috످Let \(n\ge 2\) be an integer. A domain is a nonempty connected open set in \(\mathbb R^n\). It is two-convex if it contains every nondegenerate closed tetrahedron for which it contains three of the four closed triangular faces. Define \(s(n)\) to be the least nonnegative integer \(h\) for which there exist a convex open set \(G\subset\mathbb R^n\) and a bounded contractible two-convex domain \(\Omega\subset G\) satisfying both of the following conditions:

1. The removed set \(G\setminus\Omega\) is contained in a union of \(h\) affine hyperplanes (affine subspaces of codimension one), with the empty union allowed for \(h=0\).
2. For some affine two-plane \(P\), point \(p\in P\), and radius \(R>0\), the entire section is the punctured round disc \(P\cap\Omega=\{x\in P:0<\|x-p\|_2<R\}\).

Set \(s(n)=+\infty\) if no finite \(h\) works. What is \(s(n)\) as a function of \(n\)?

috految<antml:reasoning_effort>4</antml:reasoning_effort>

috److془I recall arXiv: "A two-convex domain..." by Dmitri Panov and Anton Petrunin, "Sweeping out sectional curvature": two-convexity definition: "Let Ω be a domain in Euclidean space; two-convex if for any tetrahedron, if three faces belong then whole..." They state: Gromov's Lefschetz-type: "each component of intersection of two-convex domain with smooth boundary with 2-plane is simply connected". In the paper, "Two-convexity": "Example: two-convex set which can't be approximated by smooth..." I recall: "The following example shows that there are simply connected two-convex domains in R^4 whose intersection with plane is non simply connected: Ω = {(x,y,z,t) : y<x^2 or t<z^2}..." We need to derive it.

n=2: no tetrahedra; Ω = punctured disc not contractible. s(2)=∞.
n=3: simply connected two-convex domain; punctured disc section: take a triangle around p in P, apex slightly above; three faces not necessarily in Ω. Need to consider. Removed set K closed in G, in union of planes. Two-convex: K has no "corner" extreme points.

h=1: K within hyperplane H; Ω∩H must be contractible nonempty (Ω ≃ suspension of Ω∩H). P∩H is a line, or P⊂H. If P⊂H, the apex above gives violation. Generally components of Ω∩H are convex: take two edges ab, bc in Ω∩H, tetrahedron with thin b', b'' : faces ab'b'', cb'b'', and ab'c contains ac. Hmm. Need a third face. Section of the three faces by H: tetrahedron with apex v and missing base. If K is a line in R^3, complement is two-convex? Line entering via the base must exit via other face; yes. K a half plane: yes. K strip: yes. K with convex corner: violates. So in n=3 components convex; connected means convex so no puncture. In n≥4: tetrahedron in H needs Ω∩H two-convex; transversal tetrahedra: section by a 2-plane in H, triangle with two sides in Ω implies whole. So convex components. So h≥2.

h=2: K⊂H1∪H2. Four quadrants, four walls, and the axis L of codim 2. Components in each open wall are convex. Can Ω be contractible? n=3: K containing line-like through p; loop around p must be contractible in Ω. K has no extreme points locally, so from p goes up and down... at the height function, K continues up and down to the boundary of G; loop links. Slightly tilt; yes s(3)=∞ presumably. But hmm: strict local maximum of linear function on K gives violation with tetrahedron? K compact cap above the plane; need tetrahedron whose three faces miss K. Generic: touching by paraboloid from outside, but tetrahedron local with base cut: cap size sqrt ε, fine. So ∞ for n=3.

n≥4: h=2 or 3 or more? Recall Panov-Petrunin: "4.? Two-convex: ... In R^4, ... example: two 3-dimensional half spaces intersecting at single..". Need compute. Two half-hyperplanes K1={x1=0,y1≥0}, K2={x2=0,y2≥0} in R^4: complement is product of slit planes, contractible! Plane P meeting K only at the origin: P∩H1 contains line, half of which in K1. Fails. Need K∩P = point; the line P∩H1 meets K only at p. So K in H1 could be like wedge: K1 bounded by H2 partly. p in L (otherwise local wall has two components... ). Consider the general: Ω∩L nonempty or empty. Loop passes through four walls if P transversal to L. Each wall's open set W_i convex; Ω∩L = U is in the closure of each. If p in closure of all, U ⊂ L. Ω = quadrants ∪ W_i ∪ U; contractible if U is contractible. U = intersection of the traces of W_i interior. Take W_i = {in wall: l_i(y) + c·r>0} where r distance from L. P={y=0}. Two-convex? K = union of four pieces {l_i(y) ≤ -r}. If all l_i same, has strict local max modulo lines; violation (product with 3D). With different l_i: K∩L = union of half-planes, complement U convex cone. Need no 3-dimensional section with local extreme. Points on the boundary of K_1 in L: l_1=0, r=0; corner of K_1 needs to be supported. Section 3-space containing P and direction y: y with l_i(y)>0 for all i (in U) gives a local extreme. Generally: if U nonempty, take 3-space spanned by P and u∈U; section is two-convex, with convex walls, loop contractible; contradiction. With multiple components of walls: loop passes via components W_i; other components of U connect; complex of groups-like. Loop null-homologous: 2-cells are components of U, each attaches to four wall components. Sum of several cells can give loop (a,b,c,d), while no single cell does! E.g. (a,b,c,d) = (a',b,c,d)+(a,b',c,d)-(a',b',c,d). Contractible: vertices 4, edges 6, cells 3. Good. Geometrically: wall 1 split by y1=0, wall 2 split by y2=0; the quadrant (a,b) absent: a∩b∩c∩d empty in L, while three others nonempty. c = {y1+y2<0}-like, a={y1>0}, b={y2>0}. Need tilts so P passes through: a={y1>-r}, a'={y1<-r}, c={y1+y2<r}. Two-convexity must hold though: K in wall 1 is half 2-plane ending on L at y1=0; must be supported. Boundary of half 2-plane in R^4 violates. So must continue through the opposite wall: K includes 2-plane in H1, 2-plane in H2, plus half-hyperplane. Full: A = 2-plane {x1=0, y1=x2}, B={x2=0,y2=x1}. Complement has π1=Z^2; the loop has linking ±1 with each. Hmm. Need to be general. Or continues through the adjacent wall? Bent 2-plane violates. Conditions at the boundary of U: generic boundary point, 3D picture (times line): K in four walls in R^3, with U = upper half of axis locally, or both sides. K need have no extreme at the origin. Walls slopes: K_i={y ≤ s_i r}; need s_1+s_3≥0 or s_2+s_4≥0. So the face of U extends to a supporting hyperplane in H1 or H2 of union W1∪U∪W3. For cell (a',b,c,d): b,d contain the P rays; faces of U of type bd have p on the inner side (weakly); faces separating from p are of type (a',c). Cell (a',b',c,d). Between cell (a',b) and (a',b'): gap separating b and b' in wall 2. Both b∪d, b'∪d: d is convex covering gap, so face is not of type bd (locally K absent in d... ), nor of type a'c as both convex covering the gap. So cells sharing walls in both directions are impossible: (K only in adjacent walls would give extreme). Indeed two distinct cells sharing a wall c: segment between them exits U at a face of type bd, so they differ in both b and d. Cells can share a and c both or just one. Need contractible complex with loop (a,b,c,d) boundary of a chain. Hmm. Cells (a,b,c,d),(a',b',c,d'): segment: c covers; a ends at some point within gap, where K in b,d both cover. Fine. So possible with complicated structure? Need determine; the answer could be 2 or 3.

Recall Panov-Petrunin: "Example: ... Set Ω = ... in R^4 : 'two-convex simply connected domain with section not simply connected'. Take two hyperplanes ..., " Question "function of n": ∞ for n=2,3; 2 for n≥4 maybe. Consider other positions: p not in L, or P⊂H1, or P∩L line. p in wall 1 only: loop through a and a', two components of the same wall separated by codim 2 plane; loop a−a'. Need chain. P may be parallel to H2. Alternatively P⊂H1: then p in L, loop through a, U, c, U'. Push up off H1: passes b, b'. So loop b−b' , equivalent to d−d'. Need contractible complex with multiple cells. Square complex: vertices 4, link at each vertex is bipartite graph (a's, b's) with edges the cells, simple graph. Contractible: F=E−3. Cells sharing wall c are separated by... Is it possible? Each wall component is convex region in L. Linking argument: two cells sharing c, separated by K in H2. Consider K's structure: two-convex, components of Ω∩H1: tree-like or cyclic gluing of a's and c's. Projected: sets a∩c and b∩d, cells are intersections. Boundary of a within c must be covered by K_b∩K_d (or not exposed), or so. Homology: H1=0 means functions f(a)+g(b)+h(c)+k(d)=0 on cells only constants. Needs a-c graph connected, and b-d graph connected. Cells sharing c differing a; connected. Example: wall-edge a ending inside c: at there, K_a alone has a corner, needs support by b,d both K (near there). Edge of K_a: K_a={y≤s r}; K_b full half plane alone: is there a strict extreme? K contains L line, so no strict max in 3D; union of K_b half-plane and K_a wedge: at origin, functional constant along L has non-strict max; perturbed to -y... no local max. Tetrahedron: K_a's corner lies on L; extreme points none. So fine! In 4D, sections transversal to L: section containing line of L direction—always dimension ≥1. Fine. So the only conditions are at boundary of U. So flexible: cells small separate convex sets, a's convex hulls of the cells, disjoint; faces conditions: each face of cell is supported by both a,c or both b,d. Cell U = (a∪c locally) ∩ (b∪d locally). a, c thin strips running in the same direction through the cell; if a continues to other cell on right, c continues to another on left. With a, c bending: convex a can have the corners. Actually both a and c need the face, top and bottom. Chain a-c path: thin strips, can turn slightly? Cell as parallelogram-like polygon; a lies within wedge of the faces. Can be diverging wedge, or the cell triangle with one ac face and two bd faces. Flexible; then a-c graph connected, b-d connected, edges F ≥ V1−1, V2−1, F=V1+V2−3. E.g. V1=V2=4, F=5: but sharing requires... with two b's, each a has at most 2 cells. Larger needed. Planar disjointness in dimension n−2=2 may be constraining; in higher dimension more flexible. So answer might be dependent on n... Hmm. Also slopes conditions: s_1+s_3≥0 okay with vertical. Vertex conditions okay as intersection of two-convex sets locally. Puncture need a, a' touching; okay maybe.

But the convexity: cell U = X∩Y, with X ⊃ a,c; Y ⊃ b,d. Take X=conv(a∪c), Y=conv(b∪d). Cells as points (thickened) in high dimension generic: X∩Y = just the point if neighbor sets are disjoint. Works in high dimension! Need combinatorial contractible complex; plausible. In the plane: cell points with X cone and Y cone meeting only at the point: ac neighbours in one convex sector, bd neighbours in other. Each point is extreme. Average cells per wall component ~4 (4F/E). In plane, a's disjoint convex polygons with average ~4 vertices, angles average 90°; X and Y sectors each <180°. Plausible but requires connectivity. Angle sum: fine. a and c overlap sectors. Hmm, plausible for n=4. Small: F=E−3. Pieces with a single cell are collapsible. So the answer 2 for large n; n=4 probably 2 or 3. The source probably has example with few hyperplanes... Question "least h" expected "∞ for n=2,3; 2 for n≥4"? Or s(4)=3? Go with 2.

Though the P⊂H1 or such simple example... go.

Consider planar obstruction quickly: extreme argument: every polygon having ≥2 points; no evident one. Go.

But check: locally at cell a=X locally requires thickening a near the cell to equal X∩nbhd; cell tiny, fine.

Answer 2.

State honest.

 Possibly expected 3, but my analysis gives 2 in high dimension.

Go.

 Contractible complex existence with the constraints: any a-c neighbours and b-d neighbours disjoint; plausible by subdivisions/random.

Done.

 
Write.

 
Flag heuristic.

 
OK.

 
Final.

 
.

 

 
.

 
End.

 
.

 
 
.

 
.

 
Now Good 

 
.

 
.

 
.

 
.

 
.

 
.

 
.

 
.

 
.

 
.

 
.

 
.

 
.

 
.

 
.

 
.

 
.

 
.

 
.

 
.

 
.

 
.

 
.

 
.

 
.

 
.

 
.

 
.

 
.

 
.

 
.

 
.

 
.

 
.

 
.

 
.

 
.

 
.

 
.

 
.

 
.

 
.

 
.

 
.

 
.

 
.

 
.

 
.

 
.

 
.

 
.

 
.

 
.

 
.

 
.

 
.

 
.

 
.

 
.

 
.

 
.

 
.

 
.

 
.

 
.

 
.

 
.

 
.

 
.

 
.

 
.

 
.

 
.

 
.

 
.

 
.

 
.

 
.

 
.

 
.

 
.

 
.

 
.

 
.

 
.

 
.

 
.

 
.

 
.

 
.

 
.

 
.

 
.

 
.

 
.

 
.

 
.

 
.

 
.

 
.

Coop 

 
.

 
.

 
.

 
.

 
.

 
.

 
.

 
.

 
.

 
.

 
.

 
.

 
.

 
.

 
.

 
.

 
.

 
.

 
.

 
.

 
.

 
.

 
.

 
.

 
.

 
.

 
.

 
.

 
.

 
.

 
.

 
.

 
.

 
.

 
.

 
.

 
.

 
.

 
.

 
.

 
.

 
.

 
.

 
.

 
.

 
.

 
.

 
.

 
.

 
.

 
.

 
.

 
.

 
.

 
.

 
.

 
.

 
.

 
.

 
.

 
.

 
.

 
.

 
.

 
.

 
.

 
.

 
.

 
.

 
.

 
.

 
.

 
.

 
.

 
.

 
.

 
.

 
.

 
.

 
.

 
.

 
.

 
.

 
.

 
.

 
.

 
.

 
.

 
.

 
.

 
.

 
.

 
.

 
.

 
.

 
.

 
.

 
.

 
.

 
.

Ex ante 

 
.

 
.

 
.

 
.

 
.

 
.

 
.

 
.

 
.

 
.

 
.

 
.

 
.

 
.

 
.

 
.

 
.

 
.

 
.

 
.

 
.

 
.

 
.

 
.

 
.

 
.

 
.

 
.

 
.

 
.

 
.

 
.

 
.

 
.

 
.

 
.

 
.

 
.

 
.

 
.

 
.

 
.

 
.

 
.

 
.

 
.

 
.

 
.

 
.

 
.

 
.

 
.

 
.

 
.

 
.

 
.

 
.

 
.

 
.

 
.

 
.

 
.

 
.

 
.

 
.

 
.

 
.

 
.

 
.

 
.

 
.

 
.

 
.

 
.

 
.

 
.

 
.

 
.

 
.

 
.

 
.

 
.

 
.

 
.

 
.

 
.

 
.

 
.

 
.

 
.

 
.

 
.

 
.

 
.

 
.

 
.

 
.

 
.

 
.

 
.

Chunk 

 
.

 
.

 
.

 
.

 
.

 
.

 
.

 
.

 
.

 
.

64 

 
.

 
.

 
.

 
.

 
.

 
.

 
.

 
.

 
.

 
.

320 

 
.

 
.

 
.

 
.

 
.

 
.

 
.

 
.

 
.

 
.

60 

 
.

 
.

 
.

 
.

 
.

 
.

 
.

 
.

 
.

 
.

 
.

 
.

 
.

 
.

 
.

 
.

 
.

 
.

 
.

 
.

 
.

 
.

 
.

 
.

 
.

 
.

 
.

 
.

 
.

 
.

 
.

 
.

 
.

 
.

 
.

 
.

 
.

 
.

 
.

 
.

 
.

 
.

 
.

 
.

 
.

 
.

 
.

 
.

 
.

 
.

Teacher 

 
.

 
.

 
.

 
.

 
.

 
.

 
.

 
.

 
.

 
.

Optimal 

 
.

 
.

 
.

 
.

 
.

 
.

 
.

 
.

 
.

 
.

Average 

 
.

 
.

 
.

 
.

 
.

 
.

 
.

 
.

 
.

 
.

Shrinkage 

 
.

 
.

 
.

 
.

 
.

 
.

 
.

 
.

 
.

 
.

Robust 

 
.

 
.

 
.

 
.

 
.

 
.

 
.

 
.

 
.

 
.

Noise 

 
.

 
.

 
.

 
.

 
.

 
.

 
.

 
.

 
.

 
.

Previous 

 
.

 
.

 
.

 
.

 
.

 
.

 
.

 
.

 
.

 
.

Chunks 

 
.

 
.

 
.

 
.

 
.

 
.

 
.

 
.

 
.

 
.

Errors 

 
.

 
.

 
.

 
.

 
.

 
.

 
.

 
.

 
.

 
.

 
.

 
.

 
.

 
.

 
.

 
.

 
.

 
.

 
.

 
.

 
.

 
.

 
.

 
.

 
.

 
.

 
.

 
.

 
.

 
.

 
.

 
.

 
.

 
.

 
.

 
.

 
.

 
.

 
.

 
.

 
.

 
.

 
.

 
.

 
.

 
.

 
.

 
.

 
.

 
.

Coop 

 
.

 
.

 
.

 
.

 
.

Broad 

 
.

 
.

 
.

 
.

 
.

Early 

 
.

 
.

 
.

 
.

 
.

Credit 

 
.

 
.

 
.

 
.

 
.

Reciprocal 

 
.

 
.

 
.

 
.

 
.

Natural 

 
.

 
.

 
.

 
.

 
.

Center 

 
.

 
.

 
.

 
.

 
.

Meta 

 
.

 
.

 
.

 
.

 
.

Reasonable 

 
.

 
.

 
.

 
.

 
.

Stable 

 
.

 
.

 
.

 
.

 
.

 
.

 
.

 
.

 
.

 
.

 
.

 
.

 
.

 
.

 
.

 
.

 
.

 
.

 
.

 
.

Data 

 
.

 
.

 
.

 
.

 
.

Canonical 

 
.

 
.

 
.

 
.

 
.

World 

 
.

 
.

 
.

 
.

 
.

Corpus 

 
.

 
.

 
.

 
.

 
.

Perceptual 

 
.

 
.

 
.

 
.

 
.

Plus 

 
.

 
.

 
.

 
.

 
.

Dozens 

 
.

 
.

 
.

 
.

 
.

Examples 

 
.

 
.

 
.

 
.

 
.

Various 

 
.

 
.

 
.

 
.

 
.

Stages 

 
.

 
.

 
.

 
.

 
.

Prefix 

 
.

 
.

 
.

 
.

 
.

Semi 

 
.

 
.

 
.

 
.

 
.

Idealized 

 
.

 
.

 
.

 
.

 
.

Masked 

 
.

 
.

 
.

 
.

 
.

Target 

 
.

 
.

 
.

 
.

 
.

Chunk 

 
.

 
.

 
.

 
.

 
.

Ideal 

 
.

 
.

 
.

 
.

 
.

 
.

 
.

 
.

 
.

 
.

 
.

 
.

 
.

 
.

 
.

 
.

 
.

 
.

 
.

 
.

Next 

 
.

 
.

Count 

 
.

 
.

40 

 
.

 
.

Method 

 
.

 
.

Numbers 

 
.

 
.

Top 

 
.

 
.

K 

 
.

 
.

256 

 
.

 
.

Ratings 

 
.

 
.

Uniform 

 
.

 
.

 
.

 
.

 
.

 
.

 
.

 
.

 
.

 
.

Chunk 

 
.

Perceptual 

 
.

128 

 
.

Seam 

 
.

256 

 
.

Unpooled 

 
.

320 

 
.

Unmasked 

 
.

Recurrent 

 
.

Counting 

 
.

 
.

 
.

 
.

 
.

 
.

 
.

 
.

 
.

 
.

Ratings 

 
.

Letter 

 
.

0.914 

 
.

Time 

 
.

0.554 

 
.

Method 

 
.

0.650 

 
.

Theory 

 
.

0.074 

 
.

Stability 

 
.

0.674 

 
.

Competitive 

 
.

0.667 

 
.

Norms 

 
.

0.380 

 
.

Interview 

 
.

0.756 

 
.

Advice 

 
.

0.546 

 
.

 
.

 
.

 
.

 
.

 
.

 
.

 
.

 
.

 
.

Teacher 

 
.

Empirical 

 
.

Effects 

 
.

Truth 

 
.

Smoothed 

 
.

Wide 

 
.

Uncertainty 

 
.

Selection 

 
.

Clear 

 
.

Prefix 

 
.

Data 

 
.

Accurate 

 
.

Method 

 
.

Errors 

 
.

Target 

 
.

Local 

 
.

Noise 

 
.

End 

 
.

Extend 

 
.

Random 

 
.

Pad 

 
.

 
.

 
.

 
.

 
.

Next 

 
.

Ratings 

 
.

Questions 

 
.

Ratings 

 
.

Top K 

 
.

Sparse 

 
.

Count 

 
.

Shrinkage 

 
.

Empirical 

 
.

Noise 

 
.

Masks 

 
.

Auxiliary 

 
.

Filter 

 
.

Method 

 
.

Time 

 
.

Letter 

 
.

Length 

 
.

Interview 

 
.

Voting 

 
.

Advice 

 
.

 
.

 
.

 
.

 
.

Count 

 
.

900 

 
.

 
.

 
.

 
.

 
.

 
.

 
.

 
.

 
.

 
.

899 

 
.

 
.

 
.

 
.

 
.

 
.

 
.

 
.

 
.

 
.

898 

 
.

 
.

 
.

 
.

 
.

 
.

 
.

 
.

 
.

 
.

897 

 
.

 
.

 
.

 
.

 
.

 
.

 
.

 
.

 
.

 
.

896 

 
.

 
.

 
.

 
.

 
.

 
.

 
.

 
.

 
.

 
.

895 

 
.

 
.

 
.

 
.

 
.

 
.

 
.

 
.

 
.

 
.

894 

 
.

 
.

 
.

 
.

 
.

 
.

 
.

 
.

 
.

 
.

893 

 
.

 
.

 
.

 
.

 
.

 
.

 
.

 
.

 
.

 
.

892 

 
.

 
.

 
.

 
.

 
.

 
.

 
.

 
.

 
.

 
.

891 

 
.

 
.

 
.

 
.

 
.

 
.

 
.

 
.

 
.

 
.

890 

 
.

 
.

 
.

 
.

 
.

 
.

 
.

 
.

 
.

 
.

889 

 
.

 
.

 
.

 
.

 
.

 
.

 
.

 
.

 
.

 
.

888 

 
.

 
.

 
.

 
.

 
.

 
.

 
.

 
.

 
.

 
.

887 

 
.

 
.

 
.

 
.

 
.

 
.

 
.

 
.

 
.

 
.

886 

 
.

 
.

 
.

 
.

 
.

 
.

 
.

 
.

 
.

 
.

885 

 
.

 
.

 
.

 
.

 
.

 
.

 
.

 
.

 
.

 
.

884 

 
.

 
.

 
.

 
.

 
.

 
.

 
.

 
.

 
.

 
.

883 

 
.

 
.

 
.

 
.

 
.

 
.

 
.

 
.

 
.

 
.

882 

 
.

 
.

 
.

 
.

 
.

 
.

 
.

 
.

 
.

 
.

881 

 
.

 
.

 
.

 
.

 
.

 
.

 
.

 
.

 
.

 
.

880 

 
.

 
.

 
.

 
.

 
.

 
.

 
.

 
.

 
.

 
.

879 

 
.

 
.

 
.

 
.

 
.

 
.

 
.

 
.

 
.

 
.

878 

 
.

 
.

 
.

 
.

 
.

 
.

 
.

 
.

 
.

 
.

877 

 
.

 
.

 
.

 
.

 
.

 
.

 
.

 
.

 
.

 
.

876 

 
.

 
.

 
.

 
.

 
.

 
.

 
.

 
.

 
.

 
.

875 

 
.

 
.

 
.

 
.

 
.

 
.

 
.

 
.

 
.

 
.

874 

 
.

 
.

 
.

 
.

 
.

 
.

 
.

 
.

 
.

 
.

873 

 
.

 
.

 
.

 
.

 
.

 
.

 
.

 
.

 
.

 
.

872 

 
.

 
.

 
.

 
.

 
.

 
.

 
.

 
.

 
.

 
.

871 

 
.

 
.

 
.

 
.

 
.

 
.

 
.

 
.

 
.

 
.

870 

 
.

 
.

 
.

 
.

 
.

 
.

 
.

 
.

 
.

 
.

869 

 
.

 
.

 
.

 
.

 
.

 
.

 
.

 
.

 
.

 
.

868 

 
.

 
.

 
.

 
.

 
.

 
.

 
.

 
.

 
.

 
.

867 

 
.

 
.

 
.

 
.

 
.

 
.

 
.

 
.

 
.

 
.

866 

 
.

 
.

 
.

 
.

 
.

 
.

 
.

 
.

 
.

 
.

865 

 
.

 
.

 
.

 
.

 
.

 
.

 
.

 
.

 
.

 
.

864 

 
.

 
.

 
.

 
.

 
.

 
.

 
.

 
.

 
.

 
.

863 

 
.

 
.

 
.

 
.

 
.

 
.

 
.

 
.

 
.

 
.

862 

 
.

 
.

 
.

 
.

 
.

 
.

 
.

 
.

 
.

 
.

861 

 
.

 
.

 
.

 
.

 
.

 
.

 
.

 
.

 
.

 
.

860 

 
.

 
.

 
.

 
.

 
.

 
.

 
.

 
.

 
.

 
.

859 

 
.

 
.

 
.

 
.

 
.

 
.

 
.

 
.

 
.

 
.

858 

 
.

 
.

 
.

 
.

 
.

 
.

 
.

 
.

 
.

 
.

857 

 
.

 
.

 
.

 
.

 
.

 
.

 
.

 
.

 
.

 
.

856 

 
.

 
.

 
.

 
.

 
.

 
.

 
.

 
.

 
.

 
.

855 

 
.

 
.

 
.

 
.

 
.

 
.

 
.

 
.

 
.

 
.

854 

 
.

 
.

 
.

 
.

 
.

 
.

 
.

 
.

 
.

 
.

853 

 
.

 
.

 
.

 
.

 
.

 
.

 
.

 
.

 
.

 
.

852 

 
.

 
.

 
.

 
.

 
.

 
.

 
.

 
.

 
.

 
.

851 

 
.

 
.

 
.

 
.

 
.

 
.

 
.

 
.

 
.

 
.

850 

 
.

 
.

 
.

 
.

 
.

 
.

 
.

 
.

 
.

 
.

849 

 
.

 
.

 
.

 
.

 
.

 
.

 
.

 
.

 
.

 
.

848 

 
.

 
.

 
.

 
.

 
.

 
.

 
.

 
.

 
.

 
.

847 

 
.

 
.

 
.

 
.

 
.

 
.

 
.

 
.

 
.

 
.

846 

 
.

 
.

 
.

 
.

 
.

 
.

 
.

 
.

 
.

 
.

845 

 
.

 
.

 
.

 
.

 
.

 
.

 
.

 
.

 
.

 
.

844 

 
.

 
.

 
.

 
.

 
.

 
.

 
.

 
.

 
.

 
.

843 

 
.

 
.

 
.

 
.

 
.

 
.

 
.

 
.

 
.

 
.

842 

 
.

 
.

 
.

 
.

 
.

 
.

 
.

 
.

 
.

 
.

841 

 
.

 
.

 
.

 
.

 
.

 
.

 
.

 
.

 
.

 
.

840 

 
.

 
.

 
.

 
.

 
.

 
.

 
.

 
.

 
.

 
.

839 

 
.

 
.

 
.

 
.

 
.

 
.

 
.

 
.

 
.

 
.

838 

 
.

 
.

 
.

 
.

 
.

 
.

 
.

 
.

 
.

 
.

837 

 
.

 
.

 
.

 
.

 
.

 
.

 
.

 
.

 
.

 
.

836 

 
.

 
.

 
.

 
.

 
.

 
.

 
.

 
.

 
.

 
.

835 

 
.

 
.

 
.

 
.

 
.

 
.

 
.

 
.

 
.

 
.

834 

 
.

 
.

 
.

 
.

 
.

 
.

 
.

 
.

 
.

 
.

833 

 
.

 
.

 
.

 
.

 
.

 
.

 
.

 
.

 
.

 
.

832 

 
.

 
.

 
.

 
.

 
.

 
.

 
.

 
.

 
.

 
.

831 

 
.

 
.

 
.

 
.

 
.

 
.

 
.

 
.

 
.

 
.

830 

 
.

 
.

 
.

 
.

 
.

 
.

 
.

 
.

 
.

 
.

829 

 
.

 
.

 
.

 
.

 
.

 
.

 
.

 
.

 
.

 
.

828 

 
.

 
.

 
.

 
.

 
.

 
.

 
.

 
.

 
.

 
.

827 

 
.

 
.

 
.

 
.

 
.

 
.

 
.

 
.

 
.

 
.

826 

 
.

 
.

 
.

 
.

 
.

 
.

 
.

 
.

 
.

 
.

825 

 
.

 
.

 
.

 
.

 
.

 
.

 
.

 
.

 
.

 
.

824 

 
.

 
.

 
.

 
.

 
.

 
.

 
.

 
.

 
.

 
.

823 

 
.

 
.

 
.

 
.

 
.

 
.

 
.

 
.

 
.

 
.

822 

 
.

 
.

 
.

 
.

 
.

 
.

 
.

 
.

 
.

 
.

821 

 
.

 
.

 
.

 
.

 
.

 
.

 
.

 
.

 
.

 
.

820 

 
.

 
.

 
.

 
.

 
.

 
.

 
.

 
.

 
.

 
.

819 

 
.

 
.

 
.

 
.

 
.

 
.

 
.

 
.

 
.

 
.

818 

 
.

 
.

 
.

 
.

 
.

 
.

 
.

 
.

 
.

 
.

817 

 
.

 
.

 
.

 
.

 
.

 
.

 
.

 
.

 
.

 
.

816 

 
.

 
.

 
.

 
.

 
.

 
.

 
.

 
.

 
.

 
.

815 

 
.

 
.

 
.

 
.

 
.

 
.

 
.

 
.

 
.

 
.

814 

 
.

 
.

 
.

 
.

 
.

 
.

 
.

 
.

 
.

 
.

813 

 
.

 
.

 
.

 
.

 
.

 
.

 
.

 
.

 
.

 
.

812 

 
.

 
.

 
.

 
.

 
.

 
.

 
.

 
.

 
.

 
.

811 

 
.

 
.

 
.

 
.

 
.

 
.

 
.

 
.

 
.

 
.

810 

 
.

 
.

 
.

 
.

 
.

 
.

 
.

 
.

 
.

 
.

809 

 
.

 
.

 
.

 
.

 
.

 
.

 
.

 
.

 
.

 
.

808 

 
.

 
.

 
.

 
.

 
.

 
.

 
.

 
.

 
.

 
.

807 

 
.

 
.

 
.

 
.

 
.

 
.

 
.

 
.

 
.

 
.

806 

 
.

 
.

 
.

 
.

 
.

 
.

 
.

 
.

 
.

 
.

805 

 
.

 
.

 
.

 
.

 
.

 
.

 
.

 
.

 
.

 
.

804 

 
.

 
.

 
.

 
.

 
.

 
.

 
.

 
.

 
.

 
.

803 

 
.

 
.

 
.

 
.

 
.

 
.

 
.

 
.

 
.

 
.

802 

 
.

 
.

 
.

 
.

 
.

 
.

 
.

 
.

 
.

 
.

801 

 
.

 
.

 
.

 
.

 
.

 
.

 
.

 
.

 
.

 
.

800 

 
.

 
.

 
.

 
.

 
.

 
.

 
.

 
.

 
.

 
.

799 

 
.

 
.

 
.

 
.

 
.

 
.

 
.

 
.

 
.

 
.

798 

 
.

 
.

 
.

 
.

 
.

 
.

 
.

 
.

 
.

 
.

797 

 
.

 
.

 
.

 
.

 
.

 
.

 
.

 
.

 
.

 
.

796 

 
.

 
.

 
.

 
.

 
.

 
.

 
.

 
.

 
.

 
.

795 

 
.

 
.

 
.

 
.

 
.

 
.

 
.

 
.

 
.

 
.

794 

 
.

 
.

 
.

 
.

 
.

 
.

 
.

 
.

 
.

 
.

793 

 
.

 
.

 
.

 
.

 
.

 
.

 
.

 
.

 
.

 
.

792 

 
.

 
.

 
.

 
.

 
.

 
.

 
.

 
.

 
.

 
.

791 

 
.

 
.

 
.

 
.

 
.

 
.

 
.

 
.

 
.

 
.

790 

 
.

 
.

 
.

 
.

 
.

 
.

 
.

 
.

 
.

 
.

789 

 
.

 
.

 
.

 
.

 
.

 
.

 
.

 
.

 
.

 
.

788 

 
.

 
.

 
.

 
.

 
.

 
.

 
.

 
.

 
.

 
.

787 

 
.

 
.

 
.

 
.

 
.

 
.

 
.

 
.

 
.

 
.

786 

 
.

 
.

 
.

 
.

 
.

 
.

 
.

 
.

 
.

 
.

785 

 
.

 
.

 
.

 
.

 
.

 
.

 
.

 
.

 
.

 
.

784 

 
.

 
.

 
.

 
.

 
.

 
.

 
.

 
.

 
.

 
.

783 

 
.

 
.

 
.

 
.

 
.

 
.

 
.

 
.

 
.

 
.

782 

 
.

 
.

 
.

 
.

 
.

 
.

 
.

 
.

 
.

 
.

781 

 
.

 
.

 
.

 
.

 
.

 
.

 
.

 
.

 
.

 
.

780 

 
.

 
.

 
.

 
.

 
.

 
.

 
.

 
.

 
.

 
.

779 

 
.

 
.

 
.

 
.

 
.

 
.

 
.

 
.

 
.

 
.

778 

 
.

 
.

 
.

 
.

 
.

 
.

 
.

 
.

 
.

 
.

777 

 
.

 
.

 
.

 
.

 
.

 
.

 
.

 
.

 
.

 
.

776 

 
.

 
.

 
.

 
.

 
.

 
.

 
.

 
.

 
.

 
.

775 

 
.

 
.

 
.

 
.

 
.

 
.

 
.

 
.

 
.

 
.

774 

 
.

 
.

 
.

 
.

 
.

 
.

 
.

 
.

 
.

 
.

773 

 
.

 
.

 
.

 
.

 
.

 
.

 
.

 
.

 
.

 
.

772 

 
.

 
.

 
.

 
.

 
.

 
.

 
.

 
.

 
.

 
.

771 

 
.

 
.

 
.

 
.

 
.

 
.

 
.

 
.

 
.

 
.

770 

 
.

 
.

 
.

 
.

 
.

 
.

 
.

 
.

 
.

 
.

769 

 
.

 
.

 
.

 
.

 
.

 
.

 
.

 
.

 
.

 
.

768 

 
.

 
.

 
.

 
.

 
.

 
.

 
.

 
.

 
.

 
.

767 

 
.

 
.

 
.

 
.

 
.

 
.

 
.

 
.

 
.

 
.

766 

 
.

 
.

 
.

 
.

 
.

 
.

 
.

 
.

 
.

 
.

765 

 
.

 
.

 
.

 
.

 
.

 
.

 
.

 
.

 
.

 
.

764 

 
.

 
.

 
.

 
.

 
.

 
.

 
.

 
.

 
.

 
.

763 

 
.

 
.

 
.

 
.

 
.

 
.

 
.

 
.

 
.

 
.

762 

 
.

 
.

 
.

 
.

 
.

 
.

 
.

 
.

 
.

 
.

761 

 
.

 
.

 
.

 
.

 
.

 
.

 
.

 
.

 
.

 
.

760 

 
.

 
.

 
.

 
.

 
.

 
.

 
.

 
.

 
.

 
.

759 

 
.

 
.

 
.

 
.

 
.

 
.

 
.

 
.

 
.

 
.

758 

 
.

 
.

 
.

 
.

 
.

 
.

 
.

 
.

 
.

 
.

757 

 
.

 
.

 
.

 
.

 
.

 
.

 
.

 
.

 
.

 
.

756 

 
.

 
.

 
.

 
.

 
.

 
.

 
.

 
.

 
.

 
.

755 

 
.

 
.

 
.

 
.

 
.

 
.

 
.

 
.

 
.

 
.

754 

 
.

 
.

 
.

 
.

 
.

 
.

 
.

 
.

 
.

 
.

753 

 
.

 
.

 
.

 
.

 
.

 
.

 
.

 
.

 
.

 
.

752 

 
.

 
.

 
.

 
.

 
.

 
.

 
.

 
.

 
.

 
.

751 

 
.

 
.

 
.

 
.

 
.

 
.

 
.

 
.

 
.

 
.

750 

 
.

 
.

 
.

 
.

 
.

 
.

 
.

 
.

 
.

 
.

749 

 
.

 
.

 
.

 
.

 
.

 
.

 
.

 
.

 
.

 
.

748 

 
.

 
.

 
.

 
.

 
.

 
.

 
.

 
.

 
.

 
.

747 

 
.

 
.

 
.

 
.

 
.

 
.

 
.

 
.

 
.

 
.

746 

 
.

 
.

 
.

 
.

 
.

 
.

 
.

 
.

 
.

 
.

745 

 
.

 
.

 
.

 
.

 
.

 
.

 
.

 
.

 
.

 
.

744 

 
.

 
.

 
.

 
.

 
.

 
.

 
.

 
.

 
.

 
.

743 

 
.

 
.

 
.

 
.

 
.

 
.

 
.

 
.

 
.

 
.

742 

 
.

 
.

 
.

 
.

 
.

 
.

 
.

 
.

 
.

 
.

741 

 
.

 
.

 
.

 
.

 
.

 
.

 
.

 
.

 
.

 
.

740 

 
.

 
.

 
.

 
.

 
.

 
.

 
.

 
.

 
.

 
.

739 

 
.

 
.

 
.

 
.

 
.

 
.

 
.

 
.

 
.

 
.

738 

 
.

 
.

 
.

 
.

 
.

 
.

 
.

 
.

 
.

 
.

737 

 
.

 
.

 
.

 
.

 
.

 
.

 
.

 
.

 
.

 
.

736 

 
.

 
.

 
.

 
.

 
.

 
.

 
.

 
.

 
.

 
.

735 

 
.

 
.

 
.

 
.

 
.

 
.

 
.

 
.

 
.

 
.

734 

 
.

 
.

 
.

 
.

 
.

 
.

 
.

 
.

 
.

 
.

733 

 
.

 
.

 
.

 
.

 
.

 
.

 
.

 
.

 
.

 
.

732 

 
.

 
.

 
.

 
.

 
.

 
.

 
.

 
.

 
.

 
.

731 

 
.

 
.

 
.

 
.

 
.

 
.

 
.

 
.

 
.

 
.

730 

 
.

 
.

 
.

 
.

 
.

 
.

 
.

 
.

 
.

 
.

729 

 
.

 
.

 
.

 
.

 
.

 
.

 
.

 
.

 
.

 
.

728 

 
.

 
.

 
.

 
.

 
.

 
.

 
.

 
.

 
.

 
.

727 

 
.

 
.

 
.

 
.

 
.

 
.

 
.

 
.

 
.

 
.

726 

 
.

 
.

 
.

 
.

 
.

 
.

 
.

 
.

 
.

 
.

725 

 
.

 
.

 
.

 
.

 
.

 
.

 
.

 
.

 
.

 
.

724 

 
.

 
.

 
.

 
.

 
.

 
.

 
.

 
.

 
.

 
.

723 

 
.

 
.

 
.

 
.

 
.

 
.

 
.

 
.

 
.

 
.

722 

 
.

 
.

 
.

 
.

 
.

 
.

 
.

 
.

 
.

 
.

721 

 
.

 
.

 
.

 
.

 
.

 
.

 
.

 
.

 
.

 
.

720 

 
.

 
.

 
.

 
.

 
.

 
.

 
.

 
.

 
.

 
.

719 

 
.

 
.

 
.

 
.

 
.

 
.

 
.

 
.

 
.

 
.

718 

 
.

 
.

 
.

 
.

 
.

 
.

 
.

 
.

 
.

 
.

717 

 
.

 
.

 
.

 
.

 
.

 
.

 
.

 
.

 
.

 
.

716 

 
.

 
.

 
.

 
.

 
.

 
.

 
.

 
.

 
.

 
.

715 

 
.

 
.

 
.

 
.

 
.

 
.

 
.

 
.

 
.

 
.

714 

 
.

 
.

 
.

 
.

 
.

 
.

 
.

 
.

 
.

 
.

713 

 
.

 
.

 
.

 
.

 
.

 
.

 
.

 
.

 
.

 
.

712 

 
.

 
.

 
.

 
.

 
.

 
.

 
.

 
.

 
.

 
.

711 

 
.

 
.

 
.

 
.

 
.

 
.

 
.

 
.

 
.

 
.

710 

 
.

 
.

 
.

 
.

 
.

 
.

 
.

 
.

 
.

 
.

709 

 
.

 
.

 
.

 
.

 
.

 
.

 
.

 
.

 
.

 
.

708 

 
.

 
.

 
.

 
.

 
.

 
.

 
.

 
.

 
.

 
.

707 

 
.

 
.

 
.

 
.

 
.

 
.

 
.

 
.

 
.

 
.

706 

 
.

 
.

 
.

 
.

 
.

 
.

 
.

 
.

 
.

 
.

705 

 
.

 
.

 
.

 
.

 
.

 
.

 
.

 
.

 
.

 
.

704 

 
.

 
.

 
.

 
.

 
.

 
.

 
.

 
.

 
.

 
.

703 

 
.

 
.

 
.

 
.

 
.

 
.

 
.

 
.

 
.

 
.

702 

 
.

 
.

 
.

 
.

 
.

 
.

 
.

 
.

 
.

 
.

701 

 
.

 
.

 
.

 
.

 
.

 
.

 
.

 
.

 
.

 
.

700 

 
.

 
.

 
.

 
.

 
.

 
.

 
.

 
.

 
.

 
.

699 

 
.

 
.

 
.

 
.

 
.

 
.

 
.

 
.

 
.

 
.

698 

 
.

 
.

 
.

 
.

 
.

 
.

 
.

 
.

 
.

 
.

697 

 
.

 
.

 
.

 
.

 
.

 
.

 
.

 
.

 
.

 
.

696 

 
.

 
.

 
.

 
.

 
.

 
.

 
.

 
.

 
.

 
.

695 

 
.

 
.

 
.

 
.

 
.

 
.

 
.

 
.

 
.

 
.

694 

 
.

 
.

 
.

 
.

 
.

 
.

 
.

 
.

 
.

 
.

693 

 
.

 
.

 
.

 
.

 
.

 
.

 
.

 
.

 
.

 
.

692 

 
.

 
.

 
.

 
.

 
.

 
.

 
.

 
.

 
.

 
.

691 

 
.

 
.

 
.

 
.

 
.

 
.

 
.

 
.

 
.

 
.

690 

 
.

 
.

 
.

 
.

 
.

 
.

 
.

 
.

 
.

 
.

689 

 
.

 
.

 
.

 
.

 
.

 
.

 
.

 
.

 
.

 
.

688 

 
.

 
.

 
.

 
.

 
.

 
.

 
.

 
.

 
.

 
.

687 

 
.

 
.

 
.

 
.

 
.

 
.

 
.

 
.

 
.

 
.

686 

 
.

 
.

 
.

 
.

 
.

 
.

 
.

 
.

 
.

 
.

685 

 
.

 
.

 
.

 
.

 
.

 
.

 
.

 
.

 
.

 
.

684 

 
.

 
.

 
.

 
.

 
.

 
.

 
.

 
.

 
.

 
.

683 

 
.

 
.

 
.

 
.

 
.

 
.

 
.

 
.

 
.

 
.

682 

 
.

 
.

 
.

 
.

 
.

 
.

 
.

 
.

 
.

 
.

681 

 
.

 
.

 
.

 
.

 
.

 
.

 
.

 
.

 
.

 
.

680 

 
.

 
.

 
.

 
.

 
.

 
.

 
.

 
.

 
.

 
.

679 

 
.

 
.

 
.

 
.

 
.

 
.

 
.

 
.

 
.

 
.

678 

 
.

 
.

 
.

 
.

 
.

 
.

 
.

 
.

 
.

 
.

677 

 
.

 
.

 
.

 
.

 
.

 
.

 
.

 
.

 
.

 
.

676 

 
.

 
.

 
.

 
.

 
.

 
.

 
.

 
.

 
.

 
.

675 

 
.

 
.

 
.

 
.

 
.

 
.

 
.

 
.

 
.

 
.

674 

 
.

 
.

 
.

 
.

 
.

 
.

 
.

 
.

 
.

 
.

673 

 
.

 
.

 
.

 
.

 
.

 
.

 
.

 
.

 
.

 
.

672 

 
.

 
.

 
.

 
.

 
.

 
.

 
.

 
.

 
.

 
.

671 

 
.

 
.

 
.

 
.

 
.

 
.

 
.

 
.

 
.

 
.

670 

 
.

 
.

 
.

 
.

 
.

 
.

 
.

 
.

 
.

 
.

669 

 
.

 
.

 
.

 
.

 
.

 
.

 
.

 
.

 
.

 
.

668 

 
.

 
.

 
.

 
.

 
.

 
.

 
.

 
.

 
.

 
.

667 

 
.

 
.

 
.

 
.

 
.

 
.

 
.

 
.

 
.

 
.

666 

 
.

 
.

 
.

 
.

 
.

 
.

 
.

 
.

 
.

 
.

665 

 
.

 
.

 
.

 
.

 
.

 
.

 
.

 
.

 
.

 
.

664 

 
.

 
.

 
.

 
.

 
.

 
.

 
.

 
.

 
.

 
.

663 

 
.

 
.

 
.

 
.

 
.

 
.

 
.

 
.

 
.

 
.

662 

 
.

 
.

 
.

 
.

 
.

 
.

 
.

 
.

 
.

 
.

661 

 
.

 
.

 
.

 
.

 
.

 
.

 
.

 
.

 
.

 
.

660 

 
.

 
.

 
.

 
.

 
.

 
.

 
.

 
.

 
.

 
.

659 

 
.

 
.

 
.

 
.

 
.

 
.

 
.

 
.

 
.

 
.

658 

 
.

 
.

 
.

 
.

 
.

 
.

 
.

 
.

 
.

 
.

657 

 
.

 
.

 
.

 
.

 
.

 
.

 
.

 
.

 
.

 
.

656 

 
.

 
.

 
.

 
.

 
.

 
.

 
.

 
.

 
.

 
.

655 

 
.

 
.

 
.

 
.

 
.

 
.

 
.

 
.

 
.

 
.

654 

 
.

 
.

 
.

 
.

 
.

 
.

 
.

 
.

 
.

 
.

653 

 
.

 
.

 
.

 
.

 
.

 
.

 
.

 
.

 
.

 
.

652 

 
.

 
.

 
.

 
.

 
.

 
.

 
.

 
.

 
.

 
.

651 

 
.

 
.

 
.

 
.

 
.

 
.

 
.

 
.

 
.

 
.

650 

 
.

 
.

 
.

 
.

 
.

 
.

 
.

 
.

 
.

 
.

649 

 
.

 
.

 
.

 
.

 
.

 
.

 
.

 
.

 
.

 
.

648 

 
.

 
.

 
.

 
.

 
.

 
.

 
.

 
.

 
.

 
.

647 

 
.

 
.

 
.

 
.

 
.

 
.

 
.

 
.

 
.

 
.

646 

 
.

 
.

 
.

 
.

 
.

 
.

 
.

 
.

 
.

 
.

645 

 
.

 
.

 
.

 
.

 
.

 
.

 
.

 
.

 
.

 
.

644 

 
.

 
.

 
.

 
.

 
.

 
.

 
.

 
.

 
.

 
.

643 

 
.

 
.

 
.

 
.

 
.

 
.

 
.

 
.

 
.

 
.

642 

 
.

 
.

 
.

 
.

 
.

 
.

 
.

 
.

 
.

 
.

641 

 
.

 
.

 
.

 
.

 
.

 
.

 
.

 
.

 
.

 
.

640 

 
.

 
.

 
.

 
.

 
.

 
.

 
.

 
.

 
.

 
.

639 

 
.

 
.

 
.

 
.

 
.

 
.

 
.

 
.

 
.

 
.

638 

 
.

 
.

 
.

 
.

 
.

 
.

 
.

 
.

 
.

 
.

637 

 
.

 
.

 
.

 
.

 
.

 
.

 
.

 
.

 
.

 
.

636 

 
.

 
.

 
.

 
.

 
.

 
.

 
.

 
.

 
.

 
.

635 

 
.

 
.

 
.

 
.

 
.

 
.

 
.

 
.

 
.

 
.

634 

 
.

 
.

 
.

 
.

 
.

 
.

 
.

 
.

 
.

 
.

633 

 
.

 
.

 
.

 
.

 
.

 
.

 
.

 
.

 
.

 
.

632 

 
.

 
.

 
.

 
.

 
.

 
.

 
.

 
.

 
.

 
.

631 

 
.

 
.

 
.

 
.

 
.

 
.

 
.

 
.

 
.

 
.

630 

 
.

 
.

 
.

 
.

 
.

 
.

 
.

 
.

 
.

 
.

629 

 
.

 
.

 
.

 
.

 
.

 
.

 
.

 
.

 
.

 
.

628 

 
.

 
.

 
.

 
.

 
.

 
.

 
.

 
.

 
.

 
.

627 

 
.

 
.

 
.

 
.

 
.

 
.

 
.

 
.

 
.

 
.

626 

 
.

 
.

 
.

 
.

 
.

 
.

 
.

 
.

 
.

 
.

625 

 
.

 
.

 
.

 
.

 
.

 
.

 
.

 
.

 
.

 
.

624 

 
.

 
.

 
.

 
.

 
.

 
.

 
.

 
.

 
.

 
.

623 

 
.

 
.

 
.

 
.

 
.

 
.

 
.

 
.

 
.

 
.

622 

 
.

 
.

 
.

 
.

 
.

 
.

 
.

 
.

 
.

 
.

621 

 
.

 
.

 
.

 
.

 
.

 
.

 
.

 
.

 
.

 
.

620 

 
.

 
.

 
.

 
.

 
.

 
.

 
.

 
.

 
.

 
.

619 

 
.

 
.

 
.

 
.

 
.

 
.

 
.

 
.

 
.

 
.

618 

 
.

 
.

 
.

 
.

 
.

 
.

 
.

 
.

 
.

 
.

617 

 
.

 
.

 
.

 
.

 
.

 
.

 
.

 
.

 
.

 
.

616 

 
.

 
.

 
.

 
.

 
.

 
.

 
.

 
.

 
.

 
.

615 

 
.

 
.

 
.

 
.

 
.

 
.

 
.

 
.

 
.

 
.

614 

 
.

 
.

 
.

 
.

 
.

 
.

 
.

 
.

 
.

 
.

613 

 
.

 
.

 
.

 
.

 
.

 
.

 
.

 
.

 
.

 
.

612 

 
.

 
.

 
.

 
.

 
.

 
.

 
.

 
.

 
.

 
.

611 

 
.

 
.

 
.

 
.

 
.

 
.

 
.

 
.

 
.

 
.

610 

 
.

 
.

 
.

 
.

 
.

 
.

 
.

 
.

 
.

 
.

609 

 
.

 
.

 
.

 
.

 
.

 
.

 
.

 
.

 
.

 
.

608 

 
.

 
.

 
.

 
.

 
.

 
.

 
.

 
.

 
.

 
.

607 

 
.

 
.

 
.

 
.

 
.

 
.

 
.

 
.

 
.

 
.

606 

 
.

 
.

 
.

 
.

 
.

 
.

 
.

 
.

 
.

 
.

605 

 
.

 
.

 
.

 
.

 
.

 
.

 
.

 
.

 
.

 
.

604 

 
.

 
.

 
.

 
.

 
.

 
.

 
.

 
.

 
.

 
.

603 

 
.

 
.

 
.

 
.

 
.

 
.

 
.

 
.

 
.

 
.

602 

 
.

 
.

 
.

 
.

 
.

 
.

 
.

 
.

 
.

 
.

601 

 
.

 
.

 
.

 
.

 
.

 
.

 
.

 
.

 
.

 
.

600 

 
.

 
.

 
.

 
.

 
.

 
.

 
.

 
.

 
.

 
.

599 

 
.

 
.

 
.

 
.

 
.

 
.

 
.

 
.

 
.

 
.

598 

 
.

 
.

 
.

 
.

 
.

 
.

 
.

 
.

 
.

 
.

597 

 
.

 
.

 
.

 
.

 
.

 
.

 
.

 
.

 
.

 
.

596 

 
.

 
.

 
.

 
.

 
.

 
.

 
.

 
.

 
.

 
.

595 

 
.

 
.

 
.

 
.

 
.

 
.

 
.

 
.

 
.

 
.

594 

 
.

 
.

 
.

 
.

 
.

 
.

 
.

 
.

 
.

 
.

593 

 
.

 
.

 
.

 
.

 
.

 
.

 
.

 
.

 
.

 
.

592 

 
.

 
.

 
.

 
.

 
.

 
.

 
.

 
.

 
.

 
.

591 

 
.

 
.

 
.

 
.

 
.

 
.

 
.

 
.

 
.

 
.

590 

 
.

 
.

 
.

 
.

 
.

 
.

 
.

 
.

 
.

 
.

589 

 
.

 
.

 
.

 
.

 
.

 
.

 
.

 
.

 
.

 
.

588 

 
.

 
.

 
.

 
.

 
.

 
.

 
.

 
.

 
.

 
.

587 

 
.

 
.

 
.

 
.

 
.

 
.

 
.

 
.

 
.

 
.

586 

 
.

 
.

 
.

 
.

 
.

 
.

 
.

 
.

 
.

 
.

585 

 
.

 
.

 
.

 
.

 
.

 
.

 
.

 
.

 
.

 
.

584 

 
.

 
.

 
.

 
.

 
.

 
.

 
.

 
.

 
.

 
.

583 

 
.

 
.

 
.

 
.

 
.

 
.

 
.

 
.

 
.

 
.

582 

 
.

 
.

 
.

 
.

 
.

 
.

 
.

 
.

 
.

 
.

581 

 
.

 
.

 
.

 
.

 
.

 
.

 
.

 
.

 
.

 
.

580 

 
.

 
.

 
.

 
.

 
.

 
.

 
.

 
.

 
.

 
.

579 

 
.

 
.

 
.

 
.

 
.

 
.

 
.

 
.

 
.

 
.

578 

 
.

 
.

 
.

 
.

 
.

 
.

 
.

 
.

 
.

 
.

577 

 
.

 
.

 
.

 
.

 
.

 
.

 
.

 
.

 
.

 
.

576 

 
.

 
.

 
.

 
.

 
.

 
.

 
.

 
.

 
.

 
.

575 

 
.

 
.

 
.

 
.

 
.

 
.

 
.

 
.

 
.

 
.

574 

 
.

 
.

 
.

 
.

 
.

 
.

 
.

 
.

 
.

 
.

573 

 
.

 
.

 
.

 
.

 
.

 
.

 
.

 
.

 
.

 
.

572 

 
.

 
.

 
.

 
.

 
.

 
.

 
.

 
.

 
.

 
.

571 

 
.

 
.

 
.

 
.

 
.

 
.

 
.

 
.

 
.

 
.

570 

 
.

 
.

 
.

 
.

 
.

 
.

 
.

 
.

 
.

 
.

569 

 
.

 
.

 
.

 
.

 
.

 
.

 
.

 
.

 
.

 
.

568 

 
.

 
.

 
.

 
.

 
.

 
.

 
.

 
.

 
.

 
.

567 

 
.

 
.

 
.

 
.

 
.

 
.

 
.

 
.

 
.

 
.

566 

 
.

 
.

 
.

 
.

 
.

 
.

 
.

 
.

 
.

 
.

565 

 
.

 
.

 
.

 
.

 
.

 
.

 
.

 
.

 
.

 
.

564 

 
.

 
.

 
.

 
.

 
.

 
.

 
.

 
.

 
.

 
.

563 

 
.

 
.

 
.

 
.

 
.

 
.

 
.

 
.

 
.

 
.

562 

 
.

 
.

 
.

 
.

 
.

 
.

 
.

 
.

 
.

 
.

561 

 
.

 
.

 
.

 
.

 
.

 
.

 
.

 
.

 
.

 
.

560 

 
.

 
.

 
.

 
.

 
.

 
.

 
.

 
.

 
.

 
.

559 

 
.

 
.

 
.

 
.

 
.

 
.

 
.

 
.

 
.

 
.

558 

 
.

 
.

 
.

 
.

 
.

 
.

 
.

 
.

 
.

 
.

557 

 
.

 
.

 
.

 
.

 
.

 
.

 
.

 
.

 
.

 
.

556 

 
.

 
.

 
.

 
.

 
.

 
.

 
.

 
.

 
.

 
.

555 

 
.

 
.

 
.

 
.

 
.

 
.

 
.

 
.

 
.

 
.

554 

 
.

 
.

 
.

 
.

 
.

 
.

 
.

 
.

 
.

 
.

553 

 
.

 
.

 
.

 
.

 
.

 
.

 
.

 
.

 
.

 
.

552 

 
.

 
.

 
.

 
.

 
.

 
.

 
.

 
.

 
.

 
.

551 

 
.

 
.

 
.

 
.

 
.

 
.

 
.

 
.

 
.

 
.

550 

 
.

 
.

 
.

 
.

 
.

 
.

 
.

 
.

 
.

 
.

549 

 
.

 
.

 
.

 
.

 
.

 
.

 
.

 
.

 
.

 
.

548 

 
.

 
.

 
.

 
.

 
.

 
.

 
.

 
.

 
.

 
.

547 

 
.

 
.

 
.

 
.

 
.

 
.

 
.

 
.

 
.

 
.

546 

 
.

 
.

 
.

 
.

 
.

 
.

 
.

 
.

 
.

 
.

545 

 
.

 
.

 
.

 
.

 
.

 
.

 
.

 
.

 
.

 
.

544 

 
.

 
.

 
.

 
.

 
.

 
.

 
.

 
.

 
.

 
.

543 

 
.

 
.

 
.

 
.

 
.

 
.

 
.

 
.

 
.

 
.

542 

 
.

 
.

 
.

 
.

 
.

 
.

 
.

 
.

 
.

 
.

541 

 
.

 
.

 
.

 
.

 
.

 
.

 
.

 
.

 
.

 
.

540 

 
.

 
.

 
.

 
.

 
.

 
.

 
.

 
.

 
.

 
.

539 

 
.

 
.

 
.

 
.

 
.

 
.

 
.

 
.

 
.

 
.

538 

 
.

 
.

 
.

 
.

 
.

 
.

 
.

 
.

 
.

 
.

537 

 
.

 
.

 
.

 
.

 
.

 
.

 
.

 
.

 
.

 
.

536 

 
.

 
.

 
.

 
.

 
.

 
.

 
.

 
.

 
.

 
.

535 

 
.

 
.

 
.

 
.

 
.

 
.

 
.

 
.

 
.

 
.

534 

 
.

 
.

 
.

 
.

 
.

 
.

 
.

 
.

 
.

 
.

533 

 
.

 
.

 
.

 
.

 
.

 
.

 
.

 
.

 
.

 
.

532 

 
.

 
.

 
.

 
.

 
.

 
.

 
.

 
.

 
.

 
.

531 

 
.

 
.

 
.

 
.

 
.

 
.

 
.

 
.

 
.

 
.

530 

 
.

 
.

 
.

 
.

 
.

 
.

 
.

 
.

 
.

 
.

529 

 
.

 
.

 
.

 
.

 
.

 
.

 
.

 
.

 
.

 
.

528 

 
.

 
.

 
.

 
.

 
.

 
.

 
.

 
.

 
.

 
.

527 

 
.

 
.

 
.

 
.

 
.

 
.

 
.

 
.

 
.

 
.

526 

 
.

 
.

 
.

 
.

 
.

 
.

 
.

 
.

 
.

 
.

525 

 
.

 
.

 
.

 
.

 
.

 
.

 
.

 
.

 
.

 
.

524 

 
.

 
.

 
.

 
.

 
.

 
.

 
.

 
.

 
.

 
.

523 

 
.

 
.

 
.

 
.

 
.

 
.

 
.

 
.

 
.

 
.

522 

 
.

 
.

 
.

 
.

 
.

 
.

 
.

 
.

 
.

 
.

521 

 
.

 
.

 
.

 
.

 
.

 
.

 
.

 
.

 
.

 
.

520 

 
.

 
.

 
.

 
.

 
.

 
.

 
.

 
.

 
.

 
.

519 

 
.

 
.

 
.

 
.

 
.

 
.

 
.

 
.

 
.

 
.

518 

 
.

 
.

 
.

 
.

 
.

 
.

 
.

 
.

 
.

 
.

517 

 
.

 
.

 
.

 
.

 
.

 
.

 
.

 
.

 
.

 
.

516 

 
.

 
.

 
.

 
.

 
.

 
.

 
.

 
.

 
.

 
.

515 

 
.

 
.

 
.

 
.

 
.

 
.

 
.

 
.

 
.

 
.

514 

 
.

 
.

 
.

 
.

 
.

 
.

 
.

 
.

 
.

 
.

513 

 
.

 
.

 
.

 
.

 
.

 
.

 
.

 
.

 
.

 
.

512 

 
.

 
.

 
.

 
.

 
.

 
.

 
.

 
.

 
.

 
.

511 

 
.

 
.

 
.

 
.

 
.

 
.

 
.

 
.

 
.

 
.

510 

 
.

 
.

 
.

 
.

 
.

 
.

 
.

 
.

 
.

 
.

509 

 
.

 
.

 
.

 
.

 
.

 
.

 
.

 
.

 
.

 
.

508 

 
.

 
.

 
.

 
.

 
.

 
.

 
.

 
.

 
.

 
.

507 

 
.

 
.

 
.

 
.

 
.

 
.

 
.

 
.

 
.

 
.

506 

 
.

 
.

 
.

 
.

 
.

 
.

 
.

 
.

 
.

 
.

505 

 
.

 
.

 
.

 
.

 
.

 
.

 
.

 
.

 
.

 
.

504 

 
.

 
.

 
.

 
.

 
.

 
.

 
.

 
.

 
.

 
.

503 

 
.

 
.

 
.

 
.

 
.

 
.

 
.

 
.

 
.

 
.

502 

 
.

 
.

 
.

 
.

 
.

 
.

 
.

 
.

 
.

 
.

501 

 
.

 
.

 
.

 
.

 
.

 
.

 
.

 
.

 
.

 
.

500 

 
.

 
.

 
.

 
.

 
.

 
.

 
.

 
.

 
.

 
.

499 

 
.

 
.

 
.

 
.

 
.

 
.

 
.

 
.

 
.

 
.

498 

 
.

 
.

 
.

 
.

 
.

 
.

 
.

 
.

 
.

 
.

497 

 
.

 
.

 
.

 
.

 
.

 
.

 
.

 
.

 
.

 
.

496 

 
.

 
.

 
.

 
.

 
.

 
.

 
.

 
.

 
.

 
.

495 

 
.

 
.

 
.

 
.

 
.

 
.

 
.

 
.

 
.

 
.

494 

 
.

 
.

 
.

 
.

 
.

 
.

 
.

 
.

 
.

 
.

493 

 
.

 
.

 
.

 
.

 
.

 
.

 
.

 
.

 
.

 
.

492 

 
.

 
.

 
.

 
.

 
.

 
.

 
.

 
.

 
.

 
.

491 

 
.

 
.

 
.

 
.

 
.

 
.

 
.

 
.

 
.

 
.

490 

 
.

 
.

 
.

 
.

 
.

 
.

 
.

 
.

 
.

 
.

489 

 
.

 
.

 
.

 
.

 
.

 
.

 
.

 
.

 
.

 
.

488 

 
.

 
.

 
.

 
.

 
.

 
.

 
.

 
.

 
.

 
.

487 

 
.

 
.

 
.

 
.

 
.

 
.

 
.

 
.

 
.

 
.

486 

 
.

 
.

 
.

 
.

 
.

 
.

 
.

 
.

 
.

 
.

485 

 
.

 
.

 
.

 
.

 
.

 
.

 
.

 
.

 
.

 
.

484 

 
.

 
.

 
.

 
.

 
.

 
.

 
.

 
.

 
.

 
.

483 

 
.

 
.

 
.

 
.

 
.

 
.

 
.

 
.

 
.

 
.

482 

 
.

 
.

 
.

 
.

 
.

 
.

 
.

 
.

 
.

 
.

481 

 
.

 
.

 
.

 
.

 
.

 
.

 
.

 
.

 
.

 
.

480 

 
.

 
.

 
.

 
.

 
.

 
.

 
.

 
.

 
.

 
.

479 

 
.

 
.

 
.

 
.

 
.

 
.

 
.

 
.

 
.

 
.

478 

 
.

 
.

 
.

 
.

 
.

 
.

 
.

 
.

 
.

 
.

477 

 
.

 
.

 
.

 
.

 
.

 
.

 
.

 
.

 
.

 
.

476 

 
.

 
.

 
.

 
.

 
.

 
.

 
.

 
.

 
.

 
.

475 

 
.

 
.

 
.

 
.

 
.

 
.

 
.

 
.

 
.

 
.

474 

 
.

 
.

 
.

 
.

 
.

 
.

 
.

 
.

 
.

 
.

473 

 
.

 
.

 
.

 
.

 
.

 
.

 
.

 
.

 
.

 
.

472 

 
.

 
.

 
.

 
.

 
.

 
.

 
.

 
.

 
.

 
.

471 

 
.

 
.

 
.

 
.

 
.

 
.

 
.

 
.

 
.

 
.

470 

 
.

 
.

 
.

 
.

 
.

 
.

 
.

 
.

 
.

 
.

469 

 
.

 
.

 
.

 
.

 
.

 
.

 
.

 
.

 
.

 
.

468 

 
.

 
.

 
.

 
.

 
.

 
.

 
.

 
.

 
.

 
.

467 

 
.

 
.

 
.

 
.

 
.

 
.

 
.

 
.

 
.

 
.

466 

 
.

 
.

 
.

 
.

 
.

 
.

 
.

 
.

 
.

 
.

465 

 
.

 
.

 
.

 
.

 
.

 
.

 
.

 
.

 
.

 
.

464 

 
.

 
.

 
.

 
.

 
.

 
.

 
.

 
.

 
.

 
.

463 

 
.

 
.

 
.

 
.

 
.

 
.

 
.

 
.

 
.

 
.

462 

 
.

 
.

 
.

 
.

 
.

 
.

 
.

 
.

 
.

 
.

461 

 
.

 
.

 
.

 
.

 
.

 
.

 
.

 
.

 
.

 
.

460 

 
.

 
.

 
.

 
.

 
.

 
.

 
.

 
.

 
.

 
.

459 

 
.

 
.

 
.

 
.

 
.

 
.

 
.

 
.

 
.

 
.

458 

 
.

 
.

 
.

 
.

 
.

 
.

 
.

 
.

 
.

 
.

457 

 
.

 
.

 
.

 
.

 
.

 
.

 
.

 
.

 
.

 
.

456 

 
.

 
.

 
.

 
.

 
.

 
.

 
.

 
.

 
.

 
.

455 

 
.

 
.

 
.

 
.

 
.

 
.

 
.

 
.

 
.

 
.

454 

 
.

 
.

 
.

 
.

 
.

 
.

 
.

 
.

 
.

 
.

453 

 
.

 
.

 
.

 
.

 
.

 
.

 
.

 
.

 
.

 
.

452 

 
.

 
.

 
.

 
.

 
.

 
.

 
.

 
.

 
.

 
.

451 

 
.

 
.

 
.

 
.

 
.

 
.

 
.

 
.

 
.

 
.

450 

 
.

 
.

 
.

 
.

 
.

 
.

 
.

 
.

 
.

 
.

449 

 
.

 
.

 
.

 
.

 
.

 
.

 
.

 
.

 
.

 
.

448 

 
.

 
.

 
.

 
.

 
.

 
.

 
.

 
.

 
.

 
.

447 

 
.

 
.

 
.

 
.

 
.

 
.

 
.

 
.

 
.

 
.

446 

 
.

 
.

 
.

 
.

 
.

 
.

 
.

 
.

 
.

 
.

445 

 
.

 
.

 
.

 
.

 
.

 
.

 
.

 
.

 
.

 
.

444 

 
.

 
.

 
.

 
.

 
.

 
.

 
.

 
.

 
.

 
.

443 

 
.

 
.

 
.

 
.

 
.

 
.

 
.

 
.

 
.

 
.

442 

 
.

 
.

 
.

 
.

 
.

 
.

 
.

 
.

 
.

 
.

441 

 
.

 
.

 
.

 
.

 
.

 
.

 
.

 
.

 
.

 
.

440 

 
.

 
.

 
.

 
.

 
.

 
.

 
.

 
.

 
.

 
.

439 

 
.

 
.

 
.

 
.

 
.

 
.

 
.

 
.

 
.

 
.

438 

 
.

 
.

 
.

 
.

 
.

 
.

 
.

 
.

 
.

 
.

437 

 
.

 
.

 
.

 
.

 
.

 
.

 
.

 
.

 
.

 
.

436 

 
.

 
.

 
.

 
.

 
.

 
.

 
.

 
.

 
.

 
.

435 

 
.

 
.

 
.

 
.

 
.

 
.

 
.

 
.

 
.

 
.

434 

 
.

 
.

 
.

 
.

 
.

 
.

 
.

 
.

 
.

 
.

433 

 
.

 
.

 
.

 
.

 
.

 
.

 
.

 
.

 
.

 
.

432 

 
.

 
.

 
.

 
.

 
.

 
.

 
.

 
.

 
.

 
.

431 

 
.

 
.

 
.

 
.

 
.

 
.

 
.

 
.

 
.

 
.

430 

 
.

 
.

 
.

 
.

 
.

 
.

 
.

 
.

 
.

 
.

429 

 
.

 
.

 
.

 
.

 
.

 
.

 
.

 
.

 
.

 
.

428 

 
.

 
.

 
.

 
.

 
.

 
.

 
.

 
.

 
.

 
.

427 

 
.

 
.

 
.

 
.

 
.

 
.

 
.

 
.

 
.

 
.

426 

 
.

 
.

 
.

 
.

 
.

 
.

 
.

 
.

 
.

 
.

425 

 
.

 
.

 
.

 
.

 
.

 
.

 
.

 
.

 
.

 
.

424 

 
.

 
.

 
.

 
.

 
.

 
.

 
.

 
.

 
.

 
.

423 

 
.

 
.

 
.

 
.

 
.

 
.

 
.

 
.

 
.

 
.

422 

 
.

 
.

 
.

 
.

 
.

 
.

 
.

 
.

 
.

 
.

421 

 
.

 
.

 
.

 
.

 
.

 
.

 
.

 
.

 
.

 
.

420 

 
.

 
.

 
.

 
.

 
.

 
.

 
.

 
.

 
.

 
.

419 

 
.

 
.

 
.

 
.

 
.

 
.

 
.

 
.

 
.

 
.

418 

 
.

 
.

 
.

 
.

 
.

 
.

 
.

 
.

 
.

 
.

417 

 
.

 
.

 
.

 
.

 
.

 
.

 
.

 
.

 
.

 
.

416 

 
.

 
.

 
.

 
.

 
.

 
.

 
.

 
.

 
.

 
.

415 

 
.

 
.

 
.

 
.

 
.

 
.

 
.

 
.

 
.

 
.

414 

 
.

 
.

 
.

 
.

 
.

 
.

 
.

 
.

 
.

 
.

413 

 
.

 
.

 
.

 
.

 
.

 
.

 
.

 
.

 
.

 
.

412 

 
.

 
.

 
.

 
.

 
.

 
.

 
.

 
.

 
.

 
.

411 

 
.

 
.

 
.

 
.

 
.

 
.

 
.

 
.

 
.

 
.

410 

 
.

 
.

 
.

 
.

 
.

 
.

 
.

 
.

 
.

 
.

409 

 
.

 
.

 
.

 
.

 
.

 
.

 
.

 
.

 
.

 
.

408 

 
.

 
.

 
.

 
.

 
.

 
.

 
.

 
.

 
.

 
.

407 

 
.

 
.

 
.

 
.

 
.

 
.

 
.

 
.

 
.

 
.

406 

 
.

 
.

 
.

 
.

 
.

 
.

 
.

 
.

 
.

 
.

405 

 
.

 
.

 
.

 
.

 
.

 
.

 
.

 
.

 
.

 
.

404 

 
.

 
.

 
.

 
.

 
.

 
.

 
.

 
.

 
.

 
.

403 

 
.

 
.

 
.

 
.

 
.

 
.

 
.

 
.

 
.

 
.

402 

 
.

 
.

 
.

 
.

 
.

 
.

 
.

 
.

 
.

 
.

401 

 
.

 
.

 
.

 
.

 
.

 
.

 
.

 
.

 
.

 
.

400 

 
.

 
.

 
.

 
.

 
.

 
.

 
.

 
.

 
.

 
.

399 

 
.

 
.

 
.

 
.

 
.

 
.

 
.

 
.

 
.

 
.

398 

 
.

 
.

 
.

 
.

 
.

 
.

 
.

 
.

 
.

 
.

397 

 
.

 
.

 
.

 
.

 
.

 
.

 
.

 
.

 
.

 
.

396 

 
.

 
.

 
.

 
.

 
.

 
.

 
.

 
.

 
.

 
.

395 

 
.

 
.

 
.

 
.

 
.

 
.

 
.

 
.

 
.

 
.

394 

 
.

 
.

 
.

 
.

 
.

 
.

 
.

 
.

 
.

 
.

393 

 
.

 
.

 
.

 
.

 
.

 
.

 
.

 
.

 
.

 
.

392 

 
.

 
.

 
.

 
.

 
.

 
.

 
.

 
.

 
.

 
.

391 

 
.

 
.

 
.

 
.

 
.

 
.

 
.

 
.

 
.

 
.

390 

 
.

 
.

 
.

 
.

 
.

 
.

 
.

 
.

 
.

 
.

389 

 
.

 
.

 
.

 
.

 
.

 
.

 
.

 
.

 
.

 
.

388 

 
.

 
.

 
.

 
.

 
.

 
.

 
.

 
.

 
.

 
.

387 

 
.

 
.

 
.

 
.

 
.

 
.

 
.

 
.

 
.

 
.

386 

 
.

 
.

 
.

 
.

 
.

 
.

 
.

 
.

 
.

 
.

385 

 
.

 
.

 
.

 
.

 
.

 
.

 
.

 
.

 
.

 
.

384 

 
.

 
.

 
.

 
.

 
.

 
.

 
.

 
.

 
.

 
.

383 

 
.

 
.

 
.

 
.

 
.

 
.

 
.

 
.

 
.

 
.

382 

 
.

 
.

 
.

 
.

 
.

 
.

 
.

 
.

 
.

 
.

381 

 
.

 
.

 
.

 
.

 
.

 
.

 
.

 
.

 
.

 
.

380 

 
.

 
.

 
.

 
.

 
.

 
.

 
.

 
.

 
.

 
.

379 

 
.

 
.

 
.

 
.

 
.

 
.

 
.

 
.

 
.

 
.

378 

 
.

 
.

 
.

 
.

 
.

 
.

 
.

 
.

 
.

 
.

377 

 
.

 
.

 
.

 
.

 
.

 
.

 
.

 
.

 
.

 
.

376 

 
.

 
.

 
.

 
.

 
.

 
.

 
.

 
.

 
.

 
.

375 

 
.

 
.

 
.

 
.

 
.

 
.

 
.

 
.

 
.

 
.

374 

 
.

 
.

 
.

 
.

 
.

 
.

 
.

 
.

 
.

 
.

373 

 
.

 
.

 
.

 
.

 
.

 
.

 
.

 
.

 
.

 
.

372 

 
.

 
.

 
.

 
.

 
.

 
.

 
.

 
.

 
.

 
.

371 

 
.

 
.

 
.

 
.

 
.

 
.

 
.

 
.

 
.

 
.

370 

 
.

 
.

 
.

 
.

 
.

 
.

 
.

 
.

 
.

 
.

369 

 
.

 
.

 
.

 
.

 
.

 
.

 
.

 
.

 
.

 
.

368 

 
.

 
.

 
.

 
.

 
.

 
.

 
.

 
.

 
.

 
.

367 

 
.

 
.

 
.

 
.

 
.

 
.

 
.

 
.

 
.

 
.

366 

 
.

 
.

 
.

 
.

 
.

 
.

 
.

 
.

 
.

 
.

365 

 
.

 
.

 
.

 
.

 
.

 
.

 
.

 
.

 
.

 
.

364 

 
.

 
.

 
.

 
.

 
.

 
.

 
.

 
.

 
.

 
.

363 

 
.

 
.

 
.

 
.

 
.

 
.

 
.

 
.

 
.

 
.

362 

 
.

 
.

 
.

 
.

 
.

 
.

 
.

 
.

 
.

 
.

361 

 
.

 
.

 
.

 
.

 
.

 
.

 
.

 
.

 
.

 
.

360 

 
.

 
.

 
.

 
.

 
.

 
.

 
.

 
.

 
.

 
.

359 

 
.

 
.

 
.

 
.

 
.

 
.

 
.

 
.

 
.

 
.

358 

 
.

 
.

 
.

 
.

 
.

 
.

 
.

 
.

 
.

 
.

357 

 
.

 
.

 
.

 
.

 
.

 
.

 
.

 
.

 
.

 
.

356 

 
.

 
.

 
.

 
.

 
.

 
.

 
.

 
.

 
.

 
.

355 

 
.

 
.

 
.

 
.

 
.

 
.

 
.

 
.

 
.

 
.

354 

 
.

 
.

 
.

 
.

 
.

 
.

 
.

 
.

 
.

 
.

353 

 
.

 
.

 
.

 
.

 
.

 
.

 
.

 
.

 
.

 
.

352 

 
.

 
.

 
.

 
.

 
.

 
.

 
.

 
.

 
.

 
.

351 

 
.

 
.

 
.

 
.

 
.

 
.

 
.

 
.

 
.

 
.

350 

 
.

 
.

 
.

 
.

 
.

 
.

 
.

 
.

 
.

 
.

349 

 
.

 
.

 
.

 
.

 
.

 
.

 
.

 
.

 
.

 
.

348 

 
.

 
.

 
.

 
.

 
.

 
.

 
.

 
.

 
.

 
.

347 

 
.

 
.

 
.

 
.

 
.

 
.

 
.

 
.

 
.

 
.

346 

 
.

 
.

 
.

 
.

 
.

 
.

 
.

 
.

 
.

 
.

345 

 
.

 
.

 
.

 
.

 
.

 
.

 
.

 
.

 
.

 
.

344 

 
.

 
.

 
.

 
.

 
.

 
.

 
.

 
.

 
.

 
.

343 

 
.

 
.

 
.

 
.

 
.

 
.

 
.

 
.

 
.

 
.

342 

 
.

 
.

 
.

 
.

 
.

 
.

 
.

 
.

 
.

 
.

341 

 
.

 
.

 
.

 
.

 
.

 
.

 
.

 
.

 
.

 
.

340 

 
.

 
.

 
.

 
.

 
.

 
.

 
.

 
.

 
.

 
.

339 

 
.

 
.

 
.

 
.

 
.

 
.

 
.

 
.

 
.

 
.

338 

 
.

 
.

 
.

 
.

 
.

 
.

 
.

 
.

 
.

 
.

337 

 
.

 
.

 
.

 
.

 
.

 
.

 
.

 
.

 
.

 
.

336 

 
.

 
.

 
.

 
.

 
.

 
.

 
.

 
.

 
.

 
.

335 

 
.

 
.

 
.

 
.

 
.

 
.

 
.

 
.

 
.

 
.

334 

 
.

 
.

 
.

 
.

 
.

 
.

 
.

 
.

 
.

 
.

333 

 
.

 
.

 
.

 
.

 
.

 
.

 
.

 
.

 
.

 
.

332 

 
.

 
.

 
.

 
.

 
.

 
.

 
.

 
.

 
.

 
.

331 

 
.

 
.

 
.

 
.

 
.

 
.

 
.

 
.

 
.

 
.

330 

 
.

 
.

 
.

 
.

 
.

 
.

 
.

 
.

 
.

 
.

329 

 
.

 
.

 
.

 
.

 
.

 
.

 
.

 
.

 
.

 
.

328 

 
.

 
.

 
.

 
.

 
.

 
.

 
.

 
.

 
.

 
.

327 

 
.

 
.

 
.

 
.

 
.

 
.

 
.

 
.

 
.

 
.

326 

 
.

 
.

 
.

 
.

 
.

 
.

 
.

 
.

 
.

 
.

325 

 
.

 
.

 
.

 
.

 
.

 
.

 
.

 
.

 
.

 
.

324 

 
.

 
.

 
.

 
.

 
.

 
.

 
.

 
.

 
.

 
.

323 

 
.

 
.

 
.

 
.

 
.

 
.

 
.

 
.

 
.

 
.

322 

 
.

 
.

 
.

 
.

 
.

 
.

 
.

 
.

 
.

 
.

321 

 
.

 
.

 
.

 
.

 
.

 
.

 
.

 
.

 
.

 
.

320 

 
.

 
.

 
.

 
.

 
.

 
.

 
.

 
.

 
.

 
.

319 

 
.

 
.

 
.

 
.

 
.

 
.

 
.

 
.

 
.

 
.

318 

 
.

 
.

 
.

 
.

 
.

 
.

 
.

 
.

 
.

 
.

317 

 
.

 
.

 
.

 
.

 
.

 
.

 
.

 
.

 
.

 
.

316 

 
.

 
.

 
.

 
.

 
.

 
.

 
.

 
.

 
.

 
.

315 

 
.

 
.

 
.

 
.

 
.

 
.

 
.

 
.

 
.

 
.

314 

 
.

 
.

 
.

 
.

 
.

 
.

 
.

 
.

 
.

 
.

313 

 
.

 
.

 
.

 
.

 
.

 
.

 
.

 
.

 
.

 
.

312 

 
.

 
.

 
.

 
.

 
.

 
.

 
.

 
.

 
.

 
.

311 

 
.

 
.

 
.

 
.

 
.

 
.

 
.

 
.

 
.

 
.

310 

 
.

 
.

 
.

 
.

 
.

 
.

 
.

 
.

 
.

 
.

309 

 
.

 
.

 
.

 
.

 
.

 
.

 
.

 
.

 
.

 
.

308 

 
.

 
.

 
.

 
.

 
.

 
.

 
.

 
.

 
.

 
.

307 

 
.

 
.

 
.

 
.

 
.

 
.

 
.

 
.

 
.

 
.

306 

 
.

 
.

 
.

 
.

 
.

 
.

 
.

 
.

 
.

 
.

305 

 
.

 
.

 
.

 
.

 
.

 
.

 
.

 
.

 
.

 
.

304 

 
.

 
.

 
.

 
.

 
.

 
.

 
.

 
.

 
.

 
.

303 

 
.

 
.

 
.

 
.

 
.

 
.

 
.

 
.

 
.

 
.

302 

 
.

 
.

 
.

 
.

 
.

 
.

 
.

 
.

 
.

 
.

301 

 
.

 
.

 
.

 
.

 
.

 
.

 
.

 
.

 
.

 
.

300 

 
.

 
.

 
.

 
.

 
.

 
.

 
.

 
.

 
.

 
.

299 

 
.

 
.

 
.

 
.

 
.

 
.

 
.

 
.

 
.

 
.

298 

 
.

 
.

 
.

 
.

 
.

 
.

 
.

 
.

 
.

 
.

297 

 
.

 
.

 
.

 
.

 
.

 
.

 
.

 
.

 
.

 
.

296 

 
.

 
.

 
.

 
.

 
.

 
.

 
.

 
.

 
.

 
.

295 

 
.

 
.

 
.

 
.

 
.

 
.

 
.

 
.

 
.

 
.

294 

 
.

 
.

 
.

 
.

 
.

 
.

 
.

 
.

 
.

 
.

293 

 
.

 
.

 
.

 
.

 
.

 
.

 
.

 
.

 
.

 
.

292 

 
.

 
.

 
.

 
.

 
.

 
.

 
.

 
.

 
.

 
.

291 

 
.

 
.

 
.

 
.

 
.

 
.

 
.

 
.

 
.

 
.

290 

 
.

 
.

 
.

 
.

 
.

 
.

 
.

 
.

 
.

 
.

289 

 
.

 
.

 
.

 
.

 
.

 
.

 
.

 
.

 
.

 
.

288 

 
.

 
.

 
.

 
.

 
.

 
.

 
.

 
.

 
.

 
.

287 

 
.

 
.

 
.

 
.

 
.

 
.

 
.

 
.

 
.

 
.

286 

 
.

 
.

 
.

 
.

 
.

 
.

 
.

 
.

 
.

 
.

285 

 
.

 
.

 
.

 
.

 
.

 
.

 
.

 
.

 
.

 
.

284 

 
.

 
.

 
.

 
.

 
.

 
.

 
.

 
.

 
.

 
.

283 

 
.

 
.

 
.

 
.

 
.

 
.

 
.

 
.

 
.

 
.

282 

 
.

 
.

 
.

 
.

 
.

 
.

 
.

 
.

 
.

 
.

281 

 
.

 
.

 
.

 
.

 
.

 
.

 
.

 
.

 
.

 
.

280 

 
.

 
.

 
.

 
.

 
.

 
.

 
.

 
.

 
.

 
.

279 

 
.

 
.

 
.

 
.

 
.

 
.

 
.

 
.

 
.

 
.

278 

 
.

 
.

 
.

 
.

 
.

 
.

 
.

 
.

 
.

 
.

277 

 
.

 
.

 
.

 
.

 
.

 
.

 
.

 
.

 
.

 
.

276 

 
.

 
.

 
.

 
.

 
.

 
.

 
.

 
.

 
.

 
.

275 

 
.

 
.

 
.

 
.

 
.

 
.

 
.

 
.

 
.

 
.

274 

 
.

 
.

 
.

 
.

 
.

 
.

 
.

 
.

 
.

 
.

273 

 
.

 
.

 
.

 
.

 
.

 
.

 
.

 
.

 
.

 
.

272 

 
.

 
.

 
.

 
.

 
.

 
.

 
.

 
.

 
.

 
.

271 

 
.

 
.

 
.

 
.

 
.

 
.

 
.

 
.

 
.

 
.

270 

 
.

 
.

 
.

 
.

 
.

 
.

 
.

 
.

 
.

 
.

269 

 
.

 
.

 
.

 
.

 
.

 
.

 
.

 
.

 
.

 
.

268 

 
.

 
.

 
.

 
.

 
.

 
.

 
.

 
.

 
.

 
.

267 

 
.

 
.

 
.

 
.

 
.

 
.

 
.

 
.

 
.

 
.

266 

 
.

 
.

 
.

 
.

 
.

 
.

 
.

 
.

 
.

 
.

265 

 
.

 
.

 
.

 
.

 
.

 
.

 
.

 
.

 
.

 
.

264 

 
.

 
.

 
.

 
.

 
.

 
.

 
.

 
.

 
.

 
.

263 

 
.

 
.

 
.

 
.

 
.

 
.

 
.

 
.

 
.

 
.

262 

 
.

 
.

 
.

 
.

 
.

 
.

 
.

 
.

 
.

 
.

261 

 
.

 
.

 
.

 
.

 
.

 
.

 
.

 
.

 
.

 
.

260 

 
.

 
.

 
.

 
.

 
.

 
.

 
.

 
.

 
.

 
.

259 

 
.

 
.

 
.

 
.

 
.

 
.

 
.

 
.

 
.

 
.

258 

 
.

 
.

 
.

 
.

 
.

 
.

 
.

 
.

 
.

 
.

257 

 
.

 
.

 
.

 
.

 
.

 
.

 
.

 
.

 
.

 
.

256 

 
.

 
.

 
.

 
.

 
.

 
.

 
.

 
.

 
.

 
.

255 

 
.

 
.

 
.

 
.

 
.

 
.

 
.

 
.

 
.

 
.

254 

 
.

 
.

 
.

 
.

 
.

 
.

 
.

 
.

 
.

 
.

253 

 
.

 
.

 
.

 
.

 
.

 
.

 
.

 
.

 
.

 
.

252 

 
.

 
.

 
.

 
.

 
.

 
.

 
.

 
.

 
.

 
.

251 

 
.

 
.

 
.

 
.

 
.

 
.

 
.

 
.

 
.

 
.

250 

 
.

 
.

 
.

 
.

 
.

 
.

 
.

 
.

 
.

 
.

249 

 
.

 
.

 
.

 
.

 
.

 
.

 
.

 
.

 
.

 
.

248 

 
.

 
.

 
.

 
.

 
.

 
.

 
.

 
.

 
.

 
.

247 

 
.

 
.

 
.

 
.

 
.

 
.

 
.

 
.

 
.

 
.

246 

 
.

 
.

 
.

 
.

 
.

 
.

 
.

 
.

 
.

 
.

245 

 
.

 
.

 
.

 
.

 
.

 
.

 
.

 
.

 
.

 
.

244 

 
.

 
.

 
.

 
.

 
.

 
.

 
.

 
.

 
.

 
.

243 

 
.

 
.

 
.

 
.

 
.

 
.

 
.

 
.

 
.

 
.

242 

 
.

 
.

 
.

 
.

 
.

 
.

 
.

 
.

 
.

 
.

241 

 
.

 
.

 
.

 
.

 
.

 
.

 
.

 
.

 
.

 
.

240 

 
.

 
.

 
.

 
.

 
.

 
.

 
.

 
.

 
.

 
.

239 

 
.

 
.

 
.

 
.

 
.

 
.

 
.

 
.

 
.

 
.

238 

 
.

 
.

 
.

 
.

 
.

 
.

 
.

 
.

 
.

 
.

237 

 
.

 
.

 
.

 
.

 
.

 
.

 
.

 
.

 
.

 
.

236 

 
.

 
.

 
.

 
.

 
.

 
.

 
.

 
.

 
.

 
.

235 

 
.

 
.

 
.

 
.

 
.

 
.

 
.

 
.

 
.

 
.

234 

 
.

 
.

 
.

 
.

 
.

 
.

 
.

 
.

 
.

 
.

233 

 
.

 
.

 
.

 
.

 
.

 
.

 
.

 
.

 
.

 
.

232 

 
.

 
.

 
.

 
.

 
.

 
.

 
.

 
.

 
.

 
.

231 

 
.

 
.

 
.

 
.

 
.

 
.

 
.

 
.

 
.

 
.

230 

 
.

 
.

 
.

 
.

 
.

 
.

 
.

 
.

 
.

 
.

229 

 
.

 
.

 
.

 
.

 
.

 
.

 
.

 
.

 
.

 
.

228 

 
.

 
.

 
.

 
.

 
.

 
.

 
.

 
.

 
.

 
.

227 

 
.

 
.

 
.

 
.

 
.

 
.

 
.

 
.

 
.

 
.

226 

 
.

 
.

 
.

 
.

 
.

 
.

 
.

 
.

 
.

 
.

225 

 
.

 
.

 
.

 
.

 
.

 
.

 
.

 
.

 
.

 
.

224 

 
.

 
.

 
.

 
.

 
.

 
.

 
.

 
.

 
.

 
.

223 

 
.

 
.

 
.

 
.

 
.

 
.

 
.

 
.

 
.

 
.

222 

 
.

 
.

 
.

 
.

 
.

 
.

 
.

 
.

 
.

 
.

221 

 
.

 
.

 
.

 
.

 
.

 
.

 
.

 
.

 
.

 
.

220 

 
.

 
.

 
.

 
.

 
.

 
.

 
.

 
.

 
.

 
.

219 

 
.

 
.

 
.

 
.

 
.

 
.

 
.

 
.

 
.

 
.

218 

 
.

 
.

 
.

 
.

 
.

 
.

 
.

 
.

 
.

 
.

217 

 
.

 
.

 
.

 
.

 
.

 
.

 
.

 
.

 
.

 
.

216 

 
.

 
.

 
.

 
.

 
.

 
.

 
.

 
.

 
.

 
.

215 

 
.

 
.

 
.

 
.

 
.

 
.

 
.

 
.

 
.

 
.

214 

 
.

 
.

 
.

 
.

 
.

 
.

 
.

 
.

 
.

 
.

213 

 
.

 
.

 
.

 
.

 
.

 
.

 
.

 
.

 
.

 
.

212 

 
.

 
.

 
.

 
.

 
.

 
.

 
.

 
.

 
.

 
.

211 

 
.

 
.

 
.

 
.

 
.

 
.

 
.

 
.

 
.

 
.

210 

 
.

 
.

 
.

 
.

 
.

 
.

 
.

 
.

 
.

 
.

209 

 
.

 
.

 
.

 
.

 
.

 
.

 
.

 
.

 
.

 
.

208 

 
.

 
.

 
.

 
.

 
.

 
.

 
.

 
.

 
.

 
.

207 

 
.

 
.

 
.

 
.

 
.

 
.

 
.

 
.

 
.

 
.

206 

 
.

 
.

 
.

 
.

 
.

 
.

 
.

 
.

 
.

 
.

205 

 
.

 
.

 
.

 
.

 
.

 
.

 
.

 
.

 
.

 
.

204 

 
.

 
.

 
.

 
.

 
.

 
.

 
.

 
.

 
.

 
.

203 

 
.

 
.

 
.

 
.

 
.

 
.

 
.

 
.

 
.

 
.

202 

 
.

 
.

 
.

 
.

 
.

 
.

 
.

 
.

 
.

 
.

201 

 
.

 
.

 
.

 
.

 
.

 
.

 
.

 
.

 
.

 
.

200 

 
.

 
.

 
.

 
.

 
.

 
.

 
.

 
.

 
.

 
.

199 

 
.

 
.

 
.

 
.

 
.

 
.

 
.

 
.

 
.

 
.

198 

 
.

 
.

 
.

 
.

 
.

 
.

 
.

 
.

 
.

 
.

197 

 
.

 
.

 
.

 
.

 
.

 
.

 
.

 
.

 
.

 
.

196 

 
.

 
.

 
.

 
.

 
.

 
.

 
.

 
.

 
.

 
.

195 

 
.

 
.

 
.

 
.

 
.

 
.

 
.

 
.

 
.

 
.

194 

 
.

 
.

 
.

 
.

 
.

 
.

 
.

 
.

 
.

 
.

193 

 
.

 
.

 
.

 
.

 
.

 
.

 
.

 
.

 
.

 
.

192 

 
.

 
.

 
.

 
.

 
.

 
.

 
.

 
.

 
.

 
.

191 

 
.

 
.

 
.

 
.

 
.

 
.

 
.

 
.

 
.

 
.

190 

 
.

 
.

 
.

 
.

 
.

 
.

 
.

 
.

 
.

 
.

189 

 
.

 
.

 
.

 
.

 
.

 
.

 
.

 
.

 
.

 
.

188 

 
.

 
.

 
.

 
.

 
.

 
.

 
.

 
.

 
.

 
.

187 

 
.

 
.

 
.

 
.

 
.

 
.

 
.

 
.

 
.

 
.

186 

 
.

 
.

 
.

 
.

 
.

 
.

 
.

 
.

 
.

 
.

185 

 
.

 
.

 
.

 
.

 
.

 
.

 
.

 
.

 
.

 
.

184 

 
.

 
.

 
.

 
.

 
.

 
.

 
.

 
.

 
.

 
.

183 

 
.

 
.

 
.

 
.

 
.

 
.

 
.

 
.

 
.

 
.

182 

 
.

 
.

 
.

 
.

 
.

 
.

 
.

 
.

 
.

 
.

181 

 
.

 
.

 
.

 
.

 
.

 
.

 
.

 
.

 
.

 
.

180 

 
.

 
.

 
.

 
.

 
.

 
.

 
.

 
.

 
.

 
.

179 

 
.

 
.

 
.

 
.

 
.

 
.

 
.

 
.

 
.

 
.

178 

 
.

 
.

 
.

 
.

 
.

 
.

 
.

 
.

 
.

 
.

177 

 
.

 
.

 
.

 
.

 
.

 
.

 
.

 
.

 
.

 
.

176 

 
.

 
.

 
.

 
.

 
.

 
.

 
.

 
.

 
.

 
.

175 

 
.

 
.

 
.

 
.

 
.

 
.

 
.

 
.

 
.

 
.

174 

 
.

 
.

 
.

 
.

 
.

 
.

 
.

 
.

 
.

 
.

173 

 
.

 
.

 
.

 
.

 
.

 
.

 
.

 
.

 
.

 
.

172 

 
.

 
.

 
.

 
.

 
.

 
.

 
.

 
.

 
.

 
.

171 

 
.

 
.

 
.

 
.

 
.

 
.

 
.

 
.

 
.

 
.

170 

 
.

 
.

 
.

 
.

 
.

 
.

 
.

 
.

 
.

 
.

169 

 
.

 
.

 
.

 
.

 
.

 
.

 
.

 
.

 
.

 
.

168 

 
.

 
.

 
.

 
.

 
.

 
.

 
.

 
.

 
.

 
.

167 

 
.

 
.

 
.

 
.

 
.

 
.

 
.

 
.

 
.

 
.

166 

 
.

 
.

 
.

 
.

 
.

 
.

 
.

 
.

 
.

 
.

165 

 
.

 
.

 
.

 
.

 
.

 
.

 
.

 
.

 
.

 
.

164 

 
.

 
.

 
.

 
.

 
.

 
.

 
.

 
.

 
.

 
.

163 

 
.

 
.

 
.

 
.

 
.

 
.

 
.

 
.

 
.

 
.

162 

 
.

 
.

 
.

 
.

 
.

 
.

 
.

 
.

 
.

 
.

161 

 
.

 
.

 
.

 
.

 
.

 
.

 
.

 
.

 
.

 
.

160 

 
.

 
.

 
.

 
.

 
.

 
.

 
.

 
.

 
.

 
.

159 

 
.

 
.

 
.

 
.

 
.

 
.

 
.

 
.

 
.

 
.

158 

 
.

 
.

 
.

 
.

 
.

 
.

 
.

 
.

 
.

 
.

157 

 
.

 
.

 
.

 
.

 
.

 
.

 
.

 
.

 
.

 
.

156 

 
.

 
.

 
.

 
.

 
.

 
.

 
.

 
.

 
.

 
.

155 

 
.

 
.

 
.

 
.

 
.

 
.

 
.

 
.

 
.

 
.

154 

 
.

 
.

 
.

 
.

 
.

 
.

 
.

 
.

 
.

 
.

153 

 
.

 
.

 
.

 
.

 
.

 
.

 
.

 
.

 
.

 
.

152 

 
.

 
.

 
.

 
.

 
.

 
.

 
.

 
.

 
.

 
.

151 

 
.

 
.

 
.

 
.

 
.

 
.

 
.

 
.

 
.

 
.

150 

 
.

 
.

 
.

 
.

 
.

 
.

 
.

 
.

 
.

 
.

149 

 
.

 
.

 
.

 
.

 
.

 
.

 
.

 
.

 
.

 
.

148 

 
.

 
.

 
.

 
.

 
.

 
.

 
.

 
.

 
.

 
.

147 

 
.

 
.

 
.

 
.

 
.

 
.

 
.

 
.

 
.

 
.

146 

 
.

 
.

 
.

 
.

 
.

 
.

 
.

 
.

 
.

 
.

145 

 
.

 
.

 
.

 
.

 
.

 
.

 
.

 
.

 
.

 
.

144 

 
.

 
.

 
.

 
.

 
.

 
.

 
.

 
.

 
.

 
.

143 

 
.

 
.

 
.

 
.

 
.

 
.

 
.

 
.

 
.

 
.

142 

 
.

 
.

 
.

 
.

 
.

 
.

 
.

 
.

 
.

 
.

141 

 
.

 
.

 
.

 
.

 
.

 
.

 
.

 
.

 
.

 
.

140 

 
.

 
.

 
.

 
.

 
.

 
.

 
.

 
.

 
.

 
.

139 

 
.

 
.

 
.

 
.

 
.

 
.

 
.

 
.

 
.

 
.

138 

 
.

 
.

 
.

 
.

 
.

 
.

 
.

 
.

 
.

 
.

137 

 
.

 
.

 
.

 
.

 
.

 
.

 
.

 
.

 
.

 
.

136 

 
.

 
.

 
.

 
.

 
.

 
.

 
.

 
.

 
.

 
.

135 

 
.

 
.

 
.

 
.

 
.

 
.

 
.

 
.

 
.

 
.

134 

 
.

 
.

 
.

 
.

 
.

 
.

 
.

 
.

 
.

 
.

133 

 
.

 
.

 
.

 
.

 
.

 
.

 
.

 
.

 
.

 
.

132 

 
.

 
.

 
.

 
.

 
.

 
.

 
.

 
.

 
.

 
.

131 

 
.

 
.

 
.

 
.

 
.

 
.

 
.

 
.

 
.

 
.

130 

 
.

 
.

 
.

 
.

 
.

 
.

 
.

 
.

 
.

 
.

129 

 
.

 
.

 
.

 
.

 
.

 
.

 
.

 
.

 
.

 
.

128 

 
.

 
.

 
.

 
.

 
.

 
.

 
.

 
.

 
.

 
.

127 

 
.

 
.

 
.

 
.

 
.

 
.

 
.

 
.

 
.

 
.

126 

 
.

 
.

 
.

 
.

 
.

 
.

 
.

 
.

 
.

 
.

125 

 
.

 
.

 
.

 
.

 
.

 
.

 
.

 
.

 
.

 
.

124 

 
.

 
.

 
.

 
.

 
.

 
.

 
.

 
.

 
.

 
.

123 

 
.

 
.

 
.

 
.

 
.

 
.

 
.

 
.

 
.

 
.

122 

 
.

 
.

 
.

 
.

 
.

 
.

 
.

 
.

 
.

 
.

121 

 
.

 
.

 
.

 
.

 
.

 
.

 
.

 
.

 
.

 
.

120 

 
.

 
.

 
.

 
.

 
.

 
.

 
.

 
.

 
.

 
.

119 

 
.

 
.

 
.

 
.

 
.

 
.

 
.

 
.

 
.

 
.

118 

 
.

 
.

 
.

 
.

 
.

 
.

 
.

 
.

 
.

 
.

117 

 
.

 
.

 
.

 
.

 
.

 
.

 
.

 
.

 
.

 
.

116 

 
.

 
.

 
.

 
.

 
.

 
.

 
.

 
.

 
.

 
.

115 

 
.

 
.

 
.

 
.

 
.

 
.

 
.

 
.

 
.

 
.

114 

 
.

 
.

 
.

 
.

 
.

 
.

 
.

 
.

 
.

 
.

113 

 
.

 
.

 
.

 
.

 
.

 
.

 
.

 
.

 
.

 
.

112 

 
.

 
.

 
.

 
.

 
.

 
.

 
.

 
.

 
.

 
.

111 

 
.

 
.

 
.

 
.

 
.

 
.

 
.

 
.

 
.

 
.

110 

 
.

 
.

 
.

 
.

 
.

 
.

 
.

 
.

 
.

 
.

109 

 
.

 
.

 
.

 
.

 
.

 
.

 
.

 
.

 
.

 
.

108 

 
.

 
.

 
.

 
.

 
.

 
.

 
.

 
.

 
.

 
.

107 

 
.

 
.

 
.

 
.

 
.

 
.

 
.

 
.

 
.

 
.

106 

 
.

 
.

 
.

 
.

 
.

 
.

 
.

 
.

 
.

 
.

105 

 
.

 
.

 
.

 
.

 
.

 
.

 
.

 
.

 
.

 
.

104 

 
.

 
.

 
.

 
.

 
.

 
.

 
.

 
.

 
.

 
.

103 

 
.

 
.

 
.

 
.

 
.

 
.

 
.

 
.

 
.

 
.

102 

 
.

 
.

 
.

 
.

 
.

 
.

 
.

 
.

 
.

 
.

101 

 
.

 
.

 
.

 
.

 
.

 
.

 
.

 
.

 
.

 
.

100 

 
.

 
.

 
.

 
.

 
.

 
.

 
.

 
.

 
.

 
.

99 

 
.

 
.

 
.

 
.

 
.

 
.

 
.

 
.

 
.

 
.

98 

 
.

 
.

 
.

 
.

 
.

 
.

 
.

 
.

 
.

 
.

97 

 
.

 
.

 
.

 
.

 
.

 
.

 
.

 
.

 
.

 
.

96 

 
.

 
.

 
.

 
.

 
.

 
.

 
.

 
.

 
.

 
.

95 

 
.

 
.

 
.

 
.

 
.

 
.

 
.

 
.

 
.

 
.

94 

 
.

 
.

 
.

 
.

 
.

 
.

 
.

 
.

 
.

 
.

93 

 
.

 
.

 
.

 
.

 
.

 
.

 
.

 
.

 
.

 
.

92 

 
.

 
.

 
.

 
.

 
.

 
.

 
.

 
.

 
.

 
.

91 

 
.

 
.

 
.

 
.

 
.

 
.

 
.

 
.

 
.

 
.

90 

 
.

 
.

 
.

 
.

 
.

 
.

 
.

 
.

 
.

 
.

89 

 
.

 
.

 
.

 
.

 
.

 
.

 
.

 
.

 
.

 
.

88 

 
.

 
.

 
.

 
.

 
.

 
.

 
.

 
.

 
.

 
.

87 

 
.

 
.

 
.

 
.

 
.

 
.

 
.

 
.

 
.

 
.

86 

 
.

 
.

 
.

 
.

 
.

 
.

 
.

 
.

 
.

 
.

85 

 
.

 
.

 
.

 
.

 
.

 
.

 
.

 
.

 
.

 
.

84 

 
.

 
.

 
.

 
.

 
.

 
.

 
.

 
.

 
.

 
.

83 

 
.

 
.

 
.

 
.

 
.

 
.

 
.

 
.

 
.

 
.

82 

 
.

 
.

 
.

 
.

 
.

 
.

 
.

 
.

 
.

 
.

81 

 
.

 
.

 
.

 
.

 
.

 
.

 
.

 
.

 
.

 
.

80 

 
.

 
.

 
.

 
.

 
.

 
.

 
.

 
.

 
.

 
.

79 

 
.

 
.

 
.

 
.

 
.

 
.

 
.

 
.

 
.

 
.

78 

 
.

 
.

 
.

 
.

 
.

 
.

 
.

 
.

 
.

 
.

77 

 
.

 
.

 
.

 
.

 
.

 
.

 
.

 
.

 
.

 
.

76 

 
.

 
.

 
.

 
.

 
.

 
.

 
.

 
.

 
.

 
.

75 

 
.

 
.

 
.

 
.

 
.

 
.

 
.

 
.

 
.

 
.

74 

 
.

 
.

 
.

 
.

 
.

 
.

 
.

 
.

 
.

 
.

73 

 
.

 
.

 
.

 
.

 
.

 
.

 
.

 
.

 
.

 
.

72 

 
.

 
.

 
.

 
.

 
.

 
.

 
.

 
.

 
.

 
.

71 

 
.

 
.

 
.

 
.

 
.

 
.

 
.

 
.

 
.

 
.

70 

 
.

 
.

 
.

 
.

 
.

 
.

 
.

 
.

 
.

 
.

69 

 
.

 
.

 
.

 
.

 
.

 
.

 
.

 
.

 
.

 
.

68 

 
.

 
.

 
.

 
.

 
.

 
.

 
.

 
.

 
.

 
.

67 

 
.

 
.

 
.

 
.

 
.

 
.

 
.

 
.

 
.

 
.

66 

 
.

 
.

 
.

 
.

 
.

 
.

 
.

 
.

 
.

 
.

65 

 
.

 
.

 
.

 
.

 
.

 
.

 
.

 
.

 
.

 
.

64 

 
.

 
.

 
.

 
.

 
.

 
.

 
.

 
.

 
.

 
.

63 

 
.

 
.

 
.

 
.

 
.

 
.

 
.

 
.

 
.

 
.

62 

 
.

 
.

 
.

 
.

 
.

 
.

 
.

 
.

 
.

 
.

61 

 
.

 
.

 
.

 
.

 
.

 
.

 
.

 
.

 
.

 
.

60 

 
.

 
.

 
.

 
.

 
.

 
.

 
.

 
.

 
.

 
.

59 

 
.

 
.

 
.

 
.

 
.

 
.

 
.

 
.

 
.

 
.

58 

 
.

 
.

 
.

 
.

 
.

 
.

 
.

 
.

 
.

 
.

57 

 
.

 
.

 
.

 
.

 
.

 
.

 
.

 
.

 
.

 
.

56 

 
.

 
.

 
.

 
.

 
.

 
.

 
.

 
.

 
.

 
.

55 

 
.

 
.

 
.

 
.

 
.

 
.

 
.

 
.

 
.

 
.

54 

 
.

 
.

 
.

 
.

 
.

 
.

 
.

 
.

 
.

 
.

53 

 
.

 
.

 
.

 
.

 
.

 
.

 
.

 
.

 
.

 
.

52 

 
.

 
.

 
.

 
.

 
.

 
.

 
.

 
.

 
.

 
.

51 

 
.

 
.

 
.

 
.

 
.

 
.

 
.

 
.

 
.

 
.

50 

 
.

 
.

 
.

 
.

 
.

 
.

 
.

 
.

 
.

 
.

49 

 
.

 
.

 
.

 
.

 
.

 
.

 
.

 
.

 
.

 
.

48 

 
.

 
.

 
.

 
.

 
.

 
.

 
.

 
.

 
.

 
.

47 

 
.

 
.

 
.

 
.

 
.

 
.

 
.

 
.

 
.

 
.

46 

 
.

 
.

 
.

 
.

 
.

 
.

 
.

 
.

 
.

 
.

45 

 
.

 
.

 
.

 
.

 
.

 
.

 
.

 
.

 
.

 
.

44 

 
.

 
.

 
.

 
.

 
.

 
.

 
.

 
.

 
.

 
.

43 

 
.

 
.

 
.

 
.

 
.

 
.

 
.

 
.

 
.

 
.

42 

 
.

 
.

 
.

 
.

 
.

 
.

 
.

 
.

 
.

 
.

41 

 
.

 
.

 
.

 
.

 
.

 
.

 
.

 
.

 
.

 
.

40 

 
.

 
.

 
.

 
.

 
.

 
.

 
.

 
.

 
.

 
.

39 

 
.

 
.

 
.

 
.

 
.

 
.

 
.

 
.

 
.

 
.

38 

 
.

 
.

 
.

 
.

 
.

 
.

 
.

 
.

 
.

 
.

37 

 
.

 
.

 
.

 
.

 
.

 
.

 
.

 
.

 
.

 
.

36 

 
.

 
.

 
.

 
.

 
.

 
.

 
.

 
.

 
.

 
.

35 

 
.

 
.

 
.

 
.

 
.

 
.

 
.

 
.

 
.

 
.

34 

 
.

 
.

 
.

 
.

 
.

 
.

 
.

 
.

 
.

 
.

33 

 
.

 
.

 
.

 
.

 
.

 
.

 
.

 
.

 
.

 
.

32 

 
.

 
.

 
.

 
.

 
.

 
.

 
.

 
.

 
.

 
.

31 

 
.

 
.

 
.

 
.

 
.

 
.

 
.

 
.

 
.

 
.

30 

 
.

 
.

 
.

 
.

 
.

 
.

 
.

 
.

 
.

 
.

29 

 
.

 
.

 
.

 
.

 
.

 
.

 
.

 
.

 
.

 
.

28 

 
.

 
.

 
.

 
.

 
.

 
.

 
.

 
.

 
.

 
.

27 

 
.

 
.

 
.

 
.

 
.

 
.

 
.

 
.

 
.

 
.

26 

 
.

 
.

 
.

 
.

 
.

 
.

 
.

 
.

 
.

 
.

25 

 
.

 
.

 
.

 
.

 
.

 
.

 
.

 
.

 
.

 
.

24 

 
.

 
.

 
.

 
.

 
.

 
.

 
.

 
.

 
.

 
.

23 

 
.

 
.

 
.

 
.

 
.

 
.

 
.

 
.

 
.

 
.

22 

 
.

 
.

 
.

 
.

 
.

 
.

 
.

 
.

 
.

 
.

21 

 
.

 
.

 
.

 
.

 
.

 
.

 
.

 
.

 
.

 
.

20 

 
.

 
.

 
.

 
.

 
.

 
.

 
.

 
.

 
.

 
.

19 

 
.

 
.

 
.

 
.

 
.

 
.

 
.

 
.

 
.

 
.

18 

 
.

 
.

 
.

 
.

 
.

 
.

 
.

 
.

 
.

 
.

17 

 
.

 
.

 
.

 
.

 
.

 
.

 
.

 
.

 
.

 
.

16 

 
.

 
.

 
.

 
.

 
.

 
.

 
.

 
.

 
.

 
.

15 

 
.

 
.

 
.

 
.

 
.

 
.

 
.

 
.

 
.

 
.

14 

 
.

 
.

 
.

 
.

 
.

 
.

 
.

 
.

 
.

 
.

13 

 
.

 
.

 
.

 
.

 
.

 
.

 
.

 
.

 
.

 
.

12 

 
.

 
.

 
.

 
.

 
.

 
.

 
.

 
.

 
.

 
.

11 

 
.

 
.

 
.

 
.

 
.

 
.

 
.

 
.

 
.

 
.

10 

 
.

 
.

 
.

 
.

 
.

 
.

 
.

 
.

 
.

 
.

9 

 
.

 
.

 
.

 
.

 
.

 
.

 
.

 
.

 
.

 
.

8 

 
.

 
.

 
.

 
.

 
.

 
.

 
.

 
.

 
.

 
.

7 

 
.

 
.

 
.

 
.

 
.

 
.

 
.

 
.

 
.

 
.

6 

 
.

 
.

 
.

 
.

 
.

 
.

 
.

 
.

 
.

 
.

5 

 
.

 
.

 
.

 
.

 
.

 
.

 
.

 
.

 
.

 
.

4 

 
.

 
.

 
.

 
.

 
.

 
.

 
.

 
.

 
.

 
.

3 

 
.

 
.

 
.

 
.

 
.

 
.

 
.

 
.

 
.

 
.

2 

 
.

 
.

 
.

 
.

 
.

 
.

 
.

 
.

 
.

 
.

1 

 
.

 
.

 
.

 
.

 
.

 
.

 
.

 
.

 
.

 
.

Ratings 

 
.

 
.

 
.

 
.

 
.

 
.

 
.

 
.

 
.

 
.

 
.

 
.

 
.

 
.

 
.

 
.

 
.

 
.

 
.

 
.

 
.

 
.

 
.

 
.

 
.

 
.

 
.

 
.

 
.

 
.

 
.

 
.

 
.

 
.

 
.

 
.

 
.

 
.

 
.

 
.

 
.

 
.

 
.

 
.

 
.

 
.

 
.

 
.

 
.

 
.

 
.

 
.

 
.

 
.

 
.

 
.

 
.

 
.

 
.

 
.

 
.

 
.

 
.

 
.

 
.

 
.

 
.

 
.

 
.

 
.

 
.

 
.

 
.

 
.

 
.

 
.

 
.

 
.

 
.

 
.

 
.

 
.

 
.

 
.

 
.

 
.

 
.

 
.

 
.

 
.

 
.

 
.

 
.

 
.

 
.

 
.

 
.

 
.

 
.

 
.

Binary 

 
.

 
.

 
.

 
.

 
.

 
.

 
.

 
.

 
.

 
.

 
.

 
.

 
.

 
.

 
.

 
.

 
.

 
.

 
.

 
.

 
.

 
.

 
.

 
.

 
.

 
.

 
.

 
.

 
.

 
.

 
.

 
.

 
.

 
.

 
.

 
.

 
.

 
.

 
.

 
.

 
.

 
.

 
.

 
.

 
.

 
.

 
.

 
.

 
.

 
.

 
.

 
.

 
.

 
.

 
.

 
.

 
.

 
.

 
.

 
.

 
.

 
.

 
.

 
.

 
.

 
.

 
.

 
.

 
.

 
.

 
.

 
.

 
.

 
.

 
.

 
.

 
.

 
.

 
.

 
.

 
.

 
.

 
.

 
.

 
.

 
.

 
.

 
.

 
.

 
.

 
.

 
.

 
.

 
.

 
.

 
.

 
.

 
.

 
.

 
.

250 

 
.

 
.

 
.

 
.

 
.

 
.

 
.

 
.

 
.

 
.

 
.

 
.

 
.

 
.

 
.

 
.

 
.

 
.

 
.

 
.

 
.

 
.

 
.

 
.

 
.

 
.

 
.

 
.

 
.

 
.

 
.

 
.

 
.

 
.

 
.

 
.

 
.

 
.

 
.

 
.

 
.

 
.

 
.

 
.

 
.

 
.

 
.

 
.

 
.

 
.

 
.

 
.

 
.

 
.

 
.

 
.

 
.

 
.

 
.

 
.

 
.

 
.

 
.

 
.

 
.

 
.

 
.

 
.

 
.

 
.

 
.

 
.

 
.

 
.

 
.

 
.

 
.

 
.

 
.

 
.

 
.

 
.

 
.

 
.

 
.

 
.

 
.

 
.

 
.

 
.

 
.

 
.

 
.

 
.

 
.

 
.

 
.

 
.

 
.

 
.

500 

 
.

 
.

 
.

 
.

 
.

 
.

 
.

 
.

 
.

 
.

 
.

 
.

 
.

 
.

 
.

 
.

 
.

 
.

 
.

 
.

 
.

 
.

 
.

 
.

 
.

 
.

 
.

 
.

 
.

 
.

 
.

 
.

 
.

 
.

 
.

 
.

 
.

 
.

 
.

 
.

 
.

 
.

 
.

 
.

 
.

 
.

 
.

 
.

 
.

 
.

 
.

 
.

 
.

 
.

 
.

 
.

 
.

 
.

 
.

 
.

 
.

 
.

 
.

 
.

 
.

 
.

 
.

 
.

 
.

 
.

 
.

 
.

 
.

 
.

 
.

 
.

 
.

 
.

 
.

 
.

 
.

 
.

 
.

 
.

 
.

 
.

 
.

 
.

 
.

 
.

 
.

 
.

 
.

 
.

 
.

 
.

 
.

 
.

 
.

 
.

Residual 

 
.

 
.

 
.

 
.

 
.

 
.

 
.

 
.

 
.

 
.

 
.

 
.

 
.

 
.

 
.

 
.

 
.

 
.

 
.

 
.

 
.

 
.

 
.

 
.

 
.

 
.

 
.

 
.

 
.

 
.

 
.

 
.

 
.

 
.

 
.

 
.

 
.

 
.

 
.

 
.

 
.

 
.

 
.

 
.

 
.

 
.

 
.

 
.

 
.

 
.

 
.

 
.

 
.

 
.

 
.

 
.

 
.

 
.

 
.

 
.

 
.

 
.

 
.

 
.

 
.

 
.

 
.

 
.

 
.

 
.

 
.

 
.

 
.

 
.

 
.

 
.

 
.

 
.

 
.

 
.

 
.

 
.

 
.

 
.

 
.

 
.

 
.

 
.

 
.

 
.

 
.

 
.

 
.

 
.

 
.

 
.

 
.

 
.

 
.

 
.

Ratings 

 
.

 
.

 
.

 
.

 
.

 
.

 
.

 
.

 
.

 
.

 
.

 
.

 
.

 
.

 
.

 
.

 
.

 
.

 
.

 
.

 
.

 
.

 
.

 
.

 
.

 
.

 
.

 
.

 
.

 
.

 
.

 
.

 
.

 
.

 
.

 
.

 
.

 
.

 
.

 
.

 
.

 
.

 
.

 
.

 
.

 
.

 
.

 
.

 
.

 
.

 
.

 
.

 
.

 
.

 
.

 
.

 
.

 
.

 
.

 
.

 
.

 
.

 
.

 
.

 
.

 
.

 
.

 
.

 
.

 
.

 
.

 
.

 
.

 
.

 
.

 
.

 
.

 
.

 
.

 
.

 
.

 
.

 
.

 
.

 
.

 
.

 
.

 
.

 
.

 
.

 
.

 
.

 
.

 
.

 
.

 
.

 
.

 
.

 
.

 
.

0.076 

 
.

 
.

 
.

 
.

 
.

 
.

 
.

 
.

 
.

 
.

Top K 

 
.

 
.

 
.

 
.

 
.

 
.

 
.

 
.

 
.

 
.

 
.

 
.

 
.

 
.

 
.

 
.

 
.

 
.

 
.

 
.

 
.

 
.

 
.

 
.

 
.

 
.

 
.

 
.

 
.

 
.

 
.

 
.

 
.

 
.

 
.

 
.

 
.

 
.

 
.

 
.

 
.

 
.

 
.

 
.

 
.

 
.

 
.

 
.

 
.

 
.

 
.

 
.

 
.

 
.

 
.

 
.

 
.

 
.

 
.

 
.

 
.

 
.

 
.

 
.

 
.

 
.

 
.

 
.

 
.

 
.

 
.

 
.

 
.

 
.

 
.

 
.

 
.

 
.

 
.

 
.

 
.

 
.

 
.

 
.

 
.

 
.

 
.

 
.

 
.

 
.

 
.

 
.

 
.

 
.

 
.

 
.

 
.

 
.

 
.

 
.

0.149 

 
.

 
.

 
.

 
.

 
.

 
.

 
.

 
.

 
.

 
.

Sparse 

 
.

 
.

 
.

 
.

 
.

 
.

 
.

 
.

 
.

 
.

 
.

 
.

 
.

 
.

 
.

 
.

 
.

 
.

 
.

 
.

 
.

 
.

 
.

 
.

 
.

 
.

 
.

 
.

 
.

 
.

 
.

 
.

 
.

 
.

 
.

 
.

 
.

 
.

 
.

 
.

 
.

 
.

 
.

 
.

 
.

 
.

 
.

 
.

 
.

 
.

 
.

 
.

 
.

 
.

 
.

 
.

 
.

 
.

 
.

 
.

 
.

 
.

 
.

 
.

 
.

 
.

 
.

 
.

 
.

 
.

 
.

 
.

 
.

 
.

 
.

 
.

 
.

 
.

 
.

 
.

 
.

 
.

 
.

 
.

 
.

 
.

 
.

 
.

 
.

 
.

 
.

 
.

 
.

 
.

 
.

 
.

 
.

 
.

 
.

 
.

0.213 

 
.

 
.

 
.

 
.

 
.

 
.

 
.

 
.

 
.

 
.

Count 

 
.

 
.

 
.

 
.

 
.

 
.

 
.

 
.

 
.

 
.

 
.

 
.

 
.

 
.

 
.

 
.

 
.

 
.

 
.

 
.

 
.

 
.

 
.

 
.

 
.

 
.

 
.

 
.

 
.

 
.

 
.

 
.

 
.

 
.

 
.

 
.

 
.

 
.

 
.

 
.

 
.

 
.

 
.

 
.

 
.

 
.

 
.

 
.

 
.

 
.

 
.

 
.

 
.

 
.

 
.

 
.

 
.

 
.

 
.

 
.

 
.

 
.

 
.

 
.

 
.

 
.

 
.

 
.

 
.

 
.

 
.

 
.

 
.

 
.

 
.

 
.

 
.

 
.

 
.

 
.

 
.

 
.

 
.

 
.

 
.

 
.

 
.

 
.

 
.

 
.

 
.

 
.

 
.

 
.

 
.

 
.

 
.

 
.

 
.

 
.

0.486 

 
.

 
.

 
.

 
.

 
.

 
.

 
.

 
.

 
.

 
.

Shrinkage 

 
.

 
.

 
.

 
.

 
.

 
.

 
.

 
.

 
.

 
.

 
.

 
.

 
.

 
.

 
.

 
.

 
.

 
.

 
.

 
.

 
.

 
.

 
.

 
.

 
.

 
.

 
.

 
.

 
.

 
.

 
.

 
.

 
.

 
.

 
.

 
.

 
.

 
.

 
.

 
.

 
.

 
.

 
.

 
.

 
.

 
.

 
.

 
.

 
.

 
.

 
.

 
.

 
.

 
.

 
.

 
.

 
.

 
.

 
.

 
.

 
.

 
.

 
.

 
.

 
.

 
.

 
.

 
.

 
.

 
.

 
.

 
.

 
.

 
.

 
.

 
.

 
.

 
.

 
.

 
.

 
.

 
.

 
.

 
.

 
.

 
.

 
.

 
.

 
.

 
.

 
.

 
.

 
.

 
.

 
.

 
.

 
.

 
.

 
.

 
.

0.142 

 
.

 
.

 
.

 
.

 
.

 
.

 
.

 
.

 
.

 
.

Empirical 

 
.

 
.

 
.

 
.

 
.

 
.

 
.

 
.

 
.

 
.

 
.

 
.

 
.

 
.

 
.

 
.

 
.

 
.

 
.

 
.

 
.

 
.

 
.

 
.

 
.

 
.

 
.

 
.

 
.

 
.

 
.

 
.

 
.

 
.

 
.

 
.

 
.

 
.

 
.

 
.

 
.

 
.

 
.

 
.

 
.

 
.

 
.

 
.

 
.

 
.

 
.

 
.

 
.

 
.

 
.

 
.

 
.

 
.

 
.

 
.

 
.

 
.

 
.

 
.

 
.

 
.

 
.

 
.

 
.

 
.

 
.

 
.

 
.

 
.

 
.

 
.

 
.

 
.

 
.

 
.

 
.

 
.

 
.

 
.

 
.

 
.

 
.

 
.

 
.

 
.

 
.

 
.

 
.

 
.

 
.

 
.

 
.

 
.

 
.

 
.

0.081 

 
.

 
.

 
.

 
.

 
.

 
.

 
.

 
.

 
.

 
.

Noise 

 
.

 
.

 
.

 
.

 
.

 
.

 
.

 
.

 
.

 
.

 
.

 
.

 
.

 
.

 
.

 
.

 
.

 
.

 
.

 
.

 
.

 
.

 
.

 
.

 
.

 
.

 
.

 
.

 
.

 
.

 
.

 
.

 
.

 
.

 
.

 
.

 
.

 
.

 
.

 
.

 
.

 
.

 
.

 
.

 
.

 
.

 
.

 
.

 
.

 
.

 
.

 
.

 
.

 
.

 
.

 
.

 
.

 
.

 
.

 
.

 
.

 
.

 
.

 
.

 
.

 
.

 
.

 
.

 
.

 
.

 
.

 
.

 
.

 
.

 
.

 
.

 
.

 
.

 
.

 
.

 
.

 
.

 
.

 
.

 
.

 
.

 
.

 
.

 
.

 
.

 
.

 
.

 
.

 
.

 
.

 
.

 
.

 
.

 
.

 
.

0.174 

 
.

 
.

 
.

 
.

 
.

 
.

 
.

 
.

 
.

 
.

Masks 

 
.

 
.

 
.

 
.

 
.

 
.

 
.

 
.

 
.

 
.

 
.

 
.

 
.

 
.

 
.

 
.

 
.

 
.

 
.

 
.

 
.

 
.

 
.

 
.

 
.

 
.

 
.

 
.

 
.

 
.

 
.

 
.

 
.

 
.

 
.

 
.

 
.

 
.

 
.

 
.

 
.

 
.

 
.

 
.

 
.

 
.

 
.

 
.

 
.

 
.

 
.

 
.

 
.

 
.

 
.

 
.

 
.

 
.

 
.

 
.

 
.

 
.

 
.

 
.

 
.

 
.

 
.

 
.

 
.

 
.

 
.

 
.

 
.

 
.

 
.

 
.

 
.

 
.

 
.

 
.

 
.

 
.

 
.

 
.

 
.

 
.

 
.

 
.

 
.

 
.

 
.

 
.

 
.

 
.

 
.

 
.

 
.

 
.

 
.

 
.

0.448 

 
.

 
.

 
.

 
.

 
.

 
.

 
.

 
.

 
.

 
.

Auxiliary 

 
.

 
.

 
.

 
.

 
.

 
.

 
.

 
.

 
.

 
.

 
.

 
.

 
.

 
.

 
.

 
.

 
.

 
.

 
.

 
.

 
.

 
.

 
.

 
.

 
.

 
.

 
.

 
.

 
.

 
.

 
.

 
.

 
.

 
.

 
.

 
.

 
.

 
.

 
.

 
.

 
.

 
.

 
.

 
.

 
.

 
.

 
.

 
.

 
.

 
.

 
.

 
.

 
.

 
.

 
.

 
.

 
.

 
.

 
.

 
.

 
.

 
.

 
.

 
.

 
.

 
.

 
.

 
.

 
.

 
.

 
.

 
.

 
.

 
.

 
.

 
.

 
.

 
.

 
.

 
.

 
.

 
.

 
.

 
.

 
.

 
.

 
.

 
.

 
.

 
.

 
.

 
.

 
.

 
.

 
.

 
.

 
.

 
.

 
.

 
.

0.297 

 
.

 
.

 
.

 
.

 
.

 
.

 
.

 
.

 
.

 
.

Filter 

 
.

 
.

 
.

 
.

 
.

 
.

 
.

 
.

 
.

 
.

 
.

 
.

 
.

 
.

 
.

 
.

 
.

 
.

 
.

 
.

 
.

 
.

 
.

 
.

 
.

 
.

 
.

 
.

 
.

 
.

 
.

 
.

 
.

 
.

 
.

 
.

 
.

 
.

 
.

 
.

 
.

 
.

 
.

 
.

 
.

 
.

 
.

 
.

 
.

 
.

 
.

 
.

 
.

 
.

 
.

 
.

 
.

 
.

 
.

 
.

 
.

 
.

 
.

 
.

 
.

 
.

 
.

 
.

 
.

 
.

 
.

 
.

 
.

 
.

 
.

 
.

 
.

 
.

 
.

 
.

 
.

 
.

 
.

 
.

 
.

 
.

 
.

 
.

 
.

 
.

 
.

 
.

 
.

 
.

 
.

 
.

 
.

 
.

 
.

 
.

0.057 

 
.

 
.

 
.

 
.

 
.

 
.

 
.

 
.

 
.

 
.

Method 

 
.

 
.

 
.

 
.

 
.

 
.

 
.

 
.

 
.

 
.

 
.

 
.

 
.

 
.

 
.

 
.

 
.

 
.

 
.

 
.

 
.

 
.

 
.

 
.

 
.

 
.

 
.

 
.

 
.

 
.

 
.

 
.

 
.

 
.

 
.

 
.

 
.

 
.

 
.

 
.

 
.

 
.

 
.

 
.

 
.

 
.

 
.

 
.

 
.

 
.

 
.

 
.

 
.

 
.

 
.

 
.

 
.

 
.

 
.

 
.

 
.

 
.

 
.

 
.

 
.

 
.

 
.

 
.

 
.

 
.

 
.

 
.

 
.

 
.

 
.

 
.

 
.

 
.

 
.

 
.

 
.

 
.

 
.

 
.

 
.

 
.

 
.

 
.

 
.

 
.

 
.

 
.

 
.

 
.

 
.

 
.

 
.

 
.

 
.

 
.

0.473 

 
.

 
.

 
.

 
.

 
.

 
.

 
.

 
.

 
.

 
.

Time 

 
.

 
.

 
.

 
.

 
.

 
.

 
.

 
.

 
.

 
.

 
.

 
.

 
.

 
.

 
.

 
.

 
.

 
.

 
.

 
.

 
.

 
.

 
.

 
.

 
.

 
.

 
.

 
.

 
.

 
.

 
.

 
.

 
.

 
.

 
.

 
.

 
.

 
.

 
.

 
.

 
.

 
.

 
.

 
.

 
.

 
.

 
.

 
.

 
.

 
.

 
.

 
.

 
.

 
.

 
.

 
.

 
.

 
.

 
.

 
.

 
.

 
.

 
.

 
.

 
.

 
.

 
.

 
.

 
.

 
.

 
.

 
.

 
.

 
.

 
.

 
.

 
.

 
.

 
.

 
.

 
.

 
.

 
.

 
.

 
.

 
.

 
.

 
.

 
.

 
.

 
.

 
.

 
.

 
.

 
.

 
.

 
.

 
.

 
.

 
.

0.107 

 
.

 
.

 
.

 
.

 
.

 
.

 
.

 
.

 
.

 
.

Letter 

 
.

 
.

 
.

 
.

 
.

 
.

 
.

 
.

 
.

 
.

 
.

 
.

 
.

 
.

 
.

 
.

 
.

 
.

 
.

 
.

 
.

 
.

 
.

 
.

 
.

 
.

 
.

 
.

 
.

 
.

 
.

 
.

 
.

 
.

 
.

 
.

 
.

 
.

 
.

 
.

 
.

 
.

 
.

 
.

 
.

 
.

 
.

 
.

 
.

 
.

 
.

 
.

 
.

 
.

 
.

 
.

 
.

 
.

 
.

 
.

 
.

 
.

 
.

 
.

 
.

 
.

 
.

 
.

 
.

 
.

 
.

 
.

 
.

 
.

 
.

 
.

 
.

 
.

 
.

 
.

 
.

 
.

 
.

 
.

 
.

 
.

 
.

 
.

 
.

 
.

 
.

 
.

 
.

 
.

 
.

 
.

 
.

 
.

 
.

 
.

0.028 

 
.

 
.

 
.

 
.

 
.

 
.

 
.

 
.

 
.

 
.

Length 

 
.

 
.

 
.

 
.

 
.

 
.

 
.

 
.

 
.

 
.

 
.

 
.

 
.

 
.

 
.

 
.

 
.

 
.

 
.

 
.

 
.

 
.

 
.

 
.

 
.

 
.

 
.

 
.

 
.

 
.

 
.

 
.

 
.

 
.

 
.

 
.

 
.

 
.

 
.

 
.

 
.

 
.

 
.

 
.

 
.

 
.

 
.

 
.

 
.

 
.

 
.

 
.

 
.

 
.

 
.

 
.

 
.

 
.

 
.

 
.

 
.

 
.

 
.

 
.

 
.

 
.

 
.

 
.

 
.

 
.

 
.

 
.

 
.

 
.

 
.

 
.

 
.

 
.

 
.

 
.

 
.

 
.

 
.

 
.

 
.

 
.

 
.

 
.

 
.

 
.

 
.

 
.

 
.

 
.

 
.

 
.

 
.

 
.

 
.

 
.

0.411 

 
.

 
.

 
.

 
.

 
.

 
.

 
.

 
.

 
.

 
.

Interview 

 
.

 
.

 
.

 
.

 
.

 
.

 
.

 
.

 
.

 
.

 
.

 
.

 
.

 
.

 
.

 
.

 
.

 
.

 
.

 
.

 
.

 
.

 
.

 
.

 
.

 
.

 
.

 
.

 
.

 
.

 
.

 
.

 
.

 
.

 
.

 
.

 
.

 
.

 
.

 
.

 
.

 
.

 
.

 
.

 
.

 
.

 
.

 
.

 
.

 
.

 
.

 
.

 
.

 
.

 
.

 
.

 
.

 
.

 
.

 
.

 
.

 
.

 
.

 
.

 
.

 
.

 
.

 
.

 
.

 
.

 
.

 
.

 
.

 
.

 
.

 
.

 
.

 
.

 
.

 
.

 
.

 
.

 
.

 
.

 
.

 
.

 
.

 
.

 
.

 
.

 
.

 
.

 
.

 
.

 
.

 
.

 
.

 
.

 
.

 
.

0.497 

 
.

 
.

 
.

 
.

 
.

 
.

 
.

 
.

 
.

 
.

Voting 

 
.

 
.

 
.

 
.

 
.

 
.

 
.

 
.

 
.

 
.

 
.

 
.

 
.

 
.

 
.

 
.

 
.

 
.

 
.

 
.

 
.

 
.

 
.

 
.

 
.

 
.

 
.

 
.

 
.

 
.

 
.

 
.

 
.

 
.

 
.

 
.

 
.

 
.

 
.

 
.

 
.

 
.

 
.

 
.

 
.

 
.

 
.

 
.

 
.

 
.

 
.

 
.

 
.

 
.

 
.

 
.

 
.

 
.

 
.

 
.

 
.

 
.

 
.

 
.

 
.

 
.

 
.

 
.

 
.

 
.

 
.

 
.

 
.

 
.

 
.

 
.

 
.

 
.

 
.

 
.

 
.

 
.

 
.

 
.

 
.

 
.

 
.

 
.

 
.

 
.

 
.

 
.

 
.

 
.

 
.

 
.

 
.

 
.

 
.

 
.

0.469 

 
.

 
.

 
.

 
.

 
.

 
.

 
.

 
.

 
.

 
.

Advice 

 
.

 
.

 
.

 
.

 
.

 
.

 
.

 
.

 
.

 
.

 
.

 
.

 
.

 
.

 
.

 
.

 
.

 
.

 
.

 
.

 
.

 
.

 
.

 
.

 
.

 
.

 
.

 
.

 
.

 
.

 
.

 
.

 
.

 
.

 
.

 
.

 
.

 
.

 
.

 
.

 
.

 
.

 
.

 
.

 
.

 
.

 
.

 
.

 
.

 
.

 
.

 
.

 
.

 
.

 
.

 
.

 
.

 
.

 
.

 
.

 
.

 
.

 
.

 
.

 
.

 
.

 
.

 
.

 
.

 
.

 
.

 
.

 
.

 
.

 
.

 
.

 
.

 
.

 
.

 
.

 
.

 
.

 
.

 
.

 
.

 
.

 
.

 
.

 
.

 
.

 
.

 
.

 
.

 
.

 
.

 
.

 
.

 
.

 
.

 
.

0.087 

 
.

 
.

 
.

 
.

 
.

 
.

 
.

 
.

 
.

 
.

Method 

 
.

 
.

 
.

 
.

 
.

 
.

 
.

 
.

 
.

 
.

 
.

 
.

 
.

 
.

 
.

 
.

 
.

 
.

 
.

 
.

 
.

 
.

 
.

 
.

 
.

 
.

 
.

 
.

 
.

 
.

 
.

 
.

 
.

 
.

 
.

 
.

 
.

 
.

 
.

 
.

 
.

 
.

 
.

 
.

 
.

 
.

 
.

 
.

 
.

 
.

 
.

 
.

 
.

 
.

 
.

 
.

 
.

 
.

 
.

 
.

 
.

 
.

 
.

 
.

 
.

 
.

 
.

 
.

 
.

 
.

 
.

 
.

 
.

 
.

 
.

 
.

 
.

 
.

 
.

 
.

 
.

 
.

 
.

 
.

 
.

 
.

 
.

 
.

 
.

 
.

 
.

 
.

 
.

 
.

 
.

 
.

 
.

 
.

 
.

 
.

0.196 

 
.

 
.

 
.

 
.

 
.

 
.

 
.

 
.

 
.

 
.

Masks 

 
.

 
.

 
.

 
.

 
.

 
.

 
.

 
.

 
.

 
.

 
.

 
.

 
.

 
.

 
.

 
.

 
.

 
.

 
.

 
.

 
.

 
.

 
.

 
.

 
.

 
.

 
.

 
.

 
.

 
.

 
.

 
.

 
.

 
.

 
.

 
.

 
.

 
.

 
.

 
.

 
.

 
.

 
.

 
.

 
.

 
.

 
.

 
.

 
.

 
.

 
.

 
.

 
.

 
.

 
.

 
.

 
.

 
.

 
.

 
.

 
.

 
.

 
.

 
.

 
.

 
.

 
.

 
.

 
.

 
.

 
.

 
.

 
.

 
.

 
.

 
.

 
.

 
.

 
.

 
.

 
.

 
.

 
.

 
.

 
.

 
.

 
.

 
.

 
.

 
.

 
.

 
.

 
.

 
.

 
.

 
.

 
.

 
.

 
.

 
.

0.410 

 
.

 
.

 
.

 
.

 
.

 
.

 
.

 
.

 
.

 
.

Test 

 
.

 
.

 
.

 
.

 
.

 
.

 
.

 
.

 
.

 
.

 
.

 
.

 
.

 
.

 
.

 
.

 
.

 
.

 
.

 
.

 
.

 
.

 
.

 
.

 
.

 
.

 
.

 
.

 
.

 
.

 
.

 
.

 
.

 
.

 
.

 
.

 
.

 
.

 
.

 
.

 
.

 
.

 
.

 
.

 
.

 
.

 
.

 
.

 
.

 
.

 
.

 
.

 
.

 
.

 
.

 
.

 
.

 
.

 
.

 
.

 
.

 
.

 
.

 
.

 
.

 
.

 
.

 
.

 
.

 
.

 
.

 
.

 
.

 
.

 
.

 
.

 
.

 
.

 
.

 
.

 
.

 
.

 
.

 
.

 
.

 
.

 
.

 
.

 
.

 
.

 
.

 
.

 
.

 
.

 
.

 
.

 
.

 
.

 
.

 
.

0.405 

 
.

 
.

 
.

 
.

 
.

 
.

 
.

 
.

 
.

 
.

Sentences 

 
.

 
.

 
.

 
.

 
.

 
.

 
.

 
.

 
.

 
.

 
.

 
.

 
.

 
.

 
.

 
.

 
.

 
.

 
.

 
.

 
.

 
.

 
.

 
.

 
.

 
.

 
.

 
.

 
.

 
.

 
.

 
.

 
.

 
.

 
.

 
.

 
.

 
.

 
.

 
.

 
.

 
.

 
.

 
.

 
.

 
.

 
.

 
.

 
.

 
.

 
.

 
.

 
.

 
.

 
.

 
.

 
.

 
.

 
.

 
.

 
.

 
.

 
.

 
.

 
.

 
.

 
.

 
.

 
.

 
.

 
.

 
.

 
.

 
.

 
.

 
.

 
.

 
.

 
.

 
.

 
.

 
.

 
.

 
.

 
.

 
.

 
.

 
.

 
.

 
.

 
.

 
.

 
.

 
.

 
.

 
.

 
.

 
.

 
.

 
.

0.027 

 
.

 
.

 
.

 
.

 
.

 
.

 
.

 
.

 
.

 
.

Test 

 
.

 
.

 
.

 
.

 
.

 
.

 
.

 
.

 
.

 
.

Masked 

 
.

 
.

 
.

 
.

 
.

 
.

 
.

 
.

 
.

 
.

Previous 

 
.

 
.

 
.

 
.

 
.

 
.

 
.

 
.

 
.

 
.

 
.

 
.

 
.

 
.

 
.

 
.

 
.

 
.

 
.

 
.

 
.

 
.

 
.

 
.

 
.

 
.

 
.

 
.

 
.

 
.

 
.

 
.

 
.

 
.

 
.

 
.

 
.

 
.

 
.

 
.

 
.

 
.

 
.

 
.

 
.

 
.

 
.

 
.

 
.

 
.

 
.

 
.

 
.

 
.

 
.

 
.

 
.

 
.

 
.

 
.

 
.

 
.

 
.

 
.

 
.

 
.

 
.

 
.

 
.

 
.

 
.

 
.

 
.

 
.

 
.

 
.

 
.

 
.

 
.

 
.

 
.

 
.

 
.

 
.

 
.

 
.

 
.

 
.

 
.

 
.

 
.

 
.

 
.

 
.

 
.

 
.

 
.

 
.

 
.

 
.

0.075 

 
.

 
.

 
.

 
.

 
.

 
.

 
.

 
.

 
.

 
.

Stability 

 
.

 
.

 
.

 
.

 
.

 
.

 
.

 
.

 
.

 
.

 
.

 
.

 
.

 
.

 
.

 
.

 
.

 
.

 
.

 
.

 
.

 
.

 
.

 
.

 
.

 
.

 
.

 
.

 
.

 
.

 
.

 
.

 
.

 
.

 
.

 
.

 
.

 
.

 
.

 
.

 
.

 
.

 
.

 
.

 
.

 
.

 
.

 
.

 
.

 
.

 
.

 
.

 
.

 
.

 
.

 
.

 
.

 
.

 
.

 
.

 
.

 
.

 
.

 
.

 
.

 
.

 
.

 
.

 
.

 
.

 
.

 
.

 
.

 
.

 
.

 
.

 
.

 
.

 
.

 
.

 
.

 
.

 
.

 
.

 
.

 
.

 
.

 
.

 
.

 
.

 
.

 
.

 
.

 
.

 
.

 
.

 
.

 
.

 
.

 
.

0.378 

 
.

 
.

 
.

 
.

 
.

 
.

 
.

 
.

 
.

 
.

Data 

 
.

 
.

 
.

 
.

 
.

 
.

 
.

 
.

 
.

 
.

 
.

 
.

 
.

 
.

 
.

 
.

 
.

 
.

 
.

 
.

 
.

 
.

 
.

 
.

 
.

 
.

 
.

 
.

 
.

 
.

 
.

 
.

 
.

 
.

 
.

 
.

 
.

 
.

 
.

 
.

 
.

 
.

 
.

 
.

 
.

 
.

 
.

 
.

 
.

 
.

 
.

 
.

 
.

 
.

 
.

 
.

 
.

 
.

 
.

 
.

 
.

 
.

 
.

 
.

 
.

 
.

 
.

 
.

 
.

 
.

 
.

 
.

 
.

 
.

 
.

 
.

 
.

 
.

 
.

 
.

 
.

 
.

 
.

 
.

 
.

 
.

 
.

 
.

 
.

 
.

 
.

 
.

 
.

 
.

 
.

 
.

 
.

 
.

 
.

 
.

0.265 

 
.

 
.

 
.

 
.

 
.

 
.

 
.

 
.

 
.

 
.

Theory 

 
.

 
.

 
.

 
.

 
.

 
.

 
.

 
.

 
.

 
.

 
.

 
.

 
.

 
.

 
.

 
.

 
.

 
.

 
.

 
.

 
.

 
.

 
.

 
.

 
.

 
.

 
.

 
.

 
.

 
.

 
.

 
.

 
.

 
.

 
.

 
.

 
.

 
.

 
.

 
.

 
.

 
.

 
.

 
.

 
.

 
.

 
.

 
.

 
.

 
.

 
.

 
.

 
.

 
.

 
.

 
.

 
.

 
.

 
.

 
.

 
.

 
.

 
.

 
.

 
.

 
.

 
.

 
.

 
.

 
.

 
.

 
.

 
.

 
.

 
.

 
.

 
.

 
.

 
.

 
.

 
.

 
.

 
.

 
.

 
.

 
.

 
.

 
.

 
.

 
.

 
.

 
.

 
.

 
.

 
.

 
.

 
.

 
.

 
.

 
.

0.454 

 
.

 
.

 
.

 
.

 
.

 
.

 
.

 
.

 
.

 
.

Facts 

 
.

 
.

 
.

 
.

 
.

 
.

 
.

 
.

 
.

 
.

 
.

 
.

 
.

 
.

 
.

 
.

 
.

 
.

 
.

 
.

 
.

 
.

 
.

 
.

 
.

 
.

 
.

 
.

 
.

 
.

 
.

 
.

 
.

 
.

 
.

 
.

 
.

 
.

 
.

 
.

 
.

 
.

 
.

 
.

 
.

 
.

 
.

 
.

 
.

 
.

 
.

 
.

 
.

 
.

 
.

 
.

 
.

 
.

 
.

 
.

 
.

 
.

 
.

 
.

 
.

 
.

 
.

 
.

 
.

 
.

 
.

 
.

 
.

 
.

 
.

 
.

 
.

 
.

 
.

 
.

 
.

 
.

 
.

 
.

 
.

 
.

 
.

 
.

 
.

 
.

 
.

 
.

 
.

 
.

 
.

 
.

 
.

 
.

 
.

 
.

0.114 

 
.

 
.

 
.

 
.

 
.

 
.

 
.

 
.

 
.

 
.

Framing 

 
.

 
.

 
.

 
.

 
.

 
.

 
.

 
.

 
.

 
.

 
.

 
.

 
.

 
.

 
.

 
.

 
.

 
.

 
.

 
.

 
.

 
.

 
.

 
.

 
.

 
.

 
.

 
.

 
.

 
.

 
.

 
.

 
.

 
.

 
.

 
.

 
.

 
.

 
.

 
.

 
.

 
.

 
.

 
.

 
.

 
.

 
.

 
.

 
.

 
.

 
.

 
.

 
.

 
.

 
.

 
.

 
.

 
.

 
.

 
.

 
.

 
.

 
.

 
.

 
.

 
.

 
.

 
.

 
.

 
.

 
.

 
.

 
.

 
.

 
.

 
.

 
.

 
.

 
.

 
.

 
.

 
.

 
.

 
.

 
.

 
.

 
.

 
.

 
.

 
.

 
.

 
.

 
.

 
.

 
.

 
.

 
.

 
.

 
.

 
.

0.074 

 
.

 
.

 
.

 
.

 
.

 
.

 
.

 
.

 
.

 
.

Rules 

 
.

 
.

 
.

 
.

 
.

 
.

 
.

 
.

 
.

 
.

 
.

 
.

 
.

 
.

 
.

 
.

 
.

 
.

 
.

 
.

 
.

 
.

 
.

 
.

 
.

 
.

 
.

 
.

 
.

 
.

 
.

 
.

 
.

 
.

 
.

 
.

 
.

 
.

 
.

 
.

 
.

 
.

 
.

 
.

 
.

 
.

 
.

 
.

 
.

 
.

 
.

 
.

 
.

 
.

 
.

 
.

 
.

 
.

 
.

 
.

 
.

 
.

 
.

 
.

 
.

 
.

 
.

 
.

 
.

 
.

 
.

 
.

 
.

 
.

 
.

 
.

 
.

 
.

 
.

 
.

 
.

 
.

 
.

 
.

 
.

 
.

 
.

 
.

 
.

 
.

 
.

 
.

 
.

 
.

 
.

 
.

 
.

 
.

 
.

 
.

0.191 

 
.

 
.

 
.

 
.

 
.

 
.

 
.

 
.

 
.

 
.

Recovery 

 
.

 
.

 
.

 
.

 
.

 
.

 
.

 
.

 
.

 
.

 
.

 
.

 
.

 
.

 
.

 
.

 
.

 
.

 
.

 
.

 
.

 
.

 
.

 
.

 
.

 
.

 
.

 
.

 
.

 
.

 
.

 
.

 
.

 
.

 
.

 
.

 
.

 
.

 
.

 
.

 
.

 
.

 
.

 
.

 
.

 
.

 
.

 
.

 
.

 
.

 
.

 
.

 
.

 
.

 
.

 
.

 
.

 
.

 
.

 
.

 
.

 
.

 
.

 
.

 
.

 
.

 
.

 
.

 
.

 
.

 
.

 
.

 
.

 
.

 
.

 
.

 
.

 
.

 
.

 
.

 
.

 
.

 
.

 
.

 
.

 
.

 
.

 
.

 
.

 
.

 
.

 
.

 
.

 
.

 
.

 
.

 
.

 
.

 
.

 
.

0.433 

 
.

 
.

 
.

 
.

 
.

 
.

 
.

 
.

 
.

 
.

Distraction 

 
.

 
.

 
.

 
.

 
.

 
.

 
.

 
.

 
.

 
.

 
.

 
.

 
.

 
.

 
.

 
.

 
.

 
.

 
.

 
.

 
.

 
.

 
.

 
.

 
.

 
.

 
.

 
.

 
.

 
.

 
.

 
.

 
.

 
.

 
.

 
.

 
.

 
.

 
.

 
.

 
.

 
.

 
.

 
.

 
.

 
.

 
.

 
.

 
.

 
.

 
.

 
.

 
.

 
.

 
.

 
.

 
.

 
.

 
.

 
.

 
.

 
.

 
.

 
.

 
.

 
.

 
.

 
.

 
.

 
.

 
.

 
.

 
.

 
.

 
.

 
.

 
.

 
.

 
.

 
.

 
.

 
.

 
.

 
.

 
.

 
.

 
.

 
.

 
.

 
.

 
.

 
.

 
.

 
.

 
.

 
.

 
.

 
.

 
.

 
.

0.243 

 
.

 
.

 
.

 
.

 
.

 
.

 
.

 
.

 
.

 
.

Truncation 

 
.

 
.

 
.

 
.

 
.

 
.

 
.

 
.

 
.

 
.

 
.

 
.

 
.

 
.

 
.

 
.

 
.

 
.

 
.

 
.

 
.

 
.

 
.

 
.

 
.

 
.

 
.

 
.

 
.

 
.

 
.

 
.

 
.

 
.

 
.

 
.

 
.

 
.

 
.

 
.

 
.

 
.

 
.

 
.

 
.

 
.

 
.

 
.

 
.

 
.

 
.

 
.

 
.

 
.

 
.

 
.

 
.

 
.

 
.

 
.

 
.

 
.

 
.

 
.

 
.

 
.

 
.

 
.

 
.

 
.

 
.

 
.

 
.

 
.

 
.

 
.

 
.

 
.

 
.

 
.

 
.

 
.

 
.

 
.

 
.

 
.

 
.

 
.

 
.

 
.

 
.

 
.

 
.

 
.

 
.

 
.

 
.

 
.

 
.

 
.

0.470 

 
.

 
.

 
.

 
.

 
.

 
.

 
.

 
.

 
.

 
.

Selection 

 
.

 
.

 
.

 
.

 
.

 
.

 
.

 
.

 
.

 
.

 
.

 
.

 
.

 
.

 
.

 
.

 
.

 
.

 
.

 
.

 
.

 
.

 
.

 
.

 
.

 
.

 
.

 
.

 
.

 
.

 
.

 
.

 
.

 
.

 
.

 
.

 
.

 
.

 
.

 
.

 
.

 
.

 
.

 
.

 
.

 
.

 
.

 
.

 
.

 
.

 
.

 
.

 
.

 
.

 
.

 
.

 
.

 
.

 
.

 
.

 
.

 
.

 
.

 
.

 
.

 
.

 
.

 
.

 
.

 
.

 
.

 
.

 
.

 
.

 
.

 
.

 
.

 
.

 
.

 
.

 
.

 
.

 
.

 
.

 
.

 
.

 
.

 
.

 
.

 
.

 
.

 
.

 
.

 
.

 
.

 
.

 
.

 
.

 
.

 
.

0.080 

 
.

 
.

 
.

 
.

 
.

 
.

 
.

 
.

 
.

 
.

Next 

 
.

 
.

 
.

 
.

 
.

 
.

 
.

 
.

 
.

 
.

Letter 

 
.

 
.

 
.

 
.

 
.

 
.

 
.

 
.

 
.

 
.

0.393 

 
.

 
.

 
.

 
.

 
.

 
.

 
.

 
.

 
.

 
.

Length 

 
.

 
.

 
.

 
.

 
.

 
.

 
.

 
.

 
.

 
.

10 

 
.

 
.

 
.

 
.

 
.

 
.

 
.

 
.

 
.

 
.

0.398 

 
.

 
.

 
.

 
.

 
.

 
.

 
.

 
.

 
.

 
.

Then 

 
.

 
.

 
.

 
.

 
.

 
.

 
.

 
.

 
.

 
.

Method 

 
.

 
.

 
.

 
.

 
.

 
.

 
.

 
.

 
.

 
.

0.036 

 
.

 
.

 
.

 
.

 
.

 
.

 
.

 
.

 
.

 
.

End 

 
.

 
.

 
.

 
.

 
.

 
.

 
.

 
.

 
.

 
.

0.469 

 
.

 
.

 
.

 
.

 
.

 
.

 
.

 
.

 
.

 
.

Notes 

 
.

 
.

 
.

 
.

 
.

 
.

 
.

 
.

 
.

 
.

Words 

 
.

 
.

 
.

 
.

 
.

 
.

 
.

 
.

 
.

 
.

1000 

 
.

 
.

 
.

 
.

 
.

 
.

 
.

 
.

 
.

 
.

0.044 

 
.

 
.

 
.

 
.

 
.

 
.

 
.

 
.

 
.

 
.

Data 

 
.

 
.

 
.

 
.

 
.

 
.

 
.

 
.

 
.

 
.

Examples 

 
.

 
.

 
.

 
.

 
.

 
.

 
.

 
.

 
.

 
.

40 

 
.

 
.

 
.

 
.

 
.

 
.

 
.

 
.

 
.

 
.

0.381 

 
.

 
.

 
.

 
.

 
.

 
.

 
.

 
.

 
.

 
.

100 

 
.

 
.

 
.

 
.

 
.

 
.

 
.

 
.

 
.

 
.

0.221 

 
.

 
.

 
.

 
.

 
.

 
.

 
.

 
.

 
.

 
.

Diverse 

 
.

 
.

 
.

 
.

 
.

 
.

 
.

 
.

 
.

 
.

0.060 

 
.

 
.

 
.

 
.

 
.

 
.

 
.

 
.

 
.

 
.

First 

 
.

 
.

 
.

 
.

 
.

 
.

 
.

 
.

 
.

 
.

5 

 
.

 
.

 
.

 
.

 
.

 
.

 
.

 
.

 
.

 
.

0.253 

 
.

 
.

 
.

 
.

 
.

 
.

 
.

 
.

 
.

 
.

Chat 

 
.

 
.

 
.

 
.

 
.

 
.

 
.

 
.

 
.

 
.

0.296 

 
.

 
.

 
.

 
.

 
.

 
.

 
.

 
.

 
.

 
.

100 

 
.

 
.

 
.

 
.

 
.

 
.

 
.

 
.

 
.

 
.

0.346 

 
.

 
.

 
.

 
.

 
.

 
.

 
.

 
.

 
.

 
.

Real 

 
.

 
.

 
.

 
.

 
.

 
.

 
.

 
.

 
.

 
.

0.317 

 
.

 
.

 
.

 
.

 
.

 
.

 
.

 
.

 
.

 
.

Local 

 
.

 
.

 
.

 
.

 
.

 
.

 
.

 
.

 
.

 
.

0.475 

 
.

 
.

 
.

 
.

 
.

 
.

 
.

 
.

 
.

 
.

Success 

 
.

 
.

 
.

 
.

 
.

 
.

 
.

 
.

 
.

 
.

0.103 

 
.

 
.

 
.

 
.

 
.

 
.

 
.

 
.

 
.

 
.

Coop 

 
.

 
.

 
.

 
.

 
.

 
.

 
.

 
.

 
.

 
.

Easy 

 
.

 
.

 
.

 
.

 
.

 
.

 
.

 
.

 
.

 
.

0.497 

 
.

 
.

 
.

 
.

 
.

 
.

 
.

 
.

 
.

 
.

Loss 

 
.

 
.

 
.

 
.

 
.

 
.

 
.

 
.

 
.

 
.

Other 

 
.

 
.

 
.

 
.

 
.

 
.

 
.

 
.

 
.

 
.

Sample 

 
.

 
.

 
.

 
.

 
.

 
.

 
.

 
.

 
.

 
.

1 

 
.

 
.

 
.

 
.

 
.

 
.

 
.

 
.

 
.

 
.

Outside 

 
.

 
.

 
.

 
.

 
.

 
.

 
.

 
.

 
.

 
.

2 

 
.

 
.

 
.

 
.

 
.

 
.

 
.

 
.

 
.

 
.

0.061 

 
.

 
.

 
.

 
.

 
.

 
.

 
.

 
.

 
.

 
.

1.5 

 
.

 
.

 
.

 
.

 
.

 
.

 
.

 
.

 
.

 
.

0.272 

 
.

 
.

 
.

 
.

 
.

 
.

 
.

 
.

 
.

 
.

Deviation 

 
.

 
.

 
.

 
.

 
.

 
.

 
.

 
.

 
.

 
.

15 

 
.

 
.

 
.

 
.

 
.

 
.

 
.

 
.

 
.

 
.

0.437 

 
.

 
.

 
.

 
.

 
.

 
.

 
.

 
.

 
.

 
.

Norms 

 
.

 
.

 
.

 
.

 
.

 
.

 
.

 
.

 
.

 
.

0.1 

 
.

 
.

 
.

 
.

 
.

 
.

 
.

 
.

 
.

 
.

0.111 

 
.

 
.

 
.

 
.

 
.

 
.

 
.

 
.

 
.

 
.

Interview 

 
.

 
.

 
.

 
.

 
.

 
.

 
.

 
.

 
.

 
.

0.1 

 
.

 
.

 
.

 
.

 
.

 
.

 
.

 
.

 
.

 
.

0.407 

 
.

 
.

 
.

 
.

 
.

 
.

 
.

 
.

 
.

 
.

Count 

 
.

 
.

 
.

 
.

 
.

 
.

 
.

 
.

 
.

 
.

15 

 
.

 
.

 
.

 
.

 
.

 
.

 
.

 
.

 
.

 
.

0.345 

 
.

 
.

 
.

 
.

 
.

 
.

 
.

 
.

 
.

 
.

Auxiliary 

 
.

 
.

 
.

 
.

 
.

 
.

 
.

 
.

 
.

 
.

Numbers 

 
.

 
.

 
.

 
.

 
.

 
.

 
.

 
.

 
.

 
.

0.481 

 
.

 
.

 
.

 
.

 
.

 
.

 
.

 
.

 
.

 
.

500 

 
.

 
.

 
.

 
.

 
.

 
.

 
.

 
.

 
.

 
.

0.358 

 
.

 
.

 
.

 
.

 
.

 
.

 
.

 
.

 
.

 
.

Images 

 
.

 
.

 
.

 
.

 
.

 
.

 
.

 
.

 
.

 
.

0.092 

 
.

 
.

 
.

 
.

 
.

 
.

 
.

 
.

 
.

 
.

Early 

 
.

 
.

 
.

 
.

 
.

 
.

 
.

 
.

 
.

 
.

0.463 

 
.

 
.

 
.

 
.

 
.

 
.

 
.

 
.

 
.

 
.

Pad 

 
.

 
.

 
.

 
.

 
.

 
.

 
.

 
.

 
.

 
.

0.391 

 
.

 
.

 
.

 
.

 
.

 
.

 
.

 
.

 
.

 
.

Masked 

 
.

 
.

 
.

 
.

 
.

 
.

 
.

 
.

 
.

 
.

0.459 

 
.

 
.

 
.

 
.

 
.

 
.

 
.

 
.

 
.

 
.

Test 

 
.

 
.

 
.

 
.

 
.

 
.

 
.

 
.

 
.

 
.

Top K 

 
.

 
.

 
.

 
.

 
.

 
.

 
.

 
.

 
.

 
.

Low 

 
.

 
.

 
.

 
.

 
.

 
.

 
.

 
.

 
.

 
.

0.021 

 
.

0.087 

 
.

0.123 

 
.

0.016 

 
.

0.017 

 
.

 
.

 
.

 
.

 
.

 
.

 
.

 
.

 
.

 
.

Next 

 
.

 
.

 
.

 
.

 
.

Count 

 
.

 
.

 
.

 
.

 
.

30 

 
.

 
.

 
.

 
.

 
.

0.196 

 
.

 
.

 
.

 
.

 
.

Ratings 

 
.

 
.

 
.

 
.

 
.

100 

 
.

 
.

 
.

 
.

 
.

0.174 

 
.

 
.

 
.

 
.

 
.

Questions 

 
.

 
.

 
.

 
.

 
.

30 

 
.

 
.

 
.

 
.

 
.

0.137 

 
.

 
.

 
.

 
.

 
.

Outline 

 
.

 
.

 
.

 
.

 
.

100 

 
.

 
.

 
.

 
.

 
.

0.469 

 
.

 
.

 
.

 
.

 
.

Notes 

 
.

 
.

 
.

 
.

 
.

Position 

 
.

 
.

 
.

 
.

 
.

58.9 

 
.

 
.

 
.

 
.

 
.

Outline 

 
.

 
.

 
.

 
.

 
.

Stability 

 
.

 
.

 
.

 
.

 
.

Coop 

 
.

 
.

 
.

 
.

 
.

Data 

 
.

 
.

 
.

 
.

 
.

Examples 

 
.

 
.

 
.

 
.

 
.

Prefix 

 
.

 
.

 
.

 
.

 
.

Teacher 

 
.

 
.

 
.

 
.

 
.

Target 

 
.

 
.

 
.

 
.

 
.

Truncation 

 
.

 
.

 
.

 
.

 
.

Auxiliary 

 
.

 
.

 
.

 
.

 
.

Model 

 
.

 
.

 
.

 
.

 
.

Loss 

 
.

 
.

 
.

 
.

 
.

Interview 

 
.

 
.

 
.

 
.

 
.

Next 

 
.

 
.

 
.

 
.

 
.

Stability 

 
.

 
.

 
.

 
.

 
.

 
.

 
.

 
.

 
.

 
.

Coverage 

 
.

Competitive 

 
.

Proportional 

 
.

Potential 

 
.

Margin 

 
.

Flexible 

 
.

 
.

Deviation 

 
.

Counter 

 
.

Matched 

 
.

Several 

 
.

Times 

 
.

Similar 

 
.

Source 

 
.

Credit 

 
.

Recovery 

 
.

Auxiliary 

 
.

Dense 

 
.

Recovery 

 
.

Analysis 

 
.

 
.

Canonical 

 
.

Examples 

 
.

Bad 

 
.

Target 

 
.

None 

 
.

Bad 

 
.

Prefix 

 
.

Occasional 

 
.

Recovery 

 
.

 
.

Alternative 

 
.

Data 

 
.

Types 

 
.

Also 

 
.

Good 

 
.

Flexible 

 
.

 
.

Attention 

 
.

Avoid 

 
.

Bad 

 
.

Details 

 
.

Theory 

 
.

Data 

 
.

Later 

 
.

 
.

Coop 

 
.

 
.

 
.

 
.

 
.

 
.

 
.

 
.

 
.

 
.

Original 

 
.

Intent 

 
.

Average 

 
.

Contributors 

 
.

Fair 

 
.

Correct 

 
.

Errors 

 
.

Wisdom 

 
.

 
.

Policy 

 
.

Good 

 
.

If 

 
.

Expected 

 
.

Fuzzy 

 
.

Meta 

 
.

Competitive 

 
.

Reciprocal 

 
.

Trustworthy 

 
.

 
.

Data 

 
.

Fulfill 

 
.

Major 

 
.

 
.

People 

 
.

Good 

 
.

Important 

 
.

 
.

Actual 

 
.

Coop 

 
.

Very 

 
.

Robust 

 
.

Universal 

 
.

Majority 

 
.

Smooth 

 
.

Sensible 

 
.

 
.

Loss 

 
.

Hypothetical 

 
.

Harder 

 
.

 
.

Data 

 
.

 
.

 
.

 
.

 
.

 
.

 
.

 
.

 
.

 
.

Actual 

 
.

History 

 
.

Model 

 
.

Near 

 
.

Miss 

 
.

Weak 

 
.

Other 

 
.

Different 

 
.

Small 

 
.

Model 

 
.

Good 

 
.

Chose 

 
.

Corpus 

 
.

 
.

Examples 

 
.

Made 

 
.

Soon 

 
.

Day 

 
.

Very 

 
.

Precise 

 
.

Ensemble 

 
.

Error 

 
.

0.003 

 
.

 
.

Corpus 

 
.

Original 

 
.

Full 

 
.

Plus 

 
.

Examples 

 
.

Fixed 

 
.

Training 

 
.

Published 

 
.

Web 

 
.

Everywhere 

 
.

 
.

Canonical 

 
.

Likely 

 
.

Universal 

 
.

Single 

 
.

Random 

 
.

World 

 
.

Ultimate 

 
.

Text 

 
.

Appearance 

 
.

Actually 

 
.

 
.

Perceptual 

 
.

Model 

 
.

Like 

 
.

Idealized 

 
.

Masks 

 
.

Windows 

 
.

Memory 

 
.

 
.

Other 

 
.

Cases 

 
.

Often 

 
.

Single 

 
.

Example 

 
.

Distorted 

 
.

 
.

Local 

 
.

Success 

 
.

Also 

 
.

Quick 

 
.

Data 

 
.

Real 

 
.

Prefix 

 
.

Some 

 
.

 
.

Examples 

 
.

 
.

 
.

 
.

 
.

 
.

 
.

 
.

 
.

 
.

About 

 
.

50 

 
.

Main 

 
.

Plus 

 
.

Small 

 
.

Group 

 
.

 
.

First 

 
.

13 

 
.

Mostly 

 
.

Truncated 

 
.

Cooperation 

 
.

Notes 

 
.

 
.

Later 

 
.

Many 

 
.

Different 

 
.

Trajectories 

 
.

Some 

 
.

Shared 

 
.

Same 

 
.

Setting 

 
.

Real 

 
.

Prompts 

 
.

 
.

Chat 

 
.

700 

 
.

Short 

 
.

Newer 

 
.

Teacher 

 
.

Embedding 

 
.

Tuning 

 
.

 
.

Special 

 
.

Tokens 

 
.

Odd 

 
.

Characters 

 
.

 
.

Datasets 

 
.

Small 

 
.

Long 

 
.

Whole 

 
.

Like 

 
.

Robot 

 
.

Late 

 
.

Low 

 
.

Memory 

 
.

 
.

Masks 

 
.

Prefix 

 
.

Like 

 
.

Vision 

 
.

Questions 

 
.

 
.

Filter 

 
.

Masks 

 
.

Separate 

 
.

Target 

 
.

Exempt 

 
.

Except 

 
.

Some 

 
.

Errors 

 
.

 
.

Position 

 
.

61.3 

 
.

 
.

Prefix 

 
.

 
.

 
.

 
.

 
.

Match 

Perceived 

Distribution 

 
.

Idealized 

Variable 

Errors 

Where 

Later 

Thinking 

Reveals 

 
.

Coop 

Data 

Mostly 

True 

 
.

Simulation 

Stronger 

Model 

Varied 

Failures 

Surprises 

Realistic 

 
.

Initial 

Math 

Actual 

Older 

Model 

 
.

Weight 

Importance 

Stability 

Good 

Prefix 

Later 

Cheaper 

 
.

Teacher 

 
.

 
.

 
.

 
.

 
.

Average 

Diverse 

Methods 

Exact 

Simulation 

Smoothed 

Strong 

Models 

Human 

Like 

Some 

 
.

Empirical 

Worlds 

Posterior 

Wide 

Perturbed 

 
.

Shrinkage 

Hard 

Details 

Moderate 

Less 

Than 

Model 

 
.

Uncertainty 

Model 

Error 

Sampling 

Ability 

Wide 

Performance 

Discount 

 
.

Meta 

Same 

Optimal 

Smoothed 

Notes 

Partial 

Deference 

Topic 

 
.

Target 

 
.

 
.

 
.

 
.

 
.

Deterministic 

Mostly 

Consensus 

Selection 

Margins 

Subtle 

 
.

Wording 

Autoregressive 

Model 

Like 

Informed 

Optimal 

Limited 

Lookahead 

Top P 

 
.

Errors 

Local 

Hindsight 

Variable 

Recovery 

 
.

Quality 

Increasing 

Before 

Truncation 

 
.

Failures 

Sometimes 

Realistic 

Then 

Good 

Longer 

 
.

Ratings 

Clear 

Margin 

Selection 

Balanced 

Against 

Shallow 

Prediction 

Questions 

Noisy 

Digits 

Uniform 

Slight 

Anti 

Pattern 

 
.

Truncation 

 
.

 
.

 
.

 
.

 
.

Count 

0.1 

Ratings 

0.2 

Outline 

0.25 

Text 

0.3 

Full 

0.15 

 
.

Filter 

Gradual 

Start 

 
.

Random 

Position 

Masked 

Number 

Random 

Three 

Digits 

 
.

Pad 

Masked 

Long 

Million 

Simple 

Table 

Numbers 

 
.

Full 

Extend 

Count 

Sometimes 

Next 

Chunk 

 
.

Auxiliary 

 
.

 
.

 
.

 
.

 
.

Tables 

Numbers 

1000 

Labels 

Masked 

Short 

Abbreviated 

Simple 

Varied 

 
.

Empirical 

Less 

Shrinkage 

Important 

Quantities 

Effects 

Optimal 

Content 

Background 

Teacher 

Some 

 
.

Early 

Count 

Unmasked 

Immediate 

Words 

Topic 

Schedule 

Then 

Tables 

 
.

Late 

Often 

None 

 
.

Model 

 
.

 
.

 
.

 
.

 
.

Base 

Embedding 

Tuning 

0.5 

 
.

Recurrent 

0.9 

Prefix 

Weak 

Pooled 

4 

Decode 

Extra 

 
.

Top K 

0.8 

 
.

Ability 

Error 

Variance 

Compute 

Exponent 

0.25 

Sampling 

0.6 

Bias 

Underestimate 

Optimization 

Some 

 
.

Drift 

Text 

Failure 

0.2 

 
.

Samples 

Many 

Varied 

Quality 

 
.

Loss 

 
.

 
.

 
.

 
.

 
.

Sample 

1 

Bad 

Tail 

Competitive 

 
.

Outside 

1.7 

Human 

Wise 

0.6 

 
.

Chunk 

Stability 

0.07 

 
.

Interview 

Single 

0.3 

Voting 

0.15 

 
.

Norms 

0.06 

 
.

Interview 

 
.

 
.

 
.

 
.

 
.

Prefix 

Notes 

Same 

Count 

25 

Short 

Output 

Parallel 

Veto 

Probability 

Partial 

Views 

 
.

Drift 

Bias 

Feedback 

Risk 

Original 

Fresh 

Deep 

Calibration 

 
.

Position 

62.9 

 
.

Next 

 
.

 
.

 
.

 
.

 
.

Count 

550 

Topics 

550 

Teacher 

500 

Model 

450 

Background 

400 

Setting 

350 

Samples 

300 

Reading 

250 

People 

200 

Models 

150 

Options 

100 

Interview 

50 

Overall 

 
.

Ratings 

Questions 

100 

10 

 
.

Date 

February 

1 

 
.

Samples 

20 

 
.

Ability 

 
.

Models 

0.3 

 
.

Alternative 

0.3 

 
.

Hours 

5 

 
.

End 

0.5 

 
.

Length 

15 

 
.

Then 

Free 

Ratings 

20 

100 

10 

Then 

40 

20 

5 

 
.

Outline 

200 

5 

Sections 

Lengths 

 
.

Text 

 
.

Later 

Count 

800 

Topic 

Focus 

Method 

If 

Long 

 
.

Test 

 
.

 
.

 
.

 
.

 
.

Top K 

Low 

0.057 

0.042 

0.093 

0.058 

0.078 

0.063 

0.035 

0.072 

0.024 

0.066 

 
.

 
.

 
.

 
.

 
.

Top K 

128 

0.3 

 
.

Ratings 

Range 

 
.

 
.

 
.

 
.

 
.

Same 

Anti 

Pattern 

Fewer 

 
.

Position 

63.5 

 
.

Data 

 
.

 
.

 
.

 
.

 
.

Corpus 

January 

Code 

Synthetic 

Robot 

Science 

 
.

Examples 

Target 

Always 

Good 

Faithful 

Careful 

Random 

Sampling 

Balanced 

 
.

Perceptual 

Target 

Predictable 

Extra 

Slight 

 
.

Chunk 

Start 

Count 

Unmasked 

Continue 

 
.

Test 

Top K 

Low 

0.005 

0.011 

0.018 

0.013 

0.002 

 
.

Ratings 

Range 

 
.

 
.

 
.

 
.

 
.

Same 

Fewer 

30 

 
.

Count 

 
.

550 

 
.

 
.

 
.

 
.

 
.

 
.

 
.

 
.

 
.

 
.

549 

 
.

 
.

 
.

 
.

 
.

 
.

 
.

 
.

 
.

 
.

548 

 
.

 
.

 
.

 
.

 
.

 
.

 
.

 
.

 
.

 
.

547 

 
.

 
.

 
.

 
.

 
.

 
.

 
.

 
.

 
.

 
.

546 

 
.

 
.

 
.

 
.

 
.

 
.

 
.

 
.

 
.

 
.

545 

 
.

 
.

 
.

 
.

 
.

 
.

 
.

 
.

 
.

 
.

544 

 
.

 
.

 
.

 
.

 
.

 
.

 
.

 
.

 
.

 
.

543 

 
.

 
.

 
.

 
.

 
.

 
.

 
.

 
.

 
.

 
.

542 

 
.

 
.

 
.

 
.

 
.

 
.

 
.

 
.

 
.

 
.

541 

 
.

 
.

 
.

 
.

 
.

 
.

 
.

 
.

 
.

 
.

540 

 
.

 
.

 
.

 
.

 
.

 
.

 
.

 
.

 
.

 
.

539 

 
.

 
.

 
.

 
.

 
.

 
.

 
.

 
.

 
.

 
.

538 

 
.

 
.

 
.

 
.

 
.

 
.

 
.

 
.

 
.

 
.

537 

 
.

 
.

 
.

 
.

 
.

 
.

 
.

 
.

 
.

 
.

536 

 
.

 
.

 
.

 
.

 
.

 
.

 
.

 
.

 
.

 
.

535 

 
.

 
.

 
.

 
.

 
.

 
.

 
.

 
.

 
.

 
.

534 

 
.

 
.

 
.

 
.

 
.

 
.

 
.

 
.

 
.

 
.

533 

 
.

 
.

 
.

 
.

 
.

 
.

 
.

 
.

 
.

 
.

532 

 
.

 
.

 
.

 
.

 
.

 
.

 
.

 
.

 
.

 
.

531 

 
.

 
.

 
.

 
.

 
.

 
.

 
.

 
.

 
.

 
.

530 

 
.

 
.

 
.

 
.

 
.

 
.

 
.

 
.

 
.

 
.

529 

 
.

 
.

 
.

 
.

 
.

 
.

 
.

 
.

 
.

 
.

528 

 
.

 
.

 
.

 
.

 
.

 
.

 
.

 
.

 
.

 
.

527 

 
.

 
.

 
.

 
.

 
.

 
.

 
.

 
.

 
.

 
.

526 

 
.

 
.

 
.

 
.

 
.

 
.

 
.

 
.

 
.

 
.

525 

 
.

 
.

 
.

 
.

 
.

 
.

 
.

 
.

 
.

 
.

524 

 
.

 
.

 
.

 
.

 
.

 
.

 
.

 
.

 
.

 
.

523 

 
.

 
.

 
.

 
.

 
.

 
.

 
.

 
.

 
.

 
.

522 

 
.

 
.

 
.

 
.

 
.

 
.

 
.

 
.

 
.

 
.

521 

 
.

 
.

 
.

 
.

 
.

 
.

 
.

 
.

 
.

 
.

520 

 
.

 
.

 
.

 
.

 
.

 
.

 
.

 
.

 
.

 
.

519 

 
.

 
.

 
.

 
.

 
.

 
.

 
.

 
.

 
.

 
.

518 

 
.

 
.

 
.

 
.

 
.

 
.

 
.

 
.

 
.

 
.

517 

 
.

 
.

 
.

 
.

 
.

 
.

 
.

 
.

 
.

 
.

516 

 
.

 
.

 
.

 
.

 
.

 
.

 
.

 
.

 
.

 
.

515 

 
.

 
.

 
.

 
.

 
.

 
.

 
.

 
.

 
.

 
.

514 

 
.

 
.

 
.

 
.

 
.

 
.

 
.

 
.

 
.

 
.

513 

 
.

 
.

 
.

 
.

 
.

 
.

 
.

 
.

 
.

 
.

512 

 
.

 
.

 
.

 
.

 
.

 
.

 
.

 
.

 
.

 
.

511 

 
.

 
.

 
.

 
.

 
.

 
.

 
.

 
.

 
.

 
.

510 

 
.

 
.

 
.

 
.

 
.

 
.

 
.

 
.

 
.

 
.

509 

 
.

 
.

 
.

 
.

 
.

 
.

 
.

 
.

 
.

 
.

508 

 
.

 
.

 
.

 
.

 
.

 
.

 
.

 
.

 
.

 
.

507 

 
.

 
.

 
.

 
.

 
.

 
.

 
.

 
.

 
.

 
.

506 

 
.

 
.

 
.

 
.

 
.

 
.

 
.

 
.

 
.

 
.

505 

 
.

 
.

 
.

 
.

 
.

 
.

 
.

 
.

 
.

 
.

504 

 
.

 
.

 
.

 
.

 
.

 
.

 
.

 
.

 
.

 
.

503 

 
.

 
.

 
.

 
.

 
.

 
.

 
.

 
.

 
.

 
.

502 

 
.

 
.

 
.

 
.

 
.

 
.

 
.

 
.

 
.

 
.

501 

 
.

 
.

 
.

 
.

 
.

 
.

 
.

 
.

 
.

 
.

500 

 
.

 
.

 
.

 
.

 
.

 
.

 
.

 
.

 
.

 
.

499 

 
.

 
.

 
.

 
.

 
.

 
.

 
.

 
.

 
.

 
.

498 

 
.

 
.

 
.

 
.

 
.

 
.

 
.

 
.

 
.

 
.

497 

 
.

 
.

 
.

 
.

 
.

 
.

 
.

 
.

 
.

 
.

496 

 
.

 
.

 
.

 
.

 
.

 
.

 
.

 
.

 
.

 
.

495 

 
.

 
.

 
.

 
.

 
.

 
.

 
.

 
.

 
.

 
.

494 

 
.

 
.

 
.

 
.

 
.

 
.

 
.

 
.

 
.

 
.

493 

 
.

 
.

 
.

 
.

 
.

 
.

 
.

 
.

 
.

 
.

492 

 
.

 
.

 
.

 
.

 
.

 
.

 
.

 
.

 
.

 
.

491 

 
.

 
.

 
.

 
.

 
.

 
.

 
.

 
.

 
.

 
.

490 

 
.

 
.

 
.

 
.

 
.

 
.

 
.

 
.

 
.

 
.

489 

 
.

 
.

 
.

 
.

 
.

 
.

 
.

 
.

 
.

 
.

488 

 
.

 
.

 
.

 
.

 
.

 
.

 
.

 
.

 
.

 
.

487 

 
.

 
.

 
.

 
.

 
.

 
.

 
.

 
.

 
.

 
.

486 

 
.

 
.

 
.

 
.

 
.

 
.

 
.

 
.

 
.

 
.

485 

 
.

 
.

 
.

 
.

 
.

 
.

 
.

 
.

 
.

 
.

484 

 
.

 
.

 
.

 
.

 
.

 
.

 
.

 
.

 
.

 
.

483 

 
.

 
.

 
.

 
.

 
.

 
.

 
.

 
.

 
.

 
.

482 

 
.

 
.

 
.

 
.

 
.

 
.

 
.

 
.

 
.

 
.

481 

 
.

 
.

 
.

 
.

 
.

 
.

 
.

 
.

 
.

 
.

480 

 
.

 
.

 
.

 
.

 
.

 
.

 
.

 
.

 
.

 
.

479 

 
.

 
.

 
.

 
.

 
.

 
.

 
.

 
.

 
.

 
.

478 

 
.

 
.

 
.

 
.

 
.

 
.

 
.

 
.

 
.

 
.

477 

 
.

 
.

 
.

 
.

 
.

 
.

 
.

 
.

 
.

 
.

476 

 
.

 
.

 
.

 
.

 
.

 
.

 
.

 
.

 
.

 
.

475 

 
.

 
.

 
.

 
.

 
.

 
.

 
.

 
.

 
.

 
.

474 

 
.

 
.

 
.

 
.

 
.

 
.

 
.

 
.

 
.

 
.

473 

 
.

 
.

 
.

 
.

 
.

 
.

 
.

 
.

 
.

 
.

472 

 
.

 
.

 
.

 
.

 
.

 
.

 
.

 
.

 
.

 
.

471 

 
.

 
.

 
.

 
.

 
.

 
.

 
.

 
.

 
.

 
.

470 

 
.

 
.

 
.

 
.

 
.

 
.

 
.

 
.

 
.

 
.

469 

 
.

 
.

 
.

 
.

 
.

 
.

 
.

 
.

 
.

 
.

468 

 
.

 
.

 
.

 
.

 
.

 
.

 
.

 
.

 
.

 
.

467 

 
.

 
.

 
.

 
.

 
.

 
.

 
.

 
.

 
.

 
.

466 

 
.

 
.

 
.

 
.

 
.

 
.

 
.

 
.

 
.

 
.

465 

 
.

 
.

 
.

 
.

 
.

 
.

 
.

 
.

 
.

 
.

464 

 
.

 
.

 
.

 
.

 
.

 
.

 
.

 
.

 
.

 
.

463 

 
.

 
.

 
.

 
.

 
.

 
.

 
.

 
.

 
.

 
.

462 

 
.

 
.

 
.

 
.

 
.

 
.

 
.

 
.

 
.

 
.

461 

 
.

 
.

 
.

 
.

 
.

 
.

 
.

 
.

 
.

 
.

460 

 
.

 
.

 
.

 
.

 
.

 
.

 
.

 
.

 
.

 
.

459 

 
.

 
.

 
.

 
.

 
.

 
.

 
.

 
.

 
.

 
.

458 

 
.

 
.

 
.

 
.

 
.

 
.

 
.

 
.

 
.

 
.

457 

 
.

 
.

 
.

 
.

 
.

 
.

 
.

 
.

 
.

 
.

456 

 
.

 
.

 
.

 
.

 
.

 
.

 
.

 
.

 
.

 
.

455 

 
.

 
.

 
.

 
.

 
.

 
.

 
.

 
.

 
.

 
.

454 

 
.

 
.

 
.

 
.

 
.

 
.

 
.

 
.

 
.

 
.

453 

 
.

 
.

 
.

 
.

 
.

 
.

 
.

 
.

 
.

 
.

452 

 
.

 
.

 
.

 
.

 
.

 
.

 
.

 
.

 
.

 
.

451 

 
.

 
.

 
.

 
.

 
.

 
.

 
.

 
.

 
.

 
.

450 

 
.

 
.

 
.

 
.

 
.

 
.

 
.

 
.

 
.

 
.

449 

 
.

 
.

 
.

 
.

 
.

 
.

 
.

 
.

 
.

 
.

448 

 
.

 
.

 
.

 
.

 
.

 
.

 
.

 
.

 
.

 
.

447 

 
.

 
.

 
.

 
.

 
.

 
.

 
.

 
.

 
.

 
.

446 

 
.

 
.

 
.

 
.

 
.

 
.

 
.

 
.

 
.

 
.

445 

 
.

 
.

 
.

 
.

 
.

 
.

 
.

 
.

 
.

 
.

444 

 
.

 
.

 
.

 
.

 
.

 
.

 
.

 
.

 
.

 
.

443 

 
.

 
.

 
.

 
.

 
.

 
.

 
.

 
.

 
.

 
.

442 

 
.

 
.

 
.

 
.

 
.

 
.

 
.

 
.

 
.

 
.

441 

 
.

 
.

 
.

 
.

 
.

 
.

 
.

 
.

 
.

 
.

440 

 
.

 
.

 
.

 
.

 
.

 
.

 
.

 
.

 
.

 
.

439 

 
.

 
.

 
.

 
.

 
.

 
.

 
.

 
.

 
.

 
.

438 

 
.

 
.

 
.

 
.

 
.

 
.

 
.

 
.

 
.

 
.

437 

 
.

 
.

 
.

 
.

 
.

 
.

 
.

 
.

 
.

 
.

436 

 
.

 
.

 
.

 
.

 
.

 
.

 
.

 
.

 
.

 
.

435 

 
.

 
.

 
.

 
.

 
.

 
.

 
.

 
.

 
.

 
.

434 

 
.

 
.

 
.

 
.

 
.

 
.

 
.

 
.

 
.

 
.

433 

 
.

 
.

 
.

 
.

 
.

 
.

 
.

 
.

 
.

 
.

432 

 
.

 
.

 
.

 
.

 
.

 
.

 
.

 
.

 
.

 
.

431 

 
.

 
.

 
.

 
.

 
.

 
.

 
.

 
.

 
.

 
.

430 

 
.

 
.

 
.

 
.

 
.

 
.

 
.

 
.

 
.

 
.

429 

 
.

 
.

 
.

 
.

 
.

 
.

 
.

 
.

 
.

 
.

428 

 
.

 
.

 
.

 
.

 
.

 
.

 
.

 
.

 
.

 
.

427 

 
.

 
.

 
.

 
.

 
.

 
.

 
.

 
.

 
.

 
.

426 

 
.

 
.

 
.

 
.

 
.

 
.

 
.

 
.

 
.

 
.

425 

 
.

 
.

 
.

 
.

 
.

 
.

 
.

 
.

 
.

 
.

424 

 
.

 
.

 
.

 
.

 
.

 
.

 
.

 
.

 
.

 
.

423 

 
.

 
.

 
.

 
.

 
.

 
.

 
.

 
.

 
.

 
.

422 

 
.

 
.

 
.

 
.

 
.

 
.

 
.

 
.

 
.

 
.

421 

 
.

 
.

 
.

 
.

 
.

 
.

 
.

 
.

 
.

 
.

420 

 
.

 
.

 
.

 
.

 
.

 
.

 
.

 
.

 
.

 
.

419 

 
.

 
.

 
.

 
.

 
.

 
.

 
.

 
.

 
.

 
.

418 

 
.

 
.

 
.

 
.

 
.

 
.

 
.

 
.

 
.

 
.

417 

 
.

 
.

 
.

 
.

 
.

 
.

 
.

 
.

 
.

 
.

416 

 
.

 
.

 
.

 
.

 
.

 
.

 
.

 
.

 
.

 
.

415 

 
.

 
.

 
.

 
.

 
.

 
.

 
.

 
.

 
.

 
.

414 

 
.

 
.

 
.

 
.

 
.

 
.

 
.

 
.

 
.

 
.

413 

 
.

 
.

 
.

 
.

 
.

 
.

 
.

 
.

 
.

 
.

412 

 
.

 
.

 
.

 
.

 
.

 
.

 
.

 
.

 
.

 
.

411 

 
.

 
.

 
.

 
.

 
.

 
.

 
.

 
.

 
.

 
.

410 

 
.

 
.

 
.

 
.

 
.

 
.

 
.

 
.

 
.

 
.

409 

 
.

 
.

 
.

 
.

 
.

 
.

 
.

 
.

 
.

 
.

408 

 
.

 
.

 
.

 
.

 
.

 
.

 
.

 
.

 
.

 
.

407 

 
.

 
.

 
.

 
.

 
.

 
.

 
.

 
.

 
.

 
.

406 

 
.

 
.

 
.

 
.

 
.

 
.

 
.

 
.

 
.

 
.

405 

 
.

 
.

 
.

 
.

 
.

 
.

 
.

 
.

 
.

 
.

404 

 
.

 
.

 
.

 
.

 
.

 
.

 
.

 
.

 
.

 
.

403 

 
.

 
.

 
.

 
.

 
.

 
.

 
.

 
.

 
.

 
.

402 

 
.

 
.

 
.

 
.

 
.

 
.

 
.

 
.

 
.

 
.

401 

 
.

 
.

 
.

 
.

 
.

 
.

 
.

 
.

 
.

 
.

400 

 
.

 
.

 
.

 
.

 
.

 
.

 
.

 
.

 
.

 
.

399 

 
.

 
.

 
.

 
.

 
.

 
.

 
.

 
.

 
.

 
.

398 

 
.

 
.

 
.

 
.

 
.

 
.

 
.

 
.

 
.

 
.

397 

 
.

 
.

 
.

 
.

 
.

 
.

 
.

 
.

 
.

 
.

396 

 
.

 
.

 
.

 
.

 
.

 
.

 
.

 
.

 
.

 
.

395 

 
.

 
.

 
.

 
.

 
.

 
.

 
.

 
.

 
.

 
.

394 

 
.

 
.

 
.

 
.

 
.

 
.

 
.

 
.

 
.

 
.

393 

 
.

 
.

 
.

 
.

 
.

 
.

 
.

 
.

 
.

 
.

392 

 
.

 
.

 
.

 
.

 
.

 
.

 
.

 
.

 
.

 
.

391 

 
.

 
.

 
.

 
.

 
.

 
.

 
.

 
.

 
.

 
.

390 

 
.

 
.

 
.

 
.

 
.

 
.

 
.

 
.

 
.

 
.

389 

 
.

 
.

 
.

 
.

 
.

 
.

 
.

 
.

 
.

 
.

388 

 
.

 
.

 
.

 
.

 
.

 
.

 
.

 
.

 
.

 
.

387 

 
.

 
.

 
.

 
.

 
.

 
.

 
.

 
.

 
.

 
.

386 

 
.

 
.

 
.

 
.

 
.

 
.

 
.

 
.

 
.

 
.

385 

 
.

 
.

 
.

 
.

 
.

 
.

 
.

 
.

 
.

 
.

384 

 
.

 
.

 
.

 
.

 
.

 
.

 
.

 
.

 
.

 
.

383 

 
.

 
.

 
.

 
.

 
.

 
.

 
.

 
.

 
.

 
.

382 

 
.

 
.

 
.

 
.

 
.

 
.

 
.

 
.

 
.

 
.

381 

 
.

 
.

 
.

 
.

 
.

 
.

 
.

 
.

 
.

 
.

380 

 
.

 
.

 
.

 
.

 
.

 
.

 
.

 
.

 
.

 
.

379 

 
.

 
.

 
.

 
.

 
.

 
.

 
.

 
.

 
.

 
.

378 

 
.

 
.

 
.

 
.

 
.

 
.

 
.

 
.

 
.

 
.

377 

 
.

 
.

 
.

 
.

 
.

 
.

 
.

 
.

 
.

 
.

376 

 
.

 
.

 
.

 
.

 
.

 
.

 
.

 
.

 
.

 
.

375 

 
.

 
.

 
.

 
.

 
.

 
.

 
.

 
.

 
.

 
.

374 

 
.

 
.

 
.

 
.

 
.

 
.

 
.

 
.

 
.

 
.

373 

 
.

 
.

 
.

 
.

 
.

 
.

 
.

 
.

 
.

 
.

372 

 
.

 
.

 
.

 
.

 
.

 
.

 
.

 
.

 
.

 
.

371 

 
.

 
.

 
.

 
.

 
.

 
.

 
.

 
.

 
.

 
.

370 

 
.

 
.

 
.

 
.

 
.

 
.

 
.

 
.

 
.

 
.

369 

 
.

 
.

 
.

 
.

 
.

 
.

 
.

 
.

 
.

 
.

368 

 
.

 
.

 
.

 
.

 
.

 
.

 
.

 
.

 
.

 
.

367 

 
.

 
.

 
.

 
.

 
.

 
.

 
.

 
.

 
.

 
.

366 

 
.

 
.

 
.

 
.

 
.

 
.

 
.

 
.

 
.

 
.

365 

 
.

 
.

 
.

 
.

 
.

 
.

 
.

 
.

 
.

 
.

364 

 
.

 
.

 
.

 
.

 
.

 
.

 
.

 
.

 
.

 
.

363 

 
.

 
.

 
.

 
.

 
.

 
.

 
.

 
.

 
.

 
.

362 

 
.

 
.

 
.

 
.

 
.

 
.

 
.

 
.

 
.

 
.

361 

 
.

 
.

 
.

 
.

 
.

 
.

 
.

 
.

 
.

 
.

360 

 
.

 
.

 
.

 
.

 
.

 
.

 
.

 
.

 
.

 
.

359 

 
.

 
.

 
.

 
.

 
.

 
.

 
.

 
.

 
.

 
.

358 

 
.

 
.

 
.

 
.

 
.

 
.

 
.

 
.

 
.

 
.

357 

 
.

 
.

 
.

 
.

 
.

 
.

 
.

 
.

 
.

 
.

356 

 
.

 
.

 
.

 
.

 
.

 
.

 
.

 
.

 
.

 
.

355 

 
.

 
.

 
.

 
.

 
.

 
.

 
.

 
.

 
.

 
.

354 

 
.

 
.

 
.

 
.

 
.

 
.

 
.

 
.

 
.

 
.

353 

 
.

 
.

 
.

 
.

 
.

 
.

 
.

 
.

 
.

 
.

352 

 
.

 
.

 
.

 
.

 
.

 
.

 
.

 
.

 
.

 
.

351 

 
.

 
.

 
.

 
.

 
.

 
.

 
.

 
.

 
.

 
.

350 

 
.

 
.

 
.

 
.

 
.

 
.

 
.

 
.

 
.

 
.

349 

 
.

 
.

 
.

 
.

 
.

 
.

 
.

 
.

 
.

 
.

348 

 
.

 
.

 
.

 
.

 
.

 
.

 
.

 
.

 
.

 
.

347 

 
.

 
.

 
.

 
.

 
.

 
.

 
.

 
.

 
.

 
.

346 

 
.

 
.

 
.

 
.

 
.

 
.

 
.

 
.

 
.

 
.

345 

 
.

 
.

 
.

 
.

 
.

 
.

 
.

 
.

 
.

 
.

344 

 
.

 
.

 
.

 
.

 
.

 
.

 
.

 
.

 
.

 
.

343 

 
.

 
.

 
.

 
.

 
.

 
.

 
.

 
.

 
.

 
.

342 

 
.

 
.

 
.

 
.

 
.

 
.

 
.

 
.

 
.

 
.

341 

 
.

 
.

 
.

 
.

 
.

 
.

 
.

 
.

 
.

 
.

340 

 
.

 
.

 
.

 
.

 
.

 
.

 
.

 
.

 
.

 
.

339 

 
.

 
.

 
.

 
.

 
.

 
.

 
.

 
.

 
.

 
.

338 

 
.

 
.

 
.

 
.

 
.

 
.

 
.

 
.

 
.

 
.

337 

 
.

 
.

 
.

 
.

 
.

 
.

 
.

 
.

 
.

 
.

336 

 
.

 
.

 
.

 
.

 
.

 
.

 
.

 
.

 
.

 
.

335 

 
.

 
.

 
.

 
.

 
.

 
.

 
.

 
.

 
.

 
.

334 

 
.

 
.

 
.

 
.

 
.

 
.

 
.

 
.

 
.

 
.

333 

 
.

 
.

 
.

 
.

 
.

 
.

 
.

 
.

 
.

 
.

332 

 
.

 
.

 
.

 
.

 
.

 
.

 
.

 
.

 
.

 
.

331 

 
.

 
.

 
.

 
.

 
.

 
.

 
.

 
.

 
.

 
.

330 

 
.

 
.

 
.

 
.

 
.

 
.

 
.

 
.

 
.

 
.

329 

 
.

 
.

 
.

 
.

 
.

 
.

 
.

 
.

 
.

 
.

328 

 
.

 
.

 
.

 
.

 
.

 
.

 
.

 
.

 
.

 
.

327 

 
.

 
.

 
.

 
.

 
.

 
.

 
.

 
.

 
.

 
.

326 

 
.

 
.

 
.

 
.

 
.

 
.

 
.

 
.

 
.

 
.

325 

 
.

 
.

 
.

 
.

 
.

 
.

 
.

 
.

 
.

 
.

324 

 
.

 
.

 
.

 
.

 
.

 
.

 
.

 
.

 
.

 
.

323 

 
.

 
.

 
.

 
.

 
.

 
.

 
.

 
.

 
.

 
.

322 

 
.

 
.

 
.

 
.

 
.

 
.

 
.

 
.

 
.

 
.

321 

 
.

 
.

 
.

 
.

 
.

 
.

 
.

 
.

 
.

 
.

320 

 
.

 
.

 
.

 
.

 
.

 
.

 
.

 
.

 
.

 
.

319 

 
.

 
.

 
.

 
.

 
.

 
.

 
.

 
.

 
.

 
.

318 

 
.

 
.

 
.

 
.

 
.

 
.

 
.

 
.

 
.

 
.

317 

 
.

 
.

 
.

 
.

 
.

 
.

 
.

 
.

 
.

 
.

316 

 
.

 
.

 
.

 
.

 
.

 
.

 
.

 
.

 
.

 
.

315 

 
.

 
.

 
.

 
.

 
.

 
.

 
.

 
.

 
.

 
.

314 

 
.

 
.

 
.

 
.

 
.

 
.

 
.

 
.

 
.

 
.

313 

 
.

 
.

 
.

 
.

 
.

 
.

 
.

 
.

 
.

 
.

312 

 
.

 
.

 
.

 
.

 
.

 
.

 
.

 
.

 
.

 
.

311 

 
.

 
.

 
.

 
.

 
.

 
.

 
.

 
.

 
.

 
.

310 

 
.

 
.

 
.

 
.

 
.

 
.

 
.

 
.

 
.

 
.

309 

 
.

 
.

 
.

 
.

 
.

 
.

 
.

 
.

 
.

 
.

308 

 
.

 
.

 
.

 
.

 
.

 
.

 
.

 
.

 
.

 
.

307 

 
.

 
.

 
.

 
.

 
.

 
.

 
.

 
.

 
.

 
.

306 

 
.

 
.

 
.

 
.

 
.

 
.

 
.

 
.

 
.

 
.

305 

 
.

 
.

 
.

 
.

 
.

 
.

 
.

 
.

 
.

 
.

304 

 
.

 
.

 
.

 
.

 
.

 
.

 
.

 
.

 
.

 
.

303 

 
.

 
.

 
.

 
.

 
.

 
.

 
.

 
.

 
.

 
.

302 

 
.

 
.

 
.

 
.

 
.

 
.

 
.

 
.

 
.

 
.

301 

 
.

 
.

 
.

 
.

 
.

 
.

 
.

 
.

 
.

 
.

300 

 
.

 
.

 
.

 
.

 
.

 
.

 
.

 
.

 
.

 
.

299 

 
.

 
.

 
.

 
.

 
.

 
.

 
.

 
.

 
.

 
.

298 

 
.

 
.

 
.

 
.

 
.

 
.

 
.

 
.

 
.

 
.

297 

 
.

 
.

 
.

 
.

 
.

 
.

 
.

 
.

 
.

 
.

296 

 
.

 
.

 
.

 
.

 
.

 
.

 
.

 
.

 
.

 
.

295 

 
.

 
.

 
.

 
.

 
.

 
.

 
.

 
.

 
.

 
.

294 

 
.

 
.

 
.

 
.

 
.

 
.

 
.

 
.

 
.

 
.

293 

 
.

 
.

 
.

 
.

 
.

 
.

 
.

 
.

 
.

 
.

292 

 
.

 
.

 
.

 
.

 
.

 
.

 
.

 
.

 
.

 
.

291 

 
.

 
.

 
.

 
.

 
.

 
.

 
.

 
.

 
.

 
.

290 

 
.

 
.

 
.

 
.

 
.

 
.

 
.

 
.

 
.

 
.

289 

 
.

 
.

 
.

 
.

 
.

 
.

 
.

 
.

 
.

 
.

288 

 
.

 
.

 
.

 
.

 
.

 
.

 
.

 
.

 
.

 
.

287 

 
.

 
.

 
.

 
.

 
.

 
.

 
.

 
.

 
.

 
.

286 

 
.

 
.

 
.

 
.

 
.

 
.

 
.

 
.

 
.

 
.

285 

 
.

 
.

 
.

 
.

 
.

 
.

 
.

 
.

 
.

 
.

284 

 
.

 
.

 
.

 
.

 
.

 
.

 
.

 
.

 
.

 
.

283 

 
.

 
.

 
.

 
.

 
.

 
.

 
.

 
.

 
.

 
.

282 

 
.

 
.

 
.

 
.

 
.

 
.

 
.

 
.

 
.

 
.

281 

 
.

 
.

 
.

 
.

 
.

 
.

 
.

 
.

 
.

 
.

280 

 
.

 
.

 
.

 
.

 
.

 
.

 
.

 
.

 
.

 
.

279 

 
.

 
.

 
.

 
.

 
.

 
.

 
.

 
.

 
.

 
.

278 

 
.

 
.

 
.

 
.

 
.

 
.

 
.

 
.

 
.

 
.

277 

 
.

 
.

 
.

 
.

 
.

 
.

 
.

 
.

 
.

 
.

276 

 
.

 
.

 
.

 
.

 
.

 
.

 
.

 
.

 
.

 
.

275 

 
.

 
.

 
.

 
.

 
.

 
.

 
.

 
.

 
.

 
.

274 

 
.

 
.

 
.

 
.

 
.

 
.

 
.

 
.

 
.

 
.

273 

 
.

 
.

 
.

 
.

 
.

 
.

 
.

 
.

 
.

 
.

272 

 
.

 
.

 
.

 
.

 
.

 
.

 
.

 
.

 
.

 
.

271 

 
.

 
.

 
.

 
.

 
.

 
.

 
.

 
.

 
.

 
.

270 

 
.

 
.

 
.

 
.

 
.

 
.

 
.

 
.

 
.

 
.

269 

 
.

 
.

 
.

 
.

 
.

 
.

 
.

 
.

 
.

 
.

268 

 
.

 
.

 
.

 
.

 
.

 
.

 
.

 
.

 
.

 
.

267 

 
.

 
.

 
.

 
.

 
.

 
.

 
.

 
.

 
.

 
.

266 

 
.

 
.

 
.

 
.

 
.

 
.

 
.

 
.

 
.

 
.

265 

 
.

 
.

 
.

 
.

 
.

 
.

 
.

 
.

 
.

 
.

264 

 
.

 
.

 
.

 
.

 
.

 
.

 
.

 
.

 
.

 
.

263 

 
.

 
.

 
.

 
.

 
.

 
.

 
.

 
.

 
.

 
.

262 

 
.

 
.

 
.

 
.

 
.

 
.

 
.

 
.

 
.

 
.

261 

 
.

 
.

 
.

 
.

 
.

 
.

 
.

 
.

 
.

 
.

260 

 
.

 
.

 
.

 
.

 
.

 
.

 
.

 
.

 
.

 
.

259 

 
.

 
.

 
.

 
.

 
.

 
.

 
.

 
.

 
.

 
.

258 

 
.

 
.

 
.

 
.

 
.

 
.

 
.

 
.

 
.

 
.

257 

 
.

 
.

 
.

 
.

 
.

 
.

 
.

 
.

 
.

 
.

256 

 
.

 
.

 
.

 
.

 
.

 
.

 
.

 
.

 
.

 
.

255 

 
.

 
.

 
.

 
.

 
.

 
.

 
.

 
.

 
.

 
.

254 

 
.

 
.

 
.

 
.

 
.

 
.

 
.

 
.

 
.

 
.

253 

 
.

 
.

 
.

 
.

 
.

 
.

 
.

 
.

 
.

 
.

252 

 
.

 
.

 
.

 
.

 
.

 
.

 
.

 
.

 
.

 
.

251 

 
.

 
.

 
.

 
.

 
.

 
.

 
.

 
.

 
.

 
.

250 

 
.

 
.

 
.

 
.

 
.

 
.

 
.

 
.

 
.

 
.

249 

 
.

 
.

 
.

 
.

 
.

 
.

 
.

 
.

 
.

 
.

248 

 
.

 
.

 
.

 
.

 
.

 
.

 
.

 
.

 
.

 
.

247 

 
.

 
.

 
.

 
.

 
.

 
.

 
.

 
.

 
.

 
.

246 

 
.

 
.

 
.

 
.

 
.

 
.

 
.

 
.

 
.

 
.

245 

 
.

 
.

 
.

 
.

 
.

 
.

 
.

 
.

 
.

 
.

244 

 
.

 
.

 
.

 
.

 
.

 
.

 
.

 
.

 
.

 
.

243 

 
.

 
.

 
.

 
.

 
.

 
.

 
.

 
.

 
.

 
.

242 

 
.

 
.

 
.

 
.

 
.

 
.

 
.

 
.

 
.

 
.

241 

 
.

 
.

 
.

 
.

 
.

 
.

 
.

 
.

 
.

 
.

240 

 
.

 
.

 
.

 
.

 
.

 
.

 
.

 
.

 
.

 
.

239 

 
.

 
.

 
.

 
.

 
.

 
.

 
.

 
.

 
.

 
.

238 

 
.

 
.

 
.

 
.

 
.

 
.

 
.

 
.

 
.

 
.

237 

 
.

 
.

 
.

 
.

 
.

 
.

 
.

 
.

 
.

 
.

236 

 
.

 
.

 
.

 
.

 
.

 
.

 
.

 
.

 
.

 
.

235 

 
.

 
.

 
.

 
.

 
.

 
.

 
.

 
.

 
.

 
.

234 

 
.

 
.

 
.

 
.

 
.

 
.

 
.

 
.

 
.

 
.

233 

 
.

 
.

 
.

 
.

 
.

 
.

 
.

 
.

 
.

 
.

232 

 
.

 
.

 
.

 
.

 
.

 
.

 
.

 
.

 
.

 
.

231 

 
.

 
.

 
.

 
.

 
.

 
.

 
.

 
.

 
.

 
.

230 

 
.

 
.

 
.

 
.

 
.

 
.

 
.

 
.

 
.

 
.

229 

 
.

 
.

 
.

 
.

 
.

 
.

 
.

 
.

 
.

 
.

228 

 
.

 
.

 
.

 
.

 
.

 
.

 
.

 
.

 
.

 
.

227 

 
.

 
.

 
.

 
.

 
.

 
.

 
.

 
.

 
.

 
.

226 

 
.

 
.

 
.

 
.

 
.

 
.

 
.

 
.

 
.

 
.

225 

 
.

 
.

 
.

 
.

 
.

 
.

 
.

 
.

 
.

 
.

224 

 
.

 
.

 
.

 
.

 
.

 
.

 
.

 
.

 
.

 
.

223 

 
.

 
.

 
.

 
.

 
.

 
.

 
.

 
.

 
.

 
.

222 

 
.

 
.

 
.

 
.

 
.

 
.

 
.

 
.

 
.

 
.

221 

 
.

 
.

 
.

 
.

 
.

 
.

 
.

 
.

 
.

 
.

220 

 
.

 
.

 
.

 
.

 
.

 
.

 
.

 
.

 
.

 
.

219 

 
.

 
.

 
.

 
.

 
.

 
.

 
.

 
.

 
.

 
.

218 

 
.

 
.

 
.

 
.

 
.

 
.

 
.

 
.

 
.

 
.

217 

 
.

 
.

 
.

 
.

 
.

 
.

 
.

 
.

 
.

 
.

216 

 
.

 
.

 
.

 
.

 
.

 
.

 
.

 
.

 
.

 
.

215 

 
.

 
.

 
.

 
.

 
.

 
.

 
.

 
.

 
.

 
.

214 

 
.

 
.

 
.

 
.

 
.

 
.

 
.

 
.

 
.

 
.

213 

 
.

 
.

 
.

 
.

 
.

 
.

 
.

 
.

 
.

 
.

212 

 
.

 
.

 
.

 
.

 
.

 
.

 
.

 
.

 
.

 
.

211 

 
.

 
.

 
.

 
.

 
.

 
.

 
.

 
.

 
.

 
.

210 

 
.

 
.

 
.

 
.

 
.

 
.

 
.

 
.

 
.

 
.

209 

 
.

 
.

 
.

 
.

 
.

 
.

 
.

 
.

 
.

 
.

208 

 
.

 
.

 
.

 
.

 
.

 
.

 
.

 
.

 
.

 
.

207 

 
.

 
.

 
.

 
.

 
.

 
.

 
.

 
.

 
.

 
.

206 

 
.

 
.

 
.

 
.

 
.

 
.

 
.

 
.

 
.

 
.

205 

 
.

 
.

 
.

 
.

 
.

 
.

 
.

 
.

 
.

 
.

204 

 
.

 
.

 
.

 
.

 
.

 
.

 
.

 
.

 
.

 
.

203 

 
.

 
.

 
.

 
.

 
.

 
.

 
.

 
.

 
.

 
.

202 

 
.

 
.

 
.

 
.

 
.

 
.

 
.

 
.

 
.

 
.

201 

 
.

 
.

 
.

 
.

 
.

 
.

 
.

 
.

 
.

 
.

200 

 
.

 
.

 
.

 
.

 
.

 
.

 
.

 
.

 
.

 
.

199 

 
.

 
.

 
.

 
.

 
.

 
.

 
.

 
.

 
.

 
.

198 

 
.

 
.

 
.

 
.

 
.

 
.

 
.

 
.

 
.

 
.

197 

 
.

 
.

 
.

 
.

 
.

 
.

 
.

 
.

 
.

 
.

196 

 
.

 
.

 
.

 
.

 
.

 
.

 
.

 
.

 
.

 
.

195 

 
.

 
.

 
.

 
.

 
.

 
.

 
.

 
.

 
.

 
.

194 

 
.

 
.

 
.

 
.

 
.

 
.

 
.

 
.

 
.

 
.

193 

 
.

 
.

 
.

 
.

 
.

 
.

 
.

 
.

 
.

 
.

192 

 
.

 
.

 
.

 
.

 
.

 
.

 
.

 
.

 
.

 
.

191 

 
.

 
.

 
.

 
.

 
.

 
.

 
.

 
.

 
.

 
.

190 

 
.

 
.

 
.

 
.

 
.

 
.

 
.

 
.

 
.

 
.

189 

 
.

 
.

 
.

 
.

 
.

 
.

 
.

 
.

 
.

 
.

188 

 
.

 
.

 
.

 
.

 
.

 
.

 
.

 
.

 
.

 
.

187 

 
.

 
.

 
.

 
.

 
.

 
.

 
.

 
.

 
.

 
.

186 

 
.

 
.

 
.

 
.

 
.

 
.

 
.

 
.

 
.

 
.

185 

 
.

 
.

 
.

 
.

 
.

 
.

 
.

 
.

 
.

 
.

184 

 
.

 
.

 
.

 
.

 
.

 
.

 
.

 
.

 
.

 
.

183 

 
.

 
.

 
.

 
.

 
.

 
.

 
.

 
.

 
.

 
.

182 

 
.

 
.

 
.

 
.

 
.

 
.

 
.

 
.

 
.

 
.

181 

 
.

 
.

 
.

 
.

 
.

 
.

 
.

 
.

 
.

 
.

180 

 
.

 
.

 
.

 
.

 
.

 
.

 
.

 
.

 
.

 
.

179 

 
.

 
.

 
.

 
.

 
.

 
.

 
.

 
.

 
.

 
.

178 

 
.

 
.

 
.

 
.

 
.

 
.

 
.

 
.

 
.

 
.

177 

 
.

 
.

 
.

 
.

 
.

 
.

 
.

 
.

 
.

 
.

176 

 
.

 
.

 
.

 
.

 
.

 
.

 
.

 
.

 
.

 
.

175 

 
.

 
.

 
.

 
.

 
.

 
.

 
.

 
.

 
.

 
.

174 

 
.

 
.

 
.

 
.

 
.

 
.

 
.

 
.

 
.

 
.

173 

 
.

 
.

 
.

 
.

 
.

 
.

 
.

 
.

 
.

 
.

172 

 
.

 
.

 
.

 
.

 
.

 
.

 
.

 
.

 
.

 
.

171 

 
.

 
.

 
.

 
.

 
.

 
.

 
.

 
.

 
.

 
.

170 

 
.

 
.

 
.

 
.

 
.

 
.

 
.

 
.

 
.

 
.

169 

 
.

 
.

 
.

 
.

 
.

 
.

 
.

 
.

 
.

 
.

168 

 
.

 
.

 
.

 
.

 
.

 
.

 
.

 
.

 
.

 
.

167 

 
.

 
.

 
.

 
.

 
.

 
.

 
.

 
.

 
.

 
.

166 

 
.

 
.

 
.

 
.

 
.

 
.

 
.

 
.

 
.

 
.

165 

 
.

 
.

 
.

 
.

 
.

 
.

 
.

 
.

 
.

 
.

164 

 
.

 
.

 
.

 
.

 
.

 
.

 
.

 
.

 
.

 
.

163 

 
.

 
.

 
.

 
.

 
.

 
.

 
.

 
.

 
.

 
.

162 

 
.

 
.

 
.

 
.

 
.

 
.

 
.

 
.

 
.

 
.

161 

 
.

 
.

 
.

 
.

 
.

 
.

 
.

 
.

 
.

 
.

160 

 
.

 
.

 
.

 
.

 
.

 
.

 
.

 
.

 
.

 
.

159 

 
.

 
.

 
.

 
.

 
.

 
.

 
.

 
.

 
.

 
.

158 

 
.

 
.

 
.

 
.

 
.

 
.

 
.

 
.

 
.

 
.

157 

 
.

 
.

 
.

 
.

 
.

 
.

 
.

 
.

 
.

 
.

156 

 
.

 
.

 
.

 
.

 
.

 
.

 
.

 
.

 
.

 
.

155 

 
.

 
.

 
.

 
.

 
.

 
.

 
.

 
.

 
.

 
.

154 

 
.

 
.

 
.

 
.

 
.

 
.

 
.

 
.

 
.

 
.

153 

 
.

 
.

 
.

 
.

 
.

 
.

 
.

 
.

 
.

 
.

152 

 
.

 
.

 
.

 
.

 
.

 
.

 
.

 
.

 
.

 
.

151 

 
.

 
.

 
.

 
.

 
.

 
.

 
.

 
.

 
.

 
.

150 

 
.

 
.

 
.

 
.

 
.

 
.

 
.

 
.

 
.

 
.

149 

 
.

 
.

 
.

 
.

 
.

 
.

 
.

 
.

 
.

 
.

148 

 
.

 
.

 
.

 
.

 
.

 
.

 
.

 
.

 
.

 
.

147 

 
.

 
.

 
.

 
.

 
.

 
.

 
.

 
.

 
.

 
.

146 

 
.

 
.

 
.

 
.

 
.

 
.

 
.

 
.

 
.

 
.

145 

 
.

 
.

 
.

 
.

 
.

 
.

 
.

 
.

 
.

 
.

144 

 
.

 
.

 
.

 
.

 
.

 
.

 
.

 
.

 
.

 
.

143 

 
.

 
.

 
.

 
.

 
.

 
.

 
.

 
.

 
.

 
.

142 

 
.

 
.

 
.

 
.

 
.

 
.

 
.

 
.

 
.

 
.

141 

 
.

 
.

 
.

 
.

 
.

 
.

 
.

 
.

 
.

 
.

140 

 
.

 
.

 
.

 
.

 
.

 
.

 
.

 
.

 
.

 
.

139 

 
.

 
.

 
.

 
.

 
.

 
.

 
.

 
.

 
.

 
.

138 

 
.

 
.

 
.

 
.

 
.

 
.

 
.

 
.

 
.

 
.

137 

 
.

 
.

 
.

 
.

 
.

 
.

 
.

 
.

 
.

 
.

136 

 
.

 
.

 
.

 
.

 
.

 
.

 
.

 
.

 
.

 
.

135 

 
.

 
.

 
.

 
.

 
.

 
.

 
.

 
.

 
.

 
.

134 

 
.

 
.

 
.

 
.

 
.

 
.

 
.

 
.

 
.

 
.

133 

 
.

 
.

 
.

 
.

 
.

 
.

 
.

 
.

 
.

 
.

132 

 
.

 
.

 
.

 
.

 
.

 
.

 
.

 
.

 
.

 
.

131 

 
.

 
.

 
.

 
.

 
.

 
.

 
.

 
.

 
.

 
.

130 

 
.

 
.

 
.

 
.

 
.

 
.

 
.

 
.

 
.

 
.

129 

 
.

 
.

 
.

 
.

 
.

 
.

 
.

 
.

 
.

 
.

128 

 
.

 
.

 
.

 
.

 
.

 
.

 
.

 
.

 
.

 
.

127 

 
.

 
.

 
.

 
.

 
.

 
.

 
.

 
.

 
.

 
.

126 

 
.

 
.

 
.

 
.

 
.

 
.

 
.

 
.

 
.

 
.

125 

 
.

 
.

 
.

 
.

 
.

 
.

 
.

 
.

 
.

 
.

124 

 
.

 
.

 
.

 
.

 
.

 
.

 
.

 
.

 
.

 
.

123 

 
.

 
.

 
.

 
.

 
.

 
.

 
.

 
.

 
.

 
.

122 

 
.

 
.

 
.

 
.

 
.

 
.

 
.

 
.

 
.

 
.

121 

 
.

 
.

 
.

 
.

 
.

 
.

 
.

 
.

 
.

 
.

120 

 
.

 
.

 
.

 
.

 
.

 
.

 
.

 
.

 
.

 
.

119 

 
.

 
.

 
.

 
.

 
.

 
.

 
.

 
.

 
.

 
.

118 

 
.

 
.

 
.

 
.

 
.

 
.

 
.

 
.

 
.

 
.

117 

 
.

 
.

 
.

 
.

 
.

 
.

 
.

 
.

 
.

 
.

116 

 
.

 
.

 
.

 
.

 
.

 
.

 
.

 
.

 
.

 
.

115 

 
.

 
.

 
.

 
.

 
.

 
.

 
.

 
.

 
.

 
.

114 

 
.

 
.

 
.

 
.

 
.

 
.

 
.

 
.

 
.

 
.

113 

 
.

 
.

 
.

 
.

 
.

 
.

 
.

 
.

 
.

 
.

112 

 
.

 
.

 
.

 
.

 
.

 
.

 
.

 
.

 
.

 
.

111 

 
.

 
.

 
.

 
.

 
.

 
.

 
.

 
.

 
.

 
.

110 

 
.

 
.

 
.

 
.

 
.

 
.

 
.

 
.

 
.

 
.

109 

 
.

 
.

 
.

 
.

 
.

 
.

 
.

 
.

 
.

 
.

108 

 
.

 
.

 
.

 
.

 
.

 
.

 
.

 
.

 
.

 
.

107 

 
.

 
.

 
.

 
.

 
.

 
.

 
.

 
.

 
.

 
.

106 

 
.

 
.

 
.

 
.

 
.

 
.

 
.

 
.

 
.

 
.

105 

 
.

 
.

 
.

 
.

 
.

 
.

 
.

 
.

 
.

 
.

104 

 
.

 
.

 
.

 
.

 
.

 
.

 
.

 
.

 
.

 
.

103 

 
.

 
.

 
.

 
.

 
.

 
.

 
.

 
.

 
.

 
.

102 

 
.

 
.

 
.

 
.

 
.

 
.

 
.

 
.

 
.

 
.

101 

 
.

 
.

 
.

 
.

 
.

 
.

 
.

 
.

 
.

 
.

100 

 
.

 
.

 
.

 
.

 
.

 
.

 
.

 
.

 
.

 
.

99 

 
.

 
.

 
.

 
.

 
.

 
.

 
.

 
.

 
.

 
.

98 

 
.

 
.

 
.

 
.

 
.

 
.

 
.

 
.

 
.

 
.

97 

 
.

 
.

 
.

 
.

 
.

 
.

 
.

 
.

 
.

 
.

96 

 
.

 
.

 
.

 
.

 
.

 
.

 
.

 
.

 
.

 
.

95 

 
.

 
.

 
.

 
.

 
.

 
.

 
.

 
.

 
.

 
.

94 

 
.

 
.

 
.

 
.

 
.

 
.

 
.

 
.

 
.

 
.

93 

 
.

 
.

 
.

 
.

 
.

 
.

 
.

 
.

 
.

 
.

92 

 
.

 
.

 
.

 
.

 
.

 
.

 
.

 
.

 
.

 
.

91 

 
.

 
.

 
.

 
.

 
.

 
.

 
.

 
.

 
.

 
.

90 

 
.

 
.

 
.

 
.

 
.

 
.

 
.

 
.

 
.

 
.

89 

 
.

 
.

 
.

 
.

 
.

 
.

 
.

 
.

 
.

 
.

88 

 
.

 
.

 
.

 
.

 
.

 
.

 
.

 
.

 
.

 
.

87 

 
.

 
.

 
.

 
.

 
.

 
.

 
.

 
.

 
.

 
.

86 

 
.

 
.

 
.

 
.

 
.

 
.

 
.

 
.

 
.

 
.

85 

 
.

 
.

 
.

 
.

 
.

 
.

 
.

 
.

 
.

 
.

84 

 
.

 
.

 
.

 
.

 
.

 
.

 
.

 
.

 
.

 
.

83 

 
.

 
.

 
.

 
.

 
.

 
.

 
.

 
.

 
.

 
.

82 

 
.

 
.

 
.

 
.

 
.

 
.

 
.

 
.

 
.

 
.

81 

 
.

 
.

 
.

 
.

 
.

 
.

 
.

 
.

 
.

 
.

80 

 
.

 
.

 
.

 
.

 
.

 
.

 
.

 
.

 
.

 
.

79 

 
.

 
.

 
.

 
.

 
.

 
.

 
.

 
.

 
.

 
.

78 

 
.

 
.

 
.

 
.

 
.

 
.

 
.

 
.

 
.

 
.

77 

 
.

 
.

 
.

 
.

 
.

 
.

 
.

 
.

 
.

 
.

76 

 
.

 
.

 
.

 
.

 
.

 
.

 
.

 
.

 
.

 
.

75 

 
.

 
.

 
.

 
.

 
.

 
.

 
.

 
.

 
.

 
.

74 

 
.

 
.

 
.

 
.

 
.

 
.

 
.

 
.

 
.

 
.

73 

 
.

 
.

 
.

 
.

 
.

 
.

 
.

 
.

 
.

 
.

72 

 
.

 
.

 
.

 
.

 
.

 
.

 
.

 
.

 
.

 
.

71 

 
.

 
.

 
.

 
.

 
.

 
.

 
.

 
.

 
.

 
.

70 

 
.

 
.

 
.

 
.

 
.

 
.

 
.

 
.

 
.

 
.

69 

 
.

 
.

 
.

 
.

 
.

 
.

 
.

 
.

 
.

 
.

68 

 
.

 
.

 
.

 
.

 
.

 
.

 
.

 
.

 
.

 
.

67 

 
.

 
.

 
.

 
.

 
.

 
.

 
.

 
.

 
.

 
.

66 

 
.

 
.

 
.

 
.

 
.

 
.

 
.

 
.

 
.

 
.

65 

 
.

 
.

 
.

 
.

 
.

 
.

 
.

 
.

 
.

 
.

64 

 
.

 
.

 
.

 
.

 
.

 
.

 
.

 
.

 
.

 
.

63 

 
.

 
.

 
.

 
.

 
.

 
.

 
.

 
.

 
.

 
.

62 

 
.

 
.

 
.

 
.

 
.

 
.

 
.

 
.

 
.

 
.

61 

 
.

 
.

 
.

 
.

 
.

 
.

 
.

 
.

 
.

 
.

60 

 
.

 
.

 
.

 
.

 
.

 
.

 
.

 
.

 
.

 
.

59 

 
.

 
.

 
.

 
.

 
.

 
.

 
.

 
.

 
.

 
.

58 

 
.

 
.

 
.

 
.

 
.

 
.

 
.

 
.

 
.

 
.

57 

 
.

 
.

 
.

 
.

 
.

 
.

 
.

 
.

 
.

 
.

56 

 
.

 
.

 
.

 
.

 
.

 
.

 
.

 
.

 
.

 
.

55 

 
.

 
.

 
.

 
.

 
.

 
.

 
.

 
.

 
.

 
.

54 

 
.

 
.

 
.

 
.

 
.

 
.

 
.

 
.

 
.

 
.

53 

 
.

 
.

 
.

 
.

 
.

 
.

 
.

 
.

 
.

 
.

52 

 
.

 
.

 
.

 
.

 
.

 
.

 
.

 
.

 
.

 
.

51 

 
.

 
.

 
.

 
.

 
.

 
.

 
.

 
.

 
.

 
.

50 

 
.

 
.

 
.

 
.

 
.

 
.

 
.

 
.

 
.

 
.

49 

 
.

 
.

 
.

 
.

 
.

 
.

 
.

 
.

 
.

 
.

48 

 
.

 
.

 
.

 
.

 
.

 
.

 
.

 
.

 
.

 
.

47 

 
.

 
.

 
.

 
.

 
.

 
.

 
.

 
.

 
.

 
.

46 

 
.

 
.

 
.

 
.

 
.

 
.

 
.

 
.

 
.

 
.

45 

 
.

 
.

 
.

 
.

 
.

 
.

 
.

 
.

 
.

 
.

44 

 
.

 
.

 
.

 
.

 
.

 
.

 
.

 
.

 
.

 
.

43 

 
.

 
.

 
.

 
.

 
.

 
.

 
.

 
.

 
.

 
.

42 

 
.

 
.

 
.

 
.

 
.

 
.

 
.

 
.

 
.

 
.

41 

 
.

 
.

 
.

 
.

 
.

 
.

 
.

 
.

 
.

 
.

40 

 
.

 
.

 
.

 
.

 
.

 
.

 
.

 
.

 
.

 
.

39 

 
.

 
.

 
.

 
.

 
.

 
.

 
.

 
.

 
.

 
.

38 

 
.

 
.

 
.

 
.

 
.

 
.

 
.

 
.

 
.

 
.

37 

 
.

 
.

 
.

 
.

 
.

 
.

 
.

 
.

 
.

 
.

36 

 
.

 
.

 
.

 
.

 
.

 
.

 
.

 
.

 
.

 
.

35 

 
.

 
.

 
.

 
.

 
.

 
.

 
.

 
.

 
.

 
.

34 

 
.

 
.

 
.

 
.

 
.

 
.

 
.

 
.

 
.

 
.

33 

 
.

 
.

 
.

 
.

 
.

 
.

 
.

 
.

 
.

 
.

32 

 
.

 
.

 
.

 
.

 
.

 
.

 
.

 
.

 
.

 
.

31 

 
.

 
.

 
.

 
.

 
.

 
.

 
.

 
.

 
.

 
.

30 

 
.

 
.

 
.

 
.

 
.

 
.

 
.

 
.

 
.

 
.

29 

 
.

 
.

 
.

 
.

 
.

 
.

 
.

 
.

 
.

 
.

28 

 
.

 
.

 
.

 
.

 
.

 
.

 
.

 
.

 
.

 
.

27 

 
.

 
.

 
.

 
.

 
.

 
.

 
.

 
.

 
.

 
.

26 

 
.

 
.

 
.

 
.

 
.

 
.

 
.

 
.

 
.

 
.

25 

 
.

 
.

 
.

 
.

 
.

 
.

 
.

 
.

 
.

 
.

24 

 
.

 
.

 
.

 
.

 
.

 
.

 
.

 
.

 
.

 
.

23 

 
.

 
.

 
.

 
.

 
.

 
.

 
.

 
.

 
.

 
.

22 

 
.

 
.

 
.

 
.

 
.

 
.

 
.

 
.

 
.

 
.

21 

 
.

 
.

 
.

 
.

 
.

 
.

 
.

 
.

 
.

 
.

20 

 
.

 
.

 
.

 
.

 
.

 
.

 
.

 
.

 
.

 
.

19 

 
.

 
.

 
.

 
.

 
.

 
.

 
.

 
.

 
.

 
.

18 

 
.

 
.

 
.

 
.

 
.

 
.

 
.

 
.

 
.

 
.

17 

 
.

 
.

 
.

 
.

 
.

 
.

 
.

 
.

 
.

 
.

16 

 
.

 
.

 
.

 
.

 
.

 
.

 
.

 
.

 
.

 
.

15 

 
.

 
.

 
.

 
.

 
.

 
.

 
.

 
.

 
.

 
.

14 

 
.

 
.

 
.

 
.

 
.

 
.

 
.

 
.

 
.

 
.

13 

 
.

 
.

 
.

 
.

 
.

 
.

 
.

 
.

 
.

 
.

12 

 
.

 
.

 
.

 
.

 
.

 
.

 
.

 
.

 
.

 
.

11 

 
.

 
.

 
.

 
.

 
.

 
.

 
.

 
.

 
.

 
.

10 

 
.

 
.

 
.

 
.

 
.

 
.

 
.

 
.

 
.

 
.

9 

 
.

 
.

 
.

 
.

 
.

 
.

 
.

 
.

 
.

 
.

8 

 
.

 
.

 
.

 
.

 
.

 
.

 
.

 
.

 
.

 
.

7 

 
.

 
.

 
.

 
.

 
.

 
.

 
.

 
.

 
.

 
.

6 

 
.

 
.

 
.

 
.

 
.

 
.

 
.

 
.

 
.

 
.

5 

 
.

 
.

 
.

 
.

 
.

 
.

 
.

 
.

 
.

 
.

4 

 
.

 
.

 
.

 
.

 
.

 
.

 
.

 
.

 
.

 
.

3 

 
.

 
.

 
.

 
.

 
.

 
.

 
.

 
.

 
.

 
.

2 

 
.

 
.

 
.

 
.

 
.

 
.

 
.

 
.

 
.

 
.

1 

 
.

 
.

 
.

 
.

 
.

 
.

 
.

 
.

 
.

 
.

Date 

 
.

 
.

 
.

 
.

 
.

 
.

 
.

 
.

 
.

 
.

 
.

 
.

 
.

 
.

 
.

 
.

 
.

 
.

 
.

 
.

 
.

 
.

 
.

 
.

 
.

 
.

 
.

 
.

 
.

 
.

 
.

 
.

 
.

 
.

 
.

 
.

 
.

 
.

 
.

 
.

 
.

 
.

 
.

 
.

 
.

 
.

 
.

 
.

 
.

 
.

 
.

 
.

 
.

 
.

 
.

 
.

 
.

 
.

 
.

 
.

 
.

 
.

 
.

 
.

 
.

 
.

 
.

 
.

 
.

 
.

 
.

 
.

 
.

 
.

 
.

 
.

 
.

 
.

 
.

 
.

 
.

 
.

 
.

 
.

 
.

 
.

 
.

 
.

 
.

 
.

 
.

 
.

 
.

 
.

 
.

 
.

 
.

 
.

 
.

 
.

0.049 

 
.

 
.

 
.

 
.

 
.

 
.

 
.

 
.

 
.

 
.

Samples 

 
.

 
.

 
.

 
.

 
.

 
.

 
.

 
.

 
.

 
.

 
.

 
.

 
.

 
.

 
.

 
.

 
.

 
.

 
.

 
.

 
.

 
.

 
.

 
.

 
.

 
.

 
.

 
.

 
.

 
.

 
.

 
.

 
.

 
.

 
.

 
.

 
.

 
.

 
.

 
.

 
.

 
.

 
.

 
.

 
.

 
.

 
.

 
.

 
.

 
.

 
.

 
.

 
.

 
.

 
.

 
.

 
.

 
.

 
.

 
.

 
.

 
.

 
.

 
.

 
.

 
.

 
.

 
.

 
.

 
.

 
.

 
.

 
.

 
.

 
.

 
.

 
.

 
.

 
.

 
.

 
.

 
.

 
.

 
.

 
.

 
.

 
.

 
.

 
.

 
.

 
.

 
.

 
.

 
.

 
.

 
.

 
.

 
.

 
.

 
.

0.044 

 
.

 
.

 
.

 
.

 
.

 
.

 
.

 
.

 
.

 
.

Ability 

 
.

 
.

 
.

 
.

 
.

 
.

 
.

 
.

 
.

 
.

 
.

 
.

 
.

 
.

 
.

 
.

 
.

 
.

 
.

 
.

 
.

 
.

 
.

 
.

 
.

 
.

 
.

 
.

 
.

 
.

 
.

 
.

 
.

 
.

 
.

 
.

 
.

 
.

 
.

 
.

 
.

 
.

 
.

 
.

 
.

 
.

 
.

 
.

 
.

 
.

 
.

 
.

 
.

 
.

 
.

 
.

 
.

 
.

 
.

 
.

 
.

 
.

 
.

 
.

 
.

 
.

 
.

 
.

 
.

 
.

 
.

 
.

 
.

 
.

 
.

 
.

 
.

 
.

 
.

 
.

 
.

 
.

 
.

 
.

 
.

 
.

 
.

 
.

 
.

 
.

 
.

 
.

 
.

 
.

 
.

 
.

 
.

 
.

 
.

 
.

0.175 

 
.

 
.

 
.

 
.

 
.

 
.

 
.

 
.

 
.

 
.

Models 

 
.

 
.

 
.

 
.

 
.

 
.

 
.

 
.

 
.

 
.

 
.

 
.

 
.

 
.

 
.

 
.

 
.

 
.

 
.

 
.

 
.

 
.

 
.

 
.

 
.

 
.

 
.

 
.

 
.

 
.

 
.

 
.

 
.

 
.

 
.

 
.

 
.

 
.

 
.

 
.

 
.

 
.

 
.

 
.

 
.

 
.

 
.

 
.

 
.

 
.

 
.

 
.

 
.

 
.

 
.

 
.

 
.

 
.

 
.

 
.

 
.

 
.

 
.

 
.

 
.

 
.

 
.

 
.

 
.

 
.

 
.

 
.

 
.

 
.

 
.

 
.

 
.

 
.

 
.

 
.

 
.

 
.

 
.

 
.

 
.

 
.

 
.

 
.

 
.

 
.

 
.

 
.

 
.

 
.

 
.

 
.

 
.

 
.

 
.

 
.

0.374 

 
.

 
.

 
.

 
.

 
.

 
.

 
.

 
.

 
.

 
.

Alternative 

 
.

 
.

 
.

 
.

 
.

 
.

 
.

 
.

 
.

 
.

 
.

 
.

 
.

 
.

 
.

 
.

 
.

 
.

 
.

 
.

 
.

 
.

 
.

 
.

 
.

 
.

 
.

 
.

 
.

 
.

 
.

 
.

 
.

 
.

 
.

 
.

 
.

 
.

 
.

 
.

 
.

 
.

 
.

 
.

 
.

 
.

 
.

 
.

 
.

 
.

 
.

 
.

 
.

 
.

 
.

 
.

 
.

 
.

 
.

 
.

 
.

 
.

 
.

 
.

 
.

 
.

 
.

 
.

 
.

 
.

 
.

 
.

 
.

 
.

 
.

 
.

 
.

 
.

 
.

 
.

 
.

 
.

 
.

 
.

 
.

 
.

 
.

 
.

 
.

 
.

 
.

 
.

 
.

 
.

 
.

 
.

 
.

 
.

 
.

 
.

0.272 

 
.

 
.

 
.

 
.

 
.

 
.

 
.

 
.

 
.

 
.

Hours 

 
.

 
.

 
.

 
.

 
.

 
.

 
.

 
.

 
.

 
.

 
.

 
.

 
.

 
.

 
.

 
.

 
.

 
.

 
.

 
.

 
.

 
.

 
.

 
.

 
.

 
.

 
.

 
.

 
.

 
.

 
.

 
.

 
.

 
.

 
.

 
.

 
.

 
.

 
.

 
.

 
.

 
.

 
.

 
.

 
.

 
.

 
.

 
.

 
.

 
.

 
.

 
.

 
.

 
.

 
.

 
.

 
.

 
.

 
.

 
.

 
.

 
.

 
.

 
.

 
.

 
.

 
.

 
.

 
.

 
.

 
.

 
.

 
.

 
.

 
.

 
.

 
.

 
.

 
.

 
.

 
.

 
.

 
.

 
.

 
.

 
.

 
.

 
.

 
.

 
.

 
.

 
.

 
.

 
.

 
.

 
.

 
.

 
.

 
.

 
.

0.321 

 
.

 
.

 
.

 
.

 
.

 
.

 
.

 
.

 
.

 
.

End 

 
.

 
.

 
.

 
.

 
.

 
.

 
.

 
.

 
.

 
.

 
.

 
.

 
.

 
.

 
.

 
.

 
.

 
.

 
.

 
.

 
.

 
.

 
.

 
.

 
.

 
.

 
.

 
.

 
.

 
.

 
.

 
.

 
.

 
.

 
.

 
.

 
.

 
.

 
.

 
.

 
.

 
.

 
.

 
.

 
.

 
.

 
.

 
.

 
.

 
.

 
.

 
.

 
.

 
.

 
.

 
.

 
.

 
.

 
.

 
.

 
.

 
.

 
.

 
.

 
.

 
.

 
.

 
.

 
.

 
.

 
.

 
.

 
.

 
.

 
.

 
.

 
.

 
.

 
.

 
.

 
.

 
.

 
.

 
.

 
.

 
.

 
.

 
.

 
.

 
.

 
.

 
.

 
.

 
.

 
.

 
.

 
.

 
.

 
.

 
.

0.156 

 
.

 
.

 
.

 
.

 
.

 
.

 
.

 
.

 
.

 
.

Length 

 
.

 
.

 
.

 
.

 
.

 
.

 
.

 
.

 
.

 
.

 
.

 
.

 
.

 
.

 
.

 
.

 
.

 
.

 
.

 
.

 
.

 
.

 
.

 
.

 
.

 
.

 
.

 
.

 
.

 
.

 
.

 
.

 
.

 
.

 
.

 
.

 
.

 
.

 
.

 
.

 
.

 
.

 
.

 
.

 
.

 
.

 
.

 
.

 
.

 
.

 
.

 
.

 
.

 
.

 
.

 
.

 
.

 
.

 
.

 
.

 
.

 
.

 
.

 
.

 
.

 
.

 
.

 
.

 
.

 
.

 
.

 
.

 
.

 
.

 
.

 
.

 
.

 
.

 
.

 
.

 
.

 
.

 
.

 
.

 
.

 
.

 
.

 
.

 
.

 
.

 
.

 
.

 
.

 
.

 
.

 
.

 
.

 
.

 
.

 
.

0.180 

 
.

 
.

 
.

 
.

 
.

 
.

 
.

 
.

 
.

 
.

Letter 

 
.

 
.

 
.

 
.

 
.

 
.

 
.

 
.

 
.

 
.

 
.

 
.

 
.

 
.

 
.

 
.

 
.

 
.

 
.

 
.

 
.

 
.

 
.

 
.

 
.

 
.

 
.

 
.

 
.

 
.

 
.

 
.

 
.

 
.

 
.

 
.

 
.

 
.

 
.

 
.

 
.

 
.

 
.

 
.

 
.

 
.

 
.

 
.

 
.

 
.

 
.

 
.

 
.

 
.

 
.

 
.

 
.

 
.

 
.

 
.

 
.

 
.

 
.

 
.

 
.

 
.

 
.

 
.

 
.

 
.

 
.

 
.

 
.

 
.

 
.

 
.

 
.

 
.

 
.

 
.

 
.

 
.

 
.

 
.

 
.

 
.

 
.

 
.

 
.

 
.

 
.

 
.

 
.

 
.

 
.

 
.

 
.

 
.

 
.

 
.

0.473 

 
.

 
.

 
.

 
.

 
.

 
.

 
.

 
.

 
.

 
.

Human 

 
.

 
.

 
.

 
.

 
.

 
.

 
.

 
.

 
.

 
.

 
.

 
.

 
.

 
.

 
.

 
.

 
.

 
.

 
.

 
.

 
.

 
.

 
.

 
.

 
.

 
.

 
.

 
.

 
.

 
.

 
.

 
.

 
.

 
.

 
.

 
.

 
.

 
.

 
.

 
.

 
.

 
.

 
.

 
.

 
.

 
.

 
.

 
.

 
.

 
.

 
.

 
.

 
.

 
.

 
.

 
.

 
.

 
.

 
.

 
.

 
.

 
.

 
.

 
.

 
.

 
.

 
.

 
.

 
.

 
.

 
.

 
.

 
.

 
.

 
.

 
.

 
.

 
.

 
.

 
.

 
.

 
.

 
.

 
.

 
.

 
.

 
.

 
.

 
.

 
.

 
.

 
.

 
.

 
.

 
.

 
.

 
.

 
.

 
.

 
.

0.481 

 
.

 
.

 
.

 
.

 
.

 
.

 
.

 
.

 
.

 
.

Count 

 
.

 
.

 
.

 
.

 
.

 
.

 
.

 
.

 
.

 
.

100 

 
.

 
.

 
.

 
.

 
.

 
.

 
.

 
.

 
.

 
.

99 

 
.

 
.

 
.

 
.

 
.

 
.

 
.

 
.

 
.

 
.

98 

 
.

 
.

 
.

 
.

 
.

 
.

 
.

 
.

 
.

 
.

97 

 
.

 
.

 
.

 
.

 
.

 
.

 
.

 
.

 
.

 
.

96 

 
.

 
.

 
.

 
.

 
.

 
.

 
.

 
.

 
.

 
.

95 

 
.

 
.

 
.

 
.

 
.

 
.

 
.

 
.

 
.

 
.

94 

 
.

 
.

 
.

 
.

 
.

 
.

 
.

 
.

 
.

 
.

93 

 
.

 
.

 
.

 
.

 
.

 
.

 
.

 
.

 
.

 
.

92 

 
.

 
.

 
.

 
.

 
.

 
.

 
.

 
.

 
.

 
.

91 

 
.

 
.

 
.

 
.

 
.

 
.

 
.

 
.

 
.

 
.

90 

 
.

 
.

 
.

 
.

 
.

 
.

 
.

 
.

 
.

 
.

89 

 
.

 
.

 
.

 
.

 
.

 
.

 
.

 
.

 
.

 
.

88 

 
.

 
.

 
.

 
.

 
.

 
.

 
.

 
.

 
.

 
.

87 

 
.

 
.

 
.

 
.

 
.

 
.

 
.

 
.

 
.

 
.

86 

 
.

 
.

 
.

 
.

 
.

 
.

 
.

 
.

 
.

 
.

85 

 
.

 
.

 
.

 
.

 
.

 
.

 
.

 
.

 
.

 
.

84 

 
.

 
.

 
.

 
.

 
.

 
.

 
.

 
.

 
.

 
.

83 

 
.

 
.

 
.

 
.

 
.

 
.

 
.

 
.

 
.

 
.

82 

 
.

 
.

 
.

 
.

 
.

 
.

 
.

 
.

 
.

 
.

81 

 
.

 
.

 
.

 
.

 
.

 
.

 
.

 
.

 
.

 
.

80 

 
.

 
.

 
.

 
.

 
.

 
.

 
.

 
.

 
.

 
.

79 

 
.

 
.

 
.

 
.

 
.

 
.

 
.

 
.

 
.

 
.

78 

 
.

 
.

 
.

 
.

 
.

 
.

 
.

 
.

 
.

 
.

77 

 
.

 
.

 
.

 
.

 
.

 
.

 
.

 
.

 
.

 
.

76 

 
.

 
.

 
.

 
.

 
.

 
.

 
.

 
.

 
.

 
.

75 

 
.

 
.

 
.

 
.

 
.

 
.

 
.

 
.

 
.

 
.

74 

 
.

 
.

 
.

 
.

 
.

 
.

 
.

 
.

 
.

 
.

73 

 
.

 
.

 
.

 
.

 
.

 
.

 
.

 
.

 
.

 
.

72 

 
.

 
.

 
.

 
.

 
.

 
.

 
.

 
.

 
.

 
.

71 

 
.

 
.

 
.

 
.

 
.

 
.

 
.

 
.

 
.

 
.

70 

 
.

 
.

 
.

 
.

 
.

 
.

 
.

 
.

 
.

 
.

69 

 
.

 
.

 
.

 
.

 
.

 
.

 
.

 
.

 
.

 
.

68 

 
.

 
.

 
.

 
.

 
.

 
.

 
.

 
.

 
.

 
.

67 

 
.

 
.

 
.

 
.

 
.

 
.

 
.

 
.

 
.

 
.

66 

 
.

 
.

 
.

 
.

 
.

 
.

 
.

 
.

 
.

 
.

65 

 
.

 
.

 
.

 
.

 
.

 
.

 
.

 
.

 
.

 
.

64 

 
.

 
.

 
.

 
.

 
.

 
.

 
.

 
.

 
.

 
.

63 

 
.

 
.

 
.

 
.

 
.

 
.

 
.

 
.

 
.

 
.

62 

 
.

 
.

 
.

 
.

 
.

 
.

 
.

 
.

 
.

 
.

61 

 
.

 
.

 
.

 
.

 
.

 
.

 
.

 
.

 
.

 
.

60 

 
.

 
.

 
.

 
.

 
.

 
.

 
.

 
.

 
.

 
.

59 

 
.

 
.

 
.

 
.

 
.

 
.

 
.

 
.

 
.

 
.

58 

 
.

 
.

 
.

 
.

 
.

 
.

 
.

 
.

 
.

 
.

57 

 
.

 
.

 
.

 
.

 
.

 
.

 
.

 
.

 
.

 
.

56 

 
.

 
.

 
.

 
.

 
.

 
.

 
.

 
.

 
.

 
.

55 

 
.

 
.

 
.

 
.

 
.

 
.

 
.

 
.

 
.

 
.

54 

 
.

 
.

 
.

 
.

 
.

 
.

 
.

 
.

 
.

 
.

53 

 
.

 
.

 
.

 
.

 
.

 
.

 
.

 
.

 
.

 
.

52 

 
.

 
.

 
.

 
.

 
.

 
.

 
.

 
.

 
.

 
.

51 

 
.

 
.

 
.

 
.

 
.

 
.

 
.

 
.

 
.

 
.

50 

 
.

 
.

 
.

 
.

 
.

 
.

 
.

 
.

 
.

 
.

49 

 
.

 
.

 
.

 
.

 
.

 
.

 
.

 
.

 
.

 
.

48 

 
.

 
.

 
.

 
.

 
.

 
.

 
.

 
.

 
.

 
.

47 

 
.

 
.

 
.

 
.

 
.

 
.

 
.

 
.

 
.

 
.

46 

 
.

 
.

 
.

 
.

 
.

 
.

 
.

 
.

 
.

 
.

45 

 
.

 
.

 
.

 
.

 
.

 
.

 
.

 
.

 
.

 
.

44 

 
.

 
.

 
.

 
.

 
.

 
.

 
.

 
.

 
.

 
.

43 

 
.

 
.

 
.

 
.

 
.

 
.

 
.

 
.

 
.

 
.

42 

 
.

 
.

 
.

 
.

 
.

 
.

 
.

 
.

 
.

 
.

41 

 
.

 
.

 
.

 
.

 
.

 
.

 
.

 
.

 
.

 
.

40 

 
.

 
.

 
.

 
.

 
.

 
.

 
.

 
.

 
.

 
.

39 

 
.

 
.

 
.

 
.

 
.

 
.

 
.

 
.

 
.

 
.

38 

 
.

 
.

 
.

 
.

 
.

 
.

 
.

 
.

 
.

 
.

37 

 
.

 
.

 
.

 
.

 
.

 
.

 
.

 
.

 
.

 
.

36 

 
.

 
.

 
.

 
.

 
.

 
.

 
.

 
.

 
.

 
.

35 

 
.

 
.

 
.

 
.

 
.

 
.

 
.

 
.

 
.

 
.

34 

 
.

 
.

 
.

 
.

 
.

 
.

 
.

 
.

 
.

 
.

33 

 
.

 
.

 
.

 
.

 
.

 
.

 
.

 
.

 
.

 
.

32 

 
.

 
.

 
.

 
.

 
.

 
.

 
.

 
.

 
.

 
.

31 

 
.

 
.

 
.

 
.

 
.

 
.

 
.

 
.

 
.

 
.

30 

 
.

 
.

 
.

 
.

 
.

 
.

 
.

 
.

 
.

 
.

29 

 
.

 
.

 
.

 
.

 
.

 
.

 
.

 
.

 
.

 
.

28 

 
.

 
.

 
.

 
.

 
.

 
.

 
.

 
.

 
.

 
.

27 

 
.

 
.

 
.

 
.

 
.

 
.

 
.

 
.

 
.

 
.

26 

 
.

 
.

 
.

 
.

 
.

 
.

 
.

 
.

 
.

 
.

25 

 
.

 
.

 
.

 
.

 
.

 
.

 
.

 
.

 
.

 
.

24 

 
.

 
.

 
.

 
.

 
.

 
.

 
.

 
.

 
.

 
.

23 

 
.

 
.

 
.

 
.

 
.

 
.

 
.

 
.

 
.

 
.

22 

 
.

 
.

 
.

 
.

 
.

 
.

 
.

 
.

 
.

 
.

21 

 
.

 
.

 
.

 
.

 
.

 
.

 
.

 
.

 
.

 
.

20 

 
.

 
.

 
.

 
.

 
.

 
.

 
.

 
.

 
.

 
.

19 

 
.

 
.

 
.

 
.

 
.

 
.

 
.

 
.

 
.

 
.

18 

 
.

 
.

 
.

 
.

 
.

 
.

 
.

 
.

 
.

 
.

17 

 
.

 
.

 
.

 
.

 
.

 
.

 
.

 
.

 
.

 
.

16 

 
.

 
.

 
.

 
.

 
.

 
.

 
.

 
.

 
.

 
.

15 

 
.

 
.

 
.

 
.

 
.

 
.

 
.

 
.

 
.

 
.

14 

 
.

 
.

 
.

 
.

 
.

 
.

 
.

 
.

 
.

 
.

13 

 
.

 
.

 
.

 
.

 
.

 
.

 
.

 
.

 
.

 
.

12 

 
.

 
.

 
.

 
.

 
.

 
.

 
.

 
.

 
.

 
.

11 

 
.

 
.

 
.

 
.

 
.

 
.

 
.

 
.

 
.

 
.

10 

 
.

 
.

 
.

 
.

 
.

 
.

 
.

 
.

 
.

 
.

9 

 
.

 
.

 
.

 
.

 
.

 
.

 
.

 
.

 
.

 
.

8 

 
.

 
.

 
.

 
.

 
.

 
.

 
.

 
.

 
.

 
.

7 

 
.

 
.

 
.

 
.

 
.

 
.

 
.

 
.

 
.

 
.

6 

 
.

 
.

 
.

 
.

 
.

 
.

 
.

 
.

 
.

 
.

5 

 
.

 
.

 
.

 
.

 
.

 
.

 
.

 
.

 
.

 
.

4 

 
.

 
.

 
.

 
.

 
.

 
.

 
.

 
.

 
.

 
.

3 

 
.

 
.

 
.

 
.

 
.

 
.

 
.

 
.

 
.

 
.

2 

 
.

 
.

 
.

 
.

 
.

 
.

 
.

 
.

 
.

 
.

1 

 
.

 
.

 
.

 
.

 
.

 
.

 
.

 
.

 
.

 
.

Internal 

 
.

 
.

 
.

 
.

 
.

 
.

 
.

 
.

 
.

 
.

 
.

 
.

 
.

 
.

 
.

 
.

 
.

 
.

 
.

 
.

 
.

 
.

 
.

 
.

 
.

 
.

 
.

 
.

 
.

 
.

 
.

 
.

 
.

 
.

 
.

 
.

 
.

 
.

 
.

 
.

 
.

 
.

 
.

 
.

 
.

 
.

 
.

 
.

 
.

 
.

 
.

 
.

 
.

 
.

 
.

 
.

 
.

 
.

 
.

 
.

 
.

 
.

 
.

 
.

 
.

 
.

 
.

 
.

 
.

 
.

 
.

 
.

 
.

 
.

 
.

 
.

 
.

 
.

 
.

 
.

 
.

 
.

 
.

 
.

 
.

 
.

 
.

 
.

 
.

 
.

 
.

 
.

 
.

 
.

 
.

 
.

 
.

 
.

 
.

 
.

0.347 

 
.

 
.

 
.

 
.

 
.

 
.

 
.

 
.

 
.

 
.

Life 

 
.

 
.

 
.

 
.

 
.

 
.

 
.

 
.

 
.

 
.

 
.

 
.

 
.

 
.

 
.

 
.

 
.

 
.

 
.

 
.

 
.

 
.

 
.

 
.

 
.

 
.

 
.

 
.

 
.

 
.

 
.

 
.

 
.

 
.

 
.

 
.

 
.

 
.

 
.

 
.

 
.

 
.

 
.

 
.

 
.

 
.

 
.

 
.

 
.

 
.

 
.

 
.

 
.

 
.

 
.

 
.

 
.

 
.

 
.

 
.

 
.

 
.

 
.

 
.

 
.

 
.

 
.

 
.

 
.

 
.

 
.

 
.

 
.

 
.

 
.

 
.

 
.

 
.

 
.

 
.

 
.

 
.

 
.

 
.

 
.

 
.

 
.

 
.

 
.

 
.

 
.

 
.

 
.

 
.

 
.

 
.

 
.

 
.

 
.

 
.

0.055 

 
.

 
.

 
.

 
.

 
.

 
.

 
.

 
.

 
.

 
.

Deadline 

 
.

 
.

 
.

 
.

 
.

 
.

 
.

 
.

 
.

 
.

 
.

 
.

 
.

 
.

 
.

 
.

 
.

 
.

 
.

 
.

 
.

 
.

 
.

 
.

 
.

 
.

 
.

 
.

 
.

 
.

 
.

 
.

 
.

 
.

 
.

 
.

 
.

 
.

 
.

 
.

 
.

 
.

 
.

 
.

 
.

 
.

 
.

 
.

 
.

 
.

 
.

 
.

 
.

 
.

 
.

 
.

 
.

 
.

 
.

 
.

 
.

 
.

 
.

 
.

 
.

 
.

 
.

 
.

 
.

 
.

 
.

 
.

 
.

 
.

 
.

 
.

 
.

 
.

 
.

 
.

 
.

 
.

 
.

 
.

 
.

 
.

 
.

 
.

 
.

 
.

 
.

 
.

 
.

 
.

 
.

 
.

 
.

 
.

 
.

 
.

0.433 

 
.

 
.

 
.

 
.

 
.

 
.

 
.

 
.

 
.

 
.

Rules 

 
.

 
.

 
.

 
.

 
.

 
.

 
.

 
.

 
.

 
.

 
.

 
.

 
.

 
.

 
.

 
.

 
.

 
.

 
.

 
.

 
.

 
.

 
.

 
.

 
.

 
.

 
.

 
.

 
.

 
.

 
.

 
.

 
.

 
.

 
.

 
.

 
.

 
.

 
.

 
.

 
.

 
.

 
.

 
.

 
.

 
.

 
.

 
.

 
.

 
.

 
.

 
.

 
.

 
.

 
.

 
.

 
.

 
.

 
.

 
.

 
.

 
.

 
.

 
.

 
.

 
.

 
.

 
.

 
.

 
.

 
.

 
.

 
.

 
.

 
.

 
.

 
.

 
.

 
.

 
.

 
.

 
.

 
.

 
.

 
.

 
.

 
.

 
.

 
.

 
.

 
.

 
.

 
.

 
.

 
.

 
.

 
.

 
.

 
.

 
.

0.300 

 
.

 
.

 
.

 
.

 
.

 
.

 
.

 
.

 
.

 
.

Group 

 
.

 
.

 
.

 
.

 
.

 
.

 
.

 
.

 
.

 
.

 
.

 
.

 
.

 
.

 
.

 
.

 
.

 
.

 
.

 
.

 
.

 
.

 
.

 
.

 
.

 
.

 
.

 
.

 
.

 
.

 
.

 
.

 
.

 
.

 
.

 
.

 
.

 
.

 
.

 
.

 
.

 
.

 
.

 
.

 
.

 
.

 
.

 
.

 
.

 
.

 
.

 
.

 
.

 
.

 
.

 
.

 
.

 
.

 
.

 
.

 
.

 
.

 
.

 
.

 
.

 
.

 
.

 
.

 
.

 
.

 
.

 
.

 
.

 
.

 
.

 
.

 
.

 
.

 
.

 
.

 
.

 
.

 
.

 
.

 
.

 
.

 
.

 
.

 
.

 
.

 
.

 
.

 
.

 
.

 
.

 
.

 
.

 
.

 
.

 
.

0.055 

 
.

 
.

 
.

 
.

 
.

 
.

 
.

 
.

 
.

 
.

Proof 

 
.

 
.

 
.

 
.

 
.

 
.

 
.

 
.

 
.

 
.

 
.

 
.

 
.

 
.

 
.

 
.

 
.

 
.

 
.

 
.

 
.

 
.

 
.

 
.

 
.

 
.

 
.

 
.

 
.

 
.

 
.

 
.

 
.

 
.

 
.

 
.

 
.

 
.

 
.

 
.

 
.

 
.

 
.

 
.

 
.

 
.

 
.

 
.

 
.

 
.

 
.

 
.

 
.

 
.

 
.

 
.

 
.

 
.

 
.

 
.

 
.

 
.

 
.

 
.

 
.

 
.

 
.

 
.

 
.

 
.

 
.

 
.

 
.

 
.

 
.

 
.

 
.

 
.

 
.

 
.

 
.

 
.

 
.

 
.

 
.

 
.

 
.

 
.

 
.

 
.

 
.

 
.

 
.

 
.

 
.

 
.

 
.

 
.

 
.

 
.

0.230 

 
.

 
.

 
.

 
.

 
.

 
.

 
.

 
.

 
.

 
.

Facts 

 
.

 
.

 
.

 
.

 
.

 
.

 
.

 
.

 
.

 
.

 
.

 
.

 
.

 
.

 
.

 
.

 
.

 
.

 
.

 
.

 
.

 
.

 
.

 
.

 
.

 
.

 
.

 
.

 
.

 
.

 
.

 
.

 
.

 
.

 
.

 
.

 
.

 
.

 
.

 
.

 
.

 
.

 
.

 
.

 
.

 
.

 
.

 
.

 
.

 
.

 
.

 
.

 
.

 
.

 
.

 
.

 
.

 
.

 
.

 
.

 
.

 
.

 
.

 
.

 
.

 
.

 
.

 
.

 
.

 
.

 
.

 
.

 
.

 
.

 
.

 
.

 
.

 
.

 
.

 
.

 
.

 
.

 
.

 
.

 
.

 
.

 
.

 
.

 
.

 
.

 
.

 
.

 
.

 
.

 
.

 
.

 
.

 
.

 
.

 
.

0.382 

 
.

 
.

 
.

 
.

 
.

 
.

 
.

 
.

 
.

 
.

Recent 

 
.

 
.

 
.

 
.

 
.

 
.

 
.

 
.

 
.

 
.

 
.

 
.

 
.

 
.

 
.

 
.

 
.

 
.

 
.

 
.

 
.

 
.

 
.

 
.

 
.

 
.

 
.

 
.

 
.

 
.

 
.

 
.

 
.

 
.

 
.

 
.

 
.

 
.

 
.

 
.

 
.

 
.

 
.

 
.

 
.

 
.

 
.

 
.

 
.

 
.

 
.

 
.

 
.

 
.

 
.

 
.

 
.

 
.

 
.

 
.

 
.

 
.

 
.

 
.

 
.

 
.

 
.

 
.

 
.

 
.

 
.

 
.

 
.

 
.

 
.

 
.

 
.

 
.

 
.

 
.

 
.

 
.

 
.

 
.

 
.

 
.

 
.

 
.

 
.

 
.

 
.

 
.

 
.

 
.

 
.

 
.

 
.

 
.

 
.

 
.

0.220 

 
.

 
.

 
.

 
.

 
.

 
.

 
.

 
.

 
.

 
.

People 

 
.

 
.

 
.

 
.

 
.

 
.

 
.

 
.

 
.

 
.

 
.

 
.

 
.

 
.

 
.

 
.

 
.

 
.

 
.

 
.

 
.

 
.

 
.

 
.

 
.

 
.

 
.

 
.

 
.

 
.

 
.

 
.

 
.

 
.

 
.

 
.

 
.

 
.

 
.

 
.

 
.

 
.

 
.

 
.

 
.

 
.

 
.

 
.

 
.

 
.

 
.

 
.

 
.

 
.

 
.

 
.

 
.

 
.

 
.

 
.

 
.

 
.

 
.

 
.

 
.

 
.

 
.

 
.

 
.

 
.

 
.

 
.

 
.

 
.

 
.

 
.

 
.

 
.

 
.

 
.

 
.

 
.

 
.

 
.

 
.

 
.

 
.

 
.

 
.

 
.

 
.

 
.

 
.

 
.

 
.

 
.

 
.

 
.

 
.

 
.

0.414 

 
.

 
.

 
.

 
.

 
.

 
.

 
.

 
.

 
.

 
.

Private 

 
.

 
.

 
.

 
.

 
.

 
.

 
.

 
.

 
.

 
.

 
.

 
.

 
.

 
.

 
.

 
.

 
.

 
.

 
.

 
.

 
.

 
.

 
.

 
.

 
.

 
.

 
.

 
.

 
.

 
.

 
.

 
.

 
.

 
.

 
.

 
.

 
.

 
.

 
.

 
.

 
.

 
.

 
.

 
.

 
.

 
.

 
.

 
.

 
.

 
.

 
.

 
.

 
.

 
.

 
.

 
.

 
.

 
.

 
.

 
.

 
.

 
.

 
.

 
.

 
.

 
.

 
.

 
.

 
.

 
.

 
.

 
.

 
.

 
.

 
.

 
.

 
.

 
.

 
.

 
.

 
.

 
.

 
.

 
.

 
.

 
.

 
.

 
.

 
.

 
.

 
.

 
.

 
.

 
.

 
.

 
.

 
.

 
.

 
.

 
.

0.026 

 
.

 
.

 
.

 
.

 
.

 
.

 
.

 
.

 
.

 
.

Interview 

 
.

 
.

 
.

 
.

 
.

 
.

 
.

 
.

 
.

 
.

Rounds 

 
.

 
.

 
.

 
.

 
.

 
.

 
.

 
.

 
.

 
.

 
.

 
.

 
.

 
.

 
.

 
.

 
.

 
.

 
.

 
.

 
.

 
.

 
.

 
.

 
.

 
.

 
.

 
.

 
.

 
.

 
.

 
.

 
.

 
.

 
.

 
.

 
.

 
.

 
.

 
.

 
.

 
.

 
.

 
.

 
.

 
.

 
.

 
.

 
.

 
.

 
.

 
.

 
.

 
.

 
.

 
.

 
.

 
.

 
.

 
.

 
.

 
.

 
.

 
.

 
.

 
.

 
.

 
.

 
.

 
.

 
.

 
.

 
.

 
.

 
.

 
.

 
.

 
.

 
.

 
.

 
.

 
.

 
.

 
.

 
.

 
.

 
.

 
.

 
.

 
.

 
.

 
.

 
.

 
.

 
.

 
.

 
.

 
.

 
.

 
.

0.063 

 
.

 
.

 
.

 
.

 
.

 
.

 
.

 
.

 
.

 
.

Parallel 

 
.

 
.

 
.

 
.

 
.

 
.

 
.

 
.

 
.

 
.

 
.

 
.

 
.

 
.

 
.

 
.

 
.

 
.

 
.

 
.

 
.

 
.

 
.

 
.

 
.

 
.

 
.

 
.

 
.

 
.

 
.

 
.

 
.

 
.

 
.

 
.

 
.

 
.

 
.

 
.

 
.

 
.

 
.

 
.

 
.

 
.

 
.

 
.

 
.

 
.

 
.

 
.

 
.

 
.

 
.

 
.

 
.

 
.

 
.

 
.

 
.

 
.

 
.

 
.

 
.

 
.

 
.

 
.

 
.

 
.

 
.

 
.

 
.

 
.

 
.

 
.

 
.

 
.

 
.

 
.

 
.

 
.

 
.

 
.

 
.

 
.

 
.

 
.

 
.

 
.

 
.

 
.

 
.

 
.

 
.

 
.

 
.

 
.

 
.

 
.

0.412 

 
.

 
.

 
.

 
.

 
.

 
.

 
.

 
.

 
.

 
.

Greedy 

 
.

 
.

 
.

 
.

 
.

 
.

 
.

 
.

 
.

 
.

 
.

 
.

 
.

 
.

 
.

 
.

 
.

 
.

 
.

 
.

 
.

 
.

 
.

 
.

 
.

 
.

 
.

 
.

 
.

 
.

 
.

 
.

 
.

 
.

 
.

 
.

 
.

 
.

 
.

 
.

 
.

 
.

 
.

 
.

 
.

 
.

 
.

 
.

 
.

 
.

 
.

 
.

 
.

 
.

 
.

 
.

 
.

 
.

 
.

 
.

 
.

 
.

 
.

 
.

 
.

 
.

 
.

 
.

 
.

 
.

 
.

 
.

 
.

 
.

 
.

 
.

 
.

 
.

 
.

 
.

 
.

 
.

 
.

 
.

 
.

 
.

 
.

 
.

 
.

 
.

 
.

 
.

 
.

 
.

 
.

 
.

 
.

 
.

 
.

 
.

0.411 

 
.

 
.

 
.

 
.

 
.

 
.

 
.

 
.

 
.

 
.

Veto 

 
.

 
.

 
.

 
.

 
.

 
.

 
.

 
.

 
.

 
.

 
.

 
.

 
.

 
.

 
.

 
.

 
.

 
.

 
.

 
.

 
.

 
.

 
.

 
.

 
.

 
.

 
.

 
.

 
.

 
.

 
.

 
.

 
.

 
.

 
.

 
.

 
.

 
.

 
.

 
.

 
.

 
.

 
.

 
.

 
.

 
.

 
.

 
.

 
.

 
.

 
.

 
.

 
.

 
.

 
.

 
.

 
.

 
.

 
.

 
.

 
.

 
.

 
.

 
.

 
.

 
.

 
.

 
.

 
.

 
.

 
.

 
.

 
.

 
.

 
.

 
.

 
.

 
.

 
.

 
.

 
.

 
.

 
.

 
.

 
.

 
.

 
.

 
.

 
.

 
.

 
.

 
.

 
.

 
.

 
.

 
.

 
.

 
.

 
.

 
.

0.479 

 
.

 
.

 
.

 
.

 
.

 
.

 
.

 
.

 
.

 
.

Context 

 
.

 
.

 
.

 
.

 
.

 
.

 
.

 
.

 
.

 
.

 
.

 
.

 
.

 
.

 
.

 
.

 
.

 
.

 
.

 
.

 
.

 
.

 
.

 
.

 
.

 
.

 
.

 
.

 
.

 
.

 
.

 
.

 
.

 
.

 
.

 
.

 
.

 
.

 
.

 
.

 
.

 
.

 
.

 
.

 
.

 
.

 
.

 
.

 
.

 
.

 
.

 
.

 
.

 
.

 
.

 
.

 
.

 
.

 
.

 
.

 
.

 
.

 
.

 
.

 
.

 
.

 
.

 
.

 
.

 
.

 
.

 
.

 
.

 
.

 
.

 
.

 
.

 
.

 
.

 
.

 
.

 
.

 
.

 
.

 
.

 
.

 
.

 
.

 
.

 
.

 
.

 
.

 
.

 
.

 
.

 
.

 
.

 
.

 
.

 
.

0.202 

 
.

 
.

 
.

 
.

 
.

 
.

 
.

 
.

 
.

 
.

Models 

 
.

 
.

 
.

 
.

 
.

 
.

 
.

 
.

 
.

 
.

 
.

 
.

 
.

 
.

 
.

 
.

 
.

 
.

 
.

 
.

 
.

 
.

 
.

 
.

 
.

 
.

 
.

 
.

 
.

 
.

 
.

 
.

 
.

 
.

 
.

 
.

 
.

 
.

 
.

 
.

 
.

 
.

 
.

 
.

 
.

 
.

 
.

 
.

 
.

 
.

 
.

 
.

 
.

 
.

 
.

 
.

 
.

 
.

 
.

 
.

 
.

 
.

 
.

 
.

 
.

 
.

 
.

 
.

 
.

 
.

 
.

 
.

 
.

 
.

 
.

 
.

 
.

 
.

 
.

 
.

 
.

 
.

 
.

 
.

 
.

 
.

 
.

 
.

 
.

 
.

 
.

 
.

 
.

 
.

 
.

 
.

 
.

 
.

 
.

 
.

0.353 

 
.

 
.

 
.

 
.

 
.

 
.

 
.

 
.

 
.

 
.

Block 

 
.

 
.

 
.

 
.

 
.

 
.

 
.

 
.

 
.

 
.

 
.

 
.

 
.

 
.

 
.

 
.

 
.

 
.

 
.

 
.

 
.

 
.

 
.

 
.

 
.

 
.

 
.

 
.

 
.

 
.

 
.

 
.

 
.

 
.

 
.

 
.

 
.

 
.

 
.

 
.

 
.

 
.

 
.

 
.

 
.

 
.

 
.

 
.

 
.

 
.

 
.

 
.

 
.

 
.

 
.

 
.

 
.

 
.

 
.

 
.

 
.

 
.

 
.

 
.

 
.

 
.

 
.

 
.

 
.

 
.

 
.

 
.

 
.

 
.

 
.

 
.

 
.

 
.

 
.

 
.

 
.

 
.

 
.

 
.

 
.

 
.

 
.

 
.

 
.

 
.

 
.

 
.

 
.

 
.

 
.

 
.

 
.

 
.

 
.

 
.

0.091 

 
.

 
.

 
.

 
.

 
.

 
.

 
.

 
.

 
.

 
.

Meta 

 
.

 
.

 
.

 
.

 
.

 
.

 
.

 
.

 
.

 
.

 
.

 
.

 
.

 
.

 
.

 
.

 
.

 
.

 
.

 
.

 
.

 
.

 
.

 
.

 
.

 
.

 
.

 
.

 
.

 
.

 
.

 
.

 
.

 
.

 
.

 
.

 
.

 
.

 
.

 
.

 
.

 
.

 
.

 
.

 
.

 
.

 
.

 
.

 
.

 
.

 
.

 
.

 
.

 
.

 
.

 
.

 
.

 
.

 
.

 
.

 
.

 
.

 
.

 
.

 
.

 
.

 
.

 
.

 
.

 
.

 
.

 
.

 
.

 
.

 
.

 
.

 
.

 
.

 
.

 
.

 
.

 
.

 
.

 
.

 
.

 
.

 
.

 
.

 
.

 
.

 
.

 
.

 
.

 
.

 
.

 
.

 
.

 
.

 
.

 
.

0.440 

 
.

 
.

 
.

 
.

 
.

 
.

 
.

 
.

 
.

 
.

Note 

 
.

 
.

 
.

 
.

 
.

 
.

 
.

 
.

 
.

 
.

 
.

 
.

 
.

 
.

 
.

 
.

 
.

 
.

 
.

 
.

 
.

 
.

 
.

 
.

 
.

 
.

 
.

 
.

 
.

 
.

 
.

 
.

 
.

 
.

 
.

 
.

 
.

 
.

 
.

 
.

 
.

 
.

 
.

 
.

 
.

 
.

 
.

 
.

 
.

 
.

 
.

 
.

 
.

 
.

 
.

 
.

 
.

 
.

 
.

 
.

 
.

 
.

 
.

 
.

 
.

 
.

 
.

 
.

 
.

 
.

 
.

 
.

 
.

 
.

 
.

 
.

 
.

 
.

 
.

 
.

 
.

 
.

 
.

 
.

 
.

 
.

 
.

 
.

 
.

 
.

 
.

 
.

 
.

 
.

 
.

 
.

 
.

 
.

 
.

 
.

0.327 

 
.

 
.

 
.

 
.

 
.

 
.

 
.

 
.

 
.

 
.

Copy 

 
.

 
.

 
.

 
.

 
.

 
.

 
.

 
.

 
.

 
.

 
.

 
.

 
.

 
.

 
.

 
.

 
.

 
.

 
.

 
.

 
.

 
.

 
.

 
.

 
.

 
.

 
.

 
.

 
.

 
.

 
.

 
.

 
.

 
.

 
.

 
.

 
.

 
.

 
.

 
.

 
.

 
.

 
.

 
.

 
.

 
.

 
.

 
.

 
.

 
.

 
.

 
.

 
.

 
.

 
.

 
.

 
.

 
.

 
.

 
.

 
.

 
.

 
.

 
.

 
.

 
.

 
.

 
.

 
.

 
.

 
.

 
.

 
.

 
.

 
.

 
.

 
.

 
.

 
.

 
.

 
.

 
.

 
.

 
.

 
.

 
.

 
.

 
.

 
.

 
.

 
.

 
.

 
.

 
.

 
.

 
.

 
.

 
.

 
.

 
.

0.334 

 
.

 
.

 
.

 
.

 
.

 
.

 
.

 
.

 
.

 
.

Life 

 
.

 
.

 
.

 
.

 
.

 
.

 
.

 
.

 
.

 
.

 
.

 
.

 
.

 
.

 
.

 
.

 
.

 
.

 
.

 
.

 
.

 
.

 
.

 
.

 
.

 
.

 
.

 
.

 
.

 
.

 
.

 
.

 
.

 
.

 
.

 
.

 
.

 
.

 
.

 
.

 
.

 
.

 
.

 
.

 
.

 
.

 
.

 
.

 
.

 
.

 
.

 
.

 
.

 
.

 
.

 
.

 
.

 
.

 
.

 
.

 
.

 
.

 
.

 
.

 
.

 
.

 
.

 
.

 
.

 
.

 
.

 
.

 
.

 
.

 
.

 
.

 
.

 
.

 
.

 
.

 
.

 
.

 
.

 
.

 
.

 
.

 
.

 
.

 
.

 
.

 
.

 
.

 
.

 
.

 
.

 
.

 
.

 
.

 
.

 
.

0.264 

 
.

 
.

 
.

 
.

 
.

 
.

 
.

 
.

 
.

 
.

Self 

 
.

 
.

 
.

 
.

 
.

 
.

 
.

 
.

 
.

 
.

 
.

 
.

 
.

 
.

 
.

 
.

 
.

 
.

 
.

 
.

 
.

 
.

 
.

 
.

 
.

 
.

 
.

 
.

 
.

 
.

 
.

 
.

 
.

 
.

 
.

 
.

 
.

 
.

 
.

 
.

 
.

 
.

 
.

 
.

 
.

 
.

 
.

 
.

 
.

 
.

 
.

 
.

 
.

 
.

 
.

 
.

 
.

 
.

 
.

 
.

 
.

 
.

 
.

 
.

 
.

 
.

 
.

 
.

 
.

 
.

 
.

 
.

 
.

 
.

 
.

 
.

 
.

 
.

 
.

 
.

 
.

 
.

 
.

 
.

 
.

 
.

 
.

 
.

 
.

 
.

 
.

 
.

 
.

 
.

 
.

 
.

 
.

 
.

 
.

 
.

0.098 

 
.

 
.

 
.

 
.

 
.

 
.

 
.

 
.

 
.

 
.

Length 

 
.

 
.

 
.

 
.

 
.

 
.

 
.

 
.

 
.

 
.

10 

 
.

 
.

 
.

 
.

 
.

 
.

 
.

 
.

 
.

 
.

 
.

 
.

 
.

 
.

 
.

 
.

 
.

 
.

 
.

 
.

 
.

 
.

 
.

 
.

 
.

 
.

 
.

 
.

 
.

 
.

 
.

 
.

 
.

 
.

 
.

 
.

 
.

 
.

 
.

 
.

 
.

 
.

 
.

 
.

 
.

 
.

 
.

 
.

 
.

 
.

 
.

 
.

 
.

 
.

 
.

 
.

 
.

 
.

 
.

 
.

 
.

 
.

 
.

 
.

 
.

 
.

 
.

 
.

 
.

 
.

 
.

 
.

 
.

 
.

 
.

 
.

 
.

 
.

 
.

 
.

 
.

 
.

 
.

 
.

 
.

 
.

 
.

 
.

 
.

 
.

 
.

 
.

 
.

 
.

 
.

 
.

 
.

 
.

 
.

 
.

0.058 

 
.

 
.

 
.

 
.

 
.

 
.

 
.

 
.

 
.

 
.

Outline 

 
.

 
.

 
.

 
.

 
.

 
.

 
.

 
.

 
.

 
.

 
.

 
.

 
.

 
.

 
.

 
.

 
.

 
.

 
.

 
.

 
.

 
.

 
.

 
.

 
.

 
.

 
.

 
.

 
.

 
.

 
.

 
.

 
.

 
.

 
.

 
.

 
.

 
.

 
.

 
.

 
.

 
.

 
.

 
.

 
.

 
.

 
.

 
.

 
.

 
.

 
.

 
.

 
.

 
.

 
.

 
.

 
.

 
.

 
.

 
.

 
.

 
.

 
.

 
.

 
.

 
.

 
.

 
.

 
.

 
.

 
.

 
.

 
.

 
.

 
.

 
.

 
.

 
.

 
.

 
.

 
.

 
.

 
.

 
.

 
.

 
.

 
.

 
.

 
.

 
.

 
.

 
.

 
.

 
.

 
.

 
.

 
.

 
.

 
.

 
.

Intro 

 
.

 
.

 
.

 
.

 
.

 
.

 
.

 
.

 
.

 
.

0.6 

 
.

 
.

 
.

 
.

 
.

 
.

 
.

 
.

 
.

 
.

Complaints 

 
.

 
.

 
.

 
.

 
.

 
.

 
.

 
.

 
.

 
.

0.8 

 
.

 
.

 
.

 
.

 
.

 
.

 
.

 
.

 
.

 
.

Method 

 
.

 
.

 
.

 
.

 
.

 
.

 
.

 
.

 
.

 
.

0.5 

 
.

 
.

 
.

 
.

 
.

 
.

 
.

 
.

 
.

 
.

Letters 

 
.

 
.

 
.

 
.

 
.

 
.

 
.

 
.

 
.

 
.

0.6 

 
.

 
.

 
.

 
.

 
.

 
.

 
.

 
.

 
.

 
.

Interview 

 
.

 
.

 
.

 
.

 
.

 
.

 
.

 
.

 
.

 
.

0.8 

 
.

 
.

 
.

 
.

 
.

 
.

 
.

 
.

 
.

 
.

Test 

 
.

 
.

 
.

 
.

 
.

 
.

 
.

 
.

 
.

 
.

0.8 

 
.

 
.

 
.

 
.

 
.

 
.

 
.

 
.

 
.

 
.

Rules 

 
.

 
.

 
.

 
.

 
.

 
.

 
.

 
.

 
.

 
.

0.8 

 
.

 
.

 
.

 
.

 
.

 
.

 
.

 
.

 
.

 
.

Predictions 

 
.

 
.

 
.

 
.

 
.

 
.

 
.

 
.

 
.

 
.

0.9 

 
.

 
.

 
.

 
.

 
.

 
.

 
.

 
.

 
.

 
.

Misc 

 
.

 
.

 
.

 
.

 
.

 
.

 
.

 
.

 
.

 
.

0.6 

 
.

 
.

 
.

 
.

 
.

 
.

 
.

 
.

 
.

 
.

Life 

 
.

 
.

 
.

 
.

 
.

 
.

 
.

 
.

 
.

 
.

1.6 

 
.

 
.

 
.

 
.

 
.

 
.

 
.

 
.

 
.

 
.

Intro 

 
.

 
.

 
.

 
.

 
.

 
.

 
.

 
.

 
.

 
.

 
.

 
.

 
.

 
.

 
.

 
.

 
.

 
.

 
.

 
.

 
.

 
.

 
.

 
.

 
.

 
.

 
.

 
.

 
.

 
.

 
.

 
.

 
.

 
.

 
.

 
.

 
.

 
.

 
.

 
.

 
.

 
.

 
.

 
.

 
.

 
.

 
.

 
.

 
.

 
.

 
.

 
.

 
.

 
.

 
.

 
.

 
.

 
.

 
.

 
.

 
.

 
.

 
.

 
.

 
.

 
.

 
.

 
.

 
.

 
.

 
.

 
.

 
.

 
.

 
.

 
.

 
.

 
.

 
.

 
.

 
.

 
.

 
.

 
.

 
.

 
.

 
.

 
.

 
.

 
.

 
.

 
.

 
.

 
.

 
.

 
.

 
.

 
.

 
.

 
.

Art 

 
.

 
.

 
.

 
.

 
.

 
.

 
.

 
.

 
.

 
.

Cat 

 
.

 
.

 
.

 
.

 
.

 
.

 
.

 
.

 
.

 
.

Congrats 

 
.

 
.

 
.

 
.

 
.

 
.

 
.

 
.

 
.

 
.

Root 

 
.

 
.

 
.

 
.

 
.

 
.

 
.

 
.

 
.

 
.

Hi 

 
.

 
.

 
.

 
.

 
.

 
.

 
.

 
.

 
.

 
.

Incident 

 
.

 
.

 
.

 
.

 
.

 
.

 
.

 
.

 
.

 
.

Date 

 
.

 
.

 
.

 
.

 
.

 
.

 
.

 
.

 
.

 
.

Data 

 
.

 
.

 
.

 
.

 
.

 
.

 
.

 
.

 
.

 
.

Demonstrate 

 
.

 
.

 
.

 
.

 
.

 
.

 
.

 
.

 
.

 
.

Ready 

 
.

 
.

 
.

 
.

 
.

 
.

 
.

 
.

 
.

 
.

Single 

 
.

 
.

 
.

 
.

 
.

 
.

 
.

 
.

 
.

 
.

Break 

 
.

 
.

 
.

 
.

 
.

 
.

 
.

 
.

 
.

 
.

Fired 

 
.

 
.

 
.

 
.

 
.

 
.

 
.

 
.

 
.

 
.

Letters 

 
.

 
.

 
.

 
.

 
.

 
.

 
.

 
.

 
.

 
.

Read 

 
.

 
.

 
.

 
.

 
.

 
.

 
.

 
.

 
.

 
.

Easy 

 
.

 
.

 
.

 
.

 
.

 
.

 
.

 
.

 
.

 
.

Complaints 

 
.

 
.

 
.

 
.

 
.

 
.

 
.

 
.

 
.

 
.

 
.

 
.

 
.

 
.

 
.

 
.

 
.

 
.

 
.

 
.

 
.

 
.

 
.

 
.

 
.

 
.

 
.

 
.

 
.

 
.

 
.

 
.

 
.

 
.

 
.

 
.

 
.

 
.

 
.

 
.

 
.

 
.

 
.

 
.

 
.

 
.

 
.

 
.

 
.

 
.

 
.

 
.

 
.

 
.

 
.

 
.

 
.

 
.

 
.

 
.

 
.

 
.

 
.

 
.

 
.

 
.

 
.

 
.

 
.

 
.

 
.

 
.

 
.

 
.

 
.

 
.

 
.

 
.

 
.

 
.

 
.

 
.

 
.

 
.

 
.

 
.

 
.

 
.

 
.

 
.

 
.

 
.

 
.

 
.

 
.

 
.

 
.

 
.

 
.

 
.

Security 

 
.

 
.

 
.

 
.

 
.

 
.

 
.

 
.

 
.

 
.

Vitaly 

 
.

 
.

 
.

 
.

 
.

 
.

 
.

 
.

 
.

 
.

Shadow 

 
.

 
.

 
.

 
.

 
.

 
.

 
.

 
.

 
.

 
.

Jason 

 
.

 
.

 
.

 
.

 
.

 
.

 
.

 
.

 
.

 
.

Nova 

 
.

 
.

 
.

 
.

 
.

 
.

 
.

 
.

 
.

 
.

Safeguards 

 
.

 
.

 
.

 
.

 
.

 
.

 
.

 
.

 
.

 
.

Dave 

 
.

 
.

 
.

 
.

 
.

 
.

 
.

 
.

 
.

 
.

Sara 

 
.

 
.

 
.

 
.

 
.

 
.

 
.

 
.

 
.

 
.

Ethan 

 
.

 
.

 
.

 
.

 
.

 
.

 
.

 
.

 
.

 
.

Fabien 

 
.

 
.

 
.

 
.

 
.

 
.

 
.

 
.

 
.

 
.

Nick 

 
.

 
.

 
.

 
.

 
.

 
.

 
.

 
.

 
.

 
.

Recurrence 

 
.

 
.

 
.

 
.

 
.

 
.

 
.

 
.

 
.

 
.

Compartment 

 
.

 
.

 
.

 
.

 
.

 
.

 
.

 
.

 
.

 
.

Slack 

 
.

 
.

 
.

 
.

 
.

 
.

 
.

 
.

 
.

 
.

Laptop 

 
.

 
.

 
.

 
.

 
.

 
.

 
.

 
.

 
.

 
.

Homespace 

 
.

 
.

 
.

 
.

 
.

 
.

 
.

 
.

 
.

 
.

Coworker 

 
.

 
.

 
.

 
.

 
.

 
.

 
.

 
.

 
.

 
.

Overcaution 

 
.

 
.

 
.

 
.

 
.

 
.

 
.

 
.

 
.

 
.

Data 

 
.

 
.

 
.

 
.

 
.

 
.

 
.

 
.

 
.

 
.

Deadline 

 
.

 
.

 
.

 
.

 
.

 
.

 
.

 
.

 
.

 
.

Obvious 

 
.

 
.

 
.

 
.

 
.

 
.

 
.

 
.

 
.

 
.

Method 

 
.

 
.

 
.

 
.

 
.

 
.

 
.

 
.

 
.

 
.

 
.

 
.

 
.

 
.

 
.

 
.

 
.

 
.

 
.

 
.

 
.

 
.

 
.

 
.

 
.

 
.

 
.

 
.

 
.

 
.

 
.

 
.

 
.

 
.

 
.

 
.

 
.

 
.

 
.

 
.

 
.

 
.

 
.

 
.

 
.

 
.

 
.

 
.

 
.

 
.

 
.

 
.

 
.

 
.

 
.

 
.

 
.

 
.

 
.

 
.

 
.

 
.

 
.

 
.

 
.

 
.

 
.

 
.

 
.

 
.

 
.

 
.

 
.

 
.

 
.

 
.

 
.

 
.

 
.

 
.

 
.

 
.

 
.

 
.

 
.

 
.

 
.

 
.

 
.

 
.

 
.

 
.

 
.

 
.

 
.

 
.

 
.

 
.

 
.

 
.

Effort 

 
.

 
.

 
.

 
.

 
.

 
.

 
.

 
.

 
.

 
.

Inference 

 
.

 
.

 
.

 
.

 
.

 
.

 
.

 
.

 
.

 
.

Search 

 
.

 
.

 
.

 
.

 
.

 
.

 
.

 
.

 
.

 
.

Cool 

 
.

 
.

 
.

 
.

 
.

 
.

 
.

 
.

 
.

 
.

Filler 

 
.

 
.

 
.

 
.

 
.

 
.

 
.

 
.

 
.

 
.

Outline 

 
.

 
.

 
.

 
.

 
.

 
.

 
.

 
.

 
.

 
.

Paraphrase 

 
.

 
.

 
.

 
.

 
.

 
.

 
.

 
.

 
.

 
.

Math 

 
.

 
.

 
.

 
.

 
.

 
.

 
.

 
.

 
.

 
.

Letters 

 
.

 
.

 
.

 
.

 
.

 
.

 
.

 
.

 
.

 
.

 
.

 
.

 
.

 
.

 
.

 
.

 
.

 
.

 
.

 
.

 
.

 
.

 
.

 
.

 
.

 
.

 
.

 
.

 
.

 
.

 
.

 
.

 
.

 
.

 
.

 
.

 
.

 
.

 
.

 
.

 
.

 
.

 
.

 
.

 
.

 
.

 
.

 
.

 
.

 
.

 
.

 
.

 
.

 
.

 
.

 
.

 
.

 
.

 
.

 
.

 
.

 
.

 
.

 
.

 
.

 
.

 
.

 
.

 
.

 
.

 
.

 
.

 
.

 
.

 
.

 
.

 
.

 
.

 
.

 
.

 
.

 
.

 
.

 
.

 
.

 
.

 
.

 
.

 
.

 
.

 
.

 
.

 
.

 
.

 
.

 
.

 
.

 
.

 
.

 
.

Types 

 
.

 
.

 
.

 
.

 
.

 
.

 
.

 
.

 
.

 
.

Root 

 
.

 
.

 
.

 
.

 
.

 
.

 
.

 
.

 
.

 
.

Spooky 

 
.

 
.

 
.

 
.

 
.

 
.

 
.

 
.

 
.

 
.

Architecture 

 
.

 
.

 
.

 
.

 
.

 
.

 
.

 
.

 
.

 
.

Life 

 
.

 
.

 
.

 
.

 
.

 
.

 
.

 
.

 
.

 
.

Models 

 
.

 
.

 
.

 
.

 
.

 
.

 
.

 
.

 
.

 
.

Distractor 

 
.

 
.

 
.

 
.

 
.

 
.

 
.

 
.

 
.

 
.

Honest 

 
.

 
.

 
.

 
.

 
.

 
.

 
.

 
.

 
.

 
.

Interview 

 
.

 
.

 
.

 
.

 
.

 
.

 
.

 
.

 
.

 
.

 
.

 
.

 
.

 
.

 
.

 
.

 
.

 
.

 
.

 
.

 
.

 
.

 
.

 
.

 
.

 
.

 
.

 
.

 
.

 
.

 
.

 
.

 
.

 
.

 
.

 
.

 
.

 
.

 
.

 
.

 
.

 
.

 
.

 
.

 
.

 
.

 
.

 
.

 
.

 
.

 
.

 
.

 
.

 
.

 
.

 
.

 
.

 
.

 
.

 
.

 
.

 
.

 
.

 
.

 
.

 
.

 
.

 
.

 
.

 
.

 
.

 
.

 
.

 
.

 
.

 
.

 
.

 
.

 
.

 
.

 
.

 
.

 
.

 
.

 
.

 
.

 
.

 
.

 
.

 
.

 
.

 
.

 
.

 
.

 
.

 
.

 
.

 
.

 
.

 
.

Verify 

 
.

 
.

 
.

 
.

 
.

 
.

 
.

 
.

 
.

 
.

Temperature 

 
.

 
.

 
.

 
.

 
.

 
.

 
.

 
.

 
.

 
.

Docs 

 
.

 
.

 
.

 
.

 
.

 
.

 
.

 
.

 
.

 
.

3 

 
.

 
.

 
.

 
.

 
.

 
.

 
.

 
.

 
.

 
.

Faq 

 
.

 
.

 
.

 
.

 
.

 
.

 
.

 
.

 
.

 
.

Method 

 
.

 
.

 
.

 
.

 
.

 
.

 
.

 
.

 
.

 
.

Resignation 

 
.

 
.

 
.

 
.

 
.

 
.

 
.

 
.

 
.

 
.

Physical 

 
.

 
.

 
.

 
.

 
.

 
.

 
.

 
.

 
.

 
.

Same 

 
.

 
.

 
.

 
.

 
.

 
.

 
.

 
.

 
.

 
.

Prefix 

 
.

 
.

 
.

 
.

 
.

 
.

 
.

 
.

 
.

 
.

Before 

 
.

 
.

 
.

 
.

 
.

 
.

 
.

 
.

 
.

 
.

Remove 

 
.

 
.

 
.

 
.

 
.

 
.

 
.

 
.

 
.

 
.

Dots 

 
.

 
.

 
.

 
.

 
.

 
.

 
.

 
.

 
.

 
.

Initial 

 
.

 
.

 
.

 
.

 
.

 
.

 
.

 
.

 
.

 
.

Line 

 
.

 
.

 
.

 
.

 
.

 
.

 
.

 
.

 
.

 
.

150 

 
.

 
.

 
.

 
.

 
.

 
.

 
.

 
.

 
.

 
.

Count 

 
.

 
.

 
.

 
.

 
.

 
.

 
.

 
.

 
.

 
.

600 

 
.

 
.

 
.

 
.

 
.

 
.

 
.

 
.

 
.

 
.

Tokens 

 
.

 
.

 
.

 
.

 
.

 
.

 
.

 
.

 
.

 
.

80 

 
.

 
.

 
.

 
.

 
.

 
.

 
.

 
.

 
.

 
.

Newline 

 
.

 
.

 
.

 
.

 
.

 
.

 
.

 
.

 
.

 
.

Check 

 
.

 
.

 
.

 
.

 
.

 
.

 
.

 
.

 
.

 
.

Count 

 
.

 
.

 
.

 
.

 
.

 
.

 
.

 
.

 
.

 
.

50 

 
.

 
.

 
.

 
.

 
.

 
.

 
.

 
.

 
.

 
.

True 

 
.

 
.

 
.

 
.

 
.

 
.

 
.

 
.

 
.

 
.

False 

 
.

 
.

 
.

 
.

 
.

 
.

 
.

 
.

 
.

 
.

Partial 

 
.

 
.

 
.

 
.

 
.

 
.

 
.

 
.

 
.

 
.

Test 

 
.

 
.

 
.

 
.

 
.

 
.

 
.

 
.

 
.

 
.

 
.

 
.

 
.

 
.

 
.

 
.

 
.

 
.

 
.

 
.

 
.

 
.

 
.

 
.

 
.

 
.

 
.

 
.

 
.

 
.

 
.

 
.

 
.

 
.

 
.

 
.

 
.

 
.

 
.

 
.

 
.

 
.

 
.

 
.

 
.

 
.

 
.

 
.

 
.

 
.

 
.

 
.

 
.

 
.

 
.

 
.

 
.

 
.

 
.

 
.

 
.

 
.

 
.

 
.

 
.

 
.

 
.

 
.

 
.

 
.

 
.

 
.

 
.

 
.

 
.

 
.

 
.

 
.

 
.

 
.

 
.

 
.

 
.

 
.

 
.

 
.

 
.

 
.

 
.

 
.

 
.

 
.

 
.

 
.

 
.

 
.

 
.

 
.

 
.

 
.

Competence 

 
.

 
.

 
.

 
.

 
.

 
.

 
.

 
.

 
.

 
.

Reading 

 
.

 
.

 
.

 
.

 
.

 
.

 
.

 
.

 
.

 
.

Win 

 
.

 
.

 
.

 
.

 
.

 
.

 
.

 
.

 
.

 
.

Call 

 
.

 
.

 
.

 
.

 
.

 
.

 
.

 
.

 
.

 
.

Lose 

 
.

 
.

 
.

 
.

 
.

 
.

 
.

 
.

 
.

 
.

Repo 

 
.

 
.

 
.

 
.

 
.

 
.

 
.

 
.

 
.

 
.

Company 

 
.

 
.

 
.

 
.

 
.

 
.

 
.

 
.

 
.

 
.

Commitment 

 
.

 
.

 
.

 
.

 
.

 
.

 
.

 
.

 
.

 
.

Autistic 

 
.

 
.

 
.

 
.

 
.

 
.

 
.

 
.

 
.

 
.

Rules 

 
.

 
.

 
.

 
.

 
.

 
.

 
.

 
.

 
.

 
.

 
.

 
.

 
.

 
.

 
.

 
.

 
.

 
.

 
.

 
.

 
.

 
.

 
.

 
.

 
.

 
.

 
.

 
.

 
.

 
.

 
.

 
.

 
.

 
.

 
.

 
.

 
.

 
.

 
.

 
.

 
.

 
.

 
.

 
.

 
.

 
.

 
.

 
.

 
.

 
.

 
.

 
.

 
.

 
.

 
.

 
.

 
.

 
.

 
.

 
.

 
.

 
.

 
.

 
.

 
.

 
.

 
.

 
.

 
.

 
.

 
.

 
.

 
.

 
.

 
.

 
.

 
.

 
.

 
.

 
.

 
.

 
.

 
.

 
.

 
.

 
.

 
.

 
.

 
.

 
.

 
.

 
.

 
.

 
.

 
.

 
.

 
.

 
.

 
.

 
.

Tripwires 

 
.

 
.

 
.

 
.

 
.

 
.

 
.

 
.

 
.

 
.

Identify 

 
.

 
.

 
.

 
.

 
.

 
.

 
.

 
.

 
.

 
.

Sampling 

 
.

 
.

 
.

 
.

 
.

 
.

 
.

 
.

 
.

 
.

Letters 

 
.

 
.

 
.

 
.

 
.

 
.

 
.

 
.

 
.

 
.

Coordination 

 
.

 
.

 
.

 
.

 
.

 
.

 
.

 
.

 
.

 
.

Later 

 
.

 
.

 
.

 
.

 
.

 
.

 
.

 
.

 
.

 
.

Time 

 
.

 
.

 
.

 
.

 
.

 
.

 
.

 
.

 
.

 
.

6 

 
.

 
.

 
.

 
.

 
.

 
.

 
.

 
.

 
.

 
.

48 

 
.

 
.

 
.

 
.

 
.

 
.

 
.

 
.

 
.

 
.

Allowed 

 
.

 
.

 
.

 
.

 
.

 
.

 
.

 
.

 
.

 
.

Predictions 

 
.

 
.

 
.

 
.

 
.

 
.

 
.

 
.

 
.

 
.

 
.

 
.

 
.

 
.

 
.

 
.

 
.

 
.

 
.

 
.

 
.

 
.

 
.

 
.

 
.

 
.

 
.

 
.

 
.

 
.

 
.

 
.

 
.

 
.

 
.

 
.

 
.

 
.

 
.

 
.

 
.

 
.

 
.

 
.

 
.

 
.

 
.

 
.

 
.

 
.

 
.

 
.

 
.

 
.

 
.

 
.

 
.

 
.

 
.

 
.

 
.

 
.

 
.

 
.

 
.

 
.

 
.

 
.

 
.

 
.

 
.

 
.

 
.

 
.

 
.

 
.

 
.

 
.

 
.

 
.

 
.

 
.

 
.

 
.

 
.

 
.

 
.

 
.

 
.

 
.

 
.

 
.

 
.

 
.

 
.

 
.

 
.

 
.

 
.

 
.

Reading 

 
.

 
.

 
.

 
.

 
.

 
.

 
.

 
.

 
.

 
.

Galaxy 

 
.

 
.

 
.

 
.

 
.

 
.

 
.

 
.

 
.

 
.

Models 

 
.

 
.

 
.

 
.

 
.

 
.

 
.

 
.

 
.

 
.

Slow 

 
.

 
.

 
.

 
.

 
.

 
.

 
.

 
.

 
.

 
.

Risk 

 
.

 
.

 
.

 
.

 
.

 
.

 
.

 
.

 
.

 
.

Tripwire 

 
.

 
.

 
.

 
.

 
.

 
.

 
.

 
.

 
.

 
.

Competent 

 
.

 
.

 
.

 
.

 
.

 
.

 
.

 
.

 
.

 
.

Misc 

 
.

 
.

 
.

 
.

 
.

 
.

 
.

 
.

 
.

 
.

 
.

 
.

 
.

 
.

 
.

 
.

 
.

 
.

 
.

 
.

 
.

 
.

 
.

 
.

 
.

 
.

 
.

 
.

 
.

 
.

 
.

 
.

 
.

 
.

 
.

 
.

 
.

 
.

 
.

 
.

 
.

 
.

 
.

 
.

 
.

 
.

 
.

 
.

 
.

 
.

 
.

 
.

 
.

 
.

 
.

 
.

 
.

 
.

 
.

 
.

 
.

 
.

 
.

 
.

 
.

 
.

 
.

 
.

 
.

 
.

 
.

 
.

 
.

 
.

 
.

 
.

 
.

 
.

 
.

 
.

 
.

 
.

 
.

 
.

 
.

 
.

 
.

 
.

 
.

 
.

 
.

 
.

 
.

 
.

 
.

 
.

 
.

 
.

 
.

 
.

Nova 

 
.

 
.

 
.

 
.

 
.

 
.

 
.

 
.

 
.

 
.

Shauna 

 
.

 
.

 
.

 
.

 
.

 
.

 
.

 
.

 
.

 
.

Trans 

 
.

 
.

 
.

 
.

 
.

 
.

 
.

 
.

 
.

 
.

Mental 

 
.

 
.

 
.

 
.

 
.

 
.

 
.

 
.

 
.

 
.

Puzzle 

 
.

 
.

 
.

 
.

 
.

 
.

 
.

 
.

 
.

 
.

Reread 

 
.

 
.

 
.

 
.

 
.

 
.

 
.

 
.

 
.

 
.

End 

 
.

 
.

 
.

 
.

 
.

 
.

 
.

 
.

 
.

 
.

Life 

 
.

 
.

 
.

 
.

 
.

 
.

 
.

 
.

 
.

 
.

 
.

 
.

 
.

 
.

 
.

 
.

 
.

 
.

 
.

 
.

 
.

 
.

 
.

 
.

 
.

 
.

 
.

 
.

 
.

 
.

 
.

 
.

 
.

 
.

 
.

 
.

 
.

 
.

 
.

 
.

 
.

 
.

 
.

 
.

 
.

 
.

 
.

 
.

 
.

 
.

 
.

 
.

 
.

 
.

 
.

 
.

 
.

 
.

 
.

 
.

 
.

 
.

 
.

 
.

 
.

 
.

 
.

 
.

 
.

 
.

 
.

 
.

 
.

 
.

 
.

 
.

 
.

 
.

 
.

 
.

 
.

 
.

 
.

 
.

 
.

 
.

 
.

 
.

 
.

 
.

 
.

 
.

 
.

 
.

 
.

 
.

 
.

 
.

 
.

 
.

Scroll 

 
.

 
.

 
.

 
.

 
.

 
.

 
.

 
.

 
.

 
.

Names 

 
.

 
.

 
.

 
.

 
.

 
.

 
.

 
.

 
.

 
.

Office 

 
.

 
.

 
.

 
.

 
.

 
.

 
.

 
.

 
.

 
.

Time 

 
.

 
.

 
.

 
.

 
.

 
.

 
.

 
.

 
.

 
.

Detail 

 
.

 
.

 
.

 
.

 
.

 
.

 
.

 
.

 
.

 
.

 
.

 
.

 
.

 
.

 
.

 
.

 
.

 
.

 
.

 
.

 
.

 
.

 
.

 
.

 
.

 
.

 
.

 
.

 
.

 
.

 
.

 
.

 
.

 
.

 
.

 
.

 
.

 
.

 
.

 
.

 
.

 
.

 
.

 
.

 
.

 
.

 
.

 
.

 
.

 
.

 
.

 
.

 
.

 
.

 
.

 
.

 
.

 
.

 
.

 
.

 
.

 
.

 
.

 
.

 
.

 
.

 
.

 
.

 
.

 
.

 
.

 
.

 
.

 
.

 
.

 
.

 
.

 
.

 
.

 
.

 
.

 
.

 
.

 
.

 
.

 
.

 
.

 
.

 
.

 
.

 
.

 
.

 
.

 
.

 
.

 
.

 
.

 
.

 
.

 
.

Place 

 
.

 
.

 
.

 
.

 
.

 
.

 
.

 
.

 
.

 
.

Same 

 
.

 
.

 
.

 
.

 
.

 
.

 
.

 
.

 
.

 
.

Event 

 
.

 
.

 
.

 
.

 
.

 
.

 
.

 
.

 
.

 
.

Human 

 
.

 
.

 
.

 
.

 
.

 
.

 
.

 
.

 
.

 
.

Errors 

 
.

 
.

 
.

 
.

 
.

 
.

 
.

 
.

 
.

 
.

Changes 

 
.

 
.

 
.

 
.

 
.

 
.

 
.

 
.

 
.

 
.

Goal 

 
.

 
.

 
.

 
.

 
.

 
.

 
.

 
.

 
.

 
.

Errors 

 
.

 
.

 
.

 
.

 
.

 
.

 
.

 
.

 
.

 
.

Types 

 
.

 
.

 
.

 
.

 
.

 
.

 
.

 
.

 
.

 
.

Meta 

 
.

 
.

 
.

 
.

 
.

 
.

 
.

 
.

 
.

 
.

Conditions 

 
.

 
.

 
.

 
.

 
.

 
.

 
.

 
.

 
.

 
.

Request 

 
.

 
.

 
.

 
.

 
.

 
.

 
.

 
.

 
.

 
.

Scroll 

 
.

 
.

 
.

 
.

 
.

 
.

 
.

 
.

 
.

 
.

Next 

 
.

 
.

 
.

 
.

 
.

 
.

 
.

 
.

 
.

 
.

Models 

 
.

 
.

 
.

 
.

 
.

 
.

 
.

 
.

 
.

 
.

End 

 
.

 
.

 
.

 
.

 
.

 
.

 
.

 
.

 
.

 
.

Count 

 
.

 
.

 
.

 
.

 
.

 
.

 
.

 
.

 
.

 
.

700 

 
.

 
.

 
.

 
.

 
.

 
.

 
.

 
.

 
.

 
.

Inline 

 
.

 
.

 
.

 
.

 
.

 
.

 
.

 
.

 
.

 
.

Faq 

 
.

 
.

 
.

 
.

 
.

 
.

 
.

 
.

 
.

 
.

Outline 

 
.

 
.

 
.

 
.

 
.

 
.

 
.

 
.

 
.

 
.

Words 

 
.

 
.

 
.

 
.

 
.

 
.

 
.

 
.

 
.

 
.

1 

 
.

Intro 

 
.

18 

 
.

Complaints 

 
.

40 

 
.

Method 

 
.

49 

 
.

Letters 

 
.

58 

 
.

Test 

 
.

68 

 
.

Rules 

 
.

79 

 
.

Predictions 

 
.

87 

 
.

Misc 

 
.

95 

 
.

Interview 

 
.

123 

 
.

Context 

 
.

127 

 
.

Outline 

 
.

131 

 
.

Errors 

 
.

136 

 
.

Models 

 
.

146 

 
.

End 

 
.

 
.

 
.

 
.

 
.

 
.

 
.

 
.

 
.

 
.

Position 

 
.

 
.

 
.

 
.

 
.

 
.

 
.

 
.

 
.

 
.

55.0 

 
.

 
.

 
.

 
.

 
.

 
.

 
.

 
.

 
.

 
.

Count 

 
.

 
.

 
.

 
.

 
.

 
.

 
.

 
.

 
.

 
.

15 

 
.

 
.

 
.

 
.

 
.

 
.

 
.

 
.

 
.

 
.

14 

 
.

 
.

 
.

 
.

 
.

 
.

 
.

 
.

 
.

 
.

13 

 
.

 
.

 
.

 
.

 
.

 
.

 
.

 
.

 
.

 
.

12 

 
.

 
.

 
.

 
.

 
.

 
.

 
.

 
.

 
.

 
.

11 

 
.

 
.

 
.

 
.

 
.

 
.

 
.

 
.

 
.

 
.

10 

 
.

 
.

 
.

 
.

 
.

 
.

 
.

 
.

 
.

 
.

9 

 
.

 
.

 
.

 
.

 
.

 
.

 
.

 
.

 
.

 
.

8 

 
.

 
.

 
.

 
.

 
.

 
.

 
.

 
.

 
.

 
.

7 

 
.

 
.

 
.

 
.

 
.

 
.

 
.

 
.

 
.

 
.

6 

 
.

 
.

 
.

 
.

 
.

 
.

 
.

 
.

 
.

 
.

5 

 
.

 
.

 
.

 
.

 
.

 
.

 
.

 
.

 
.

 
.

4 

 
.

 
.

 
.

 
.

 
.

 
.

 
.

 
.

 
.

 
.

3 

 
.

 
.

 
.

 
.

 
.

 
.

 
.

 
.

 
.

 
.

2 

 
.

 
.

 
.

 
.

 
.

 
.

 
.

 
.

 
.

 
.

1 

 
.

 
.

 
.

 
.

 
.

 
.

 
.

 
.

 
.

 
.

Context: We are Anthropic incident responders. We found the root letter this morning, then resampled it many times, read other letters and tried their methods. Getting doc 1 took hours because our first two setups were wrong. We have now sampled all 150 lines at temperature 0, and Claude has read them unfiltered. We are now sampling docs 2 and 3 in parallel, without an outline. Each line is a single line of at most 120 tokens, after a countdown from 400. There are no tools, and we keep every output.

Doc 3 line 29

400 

 
.

 
.

 
.

 
.

 
.

 
.

 
.

 
.

 
.

 
.

399 

 
.

 
.

 
.

 
.

 
.

 
.

 
.

 
.

 
.

 
.

398 

 
.

 
.

 
.

 
.

 
.

 
.

 
.

 
.

 
.

 
.

397 

 
.

 
.

 
.

 
.

 
.

 
.

 
.

 
.

 
.

 
.

396 

 
.

 
.

 
.

 
.

 
.

 
.

 
.

 
.

 
.

 
.

395 

 
.

 
.

 
.

 
.

 
.

 
.

 
.

 
.

 
.

 
.

394 

 
.

 
.

 
.

 
.

 
.

 
.

 
.

 
.

 
.

 
.

393 

 
.

 
.

 
.

 
.

 
.

 
.

 
.

 
.

 
.

 
.

392 

 
.

 
.

 
.

 
.

 
.

 
.

 
.

 
.

 
.

 
.

391 

 
.

 
.

 
.

 
.

 
.

 
.

 
.

 
.

 
.

 
.

390 

 
.

 
.

 
.

 
.

 
.

 
.

 
.

 
.

 
.

 
.

389 

 
.

 
.

 
.

 
.

 
.

 
.

 
.

 
.

 
.

 
.

388 

 
.

 
.

 
.

 
.

 
.

 
.

 
.

 
.

 
.

 
.

387 

 
.

 
.

 
.

 
.

 
.

 
.

 
.

 
.

 
.

 
.

386 

 
.

 
.

 
.

 
.

 
.

 
.

 
.

 
.

 
.

 
.

385 

 
.

 
.

 
.

 
.

 
.

 
.

 
.

 
.

 
.

 
.

384 

 
.

 
.

 
.

 
.

 
.

 
.

 
.

 
.

 
.

 
.

383 

 
.

 
.

 
.

 
.

 
.

 
.

 
.

 
.

 
.

 
.

382 

 
.

 
.

 
.

 
.

 
.

 
.

 
.

 
.

 
.

 
.

381 

 
.

 
.

 
.

 
.

 
.

 
.

 
.

 
.

 
.

 
.

380 

 
.

 
.

 
.

 
.

 
.

 
.

 
.

 
.

 
.

 
.

379 

 
.

 
.

 
.

 
.

 
.

 
.

 
.

 
.

 
.

 
.

378 

 
.

 
.

 
.

 
.

 
.

 
.

 
.

 
.

 
.

 
.

377 

 
.

 
.

 
.

 
.

 
.

 
.

 
.

 
.

 
.

 
.

376 

 
.

 
.

 
.

 
.

 
.

 
.

 
.

 
.

 
.

 
.

375 

 
.

 
.

 
.

 
.

 
.

 
.

 
.

 
.

 
.

 
.

374 

 
.

 
.

 
.

 
.

 
.

 
.

 
.

 
.

 
.

 
.

373 

 
.

 
.

 
.

 
.

 
.

 
.

 
.

 
.

 
.

 
.

372 

 
.

 
.

 
.

 
.

 
.

 
.

 
.

 
.

 
.

 
.

371 

 
.

 
.

 
.

 
.

 
.

 
.

 
.

 
.

 
.

 
.

370 

 
.

 
.

 
.

 
.

 
.

 
.

 
.

 
.

 
.

 
.

369 

 
.

 
.

 
.

 
.

 
.

 
.

 
.

 
.

 
.

 
.

368 

 
.

 
.

 
.

 
.

 
.

 
.

 
.

 
.

 
.

 
.

367 

 
.

 
.

 
.

 
.

 
.

 
.

 
.

 
.

 
.

 
.

366 

 
.

 
.

 
.

 
.

 
.

 
.

 
.

 
.

 
.

 
.

365 

 
.

 
.

 
.

 
.

 
.

 
.

 
.

 
.

 
.

 
.

364 

 
.

 
.

 
.

 
.

 
.

 
.

 
.

 
.

 
.

 
.

363 

 
.

 
.

 
.

 
.

 
.

 
.

 
.

 
.

 
.

 
.

362 

 
.

 
.

 
.

 
.

 
.

 
.

 
.

 
.

 
.

 
.

361 

 
.

 
.

 
.

 
.

 
.

 
.

 
.

 
.

 
.

 
.

360 

 
.

 
.

 
.

 
.

 
.

 
.

 
.

 
.

 
.

 
.

359 

 
.

 
.

 
.

 
.

 
.

 
.

 
.

 
.

 
.

 
.

358 

 
.

 
.

 
.

 
.

 
.

 
.

 
.

 
.

 
.

 
.

357 

 
.

 
.

 
.

 
.

 
.

 
.

 
.

 
.

 
.

 
.

356 

 
.

 
.

 
.

 
.

 
.

 
.

 
.

 
.

 
.

 
.

355 

 
.

 
.

 
.

 
.

 
.

 
.

 
.

 
.

 
.

 
.

354 

 
.

 
.

 
.

 
.

 
.

 
.

 
.

 
.

 
.

 
.

353 

 
.

 
.

 
.

 
.

 
.

 
.

 
.

 
.

 
.

 
.

352 

 
.

 
.

 
.

 
.

 
.

 
.

 
.

 
.

 
.

 
.

351 

 
.

 
.

 
.

 
.

 
.

 
.

 
.

 
.

 
.

 
.

350 

 
.

 
.

 
.

 
.

 
.

 
.

 
.

 
.

 
.

 
.

349 

 
.

 
.

 
.

 
.

 
.

 
.

 
.

 
.

 
.

 
.

348 

 
.

 
.

 
.

 
.

 
.

 
.

 
.

 
.

 
.

 
.

347 

 
.

 
.

 
.

 
.

 
.

 
.

 
.

 
.

 
.

 
.

346 

 
.

 
.

 
.

 
.

 
.

 
.

 
.

 
.

 
.

 
.

345 

 
.

 
.

 
.

 
.

 
.

 
.

 
.

 
.

 
.

 
.

344 

 
.

 
.

 
.

 
.

 
.

 
.

 
.

 
.

 
.

 
.

343 

 
.

 
.

 
.

 
.

 
.

 
.

 
.

 
.

 
.

 
.

342 

 
.

 
.

 
.

 
.

 
.

 
.

 
.

 
.

 
.

 
.

341 

 
.

 
.

 
.

 
.

 
.

 
.

 
.

 
.

 
.

 
.

340 

 
.

 
.

 
.

 
.

 
.

 
.

 
.

 
.

 
.

 
.

339 

 
.

 
.

 
.

 
.

 
.

 
.

 
.

 
.

 
.

 
.

338 

 
.

 
.

 
.

 
.

 
.

 
.

 
.

 
.

 
.

 
.

337 

 
.

 
.

 
.

 
.

 
.

 
.

 
.

 
.

 
.

 
.

336 

 
.

 
.

 
.

 
.

 
.

 
.

 
.

 
.

 
.

 
.

335 

 
.

 
.

 
.

 
.

 
.

 
.

 
.

 
.

 
.

 
.

334 

 
.

 
.

 
.

 
.

 
.

 
.

 
.

 
.

 
.

 
.

333 

 
.

 
.

 
.

 
.

 
.

 
.

 
.

 
.

 
.

 
.

332 

 
.

 
.

 
.

 
.

 
.

 
.

 
.

 
.

 
.

 
.

331 

 
.

 
.

 
.

 
.

 
.

 
.

 
.

 
.

 
.

 
.

330 

 
.

 
.

 
.

 
.

 
.

 
.

 
.

 
.

 
.

 
.

329 

 
.

 
.

 
.

 
.

 
.

 
.

 
.

 
.

 
.

 
.

328 

 
.

 
.

 
.

 
.

 
.

 
.

 
.

 
.

 
.

 
.

327 

 
.

 
.

 
.

 
.

 
.

 
.

 
.

 
.

 
.

 
.

326 

 
.

 
.

 
.

 
.

 
.

 
.

 
.

 
.

 
.

 
.

325 

 
.

 
.

 
.

 
.

 
.

 
.

 
.

 
.

 
.

 
.

324 

 
.

 
.

 
.

 
.

 
.

 
.

 
.

 
.

 
.

 
.

323 

 
.

 
.

 
.

 
.

 
.

 
.

 
.

 
.

 
.

 
.

322 

 
.

 
.

 
.

 
.

 
.

 
.

 
.

 
.

 
.

 
.

321 

 
.

 
.

 
.

 
.

 
.

 
.

 
.

 
.

 
.

 
.

320 

 
.

 
.

 
.

 
.

 
.

 
.

 
.

 
.

 
.

 
.

319 

 
.

 
.

 
.

 
.

 
.

 
.

 
.

 
.

 
.

 
.

318 

 
.

 
.

 
.

 
.

 
.

 
.

 
.

 
.

 
.

 
.

317 

 
.

 
.

 
.

 
.

 
.

 
.

 
.

 
.

 
.

 
.

316 

 
.

 
.

 
.

 
.

 
.

 
.

 
.

 
.

 
.

 
.

315 

 
.

 
.

 
.

 
.

 
.

 
.

 
.

 
.

 
.

 
.

314 

 
.

 
.

 
.

 
.

 
.

 
.

 
.

 
.

 
.

 
.

313 

 
.

 
.

 
.

 
.

 
.

 
.

 
.

 
.

 
.

 
.

312 

 
.

 
.

 
.

 
.

 
.

 
.

 
.

 
.

 
.

 
.

311 

 
.

 
.

 
.

 
.

 
.

 
.

 
.

 
.

 
.

 
.

310 

 
.

 
.

 
.

 
.

 
.

 
.

 
.

 
.

 
.

 
.

309 

 
.

 
.

 
.

 
.

 
.

 
.

 
.

 
.

 
.

 
.

308 

 
.

 
.

 
.

 
.

 
.

 
.

 
.

 
.

 
.

 
.

307 

 
.

 
.

 
.

 
.

 
.

 
.

 
.

 
.

 
.

 
.

306 

 
.

 
.

 
.

 
.

 
.

 
.

 
.

 
.

 
.

 
.

305 

 
.

 
.

 
.

 
.

 
.

 
.

 
.

 
.

 
.

 
.

304 

 
.

 
.

 
.

 
.

 
.

 
.

 
.

 
.

 
.

 
.

303 

 
.

 
.

 
.

 
.

 
.

 
.

 
.

 
.

 
.

 
.

302 

 
.

 
.

 
.

 
.

 
.

 
.

 
.

 
.

 
.

 
.

301 

 
.

 
.

 
.

 
.

 
.

 
.

 
.

 
.

 
.

 
.

300 

 
.

 
.

 
.

 
.

 
.

 
.

 
.

 
.

 
.

 
.

299 

 
.

 
.

 
.

 
.

 
.

 
.

 
.

 
.

 
.

 
.

298 

 
.

 
.

 
.

 
.

 
.

 
.

 
.

 
.

 
.

 
.

297 

 
.

 
.

 
.

 
.

 
.

 
.

 
.

 
.

 
.

 
.

296 

 
.

 
.

 
.

 
.

 
.

 
.

 
.

 
.

 
.

 
.

295 

 
.

 
.

 
.

 
.

 
.

 
.

 
.

 
.

 
.

 
.

294 

 
.

 
.

 
.

 
.

 
.

 
.

 
.

 
.

 
.

 
.

293 

 
.

 
.

 
.

 
.

 
.

 
.

 
.

 
.

 
.

 
.

292 

 
.

 
.

 
.

 
.

 
.

 
.

 
.

 
.

 
.

 
.

291 

 
.

 
.

 
.

 
.

 
.

 
.

 
.

 
.

 
.

 
.

290 

 
.

 
.

 
.

 
.

 
.

 
.

 
.

 
.

 
.

 
.

289 

 
.

 
.

 
.

 
.

 
.

 
.

 
.

 
.

 
.

 
.

288 

 
.

 
.

 
.

 
.

 
.

 
.

 
.

 
.

 
.

 
.

287 

 
.

 
.

 
.

 
.

 
.

 
.

 
.

 
.

 
.

 
.

286 

 
.

 
.

 
.

 
.

 
.

 
.

 
.

 
.

 
.

 
.

285 

 
.

 
.

 
.

 
.

 
.

 
.

 
.

 
.

 
.

 
.

284 

 
.

 
.

 
.

 
.

 
.

 
.

 
.

 
.

 
.

 
.

283 

 
.

 
.

 
.

 
.

 
.

 
.

 
.

 
.

 
.

 
.

282 

 
.

 
.

 
.

 
.

 
.

 
.

 
.

 
.

 
.

 
.

281 

 
.

 
.

 
.

 
.

 
.

 
.

 
.

 
.

 
.

 
.

280 

 
.

 
.

 
.

 
.

 
.

 
.

 
.

 
.

 
.

 
.

279 

 
.

 
.

 
.

 
.

 
.

 
.

 
.

 
.

 
.

 
.

278 

 
.

 
.

 
.

 
.

 
.

 
.

 
.

 
.

 
.

 
.

277 

 
.

 
.

 
.

 
.

 
.

 
.

 
.

 
.

 
.

 
.

276 

 
.

 
.

 
.

 
.

 
.

 
.

 
.

 
.

 
.

 
.

275 

 
.

 
.

 
.

 
.

 
.

 
.

 
.

 
.

 
.

 
.

274 

 
.

 
.

 
.

 
.

 
.

 
.

 
.

 
.

 
.

 
.

273 

 
.

 
.

 
.

 
.

 
.

 
.

 
.

 
.

 
.

 
.

272 

 
.

 
.

 
.

 
.

 
.

 
.

 
.

 
.

 
.

 
.

271 

 
.

 
.

 
.

 
.

 
.

 
.

 
.

 
.

 
.

 
.

270 

 
.

 
.

 
.

 
.

 
.

 
.

 
.

 
.

 
.

 
.

269 

 
.

 
.

 
.

 
.

 
.

 
.

 
.

 
.

 
.

 
.

268 

 
.

 
.

 
.

 
.

 
.

 
.

 
.

 
.

 
.

 
.

267 

 
.

 
.

 
.

 
.

 
.

 
.

 
.

 
.

 
.

 
.

266 

 
.

 
.

 
.

 
.

 
.

 
.

 
.

 
.

 
.

 
.

265 

 
.

 
.

 
.

 
.

 
.

 
.

 
.

 
.

 
.

 
.

264 

 
.

 
.

 
.

 
.

 
.

 
.

 
.

 
.

 
.

 
.

263 

 
.

 
.

 
.

 
.

 
.

 
.

 
.

 
.

 
.

 
.

262 

 
.

 
.

 
.

 
.

 
.

 
.

 
.

 
.

 
.

 
.

261 

 
.

 
.

 
.

 
.

 
.

 
.

 
.

 
.

 
.

 
.

260 

 
.

 
.

 
.

 
.

 
.

 
.

 
.

 
.

 
.

 
.

259 

 
.

 
.

 
.

 
.

 
.

 
.

 
.

 
.

 
.

 
.

258 

 
.

 
.

 
.

 
.

 
.

 
.

 
.

 
.

 
.

 
.

257 

 
.

 
.

 
.

 
.

 
.

 
.

 
.

 
.

 
.

 
.

256 

 
.

 
.

 
.

 
.

 
.

 
.

 
.

 
.

 
.

 
.

255 

 
.

 
.

 
.

 
.

 
.

 
.

 
.

 
.

 
.

 
.

254 

 
.

 
.

 
.

 
.

 
.

 
.

 
.

 
.

 
.

 
.

253 

 
.

 
.

 
.

 
.

 
.

 
.

 
.

 
.

 
.

 
.

252 

 
.

 
.

 
.

 
.

 
.

 
.

 
.

 
.

 
.

 
.

251 

 
.

 
.

 
.

 
.

 
.

 
.

 
.

 
.

 
.

 
.

250 

 
.

 
.

 
.

 
.

 
.

 
.

 
.

 
.

 
.

 
.

249 

 
.

 
.

 
.

 
.

 
.

 
.

 
.

 
.

 
.

 
.

248 

 
.

 
.

 
.

 
.

 
.

 
.

 
.

 
.

 
.

 
.

247 

 
.

 
.

 
.

 
.

 
.

 
.

 
.

 
.

 
.

 
.

246 

 
.

 
.

 
.

 
.

 
.

 
.

 
.

 
.

 
.

 
.

245 

 
.

 
.

 
.

 
.

 
.

 
.

 
.

 
.

 
.

 
.

244 

 
.

 
.

 
.

 
.

 
.

 
.

 
.

 
.

 
.

 
.

243 

 
.

 
.

 
.

 
.

 
.

 
.

 
.

 
.

 
.

 
.

242 

 
.

 
.

 
.

 
.

 
.

 
.

 
.

 
.

 
.

 
.

241 

 
.

 
.

 
.

 
.

 
.

 
.

 
.

 
.

 
.

 
.

240 

 
.

 
.

 
.

 
.

 
.

 
.

 
.

 
.

 
.

 
.

239 

 
.

 
.

 
.

 
.

 
.

 
.

 
.

 
.

 
.

 
.

238 

 
.

 
.

 
.

 
.

 
.

 
.

 
.

 
.

 
.

 
.

237 

 
.

 
.

 
.

 
.

 
.

 
.

 
.

 
.

 
.

 
.

236 

 
.

 
.

 
.

 
.

 
.

 
.

 
.

 
.

 
.

 
.

235 

 
.

 
.

 
.

 
.

 
.

 
.

 
.

 
.

 
.

 
.

234 

 
.

 
.

 
.

 
.

 
.

 
.

 
.

 
.

 
.

 
.

233 

 
.

 
.

 
.

 
.

 
.

 
.

 
.

 
.

 
.

 
.

232 

 
.

 
.

 
.

 
.

 
.

 
.

 
.

 
.

 
.

 
.

231 

 
.

 
.

 
.

 
.

 
.

 
.

 
.

 
.

 
.

 
.

230 

 
.

 
.

 
.

 
.

 
.

 
.

 
.

 
.

 
.

 
.

229 

 
.

 
.

 
.

 
.

 
.

 
.

 
.

 
.

 
.

 
.

228 

 
.

 
.

 
.

 
.

 
.

 
.

 
.

 
.

 
.

 
.

227 

 
.

 
.

 
.

 
.

 
.

 
.

 
.

 
.

 
.

 
.

226 

 
.

 
.

 
.

 
.

 
.

 
.

 
.

 
.

 
.

 
.

225 

 
.

 
.

 
.

 
.

 
.

 
.

 
.

 
.

 
.

 
.

224 

 
.

 
.

 
.

 
.

 
.

 
.

 
.

 
.

 
.

 
.

223 

 
.

 
.

 
.

 
.

 
.

 
.

 
.

 
.

 
.

 
.

222 

 
.

 
.

 
.

 
.

 
.

 
.

 
.

 
.

 
.

 
.

221 

 
.

 
.

 
.

 
.

 
.

 
.

 
.

 
.

 
.

 
.

220 

 
.

 
.

 
.

 
.

 
.

 
.

 
.

 
.

 
.

 
.

219 

 
.

 
.

 
.

 
.

 
.

 
.

 
.

 
.

 
.

 
.

218 

 
.

 
.

 
.

 
.

 
.

 
.

 
.

 
.

 
.

 
.

217 

 
.

 
.

 
.

 
.

 
.

 
.

 
.

 
.

 
.

 
.

216 

 
.

 
.

 
.

 
.

 
.

 
.

 
.

 
.

 
.

 
.

215 

 
.

 
.

 
.

 
.

 
.

 
.

 
.

 
.

 
.

 
.

214 

 
.

 
.

 
.

 
.

 
.

 
.

 
.

 
.

 
.

 
.

213 

 
.

 
.

 
.

 
.

 
.

 
.

 
.

 
.

 
.

 
.

212 

 
.

 
.

 
.

 
.

 
.

 
.

 
.

 
.

 
.

 
.

211 

 
.

 
.

 
.

 
.

 
.

 
.

 
.

 
.

 
.

 
.

210 

 
.

 
.

 
.

 
.

 
.

 
.

 
.

 
.

 
.

 
.

209 

 
.

 
.

 
.

 
.

 
.

 
.

 
.

 
.

 
.

 
.

208 

 
.

 
.

 
.

 
.

 
.

 
.

 
.

 
.

 
.

 
.

207 

 
.

 
.

 
.

 
.

 
.

 
.

 
.

 
.

 
.

 
.

206 

 
.

 
.

 
.

 
.

 
.

 
.

 
.

 
.

 
.

 
.

205 

 
.

 
.

 
.

 
.

 
.

 
.

 
.

 
.

 
.

 
.

204 

 
.

 
.

 
.

 
.

 
.

 
.

 
.

 
.

 
.

 
.

203 

 
.

 
.

 
.

 
.

 
.

 
.

 
.

 
.

 
.

 
.

202 

 
.

 
.

 
.

 
.

 
.

 
.

 
.

 
.

 
.

 
.

201 

 
.

 
.

 
.

 
.

 
.

 
.

 
.

 
.

 
.

 
.

200 

 
.

 
.

 
.

 
.

 
.

 
.

 
.

 
.

 
.

 
.

199 

 
.

 
.

 
.

 
.

 
.

 
.

 
.

 
.

 
.

 
.

198 

 
.

 
.

 
.

 
.

 
.

 
.

 
.

 
.

 
.

 
.

197 

 
.

 
.

 
.

 
.

 
.

 
.

 
.

 
.

 
.

 
.

196 

 
.

 
.

 
.

 
.

 
.

 
.

 
.

 
.

 
.

 
.

195 

 
.

 
.

 
.

 
.

 
.

 
.

 
.

 
.

 
.

 
.

194 

 
.

 
.

 
.

 
.

 
.

 
.

 
.

 
.

 
.

 
.

193 

 
.

 
.

 
.

 
.

 
.

 
.

 
.

 
.

 
.

 
.

192 

 
.

 
.

 
.

 
.

 
.

 
.

 
.

 
.

 
.

 
.

191 

 
.

 
.

 
.

 
.

 
.

 
.

 
.

 
.

 
.

 
.

190 

 
.

 
.

 
.

 
.

 
.

 
.

 
.

 
.

 
.

 
.

189 

 
.

 
.

 
.

 
.

 
.

 
.

 
.

 
.

 
.

 
.

188 

 
.

 
.

 
.

 
.

 
.

 
.

 
.

 
.

 
.

 
.

187 

 
.

 
.

 
.

 
.

 
.

 
.

 
.

 
.

 
.

 
.

186 

 
.

 
.

 
.

 
.

 
.

 
.

 
.

 
.

 
.

 
.

185 

 
.

 
.

 
.

 
.

 
.

 
.

 
.

 
.

 
.

 
.

184 

 
.

 
.

 
.

 
.

 
.

 
.

 
.

 
.

 
.

 
.

183 

 
.

 
.

 
.

 
.

 
.

 
.

 
.

 
.

 
.

 
.

182 

 
.

 
.

 
.

 
.

 
.

 
.

 
.

 
.

 
.

 
.

181 

 
.

 
.

 
.

 
.

 
.

 
.

 
.

 
.

 
.

 
.

180 

 
.

 
.

 
.

 
.

 
.

 
.

 
.

 
.

 
.

 
.

179 

 
.

 
.

 
.

 
.

 
.

 
.

 
.

 
.

 
.

 
.

178 

 
.

 
.

 
.

 
.

 
.

 
.

 
.

 
.

 
.

 
.

177 

 
.

 
.

 
.

 
.

 
.

 
.

 
.

 
.

 
.

 
.

176 

 
.

 
.

 
.

 
.

 
.

 
.

 
.

 
.

 
.

 
.

175 

 
.

 
.

 
.

 
.

 
.

 
.

 
.

 
.

 
.

 
.

174 

 
.

 
.

 
.

 
.

 
.

 
.

 
.

 
.

 
.

 
.

173 

 
.

 
.

 
.

 
.

 
.

 
.

 
.

 
.

 
.

 
.

172 

 
.

 
.

 
.

 
.

 
.

 
.

 
.

 
.

 
.

 
.

171 

 
.

 
.

 
.

 
.

 
.

 
.

 
.

 
.

 
.

 
.

170 

 
.

 
.

 
.

 
.

 
.

 
.

 
.

 
.

 
.

 
.

169 

 
.

 
.

 
.

 
.

 
.

 
.

 
.

 
.

 
.

 
.

168 

 
.

 
.

 
.

 
.

 
.

 
.

 
.

 
.

 
.

 
.

167 

 
.

 
.

 
.

 
.

 
.

 
.

 
.

 
.

 
.

 
.

166 

 
.

 
.

 
.

 
.

 
.

 
.

 
.

 
.

 
.

 
.

165 

 
.

 
.

 
.

 
.

 
.

 
.

 
.

 
.

 
.

 
.

164 

 
.

 
.

 
.

 
.

 
.

 
.

 
.

 
.

 
.

 
.

163 

 
.

 
.

 
.

 
.

 
.

 
.

 
.

 
.

 
.

 
.

162 

 
.

 
.

 
.

 
.

 
.

 
.

 
.

 
.

 
.

 
.

161 

 
.

 
.

 
.

 
.

 
.

 
.

 
.

 
.

 
.

 
.

160 

 
.

 
.

 
.

 
.

 
.

 
.

 
.

 
.

 
.

 
.

159 

 
.

 
.

 
.

 
.

 
.

 
.

 
.

 
.

 
.

 
.

158 

 
.

 
.

 
.

 
.

 
.

 
.

 
.

 
.

 
.

 
.

157 

 
.

 
.

 
.

 
.

 
.

 
.

 
.

 
.

 
.

 
.

156 

 
.

 
.

 
.

 
.

 
.

 
.

 
.

 
.

 
.

 
.

155 

 
.

 
.

 
.

 
.

 
.

 
.

 
.

 
.

 
.

 
.

154 

 
.

 
.

 
.

 
.

 
.

 
.

 
.

 
.

 
.

 
.

153 

 
.

 
.

 
.

 
.

 
.

 
.

 
.

 
.

 
.

 
.

152 

 
.

 
.

 
.

 
.

 
.

 
.

 
.

 
.

 
.

 
.

151 

 
.

 
.

 
.

 
.

 
.

 
.

 
.

 
.

 
.

 
.

150 

 
.

 
.

 
.

 
.

 
.

 
.

 
.

 
.

 
.

 
.

149 

 
.

 
.

 
.

 
.

 
.

 
.

 
.

 
.

 
.

 
.

148 

 
.

 
.

 
.

 
.

 
.

 
.

 
.

 
.

 
.

 
.

147 

 
.

 
.

 
.

 
.

 
.

 
.

 
.

 
.

 
.

 
.

146 

 
.

 
.

 
.

 
.

 
.

 
.

 
.

 
.

 
.

 
.

145 

 
.

 
.

 
.

 
.

 
.

 
.

 
.

 
.

 
.

 
.

144 

 
.

 
.

 
.

 
.

 
.

 
.

 
.

 
.

 
.

 
.

143 

 
.

 
.

 
.

 
.

 
.

 
.

 
.

 
.

 
.

 
.

142 

 
.

 
.

 
.

 
.

 
.

 
.

 
.

 
.

 
.

 
.

141 

 
.

 
.

 
.

 
.

 
.

 
.

 
.

 
.

 
.

 
.

140 

 
.

 
.

 
.

 
.

 
.

 
.

 
.

 
.

 
.

 
.

139 

 
.

 
.

 
.

 
.

 
.

 
.

 
.

 
.

 
.

 
.

138 

 
.

 
.

 
.

 
.

 
.

 
.

 
.

 
.

 
.

 
.

137 

 
.

 
.

 
.

 
.

 
.

 
.

 
.

 
.

 
.

 
.

136 

 
.

 
.

 
.

 
.

 
.

 
.

 
.

 
.

 
.

 
.

135 

 
.

 
.

 
.

 
.

 
.

 
.

 
.

 
.

 
.

 
.

134 

 
.

 
.

 
.

 
.

 
.

 
.

 
.

 
.

 
.

 
.

133 

 
.

 
.

 
.

 
.

 
.

 
.

 
.

 
.

 
.

 
.

132 

 
.

 
.

 
.

 
.

 
.

 
.

 
.

 
.

 
.

 
.

131 

 
.

 
.

 
.

 
.

 
.

 
.

 
.

 
.

 
.

 
.

130 

 
.

 
.

 
.

 
.

 
.

 
.

 
.

 
.

 
.

 
.

129 

 
.

 
.

 
.

 
.

 
.

 
.

 
.

 
.

 
.

 
.

128 

 
.

 
.

 
.

 
.

 
.

 
.

 
.

 
.

 
.

 
.

127 

 
.

 
.

 
.

 
.

 
.

 
.

 
.

 
.

 
.

 
.

126 

 
.

 
.

 
.

 
.

 
.

 
.

 
.

 
.

 
.

 
.

125 

 
.

 
.

 
.

 
.

 
.

 
.

 
.

 
.

 
.

 
.

124 

 
.

 
.

 
.

 
.

 
.

 
.

 
.

 
.

 
.

 
.

123 

 
.

 
.

 
.

 
.

 
.

 
.

 
.

 
.

 
.

 
.

122 

 
.

 
.

 
.

 
.

 
.

 
.

 
.

 
.

 
.

 
.

121 

 
.

 
.

 
.

 
.

 
.

 
.

 
.

 
.

 
.

 
.

120 

 
.

 
.

 
.

 
.

 
.

 
.

 
.

 
.

 
.

 
.

119 

 
.

 
.

 
.

 
.

 
.

 
.

 
.

 
.

 
.

 
.

118 

 
.

 
.

 
.

 
.

 
.

 
.

 
.

 
.

 
.

 
.

117 

 
.

 
.

 
.

 
.

 
.

 
.

 
.

 
.

 
.

 
.

116 

 
.

 
.

 
.

 
.

 
.

 
.

 
.

 
.

 
.

 
.

115 

 
.

 
.

 
.

 
.

 
.

 
.

 
.

 
.

 
.

 
.

114 

 
.

 
.

 
.

 
.

 
.

 
.

 
.

 
.

 
.

 
.

113 

 
.

 
.

 
.

 
.

 
.

 
.

 
.

 
.

 
.

 
.

112 

 
.

 
.

 
.

 
.

 
.

 
.

 
.

 
.

 
.

 
.

111 

 
.

 
.

 
.

 
.

 
.

 
.

 
.

 
.

 
.

 
.

110 

 
.

 
.

 
.

 
.

 
.

 
.

 
.

 
.

 
.

 
.

109 

 
.

 
.

 
.

 
.

 
.

 
.

 
.

 
.

 
.

 
.

108 

 
.

 
.

 
.

 
.

 
.

 
.

 
.

 
.

 
.

 
.

107 

 
.

 
.

 
.

 
.

 
.

 
.

 
.

 
.

 
.

 
.

106 

 
.

 
.

 
.

 
.

 
.

 
.

 
.

 
.

 
.

 
.

105 

 
.

 
.

 
.

 
.

 
.

 
.

 
.

 
.

 
.

 
.

104 

 
.

 
.

 
.

 
.

 
.

 
.

 
.

 
.

 
.

 
.

103 

 
.

 
.

 
.

 
.

 
.

 
.

 
.

 
.

 
.

 
.

102 

 
.

 
.

 
.

 
.

 
.

 
.

 
.

 
.

 
.

 
.

101 

 
.

 
.

 
.

 
.

 
.

 
.

 
.

 
.

 
.

 
.

100 

 
.

 
.

 
.

 
.

 
.

 
.

 
.

 
.

 
.

 
.

99 

 
.

 
.

 
.

 
.

 
.

 
.

 
.

 
.

 
.

 
.

98 

 
.

 
.

 
.

 
.

 
.

 
.

 
.

 
.

 
.

 
.

97 

 
.

 
.

 
.

 
.

 
.

 
.

 
.

 
.

 
.

 
.

96 

 
.

 
.

 
.

 
.

 
.

 
.

 
.

 
.

 
.

 
.

95 

 
.

 
.

 
.

 
.

 
.

 
.

 
.

 
.

 
.

 
.

94 

 
.

 
.

 
.

 
.

 
.

 
.

 
.

 
.

 
.

 
.

93 

 
.

 
.

 
.

 
.

 
.

 
.

 
.

 
.

 
.

 
.

92 

 
.

 
.

 
.

 
.

 
.

 
.

 
.

 
.

 
.

 
.

91 

 
.

 
.

 
.

 
.

 
.

 
.

 
.

 
.

 
.

 
.

90 

 
.

 
.

 
.

 
.

 
.

 
.

 
.

 
.

 
.

 
.

89 

 
.

 
.

 
.

 
.

 
.

 
.

 
.

 
.

 
.

 
.

88 

 
.

 
.

 
.

 
.

 
.

 
.

 
.

 
.

 
.

 
.

87 

 
.

 
.

 
.

 
.

 
.

 
.

 
.

 
.

 
.

 
.

86 

 
.

 
.

 
.

 
.

 
.

 
.

 
.

 
.

 
.

 
.

85 

 
.

 
.

 
.

 
.

 
.

 
.

 
.

 
.

 
.

 
.

84 

 
.

 
.

 
.

 
.

 
.

 
.

 
.

 
.

 
.

 
.

83 

 
.

 
.

 
.

 
.

 
.

 
.

 
.

 
.

 
.

 
.

82 

 
.

 
.

 
.

 
.

 
.

 
.

 
.

 
.

 
.

 
.

81 

 
.

 
.

 
.

 
.

 
.

 
.

 
.

 
.

 
.

 
.

80 

 
.

 
.

 
.

 
.

 
.

 
.

 
.

 
.

 
.

 
.

79 

 
.

 
.

 
.

 
.

 
.

 
.

 
.

 
.

 
.

 
.

78 

 
.

 
.

 
.

 
.

 
.

 
.

 
.

 
.

 
.

 
.

77 

 
.

 
.

 
.

 
.

 
.

 
.

 
.

 
.

 
.

 
.

76 

 
.

 
.

 
.

 
.

 
.

 
.

 
.

 
.

 
.

 
.

75 

 
.

 
.

 
.

 
.

 
.

 
.

 
.

 
.

 
.

 
.

74 

 
.

 
.

 
.

 
.

 
.

 
.

 
.

 
.

 
.

 
.

73 

 
.

 
.

 
.

 
.

 
.

 
.

 
.

 
.

 
.

 
.

72 

 
.

 
.

 
.

 
.

 
.

 
.

 
.

 
.

 
.

 
.

71 

 
.

 
.

 
.

 
.

 
.

 
.

 
.

 
.

 
.

 
.

70 

 
.

 
.

 
.

 
.

 
.

 
.

 
.

 
.

 
.

 
.

69 

 
.

 
.

 
.

 
.

 
.

 
.

 
.

 
.

 
.

 
.

68 

 
.

 
.

 
.

 
.

 
.

 
.

 
.

 
.

 
.

 
.

67 

 
.

 
.

 
.

 
.

 
.

 
.

 
.

 
.

 
.

 
.

66 

 
.

 
.

 
.

 
.

 
.

 
.

 
.

 
.

 
.

 
.

65 

 
.

 
.

 
.

 
.

 
.

 
.

 
.

 
.

 
.

 
.

64 

 
.

 
.

 
.

 
.

 
.

 
.

 
.

 
.

 
.

 
.

63 

 
.

 
.

 
.

 
.

 
.

 
.

 
.

 
.

 
.

 
.

62 

 
.

 
.

 
.

 
.

 
.

 
.

 
.

 
.

 
.

 
.

61 

 
.

 
.

 
.

 
.

 
.

 
.

 
.

 
.

 
.

 
.

60 

 
.

 
.

 
.

 
.

 
.

 
.

 
.

 
.

 
.

 
.

59 

 
.

 
.

 
.

 
.

 
.

 
.

 
.

 
.

 
.

 
.

58 

 
.

 
.

 
.

 
.

 
.

 
.

 
.

 
.

 
.

 
.

57 

 
.

 
.

 
.

 
.

 
.

 
.

 
.

 
.

 
.

 
.

56 

 
.

 
.

 
.

 
.

 
.

 
.

 
.

 
.

 
.

 
.

55 

 
.

 
.

 
.

 
.

 
.

 
.

 
.

 
.

 
.

 
.

54 

 
.

 
.

 
.

 
.

 
.

 
.

 
.

 
.

 
.

 
.

53 

 
.

 
.

 
.

 
.

 
.

 
.

 
.

 
.

 
.

 
.

52 

 
.

 
.

 
.

 
.

 
.

 
.

 
.

 
.

 
.

 
.

51 

 
.

 
.

 
.

 
.

 
.

 
.

 
.

 
.

 
.

 
.

50 

 
.

 
.

 
.

 
.

 
.

 
.

 
.

 
.

 
.

 
.

49 

 
.

 
.

 
.

 
.

 
.

 
.

 
.

 
.

 
.

 
.

48 

 
.

 
.

 
.

 
.

 
.

 
.

 
.

 
.

 
.

 
.

47 

 
.

 
.

 
.

 
.

 
.

 
.

 
.

 
.

 
.

 
.

46 

 
.

 
.

 
.

 
.

 
.

 
.

 
.

 
.

 
.

 
.

45 

 
.

 
.

 
.

 
.

 
.

 
.

 
.

 
.

 
.

 
.

44 

 
.

 
.

 
.

 
.

 
.

 
.

 
.

 
.

 
.

 
.

43 

 
.

 
.

 
.

 
.

 
.

 
.

 
.

 
.

 
.

 
.

42 

 
.

 
.

 
.

 
.

 
.

 
.

 
.

 
.

 
.

 
.

41 

 
.

 
.

 
.

 
.

 
.

 
.

 
.

 
.

 
.

 
.

40 

 
.

 
.

 
.

 
.

 
.

 
.

 
.

 
.

 
.

 
.

39 

 
.

 
.

 
.

 
.

 
.

 
.

 
.

 
.

 
.

 
.

38 

 
.

 
.

 
.

 
.

 
.

 
.

 
.

 
.

 
.

 
.

37 

 
.

 
.

 
.

 
.

 
.

 
.

 
.

 
.

 
.

 
.

36 

 
.

 
.

 
.

 
.

 
.

 
.

 
.

 
.

 
.

 
.

35 

 
.

 
.

 
.

 
.

 
.

 
.

 
.

 
.

 
.

 
.

34 

 
.

 
.

 
.

 
.

 
.

 
.

 
.

 
.

 
.

 
.

33 

 
.

 
.

 
.

 
.

 
.

 
.

 
.

 
.

 
.

 
.

32 

 
.

 
.

 
.

 
.

 
.

 
.

 
.

 
.

 
.

 
.

31 

 
.

 
.

 
.

 
.

 
.

 
.

 
.

 
.

 
.

 
.

30 

 
.

 
.

 
.

 
.

 
.

 
.

 
.

 
.

 
.

 
.

29 

 
.

 
.

 
.

 
.

 
.

 
.

 
.

 
.

 
.

 
.

28 

 
.

 
.

 
.

 
.

 
.

 
.

 
.

 
.

 
.

 
.

27 

 
.

 
.

 
.

 
.

 
.

 
.

 
.

 
.

 
.

 
.

26 

 
.

 
.

 
.

 
.

 
.

 
.

 
.

 
.

 
.

 
.

25 

 
.

 
.

 
.

 
.

 
.

 
.

 
.

 
.

 
.

 
.

24 

 
.

 
.

 
.

 
.

 
.

 
.

 
.

 
.

 
.

 
.

23 

 
.

 
.

 
.

 
.

 
.

 
.

 
.

 
.

 
.

 
.

22 

 
.

 
.

 
.

 
.

 
.

 
.

 
.

 
.

 
.

 
.

21 

 
.

 
.

 
.

 
.

 
.

 
.

 
.

 
.

 
.

 
.

20 

 
.

 
.

 
.

 
.

 
.

 
.

 
.

 
.

 
.

 
.

19 

 
.

 
.

 
.

 
.

 
.

 
.

 
.

 
.

 
.

 
.

18 

 
.

 
.

 
.

 
.

 
.

 
.

 
.

 
.

 
.

 
.

17 

 
.

 
.

 
.

 
.

 
.

 
.

 
.

 
.

 
.

 
.

16 

 
.

 
.

 
.

 
.

 
.

 
.

 
.

 
.

 
.

 
.

15 

 
.

 
.

 
.

 
.

 
.

 
.

 
.

 
.

 
.

 
.

14 

 
.

 
.

 
.

 
.

 
.

 
.

 
.

 
.

 
.

 
.

13 

 
.

 
.

 
.

 
.

 
.

 
.

 
.

 
.

 
.

 
.

12 

 
.

 
.

 
.

 
.

 
.

 
.

 
.

 
.

 
.

 
.

11 

 
.

 
.

 
.

 
.

 
.

 
.

 
.

 
.

 
.

 
.

10 

 
.

 
.

 
.

 
.

 
.

 
.

 
.

 
.

 
.

 
.

9 

 
.

 
.

 
.

 
.

 
.

 
.

 
.

 
.

 
.

 
.

8 

 
.

 
.

 
.

 
.

 
.

 
.

 
.

 
.

 
.

 
.

7 

 
.

 
.

 
.

 
.

 
.

 
.

 
.

 
.

 
.

 
.

6 

 
.

 
.

 
.

 
.

 
.

 
.

 
.

 
.

 
.

 
.

5 

 
.

 
.

 
.

 
.

 
.

 
.

 
.

 
.

 
.

 
.

4 

 
.

 
.

 
.

 
.

 
.

 
.

 
.

 
.

 
.

 
.

3 

 
.

 
.

 
.

 
.

 
.

 
.

 
.

 
.

 
.

 
.

2 

 
.

 
.

 
.

 
.

 
.

 
.

 
.

 
.

 
.

 
.

1 

 
.

 
.

 
.

 
.

 
.

 
.

 
.

 
.

 
.

 
.

Error: you skipped doc 2. Prediction: a leader will later write that he and another "asked many many times throughout the day “have we followed the directions to generate letters 1,2, and 3”.  And my belief until 30-60m before it was solved is that we’d followed those instructions and not found something coherent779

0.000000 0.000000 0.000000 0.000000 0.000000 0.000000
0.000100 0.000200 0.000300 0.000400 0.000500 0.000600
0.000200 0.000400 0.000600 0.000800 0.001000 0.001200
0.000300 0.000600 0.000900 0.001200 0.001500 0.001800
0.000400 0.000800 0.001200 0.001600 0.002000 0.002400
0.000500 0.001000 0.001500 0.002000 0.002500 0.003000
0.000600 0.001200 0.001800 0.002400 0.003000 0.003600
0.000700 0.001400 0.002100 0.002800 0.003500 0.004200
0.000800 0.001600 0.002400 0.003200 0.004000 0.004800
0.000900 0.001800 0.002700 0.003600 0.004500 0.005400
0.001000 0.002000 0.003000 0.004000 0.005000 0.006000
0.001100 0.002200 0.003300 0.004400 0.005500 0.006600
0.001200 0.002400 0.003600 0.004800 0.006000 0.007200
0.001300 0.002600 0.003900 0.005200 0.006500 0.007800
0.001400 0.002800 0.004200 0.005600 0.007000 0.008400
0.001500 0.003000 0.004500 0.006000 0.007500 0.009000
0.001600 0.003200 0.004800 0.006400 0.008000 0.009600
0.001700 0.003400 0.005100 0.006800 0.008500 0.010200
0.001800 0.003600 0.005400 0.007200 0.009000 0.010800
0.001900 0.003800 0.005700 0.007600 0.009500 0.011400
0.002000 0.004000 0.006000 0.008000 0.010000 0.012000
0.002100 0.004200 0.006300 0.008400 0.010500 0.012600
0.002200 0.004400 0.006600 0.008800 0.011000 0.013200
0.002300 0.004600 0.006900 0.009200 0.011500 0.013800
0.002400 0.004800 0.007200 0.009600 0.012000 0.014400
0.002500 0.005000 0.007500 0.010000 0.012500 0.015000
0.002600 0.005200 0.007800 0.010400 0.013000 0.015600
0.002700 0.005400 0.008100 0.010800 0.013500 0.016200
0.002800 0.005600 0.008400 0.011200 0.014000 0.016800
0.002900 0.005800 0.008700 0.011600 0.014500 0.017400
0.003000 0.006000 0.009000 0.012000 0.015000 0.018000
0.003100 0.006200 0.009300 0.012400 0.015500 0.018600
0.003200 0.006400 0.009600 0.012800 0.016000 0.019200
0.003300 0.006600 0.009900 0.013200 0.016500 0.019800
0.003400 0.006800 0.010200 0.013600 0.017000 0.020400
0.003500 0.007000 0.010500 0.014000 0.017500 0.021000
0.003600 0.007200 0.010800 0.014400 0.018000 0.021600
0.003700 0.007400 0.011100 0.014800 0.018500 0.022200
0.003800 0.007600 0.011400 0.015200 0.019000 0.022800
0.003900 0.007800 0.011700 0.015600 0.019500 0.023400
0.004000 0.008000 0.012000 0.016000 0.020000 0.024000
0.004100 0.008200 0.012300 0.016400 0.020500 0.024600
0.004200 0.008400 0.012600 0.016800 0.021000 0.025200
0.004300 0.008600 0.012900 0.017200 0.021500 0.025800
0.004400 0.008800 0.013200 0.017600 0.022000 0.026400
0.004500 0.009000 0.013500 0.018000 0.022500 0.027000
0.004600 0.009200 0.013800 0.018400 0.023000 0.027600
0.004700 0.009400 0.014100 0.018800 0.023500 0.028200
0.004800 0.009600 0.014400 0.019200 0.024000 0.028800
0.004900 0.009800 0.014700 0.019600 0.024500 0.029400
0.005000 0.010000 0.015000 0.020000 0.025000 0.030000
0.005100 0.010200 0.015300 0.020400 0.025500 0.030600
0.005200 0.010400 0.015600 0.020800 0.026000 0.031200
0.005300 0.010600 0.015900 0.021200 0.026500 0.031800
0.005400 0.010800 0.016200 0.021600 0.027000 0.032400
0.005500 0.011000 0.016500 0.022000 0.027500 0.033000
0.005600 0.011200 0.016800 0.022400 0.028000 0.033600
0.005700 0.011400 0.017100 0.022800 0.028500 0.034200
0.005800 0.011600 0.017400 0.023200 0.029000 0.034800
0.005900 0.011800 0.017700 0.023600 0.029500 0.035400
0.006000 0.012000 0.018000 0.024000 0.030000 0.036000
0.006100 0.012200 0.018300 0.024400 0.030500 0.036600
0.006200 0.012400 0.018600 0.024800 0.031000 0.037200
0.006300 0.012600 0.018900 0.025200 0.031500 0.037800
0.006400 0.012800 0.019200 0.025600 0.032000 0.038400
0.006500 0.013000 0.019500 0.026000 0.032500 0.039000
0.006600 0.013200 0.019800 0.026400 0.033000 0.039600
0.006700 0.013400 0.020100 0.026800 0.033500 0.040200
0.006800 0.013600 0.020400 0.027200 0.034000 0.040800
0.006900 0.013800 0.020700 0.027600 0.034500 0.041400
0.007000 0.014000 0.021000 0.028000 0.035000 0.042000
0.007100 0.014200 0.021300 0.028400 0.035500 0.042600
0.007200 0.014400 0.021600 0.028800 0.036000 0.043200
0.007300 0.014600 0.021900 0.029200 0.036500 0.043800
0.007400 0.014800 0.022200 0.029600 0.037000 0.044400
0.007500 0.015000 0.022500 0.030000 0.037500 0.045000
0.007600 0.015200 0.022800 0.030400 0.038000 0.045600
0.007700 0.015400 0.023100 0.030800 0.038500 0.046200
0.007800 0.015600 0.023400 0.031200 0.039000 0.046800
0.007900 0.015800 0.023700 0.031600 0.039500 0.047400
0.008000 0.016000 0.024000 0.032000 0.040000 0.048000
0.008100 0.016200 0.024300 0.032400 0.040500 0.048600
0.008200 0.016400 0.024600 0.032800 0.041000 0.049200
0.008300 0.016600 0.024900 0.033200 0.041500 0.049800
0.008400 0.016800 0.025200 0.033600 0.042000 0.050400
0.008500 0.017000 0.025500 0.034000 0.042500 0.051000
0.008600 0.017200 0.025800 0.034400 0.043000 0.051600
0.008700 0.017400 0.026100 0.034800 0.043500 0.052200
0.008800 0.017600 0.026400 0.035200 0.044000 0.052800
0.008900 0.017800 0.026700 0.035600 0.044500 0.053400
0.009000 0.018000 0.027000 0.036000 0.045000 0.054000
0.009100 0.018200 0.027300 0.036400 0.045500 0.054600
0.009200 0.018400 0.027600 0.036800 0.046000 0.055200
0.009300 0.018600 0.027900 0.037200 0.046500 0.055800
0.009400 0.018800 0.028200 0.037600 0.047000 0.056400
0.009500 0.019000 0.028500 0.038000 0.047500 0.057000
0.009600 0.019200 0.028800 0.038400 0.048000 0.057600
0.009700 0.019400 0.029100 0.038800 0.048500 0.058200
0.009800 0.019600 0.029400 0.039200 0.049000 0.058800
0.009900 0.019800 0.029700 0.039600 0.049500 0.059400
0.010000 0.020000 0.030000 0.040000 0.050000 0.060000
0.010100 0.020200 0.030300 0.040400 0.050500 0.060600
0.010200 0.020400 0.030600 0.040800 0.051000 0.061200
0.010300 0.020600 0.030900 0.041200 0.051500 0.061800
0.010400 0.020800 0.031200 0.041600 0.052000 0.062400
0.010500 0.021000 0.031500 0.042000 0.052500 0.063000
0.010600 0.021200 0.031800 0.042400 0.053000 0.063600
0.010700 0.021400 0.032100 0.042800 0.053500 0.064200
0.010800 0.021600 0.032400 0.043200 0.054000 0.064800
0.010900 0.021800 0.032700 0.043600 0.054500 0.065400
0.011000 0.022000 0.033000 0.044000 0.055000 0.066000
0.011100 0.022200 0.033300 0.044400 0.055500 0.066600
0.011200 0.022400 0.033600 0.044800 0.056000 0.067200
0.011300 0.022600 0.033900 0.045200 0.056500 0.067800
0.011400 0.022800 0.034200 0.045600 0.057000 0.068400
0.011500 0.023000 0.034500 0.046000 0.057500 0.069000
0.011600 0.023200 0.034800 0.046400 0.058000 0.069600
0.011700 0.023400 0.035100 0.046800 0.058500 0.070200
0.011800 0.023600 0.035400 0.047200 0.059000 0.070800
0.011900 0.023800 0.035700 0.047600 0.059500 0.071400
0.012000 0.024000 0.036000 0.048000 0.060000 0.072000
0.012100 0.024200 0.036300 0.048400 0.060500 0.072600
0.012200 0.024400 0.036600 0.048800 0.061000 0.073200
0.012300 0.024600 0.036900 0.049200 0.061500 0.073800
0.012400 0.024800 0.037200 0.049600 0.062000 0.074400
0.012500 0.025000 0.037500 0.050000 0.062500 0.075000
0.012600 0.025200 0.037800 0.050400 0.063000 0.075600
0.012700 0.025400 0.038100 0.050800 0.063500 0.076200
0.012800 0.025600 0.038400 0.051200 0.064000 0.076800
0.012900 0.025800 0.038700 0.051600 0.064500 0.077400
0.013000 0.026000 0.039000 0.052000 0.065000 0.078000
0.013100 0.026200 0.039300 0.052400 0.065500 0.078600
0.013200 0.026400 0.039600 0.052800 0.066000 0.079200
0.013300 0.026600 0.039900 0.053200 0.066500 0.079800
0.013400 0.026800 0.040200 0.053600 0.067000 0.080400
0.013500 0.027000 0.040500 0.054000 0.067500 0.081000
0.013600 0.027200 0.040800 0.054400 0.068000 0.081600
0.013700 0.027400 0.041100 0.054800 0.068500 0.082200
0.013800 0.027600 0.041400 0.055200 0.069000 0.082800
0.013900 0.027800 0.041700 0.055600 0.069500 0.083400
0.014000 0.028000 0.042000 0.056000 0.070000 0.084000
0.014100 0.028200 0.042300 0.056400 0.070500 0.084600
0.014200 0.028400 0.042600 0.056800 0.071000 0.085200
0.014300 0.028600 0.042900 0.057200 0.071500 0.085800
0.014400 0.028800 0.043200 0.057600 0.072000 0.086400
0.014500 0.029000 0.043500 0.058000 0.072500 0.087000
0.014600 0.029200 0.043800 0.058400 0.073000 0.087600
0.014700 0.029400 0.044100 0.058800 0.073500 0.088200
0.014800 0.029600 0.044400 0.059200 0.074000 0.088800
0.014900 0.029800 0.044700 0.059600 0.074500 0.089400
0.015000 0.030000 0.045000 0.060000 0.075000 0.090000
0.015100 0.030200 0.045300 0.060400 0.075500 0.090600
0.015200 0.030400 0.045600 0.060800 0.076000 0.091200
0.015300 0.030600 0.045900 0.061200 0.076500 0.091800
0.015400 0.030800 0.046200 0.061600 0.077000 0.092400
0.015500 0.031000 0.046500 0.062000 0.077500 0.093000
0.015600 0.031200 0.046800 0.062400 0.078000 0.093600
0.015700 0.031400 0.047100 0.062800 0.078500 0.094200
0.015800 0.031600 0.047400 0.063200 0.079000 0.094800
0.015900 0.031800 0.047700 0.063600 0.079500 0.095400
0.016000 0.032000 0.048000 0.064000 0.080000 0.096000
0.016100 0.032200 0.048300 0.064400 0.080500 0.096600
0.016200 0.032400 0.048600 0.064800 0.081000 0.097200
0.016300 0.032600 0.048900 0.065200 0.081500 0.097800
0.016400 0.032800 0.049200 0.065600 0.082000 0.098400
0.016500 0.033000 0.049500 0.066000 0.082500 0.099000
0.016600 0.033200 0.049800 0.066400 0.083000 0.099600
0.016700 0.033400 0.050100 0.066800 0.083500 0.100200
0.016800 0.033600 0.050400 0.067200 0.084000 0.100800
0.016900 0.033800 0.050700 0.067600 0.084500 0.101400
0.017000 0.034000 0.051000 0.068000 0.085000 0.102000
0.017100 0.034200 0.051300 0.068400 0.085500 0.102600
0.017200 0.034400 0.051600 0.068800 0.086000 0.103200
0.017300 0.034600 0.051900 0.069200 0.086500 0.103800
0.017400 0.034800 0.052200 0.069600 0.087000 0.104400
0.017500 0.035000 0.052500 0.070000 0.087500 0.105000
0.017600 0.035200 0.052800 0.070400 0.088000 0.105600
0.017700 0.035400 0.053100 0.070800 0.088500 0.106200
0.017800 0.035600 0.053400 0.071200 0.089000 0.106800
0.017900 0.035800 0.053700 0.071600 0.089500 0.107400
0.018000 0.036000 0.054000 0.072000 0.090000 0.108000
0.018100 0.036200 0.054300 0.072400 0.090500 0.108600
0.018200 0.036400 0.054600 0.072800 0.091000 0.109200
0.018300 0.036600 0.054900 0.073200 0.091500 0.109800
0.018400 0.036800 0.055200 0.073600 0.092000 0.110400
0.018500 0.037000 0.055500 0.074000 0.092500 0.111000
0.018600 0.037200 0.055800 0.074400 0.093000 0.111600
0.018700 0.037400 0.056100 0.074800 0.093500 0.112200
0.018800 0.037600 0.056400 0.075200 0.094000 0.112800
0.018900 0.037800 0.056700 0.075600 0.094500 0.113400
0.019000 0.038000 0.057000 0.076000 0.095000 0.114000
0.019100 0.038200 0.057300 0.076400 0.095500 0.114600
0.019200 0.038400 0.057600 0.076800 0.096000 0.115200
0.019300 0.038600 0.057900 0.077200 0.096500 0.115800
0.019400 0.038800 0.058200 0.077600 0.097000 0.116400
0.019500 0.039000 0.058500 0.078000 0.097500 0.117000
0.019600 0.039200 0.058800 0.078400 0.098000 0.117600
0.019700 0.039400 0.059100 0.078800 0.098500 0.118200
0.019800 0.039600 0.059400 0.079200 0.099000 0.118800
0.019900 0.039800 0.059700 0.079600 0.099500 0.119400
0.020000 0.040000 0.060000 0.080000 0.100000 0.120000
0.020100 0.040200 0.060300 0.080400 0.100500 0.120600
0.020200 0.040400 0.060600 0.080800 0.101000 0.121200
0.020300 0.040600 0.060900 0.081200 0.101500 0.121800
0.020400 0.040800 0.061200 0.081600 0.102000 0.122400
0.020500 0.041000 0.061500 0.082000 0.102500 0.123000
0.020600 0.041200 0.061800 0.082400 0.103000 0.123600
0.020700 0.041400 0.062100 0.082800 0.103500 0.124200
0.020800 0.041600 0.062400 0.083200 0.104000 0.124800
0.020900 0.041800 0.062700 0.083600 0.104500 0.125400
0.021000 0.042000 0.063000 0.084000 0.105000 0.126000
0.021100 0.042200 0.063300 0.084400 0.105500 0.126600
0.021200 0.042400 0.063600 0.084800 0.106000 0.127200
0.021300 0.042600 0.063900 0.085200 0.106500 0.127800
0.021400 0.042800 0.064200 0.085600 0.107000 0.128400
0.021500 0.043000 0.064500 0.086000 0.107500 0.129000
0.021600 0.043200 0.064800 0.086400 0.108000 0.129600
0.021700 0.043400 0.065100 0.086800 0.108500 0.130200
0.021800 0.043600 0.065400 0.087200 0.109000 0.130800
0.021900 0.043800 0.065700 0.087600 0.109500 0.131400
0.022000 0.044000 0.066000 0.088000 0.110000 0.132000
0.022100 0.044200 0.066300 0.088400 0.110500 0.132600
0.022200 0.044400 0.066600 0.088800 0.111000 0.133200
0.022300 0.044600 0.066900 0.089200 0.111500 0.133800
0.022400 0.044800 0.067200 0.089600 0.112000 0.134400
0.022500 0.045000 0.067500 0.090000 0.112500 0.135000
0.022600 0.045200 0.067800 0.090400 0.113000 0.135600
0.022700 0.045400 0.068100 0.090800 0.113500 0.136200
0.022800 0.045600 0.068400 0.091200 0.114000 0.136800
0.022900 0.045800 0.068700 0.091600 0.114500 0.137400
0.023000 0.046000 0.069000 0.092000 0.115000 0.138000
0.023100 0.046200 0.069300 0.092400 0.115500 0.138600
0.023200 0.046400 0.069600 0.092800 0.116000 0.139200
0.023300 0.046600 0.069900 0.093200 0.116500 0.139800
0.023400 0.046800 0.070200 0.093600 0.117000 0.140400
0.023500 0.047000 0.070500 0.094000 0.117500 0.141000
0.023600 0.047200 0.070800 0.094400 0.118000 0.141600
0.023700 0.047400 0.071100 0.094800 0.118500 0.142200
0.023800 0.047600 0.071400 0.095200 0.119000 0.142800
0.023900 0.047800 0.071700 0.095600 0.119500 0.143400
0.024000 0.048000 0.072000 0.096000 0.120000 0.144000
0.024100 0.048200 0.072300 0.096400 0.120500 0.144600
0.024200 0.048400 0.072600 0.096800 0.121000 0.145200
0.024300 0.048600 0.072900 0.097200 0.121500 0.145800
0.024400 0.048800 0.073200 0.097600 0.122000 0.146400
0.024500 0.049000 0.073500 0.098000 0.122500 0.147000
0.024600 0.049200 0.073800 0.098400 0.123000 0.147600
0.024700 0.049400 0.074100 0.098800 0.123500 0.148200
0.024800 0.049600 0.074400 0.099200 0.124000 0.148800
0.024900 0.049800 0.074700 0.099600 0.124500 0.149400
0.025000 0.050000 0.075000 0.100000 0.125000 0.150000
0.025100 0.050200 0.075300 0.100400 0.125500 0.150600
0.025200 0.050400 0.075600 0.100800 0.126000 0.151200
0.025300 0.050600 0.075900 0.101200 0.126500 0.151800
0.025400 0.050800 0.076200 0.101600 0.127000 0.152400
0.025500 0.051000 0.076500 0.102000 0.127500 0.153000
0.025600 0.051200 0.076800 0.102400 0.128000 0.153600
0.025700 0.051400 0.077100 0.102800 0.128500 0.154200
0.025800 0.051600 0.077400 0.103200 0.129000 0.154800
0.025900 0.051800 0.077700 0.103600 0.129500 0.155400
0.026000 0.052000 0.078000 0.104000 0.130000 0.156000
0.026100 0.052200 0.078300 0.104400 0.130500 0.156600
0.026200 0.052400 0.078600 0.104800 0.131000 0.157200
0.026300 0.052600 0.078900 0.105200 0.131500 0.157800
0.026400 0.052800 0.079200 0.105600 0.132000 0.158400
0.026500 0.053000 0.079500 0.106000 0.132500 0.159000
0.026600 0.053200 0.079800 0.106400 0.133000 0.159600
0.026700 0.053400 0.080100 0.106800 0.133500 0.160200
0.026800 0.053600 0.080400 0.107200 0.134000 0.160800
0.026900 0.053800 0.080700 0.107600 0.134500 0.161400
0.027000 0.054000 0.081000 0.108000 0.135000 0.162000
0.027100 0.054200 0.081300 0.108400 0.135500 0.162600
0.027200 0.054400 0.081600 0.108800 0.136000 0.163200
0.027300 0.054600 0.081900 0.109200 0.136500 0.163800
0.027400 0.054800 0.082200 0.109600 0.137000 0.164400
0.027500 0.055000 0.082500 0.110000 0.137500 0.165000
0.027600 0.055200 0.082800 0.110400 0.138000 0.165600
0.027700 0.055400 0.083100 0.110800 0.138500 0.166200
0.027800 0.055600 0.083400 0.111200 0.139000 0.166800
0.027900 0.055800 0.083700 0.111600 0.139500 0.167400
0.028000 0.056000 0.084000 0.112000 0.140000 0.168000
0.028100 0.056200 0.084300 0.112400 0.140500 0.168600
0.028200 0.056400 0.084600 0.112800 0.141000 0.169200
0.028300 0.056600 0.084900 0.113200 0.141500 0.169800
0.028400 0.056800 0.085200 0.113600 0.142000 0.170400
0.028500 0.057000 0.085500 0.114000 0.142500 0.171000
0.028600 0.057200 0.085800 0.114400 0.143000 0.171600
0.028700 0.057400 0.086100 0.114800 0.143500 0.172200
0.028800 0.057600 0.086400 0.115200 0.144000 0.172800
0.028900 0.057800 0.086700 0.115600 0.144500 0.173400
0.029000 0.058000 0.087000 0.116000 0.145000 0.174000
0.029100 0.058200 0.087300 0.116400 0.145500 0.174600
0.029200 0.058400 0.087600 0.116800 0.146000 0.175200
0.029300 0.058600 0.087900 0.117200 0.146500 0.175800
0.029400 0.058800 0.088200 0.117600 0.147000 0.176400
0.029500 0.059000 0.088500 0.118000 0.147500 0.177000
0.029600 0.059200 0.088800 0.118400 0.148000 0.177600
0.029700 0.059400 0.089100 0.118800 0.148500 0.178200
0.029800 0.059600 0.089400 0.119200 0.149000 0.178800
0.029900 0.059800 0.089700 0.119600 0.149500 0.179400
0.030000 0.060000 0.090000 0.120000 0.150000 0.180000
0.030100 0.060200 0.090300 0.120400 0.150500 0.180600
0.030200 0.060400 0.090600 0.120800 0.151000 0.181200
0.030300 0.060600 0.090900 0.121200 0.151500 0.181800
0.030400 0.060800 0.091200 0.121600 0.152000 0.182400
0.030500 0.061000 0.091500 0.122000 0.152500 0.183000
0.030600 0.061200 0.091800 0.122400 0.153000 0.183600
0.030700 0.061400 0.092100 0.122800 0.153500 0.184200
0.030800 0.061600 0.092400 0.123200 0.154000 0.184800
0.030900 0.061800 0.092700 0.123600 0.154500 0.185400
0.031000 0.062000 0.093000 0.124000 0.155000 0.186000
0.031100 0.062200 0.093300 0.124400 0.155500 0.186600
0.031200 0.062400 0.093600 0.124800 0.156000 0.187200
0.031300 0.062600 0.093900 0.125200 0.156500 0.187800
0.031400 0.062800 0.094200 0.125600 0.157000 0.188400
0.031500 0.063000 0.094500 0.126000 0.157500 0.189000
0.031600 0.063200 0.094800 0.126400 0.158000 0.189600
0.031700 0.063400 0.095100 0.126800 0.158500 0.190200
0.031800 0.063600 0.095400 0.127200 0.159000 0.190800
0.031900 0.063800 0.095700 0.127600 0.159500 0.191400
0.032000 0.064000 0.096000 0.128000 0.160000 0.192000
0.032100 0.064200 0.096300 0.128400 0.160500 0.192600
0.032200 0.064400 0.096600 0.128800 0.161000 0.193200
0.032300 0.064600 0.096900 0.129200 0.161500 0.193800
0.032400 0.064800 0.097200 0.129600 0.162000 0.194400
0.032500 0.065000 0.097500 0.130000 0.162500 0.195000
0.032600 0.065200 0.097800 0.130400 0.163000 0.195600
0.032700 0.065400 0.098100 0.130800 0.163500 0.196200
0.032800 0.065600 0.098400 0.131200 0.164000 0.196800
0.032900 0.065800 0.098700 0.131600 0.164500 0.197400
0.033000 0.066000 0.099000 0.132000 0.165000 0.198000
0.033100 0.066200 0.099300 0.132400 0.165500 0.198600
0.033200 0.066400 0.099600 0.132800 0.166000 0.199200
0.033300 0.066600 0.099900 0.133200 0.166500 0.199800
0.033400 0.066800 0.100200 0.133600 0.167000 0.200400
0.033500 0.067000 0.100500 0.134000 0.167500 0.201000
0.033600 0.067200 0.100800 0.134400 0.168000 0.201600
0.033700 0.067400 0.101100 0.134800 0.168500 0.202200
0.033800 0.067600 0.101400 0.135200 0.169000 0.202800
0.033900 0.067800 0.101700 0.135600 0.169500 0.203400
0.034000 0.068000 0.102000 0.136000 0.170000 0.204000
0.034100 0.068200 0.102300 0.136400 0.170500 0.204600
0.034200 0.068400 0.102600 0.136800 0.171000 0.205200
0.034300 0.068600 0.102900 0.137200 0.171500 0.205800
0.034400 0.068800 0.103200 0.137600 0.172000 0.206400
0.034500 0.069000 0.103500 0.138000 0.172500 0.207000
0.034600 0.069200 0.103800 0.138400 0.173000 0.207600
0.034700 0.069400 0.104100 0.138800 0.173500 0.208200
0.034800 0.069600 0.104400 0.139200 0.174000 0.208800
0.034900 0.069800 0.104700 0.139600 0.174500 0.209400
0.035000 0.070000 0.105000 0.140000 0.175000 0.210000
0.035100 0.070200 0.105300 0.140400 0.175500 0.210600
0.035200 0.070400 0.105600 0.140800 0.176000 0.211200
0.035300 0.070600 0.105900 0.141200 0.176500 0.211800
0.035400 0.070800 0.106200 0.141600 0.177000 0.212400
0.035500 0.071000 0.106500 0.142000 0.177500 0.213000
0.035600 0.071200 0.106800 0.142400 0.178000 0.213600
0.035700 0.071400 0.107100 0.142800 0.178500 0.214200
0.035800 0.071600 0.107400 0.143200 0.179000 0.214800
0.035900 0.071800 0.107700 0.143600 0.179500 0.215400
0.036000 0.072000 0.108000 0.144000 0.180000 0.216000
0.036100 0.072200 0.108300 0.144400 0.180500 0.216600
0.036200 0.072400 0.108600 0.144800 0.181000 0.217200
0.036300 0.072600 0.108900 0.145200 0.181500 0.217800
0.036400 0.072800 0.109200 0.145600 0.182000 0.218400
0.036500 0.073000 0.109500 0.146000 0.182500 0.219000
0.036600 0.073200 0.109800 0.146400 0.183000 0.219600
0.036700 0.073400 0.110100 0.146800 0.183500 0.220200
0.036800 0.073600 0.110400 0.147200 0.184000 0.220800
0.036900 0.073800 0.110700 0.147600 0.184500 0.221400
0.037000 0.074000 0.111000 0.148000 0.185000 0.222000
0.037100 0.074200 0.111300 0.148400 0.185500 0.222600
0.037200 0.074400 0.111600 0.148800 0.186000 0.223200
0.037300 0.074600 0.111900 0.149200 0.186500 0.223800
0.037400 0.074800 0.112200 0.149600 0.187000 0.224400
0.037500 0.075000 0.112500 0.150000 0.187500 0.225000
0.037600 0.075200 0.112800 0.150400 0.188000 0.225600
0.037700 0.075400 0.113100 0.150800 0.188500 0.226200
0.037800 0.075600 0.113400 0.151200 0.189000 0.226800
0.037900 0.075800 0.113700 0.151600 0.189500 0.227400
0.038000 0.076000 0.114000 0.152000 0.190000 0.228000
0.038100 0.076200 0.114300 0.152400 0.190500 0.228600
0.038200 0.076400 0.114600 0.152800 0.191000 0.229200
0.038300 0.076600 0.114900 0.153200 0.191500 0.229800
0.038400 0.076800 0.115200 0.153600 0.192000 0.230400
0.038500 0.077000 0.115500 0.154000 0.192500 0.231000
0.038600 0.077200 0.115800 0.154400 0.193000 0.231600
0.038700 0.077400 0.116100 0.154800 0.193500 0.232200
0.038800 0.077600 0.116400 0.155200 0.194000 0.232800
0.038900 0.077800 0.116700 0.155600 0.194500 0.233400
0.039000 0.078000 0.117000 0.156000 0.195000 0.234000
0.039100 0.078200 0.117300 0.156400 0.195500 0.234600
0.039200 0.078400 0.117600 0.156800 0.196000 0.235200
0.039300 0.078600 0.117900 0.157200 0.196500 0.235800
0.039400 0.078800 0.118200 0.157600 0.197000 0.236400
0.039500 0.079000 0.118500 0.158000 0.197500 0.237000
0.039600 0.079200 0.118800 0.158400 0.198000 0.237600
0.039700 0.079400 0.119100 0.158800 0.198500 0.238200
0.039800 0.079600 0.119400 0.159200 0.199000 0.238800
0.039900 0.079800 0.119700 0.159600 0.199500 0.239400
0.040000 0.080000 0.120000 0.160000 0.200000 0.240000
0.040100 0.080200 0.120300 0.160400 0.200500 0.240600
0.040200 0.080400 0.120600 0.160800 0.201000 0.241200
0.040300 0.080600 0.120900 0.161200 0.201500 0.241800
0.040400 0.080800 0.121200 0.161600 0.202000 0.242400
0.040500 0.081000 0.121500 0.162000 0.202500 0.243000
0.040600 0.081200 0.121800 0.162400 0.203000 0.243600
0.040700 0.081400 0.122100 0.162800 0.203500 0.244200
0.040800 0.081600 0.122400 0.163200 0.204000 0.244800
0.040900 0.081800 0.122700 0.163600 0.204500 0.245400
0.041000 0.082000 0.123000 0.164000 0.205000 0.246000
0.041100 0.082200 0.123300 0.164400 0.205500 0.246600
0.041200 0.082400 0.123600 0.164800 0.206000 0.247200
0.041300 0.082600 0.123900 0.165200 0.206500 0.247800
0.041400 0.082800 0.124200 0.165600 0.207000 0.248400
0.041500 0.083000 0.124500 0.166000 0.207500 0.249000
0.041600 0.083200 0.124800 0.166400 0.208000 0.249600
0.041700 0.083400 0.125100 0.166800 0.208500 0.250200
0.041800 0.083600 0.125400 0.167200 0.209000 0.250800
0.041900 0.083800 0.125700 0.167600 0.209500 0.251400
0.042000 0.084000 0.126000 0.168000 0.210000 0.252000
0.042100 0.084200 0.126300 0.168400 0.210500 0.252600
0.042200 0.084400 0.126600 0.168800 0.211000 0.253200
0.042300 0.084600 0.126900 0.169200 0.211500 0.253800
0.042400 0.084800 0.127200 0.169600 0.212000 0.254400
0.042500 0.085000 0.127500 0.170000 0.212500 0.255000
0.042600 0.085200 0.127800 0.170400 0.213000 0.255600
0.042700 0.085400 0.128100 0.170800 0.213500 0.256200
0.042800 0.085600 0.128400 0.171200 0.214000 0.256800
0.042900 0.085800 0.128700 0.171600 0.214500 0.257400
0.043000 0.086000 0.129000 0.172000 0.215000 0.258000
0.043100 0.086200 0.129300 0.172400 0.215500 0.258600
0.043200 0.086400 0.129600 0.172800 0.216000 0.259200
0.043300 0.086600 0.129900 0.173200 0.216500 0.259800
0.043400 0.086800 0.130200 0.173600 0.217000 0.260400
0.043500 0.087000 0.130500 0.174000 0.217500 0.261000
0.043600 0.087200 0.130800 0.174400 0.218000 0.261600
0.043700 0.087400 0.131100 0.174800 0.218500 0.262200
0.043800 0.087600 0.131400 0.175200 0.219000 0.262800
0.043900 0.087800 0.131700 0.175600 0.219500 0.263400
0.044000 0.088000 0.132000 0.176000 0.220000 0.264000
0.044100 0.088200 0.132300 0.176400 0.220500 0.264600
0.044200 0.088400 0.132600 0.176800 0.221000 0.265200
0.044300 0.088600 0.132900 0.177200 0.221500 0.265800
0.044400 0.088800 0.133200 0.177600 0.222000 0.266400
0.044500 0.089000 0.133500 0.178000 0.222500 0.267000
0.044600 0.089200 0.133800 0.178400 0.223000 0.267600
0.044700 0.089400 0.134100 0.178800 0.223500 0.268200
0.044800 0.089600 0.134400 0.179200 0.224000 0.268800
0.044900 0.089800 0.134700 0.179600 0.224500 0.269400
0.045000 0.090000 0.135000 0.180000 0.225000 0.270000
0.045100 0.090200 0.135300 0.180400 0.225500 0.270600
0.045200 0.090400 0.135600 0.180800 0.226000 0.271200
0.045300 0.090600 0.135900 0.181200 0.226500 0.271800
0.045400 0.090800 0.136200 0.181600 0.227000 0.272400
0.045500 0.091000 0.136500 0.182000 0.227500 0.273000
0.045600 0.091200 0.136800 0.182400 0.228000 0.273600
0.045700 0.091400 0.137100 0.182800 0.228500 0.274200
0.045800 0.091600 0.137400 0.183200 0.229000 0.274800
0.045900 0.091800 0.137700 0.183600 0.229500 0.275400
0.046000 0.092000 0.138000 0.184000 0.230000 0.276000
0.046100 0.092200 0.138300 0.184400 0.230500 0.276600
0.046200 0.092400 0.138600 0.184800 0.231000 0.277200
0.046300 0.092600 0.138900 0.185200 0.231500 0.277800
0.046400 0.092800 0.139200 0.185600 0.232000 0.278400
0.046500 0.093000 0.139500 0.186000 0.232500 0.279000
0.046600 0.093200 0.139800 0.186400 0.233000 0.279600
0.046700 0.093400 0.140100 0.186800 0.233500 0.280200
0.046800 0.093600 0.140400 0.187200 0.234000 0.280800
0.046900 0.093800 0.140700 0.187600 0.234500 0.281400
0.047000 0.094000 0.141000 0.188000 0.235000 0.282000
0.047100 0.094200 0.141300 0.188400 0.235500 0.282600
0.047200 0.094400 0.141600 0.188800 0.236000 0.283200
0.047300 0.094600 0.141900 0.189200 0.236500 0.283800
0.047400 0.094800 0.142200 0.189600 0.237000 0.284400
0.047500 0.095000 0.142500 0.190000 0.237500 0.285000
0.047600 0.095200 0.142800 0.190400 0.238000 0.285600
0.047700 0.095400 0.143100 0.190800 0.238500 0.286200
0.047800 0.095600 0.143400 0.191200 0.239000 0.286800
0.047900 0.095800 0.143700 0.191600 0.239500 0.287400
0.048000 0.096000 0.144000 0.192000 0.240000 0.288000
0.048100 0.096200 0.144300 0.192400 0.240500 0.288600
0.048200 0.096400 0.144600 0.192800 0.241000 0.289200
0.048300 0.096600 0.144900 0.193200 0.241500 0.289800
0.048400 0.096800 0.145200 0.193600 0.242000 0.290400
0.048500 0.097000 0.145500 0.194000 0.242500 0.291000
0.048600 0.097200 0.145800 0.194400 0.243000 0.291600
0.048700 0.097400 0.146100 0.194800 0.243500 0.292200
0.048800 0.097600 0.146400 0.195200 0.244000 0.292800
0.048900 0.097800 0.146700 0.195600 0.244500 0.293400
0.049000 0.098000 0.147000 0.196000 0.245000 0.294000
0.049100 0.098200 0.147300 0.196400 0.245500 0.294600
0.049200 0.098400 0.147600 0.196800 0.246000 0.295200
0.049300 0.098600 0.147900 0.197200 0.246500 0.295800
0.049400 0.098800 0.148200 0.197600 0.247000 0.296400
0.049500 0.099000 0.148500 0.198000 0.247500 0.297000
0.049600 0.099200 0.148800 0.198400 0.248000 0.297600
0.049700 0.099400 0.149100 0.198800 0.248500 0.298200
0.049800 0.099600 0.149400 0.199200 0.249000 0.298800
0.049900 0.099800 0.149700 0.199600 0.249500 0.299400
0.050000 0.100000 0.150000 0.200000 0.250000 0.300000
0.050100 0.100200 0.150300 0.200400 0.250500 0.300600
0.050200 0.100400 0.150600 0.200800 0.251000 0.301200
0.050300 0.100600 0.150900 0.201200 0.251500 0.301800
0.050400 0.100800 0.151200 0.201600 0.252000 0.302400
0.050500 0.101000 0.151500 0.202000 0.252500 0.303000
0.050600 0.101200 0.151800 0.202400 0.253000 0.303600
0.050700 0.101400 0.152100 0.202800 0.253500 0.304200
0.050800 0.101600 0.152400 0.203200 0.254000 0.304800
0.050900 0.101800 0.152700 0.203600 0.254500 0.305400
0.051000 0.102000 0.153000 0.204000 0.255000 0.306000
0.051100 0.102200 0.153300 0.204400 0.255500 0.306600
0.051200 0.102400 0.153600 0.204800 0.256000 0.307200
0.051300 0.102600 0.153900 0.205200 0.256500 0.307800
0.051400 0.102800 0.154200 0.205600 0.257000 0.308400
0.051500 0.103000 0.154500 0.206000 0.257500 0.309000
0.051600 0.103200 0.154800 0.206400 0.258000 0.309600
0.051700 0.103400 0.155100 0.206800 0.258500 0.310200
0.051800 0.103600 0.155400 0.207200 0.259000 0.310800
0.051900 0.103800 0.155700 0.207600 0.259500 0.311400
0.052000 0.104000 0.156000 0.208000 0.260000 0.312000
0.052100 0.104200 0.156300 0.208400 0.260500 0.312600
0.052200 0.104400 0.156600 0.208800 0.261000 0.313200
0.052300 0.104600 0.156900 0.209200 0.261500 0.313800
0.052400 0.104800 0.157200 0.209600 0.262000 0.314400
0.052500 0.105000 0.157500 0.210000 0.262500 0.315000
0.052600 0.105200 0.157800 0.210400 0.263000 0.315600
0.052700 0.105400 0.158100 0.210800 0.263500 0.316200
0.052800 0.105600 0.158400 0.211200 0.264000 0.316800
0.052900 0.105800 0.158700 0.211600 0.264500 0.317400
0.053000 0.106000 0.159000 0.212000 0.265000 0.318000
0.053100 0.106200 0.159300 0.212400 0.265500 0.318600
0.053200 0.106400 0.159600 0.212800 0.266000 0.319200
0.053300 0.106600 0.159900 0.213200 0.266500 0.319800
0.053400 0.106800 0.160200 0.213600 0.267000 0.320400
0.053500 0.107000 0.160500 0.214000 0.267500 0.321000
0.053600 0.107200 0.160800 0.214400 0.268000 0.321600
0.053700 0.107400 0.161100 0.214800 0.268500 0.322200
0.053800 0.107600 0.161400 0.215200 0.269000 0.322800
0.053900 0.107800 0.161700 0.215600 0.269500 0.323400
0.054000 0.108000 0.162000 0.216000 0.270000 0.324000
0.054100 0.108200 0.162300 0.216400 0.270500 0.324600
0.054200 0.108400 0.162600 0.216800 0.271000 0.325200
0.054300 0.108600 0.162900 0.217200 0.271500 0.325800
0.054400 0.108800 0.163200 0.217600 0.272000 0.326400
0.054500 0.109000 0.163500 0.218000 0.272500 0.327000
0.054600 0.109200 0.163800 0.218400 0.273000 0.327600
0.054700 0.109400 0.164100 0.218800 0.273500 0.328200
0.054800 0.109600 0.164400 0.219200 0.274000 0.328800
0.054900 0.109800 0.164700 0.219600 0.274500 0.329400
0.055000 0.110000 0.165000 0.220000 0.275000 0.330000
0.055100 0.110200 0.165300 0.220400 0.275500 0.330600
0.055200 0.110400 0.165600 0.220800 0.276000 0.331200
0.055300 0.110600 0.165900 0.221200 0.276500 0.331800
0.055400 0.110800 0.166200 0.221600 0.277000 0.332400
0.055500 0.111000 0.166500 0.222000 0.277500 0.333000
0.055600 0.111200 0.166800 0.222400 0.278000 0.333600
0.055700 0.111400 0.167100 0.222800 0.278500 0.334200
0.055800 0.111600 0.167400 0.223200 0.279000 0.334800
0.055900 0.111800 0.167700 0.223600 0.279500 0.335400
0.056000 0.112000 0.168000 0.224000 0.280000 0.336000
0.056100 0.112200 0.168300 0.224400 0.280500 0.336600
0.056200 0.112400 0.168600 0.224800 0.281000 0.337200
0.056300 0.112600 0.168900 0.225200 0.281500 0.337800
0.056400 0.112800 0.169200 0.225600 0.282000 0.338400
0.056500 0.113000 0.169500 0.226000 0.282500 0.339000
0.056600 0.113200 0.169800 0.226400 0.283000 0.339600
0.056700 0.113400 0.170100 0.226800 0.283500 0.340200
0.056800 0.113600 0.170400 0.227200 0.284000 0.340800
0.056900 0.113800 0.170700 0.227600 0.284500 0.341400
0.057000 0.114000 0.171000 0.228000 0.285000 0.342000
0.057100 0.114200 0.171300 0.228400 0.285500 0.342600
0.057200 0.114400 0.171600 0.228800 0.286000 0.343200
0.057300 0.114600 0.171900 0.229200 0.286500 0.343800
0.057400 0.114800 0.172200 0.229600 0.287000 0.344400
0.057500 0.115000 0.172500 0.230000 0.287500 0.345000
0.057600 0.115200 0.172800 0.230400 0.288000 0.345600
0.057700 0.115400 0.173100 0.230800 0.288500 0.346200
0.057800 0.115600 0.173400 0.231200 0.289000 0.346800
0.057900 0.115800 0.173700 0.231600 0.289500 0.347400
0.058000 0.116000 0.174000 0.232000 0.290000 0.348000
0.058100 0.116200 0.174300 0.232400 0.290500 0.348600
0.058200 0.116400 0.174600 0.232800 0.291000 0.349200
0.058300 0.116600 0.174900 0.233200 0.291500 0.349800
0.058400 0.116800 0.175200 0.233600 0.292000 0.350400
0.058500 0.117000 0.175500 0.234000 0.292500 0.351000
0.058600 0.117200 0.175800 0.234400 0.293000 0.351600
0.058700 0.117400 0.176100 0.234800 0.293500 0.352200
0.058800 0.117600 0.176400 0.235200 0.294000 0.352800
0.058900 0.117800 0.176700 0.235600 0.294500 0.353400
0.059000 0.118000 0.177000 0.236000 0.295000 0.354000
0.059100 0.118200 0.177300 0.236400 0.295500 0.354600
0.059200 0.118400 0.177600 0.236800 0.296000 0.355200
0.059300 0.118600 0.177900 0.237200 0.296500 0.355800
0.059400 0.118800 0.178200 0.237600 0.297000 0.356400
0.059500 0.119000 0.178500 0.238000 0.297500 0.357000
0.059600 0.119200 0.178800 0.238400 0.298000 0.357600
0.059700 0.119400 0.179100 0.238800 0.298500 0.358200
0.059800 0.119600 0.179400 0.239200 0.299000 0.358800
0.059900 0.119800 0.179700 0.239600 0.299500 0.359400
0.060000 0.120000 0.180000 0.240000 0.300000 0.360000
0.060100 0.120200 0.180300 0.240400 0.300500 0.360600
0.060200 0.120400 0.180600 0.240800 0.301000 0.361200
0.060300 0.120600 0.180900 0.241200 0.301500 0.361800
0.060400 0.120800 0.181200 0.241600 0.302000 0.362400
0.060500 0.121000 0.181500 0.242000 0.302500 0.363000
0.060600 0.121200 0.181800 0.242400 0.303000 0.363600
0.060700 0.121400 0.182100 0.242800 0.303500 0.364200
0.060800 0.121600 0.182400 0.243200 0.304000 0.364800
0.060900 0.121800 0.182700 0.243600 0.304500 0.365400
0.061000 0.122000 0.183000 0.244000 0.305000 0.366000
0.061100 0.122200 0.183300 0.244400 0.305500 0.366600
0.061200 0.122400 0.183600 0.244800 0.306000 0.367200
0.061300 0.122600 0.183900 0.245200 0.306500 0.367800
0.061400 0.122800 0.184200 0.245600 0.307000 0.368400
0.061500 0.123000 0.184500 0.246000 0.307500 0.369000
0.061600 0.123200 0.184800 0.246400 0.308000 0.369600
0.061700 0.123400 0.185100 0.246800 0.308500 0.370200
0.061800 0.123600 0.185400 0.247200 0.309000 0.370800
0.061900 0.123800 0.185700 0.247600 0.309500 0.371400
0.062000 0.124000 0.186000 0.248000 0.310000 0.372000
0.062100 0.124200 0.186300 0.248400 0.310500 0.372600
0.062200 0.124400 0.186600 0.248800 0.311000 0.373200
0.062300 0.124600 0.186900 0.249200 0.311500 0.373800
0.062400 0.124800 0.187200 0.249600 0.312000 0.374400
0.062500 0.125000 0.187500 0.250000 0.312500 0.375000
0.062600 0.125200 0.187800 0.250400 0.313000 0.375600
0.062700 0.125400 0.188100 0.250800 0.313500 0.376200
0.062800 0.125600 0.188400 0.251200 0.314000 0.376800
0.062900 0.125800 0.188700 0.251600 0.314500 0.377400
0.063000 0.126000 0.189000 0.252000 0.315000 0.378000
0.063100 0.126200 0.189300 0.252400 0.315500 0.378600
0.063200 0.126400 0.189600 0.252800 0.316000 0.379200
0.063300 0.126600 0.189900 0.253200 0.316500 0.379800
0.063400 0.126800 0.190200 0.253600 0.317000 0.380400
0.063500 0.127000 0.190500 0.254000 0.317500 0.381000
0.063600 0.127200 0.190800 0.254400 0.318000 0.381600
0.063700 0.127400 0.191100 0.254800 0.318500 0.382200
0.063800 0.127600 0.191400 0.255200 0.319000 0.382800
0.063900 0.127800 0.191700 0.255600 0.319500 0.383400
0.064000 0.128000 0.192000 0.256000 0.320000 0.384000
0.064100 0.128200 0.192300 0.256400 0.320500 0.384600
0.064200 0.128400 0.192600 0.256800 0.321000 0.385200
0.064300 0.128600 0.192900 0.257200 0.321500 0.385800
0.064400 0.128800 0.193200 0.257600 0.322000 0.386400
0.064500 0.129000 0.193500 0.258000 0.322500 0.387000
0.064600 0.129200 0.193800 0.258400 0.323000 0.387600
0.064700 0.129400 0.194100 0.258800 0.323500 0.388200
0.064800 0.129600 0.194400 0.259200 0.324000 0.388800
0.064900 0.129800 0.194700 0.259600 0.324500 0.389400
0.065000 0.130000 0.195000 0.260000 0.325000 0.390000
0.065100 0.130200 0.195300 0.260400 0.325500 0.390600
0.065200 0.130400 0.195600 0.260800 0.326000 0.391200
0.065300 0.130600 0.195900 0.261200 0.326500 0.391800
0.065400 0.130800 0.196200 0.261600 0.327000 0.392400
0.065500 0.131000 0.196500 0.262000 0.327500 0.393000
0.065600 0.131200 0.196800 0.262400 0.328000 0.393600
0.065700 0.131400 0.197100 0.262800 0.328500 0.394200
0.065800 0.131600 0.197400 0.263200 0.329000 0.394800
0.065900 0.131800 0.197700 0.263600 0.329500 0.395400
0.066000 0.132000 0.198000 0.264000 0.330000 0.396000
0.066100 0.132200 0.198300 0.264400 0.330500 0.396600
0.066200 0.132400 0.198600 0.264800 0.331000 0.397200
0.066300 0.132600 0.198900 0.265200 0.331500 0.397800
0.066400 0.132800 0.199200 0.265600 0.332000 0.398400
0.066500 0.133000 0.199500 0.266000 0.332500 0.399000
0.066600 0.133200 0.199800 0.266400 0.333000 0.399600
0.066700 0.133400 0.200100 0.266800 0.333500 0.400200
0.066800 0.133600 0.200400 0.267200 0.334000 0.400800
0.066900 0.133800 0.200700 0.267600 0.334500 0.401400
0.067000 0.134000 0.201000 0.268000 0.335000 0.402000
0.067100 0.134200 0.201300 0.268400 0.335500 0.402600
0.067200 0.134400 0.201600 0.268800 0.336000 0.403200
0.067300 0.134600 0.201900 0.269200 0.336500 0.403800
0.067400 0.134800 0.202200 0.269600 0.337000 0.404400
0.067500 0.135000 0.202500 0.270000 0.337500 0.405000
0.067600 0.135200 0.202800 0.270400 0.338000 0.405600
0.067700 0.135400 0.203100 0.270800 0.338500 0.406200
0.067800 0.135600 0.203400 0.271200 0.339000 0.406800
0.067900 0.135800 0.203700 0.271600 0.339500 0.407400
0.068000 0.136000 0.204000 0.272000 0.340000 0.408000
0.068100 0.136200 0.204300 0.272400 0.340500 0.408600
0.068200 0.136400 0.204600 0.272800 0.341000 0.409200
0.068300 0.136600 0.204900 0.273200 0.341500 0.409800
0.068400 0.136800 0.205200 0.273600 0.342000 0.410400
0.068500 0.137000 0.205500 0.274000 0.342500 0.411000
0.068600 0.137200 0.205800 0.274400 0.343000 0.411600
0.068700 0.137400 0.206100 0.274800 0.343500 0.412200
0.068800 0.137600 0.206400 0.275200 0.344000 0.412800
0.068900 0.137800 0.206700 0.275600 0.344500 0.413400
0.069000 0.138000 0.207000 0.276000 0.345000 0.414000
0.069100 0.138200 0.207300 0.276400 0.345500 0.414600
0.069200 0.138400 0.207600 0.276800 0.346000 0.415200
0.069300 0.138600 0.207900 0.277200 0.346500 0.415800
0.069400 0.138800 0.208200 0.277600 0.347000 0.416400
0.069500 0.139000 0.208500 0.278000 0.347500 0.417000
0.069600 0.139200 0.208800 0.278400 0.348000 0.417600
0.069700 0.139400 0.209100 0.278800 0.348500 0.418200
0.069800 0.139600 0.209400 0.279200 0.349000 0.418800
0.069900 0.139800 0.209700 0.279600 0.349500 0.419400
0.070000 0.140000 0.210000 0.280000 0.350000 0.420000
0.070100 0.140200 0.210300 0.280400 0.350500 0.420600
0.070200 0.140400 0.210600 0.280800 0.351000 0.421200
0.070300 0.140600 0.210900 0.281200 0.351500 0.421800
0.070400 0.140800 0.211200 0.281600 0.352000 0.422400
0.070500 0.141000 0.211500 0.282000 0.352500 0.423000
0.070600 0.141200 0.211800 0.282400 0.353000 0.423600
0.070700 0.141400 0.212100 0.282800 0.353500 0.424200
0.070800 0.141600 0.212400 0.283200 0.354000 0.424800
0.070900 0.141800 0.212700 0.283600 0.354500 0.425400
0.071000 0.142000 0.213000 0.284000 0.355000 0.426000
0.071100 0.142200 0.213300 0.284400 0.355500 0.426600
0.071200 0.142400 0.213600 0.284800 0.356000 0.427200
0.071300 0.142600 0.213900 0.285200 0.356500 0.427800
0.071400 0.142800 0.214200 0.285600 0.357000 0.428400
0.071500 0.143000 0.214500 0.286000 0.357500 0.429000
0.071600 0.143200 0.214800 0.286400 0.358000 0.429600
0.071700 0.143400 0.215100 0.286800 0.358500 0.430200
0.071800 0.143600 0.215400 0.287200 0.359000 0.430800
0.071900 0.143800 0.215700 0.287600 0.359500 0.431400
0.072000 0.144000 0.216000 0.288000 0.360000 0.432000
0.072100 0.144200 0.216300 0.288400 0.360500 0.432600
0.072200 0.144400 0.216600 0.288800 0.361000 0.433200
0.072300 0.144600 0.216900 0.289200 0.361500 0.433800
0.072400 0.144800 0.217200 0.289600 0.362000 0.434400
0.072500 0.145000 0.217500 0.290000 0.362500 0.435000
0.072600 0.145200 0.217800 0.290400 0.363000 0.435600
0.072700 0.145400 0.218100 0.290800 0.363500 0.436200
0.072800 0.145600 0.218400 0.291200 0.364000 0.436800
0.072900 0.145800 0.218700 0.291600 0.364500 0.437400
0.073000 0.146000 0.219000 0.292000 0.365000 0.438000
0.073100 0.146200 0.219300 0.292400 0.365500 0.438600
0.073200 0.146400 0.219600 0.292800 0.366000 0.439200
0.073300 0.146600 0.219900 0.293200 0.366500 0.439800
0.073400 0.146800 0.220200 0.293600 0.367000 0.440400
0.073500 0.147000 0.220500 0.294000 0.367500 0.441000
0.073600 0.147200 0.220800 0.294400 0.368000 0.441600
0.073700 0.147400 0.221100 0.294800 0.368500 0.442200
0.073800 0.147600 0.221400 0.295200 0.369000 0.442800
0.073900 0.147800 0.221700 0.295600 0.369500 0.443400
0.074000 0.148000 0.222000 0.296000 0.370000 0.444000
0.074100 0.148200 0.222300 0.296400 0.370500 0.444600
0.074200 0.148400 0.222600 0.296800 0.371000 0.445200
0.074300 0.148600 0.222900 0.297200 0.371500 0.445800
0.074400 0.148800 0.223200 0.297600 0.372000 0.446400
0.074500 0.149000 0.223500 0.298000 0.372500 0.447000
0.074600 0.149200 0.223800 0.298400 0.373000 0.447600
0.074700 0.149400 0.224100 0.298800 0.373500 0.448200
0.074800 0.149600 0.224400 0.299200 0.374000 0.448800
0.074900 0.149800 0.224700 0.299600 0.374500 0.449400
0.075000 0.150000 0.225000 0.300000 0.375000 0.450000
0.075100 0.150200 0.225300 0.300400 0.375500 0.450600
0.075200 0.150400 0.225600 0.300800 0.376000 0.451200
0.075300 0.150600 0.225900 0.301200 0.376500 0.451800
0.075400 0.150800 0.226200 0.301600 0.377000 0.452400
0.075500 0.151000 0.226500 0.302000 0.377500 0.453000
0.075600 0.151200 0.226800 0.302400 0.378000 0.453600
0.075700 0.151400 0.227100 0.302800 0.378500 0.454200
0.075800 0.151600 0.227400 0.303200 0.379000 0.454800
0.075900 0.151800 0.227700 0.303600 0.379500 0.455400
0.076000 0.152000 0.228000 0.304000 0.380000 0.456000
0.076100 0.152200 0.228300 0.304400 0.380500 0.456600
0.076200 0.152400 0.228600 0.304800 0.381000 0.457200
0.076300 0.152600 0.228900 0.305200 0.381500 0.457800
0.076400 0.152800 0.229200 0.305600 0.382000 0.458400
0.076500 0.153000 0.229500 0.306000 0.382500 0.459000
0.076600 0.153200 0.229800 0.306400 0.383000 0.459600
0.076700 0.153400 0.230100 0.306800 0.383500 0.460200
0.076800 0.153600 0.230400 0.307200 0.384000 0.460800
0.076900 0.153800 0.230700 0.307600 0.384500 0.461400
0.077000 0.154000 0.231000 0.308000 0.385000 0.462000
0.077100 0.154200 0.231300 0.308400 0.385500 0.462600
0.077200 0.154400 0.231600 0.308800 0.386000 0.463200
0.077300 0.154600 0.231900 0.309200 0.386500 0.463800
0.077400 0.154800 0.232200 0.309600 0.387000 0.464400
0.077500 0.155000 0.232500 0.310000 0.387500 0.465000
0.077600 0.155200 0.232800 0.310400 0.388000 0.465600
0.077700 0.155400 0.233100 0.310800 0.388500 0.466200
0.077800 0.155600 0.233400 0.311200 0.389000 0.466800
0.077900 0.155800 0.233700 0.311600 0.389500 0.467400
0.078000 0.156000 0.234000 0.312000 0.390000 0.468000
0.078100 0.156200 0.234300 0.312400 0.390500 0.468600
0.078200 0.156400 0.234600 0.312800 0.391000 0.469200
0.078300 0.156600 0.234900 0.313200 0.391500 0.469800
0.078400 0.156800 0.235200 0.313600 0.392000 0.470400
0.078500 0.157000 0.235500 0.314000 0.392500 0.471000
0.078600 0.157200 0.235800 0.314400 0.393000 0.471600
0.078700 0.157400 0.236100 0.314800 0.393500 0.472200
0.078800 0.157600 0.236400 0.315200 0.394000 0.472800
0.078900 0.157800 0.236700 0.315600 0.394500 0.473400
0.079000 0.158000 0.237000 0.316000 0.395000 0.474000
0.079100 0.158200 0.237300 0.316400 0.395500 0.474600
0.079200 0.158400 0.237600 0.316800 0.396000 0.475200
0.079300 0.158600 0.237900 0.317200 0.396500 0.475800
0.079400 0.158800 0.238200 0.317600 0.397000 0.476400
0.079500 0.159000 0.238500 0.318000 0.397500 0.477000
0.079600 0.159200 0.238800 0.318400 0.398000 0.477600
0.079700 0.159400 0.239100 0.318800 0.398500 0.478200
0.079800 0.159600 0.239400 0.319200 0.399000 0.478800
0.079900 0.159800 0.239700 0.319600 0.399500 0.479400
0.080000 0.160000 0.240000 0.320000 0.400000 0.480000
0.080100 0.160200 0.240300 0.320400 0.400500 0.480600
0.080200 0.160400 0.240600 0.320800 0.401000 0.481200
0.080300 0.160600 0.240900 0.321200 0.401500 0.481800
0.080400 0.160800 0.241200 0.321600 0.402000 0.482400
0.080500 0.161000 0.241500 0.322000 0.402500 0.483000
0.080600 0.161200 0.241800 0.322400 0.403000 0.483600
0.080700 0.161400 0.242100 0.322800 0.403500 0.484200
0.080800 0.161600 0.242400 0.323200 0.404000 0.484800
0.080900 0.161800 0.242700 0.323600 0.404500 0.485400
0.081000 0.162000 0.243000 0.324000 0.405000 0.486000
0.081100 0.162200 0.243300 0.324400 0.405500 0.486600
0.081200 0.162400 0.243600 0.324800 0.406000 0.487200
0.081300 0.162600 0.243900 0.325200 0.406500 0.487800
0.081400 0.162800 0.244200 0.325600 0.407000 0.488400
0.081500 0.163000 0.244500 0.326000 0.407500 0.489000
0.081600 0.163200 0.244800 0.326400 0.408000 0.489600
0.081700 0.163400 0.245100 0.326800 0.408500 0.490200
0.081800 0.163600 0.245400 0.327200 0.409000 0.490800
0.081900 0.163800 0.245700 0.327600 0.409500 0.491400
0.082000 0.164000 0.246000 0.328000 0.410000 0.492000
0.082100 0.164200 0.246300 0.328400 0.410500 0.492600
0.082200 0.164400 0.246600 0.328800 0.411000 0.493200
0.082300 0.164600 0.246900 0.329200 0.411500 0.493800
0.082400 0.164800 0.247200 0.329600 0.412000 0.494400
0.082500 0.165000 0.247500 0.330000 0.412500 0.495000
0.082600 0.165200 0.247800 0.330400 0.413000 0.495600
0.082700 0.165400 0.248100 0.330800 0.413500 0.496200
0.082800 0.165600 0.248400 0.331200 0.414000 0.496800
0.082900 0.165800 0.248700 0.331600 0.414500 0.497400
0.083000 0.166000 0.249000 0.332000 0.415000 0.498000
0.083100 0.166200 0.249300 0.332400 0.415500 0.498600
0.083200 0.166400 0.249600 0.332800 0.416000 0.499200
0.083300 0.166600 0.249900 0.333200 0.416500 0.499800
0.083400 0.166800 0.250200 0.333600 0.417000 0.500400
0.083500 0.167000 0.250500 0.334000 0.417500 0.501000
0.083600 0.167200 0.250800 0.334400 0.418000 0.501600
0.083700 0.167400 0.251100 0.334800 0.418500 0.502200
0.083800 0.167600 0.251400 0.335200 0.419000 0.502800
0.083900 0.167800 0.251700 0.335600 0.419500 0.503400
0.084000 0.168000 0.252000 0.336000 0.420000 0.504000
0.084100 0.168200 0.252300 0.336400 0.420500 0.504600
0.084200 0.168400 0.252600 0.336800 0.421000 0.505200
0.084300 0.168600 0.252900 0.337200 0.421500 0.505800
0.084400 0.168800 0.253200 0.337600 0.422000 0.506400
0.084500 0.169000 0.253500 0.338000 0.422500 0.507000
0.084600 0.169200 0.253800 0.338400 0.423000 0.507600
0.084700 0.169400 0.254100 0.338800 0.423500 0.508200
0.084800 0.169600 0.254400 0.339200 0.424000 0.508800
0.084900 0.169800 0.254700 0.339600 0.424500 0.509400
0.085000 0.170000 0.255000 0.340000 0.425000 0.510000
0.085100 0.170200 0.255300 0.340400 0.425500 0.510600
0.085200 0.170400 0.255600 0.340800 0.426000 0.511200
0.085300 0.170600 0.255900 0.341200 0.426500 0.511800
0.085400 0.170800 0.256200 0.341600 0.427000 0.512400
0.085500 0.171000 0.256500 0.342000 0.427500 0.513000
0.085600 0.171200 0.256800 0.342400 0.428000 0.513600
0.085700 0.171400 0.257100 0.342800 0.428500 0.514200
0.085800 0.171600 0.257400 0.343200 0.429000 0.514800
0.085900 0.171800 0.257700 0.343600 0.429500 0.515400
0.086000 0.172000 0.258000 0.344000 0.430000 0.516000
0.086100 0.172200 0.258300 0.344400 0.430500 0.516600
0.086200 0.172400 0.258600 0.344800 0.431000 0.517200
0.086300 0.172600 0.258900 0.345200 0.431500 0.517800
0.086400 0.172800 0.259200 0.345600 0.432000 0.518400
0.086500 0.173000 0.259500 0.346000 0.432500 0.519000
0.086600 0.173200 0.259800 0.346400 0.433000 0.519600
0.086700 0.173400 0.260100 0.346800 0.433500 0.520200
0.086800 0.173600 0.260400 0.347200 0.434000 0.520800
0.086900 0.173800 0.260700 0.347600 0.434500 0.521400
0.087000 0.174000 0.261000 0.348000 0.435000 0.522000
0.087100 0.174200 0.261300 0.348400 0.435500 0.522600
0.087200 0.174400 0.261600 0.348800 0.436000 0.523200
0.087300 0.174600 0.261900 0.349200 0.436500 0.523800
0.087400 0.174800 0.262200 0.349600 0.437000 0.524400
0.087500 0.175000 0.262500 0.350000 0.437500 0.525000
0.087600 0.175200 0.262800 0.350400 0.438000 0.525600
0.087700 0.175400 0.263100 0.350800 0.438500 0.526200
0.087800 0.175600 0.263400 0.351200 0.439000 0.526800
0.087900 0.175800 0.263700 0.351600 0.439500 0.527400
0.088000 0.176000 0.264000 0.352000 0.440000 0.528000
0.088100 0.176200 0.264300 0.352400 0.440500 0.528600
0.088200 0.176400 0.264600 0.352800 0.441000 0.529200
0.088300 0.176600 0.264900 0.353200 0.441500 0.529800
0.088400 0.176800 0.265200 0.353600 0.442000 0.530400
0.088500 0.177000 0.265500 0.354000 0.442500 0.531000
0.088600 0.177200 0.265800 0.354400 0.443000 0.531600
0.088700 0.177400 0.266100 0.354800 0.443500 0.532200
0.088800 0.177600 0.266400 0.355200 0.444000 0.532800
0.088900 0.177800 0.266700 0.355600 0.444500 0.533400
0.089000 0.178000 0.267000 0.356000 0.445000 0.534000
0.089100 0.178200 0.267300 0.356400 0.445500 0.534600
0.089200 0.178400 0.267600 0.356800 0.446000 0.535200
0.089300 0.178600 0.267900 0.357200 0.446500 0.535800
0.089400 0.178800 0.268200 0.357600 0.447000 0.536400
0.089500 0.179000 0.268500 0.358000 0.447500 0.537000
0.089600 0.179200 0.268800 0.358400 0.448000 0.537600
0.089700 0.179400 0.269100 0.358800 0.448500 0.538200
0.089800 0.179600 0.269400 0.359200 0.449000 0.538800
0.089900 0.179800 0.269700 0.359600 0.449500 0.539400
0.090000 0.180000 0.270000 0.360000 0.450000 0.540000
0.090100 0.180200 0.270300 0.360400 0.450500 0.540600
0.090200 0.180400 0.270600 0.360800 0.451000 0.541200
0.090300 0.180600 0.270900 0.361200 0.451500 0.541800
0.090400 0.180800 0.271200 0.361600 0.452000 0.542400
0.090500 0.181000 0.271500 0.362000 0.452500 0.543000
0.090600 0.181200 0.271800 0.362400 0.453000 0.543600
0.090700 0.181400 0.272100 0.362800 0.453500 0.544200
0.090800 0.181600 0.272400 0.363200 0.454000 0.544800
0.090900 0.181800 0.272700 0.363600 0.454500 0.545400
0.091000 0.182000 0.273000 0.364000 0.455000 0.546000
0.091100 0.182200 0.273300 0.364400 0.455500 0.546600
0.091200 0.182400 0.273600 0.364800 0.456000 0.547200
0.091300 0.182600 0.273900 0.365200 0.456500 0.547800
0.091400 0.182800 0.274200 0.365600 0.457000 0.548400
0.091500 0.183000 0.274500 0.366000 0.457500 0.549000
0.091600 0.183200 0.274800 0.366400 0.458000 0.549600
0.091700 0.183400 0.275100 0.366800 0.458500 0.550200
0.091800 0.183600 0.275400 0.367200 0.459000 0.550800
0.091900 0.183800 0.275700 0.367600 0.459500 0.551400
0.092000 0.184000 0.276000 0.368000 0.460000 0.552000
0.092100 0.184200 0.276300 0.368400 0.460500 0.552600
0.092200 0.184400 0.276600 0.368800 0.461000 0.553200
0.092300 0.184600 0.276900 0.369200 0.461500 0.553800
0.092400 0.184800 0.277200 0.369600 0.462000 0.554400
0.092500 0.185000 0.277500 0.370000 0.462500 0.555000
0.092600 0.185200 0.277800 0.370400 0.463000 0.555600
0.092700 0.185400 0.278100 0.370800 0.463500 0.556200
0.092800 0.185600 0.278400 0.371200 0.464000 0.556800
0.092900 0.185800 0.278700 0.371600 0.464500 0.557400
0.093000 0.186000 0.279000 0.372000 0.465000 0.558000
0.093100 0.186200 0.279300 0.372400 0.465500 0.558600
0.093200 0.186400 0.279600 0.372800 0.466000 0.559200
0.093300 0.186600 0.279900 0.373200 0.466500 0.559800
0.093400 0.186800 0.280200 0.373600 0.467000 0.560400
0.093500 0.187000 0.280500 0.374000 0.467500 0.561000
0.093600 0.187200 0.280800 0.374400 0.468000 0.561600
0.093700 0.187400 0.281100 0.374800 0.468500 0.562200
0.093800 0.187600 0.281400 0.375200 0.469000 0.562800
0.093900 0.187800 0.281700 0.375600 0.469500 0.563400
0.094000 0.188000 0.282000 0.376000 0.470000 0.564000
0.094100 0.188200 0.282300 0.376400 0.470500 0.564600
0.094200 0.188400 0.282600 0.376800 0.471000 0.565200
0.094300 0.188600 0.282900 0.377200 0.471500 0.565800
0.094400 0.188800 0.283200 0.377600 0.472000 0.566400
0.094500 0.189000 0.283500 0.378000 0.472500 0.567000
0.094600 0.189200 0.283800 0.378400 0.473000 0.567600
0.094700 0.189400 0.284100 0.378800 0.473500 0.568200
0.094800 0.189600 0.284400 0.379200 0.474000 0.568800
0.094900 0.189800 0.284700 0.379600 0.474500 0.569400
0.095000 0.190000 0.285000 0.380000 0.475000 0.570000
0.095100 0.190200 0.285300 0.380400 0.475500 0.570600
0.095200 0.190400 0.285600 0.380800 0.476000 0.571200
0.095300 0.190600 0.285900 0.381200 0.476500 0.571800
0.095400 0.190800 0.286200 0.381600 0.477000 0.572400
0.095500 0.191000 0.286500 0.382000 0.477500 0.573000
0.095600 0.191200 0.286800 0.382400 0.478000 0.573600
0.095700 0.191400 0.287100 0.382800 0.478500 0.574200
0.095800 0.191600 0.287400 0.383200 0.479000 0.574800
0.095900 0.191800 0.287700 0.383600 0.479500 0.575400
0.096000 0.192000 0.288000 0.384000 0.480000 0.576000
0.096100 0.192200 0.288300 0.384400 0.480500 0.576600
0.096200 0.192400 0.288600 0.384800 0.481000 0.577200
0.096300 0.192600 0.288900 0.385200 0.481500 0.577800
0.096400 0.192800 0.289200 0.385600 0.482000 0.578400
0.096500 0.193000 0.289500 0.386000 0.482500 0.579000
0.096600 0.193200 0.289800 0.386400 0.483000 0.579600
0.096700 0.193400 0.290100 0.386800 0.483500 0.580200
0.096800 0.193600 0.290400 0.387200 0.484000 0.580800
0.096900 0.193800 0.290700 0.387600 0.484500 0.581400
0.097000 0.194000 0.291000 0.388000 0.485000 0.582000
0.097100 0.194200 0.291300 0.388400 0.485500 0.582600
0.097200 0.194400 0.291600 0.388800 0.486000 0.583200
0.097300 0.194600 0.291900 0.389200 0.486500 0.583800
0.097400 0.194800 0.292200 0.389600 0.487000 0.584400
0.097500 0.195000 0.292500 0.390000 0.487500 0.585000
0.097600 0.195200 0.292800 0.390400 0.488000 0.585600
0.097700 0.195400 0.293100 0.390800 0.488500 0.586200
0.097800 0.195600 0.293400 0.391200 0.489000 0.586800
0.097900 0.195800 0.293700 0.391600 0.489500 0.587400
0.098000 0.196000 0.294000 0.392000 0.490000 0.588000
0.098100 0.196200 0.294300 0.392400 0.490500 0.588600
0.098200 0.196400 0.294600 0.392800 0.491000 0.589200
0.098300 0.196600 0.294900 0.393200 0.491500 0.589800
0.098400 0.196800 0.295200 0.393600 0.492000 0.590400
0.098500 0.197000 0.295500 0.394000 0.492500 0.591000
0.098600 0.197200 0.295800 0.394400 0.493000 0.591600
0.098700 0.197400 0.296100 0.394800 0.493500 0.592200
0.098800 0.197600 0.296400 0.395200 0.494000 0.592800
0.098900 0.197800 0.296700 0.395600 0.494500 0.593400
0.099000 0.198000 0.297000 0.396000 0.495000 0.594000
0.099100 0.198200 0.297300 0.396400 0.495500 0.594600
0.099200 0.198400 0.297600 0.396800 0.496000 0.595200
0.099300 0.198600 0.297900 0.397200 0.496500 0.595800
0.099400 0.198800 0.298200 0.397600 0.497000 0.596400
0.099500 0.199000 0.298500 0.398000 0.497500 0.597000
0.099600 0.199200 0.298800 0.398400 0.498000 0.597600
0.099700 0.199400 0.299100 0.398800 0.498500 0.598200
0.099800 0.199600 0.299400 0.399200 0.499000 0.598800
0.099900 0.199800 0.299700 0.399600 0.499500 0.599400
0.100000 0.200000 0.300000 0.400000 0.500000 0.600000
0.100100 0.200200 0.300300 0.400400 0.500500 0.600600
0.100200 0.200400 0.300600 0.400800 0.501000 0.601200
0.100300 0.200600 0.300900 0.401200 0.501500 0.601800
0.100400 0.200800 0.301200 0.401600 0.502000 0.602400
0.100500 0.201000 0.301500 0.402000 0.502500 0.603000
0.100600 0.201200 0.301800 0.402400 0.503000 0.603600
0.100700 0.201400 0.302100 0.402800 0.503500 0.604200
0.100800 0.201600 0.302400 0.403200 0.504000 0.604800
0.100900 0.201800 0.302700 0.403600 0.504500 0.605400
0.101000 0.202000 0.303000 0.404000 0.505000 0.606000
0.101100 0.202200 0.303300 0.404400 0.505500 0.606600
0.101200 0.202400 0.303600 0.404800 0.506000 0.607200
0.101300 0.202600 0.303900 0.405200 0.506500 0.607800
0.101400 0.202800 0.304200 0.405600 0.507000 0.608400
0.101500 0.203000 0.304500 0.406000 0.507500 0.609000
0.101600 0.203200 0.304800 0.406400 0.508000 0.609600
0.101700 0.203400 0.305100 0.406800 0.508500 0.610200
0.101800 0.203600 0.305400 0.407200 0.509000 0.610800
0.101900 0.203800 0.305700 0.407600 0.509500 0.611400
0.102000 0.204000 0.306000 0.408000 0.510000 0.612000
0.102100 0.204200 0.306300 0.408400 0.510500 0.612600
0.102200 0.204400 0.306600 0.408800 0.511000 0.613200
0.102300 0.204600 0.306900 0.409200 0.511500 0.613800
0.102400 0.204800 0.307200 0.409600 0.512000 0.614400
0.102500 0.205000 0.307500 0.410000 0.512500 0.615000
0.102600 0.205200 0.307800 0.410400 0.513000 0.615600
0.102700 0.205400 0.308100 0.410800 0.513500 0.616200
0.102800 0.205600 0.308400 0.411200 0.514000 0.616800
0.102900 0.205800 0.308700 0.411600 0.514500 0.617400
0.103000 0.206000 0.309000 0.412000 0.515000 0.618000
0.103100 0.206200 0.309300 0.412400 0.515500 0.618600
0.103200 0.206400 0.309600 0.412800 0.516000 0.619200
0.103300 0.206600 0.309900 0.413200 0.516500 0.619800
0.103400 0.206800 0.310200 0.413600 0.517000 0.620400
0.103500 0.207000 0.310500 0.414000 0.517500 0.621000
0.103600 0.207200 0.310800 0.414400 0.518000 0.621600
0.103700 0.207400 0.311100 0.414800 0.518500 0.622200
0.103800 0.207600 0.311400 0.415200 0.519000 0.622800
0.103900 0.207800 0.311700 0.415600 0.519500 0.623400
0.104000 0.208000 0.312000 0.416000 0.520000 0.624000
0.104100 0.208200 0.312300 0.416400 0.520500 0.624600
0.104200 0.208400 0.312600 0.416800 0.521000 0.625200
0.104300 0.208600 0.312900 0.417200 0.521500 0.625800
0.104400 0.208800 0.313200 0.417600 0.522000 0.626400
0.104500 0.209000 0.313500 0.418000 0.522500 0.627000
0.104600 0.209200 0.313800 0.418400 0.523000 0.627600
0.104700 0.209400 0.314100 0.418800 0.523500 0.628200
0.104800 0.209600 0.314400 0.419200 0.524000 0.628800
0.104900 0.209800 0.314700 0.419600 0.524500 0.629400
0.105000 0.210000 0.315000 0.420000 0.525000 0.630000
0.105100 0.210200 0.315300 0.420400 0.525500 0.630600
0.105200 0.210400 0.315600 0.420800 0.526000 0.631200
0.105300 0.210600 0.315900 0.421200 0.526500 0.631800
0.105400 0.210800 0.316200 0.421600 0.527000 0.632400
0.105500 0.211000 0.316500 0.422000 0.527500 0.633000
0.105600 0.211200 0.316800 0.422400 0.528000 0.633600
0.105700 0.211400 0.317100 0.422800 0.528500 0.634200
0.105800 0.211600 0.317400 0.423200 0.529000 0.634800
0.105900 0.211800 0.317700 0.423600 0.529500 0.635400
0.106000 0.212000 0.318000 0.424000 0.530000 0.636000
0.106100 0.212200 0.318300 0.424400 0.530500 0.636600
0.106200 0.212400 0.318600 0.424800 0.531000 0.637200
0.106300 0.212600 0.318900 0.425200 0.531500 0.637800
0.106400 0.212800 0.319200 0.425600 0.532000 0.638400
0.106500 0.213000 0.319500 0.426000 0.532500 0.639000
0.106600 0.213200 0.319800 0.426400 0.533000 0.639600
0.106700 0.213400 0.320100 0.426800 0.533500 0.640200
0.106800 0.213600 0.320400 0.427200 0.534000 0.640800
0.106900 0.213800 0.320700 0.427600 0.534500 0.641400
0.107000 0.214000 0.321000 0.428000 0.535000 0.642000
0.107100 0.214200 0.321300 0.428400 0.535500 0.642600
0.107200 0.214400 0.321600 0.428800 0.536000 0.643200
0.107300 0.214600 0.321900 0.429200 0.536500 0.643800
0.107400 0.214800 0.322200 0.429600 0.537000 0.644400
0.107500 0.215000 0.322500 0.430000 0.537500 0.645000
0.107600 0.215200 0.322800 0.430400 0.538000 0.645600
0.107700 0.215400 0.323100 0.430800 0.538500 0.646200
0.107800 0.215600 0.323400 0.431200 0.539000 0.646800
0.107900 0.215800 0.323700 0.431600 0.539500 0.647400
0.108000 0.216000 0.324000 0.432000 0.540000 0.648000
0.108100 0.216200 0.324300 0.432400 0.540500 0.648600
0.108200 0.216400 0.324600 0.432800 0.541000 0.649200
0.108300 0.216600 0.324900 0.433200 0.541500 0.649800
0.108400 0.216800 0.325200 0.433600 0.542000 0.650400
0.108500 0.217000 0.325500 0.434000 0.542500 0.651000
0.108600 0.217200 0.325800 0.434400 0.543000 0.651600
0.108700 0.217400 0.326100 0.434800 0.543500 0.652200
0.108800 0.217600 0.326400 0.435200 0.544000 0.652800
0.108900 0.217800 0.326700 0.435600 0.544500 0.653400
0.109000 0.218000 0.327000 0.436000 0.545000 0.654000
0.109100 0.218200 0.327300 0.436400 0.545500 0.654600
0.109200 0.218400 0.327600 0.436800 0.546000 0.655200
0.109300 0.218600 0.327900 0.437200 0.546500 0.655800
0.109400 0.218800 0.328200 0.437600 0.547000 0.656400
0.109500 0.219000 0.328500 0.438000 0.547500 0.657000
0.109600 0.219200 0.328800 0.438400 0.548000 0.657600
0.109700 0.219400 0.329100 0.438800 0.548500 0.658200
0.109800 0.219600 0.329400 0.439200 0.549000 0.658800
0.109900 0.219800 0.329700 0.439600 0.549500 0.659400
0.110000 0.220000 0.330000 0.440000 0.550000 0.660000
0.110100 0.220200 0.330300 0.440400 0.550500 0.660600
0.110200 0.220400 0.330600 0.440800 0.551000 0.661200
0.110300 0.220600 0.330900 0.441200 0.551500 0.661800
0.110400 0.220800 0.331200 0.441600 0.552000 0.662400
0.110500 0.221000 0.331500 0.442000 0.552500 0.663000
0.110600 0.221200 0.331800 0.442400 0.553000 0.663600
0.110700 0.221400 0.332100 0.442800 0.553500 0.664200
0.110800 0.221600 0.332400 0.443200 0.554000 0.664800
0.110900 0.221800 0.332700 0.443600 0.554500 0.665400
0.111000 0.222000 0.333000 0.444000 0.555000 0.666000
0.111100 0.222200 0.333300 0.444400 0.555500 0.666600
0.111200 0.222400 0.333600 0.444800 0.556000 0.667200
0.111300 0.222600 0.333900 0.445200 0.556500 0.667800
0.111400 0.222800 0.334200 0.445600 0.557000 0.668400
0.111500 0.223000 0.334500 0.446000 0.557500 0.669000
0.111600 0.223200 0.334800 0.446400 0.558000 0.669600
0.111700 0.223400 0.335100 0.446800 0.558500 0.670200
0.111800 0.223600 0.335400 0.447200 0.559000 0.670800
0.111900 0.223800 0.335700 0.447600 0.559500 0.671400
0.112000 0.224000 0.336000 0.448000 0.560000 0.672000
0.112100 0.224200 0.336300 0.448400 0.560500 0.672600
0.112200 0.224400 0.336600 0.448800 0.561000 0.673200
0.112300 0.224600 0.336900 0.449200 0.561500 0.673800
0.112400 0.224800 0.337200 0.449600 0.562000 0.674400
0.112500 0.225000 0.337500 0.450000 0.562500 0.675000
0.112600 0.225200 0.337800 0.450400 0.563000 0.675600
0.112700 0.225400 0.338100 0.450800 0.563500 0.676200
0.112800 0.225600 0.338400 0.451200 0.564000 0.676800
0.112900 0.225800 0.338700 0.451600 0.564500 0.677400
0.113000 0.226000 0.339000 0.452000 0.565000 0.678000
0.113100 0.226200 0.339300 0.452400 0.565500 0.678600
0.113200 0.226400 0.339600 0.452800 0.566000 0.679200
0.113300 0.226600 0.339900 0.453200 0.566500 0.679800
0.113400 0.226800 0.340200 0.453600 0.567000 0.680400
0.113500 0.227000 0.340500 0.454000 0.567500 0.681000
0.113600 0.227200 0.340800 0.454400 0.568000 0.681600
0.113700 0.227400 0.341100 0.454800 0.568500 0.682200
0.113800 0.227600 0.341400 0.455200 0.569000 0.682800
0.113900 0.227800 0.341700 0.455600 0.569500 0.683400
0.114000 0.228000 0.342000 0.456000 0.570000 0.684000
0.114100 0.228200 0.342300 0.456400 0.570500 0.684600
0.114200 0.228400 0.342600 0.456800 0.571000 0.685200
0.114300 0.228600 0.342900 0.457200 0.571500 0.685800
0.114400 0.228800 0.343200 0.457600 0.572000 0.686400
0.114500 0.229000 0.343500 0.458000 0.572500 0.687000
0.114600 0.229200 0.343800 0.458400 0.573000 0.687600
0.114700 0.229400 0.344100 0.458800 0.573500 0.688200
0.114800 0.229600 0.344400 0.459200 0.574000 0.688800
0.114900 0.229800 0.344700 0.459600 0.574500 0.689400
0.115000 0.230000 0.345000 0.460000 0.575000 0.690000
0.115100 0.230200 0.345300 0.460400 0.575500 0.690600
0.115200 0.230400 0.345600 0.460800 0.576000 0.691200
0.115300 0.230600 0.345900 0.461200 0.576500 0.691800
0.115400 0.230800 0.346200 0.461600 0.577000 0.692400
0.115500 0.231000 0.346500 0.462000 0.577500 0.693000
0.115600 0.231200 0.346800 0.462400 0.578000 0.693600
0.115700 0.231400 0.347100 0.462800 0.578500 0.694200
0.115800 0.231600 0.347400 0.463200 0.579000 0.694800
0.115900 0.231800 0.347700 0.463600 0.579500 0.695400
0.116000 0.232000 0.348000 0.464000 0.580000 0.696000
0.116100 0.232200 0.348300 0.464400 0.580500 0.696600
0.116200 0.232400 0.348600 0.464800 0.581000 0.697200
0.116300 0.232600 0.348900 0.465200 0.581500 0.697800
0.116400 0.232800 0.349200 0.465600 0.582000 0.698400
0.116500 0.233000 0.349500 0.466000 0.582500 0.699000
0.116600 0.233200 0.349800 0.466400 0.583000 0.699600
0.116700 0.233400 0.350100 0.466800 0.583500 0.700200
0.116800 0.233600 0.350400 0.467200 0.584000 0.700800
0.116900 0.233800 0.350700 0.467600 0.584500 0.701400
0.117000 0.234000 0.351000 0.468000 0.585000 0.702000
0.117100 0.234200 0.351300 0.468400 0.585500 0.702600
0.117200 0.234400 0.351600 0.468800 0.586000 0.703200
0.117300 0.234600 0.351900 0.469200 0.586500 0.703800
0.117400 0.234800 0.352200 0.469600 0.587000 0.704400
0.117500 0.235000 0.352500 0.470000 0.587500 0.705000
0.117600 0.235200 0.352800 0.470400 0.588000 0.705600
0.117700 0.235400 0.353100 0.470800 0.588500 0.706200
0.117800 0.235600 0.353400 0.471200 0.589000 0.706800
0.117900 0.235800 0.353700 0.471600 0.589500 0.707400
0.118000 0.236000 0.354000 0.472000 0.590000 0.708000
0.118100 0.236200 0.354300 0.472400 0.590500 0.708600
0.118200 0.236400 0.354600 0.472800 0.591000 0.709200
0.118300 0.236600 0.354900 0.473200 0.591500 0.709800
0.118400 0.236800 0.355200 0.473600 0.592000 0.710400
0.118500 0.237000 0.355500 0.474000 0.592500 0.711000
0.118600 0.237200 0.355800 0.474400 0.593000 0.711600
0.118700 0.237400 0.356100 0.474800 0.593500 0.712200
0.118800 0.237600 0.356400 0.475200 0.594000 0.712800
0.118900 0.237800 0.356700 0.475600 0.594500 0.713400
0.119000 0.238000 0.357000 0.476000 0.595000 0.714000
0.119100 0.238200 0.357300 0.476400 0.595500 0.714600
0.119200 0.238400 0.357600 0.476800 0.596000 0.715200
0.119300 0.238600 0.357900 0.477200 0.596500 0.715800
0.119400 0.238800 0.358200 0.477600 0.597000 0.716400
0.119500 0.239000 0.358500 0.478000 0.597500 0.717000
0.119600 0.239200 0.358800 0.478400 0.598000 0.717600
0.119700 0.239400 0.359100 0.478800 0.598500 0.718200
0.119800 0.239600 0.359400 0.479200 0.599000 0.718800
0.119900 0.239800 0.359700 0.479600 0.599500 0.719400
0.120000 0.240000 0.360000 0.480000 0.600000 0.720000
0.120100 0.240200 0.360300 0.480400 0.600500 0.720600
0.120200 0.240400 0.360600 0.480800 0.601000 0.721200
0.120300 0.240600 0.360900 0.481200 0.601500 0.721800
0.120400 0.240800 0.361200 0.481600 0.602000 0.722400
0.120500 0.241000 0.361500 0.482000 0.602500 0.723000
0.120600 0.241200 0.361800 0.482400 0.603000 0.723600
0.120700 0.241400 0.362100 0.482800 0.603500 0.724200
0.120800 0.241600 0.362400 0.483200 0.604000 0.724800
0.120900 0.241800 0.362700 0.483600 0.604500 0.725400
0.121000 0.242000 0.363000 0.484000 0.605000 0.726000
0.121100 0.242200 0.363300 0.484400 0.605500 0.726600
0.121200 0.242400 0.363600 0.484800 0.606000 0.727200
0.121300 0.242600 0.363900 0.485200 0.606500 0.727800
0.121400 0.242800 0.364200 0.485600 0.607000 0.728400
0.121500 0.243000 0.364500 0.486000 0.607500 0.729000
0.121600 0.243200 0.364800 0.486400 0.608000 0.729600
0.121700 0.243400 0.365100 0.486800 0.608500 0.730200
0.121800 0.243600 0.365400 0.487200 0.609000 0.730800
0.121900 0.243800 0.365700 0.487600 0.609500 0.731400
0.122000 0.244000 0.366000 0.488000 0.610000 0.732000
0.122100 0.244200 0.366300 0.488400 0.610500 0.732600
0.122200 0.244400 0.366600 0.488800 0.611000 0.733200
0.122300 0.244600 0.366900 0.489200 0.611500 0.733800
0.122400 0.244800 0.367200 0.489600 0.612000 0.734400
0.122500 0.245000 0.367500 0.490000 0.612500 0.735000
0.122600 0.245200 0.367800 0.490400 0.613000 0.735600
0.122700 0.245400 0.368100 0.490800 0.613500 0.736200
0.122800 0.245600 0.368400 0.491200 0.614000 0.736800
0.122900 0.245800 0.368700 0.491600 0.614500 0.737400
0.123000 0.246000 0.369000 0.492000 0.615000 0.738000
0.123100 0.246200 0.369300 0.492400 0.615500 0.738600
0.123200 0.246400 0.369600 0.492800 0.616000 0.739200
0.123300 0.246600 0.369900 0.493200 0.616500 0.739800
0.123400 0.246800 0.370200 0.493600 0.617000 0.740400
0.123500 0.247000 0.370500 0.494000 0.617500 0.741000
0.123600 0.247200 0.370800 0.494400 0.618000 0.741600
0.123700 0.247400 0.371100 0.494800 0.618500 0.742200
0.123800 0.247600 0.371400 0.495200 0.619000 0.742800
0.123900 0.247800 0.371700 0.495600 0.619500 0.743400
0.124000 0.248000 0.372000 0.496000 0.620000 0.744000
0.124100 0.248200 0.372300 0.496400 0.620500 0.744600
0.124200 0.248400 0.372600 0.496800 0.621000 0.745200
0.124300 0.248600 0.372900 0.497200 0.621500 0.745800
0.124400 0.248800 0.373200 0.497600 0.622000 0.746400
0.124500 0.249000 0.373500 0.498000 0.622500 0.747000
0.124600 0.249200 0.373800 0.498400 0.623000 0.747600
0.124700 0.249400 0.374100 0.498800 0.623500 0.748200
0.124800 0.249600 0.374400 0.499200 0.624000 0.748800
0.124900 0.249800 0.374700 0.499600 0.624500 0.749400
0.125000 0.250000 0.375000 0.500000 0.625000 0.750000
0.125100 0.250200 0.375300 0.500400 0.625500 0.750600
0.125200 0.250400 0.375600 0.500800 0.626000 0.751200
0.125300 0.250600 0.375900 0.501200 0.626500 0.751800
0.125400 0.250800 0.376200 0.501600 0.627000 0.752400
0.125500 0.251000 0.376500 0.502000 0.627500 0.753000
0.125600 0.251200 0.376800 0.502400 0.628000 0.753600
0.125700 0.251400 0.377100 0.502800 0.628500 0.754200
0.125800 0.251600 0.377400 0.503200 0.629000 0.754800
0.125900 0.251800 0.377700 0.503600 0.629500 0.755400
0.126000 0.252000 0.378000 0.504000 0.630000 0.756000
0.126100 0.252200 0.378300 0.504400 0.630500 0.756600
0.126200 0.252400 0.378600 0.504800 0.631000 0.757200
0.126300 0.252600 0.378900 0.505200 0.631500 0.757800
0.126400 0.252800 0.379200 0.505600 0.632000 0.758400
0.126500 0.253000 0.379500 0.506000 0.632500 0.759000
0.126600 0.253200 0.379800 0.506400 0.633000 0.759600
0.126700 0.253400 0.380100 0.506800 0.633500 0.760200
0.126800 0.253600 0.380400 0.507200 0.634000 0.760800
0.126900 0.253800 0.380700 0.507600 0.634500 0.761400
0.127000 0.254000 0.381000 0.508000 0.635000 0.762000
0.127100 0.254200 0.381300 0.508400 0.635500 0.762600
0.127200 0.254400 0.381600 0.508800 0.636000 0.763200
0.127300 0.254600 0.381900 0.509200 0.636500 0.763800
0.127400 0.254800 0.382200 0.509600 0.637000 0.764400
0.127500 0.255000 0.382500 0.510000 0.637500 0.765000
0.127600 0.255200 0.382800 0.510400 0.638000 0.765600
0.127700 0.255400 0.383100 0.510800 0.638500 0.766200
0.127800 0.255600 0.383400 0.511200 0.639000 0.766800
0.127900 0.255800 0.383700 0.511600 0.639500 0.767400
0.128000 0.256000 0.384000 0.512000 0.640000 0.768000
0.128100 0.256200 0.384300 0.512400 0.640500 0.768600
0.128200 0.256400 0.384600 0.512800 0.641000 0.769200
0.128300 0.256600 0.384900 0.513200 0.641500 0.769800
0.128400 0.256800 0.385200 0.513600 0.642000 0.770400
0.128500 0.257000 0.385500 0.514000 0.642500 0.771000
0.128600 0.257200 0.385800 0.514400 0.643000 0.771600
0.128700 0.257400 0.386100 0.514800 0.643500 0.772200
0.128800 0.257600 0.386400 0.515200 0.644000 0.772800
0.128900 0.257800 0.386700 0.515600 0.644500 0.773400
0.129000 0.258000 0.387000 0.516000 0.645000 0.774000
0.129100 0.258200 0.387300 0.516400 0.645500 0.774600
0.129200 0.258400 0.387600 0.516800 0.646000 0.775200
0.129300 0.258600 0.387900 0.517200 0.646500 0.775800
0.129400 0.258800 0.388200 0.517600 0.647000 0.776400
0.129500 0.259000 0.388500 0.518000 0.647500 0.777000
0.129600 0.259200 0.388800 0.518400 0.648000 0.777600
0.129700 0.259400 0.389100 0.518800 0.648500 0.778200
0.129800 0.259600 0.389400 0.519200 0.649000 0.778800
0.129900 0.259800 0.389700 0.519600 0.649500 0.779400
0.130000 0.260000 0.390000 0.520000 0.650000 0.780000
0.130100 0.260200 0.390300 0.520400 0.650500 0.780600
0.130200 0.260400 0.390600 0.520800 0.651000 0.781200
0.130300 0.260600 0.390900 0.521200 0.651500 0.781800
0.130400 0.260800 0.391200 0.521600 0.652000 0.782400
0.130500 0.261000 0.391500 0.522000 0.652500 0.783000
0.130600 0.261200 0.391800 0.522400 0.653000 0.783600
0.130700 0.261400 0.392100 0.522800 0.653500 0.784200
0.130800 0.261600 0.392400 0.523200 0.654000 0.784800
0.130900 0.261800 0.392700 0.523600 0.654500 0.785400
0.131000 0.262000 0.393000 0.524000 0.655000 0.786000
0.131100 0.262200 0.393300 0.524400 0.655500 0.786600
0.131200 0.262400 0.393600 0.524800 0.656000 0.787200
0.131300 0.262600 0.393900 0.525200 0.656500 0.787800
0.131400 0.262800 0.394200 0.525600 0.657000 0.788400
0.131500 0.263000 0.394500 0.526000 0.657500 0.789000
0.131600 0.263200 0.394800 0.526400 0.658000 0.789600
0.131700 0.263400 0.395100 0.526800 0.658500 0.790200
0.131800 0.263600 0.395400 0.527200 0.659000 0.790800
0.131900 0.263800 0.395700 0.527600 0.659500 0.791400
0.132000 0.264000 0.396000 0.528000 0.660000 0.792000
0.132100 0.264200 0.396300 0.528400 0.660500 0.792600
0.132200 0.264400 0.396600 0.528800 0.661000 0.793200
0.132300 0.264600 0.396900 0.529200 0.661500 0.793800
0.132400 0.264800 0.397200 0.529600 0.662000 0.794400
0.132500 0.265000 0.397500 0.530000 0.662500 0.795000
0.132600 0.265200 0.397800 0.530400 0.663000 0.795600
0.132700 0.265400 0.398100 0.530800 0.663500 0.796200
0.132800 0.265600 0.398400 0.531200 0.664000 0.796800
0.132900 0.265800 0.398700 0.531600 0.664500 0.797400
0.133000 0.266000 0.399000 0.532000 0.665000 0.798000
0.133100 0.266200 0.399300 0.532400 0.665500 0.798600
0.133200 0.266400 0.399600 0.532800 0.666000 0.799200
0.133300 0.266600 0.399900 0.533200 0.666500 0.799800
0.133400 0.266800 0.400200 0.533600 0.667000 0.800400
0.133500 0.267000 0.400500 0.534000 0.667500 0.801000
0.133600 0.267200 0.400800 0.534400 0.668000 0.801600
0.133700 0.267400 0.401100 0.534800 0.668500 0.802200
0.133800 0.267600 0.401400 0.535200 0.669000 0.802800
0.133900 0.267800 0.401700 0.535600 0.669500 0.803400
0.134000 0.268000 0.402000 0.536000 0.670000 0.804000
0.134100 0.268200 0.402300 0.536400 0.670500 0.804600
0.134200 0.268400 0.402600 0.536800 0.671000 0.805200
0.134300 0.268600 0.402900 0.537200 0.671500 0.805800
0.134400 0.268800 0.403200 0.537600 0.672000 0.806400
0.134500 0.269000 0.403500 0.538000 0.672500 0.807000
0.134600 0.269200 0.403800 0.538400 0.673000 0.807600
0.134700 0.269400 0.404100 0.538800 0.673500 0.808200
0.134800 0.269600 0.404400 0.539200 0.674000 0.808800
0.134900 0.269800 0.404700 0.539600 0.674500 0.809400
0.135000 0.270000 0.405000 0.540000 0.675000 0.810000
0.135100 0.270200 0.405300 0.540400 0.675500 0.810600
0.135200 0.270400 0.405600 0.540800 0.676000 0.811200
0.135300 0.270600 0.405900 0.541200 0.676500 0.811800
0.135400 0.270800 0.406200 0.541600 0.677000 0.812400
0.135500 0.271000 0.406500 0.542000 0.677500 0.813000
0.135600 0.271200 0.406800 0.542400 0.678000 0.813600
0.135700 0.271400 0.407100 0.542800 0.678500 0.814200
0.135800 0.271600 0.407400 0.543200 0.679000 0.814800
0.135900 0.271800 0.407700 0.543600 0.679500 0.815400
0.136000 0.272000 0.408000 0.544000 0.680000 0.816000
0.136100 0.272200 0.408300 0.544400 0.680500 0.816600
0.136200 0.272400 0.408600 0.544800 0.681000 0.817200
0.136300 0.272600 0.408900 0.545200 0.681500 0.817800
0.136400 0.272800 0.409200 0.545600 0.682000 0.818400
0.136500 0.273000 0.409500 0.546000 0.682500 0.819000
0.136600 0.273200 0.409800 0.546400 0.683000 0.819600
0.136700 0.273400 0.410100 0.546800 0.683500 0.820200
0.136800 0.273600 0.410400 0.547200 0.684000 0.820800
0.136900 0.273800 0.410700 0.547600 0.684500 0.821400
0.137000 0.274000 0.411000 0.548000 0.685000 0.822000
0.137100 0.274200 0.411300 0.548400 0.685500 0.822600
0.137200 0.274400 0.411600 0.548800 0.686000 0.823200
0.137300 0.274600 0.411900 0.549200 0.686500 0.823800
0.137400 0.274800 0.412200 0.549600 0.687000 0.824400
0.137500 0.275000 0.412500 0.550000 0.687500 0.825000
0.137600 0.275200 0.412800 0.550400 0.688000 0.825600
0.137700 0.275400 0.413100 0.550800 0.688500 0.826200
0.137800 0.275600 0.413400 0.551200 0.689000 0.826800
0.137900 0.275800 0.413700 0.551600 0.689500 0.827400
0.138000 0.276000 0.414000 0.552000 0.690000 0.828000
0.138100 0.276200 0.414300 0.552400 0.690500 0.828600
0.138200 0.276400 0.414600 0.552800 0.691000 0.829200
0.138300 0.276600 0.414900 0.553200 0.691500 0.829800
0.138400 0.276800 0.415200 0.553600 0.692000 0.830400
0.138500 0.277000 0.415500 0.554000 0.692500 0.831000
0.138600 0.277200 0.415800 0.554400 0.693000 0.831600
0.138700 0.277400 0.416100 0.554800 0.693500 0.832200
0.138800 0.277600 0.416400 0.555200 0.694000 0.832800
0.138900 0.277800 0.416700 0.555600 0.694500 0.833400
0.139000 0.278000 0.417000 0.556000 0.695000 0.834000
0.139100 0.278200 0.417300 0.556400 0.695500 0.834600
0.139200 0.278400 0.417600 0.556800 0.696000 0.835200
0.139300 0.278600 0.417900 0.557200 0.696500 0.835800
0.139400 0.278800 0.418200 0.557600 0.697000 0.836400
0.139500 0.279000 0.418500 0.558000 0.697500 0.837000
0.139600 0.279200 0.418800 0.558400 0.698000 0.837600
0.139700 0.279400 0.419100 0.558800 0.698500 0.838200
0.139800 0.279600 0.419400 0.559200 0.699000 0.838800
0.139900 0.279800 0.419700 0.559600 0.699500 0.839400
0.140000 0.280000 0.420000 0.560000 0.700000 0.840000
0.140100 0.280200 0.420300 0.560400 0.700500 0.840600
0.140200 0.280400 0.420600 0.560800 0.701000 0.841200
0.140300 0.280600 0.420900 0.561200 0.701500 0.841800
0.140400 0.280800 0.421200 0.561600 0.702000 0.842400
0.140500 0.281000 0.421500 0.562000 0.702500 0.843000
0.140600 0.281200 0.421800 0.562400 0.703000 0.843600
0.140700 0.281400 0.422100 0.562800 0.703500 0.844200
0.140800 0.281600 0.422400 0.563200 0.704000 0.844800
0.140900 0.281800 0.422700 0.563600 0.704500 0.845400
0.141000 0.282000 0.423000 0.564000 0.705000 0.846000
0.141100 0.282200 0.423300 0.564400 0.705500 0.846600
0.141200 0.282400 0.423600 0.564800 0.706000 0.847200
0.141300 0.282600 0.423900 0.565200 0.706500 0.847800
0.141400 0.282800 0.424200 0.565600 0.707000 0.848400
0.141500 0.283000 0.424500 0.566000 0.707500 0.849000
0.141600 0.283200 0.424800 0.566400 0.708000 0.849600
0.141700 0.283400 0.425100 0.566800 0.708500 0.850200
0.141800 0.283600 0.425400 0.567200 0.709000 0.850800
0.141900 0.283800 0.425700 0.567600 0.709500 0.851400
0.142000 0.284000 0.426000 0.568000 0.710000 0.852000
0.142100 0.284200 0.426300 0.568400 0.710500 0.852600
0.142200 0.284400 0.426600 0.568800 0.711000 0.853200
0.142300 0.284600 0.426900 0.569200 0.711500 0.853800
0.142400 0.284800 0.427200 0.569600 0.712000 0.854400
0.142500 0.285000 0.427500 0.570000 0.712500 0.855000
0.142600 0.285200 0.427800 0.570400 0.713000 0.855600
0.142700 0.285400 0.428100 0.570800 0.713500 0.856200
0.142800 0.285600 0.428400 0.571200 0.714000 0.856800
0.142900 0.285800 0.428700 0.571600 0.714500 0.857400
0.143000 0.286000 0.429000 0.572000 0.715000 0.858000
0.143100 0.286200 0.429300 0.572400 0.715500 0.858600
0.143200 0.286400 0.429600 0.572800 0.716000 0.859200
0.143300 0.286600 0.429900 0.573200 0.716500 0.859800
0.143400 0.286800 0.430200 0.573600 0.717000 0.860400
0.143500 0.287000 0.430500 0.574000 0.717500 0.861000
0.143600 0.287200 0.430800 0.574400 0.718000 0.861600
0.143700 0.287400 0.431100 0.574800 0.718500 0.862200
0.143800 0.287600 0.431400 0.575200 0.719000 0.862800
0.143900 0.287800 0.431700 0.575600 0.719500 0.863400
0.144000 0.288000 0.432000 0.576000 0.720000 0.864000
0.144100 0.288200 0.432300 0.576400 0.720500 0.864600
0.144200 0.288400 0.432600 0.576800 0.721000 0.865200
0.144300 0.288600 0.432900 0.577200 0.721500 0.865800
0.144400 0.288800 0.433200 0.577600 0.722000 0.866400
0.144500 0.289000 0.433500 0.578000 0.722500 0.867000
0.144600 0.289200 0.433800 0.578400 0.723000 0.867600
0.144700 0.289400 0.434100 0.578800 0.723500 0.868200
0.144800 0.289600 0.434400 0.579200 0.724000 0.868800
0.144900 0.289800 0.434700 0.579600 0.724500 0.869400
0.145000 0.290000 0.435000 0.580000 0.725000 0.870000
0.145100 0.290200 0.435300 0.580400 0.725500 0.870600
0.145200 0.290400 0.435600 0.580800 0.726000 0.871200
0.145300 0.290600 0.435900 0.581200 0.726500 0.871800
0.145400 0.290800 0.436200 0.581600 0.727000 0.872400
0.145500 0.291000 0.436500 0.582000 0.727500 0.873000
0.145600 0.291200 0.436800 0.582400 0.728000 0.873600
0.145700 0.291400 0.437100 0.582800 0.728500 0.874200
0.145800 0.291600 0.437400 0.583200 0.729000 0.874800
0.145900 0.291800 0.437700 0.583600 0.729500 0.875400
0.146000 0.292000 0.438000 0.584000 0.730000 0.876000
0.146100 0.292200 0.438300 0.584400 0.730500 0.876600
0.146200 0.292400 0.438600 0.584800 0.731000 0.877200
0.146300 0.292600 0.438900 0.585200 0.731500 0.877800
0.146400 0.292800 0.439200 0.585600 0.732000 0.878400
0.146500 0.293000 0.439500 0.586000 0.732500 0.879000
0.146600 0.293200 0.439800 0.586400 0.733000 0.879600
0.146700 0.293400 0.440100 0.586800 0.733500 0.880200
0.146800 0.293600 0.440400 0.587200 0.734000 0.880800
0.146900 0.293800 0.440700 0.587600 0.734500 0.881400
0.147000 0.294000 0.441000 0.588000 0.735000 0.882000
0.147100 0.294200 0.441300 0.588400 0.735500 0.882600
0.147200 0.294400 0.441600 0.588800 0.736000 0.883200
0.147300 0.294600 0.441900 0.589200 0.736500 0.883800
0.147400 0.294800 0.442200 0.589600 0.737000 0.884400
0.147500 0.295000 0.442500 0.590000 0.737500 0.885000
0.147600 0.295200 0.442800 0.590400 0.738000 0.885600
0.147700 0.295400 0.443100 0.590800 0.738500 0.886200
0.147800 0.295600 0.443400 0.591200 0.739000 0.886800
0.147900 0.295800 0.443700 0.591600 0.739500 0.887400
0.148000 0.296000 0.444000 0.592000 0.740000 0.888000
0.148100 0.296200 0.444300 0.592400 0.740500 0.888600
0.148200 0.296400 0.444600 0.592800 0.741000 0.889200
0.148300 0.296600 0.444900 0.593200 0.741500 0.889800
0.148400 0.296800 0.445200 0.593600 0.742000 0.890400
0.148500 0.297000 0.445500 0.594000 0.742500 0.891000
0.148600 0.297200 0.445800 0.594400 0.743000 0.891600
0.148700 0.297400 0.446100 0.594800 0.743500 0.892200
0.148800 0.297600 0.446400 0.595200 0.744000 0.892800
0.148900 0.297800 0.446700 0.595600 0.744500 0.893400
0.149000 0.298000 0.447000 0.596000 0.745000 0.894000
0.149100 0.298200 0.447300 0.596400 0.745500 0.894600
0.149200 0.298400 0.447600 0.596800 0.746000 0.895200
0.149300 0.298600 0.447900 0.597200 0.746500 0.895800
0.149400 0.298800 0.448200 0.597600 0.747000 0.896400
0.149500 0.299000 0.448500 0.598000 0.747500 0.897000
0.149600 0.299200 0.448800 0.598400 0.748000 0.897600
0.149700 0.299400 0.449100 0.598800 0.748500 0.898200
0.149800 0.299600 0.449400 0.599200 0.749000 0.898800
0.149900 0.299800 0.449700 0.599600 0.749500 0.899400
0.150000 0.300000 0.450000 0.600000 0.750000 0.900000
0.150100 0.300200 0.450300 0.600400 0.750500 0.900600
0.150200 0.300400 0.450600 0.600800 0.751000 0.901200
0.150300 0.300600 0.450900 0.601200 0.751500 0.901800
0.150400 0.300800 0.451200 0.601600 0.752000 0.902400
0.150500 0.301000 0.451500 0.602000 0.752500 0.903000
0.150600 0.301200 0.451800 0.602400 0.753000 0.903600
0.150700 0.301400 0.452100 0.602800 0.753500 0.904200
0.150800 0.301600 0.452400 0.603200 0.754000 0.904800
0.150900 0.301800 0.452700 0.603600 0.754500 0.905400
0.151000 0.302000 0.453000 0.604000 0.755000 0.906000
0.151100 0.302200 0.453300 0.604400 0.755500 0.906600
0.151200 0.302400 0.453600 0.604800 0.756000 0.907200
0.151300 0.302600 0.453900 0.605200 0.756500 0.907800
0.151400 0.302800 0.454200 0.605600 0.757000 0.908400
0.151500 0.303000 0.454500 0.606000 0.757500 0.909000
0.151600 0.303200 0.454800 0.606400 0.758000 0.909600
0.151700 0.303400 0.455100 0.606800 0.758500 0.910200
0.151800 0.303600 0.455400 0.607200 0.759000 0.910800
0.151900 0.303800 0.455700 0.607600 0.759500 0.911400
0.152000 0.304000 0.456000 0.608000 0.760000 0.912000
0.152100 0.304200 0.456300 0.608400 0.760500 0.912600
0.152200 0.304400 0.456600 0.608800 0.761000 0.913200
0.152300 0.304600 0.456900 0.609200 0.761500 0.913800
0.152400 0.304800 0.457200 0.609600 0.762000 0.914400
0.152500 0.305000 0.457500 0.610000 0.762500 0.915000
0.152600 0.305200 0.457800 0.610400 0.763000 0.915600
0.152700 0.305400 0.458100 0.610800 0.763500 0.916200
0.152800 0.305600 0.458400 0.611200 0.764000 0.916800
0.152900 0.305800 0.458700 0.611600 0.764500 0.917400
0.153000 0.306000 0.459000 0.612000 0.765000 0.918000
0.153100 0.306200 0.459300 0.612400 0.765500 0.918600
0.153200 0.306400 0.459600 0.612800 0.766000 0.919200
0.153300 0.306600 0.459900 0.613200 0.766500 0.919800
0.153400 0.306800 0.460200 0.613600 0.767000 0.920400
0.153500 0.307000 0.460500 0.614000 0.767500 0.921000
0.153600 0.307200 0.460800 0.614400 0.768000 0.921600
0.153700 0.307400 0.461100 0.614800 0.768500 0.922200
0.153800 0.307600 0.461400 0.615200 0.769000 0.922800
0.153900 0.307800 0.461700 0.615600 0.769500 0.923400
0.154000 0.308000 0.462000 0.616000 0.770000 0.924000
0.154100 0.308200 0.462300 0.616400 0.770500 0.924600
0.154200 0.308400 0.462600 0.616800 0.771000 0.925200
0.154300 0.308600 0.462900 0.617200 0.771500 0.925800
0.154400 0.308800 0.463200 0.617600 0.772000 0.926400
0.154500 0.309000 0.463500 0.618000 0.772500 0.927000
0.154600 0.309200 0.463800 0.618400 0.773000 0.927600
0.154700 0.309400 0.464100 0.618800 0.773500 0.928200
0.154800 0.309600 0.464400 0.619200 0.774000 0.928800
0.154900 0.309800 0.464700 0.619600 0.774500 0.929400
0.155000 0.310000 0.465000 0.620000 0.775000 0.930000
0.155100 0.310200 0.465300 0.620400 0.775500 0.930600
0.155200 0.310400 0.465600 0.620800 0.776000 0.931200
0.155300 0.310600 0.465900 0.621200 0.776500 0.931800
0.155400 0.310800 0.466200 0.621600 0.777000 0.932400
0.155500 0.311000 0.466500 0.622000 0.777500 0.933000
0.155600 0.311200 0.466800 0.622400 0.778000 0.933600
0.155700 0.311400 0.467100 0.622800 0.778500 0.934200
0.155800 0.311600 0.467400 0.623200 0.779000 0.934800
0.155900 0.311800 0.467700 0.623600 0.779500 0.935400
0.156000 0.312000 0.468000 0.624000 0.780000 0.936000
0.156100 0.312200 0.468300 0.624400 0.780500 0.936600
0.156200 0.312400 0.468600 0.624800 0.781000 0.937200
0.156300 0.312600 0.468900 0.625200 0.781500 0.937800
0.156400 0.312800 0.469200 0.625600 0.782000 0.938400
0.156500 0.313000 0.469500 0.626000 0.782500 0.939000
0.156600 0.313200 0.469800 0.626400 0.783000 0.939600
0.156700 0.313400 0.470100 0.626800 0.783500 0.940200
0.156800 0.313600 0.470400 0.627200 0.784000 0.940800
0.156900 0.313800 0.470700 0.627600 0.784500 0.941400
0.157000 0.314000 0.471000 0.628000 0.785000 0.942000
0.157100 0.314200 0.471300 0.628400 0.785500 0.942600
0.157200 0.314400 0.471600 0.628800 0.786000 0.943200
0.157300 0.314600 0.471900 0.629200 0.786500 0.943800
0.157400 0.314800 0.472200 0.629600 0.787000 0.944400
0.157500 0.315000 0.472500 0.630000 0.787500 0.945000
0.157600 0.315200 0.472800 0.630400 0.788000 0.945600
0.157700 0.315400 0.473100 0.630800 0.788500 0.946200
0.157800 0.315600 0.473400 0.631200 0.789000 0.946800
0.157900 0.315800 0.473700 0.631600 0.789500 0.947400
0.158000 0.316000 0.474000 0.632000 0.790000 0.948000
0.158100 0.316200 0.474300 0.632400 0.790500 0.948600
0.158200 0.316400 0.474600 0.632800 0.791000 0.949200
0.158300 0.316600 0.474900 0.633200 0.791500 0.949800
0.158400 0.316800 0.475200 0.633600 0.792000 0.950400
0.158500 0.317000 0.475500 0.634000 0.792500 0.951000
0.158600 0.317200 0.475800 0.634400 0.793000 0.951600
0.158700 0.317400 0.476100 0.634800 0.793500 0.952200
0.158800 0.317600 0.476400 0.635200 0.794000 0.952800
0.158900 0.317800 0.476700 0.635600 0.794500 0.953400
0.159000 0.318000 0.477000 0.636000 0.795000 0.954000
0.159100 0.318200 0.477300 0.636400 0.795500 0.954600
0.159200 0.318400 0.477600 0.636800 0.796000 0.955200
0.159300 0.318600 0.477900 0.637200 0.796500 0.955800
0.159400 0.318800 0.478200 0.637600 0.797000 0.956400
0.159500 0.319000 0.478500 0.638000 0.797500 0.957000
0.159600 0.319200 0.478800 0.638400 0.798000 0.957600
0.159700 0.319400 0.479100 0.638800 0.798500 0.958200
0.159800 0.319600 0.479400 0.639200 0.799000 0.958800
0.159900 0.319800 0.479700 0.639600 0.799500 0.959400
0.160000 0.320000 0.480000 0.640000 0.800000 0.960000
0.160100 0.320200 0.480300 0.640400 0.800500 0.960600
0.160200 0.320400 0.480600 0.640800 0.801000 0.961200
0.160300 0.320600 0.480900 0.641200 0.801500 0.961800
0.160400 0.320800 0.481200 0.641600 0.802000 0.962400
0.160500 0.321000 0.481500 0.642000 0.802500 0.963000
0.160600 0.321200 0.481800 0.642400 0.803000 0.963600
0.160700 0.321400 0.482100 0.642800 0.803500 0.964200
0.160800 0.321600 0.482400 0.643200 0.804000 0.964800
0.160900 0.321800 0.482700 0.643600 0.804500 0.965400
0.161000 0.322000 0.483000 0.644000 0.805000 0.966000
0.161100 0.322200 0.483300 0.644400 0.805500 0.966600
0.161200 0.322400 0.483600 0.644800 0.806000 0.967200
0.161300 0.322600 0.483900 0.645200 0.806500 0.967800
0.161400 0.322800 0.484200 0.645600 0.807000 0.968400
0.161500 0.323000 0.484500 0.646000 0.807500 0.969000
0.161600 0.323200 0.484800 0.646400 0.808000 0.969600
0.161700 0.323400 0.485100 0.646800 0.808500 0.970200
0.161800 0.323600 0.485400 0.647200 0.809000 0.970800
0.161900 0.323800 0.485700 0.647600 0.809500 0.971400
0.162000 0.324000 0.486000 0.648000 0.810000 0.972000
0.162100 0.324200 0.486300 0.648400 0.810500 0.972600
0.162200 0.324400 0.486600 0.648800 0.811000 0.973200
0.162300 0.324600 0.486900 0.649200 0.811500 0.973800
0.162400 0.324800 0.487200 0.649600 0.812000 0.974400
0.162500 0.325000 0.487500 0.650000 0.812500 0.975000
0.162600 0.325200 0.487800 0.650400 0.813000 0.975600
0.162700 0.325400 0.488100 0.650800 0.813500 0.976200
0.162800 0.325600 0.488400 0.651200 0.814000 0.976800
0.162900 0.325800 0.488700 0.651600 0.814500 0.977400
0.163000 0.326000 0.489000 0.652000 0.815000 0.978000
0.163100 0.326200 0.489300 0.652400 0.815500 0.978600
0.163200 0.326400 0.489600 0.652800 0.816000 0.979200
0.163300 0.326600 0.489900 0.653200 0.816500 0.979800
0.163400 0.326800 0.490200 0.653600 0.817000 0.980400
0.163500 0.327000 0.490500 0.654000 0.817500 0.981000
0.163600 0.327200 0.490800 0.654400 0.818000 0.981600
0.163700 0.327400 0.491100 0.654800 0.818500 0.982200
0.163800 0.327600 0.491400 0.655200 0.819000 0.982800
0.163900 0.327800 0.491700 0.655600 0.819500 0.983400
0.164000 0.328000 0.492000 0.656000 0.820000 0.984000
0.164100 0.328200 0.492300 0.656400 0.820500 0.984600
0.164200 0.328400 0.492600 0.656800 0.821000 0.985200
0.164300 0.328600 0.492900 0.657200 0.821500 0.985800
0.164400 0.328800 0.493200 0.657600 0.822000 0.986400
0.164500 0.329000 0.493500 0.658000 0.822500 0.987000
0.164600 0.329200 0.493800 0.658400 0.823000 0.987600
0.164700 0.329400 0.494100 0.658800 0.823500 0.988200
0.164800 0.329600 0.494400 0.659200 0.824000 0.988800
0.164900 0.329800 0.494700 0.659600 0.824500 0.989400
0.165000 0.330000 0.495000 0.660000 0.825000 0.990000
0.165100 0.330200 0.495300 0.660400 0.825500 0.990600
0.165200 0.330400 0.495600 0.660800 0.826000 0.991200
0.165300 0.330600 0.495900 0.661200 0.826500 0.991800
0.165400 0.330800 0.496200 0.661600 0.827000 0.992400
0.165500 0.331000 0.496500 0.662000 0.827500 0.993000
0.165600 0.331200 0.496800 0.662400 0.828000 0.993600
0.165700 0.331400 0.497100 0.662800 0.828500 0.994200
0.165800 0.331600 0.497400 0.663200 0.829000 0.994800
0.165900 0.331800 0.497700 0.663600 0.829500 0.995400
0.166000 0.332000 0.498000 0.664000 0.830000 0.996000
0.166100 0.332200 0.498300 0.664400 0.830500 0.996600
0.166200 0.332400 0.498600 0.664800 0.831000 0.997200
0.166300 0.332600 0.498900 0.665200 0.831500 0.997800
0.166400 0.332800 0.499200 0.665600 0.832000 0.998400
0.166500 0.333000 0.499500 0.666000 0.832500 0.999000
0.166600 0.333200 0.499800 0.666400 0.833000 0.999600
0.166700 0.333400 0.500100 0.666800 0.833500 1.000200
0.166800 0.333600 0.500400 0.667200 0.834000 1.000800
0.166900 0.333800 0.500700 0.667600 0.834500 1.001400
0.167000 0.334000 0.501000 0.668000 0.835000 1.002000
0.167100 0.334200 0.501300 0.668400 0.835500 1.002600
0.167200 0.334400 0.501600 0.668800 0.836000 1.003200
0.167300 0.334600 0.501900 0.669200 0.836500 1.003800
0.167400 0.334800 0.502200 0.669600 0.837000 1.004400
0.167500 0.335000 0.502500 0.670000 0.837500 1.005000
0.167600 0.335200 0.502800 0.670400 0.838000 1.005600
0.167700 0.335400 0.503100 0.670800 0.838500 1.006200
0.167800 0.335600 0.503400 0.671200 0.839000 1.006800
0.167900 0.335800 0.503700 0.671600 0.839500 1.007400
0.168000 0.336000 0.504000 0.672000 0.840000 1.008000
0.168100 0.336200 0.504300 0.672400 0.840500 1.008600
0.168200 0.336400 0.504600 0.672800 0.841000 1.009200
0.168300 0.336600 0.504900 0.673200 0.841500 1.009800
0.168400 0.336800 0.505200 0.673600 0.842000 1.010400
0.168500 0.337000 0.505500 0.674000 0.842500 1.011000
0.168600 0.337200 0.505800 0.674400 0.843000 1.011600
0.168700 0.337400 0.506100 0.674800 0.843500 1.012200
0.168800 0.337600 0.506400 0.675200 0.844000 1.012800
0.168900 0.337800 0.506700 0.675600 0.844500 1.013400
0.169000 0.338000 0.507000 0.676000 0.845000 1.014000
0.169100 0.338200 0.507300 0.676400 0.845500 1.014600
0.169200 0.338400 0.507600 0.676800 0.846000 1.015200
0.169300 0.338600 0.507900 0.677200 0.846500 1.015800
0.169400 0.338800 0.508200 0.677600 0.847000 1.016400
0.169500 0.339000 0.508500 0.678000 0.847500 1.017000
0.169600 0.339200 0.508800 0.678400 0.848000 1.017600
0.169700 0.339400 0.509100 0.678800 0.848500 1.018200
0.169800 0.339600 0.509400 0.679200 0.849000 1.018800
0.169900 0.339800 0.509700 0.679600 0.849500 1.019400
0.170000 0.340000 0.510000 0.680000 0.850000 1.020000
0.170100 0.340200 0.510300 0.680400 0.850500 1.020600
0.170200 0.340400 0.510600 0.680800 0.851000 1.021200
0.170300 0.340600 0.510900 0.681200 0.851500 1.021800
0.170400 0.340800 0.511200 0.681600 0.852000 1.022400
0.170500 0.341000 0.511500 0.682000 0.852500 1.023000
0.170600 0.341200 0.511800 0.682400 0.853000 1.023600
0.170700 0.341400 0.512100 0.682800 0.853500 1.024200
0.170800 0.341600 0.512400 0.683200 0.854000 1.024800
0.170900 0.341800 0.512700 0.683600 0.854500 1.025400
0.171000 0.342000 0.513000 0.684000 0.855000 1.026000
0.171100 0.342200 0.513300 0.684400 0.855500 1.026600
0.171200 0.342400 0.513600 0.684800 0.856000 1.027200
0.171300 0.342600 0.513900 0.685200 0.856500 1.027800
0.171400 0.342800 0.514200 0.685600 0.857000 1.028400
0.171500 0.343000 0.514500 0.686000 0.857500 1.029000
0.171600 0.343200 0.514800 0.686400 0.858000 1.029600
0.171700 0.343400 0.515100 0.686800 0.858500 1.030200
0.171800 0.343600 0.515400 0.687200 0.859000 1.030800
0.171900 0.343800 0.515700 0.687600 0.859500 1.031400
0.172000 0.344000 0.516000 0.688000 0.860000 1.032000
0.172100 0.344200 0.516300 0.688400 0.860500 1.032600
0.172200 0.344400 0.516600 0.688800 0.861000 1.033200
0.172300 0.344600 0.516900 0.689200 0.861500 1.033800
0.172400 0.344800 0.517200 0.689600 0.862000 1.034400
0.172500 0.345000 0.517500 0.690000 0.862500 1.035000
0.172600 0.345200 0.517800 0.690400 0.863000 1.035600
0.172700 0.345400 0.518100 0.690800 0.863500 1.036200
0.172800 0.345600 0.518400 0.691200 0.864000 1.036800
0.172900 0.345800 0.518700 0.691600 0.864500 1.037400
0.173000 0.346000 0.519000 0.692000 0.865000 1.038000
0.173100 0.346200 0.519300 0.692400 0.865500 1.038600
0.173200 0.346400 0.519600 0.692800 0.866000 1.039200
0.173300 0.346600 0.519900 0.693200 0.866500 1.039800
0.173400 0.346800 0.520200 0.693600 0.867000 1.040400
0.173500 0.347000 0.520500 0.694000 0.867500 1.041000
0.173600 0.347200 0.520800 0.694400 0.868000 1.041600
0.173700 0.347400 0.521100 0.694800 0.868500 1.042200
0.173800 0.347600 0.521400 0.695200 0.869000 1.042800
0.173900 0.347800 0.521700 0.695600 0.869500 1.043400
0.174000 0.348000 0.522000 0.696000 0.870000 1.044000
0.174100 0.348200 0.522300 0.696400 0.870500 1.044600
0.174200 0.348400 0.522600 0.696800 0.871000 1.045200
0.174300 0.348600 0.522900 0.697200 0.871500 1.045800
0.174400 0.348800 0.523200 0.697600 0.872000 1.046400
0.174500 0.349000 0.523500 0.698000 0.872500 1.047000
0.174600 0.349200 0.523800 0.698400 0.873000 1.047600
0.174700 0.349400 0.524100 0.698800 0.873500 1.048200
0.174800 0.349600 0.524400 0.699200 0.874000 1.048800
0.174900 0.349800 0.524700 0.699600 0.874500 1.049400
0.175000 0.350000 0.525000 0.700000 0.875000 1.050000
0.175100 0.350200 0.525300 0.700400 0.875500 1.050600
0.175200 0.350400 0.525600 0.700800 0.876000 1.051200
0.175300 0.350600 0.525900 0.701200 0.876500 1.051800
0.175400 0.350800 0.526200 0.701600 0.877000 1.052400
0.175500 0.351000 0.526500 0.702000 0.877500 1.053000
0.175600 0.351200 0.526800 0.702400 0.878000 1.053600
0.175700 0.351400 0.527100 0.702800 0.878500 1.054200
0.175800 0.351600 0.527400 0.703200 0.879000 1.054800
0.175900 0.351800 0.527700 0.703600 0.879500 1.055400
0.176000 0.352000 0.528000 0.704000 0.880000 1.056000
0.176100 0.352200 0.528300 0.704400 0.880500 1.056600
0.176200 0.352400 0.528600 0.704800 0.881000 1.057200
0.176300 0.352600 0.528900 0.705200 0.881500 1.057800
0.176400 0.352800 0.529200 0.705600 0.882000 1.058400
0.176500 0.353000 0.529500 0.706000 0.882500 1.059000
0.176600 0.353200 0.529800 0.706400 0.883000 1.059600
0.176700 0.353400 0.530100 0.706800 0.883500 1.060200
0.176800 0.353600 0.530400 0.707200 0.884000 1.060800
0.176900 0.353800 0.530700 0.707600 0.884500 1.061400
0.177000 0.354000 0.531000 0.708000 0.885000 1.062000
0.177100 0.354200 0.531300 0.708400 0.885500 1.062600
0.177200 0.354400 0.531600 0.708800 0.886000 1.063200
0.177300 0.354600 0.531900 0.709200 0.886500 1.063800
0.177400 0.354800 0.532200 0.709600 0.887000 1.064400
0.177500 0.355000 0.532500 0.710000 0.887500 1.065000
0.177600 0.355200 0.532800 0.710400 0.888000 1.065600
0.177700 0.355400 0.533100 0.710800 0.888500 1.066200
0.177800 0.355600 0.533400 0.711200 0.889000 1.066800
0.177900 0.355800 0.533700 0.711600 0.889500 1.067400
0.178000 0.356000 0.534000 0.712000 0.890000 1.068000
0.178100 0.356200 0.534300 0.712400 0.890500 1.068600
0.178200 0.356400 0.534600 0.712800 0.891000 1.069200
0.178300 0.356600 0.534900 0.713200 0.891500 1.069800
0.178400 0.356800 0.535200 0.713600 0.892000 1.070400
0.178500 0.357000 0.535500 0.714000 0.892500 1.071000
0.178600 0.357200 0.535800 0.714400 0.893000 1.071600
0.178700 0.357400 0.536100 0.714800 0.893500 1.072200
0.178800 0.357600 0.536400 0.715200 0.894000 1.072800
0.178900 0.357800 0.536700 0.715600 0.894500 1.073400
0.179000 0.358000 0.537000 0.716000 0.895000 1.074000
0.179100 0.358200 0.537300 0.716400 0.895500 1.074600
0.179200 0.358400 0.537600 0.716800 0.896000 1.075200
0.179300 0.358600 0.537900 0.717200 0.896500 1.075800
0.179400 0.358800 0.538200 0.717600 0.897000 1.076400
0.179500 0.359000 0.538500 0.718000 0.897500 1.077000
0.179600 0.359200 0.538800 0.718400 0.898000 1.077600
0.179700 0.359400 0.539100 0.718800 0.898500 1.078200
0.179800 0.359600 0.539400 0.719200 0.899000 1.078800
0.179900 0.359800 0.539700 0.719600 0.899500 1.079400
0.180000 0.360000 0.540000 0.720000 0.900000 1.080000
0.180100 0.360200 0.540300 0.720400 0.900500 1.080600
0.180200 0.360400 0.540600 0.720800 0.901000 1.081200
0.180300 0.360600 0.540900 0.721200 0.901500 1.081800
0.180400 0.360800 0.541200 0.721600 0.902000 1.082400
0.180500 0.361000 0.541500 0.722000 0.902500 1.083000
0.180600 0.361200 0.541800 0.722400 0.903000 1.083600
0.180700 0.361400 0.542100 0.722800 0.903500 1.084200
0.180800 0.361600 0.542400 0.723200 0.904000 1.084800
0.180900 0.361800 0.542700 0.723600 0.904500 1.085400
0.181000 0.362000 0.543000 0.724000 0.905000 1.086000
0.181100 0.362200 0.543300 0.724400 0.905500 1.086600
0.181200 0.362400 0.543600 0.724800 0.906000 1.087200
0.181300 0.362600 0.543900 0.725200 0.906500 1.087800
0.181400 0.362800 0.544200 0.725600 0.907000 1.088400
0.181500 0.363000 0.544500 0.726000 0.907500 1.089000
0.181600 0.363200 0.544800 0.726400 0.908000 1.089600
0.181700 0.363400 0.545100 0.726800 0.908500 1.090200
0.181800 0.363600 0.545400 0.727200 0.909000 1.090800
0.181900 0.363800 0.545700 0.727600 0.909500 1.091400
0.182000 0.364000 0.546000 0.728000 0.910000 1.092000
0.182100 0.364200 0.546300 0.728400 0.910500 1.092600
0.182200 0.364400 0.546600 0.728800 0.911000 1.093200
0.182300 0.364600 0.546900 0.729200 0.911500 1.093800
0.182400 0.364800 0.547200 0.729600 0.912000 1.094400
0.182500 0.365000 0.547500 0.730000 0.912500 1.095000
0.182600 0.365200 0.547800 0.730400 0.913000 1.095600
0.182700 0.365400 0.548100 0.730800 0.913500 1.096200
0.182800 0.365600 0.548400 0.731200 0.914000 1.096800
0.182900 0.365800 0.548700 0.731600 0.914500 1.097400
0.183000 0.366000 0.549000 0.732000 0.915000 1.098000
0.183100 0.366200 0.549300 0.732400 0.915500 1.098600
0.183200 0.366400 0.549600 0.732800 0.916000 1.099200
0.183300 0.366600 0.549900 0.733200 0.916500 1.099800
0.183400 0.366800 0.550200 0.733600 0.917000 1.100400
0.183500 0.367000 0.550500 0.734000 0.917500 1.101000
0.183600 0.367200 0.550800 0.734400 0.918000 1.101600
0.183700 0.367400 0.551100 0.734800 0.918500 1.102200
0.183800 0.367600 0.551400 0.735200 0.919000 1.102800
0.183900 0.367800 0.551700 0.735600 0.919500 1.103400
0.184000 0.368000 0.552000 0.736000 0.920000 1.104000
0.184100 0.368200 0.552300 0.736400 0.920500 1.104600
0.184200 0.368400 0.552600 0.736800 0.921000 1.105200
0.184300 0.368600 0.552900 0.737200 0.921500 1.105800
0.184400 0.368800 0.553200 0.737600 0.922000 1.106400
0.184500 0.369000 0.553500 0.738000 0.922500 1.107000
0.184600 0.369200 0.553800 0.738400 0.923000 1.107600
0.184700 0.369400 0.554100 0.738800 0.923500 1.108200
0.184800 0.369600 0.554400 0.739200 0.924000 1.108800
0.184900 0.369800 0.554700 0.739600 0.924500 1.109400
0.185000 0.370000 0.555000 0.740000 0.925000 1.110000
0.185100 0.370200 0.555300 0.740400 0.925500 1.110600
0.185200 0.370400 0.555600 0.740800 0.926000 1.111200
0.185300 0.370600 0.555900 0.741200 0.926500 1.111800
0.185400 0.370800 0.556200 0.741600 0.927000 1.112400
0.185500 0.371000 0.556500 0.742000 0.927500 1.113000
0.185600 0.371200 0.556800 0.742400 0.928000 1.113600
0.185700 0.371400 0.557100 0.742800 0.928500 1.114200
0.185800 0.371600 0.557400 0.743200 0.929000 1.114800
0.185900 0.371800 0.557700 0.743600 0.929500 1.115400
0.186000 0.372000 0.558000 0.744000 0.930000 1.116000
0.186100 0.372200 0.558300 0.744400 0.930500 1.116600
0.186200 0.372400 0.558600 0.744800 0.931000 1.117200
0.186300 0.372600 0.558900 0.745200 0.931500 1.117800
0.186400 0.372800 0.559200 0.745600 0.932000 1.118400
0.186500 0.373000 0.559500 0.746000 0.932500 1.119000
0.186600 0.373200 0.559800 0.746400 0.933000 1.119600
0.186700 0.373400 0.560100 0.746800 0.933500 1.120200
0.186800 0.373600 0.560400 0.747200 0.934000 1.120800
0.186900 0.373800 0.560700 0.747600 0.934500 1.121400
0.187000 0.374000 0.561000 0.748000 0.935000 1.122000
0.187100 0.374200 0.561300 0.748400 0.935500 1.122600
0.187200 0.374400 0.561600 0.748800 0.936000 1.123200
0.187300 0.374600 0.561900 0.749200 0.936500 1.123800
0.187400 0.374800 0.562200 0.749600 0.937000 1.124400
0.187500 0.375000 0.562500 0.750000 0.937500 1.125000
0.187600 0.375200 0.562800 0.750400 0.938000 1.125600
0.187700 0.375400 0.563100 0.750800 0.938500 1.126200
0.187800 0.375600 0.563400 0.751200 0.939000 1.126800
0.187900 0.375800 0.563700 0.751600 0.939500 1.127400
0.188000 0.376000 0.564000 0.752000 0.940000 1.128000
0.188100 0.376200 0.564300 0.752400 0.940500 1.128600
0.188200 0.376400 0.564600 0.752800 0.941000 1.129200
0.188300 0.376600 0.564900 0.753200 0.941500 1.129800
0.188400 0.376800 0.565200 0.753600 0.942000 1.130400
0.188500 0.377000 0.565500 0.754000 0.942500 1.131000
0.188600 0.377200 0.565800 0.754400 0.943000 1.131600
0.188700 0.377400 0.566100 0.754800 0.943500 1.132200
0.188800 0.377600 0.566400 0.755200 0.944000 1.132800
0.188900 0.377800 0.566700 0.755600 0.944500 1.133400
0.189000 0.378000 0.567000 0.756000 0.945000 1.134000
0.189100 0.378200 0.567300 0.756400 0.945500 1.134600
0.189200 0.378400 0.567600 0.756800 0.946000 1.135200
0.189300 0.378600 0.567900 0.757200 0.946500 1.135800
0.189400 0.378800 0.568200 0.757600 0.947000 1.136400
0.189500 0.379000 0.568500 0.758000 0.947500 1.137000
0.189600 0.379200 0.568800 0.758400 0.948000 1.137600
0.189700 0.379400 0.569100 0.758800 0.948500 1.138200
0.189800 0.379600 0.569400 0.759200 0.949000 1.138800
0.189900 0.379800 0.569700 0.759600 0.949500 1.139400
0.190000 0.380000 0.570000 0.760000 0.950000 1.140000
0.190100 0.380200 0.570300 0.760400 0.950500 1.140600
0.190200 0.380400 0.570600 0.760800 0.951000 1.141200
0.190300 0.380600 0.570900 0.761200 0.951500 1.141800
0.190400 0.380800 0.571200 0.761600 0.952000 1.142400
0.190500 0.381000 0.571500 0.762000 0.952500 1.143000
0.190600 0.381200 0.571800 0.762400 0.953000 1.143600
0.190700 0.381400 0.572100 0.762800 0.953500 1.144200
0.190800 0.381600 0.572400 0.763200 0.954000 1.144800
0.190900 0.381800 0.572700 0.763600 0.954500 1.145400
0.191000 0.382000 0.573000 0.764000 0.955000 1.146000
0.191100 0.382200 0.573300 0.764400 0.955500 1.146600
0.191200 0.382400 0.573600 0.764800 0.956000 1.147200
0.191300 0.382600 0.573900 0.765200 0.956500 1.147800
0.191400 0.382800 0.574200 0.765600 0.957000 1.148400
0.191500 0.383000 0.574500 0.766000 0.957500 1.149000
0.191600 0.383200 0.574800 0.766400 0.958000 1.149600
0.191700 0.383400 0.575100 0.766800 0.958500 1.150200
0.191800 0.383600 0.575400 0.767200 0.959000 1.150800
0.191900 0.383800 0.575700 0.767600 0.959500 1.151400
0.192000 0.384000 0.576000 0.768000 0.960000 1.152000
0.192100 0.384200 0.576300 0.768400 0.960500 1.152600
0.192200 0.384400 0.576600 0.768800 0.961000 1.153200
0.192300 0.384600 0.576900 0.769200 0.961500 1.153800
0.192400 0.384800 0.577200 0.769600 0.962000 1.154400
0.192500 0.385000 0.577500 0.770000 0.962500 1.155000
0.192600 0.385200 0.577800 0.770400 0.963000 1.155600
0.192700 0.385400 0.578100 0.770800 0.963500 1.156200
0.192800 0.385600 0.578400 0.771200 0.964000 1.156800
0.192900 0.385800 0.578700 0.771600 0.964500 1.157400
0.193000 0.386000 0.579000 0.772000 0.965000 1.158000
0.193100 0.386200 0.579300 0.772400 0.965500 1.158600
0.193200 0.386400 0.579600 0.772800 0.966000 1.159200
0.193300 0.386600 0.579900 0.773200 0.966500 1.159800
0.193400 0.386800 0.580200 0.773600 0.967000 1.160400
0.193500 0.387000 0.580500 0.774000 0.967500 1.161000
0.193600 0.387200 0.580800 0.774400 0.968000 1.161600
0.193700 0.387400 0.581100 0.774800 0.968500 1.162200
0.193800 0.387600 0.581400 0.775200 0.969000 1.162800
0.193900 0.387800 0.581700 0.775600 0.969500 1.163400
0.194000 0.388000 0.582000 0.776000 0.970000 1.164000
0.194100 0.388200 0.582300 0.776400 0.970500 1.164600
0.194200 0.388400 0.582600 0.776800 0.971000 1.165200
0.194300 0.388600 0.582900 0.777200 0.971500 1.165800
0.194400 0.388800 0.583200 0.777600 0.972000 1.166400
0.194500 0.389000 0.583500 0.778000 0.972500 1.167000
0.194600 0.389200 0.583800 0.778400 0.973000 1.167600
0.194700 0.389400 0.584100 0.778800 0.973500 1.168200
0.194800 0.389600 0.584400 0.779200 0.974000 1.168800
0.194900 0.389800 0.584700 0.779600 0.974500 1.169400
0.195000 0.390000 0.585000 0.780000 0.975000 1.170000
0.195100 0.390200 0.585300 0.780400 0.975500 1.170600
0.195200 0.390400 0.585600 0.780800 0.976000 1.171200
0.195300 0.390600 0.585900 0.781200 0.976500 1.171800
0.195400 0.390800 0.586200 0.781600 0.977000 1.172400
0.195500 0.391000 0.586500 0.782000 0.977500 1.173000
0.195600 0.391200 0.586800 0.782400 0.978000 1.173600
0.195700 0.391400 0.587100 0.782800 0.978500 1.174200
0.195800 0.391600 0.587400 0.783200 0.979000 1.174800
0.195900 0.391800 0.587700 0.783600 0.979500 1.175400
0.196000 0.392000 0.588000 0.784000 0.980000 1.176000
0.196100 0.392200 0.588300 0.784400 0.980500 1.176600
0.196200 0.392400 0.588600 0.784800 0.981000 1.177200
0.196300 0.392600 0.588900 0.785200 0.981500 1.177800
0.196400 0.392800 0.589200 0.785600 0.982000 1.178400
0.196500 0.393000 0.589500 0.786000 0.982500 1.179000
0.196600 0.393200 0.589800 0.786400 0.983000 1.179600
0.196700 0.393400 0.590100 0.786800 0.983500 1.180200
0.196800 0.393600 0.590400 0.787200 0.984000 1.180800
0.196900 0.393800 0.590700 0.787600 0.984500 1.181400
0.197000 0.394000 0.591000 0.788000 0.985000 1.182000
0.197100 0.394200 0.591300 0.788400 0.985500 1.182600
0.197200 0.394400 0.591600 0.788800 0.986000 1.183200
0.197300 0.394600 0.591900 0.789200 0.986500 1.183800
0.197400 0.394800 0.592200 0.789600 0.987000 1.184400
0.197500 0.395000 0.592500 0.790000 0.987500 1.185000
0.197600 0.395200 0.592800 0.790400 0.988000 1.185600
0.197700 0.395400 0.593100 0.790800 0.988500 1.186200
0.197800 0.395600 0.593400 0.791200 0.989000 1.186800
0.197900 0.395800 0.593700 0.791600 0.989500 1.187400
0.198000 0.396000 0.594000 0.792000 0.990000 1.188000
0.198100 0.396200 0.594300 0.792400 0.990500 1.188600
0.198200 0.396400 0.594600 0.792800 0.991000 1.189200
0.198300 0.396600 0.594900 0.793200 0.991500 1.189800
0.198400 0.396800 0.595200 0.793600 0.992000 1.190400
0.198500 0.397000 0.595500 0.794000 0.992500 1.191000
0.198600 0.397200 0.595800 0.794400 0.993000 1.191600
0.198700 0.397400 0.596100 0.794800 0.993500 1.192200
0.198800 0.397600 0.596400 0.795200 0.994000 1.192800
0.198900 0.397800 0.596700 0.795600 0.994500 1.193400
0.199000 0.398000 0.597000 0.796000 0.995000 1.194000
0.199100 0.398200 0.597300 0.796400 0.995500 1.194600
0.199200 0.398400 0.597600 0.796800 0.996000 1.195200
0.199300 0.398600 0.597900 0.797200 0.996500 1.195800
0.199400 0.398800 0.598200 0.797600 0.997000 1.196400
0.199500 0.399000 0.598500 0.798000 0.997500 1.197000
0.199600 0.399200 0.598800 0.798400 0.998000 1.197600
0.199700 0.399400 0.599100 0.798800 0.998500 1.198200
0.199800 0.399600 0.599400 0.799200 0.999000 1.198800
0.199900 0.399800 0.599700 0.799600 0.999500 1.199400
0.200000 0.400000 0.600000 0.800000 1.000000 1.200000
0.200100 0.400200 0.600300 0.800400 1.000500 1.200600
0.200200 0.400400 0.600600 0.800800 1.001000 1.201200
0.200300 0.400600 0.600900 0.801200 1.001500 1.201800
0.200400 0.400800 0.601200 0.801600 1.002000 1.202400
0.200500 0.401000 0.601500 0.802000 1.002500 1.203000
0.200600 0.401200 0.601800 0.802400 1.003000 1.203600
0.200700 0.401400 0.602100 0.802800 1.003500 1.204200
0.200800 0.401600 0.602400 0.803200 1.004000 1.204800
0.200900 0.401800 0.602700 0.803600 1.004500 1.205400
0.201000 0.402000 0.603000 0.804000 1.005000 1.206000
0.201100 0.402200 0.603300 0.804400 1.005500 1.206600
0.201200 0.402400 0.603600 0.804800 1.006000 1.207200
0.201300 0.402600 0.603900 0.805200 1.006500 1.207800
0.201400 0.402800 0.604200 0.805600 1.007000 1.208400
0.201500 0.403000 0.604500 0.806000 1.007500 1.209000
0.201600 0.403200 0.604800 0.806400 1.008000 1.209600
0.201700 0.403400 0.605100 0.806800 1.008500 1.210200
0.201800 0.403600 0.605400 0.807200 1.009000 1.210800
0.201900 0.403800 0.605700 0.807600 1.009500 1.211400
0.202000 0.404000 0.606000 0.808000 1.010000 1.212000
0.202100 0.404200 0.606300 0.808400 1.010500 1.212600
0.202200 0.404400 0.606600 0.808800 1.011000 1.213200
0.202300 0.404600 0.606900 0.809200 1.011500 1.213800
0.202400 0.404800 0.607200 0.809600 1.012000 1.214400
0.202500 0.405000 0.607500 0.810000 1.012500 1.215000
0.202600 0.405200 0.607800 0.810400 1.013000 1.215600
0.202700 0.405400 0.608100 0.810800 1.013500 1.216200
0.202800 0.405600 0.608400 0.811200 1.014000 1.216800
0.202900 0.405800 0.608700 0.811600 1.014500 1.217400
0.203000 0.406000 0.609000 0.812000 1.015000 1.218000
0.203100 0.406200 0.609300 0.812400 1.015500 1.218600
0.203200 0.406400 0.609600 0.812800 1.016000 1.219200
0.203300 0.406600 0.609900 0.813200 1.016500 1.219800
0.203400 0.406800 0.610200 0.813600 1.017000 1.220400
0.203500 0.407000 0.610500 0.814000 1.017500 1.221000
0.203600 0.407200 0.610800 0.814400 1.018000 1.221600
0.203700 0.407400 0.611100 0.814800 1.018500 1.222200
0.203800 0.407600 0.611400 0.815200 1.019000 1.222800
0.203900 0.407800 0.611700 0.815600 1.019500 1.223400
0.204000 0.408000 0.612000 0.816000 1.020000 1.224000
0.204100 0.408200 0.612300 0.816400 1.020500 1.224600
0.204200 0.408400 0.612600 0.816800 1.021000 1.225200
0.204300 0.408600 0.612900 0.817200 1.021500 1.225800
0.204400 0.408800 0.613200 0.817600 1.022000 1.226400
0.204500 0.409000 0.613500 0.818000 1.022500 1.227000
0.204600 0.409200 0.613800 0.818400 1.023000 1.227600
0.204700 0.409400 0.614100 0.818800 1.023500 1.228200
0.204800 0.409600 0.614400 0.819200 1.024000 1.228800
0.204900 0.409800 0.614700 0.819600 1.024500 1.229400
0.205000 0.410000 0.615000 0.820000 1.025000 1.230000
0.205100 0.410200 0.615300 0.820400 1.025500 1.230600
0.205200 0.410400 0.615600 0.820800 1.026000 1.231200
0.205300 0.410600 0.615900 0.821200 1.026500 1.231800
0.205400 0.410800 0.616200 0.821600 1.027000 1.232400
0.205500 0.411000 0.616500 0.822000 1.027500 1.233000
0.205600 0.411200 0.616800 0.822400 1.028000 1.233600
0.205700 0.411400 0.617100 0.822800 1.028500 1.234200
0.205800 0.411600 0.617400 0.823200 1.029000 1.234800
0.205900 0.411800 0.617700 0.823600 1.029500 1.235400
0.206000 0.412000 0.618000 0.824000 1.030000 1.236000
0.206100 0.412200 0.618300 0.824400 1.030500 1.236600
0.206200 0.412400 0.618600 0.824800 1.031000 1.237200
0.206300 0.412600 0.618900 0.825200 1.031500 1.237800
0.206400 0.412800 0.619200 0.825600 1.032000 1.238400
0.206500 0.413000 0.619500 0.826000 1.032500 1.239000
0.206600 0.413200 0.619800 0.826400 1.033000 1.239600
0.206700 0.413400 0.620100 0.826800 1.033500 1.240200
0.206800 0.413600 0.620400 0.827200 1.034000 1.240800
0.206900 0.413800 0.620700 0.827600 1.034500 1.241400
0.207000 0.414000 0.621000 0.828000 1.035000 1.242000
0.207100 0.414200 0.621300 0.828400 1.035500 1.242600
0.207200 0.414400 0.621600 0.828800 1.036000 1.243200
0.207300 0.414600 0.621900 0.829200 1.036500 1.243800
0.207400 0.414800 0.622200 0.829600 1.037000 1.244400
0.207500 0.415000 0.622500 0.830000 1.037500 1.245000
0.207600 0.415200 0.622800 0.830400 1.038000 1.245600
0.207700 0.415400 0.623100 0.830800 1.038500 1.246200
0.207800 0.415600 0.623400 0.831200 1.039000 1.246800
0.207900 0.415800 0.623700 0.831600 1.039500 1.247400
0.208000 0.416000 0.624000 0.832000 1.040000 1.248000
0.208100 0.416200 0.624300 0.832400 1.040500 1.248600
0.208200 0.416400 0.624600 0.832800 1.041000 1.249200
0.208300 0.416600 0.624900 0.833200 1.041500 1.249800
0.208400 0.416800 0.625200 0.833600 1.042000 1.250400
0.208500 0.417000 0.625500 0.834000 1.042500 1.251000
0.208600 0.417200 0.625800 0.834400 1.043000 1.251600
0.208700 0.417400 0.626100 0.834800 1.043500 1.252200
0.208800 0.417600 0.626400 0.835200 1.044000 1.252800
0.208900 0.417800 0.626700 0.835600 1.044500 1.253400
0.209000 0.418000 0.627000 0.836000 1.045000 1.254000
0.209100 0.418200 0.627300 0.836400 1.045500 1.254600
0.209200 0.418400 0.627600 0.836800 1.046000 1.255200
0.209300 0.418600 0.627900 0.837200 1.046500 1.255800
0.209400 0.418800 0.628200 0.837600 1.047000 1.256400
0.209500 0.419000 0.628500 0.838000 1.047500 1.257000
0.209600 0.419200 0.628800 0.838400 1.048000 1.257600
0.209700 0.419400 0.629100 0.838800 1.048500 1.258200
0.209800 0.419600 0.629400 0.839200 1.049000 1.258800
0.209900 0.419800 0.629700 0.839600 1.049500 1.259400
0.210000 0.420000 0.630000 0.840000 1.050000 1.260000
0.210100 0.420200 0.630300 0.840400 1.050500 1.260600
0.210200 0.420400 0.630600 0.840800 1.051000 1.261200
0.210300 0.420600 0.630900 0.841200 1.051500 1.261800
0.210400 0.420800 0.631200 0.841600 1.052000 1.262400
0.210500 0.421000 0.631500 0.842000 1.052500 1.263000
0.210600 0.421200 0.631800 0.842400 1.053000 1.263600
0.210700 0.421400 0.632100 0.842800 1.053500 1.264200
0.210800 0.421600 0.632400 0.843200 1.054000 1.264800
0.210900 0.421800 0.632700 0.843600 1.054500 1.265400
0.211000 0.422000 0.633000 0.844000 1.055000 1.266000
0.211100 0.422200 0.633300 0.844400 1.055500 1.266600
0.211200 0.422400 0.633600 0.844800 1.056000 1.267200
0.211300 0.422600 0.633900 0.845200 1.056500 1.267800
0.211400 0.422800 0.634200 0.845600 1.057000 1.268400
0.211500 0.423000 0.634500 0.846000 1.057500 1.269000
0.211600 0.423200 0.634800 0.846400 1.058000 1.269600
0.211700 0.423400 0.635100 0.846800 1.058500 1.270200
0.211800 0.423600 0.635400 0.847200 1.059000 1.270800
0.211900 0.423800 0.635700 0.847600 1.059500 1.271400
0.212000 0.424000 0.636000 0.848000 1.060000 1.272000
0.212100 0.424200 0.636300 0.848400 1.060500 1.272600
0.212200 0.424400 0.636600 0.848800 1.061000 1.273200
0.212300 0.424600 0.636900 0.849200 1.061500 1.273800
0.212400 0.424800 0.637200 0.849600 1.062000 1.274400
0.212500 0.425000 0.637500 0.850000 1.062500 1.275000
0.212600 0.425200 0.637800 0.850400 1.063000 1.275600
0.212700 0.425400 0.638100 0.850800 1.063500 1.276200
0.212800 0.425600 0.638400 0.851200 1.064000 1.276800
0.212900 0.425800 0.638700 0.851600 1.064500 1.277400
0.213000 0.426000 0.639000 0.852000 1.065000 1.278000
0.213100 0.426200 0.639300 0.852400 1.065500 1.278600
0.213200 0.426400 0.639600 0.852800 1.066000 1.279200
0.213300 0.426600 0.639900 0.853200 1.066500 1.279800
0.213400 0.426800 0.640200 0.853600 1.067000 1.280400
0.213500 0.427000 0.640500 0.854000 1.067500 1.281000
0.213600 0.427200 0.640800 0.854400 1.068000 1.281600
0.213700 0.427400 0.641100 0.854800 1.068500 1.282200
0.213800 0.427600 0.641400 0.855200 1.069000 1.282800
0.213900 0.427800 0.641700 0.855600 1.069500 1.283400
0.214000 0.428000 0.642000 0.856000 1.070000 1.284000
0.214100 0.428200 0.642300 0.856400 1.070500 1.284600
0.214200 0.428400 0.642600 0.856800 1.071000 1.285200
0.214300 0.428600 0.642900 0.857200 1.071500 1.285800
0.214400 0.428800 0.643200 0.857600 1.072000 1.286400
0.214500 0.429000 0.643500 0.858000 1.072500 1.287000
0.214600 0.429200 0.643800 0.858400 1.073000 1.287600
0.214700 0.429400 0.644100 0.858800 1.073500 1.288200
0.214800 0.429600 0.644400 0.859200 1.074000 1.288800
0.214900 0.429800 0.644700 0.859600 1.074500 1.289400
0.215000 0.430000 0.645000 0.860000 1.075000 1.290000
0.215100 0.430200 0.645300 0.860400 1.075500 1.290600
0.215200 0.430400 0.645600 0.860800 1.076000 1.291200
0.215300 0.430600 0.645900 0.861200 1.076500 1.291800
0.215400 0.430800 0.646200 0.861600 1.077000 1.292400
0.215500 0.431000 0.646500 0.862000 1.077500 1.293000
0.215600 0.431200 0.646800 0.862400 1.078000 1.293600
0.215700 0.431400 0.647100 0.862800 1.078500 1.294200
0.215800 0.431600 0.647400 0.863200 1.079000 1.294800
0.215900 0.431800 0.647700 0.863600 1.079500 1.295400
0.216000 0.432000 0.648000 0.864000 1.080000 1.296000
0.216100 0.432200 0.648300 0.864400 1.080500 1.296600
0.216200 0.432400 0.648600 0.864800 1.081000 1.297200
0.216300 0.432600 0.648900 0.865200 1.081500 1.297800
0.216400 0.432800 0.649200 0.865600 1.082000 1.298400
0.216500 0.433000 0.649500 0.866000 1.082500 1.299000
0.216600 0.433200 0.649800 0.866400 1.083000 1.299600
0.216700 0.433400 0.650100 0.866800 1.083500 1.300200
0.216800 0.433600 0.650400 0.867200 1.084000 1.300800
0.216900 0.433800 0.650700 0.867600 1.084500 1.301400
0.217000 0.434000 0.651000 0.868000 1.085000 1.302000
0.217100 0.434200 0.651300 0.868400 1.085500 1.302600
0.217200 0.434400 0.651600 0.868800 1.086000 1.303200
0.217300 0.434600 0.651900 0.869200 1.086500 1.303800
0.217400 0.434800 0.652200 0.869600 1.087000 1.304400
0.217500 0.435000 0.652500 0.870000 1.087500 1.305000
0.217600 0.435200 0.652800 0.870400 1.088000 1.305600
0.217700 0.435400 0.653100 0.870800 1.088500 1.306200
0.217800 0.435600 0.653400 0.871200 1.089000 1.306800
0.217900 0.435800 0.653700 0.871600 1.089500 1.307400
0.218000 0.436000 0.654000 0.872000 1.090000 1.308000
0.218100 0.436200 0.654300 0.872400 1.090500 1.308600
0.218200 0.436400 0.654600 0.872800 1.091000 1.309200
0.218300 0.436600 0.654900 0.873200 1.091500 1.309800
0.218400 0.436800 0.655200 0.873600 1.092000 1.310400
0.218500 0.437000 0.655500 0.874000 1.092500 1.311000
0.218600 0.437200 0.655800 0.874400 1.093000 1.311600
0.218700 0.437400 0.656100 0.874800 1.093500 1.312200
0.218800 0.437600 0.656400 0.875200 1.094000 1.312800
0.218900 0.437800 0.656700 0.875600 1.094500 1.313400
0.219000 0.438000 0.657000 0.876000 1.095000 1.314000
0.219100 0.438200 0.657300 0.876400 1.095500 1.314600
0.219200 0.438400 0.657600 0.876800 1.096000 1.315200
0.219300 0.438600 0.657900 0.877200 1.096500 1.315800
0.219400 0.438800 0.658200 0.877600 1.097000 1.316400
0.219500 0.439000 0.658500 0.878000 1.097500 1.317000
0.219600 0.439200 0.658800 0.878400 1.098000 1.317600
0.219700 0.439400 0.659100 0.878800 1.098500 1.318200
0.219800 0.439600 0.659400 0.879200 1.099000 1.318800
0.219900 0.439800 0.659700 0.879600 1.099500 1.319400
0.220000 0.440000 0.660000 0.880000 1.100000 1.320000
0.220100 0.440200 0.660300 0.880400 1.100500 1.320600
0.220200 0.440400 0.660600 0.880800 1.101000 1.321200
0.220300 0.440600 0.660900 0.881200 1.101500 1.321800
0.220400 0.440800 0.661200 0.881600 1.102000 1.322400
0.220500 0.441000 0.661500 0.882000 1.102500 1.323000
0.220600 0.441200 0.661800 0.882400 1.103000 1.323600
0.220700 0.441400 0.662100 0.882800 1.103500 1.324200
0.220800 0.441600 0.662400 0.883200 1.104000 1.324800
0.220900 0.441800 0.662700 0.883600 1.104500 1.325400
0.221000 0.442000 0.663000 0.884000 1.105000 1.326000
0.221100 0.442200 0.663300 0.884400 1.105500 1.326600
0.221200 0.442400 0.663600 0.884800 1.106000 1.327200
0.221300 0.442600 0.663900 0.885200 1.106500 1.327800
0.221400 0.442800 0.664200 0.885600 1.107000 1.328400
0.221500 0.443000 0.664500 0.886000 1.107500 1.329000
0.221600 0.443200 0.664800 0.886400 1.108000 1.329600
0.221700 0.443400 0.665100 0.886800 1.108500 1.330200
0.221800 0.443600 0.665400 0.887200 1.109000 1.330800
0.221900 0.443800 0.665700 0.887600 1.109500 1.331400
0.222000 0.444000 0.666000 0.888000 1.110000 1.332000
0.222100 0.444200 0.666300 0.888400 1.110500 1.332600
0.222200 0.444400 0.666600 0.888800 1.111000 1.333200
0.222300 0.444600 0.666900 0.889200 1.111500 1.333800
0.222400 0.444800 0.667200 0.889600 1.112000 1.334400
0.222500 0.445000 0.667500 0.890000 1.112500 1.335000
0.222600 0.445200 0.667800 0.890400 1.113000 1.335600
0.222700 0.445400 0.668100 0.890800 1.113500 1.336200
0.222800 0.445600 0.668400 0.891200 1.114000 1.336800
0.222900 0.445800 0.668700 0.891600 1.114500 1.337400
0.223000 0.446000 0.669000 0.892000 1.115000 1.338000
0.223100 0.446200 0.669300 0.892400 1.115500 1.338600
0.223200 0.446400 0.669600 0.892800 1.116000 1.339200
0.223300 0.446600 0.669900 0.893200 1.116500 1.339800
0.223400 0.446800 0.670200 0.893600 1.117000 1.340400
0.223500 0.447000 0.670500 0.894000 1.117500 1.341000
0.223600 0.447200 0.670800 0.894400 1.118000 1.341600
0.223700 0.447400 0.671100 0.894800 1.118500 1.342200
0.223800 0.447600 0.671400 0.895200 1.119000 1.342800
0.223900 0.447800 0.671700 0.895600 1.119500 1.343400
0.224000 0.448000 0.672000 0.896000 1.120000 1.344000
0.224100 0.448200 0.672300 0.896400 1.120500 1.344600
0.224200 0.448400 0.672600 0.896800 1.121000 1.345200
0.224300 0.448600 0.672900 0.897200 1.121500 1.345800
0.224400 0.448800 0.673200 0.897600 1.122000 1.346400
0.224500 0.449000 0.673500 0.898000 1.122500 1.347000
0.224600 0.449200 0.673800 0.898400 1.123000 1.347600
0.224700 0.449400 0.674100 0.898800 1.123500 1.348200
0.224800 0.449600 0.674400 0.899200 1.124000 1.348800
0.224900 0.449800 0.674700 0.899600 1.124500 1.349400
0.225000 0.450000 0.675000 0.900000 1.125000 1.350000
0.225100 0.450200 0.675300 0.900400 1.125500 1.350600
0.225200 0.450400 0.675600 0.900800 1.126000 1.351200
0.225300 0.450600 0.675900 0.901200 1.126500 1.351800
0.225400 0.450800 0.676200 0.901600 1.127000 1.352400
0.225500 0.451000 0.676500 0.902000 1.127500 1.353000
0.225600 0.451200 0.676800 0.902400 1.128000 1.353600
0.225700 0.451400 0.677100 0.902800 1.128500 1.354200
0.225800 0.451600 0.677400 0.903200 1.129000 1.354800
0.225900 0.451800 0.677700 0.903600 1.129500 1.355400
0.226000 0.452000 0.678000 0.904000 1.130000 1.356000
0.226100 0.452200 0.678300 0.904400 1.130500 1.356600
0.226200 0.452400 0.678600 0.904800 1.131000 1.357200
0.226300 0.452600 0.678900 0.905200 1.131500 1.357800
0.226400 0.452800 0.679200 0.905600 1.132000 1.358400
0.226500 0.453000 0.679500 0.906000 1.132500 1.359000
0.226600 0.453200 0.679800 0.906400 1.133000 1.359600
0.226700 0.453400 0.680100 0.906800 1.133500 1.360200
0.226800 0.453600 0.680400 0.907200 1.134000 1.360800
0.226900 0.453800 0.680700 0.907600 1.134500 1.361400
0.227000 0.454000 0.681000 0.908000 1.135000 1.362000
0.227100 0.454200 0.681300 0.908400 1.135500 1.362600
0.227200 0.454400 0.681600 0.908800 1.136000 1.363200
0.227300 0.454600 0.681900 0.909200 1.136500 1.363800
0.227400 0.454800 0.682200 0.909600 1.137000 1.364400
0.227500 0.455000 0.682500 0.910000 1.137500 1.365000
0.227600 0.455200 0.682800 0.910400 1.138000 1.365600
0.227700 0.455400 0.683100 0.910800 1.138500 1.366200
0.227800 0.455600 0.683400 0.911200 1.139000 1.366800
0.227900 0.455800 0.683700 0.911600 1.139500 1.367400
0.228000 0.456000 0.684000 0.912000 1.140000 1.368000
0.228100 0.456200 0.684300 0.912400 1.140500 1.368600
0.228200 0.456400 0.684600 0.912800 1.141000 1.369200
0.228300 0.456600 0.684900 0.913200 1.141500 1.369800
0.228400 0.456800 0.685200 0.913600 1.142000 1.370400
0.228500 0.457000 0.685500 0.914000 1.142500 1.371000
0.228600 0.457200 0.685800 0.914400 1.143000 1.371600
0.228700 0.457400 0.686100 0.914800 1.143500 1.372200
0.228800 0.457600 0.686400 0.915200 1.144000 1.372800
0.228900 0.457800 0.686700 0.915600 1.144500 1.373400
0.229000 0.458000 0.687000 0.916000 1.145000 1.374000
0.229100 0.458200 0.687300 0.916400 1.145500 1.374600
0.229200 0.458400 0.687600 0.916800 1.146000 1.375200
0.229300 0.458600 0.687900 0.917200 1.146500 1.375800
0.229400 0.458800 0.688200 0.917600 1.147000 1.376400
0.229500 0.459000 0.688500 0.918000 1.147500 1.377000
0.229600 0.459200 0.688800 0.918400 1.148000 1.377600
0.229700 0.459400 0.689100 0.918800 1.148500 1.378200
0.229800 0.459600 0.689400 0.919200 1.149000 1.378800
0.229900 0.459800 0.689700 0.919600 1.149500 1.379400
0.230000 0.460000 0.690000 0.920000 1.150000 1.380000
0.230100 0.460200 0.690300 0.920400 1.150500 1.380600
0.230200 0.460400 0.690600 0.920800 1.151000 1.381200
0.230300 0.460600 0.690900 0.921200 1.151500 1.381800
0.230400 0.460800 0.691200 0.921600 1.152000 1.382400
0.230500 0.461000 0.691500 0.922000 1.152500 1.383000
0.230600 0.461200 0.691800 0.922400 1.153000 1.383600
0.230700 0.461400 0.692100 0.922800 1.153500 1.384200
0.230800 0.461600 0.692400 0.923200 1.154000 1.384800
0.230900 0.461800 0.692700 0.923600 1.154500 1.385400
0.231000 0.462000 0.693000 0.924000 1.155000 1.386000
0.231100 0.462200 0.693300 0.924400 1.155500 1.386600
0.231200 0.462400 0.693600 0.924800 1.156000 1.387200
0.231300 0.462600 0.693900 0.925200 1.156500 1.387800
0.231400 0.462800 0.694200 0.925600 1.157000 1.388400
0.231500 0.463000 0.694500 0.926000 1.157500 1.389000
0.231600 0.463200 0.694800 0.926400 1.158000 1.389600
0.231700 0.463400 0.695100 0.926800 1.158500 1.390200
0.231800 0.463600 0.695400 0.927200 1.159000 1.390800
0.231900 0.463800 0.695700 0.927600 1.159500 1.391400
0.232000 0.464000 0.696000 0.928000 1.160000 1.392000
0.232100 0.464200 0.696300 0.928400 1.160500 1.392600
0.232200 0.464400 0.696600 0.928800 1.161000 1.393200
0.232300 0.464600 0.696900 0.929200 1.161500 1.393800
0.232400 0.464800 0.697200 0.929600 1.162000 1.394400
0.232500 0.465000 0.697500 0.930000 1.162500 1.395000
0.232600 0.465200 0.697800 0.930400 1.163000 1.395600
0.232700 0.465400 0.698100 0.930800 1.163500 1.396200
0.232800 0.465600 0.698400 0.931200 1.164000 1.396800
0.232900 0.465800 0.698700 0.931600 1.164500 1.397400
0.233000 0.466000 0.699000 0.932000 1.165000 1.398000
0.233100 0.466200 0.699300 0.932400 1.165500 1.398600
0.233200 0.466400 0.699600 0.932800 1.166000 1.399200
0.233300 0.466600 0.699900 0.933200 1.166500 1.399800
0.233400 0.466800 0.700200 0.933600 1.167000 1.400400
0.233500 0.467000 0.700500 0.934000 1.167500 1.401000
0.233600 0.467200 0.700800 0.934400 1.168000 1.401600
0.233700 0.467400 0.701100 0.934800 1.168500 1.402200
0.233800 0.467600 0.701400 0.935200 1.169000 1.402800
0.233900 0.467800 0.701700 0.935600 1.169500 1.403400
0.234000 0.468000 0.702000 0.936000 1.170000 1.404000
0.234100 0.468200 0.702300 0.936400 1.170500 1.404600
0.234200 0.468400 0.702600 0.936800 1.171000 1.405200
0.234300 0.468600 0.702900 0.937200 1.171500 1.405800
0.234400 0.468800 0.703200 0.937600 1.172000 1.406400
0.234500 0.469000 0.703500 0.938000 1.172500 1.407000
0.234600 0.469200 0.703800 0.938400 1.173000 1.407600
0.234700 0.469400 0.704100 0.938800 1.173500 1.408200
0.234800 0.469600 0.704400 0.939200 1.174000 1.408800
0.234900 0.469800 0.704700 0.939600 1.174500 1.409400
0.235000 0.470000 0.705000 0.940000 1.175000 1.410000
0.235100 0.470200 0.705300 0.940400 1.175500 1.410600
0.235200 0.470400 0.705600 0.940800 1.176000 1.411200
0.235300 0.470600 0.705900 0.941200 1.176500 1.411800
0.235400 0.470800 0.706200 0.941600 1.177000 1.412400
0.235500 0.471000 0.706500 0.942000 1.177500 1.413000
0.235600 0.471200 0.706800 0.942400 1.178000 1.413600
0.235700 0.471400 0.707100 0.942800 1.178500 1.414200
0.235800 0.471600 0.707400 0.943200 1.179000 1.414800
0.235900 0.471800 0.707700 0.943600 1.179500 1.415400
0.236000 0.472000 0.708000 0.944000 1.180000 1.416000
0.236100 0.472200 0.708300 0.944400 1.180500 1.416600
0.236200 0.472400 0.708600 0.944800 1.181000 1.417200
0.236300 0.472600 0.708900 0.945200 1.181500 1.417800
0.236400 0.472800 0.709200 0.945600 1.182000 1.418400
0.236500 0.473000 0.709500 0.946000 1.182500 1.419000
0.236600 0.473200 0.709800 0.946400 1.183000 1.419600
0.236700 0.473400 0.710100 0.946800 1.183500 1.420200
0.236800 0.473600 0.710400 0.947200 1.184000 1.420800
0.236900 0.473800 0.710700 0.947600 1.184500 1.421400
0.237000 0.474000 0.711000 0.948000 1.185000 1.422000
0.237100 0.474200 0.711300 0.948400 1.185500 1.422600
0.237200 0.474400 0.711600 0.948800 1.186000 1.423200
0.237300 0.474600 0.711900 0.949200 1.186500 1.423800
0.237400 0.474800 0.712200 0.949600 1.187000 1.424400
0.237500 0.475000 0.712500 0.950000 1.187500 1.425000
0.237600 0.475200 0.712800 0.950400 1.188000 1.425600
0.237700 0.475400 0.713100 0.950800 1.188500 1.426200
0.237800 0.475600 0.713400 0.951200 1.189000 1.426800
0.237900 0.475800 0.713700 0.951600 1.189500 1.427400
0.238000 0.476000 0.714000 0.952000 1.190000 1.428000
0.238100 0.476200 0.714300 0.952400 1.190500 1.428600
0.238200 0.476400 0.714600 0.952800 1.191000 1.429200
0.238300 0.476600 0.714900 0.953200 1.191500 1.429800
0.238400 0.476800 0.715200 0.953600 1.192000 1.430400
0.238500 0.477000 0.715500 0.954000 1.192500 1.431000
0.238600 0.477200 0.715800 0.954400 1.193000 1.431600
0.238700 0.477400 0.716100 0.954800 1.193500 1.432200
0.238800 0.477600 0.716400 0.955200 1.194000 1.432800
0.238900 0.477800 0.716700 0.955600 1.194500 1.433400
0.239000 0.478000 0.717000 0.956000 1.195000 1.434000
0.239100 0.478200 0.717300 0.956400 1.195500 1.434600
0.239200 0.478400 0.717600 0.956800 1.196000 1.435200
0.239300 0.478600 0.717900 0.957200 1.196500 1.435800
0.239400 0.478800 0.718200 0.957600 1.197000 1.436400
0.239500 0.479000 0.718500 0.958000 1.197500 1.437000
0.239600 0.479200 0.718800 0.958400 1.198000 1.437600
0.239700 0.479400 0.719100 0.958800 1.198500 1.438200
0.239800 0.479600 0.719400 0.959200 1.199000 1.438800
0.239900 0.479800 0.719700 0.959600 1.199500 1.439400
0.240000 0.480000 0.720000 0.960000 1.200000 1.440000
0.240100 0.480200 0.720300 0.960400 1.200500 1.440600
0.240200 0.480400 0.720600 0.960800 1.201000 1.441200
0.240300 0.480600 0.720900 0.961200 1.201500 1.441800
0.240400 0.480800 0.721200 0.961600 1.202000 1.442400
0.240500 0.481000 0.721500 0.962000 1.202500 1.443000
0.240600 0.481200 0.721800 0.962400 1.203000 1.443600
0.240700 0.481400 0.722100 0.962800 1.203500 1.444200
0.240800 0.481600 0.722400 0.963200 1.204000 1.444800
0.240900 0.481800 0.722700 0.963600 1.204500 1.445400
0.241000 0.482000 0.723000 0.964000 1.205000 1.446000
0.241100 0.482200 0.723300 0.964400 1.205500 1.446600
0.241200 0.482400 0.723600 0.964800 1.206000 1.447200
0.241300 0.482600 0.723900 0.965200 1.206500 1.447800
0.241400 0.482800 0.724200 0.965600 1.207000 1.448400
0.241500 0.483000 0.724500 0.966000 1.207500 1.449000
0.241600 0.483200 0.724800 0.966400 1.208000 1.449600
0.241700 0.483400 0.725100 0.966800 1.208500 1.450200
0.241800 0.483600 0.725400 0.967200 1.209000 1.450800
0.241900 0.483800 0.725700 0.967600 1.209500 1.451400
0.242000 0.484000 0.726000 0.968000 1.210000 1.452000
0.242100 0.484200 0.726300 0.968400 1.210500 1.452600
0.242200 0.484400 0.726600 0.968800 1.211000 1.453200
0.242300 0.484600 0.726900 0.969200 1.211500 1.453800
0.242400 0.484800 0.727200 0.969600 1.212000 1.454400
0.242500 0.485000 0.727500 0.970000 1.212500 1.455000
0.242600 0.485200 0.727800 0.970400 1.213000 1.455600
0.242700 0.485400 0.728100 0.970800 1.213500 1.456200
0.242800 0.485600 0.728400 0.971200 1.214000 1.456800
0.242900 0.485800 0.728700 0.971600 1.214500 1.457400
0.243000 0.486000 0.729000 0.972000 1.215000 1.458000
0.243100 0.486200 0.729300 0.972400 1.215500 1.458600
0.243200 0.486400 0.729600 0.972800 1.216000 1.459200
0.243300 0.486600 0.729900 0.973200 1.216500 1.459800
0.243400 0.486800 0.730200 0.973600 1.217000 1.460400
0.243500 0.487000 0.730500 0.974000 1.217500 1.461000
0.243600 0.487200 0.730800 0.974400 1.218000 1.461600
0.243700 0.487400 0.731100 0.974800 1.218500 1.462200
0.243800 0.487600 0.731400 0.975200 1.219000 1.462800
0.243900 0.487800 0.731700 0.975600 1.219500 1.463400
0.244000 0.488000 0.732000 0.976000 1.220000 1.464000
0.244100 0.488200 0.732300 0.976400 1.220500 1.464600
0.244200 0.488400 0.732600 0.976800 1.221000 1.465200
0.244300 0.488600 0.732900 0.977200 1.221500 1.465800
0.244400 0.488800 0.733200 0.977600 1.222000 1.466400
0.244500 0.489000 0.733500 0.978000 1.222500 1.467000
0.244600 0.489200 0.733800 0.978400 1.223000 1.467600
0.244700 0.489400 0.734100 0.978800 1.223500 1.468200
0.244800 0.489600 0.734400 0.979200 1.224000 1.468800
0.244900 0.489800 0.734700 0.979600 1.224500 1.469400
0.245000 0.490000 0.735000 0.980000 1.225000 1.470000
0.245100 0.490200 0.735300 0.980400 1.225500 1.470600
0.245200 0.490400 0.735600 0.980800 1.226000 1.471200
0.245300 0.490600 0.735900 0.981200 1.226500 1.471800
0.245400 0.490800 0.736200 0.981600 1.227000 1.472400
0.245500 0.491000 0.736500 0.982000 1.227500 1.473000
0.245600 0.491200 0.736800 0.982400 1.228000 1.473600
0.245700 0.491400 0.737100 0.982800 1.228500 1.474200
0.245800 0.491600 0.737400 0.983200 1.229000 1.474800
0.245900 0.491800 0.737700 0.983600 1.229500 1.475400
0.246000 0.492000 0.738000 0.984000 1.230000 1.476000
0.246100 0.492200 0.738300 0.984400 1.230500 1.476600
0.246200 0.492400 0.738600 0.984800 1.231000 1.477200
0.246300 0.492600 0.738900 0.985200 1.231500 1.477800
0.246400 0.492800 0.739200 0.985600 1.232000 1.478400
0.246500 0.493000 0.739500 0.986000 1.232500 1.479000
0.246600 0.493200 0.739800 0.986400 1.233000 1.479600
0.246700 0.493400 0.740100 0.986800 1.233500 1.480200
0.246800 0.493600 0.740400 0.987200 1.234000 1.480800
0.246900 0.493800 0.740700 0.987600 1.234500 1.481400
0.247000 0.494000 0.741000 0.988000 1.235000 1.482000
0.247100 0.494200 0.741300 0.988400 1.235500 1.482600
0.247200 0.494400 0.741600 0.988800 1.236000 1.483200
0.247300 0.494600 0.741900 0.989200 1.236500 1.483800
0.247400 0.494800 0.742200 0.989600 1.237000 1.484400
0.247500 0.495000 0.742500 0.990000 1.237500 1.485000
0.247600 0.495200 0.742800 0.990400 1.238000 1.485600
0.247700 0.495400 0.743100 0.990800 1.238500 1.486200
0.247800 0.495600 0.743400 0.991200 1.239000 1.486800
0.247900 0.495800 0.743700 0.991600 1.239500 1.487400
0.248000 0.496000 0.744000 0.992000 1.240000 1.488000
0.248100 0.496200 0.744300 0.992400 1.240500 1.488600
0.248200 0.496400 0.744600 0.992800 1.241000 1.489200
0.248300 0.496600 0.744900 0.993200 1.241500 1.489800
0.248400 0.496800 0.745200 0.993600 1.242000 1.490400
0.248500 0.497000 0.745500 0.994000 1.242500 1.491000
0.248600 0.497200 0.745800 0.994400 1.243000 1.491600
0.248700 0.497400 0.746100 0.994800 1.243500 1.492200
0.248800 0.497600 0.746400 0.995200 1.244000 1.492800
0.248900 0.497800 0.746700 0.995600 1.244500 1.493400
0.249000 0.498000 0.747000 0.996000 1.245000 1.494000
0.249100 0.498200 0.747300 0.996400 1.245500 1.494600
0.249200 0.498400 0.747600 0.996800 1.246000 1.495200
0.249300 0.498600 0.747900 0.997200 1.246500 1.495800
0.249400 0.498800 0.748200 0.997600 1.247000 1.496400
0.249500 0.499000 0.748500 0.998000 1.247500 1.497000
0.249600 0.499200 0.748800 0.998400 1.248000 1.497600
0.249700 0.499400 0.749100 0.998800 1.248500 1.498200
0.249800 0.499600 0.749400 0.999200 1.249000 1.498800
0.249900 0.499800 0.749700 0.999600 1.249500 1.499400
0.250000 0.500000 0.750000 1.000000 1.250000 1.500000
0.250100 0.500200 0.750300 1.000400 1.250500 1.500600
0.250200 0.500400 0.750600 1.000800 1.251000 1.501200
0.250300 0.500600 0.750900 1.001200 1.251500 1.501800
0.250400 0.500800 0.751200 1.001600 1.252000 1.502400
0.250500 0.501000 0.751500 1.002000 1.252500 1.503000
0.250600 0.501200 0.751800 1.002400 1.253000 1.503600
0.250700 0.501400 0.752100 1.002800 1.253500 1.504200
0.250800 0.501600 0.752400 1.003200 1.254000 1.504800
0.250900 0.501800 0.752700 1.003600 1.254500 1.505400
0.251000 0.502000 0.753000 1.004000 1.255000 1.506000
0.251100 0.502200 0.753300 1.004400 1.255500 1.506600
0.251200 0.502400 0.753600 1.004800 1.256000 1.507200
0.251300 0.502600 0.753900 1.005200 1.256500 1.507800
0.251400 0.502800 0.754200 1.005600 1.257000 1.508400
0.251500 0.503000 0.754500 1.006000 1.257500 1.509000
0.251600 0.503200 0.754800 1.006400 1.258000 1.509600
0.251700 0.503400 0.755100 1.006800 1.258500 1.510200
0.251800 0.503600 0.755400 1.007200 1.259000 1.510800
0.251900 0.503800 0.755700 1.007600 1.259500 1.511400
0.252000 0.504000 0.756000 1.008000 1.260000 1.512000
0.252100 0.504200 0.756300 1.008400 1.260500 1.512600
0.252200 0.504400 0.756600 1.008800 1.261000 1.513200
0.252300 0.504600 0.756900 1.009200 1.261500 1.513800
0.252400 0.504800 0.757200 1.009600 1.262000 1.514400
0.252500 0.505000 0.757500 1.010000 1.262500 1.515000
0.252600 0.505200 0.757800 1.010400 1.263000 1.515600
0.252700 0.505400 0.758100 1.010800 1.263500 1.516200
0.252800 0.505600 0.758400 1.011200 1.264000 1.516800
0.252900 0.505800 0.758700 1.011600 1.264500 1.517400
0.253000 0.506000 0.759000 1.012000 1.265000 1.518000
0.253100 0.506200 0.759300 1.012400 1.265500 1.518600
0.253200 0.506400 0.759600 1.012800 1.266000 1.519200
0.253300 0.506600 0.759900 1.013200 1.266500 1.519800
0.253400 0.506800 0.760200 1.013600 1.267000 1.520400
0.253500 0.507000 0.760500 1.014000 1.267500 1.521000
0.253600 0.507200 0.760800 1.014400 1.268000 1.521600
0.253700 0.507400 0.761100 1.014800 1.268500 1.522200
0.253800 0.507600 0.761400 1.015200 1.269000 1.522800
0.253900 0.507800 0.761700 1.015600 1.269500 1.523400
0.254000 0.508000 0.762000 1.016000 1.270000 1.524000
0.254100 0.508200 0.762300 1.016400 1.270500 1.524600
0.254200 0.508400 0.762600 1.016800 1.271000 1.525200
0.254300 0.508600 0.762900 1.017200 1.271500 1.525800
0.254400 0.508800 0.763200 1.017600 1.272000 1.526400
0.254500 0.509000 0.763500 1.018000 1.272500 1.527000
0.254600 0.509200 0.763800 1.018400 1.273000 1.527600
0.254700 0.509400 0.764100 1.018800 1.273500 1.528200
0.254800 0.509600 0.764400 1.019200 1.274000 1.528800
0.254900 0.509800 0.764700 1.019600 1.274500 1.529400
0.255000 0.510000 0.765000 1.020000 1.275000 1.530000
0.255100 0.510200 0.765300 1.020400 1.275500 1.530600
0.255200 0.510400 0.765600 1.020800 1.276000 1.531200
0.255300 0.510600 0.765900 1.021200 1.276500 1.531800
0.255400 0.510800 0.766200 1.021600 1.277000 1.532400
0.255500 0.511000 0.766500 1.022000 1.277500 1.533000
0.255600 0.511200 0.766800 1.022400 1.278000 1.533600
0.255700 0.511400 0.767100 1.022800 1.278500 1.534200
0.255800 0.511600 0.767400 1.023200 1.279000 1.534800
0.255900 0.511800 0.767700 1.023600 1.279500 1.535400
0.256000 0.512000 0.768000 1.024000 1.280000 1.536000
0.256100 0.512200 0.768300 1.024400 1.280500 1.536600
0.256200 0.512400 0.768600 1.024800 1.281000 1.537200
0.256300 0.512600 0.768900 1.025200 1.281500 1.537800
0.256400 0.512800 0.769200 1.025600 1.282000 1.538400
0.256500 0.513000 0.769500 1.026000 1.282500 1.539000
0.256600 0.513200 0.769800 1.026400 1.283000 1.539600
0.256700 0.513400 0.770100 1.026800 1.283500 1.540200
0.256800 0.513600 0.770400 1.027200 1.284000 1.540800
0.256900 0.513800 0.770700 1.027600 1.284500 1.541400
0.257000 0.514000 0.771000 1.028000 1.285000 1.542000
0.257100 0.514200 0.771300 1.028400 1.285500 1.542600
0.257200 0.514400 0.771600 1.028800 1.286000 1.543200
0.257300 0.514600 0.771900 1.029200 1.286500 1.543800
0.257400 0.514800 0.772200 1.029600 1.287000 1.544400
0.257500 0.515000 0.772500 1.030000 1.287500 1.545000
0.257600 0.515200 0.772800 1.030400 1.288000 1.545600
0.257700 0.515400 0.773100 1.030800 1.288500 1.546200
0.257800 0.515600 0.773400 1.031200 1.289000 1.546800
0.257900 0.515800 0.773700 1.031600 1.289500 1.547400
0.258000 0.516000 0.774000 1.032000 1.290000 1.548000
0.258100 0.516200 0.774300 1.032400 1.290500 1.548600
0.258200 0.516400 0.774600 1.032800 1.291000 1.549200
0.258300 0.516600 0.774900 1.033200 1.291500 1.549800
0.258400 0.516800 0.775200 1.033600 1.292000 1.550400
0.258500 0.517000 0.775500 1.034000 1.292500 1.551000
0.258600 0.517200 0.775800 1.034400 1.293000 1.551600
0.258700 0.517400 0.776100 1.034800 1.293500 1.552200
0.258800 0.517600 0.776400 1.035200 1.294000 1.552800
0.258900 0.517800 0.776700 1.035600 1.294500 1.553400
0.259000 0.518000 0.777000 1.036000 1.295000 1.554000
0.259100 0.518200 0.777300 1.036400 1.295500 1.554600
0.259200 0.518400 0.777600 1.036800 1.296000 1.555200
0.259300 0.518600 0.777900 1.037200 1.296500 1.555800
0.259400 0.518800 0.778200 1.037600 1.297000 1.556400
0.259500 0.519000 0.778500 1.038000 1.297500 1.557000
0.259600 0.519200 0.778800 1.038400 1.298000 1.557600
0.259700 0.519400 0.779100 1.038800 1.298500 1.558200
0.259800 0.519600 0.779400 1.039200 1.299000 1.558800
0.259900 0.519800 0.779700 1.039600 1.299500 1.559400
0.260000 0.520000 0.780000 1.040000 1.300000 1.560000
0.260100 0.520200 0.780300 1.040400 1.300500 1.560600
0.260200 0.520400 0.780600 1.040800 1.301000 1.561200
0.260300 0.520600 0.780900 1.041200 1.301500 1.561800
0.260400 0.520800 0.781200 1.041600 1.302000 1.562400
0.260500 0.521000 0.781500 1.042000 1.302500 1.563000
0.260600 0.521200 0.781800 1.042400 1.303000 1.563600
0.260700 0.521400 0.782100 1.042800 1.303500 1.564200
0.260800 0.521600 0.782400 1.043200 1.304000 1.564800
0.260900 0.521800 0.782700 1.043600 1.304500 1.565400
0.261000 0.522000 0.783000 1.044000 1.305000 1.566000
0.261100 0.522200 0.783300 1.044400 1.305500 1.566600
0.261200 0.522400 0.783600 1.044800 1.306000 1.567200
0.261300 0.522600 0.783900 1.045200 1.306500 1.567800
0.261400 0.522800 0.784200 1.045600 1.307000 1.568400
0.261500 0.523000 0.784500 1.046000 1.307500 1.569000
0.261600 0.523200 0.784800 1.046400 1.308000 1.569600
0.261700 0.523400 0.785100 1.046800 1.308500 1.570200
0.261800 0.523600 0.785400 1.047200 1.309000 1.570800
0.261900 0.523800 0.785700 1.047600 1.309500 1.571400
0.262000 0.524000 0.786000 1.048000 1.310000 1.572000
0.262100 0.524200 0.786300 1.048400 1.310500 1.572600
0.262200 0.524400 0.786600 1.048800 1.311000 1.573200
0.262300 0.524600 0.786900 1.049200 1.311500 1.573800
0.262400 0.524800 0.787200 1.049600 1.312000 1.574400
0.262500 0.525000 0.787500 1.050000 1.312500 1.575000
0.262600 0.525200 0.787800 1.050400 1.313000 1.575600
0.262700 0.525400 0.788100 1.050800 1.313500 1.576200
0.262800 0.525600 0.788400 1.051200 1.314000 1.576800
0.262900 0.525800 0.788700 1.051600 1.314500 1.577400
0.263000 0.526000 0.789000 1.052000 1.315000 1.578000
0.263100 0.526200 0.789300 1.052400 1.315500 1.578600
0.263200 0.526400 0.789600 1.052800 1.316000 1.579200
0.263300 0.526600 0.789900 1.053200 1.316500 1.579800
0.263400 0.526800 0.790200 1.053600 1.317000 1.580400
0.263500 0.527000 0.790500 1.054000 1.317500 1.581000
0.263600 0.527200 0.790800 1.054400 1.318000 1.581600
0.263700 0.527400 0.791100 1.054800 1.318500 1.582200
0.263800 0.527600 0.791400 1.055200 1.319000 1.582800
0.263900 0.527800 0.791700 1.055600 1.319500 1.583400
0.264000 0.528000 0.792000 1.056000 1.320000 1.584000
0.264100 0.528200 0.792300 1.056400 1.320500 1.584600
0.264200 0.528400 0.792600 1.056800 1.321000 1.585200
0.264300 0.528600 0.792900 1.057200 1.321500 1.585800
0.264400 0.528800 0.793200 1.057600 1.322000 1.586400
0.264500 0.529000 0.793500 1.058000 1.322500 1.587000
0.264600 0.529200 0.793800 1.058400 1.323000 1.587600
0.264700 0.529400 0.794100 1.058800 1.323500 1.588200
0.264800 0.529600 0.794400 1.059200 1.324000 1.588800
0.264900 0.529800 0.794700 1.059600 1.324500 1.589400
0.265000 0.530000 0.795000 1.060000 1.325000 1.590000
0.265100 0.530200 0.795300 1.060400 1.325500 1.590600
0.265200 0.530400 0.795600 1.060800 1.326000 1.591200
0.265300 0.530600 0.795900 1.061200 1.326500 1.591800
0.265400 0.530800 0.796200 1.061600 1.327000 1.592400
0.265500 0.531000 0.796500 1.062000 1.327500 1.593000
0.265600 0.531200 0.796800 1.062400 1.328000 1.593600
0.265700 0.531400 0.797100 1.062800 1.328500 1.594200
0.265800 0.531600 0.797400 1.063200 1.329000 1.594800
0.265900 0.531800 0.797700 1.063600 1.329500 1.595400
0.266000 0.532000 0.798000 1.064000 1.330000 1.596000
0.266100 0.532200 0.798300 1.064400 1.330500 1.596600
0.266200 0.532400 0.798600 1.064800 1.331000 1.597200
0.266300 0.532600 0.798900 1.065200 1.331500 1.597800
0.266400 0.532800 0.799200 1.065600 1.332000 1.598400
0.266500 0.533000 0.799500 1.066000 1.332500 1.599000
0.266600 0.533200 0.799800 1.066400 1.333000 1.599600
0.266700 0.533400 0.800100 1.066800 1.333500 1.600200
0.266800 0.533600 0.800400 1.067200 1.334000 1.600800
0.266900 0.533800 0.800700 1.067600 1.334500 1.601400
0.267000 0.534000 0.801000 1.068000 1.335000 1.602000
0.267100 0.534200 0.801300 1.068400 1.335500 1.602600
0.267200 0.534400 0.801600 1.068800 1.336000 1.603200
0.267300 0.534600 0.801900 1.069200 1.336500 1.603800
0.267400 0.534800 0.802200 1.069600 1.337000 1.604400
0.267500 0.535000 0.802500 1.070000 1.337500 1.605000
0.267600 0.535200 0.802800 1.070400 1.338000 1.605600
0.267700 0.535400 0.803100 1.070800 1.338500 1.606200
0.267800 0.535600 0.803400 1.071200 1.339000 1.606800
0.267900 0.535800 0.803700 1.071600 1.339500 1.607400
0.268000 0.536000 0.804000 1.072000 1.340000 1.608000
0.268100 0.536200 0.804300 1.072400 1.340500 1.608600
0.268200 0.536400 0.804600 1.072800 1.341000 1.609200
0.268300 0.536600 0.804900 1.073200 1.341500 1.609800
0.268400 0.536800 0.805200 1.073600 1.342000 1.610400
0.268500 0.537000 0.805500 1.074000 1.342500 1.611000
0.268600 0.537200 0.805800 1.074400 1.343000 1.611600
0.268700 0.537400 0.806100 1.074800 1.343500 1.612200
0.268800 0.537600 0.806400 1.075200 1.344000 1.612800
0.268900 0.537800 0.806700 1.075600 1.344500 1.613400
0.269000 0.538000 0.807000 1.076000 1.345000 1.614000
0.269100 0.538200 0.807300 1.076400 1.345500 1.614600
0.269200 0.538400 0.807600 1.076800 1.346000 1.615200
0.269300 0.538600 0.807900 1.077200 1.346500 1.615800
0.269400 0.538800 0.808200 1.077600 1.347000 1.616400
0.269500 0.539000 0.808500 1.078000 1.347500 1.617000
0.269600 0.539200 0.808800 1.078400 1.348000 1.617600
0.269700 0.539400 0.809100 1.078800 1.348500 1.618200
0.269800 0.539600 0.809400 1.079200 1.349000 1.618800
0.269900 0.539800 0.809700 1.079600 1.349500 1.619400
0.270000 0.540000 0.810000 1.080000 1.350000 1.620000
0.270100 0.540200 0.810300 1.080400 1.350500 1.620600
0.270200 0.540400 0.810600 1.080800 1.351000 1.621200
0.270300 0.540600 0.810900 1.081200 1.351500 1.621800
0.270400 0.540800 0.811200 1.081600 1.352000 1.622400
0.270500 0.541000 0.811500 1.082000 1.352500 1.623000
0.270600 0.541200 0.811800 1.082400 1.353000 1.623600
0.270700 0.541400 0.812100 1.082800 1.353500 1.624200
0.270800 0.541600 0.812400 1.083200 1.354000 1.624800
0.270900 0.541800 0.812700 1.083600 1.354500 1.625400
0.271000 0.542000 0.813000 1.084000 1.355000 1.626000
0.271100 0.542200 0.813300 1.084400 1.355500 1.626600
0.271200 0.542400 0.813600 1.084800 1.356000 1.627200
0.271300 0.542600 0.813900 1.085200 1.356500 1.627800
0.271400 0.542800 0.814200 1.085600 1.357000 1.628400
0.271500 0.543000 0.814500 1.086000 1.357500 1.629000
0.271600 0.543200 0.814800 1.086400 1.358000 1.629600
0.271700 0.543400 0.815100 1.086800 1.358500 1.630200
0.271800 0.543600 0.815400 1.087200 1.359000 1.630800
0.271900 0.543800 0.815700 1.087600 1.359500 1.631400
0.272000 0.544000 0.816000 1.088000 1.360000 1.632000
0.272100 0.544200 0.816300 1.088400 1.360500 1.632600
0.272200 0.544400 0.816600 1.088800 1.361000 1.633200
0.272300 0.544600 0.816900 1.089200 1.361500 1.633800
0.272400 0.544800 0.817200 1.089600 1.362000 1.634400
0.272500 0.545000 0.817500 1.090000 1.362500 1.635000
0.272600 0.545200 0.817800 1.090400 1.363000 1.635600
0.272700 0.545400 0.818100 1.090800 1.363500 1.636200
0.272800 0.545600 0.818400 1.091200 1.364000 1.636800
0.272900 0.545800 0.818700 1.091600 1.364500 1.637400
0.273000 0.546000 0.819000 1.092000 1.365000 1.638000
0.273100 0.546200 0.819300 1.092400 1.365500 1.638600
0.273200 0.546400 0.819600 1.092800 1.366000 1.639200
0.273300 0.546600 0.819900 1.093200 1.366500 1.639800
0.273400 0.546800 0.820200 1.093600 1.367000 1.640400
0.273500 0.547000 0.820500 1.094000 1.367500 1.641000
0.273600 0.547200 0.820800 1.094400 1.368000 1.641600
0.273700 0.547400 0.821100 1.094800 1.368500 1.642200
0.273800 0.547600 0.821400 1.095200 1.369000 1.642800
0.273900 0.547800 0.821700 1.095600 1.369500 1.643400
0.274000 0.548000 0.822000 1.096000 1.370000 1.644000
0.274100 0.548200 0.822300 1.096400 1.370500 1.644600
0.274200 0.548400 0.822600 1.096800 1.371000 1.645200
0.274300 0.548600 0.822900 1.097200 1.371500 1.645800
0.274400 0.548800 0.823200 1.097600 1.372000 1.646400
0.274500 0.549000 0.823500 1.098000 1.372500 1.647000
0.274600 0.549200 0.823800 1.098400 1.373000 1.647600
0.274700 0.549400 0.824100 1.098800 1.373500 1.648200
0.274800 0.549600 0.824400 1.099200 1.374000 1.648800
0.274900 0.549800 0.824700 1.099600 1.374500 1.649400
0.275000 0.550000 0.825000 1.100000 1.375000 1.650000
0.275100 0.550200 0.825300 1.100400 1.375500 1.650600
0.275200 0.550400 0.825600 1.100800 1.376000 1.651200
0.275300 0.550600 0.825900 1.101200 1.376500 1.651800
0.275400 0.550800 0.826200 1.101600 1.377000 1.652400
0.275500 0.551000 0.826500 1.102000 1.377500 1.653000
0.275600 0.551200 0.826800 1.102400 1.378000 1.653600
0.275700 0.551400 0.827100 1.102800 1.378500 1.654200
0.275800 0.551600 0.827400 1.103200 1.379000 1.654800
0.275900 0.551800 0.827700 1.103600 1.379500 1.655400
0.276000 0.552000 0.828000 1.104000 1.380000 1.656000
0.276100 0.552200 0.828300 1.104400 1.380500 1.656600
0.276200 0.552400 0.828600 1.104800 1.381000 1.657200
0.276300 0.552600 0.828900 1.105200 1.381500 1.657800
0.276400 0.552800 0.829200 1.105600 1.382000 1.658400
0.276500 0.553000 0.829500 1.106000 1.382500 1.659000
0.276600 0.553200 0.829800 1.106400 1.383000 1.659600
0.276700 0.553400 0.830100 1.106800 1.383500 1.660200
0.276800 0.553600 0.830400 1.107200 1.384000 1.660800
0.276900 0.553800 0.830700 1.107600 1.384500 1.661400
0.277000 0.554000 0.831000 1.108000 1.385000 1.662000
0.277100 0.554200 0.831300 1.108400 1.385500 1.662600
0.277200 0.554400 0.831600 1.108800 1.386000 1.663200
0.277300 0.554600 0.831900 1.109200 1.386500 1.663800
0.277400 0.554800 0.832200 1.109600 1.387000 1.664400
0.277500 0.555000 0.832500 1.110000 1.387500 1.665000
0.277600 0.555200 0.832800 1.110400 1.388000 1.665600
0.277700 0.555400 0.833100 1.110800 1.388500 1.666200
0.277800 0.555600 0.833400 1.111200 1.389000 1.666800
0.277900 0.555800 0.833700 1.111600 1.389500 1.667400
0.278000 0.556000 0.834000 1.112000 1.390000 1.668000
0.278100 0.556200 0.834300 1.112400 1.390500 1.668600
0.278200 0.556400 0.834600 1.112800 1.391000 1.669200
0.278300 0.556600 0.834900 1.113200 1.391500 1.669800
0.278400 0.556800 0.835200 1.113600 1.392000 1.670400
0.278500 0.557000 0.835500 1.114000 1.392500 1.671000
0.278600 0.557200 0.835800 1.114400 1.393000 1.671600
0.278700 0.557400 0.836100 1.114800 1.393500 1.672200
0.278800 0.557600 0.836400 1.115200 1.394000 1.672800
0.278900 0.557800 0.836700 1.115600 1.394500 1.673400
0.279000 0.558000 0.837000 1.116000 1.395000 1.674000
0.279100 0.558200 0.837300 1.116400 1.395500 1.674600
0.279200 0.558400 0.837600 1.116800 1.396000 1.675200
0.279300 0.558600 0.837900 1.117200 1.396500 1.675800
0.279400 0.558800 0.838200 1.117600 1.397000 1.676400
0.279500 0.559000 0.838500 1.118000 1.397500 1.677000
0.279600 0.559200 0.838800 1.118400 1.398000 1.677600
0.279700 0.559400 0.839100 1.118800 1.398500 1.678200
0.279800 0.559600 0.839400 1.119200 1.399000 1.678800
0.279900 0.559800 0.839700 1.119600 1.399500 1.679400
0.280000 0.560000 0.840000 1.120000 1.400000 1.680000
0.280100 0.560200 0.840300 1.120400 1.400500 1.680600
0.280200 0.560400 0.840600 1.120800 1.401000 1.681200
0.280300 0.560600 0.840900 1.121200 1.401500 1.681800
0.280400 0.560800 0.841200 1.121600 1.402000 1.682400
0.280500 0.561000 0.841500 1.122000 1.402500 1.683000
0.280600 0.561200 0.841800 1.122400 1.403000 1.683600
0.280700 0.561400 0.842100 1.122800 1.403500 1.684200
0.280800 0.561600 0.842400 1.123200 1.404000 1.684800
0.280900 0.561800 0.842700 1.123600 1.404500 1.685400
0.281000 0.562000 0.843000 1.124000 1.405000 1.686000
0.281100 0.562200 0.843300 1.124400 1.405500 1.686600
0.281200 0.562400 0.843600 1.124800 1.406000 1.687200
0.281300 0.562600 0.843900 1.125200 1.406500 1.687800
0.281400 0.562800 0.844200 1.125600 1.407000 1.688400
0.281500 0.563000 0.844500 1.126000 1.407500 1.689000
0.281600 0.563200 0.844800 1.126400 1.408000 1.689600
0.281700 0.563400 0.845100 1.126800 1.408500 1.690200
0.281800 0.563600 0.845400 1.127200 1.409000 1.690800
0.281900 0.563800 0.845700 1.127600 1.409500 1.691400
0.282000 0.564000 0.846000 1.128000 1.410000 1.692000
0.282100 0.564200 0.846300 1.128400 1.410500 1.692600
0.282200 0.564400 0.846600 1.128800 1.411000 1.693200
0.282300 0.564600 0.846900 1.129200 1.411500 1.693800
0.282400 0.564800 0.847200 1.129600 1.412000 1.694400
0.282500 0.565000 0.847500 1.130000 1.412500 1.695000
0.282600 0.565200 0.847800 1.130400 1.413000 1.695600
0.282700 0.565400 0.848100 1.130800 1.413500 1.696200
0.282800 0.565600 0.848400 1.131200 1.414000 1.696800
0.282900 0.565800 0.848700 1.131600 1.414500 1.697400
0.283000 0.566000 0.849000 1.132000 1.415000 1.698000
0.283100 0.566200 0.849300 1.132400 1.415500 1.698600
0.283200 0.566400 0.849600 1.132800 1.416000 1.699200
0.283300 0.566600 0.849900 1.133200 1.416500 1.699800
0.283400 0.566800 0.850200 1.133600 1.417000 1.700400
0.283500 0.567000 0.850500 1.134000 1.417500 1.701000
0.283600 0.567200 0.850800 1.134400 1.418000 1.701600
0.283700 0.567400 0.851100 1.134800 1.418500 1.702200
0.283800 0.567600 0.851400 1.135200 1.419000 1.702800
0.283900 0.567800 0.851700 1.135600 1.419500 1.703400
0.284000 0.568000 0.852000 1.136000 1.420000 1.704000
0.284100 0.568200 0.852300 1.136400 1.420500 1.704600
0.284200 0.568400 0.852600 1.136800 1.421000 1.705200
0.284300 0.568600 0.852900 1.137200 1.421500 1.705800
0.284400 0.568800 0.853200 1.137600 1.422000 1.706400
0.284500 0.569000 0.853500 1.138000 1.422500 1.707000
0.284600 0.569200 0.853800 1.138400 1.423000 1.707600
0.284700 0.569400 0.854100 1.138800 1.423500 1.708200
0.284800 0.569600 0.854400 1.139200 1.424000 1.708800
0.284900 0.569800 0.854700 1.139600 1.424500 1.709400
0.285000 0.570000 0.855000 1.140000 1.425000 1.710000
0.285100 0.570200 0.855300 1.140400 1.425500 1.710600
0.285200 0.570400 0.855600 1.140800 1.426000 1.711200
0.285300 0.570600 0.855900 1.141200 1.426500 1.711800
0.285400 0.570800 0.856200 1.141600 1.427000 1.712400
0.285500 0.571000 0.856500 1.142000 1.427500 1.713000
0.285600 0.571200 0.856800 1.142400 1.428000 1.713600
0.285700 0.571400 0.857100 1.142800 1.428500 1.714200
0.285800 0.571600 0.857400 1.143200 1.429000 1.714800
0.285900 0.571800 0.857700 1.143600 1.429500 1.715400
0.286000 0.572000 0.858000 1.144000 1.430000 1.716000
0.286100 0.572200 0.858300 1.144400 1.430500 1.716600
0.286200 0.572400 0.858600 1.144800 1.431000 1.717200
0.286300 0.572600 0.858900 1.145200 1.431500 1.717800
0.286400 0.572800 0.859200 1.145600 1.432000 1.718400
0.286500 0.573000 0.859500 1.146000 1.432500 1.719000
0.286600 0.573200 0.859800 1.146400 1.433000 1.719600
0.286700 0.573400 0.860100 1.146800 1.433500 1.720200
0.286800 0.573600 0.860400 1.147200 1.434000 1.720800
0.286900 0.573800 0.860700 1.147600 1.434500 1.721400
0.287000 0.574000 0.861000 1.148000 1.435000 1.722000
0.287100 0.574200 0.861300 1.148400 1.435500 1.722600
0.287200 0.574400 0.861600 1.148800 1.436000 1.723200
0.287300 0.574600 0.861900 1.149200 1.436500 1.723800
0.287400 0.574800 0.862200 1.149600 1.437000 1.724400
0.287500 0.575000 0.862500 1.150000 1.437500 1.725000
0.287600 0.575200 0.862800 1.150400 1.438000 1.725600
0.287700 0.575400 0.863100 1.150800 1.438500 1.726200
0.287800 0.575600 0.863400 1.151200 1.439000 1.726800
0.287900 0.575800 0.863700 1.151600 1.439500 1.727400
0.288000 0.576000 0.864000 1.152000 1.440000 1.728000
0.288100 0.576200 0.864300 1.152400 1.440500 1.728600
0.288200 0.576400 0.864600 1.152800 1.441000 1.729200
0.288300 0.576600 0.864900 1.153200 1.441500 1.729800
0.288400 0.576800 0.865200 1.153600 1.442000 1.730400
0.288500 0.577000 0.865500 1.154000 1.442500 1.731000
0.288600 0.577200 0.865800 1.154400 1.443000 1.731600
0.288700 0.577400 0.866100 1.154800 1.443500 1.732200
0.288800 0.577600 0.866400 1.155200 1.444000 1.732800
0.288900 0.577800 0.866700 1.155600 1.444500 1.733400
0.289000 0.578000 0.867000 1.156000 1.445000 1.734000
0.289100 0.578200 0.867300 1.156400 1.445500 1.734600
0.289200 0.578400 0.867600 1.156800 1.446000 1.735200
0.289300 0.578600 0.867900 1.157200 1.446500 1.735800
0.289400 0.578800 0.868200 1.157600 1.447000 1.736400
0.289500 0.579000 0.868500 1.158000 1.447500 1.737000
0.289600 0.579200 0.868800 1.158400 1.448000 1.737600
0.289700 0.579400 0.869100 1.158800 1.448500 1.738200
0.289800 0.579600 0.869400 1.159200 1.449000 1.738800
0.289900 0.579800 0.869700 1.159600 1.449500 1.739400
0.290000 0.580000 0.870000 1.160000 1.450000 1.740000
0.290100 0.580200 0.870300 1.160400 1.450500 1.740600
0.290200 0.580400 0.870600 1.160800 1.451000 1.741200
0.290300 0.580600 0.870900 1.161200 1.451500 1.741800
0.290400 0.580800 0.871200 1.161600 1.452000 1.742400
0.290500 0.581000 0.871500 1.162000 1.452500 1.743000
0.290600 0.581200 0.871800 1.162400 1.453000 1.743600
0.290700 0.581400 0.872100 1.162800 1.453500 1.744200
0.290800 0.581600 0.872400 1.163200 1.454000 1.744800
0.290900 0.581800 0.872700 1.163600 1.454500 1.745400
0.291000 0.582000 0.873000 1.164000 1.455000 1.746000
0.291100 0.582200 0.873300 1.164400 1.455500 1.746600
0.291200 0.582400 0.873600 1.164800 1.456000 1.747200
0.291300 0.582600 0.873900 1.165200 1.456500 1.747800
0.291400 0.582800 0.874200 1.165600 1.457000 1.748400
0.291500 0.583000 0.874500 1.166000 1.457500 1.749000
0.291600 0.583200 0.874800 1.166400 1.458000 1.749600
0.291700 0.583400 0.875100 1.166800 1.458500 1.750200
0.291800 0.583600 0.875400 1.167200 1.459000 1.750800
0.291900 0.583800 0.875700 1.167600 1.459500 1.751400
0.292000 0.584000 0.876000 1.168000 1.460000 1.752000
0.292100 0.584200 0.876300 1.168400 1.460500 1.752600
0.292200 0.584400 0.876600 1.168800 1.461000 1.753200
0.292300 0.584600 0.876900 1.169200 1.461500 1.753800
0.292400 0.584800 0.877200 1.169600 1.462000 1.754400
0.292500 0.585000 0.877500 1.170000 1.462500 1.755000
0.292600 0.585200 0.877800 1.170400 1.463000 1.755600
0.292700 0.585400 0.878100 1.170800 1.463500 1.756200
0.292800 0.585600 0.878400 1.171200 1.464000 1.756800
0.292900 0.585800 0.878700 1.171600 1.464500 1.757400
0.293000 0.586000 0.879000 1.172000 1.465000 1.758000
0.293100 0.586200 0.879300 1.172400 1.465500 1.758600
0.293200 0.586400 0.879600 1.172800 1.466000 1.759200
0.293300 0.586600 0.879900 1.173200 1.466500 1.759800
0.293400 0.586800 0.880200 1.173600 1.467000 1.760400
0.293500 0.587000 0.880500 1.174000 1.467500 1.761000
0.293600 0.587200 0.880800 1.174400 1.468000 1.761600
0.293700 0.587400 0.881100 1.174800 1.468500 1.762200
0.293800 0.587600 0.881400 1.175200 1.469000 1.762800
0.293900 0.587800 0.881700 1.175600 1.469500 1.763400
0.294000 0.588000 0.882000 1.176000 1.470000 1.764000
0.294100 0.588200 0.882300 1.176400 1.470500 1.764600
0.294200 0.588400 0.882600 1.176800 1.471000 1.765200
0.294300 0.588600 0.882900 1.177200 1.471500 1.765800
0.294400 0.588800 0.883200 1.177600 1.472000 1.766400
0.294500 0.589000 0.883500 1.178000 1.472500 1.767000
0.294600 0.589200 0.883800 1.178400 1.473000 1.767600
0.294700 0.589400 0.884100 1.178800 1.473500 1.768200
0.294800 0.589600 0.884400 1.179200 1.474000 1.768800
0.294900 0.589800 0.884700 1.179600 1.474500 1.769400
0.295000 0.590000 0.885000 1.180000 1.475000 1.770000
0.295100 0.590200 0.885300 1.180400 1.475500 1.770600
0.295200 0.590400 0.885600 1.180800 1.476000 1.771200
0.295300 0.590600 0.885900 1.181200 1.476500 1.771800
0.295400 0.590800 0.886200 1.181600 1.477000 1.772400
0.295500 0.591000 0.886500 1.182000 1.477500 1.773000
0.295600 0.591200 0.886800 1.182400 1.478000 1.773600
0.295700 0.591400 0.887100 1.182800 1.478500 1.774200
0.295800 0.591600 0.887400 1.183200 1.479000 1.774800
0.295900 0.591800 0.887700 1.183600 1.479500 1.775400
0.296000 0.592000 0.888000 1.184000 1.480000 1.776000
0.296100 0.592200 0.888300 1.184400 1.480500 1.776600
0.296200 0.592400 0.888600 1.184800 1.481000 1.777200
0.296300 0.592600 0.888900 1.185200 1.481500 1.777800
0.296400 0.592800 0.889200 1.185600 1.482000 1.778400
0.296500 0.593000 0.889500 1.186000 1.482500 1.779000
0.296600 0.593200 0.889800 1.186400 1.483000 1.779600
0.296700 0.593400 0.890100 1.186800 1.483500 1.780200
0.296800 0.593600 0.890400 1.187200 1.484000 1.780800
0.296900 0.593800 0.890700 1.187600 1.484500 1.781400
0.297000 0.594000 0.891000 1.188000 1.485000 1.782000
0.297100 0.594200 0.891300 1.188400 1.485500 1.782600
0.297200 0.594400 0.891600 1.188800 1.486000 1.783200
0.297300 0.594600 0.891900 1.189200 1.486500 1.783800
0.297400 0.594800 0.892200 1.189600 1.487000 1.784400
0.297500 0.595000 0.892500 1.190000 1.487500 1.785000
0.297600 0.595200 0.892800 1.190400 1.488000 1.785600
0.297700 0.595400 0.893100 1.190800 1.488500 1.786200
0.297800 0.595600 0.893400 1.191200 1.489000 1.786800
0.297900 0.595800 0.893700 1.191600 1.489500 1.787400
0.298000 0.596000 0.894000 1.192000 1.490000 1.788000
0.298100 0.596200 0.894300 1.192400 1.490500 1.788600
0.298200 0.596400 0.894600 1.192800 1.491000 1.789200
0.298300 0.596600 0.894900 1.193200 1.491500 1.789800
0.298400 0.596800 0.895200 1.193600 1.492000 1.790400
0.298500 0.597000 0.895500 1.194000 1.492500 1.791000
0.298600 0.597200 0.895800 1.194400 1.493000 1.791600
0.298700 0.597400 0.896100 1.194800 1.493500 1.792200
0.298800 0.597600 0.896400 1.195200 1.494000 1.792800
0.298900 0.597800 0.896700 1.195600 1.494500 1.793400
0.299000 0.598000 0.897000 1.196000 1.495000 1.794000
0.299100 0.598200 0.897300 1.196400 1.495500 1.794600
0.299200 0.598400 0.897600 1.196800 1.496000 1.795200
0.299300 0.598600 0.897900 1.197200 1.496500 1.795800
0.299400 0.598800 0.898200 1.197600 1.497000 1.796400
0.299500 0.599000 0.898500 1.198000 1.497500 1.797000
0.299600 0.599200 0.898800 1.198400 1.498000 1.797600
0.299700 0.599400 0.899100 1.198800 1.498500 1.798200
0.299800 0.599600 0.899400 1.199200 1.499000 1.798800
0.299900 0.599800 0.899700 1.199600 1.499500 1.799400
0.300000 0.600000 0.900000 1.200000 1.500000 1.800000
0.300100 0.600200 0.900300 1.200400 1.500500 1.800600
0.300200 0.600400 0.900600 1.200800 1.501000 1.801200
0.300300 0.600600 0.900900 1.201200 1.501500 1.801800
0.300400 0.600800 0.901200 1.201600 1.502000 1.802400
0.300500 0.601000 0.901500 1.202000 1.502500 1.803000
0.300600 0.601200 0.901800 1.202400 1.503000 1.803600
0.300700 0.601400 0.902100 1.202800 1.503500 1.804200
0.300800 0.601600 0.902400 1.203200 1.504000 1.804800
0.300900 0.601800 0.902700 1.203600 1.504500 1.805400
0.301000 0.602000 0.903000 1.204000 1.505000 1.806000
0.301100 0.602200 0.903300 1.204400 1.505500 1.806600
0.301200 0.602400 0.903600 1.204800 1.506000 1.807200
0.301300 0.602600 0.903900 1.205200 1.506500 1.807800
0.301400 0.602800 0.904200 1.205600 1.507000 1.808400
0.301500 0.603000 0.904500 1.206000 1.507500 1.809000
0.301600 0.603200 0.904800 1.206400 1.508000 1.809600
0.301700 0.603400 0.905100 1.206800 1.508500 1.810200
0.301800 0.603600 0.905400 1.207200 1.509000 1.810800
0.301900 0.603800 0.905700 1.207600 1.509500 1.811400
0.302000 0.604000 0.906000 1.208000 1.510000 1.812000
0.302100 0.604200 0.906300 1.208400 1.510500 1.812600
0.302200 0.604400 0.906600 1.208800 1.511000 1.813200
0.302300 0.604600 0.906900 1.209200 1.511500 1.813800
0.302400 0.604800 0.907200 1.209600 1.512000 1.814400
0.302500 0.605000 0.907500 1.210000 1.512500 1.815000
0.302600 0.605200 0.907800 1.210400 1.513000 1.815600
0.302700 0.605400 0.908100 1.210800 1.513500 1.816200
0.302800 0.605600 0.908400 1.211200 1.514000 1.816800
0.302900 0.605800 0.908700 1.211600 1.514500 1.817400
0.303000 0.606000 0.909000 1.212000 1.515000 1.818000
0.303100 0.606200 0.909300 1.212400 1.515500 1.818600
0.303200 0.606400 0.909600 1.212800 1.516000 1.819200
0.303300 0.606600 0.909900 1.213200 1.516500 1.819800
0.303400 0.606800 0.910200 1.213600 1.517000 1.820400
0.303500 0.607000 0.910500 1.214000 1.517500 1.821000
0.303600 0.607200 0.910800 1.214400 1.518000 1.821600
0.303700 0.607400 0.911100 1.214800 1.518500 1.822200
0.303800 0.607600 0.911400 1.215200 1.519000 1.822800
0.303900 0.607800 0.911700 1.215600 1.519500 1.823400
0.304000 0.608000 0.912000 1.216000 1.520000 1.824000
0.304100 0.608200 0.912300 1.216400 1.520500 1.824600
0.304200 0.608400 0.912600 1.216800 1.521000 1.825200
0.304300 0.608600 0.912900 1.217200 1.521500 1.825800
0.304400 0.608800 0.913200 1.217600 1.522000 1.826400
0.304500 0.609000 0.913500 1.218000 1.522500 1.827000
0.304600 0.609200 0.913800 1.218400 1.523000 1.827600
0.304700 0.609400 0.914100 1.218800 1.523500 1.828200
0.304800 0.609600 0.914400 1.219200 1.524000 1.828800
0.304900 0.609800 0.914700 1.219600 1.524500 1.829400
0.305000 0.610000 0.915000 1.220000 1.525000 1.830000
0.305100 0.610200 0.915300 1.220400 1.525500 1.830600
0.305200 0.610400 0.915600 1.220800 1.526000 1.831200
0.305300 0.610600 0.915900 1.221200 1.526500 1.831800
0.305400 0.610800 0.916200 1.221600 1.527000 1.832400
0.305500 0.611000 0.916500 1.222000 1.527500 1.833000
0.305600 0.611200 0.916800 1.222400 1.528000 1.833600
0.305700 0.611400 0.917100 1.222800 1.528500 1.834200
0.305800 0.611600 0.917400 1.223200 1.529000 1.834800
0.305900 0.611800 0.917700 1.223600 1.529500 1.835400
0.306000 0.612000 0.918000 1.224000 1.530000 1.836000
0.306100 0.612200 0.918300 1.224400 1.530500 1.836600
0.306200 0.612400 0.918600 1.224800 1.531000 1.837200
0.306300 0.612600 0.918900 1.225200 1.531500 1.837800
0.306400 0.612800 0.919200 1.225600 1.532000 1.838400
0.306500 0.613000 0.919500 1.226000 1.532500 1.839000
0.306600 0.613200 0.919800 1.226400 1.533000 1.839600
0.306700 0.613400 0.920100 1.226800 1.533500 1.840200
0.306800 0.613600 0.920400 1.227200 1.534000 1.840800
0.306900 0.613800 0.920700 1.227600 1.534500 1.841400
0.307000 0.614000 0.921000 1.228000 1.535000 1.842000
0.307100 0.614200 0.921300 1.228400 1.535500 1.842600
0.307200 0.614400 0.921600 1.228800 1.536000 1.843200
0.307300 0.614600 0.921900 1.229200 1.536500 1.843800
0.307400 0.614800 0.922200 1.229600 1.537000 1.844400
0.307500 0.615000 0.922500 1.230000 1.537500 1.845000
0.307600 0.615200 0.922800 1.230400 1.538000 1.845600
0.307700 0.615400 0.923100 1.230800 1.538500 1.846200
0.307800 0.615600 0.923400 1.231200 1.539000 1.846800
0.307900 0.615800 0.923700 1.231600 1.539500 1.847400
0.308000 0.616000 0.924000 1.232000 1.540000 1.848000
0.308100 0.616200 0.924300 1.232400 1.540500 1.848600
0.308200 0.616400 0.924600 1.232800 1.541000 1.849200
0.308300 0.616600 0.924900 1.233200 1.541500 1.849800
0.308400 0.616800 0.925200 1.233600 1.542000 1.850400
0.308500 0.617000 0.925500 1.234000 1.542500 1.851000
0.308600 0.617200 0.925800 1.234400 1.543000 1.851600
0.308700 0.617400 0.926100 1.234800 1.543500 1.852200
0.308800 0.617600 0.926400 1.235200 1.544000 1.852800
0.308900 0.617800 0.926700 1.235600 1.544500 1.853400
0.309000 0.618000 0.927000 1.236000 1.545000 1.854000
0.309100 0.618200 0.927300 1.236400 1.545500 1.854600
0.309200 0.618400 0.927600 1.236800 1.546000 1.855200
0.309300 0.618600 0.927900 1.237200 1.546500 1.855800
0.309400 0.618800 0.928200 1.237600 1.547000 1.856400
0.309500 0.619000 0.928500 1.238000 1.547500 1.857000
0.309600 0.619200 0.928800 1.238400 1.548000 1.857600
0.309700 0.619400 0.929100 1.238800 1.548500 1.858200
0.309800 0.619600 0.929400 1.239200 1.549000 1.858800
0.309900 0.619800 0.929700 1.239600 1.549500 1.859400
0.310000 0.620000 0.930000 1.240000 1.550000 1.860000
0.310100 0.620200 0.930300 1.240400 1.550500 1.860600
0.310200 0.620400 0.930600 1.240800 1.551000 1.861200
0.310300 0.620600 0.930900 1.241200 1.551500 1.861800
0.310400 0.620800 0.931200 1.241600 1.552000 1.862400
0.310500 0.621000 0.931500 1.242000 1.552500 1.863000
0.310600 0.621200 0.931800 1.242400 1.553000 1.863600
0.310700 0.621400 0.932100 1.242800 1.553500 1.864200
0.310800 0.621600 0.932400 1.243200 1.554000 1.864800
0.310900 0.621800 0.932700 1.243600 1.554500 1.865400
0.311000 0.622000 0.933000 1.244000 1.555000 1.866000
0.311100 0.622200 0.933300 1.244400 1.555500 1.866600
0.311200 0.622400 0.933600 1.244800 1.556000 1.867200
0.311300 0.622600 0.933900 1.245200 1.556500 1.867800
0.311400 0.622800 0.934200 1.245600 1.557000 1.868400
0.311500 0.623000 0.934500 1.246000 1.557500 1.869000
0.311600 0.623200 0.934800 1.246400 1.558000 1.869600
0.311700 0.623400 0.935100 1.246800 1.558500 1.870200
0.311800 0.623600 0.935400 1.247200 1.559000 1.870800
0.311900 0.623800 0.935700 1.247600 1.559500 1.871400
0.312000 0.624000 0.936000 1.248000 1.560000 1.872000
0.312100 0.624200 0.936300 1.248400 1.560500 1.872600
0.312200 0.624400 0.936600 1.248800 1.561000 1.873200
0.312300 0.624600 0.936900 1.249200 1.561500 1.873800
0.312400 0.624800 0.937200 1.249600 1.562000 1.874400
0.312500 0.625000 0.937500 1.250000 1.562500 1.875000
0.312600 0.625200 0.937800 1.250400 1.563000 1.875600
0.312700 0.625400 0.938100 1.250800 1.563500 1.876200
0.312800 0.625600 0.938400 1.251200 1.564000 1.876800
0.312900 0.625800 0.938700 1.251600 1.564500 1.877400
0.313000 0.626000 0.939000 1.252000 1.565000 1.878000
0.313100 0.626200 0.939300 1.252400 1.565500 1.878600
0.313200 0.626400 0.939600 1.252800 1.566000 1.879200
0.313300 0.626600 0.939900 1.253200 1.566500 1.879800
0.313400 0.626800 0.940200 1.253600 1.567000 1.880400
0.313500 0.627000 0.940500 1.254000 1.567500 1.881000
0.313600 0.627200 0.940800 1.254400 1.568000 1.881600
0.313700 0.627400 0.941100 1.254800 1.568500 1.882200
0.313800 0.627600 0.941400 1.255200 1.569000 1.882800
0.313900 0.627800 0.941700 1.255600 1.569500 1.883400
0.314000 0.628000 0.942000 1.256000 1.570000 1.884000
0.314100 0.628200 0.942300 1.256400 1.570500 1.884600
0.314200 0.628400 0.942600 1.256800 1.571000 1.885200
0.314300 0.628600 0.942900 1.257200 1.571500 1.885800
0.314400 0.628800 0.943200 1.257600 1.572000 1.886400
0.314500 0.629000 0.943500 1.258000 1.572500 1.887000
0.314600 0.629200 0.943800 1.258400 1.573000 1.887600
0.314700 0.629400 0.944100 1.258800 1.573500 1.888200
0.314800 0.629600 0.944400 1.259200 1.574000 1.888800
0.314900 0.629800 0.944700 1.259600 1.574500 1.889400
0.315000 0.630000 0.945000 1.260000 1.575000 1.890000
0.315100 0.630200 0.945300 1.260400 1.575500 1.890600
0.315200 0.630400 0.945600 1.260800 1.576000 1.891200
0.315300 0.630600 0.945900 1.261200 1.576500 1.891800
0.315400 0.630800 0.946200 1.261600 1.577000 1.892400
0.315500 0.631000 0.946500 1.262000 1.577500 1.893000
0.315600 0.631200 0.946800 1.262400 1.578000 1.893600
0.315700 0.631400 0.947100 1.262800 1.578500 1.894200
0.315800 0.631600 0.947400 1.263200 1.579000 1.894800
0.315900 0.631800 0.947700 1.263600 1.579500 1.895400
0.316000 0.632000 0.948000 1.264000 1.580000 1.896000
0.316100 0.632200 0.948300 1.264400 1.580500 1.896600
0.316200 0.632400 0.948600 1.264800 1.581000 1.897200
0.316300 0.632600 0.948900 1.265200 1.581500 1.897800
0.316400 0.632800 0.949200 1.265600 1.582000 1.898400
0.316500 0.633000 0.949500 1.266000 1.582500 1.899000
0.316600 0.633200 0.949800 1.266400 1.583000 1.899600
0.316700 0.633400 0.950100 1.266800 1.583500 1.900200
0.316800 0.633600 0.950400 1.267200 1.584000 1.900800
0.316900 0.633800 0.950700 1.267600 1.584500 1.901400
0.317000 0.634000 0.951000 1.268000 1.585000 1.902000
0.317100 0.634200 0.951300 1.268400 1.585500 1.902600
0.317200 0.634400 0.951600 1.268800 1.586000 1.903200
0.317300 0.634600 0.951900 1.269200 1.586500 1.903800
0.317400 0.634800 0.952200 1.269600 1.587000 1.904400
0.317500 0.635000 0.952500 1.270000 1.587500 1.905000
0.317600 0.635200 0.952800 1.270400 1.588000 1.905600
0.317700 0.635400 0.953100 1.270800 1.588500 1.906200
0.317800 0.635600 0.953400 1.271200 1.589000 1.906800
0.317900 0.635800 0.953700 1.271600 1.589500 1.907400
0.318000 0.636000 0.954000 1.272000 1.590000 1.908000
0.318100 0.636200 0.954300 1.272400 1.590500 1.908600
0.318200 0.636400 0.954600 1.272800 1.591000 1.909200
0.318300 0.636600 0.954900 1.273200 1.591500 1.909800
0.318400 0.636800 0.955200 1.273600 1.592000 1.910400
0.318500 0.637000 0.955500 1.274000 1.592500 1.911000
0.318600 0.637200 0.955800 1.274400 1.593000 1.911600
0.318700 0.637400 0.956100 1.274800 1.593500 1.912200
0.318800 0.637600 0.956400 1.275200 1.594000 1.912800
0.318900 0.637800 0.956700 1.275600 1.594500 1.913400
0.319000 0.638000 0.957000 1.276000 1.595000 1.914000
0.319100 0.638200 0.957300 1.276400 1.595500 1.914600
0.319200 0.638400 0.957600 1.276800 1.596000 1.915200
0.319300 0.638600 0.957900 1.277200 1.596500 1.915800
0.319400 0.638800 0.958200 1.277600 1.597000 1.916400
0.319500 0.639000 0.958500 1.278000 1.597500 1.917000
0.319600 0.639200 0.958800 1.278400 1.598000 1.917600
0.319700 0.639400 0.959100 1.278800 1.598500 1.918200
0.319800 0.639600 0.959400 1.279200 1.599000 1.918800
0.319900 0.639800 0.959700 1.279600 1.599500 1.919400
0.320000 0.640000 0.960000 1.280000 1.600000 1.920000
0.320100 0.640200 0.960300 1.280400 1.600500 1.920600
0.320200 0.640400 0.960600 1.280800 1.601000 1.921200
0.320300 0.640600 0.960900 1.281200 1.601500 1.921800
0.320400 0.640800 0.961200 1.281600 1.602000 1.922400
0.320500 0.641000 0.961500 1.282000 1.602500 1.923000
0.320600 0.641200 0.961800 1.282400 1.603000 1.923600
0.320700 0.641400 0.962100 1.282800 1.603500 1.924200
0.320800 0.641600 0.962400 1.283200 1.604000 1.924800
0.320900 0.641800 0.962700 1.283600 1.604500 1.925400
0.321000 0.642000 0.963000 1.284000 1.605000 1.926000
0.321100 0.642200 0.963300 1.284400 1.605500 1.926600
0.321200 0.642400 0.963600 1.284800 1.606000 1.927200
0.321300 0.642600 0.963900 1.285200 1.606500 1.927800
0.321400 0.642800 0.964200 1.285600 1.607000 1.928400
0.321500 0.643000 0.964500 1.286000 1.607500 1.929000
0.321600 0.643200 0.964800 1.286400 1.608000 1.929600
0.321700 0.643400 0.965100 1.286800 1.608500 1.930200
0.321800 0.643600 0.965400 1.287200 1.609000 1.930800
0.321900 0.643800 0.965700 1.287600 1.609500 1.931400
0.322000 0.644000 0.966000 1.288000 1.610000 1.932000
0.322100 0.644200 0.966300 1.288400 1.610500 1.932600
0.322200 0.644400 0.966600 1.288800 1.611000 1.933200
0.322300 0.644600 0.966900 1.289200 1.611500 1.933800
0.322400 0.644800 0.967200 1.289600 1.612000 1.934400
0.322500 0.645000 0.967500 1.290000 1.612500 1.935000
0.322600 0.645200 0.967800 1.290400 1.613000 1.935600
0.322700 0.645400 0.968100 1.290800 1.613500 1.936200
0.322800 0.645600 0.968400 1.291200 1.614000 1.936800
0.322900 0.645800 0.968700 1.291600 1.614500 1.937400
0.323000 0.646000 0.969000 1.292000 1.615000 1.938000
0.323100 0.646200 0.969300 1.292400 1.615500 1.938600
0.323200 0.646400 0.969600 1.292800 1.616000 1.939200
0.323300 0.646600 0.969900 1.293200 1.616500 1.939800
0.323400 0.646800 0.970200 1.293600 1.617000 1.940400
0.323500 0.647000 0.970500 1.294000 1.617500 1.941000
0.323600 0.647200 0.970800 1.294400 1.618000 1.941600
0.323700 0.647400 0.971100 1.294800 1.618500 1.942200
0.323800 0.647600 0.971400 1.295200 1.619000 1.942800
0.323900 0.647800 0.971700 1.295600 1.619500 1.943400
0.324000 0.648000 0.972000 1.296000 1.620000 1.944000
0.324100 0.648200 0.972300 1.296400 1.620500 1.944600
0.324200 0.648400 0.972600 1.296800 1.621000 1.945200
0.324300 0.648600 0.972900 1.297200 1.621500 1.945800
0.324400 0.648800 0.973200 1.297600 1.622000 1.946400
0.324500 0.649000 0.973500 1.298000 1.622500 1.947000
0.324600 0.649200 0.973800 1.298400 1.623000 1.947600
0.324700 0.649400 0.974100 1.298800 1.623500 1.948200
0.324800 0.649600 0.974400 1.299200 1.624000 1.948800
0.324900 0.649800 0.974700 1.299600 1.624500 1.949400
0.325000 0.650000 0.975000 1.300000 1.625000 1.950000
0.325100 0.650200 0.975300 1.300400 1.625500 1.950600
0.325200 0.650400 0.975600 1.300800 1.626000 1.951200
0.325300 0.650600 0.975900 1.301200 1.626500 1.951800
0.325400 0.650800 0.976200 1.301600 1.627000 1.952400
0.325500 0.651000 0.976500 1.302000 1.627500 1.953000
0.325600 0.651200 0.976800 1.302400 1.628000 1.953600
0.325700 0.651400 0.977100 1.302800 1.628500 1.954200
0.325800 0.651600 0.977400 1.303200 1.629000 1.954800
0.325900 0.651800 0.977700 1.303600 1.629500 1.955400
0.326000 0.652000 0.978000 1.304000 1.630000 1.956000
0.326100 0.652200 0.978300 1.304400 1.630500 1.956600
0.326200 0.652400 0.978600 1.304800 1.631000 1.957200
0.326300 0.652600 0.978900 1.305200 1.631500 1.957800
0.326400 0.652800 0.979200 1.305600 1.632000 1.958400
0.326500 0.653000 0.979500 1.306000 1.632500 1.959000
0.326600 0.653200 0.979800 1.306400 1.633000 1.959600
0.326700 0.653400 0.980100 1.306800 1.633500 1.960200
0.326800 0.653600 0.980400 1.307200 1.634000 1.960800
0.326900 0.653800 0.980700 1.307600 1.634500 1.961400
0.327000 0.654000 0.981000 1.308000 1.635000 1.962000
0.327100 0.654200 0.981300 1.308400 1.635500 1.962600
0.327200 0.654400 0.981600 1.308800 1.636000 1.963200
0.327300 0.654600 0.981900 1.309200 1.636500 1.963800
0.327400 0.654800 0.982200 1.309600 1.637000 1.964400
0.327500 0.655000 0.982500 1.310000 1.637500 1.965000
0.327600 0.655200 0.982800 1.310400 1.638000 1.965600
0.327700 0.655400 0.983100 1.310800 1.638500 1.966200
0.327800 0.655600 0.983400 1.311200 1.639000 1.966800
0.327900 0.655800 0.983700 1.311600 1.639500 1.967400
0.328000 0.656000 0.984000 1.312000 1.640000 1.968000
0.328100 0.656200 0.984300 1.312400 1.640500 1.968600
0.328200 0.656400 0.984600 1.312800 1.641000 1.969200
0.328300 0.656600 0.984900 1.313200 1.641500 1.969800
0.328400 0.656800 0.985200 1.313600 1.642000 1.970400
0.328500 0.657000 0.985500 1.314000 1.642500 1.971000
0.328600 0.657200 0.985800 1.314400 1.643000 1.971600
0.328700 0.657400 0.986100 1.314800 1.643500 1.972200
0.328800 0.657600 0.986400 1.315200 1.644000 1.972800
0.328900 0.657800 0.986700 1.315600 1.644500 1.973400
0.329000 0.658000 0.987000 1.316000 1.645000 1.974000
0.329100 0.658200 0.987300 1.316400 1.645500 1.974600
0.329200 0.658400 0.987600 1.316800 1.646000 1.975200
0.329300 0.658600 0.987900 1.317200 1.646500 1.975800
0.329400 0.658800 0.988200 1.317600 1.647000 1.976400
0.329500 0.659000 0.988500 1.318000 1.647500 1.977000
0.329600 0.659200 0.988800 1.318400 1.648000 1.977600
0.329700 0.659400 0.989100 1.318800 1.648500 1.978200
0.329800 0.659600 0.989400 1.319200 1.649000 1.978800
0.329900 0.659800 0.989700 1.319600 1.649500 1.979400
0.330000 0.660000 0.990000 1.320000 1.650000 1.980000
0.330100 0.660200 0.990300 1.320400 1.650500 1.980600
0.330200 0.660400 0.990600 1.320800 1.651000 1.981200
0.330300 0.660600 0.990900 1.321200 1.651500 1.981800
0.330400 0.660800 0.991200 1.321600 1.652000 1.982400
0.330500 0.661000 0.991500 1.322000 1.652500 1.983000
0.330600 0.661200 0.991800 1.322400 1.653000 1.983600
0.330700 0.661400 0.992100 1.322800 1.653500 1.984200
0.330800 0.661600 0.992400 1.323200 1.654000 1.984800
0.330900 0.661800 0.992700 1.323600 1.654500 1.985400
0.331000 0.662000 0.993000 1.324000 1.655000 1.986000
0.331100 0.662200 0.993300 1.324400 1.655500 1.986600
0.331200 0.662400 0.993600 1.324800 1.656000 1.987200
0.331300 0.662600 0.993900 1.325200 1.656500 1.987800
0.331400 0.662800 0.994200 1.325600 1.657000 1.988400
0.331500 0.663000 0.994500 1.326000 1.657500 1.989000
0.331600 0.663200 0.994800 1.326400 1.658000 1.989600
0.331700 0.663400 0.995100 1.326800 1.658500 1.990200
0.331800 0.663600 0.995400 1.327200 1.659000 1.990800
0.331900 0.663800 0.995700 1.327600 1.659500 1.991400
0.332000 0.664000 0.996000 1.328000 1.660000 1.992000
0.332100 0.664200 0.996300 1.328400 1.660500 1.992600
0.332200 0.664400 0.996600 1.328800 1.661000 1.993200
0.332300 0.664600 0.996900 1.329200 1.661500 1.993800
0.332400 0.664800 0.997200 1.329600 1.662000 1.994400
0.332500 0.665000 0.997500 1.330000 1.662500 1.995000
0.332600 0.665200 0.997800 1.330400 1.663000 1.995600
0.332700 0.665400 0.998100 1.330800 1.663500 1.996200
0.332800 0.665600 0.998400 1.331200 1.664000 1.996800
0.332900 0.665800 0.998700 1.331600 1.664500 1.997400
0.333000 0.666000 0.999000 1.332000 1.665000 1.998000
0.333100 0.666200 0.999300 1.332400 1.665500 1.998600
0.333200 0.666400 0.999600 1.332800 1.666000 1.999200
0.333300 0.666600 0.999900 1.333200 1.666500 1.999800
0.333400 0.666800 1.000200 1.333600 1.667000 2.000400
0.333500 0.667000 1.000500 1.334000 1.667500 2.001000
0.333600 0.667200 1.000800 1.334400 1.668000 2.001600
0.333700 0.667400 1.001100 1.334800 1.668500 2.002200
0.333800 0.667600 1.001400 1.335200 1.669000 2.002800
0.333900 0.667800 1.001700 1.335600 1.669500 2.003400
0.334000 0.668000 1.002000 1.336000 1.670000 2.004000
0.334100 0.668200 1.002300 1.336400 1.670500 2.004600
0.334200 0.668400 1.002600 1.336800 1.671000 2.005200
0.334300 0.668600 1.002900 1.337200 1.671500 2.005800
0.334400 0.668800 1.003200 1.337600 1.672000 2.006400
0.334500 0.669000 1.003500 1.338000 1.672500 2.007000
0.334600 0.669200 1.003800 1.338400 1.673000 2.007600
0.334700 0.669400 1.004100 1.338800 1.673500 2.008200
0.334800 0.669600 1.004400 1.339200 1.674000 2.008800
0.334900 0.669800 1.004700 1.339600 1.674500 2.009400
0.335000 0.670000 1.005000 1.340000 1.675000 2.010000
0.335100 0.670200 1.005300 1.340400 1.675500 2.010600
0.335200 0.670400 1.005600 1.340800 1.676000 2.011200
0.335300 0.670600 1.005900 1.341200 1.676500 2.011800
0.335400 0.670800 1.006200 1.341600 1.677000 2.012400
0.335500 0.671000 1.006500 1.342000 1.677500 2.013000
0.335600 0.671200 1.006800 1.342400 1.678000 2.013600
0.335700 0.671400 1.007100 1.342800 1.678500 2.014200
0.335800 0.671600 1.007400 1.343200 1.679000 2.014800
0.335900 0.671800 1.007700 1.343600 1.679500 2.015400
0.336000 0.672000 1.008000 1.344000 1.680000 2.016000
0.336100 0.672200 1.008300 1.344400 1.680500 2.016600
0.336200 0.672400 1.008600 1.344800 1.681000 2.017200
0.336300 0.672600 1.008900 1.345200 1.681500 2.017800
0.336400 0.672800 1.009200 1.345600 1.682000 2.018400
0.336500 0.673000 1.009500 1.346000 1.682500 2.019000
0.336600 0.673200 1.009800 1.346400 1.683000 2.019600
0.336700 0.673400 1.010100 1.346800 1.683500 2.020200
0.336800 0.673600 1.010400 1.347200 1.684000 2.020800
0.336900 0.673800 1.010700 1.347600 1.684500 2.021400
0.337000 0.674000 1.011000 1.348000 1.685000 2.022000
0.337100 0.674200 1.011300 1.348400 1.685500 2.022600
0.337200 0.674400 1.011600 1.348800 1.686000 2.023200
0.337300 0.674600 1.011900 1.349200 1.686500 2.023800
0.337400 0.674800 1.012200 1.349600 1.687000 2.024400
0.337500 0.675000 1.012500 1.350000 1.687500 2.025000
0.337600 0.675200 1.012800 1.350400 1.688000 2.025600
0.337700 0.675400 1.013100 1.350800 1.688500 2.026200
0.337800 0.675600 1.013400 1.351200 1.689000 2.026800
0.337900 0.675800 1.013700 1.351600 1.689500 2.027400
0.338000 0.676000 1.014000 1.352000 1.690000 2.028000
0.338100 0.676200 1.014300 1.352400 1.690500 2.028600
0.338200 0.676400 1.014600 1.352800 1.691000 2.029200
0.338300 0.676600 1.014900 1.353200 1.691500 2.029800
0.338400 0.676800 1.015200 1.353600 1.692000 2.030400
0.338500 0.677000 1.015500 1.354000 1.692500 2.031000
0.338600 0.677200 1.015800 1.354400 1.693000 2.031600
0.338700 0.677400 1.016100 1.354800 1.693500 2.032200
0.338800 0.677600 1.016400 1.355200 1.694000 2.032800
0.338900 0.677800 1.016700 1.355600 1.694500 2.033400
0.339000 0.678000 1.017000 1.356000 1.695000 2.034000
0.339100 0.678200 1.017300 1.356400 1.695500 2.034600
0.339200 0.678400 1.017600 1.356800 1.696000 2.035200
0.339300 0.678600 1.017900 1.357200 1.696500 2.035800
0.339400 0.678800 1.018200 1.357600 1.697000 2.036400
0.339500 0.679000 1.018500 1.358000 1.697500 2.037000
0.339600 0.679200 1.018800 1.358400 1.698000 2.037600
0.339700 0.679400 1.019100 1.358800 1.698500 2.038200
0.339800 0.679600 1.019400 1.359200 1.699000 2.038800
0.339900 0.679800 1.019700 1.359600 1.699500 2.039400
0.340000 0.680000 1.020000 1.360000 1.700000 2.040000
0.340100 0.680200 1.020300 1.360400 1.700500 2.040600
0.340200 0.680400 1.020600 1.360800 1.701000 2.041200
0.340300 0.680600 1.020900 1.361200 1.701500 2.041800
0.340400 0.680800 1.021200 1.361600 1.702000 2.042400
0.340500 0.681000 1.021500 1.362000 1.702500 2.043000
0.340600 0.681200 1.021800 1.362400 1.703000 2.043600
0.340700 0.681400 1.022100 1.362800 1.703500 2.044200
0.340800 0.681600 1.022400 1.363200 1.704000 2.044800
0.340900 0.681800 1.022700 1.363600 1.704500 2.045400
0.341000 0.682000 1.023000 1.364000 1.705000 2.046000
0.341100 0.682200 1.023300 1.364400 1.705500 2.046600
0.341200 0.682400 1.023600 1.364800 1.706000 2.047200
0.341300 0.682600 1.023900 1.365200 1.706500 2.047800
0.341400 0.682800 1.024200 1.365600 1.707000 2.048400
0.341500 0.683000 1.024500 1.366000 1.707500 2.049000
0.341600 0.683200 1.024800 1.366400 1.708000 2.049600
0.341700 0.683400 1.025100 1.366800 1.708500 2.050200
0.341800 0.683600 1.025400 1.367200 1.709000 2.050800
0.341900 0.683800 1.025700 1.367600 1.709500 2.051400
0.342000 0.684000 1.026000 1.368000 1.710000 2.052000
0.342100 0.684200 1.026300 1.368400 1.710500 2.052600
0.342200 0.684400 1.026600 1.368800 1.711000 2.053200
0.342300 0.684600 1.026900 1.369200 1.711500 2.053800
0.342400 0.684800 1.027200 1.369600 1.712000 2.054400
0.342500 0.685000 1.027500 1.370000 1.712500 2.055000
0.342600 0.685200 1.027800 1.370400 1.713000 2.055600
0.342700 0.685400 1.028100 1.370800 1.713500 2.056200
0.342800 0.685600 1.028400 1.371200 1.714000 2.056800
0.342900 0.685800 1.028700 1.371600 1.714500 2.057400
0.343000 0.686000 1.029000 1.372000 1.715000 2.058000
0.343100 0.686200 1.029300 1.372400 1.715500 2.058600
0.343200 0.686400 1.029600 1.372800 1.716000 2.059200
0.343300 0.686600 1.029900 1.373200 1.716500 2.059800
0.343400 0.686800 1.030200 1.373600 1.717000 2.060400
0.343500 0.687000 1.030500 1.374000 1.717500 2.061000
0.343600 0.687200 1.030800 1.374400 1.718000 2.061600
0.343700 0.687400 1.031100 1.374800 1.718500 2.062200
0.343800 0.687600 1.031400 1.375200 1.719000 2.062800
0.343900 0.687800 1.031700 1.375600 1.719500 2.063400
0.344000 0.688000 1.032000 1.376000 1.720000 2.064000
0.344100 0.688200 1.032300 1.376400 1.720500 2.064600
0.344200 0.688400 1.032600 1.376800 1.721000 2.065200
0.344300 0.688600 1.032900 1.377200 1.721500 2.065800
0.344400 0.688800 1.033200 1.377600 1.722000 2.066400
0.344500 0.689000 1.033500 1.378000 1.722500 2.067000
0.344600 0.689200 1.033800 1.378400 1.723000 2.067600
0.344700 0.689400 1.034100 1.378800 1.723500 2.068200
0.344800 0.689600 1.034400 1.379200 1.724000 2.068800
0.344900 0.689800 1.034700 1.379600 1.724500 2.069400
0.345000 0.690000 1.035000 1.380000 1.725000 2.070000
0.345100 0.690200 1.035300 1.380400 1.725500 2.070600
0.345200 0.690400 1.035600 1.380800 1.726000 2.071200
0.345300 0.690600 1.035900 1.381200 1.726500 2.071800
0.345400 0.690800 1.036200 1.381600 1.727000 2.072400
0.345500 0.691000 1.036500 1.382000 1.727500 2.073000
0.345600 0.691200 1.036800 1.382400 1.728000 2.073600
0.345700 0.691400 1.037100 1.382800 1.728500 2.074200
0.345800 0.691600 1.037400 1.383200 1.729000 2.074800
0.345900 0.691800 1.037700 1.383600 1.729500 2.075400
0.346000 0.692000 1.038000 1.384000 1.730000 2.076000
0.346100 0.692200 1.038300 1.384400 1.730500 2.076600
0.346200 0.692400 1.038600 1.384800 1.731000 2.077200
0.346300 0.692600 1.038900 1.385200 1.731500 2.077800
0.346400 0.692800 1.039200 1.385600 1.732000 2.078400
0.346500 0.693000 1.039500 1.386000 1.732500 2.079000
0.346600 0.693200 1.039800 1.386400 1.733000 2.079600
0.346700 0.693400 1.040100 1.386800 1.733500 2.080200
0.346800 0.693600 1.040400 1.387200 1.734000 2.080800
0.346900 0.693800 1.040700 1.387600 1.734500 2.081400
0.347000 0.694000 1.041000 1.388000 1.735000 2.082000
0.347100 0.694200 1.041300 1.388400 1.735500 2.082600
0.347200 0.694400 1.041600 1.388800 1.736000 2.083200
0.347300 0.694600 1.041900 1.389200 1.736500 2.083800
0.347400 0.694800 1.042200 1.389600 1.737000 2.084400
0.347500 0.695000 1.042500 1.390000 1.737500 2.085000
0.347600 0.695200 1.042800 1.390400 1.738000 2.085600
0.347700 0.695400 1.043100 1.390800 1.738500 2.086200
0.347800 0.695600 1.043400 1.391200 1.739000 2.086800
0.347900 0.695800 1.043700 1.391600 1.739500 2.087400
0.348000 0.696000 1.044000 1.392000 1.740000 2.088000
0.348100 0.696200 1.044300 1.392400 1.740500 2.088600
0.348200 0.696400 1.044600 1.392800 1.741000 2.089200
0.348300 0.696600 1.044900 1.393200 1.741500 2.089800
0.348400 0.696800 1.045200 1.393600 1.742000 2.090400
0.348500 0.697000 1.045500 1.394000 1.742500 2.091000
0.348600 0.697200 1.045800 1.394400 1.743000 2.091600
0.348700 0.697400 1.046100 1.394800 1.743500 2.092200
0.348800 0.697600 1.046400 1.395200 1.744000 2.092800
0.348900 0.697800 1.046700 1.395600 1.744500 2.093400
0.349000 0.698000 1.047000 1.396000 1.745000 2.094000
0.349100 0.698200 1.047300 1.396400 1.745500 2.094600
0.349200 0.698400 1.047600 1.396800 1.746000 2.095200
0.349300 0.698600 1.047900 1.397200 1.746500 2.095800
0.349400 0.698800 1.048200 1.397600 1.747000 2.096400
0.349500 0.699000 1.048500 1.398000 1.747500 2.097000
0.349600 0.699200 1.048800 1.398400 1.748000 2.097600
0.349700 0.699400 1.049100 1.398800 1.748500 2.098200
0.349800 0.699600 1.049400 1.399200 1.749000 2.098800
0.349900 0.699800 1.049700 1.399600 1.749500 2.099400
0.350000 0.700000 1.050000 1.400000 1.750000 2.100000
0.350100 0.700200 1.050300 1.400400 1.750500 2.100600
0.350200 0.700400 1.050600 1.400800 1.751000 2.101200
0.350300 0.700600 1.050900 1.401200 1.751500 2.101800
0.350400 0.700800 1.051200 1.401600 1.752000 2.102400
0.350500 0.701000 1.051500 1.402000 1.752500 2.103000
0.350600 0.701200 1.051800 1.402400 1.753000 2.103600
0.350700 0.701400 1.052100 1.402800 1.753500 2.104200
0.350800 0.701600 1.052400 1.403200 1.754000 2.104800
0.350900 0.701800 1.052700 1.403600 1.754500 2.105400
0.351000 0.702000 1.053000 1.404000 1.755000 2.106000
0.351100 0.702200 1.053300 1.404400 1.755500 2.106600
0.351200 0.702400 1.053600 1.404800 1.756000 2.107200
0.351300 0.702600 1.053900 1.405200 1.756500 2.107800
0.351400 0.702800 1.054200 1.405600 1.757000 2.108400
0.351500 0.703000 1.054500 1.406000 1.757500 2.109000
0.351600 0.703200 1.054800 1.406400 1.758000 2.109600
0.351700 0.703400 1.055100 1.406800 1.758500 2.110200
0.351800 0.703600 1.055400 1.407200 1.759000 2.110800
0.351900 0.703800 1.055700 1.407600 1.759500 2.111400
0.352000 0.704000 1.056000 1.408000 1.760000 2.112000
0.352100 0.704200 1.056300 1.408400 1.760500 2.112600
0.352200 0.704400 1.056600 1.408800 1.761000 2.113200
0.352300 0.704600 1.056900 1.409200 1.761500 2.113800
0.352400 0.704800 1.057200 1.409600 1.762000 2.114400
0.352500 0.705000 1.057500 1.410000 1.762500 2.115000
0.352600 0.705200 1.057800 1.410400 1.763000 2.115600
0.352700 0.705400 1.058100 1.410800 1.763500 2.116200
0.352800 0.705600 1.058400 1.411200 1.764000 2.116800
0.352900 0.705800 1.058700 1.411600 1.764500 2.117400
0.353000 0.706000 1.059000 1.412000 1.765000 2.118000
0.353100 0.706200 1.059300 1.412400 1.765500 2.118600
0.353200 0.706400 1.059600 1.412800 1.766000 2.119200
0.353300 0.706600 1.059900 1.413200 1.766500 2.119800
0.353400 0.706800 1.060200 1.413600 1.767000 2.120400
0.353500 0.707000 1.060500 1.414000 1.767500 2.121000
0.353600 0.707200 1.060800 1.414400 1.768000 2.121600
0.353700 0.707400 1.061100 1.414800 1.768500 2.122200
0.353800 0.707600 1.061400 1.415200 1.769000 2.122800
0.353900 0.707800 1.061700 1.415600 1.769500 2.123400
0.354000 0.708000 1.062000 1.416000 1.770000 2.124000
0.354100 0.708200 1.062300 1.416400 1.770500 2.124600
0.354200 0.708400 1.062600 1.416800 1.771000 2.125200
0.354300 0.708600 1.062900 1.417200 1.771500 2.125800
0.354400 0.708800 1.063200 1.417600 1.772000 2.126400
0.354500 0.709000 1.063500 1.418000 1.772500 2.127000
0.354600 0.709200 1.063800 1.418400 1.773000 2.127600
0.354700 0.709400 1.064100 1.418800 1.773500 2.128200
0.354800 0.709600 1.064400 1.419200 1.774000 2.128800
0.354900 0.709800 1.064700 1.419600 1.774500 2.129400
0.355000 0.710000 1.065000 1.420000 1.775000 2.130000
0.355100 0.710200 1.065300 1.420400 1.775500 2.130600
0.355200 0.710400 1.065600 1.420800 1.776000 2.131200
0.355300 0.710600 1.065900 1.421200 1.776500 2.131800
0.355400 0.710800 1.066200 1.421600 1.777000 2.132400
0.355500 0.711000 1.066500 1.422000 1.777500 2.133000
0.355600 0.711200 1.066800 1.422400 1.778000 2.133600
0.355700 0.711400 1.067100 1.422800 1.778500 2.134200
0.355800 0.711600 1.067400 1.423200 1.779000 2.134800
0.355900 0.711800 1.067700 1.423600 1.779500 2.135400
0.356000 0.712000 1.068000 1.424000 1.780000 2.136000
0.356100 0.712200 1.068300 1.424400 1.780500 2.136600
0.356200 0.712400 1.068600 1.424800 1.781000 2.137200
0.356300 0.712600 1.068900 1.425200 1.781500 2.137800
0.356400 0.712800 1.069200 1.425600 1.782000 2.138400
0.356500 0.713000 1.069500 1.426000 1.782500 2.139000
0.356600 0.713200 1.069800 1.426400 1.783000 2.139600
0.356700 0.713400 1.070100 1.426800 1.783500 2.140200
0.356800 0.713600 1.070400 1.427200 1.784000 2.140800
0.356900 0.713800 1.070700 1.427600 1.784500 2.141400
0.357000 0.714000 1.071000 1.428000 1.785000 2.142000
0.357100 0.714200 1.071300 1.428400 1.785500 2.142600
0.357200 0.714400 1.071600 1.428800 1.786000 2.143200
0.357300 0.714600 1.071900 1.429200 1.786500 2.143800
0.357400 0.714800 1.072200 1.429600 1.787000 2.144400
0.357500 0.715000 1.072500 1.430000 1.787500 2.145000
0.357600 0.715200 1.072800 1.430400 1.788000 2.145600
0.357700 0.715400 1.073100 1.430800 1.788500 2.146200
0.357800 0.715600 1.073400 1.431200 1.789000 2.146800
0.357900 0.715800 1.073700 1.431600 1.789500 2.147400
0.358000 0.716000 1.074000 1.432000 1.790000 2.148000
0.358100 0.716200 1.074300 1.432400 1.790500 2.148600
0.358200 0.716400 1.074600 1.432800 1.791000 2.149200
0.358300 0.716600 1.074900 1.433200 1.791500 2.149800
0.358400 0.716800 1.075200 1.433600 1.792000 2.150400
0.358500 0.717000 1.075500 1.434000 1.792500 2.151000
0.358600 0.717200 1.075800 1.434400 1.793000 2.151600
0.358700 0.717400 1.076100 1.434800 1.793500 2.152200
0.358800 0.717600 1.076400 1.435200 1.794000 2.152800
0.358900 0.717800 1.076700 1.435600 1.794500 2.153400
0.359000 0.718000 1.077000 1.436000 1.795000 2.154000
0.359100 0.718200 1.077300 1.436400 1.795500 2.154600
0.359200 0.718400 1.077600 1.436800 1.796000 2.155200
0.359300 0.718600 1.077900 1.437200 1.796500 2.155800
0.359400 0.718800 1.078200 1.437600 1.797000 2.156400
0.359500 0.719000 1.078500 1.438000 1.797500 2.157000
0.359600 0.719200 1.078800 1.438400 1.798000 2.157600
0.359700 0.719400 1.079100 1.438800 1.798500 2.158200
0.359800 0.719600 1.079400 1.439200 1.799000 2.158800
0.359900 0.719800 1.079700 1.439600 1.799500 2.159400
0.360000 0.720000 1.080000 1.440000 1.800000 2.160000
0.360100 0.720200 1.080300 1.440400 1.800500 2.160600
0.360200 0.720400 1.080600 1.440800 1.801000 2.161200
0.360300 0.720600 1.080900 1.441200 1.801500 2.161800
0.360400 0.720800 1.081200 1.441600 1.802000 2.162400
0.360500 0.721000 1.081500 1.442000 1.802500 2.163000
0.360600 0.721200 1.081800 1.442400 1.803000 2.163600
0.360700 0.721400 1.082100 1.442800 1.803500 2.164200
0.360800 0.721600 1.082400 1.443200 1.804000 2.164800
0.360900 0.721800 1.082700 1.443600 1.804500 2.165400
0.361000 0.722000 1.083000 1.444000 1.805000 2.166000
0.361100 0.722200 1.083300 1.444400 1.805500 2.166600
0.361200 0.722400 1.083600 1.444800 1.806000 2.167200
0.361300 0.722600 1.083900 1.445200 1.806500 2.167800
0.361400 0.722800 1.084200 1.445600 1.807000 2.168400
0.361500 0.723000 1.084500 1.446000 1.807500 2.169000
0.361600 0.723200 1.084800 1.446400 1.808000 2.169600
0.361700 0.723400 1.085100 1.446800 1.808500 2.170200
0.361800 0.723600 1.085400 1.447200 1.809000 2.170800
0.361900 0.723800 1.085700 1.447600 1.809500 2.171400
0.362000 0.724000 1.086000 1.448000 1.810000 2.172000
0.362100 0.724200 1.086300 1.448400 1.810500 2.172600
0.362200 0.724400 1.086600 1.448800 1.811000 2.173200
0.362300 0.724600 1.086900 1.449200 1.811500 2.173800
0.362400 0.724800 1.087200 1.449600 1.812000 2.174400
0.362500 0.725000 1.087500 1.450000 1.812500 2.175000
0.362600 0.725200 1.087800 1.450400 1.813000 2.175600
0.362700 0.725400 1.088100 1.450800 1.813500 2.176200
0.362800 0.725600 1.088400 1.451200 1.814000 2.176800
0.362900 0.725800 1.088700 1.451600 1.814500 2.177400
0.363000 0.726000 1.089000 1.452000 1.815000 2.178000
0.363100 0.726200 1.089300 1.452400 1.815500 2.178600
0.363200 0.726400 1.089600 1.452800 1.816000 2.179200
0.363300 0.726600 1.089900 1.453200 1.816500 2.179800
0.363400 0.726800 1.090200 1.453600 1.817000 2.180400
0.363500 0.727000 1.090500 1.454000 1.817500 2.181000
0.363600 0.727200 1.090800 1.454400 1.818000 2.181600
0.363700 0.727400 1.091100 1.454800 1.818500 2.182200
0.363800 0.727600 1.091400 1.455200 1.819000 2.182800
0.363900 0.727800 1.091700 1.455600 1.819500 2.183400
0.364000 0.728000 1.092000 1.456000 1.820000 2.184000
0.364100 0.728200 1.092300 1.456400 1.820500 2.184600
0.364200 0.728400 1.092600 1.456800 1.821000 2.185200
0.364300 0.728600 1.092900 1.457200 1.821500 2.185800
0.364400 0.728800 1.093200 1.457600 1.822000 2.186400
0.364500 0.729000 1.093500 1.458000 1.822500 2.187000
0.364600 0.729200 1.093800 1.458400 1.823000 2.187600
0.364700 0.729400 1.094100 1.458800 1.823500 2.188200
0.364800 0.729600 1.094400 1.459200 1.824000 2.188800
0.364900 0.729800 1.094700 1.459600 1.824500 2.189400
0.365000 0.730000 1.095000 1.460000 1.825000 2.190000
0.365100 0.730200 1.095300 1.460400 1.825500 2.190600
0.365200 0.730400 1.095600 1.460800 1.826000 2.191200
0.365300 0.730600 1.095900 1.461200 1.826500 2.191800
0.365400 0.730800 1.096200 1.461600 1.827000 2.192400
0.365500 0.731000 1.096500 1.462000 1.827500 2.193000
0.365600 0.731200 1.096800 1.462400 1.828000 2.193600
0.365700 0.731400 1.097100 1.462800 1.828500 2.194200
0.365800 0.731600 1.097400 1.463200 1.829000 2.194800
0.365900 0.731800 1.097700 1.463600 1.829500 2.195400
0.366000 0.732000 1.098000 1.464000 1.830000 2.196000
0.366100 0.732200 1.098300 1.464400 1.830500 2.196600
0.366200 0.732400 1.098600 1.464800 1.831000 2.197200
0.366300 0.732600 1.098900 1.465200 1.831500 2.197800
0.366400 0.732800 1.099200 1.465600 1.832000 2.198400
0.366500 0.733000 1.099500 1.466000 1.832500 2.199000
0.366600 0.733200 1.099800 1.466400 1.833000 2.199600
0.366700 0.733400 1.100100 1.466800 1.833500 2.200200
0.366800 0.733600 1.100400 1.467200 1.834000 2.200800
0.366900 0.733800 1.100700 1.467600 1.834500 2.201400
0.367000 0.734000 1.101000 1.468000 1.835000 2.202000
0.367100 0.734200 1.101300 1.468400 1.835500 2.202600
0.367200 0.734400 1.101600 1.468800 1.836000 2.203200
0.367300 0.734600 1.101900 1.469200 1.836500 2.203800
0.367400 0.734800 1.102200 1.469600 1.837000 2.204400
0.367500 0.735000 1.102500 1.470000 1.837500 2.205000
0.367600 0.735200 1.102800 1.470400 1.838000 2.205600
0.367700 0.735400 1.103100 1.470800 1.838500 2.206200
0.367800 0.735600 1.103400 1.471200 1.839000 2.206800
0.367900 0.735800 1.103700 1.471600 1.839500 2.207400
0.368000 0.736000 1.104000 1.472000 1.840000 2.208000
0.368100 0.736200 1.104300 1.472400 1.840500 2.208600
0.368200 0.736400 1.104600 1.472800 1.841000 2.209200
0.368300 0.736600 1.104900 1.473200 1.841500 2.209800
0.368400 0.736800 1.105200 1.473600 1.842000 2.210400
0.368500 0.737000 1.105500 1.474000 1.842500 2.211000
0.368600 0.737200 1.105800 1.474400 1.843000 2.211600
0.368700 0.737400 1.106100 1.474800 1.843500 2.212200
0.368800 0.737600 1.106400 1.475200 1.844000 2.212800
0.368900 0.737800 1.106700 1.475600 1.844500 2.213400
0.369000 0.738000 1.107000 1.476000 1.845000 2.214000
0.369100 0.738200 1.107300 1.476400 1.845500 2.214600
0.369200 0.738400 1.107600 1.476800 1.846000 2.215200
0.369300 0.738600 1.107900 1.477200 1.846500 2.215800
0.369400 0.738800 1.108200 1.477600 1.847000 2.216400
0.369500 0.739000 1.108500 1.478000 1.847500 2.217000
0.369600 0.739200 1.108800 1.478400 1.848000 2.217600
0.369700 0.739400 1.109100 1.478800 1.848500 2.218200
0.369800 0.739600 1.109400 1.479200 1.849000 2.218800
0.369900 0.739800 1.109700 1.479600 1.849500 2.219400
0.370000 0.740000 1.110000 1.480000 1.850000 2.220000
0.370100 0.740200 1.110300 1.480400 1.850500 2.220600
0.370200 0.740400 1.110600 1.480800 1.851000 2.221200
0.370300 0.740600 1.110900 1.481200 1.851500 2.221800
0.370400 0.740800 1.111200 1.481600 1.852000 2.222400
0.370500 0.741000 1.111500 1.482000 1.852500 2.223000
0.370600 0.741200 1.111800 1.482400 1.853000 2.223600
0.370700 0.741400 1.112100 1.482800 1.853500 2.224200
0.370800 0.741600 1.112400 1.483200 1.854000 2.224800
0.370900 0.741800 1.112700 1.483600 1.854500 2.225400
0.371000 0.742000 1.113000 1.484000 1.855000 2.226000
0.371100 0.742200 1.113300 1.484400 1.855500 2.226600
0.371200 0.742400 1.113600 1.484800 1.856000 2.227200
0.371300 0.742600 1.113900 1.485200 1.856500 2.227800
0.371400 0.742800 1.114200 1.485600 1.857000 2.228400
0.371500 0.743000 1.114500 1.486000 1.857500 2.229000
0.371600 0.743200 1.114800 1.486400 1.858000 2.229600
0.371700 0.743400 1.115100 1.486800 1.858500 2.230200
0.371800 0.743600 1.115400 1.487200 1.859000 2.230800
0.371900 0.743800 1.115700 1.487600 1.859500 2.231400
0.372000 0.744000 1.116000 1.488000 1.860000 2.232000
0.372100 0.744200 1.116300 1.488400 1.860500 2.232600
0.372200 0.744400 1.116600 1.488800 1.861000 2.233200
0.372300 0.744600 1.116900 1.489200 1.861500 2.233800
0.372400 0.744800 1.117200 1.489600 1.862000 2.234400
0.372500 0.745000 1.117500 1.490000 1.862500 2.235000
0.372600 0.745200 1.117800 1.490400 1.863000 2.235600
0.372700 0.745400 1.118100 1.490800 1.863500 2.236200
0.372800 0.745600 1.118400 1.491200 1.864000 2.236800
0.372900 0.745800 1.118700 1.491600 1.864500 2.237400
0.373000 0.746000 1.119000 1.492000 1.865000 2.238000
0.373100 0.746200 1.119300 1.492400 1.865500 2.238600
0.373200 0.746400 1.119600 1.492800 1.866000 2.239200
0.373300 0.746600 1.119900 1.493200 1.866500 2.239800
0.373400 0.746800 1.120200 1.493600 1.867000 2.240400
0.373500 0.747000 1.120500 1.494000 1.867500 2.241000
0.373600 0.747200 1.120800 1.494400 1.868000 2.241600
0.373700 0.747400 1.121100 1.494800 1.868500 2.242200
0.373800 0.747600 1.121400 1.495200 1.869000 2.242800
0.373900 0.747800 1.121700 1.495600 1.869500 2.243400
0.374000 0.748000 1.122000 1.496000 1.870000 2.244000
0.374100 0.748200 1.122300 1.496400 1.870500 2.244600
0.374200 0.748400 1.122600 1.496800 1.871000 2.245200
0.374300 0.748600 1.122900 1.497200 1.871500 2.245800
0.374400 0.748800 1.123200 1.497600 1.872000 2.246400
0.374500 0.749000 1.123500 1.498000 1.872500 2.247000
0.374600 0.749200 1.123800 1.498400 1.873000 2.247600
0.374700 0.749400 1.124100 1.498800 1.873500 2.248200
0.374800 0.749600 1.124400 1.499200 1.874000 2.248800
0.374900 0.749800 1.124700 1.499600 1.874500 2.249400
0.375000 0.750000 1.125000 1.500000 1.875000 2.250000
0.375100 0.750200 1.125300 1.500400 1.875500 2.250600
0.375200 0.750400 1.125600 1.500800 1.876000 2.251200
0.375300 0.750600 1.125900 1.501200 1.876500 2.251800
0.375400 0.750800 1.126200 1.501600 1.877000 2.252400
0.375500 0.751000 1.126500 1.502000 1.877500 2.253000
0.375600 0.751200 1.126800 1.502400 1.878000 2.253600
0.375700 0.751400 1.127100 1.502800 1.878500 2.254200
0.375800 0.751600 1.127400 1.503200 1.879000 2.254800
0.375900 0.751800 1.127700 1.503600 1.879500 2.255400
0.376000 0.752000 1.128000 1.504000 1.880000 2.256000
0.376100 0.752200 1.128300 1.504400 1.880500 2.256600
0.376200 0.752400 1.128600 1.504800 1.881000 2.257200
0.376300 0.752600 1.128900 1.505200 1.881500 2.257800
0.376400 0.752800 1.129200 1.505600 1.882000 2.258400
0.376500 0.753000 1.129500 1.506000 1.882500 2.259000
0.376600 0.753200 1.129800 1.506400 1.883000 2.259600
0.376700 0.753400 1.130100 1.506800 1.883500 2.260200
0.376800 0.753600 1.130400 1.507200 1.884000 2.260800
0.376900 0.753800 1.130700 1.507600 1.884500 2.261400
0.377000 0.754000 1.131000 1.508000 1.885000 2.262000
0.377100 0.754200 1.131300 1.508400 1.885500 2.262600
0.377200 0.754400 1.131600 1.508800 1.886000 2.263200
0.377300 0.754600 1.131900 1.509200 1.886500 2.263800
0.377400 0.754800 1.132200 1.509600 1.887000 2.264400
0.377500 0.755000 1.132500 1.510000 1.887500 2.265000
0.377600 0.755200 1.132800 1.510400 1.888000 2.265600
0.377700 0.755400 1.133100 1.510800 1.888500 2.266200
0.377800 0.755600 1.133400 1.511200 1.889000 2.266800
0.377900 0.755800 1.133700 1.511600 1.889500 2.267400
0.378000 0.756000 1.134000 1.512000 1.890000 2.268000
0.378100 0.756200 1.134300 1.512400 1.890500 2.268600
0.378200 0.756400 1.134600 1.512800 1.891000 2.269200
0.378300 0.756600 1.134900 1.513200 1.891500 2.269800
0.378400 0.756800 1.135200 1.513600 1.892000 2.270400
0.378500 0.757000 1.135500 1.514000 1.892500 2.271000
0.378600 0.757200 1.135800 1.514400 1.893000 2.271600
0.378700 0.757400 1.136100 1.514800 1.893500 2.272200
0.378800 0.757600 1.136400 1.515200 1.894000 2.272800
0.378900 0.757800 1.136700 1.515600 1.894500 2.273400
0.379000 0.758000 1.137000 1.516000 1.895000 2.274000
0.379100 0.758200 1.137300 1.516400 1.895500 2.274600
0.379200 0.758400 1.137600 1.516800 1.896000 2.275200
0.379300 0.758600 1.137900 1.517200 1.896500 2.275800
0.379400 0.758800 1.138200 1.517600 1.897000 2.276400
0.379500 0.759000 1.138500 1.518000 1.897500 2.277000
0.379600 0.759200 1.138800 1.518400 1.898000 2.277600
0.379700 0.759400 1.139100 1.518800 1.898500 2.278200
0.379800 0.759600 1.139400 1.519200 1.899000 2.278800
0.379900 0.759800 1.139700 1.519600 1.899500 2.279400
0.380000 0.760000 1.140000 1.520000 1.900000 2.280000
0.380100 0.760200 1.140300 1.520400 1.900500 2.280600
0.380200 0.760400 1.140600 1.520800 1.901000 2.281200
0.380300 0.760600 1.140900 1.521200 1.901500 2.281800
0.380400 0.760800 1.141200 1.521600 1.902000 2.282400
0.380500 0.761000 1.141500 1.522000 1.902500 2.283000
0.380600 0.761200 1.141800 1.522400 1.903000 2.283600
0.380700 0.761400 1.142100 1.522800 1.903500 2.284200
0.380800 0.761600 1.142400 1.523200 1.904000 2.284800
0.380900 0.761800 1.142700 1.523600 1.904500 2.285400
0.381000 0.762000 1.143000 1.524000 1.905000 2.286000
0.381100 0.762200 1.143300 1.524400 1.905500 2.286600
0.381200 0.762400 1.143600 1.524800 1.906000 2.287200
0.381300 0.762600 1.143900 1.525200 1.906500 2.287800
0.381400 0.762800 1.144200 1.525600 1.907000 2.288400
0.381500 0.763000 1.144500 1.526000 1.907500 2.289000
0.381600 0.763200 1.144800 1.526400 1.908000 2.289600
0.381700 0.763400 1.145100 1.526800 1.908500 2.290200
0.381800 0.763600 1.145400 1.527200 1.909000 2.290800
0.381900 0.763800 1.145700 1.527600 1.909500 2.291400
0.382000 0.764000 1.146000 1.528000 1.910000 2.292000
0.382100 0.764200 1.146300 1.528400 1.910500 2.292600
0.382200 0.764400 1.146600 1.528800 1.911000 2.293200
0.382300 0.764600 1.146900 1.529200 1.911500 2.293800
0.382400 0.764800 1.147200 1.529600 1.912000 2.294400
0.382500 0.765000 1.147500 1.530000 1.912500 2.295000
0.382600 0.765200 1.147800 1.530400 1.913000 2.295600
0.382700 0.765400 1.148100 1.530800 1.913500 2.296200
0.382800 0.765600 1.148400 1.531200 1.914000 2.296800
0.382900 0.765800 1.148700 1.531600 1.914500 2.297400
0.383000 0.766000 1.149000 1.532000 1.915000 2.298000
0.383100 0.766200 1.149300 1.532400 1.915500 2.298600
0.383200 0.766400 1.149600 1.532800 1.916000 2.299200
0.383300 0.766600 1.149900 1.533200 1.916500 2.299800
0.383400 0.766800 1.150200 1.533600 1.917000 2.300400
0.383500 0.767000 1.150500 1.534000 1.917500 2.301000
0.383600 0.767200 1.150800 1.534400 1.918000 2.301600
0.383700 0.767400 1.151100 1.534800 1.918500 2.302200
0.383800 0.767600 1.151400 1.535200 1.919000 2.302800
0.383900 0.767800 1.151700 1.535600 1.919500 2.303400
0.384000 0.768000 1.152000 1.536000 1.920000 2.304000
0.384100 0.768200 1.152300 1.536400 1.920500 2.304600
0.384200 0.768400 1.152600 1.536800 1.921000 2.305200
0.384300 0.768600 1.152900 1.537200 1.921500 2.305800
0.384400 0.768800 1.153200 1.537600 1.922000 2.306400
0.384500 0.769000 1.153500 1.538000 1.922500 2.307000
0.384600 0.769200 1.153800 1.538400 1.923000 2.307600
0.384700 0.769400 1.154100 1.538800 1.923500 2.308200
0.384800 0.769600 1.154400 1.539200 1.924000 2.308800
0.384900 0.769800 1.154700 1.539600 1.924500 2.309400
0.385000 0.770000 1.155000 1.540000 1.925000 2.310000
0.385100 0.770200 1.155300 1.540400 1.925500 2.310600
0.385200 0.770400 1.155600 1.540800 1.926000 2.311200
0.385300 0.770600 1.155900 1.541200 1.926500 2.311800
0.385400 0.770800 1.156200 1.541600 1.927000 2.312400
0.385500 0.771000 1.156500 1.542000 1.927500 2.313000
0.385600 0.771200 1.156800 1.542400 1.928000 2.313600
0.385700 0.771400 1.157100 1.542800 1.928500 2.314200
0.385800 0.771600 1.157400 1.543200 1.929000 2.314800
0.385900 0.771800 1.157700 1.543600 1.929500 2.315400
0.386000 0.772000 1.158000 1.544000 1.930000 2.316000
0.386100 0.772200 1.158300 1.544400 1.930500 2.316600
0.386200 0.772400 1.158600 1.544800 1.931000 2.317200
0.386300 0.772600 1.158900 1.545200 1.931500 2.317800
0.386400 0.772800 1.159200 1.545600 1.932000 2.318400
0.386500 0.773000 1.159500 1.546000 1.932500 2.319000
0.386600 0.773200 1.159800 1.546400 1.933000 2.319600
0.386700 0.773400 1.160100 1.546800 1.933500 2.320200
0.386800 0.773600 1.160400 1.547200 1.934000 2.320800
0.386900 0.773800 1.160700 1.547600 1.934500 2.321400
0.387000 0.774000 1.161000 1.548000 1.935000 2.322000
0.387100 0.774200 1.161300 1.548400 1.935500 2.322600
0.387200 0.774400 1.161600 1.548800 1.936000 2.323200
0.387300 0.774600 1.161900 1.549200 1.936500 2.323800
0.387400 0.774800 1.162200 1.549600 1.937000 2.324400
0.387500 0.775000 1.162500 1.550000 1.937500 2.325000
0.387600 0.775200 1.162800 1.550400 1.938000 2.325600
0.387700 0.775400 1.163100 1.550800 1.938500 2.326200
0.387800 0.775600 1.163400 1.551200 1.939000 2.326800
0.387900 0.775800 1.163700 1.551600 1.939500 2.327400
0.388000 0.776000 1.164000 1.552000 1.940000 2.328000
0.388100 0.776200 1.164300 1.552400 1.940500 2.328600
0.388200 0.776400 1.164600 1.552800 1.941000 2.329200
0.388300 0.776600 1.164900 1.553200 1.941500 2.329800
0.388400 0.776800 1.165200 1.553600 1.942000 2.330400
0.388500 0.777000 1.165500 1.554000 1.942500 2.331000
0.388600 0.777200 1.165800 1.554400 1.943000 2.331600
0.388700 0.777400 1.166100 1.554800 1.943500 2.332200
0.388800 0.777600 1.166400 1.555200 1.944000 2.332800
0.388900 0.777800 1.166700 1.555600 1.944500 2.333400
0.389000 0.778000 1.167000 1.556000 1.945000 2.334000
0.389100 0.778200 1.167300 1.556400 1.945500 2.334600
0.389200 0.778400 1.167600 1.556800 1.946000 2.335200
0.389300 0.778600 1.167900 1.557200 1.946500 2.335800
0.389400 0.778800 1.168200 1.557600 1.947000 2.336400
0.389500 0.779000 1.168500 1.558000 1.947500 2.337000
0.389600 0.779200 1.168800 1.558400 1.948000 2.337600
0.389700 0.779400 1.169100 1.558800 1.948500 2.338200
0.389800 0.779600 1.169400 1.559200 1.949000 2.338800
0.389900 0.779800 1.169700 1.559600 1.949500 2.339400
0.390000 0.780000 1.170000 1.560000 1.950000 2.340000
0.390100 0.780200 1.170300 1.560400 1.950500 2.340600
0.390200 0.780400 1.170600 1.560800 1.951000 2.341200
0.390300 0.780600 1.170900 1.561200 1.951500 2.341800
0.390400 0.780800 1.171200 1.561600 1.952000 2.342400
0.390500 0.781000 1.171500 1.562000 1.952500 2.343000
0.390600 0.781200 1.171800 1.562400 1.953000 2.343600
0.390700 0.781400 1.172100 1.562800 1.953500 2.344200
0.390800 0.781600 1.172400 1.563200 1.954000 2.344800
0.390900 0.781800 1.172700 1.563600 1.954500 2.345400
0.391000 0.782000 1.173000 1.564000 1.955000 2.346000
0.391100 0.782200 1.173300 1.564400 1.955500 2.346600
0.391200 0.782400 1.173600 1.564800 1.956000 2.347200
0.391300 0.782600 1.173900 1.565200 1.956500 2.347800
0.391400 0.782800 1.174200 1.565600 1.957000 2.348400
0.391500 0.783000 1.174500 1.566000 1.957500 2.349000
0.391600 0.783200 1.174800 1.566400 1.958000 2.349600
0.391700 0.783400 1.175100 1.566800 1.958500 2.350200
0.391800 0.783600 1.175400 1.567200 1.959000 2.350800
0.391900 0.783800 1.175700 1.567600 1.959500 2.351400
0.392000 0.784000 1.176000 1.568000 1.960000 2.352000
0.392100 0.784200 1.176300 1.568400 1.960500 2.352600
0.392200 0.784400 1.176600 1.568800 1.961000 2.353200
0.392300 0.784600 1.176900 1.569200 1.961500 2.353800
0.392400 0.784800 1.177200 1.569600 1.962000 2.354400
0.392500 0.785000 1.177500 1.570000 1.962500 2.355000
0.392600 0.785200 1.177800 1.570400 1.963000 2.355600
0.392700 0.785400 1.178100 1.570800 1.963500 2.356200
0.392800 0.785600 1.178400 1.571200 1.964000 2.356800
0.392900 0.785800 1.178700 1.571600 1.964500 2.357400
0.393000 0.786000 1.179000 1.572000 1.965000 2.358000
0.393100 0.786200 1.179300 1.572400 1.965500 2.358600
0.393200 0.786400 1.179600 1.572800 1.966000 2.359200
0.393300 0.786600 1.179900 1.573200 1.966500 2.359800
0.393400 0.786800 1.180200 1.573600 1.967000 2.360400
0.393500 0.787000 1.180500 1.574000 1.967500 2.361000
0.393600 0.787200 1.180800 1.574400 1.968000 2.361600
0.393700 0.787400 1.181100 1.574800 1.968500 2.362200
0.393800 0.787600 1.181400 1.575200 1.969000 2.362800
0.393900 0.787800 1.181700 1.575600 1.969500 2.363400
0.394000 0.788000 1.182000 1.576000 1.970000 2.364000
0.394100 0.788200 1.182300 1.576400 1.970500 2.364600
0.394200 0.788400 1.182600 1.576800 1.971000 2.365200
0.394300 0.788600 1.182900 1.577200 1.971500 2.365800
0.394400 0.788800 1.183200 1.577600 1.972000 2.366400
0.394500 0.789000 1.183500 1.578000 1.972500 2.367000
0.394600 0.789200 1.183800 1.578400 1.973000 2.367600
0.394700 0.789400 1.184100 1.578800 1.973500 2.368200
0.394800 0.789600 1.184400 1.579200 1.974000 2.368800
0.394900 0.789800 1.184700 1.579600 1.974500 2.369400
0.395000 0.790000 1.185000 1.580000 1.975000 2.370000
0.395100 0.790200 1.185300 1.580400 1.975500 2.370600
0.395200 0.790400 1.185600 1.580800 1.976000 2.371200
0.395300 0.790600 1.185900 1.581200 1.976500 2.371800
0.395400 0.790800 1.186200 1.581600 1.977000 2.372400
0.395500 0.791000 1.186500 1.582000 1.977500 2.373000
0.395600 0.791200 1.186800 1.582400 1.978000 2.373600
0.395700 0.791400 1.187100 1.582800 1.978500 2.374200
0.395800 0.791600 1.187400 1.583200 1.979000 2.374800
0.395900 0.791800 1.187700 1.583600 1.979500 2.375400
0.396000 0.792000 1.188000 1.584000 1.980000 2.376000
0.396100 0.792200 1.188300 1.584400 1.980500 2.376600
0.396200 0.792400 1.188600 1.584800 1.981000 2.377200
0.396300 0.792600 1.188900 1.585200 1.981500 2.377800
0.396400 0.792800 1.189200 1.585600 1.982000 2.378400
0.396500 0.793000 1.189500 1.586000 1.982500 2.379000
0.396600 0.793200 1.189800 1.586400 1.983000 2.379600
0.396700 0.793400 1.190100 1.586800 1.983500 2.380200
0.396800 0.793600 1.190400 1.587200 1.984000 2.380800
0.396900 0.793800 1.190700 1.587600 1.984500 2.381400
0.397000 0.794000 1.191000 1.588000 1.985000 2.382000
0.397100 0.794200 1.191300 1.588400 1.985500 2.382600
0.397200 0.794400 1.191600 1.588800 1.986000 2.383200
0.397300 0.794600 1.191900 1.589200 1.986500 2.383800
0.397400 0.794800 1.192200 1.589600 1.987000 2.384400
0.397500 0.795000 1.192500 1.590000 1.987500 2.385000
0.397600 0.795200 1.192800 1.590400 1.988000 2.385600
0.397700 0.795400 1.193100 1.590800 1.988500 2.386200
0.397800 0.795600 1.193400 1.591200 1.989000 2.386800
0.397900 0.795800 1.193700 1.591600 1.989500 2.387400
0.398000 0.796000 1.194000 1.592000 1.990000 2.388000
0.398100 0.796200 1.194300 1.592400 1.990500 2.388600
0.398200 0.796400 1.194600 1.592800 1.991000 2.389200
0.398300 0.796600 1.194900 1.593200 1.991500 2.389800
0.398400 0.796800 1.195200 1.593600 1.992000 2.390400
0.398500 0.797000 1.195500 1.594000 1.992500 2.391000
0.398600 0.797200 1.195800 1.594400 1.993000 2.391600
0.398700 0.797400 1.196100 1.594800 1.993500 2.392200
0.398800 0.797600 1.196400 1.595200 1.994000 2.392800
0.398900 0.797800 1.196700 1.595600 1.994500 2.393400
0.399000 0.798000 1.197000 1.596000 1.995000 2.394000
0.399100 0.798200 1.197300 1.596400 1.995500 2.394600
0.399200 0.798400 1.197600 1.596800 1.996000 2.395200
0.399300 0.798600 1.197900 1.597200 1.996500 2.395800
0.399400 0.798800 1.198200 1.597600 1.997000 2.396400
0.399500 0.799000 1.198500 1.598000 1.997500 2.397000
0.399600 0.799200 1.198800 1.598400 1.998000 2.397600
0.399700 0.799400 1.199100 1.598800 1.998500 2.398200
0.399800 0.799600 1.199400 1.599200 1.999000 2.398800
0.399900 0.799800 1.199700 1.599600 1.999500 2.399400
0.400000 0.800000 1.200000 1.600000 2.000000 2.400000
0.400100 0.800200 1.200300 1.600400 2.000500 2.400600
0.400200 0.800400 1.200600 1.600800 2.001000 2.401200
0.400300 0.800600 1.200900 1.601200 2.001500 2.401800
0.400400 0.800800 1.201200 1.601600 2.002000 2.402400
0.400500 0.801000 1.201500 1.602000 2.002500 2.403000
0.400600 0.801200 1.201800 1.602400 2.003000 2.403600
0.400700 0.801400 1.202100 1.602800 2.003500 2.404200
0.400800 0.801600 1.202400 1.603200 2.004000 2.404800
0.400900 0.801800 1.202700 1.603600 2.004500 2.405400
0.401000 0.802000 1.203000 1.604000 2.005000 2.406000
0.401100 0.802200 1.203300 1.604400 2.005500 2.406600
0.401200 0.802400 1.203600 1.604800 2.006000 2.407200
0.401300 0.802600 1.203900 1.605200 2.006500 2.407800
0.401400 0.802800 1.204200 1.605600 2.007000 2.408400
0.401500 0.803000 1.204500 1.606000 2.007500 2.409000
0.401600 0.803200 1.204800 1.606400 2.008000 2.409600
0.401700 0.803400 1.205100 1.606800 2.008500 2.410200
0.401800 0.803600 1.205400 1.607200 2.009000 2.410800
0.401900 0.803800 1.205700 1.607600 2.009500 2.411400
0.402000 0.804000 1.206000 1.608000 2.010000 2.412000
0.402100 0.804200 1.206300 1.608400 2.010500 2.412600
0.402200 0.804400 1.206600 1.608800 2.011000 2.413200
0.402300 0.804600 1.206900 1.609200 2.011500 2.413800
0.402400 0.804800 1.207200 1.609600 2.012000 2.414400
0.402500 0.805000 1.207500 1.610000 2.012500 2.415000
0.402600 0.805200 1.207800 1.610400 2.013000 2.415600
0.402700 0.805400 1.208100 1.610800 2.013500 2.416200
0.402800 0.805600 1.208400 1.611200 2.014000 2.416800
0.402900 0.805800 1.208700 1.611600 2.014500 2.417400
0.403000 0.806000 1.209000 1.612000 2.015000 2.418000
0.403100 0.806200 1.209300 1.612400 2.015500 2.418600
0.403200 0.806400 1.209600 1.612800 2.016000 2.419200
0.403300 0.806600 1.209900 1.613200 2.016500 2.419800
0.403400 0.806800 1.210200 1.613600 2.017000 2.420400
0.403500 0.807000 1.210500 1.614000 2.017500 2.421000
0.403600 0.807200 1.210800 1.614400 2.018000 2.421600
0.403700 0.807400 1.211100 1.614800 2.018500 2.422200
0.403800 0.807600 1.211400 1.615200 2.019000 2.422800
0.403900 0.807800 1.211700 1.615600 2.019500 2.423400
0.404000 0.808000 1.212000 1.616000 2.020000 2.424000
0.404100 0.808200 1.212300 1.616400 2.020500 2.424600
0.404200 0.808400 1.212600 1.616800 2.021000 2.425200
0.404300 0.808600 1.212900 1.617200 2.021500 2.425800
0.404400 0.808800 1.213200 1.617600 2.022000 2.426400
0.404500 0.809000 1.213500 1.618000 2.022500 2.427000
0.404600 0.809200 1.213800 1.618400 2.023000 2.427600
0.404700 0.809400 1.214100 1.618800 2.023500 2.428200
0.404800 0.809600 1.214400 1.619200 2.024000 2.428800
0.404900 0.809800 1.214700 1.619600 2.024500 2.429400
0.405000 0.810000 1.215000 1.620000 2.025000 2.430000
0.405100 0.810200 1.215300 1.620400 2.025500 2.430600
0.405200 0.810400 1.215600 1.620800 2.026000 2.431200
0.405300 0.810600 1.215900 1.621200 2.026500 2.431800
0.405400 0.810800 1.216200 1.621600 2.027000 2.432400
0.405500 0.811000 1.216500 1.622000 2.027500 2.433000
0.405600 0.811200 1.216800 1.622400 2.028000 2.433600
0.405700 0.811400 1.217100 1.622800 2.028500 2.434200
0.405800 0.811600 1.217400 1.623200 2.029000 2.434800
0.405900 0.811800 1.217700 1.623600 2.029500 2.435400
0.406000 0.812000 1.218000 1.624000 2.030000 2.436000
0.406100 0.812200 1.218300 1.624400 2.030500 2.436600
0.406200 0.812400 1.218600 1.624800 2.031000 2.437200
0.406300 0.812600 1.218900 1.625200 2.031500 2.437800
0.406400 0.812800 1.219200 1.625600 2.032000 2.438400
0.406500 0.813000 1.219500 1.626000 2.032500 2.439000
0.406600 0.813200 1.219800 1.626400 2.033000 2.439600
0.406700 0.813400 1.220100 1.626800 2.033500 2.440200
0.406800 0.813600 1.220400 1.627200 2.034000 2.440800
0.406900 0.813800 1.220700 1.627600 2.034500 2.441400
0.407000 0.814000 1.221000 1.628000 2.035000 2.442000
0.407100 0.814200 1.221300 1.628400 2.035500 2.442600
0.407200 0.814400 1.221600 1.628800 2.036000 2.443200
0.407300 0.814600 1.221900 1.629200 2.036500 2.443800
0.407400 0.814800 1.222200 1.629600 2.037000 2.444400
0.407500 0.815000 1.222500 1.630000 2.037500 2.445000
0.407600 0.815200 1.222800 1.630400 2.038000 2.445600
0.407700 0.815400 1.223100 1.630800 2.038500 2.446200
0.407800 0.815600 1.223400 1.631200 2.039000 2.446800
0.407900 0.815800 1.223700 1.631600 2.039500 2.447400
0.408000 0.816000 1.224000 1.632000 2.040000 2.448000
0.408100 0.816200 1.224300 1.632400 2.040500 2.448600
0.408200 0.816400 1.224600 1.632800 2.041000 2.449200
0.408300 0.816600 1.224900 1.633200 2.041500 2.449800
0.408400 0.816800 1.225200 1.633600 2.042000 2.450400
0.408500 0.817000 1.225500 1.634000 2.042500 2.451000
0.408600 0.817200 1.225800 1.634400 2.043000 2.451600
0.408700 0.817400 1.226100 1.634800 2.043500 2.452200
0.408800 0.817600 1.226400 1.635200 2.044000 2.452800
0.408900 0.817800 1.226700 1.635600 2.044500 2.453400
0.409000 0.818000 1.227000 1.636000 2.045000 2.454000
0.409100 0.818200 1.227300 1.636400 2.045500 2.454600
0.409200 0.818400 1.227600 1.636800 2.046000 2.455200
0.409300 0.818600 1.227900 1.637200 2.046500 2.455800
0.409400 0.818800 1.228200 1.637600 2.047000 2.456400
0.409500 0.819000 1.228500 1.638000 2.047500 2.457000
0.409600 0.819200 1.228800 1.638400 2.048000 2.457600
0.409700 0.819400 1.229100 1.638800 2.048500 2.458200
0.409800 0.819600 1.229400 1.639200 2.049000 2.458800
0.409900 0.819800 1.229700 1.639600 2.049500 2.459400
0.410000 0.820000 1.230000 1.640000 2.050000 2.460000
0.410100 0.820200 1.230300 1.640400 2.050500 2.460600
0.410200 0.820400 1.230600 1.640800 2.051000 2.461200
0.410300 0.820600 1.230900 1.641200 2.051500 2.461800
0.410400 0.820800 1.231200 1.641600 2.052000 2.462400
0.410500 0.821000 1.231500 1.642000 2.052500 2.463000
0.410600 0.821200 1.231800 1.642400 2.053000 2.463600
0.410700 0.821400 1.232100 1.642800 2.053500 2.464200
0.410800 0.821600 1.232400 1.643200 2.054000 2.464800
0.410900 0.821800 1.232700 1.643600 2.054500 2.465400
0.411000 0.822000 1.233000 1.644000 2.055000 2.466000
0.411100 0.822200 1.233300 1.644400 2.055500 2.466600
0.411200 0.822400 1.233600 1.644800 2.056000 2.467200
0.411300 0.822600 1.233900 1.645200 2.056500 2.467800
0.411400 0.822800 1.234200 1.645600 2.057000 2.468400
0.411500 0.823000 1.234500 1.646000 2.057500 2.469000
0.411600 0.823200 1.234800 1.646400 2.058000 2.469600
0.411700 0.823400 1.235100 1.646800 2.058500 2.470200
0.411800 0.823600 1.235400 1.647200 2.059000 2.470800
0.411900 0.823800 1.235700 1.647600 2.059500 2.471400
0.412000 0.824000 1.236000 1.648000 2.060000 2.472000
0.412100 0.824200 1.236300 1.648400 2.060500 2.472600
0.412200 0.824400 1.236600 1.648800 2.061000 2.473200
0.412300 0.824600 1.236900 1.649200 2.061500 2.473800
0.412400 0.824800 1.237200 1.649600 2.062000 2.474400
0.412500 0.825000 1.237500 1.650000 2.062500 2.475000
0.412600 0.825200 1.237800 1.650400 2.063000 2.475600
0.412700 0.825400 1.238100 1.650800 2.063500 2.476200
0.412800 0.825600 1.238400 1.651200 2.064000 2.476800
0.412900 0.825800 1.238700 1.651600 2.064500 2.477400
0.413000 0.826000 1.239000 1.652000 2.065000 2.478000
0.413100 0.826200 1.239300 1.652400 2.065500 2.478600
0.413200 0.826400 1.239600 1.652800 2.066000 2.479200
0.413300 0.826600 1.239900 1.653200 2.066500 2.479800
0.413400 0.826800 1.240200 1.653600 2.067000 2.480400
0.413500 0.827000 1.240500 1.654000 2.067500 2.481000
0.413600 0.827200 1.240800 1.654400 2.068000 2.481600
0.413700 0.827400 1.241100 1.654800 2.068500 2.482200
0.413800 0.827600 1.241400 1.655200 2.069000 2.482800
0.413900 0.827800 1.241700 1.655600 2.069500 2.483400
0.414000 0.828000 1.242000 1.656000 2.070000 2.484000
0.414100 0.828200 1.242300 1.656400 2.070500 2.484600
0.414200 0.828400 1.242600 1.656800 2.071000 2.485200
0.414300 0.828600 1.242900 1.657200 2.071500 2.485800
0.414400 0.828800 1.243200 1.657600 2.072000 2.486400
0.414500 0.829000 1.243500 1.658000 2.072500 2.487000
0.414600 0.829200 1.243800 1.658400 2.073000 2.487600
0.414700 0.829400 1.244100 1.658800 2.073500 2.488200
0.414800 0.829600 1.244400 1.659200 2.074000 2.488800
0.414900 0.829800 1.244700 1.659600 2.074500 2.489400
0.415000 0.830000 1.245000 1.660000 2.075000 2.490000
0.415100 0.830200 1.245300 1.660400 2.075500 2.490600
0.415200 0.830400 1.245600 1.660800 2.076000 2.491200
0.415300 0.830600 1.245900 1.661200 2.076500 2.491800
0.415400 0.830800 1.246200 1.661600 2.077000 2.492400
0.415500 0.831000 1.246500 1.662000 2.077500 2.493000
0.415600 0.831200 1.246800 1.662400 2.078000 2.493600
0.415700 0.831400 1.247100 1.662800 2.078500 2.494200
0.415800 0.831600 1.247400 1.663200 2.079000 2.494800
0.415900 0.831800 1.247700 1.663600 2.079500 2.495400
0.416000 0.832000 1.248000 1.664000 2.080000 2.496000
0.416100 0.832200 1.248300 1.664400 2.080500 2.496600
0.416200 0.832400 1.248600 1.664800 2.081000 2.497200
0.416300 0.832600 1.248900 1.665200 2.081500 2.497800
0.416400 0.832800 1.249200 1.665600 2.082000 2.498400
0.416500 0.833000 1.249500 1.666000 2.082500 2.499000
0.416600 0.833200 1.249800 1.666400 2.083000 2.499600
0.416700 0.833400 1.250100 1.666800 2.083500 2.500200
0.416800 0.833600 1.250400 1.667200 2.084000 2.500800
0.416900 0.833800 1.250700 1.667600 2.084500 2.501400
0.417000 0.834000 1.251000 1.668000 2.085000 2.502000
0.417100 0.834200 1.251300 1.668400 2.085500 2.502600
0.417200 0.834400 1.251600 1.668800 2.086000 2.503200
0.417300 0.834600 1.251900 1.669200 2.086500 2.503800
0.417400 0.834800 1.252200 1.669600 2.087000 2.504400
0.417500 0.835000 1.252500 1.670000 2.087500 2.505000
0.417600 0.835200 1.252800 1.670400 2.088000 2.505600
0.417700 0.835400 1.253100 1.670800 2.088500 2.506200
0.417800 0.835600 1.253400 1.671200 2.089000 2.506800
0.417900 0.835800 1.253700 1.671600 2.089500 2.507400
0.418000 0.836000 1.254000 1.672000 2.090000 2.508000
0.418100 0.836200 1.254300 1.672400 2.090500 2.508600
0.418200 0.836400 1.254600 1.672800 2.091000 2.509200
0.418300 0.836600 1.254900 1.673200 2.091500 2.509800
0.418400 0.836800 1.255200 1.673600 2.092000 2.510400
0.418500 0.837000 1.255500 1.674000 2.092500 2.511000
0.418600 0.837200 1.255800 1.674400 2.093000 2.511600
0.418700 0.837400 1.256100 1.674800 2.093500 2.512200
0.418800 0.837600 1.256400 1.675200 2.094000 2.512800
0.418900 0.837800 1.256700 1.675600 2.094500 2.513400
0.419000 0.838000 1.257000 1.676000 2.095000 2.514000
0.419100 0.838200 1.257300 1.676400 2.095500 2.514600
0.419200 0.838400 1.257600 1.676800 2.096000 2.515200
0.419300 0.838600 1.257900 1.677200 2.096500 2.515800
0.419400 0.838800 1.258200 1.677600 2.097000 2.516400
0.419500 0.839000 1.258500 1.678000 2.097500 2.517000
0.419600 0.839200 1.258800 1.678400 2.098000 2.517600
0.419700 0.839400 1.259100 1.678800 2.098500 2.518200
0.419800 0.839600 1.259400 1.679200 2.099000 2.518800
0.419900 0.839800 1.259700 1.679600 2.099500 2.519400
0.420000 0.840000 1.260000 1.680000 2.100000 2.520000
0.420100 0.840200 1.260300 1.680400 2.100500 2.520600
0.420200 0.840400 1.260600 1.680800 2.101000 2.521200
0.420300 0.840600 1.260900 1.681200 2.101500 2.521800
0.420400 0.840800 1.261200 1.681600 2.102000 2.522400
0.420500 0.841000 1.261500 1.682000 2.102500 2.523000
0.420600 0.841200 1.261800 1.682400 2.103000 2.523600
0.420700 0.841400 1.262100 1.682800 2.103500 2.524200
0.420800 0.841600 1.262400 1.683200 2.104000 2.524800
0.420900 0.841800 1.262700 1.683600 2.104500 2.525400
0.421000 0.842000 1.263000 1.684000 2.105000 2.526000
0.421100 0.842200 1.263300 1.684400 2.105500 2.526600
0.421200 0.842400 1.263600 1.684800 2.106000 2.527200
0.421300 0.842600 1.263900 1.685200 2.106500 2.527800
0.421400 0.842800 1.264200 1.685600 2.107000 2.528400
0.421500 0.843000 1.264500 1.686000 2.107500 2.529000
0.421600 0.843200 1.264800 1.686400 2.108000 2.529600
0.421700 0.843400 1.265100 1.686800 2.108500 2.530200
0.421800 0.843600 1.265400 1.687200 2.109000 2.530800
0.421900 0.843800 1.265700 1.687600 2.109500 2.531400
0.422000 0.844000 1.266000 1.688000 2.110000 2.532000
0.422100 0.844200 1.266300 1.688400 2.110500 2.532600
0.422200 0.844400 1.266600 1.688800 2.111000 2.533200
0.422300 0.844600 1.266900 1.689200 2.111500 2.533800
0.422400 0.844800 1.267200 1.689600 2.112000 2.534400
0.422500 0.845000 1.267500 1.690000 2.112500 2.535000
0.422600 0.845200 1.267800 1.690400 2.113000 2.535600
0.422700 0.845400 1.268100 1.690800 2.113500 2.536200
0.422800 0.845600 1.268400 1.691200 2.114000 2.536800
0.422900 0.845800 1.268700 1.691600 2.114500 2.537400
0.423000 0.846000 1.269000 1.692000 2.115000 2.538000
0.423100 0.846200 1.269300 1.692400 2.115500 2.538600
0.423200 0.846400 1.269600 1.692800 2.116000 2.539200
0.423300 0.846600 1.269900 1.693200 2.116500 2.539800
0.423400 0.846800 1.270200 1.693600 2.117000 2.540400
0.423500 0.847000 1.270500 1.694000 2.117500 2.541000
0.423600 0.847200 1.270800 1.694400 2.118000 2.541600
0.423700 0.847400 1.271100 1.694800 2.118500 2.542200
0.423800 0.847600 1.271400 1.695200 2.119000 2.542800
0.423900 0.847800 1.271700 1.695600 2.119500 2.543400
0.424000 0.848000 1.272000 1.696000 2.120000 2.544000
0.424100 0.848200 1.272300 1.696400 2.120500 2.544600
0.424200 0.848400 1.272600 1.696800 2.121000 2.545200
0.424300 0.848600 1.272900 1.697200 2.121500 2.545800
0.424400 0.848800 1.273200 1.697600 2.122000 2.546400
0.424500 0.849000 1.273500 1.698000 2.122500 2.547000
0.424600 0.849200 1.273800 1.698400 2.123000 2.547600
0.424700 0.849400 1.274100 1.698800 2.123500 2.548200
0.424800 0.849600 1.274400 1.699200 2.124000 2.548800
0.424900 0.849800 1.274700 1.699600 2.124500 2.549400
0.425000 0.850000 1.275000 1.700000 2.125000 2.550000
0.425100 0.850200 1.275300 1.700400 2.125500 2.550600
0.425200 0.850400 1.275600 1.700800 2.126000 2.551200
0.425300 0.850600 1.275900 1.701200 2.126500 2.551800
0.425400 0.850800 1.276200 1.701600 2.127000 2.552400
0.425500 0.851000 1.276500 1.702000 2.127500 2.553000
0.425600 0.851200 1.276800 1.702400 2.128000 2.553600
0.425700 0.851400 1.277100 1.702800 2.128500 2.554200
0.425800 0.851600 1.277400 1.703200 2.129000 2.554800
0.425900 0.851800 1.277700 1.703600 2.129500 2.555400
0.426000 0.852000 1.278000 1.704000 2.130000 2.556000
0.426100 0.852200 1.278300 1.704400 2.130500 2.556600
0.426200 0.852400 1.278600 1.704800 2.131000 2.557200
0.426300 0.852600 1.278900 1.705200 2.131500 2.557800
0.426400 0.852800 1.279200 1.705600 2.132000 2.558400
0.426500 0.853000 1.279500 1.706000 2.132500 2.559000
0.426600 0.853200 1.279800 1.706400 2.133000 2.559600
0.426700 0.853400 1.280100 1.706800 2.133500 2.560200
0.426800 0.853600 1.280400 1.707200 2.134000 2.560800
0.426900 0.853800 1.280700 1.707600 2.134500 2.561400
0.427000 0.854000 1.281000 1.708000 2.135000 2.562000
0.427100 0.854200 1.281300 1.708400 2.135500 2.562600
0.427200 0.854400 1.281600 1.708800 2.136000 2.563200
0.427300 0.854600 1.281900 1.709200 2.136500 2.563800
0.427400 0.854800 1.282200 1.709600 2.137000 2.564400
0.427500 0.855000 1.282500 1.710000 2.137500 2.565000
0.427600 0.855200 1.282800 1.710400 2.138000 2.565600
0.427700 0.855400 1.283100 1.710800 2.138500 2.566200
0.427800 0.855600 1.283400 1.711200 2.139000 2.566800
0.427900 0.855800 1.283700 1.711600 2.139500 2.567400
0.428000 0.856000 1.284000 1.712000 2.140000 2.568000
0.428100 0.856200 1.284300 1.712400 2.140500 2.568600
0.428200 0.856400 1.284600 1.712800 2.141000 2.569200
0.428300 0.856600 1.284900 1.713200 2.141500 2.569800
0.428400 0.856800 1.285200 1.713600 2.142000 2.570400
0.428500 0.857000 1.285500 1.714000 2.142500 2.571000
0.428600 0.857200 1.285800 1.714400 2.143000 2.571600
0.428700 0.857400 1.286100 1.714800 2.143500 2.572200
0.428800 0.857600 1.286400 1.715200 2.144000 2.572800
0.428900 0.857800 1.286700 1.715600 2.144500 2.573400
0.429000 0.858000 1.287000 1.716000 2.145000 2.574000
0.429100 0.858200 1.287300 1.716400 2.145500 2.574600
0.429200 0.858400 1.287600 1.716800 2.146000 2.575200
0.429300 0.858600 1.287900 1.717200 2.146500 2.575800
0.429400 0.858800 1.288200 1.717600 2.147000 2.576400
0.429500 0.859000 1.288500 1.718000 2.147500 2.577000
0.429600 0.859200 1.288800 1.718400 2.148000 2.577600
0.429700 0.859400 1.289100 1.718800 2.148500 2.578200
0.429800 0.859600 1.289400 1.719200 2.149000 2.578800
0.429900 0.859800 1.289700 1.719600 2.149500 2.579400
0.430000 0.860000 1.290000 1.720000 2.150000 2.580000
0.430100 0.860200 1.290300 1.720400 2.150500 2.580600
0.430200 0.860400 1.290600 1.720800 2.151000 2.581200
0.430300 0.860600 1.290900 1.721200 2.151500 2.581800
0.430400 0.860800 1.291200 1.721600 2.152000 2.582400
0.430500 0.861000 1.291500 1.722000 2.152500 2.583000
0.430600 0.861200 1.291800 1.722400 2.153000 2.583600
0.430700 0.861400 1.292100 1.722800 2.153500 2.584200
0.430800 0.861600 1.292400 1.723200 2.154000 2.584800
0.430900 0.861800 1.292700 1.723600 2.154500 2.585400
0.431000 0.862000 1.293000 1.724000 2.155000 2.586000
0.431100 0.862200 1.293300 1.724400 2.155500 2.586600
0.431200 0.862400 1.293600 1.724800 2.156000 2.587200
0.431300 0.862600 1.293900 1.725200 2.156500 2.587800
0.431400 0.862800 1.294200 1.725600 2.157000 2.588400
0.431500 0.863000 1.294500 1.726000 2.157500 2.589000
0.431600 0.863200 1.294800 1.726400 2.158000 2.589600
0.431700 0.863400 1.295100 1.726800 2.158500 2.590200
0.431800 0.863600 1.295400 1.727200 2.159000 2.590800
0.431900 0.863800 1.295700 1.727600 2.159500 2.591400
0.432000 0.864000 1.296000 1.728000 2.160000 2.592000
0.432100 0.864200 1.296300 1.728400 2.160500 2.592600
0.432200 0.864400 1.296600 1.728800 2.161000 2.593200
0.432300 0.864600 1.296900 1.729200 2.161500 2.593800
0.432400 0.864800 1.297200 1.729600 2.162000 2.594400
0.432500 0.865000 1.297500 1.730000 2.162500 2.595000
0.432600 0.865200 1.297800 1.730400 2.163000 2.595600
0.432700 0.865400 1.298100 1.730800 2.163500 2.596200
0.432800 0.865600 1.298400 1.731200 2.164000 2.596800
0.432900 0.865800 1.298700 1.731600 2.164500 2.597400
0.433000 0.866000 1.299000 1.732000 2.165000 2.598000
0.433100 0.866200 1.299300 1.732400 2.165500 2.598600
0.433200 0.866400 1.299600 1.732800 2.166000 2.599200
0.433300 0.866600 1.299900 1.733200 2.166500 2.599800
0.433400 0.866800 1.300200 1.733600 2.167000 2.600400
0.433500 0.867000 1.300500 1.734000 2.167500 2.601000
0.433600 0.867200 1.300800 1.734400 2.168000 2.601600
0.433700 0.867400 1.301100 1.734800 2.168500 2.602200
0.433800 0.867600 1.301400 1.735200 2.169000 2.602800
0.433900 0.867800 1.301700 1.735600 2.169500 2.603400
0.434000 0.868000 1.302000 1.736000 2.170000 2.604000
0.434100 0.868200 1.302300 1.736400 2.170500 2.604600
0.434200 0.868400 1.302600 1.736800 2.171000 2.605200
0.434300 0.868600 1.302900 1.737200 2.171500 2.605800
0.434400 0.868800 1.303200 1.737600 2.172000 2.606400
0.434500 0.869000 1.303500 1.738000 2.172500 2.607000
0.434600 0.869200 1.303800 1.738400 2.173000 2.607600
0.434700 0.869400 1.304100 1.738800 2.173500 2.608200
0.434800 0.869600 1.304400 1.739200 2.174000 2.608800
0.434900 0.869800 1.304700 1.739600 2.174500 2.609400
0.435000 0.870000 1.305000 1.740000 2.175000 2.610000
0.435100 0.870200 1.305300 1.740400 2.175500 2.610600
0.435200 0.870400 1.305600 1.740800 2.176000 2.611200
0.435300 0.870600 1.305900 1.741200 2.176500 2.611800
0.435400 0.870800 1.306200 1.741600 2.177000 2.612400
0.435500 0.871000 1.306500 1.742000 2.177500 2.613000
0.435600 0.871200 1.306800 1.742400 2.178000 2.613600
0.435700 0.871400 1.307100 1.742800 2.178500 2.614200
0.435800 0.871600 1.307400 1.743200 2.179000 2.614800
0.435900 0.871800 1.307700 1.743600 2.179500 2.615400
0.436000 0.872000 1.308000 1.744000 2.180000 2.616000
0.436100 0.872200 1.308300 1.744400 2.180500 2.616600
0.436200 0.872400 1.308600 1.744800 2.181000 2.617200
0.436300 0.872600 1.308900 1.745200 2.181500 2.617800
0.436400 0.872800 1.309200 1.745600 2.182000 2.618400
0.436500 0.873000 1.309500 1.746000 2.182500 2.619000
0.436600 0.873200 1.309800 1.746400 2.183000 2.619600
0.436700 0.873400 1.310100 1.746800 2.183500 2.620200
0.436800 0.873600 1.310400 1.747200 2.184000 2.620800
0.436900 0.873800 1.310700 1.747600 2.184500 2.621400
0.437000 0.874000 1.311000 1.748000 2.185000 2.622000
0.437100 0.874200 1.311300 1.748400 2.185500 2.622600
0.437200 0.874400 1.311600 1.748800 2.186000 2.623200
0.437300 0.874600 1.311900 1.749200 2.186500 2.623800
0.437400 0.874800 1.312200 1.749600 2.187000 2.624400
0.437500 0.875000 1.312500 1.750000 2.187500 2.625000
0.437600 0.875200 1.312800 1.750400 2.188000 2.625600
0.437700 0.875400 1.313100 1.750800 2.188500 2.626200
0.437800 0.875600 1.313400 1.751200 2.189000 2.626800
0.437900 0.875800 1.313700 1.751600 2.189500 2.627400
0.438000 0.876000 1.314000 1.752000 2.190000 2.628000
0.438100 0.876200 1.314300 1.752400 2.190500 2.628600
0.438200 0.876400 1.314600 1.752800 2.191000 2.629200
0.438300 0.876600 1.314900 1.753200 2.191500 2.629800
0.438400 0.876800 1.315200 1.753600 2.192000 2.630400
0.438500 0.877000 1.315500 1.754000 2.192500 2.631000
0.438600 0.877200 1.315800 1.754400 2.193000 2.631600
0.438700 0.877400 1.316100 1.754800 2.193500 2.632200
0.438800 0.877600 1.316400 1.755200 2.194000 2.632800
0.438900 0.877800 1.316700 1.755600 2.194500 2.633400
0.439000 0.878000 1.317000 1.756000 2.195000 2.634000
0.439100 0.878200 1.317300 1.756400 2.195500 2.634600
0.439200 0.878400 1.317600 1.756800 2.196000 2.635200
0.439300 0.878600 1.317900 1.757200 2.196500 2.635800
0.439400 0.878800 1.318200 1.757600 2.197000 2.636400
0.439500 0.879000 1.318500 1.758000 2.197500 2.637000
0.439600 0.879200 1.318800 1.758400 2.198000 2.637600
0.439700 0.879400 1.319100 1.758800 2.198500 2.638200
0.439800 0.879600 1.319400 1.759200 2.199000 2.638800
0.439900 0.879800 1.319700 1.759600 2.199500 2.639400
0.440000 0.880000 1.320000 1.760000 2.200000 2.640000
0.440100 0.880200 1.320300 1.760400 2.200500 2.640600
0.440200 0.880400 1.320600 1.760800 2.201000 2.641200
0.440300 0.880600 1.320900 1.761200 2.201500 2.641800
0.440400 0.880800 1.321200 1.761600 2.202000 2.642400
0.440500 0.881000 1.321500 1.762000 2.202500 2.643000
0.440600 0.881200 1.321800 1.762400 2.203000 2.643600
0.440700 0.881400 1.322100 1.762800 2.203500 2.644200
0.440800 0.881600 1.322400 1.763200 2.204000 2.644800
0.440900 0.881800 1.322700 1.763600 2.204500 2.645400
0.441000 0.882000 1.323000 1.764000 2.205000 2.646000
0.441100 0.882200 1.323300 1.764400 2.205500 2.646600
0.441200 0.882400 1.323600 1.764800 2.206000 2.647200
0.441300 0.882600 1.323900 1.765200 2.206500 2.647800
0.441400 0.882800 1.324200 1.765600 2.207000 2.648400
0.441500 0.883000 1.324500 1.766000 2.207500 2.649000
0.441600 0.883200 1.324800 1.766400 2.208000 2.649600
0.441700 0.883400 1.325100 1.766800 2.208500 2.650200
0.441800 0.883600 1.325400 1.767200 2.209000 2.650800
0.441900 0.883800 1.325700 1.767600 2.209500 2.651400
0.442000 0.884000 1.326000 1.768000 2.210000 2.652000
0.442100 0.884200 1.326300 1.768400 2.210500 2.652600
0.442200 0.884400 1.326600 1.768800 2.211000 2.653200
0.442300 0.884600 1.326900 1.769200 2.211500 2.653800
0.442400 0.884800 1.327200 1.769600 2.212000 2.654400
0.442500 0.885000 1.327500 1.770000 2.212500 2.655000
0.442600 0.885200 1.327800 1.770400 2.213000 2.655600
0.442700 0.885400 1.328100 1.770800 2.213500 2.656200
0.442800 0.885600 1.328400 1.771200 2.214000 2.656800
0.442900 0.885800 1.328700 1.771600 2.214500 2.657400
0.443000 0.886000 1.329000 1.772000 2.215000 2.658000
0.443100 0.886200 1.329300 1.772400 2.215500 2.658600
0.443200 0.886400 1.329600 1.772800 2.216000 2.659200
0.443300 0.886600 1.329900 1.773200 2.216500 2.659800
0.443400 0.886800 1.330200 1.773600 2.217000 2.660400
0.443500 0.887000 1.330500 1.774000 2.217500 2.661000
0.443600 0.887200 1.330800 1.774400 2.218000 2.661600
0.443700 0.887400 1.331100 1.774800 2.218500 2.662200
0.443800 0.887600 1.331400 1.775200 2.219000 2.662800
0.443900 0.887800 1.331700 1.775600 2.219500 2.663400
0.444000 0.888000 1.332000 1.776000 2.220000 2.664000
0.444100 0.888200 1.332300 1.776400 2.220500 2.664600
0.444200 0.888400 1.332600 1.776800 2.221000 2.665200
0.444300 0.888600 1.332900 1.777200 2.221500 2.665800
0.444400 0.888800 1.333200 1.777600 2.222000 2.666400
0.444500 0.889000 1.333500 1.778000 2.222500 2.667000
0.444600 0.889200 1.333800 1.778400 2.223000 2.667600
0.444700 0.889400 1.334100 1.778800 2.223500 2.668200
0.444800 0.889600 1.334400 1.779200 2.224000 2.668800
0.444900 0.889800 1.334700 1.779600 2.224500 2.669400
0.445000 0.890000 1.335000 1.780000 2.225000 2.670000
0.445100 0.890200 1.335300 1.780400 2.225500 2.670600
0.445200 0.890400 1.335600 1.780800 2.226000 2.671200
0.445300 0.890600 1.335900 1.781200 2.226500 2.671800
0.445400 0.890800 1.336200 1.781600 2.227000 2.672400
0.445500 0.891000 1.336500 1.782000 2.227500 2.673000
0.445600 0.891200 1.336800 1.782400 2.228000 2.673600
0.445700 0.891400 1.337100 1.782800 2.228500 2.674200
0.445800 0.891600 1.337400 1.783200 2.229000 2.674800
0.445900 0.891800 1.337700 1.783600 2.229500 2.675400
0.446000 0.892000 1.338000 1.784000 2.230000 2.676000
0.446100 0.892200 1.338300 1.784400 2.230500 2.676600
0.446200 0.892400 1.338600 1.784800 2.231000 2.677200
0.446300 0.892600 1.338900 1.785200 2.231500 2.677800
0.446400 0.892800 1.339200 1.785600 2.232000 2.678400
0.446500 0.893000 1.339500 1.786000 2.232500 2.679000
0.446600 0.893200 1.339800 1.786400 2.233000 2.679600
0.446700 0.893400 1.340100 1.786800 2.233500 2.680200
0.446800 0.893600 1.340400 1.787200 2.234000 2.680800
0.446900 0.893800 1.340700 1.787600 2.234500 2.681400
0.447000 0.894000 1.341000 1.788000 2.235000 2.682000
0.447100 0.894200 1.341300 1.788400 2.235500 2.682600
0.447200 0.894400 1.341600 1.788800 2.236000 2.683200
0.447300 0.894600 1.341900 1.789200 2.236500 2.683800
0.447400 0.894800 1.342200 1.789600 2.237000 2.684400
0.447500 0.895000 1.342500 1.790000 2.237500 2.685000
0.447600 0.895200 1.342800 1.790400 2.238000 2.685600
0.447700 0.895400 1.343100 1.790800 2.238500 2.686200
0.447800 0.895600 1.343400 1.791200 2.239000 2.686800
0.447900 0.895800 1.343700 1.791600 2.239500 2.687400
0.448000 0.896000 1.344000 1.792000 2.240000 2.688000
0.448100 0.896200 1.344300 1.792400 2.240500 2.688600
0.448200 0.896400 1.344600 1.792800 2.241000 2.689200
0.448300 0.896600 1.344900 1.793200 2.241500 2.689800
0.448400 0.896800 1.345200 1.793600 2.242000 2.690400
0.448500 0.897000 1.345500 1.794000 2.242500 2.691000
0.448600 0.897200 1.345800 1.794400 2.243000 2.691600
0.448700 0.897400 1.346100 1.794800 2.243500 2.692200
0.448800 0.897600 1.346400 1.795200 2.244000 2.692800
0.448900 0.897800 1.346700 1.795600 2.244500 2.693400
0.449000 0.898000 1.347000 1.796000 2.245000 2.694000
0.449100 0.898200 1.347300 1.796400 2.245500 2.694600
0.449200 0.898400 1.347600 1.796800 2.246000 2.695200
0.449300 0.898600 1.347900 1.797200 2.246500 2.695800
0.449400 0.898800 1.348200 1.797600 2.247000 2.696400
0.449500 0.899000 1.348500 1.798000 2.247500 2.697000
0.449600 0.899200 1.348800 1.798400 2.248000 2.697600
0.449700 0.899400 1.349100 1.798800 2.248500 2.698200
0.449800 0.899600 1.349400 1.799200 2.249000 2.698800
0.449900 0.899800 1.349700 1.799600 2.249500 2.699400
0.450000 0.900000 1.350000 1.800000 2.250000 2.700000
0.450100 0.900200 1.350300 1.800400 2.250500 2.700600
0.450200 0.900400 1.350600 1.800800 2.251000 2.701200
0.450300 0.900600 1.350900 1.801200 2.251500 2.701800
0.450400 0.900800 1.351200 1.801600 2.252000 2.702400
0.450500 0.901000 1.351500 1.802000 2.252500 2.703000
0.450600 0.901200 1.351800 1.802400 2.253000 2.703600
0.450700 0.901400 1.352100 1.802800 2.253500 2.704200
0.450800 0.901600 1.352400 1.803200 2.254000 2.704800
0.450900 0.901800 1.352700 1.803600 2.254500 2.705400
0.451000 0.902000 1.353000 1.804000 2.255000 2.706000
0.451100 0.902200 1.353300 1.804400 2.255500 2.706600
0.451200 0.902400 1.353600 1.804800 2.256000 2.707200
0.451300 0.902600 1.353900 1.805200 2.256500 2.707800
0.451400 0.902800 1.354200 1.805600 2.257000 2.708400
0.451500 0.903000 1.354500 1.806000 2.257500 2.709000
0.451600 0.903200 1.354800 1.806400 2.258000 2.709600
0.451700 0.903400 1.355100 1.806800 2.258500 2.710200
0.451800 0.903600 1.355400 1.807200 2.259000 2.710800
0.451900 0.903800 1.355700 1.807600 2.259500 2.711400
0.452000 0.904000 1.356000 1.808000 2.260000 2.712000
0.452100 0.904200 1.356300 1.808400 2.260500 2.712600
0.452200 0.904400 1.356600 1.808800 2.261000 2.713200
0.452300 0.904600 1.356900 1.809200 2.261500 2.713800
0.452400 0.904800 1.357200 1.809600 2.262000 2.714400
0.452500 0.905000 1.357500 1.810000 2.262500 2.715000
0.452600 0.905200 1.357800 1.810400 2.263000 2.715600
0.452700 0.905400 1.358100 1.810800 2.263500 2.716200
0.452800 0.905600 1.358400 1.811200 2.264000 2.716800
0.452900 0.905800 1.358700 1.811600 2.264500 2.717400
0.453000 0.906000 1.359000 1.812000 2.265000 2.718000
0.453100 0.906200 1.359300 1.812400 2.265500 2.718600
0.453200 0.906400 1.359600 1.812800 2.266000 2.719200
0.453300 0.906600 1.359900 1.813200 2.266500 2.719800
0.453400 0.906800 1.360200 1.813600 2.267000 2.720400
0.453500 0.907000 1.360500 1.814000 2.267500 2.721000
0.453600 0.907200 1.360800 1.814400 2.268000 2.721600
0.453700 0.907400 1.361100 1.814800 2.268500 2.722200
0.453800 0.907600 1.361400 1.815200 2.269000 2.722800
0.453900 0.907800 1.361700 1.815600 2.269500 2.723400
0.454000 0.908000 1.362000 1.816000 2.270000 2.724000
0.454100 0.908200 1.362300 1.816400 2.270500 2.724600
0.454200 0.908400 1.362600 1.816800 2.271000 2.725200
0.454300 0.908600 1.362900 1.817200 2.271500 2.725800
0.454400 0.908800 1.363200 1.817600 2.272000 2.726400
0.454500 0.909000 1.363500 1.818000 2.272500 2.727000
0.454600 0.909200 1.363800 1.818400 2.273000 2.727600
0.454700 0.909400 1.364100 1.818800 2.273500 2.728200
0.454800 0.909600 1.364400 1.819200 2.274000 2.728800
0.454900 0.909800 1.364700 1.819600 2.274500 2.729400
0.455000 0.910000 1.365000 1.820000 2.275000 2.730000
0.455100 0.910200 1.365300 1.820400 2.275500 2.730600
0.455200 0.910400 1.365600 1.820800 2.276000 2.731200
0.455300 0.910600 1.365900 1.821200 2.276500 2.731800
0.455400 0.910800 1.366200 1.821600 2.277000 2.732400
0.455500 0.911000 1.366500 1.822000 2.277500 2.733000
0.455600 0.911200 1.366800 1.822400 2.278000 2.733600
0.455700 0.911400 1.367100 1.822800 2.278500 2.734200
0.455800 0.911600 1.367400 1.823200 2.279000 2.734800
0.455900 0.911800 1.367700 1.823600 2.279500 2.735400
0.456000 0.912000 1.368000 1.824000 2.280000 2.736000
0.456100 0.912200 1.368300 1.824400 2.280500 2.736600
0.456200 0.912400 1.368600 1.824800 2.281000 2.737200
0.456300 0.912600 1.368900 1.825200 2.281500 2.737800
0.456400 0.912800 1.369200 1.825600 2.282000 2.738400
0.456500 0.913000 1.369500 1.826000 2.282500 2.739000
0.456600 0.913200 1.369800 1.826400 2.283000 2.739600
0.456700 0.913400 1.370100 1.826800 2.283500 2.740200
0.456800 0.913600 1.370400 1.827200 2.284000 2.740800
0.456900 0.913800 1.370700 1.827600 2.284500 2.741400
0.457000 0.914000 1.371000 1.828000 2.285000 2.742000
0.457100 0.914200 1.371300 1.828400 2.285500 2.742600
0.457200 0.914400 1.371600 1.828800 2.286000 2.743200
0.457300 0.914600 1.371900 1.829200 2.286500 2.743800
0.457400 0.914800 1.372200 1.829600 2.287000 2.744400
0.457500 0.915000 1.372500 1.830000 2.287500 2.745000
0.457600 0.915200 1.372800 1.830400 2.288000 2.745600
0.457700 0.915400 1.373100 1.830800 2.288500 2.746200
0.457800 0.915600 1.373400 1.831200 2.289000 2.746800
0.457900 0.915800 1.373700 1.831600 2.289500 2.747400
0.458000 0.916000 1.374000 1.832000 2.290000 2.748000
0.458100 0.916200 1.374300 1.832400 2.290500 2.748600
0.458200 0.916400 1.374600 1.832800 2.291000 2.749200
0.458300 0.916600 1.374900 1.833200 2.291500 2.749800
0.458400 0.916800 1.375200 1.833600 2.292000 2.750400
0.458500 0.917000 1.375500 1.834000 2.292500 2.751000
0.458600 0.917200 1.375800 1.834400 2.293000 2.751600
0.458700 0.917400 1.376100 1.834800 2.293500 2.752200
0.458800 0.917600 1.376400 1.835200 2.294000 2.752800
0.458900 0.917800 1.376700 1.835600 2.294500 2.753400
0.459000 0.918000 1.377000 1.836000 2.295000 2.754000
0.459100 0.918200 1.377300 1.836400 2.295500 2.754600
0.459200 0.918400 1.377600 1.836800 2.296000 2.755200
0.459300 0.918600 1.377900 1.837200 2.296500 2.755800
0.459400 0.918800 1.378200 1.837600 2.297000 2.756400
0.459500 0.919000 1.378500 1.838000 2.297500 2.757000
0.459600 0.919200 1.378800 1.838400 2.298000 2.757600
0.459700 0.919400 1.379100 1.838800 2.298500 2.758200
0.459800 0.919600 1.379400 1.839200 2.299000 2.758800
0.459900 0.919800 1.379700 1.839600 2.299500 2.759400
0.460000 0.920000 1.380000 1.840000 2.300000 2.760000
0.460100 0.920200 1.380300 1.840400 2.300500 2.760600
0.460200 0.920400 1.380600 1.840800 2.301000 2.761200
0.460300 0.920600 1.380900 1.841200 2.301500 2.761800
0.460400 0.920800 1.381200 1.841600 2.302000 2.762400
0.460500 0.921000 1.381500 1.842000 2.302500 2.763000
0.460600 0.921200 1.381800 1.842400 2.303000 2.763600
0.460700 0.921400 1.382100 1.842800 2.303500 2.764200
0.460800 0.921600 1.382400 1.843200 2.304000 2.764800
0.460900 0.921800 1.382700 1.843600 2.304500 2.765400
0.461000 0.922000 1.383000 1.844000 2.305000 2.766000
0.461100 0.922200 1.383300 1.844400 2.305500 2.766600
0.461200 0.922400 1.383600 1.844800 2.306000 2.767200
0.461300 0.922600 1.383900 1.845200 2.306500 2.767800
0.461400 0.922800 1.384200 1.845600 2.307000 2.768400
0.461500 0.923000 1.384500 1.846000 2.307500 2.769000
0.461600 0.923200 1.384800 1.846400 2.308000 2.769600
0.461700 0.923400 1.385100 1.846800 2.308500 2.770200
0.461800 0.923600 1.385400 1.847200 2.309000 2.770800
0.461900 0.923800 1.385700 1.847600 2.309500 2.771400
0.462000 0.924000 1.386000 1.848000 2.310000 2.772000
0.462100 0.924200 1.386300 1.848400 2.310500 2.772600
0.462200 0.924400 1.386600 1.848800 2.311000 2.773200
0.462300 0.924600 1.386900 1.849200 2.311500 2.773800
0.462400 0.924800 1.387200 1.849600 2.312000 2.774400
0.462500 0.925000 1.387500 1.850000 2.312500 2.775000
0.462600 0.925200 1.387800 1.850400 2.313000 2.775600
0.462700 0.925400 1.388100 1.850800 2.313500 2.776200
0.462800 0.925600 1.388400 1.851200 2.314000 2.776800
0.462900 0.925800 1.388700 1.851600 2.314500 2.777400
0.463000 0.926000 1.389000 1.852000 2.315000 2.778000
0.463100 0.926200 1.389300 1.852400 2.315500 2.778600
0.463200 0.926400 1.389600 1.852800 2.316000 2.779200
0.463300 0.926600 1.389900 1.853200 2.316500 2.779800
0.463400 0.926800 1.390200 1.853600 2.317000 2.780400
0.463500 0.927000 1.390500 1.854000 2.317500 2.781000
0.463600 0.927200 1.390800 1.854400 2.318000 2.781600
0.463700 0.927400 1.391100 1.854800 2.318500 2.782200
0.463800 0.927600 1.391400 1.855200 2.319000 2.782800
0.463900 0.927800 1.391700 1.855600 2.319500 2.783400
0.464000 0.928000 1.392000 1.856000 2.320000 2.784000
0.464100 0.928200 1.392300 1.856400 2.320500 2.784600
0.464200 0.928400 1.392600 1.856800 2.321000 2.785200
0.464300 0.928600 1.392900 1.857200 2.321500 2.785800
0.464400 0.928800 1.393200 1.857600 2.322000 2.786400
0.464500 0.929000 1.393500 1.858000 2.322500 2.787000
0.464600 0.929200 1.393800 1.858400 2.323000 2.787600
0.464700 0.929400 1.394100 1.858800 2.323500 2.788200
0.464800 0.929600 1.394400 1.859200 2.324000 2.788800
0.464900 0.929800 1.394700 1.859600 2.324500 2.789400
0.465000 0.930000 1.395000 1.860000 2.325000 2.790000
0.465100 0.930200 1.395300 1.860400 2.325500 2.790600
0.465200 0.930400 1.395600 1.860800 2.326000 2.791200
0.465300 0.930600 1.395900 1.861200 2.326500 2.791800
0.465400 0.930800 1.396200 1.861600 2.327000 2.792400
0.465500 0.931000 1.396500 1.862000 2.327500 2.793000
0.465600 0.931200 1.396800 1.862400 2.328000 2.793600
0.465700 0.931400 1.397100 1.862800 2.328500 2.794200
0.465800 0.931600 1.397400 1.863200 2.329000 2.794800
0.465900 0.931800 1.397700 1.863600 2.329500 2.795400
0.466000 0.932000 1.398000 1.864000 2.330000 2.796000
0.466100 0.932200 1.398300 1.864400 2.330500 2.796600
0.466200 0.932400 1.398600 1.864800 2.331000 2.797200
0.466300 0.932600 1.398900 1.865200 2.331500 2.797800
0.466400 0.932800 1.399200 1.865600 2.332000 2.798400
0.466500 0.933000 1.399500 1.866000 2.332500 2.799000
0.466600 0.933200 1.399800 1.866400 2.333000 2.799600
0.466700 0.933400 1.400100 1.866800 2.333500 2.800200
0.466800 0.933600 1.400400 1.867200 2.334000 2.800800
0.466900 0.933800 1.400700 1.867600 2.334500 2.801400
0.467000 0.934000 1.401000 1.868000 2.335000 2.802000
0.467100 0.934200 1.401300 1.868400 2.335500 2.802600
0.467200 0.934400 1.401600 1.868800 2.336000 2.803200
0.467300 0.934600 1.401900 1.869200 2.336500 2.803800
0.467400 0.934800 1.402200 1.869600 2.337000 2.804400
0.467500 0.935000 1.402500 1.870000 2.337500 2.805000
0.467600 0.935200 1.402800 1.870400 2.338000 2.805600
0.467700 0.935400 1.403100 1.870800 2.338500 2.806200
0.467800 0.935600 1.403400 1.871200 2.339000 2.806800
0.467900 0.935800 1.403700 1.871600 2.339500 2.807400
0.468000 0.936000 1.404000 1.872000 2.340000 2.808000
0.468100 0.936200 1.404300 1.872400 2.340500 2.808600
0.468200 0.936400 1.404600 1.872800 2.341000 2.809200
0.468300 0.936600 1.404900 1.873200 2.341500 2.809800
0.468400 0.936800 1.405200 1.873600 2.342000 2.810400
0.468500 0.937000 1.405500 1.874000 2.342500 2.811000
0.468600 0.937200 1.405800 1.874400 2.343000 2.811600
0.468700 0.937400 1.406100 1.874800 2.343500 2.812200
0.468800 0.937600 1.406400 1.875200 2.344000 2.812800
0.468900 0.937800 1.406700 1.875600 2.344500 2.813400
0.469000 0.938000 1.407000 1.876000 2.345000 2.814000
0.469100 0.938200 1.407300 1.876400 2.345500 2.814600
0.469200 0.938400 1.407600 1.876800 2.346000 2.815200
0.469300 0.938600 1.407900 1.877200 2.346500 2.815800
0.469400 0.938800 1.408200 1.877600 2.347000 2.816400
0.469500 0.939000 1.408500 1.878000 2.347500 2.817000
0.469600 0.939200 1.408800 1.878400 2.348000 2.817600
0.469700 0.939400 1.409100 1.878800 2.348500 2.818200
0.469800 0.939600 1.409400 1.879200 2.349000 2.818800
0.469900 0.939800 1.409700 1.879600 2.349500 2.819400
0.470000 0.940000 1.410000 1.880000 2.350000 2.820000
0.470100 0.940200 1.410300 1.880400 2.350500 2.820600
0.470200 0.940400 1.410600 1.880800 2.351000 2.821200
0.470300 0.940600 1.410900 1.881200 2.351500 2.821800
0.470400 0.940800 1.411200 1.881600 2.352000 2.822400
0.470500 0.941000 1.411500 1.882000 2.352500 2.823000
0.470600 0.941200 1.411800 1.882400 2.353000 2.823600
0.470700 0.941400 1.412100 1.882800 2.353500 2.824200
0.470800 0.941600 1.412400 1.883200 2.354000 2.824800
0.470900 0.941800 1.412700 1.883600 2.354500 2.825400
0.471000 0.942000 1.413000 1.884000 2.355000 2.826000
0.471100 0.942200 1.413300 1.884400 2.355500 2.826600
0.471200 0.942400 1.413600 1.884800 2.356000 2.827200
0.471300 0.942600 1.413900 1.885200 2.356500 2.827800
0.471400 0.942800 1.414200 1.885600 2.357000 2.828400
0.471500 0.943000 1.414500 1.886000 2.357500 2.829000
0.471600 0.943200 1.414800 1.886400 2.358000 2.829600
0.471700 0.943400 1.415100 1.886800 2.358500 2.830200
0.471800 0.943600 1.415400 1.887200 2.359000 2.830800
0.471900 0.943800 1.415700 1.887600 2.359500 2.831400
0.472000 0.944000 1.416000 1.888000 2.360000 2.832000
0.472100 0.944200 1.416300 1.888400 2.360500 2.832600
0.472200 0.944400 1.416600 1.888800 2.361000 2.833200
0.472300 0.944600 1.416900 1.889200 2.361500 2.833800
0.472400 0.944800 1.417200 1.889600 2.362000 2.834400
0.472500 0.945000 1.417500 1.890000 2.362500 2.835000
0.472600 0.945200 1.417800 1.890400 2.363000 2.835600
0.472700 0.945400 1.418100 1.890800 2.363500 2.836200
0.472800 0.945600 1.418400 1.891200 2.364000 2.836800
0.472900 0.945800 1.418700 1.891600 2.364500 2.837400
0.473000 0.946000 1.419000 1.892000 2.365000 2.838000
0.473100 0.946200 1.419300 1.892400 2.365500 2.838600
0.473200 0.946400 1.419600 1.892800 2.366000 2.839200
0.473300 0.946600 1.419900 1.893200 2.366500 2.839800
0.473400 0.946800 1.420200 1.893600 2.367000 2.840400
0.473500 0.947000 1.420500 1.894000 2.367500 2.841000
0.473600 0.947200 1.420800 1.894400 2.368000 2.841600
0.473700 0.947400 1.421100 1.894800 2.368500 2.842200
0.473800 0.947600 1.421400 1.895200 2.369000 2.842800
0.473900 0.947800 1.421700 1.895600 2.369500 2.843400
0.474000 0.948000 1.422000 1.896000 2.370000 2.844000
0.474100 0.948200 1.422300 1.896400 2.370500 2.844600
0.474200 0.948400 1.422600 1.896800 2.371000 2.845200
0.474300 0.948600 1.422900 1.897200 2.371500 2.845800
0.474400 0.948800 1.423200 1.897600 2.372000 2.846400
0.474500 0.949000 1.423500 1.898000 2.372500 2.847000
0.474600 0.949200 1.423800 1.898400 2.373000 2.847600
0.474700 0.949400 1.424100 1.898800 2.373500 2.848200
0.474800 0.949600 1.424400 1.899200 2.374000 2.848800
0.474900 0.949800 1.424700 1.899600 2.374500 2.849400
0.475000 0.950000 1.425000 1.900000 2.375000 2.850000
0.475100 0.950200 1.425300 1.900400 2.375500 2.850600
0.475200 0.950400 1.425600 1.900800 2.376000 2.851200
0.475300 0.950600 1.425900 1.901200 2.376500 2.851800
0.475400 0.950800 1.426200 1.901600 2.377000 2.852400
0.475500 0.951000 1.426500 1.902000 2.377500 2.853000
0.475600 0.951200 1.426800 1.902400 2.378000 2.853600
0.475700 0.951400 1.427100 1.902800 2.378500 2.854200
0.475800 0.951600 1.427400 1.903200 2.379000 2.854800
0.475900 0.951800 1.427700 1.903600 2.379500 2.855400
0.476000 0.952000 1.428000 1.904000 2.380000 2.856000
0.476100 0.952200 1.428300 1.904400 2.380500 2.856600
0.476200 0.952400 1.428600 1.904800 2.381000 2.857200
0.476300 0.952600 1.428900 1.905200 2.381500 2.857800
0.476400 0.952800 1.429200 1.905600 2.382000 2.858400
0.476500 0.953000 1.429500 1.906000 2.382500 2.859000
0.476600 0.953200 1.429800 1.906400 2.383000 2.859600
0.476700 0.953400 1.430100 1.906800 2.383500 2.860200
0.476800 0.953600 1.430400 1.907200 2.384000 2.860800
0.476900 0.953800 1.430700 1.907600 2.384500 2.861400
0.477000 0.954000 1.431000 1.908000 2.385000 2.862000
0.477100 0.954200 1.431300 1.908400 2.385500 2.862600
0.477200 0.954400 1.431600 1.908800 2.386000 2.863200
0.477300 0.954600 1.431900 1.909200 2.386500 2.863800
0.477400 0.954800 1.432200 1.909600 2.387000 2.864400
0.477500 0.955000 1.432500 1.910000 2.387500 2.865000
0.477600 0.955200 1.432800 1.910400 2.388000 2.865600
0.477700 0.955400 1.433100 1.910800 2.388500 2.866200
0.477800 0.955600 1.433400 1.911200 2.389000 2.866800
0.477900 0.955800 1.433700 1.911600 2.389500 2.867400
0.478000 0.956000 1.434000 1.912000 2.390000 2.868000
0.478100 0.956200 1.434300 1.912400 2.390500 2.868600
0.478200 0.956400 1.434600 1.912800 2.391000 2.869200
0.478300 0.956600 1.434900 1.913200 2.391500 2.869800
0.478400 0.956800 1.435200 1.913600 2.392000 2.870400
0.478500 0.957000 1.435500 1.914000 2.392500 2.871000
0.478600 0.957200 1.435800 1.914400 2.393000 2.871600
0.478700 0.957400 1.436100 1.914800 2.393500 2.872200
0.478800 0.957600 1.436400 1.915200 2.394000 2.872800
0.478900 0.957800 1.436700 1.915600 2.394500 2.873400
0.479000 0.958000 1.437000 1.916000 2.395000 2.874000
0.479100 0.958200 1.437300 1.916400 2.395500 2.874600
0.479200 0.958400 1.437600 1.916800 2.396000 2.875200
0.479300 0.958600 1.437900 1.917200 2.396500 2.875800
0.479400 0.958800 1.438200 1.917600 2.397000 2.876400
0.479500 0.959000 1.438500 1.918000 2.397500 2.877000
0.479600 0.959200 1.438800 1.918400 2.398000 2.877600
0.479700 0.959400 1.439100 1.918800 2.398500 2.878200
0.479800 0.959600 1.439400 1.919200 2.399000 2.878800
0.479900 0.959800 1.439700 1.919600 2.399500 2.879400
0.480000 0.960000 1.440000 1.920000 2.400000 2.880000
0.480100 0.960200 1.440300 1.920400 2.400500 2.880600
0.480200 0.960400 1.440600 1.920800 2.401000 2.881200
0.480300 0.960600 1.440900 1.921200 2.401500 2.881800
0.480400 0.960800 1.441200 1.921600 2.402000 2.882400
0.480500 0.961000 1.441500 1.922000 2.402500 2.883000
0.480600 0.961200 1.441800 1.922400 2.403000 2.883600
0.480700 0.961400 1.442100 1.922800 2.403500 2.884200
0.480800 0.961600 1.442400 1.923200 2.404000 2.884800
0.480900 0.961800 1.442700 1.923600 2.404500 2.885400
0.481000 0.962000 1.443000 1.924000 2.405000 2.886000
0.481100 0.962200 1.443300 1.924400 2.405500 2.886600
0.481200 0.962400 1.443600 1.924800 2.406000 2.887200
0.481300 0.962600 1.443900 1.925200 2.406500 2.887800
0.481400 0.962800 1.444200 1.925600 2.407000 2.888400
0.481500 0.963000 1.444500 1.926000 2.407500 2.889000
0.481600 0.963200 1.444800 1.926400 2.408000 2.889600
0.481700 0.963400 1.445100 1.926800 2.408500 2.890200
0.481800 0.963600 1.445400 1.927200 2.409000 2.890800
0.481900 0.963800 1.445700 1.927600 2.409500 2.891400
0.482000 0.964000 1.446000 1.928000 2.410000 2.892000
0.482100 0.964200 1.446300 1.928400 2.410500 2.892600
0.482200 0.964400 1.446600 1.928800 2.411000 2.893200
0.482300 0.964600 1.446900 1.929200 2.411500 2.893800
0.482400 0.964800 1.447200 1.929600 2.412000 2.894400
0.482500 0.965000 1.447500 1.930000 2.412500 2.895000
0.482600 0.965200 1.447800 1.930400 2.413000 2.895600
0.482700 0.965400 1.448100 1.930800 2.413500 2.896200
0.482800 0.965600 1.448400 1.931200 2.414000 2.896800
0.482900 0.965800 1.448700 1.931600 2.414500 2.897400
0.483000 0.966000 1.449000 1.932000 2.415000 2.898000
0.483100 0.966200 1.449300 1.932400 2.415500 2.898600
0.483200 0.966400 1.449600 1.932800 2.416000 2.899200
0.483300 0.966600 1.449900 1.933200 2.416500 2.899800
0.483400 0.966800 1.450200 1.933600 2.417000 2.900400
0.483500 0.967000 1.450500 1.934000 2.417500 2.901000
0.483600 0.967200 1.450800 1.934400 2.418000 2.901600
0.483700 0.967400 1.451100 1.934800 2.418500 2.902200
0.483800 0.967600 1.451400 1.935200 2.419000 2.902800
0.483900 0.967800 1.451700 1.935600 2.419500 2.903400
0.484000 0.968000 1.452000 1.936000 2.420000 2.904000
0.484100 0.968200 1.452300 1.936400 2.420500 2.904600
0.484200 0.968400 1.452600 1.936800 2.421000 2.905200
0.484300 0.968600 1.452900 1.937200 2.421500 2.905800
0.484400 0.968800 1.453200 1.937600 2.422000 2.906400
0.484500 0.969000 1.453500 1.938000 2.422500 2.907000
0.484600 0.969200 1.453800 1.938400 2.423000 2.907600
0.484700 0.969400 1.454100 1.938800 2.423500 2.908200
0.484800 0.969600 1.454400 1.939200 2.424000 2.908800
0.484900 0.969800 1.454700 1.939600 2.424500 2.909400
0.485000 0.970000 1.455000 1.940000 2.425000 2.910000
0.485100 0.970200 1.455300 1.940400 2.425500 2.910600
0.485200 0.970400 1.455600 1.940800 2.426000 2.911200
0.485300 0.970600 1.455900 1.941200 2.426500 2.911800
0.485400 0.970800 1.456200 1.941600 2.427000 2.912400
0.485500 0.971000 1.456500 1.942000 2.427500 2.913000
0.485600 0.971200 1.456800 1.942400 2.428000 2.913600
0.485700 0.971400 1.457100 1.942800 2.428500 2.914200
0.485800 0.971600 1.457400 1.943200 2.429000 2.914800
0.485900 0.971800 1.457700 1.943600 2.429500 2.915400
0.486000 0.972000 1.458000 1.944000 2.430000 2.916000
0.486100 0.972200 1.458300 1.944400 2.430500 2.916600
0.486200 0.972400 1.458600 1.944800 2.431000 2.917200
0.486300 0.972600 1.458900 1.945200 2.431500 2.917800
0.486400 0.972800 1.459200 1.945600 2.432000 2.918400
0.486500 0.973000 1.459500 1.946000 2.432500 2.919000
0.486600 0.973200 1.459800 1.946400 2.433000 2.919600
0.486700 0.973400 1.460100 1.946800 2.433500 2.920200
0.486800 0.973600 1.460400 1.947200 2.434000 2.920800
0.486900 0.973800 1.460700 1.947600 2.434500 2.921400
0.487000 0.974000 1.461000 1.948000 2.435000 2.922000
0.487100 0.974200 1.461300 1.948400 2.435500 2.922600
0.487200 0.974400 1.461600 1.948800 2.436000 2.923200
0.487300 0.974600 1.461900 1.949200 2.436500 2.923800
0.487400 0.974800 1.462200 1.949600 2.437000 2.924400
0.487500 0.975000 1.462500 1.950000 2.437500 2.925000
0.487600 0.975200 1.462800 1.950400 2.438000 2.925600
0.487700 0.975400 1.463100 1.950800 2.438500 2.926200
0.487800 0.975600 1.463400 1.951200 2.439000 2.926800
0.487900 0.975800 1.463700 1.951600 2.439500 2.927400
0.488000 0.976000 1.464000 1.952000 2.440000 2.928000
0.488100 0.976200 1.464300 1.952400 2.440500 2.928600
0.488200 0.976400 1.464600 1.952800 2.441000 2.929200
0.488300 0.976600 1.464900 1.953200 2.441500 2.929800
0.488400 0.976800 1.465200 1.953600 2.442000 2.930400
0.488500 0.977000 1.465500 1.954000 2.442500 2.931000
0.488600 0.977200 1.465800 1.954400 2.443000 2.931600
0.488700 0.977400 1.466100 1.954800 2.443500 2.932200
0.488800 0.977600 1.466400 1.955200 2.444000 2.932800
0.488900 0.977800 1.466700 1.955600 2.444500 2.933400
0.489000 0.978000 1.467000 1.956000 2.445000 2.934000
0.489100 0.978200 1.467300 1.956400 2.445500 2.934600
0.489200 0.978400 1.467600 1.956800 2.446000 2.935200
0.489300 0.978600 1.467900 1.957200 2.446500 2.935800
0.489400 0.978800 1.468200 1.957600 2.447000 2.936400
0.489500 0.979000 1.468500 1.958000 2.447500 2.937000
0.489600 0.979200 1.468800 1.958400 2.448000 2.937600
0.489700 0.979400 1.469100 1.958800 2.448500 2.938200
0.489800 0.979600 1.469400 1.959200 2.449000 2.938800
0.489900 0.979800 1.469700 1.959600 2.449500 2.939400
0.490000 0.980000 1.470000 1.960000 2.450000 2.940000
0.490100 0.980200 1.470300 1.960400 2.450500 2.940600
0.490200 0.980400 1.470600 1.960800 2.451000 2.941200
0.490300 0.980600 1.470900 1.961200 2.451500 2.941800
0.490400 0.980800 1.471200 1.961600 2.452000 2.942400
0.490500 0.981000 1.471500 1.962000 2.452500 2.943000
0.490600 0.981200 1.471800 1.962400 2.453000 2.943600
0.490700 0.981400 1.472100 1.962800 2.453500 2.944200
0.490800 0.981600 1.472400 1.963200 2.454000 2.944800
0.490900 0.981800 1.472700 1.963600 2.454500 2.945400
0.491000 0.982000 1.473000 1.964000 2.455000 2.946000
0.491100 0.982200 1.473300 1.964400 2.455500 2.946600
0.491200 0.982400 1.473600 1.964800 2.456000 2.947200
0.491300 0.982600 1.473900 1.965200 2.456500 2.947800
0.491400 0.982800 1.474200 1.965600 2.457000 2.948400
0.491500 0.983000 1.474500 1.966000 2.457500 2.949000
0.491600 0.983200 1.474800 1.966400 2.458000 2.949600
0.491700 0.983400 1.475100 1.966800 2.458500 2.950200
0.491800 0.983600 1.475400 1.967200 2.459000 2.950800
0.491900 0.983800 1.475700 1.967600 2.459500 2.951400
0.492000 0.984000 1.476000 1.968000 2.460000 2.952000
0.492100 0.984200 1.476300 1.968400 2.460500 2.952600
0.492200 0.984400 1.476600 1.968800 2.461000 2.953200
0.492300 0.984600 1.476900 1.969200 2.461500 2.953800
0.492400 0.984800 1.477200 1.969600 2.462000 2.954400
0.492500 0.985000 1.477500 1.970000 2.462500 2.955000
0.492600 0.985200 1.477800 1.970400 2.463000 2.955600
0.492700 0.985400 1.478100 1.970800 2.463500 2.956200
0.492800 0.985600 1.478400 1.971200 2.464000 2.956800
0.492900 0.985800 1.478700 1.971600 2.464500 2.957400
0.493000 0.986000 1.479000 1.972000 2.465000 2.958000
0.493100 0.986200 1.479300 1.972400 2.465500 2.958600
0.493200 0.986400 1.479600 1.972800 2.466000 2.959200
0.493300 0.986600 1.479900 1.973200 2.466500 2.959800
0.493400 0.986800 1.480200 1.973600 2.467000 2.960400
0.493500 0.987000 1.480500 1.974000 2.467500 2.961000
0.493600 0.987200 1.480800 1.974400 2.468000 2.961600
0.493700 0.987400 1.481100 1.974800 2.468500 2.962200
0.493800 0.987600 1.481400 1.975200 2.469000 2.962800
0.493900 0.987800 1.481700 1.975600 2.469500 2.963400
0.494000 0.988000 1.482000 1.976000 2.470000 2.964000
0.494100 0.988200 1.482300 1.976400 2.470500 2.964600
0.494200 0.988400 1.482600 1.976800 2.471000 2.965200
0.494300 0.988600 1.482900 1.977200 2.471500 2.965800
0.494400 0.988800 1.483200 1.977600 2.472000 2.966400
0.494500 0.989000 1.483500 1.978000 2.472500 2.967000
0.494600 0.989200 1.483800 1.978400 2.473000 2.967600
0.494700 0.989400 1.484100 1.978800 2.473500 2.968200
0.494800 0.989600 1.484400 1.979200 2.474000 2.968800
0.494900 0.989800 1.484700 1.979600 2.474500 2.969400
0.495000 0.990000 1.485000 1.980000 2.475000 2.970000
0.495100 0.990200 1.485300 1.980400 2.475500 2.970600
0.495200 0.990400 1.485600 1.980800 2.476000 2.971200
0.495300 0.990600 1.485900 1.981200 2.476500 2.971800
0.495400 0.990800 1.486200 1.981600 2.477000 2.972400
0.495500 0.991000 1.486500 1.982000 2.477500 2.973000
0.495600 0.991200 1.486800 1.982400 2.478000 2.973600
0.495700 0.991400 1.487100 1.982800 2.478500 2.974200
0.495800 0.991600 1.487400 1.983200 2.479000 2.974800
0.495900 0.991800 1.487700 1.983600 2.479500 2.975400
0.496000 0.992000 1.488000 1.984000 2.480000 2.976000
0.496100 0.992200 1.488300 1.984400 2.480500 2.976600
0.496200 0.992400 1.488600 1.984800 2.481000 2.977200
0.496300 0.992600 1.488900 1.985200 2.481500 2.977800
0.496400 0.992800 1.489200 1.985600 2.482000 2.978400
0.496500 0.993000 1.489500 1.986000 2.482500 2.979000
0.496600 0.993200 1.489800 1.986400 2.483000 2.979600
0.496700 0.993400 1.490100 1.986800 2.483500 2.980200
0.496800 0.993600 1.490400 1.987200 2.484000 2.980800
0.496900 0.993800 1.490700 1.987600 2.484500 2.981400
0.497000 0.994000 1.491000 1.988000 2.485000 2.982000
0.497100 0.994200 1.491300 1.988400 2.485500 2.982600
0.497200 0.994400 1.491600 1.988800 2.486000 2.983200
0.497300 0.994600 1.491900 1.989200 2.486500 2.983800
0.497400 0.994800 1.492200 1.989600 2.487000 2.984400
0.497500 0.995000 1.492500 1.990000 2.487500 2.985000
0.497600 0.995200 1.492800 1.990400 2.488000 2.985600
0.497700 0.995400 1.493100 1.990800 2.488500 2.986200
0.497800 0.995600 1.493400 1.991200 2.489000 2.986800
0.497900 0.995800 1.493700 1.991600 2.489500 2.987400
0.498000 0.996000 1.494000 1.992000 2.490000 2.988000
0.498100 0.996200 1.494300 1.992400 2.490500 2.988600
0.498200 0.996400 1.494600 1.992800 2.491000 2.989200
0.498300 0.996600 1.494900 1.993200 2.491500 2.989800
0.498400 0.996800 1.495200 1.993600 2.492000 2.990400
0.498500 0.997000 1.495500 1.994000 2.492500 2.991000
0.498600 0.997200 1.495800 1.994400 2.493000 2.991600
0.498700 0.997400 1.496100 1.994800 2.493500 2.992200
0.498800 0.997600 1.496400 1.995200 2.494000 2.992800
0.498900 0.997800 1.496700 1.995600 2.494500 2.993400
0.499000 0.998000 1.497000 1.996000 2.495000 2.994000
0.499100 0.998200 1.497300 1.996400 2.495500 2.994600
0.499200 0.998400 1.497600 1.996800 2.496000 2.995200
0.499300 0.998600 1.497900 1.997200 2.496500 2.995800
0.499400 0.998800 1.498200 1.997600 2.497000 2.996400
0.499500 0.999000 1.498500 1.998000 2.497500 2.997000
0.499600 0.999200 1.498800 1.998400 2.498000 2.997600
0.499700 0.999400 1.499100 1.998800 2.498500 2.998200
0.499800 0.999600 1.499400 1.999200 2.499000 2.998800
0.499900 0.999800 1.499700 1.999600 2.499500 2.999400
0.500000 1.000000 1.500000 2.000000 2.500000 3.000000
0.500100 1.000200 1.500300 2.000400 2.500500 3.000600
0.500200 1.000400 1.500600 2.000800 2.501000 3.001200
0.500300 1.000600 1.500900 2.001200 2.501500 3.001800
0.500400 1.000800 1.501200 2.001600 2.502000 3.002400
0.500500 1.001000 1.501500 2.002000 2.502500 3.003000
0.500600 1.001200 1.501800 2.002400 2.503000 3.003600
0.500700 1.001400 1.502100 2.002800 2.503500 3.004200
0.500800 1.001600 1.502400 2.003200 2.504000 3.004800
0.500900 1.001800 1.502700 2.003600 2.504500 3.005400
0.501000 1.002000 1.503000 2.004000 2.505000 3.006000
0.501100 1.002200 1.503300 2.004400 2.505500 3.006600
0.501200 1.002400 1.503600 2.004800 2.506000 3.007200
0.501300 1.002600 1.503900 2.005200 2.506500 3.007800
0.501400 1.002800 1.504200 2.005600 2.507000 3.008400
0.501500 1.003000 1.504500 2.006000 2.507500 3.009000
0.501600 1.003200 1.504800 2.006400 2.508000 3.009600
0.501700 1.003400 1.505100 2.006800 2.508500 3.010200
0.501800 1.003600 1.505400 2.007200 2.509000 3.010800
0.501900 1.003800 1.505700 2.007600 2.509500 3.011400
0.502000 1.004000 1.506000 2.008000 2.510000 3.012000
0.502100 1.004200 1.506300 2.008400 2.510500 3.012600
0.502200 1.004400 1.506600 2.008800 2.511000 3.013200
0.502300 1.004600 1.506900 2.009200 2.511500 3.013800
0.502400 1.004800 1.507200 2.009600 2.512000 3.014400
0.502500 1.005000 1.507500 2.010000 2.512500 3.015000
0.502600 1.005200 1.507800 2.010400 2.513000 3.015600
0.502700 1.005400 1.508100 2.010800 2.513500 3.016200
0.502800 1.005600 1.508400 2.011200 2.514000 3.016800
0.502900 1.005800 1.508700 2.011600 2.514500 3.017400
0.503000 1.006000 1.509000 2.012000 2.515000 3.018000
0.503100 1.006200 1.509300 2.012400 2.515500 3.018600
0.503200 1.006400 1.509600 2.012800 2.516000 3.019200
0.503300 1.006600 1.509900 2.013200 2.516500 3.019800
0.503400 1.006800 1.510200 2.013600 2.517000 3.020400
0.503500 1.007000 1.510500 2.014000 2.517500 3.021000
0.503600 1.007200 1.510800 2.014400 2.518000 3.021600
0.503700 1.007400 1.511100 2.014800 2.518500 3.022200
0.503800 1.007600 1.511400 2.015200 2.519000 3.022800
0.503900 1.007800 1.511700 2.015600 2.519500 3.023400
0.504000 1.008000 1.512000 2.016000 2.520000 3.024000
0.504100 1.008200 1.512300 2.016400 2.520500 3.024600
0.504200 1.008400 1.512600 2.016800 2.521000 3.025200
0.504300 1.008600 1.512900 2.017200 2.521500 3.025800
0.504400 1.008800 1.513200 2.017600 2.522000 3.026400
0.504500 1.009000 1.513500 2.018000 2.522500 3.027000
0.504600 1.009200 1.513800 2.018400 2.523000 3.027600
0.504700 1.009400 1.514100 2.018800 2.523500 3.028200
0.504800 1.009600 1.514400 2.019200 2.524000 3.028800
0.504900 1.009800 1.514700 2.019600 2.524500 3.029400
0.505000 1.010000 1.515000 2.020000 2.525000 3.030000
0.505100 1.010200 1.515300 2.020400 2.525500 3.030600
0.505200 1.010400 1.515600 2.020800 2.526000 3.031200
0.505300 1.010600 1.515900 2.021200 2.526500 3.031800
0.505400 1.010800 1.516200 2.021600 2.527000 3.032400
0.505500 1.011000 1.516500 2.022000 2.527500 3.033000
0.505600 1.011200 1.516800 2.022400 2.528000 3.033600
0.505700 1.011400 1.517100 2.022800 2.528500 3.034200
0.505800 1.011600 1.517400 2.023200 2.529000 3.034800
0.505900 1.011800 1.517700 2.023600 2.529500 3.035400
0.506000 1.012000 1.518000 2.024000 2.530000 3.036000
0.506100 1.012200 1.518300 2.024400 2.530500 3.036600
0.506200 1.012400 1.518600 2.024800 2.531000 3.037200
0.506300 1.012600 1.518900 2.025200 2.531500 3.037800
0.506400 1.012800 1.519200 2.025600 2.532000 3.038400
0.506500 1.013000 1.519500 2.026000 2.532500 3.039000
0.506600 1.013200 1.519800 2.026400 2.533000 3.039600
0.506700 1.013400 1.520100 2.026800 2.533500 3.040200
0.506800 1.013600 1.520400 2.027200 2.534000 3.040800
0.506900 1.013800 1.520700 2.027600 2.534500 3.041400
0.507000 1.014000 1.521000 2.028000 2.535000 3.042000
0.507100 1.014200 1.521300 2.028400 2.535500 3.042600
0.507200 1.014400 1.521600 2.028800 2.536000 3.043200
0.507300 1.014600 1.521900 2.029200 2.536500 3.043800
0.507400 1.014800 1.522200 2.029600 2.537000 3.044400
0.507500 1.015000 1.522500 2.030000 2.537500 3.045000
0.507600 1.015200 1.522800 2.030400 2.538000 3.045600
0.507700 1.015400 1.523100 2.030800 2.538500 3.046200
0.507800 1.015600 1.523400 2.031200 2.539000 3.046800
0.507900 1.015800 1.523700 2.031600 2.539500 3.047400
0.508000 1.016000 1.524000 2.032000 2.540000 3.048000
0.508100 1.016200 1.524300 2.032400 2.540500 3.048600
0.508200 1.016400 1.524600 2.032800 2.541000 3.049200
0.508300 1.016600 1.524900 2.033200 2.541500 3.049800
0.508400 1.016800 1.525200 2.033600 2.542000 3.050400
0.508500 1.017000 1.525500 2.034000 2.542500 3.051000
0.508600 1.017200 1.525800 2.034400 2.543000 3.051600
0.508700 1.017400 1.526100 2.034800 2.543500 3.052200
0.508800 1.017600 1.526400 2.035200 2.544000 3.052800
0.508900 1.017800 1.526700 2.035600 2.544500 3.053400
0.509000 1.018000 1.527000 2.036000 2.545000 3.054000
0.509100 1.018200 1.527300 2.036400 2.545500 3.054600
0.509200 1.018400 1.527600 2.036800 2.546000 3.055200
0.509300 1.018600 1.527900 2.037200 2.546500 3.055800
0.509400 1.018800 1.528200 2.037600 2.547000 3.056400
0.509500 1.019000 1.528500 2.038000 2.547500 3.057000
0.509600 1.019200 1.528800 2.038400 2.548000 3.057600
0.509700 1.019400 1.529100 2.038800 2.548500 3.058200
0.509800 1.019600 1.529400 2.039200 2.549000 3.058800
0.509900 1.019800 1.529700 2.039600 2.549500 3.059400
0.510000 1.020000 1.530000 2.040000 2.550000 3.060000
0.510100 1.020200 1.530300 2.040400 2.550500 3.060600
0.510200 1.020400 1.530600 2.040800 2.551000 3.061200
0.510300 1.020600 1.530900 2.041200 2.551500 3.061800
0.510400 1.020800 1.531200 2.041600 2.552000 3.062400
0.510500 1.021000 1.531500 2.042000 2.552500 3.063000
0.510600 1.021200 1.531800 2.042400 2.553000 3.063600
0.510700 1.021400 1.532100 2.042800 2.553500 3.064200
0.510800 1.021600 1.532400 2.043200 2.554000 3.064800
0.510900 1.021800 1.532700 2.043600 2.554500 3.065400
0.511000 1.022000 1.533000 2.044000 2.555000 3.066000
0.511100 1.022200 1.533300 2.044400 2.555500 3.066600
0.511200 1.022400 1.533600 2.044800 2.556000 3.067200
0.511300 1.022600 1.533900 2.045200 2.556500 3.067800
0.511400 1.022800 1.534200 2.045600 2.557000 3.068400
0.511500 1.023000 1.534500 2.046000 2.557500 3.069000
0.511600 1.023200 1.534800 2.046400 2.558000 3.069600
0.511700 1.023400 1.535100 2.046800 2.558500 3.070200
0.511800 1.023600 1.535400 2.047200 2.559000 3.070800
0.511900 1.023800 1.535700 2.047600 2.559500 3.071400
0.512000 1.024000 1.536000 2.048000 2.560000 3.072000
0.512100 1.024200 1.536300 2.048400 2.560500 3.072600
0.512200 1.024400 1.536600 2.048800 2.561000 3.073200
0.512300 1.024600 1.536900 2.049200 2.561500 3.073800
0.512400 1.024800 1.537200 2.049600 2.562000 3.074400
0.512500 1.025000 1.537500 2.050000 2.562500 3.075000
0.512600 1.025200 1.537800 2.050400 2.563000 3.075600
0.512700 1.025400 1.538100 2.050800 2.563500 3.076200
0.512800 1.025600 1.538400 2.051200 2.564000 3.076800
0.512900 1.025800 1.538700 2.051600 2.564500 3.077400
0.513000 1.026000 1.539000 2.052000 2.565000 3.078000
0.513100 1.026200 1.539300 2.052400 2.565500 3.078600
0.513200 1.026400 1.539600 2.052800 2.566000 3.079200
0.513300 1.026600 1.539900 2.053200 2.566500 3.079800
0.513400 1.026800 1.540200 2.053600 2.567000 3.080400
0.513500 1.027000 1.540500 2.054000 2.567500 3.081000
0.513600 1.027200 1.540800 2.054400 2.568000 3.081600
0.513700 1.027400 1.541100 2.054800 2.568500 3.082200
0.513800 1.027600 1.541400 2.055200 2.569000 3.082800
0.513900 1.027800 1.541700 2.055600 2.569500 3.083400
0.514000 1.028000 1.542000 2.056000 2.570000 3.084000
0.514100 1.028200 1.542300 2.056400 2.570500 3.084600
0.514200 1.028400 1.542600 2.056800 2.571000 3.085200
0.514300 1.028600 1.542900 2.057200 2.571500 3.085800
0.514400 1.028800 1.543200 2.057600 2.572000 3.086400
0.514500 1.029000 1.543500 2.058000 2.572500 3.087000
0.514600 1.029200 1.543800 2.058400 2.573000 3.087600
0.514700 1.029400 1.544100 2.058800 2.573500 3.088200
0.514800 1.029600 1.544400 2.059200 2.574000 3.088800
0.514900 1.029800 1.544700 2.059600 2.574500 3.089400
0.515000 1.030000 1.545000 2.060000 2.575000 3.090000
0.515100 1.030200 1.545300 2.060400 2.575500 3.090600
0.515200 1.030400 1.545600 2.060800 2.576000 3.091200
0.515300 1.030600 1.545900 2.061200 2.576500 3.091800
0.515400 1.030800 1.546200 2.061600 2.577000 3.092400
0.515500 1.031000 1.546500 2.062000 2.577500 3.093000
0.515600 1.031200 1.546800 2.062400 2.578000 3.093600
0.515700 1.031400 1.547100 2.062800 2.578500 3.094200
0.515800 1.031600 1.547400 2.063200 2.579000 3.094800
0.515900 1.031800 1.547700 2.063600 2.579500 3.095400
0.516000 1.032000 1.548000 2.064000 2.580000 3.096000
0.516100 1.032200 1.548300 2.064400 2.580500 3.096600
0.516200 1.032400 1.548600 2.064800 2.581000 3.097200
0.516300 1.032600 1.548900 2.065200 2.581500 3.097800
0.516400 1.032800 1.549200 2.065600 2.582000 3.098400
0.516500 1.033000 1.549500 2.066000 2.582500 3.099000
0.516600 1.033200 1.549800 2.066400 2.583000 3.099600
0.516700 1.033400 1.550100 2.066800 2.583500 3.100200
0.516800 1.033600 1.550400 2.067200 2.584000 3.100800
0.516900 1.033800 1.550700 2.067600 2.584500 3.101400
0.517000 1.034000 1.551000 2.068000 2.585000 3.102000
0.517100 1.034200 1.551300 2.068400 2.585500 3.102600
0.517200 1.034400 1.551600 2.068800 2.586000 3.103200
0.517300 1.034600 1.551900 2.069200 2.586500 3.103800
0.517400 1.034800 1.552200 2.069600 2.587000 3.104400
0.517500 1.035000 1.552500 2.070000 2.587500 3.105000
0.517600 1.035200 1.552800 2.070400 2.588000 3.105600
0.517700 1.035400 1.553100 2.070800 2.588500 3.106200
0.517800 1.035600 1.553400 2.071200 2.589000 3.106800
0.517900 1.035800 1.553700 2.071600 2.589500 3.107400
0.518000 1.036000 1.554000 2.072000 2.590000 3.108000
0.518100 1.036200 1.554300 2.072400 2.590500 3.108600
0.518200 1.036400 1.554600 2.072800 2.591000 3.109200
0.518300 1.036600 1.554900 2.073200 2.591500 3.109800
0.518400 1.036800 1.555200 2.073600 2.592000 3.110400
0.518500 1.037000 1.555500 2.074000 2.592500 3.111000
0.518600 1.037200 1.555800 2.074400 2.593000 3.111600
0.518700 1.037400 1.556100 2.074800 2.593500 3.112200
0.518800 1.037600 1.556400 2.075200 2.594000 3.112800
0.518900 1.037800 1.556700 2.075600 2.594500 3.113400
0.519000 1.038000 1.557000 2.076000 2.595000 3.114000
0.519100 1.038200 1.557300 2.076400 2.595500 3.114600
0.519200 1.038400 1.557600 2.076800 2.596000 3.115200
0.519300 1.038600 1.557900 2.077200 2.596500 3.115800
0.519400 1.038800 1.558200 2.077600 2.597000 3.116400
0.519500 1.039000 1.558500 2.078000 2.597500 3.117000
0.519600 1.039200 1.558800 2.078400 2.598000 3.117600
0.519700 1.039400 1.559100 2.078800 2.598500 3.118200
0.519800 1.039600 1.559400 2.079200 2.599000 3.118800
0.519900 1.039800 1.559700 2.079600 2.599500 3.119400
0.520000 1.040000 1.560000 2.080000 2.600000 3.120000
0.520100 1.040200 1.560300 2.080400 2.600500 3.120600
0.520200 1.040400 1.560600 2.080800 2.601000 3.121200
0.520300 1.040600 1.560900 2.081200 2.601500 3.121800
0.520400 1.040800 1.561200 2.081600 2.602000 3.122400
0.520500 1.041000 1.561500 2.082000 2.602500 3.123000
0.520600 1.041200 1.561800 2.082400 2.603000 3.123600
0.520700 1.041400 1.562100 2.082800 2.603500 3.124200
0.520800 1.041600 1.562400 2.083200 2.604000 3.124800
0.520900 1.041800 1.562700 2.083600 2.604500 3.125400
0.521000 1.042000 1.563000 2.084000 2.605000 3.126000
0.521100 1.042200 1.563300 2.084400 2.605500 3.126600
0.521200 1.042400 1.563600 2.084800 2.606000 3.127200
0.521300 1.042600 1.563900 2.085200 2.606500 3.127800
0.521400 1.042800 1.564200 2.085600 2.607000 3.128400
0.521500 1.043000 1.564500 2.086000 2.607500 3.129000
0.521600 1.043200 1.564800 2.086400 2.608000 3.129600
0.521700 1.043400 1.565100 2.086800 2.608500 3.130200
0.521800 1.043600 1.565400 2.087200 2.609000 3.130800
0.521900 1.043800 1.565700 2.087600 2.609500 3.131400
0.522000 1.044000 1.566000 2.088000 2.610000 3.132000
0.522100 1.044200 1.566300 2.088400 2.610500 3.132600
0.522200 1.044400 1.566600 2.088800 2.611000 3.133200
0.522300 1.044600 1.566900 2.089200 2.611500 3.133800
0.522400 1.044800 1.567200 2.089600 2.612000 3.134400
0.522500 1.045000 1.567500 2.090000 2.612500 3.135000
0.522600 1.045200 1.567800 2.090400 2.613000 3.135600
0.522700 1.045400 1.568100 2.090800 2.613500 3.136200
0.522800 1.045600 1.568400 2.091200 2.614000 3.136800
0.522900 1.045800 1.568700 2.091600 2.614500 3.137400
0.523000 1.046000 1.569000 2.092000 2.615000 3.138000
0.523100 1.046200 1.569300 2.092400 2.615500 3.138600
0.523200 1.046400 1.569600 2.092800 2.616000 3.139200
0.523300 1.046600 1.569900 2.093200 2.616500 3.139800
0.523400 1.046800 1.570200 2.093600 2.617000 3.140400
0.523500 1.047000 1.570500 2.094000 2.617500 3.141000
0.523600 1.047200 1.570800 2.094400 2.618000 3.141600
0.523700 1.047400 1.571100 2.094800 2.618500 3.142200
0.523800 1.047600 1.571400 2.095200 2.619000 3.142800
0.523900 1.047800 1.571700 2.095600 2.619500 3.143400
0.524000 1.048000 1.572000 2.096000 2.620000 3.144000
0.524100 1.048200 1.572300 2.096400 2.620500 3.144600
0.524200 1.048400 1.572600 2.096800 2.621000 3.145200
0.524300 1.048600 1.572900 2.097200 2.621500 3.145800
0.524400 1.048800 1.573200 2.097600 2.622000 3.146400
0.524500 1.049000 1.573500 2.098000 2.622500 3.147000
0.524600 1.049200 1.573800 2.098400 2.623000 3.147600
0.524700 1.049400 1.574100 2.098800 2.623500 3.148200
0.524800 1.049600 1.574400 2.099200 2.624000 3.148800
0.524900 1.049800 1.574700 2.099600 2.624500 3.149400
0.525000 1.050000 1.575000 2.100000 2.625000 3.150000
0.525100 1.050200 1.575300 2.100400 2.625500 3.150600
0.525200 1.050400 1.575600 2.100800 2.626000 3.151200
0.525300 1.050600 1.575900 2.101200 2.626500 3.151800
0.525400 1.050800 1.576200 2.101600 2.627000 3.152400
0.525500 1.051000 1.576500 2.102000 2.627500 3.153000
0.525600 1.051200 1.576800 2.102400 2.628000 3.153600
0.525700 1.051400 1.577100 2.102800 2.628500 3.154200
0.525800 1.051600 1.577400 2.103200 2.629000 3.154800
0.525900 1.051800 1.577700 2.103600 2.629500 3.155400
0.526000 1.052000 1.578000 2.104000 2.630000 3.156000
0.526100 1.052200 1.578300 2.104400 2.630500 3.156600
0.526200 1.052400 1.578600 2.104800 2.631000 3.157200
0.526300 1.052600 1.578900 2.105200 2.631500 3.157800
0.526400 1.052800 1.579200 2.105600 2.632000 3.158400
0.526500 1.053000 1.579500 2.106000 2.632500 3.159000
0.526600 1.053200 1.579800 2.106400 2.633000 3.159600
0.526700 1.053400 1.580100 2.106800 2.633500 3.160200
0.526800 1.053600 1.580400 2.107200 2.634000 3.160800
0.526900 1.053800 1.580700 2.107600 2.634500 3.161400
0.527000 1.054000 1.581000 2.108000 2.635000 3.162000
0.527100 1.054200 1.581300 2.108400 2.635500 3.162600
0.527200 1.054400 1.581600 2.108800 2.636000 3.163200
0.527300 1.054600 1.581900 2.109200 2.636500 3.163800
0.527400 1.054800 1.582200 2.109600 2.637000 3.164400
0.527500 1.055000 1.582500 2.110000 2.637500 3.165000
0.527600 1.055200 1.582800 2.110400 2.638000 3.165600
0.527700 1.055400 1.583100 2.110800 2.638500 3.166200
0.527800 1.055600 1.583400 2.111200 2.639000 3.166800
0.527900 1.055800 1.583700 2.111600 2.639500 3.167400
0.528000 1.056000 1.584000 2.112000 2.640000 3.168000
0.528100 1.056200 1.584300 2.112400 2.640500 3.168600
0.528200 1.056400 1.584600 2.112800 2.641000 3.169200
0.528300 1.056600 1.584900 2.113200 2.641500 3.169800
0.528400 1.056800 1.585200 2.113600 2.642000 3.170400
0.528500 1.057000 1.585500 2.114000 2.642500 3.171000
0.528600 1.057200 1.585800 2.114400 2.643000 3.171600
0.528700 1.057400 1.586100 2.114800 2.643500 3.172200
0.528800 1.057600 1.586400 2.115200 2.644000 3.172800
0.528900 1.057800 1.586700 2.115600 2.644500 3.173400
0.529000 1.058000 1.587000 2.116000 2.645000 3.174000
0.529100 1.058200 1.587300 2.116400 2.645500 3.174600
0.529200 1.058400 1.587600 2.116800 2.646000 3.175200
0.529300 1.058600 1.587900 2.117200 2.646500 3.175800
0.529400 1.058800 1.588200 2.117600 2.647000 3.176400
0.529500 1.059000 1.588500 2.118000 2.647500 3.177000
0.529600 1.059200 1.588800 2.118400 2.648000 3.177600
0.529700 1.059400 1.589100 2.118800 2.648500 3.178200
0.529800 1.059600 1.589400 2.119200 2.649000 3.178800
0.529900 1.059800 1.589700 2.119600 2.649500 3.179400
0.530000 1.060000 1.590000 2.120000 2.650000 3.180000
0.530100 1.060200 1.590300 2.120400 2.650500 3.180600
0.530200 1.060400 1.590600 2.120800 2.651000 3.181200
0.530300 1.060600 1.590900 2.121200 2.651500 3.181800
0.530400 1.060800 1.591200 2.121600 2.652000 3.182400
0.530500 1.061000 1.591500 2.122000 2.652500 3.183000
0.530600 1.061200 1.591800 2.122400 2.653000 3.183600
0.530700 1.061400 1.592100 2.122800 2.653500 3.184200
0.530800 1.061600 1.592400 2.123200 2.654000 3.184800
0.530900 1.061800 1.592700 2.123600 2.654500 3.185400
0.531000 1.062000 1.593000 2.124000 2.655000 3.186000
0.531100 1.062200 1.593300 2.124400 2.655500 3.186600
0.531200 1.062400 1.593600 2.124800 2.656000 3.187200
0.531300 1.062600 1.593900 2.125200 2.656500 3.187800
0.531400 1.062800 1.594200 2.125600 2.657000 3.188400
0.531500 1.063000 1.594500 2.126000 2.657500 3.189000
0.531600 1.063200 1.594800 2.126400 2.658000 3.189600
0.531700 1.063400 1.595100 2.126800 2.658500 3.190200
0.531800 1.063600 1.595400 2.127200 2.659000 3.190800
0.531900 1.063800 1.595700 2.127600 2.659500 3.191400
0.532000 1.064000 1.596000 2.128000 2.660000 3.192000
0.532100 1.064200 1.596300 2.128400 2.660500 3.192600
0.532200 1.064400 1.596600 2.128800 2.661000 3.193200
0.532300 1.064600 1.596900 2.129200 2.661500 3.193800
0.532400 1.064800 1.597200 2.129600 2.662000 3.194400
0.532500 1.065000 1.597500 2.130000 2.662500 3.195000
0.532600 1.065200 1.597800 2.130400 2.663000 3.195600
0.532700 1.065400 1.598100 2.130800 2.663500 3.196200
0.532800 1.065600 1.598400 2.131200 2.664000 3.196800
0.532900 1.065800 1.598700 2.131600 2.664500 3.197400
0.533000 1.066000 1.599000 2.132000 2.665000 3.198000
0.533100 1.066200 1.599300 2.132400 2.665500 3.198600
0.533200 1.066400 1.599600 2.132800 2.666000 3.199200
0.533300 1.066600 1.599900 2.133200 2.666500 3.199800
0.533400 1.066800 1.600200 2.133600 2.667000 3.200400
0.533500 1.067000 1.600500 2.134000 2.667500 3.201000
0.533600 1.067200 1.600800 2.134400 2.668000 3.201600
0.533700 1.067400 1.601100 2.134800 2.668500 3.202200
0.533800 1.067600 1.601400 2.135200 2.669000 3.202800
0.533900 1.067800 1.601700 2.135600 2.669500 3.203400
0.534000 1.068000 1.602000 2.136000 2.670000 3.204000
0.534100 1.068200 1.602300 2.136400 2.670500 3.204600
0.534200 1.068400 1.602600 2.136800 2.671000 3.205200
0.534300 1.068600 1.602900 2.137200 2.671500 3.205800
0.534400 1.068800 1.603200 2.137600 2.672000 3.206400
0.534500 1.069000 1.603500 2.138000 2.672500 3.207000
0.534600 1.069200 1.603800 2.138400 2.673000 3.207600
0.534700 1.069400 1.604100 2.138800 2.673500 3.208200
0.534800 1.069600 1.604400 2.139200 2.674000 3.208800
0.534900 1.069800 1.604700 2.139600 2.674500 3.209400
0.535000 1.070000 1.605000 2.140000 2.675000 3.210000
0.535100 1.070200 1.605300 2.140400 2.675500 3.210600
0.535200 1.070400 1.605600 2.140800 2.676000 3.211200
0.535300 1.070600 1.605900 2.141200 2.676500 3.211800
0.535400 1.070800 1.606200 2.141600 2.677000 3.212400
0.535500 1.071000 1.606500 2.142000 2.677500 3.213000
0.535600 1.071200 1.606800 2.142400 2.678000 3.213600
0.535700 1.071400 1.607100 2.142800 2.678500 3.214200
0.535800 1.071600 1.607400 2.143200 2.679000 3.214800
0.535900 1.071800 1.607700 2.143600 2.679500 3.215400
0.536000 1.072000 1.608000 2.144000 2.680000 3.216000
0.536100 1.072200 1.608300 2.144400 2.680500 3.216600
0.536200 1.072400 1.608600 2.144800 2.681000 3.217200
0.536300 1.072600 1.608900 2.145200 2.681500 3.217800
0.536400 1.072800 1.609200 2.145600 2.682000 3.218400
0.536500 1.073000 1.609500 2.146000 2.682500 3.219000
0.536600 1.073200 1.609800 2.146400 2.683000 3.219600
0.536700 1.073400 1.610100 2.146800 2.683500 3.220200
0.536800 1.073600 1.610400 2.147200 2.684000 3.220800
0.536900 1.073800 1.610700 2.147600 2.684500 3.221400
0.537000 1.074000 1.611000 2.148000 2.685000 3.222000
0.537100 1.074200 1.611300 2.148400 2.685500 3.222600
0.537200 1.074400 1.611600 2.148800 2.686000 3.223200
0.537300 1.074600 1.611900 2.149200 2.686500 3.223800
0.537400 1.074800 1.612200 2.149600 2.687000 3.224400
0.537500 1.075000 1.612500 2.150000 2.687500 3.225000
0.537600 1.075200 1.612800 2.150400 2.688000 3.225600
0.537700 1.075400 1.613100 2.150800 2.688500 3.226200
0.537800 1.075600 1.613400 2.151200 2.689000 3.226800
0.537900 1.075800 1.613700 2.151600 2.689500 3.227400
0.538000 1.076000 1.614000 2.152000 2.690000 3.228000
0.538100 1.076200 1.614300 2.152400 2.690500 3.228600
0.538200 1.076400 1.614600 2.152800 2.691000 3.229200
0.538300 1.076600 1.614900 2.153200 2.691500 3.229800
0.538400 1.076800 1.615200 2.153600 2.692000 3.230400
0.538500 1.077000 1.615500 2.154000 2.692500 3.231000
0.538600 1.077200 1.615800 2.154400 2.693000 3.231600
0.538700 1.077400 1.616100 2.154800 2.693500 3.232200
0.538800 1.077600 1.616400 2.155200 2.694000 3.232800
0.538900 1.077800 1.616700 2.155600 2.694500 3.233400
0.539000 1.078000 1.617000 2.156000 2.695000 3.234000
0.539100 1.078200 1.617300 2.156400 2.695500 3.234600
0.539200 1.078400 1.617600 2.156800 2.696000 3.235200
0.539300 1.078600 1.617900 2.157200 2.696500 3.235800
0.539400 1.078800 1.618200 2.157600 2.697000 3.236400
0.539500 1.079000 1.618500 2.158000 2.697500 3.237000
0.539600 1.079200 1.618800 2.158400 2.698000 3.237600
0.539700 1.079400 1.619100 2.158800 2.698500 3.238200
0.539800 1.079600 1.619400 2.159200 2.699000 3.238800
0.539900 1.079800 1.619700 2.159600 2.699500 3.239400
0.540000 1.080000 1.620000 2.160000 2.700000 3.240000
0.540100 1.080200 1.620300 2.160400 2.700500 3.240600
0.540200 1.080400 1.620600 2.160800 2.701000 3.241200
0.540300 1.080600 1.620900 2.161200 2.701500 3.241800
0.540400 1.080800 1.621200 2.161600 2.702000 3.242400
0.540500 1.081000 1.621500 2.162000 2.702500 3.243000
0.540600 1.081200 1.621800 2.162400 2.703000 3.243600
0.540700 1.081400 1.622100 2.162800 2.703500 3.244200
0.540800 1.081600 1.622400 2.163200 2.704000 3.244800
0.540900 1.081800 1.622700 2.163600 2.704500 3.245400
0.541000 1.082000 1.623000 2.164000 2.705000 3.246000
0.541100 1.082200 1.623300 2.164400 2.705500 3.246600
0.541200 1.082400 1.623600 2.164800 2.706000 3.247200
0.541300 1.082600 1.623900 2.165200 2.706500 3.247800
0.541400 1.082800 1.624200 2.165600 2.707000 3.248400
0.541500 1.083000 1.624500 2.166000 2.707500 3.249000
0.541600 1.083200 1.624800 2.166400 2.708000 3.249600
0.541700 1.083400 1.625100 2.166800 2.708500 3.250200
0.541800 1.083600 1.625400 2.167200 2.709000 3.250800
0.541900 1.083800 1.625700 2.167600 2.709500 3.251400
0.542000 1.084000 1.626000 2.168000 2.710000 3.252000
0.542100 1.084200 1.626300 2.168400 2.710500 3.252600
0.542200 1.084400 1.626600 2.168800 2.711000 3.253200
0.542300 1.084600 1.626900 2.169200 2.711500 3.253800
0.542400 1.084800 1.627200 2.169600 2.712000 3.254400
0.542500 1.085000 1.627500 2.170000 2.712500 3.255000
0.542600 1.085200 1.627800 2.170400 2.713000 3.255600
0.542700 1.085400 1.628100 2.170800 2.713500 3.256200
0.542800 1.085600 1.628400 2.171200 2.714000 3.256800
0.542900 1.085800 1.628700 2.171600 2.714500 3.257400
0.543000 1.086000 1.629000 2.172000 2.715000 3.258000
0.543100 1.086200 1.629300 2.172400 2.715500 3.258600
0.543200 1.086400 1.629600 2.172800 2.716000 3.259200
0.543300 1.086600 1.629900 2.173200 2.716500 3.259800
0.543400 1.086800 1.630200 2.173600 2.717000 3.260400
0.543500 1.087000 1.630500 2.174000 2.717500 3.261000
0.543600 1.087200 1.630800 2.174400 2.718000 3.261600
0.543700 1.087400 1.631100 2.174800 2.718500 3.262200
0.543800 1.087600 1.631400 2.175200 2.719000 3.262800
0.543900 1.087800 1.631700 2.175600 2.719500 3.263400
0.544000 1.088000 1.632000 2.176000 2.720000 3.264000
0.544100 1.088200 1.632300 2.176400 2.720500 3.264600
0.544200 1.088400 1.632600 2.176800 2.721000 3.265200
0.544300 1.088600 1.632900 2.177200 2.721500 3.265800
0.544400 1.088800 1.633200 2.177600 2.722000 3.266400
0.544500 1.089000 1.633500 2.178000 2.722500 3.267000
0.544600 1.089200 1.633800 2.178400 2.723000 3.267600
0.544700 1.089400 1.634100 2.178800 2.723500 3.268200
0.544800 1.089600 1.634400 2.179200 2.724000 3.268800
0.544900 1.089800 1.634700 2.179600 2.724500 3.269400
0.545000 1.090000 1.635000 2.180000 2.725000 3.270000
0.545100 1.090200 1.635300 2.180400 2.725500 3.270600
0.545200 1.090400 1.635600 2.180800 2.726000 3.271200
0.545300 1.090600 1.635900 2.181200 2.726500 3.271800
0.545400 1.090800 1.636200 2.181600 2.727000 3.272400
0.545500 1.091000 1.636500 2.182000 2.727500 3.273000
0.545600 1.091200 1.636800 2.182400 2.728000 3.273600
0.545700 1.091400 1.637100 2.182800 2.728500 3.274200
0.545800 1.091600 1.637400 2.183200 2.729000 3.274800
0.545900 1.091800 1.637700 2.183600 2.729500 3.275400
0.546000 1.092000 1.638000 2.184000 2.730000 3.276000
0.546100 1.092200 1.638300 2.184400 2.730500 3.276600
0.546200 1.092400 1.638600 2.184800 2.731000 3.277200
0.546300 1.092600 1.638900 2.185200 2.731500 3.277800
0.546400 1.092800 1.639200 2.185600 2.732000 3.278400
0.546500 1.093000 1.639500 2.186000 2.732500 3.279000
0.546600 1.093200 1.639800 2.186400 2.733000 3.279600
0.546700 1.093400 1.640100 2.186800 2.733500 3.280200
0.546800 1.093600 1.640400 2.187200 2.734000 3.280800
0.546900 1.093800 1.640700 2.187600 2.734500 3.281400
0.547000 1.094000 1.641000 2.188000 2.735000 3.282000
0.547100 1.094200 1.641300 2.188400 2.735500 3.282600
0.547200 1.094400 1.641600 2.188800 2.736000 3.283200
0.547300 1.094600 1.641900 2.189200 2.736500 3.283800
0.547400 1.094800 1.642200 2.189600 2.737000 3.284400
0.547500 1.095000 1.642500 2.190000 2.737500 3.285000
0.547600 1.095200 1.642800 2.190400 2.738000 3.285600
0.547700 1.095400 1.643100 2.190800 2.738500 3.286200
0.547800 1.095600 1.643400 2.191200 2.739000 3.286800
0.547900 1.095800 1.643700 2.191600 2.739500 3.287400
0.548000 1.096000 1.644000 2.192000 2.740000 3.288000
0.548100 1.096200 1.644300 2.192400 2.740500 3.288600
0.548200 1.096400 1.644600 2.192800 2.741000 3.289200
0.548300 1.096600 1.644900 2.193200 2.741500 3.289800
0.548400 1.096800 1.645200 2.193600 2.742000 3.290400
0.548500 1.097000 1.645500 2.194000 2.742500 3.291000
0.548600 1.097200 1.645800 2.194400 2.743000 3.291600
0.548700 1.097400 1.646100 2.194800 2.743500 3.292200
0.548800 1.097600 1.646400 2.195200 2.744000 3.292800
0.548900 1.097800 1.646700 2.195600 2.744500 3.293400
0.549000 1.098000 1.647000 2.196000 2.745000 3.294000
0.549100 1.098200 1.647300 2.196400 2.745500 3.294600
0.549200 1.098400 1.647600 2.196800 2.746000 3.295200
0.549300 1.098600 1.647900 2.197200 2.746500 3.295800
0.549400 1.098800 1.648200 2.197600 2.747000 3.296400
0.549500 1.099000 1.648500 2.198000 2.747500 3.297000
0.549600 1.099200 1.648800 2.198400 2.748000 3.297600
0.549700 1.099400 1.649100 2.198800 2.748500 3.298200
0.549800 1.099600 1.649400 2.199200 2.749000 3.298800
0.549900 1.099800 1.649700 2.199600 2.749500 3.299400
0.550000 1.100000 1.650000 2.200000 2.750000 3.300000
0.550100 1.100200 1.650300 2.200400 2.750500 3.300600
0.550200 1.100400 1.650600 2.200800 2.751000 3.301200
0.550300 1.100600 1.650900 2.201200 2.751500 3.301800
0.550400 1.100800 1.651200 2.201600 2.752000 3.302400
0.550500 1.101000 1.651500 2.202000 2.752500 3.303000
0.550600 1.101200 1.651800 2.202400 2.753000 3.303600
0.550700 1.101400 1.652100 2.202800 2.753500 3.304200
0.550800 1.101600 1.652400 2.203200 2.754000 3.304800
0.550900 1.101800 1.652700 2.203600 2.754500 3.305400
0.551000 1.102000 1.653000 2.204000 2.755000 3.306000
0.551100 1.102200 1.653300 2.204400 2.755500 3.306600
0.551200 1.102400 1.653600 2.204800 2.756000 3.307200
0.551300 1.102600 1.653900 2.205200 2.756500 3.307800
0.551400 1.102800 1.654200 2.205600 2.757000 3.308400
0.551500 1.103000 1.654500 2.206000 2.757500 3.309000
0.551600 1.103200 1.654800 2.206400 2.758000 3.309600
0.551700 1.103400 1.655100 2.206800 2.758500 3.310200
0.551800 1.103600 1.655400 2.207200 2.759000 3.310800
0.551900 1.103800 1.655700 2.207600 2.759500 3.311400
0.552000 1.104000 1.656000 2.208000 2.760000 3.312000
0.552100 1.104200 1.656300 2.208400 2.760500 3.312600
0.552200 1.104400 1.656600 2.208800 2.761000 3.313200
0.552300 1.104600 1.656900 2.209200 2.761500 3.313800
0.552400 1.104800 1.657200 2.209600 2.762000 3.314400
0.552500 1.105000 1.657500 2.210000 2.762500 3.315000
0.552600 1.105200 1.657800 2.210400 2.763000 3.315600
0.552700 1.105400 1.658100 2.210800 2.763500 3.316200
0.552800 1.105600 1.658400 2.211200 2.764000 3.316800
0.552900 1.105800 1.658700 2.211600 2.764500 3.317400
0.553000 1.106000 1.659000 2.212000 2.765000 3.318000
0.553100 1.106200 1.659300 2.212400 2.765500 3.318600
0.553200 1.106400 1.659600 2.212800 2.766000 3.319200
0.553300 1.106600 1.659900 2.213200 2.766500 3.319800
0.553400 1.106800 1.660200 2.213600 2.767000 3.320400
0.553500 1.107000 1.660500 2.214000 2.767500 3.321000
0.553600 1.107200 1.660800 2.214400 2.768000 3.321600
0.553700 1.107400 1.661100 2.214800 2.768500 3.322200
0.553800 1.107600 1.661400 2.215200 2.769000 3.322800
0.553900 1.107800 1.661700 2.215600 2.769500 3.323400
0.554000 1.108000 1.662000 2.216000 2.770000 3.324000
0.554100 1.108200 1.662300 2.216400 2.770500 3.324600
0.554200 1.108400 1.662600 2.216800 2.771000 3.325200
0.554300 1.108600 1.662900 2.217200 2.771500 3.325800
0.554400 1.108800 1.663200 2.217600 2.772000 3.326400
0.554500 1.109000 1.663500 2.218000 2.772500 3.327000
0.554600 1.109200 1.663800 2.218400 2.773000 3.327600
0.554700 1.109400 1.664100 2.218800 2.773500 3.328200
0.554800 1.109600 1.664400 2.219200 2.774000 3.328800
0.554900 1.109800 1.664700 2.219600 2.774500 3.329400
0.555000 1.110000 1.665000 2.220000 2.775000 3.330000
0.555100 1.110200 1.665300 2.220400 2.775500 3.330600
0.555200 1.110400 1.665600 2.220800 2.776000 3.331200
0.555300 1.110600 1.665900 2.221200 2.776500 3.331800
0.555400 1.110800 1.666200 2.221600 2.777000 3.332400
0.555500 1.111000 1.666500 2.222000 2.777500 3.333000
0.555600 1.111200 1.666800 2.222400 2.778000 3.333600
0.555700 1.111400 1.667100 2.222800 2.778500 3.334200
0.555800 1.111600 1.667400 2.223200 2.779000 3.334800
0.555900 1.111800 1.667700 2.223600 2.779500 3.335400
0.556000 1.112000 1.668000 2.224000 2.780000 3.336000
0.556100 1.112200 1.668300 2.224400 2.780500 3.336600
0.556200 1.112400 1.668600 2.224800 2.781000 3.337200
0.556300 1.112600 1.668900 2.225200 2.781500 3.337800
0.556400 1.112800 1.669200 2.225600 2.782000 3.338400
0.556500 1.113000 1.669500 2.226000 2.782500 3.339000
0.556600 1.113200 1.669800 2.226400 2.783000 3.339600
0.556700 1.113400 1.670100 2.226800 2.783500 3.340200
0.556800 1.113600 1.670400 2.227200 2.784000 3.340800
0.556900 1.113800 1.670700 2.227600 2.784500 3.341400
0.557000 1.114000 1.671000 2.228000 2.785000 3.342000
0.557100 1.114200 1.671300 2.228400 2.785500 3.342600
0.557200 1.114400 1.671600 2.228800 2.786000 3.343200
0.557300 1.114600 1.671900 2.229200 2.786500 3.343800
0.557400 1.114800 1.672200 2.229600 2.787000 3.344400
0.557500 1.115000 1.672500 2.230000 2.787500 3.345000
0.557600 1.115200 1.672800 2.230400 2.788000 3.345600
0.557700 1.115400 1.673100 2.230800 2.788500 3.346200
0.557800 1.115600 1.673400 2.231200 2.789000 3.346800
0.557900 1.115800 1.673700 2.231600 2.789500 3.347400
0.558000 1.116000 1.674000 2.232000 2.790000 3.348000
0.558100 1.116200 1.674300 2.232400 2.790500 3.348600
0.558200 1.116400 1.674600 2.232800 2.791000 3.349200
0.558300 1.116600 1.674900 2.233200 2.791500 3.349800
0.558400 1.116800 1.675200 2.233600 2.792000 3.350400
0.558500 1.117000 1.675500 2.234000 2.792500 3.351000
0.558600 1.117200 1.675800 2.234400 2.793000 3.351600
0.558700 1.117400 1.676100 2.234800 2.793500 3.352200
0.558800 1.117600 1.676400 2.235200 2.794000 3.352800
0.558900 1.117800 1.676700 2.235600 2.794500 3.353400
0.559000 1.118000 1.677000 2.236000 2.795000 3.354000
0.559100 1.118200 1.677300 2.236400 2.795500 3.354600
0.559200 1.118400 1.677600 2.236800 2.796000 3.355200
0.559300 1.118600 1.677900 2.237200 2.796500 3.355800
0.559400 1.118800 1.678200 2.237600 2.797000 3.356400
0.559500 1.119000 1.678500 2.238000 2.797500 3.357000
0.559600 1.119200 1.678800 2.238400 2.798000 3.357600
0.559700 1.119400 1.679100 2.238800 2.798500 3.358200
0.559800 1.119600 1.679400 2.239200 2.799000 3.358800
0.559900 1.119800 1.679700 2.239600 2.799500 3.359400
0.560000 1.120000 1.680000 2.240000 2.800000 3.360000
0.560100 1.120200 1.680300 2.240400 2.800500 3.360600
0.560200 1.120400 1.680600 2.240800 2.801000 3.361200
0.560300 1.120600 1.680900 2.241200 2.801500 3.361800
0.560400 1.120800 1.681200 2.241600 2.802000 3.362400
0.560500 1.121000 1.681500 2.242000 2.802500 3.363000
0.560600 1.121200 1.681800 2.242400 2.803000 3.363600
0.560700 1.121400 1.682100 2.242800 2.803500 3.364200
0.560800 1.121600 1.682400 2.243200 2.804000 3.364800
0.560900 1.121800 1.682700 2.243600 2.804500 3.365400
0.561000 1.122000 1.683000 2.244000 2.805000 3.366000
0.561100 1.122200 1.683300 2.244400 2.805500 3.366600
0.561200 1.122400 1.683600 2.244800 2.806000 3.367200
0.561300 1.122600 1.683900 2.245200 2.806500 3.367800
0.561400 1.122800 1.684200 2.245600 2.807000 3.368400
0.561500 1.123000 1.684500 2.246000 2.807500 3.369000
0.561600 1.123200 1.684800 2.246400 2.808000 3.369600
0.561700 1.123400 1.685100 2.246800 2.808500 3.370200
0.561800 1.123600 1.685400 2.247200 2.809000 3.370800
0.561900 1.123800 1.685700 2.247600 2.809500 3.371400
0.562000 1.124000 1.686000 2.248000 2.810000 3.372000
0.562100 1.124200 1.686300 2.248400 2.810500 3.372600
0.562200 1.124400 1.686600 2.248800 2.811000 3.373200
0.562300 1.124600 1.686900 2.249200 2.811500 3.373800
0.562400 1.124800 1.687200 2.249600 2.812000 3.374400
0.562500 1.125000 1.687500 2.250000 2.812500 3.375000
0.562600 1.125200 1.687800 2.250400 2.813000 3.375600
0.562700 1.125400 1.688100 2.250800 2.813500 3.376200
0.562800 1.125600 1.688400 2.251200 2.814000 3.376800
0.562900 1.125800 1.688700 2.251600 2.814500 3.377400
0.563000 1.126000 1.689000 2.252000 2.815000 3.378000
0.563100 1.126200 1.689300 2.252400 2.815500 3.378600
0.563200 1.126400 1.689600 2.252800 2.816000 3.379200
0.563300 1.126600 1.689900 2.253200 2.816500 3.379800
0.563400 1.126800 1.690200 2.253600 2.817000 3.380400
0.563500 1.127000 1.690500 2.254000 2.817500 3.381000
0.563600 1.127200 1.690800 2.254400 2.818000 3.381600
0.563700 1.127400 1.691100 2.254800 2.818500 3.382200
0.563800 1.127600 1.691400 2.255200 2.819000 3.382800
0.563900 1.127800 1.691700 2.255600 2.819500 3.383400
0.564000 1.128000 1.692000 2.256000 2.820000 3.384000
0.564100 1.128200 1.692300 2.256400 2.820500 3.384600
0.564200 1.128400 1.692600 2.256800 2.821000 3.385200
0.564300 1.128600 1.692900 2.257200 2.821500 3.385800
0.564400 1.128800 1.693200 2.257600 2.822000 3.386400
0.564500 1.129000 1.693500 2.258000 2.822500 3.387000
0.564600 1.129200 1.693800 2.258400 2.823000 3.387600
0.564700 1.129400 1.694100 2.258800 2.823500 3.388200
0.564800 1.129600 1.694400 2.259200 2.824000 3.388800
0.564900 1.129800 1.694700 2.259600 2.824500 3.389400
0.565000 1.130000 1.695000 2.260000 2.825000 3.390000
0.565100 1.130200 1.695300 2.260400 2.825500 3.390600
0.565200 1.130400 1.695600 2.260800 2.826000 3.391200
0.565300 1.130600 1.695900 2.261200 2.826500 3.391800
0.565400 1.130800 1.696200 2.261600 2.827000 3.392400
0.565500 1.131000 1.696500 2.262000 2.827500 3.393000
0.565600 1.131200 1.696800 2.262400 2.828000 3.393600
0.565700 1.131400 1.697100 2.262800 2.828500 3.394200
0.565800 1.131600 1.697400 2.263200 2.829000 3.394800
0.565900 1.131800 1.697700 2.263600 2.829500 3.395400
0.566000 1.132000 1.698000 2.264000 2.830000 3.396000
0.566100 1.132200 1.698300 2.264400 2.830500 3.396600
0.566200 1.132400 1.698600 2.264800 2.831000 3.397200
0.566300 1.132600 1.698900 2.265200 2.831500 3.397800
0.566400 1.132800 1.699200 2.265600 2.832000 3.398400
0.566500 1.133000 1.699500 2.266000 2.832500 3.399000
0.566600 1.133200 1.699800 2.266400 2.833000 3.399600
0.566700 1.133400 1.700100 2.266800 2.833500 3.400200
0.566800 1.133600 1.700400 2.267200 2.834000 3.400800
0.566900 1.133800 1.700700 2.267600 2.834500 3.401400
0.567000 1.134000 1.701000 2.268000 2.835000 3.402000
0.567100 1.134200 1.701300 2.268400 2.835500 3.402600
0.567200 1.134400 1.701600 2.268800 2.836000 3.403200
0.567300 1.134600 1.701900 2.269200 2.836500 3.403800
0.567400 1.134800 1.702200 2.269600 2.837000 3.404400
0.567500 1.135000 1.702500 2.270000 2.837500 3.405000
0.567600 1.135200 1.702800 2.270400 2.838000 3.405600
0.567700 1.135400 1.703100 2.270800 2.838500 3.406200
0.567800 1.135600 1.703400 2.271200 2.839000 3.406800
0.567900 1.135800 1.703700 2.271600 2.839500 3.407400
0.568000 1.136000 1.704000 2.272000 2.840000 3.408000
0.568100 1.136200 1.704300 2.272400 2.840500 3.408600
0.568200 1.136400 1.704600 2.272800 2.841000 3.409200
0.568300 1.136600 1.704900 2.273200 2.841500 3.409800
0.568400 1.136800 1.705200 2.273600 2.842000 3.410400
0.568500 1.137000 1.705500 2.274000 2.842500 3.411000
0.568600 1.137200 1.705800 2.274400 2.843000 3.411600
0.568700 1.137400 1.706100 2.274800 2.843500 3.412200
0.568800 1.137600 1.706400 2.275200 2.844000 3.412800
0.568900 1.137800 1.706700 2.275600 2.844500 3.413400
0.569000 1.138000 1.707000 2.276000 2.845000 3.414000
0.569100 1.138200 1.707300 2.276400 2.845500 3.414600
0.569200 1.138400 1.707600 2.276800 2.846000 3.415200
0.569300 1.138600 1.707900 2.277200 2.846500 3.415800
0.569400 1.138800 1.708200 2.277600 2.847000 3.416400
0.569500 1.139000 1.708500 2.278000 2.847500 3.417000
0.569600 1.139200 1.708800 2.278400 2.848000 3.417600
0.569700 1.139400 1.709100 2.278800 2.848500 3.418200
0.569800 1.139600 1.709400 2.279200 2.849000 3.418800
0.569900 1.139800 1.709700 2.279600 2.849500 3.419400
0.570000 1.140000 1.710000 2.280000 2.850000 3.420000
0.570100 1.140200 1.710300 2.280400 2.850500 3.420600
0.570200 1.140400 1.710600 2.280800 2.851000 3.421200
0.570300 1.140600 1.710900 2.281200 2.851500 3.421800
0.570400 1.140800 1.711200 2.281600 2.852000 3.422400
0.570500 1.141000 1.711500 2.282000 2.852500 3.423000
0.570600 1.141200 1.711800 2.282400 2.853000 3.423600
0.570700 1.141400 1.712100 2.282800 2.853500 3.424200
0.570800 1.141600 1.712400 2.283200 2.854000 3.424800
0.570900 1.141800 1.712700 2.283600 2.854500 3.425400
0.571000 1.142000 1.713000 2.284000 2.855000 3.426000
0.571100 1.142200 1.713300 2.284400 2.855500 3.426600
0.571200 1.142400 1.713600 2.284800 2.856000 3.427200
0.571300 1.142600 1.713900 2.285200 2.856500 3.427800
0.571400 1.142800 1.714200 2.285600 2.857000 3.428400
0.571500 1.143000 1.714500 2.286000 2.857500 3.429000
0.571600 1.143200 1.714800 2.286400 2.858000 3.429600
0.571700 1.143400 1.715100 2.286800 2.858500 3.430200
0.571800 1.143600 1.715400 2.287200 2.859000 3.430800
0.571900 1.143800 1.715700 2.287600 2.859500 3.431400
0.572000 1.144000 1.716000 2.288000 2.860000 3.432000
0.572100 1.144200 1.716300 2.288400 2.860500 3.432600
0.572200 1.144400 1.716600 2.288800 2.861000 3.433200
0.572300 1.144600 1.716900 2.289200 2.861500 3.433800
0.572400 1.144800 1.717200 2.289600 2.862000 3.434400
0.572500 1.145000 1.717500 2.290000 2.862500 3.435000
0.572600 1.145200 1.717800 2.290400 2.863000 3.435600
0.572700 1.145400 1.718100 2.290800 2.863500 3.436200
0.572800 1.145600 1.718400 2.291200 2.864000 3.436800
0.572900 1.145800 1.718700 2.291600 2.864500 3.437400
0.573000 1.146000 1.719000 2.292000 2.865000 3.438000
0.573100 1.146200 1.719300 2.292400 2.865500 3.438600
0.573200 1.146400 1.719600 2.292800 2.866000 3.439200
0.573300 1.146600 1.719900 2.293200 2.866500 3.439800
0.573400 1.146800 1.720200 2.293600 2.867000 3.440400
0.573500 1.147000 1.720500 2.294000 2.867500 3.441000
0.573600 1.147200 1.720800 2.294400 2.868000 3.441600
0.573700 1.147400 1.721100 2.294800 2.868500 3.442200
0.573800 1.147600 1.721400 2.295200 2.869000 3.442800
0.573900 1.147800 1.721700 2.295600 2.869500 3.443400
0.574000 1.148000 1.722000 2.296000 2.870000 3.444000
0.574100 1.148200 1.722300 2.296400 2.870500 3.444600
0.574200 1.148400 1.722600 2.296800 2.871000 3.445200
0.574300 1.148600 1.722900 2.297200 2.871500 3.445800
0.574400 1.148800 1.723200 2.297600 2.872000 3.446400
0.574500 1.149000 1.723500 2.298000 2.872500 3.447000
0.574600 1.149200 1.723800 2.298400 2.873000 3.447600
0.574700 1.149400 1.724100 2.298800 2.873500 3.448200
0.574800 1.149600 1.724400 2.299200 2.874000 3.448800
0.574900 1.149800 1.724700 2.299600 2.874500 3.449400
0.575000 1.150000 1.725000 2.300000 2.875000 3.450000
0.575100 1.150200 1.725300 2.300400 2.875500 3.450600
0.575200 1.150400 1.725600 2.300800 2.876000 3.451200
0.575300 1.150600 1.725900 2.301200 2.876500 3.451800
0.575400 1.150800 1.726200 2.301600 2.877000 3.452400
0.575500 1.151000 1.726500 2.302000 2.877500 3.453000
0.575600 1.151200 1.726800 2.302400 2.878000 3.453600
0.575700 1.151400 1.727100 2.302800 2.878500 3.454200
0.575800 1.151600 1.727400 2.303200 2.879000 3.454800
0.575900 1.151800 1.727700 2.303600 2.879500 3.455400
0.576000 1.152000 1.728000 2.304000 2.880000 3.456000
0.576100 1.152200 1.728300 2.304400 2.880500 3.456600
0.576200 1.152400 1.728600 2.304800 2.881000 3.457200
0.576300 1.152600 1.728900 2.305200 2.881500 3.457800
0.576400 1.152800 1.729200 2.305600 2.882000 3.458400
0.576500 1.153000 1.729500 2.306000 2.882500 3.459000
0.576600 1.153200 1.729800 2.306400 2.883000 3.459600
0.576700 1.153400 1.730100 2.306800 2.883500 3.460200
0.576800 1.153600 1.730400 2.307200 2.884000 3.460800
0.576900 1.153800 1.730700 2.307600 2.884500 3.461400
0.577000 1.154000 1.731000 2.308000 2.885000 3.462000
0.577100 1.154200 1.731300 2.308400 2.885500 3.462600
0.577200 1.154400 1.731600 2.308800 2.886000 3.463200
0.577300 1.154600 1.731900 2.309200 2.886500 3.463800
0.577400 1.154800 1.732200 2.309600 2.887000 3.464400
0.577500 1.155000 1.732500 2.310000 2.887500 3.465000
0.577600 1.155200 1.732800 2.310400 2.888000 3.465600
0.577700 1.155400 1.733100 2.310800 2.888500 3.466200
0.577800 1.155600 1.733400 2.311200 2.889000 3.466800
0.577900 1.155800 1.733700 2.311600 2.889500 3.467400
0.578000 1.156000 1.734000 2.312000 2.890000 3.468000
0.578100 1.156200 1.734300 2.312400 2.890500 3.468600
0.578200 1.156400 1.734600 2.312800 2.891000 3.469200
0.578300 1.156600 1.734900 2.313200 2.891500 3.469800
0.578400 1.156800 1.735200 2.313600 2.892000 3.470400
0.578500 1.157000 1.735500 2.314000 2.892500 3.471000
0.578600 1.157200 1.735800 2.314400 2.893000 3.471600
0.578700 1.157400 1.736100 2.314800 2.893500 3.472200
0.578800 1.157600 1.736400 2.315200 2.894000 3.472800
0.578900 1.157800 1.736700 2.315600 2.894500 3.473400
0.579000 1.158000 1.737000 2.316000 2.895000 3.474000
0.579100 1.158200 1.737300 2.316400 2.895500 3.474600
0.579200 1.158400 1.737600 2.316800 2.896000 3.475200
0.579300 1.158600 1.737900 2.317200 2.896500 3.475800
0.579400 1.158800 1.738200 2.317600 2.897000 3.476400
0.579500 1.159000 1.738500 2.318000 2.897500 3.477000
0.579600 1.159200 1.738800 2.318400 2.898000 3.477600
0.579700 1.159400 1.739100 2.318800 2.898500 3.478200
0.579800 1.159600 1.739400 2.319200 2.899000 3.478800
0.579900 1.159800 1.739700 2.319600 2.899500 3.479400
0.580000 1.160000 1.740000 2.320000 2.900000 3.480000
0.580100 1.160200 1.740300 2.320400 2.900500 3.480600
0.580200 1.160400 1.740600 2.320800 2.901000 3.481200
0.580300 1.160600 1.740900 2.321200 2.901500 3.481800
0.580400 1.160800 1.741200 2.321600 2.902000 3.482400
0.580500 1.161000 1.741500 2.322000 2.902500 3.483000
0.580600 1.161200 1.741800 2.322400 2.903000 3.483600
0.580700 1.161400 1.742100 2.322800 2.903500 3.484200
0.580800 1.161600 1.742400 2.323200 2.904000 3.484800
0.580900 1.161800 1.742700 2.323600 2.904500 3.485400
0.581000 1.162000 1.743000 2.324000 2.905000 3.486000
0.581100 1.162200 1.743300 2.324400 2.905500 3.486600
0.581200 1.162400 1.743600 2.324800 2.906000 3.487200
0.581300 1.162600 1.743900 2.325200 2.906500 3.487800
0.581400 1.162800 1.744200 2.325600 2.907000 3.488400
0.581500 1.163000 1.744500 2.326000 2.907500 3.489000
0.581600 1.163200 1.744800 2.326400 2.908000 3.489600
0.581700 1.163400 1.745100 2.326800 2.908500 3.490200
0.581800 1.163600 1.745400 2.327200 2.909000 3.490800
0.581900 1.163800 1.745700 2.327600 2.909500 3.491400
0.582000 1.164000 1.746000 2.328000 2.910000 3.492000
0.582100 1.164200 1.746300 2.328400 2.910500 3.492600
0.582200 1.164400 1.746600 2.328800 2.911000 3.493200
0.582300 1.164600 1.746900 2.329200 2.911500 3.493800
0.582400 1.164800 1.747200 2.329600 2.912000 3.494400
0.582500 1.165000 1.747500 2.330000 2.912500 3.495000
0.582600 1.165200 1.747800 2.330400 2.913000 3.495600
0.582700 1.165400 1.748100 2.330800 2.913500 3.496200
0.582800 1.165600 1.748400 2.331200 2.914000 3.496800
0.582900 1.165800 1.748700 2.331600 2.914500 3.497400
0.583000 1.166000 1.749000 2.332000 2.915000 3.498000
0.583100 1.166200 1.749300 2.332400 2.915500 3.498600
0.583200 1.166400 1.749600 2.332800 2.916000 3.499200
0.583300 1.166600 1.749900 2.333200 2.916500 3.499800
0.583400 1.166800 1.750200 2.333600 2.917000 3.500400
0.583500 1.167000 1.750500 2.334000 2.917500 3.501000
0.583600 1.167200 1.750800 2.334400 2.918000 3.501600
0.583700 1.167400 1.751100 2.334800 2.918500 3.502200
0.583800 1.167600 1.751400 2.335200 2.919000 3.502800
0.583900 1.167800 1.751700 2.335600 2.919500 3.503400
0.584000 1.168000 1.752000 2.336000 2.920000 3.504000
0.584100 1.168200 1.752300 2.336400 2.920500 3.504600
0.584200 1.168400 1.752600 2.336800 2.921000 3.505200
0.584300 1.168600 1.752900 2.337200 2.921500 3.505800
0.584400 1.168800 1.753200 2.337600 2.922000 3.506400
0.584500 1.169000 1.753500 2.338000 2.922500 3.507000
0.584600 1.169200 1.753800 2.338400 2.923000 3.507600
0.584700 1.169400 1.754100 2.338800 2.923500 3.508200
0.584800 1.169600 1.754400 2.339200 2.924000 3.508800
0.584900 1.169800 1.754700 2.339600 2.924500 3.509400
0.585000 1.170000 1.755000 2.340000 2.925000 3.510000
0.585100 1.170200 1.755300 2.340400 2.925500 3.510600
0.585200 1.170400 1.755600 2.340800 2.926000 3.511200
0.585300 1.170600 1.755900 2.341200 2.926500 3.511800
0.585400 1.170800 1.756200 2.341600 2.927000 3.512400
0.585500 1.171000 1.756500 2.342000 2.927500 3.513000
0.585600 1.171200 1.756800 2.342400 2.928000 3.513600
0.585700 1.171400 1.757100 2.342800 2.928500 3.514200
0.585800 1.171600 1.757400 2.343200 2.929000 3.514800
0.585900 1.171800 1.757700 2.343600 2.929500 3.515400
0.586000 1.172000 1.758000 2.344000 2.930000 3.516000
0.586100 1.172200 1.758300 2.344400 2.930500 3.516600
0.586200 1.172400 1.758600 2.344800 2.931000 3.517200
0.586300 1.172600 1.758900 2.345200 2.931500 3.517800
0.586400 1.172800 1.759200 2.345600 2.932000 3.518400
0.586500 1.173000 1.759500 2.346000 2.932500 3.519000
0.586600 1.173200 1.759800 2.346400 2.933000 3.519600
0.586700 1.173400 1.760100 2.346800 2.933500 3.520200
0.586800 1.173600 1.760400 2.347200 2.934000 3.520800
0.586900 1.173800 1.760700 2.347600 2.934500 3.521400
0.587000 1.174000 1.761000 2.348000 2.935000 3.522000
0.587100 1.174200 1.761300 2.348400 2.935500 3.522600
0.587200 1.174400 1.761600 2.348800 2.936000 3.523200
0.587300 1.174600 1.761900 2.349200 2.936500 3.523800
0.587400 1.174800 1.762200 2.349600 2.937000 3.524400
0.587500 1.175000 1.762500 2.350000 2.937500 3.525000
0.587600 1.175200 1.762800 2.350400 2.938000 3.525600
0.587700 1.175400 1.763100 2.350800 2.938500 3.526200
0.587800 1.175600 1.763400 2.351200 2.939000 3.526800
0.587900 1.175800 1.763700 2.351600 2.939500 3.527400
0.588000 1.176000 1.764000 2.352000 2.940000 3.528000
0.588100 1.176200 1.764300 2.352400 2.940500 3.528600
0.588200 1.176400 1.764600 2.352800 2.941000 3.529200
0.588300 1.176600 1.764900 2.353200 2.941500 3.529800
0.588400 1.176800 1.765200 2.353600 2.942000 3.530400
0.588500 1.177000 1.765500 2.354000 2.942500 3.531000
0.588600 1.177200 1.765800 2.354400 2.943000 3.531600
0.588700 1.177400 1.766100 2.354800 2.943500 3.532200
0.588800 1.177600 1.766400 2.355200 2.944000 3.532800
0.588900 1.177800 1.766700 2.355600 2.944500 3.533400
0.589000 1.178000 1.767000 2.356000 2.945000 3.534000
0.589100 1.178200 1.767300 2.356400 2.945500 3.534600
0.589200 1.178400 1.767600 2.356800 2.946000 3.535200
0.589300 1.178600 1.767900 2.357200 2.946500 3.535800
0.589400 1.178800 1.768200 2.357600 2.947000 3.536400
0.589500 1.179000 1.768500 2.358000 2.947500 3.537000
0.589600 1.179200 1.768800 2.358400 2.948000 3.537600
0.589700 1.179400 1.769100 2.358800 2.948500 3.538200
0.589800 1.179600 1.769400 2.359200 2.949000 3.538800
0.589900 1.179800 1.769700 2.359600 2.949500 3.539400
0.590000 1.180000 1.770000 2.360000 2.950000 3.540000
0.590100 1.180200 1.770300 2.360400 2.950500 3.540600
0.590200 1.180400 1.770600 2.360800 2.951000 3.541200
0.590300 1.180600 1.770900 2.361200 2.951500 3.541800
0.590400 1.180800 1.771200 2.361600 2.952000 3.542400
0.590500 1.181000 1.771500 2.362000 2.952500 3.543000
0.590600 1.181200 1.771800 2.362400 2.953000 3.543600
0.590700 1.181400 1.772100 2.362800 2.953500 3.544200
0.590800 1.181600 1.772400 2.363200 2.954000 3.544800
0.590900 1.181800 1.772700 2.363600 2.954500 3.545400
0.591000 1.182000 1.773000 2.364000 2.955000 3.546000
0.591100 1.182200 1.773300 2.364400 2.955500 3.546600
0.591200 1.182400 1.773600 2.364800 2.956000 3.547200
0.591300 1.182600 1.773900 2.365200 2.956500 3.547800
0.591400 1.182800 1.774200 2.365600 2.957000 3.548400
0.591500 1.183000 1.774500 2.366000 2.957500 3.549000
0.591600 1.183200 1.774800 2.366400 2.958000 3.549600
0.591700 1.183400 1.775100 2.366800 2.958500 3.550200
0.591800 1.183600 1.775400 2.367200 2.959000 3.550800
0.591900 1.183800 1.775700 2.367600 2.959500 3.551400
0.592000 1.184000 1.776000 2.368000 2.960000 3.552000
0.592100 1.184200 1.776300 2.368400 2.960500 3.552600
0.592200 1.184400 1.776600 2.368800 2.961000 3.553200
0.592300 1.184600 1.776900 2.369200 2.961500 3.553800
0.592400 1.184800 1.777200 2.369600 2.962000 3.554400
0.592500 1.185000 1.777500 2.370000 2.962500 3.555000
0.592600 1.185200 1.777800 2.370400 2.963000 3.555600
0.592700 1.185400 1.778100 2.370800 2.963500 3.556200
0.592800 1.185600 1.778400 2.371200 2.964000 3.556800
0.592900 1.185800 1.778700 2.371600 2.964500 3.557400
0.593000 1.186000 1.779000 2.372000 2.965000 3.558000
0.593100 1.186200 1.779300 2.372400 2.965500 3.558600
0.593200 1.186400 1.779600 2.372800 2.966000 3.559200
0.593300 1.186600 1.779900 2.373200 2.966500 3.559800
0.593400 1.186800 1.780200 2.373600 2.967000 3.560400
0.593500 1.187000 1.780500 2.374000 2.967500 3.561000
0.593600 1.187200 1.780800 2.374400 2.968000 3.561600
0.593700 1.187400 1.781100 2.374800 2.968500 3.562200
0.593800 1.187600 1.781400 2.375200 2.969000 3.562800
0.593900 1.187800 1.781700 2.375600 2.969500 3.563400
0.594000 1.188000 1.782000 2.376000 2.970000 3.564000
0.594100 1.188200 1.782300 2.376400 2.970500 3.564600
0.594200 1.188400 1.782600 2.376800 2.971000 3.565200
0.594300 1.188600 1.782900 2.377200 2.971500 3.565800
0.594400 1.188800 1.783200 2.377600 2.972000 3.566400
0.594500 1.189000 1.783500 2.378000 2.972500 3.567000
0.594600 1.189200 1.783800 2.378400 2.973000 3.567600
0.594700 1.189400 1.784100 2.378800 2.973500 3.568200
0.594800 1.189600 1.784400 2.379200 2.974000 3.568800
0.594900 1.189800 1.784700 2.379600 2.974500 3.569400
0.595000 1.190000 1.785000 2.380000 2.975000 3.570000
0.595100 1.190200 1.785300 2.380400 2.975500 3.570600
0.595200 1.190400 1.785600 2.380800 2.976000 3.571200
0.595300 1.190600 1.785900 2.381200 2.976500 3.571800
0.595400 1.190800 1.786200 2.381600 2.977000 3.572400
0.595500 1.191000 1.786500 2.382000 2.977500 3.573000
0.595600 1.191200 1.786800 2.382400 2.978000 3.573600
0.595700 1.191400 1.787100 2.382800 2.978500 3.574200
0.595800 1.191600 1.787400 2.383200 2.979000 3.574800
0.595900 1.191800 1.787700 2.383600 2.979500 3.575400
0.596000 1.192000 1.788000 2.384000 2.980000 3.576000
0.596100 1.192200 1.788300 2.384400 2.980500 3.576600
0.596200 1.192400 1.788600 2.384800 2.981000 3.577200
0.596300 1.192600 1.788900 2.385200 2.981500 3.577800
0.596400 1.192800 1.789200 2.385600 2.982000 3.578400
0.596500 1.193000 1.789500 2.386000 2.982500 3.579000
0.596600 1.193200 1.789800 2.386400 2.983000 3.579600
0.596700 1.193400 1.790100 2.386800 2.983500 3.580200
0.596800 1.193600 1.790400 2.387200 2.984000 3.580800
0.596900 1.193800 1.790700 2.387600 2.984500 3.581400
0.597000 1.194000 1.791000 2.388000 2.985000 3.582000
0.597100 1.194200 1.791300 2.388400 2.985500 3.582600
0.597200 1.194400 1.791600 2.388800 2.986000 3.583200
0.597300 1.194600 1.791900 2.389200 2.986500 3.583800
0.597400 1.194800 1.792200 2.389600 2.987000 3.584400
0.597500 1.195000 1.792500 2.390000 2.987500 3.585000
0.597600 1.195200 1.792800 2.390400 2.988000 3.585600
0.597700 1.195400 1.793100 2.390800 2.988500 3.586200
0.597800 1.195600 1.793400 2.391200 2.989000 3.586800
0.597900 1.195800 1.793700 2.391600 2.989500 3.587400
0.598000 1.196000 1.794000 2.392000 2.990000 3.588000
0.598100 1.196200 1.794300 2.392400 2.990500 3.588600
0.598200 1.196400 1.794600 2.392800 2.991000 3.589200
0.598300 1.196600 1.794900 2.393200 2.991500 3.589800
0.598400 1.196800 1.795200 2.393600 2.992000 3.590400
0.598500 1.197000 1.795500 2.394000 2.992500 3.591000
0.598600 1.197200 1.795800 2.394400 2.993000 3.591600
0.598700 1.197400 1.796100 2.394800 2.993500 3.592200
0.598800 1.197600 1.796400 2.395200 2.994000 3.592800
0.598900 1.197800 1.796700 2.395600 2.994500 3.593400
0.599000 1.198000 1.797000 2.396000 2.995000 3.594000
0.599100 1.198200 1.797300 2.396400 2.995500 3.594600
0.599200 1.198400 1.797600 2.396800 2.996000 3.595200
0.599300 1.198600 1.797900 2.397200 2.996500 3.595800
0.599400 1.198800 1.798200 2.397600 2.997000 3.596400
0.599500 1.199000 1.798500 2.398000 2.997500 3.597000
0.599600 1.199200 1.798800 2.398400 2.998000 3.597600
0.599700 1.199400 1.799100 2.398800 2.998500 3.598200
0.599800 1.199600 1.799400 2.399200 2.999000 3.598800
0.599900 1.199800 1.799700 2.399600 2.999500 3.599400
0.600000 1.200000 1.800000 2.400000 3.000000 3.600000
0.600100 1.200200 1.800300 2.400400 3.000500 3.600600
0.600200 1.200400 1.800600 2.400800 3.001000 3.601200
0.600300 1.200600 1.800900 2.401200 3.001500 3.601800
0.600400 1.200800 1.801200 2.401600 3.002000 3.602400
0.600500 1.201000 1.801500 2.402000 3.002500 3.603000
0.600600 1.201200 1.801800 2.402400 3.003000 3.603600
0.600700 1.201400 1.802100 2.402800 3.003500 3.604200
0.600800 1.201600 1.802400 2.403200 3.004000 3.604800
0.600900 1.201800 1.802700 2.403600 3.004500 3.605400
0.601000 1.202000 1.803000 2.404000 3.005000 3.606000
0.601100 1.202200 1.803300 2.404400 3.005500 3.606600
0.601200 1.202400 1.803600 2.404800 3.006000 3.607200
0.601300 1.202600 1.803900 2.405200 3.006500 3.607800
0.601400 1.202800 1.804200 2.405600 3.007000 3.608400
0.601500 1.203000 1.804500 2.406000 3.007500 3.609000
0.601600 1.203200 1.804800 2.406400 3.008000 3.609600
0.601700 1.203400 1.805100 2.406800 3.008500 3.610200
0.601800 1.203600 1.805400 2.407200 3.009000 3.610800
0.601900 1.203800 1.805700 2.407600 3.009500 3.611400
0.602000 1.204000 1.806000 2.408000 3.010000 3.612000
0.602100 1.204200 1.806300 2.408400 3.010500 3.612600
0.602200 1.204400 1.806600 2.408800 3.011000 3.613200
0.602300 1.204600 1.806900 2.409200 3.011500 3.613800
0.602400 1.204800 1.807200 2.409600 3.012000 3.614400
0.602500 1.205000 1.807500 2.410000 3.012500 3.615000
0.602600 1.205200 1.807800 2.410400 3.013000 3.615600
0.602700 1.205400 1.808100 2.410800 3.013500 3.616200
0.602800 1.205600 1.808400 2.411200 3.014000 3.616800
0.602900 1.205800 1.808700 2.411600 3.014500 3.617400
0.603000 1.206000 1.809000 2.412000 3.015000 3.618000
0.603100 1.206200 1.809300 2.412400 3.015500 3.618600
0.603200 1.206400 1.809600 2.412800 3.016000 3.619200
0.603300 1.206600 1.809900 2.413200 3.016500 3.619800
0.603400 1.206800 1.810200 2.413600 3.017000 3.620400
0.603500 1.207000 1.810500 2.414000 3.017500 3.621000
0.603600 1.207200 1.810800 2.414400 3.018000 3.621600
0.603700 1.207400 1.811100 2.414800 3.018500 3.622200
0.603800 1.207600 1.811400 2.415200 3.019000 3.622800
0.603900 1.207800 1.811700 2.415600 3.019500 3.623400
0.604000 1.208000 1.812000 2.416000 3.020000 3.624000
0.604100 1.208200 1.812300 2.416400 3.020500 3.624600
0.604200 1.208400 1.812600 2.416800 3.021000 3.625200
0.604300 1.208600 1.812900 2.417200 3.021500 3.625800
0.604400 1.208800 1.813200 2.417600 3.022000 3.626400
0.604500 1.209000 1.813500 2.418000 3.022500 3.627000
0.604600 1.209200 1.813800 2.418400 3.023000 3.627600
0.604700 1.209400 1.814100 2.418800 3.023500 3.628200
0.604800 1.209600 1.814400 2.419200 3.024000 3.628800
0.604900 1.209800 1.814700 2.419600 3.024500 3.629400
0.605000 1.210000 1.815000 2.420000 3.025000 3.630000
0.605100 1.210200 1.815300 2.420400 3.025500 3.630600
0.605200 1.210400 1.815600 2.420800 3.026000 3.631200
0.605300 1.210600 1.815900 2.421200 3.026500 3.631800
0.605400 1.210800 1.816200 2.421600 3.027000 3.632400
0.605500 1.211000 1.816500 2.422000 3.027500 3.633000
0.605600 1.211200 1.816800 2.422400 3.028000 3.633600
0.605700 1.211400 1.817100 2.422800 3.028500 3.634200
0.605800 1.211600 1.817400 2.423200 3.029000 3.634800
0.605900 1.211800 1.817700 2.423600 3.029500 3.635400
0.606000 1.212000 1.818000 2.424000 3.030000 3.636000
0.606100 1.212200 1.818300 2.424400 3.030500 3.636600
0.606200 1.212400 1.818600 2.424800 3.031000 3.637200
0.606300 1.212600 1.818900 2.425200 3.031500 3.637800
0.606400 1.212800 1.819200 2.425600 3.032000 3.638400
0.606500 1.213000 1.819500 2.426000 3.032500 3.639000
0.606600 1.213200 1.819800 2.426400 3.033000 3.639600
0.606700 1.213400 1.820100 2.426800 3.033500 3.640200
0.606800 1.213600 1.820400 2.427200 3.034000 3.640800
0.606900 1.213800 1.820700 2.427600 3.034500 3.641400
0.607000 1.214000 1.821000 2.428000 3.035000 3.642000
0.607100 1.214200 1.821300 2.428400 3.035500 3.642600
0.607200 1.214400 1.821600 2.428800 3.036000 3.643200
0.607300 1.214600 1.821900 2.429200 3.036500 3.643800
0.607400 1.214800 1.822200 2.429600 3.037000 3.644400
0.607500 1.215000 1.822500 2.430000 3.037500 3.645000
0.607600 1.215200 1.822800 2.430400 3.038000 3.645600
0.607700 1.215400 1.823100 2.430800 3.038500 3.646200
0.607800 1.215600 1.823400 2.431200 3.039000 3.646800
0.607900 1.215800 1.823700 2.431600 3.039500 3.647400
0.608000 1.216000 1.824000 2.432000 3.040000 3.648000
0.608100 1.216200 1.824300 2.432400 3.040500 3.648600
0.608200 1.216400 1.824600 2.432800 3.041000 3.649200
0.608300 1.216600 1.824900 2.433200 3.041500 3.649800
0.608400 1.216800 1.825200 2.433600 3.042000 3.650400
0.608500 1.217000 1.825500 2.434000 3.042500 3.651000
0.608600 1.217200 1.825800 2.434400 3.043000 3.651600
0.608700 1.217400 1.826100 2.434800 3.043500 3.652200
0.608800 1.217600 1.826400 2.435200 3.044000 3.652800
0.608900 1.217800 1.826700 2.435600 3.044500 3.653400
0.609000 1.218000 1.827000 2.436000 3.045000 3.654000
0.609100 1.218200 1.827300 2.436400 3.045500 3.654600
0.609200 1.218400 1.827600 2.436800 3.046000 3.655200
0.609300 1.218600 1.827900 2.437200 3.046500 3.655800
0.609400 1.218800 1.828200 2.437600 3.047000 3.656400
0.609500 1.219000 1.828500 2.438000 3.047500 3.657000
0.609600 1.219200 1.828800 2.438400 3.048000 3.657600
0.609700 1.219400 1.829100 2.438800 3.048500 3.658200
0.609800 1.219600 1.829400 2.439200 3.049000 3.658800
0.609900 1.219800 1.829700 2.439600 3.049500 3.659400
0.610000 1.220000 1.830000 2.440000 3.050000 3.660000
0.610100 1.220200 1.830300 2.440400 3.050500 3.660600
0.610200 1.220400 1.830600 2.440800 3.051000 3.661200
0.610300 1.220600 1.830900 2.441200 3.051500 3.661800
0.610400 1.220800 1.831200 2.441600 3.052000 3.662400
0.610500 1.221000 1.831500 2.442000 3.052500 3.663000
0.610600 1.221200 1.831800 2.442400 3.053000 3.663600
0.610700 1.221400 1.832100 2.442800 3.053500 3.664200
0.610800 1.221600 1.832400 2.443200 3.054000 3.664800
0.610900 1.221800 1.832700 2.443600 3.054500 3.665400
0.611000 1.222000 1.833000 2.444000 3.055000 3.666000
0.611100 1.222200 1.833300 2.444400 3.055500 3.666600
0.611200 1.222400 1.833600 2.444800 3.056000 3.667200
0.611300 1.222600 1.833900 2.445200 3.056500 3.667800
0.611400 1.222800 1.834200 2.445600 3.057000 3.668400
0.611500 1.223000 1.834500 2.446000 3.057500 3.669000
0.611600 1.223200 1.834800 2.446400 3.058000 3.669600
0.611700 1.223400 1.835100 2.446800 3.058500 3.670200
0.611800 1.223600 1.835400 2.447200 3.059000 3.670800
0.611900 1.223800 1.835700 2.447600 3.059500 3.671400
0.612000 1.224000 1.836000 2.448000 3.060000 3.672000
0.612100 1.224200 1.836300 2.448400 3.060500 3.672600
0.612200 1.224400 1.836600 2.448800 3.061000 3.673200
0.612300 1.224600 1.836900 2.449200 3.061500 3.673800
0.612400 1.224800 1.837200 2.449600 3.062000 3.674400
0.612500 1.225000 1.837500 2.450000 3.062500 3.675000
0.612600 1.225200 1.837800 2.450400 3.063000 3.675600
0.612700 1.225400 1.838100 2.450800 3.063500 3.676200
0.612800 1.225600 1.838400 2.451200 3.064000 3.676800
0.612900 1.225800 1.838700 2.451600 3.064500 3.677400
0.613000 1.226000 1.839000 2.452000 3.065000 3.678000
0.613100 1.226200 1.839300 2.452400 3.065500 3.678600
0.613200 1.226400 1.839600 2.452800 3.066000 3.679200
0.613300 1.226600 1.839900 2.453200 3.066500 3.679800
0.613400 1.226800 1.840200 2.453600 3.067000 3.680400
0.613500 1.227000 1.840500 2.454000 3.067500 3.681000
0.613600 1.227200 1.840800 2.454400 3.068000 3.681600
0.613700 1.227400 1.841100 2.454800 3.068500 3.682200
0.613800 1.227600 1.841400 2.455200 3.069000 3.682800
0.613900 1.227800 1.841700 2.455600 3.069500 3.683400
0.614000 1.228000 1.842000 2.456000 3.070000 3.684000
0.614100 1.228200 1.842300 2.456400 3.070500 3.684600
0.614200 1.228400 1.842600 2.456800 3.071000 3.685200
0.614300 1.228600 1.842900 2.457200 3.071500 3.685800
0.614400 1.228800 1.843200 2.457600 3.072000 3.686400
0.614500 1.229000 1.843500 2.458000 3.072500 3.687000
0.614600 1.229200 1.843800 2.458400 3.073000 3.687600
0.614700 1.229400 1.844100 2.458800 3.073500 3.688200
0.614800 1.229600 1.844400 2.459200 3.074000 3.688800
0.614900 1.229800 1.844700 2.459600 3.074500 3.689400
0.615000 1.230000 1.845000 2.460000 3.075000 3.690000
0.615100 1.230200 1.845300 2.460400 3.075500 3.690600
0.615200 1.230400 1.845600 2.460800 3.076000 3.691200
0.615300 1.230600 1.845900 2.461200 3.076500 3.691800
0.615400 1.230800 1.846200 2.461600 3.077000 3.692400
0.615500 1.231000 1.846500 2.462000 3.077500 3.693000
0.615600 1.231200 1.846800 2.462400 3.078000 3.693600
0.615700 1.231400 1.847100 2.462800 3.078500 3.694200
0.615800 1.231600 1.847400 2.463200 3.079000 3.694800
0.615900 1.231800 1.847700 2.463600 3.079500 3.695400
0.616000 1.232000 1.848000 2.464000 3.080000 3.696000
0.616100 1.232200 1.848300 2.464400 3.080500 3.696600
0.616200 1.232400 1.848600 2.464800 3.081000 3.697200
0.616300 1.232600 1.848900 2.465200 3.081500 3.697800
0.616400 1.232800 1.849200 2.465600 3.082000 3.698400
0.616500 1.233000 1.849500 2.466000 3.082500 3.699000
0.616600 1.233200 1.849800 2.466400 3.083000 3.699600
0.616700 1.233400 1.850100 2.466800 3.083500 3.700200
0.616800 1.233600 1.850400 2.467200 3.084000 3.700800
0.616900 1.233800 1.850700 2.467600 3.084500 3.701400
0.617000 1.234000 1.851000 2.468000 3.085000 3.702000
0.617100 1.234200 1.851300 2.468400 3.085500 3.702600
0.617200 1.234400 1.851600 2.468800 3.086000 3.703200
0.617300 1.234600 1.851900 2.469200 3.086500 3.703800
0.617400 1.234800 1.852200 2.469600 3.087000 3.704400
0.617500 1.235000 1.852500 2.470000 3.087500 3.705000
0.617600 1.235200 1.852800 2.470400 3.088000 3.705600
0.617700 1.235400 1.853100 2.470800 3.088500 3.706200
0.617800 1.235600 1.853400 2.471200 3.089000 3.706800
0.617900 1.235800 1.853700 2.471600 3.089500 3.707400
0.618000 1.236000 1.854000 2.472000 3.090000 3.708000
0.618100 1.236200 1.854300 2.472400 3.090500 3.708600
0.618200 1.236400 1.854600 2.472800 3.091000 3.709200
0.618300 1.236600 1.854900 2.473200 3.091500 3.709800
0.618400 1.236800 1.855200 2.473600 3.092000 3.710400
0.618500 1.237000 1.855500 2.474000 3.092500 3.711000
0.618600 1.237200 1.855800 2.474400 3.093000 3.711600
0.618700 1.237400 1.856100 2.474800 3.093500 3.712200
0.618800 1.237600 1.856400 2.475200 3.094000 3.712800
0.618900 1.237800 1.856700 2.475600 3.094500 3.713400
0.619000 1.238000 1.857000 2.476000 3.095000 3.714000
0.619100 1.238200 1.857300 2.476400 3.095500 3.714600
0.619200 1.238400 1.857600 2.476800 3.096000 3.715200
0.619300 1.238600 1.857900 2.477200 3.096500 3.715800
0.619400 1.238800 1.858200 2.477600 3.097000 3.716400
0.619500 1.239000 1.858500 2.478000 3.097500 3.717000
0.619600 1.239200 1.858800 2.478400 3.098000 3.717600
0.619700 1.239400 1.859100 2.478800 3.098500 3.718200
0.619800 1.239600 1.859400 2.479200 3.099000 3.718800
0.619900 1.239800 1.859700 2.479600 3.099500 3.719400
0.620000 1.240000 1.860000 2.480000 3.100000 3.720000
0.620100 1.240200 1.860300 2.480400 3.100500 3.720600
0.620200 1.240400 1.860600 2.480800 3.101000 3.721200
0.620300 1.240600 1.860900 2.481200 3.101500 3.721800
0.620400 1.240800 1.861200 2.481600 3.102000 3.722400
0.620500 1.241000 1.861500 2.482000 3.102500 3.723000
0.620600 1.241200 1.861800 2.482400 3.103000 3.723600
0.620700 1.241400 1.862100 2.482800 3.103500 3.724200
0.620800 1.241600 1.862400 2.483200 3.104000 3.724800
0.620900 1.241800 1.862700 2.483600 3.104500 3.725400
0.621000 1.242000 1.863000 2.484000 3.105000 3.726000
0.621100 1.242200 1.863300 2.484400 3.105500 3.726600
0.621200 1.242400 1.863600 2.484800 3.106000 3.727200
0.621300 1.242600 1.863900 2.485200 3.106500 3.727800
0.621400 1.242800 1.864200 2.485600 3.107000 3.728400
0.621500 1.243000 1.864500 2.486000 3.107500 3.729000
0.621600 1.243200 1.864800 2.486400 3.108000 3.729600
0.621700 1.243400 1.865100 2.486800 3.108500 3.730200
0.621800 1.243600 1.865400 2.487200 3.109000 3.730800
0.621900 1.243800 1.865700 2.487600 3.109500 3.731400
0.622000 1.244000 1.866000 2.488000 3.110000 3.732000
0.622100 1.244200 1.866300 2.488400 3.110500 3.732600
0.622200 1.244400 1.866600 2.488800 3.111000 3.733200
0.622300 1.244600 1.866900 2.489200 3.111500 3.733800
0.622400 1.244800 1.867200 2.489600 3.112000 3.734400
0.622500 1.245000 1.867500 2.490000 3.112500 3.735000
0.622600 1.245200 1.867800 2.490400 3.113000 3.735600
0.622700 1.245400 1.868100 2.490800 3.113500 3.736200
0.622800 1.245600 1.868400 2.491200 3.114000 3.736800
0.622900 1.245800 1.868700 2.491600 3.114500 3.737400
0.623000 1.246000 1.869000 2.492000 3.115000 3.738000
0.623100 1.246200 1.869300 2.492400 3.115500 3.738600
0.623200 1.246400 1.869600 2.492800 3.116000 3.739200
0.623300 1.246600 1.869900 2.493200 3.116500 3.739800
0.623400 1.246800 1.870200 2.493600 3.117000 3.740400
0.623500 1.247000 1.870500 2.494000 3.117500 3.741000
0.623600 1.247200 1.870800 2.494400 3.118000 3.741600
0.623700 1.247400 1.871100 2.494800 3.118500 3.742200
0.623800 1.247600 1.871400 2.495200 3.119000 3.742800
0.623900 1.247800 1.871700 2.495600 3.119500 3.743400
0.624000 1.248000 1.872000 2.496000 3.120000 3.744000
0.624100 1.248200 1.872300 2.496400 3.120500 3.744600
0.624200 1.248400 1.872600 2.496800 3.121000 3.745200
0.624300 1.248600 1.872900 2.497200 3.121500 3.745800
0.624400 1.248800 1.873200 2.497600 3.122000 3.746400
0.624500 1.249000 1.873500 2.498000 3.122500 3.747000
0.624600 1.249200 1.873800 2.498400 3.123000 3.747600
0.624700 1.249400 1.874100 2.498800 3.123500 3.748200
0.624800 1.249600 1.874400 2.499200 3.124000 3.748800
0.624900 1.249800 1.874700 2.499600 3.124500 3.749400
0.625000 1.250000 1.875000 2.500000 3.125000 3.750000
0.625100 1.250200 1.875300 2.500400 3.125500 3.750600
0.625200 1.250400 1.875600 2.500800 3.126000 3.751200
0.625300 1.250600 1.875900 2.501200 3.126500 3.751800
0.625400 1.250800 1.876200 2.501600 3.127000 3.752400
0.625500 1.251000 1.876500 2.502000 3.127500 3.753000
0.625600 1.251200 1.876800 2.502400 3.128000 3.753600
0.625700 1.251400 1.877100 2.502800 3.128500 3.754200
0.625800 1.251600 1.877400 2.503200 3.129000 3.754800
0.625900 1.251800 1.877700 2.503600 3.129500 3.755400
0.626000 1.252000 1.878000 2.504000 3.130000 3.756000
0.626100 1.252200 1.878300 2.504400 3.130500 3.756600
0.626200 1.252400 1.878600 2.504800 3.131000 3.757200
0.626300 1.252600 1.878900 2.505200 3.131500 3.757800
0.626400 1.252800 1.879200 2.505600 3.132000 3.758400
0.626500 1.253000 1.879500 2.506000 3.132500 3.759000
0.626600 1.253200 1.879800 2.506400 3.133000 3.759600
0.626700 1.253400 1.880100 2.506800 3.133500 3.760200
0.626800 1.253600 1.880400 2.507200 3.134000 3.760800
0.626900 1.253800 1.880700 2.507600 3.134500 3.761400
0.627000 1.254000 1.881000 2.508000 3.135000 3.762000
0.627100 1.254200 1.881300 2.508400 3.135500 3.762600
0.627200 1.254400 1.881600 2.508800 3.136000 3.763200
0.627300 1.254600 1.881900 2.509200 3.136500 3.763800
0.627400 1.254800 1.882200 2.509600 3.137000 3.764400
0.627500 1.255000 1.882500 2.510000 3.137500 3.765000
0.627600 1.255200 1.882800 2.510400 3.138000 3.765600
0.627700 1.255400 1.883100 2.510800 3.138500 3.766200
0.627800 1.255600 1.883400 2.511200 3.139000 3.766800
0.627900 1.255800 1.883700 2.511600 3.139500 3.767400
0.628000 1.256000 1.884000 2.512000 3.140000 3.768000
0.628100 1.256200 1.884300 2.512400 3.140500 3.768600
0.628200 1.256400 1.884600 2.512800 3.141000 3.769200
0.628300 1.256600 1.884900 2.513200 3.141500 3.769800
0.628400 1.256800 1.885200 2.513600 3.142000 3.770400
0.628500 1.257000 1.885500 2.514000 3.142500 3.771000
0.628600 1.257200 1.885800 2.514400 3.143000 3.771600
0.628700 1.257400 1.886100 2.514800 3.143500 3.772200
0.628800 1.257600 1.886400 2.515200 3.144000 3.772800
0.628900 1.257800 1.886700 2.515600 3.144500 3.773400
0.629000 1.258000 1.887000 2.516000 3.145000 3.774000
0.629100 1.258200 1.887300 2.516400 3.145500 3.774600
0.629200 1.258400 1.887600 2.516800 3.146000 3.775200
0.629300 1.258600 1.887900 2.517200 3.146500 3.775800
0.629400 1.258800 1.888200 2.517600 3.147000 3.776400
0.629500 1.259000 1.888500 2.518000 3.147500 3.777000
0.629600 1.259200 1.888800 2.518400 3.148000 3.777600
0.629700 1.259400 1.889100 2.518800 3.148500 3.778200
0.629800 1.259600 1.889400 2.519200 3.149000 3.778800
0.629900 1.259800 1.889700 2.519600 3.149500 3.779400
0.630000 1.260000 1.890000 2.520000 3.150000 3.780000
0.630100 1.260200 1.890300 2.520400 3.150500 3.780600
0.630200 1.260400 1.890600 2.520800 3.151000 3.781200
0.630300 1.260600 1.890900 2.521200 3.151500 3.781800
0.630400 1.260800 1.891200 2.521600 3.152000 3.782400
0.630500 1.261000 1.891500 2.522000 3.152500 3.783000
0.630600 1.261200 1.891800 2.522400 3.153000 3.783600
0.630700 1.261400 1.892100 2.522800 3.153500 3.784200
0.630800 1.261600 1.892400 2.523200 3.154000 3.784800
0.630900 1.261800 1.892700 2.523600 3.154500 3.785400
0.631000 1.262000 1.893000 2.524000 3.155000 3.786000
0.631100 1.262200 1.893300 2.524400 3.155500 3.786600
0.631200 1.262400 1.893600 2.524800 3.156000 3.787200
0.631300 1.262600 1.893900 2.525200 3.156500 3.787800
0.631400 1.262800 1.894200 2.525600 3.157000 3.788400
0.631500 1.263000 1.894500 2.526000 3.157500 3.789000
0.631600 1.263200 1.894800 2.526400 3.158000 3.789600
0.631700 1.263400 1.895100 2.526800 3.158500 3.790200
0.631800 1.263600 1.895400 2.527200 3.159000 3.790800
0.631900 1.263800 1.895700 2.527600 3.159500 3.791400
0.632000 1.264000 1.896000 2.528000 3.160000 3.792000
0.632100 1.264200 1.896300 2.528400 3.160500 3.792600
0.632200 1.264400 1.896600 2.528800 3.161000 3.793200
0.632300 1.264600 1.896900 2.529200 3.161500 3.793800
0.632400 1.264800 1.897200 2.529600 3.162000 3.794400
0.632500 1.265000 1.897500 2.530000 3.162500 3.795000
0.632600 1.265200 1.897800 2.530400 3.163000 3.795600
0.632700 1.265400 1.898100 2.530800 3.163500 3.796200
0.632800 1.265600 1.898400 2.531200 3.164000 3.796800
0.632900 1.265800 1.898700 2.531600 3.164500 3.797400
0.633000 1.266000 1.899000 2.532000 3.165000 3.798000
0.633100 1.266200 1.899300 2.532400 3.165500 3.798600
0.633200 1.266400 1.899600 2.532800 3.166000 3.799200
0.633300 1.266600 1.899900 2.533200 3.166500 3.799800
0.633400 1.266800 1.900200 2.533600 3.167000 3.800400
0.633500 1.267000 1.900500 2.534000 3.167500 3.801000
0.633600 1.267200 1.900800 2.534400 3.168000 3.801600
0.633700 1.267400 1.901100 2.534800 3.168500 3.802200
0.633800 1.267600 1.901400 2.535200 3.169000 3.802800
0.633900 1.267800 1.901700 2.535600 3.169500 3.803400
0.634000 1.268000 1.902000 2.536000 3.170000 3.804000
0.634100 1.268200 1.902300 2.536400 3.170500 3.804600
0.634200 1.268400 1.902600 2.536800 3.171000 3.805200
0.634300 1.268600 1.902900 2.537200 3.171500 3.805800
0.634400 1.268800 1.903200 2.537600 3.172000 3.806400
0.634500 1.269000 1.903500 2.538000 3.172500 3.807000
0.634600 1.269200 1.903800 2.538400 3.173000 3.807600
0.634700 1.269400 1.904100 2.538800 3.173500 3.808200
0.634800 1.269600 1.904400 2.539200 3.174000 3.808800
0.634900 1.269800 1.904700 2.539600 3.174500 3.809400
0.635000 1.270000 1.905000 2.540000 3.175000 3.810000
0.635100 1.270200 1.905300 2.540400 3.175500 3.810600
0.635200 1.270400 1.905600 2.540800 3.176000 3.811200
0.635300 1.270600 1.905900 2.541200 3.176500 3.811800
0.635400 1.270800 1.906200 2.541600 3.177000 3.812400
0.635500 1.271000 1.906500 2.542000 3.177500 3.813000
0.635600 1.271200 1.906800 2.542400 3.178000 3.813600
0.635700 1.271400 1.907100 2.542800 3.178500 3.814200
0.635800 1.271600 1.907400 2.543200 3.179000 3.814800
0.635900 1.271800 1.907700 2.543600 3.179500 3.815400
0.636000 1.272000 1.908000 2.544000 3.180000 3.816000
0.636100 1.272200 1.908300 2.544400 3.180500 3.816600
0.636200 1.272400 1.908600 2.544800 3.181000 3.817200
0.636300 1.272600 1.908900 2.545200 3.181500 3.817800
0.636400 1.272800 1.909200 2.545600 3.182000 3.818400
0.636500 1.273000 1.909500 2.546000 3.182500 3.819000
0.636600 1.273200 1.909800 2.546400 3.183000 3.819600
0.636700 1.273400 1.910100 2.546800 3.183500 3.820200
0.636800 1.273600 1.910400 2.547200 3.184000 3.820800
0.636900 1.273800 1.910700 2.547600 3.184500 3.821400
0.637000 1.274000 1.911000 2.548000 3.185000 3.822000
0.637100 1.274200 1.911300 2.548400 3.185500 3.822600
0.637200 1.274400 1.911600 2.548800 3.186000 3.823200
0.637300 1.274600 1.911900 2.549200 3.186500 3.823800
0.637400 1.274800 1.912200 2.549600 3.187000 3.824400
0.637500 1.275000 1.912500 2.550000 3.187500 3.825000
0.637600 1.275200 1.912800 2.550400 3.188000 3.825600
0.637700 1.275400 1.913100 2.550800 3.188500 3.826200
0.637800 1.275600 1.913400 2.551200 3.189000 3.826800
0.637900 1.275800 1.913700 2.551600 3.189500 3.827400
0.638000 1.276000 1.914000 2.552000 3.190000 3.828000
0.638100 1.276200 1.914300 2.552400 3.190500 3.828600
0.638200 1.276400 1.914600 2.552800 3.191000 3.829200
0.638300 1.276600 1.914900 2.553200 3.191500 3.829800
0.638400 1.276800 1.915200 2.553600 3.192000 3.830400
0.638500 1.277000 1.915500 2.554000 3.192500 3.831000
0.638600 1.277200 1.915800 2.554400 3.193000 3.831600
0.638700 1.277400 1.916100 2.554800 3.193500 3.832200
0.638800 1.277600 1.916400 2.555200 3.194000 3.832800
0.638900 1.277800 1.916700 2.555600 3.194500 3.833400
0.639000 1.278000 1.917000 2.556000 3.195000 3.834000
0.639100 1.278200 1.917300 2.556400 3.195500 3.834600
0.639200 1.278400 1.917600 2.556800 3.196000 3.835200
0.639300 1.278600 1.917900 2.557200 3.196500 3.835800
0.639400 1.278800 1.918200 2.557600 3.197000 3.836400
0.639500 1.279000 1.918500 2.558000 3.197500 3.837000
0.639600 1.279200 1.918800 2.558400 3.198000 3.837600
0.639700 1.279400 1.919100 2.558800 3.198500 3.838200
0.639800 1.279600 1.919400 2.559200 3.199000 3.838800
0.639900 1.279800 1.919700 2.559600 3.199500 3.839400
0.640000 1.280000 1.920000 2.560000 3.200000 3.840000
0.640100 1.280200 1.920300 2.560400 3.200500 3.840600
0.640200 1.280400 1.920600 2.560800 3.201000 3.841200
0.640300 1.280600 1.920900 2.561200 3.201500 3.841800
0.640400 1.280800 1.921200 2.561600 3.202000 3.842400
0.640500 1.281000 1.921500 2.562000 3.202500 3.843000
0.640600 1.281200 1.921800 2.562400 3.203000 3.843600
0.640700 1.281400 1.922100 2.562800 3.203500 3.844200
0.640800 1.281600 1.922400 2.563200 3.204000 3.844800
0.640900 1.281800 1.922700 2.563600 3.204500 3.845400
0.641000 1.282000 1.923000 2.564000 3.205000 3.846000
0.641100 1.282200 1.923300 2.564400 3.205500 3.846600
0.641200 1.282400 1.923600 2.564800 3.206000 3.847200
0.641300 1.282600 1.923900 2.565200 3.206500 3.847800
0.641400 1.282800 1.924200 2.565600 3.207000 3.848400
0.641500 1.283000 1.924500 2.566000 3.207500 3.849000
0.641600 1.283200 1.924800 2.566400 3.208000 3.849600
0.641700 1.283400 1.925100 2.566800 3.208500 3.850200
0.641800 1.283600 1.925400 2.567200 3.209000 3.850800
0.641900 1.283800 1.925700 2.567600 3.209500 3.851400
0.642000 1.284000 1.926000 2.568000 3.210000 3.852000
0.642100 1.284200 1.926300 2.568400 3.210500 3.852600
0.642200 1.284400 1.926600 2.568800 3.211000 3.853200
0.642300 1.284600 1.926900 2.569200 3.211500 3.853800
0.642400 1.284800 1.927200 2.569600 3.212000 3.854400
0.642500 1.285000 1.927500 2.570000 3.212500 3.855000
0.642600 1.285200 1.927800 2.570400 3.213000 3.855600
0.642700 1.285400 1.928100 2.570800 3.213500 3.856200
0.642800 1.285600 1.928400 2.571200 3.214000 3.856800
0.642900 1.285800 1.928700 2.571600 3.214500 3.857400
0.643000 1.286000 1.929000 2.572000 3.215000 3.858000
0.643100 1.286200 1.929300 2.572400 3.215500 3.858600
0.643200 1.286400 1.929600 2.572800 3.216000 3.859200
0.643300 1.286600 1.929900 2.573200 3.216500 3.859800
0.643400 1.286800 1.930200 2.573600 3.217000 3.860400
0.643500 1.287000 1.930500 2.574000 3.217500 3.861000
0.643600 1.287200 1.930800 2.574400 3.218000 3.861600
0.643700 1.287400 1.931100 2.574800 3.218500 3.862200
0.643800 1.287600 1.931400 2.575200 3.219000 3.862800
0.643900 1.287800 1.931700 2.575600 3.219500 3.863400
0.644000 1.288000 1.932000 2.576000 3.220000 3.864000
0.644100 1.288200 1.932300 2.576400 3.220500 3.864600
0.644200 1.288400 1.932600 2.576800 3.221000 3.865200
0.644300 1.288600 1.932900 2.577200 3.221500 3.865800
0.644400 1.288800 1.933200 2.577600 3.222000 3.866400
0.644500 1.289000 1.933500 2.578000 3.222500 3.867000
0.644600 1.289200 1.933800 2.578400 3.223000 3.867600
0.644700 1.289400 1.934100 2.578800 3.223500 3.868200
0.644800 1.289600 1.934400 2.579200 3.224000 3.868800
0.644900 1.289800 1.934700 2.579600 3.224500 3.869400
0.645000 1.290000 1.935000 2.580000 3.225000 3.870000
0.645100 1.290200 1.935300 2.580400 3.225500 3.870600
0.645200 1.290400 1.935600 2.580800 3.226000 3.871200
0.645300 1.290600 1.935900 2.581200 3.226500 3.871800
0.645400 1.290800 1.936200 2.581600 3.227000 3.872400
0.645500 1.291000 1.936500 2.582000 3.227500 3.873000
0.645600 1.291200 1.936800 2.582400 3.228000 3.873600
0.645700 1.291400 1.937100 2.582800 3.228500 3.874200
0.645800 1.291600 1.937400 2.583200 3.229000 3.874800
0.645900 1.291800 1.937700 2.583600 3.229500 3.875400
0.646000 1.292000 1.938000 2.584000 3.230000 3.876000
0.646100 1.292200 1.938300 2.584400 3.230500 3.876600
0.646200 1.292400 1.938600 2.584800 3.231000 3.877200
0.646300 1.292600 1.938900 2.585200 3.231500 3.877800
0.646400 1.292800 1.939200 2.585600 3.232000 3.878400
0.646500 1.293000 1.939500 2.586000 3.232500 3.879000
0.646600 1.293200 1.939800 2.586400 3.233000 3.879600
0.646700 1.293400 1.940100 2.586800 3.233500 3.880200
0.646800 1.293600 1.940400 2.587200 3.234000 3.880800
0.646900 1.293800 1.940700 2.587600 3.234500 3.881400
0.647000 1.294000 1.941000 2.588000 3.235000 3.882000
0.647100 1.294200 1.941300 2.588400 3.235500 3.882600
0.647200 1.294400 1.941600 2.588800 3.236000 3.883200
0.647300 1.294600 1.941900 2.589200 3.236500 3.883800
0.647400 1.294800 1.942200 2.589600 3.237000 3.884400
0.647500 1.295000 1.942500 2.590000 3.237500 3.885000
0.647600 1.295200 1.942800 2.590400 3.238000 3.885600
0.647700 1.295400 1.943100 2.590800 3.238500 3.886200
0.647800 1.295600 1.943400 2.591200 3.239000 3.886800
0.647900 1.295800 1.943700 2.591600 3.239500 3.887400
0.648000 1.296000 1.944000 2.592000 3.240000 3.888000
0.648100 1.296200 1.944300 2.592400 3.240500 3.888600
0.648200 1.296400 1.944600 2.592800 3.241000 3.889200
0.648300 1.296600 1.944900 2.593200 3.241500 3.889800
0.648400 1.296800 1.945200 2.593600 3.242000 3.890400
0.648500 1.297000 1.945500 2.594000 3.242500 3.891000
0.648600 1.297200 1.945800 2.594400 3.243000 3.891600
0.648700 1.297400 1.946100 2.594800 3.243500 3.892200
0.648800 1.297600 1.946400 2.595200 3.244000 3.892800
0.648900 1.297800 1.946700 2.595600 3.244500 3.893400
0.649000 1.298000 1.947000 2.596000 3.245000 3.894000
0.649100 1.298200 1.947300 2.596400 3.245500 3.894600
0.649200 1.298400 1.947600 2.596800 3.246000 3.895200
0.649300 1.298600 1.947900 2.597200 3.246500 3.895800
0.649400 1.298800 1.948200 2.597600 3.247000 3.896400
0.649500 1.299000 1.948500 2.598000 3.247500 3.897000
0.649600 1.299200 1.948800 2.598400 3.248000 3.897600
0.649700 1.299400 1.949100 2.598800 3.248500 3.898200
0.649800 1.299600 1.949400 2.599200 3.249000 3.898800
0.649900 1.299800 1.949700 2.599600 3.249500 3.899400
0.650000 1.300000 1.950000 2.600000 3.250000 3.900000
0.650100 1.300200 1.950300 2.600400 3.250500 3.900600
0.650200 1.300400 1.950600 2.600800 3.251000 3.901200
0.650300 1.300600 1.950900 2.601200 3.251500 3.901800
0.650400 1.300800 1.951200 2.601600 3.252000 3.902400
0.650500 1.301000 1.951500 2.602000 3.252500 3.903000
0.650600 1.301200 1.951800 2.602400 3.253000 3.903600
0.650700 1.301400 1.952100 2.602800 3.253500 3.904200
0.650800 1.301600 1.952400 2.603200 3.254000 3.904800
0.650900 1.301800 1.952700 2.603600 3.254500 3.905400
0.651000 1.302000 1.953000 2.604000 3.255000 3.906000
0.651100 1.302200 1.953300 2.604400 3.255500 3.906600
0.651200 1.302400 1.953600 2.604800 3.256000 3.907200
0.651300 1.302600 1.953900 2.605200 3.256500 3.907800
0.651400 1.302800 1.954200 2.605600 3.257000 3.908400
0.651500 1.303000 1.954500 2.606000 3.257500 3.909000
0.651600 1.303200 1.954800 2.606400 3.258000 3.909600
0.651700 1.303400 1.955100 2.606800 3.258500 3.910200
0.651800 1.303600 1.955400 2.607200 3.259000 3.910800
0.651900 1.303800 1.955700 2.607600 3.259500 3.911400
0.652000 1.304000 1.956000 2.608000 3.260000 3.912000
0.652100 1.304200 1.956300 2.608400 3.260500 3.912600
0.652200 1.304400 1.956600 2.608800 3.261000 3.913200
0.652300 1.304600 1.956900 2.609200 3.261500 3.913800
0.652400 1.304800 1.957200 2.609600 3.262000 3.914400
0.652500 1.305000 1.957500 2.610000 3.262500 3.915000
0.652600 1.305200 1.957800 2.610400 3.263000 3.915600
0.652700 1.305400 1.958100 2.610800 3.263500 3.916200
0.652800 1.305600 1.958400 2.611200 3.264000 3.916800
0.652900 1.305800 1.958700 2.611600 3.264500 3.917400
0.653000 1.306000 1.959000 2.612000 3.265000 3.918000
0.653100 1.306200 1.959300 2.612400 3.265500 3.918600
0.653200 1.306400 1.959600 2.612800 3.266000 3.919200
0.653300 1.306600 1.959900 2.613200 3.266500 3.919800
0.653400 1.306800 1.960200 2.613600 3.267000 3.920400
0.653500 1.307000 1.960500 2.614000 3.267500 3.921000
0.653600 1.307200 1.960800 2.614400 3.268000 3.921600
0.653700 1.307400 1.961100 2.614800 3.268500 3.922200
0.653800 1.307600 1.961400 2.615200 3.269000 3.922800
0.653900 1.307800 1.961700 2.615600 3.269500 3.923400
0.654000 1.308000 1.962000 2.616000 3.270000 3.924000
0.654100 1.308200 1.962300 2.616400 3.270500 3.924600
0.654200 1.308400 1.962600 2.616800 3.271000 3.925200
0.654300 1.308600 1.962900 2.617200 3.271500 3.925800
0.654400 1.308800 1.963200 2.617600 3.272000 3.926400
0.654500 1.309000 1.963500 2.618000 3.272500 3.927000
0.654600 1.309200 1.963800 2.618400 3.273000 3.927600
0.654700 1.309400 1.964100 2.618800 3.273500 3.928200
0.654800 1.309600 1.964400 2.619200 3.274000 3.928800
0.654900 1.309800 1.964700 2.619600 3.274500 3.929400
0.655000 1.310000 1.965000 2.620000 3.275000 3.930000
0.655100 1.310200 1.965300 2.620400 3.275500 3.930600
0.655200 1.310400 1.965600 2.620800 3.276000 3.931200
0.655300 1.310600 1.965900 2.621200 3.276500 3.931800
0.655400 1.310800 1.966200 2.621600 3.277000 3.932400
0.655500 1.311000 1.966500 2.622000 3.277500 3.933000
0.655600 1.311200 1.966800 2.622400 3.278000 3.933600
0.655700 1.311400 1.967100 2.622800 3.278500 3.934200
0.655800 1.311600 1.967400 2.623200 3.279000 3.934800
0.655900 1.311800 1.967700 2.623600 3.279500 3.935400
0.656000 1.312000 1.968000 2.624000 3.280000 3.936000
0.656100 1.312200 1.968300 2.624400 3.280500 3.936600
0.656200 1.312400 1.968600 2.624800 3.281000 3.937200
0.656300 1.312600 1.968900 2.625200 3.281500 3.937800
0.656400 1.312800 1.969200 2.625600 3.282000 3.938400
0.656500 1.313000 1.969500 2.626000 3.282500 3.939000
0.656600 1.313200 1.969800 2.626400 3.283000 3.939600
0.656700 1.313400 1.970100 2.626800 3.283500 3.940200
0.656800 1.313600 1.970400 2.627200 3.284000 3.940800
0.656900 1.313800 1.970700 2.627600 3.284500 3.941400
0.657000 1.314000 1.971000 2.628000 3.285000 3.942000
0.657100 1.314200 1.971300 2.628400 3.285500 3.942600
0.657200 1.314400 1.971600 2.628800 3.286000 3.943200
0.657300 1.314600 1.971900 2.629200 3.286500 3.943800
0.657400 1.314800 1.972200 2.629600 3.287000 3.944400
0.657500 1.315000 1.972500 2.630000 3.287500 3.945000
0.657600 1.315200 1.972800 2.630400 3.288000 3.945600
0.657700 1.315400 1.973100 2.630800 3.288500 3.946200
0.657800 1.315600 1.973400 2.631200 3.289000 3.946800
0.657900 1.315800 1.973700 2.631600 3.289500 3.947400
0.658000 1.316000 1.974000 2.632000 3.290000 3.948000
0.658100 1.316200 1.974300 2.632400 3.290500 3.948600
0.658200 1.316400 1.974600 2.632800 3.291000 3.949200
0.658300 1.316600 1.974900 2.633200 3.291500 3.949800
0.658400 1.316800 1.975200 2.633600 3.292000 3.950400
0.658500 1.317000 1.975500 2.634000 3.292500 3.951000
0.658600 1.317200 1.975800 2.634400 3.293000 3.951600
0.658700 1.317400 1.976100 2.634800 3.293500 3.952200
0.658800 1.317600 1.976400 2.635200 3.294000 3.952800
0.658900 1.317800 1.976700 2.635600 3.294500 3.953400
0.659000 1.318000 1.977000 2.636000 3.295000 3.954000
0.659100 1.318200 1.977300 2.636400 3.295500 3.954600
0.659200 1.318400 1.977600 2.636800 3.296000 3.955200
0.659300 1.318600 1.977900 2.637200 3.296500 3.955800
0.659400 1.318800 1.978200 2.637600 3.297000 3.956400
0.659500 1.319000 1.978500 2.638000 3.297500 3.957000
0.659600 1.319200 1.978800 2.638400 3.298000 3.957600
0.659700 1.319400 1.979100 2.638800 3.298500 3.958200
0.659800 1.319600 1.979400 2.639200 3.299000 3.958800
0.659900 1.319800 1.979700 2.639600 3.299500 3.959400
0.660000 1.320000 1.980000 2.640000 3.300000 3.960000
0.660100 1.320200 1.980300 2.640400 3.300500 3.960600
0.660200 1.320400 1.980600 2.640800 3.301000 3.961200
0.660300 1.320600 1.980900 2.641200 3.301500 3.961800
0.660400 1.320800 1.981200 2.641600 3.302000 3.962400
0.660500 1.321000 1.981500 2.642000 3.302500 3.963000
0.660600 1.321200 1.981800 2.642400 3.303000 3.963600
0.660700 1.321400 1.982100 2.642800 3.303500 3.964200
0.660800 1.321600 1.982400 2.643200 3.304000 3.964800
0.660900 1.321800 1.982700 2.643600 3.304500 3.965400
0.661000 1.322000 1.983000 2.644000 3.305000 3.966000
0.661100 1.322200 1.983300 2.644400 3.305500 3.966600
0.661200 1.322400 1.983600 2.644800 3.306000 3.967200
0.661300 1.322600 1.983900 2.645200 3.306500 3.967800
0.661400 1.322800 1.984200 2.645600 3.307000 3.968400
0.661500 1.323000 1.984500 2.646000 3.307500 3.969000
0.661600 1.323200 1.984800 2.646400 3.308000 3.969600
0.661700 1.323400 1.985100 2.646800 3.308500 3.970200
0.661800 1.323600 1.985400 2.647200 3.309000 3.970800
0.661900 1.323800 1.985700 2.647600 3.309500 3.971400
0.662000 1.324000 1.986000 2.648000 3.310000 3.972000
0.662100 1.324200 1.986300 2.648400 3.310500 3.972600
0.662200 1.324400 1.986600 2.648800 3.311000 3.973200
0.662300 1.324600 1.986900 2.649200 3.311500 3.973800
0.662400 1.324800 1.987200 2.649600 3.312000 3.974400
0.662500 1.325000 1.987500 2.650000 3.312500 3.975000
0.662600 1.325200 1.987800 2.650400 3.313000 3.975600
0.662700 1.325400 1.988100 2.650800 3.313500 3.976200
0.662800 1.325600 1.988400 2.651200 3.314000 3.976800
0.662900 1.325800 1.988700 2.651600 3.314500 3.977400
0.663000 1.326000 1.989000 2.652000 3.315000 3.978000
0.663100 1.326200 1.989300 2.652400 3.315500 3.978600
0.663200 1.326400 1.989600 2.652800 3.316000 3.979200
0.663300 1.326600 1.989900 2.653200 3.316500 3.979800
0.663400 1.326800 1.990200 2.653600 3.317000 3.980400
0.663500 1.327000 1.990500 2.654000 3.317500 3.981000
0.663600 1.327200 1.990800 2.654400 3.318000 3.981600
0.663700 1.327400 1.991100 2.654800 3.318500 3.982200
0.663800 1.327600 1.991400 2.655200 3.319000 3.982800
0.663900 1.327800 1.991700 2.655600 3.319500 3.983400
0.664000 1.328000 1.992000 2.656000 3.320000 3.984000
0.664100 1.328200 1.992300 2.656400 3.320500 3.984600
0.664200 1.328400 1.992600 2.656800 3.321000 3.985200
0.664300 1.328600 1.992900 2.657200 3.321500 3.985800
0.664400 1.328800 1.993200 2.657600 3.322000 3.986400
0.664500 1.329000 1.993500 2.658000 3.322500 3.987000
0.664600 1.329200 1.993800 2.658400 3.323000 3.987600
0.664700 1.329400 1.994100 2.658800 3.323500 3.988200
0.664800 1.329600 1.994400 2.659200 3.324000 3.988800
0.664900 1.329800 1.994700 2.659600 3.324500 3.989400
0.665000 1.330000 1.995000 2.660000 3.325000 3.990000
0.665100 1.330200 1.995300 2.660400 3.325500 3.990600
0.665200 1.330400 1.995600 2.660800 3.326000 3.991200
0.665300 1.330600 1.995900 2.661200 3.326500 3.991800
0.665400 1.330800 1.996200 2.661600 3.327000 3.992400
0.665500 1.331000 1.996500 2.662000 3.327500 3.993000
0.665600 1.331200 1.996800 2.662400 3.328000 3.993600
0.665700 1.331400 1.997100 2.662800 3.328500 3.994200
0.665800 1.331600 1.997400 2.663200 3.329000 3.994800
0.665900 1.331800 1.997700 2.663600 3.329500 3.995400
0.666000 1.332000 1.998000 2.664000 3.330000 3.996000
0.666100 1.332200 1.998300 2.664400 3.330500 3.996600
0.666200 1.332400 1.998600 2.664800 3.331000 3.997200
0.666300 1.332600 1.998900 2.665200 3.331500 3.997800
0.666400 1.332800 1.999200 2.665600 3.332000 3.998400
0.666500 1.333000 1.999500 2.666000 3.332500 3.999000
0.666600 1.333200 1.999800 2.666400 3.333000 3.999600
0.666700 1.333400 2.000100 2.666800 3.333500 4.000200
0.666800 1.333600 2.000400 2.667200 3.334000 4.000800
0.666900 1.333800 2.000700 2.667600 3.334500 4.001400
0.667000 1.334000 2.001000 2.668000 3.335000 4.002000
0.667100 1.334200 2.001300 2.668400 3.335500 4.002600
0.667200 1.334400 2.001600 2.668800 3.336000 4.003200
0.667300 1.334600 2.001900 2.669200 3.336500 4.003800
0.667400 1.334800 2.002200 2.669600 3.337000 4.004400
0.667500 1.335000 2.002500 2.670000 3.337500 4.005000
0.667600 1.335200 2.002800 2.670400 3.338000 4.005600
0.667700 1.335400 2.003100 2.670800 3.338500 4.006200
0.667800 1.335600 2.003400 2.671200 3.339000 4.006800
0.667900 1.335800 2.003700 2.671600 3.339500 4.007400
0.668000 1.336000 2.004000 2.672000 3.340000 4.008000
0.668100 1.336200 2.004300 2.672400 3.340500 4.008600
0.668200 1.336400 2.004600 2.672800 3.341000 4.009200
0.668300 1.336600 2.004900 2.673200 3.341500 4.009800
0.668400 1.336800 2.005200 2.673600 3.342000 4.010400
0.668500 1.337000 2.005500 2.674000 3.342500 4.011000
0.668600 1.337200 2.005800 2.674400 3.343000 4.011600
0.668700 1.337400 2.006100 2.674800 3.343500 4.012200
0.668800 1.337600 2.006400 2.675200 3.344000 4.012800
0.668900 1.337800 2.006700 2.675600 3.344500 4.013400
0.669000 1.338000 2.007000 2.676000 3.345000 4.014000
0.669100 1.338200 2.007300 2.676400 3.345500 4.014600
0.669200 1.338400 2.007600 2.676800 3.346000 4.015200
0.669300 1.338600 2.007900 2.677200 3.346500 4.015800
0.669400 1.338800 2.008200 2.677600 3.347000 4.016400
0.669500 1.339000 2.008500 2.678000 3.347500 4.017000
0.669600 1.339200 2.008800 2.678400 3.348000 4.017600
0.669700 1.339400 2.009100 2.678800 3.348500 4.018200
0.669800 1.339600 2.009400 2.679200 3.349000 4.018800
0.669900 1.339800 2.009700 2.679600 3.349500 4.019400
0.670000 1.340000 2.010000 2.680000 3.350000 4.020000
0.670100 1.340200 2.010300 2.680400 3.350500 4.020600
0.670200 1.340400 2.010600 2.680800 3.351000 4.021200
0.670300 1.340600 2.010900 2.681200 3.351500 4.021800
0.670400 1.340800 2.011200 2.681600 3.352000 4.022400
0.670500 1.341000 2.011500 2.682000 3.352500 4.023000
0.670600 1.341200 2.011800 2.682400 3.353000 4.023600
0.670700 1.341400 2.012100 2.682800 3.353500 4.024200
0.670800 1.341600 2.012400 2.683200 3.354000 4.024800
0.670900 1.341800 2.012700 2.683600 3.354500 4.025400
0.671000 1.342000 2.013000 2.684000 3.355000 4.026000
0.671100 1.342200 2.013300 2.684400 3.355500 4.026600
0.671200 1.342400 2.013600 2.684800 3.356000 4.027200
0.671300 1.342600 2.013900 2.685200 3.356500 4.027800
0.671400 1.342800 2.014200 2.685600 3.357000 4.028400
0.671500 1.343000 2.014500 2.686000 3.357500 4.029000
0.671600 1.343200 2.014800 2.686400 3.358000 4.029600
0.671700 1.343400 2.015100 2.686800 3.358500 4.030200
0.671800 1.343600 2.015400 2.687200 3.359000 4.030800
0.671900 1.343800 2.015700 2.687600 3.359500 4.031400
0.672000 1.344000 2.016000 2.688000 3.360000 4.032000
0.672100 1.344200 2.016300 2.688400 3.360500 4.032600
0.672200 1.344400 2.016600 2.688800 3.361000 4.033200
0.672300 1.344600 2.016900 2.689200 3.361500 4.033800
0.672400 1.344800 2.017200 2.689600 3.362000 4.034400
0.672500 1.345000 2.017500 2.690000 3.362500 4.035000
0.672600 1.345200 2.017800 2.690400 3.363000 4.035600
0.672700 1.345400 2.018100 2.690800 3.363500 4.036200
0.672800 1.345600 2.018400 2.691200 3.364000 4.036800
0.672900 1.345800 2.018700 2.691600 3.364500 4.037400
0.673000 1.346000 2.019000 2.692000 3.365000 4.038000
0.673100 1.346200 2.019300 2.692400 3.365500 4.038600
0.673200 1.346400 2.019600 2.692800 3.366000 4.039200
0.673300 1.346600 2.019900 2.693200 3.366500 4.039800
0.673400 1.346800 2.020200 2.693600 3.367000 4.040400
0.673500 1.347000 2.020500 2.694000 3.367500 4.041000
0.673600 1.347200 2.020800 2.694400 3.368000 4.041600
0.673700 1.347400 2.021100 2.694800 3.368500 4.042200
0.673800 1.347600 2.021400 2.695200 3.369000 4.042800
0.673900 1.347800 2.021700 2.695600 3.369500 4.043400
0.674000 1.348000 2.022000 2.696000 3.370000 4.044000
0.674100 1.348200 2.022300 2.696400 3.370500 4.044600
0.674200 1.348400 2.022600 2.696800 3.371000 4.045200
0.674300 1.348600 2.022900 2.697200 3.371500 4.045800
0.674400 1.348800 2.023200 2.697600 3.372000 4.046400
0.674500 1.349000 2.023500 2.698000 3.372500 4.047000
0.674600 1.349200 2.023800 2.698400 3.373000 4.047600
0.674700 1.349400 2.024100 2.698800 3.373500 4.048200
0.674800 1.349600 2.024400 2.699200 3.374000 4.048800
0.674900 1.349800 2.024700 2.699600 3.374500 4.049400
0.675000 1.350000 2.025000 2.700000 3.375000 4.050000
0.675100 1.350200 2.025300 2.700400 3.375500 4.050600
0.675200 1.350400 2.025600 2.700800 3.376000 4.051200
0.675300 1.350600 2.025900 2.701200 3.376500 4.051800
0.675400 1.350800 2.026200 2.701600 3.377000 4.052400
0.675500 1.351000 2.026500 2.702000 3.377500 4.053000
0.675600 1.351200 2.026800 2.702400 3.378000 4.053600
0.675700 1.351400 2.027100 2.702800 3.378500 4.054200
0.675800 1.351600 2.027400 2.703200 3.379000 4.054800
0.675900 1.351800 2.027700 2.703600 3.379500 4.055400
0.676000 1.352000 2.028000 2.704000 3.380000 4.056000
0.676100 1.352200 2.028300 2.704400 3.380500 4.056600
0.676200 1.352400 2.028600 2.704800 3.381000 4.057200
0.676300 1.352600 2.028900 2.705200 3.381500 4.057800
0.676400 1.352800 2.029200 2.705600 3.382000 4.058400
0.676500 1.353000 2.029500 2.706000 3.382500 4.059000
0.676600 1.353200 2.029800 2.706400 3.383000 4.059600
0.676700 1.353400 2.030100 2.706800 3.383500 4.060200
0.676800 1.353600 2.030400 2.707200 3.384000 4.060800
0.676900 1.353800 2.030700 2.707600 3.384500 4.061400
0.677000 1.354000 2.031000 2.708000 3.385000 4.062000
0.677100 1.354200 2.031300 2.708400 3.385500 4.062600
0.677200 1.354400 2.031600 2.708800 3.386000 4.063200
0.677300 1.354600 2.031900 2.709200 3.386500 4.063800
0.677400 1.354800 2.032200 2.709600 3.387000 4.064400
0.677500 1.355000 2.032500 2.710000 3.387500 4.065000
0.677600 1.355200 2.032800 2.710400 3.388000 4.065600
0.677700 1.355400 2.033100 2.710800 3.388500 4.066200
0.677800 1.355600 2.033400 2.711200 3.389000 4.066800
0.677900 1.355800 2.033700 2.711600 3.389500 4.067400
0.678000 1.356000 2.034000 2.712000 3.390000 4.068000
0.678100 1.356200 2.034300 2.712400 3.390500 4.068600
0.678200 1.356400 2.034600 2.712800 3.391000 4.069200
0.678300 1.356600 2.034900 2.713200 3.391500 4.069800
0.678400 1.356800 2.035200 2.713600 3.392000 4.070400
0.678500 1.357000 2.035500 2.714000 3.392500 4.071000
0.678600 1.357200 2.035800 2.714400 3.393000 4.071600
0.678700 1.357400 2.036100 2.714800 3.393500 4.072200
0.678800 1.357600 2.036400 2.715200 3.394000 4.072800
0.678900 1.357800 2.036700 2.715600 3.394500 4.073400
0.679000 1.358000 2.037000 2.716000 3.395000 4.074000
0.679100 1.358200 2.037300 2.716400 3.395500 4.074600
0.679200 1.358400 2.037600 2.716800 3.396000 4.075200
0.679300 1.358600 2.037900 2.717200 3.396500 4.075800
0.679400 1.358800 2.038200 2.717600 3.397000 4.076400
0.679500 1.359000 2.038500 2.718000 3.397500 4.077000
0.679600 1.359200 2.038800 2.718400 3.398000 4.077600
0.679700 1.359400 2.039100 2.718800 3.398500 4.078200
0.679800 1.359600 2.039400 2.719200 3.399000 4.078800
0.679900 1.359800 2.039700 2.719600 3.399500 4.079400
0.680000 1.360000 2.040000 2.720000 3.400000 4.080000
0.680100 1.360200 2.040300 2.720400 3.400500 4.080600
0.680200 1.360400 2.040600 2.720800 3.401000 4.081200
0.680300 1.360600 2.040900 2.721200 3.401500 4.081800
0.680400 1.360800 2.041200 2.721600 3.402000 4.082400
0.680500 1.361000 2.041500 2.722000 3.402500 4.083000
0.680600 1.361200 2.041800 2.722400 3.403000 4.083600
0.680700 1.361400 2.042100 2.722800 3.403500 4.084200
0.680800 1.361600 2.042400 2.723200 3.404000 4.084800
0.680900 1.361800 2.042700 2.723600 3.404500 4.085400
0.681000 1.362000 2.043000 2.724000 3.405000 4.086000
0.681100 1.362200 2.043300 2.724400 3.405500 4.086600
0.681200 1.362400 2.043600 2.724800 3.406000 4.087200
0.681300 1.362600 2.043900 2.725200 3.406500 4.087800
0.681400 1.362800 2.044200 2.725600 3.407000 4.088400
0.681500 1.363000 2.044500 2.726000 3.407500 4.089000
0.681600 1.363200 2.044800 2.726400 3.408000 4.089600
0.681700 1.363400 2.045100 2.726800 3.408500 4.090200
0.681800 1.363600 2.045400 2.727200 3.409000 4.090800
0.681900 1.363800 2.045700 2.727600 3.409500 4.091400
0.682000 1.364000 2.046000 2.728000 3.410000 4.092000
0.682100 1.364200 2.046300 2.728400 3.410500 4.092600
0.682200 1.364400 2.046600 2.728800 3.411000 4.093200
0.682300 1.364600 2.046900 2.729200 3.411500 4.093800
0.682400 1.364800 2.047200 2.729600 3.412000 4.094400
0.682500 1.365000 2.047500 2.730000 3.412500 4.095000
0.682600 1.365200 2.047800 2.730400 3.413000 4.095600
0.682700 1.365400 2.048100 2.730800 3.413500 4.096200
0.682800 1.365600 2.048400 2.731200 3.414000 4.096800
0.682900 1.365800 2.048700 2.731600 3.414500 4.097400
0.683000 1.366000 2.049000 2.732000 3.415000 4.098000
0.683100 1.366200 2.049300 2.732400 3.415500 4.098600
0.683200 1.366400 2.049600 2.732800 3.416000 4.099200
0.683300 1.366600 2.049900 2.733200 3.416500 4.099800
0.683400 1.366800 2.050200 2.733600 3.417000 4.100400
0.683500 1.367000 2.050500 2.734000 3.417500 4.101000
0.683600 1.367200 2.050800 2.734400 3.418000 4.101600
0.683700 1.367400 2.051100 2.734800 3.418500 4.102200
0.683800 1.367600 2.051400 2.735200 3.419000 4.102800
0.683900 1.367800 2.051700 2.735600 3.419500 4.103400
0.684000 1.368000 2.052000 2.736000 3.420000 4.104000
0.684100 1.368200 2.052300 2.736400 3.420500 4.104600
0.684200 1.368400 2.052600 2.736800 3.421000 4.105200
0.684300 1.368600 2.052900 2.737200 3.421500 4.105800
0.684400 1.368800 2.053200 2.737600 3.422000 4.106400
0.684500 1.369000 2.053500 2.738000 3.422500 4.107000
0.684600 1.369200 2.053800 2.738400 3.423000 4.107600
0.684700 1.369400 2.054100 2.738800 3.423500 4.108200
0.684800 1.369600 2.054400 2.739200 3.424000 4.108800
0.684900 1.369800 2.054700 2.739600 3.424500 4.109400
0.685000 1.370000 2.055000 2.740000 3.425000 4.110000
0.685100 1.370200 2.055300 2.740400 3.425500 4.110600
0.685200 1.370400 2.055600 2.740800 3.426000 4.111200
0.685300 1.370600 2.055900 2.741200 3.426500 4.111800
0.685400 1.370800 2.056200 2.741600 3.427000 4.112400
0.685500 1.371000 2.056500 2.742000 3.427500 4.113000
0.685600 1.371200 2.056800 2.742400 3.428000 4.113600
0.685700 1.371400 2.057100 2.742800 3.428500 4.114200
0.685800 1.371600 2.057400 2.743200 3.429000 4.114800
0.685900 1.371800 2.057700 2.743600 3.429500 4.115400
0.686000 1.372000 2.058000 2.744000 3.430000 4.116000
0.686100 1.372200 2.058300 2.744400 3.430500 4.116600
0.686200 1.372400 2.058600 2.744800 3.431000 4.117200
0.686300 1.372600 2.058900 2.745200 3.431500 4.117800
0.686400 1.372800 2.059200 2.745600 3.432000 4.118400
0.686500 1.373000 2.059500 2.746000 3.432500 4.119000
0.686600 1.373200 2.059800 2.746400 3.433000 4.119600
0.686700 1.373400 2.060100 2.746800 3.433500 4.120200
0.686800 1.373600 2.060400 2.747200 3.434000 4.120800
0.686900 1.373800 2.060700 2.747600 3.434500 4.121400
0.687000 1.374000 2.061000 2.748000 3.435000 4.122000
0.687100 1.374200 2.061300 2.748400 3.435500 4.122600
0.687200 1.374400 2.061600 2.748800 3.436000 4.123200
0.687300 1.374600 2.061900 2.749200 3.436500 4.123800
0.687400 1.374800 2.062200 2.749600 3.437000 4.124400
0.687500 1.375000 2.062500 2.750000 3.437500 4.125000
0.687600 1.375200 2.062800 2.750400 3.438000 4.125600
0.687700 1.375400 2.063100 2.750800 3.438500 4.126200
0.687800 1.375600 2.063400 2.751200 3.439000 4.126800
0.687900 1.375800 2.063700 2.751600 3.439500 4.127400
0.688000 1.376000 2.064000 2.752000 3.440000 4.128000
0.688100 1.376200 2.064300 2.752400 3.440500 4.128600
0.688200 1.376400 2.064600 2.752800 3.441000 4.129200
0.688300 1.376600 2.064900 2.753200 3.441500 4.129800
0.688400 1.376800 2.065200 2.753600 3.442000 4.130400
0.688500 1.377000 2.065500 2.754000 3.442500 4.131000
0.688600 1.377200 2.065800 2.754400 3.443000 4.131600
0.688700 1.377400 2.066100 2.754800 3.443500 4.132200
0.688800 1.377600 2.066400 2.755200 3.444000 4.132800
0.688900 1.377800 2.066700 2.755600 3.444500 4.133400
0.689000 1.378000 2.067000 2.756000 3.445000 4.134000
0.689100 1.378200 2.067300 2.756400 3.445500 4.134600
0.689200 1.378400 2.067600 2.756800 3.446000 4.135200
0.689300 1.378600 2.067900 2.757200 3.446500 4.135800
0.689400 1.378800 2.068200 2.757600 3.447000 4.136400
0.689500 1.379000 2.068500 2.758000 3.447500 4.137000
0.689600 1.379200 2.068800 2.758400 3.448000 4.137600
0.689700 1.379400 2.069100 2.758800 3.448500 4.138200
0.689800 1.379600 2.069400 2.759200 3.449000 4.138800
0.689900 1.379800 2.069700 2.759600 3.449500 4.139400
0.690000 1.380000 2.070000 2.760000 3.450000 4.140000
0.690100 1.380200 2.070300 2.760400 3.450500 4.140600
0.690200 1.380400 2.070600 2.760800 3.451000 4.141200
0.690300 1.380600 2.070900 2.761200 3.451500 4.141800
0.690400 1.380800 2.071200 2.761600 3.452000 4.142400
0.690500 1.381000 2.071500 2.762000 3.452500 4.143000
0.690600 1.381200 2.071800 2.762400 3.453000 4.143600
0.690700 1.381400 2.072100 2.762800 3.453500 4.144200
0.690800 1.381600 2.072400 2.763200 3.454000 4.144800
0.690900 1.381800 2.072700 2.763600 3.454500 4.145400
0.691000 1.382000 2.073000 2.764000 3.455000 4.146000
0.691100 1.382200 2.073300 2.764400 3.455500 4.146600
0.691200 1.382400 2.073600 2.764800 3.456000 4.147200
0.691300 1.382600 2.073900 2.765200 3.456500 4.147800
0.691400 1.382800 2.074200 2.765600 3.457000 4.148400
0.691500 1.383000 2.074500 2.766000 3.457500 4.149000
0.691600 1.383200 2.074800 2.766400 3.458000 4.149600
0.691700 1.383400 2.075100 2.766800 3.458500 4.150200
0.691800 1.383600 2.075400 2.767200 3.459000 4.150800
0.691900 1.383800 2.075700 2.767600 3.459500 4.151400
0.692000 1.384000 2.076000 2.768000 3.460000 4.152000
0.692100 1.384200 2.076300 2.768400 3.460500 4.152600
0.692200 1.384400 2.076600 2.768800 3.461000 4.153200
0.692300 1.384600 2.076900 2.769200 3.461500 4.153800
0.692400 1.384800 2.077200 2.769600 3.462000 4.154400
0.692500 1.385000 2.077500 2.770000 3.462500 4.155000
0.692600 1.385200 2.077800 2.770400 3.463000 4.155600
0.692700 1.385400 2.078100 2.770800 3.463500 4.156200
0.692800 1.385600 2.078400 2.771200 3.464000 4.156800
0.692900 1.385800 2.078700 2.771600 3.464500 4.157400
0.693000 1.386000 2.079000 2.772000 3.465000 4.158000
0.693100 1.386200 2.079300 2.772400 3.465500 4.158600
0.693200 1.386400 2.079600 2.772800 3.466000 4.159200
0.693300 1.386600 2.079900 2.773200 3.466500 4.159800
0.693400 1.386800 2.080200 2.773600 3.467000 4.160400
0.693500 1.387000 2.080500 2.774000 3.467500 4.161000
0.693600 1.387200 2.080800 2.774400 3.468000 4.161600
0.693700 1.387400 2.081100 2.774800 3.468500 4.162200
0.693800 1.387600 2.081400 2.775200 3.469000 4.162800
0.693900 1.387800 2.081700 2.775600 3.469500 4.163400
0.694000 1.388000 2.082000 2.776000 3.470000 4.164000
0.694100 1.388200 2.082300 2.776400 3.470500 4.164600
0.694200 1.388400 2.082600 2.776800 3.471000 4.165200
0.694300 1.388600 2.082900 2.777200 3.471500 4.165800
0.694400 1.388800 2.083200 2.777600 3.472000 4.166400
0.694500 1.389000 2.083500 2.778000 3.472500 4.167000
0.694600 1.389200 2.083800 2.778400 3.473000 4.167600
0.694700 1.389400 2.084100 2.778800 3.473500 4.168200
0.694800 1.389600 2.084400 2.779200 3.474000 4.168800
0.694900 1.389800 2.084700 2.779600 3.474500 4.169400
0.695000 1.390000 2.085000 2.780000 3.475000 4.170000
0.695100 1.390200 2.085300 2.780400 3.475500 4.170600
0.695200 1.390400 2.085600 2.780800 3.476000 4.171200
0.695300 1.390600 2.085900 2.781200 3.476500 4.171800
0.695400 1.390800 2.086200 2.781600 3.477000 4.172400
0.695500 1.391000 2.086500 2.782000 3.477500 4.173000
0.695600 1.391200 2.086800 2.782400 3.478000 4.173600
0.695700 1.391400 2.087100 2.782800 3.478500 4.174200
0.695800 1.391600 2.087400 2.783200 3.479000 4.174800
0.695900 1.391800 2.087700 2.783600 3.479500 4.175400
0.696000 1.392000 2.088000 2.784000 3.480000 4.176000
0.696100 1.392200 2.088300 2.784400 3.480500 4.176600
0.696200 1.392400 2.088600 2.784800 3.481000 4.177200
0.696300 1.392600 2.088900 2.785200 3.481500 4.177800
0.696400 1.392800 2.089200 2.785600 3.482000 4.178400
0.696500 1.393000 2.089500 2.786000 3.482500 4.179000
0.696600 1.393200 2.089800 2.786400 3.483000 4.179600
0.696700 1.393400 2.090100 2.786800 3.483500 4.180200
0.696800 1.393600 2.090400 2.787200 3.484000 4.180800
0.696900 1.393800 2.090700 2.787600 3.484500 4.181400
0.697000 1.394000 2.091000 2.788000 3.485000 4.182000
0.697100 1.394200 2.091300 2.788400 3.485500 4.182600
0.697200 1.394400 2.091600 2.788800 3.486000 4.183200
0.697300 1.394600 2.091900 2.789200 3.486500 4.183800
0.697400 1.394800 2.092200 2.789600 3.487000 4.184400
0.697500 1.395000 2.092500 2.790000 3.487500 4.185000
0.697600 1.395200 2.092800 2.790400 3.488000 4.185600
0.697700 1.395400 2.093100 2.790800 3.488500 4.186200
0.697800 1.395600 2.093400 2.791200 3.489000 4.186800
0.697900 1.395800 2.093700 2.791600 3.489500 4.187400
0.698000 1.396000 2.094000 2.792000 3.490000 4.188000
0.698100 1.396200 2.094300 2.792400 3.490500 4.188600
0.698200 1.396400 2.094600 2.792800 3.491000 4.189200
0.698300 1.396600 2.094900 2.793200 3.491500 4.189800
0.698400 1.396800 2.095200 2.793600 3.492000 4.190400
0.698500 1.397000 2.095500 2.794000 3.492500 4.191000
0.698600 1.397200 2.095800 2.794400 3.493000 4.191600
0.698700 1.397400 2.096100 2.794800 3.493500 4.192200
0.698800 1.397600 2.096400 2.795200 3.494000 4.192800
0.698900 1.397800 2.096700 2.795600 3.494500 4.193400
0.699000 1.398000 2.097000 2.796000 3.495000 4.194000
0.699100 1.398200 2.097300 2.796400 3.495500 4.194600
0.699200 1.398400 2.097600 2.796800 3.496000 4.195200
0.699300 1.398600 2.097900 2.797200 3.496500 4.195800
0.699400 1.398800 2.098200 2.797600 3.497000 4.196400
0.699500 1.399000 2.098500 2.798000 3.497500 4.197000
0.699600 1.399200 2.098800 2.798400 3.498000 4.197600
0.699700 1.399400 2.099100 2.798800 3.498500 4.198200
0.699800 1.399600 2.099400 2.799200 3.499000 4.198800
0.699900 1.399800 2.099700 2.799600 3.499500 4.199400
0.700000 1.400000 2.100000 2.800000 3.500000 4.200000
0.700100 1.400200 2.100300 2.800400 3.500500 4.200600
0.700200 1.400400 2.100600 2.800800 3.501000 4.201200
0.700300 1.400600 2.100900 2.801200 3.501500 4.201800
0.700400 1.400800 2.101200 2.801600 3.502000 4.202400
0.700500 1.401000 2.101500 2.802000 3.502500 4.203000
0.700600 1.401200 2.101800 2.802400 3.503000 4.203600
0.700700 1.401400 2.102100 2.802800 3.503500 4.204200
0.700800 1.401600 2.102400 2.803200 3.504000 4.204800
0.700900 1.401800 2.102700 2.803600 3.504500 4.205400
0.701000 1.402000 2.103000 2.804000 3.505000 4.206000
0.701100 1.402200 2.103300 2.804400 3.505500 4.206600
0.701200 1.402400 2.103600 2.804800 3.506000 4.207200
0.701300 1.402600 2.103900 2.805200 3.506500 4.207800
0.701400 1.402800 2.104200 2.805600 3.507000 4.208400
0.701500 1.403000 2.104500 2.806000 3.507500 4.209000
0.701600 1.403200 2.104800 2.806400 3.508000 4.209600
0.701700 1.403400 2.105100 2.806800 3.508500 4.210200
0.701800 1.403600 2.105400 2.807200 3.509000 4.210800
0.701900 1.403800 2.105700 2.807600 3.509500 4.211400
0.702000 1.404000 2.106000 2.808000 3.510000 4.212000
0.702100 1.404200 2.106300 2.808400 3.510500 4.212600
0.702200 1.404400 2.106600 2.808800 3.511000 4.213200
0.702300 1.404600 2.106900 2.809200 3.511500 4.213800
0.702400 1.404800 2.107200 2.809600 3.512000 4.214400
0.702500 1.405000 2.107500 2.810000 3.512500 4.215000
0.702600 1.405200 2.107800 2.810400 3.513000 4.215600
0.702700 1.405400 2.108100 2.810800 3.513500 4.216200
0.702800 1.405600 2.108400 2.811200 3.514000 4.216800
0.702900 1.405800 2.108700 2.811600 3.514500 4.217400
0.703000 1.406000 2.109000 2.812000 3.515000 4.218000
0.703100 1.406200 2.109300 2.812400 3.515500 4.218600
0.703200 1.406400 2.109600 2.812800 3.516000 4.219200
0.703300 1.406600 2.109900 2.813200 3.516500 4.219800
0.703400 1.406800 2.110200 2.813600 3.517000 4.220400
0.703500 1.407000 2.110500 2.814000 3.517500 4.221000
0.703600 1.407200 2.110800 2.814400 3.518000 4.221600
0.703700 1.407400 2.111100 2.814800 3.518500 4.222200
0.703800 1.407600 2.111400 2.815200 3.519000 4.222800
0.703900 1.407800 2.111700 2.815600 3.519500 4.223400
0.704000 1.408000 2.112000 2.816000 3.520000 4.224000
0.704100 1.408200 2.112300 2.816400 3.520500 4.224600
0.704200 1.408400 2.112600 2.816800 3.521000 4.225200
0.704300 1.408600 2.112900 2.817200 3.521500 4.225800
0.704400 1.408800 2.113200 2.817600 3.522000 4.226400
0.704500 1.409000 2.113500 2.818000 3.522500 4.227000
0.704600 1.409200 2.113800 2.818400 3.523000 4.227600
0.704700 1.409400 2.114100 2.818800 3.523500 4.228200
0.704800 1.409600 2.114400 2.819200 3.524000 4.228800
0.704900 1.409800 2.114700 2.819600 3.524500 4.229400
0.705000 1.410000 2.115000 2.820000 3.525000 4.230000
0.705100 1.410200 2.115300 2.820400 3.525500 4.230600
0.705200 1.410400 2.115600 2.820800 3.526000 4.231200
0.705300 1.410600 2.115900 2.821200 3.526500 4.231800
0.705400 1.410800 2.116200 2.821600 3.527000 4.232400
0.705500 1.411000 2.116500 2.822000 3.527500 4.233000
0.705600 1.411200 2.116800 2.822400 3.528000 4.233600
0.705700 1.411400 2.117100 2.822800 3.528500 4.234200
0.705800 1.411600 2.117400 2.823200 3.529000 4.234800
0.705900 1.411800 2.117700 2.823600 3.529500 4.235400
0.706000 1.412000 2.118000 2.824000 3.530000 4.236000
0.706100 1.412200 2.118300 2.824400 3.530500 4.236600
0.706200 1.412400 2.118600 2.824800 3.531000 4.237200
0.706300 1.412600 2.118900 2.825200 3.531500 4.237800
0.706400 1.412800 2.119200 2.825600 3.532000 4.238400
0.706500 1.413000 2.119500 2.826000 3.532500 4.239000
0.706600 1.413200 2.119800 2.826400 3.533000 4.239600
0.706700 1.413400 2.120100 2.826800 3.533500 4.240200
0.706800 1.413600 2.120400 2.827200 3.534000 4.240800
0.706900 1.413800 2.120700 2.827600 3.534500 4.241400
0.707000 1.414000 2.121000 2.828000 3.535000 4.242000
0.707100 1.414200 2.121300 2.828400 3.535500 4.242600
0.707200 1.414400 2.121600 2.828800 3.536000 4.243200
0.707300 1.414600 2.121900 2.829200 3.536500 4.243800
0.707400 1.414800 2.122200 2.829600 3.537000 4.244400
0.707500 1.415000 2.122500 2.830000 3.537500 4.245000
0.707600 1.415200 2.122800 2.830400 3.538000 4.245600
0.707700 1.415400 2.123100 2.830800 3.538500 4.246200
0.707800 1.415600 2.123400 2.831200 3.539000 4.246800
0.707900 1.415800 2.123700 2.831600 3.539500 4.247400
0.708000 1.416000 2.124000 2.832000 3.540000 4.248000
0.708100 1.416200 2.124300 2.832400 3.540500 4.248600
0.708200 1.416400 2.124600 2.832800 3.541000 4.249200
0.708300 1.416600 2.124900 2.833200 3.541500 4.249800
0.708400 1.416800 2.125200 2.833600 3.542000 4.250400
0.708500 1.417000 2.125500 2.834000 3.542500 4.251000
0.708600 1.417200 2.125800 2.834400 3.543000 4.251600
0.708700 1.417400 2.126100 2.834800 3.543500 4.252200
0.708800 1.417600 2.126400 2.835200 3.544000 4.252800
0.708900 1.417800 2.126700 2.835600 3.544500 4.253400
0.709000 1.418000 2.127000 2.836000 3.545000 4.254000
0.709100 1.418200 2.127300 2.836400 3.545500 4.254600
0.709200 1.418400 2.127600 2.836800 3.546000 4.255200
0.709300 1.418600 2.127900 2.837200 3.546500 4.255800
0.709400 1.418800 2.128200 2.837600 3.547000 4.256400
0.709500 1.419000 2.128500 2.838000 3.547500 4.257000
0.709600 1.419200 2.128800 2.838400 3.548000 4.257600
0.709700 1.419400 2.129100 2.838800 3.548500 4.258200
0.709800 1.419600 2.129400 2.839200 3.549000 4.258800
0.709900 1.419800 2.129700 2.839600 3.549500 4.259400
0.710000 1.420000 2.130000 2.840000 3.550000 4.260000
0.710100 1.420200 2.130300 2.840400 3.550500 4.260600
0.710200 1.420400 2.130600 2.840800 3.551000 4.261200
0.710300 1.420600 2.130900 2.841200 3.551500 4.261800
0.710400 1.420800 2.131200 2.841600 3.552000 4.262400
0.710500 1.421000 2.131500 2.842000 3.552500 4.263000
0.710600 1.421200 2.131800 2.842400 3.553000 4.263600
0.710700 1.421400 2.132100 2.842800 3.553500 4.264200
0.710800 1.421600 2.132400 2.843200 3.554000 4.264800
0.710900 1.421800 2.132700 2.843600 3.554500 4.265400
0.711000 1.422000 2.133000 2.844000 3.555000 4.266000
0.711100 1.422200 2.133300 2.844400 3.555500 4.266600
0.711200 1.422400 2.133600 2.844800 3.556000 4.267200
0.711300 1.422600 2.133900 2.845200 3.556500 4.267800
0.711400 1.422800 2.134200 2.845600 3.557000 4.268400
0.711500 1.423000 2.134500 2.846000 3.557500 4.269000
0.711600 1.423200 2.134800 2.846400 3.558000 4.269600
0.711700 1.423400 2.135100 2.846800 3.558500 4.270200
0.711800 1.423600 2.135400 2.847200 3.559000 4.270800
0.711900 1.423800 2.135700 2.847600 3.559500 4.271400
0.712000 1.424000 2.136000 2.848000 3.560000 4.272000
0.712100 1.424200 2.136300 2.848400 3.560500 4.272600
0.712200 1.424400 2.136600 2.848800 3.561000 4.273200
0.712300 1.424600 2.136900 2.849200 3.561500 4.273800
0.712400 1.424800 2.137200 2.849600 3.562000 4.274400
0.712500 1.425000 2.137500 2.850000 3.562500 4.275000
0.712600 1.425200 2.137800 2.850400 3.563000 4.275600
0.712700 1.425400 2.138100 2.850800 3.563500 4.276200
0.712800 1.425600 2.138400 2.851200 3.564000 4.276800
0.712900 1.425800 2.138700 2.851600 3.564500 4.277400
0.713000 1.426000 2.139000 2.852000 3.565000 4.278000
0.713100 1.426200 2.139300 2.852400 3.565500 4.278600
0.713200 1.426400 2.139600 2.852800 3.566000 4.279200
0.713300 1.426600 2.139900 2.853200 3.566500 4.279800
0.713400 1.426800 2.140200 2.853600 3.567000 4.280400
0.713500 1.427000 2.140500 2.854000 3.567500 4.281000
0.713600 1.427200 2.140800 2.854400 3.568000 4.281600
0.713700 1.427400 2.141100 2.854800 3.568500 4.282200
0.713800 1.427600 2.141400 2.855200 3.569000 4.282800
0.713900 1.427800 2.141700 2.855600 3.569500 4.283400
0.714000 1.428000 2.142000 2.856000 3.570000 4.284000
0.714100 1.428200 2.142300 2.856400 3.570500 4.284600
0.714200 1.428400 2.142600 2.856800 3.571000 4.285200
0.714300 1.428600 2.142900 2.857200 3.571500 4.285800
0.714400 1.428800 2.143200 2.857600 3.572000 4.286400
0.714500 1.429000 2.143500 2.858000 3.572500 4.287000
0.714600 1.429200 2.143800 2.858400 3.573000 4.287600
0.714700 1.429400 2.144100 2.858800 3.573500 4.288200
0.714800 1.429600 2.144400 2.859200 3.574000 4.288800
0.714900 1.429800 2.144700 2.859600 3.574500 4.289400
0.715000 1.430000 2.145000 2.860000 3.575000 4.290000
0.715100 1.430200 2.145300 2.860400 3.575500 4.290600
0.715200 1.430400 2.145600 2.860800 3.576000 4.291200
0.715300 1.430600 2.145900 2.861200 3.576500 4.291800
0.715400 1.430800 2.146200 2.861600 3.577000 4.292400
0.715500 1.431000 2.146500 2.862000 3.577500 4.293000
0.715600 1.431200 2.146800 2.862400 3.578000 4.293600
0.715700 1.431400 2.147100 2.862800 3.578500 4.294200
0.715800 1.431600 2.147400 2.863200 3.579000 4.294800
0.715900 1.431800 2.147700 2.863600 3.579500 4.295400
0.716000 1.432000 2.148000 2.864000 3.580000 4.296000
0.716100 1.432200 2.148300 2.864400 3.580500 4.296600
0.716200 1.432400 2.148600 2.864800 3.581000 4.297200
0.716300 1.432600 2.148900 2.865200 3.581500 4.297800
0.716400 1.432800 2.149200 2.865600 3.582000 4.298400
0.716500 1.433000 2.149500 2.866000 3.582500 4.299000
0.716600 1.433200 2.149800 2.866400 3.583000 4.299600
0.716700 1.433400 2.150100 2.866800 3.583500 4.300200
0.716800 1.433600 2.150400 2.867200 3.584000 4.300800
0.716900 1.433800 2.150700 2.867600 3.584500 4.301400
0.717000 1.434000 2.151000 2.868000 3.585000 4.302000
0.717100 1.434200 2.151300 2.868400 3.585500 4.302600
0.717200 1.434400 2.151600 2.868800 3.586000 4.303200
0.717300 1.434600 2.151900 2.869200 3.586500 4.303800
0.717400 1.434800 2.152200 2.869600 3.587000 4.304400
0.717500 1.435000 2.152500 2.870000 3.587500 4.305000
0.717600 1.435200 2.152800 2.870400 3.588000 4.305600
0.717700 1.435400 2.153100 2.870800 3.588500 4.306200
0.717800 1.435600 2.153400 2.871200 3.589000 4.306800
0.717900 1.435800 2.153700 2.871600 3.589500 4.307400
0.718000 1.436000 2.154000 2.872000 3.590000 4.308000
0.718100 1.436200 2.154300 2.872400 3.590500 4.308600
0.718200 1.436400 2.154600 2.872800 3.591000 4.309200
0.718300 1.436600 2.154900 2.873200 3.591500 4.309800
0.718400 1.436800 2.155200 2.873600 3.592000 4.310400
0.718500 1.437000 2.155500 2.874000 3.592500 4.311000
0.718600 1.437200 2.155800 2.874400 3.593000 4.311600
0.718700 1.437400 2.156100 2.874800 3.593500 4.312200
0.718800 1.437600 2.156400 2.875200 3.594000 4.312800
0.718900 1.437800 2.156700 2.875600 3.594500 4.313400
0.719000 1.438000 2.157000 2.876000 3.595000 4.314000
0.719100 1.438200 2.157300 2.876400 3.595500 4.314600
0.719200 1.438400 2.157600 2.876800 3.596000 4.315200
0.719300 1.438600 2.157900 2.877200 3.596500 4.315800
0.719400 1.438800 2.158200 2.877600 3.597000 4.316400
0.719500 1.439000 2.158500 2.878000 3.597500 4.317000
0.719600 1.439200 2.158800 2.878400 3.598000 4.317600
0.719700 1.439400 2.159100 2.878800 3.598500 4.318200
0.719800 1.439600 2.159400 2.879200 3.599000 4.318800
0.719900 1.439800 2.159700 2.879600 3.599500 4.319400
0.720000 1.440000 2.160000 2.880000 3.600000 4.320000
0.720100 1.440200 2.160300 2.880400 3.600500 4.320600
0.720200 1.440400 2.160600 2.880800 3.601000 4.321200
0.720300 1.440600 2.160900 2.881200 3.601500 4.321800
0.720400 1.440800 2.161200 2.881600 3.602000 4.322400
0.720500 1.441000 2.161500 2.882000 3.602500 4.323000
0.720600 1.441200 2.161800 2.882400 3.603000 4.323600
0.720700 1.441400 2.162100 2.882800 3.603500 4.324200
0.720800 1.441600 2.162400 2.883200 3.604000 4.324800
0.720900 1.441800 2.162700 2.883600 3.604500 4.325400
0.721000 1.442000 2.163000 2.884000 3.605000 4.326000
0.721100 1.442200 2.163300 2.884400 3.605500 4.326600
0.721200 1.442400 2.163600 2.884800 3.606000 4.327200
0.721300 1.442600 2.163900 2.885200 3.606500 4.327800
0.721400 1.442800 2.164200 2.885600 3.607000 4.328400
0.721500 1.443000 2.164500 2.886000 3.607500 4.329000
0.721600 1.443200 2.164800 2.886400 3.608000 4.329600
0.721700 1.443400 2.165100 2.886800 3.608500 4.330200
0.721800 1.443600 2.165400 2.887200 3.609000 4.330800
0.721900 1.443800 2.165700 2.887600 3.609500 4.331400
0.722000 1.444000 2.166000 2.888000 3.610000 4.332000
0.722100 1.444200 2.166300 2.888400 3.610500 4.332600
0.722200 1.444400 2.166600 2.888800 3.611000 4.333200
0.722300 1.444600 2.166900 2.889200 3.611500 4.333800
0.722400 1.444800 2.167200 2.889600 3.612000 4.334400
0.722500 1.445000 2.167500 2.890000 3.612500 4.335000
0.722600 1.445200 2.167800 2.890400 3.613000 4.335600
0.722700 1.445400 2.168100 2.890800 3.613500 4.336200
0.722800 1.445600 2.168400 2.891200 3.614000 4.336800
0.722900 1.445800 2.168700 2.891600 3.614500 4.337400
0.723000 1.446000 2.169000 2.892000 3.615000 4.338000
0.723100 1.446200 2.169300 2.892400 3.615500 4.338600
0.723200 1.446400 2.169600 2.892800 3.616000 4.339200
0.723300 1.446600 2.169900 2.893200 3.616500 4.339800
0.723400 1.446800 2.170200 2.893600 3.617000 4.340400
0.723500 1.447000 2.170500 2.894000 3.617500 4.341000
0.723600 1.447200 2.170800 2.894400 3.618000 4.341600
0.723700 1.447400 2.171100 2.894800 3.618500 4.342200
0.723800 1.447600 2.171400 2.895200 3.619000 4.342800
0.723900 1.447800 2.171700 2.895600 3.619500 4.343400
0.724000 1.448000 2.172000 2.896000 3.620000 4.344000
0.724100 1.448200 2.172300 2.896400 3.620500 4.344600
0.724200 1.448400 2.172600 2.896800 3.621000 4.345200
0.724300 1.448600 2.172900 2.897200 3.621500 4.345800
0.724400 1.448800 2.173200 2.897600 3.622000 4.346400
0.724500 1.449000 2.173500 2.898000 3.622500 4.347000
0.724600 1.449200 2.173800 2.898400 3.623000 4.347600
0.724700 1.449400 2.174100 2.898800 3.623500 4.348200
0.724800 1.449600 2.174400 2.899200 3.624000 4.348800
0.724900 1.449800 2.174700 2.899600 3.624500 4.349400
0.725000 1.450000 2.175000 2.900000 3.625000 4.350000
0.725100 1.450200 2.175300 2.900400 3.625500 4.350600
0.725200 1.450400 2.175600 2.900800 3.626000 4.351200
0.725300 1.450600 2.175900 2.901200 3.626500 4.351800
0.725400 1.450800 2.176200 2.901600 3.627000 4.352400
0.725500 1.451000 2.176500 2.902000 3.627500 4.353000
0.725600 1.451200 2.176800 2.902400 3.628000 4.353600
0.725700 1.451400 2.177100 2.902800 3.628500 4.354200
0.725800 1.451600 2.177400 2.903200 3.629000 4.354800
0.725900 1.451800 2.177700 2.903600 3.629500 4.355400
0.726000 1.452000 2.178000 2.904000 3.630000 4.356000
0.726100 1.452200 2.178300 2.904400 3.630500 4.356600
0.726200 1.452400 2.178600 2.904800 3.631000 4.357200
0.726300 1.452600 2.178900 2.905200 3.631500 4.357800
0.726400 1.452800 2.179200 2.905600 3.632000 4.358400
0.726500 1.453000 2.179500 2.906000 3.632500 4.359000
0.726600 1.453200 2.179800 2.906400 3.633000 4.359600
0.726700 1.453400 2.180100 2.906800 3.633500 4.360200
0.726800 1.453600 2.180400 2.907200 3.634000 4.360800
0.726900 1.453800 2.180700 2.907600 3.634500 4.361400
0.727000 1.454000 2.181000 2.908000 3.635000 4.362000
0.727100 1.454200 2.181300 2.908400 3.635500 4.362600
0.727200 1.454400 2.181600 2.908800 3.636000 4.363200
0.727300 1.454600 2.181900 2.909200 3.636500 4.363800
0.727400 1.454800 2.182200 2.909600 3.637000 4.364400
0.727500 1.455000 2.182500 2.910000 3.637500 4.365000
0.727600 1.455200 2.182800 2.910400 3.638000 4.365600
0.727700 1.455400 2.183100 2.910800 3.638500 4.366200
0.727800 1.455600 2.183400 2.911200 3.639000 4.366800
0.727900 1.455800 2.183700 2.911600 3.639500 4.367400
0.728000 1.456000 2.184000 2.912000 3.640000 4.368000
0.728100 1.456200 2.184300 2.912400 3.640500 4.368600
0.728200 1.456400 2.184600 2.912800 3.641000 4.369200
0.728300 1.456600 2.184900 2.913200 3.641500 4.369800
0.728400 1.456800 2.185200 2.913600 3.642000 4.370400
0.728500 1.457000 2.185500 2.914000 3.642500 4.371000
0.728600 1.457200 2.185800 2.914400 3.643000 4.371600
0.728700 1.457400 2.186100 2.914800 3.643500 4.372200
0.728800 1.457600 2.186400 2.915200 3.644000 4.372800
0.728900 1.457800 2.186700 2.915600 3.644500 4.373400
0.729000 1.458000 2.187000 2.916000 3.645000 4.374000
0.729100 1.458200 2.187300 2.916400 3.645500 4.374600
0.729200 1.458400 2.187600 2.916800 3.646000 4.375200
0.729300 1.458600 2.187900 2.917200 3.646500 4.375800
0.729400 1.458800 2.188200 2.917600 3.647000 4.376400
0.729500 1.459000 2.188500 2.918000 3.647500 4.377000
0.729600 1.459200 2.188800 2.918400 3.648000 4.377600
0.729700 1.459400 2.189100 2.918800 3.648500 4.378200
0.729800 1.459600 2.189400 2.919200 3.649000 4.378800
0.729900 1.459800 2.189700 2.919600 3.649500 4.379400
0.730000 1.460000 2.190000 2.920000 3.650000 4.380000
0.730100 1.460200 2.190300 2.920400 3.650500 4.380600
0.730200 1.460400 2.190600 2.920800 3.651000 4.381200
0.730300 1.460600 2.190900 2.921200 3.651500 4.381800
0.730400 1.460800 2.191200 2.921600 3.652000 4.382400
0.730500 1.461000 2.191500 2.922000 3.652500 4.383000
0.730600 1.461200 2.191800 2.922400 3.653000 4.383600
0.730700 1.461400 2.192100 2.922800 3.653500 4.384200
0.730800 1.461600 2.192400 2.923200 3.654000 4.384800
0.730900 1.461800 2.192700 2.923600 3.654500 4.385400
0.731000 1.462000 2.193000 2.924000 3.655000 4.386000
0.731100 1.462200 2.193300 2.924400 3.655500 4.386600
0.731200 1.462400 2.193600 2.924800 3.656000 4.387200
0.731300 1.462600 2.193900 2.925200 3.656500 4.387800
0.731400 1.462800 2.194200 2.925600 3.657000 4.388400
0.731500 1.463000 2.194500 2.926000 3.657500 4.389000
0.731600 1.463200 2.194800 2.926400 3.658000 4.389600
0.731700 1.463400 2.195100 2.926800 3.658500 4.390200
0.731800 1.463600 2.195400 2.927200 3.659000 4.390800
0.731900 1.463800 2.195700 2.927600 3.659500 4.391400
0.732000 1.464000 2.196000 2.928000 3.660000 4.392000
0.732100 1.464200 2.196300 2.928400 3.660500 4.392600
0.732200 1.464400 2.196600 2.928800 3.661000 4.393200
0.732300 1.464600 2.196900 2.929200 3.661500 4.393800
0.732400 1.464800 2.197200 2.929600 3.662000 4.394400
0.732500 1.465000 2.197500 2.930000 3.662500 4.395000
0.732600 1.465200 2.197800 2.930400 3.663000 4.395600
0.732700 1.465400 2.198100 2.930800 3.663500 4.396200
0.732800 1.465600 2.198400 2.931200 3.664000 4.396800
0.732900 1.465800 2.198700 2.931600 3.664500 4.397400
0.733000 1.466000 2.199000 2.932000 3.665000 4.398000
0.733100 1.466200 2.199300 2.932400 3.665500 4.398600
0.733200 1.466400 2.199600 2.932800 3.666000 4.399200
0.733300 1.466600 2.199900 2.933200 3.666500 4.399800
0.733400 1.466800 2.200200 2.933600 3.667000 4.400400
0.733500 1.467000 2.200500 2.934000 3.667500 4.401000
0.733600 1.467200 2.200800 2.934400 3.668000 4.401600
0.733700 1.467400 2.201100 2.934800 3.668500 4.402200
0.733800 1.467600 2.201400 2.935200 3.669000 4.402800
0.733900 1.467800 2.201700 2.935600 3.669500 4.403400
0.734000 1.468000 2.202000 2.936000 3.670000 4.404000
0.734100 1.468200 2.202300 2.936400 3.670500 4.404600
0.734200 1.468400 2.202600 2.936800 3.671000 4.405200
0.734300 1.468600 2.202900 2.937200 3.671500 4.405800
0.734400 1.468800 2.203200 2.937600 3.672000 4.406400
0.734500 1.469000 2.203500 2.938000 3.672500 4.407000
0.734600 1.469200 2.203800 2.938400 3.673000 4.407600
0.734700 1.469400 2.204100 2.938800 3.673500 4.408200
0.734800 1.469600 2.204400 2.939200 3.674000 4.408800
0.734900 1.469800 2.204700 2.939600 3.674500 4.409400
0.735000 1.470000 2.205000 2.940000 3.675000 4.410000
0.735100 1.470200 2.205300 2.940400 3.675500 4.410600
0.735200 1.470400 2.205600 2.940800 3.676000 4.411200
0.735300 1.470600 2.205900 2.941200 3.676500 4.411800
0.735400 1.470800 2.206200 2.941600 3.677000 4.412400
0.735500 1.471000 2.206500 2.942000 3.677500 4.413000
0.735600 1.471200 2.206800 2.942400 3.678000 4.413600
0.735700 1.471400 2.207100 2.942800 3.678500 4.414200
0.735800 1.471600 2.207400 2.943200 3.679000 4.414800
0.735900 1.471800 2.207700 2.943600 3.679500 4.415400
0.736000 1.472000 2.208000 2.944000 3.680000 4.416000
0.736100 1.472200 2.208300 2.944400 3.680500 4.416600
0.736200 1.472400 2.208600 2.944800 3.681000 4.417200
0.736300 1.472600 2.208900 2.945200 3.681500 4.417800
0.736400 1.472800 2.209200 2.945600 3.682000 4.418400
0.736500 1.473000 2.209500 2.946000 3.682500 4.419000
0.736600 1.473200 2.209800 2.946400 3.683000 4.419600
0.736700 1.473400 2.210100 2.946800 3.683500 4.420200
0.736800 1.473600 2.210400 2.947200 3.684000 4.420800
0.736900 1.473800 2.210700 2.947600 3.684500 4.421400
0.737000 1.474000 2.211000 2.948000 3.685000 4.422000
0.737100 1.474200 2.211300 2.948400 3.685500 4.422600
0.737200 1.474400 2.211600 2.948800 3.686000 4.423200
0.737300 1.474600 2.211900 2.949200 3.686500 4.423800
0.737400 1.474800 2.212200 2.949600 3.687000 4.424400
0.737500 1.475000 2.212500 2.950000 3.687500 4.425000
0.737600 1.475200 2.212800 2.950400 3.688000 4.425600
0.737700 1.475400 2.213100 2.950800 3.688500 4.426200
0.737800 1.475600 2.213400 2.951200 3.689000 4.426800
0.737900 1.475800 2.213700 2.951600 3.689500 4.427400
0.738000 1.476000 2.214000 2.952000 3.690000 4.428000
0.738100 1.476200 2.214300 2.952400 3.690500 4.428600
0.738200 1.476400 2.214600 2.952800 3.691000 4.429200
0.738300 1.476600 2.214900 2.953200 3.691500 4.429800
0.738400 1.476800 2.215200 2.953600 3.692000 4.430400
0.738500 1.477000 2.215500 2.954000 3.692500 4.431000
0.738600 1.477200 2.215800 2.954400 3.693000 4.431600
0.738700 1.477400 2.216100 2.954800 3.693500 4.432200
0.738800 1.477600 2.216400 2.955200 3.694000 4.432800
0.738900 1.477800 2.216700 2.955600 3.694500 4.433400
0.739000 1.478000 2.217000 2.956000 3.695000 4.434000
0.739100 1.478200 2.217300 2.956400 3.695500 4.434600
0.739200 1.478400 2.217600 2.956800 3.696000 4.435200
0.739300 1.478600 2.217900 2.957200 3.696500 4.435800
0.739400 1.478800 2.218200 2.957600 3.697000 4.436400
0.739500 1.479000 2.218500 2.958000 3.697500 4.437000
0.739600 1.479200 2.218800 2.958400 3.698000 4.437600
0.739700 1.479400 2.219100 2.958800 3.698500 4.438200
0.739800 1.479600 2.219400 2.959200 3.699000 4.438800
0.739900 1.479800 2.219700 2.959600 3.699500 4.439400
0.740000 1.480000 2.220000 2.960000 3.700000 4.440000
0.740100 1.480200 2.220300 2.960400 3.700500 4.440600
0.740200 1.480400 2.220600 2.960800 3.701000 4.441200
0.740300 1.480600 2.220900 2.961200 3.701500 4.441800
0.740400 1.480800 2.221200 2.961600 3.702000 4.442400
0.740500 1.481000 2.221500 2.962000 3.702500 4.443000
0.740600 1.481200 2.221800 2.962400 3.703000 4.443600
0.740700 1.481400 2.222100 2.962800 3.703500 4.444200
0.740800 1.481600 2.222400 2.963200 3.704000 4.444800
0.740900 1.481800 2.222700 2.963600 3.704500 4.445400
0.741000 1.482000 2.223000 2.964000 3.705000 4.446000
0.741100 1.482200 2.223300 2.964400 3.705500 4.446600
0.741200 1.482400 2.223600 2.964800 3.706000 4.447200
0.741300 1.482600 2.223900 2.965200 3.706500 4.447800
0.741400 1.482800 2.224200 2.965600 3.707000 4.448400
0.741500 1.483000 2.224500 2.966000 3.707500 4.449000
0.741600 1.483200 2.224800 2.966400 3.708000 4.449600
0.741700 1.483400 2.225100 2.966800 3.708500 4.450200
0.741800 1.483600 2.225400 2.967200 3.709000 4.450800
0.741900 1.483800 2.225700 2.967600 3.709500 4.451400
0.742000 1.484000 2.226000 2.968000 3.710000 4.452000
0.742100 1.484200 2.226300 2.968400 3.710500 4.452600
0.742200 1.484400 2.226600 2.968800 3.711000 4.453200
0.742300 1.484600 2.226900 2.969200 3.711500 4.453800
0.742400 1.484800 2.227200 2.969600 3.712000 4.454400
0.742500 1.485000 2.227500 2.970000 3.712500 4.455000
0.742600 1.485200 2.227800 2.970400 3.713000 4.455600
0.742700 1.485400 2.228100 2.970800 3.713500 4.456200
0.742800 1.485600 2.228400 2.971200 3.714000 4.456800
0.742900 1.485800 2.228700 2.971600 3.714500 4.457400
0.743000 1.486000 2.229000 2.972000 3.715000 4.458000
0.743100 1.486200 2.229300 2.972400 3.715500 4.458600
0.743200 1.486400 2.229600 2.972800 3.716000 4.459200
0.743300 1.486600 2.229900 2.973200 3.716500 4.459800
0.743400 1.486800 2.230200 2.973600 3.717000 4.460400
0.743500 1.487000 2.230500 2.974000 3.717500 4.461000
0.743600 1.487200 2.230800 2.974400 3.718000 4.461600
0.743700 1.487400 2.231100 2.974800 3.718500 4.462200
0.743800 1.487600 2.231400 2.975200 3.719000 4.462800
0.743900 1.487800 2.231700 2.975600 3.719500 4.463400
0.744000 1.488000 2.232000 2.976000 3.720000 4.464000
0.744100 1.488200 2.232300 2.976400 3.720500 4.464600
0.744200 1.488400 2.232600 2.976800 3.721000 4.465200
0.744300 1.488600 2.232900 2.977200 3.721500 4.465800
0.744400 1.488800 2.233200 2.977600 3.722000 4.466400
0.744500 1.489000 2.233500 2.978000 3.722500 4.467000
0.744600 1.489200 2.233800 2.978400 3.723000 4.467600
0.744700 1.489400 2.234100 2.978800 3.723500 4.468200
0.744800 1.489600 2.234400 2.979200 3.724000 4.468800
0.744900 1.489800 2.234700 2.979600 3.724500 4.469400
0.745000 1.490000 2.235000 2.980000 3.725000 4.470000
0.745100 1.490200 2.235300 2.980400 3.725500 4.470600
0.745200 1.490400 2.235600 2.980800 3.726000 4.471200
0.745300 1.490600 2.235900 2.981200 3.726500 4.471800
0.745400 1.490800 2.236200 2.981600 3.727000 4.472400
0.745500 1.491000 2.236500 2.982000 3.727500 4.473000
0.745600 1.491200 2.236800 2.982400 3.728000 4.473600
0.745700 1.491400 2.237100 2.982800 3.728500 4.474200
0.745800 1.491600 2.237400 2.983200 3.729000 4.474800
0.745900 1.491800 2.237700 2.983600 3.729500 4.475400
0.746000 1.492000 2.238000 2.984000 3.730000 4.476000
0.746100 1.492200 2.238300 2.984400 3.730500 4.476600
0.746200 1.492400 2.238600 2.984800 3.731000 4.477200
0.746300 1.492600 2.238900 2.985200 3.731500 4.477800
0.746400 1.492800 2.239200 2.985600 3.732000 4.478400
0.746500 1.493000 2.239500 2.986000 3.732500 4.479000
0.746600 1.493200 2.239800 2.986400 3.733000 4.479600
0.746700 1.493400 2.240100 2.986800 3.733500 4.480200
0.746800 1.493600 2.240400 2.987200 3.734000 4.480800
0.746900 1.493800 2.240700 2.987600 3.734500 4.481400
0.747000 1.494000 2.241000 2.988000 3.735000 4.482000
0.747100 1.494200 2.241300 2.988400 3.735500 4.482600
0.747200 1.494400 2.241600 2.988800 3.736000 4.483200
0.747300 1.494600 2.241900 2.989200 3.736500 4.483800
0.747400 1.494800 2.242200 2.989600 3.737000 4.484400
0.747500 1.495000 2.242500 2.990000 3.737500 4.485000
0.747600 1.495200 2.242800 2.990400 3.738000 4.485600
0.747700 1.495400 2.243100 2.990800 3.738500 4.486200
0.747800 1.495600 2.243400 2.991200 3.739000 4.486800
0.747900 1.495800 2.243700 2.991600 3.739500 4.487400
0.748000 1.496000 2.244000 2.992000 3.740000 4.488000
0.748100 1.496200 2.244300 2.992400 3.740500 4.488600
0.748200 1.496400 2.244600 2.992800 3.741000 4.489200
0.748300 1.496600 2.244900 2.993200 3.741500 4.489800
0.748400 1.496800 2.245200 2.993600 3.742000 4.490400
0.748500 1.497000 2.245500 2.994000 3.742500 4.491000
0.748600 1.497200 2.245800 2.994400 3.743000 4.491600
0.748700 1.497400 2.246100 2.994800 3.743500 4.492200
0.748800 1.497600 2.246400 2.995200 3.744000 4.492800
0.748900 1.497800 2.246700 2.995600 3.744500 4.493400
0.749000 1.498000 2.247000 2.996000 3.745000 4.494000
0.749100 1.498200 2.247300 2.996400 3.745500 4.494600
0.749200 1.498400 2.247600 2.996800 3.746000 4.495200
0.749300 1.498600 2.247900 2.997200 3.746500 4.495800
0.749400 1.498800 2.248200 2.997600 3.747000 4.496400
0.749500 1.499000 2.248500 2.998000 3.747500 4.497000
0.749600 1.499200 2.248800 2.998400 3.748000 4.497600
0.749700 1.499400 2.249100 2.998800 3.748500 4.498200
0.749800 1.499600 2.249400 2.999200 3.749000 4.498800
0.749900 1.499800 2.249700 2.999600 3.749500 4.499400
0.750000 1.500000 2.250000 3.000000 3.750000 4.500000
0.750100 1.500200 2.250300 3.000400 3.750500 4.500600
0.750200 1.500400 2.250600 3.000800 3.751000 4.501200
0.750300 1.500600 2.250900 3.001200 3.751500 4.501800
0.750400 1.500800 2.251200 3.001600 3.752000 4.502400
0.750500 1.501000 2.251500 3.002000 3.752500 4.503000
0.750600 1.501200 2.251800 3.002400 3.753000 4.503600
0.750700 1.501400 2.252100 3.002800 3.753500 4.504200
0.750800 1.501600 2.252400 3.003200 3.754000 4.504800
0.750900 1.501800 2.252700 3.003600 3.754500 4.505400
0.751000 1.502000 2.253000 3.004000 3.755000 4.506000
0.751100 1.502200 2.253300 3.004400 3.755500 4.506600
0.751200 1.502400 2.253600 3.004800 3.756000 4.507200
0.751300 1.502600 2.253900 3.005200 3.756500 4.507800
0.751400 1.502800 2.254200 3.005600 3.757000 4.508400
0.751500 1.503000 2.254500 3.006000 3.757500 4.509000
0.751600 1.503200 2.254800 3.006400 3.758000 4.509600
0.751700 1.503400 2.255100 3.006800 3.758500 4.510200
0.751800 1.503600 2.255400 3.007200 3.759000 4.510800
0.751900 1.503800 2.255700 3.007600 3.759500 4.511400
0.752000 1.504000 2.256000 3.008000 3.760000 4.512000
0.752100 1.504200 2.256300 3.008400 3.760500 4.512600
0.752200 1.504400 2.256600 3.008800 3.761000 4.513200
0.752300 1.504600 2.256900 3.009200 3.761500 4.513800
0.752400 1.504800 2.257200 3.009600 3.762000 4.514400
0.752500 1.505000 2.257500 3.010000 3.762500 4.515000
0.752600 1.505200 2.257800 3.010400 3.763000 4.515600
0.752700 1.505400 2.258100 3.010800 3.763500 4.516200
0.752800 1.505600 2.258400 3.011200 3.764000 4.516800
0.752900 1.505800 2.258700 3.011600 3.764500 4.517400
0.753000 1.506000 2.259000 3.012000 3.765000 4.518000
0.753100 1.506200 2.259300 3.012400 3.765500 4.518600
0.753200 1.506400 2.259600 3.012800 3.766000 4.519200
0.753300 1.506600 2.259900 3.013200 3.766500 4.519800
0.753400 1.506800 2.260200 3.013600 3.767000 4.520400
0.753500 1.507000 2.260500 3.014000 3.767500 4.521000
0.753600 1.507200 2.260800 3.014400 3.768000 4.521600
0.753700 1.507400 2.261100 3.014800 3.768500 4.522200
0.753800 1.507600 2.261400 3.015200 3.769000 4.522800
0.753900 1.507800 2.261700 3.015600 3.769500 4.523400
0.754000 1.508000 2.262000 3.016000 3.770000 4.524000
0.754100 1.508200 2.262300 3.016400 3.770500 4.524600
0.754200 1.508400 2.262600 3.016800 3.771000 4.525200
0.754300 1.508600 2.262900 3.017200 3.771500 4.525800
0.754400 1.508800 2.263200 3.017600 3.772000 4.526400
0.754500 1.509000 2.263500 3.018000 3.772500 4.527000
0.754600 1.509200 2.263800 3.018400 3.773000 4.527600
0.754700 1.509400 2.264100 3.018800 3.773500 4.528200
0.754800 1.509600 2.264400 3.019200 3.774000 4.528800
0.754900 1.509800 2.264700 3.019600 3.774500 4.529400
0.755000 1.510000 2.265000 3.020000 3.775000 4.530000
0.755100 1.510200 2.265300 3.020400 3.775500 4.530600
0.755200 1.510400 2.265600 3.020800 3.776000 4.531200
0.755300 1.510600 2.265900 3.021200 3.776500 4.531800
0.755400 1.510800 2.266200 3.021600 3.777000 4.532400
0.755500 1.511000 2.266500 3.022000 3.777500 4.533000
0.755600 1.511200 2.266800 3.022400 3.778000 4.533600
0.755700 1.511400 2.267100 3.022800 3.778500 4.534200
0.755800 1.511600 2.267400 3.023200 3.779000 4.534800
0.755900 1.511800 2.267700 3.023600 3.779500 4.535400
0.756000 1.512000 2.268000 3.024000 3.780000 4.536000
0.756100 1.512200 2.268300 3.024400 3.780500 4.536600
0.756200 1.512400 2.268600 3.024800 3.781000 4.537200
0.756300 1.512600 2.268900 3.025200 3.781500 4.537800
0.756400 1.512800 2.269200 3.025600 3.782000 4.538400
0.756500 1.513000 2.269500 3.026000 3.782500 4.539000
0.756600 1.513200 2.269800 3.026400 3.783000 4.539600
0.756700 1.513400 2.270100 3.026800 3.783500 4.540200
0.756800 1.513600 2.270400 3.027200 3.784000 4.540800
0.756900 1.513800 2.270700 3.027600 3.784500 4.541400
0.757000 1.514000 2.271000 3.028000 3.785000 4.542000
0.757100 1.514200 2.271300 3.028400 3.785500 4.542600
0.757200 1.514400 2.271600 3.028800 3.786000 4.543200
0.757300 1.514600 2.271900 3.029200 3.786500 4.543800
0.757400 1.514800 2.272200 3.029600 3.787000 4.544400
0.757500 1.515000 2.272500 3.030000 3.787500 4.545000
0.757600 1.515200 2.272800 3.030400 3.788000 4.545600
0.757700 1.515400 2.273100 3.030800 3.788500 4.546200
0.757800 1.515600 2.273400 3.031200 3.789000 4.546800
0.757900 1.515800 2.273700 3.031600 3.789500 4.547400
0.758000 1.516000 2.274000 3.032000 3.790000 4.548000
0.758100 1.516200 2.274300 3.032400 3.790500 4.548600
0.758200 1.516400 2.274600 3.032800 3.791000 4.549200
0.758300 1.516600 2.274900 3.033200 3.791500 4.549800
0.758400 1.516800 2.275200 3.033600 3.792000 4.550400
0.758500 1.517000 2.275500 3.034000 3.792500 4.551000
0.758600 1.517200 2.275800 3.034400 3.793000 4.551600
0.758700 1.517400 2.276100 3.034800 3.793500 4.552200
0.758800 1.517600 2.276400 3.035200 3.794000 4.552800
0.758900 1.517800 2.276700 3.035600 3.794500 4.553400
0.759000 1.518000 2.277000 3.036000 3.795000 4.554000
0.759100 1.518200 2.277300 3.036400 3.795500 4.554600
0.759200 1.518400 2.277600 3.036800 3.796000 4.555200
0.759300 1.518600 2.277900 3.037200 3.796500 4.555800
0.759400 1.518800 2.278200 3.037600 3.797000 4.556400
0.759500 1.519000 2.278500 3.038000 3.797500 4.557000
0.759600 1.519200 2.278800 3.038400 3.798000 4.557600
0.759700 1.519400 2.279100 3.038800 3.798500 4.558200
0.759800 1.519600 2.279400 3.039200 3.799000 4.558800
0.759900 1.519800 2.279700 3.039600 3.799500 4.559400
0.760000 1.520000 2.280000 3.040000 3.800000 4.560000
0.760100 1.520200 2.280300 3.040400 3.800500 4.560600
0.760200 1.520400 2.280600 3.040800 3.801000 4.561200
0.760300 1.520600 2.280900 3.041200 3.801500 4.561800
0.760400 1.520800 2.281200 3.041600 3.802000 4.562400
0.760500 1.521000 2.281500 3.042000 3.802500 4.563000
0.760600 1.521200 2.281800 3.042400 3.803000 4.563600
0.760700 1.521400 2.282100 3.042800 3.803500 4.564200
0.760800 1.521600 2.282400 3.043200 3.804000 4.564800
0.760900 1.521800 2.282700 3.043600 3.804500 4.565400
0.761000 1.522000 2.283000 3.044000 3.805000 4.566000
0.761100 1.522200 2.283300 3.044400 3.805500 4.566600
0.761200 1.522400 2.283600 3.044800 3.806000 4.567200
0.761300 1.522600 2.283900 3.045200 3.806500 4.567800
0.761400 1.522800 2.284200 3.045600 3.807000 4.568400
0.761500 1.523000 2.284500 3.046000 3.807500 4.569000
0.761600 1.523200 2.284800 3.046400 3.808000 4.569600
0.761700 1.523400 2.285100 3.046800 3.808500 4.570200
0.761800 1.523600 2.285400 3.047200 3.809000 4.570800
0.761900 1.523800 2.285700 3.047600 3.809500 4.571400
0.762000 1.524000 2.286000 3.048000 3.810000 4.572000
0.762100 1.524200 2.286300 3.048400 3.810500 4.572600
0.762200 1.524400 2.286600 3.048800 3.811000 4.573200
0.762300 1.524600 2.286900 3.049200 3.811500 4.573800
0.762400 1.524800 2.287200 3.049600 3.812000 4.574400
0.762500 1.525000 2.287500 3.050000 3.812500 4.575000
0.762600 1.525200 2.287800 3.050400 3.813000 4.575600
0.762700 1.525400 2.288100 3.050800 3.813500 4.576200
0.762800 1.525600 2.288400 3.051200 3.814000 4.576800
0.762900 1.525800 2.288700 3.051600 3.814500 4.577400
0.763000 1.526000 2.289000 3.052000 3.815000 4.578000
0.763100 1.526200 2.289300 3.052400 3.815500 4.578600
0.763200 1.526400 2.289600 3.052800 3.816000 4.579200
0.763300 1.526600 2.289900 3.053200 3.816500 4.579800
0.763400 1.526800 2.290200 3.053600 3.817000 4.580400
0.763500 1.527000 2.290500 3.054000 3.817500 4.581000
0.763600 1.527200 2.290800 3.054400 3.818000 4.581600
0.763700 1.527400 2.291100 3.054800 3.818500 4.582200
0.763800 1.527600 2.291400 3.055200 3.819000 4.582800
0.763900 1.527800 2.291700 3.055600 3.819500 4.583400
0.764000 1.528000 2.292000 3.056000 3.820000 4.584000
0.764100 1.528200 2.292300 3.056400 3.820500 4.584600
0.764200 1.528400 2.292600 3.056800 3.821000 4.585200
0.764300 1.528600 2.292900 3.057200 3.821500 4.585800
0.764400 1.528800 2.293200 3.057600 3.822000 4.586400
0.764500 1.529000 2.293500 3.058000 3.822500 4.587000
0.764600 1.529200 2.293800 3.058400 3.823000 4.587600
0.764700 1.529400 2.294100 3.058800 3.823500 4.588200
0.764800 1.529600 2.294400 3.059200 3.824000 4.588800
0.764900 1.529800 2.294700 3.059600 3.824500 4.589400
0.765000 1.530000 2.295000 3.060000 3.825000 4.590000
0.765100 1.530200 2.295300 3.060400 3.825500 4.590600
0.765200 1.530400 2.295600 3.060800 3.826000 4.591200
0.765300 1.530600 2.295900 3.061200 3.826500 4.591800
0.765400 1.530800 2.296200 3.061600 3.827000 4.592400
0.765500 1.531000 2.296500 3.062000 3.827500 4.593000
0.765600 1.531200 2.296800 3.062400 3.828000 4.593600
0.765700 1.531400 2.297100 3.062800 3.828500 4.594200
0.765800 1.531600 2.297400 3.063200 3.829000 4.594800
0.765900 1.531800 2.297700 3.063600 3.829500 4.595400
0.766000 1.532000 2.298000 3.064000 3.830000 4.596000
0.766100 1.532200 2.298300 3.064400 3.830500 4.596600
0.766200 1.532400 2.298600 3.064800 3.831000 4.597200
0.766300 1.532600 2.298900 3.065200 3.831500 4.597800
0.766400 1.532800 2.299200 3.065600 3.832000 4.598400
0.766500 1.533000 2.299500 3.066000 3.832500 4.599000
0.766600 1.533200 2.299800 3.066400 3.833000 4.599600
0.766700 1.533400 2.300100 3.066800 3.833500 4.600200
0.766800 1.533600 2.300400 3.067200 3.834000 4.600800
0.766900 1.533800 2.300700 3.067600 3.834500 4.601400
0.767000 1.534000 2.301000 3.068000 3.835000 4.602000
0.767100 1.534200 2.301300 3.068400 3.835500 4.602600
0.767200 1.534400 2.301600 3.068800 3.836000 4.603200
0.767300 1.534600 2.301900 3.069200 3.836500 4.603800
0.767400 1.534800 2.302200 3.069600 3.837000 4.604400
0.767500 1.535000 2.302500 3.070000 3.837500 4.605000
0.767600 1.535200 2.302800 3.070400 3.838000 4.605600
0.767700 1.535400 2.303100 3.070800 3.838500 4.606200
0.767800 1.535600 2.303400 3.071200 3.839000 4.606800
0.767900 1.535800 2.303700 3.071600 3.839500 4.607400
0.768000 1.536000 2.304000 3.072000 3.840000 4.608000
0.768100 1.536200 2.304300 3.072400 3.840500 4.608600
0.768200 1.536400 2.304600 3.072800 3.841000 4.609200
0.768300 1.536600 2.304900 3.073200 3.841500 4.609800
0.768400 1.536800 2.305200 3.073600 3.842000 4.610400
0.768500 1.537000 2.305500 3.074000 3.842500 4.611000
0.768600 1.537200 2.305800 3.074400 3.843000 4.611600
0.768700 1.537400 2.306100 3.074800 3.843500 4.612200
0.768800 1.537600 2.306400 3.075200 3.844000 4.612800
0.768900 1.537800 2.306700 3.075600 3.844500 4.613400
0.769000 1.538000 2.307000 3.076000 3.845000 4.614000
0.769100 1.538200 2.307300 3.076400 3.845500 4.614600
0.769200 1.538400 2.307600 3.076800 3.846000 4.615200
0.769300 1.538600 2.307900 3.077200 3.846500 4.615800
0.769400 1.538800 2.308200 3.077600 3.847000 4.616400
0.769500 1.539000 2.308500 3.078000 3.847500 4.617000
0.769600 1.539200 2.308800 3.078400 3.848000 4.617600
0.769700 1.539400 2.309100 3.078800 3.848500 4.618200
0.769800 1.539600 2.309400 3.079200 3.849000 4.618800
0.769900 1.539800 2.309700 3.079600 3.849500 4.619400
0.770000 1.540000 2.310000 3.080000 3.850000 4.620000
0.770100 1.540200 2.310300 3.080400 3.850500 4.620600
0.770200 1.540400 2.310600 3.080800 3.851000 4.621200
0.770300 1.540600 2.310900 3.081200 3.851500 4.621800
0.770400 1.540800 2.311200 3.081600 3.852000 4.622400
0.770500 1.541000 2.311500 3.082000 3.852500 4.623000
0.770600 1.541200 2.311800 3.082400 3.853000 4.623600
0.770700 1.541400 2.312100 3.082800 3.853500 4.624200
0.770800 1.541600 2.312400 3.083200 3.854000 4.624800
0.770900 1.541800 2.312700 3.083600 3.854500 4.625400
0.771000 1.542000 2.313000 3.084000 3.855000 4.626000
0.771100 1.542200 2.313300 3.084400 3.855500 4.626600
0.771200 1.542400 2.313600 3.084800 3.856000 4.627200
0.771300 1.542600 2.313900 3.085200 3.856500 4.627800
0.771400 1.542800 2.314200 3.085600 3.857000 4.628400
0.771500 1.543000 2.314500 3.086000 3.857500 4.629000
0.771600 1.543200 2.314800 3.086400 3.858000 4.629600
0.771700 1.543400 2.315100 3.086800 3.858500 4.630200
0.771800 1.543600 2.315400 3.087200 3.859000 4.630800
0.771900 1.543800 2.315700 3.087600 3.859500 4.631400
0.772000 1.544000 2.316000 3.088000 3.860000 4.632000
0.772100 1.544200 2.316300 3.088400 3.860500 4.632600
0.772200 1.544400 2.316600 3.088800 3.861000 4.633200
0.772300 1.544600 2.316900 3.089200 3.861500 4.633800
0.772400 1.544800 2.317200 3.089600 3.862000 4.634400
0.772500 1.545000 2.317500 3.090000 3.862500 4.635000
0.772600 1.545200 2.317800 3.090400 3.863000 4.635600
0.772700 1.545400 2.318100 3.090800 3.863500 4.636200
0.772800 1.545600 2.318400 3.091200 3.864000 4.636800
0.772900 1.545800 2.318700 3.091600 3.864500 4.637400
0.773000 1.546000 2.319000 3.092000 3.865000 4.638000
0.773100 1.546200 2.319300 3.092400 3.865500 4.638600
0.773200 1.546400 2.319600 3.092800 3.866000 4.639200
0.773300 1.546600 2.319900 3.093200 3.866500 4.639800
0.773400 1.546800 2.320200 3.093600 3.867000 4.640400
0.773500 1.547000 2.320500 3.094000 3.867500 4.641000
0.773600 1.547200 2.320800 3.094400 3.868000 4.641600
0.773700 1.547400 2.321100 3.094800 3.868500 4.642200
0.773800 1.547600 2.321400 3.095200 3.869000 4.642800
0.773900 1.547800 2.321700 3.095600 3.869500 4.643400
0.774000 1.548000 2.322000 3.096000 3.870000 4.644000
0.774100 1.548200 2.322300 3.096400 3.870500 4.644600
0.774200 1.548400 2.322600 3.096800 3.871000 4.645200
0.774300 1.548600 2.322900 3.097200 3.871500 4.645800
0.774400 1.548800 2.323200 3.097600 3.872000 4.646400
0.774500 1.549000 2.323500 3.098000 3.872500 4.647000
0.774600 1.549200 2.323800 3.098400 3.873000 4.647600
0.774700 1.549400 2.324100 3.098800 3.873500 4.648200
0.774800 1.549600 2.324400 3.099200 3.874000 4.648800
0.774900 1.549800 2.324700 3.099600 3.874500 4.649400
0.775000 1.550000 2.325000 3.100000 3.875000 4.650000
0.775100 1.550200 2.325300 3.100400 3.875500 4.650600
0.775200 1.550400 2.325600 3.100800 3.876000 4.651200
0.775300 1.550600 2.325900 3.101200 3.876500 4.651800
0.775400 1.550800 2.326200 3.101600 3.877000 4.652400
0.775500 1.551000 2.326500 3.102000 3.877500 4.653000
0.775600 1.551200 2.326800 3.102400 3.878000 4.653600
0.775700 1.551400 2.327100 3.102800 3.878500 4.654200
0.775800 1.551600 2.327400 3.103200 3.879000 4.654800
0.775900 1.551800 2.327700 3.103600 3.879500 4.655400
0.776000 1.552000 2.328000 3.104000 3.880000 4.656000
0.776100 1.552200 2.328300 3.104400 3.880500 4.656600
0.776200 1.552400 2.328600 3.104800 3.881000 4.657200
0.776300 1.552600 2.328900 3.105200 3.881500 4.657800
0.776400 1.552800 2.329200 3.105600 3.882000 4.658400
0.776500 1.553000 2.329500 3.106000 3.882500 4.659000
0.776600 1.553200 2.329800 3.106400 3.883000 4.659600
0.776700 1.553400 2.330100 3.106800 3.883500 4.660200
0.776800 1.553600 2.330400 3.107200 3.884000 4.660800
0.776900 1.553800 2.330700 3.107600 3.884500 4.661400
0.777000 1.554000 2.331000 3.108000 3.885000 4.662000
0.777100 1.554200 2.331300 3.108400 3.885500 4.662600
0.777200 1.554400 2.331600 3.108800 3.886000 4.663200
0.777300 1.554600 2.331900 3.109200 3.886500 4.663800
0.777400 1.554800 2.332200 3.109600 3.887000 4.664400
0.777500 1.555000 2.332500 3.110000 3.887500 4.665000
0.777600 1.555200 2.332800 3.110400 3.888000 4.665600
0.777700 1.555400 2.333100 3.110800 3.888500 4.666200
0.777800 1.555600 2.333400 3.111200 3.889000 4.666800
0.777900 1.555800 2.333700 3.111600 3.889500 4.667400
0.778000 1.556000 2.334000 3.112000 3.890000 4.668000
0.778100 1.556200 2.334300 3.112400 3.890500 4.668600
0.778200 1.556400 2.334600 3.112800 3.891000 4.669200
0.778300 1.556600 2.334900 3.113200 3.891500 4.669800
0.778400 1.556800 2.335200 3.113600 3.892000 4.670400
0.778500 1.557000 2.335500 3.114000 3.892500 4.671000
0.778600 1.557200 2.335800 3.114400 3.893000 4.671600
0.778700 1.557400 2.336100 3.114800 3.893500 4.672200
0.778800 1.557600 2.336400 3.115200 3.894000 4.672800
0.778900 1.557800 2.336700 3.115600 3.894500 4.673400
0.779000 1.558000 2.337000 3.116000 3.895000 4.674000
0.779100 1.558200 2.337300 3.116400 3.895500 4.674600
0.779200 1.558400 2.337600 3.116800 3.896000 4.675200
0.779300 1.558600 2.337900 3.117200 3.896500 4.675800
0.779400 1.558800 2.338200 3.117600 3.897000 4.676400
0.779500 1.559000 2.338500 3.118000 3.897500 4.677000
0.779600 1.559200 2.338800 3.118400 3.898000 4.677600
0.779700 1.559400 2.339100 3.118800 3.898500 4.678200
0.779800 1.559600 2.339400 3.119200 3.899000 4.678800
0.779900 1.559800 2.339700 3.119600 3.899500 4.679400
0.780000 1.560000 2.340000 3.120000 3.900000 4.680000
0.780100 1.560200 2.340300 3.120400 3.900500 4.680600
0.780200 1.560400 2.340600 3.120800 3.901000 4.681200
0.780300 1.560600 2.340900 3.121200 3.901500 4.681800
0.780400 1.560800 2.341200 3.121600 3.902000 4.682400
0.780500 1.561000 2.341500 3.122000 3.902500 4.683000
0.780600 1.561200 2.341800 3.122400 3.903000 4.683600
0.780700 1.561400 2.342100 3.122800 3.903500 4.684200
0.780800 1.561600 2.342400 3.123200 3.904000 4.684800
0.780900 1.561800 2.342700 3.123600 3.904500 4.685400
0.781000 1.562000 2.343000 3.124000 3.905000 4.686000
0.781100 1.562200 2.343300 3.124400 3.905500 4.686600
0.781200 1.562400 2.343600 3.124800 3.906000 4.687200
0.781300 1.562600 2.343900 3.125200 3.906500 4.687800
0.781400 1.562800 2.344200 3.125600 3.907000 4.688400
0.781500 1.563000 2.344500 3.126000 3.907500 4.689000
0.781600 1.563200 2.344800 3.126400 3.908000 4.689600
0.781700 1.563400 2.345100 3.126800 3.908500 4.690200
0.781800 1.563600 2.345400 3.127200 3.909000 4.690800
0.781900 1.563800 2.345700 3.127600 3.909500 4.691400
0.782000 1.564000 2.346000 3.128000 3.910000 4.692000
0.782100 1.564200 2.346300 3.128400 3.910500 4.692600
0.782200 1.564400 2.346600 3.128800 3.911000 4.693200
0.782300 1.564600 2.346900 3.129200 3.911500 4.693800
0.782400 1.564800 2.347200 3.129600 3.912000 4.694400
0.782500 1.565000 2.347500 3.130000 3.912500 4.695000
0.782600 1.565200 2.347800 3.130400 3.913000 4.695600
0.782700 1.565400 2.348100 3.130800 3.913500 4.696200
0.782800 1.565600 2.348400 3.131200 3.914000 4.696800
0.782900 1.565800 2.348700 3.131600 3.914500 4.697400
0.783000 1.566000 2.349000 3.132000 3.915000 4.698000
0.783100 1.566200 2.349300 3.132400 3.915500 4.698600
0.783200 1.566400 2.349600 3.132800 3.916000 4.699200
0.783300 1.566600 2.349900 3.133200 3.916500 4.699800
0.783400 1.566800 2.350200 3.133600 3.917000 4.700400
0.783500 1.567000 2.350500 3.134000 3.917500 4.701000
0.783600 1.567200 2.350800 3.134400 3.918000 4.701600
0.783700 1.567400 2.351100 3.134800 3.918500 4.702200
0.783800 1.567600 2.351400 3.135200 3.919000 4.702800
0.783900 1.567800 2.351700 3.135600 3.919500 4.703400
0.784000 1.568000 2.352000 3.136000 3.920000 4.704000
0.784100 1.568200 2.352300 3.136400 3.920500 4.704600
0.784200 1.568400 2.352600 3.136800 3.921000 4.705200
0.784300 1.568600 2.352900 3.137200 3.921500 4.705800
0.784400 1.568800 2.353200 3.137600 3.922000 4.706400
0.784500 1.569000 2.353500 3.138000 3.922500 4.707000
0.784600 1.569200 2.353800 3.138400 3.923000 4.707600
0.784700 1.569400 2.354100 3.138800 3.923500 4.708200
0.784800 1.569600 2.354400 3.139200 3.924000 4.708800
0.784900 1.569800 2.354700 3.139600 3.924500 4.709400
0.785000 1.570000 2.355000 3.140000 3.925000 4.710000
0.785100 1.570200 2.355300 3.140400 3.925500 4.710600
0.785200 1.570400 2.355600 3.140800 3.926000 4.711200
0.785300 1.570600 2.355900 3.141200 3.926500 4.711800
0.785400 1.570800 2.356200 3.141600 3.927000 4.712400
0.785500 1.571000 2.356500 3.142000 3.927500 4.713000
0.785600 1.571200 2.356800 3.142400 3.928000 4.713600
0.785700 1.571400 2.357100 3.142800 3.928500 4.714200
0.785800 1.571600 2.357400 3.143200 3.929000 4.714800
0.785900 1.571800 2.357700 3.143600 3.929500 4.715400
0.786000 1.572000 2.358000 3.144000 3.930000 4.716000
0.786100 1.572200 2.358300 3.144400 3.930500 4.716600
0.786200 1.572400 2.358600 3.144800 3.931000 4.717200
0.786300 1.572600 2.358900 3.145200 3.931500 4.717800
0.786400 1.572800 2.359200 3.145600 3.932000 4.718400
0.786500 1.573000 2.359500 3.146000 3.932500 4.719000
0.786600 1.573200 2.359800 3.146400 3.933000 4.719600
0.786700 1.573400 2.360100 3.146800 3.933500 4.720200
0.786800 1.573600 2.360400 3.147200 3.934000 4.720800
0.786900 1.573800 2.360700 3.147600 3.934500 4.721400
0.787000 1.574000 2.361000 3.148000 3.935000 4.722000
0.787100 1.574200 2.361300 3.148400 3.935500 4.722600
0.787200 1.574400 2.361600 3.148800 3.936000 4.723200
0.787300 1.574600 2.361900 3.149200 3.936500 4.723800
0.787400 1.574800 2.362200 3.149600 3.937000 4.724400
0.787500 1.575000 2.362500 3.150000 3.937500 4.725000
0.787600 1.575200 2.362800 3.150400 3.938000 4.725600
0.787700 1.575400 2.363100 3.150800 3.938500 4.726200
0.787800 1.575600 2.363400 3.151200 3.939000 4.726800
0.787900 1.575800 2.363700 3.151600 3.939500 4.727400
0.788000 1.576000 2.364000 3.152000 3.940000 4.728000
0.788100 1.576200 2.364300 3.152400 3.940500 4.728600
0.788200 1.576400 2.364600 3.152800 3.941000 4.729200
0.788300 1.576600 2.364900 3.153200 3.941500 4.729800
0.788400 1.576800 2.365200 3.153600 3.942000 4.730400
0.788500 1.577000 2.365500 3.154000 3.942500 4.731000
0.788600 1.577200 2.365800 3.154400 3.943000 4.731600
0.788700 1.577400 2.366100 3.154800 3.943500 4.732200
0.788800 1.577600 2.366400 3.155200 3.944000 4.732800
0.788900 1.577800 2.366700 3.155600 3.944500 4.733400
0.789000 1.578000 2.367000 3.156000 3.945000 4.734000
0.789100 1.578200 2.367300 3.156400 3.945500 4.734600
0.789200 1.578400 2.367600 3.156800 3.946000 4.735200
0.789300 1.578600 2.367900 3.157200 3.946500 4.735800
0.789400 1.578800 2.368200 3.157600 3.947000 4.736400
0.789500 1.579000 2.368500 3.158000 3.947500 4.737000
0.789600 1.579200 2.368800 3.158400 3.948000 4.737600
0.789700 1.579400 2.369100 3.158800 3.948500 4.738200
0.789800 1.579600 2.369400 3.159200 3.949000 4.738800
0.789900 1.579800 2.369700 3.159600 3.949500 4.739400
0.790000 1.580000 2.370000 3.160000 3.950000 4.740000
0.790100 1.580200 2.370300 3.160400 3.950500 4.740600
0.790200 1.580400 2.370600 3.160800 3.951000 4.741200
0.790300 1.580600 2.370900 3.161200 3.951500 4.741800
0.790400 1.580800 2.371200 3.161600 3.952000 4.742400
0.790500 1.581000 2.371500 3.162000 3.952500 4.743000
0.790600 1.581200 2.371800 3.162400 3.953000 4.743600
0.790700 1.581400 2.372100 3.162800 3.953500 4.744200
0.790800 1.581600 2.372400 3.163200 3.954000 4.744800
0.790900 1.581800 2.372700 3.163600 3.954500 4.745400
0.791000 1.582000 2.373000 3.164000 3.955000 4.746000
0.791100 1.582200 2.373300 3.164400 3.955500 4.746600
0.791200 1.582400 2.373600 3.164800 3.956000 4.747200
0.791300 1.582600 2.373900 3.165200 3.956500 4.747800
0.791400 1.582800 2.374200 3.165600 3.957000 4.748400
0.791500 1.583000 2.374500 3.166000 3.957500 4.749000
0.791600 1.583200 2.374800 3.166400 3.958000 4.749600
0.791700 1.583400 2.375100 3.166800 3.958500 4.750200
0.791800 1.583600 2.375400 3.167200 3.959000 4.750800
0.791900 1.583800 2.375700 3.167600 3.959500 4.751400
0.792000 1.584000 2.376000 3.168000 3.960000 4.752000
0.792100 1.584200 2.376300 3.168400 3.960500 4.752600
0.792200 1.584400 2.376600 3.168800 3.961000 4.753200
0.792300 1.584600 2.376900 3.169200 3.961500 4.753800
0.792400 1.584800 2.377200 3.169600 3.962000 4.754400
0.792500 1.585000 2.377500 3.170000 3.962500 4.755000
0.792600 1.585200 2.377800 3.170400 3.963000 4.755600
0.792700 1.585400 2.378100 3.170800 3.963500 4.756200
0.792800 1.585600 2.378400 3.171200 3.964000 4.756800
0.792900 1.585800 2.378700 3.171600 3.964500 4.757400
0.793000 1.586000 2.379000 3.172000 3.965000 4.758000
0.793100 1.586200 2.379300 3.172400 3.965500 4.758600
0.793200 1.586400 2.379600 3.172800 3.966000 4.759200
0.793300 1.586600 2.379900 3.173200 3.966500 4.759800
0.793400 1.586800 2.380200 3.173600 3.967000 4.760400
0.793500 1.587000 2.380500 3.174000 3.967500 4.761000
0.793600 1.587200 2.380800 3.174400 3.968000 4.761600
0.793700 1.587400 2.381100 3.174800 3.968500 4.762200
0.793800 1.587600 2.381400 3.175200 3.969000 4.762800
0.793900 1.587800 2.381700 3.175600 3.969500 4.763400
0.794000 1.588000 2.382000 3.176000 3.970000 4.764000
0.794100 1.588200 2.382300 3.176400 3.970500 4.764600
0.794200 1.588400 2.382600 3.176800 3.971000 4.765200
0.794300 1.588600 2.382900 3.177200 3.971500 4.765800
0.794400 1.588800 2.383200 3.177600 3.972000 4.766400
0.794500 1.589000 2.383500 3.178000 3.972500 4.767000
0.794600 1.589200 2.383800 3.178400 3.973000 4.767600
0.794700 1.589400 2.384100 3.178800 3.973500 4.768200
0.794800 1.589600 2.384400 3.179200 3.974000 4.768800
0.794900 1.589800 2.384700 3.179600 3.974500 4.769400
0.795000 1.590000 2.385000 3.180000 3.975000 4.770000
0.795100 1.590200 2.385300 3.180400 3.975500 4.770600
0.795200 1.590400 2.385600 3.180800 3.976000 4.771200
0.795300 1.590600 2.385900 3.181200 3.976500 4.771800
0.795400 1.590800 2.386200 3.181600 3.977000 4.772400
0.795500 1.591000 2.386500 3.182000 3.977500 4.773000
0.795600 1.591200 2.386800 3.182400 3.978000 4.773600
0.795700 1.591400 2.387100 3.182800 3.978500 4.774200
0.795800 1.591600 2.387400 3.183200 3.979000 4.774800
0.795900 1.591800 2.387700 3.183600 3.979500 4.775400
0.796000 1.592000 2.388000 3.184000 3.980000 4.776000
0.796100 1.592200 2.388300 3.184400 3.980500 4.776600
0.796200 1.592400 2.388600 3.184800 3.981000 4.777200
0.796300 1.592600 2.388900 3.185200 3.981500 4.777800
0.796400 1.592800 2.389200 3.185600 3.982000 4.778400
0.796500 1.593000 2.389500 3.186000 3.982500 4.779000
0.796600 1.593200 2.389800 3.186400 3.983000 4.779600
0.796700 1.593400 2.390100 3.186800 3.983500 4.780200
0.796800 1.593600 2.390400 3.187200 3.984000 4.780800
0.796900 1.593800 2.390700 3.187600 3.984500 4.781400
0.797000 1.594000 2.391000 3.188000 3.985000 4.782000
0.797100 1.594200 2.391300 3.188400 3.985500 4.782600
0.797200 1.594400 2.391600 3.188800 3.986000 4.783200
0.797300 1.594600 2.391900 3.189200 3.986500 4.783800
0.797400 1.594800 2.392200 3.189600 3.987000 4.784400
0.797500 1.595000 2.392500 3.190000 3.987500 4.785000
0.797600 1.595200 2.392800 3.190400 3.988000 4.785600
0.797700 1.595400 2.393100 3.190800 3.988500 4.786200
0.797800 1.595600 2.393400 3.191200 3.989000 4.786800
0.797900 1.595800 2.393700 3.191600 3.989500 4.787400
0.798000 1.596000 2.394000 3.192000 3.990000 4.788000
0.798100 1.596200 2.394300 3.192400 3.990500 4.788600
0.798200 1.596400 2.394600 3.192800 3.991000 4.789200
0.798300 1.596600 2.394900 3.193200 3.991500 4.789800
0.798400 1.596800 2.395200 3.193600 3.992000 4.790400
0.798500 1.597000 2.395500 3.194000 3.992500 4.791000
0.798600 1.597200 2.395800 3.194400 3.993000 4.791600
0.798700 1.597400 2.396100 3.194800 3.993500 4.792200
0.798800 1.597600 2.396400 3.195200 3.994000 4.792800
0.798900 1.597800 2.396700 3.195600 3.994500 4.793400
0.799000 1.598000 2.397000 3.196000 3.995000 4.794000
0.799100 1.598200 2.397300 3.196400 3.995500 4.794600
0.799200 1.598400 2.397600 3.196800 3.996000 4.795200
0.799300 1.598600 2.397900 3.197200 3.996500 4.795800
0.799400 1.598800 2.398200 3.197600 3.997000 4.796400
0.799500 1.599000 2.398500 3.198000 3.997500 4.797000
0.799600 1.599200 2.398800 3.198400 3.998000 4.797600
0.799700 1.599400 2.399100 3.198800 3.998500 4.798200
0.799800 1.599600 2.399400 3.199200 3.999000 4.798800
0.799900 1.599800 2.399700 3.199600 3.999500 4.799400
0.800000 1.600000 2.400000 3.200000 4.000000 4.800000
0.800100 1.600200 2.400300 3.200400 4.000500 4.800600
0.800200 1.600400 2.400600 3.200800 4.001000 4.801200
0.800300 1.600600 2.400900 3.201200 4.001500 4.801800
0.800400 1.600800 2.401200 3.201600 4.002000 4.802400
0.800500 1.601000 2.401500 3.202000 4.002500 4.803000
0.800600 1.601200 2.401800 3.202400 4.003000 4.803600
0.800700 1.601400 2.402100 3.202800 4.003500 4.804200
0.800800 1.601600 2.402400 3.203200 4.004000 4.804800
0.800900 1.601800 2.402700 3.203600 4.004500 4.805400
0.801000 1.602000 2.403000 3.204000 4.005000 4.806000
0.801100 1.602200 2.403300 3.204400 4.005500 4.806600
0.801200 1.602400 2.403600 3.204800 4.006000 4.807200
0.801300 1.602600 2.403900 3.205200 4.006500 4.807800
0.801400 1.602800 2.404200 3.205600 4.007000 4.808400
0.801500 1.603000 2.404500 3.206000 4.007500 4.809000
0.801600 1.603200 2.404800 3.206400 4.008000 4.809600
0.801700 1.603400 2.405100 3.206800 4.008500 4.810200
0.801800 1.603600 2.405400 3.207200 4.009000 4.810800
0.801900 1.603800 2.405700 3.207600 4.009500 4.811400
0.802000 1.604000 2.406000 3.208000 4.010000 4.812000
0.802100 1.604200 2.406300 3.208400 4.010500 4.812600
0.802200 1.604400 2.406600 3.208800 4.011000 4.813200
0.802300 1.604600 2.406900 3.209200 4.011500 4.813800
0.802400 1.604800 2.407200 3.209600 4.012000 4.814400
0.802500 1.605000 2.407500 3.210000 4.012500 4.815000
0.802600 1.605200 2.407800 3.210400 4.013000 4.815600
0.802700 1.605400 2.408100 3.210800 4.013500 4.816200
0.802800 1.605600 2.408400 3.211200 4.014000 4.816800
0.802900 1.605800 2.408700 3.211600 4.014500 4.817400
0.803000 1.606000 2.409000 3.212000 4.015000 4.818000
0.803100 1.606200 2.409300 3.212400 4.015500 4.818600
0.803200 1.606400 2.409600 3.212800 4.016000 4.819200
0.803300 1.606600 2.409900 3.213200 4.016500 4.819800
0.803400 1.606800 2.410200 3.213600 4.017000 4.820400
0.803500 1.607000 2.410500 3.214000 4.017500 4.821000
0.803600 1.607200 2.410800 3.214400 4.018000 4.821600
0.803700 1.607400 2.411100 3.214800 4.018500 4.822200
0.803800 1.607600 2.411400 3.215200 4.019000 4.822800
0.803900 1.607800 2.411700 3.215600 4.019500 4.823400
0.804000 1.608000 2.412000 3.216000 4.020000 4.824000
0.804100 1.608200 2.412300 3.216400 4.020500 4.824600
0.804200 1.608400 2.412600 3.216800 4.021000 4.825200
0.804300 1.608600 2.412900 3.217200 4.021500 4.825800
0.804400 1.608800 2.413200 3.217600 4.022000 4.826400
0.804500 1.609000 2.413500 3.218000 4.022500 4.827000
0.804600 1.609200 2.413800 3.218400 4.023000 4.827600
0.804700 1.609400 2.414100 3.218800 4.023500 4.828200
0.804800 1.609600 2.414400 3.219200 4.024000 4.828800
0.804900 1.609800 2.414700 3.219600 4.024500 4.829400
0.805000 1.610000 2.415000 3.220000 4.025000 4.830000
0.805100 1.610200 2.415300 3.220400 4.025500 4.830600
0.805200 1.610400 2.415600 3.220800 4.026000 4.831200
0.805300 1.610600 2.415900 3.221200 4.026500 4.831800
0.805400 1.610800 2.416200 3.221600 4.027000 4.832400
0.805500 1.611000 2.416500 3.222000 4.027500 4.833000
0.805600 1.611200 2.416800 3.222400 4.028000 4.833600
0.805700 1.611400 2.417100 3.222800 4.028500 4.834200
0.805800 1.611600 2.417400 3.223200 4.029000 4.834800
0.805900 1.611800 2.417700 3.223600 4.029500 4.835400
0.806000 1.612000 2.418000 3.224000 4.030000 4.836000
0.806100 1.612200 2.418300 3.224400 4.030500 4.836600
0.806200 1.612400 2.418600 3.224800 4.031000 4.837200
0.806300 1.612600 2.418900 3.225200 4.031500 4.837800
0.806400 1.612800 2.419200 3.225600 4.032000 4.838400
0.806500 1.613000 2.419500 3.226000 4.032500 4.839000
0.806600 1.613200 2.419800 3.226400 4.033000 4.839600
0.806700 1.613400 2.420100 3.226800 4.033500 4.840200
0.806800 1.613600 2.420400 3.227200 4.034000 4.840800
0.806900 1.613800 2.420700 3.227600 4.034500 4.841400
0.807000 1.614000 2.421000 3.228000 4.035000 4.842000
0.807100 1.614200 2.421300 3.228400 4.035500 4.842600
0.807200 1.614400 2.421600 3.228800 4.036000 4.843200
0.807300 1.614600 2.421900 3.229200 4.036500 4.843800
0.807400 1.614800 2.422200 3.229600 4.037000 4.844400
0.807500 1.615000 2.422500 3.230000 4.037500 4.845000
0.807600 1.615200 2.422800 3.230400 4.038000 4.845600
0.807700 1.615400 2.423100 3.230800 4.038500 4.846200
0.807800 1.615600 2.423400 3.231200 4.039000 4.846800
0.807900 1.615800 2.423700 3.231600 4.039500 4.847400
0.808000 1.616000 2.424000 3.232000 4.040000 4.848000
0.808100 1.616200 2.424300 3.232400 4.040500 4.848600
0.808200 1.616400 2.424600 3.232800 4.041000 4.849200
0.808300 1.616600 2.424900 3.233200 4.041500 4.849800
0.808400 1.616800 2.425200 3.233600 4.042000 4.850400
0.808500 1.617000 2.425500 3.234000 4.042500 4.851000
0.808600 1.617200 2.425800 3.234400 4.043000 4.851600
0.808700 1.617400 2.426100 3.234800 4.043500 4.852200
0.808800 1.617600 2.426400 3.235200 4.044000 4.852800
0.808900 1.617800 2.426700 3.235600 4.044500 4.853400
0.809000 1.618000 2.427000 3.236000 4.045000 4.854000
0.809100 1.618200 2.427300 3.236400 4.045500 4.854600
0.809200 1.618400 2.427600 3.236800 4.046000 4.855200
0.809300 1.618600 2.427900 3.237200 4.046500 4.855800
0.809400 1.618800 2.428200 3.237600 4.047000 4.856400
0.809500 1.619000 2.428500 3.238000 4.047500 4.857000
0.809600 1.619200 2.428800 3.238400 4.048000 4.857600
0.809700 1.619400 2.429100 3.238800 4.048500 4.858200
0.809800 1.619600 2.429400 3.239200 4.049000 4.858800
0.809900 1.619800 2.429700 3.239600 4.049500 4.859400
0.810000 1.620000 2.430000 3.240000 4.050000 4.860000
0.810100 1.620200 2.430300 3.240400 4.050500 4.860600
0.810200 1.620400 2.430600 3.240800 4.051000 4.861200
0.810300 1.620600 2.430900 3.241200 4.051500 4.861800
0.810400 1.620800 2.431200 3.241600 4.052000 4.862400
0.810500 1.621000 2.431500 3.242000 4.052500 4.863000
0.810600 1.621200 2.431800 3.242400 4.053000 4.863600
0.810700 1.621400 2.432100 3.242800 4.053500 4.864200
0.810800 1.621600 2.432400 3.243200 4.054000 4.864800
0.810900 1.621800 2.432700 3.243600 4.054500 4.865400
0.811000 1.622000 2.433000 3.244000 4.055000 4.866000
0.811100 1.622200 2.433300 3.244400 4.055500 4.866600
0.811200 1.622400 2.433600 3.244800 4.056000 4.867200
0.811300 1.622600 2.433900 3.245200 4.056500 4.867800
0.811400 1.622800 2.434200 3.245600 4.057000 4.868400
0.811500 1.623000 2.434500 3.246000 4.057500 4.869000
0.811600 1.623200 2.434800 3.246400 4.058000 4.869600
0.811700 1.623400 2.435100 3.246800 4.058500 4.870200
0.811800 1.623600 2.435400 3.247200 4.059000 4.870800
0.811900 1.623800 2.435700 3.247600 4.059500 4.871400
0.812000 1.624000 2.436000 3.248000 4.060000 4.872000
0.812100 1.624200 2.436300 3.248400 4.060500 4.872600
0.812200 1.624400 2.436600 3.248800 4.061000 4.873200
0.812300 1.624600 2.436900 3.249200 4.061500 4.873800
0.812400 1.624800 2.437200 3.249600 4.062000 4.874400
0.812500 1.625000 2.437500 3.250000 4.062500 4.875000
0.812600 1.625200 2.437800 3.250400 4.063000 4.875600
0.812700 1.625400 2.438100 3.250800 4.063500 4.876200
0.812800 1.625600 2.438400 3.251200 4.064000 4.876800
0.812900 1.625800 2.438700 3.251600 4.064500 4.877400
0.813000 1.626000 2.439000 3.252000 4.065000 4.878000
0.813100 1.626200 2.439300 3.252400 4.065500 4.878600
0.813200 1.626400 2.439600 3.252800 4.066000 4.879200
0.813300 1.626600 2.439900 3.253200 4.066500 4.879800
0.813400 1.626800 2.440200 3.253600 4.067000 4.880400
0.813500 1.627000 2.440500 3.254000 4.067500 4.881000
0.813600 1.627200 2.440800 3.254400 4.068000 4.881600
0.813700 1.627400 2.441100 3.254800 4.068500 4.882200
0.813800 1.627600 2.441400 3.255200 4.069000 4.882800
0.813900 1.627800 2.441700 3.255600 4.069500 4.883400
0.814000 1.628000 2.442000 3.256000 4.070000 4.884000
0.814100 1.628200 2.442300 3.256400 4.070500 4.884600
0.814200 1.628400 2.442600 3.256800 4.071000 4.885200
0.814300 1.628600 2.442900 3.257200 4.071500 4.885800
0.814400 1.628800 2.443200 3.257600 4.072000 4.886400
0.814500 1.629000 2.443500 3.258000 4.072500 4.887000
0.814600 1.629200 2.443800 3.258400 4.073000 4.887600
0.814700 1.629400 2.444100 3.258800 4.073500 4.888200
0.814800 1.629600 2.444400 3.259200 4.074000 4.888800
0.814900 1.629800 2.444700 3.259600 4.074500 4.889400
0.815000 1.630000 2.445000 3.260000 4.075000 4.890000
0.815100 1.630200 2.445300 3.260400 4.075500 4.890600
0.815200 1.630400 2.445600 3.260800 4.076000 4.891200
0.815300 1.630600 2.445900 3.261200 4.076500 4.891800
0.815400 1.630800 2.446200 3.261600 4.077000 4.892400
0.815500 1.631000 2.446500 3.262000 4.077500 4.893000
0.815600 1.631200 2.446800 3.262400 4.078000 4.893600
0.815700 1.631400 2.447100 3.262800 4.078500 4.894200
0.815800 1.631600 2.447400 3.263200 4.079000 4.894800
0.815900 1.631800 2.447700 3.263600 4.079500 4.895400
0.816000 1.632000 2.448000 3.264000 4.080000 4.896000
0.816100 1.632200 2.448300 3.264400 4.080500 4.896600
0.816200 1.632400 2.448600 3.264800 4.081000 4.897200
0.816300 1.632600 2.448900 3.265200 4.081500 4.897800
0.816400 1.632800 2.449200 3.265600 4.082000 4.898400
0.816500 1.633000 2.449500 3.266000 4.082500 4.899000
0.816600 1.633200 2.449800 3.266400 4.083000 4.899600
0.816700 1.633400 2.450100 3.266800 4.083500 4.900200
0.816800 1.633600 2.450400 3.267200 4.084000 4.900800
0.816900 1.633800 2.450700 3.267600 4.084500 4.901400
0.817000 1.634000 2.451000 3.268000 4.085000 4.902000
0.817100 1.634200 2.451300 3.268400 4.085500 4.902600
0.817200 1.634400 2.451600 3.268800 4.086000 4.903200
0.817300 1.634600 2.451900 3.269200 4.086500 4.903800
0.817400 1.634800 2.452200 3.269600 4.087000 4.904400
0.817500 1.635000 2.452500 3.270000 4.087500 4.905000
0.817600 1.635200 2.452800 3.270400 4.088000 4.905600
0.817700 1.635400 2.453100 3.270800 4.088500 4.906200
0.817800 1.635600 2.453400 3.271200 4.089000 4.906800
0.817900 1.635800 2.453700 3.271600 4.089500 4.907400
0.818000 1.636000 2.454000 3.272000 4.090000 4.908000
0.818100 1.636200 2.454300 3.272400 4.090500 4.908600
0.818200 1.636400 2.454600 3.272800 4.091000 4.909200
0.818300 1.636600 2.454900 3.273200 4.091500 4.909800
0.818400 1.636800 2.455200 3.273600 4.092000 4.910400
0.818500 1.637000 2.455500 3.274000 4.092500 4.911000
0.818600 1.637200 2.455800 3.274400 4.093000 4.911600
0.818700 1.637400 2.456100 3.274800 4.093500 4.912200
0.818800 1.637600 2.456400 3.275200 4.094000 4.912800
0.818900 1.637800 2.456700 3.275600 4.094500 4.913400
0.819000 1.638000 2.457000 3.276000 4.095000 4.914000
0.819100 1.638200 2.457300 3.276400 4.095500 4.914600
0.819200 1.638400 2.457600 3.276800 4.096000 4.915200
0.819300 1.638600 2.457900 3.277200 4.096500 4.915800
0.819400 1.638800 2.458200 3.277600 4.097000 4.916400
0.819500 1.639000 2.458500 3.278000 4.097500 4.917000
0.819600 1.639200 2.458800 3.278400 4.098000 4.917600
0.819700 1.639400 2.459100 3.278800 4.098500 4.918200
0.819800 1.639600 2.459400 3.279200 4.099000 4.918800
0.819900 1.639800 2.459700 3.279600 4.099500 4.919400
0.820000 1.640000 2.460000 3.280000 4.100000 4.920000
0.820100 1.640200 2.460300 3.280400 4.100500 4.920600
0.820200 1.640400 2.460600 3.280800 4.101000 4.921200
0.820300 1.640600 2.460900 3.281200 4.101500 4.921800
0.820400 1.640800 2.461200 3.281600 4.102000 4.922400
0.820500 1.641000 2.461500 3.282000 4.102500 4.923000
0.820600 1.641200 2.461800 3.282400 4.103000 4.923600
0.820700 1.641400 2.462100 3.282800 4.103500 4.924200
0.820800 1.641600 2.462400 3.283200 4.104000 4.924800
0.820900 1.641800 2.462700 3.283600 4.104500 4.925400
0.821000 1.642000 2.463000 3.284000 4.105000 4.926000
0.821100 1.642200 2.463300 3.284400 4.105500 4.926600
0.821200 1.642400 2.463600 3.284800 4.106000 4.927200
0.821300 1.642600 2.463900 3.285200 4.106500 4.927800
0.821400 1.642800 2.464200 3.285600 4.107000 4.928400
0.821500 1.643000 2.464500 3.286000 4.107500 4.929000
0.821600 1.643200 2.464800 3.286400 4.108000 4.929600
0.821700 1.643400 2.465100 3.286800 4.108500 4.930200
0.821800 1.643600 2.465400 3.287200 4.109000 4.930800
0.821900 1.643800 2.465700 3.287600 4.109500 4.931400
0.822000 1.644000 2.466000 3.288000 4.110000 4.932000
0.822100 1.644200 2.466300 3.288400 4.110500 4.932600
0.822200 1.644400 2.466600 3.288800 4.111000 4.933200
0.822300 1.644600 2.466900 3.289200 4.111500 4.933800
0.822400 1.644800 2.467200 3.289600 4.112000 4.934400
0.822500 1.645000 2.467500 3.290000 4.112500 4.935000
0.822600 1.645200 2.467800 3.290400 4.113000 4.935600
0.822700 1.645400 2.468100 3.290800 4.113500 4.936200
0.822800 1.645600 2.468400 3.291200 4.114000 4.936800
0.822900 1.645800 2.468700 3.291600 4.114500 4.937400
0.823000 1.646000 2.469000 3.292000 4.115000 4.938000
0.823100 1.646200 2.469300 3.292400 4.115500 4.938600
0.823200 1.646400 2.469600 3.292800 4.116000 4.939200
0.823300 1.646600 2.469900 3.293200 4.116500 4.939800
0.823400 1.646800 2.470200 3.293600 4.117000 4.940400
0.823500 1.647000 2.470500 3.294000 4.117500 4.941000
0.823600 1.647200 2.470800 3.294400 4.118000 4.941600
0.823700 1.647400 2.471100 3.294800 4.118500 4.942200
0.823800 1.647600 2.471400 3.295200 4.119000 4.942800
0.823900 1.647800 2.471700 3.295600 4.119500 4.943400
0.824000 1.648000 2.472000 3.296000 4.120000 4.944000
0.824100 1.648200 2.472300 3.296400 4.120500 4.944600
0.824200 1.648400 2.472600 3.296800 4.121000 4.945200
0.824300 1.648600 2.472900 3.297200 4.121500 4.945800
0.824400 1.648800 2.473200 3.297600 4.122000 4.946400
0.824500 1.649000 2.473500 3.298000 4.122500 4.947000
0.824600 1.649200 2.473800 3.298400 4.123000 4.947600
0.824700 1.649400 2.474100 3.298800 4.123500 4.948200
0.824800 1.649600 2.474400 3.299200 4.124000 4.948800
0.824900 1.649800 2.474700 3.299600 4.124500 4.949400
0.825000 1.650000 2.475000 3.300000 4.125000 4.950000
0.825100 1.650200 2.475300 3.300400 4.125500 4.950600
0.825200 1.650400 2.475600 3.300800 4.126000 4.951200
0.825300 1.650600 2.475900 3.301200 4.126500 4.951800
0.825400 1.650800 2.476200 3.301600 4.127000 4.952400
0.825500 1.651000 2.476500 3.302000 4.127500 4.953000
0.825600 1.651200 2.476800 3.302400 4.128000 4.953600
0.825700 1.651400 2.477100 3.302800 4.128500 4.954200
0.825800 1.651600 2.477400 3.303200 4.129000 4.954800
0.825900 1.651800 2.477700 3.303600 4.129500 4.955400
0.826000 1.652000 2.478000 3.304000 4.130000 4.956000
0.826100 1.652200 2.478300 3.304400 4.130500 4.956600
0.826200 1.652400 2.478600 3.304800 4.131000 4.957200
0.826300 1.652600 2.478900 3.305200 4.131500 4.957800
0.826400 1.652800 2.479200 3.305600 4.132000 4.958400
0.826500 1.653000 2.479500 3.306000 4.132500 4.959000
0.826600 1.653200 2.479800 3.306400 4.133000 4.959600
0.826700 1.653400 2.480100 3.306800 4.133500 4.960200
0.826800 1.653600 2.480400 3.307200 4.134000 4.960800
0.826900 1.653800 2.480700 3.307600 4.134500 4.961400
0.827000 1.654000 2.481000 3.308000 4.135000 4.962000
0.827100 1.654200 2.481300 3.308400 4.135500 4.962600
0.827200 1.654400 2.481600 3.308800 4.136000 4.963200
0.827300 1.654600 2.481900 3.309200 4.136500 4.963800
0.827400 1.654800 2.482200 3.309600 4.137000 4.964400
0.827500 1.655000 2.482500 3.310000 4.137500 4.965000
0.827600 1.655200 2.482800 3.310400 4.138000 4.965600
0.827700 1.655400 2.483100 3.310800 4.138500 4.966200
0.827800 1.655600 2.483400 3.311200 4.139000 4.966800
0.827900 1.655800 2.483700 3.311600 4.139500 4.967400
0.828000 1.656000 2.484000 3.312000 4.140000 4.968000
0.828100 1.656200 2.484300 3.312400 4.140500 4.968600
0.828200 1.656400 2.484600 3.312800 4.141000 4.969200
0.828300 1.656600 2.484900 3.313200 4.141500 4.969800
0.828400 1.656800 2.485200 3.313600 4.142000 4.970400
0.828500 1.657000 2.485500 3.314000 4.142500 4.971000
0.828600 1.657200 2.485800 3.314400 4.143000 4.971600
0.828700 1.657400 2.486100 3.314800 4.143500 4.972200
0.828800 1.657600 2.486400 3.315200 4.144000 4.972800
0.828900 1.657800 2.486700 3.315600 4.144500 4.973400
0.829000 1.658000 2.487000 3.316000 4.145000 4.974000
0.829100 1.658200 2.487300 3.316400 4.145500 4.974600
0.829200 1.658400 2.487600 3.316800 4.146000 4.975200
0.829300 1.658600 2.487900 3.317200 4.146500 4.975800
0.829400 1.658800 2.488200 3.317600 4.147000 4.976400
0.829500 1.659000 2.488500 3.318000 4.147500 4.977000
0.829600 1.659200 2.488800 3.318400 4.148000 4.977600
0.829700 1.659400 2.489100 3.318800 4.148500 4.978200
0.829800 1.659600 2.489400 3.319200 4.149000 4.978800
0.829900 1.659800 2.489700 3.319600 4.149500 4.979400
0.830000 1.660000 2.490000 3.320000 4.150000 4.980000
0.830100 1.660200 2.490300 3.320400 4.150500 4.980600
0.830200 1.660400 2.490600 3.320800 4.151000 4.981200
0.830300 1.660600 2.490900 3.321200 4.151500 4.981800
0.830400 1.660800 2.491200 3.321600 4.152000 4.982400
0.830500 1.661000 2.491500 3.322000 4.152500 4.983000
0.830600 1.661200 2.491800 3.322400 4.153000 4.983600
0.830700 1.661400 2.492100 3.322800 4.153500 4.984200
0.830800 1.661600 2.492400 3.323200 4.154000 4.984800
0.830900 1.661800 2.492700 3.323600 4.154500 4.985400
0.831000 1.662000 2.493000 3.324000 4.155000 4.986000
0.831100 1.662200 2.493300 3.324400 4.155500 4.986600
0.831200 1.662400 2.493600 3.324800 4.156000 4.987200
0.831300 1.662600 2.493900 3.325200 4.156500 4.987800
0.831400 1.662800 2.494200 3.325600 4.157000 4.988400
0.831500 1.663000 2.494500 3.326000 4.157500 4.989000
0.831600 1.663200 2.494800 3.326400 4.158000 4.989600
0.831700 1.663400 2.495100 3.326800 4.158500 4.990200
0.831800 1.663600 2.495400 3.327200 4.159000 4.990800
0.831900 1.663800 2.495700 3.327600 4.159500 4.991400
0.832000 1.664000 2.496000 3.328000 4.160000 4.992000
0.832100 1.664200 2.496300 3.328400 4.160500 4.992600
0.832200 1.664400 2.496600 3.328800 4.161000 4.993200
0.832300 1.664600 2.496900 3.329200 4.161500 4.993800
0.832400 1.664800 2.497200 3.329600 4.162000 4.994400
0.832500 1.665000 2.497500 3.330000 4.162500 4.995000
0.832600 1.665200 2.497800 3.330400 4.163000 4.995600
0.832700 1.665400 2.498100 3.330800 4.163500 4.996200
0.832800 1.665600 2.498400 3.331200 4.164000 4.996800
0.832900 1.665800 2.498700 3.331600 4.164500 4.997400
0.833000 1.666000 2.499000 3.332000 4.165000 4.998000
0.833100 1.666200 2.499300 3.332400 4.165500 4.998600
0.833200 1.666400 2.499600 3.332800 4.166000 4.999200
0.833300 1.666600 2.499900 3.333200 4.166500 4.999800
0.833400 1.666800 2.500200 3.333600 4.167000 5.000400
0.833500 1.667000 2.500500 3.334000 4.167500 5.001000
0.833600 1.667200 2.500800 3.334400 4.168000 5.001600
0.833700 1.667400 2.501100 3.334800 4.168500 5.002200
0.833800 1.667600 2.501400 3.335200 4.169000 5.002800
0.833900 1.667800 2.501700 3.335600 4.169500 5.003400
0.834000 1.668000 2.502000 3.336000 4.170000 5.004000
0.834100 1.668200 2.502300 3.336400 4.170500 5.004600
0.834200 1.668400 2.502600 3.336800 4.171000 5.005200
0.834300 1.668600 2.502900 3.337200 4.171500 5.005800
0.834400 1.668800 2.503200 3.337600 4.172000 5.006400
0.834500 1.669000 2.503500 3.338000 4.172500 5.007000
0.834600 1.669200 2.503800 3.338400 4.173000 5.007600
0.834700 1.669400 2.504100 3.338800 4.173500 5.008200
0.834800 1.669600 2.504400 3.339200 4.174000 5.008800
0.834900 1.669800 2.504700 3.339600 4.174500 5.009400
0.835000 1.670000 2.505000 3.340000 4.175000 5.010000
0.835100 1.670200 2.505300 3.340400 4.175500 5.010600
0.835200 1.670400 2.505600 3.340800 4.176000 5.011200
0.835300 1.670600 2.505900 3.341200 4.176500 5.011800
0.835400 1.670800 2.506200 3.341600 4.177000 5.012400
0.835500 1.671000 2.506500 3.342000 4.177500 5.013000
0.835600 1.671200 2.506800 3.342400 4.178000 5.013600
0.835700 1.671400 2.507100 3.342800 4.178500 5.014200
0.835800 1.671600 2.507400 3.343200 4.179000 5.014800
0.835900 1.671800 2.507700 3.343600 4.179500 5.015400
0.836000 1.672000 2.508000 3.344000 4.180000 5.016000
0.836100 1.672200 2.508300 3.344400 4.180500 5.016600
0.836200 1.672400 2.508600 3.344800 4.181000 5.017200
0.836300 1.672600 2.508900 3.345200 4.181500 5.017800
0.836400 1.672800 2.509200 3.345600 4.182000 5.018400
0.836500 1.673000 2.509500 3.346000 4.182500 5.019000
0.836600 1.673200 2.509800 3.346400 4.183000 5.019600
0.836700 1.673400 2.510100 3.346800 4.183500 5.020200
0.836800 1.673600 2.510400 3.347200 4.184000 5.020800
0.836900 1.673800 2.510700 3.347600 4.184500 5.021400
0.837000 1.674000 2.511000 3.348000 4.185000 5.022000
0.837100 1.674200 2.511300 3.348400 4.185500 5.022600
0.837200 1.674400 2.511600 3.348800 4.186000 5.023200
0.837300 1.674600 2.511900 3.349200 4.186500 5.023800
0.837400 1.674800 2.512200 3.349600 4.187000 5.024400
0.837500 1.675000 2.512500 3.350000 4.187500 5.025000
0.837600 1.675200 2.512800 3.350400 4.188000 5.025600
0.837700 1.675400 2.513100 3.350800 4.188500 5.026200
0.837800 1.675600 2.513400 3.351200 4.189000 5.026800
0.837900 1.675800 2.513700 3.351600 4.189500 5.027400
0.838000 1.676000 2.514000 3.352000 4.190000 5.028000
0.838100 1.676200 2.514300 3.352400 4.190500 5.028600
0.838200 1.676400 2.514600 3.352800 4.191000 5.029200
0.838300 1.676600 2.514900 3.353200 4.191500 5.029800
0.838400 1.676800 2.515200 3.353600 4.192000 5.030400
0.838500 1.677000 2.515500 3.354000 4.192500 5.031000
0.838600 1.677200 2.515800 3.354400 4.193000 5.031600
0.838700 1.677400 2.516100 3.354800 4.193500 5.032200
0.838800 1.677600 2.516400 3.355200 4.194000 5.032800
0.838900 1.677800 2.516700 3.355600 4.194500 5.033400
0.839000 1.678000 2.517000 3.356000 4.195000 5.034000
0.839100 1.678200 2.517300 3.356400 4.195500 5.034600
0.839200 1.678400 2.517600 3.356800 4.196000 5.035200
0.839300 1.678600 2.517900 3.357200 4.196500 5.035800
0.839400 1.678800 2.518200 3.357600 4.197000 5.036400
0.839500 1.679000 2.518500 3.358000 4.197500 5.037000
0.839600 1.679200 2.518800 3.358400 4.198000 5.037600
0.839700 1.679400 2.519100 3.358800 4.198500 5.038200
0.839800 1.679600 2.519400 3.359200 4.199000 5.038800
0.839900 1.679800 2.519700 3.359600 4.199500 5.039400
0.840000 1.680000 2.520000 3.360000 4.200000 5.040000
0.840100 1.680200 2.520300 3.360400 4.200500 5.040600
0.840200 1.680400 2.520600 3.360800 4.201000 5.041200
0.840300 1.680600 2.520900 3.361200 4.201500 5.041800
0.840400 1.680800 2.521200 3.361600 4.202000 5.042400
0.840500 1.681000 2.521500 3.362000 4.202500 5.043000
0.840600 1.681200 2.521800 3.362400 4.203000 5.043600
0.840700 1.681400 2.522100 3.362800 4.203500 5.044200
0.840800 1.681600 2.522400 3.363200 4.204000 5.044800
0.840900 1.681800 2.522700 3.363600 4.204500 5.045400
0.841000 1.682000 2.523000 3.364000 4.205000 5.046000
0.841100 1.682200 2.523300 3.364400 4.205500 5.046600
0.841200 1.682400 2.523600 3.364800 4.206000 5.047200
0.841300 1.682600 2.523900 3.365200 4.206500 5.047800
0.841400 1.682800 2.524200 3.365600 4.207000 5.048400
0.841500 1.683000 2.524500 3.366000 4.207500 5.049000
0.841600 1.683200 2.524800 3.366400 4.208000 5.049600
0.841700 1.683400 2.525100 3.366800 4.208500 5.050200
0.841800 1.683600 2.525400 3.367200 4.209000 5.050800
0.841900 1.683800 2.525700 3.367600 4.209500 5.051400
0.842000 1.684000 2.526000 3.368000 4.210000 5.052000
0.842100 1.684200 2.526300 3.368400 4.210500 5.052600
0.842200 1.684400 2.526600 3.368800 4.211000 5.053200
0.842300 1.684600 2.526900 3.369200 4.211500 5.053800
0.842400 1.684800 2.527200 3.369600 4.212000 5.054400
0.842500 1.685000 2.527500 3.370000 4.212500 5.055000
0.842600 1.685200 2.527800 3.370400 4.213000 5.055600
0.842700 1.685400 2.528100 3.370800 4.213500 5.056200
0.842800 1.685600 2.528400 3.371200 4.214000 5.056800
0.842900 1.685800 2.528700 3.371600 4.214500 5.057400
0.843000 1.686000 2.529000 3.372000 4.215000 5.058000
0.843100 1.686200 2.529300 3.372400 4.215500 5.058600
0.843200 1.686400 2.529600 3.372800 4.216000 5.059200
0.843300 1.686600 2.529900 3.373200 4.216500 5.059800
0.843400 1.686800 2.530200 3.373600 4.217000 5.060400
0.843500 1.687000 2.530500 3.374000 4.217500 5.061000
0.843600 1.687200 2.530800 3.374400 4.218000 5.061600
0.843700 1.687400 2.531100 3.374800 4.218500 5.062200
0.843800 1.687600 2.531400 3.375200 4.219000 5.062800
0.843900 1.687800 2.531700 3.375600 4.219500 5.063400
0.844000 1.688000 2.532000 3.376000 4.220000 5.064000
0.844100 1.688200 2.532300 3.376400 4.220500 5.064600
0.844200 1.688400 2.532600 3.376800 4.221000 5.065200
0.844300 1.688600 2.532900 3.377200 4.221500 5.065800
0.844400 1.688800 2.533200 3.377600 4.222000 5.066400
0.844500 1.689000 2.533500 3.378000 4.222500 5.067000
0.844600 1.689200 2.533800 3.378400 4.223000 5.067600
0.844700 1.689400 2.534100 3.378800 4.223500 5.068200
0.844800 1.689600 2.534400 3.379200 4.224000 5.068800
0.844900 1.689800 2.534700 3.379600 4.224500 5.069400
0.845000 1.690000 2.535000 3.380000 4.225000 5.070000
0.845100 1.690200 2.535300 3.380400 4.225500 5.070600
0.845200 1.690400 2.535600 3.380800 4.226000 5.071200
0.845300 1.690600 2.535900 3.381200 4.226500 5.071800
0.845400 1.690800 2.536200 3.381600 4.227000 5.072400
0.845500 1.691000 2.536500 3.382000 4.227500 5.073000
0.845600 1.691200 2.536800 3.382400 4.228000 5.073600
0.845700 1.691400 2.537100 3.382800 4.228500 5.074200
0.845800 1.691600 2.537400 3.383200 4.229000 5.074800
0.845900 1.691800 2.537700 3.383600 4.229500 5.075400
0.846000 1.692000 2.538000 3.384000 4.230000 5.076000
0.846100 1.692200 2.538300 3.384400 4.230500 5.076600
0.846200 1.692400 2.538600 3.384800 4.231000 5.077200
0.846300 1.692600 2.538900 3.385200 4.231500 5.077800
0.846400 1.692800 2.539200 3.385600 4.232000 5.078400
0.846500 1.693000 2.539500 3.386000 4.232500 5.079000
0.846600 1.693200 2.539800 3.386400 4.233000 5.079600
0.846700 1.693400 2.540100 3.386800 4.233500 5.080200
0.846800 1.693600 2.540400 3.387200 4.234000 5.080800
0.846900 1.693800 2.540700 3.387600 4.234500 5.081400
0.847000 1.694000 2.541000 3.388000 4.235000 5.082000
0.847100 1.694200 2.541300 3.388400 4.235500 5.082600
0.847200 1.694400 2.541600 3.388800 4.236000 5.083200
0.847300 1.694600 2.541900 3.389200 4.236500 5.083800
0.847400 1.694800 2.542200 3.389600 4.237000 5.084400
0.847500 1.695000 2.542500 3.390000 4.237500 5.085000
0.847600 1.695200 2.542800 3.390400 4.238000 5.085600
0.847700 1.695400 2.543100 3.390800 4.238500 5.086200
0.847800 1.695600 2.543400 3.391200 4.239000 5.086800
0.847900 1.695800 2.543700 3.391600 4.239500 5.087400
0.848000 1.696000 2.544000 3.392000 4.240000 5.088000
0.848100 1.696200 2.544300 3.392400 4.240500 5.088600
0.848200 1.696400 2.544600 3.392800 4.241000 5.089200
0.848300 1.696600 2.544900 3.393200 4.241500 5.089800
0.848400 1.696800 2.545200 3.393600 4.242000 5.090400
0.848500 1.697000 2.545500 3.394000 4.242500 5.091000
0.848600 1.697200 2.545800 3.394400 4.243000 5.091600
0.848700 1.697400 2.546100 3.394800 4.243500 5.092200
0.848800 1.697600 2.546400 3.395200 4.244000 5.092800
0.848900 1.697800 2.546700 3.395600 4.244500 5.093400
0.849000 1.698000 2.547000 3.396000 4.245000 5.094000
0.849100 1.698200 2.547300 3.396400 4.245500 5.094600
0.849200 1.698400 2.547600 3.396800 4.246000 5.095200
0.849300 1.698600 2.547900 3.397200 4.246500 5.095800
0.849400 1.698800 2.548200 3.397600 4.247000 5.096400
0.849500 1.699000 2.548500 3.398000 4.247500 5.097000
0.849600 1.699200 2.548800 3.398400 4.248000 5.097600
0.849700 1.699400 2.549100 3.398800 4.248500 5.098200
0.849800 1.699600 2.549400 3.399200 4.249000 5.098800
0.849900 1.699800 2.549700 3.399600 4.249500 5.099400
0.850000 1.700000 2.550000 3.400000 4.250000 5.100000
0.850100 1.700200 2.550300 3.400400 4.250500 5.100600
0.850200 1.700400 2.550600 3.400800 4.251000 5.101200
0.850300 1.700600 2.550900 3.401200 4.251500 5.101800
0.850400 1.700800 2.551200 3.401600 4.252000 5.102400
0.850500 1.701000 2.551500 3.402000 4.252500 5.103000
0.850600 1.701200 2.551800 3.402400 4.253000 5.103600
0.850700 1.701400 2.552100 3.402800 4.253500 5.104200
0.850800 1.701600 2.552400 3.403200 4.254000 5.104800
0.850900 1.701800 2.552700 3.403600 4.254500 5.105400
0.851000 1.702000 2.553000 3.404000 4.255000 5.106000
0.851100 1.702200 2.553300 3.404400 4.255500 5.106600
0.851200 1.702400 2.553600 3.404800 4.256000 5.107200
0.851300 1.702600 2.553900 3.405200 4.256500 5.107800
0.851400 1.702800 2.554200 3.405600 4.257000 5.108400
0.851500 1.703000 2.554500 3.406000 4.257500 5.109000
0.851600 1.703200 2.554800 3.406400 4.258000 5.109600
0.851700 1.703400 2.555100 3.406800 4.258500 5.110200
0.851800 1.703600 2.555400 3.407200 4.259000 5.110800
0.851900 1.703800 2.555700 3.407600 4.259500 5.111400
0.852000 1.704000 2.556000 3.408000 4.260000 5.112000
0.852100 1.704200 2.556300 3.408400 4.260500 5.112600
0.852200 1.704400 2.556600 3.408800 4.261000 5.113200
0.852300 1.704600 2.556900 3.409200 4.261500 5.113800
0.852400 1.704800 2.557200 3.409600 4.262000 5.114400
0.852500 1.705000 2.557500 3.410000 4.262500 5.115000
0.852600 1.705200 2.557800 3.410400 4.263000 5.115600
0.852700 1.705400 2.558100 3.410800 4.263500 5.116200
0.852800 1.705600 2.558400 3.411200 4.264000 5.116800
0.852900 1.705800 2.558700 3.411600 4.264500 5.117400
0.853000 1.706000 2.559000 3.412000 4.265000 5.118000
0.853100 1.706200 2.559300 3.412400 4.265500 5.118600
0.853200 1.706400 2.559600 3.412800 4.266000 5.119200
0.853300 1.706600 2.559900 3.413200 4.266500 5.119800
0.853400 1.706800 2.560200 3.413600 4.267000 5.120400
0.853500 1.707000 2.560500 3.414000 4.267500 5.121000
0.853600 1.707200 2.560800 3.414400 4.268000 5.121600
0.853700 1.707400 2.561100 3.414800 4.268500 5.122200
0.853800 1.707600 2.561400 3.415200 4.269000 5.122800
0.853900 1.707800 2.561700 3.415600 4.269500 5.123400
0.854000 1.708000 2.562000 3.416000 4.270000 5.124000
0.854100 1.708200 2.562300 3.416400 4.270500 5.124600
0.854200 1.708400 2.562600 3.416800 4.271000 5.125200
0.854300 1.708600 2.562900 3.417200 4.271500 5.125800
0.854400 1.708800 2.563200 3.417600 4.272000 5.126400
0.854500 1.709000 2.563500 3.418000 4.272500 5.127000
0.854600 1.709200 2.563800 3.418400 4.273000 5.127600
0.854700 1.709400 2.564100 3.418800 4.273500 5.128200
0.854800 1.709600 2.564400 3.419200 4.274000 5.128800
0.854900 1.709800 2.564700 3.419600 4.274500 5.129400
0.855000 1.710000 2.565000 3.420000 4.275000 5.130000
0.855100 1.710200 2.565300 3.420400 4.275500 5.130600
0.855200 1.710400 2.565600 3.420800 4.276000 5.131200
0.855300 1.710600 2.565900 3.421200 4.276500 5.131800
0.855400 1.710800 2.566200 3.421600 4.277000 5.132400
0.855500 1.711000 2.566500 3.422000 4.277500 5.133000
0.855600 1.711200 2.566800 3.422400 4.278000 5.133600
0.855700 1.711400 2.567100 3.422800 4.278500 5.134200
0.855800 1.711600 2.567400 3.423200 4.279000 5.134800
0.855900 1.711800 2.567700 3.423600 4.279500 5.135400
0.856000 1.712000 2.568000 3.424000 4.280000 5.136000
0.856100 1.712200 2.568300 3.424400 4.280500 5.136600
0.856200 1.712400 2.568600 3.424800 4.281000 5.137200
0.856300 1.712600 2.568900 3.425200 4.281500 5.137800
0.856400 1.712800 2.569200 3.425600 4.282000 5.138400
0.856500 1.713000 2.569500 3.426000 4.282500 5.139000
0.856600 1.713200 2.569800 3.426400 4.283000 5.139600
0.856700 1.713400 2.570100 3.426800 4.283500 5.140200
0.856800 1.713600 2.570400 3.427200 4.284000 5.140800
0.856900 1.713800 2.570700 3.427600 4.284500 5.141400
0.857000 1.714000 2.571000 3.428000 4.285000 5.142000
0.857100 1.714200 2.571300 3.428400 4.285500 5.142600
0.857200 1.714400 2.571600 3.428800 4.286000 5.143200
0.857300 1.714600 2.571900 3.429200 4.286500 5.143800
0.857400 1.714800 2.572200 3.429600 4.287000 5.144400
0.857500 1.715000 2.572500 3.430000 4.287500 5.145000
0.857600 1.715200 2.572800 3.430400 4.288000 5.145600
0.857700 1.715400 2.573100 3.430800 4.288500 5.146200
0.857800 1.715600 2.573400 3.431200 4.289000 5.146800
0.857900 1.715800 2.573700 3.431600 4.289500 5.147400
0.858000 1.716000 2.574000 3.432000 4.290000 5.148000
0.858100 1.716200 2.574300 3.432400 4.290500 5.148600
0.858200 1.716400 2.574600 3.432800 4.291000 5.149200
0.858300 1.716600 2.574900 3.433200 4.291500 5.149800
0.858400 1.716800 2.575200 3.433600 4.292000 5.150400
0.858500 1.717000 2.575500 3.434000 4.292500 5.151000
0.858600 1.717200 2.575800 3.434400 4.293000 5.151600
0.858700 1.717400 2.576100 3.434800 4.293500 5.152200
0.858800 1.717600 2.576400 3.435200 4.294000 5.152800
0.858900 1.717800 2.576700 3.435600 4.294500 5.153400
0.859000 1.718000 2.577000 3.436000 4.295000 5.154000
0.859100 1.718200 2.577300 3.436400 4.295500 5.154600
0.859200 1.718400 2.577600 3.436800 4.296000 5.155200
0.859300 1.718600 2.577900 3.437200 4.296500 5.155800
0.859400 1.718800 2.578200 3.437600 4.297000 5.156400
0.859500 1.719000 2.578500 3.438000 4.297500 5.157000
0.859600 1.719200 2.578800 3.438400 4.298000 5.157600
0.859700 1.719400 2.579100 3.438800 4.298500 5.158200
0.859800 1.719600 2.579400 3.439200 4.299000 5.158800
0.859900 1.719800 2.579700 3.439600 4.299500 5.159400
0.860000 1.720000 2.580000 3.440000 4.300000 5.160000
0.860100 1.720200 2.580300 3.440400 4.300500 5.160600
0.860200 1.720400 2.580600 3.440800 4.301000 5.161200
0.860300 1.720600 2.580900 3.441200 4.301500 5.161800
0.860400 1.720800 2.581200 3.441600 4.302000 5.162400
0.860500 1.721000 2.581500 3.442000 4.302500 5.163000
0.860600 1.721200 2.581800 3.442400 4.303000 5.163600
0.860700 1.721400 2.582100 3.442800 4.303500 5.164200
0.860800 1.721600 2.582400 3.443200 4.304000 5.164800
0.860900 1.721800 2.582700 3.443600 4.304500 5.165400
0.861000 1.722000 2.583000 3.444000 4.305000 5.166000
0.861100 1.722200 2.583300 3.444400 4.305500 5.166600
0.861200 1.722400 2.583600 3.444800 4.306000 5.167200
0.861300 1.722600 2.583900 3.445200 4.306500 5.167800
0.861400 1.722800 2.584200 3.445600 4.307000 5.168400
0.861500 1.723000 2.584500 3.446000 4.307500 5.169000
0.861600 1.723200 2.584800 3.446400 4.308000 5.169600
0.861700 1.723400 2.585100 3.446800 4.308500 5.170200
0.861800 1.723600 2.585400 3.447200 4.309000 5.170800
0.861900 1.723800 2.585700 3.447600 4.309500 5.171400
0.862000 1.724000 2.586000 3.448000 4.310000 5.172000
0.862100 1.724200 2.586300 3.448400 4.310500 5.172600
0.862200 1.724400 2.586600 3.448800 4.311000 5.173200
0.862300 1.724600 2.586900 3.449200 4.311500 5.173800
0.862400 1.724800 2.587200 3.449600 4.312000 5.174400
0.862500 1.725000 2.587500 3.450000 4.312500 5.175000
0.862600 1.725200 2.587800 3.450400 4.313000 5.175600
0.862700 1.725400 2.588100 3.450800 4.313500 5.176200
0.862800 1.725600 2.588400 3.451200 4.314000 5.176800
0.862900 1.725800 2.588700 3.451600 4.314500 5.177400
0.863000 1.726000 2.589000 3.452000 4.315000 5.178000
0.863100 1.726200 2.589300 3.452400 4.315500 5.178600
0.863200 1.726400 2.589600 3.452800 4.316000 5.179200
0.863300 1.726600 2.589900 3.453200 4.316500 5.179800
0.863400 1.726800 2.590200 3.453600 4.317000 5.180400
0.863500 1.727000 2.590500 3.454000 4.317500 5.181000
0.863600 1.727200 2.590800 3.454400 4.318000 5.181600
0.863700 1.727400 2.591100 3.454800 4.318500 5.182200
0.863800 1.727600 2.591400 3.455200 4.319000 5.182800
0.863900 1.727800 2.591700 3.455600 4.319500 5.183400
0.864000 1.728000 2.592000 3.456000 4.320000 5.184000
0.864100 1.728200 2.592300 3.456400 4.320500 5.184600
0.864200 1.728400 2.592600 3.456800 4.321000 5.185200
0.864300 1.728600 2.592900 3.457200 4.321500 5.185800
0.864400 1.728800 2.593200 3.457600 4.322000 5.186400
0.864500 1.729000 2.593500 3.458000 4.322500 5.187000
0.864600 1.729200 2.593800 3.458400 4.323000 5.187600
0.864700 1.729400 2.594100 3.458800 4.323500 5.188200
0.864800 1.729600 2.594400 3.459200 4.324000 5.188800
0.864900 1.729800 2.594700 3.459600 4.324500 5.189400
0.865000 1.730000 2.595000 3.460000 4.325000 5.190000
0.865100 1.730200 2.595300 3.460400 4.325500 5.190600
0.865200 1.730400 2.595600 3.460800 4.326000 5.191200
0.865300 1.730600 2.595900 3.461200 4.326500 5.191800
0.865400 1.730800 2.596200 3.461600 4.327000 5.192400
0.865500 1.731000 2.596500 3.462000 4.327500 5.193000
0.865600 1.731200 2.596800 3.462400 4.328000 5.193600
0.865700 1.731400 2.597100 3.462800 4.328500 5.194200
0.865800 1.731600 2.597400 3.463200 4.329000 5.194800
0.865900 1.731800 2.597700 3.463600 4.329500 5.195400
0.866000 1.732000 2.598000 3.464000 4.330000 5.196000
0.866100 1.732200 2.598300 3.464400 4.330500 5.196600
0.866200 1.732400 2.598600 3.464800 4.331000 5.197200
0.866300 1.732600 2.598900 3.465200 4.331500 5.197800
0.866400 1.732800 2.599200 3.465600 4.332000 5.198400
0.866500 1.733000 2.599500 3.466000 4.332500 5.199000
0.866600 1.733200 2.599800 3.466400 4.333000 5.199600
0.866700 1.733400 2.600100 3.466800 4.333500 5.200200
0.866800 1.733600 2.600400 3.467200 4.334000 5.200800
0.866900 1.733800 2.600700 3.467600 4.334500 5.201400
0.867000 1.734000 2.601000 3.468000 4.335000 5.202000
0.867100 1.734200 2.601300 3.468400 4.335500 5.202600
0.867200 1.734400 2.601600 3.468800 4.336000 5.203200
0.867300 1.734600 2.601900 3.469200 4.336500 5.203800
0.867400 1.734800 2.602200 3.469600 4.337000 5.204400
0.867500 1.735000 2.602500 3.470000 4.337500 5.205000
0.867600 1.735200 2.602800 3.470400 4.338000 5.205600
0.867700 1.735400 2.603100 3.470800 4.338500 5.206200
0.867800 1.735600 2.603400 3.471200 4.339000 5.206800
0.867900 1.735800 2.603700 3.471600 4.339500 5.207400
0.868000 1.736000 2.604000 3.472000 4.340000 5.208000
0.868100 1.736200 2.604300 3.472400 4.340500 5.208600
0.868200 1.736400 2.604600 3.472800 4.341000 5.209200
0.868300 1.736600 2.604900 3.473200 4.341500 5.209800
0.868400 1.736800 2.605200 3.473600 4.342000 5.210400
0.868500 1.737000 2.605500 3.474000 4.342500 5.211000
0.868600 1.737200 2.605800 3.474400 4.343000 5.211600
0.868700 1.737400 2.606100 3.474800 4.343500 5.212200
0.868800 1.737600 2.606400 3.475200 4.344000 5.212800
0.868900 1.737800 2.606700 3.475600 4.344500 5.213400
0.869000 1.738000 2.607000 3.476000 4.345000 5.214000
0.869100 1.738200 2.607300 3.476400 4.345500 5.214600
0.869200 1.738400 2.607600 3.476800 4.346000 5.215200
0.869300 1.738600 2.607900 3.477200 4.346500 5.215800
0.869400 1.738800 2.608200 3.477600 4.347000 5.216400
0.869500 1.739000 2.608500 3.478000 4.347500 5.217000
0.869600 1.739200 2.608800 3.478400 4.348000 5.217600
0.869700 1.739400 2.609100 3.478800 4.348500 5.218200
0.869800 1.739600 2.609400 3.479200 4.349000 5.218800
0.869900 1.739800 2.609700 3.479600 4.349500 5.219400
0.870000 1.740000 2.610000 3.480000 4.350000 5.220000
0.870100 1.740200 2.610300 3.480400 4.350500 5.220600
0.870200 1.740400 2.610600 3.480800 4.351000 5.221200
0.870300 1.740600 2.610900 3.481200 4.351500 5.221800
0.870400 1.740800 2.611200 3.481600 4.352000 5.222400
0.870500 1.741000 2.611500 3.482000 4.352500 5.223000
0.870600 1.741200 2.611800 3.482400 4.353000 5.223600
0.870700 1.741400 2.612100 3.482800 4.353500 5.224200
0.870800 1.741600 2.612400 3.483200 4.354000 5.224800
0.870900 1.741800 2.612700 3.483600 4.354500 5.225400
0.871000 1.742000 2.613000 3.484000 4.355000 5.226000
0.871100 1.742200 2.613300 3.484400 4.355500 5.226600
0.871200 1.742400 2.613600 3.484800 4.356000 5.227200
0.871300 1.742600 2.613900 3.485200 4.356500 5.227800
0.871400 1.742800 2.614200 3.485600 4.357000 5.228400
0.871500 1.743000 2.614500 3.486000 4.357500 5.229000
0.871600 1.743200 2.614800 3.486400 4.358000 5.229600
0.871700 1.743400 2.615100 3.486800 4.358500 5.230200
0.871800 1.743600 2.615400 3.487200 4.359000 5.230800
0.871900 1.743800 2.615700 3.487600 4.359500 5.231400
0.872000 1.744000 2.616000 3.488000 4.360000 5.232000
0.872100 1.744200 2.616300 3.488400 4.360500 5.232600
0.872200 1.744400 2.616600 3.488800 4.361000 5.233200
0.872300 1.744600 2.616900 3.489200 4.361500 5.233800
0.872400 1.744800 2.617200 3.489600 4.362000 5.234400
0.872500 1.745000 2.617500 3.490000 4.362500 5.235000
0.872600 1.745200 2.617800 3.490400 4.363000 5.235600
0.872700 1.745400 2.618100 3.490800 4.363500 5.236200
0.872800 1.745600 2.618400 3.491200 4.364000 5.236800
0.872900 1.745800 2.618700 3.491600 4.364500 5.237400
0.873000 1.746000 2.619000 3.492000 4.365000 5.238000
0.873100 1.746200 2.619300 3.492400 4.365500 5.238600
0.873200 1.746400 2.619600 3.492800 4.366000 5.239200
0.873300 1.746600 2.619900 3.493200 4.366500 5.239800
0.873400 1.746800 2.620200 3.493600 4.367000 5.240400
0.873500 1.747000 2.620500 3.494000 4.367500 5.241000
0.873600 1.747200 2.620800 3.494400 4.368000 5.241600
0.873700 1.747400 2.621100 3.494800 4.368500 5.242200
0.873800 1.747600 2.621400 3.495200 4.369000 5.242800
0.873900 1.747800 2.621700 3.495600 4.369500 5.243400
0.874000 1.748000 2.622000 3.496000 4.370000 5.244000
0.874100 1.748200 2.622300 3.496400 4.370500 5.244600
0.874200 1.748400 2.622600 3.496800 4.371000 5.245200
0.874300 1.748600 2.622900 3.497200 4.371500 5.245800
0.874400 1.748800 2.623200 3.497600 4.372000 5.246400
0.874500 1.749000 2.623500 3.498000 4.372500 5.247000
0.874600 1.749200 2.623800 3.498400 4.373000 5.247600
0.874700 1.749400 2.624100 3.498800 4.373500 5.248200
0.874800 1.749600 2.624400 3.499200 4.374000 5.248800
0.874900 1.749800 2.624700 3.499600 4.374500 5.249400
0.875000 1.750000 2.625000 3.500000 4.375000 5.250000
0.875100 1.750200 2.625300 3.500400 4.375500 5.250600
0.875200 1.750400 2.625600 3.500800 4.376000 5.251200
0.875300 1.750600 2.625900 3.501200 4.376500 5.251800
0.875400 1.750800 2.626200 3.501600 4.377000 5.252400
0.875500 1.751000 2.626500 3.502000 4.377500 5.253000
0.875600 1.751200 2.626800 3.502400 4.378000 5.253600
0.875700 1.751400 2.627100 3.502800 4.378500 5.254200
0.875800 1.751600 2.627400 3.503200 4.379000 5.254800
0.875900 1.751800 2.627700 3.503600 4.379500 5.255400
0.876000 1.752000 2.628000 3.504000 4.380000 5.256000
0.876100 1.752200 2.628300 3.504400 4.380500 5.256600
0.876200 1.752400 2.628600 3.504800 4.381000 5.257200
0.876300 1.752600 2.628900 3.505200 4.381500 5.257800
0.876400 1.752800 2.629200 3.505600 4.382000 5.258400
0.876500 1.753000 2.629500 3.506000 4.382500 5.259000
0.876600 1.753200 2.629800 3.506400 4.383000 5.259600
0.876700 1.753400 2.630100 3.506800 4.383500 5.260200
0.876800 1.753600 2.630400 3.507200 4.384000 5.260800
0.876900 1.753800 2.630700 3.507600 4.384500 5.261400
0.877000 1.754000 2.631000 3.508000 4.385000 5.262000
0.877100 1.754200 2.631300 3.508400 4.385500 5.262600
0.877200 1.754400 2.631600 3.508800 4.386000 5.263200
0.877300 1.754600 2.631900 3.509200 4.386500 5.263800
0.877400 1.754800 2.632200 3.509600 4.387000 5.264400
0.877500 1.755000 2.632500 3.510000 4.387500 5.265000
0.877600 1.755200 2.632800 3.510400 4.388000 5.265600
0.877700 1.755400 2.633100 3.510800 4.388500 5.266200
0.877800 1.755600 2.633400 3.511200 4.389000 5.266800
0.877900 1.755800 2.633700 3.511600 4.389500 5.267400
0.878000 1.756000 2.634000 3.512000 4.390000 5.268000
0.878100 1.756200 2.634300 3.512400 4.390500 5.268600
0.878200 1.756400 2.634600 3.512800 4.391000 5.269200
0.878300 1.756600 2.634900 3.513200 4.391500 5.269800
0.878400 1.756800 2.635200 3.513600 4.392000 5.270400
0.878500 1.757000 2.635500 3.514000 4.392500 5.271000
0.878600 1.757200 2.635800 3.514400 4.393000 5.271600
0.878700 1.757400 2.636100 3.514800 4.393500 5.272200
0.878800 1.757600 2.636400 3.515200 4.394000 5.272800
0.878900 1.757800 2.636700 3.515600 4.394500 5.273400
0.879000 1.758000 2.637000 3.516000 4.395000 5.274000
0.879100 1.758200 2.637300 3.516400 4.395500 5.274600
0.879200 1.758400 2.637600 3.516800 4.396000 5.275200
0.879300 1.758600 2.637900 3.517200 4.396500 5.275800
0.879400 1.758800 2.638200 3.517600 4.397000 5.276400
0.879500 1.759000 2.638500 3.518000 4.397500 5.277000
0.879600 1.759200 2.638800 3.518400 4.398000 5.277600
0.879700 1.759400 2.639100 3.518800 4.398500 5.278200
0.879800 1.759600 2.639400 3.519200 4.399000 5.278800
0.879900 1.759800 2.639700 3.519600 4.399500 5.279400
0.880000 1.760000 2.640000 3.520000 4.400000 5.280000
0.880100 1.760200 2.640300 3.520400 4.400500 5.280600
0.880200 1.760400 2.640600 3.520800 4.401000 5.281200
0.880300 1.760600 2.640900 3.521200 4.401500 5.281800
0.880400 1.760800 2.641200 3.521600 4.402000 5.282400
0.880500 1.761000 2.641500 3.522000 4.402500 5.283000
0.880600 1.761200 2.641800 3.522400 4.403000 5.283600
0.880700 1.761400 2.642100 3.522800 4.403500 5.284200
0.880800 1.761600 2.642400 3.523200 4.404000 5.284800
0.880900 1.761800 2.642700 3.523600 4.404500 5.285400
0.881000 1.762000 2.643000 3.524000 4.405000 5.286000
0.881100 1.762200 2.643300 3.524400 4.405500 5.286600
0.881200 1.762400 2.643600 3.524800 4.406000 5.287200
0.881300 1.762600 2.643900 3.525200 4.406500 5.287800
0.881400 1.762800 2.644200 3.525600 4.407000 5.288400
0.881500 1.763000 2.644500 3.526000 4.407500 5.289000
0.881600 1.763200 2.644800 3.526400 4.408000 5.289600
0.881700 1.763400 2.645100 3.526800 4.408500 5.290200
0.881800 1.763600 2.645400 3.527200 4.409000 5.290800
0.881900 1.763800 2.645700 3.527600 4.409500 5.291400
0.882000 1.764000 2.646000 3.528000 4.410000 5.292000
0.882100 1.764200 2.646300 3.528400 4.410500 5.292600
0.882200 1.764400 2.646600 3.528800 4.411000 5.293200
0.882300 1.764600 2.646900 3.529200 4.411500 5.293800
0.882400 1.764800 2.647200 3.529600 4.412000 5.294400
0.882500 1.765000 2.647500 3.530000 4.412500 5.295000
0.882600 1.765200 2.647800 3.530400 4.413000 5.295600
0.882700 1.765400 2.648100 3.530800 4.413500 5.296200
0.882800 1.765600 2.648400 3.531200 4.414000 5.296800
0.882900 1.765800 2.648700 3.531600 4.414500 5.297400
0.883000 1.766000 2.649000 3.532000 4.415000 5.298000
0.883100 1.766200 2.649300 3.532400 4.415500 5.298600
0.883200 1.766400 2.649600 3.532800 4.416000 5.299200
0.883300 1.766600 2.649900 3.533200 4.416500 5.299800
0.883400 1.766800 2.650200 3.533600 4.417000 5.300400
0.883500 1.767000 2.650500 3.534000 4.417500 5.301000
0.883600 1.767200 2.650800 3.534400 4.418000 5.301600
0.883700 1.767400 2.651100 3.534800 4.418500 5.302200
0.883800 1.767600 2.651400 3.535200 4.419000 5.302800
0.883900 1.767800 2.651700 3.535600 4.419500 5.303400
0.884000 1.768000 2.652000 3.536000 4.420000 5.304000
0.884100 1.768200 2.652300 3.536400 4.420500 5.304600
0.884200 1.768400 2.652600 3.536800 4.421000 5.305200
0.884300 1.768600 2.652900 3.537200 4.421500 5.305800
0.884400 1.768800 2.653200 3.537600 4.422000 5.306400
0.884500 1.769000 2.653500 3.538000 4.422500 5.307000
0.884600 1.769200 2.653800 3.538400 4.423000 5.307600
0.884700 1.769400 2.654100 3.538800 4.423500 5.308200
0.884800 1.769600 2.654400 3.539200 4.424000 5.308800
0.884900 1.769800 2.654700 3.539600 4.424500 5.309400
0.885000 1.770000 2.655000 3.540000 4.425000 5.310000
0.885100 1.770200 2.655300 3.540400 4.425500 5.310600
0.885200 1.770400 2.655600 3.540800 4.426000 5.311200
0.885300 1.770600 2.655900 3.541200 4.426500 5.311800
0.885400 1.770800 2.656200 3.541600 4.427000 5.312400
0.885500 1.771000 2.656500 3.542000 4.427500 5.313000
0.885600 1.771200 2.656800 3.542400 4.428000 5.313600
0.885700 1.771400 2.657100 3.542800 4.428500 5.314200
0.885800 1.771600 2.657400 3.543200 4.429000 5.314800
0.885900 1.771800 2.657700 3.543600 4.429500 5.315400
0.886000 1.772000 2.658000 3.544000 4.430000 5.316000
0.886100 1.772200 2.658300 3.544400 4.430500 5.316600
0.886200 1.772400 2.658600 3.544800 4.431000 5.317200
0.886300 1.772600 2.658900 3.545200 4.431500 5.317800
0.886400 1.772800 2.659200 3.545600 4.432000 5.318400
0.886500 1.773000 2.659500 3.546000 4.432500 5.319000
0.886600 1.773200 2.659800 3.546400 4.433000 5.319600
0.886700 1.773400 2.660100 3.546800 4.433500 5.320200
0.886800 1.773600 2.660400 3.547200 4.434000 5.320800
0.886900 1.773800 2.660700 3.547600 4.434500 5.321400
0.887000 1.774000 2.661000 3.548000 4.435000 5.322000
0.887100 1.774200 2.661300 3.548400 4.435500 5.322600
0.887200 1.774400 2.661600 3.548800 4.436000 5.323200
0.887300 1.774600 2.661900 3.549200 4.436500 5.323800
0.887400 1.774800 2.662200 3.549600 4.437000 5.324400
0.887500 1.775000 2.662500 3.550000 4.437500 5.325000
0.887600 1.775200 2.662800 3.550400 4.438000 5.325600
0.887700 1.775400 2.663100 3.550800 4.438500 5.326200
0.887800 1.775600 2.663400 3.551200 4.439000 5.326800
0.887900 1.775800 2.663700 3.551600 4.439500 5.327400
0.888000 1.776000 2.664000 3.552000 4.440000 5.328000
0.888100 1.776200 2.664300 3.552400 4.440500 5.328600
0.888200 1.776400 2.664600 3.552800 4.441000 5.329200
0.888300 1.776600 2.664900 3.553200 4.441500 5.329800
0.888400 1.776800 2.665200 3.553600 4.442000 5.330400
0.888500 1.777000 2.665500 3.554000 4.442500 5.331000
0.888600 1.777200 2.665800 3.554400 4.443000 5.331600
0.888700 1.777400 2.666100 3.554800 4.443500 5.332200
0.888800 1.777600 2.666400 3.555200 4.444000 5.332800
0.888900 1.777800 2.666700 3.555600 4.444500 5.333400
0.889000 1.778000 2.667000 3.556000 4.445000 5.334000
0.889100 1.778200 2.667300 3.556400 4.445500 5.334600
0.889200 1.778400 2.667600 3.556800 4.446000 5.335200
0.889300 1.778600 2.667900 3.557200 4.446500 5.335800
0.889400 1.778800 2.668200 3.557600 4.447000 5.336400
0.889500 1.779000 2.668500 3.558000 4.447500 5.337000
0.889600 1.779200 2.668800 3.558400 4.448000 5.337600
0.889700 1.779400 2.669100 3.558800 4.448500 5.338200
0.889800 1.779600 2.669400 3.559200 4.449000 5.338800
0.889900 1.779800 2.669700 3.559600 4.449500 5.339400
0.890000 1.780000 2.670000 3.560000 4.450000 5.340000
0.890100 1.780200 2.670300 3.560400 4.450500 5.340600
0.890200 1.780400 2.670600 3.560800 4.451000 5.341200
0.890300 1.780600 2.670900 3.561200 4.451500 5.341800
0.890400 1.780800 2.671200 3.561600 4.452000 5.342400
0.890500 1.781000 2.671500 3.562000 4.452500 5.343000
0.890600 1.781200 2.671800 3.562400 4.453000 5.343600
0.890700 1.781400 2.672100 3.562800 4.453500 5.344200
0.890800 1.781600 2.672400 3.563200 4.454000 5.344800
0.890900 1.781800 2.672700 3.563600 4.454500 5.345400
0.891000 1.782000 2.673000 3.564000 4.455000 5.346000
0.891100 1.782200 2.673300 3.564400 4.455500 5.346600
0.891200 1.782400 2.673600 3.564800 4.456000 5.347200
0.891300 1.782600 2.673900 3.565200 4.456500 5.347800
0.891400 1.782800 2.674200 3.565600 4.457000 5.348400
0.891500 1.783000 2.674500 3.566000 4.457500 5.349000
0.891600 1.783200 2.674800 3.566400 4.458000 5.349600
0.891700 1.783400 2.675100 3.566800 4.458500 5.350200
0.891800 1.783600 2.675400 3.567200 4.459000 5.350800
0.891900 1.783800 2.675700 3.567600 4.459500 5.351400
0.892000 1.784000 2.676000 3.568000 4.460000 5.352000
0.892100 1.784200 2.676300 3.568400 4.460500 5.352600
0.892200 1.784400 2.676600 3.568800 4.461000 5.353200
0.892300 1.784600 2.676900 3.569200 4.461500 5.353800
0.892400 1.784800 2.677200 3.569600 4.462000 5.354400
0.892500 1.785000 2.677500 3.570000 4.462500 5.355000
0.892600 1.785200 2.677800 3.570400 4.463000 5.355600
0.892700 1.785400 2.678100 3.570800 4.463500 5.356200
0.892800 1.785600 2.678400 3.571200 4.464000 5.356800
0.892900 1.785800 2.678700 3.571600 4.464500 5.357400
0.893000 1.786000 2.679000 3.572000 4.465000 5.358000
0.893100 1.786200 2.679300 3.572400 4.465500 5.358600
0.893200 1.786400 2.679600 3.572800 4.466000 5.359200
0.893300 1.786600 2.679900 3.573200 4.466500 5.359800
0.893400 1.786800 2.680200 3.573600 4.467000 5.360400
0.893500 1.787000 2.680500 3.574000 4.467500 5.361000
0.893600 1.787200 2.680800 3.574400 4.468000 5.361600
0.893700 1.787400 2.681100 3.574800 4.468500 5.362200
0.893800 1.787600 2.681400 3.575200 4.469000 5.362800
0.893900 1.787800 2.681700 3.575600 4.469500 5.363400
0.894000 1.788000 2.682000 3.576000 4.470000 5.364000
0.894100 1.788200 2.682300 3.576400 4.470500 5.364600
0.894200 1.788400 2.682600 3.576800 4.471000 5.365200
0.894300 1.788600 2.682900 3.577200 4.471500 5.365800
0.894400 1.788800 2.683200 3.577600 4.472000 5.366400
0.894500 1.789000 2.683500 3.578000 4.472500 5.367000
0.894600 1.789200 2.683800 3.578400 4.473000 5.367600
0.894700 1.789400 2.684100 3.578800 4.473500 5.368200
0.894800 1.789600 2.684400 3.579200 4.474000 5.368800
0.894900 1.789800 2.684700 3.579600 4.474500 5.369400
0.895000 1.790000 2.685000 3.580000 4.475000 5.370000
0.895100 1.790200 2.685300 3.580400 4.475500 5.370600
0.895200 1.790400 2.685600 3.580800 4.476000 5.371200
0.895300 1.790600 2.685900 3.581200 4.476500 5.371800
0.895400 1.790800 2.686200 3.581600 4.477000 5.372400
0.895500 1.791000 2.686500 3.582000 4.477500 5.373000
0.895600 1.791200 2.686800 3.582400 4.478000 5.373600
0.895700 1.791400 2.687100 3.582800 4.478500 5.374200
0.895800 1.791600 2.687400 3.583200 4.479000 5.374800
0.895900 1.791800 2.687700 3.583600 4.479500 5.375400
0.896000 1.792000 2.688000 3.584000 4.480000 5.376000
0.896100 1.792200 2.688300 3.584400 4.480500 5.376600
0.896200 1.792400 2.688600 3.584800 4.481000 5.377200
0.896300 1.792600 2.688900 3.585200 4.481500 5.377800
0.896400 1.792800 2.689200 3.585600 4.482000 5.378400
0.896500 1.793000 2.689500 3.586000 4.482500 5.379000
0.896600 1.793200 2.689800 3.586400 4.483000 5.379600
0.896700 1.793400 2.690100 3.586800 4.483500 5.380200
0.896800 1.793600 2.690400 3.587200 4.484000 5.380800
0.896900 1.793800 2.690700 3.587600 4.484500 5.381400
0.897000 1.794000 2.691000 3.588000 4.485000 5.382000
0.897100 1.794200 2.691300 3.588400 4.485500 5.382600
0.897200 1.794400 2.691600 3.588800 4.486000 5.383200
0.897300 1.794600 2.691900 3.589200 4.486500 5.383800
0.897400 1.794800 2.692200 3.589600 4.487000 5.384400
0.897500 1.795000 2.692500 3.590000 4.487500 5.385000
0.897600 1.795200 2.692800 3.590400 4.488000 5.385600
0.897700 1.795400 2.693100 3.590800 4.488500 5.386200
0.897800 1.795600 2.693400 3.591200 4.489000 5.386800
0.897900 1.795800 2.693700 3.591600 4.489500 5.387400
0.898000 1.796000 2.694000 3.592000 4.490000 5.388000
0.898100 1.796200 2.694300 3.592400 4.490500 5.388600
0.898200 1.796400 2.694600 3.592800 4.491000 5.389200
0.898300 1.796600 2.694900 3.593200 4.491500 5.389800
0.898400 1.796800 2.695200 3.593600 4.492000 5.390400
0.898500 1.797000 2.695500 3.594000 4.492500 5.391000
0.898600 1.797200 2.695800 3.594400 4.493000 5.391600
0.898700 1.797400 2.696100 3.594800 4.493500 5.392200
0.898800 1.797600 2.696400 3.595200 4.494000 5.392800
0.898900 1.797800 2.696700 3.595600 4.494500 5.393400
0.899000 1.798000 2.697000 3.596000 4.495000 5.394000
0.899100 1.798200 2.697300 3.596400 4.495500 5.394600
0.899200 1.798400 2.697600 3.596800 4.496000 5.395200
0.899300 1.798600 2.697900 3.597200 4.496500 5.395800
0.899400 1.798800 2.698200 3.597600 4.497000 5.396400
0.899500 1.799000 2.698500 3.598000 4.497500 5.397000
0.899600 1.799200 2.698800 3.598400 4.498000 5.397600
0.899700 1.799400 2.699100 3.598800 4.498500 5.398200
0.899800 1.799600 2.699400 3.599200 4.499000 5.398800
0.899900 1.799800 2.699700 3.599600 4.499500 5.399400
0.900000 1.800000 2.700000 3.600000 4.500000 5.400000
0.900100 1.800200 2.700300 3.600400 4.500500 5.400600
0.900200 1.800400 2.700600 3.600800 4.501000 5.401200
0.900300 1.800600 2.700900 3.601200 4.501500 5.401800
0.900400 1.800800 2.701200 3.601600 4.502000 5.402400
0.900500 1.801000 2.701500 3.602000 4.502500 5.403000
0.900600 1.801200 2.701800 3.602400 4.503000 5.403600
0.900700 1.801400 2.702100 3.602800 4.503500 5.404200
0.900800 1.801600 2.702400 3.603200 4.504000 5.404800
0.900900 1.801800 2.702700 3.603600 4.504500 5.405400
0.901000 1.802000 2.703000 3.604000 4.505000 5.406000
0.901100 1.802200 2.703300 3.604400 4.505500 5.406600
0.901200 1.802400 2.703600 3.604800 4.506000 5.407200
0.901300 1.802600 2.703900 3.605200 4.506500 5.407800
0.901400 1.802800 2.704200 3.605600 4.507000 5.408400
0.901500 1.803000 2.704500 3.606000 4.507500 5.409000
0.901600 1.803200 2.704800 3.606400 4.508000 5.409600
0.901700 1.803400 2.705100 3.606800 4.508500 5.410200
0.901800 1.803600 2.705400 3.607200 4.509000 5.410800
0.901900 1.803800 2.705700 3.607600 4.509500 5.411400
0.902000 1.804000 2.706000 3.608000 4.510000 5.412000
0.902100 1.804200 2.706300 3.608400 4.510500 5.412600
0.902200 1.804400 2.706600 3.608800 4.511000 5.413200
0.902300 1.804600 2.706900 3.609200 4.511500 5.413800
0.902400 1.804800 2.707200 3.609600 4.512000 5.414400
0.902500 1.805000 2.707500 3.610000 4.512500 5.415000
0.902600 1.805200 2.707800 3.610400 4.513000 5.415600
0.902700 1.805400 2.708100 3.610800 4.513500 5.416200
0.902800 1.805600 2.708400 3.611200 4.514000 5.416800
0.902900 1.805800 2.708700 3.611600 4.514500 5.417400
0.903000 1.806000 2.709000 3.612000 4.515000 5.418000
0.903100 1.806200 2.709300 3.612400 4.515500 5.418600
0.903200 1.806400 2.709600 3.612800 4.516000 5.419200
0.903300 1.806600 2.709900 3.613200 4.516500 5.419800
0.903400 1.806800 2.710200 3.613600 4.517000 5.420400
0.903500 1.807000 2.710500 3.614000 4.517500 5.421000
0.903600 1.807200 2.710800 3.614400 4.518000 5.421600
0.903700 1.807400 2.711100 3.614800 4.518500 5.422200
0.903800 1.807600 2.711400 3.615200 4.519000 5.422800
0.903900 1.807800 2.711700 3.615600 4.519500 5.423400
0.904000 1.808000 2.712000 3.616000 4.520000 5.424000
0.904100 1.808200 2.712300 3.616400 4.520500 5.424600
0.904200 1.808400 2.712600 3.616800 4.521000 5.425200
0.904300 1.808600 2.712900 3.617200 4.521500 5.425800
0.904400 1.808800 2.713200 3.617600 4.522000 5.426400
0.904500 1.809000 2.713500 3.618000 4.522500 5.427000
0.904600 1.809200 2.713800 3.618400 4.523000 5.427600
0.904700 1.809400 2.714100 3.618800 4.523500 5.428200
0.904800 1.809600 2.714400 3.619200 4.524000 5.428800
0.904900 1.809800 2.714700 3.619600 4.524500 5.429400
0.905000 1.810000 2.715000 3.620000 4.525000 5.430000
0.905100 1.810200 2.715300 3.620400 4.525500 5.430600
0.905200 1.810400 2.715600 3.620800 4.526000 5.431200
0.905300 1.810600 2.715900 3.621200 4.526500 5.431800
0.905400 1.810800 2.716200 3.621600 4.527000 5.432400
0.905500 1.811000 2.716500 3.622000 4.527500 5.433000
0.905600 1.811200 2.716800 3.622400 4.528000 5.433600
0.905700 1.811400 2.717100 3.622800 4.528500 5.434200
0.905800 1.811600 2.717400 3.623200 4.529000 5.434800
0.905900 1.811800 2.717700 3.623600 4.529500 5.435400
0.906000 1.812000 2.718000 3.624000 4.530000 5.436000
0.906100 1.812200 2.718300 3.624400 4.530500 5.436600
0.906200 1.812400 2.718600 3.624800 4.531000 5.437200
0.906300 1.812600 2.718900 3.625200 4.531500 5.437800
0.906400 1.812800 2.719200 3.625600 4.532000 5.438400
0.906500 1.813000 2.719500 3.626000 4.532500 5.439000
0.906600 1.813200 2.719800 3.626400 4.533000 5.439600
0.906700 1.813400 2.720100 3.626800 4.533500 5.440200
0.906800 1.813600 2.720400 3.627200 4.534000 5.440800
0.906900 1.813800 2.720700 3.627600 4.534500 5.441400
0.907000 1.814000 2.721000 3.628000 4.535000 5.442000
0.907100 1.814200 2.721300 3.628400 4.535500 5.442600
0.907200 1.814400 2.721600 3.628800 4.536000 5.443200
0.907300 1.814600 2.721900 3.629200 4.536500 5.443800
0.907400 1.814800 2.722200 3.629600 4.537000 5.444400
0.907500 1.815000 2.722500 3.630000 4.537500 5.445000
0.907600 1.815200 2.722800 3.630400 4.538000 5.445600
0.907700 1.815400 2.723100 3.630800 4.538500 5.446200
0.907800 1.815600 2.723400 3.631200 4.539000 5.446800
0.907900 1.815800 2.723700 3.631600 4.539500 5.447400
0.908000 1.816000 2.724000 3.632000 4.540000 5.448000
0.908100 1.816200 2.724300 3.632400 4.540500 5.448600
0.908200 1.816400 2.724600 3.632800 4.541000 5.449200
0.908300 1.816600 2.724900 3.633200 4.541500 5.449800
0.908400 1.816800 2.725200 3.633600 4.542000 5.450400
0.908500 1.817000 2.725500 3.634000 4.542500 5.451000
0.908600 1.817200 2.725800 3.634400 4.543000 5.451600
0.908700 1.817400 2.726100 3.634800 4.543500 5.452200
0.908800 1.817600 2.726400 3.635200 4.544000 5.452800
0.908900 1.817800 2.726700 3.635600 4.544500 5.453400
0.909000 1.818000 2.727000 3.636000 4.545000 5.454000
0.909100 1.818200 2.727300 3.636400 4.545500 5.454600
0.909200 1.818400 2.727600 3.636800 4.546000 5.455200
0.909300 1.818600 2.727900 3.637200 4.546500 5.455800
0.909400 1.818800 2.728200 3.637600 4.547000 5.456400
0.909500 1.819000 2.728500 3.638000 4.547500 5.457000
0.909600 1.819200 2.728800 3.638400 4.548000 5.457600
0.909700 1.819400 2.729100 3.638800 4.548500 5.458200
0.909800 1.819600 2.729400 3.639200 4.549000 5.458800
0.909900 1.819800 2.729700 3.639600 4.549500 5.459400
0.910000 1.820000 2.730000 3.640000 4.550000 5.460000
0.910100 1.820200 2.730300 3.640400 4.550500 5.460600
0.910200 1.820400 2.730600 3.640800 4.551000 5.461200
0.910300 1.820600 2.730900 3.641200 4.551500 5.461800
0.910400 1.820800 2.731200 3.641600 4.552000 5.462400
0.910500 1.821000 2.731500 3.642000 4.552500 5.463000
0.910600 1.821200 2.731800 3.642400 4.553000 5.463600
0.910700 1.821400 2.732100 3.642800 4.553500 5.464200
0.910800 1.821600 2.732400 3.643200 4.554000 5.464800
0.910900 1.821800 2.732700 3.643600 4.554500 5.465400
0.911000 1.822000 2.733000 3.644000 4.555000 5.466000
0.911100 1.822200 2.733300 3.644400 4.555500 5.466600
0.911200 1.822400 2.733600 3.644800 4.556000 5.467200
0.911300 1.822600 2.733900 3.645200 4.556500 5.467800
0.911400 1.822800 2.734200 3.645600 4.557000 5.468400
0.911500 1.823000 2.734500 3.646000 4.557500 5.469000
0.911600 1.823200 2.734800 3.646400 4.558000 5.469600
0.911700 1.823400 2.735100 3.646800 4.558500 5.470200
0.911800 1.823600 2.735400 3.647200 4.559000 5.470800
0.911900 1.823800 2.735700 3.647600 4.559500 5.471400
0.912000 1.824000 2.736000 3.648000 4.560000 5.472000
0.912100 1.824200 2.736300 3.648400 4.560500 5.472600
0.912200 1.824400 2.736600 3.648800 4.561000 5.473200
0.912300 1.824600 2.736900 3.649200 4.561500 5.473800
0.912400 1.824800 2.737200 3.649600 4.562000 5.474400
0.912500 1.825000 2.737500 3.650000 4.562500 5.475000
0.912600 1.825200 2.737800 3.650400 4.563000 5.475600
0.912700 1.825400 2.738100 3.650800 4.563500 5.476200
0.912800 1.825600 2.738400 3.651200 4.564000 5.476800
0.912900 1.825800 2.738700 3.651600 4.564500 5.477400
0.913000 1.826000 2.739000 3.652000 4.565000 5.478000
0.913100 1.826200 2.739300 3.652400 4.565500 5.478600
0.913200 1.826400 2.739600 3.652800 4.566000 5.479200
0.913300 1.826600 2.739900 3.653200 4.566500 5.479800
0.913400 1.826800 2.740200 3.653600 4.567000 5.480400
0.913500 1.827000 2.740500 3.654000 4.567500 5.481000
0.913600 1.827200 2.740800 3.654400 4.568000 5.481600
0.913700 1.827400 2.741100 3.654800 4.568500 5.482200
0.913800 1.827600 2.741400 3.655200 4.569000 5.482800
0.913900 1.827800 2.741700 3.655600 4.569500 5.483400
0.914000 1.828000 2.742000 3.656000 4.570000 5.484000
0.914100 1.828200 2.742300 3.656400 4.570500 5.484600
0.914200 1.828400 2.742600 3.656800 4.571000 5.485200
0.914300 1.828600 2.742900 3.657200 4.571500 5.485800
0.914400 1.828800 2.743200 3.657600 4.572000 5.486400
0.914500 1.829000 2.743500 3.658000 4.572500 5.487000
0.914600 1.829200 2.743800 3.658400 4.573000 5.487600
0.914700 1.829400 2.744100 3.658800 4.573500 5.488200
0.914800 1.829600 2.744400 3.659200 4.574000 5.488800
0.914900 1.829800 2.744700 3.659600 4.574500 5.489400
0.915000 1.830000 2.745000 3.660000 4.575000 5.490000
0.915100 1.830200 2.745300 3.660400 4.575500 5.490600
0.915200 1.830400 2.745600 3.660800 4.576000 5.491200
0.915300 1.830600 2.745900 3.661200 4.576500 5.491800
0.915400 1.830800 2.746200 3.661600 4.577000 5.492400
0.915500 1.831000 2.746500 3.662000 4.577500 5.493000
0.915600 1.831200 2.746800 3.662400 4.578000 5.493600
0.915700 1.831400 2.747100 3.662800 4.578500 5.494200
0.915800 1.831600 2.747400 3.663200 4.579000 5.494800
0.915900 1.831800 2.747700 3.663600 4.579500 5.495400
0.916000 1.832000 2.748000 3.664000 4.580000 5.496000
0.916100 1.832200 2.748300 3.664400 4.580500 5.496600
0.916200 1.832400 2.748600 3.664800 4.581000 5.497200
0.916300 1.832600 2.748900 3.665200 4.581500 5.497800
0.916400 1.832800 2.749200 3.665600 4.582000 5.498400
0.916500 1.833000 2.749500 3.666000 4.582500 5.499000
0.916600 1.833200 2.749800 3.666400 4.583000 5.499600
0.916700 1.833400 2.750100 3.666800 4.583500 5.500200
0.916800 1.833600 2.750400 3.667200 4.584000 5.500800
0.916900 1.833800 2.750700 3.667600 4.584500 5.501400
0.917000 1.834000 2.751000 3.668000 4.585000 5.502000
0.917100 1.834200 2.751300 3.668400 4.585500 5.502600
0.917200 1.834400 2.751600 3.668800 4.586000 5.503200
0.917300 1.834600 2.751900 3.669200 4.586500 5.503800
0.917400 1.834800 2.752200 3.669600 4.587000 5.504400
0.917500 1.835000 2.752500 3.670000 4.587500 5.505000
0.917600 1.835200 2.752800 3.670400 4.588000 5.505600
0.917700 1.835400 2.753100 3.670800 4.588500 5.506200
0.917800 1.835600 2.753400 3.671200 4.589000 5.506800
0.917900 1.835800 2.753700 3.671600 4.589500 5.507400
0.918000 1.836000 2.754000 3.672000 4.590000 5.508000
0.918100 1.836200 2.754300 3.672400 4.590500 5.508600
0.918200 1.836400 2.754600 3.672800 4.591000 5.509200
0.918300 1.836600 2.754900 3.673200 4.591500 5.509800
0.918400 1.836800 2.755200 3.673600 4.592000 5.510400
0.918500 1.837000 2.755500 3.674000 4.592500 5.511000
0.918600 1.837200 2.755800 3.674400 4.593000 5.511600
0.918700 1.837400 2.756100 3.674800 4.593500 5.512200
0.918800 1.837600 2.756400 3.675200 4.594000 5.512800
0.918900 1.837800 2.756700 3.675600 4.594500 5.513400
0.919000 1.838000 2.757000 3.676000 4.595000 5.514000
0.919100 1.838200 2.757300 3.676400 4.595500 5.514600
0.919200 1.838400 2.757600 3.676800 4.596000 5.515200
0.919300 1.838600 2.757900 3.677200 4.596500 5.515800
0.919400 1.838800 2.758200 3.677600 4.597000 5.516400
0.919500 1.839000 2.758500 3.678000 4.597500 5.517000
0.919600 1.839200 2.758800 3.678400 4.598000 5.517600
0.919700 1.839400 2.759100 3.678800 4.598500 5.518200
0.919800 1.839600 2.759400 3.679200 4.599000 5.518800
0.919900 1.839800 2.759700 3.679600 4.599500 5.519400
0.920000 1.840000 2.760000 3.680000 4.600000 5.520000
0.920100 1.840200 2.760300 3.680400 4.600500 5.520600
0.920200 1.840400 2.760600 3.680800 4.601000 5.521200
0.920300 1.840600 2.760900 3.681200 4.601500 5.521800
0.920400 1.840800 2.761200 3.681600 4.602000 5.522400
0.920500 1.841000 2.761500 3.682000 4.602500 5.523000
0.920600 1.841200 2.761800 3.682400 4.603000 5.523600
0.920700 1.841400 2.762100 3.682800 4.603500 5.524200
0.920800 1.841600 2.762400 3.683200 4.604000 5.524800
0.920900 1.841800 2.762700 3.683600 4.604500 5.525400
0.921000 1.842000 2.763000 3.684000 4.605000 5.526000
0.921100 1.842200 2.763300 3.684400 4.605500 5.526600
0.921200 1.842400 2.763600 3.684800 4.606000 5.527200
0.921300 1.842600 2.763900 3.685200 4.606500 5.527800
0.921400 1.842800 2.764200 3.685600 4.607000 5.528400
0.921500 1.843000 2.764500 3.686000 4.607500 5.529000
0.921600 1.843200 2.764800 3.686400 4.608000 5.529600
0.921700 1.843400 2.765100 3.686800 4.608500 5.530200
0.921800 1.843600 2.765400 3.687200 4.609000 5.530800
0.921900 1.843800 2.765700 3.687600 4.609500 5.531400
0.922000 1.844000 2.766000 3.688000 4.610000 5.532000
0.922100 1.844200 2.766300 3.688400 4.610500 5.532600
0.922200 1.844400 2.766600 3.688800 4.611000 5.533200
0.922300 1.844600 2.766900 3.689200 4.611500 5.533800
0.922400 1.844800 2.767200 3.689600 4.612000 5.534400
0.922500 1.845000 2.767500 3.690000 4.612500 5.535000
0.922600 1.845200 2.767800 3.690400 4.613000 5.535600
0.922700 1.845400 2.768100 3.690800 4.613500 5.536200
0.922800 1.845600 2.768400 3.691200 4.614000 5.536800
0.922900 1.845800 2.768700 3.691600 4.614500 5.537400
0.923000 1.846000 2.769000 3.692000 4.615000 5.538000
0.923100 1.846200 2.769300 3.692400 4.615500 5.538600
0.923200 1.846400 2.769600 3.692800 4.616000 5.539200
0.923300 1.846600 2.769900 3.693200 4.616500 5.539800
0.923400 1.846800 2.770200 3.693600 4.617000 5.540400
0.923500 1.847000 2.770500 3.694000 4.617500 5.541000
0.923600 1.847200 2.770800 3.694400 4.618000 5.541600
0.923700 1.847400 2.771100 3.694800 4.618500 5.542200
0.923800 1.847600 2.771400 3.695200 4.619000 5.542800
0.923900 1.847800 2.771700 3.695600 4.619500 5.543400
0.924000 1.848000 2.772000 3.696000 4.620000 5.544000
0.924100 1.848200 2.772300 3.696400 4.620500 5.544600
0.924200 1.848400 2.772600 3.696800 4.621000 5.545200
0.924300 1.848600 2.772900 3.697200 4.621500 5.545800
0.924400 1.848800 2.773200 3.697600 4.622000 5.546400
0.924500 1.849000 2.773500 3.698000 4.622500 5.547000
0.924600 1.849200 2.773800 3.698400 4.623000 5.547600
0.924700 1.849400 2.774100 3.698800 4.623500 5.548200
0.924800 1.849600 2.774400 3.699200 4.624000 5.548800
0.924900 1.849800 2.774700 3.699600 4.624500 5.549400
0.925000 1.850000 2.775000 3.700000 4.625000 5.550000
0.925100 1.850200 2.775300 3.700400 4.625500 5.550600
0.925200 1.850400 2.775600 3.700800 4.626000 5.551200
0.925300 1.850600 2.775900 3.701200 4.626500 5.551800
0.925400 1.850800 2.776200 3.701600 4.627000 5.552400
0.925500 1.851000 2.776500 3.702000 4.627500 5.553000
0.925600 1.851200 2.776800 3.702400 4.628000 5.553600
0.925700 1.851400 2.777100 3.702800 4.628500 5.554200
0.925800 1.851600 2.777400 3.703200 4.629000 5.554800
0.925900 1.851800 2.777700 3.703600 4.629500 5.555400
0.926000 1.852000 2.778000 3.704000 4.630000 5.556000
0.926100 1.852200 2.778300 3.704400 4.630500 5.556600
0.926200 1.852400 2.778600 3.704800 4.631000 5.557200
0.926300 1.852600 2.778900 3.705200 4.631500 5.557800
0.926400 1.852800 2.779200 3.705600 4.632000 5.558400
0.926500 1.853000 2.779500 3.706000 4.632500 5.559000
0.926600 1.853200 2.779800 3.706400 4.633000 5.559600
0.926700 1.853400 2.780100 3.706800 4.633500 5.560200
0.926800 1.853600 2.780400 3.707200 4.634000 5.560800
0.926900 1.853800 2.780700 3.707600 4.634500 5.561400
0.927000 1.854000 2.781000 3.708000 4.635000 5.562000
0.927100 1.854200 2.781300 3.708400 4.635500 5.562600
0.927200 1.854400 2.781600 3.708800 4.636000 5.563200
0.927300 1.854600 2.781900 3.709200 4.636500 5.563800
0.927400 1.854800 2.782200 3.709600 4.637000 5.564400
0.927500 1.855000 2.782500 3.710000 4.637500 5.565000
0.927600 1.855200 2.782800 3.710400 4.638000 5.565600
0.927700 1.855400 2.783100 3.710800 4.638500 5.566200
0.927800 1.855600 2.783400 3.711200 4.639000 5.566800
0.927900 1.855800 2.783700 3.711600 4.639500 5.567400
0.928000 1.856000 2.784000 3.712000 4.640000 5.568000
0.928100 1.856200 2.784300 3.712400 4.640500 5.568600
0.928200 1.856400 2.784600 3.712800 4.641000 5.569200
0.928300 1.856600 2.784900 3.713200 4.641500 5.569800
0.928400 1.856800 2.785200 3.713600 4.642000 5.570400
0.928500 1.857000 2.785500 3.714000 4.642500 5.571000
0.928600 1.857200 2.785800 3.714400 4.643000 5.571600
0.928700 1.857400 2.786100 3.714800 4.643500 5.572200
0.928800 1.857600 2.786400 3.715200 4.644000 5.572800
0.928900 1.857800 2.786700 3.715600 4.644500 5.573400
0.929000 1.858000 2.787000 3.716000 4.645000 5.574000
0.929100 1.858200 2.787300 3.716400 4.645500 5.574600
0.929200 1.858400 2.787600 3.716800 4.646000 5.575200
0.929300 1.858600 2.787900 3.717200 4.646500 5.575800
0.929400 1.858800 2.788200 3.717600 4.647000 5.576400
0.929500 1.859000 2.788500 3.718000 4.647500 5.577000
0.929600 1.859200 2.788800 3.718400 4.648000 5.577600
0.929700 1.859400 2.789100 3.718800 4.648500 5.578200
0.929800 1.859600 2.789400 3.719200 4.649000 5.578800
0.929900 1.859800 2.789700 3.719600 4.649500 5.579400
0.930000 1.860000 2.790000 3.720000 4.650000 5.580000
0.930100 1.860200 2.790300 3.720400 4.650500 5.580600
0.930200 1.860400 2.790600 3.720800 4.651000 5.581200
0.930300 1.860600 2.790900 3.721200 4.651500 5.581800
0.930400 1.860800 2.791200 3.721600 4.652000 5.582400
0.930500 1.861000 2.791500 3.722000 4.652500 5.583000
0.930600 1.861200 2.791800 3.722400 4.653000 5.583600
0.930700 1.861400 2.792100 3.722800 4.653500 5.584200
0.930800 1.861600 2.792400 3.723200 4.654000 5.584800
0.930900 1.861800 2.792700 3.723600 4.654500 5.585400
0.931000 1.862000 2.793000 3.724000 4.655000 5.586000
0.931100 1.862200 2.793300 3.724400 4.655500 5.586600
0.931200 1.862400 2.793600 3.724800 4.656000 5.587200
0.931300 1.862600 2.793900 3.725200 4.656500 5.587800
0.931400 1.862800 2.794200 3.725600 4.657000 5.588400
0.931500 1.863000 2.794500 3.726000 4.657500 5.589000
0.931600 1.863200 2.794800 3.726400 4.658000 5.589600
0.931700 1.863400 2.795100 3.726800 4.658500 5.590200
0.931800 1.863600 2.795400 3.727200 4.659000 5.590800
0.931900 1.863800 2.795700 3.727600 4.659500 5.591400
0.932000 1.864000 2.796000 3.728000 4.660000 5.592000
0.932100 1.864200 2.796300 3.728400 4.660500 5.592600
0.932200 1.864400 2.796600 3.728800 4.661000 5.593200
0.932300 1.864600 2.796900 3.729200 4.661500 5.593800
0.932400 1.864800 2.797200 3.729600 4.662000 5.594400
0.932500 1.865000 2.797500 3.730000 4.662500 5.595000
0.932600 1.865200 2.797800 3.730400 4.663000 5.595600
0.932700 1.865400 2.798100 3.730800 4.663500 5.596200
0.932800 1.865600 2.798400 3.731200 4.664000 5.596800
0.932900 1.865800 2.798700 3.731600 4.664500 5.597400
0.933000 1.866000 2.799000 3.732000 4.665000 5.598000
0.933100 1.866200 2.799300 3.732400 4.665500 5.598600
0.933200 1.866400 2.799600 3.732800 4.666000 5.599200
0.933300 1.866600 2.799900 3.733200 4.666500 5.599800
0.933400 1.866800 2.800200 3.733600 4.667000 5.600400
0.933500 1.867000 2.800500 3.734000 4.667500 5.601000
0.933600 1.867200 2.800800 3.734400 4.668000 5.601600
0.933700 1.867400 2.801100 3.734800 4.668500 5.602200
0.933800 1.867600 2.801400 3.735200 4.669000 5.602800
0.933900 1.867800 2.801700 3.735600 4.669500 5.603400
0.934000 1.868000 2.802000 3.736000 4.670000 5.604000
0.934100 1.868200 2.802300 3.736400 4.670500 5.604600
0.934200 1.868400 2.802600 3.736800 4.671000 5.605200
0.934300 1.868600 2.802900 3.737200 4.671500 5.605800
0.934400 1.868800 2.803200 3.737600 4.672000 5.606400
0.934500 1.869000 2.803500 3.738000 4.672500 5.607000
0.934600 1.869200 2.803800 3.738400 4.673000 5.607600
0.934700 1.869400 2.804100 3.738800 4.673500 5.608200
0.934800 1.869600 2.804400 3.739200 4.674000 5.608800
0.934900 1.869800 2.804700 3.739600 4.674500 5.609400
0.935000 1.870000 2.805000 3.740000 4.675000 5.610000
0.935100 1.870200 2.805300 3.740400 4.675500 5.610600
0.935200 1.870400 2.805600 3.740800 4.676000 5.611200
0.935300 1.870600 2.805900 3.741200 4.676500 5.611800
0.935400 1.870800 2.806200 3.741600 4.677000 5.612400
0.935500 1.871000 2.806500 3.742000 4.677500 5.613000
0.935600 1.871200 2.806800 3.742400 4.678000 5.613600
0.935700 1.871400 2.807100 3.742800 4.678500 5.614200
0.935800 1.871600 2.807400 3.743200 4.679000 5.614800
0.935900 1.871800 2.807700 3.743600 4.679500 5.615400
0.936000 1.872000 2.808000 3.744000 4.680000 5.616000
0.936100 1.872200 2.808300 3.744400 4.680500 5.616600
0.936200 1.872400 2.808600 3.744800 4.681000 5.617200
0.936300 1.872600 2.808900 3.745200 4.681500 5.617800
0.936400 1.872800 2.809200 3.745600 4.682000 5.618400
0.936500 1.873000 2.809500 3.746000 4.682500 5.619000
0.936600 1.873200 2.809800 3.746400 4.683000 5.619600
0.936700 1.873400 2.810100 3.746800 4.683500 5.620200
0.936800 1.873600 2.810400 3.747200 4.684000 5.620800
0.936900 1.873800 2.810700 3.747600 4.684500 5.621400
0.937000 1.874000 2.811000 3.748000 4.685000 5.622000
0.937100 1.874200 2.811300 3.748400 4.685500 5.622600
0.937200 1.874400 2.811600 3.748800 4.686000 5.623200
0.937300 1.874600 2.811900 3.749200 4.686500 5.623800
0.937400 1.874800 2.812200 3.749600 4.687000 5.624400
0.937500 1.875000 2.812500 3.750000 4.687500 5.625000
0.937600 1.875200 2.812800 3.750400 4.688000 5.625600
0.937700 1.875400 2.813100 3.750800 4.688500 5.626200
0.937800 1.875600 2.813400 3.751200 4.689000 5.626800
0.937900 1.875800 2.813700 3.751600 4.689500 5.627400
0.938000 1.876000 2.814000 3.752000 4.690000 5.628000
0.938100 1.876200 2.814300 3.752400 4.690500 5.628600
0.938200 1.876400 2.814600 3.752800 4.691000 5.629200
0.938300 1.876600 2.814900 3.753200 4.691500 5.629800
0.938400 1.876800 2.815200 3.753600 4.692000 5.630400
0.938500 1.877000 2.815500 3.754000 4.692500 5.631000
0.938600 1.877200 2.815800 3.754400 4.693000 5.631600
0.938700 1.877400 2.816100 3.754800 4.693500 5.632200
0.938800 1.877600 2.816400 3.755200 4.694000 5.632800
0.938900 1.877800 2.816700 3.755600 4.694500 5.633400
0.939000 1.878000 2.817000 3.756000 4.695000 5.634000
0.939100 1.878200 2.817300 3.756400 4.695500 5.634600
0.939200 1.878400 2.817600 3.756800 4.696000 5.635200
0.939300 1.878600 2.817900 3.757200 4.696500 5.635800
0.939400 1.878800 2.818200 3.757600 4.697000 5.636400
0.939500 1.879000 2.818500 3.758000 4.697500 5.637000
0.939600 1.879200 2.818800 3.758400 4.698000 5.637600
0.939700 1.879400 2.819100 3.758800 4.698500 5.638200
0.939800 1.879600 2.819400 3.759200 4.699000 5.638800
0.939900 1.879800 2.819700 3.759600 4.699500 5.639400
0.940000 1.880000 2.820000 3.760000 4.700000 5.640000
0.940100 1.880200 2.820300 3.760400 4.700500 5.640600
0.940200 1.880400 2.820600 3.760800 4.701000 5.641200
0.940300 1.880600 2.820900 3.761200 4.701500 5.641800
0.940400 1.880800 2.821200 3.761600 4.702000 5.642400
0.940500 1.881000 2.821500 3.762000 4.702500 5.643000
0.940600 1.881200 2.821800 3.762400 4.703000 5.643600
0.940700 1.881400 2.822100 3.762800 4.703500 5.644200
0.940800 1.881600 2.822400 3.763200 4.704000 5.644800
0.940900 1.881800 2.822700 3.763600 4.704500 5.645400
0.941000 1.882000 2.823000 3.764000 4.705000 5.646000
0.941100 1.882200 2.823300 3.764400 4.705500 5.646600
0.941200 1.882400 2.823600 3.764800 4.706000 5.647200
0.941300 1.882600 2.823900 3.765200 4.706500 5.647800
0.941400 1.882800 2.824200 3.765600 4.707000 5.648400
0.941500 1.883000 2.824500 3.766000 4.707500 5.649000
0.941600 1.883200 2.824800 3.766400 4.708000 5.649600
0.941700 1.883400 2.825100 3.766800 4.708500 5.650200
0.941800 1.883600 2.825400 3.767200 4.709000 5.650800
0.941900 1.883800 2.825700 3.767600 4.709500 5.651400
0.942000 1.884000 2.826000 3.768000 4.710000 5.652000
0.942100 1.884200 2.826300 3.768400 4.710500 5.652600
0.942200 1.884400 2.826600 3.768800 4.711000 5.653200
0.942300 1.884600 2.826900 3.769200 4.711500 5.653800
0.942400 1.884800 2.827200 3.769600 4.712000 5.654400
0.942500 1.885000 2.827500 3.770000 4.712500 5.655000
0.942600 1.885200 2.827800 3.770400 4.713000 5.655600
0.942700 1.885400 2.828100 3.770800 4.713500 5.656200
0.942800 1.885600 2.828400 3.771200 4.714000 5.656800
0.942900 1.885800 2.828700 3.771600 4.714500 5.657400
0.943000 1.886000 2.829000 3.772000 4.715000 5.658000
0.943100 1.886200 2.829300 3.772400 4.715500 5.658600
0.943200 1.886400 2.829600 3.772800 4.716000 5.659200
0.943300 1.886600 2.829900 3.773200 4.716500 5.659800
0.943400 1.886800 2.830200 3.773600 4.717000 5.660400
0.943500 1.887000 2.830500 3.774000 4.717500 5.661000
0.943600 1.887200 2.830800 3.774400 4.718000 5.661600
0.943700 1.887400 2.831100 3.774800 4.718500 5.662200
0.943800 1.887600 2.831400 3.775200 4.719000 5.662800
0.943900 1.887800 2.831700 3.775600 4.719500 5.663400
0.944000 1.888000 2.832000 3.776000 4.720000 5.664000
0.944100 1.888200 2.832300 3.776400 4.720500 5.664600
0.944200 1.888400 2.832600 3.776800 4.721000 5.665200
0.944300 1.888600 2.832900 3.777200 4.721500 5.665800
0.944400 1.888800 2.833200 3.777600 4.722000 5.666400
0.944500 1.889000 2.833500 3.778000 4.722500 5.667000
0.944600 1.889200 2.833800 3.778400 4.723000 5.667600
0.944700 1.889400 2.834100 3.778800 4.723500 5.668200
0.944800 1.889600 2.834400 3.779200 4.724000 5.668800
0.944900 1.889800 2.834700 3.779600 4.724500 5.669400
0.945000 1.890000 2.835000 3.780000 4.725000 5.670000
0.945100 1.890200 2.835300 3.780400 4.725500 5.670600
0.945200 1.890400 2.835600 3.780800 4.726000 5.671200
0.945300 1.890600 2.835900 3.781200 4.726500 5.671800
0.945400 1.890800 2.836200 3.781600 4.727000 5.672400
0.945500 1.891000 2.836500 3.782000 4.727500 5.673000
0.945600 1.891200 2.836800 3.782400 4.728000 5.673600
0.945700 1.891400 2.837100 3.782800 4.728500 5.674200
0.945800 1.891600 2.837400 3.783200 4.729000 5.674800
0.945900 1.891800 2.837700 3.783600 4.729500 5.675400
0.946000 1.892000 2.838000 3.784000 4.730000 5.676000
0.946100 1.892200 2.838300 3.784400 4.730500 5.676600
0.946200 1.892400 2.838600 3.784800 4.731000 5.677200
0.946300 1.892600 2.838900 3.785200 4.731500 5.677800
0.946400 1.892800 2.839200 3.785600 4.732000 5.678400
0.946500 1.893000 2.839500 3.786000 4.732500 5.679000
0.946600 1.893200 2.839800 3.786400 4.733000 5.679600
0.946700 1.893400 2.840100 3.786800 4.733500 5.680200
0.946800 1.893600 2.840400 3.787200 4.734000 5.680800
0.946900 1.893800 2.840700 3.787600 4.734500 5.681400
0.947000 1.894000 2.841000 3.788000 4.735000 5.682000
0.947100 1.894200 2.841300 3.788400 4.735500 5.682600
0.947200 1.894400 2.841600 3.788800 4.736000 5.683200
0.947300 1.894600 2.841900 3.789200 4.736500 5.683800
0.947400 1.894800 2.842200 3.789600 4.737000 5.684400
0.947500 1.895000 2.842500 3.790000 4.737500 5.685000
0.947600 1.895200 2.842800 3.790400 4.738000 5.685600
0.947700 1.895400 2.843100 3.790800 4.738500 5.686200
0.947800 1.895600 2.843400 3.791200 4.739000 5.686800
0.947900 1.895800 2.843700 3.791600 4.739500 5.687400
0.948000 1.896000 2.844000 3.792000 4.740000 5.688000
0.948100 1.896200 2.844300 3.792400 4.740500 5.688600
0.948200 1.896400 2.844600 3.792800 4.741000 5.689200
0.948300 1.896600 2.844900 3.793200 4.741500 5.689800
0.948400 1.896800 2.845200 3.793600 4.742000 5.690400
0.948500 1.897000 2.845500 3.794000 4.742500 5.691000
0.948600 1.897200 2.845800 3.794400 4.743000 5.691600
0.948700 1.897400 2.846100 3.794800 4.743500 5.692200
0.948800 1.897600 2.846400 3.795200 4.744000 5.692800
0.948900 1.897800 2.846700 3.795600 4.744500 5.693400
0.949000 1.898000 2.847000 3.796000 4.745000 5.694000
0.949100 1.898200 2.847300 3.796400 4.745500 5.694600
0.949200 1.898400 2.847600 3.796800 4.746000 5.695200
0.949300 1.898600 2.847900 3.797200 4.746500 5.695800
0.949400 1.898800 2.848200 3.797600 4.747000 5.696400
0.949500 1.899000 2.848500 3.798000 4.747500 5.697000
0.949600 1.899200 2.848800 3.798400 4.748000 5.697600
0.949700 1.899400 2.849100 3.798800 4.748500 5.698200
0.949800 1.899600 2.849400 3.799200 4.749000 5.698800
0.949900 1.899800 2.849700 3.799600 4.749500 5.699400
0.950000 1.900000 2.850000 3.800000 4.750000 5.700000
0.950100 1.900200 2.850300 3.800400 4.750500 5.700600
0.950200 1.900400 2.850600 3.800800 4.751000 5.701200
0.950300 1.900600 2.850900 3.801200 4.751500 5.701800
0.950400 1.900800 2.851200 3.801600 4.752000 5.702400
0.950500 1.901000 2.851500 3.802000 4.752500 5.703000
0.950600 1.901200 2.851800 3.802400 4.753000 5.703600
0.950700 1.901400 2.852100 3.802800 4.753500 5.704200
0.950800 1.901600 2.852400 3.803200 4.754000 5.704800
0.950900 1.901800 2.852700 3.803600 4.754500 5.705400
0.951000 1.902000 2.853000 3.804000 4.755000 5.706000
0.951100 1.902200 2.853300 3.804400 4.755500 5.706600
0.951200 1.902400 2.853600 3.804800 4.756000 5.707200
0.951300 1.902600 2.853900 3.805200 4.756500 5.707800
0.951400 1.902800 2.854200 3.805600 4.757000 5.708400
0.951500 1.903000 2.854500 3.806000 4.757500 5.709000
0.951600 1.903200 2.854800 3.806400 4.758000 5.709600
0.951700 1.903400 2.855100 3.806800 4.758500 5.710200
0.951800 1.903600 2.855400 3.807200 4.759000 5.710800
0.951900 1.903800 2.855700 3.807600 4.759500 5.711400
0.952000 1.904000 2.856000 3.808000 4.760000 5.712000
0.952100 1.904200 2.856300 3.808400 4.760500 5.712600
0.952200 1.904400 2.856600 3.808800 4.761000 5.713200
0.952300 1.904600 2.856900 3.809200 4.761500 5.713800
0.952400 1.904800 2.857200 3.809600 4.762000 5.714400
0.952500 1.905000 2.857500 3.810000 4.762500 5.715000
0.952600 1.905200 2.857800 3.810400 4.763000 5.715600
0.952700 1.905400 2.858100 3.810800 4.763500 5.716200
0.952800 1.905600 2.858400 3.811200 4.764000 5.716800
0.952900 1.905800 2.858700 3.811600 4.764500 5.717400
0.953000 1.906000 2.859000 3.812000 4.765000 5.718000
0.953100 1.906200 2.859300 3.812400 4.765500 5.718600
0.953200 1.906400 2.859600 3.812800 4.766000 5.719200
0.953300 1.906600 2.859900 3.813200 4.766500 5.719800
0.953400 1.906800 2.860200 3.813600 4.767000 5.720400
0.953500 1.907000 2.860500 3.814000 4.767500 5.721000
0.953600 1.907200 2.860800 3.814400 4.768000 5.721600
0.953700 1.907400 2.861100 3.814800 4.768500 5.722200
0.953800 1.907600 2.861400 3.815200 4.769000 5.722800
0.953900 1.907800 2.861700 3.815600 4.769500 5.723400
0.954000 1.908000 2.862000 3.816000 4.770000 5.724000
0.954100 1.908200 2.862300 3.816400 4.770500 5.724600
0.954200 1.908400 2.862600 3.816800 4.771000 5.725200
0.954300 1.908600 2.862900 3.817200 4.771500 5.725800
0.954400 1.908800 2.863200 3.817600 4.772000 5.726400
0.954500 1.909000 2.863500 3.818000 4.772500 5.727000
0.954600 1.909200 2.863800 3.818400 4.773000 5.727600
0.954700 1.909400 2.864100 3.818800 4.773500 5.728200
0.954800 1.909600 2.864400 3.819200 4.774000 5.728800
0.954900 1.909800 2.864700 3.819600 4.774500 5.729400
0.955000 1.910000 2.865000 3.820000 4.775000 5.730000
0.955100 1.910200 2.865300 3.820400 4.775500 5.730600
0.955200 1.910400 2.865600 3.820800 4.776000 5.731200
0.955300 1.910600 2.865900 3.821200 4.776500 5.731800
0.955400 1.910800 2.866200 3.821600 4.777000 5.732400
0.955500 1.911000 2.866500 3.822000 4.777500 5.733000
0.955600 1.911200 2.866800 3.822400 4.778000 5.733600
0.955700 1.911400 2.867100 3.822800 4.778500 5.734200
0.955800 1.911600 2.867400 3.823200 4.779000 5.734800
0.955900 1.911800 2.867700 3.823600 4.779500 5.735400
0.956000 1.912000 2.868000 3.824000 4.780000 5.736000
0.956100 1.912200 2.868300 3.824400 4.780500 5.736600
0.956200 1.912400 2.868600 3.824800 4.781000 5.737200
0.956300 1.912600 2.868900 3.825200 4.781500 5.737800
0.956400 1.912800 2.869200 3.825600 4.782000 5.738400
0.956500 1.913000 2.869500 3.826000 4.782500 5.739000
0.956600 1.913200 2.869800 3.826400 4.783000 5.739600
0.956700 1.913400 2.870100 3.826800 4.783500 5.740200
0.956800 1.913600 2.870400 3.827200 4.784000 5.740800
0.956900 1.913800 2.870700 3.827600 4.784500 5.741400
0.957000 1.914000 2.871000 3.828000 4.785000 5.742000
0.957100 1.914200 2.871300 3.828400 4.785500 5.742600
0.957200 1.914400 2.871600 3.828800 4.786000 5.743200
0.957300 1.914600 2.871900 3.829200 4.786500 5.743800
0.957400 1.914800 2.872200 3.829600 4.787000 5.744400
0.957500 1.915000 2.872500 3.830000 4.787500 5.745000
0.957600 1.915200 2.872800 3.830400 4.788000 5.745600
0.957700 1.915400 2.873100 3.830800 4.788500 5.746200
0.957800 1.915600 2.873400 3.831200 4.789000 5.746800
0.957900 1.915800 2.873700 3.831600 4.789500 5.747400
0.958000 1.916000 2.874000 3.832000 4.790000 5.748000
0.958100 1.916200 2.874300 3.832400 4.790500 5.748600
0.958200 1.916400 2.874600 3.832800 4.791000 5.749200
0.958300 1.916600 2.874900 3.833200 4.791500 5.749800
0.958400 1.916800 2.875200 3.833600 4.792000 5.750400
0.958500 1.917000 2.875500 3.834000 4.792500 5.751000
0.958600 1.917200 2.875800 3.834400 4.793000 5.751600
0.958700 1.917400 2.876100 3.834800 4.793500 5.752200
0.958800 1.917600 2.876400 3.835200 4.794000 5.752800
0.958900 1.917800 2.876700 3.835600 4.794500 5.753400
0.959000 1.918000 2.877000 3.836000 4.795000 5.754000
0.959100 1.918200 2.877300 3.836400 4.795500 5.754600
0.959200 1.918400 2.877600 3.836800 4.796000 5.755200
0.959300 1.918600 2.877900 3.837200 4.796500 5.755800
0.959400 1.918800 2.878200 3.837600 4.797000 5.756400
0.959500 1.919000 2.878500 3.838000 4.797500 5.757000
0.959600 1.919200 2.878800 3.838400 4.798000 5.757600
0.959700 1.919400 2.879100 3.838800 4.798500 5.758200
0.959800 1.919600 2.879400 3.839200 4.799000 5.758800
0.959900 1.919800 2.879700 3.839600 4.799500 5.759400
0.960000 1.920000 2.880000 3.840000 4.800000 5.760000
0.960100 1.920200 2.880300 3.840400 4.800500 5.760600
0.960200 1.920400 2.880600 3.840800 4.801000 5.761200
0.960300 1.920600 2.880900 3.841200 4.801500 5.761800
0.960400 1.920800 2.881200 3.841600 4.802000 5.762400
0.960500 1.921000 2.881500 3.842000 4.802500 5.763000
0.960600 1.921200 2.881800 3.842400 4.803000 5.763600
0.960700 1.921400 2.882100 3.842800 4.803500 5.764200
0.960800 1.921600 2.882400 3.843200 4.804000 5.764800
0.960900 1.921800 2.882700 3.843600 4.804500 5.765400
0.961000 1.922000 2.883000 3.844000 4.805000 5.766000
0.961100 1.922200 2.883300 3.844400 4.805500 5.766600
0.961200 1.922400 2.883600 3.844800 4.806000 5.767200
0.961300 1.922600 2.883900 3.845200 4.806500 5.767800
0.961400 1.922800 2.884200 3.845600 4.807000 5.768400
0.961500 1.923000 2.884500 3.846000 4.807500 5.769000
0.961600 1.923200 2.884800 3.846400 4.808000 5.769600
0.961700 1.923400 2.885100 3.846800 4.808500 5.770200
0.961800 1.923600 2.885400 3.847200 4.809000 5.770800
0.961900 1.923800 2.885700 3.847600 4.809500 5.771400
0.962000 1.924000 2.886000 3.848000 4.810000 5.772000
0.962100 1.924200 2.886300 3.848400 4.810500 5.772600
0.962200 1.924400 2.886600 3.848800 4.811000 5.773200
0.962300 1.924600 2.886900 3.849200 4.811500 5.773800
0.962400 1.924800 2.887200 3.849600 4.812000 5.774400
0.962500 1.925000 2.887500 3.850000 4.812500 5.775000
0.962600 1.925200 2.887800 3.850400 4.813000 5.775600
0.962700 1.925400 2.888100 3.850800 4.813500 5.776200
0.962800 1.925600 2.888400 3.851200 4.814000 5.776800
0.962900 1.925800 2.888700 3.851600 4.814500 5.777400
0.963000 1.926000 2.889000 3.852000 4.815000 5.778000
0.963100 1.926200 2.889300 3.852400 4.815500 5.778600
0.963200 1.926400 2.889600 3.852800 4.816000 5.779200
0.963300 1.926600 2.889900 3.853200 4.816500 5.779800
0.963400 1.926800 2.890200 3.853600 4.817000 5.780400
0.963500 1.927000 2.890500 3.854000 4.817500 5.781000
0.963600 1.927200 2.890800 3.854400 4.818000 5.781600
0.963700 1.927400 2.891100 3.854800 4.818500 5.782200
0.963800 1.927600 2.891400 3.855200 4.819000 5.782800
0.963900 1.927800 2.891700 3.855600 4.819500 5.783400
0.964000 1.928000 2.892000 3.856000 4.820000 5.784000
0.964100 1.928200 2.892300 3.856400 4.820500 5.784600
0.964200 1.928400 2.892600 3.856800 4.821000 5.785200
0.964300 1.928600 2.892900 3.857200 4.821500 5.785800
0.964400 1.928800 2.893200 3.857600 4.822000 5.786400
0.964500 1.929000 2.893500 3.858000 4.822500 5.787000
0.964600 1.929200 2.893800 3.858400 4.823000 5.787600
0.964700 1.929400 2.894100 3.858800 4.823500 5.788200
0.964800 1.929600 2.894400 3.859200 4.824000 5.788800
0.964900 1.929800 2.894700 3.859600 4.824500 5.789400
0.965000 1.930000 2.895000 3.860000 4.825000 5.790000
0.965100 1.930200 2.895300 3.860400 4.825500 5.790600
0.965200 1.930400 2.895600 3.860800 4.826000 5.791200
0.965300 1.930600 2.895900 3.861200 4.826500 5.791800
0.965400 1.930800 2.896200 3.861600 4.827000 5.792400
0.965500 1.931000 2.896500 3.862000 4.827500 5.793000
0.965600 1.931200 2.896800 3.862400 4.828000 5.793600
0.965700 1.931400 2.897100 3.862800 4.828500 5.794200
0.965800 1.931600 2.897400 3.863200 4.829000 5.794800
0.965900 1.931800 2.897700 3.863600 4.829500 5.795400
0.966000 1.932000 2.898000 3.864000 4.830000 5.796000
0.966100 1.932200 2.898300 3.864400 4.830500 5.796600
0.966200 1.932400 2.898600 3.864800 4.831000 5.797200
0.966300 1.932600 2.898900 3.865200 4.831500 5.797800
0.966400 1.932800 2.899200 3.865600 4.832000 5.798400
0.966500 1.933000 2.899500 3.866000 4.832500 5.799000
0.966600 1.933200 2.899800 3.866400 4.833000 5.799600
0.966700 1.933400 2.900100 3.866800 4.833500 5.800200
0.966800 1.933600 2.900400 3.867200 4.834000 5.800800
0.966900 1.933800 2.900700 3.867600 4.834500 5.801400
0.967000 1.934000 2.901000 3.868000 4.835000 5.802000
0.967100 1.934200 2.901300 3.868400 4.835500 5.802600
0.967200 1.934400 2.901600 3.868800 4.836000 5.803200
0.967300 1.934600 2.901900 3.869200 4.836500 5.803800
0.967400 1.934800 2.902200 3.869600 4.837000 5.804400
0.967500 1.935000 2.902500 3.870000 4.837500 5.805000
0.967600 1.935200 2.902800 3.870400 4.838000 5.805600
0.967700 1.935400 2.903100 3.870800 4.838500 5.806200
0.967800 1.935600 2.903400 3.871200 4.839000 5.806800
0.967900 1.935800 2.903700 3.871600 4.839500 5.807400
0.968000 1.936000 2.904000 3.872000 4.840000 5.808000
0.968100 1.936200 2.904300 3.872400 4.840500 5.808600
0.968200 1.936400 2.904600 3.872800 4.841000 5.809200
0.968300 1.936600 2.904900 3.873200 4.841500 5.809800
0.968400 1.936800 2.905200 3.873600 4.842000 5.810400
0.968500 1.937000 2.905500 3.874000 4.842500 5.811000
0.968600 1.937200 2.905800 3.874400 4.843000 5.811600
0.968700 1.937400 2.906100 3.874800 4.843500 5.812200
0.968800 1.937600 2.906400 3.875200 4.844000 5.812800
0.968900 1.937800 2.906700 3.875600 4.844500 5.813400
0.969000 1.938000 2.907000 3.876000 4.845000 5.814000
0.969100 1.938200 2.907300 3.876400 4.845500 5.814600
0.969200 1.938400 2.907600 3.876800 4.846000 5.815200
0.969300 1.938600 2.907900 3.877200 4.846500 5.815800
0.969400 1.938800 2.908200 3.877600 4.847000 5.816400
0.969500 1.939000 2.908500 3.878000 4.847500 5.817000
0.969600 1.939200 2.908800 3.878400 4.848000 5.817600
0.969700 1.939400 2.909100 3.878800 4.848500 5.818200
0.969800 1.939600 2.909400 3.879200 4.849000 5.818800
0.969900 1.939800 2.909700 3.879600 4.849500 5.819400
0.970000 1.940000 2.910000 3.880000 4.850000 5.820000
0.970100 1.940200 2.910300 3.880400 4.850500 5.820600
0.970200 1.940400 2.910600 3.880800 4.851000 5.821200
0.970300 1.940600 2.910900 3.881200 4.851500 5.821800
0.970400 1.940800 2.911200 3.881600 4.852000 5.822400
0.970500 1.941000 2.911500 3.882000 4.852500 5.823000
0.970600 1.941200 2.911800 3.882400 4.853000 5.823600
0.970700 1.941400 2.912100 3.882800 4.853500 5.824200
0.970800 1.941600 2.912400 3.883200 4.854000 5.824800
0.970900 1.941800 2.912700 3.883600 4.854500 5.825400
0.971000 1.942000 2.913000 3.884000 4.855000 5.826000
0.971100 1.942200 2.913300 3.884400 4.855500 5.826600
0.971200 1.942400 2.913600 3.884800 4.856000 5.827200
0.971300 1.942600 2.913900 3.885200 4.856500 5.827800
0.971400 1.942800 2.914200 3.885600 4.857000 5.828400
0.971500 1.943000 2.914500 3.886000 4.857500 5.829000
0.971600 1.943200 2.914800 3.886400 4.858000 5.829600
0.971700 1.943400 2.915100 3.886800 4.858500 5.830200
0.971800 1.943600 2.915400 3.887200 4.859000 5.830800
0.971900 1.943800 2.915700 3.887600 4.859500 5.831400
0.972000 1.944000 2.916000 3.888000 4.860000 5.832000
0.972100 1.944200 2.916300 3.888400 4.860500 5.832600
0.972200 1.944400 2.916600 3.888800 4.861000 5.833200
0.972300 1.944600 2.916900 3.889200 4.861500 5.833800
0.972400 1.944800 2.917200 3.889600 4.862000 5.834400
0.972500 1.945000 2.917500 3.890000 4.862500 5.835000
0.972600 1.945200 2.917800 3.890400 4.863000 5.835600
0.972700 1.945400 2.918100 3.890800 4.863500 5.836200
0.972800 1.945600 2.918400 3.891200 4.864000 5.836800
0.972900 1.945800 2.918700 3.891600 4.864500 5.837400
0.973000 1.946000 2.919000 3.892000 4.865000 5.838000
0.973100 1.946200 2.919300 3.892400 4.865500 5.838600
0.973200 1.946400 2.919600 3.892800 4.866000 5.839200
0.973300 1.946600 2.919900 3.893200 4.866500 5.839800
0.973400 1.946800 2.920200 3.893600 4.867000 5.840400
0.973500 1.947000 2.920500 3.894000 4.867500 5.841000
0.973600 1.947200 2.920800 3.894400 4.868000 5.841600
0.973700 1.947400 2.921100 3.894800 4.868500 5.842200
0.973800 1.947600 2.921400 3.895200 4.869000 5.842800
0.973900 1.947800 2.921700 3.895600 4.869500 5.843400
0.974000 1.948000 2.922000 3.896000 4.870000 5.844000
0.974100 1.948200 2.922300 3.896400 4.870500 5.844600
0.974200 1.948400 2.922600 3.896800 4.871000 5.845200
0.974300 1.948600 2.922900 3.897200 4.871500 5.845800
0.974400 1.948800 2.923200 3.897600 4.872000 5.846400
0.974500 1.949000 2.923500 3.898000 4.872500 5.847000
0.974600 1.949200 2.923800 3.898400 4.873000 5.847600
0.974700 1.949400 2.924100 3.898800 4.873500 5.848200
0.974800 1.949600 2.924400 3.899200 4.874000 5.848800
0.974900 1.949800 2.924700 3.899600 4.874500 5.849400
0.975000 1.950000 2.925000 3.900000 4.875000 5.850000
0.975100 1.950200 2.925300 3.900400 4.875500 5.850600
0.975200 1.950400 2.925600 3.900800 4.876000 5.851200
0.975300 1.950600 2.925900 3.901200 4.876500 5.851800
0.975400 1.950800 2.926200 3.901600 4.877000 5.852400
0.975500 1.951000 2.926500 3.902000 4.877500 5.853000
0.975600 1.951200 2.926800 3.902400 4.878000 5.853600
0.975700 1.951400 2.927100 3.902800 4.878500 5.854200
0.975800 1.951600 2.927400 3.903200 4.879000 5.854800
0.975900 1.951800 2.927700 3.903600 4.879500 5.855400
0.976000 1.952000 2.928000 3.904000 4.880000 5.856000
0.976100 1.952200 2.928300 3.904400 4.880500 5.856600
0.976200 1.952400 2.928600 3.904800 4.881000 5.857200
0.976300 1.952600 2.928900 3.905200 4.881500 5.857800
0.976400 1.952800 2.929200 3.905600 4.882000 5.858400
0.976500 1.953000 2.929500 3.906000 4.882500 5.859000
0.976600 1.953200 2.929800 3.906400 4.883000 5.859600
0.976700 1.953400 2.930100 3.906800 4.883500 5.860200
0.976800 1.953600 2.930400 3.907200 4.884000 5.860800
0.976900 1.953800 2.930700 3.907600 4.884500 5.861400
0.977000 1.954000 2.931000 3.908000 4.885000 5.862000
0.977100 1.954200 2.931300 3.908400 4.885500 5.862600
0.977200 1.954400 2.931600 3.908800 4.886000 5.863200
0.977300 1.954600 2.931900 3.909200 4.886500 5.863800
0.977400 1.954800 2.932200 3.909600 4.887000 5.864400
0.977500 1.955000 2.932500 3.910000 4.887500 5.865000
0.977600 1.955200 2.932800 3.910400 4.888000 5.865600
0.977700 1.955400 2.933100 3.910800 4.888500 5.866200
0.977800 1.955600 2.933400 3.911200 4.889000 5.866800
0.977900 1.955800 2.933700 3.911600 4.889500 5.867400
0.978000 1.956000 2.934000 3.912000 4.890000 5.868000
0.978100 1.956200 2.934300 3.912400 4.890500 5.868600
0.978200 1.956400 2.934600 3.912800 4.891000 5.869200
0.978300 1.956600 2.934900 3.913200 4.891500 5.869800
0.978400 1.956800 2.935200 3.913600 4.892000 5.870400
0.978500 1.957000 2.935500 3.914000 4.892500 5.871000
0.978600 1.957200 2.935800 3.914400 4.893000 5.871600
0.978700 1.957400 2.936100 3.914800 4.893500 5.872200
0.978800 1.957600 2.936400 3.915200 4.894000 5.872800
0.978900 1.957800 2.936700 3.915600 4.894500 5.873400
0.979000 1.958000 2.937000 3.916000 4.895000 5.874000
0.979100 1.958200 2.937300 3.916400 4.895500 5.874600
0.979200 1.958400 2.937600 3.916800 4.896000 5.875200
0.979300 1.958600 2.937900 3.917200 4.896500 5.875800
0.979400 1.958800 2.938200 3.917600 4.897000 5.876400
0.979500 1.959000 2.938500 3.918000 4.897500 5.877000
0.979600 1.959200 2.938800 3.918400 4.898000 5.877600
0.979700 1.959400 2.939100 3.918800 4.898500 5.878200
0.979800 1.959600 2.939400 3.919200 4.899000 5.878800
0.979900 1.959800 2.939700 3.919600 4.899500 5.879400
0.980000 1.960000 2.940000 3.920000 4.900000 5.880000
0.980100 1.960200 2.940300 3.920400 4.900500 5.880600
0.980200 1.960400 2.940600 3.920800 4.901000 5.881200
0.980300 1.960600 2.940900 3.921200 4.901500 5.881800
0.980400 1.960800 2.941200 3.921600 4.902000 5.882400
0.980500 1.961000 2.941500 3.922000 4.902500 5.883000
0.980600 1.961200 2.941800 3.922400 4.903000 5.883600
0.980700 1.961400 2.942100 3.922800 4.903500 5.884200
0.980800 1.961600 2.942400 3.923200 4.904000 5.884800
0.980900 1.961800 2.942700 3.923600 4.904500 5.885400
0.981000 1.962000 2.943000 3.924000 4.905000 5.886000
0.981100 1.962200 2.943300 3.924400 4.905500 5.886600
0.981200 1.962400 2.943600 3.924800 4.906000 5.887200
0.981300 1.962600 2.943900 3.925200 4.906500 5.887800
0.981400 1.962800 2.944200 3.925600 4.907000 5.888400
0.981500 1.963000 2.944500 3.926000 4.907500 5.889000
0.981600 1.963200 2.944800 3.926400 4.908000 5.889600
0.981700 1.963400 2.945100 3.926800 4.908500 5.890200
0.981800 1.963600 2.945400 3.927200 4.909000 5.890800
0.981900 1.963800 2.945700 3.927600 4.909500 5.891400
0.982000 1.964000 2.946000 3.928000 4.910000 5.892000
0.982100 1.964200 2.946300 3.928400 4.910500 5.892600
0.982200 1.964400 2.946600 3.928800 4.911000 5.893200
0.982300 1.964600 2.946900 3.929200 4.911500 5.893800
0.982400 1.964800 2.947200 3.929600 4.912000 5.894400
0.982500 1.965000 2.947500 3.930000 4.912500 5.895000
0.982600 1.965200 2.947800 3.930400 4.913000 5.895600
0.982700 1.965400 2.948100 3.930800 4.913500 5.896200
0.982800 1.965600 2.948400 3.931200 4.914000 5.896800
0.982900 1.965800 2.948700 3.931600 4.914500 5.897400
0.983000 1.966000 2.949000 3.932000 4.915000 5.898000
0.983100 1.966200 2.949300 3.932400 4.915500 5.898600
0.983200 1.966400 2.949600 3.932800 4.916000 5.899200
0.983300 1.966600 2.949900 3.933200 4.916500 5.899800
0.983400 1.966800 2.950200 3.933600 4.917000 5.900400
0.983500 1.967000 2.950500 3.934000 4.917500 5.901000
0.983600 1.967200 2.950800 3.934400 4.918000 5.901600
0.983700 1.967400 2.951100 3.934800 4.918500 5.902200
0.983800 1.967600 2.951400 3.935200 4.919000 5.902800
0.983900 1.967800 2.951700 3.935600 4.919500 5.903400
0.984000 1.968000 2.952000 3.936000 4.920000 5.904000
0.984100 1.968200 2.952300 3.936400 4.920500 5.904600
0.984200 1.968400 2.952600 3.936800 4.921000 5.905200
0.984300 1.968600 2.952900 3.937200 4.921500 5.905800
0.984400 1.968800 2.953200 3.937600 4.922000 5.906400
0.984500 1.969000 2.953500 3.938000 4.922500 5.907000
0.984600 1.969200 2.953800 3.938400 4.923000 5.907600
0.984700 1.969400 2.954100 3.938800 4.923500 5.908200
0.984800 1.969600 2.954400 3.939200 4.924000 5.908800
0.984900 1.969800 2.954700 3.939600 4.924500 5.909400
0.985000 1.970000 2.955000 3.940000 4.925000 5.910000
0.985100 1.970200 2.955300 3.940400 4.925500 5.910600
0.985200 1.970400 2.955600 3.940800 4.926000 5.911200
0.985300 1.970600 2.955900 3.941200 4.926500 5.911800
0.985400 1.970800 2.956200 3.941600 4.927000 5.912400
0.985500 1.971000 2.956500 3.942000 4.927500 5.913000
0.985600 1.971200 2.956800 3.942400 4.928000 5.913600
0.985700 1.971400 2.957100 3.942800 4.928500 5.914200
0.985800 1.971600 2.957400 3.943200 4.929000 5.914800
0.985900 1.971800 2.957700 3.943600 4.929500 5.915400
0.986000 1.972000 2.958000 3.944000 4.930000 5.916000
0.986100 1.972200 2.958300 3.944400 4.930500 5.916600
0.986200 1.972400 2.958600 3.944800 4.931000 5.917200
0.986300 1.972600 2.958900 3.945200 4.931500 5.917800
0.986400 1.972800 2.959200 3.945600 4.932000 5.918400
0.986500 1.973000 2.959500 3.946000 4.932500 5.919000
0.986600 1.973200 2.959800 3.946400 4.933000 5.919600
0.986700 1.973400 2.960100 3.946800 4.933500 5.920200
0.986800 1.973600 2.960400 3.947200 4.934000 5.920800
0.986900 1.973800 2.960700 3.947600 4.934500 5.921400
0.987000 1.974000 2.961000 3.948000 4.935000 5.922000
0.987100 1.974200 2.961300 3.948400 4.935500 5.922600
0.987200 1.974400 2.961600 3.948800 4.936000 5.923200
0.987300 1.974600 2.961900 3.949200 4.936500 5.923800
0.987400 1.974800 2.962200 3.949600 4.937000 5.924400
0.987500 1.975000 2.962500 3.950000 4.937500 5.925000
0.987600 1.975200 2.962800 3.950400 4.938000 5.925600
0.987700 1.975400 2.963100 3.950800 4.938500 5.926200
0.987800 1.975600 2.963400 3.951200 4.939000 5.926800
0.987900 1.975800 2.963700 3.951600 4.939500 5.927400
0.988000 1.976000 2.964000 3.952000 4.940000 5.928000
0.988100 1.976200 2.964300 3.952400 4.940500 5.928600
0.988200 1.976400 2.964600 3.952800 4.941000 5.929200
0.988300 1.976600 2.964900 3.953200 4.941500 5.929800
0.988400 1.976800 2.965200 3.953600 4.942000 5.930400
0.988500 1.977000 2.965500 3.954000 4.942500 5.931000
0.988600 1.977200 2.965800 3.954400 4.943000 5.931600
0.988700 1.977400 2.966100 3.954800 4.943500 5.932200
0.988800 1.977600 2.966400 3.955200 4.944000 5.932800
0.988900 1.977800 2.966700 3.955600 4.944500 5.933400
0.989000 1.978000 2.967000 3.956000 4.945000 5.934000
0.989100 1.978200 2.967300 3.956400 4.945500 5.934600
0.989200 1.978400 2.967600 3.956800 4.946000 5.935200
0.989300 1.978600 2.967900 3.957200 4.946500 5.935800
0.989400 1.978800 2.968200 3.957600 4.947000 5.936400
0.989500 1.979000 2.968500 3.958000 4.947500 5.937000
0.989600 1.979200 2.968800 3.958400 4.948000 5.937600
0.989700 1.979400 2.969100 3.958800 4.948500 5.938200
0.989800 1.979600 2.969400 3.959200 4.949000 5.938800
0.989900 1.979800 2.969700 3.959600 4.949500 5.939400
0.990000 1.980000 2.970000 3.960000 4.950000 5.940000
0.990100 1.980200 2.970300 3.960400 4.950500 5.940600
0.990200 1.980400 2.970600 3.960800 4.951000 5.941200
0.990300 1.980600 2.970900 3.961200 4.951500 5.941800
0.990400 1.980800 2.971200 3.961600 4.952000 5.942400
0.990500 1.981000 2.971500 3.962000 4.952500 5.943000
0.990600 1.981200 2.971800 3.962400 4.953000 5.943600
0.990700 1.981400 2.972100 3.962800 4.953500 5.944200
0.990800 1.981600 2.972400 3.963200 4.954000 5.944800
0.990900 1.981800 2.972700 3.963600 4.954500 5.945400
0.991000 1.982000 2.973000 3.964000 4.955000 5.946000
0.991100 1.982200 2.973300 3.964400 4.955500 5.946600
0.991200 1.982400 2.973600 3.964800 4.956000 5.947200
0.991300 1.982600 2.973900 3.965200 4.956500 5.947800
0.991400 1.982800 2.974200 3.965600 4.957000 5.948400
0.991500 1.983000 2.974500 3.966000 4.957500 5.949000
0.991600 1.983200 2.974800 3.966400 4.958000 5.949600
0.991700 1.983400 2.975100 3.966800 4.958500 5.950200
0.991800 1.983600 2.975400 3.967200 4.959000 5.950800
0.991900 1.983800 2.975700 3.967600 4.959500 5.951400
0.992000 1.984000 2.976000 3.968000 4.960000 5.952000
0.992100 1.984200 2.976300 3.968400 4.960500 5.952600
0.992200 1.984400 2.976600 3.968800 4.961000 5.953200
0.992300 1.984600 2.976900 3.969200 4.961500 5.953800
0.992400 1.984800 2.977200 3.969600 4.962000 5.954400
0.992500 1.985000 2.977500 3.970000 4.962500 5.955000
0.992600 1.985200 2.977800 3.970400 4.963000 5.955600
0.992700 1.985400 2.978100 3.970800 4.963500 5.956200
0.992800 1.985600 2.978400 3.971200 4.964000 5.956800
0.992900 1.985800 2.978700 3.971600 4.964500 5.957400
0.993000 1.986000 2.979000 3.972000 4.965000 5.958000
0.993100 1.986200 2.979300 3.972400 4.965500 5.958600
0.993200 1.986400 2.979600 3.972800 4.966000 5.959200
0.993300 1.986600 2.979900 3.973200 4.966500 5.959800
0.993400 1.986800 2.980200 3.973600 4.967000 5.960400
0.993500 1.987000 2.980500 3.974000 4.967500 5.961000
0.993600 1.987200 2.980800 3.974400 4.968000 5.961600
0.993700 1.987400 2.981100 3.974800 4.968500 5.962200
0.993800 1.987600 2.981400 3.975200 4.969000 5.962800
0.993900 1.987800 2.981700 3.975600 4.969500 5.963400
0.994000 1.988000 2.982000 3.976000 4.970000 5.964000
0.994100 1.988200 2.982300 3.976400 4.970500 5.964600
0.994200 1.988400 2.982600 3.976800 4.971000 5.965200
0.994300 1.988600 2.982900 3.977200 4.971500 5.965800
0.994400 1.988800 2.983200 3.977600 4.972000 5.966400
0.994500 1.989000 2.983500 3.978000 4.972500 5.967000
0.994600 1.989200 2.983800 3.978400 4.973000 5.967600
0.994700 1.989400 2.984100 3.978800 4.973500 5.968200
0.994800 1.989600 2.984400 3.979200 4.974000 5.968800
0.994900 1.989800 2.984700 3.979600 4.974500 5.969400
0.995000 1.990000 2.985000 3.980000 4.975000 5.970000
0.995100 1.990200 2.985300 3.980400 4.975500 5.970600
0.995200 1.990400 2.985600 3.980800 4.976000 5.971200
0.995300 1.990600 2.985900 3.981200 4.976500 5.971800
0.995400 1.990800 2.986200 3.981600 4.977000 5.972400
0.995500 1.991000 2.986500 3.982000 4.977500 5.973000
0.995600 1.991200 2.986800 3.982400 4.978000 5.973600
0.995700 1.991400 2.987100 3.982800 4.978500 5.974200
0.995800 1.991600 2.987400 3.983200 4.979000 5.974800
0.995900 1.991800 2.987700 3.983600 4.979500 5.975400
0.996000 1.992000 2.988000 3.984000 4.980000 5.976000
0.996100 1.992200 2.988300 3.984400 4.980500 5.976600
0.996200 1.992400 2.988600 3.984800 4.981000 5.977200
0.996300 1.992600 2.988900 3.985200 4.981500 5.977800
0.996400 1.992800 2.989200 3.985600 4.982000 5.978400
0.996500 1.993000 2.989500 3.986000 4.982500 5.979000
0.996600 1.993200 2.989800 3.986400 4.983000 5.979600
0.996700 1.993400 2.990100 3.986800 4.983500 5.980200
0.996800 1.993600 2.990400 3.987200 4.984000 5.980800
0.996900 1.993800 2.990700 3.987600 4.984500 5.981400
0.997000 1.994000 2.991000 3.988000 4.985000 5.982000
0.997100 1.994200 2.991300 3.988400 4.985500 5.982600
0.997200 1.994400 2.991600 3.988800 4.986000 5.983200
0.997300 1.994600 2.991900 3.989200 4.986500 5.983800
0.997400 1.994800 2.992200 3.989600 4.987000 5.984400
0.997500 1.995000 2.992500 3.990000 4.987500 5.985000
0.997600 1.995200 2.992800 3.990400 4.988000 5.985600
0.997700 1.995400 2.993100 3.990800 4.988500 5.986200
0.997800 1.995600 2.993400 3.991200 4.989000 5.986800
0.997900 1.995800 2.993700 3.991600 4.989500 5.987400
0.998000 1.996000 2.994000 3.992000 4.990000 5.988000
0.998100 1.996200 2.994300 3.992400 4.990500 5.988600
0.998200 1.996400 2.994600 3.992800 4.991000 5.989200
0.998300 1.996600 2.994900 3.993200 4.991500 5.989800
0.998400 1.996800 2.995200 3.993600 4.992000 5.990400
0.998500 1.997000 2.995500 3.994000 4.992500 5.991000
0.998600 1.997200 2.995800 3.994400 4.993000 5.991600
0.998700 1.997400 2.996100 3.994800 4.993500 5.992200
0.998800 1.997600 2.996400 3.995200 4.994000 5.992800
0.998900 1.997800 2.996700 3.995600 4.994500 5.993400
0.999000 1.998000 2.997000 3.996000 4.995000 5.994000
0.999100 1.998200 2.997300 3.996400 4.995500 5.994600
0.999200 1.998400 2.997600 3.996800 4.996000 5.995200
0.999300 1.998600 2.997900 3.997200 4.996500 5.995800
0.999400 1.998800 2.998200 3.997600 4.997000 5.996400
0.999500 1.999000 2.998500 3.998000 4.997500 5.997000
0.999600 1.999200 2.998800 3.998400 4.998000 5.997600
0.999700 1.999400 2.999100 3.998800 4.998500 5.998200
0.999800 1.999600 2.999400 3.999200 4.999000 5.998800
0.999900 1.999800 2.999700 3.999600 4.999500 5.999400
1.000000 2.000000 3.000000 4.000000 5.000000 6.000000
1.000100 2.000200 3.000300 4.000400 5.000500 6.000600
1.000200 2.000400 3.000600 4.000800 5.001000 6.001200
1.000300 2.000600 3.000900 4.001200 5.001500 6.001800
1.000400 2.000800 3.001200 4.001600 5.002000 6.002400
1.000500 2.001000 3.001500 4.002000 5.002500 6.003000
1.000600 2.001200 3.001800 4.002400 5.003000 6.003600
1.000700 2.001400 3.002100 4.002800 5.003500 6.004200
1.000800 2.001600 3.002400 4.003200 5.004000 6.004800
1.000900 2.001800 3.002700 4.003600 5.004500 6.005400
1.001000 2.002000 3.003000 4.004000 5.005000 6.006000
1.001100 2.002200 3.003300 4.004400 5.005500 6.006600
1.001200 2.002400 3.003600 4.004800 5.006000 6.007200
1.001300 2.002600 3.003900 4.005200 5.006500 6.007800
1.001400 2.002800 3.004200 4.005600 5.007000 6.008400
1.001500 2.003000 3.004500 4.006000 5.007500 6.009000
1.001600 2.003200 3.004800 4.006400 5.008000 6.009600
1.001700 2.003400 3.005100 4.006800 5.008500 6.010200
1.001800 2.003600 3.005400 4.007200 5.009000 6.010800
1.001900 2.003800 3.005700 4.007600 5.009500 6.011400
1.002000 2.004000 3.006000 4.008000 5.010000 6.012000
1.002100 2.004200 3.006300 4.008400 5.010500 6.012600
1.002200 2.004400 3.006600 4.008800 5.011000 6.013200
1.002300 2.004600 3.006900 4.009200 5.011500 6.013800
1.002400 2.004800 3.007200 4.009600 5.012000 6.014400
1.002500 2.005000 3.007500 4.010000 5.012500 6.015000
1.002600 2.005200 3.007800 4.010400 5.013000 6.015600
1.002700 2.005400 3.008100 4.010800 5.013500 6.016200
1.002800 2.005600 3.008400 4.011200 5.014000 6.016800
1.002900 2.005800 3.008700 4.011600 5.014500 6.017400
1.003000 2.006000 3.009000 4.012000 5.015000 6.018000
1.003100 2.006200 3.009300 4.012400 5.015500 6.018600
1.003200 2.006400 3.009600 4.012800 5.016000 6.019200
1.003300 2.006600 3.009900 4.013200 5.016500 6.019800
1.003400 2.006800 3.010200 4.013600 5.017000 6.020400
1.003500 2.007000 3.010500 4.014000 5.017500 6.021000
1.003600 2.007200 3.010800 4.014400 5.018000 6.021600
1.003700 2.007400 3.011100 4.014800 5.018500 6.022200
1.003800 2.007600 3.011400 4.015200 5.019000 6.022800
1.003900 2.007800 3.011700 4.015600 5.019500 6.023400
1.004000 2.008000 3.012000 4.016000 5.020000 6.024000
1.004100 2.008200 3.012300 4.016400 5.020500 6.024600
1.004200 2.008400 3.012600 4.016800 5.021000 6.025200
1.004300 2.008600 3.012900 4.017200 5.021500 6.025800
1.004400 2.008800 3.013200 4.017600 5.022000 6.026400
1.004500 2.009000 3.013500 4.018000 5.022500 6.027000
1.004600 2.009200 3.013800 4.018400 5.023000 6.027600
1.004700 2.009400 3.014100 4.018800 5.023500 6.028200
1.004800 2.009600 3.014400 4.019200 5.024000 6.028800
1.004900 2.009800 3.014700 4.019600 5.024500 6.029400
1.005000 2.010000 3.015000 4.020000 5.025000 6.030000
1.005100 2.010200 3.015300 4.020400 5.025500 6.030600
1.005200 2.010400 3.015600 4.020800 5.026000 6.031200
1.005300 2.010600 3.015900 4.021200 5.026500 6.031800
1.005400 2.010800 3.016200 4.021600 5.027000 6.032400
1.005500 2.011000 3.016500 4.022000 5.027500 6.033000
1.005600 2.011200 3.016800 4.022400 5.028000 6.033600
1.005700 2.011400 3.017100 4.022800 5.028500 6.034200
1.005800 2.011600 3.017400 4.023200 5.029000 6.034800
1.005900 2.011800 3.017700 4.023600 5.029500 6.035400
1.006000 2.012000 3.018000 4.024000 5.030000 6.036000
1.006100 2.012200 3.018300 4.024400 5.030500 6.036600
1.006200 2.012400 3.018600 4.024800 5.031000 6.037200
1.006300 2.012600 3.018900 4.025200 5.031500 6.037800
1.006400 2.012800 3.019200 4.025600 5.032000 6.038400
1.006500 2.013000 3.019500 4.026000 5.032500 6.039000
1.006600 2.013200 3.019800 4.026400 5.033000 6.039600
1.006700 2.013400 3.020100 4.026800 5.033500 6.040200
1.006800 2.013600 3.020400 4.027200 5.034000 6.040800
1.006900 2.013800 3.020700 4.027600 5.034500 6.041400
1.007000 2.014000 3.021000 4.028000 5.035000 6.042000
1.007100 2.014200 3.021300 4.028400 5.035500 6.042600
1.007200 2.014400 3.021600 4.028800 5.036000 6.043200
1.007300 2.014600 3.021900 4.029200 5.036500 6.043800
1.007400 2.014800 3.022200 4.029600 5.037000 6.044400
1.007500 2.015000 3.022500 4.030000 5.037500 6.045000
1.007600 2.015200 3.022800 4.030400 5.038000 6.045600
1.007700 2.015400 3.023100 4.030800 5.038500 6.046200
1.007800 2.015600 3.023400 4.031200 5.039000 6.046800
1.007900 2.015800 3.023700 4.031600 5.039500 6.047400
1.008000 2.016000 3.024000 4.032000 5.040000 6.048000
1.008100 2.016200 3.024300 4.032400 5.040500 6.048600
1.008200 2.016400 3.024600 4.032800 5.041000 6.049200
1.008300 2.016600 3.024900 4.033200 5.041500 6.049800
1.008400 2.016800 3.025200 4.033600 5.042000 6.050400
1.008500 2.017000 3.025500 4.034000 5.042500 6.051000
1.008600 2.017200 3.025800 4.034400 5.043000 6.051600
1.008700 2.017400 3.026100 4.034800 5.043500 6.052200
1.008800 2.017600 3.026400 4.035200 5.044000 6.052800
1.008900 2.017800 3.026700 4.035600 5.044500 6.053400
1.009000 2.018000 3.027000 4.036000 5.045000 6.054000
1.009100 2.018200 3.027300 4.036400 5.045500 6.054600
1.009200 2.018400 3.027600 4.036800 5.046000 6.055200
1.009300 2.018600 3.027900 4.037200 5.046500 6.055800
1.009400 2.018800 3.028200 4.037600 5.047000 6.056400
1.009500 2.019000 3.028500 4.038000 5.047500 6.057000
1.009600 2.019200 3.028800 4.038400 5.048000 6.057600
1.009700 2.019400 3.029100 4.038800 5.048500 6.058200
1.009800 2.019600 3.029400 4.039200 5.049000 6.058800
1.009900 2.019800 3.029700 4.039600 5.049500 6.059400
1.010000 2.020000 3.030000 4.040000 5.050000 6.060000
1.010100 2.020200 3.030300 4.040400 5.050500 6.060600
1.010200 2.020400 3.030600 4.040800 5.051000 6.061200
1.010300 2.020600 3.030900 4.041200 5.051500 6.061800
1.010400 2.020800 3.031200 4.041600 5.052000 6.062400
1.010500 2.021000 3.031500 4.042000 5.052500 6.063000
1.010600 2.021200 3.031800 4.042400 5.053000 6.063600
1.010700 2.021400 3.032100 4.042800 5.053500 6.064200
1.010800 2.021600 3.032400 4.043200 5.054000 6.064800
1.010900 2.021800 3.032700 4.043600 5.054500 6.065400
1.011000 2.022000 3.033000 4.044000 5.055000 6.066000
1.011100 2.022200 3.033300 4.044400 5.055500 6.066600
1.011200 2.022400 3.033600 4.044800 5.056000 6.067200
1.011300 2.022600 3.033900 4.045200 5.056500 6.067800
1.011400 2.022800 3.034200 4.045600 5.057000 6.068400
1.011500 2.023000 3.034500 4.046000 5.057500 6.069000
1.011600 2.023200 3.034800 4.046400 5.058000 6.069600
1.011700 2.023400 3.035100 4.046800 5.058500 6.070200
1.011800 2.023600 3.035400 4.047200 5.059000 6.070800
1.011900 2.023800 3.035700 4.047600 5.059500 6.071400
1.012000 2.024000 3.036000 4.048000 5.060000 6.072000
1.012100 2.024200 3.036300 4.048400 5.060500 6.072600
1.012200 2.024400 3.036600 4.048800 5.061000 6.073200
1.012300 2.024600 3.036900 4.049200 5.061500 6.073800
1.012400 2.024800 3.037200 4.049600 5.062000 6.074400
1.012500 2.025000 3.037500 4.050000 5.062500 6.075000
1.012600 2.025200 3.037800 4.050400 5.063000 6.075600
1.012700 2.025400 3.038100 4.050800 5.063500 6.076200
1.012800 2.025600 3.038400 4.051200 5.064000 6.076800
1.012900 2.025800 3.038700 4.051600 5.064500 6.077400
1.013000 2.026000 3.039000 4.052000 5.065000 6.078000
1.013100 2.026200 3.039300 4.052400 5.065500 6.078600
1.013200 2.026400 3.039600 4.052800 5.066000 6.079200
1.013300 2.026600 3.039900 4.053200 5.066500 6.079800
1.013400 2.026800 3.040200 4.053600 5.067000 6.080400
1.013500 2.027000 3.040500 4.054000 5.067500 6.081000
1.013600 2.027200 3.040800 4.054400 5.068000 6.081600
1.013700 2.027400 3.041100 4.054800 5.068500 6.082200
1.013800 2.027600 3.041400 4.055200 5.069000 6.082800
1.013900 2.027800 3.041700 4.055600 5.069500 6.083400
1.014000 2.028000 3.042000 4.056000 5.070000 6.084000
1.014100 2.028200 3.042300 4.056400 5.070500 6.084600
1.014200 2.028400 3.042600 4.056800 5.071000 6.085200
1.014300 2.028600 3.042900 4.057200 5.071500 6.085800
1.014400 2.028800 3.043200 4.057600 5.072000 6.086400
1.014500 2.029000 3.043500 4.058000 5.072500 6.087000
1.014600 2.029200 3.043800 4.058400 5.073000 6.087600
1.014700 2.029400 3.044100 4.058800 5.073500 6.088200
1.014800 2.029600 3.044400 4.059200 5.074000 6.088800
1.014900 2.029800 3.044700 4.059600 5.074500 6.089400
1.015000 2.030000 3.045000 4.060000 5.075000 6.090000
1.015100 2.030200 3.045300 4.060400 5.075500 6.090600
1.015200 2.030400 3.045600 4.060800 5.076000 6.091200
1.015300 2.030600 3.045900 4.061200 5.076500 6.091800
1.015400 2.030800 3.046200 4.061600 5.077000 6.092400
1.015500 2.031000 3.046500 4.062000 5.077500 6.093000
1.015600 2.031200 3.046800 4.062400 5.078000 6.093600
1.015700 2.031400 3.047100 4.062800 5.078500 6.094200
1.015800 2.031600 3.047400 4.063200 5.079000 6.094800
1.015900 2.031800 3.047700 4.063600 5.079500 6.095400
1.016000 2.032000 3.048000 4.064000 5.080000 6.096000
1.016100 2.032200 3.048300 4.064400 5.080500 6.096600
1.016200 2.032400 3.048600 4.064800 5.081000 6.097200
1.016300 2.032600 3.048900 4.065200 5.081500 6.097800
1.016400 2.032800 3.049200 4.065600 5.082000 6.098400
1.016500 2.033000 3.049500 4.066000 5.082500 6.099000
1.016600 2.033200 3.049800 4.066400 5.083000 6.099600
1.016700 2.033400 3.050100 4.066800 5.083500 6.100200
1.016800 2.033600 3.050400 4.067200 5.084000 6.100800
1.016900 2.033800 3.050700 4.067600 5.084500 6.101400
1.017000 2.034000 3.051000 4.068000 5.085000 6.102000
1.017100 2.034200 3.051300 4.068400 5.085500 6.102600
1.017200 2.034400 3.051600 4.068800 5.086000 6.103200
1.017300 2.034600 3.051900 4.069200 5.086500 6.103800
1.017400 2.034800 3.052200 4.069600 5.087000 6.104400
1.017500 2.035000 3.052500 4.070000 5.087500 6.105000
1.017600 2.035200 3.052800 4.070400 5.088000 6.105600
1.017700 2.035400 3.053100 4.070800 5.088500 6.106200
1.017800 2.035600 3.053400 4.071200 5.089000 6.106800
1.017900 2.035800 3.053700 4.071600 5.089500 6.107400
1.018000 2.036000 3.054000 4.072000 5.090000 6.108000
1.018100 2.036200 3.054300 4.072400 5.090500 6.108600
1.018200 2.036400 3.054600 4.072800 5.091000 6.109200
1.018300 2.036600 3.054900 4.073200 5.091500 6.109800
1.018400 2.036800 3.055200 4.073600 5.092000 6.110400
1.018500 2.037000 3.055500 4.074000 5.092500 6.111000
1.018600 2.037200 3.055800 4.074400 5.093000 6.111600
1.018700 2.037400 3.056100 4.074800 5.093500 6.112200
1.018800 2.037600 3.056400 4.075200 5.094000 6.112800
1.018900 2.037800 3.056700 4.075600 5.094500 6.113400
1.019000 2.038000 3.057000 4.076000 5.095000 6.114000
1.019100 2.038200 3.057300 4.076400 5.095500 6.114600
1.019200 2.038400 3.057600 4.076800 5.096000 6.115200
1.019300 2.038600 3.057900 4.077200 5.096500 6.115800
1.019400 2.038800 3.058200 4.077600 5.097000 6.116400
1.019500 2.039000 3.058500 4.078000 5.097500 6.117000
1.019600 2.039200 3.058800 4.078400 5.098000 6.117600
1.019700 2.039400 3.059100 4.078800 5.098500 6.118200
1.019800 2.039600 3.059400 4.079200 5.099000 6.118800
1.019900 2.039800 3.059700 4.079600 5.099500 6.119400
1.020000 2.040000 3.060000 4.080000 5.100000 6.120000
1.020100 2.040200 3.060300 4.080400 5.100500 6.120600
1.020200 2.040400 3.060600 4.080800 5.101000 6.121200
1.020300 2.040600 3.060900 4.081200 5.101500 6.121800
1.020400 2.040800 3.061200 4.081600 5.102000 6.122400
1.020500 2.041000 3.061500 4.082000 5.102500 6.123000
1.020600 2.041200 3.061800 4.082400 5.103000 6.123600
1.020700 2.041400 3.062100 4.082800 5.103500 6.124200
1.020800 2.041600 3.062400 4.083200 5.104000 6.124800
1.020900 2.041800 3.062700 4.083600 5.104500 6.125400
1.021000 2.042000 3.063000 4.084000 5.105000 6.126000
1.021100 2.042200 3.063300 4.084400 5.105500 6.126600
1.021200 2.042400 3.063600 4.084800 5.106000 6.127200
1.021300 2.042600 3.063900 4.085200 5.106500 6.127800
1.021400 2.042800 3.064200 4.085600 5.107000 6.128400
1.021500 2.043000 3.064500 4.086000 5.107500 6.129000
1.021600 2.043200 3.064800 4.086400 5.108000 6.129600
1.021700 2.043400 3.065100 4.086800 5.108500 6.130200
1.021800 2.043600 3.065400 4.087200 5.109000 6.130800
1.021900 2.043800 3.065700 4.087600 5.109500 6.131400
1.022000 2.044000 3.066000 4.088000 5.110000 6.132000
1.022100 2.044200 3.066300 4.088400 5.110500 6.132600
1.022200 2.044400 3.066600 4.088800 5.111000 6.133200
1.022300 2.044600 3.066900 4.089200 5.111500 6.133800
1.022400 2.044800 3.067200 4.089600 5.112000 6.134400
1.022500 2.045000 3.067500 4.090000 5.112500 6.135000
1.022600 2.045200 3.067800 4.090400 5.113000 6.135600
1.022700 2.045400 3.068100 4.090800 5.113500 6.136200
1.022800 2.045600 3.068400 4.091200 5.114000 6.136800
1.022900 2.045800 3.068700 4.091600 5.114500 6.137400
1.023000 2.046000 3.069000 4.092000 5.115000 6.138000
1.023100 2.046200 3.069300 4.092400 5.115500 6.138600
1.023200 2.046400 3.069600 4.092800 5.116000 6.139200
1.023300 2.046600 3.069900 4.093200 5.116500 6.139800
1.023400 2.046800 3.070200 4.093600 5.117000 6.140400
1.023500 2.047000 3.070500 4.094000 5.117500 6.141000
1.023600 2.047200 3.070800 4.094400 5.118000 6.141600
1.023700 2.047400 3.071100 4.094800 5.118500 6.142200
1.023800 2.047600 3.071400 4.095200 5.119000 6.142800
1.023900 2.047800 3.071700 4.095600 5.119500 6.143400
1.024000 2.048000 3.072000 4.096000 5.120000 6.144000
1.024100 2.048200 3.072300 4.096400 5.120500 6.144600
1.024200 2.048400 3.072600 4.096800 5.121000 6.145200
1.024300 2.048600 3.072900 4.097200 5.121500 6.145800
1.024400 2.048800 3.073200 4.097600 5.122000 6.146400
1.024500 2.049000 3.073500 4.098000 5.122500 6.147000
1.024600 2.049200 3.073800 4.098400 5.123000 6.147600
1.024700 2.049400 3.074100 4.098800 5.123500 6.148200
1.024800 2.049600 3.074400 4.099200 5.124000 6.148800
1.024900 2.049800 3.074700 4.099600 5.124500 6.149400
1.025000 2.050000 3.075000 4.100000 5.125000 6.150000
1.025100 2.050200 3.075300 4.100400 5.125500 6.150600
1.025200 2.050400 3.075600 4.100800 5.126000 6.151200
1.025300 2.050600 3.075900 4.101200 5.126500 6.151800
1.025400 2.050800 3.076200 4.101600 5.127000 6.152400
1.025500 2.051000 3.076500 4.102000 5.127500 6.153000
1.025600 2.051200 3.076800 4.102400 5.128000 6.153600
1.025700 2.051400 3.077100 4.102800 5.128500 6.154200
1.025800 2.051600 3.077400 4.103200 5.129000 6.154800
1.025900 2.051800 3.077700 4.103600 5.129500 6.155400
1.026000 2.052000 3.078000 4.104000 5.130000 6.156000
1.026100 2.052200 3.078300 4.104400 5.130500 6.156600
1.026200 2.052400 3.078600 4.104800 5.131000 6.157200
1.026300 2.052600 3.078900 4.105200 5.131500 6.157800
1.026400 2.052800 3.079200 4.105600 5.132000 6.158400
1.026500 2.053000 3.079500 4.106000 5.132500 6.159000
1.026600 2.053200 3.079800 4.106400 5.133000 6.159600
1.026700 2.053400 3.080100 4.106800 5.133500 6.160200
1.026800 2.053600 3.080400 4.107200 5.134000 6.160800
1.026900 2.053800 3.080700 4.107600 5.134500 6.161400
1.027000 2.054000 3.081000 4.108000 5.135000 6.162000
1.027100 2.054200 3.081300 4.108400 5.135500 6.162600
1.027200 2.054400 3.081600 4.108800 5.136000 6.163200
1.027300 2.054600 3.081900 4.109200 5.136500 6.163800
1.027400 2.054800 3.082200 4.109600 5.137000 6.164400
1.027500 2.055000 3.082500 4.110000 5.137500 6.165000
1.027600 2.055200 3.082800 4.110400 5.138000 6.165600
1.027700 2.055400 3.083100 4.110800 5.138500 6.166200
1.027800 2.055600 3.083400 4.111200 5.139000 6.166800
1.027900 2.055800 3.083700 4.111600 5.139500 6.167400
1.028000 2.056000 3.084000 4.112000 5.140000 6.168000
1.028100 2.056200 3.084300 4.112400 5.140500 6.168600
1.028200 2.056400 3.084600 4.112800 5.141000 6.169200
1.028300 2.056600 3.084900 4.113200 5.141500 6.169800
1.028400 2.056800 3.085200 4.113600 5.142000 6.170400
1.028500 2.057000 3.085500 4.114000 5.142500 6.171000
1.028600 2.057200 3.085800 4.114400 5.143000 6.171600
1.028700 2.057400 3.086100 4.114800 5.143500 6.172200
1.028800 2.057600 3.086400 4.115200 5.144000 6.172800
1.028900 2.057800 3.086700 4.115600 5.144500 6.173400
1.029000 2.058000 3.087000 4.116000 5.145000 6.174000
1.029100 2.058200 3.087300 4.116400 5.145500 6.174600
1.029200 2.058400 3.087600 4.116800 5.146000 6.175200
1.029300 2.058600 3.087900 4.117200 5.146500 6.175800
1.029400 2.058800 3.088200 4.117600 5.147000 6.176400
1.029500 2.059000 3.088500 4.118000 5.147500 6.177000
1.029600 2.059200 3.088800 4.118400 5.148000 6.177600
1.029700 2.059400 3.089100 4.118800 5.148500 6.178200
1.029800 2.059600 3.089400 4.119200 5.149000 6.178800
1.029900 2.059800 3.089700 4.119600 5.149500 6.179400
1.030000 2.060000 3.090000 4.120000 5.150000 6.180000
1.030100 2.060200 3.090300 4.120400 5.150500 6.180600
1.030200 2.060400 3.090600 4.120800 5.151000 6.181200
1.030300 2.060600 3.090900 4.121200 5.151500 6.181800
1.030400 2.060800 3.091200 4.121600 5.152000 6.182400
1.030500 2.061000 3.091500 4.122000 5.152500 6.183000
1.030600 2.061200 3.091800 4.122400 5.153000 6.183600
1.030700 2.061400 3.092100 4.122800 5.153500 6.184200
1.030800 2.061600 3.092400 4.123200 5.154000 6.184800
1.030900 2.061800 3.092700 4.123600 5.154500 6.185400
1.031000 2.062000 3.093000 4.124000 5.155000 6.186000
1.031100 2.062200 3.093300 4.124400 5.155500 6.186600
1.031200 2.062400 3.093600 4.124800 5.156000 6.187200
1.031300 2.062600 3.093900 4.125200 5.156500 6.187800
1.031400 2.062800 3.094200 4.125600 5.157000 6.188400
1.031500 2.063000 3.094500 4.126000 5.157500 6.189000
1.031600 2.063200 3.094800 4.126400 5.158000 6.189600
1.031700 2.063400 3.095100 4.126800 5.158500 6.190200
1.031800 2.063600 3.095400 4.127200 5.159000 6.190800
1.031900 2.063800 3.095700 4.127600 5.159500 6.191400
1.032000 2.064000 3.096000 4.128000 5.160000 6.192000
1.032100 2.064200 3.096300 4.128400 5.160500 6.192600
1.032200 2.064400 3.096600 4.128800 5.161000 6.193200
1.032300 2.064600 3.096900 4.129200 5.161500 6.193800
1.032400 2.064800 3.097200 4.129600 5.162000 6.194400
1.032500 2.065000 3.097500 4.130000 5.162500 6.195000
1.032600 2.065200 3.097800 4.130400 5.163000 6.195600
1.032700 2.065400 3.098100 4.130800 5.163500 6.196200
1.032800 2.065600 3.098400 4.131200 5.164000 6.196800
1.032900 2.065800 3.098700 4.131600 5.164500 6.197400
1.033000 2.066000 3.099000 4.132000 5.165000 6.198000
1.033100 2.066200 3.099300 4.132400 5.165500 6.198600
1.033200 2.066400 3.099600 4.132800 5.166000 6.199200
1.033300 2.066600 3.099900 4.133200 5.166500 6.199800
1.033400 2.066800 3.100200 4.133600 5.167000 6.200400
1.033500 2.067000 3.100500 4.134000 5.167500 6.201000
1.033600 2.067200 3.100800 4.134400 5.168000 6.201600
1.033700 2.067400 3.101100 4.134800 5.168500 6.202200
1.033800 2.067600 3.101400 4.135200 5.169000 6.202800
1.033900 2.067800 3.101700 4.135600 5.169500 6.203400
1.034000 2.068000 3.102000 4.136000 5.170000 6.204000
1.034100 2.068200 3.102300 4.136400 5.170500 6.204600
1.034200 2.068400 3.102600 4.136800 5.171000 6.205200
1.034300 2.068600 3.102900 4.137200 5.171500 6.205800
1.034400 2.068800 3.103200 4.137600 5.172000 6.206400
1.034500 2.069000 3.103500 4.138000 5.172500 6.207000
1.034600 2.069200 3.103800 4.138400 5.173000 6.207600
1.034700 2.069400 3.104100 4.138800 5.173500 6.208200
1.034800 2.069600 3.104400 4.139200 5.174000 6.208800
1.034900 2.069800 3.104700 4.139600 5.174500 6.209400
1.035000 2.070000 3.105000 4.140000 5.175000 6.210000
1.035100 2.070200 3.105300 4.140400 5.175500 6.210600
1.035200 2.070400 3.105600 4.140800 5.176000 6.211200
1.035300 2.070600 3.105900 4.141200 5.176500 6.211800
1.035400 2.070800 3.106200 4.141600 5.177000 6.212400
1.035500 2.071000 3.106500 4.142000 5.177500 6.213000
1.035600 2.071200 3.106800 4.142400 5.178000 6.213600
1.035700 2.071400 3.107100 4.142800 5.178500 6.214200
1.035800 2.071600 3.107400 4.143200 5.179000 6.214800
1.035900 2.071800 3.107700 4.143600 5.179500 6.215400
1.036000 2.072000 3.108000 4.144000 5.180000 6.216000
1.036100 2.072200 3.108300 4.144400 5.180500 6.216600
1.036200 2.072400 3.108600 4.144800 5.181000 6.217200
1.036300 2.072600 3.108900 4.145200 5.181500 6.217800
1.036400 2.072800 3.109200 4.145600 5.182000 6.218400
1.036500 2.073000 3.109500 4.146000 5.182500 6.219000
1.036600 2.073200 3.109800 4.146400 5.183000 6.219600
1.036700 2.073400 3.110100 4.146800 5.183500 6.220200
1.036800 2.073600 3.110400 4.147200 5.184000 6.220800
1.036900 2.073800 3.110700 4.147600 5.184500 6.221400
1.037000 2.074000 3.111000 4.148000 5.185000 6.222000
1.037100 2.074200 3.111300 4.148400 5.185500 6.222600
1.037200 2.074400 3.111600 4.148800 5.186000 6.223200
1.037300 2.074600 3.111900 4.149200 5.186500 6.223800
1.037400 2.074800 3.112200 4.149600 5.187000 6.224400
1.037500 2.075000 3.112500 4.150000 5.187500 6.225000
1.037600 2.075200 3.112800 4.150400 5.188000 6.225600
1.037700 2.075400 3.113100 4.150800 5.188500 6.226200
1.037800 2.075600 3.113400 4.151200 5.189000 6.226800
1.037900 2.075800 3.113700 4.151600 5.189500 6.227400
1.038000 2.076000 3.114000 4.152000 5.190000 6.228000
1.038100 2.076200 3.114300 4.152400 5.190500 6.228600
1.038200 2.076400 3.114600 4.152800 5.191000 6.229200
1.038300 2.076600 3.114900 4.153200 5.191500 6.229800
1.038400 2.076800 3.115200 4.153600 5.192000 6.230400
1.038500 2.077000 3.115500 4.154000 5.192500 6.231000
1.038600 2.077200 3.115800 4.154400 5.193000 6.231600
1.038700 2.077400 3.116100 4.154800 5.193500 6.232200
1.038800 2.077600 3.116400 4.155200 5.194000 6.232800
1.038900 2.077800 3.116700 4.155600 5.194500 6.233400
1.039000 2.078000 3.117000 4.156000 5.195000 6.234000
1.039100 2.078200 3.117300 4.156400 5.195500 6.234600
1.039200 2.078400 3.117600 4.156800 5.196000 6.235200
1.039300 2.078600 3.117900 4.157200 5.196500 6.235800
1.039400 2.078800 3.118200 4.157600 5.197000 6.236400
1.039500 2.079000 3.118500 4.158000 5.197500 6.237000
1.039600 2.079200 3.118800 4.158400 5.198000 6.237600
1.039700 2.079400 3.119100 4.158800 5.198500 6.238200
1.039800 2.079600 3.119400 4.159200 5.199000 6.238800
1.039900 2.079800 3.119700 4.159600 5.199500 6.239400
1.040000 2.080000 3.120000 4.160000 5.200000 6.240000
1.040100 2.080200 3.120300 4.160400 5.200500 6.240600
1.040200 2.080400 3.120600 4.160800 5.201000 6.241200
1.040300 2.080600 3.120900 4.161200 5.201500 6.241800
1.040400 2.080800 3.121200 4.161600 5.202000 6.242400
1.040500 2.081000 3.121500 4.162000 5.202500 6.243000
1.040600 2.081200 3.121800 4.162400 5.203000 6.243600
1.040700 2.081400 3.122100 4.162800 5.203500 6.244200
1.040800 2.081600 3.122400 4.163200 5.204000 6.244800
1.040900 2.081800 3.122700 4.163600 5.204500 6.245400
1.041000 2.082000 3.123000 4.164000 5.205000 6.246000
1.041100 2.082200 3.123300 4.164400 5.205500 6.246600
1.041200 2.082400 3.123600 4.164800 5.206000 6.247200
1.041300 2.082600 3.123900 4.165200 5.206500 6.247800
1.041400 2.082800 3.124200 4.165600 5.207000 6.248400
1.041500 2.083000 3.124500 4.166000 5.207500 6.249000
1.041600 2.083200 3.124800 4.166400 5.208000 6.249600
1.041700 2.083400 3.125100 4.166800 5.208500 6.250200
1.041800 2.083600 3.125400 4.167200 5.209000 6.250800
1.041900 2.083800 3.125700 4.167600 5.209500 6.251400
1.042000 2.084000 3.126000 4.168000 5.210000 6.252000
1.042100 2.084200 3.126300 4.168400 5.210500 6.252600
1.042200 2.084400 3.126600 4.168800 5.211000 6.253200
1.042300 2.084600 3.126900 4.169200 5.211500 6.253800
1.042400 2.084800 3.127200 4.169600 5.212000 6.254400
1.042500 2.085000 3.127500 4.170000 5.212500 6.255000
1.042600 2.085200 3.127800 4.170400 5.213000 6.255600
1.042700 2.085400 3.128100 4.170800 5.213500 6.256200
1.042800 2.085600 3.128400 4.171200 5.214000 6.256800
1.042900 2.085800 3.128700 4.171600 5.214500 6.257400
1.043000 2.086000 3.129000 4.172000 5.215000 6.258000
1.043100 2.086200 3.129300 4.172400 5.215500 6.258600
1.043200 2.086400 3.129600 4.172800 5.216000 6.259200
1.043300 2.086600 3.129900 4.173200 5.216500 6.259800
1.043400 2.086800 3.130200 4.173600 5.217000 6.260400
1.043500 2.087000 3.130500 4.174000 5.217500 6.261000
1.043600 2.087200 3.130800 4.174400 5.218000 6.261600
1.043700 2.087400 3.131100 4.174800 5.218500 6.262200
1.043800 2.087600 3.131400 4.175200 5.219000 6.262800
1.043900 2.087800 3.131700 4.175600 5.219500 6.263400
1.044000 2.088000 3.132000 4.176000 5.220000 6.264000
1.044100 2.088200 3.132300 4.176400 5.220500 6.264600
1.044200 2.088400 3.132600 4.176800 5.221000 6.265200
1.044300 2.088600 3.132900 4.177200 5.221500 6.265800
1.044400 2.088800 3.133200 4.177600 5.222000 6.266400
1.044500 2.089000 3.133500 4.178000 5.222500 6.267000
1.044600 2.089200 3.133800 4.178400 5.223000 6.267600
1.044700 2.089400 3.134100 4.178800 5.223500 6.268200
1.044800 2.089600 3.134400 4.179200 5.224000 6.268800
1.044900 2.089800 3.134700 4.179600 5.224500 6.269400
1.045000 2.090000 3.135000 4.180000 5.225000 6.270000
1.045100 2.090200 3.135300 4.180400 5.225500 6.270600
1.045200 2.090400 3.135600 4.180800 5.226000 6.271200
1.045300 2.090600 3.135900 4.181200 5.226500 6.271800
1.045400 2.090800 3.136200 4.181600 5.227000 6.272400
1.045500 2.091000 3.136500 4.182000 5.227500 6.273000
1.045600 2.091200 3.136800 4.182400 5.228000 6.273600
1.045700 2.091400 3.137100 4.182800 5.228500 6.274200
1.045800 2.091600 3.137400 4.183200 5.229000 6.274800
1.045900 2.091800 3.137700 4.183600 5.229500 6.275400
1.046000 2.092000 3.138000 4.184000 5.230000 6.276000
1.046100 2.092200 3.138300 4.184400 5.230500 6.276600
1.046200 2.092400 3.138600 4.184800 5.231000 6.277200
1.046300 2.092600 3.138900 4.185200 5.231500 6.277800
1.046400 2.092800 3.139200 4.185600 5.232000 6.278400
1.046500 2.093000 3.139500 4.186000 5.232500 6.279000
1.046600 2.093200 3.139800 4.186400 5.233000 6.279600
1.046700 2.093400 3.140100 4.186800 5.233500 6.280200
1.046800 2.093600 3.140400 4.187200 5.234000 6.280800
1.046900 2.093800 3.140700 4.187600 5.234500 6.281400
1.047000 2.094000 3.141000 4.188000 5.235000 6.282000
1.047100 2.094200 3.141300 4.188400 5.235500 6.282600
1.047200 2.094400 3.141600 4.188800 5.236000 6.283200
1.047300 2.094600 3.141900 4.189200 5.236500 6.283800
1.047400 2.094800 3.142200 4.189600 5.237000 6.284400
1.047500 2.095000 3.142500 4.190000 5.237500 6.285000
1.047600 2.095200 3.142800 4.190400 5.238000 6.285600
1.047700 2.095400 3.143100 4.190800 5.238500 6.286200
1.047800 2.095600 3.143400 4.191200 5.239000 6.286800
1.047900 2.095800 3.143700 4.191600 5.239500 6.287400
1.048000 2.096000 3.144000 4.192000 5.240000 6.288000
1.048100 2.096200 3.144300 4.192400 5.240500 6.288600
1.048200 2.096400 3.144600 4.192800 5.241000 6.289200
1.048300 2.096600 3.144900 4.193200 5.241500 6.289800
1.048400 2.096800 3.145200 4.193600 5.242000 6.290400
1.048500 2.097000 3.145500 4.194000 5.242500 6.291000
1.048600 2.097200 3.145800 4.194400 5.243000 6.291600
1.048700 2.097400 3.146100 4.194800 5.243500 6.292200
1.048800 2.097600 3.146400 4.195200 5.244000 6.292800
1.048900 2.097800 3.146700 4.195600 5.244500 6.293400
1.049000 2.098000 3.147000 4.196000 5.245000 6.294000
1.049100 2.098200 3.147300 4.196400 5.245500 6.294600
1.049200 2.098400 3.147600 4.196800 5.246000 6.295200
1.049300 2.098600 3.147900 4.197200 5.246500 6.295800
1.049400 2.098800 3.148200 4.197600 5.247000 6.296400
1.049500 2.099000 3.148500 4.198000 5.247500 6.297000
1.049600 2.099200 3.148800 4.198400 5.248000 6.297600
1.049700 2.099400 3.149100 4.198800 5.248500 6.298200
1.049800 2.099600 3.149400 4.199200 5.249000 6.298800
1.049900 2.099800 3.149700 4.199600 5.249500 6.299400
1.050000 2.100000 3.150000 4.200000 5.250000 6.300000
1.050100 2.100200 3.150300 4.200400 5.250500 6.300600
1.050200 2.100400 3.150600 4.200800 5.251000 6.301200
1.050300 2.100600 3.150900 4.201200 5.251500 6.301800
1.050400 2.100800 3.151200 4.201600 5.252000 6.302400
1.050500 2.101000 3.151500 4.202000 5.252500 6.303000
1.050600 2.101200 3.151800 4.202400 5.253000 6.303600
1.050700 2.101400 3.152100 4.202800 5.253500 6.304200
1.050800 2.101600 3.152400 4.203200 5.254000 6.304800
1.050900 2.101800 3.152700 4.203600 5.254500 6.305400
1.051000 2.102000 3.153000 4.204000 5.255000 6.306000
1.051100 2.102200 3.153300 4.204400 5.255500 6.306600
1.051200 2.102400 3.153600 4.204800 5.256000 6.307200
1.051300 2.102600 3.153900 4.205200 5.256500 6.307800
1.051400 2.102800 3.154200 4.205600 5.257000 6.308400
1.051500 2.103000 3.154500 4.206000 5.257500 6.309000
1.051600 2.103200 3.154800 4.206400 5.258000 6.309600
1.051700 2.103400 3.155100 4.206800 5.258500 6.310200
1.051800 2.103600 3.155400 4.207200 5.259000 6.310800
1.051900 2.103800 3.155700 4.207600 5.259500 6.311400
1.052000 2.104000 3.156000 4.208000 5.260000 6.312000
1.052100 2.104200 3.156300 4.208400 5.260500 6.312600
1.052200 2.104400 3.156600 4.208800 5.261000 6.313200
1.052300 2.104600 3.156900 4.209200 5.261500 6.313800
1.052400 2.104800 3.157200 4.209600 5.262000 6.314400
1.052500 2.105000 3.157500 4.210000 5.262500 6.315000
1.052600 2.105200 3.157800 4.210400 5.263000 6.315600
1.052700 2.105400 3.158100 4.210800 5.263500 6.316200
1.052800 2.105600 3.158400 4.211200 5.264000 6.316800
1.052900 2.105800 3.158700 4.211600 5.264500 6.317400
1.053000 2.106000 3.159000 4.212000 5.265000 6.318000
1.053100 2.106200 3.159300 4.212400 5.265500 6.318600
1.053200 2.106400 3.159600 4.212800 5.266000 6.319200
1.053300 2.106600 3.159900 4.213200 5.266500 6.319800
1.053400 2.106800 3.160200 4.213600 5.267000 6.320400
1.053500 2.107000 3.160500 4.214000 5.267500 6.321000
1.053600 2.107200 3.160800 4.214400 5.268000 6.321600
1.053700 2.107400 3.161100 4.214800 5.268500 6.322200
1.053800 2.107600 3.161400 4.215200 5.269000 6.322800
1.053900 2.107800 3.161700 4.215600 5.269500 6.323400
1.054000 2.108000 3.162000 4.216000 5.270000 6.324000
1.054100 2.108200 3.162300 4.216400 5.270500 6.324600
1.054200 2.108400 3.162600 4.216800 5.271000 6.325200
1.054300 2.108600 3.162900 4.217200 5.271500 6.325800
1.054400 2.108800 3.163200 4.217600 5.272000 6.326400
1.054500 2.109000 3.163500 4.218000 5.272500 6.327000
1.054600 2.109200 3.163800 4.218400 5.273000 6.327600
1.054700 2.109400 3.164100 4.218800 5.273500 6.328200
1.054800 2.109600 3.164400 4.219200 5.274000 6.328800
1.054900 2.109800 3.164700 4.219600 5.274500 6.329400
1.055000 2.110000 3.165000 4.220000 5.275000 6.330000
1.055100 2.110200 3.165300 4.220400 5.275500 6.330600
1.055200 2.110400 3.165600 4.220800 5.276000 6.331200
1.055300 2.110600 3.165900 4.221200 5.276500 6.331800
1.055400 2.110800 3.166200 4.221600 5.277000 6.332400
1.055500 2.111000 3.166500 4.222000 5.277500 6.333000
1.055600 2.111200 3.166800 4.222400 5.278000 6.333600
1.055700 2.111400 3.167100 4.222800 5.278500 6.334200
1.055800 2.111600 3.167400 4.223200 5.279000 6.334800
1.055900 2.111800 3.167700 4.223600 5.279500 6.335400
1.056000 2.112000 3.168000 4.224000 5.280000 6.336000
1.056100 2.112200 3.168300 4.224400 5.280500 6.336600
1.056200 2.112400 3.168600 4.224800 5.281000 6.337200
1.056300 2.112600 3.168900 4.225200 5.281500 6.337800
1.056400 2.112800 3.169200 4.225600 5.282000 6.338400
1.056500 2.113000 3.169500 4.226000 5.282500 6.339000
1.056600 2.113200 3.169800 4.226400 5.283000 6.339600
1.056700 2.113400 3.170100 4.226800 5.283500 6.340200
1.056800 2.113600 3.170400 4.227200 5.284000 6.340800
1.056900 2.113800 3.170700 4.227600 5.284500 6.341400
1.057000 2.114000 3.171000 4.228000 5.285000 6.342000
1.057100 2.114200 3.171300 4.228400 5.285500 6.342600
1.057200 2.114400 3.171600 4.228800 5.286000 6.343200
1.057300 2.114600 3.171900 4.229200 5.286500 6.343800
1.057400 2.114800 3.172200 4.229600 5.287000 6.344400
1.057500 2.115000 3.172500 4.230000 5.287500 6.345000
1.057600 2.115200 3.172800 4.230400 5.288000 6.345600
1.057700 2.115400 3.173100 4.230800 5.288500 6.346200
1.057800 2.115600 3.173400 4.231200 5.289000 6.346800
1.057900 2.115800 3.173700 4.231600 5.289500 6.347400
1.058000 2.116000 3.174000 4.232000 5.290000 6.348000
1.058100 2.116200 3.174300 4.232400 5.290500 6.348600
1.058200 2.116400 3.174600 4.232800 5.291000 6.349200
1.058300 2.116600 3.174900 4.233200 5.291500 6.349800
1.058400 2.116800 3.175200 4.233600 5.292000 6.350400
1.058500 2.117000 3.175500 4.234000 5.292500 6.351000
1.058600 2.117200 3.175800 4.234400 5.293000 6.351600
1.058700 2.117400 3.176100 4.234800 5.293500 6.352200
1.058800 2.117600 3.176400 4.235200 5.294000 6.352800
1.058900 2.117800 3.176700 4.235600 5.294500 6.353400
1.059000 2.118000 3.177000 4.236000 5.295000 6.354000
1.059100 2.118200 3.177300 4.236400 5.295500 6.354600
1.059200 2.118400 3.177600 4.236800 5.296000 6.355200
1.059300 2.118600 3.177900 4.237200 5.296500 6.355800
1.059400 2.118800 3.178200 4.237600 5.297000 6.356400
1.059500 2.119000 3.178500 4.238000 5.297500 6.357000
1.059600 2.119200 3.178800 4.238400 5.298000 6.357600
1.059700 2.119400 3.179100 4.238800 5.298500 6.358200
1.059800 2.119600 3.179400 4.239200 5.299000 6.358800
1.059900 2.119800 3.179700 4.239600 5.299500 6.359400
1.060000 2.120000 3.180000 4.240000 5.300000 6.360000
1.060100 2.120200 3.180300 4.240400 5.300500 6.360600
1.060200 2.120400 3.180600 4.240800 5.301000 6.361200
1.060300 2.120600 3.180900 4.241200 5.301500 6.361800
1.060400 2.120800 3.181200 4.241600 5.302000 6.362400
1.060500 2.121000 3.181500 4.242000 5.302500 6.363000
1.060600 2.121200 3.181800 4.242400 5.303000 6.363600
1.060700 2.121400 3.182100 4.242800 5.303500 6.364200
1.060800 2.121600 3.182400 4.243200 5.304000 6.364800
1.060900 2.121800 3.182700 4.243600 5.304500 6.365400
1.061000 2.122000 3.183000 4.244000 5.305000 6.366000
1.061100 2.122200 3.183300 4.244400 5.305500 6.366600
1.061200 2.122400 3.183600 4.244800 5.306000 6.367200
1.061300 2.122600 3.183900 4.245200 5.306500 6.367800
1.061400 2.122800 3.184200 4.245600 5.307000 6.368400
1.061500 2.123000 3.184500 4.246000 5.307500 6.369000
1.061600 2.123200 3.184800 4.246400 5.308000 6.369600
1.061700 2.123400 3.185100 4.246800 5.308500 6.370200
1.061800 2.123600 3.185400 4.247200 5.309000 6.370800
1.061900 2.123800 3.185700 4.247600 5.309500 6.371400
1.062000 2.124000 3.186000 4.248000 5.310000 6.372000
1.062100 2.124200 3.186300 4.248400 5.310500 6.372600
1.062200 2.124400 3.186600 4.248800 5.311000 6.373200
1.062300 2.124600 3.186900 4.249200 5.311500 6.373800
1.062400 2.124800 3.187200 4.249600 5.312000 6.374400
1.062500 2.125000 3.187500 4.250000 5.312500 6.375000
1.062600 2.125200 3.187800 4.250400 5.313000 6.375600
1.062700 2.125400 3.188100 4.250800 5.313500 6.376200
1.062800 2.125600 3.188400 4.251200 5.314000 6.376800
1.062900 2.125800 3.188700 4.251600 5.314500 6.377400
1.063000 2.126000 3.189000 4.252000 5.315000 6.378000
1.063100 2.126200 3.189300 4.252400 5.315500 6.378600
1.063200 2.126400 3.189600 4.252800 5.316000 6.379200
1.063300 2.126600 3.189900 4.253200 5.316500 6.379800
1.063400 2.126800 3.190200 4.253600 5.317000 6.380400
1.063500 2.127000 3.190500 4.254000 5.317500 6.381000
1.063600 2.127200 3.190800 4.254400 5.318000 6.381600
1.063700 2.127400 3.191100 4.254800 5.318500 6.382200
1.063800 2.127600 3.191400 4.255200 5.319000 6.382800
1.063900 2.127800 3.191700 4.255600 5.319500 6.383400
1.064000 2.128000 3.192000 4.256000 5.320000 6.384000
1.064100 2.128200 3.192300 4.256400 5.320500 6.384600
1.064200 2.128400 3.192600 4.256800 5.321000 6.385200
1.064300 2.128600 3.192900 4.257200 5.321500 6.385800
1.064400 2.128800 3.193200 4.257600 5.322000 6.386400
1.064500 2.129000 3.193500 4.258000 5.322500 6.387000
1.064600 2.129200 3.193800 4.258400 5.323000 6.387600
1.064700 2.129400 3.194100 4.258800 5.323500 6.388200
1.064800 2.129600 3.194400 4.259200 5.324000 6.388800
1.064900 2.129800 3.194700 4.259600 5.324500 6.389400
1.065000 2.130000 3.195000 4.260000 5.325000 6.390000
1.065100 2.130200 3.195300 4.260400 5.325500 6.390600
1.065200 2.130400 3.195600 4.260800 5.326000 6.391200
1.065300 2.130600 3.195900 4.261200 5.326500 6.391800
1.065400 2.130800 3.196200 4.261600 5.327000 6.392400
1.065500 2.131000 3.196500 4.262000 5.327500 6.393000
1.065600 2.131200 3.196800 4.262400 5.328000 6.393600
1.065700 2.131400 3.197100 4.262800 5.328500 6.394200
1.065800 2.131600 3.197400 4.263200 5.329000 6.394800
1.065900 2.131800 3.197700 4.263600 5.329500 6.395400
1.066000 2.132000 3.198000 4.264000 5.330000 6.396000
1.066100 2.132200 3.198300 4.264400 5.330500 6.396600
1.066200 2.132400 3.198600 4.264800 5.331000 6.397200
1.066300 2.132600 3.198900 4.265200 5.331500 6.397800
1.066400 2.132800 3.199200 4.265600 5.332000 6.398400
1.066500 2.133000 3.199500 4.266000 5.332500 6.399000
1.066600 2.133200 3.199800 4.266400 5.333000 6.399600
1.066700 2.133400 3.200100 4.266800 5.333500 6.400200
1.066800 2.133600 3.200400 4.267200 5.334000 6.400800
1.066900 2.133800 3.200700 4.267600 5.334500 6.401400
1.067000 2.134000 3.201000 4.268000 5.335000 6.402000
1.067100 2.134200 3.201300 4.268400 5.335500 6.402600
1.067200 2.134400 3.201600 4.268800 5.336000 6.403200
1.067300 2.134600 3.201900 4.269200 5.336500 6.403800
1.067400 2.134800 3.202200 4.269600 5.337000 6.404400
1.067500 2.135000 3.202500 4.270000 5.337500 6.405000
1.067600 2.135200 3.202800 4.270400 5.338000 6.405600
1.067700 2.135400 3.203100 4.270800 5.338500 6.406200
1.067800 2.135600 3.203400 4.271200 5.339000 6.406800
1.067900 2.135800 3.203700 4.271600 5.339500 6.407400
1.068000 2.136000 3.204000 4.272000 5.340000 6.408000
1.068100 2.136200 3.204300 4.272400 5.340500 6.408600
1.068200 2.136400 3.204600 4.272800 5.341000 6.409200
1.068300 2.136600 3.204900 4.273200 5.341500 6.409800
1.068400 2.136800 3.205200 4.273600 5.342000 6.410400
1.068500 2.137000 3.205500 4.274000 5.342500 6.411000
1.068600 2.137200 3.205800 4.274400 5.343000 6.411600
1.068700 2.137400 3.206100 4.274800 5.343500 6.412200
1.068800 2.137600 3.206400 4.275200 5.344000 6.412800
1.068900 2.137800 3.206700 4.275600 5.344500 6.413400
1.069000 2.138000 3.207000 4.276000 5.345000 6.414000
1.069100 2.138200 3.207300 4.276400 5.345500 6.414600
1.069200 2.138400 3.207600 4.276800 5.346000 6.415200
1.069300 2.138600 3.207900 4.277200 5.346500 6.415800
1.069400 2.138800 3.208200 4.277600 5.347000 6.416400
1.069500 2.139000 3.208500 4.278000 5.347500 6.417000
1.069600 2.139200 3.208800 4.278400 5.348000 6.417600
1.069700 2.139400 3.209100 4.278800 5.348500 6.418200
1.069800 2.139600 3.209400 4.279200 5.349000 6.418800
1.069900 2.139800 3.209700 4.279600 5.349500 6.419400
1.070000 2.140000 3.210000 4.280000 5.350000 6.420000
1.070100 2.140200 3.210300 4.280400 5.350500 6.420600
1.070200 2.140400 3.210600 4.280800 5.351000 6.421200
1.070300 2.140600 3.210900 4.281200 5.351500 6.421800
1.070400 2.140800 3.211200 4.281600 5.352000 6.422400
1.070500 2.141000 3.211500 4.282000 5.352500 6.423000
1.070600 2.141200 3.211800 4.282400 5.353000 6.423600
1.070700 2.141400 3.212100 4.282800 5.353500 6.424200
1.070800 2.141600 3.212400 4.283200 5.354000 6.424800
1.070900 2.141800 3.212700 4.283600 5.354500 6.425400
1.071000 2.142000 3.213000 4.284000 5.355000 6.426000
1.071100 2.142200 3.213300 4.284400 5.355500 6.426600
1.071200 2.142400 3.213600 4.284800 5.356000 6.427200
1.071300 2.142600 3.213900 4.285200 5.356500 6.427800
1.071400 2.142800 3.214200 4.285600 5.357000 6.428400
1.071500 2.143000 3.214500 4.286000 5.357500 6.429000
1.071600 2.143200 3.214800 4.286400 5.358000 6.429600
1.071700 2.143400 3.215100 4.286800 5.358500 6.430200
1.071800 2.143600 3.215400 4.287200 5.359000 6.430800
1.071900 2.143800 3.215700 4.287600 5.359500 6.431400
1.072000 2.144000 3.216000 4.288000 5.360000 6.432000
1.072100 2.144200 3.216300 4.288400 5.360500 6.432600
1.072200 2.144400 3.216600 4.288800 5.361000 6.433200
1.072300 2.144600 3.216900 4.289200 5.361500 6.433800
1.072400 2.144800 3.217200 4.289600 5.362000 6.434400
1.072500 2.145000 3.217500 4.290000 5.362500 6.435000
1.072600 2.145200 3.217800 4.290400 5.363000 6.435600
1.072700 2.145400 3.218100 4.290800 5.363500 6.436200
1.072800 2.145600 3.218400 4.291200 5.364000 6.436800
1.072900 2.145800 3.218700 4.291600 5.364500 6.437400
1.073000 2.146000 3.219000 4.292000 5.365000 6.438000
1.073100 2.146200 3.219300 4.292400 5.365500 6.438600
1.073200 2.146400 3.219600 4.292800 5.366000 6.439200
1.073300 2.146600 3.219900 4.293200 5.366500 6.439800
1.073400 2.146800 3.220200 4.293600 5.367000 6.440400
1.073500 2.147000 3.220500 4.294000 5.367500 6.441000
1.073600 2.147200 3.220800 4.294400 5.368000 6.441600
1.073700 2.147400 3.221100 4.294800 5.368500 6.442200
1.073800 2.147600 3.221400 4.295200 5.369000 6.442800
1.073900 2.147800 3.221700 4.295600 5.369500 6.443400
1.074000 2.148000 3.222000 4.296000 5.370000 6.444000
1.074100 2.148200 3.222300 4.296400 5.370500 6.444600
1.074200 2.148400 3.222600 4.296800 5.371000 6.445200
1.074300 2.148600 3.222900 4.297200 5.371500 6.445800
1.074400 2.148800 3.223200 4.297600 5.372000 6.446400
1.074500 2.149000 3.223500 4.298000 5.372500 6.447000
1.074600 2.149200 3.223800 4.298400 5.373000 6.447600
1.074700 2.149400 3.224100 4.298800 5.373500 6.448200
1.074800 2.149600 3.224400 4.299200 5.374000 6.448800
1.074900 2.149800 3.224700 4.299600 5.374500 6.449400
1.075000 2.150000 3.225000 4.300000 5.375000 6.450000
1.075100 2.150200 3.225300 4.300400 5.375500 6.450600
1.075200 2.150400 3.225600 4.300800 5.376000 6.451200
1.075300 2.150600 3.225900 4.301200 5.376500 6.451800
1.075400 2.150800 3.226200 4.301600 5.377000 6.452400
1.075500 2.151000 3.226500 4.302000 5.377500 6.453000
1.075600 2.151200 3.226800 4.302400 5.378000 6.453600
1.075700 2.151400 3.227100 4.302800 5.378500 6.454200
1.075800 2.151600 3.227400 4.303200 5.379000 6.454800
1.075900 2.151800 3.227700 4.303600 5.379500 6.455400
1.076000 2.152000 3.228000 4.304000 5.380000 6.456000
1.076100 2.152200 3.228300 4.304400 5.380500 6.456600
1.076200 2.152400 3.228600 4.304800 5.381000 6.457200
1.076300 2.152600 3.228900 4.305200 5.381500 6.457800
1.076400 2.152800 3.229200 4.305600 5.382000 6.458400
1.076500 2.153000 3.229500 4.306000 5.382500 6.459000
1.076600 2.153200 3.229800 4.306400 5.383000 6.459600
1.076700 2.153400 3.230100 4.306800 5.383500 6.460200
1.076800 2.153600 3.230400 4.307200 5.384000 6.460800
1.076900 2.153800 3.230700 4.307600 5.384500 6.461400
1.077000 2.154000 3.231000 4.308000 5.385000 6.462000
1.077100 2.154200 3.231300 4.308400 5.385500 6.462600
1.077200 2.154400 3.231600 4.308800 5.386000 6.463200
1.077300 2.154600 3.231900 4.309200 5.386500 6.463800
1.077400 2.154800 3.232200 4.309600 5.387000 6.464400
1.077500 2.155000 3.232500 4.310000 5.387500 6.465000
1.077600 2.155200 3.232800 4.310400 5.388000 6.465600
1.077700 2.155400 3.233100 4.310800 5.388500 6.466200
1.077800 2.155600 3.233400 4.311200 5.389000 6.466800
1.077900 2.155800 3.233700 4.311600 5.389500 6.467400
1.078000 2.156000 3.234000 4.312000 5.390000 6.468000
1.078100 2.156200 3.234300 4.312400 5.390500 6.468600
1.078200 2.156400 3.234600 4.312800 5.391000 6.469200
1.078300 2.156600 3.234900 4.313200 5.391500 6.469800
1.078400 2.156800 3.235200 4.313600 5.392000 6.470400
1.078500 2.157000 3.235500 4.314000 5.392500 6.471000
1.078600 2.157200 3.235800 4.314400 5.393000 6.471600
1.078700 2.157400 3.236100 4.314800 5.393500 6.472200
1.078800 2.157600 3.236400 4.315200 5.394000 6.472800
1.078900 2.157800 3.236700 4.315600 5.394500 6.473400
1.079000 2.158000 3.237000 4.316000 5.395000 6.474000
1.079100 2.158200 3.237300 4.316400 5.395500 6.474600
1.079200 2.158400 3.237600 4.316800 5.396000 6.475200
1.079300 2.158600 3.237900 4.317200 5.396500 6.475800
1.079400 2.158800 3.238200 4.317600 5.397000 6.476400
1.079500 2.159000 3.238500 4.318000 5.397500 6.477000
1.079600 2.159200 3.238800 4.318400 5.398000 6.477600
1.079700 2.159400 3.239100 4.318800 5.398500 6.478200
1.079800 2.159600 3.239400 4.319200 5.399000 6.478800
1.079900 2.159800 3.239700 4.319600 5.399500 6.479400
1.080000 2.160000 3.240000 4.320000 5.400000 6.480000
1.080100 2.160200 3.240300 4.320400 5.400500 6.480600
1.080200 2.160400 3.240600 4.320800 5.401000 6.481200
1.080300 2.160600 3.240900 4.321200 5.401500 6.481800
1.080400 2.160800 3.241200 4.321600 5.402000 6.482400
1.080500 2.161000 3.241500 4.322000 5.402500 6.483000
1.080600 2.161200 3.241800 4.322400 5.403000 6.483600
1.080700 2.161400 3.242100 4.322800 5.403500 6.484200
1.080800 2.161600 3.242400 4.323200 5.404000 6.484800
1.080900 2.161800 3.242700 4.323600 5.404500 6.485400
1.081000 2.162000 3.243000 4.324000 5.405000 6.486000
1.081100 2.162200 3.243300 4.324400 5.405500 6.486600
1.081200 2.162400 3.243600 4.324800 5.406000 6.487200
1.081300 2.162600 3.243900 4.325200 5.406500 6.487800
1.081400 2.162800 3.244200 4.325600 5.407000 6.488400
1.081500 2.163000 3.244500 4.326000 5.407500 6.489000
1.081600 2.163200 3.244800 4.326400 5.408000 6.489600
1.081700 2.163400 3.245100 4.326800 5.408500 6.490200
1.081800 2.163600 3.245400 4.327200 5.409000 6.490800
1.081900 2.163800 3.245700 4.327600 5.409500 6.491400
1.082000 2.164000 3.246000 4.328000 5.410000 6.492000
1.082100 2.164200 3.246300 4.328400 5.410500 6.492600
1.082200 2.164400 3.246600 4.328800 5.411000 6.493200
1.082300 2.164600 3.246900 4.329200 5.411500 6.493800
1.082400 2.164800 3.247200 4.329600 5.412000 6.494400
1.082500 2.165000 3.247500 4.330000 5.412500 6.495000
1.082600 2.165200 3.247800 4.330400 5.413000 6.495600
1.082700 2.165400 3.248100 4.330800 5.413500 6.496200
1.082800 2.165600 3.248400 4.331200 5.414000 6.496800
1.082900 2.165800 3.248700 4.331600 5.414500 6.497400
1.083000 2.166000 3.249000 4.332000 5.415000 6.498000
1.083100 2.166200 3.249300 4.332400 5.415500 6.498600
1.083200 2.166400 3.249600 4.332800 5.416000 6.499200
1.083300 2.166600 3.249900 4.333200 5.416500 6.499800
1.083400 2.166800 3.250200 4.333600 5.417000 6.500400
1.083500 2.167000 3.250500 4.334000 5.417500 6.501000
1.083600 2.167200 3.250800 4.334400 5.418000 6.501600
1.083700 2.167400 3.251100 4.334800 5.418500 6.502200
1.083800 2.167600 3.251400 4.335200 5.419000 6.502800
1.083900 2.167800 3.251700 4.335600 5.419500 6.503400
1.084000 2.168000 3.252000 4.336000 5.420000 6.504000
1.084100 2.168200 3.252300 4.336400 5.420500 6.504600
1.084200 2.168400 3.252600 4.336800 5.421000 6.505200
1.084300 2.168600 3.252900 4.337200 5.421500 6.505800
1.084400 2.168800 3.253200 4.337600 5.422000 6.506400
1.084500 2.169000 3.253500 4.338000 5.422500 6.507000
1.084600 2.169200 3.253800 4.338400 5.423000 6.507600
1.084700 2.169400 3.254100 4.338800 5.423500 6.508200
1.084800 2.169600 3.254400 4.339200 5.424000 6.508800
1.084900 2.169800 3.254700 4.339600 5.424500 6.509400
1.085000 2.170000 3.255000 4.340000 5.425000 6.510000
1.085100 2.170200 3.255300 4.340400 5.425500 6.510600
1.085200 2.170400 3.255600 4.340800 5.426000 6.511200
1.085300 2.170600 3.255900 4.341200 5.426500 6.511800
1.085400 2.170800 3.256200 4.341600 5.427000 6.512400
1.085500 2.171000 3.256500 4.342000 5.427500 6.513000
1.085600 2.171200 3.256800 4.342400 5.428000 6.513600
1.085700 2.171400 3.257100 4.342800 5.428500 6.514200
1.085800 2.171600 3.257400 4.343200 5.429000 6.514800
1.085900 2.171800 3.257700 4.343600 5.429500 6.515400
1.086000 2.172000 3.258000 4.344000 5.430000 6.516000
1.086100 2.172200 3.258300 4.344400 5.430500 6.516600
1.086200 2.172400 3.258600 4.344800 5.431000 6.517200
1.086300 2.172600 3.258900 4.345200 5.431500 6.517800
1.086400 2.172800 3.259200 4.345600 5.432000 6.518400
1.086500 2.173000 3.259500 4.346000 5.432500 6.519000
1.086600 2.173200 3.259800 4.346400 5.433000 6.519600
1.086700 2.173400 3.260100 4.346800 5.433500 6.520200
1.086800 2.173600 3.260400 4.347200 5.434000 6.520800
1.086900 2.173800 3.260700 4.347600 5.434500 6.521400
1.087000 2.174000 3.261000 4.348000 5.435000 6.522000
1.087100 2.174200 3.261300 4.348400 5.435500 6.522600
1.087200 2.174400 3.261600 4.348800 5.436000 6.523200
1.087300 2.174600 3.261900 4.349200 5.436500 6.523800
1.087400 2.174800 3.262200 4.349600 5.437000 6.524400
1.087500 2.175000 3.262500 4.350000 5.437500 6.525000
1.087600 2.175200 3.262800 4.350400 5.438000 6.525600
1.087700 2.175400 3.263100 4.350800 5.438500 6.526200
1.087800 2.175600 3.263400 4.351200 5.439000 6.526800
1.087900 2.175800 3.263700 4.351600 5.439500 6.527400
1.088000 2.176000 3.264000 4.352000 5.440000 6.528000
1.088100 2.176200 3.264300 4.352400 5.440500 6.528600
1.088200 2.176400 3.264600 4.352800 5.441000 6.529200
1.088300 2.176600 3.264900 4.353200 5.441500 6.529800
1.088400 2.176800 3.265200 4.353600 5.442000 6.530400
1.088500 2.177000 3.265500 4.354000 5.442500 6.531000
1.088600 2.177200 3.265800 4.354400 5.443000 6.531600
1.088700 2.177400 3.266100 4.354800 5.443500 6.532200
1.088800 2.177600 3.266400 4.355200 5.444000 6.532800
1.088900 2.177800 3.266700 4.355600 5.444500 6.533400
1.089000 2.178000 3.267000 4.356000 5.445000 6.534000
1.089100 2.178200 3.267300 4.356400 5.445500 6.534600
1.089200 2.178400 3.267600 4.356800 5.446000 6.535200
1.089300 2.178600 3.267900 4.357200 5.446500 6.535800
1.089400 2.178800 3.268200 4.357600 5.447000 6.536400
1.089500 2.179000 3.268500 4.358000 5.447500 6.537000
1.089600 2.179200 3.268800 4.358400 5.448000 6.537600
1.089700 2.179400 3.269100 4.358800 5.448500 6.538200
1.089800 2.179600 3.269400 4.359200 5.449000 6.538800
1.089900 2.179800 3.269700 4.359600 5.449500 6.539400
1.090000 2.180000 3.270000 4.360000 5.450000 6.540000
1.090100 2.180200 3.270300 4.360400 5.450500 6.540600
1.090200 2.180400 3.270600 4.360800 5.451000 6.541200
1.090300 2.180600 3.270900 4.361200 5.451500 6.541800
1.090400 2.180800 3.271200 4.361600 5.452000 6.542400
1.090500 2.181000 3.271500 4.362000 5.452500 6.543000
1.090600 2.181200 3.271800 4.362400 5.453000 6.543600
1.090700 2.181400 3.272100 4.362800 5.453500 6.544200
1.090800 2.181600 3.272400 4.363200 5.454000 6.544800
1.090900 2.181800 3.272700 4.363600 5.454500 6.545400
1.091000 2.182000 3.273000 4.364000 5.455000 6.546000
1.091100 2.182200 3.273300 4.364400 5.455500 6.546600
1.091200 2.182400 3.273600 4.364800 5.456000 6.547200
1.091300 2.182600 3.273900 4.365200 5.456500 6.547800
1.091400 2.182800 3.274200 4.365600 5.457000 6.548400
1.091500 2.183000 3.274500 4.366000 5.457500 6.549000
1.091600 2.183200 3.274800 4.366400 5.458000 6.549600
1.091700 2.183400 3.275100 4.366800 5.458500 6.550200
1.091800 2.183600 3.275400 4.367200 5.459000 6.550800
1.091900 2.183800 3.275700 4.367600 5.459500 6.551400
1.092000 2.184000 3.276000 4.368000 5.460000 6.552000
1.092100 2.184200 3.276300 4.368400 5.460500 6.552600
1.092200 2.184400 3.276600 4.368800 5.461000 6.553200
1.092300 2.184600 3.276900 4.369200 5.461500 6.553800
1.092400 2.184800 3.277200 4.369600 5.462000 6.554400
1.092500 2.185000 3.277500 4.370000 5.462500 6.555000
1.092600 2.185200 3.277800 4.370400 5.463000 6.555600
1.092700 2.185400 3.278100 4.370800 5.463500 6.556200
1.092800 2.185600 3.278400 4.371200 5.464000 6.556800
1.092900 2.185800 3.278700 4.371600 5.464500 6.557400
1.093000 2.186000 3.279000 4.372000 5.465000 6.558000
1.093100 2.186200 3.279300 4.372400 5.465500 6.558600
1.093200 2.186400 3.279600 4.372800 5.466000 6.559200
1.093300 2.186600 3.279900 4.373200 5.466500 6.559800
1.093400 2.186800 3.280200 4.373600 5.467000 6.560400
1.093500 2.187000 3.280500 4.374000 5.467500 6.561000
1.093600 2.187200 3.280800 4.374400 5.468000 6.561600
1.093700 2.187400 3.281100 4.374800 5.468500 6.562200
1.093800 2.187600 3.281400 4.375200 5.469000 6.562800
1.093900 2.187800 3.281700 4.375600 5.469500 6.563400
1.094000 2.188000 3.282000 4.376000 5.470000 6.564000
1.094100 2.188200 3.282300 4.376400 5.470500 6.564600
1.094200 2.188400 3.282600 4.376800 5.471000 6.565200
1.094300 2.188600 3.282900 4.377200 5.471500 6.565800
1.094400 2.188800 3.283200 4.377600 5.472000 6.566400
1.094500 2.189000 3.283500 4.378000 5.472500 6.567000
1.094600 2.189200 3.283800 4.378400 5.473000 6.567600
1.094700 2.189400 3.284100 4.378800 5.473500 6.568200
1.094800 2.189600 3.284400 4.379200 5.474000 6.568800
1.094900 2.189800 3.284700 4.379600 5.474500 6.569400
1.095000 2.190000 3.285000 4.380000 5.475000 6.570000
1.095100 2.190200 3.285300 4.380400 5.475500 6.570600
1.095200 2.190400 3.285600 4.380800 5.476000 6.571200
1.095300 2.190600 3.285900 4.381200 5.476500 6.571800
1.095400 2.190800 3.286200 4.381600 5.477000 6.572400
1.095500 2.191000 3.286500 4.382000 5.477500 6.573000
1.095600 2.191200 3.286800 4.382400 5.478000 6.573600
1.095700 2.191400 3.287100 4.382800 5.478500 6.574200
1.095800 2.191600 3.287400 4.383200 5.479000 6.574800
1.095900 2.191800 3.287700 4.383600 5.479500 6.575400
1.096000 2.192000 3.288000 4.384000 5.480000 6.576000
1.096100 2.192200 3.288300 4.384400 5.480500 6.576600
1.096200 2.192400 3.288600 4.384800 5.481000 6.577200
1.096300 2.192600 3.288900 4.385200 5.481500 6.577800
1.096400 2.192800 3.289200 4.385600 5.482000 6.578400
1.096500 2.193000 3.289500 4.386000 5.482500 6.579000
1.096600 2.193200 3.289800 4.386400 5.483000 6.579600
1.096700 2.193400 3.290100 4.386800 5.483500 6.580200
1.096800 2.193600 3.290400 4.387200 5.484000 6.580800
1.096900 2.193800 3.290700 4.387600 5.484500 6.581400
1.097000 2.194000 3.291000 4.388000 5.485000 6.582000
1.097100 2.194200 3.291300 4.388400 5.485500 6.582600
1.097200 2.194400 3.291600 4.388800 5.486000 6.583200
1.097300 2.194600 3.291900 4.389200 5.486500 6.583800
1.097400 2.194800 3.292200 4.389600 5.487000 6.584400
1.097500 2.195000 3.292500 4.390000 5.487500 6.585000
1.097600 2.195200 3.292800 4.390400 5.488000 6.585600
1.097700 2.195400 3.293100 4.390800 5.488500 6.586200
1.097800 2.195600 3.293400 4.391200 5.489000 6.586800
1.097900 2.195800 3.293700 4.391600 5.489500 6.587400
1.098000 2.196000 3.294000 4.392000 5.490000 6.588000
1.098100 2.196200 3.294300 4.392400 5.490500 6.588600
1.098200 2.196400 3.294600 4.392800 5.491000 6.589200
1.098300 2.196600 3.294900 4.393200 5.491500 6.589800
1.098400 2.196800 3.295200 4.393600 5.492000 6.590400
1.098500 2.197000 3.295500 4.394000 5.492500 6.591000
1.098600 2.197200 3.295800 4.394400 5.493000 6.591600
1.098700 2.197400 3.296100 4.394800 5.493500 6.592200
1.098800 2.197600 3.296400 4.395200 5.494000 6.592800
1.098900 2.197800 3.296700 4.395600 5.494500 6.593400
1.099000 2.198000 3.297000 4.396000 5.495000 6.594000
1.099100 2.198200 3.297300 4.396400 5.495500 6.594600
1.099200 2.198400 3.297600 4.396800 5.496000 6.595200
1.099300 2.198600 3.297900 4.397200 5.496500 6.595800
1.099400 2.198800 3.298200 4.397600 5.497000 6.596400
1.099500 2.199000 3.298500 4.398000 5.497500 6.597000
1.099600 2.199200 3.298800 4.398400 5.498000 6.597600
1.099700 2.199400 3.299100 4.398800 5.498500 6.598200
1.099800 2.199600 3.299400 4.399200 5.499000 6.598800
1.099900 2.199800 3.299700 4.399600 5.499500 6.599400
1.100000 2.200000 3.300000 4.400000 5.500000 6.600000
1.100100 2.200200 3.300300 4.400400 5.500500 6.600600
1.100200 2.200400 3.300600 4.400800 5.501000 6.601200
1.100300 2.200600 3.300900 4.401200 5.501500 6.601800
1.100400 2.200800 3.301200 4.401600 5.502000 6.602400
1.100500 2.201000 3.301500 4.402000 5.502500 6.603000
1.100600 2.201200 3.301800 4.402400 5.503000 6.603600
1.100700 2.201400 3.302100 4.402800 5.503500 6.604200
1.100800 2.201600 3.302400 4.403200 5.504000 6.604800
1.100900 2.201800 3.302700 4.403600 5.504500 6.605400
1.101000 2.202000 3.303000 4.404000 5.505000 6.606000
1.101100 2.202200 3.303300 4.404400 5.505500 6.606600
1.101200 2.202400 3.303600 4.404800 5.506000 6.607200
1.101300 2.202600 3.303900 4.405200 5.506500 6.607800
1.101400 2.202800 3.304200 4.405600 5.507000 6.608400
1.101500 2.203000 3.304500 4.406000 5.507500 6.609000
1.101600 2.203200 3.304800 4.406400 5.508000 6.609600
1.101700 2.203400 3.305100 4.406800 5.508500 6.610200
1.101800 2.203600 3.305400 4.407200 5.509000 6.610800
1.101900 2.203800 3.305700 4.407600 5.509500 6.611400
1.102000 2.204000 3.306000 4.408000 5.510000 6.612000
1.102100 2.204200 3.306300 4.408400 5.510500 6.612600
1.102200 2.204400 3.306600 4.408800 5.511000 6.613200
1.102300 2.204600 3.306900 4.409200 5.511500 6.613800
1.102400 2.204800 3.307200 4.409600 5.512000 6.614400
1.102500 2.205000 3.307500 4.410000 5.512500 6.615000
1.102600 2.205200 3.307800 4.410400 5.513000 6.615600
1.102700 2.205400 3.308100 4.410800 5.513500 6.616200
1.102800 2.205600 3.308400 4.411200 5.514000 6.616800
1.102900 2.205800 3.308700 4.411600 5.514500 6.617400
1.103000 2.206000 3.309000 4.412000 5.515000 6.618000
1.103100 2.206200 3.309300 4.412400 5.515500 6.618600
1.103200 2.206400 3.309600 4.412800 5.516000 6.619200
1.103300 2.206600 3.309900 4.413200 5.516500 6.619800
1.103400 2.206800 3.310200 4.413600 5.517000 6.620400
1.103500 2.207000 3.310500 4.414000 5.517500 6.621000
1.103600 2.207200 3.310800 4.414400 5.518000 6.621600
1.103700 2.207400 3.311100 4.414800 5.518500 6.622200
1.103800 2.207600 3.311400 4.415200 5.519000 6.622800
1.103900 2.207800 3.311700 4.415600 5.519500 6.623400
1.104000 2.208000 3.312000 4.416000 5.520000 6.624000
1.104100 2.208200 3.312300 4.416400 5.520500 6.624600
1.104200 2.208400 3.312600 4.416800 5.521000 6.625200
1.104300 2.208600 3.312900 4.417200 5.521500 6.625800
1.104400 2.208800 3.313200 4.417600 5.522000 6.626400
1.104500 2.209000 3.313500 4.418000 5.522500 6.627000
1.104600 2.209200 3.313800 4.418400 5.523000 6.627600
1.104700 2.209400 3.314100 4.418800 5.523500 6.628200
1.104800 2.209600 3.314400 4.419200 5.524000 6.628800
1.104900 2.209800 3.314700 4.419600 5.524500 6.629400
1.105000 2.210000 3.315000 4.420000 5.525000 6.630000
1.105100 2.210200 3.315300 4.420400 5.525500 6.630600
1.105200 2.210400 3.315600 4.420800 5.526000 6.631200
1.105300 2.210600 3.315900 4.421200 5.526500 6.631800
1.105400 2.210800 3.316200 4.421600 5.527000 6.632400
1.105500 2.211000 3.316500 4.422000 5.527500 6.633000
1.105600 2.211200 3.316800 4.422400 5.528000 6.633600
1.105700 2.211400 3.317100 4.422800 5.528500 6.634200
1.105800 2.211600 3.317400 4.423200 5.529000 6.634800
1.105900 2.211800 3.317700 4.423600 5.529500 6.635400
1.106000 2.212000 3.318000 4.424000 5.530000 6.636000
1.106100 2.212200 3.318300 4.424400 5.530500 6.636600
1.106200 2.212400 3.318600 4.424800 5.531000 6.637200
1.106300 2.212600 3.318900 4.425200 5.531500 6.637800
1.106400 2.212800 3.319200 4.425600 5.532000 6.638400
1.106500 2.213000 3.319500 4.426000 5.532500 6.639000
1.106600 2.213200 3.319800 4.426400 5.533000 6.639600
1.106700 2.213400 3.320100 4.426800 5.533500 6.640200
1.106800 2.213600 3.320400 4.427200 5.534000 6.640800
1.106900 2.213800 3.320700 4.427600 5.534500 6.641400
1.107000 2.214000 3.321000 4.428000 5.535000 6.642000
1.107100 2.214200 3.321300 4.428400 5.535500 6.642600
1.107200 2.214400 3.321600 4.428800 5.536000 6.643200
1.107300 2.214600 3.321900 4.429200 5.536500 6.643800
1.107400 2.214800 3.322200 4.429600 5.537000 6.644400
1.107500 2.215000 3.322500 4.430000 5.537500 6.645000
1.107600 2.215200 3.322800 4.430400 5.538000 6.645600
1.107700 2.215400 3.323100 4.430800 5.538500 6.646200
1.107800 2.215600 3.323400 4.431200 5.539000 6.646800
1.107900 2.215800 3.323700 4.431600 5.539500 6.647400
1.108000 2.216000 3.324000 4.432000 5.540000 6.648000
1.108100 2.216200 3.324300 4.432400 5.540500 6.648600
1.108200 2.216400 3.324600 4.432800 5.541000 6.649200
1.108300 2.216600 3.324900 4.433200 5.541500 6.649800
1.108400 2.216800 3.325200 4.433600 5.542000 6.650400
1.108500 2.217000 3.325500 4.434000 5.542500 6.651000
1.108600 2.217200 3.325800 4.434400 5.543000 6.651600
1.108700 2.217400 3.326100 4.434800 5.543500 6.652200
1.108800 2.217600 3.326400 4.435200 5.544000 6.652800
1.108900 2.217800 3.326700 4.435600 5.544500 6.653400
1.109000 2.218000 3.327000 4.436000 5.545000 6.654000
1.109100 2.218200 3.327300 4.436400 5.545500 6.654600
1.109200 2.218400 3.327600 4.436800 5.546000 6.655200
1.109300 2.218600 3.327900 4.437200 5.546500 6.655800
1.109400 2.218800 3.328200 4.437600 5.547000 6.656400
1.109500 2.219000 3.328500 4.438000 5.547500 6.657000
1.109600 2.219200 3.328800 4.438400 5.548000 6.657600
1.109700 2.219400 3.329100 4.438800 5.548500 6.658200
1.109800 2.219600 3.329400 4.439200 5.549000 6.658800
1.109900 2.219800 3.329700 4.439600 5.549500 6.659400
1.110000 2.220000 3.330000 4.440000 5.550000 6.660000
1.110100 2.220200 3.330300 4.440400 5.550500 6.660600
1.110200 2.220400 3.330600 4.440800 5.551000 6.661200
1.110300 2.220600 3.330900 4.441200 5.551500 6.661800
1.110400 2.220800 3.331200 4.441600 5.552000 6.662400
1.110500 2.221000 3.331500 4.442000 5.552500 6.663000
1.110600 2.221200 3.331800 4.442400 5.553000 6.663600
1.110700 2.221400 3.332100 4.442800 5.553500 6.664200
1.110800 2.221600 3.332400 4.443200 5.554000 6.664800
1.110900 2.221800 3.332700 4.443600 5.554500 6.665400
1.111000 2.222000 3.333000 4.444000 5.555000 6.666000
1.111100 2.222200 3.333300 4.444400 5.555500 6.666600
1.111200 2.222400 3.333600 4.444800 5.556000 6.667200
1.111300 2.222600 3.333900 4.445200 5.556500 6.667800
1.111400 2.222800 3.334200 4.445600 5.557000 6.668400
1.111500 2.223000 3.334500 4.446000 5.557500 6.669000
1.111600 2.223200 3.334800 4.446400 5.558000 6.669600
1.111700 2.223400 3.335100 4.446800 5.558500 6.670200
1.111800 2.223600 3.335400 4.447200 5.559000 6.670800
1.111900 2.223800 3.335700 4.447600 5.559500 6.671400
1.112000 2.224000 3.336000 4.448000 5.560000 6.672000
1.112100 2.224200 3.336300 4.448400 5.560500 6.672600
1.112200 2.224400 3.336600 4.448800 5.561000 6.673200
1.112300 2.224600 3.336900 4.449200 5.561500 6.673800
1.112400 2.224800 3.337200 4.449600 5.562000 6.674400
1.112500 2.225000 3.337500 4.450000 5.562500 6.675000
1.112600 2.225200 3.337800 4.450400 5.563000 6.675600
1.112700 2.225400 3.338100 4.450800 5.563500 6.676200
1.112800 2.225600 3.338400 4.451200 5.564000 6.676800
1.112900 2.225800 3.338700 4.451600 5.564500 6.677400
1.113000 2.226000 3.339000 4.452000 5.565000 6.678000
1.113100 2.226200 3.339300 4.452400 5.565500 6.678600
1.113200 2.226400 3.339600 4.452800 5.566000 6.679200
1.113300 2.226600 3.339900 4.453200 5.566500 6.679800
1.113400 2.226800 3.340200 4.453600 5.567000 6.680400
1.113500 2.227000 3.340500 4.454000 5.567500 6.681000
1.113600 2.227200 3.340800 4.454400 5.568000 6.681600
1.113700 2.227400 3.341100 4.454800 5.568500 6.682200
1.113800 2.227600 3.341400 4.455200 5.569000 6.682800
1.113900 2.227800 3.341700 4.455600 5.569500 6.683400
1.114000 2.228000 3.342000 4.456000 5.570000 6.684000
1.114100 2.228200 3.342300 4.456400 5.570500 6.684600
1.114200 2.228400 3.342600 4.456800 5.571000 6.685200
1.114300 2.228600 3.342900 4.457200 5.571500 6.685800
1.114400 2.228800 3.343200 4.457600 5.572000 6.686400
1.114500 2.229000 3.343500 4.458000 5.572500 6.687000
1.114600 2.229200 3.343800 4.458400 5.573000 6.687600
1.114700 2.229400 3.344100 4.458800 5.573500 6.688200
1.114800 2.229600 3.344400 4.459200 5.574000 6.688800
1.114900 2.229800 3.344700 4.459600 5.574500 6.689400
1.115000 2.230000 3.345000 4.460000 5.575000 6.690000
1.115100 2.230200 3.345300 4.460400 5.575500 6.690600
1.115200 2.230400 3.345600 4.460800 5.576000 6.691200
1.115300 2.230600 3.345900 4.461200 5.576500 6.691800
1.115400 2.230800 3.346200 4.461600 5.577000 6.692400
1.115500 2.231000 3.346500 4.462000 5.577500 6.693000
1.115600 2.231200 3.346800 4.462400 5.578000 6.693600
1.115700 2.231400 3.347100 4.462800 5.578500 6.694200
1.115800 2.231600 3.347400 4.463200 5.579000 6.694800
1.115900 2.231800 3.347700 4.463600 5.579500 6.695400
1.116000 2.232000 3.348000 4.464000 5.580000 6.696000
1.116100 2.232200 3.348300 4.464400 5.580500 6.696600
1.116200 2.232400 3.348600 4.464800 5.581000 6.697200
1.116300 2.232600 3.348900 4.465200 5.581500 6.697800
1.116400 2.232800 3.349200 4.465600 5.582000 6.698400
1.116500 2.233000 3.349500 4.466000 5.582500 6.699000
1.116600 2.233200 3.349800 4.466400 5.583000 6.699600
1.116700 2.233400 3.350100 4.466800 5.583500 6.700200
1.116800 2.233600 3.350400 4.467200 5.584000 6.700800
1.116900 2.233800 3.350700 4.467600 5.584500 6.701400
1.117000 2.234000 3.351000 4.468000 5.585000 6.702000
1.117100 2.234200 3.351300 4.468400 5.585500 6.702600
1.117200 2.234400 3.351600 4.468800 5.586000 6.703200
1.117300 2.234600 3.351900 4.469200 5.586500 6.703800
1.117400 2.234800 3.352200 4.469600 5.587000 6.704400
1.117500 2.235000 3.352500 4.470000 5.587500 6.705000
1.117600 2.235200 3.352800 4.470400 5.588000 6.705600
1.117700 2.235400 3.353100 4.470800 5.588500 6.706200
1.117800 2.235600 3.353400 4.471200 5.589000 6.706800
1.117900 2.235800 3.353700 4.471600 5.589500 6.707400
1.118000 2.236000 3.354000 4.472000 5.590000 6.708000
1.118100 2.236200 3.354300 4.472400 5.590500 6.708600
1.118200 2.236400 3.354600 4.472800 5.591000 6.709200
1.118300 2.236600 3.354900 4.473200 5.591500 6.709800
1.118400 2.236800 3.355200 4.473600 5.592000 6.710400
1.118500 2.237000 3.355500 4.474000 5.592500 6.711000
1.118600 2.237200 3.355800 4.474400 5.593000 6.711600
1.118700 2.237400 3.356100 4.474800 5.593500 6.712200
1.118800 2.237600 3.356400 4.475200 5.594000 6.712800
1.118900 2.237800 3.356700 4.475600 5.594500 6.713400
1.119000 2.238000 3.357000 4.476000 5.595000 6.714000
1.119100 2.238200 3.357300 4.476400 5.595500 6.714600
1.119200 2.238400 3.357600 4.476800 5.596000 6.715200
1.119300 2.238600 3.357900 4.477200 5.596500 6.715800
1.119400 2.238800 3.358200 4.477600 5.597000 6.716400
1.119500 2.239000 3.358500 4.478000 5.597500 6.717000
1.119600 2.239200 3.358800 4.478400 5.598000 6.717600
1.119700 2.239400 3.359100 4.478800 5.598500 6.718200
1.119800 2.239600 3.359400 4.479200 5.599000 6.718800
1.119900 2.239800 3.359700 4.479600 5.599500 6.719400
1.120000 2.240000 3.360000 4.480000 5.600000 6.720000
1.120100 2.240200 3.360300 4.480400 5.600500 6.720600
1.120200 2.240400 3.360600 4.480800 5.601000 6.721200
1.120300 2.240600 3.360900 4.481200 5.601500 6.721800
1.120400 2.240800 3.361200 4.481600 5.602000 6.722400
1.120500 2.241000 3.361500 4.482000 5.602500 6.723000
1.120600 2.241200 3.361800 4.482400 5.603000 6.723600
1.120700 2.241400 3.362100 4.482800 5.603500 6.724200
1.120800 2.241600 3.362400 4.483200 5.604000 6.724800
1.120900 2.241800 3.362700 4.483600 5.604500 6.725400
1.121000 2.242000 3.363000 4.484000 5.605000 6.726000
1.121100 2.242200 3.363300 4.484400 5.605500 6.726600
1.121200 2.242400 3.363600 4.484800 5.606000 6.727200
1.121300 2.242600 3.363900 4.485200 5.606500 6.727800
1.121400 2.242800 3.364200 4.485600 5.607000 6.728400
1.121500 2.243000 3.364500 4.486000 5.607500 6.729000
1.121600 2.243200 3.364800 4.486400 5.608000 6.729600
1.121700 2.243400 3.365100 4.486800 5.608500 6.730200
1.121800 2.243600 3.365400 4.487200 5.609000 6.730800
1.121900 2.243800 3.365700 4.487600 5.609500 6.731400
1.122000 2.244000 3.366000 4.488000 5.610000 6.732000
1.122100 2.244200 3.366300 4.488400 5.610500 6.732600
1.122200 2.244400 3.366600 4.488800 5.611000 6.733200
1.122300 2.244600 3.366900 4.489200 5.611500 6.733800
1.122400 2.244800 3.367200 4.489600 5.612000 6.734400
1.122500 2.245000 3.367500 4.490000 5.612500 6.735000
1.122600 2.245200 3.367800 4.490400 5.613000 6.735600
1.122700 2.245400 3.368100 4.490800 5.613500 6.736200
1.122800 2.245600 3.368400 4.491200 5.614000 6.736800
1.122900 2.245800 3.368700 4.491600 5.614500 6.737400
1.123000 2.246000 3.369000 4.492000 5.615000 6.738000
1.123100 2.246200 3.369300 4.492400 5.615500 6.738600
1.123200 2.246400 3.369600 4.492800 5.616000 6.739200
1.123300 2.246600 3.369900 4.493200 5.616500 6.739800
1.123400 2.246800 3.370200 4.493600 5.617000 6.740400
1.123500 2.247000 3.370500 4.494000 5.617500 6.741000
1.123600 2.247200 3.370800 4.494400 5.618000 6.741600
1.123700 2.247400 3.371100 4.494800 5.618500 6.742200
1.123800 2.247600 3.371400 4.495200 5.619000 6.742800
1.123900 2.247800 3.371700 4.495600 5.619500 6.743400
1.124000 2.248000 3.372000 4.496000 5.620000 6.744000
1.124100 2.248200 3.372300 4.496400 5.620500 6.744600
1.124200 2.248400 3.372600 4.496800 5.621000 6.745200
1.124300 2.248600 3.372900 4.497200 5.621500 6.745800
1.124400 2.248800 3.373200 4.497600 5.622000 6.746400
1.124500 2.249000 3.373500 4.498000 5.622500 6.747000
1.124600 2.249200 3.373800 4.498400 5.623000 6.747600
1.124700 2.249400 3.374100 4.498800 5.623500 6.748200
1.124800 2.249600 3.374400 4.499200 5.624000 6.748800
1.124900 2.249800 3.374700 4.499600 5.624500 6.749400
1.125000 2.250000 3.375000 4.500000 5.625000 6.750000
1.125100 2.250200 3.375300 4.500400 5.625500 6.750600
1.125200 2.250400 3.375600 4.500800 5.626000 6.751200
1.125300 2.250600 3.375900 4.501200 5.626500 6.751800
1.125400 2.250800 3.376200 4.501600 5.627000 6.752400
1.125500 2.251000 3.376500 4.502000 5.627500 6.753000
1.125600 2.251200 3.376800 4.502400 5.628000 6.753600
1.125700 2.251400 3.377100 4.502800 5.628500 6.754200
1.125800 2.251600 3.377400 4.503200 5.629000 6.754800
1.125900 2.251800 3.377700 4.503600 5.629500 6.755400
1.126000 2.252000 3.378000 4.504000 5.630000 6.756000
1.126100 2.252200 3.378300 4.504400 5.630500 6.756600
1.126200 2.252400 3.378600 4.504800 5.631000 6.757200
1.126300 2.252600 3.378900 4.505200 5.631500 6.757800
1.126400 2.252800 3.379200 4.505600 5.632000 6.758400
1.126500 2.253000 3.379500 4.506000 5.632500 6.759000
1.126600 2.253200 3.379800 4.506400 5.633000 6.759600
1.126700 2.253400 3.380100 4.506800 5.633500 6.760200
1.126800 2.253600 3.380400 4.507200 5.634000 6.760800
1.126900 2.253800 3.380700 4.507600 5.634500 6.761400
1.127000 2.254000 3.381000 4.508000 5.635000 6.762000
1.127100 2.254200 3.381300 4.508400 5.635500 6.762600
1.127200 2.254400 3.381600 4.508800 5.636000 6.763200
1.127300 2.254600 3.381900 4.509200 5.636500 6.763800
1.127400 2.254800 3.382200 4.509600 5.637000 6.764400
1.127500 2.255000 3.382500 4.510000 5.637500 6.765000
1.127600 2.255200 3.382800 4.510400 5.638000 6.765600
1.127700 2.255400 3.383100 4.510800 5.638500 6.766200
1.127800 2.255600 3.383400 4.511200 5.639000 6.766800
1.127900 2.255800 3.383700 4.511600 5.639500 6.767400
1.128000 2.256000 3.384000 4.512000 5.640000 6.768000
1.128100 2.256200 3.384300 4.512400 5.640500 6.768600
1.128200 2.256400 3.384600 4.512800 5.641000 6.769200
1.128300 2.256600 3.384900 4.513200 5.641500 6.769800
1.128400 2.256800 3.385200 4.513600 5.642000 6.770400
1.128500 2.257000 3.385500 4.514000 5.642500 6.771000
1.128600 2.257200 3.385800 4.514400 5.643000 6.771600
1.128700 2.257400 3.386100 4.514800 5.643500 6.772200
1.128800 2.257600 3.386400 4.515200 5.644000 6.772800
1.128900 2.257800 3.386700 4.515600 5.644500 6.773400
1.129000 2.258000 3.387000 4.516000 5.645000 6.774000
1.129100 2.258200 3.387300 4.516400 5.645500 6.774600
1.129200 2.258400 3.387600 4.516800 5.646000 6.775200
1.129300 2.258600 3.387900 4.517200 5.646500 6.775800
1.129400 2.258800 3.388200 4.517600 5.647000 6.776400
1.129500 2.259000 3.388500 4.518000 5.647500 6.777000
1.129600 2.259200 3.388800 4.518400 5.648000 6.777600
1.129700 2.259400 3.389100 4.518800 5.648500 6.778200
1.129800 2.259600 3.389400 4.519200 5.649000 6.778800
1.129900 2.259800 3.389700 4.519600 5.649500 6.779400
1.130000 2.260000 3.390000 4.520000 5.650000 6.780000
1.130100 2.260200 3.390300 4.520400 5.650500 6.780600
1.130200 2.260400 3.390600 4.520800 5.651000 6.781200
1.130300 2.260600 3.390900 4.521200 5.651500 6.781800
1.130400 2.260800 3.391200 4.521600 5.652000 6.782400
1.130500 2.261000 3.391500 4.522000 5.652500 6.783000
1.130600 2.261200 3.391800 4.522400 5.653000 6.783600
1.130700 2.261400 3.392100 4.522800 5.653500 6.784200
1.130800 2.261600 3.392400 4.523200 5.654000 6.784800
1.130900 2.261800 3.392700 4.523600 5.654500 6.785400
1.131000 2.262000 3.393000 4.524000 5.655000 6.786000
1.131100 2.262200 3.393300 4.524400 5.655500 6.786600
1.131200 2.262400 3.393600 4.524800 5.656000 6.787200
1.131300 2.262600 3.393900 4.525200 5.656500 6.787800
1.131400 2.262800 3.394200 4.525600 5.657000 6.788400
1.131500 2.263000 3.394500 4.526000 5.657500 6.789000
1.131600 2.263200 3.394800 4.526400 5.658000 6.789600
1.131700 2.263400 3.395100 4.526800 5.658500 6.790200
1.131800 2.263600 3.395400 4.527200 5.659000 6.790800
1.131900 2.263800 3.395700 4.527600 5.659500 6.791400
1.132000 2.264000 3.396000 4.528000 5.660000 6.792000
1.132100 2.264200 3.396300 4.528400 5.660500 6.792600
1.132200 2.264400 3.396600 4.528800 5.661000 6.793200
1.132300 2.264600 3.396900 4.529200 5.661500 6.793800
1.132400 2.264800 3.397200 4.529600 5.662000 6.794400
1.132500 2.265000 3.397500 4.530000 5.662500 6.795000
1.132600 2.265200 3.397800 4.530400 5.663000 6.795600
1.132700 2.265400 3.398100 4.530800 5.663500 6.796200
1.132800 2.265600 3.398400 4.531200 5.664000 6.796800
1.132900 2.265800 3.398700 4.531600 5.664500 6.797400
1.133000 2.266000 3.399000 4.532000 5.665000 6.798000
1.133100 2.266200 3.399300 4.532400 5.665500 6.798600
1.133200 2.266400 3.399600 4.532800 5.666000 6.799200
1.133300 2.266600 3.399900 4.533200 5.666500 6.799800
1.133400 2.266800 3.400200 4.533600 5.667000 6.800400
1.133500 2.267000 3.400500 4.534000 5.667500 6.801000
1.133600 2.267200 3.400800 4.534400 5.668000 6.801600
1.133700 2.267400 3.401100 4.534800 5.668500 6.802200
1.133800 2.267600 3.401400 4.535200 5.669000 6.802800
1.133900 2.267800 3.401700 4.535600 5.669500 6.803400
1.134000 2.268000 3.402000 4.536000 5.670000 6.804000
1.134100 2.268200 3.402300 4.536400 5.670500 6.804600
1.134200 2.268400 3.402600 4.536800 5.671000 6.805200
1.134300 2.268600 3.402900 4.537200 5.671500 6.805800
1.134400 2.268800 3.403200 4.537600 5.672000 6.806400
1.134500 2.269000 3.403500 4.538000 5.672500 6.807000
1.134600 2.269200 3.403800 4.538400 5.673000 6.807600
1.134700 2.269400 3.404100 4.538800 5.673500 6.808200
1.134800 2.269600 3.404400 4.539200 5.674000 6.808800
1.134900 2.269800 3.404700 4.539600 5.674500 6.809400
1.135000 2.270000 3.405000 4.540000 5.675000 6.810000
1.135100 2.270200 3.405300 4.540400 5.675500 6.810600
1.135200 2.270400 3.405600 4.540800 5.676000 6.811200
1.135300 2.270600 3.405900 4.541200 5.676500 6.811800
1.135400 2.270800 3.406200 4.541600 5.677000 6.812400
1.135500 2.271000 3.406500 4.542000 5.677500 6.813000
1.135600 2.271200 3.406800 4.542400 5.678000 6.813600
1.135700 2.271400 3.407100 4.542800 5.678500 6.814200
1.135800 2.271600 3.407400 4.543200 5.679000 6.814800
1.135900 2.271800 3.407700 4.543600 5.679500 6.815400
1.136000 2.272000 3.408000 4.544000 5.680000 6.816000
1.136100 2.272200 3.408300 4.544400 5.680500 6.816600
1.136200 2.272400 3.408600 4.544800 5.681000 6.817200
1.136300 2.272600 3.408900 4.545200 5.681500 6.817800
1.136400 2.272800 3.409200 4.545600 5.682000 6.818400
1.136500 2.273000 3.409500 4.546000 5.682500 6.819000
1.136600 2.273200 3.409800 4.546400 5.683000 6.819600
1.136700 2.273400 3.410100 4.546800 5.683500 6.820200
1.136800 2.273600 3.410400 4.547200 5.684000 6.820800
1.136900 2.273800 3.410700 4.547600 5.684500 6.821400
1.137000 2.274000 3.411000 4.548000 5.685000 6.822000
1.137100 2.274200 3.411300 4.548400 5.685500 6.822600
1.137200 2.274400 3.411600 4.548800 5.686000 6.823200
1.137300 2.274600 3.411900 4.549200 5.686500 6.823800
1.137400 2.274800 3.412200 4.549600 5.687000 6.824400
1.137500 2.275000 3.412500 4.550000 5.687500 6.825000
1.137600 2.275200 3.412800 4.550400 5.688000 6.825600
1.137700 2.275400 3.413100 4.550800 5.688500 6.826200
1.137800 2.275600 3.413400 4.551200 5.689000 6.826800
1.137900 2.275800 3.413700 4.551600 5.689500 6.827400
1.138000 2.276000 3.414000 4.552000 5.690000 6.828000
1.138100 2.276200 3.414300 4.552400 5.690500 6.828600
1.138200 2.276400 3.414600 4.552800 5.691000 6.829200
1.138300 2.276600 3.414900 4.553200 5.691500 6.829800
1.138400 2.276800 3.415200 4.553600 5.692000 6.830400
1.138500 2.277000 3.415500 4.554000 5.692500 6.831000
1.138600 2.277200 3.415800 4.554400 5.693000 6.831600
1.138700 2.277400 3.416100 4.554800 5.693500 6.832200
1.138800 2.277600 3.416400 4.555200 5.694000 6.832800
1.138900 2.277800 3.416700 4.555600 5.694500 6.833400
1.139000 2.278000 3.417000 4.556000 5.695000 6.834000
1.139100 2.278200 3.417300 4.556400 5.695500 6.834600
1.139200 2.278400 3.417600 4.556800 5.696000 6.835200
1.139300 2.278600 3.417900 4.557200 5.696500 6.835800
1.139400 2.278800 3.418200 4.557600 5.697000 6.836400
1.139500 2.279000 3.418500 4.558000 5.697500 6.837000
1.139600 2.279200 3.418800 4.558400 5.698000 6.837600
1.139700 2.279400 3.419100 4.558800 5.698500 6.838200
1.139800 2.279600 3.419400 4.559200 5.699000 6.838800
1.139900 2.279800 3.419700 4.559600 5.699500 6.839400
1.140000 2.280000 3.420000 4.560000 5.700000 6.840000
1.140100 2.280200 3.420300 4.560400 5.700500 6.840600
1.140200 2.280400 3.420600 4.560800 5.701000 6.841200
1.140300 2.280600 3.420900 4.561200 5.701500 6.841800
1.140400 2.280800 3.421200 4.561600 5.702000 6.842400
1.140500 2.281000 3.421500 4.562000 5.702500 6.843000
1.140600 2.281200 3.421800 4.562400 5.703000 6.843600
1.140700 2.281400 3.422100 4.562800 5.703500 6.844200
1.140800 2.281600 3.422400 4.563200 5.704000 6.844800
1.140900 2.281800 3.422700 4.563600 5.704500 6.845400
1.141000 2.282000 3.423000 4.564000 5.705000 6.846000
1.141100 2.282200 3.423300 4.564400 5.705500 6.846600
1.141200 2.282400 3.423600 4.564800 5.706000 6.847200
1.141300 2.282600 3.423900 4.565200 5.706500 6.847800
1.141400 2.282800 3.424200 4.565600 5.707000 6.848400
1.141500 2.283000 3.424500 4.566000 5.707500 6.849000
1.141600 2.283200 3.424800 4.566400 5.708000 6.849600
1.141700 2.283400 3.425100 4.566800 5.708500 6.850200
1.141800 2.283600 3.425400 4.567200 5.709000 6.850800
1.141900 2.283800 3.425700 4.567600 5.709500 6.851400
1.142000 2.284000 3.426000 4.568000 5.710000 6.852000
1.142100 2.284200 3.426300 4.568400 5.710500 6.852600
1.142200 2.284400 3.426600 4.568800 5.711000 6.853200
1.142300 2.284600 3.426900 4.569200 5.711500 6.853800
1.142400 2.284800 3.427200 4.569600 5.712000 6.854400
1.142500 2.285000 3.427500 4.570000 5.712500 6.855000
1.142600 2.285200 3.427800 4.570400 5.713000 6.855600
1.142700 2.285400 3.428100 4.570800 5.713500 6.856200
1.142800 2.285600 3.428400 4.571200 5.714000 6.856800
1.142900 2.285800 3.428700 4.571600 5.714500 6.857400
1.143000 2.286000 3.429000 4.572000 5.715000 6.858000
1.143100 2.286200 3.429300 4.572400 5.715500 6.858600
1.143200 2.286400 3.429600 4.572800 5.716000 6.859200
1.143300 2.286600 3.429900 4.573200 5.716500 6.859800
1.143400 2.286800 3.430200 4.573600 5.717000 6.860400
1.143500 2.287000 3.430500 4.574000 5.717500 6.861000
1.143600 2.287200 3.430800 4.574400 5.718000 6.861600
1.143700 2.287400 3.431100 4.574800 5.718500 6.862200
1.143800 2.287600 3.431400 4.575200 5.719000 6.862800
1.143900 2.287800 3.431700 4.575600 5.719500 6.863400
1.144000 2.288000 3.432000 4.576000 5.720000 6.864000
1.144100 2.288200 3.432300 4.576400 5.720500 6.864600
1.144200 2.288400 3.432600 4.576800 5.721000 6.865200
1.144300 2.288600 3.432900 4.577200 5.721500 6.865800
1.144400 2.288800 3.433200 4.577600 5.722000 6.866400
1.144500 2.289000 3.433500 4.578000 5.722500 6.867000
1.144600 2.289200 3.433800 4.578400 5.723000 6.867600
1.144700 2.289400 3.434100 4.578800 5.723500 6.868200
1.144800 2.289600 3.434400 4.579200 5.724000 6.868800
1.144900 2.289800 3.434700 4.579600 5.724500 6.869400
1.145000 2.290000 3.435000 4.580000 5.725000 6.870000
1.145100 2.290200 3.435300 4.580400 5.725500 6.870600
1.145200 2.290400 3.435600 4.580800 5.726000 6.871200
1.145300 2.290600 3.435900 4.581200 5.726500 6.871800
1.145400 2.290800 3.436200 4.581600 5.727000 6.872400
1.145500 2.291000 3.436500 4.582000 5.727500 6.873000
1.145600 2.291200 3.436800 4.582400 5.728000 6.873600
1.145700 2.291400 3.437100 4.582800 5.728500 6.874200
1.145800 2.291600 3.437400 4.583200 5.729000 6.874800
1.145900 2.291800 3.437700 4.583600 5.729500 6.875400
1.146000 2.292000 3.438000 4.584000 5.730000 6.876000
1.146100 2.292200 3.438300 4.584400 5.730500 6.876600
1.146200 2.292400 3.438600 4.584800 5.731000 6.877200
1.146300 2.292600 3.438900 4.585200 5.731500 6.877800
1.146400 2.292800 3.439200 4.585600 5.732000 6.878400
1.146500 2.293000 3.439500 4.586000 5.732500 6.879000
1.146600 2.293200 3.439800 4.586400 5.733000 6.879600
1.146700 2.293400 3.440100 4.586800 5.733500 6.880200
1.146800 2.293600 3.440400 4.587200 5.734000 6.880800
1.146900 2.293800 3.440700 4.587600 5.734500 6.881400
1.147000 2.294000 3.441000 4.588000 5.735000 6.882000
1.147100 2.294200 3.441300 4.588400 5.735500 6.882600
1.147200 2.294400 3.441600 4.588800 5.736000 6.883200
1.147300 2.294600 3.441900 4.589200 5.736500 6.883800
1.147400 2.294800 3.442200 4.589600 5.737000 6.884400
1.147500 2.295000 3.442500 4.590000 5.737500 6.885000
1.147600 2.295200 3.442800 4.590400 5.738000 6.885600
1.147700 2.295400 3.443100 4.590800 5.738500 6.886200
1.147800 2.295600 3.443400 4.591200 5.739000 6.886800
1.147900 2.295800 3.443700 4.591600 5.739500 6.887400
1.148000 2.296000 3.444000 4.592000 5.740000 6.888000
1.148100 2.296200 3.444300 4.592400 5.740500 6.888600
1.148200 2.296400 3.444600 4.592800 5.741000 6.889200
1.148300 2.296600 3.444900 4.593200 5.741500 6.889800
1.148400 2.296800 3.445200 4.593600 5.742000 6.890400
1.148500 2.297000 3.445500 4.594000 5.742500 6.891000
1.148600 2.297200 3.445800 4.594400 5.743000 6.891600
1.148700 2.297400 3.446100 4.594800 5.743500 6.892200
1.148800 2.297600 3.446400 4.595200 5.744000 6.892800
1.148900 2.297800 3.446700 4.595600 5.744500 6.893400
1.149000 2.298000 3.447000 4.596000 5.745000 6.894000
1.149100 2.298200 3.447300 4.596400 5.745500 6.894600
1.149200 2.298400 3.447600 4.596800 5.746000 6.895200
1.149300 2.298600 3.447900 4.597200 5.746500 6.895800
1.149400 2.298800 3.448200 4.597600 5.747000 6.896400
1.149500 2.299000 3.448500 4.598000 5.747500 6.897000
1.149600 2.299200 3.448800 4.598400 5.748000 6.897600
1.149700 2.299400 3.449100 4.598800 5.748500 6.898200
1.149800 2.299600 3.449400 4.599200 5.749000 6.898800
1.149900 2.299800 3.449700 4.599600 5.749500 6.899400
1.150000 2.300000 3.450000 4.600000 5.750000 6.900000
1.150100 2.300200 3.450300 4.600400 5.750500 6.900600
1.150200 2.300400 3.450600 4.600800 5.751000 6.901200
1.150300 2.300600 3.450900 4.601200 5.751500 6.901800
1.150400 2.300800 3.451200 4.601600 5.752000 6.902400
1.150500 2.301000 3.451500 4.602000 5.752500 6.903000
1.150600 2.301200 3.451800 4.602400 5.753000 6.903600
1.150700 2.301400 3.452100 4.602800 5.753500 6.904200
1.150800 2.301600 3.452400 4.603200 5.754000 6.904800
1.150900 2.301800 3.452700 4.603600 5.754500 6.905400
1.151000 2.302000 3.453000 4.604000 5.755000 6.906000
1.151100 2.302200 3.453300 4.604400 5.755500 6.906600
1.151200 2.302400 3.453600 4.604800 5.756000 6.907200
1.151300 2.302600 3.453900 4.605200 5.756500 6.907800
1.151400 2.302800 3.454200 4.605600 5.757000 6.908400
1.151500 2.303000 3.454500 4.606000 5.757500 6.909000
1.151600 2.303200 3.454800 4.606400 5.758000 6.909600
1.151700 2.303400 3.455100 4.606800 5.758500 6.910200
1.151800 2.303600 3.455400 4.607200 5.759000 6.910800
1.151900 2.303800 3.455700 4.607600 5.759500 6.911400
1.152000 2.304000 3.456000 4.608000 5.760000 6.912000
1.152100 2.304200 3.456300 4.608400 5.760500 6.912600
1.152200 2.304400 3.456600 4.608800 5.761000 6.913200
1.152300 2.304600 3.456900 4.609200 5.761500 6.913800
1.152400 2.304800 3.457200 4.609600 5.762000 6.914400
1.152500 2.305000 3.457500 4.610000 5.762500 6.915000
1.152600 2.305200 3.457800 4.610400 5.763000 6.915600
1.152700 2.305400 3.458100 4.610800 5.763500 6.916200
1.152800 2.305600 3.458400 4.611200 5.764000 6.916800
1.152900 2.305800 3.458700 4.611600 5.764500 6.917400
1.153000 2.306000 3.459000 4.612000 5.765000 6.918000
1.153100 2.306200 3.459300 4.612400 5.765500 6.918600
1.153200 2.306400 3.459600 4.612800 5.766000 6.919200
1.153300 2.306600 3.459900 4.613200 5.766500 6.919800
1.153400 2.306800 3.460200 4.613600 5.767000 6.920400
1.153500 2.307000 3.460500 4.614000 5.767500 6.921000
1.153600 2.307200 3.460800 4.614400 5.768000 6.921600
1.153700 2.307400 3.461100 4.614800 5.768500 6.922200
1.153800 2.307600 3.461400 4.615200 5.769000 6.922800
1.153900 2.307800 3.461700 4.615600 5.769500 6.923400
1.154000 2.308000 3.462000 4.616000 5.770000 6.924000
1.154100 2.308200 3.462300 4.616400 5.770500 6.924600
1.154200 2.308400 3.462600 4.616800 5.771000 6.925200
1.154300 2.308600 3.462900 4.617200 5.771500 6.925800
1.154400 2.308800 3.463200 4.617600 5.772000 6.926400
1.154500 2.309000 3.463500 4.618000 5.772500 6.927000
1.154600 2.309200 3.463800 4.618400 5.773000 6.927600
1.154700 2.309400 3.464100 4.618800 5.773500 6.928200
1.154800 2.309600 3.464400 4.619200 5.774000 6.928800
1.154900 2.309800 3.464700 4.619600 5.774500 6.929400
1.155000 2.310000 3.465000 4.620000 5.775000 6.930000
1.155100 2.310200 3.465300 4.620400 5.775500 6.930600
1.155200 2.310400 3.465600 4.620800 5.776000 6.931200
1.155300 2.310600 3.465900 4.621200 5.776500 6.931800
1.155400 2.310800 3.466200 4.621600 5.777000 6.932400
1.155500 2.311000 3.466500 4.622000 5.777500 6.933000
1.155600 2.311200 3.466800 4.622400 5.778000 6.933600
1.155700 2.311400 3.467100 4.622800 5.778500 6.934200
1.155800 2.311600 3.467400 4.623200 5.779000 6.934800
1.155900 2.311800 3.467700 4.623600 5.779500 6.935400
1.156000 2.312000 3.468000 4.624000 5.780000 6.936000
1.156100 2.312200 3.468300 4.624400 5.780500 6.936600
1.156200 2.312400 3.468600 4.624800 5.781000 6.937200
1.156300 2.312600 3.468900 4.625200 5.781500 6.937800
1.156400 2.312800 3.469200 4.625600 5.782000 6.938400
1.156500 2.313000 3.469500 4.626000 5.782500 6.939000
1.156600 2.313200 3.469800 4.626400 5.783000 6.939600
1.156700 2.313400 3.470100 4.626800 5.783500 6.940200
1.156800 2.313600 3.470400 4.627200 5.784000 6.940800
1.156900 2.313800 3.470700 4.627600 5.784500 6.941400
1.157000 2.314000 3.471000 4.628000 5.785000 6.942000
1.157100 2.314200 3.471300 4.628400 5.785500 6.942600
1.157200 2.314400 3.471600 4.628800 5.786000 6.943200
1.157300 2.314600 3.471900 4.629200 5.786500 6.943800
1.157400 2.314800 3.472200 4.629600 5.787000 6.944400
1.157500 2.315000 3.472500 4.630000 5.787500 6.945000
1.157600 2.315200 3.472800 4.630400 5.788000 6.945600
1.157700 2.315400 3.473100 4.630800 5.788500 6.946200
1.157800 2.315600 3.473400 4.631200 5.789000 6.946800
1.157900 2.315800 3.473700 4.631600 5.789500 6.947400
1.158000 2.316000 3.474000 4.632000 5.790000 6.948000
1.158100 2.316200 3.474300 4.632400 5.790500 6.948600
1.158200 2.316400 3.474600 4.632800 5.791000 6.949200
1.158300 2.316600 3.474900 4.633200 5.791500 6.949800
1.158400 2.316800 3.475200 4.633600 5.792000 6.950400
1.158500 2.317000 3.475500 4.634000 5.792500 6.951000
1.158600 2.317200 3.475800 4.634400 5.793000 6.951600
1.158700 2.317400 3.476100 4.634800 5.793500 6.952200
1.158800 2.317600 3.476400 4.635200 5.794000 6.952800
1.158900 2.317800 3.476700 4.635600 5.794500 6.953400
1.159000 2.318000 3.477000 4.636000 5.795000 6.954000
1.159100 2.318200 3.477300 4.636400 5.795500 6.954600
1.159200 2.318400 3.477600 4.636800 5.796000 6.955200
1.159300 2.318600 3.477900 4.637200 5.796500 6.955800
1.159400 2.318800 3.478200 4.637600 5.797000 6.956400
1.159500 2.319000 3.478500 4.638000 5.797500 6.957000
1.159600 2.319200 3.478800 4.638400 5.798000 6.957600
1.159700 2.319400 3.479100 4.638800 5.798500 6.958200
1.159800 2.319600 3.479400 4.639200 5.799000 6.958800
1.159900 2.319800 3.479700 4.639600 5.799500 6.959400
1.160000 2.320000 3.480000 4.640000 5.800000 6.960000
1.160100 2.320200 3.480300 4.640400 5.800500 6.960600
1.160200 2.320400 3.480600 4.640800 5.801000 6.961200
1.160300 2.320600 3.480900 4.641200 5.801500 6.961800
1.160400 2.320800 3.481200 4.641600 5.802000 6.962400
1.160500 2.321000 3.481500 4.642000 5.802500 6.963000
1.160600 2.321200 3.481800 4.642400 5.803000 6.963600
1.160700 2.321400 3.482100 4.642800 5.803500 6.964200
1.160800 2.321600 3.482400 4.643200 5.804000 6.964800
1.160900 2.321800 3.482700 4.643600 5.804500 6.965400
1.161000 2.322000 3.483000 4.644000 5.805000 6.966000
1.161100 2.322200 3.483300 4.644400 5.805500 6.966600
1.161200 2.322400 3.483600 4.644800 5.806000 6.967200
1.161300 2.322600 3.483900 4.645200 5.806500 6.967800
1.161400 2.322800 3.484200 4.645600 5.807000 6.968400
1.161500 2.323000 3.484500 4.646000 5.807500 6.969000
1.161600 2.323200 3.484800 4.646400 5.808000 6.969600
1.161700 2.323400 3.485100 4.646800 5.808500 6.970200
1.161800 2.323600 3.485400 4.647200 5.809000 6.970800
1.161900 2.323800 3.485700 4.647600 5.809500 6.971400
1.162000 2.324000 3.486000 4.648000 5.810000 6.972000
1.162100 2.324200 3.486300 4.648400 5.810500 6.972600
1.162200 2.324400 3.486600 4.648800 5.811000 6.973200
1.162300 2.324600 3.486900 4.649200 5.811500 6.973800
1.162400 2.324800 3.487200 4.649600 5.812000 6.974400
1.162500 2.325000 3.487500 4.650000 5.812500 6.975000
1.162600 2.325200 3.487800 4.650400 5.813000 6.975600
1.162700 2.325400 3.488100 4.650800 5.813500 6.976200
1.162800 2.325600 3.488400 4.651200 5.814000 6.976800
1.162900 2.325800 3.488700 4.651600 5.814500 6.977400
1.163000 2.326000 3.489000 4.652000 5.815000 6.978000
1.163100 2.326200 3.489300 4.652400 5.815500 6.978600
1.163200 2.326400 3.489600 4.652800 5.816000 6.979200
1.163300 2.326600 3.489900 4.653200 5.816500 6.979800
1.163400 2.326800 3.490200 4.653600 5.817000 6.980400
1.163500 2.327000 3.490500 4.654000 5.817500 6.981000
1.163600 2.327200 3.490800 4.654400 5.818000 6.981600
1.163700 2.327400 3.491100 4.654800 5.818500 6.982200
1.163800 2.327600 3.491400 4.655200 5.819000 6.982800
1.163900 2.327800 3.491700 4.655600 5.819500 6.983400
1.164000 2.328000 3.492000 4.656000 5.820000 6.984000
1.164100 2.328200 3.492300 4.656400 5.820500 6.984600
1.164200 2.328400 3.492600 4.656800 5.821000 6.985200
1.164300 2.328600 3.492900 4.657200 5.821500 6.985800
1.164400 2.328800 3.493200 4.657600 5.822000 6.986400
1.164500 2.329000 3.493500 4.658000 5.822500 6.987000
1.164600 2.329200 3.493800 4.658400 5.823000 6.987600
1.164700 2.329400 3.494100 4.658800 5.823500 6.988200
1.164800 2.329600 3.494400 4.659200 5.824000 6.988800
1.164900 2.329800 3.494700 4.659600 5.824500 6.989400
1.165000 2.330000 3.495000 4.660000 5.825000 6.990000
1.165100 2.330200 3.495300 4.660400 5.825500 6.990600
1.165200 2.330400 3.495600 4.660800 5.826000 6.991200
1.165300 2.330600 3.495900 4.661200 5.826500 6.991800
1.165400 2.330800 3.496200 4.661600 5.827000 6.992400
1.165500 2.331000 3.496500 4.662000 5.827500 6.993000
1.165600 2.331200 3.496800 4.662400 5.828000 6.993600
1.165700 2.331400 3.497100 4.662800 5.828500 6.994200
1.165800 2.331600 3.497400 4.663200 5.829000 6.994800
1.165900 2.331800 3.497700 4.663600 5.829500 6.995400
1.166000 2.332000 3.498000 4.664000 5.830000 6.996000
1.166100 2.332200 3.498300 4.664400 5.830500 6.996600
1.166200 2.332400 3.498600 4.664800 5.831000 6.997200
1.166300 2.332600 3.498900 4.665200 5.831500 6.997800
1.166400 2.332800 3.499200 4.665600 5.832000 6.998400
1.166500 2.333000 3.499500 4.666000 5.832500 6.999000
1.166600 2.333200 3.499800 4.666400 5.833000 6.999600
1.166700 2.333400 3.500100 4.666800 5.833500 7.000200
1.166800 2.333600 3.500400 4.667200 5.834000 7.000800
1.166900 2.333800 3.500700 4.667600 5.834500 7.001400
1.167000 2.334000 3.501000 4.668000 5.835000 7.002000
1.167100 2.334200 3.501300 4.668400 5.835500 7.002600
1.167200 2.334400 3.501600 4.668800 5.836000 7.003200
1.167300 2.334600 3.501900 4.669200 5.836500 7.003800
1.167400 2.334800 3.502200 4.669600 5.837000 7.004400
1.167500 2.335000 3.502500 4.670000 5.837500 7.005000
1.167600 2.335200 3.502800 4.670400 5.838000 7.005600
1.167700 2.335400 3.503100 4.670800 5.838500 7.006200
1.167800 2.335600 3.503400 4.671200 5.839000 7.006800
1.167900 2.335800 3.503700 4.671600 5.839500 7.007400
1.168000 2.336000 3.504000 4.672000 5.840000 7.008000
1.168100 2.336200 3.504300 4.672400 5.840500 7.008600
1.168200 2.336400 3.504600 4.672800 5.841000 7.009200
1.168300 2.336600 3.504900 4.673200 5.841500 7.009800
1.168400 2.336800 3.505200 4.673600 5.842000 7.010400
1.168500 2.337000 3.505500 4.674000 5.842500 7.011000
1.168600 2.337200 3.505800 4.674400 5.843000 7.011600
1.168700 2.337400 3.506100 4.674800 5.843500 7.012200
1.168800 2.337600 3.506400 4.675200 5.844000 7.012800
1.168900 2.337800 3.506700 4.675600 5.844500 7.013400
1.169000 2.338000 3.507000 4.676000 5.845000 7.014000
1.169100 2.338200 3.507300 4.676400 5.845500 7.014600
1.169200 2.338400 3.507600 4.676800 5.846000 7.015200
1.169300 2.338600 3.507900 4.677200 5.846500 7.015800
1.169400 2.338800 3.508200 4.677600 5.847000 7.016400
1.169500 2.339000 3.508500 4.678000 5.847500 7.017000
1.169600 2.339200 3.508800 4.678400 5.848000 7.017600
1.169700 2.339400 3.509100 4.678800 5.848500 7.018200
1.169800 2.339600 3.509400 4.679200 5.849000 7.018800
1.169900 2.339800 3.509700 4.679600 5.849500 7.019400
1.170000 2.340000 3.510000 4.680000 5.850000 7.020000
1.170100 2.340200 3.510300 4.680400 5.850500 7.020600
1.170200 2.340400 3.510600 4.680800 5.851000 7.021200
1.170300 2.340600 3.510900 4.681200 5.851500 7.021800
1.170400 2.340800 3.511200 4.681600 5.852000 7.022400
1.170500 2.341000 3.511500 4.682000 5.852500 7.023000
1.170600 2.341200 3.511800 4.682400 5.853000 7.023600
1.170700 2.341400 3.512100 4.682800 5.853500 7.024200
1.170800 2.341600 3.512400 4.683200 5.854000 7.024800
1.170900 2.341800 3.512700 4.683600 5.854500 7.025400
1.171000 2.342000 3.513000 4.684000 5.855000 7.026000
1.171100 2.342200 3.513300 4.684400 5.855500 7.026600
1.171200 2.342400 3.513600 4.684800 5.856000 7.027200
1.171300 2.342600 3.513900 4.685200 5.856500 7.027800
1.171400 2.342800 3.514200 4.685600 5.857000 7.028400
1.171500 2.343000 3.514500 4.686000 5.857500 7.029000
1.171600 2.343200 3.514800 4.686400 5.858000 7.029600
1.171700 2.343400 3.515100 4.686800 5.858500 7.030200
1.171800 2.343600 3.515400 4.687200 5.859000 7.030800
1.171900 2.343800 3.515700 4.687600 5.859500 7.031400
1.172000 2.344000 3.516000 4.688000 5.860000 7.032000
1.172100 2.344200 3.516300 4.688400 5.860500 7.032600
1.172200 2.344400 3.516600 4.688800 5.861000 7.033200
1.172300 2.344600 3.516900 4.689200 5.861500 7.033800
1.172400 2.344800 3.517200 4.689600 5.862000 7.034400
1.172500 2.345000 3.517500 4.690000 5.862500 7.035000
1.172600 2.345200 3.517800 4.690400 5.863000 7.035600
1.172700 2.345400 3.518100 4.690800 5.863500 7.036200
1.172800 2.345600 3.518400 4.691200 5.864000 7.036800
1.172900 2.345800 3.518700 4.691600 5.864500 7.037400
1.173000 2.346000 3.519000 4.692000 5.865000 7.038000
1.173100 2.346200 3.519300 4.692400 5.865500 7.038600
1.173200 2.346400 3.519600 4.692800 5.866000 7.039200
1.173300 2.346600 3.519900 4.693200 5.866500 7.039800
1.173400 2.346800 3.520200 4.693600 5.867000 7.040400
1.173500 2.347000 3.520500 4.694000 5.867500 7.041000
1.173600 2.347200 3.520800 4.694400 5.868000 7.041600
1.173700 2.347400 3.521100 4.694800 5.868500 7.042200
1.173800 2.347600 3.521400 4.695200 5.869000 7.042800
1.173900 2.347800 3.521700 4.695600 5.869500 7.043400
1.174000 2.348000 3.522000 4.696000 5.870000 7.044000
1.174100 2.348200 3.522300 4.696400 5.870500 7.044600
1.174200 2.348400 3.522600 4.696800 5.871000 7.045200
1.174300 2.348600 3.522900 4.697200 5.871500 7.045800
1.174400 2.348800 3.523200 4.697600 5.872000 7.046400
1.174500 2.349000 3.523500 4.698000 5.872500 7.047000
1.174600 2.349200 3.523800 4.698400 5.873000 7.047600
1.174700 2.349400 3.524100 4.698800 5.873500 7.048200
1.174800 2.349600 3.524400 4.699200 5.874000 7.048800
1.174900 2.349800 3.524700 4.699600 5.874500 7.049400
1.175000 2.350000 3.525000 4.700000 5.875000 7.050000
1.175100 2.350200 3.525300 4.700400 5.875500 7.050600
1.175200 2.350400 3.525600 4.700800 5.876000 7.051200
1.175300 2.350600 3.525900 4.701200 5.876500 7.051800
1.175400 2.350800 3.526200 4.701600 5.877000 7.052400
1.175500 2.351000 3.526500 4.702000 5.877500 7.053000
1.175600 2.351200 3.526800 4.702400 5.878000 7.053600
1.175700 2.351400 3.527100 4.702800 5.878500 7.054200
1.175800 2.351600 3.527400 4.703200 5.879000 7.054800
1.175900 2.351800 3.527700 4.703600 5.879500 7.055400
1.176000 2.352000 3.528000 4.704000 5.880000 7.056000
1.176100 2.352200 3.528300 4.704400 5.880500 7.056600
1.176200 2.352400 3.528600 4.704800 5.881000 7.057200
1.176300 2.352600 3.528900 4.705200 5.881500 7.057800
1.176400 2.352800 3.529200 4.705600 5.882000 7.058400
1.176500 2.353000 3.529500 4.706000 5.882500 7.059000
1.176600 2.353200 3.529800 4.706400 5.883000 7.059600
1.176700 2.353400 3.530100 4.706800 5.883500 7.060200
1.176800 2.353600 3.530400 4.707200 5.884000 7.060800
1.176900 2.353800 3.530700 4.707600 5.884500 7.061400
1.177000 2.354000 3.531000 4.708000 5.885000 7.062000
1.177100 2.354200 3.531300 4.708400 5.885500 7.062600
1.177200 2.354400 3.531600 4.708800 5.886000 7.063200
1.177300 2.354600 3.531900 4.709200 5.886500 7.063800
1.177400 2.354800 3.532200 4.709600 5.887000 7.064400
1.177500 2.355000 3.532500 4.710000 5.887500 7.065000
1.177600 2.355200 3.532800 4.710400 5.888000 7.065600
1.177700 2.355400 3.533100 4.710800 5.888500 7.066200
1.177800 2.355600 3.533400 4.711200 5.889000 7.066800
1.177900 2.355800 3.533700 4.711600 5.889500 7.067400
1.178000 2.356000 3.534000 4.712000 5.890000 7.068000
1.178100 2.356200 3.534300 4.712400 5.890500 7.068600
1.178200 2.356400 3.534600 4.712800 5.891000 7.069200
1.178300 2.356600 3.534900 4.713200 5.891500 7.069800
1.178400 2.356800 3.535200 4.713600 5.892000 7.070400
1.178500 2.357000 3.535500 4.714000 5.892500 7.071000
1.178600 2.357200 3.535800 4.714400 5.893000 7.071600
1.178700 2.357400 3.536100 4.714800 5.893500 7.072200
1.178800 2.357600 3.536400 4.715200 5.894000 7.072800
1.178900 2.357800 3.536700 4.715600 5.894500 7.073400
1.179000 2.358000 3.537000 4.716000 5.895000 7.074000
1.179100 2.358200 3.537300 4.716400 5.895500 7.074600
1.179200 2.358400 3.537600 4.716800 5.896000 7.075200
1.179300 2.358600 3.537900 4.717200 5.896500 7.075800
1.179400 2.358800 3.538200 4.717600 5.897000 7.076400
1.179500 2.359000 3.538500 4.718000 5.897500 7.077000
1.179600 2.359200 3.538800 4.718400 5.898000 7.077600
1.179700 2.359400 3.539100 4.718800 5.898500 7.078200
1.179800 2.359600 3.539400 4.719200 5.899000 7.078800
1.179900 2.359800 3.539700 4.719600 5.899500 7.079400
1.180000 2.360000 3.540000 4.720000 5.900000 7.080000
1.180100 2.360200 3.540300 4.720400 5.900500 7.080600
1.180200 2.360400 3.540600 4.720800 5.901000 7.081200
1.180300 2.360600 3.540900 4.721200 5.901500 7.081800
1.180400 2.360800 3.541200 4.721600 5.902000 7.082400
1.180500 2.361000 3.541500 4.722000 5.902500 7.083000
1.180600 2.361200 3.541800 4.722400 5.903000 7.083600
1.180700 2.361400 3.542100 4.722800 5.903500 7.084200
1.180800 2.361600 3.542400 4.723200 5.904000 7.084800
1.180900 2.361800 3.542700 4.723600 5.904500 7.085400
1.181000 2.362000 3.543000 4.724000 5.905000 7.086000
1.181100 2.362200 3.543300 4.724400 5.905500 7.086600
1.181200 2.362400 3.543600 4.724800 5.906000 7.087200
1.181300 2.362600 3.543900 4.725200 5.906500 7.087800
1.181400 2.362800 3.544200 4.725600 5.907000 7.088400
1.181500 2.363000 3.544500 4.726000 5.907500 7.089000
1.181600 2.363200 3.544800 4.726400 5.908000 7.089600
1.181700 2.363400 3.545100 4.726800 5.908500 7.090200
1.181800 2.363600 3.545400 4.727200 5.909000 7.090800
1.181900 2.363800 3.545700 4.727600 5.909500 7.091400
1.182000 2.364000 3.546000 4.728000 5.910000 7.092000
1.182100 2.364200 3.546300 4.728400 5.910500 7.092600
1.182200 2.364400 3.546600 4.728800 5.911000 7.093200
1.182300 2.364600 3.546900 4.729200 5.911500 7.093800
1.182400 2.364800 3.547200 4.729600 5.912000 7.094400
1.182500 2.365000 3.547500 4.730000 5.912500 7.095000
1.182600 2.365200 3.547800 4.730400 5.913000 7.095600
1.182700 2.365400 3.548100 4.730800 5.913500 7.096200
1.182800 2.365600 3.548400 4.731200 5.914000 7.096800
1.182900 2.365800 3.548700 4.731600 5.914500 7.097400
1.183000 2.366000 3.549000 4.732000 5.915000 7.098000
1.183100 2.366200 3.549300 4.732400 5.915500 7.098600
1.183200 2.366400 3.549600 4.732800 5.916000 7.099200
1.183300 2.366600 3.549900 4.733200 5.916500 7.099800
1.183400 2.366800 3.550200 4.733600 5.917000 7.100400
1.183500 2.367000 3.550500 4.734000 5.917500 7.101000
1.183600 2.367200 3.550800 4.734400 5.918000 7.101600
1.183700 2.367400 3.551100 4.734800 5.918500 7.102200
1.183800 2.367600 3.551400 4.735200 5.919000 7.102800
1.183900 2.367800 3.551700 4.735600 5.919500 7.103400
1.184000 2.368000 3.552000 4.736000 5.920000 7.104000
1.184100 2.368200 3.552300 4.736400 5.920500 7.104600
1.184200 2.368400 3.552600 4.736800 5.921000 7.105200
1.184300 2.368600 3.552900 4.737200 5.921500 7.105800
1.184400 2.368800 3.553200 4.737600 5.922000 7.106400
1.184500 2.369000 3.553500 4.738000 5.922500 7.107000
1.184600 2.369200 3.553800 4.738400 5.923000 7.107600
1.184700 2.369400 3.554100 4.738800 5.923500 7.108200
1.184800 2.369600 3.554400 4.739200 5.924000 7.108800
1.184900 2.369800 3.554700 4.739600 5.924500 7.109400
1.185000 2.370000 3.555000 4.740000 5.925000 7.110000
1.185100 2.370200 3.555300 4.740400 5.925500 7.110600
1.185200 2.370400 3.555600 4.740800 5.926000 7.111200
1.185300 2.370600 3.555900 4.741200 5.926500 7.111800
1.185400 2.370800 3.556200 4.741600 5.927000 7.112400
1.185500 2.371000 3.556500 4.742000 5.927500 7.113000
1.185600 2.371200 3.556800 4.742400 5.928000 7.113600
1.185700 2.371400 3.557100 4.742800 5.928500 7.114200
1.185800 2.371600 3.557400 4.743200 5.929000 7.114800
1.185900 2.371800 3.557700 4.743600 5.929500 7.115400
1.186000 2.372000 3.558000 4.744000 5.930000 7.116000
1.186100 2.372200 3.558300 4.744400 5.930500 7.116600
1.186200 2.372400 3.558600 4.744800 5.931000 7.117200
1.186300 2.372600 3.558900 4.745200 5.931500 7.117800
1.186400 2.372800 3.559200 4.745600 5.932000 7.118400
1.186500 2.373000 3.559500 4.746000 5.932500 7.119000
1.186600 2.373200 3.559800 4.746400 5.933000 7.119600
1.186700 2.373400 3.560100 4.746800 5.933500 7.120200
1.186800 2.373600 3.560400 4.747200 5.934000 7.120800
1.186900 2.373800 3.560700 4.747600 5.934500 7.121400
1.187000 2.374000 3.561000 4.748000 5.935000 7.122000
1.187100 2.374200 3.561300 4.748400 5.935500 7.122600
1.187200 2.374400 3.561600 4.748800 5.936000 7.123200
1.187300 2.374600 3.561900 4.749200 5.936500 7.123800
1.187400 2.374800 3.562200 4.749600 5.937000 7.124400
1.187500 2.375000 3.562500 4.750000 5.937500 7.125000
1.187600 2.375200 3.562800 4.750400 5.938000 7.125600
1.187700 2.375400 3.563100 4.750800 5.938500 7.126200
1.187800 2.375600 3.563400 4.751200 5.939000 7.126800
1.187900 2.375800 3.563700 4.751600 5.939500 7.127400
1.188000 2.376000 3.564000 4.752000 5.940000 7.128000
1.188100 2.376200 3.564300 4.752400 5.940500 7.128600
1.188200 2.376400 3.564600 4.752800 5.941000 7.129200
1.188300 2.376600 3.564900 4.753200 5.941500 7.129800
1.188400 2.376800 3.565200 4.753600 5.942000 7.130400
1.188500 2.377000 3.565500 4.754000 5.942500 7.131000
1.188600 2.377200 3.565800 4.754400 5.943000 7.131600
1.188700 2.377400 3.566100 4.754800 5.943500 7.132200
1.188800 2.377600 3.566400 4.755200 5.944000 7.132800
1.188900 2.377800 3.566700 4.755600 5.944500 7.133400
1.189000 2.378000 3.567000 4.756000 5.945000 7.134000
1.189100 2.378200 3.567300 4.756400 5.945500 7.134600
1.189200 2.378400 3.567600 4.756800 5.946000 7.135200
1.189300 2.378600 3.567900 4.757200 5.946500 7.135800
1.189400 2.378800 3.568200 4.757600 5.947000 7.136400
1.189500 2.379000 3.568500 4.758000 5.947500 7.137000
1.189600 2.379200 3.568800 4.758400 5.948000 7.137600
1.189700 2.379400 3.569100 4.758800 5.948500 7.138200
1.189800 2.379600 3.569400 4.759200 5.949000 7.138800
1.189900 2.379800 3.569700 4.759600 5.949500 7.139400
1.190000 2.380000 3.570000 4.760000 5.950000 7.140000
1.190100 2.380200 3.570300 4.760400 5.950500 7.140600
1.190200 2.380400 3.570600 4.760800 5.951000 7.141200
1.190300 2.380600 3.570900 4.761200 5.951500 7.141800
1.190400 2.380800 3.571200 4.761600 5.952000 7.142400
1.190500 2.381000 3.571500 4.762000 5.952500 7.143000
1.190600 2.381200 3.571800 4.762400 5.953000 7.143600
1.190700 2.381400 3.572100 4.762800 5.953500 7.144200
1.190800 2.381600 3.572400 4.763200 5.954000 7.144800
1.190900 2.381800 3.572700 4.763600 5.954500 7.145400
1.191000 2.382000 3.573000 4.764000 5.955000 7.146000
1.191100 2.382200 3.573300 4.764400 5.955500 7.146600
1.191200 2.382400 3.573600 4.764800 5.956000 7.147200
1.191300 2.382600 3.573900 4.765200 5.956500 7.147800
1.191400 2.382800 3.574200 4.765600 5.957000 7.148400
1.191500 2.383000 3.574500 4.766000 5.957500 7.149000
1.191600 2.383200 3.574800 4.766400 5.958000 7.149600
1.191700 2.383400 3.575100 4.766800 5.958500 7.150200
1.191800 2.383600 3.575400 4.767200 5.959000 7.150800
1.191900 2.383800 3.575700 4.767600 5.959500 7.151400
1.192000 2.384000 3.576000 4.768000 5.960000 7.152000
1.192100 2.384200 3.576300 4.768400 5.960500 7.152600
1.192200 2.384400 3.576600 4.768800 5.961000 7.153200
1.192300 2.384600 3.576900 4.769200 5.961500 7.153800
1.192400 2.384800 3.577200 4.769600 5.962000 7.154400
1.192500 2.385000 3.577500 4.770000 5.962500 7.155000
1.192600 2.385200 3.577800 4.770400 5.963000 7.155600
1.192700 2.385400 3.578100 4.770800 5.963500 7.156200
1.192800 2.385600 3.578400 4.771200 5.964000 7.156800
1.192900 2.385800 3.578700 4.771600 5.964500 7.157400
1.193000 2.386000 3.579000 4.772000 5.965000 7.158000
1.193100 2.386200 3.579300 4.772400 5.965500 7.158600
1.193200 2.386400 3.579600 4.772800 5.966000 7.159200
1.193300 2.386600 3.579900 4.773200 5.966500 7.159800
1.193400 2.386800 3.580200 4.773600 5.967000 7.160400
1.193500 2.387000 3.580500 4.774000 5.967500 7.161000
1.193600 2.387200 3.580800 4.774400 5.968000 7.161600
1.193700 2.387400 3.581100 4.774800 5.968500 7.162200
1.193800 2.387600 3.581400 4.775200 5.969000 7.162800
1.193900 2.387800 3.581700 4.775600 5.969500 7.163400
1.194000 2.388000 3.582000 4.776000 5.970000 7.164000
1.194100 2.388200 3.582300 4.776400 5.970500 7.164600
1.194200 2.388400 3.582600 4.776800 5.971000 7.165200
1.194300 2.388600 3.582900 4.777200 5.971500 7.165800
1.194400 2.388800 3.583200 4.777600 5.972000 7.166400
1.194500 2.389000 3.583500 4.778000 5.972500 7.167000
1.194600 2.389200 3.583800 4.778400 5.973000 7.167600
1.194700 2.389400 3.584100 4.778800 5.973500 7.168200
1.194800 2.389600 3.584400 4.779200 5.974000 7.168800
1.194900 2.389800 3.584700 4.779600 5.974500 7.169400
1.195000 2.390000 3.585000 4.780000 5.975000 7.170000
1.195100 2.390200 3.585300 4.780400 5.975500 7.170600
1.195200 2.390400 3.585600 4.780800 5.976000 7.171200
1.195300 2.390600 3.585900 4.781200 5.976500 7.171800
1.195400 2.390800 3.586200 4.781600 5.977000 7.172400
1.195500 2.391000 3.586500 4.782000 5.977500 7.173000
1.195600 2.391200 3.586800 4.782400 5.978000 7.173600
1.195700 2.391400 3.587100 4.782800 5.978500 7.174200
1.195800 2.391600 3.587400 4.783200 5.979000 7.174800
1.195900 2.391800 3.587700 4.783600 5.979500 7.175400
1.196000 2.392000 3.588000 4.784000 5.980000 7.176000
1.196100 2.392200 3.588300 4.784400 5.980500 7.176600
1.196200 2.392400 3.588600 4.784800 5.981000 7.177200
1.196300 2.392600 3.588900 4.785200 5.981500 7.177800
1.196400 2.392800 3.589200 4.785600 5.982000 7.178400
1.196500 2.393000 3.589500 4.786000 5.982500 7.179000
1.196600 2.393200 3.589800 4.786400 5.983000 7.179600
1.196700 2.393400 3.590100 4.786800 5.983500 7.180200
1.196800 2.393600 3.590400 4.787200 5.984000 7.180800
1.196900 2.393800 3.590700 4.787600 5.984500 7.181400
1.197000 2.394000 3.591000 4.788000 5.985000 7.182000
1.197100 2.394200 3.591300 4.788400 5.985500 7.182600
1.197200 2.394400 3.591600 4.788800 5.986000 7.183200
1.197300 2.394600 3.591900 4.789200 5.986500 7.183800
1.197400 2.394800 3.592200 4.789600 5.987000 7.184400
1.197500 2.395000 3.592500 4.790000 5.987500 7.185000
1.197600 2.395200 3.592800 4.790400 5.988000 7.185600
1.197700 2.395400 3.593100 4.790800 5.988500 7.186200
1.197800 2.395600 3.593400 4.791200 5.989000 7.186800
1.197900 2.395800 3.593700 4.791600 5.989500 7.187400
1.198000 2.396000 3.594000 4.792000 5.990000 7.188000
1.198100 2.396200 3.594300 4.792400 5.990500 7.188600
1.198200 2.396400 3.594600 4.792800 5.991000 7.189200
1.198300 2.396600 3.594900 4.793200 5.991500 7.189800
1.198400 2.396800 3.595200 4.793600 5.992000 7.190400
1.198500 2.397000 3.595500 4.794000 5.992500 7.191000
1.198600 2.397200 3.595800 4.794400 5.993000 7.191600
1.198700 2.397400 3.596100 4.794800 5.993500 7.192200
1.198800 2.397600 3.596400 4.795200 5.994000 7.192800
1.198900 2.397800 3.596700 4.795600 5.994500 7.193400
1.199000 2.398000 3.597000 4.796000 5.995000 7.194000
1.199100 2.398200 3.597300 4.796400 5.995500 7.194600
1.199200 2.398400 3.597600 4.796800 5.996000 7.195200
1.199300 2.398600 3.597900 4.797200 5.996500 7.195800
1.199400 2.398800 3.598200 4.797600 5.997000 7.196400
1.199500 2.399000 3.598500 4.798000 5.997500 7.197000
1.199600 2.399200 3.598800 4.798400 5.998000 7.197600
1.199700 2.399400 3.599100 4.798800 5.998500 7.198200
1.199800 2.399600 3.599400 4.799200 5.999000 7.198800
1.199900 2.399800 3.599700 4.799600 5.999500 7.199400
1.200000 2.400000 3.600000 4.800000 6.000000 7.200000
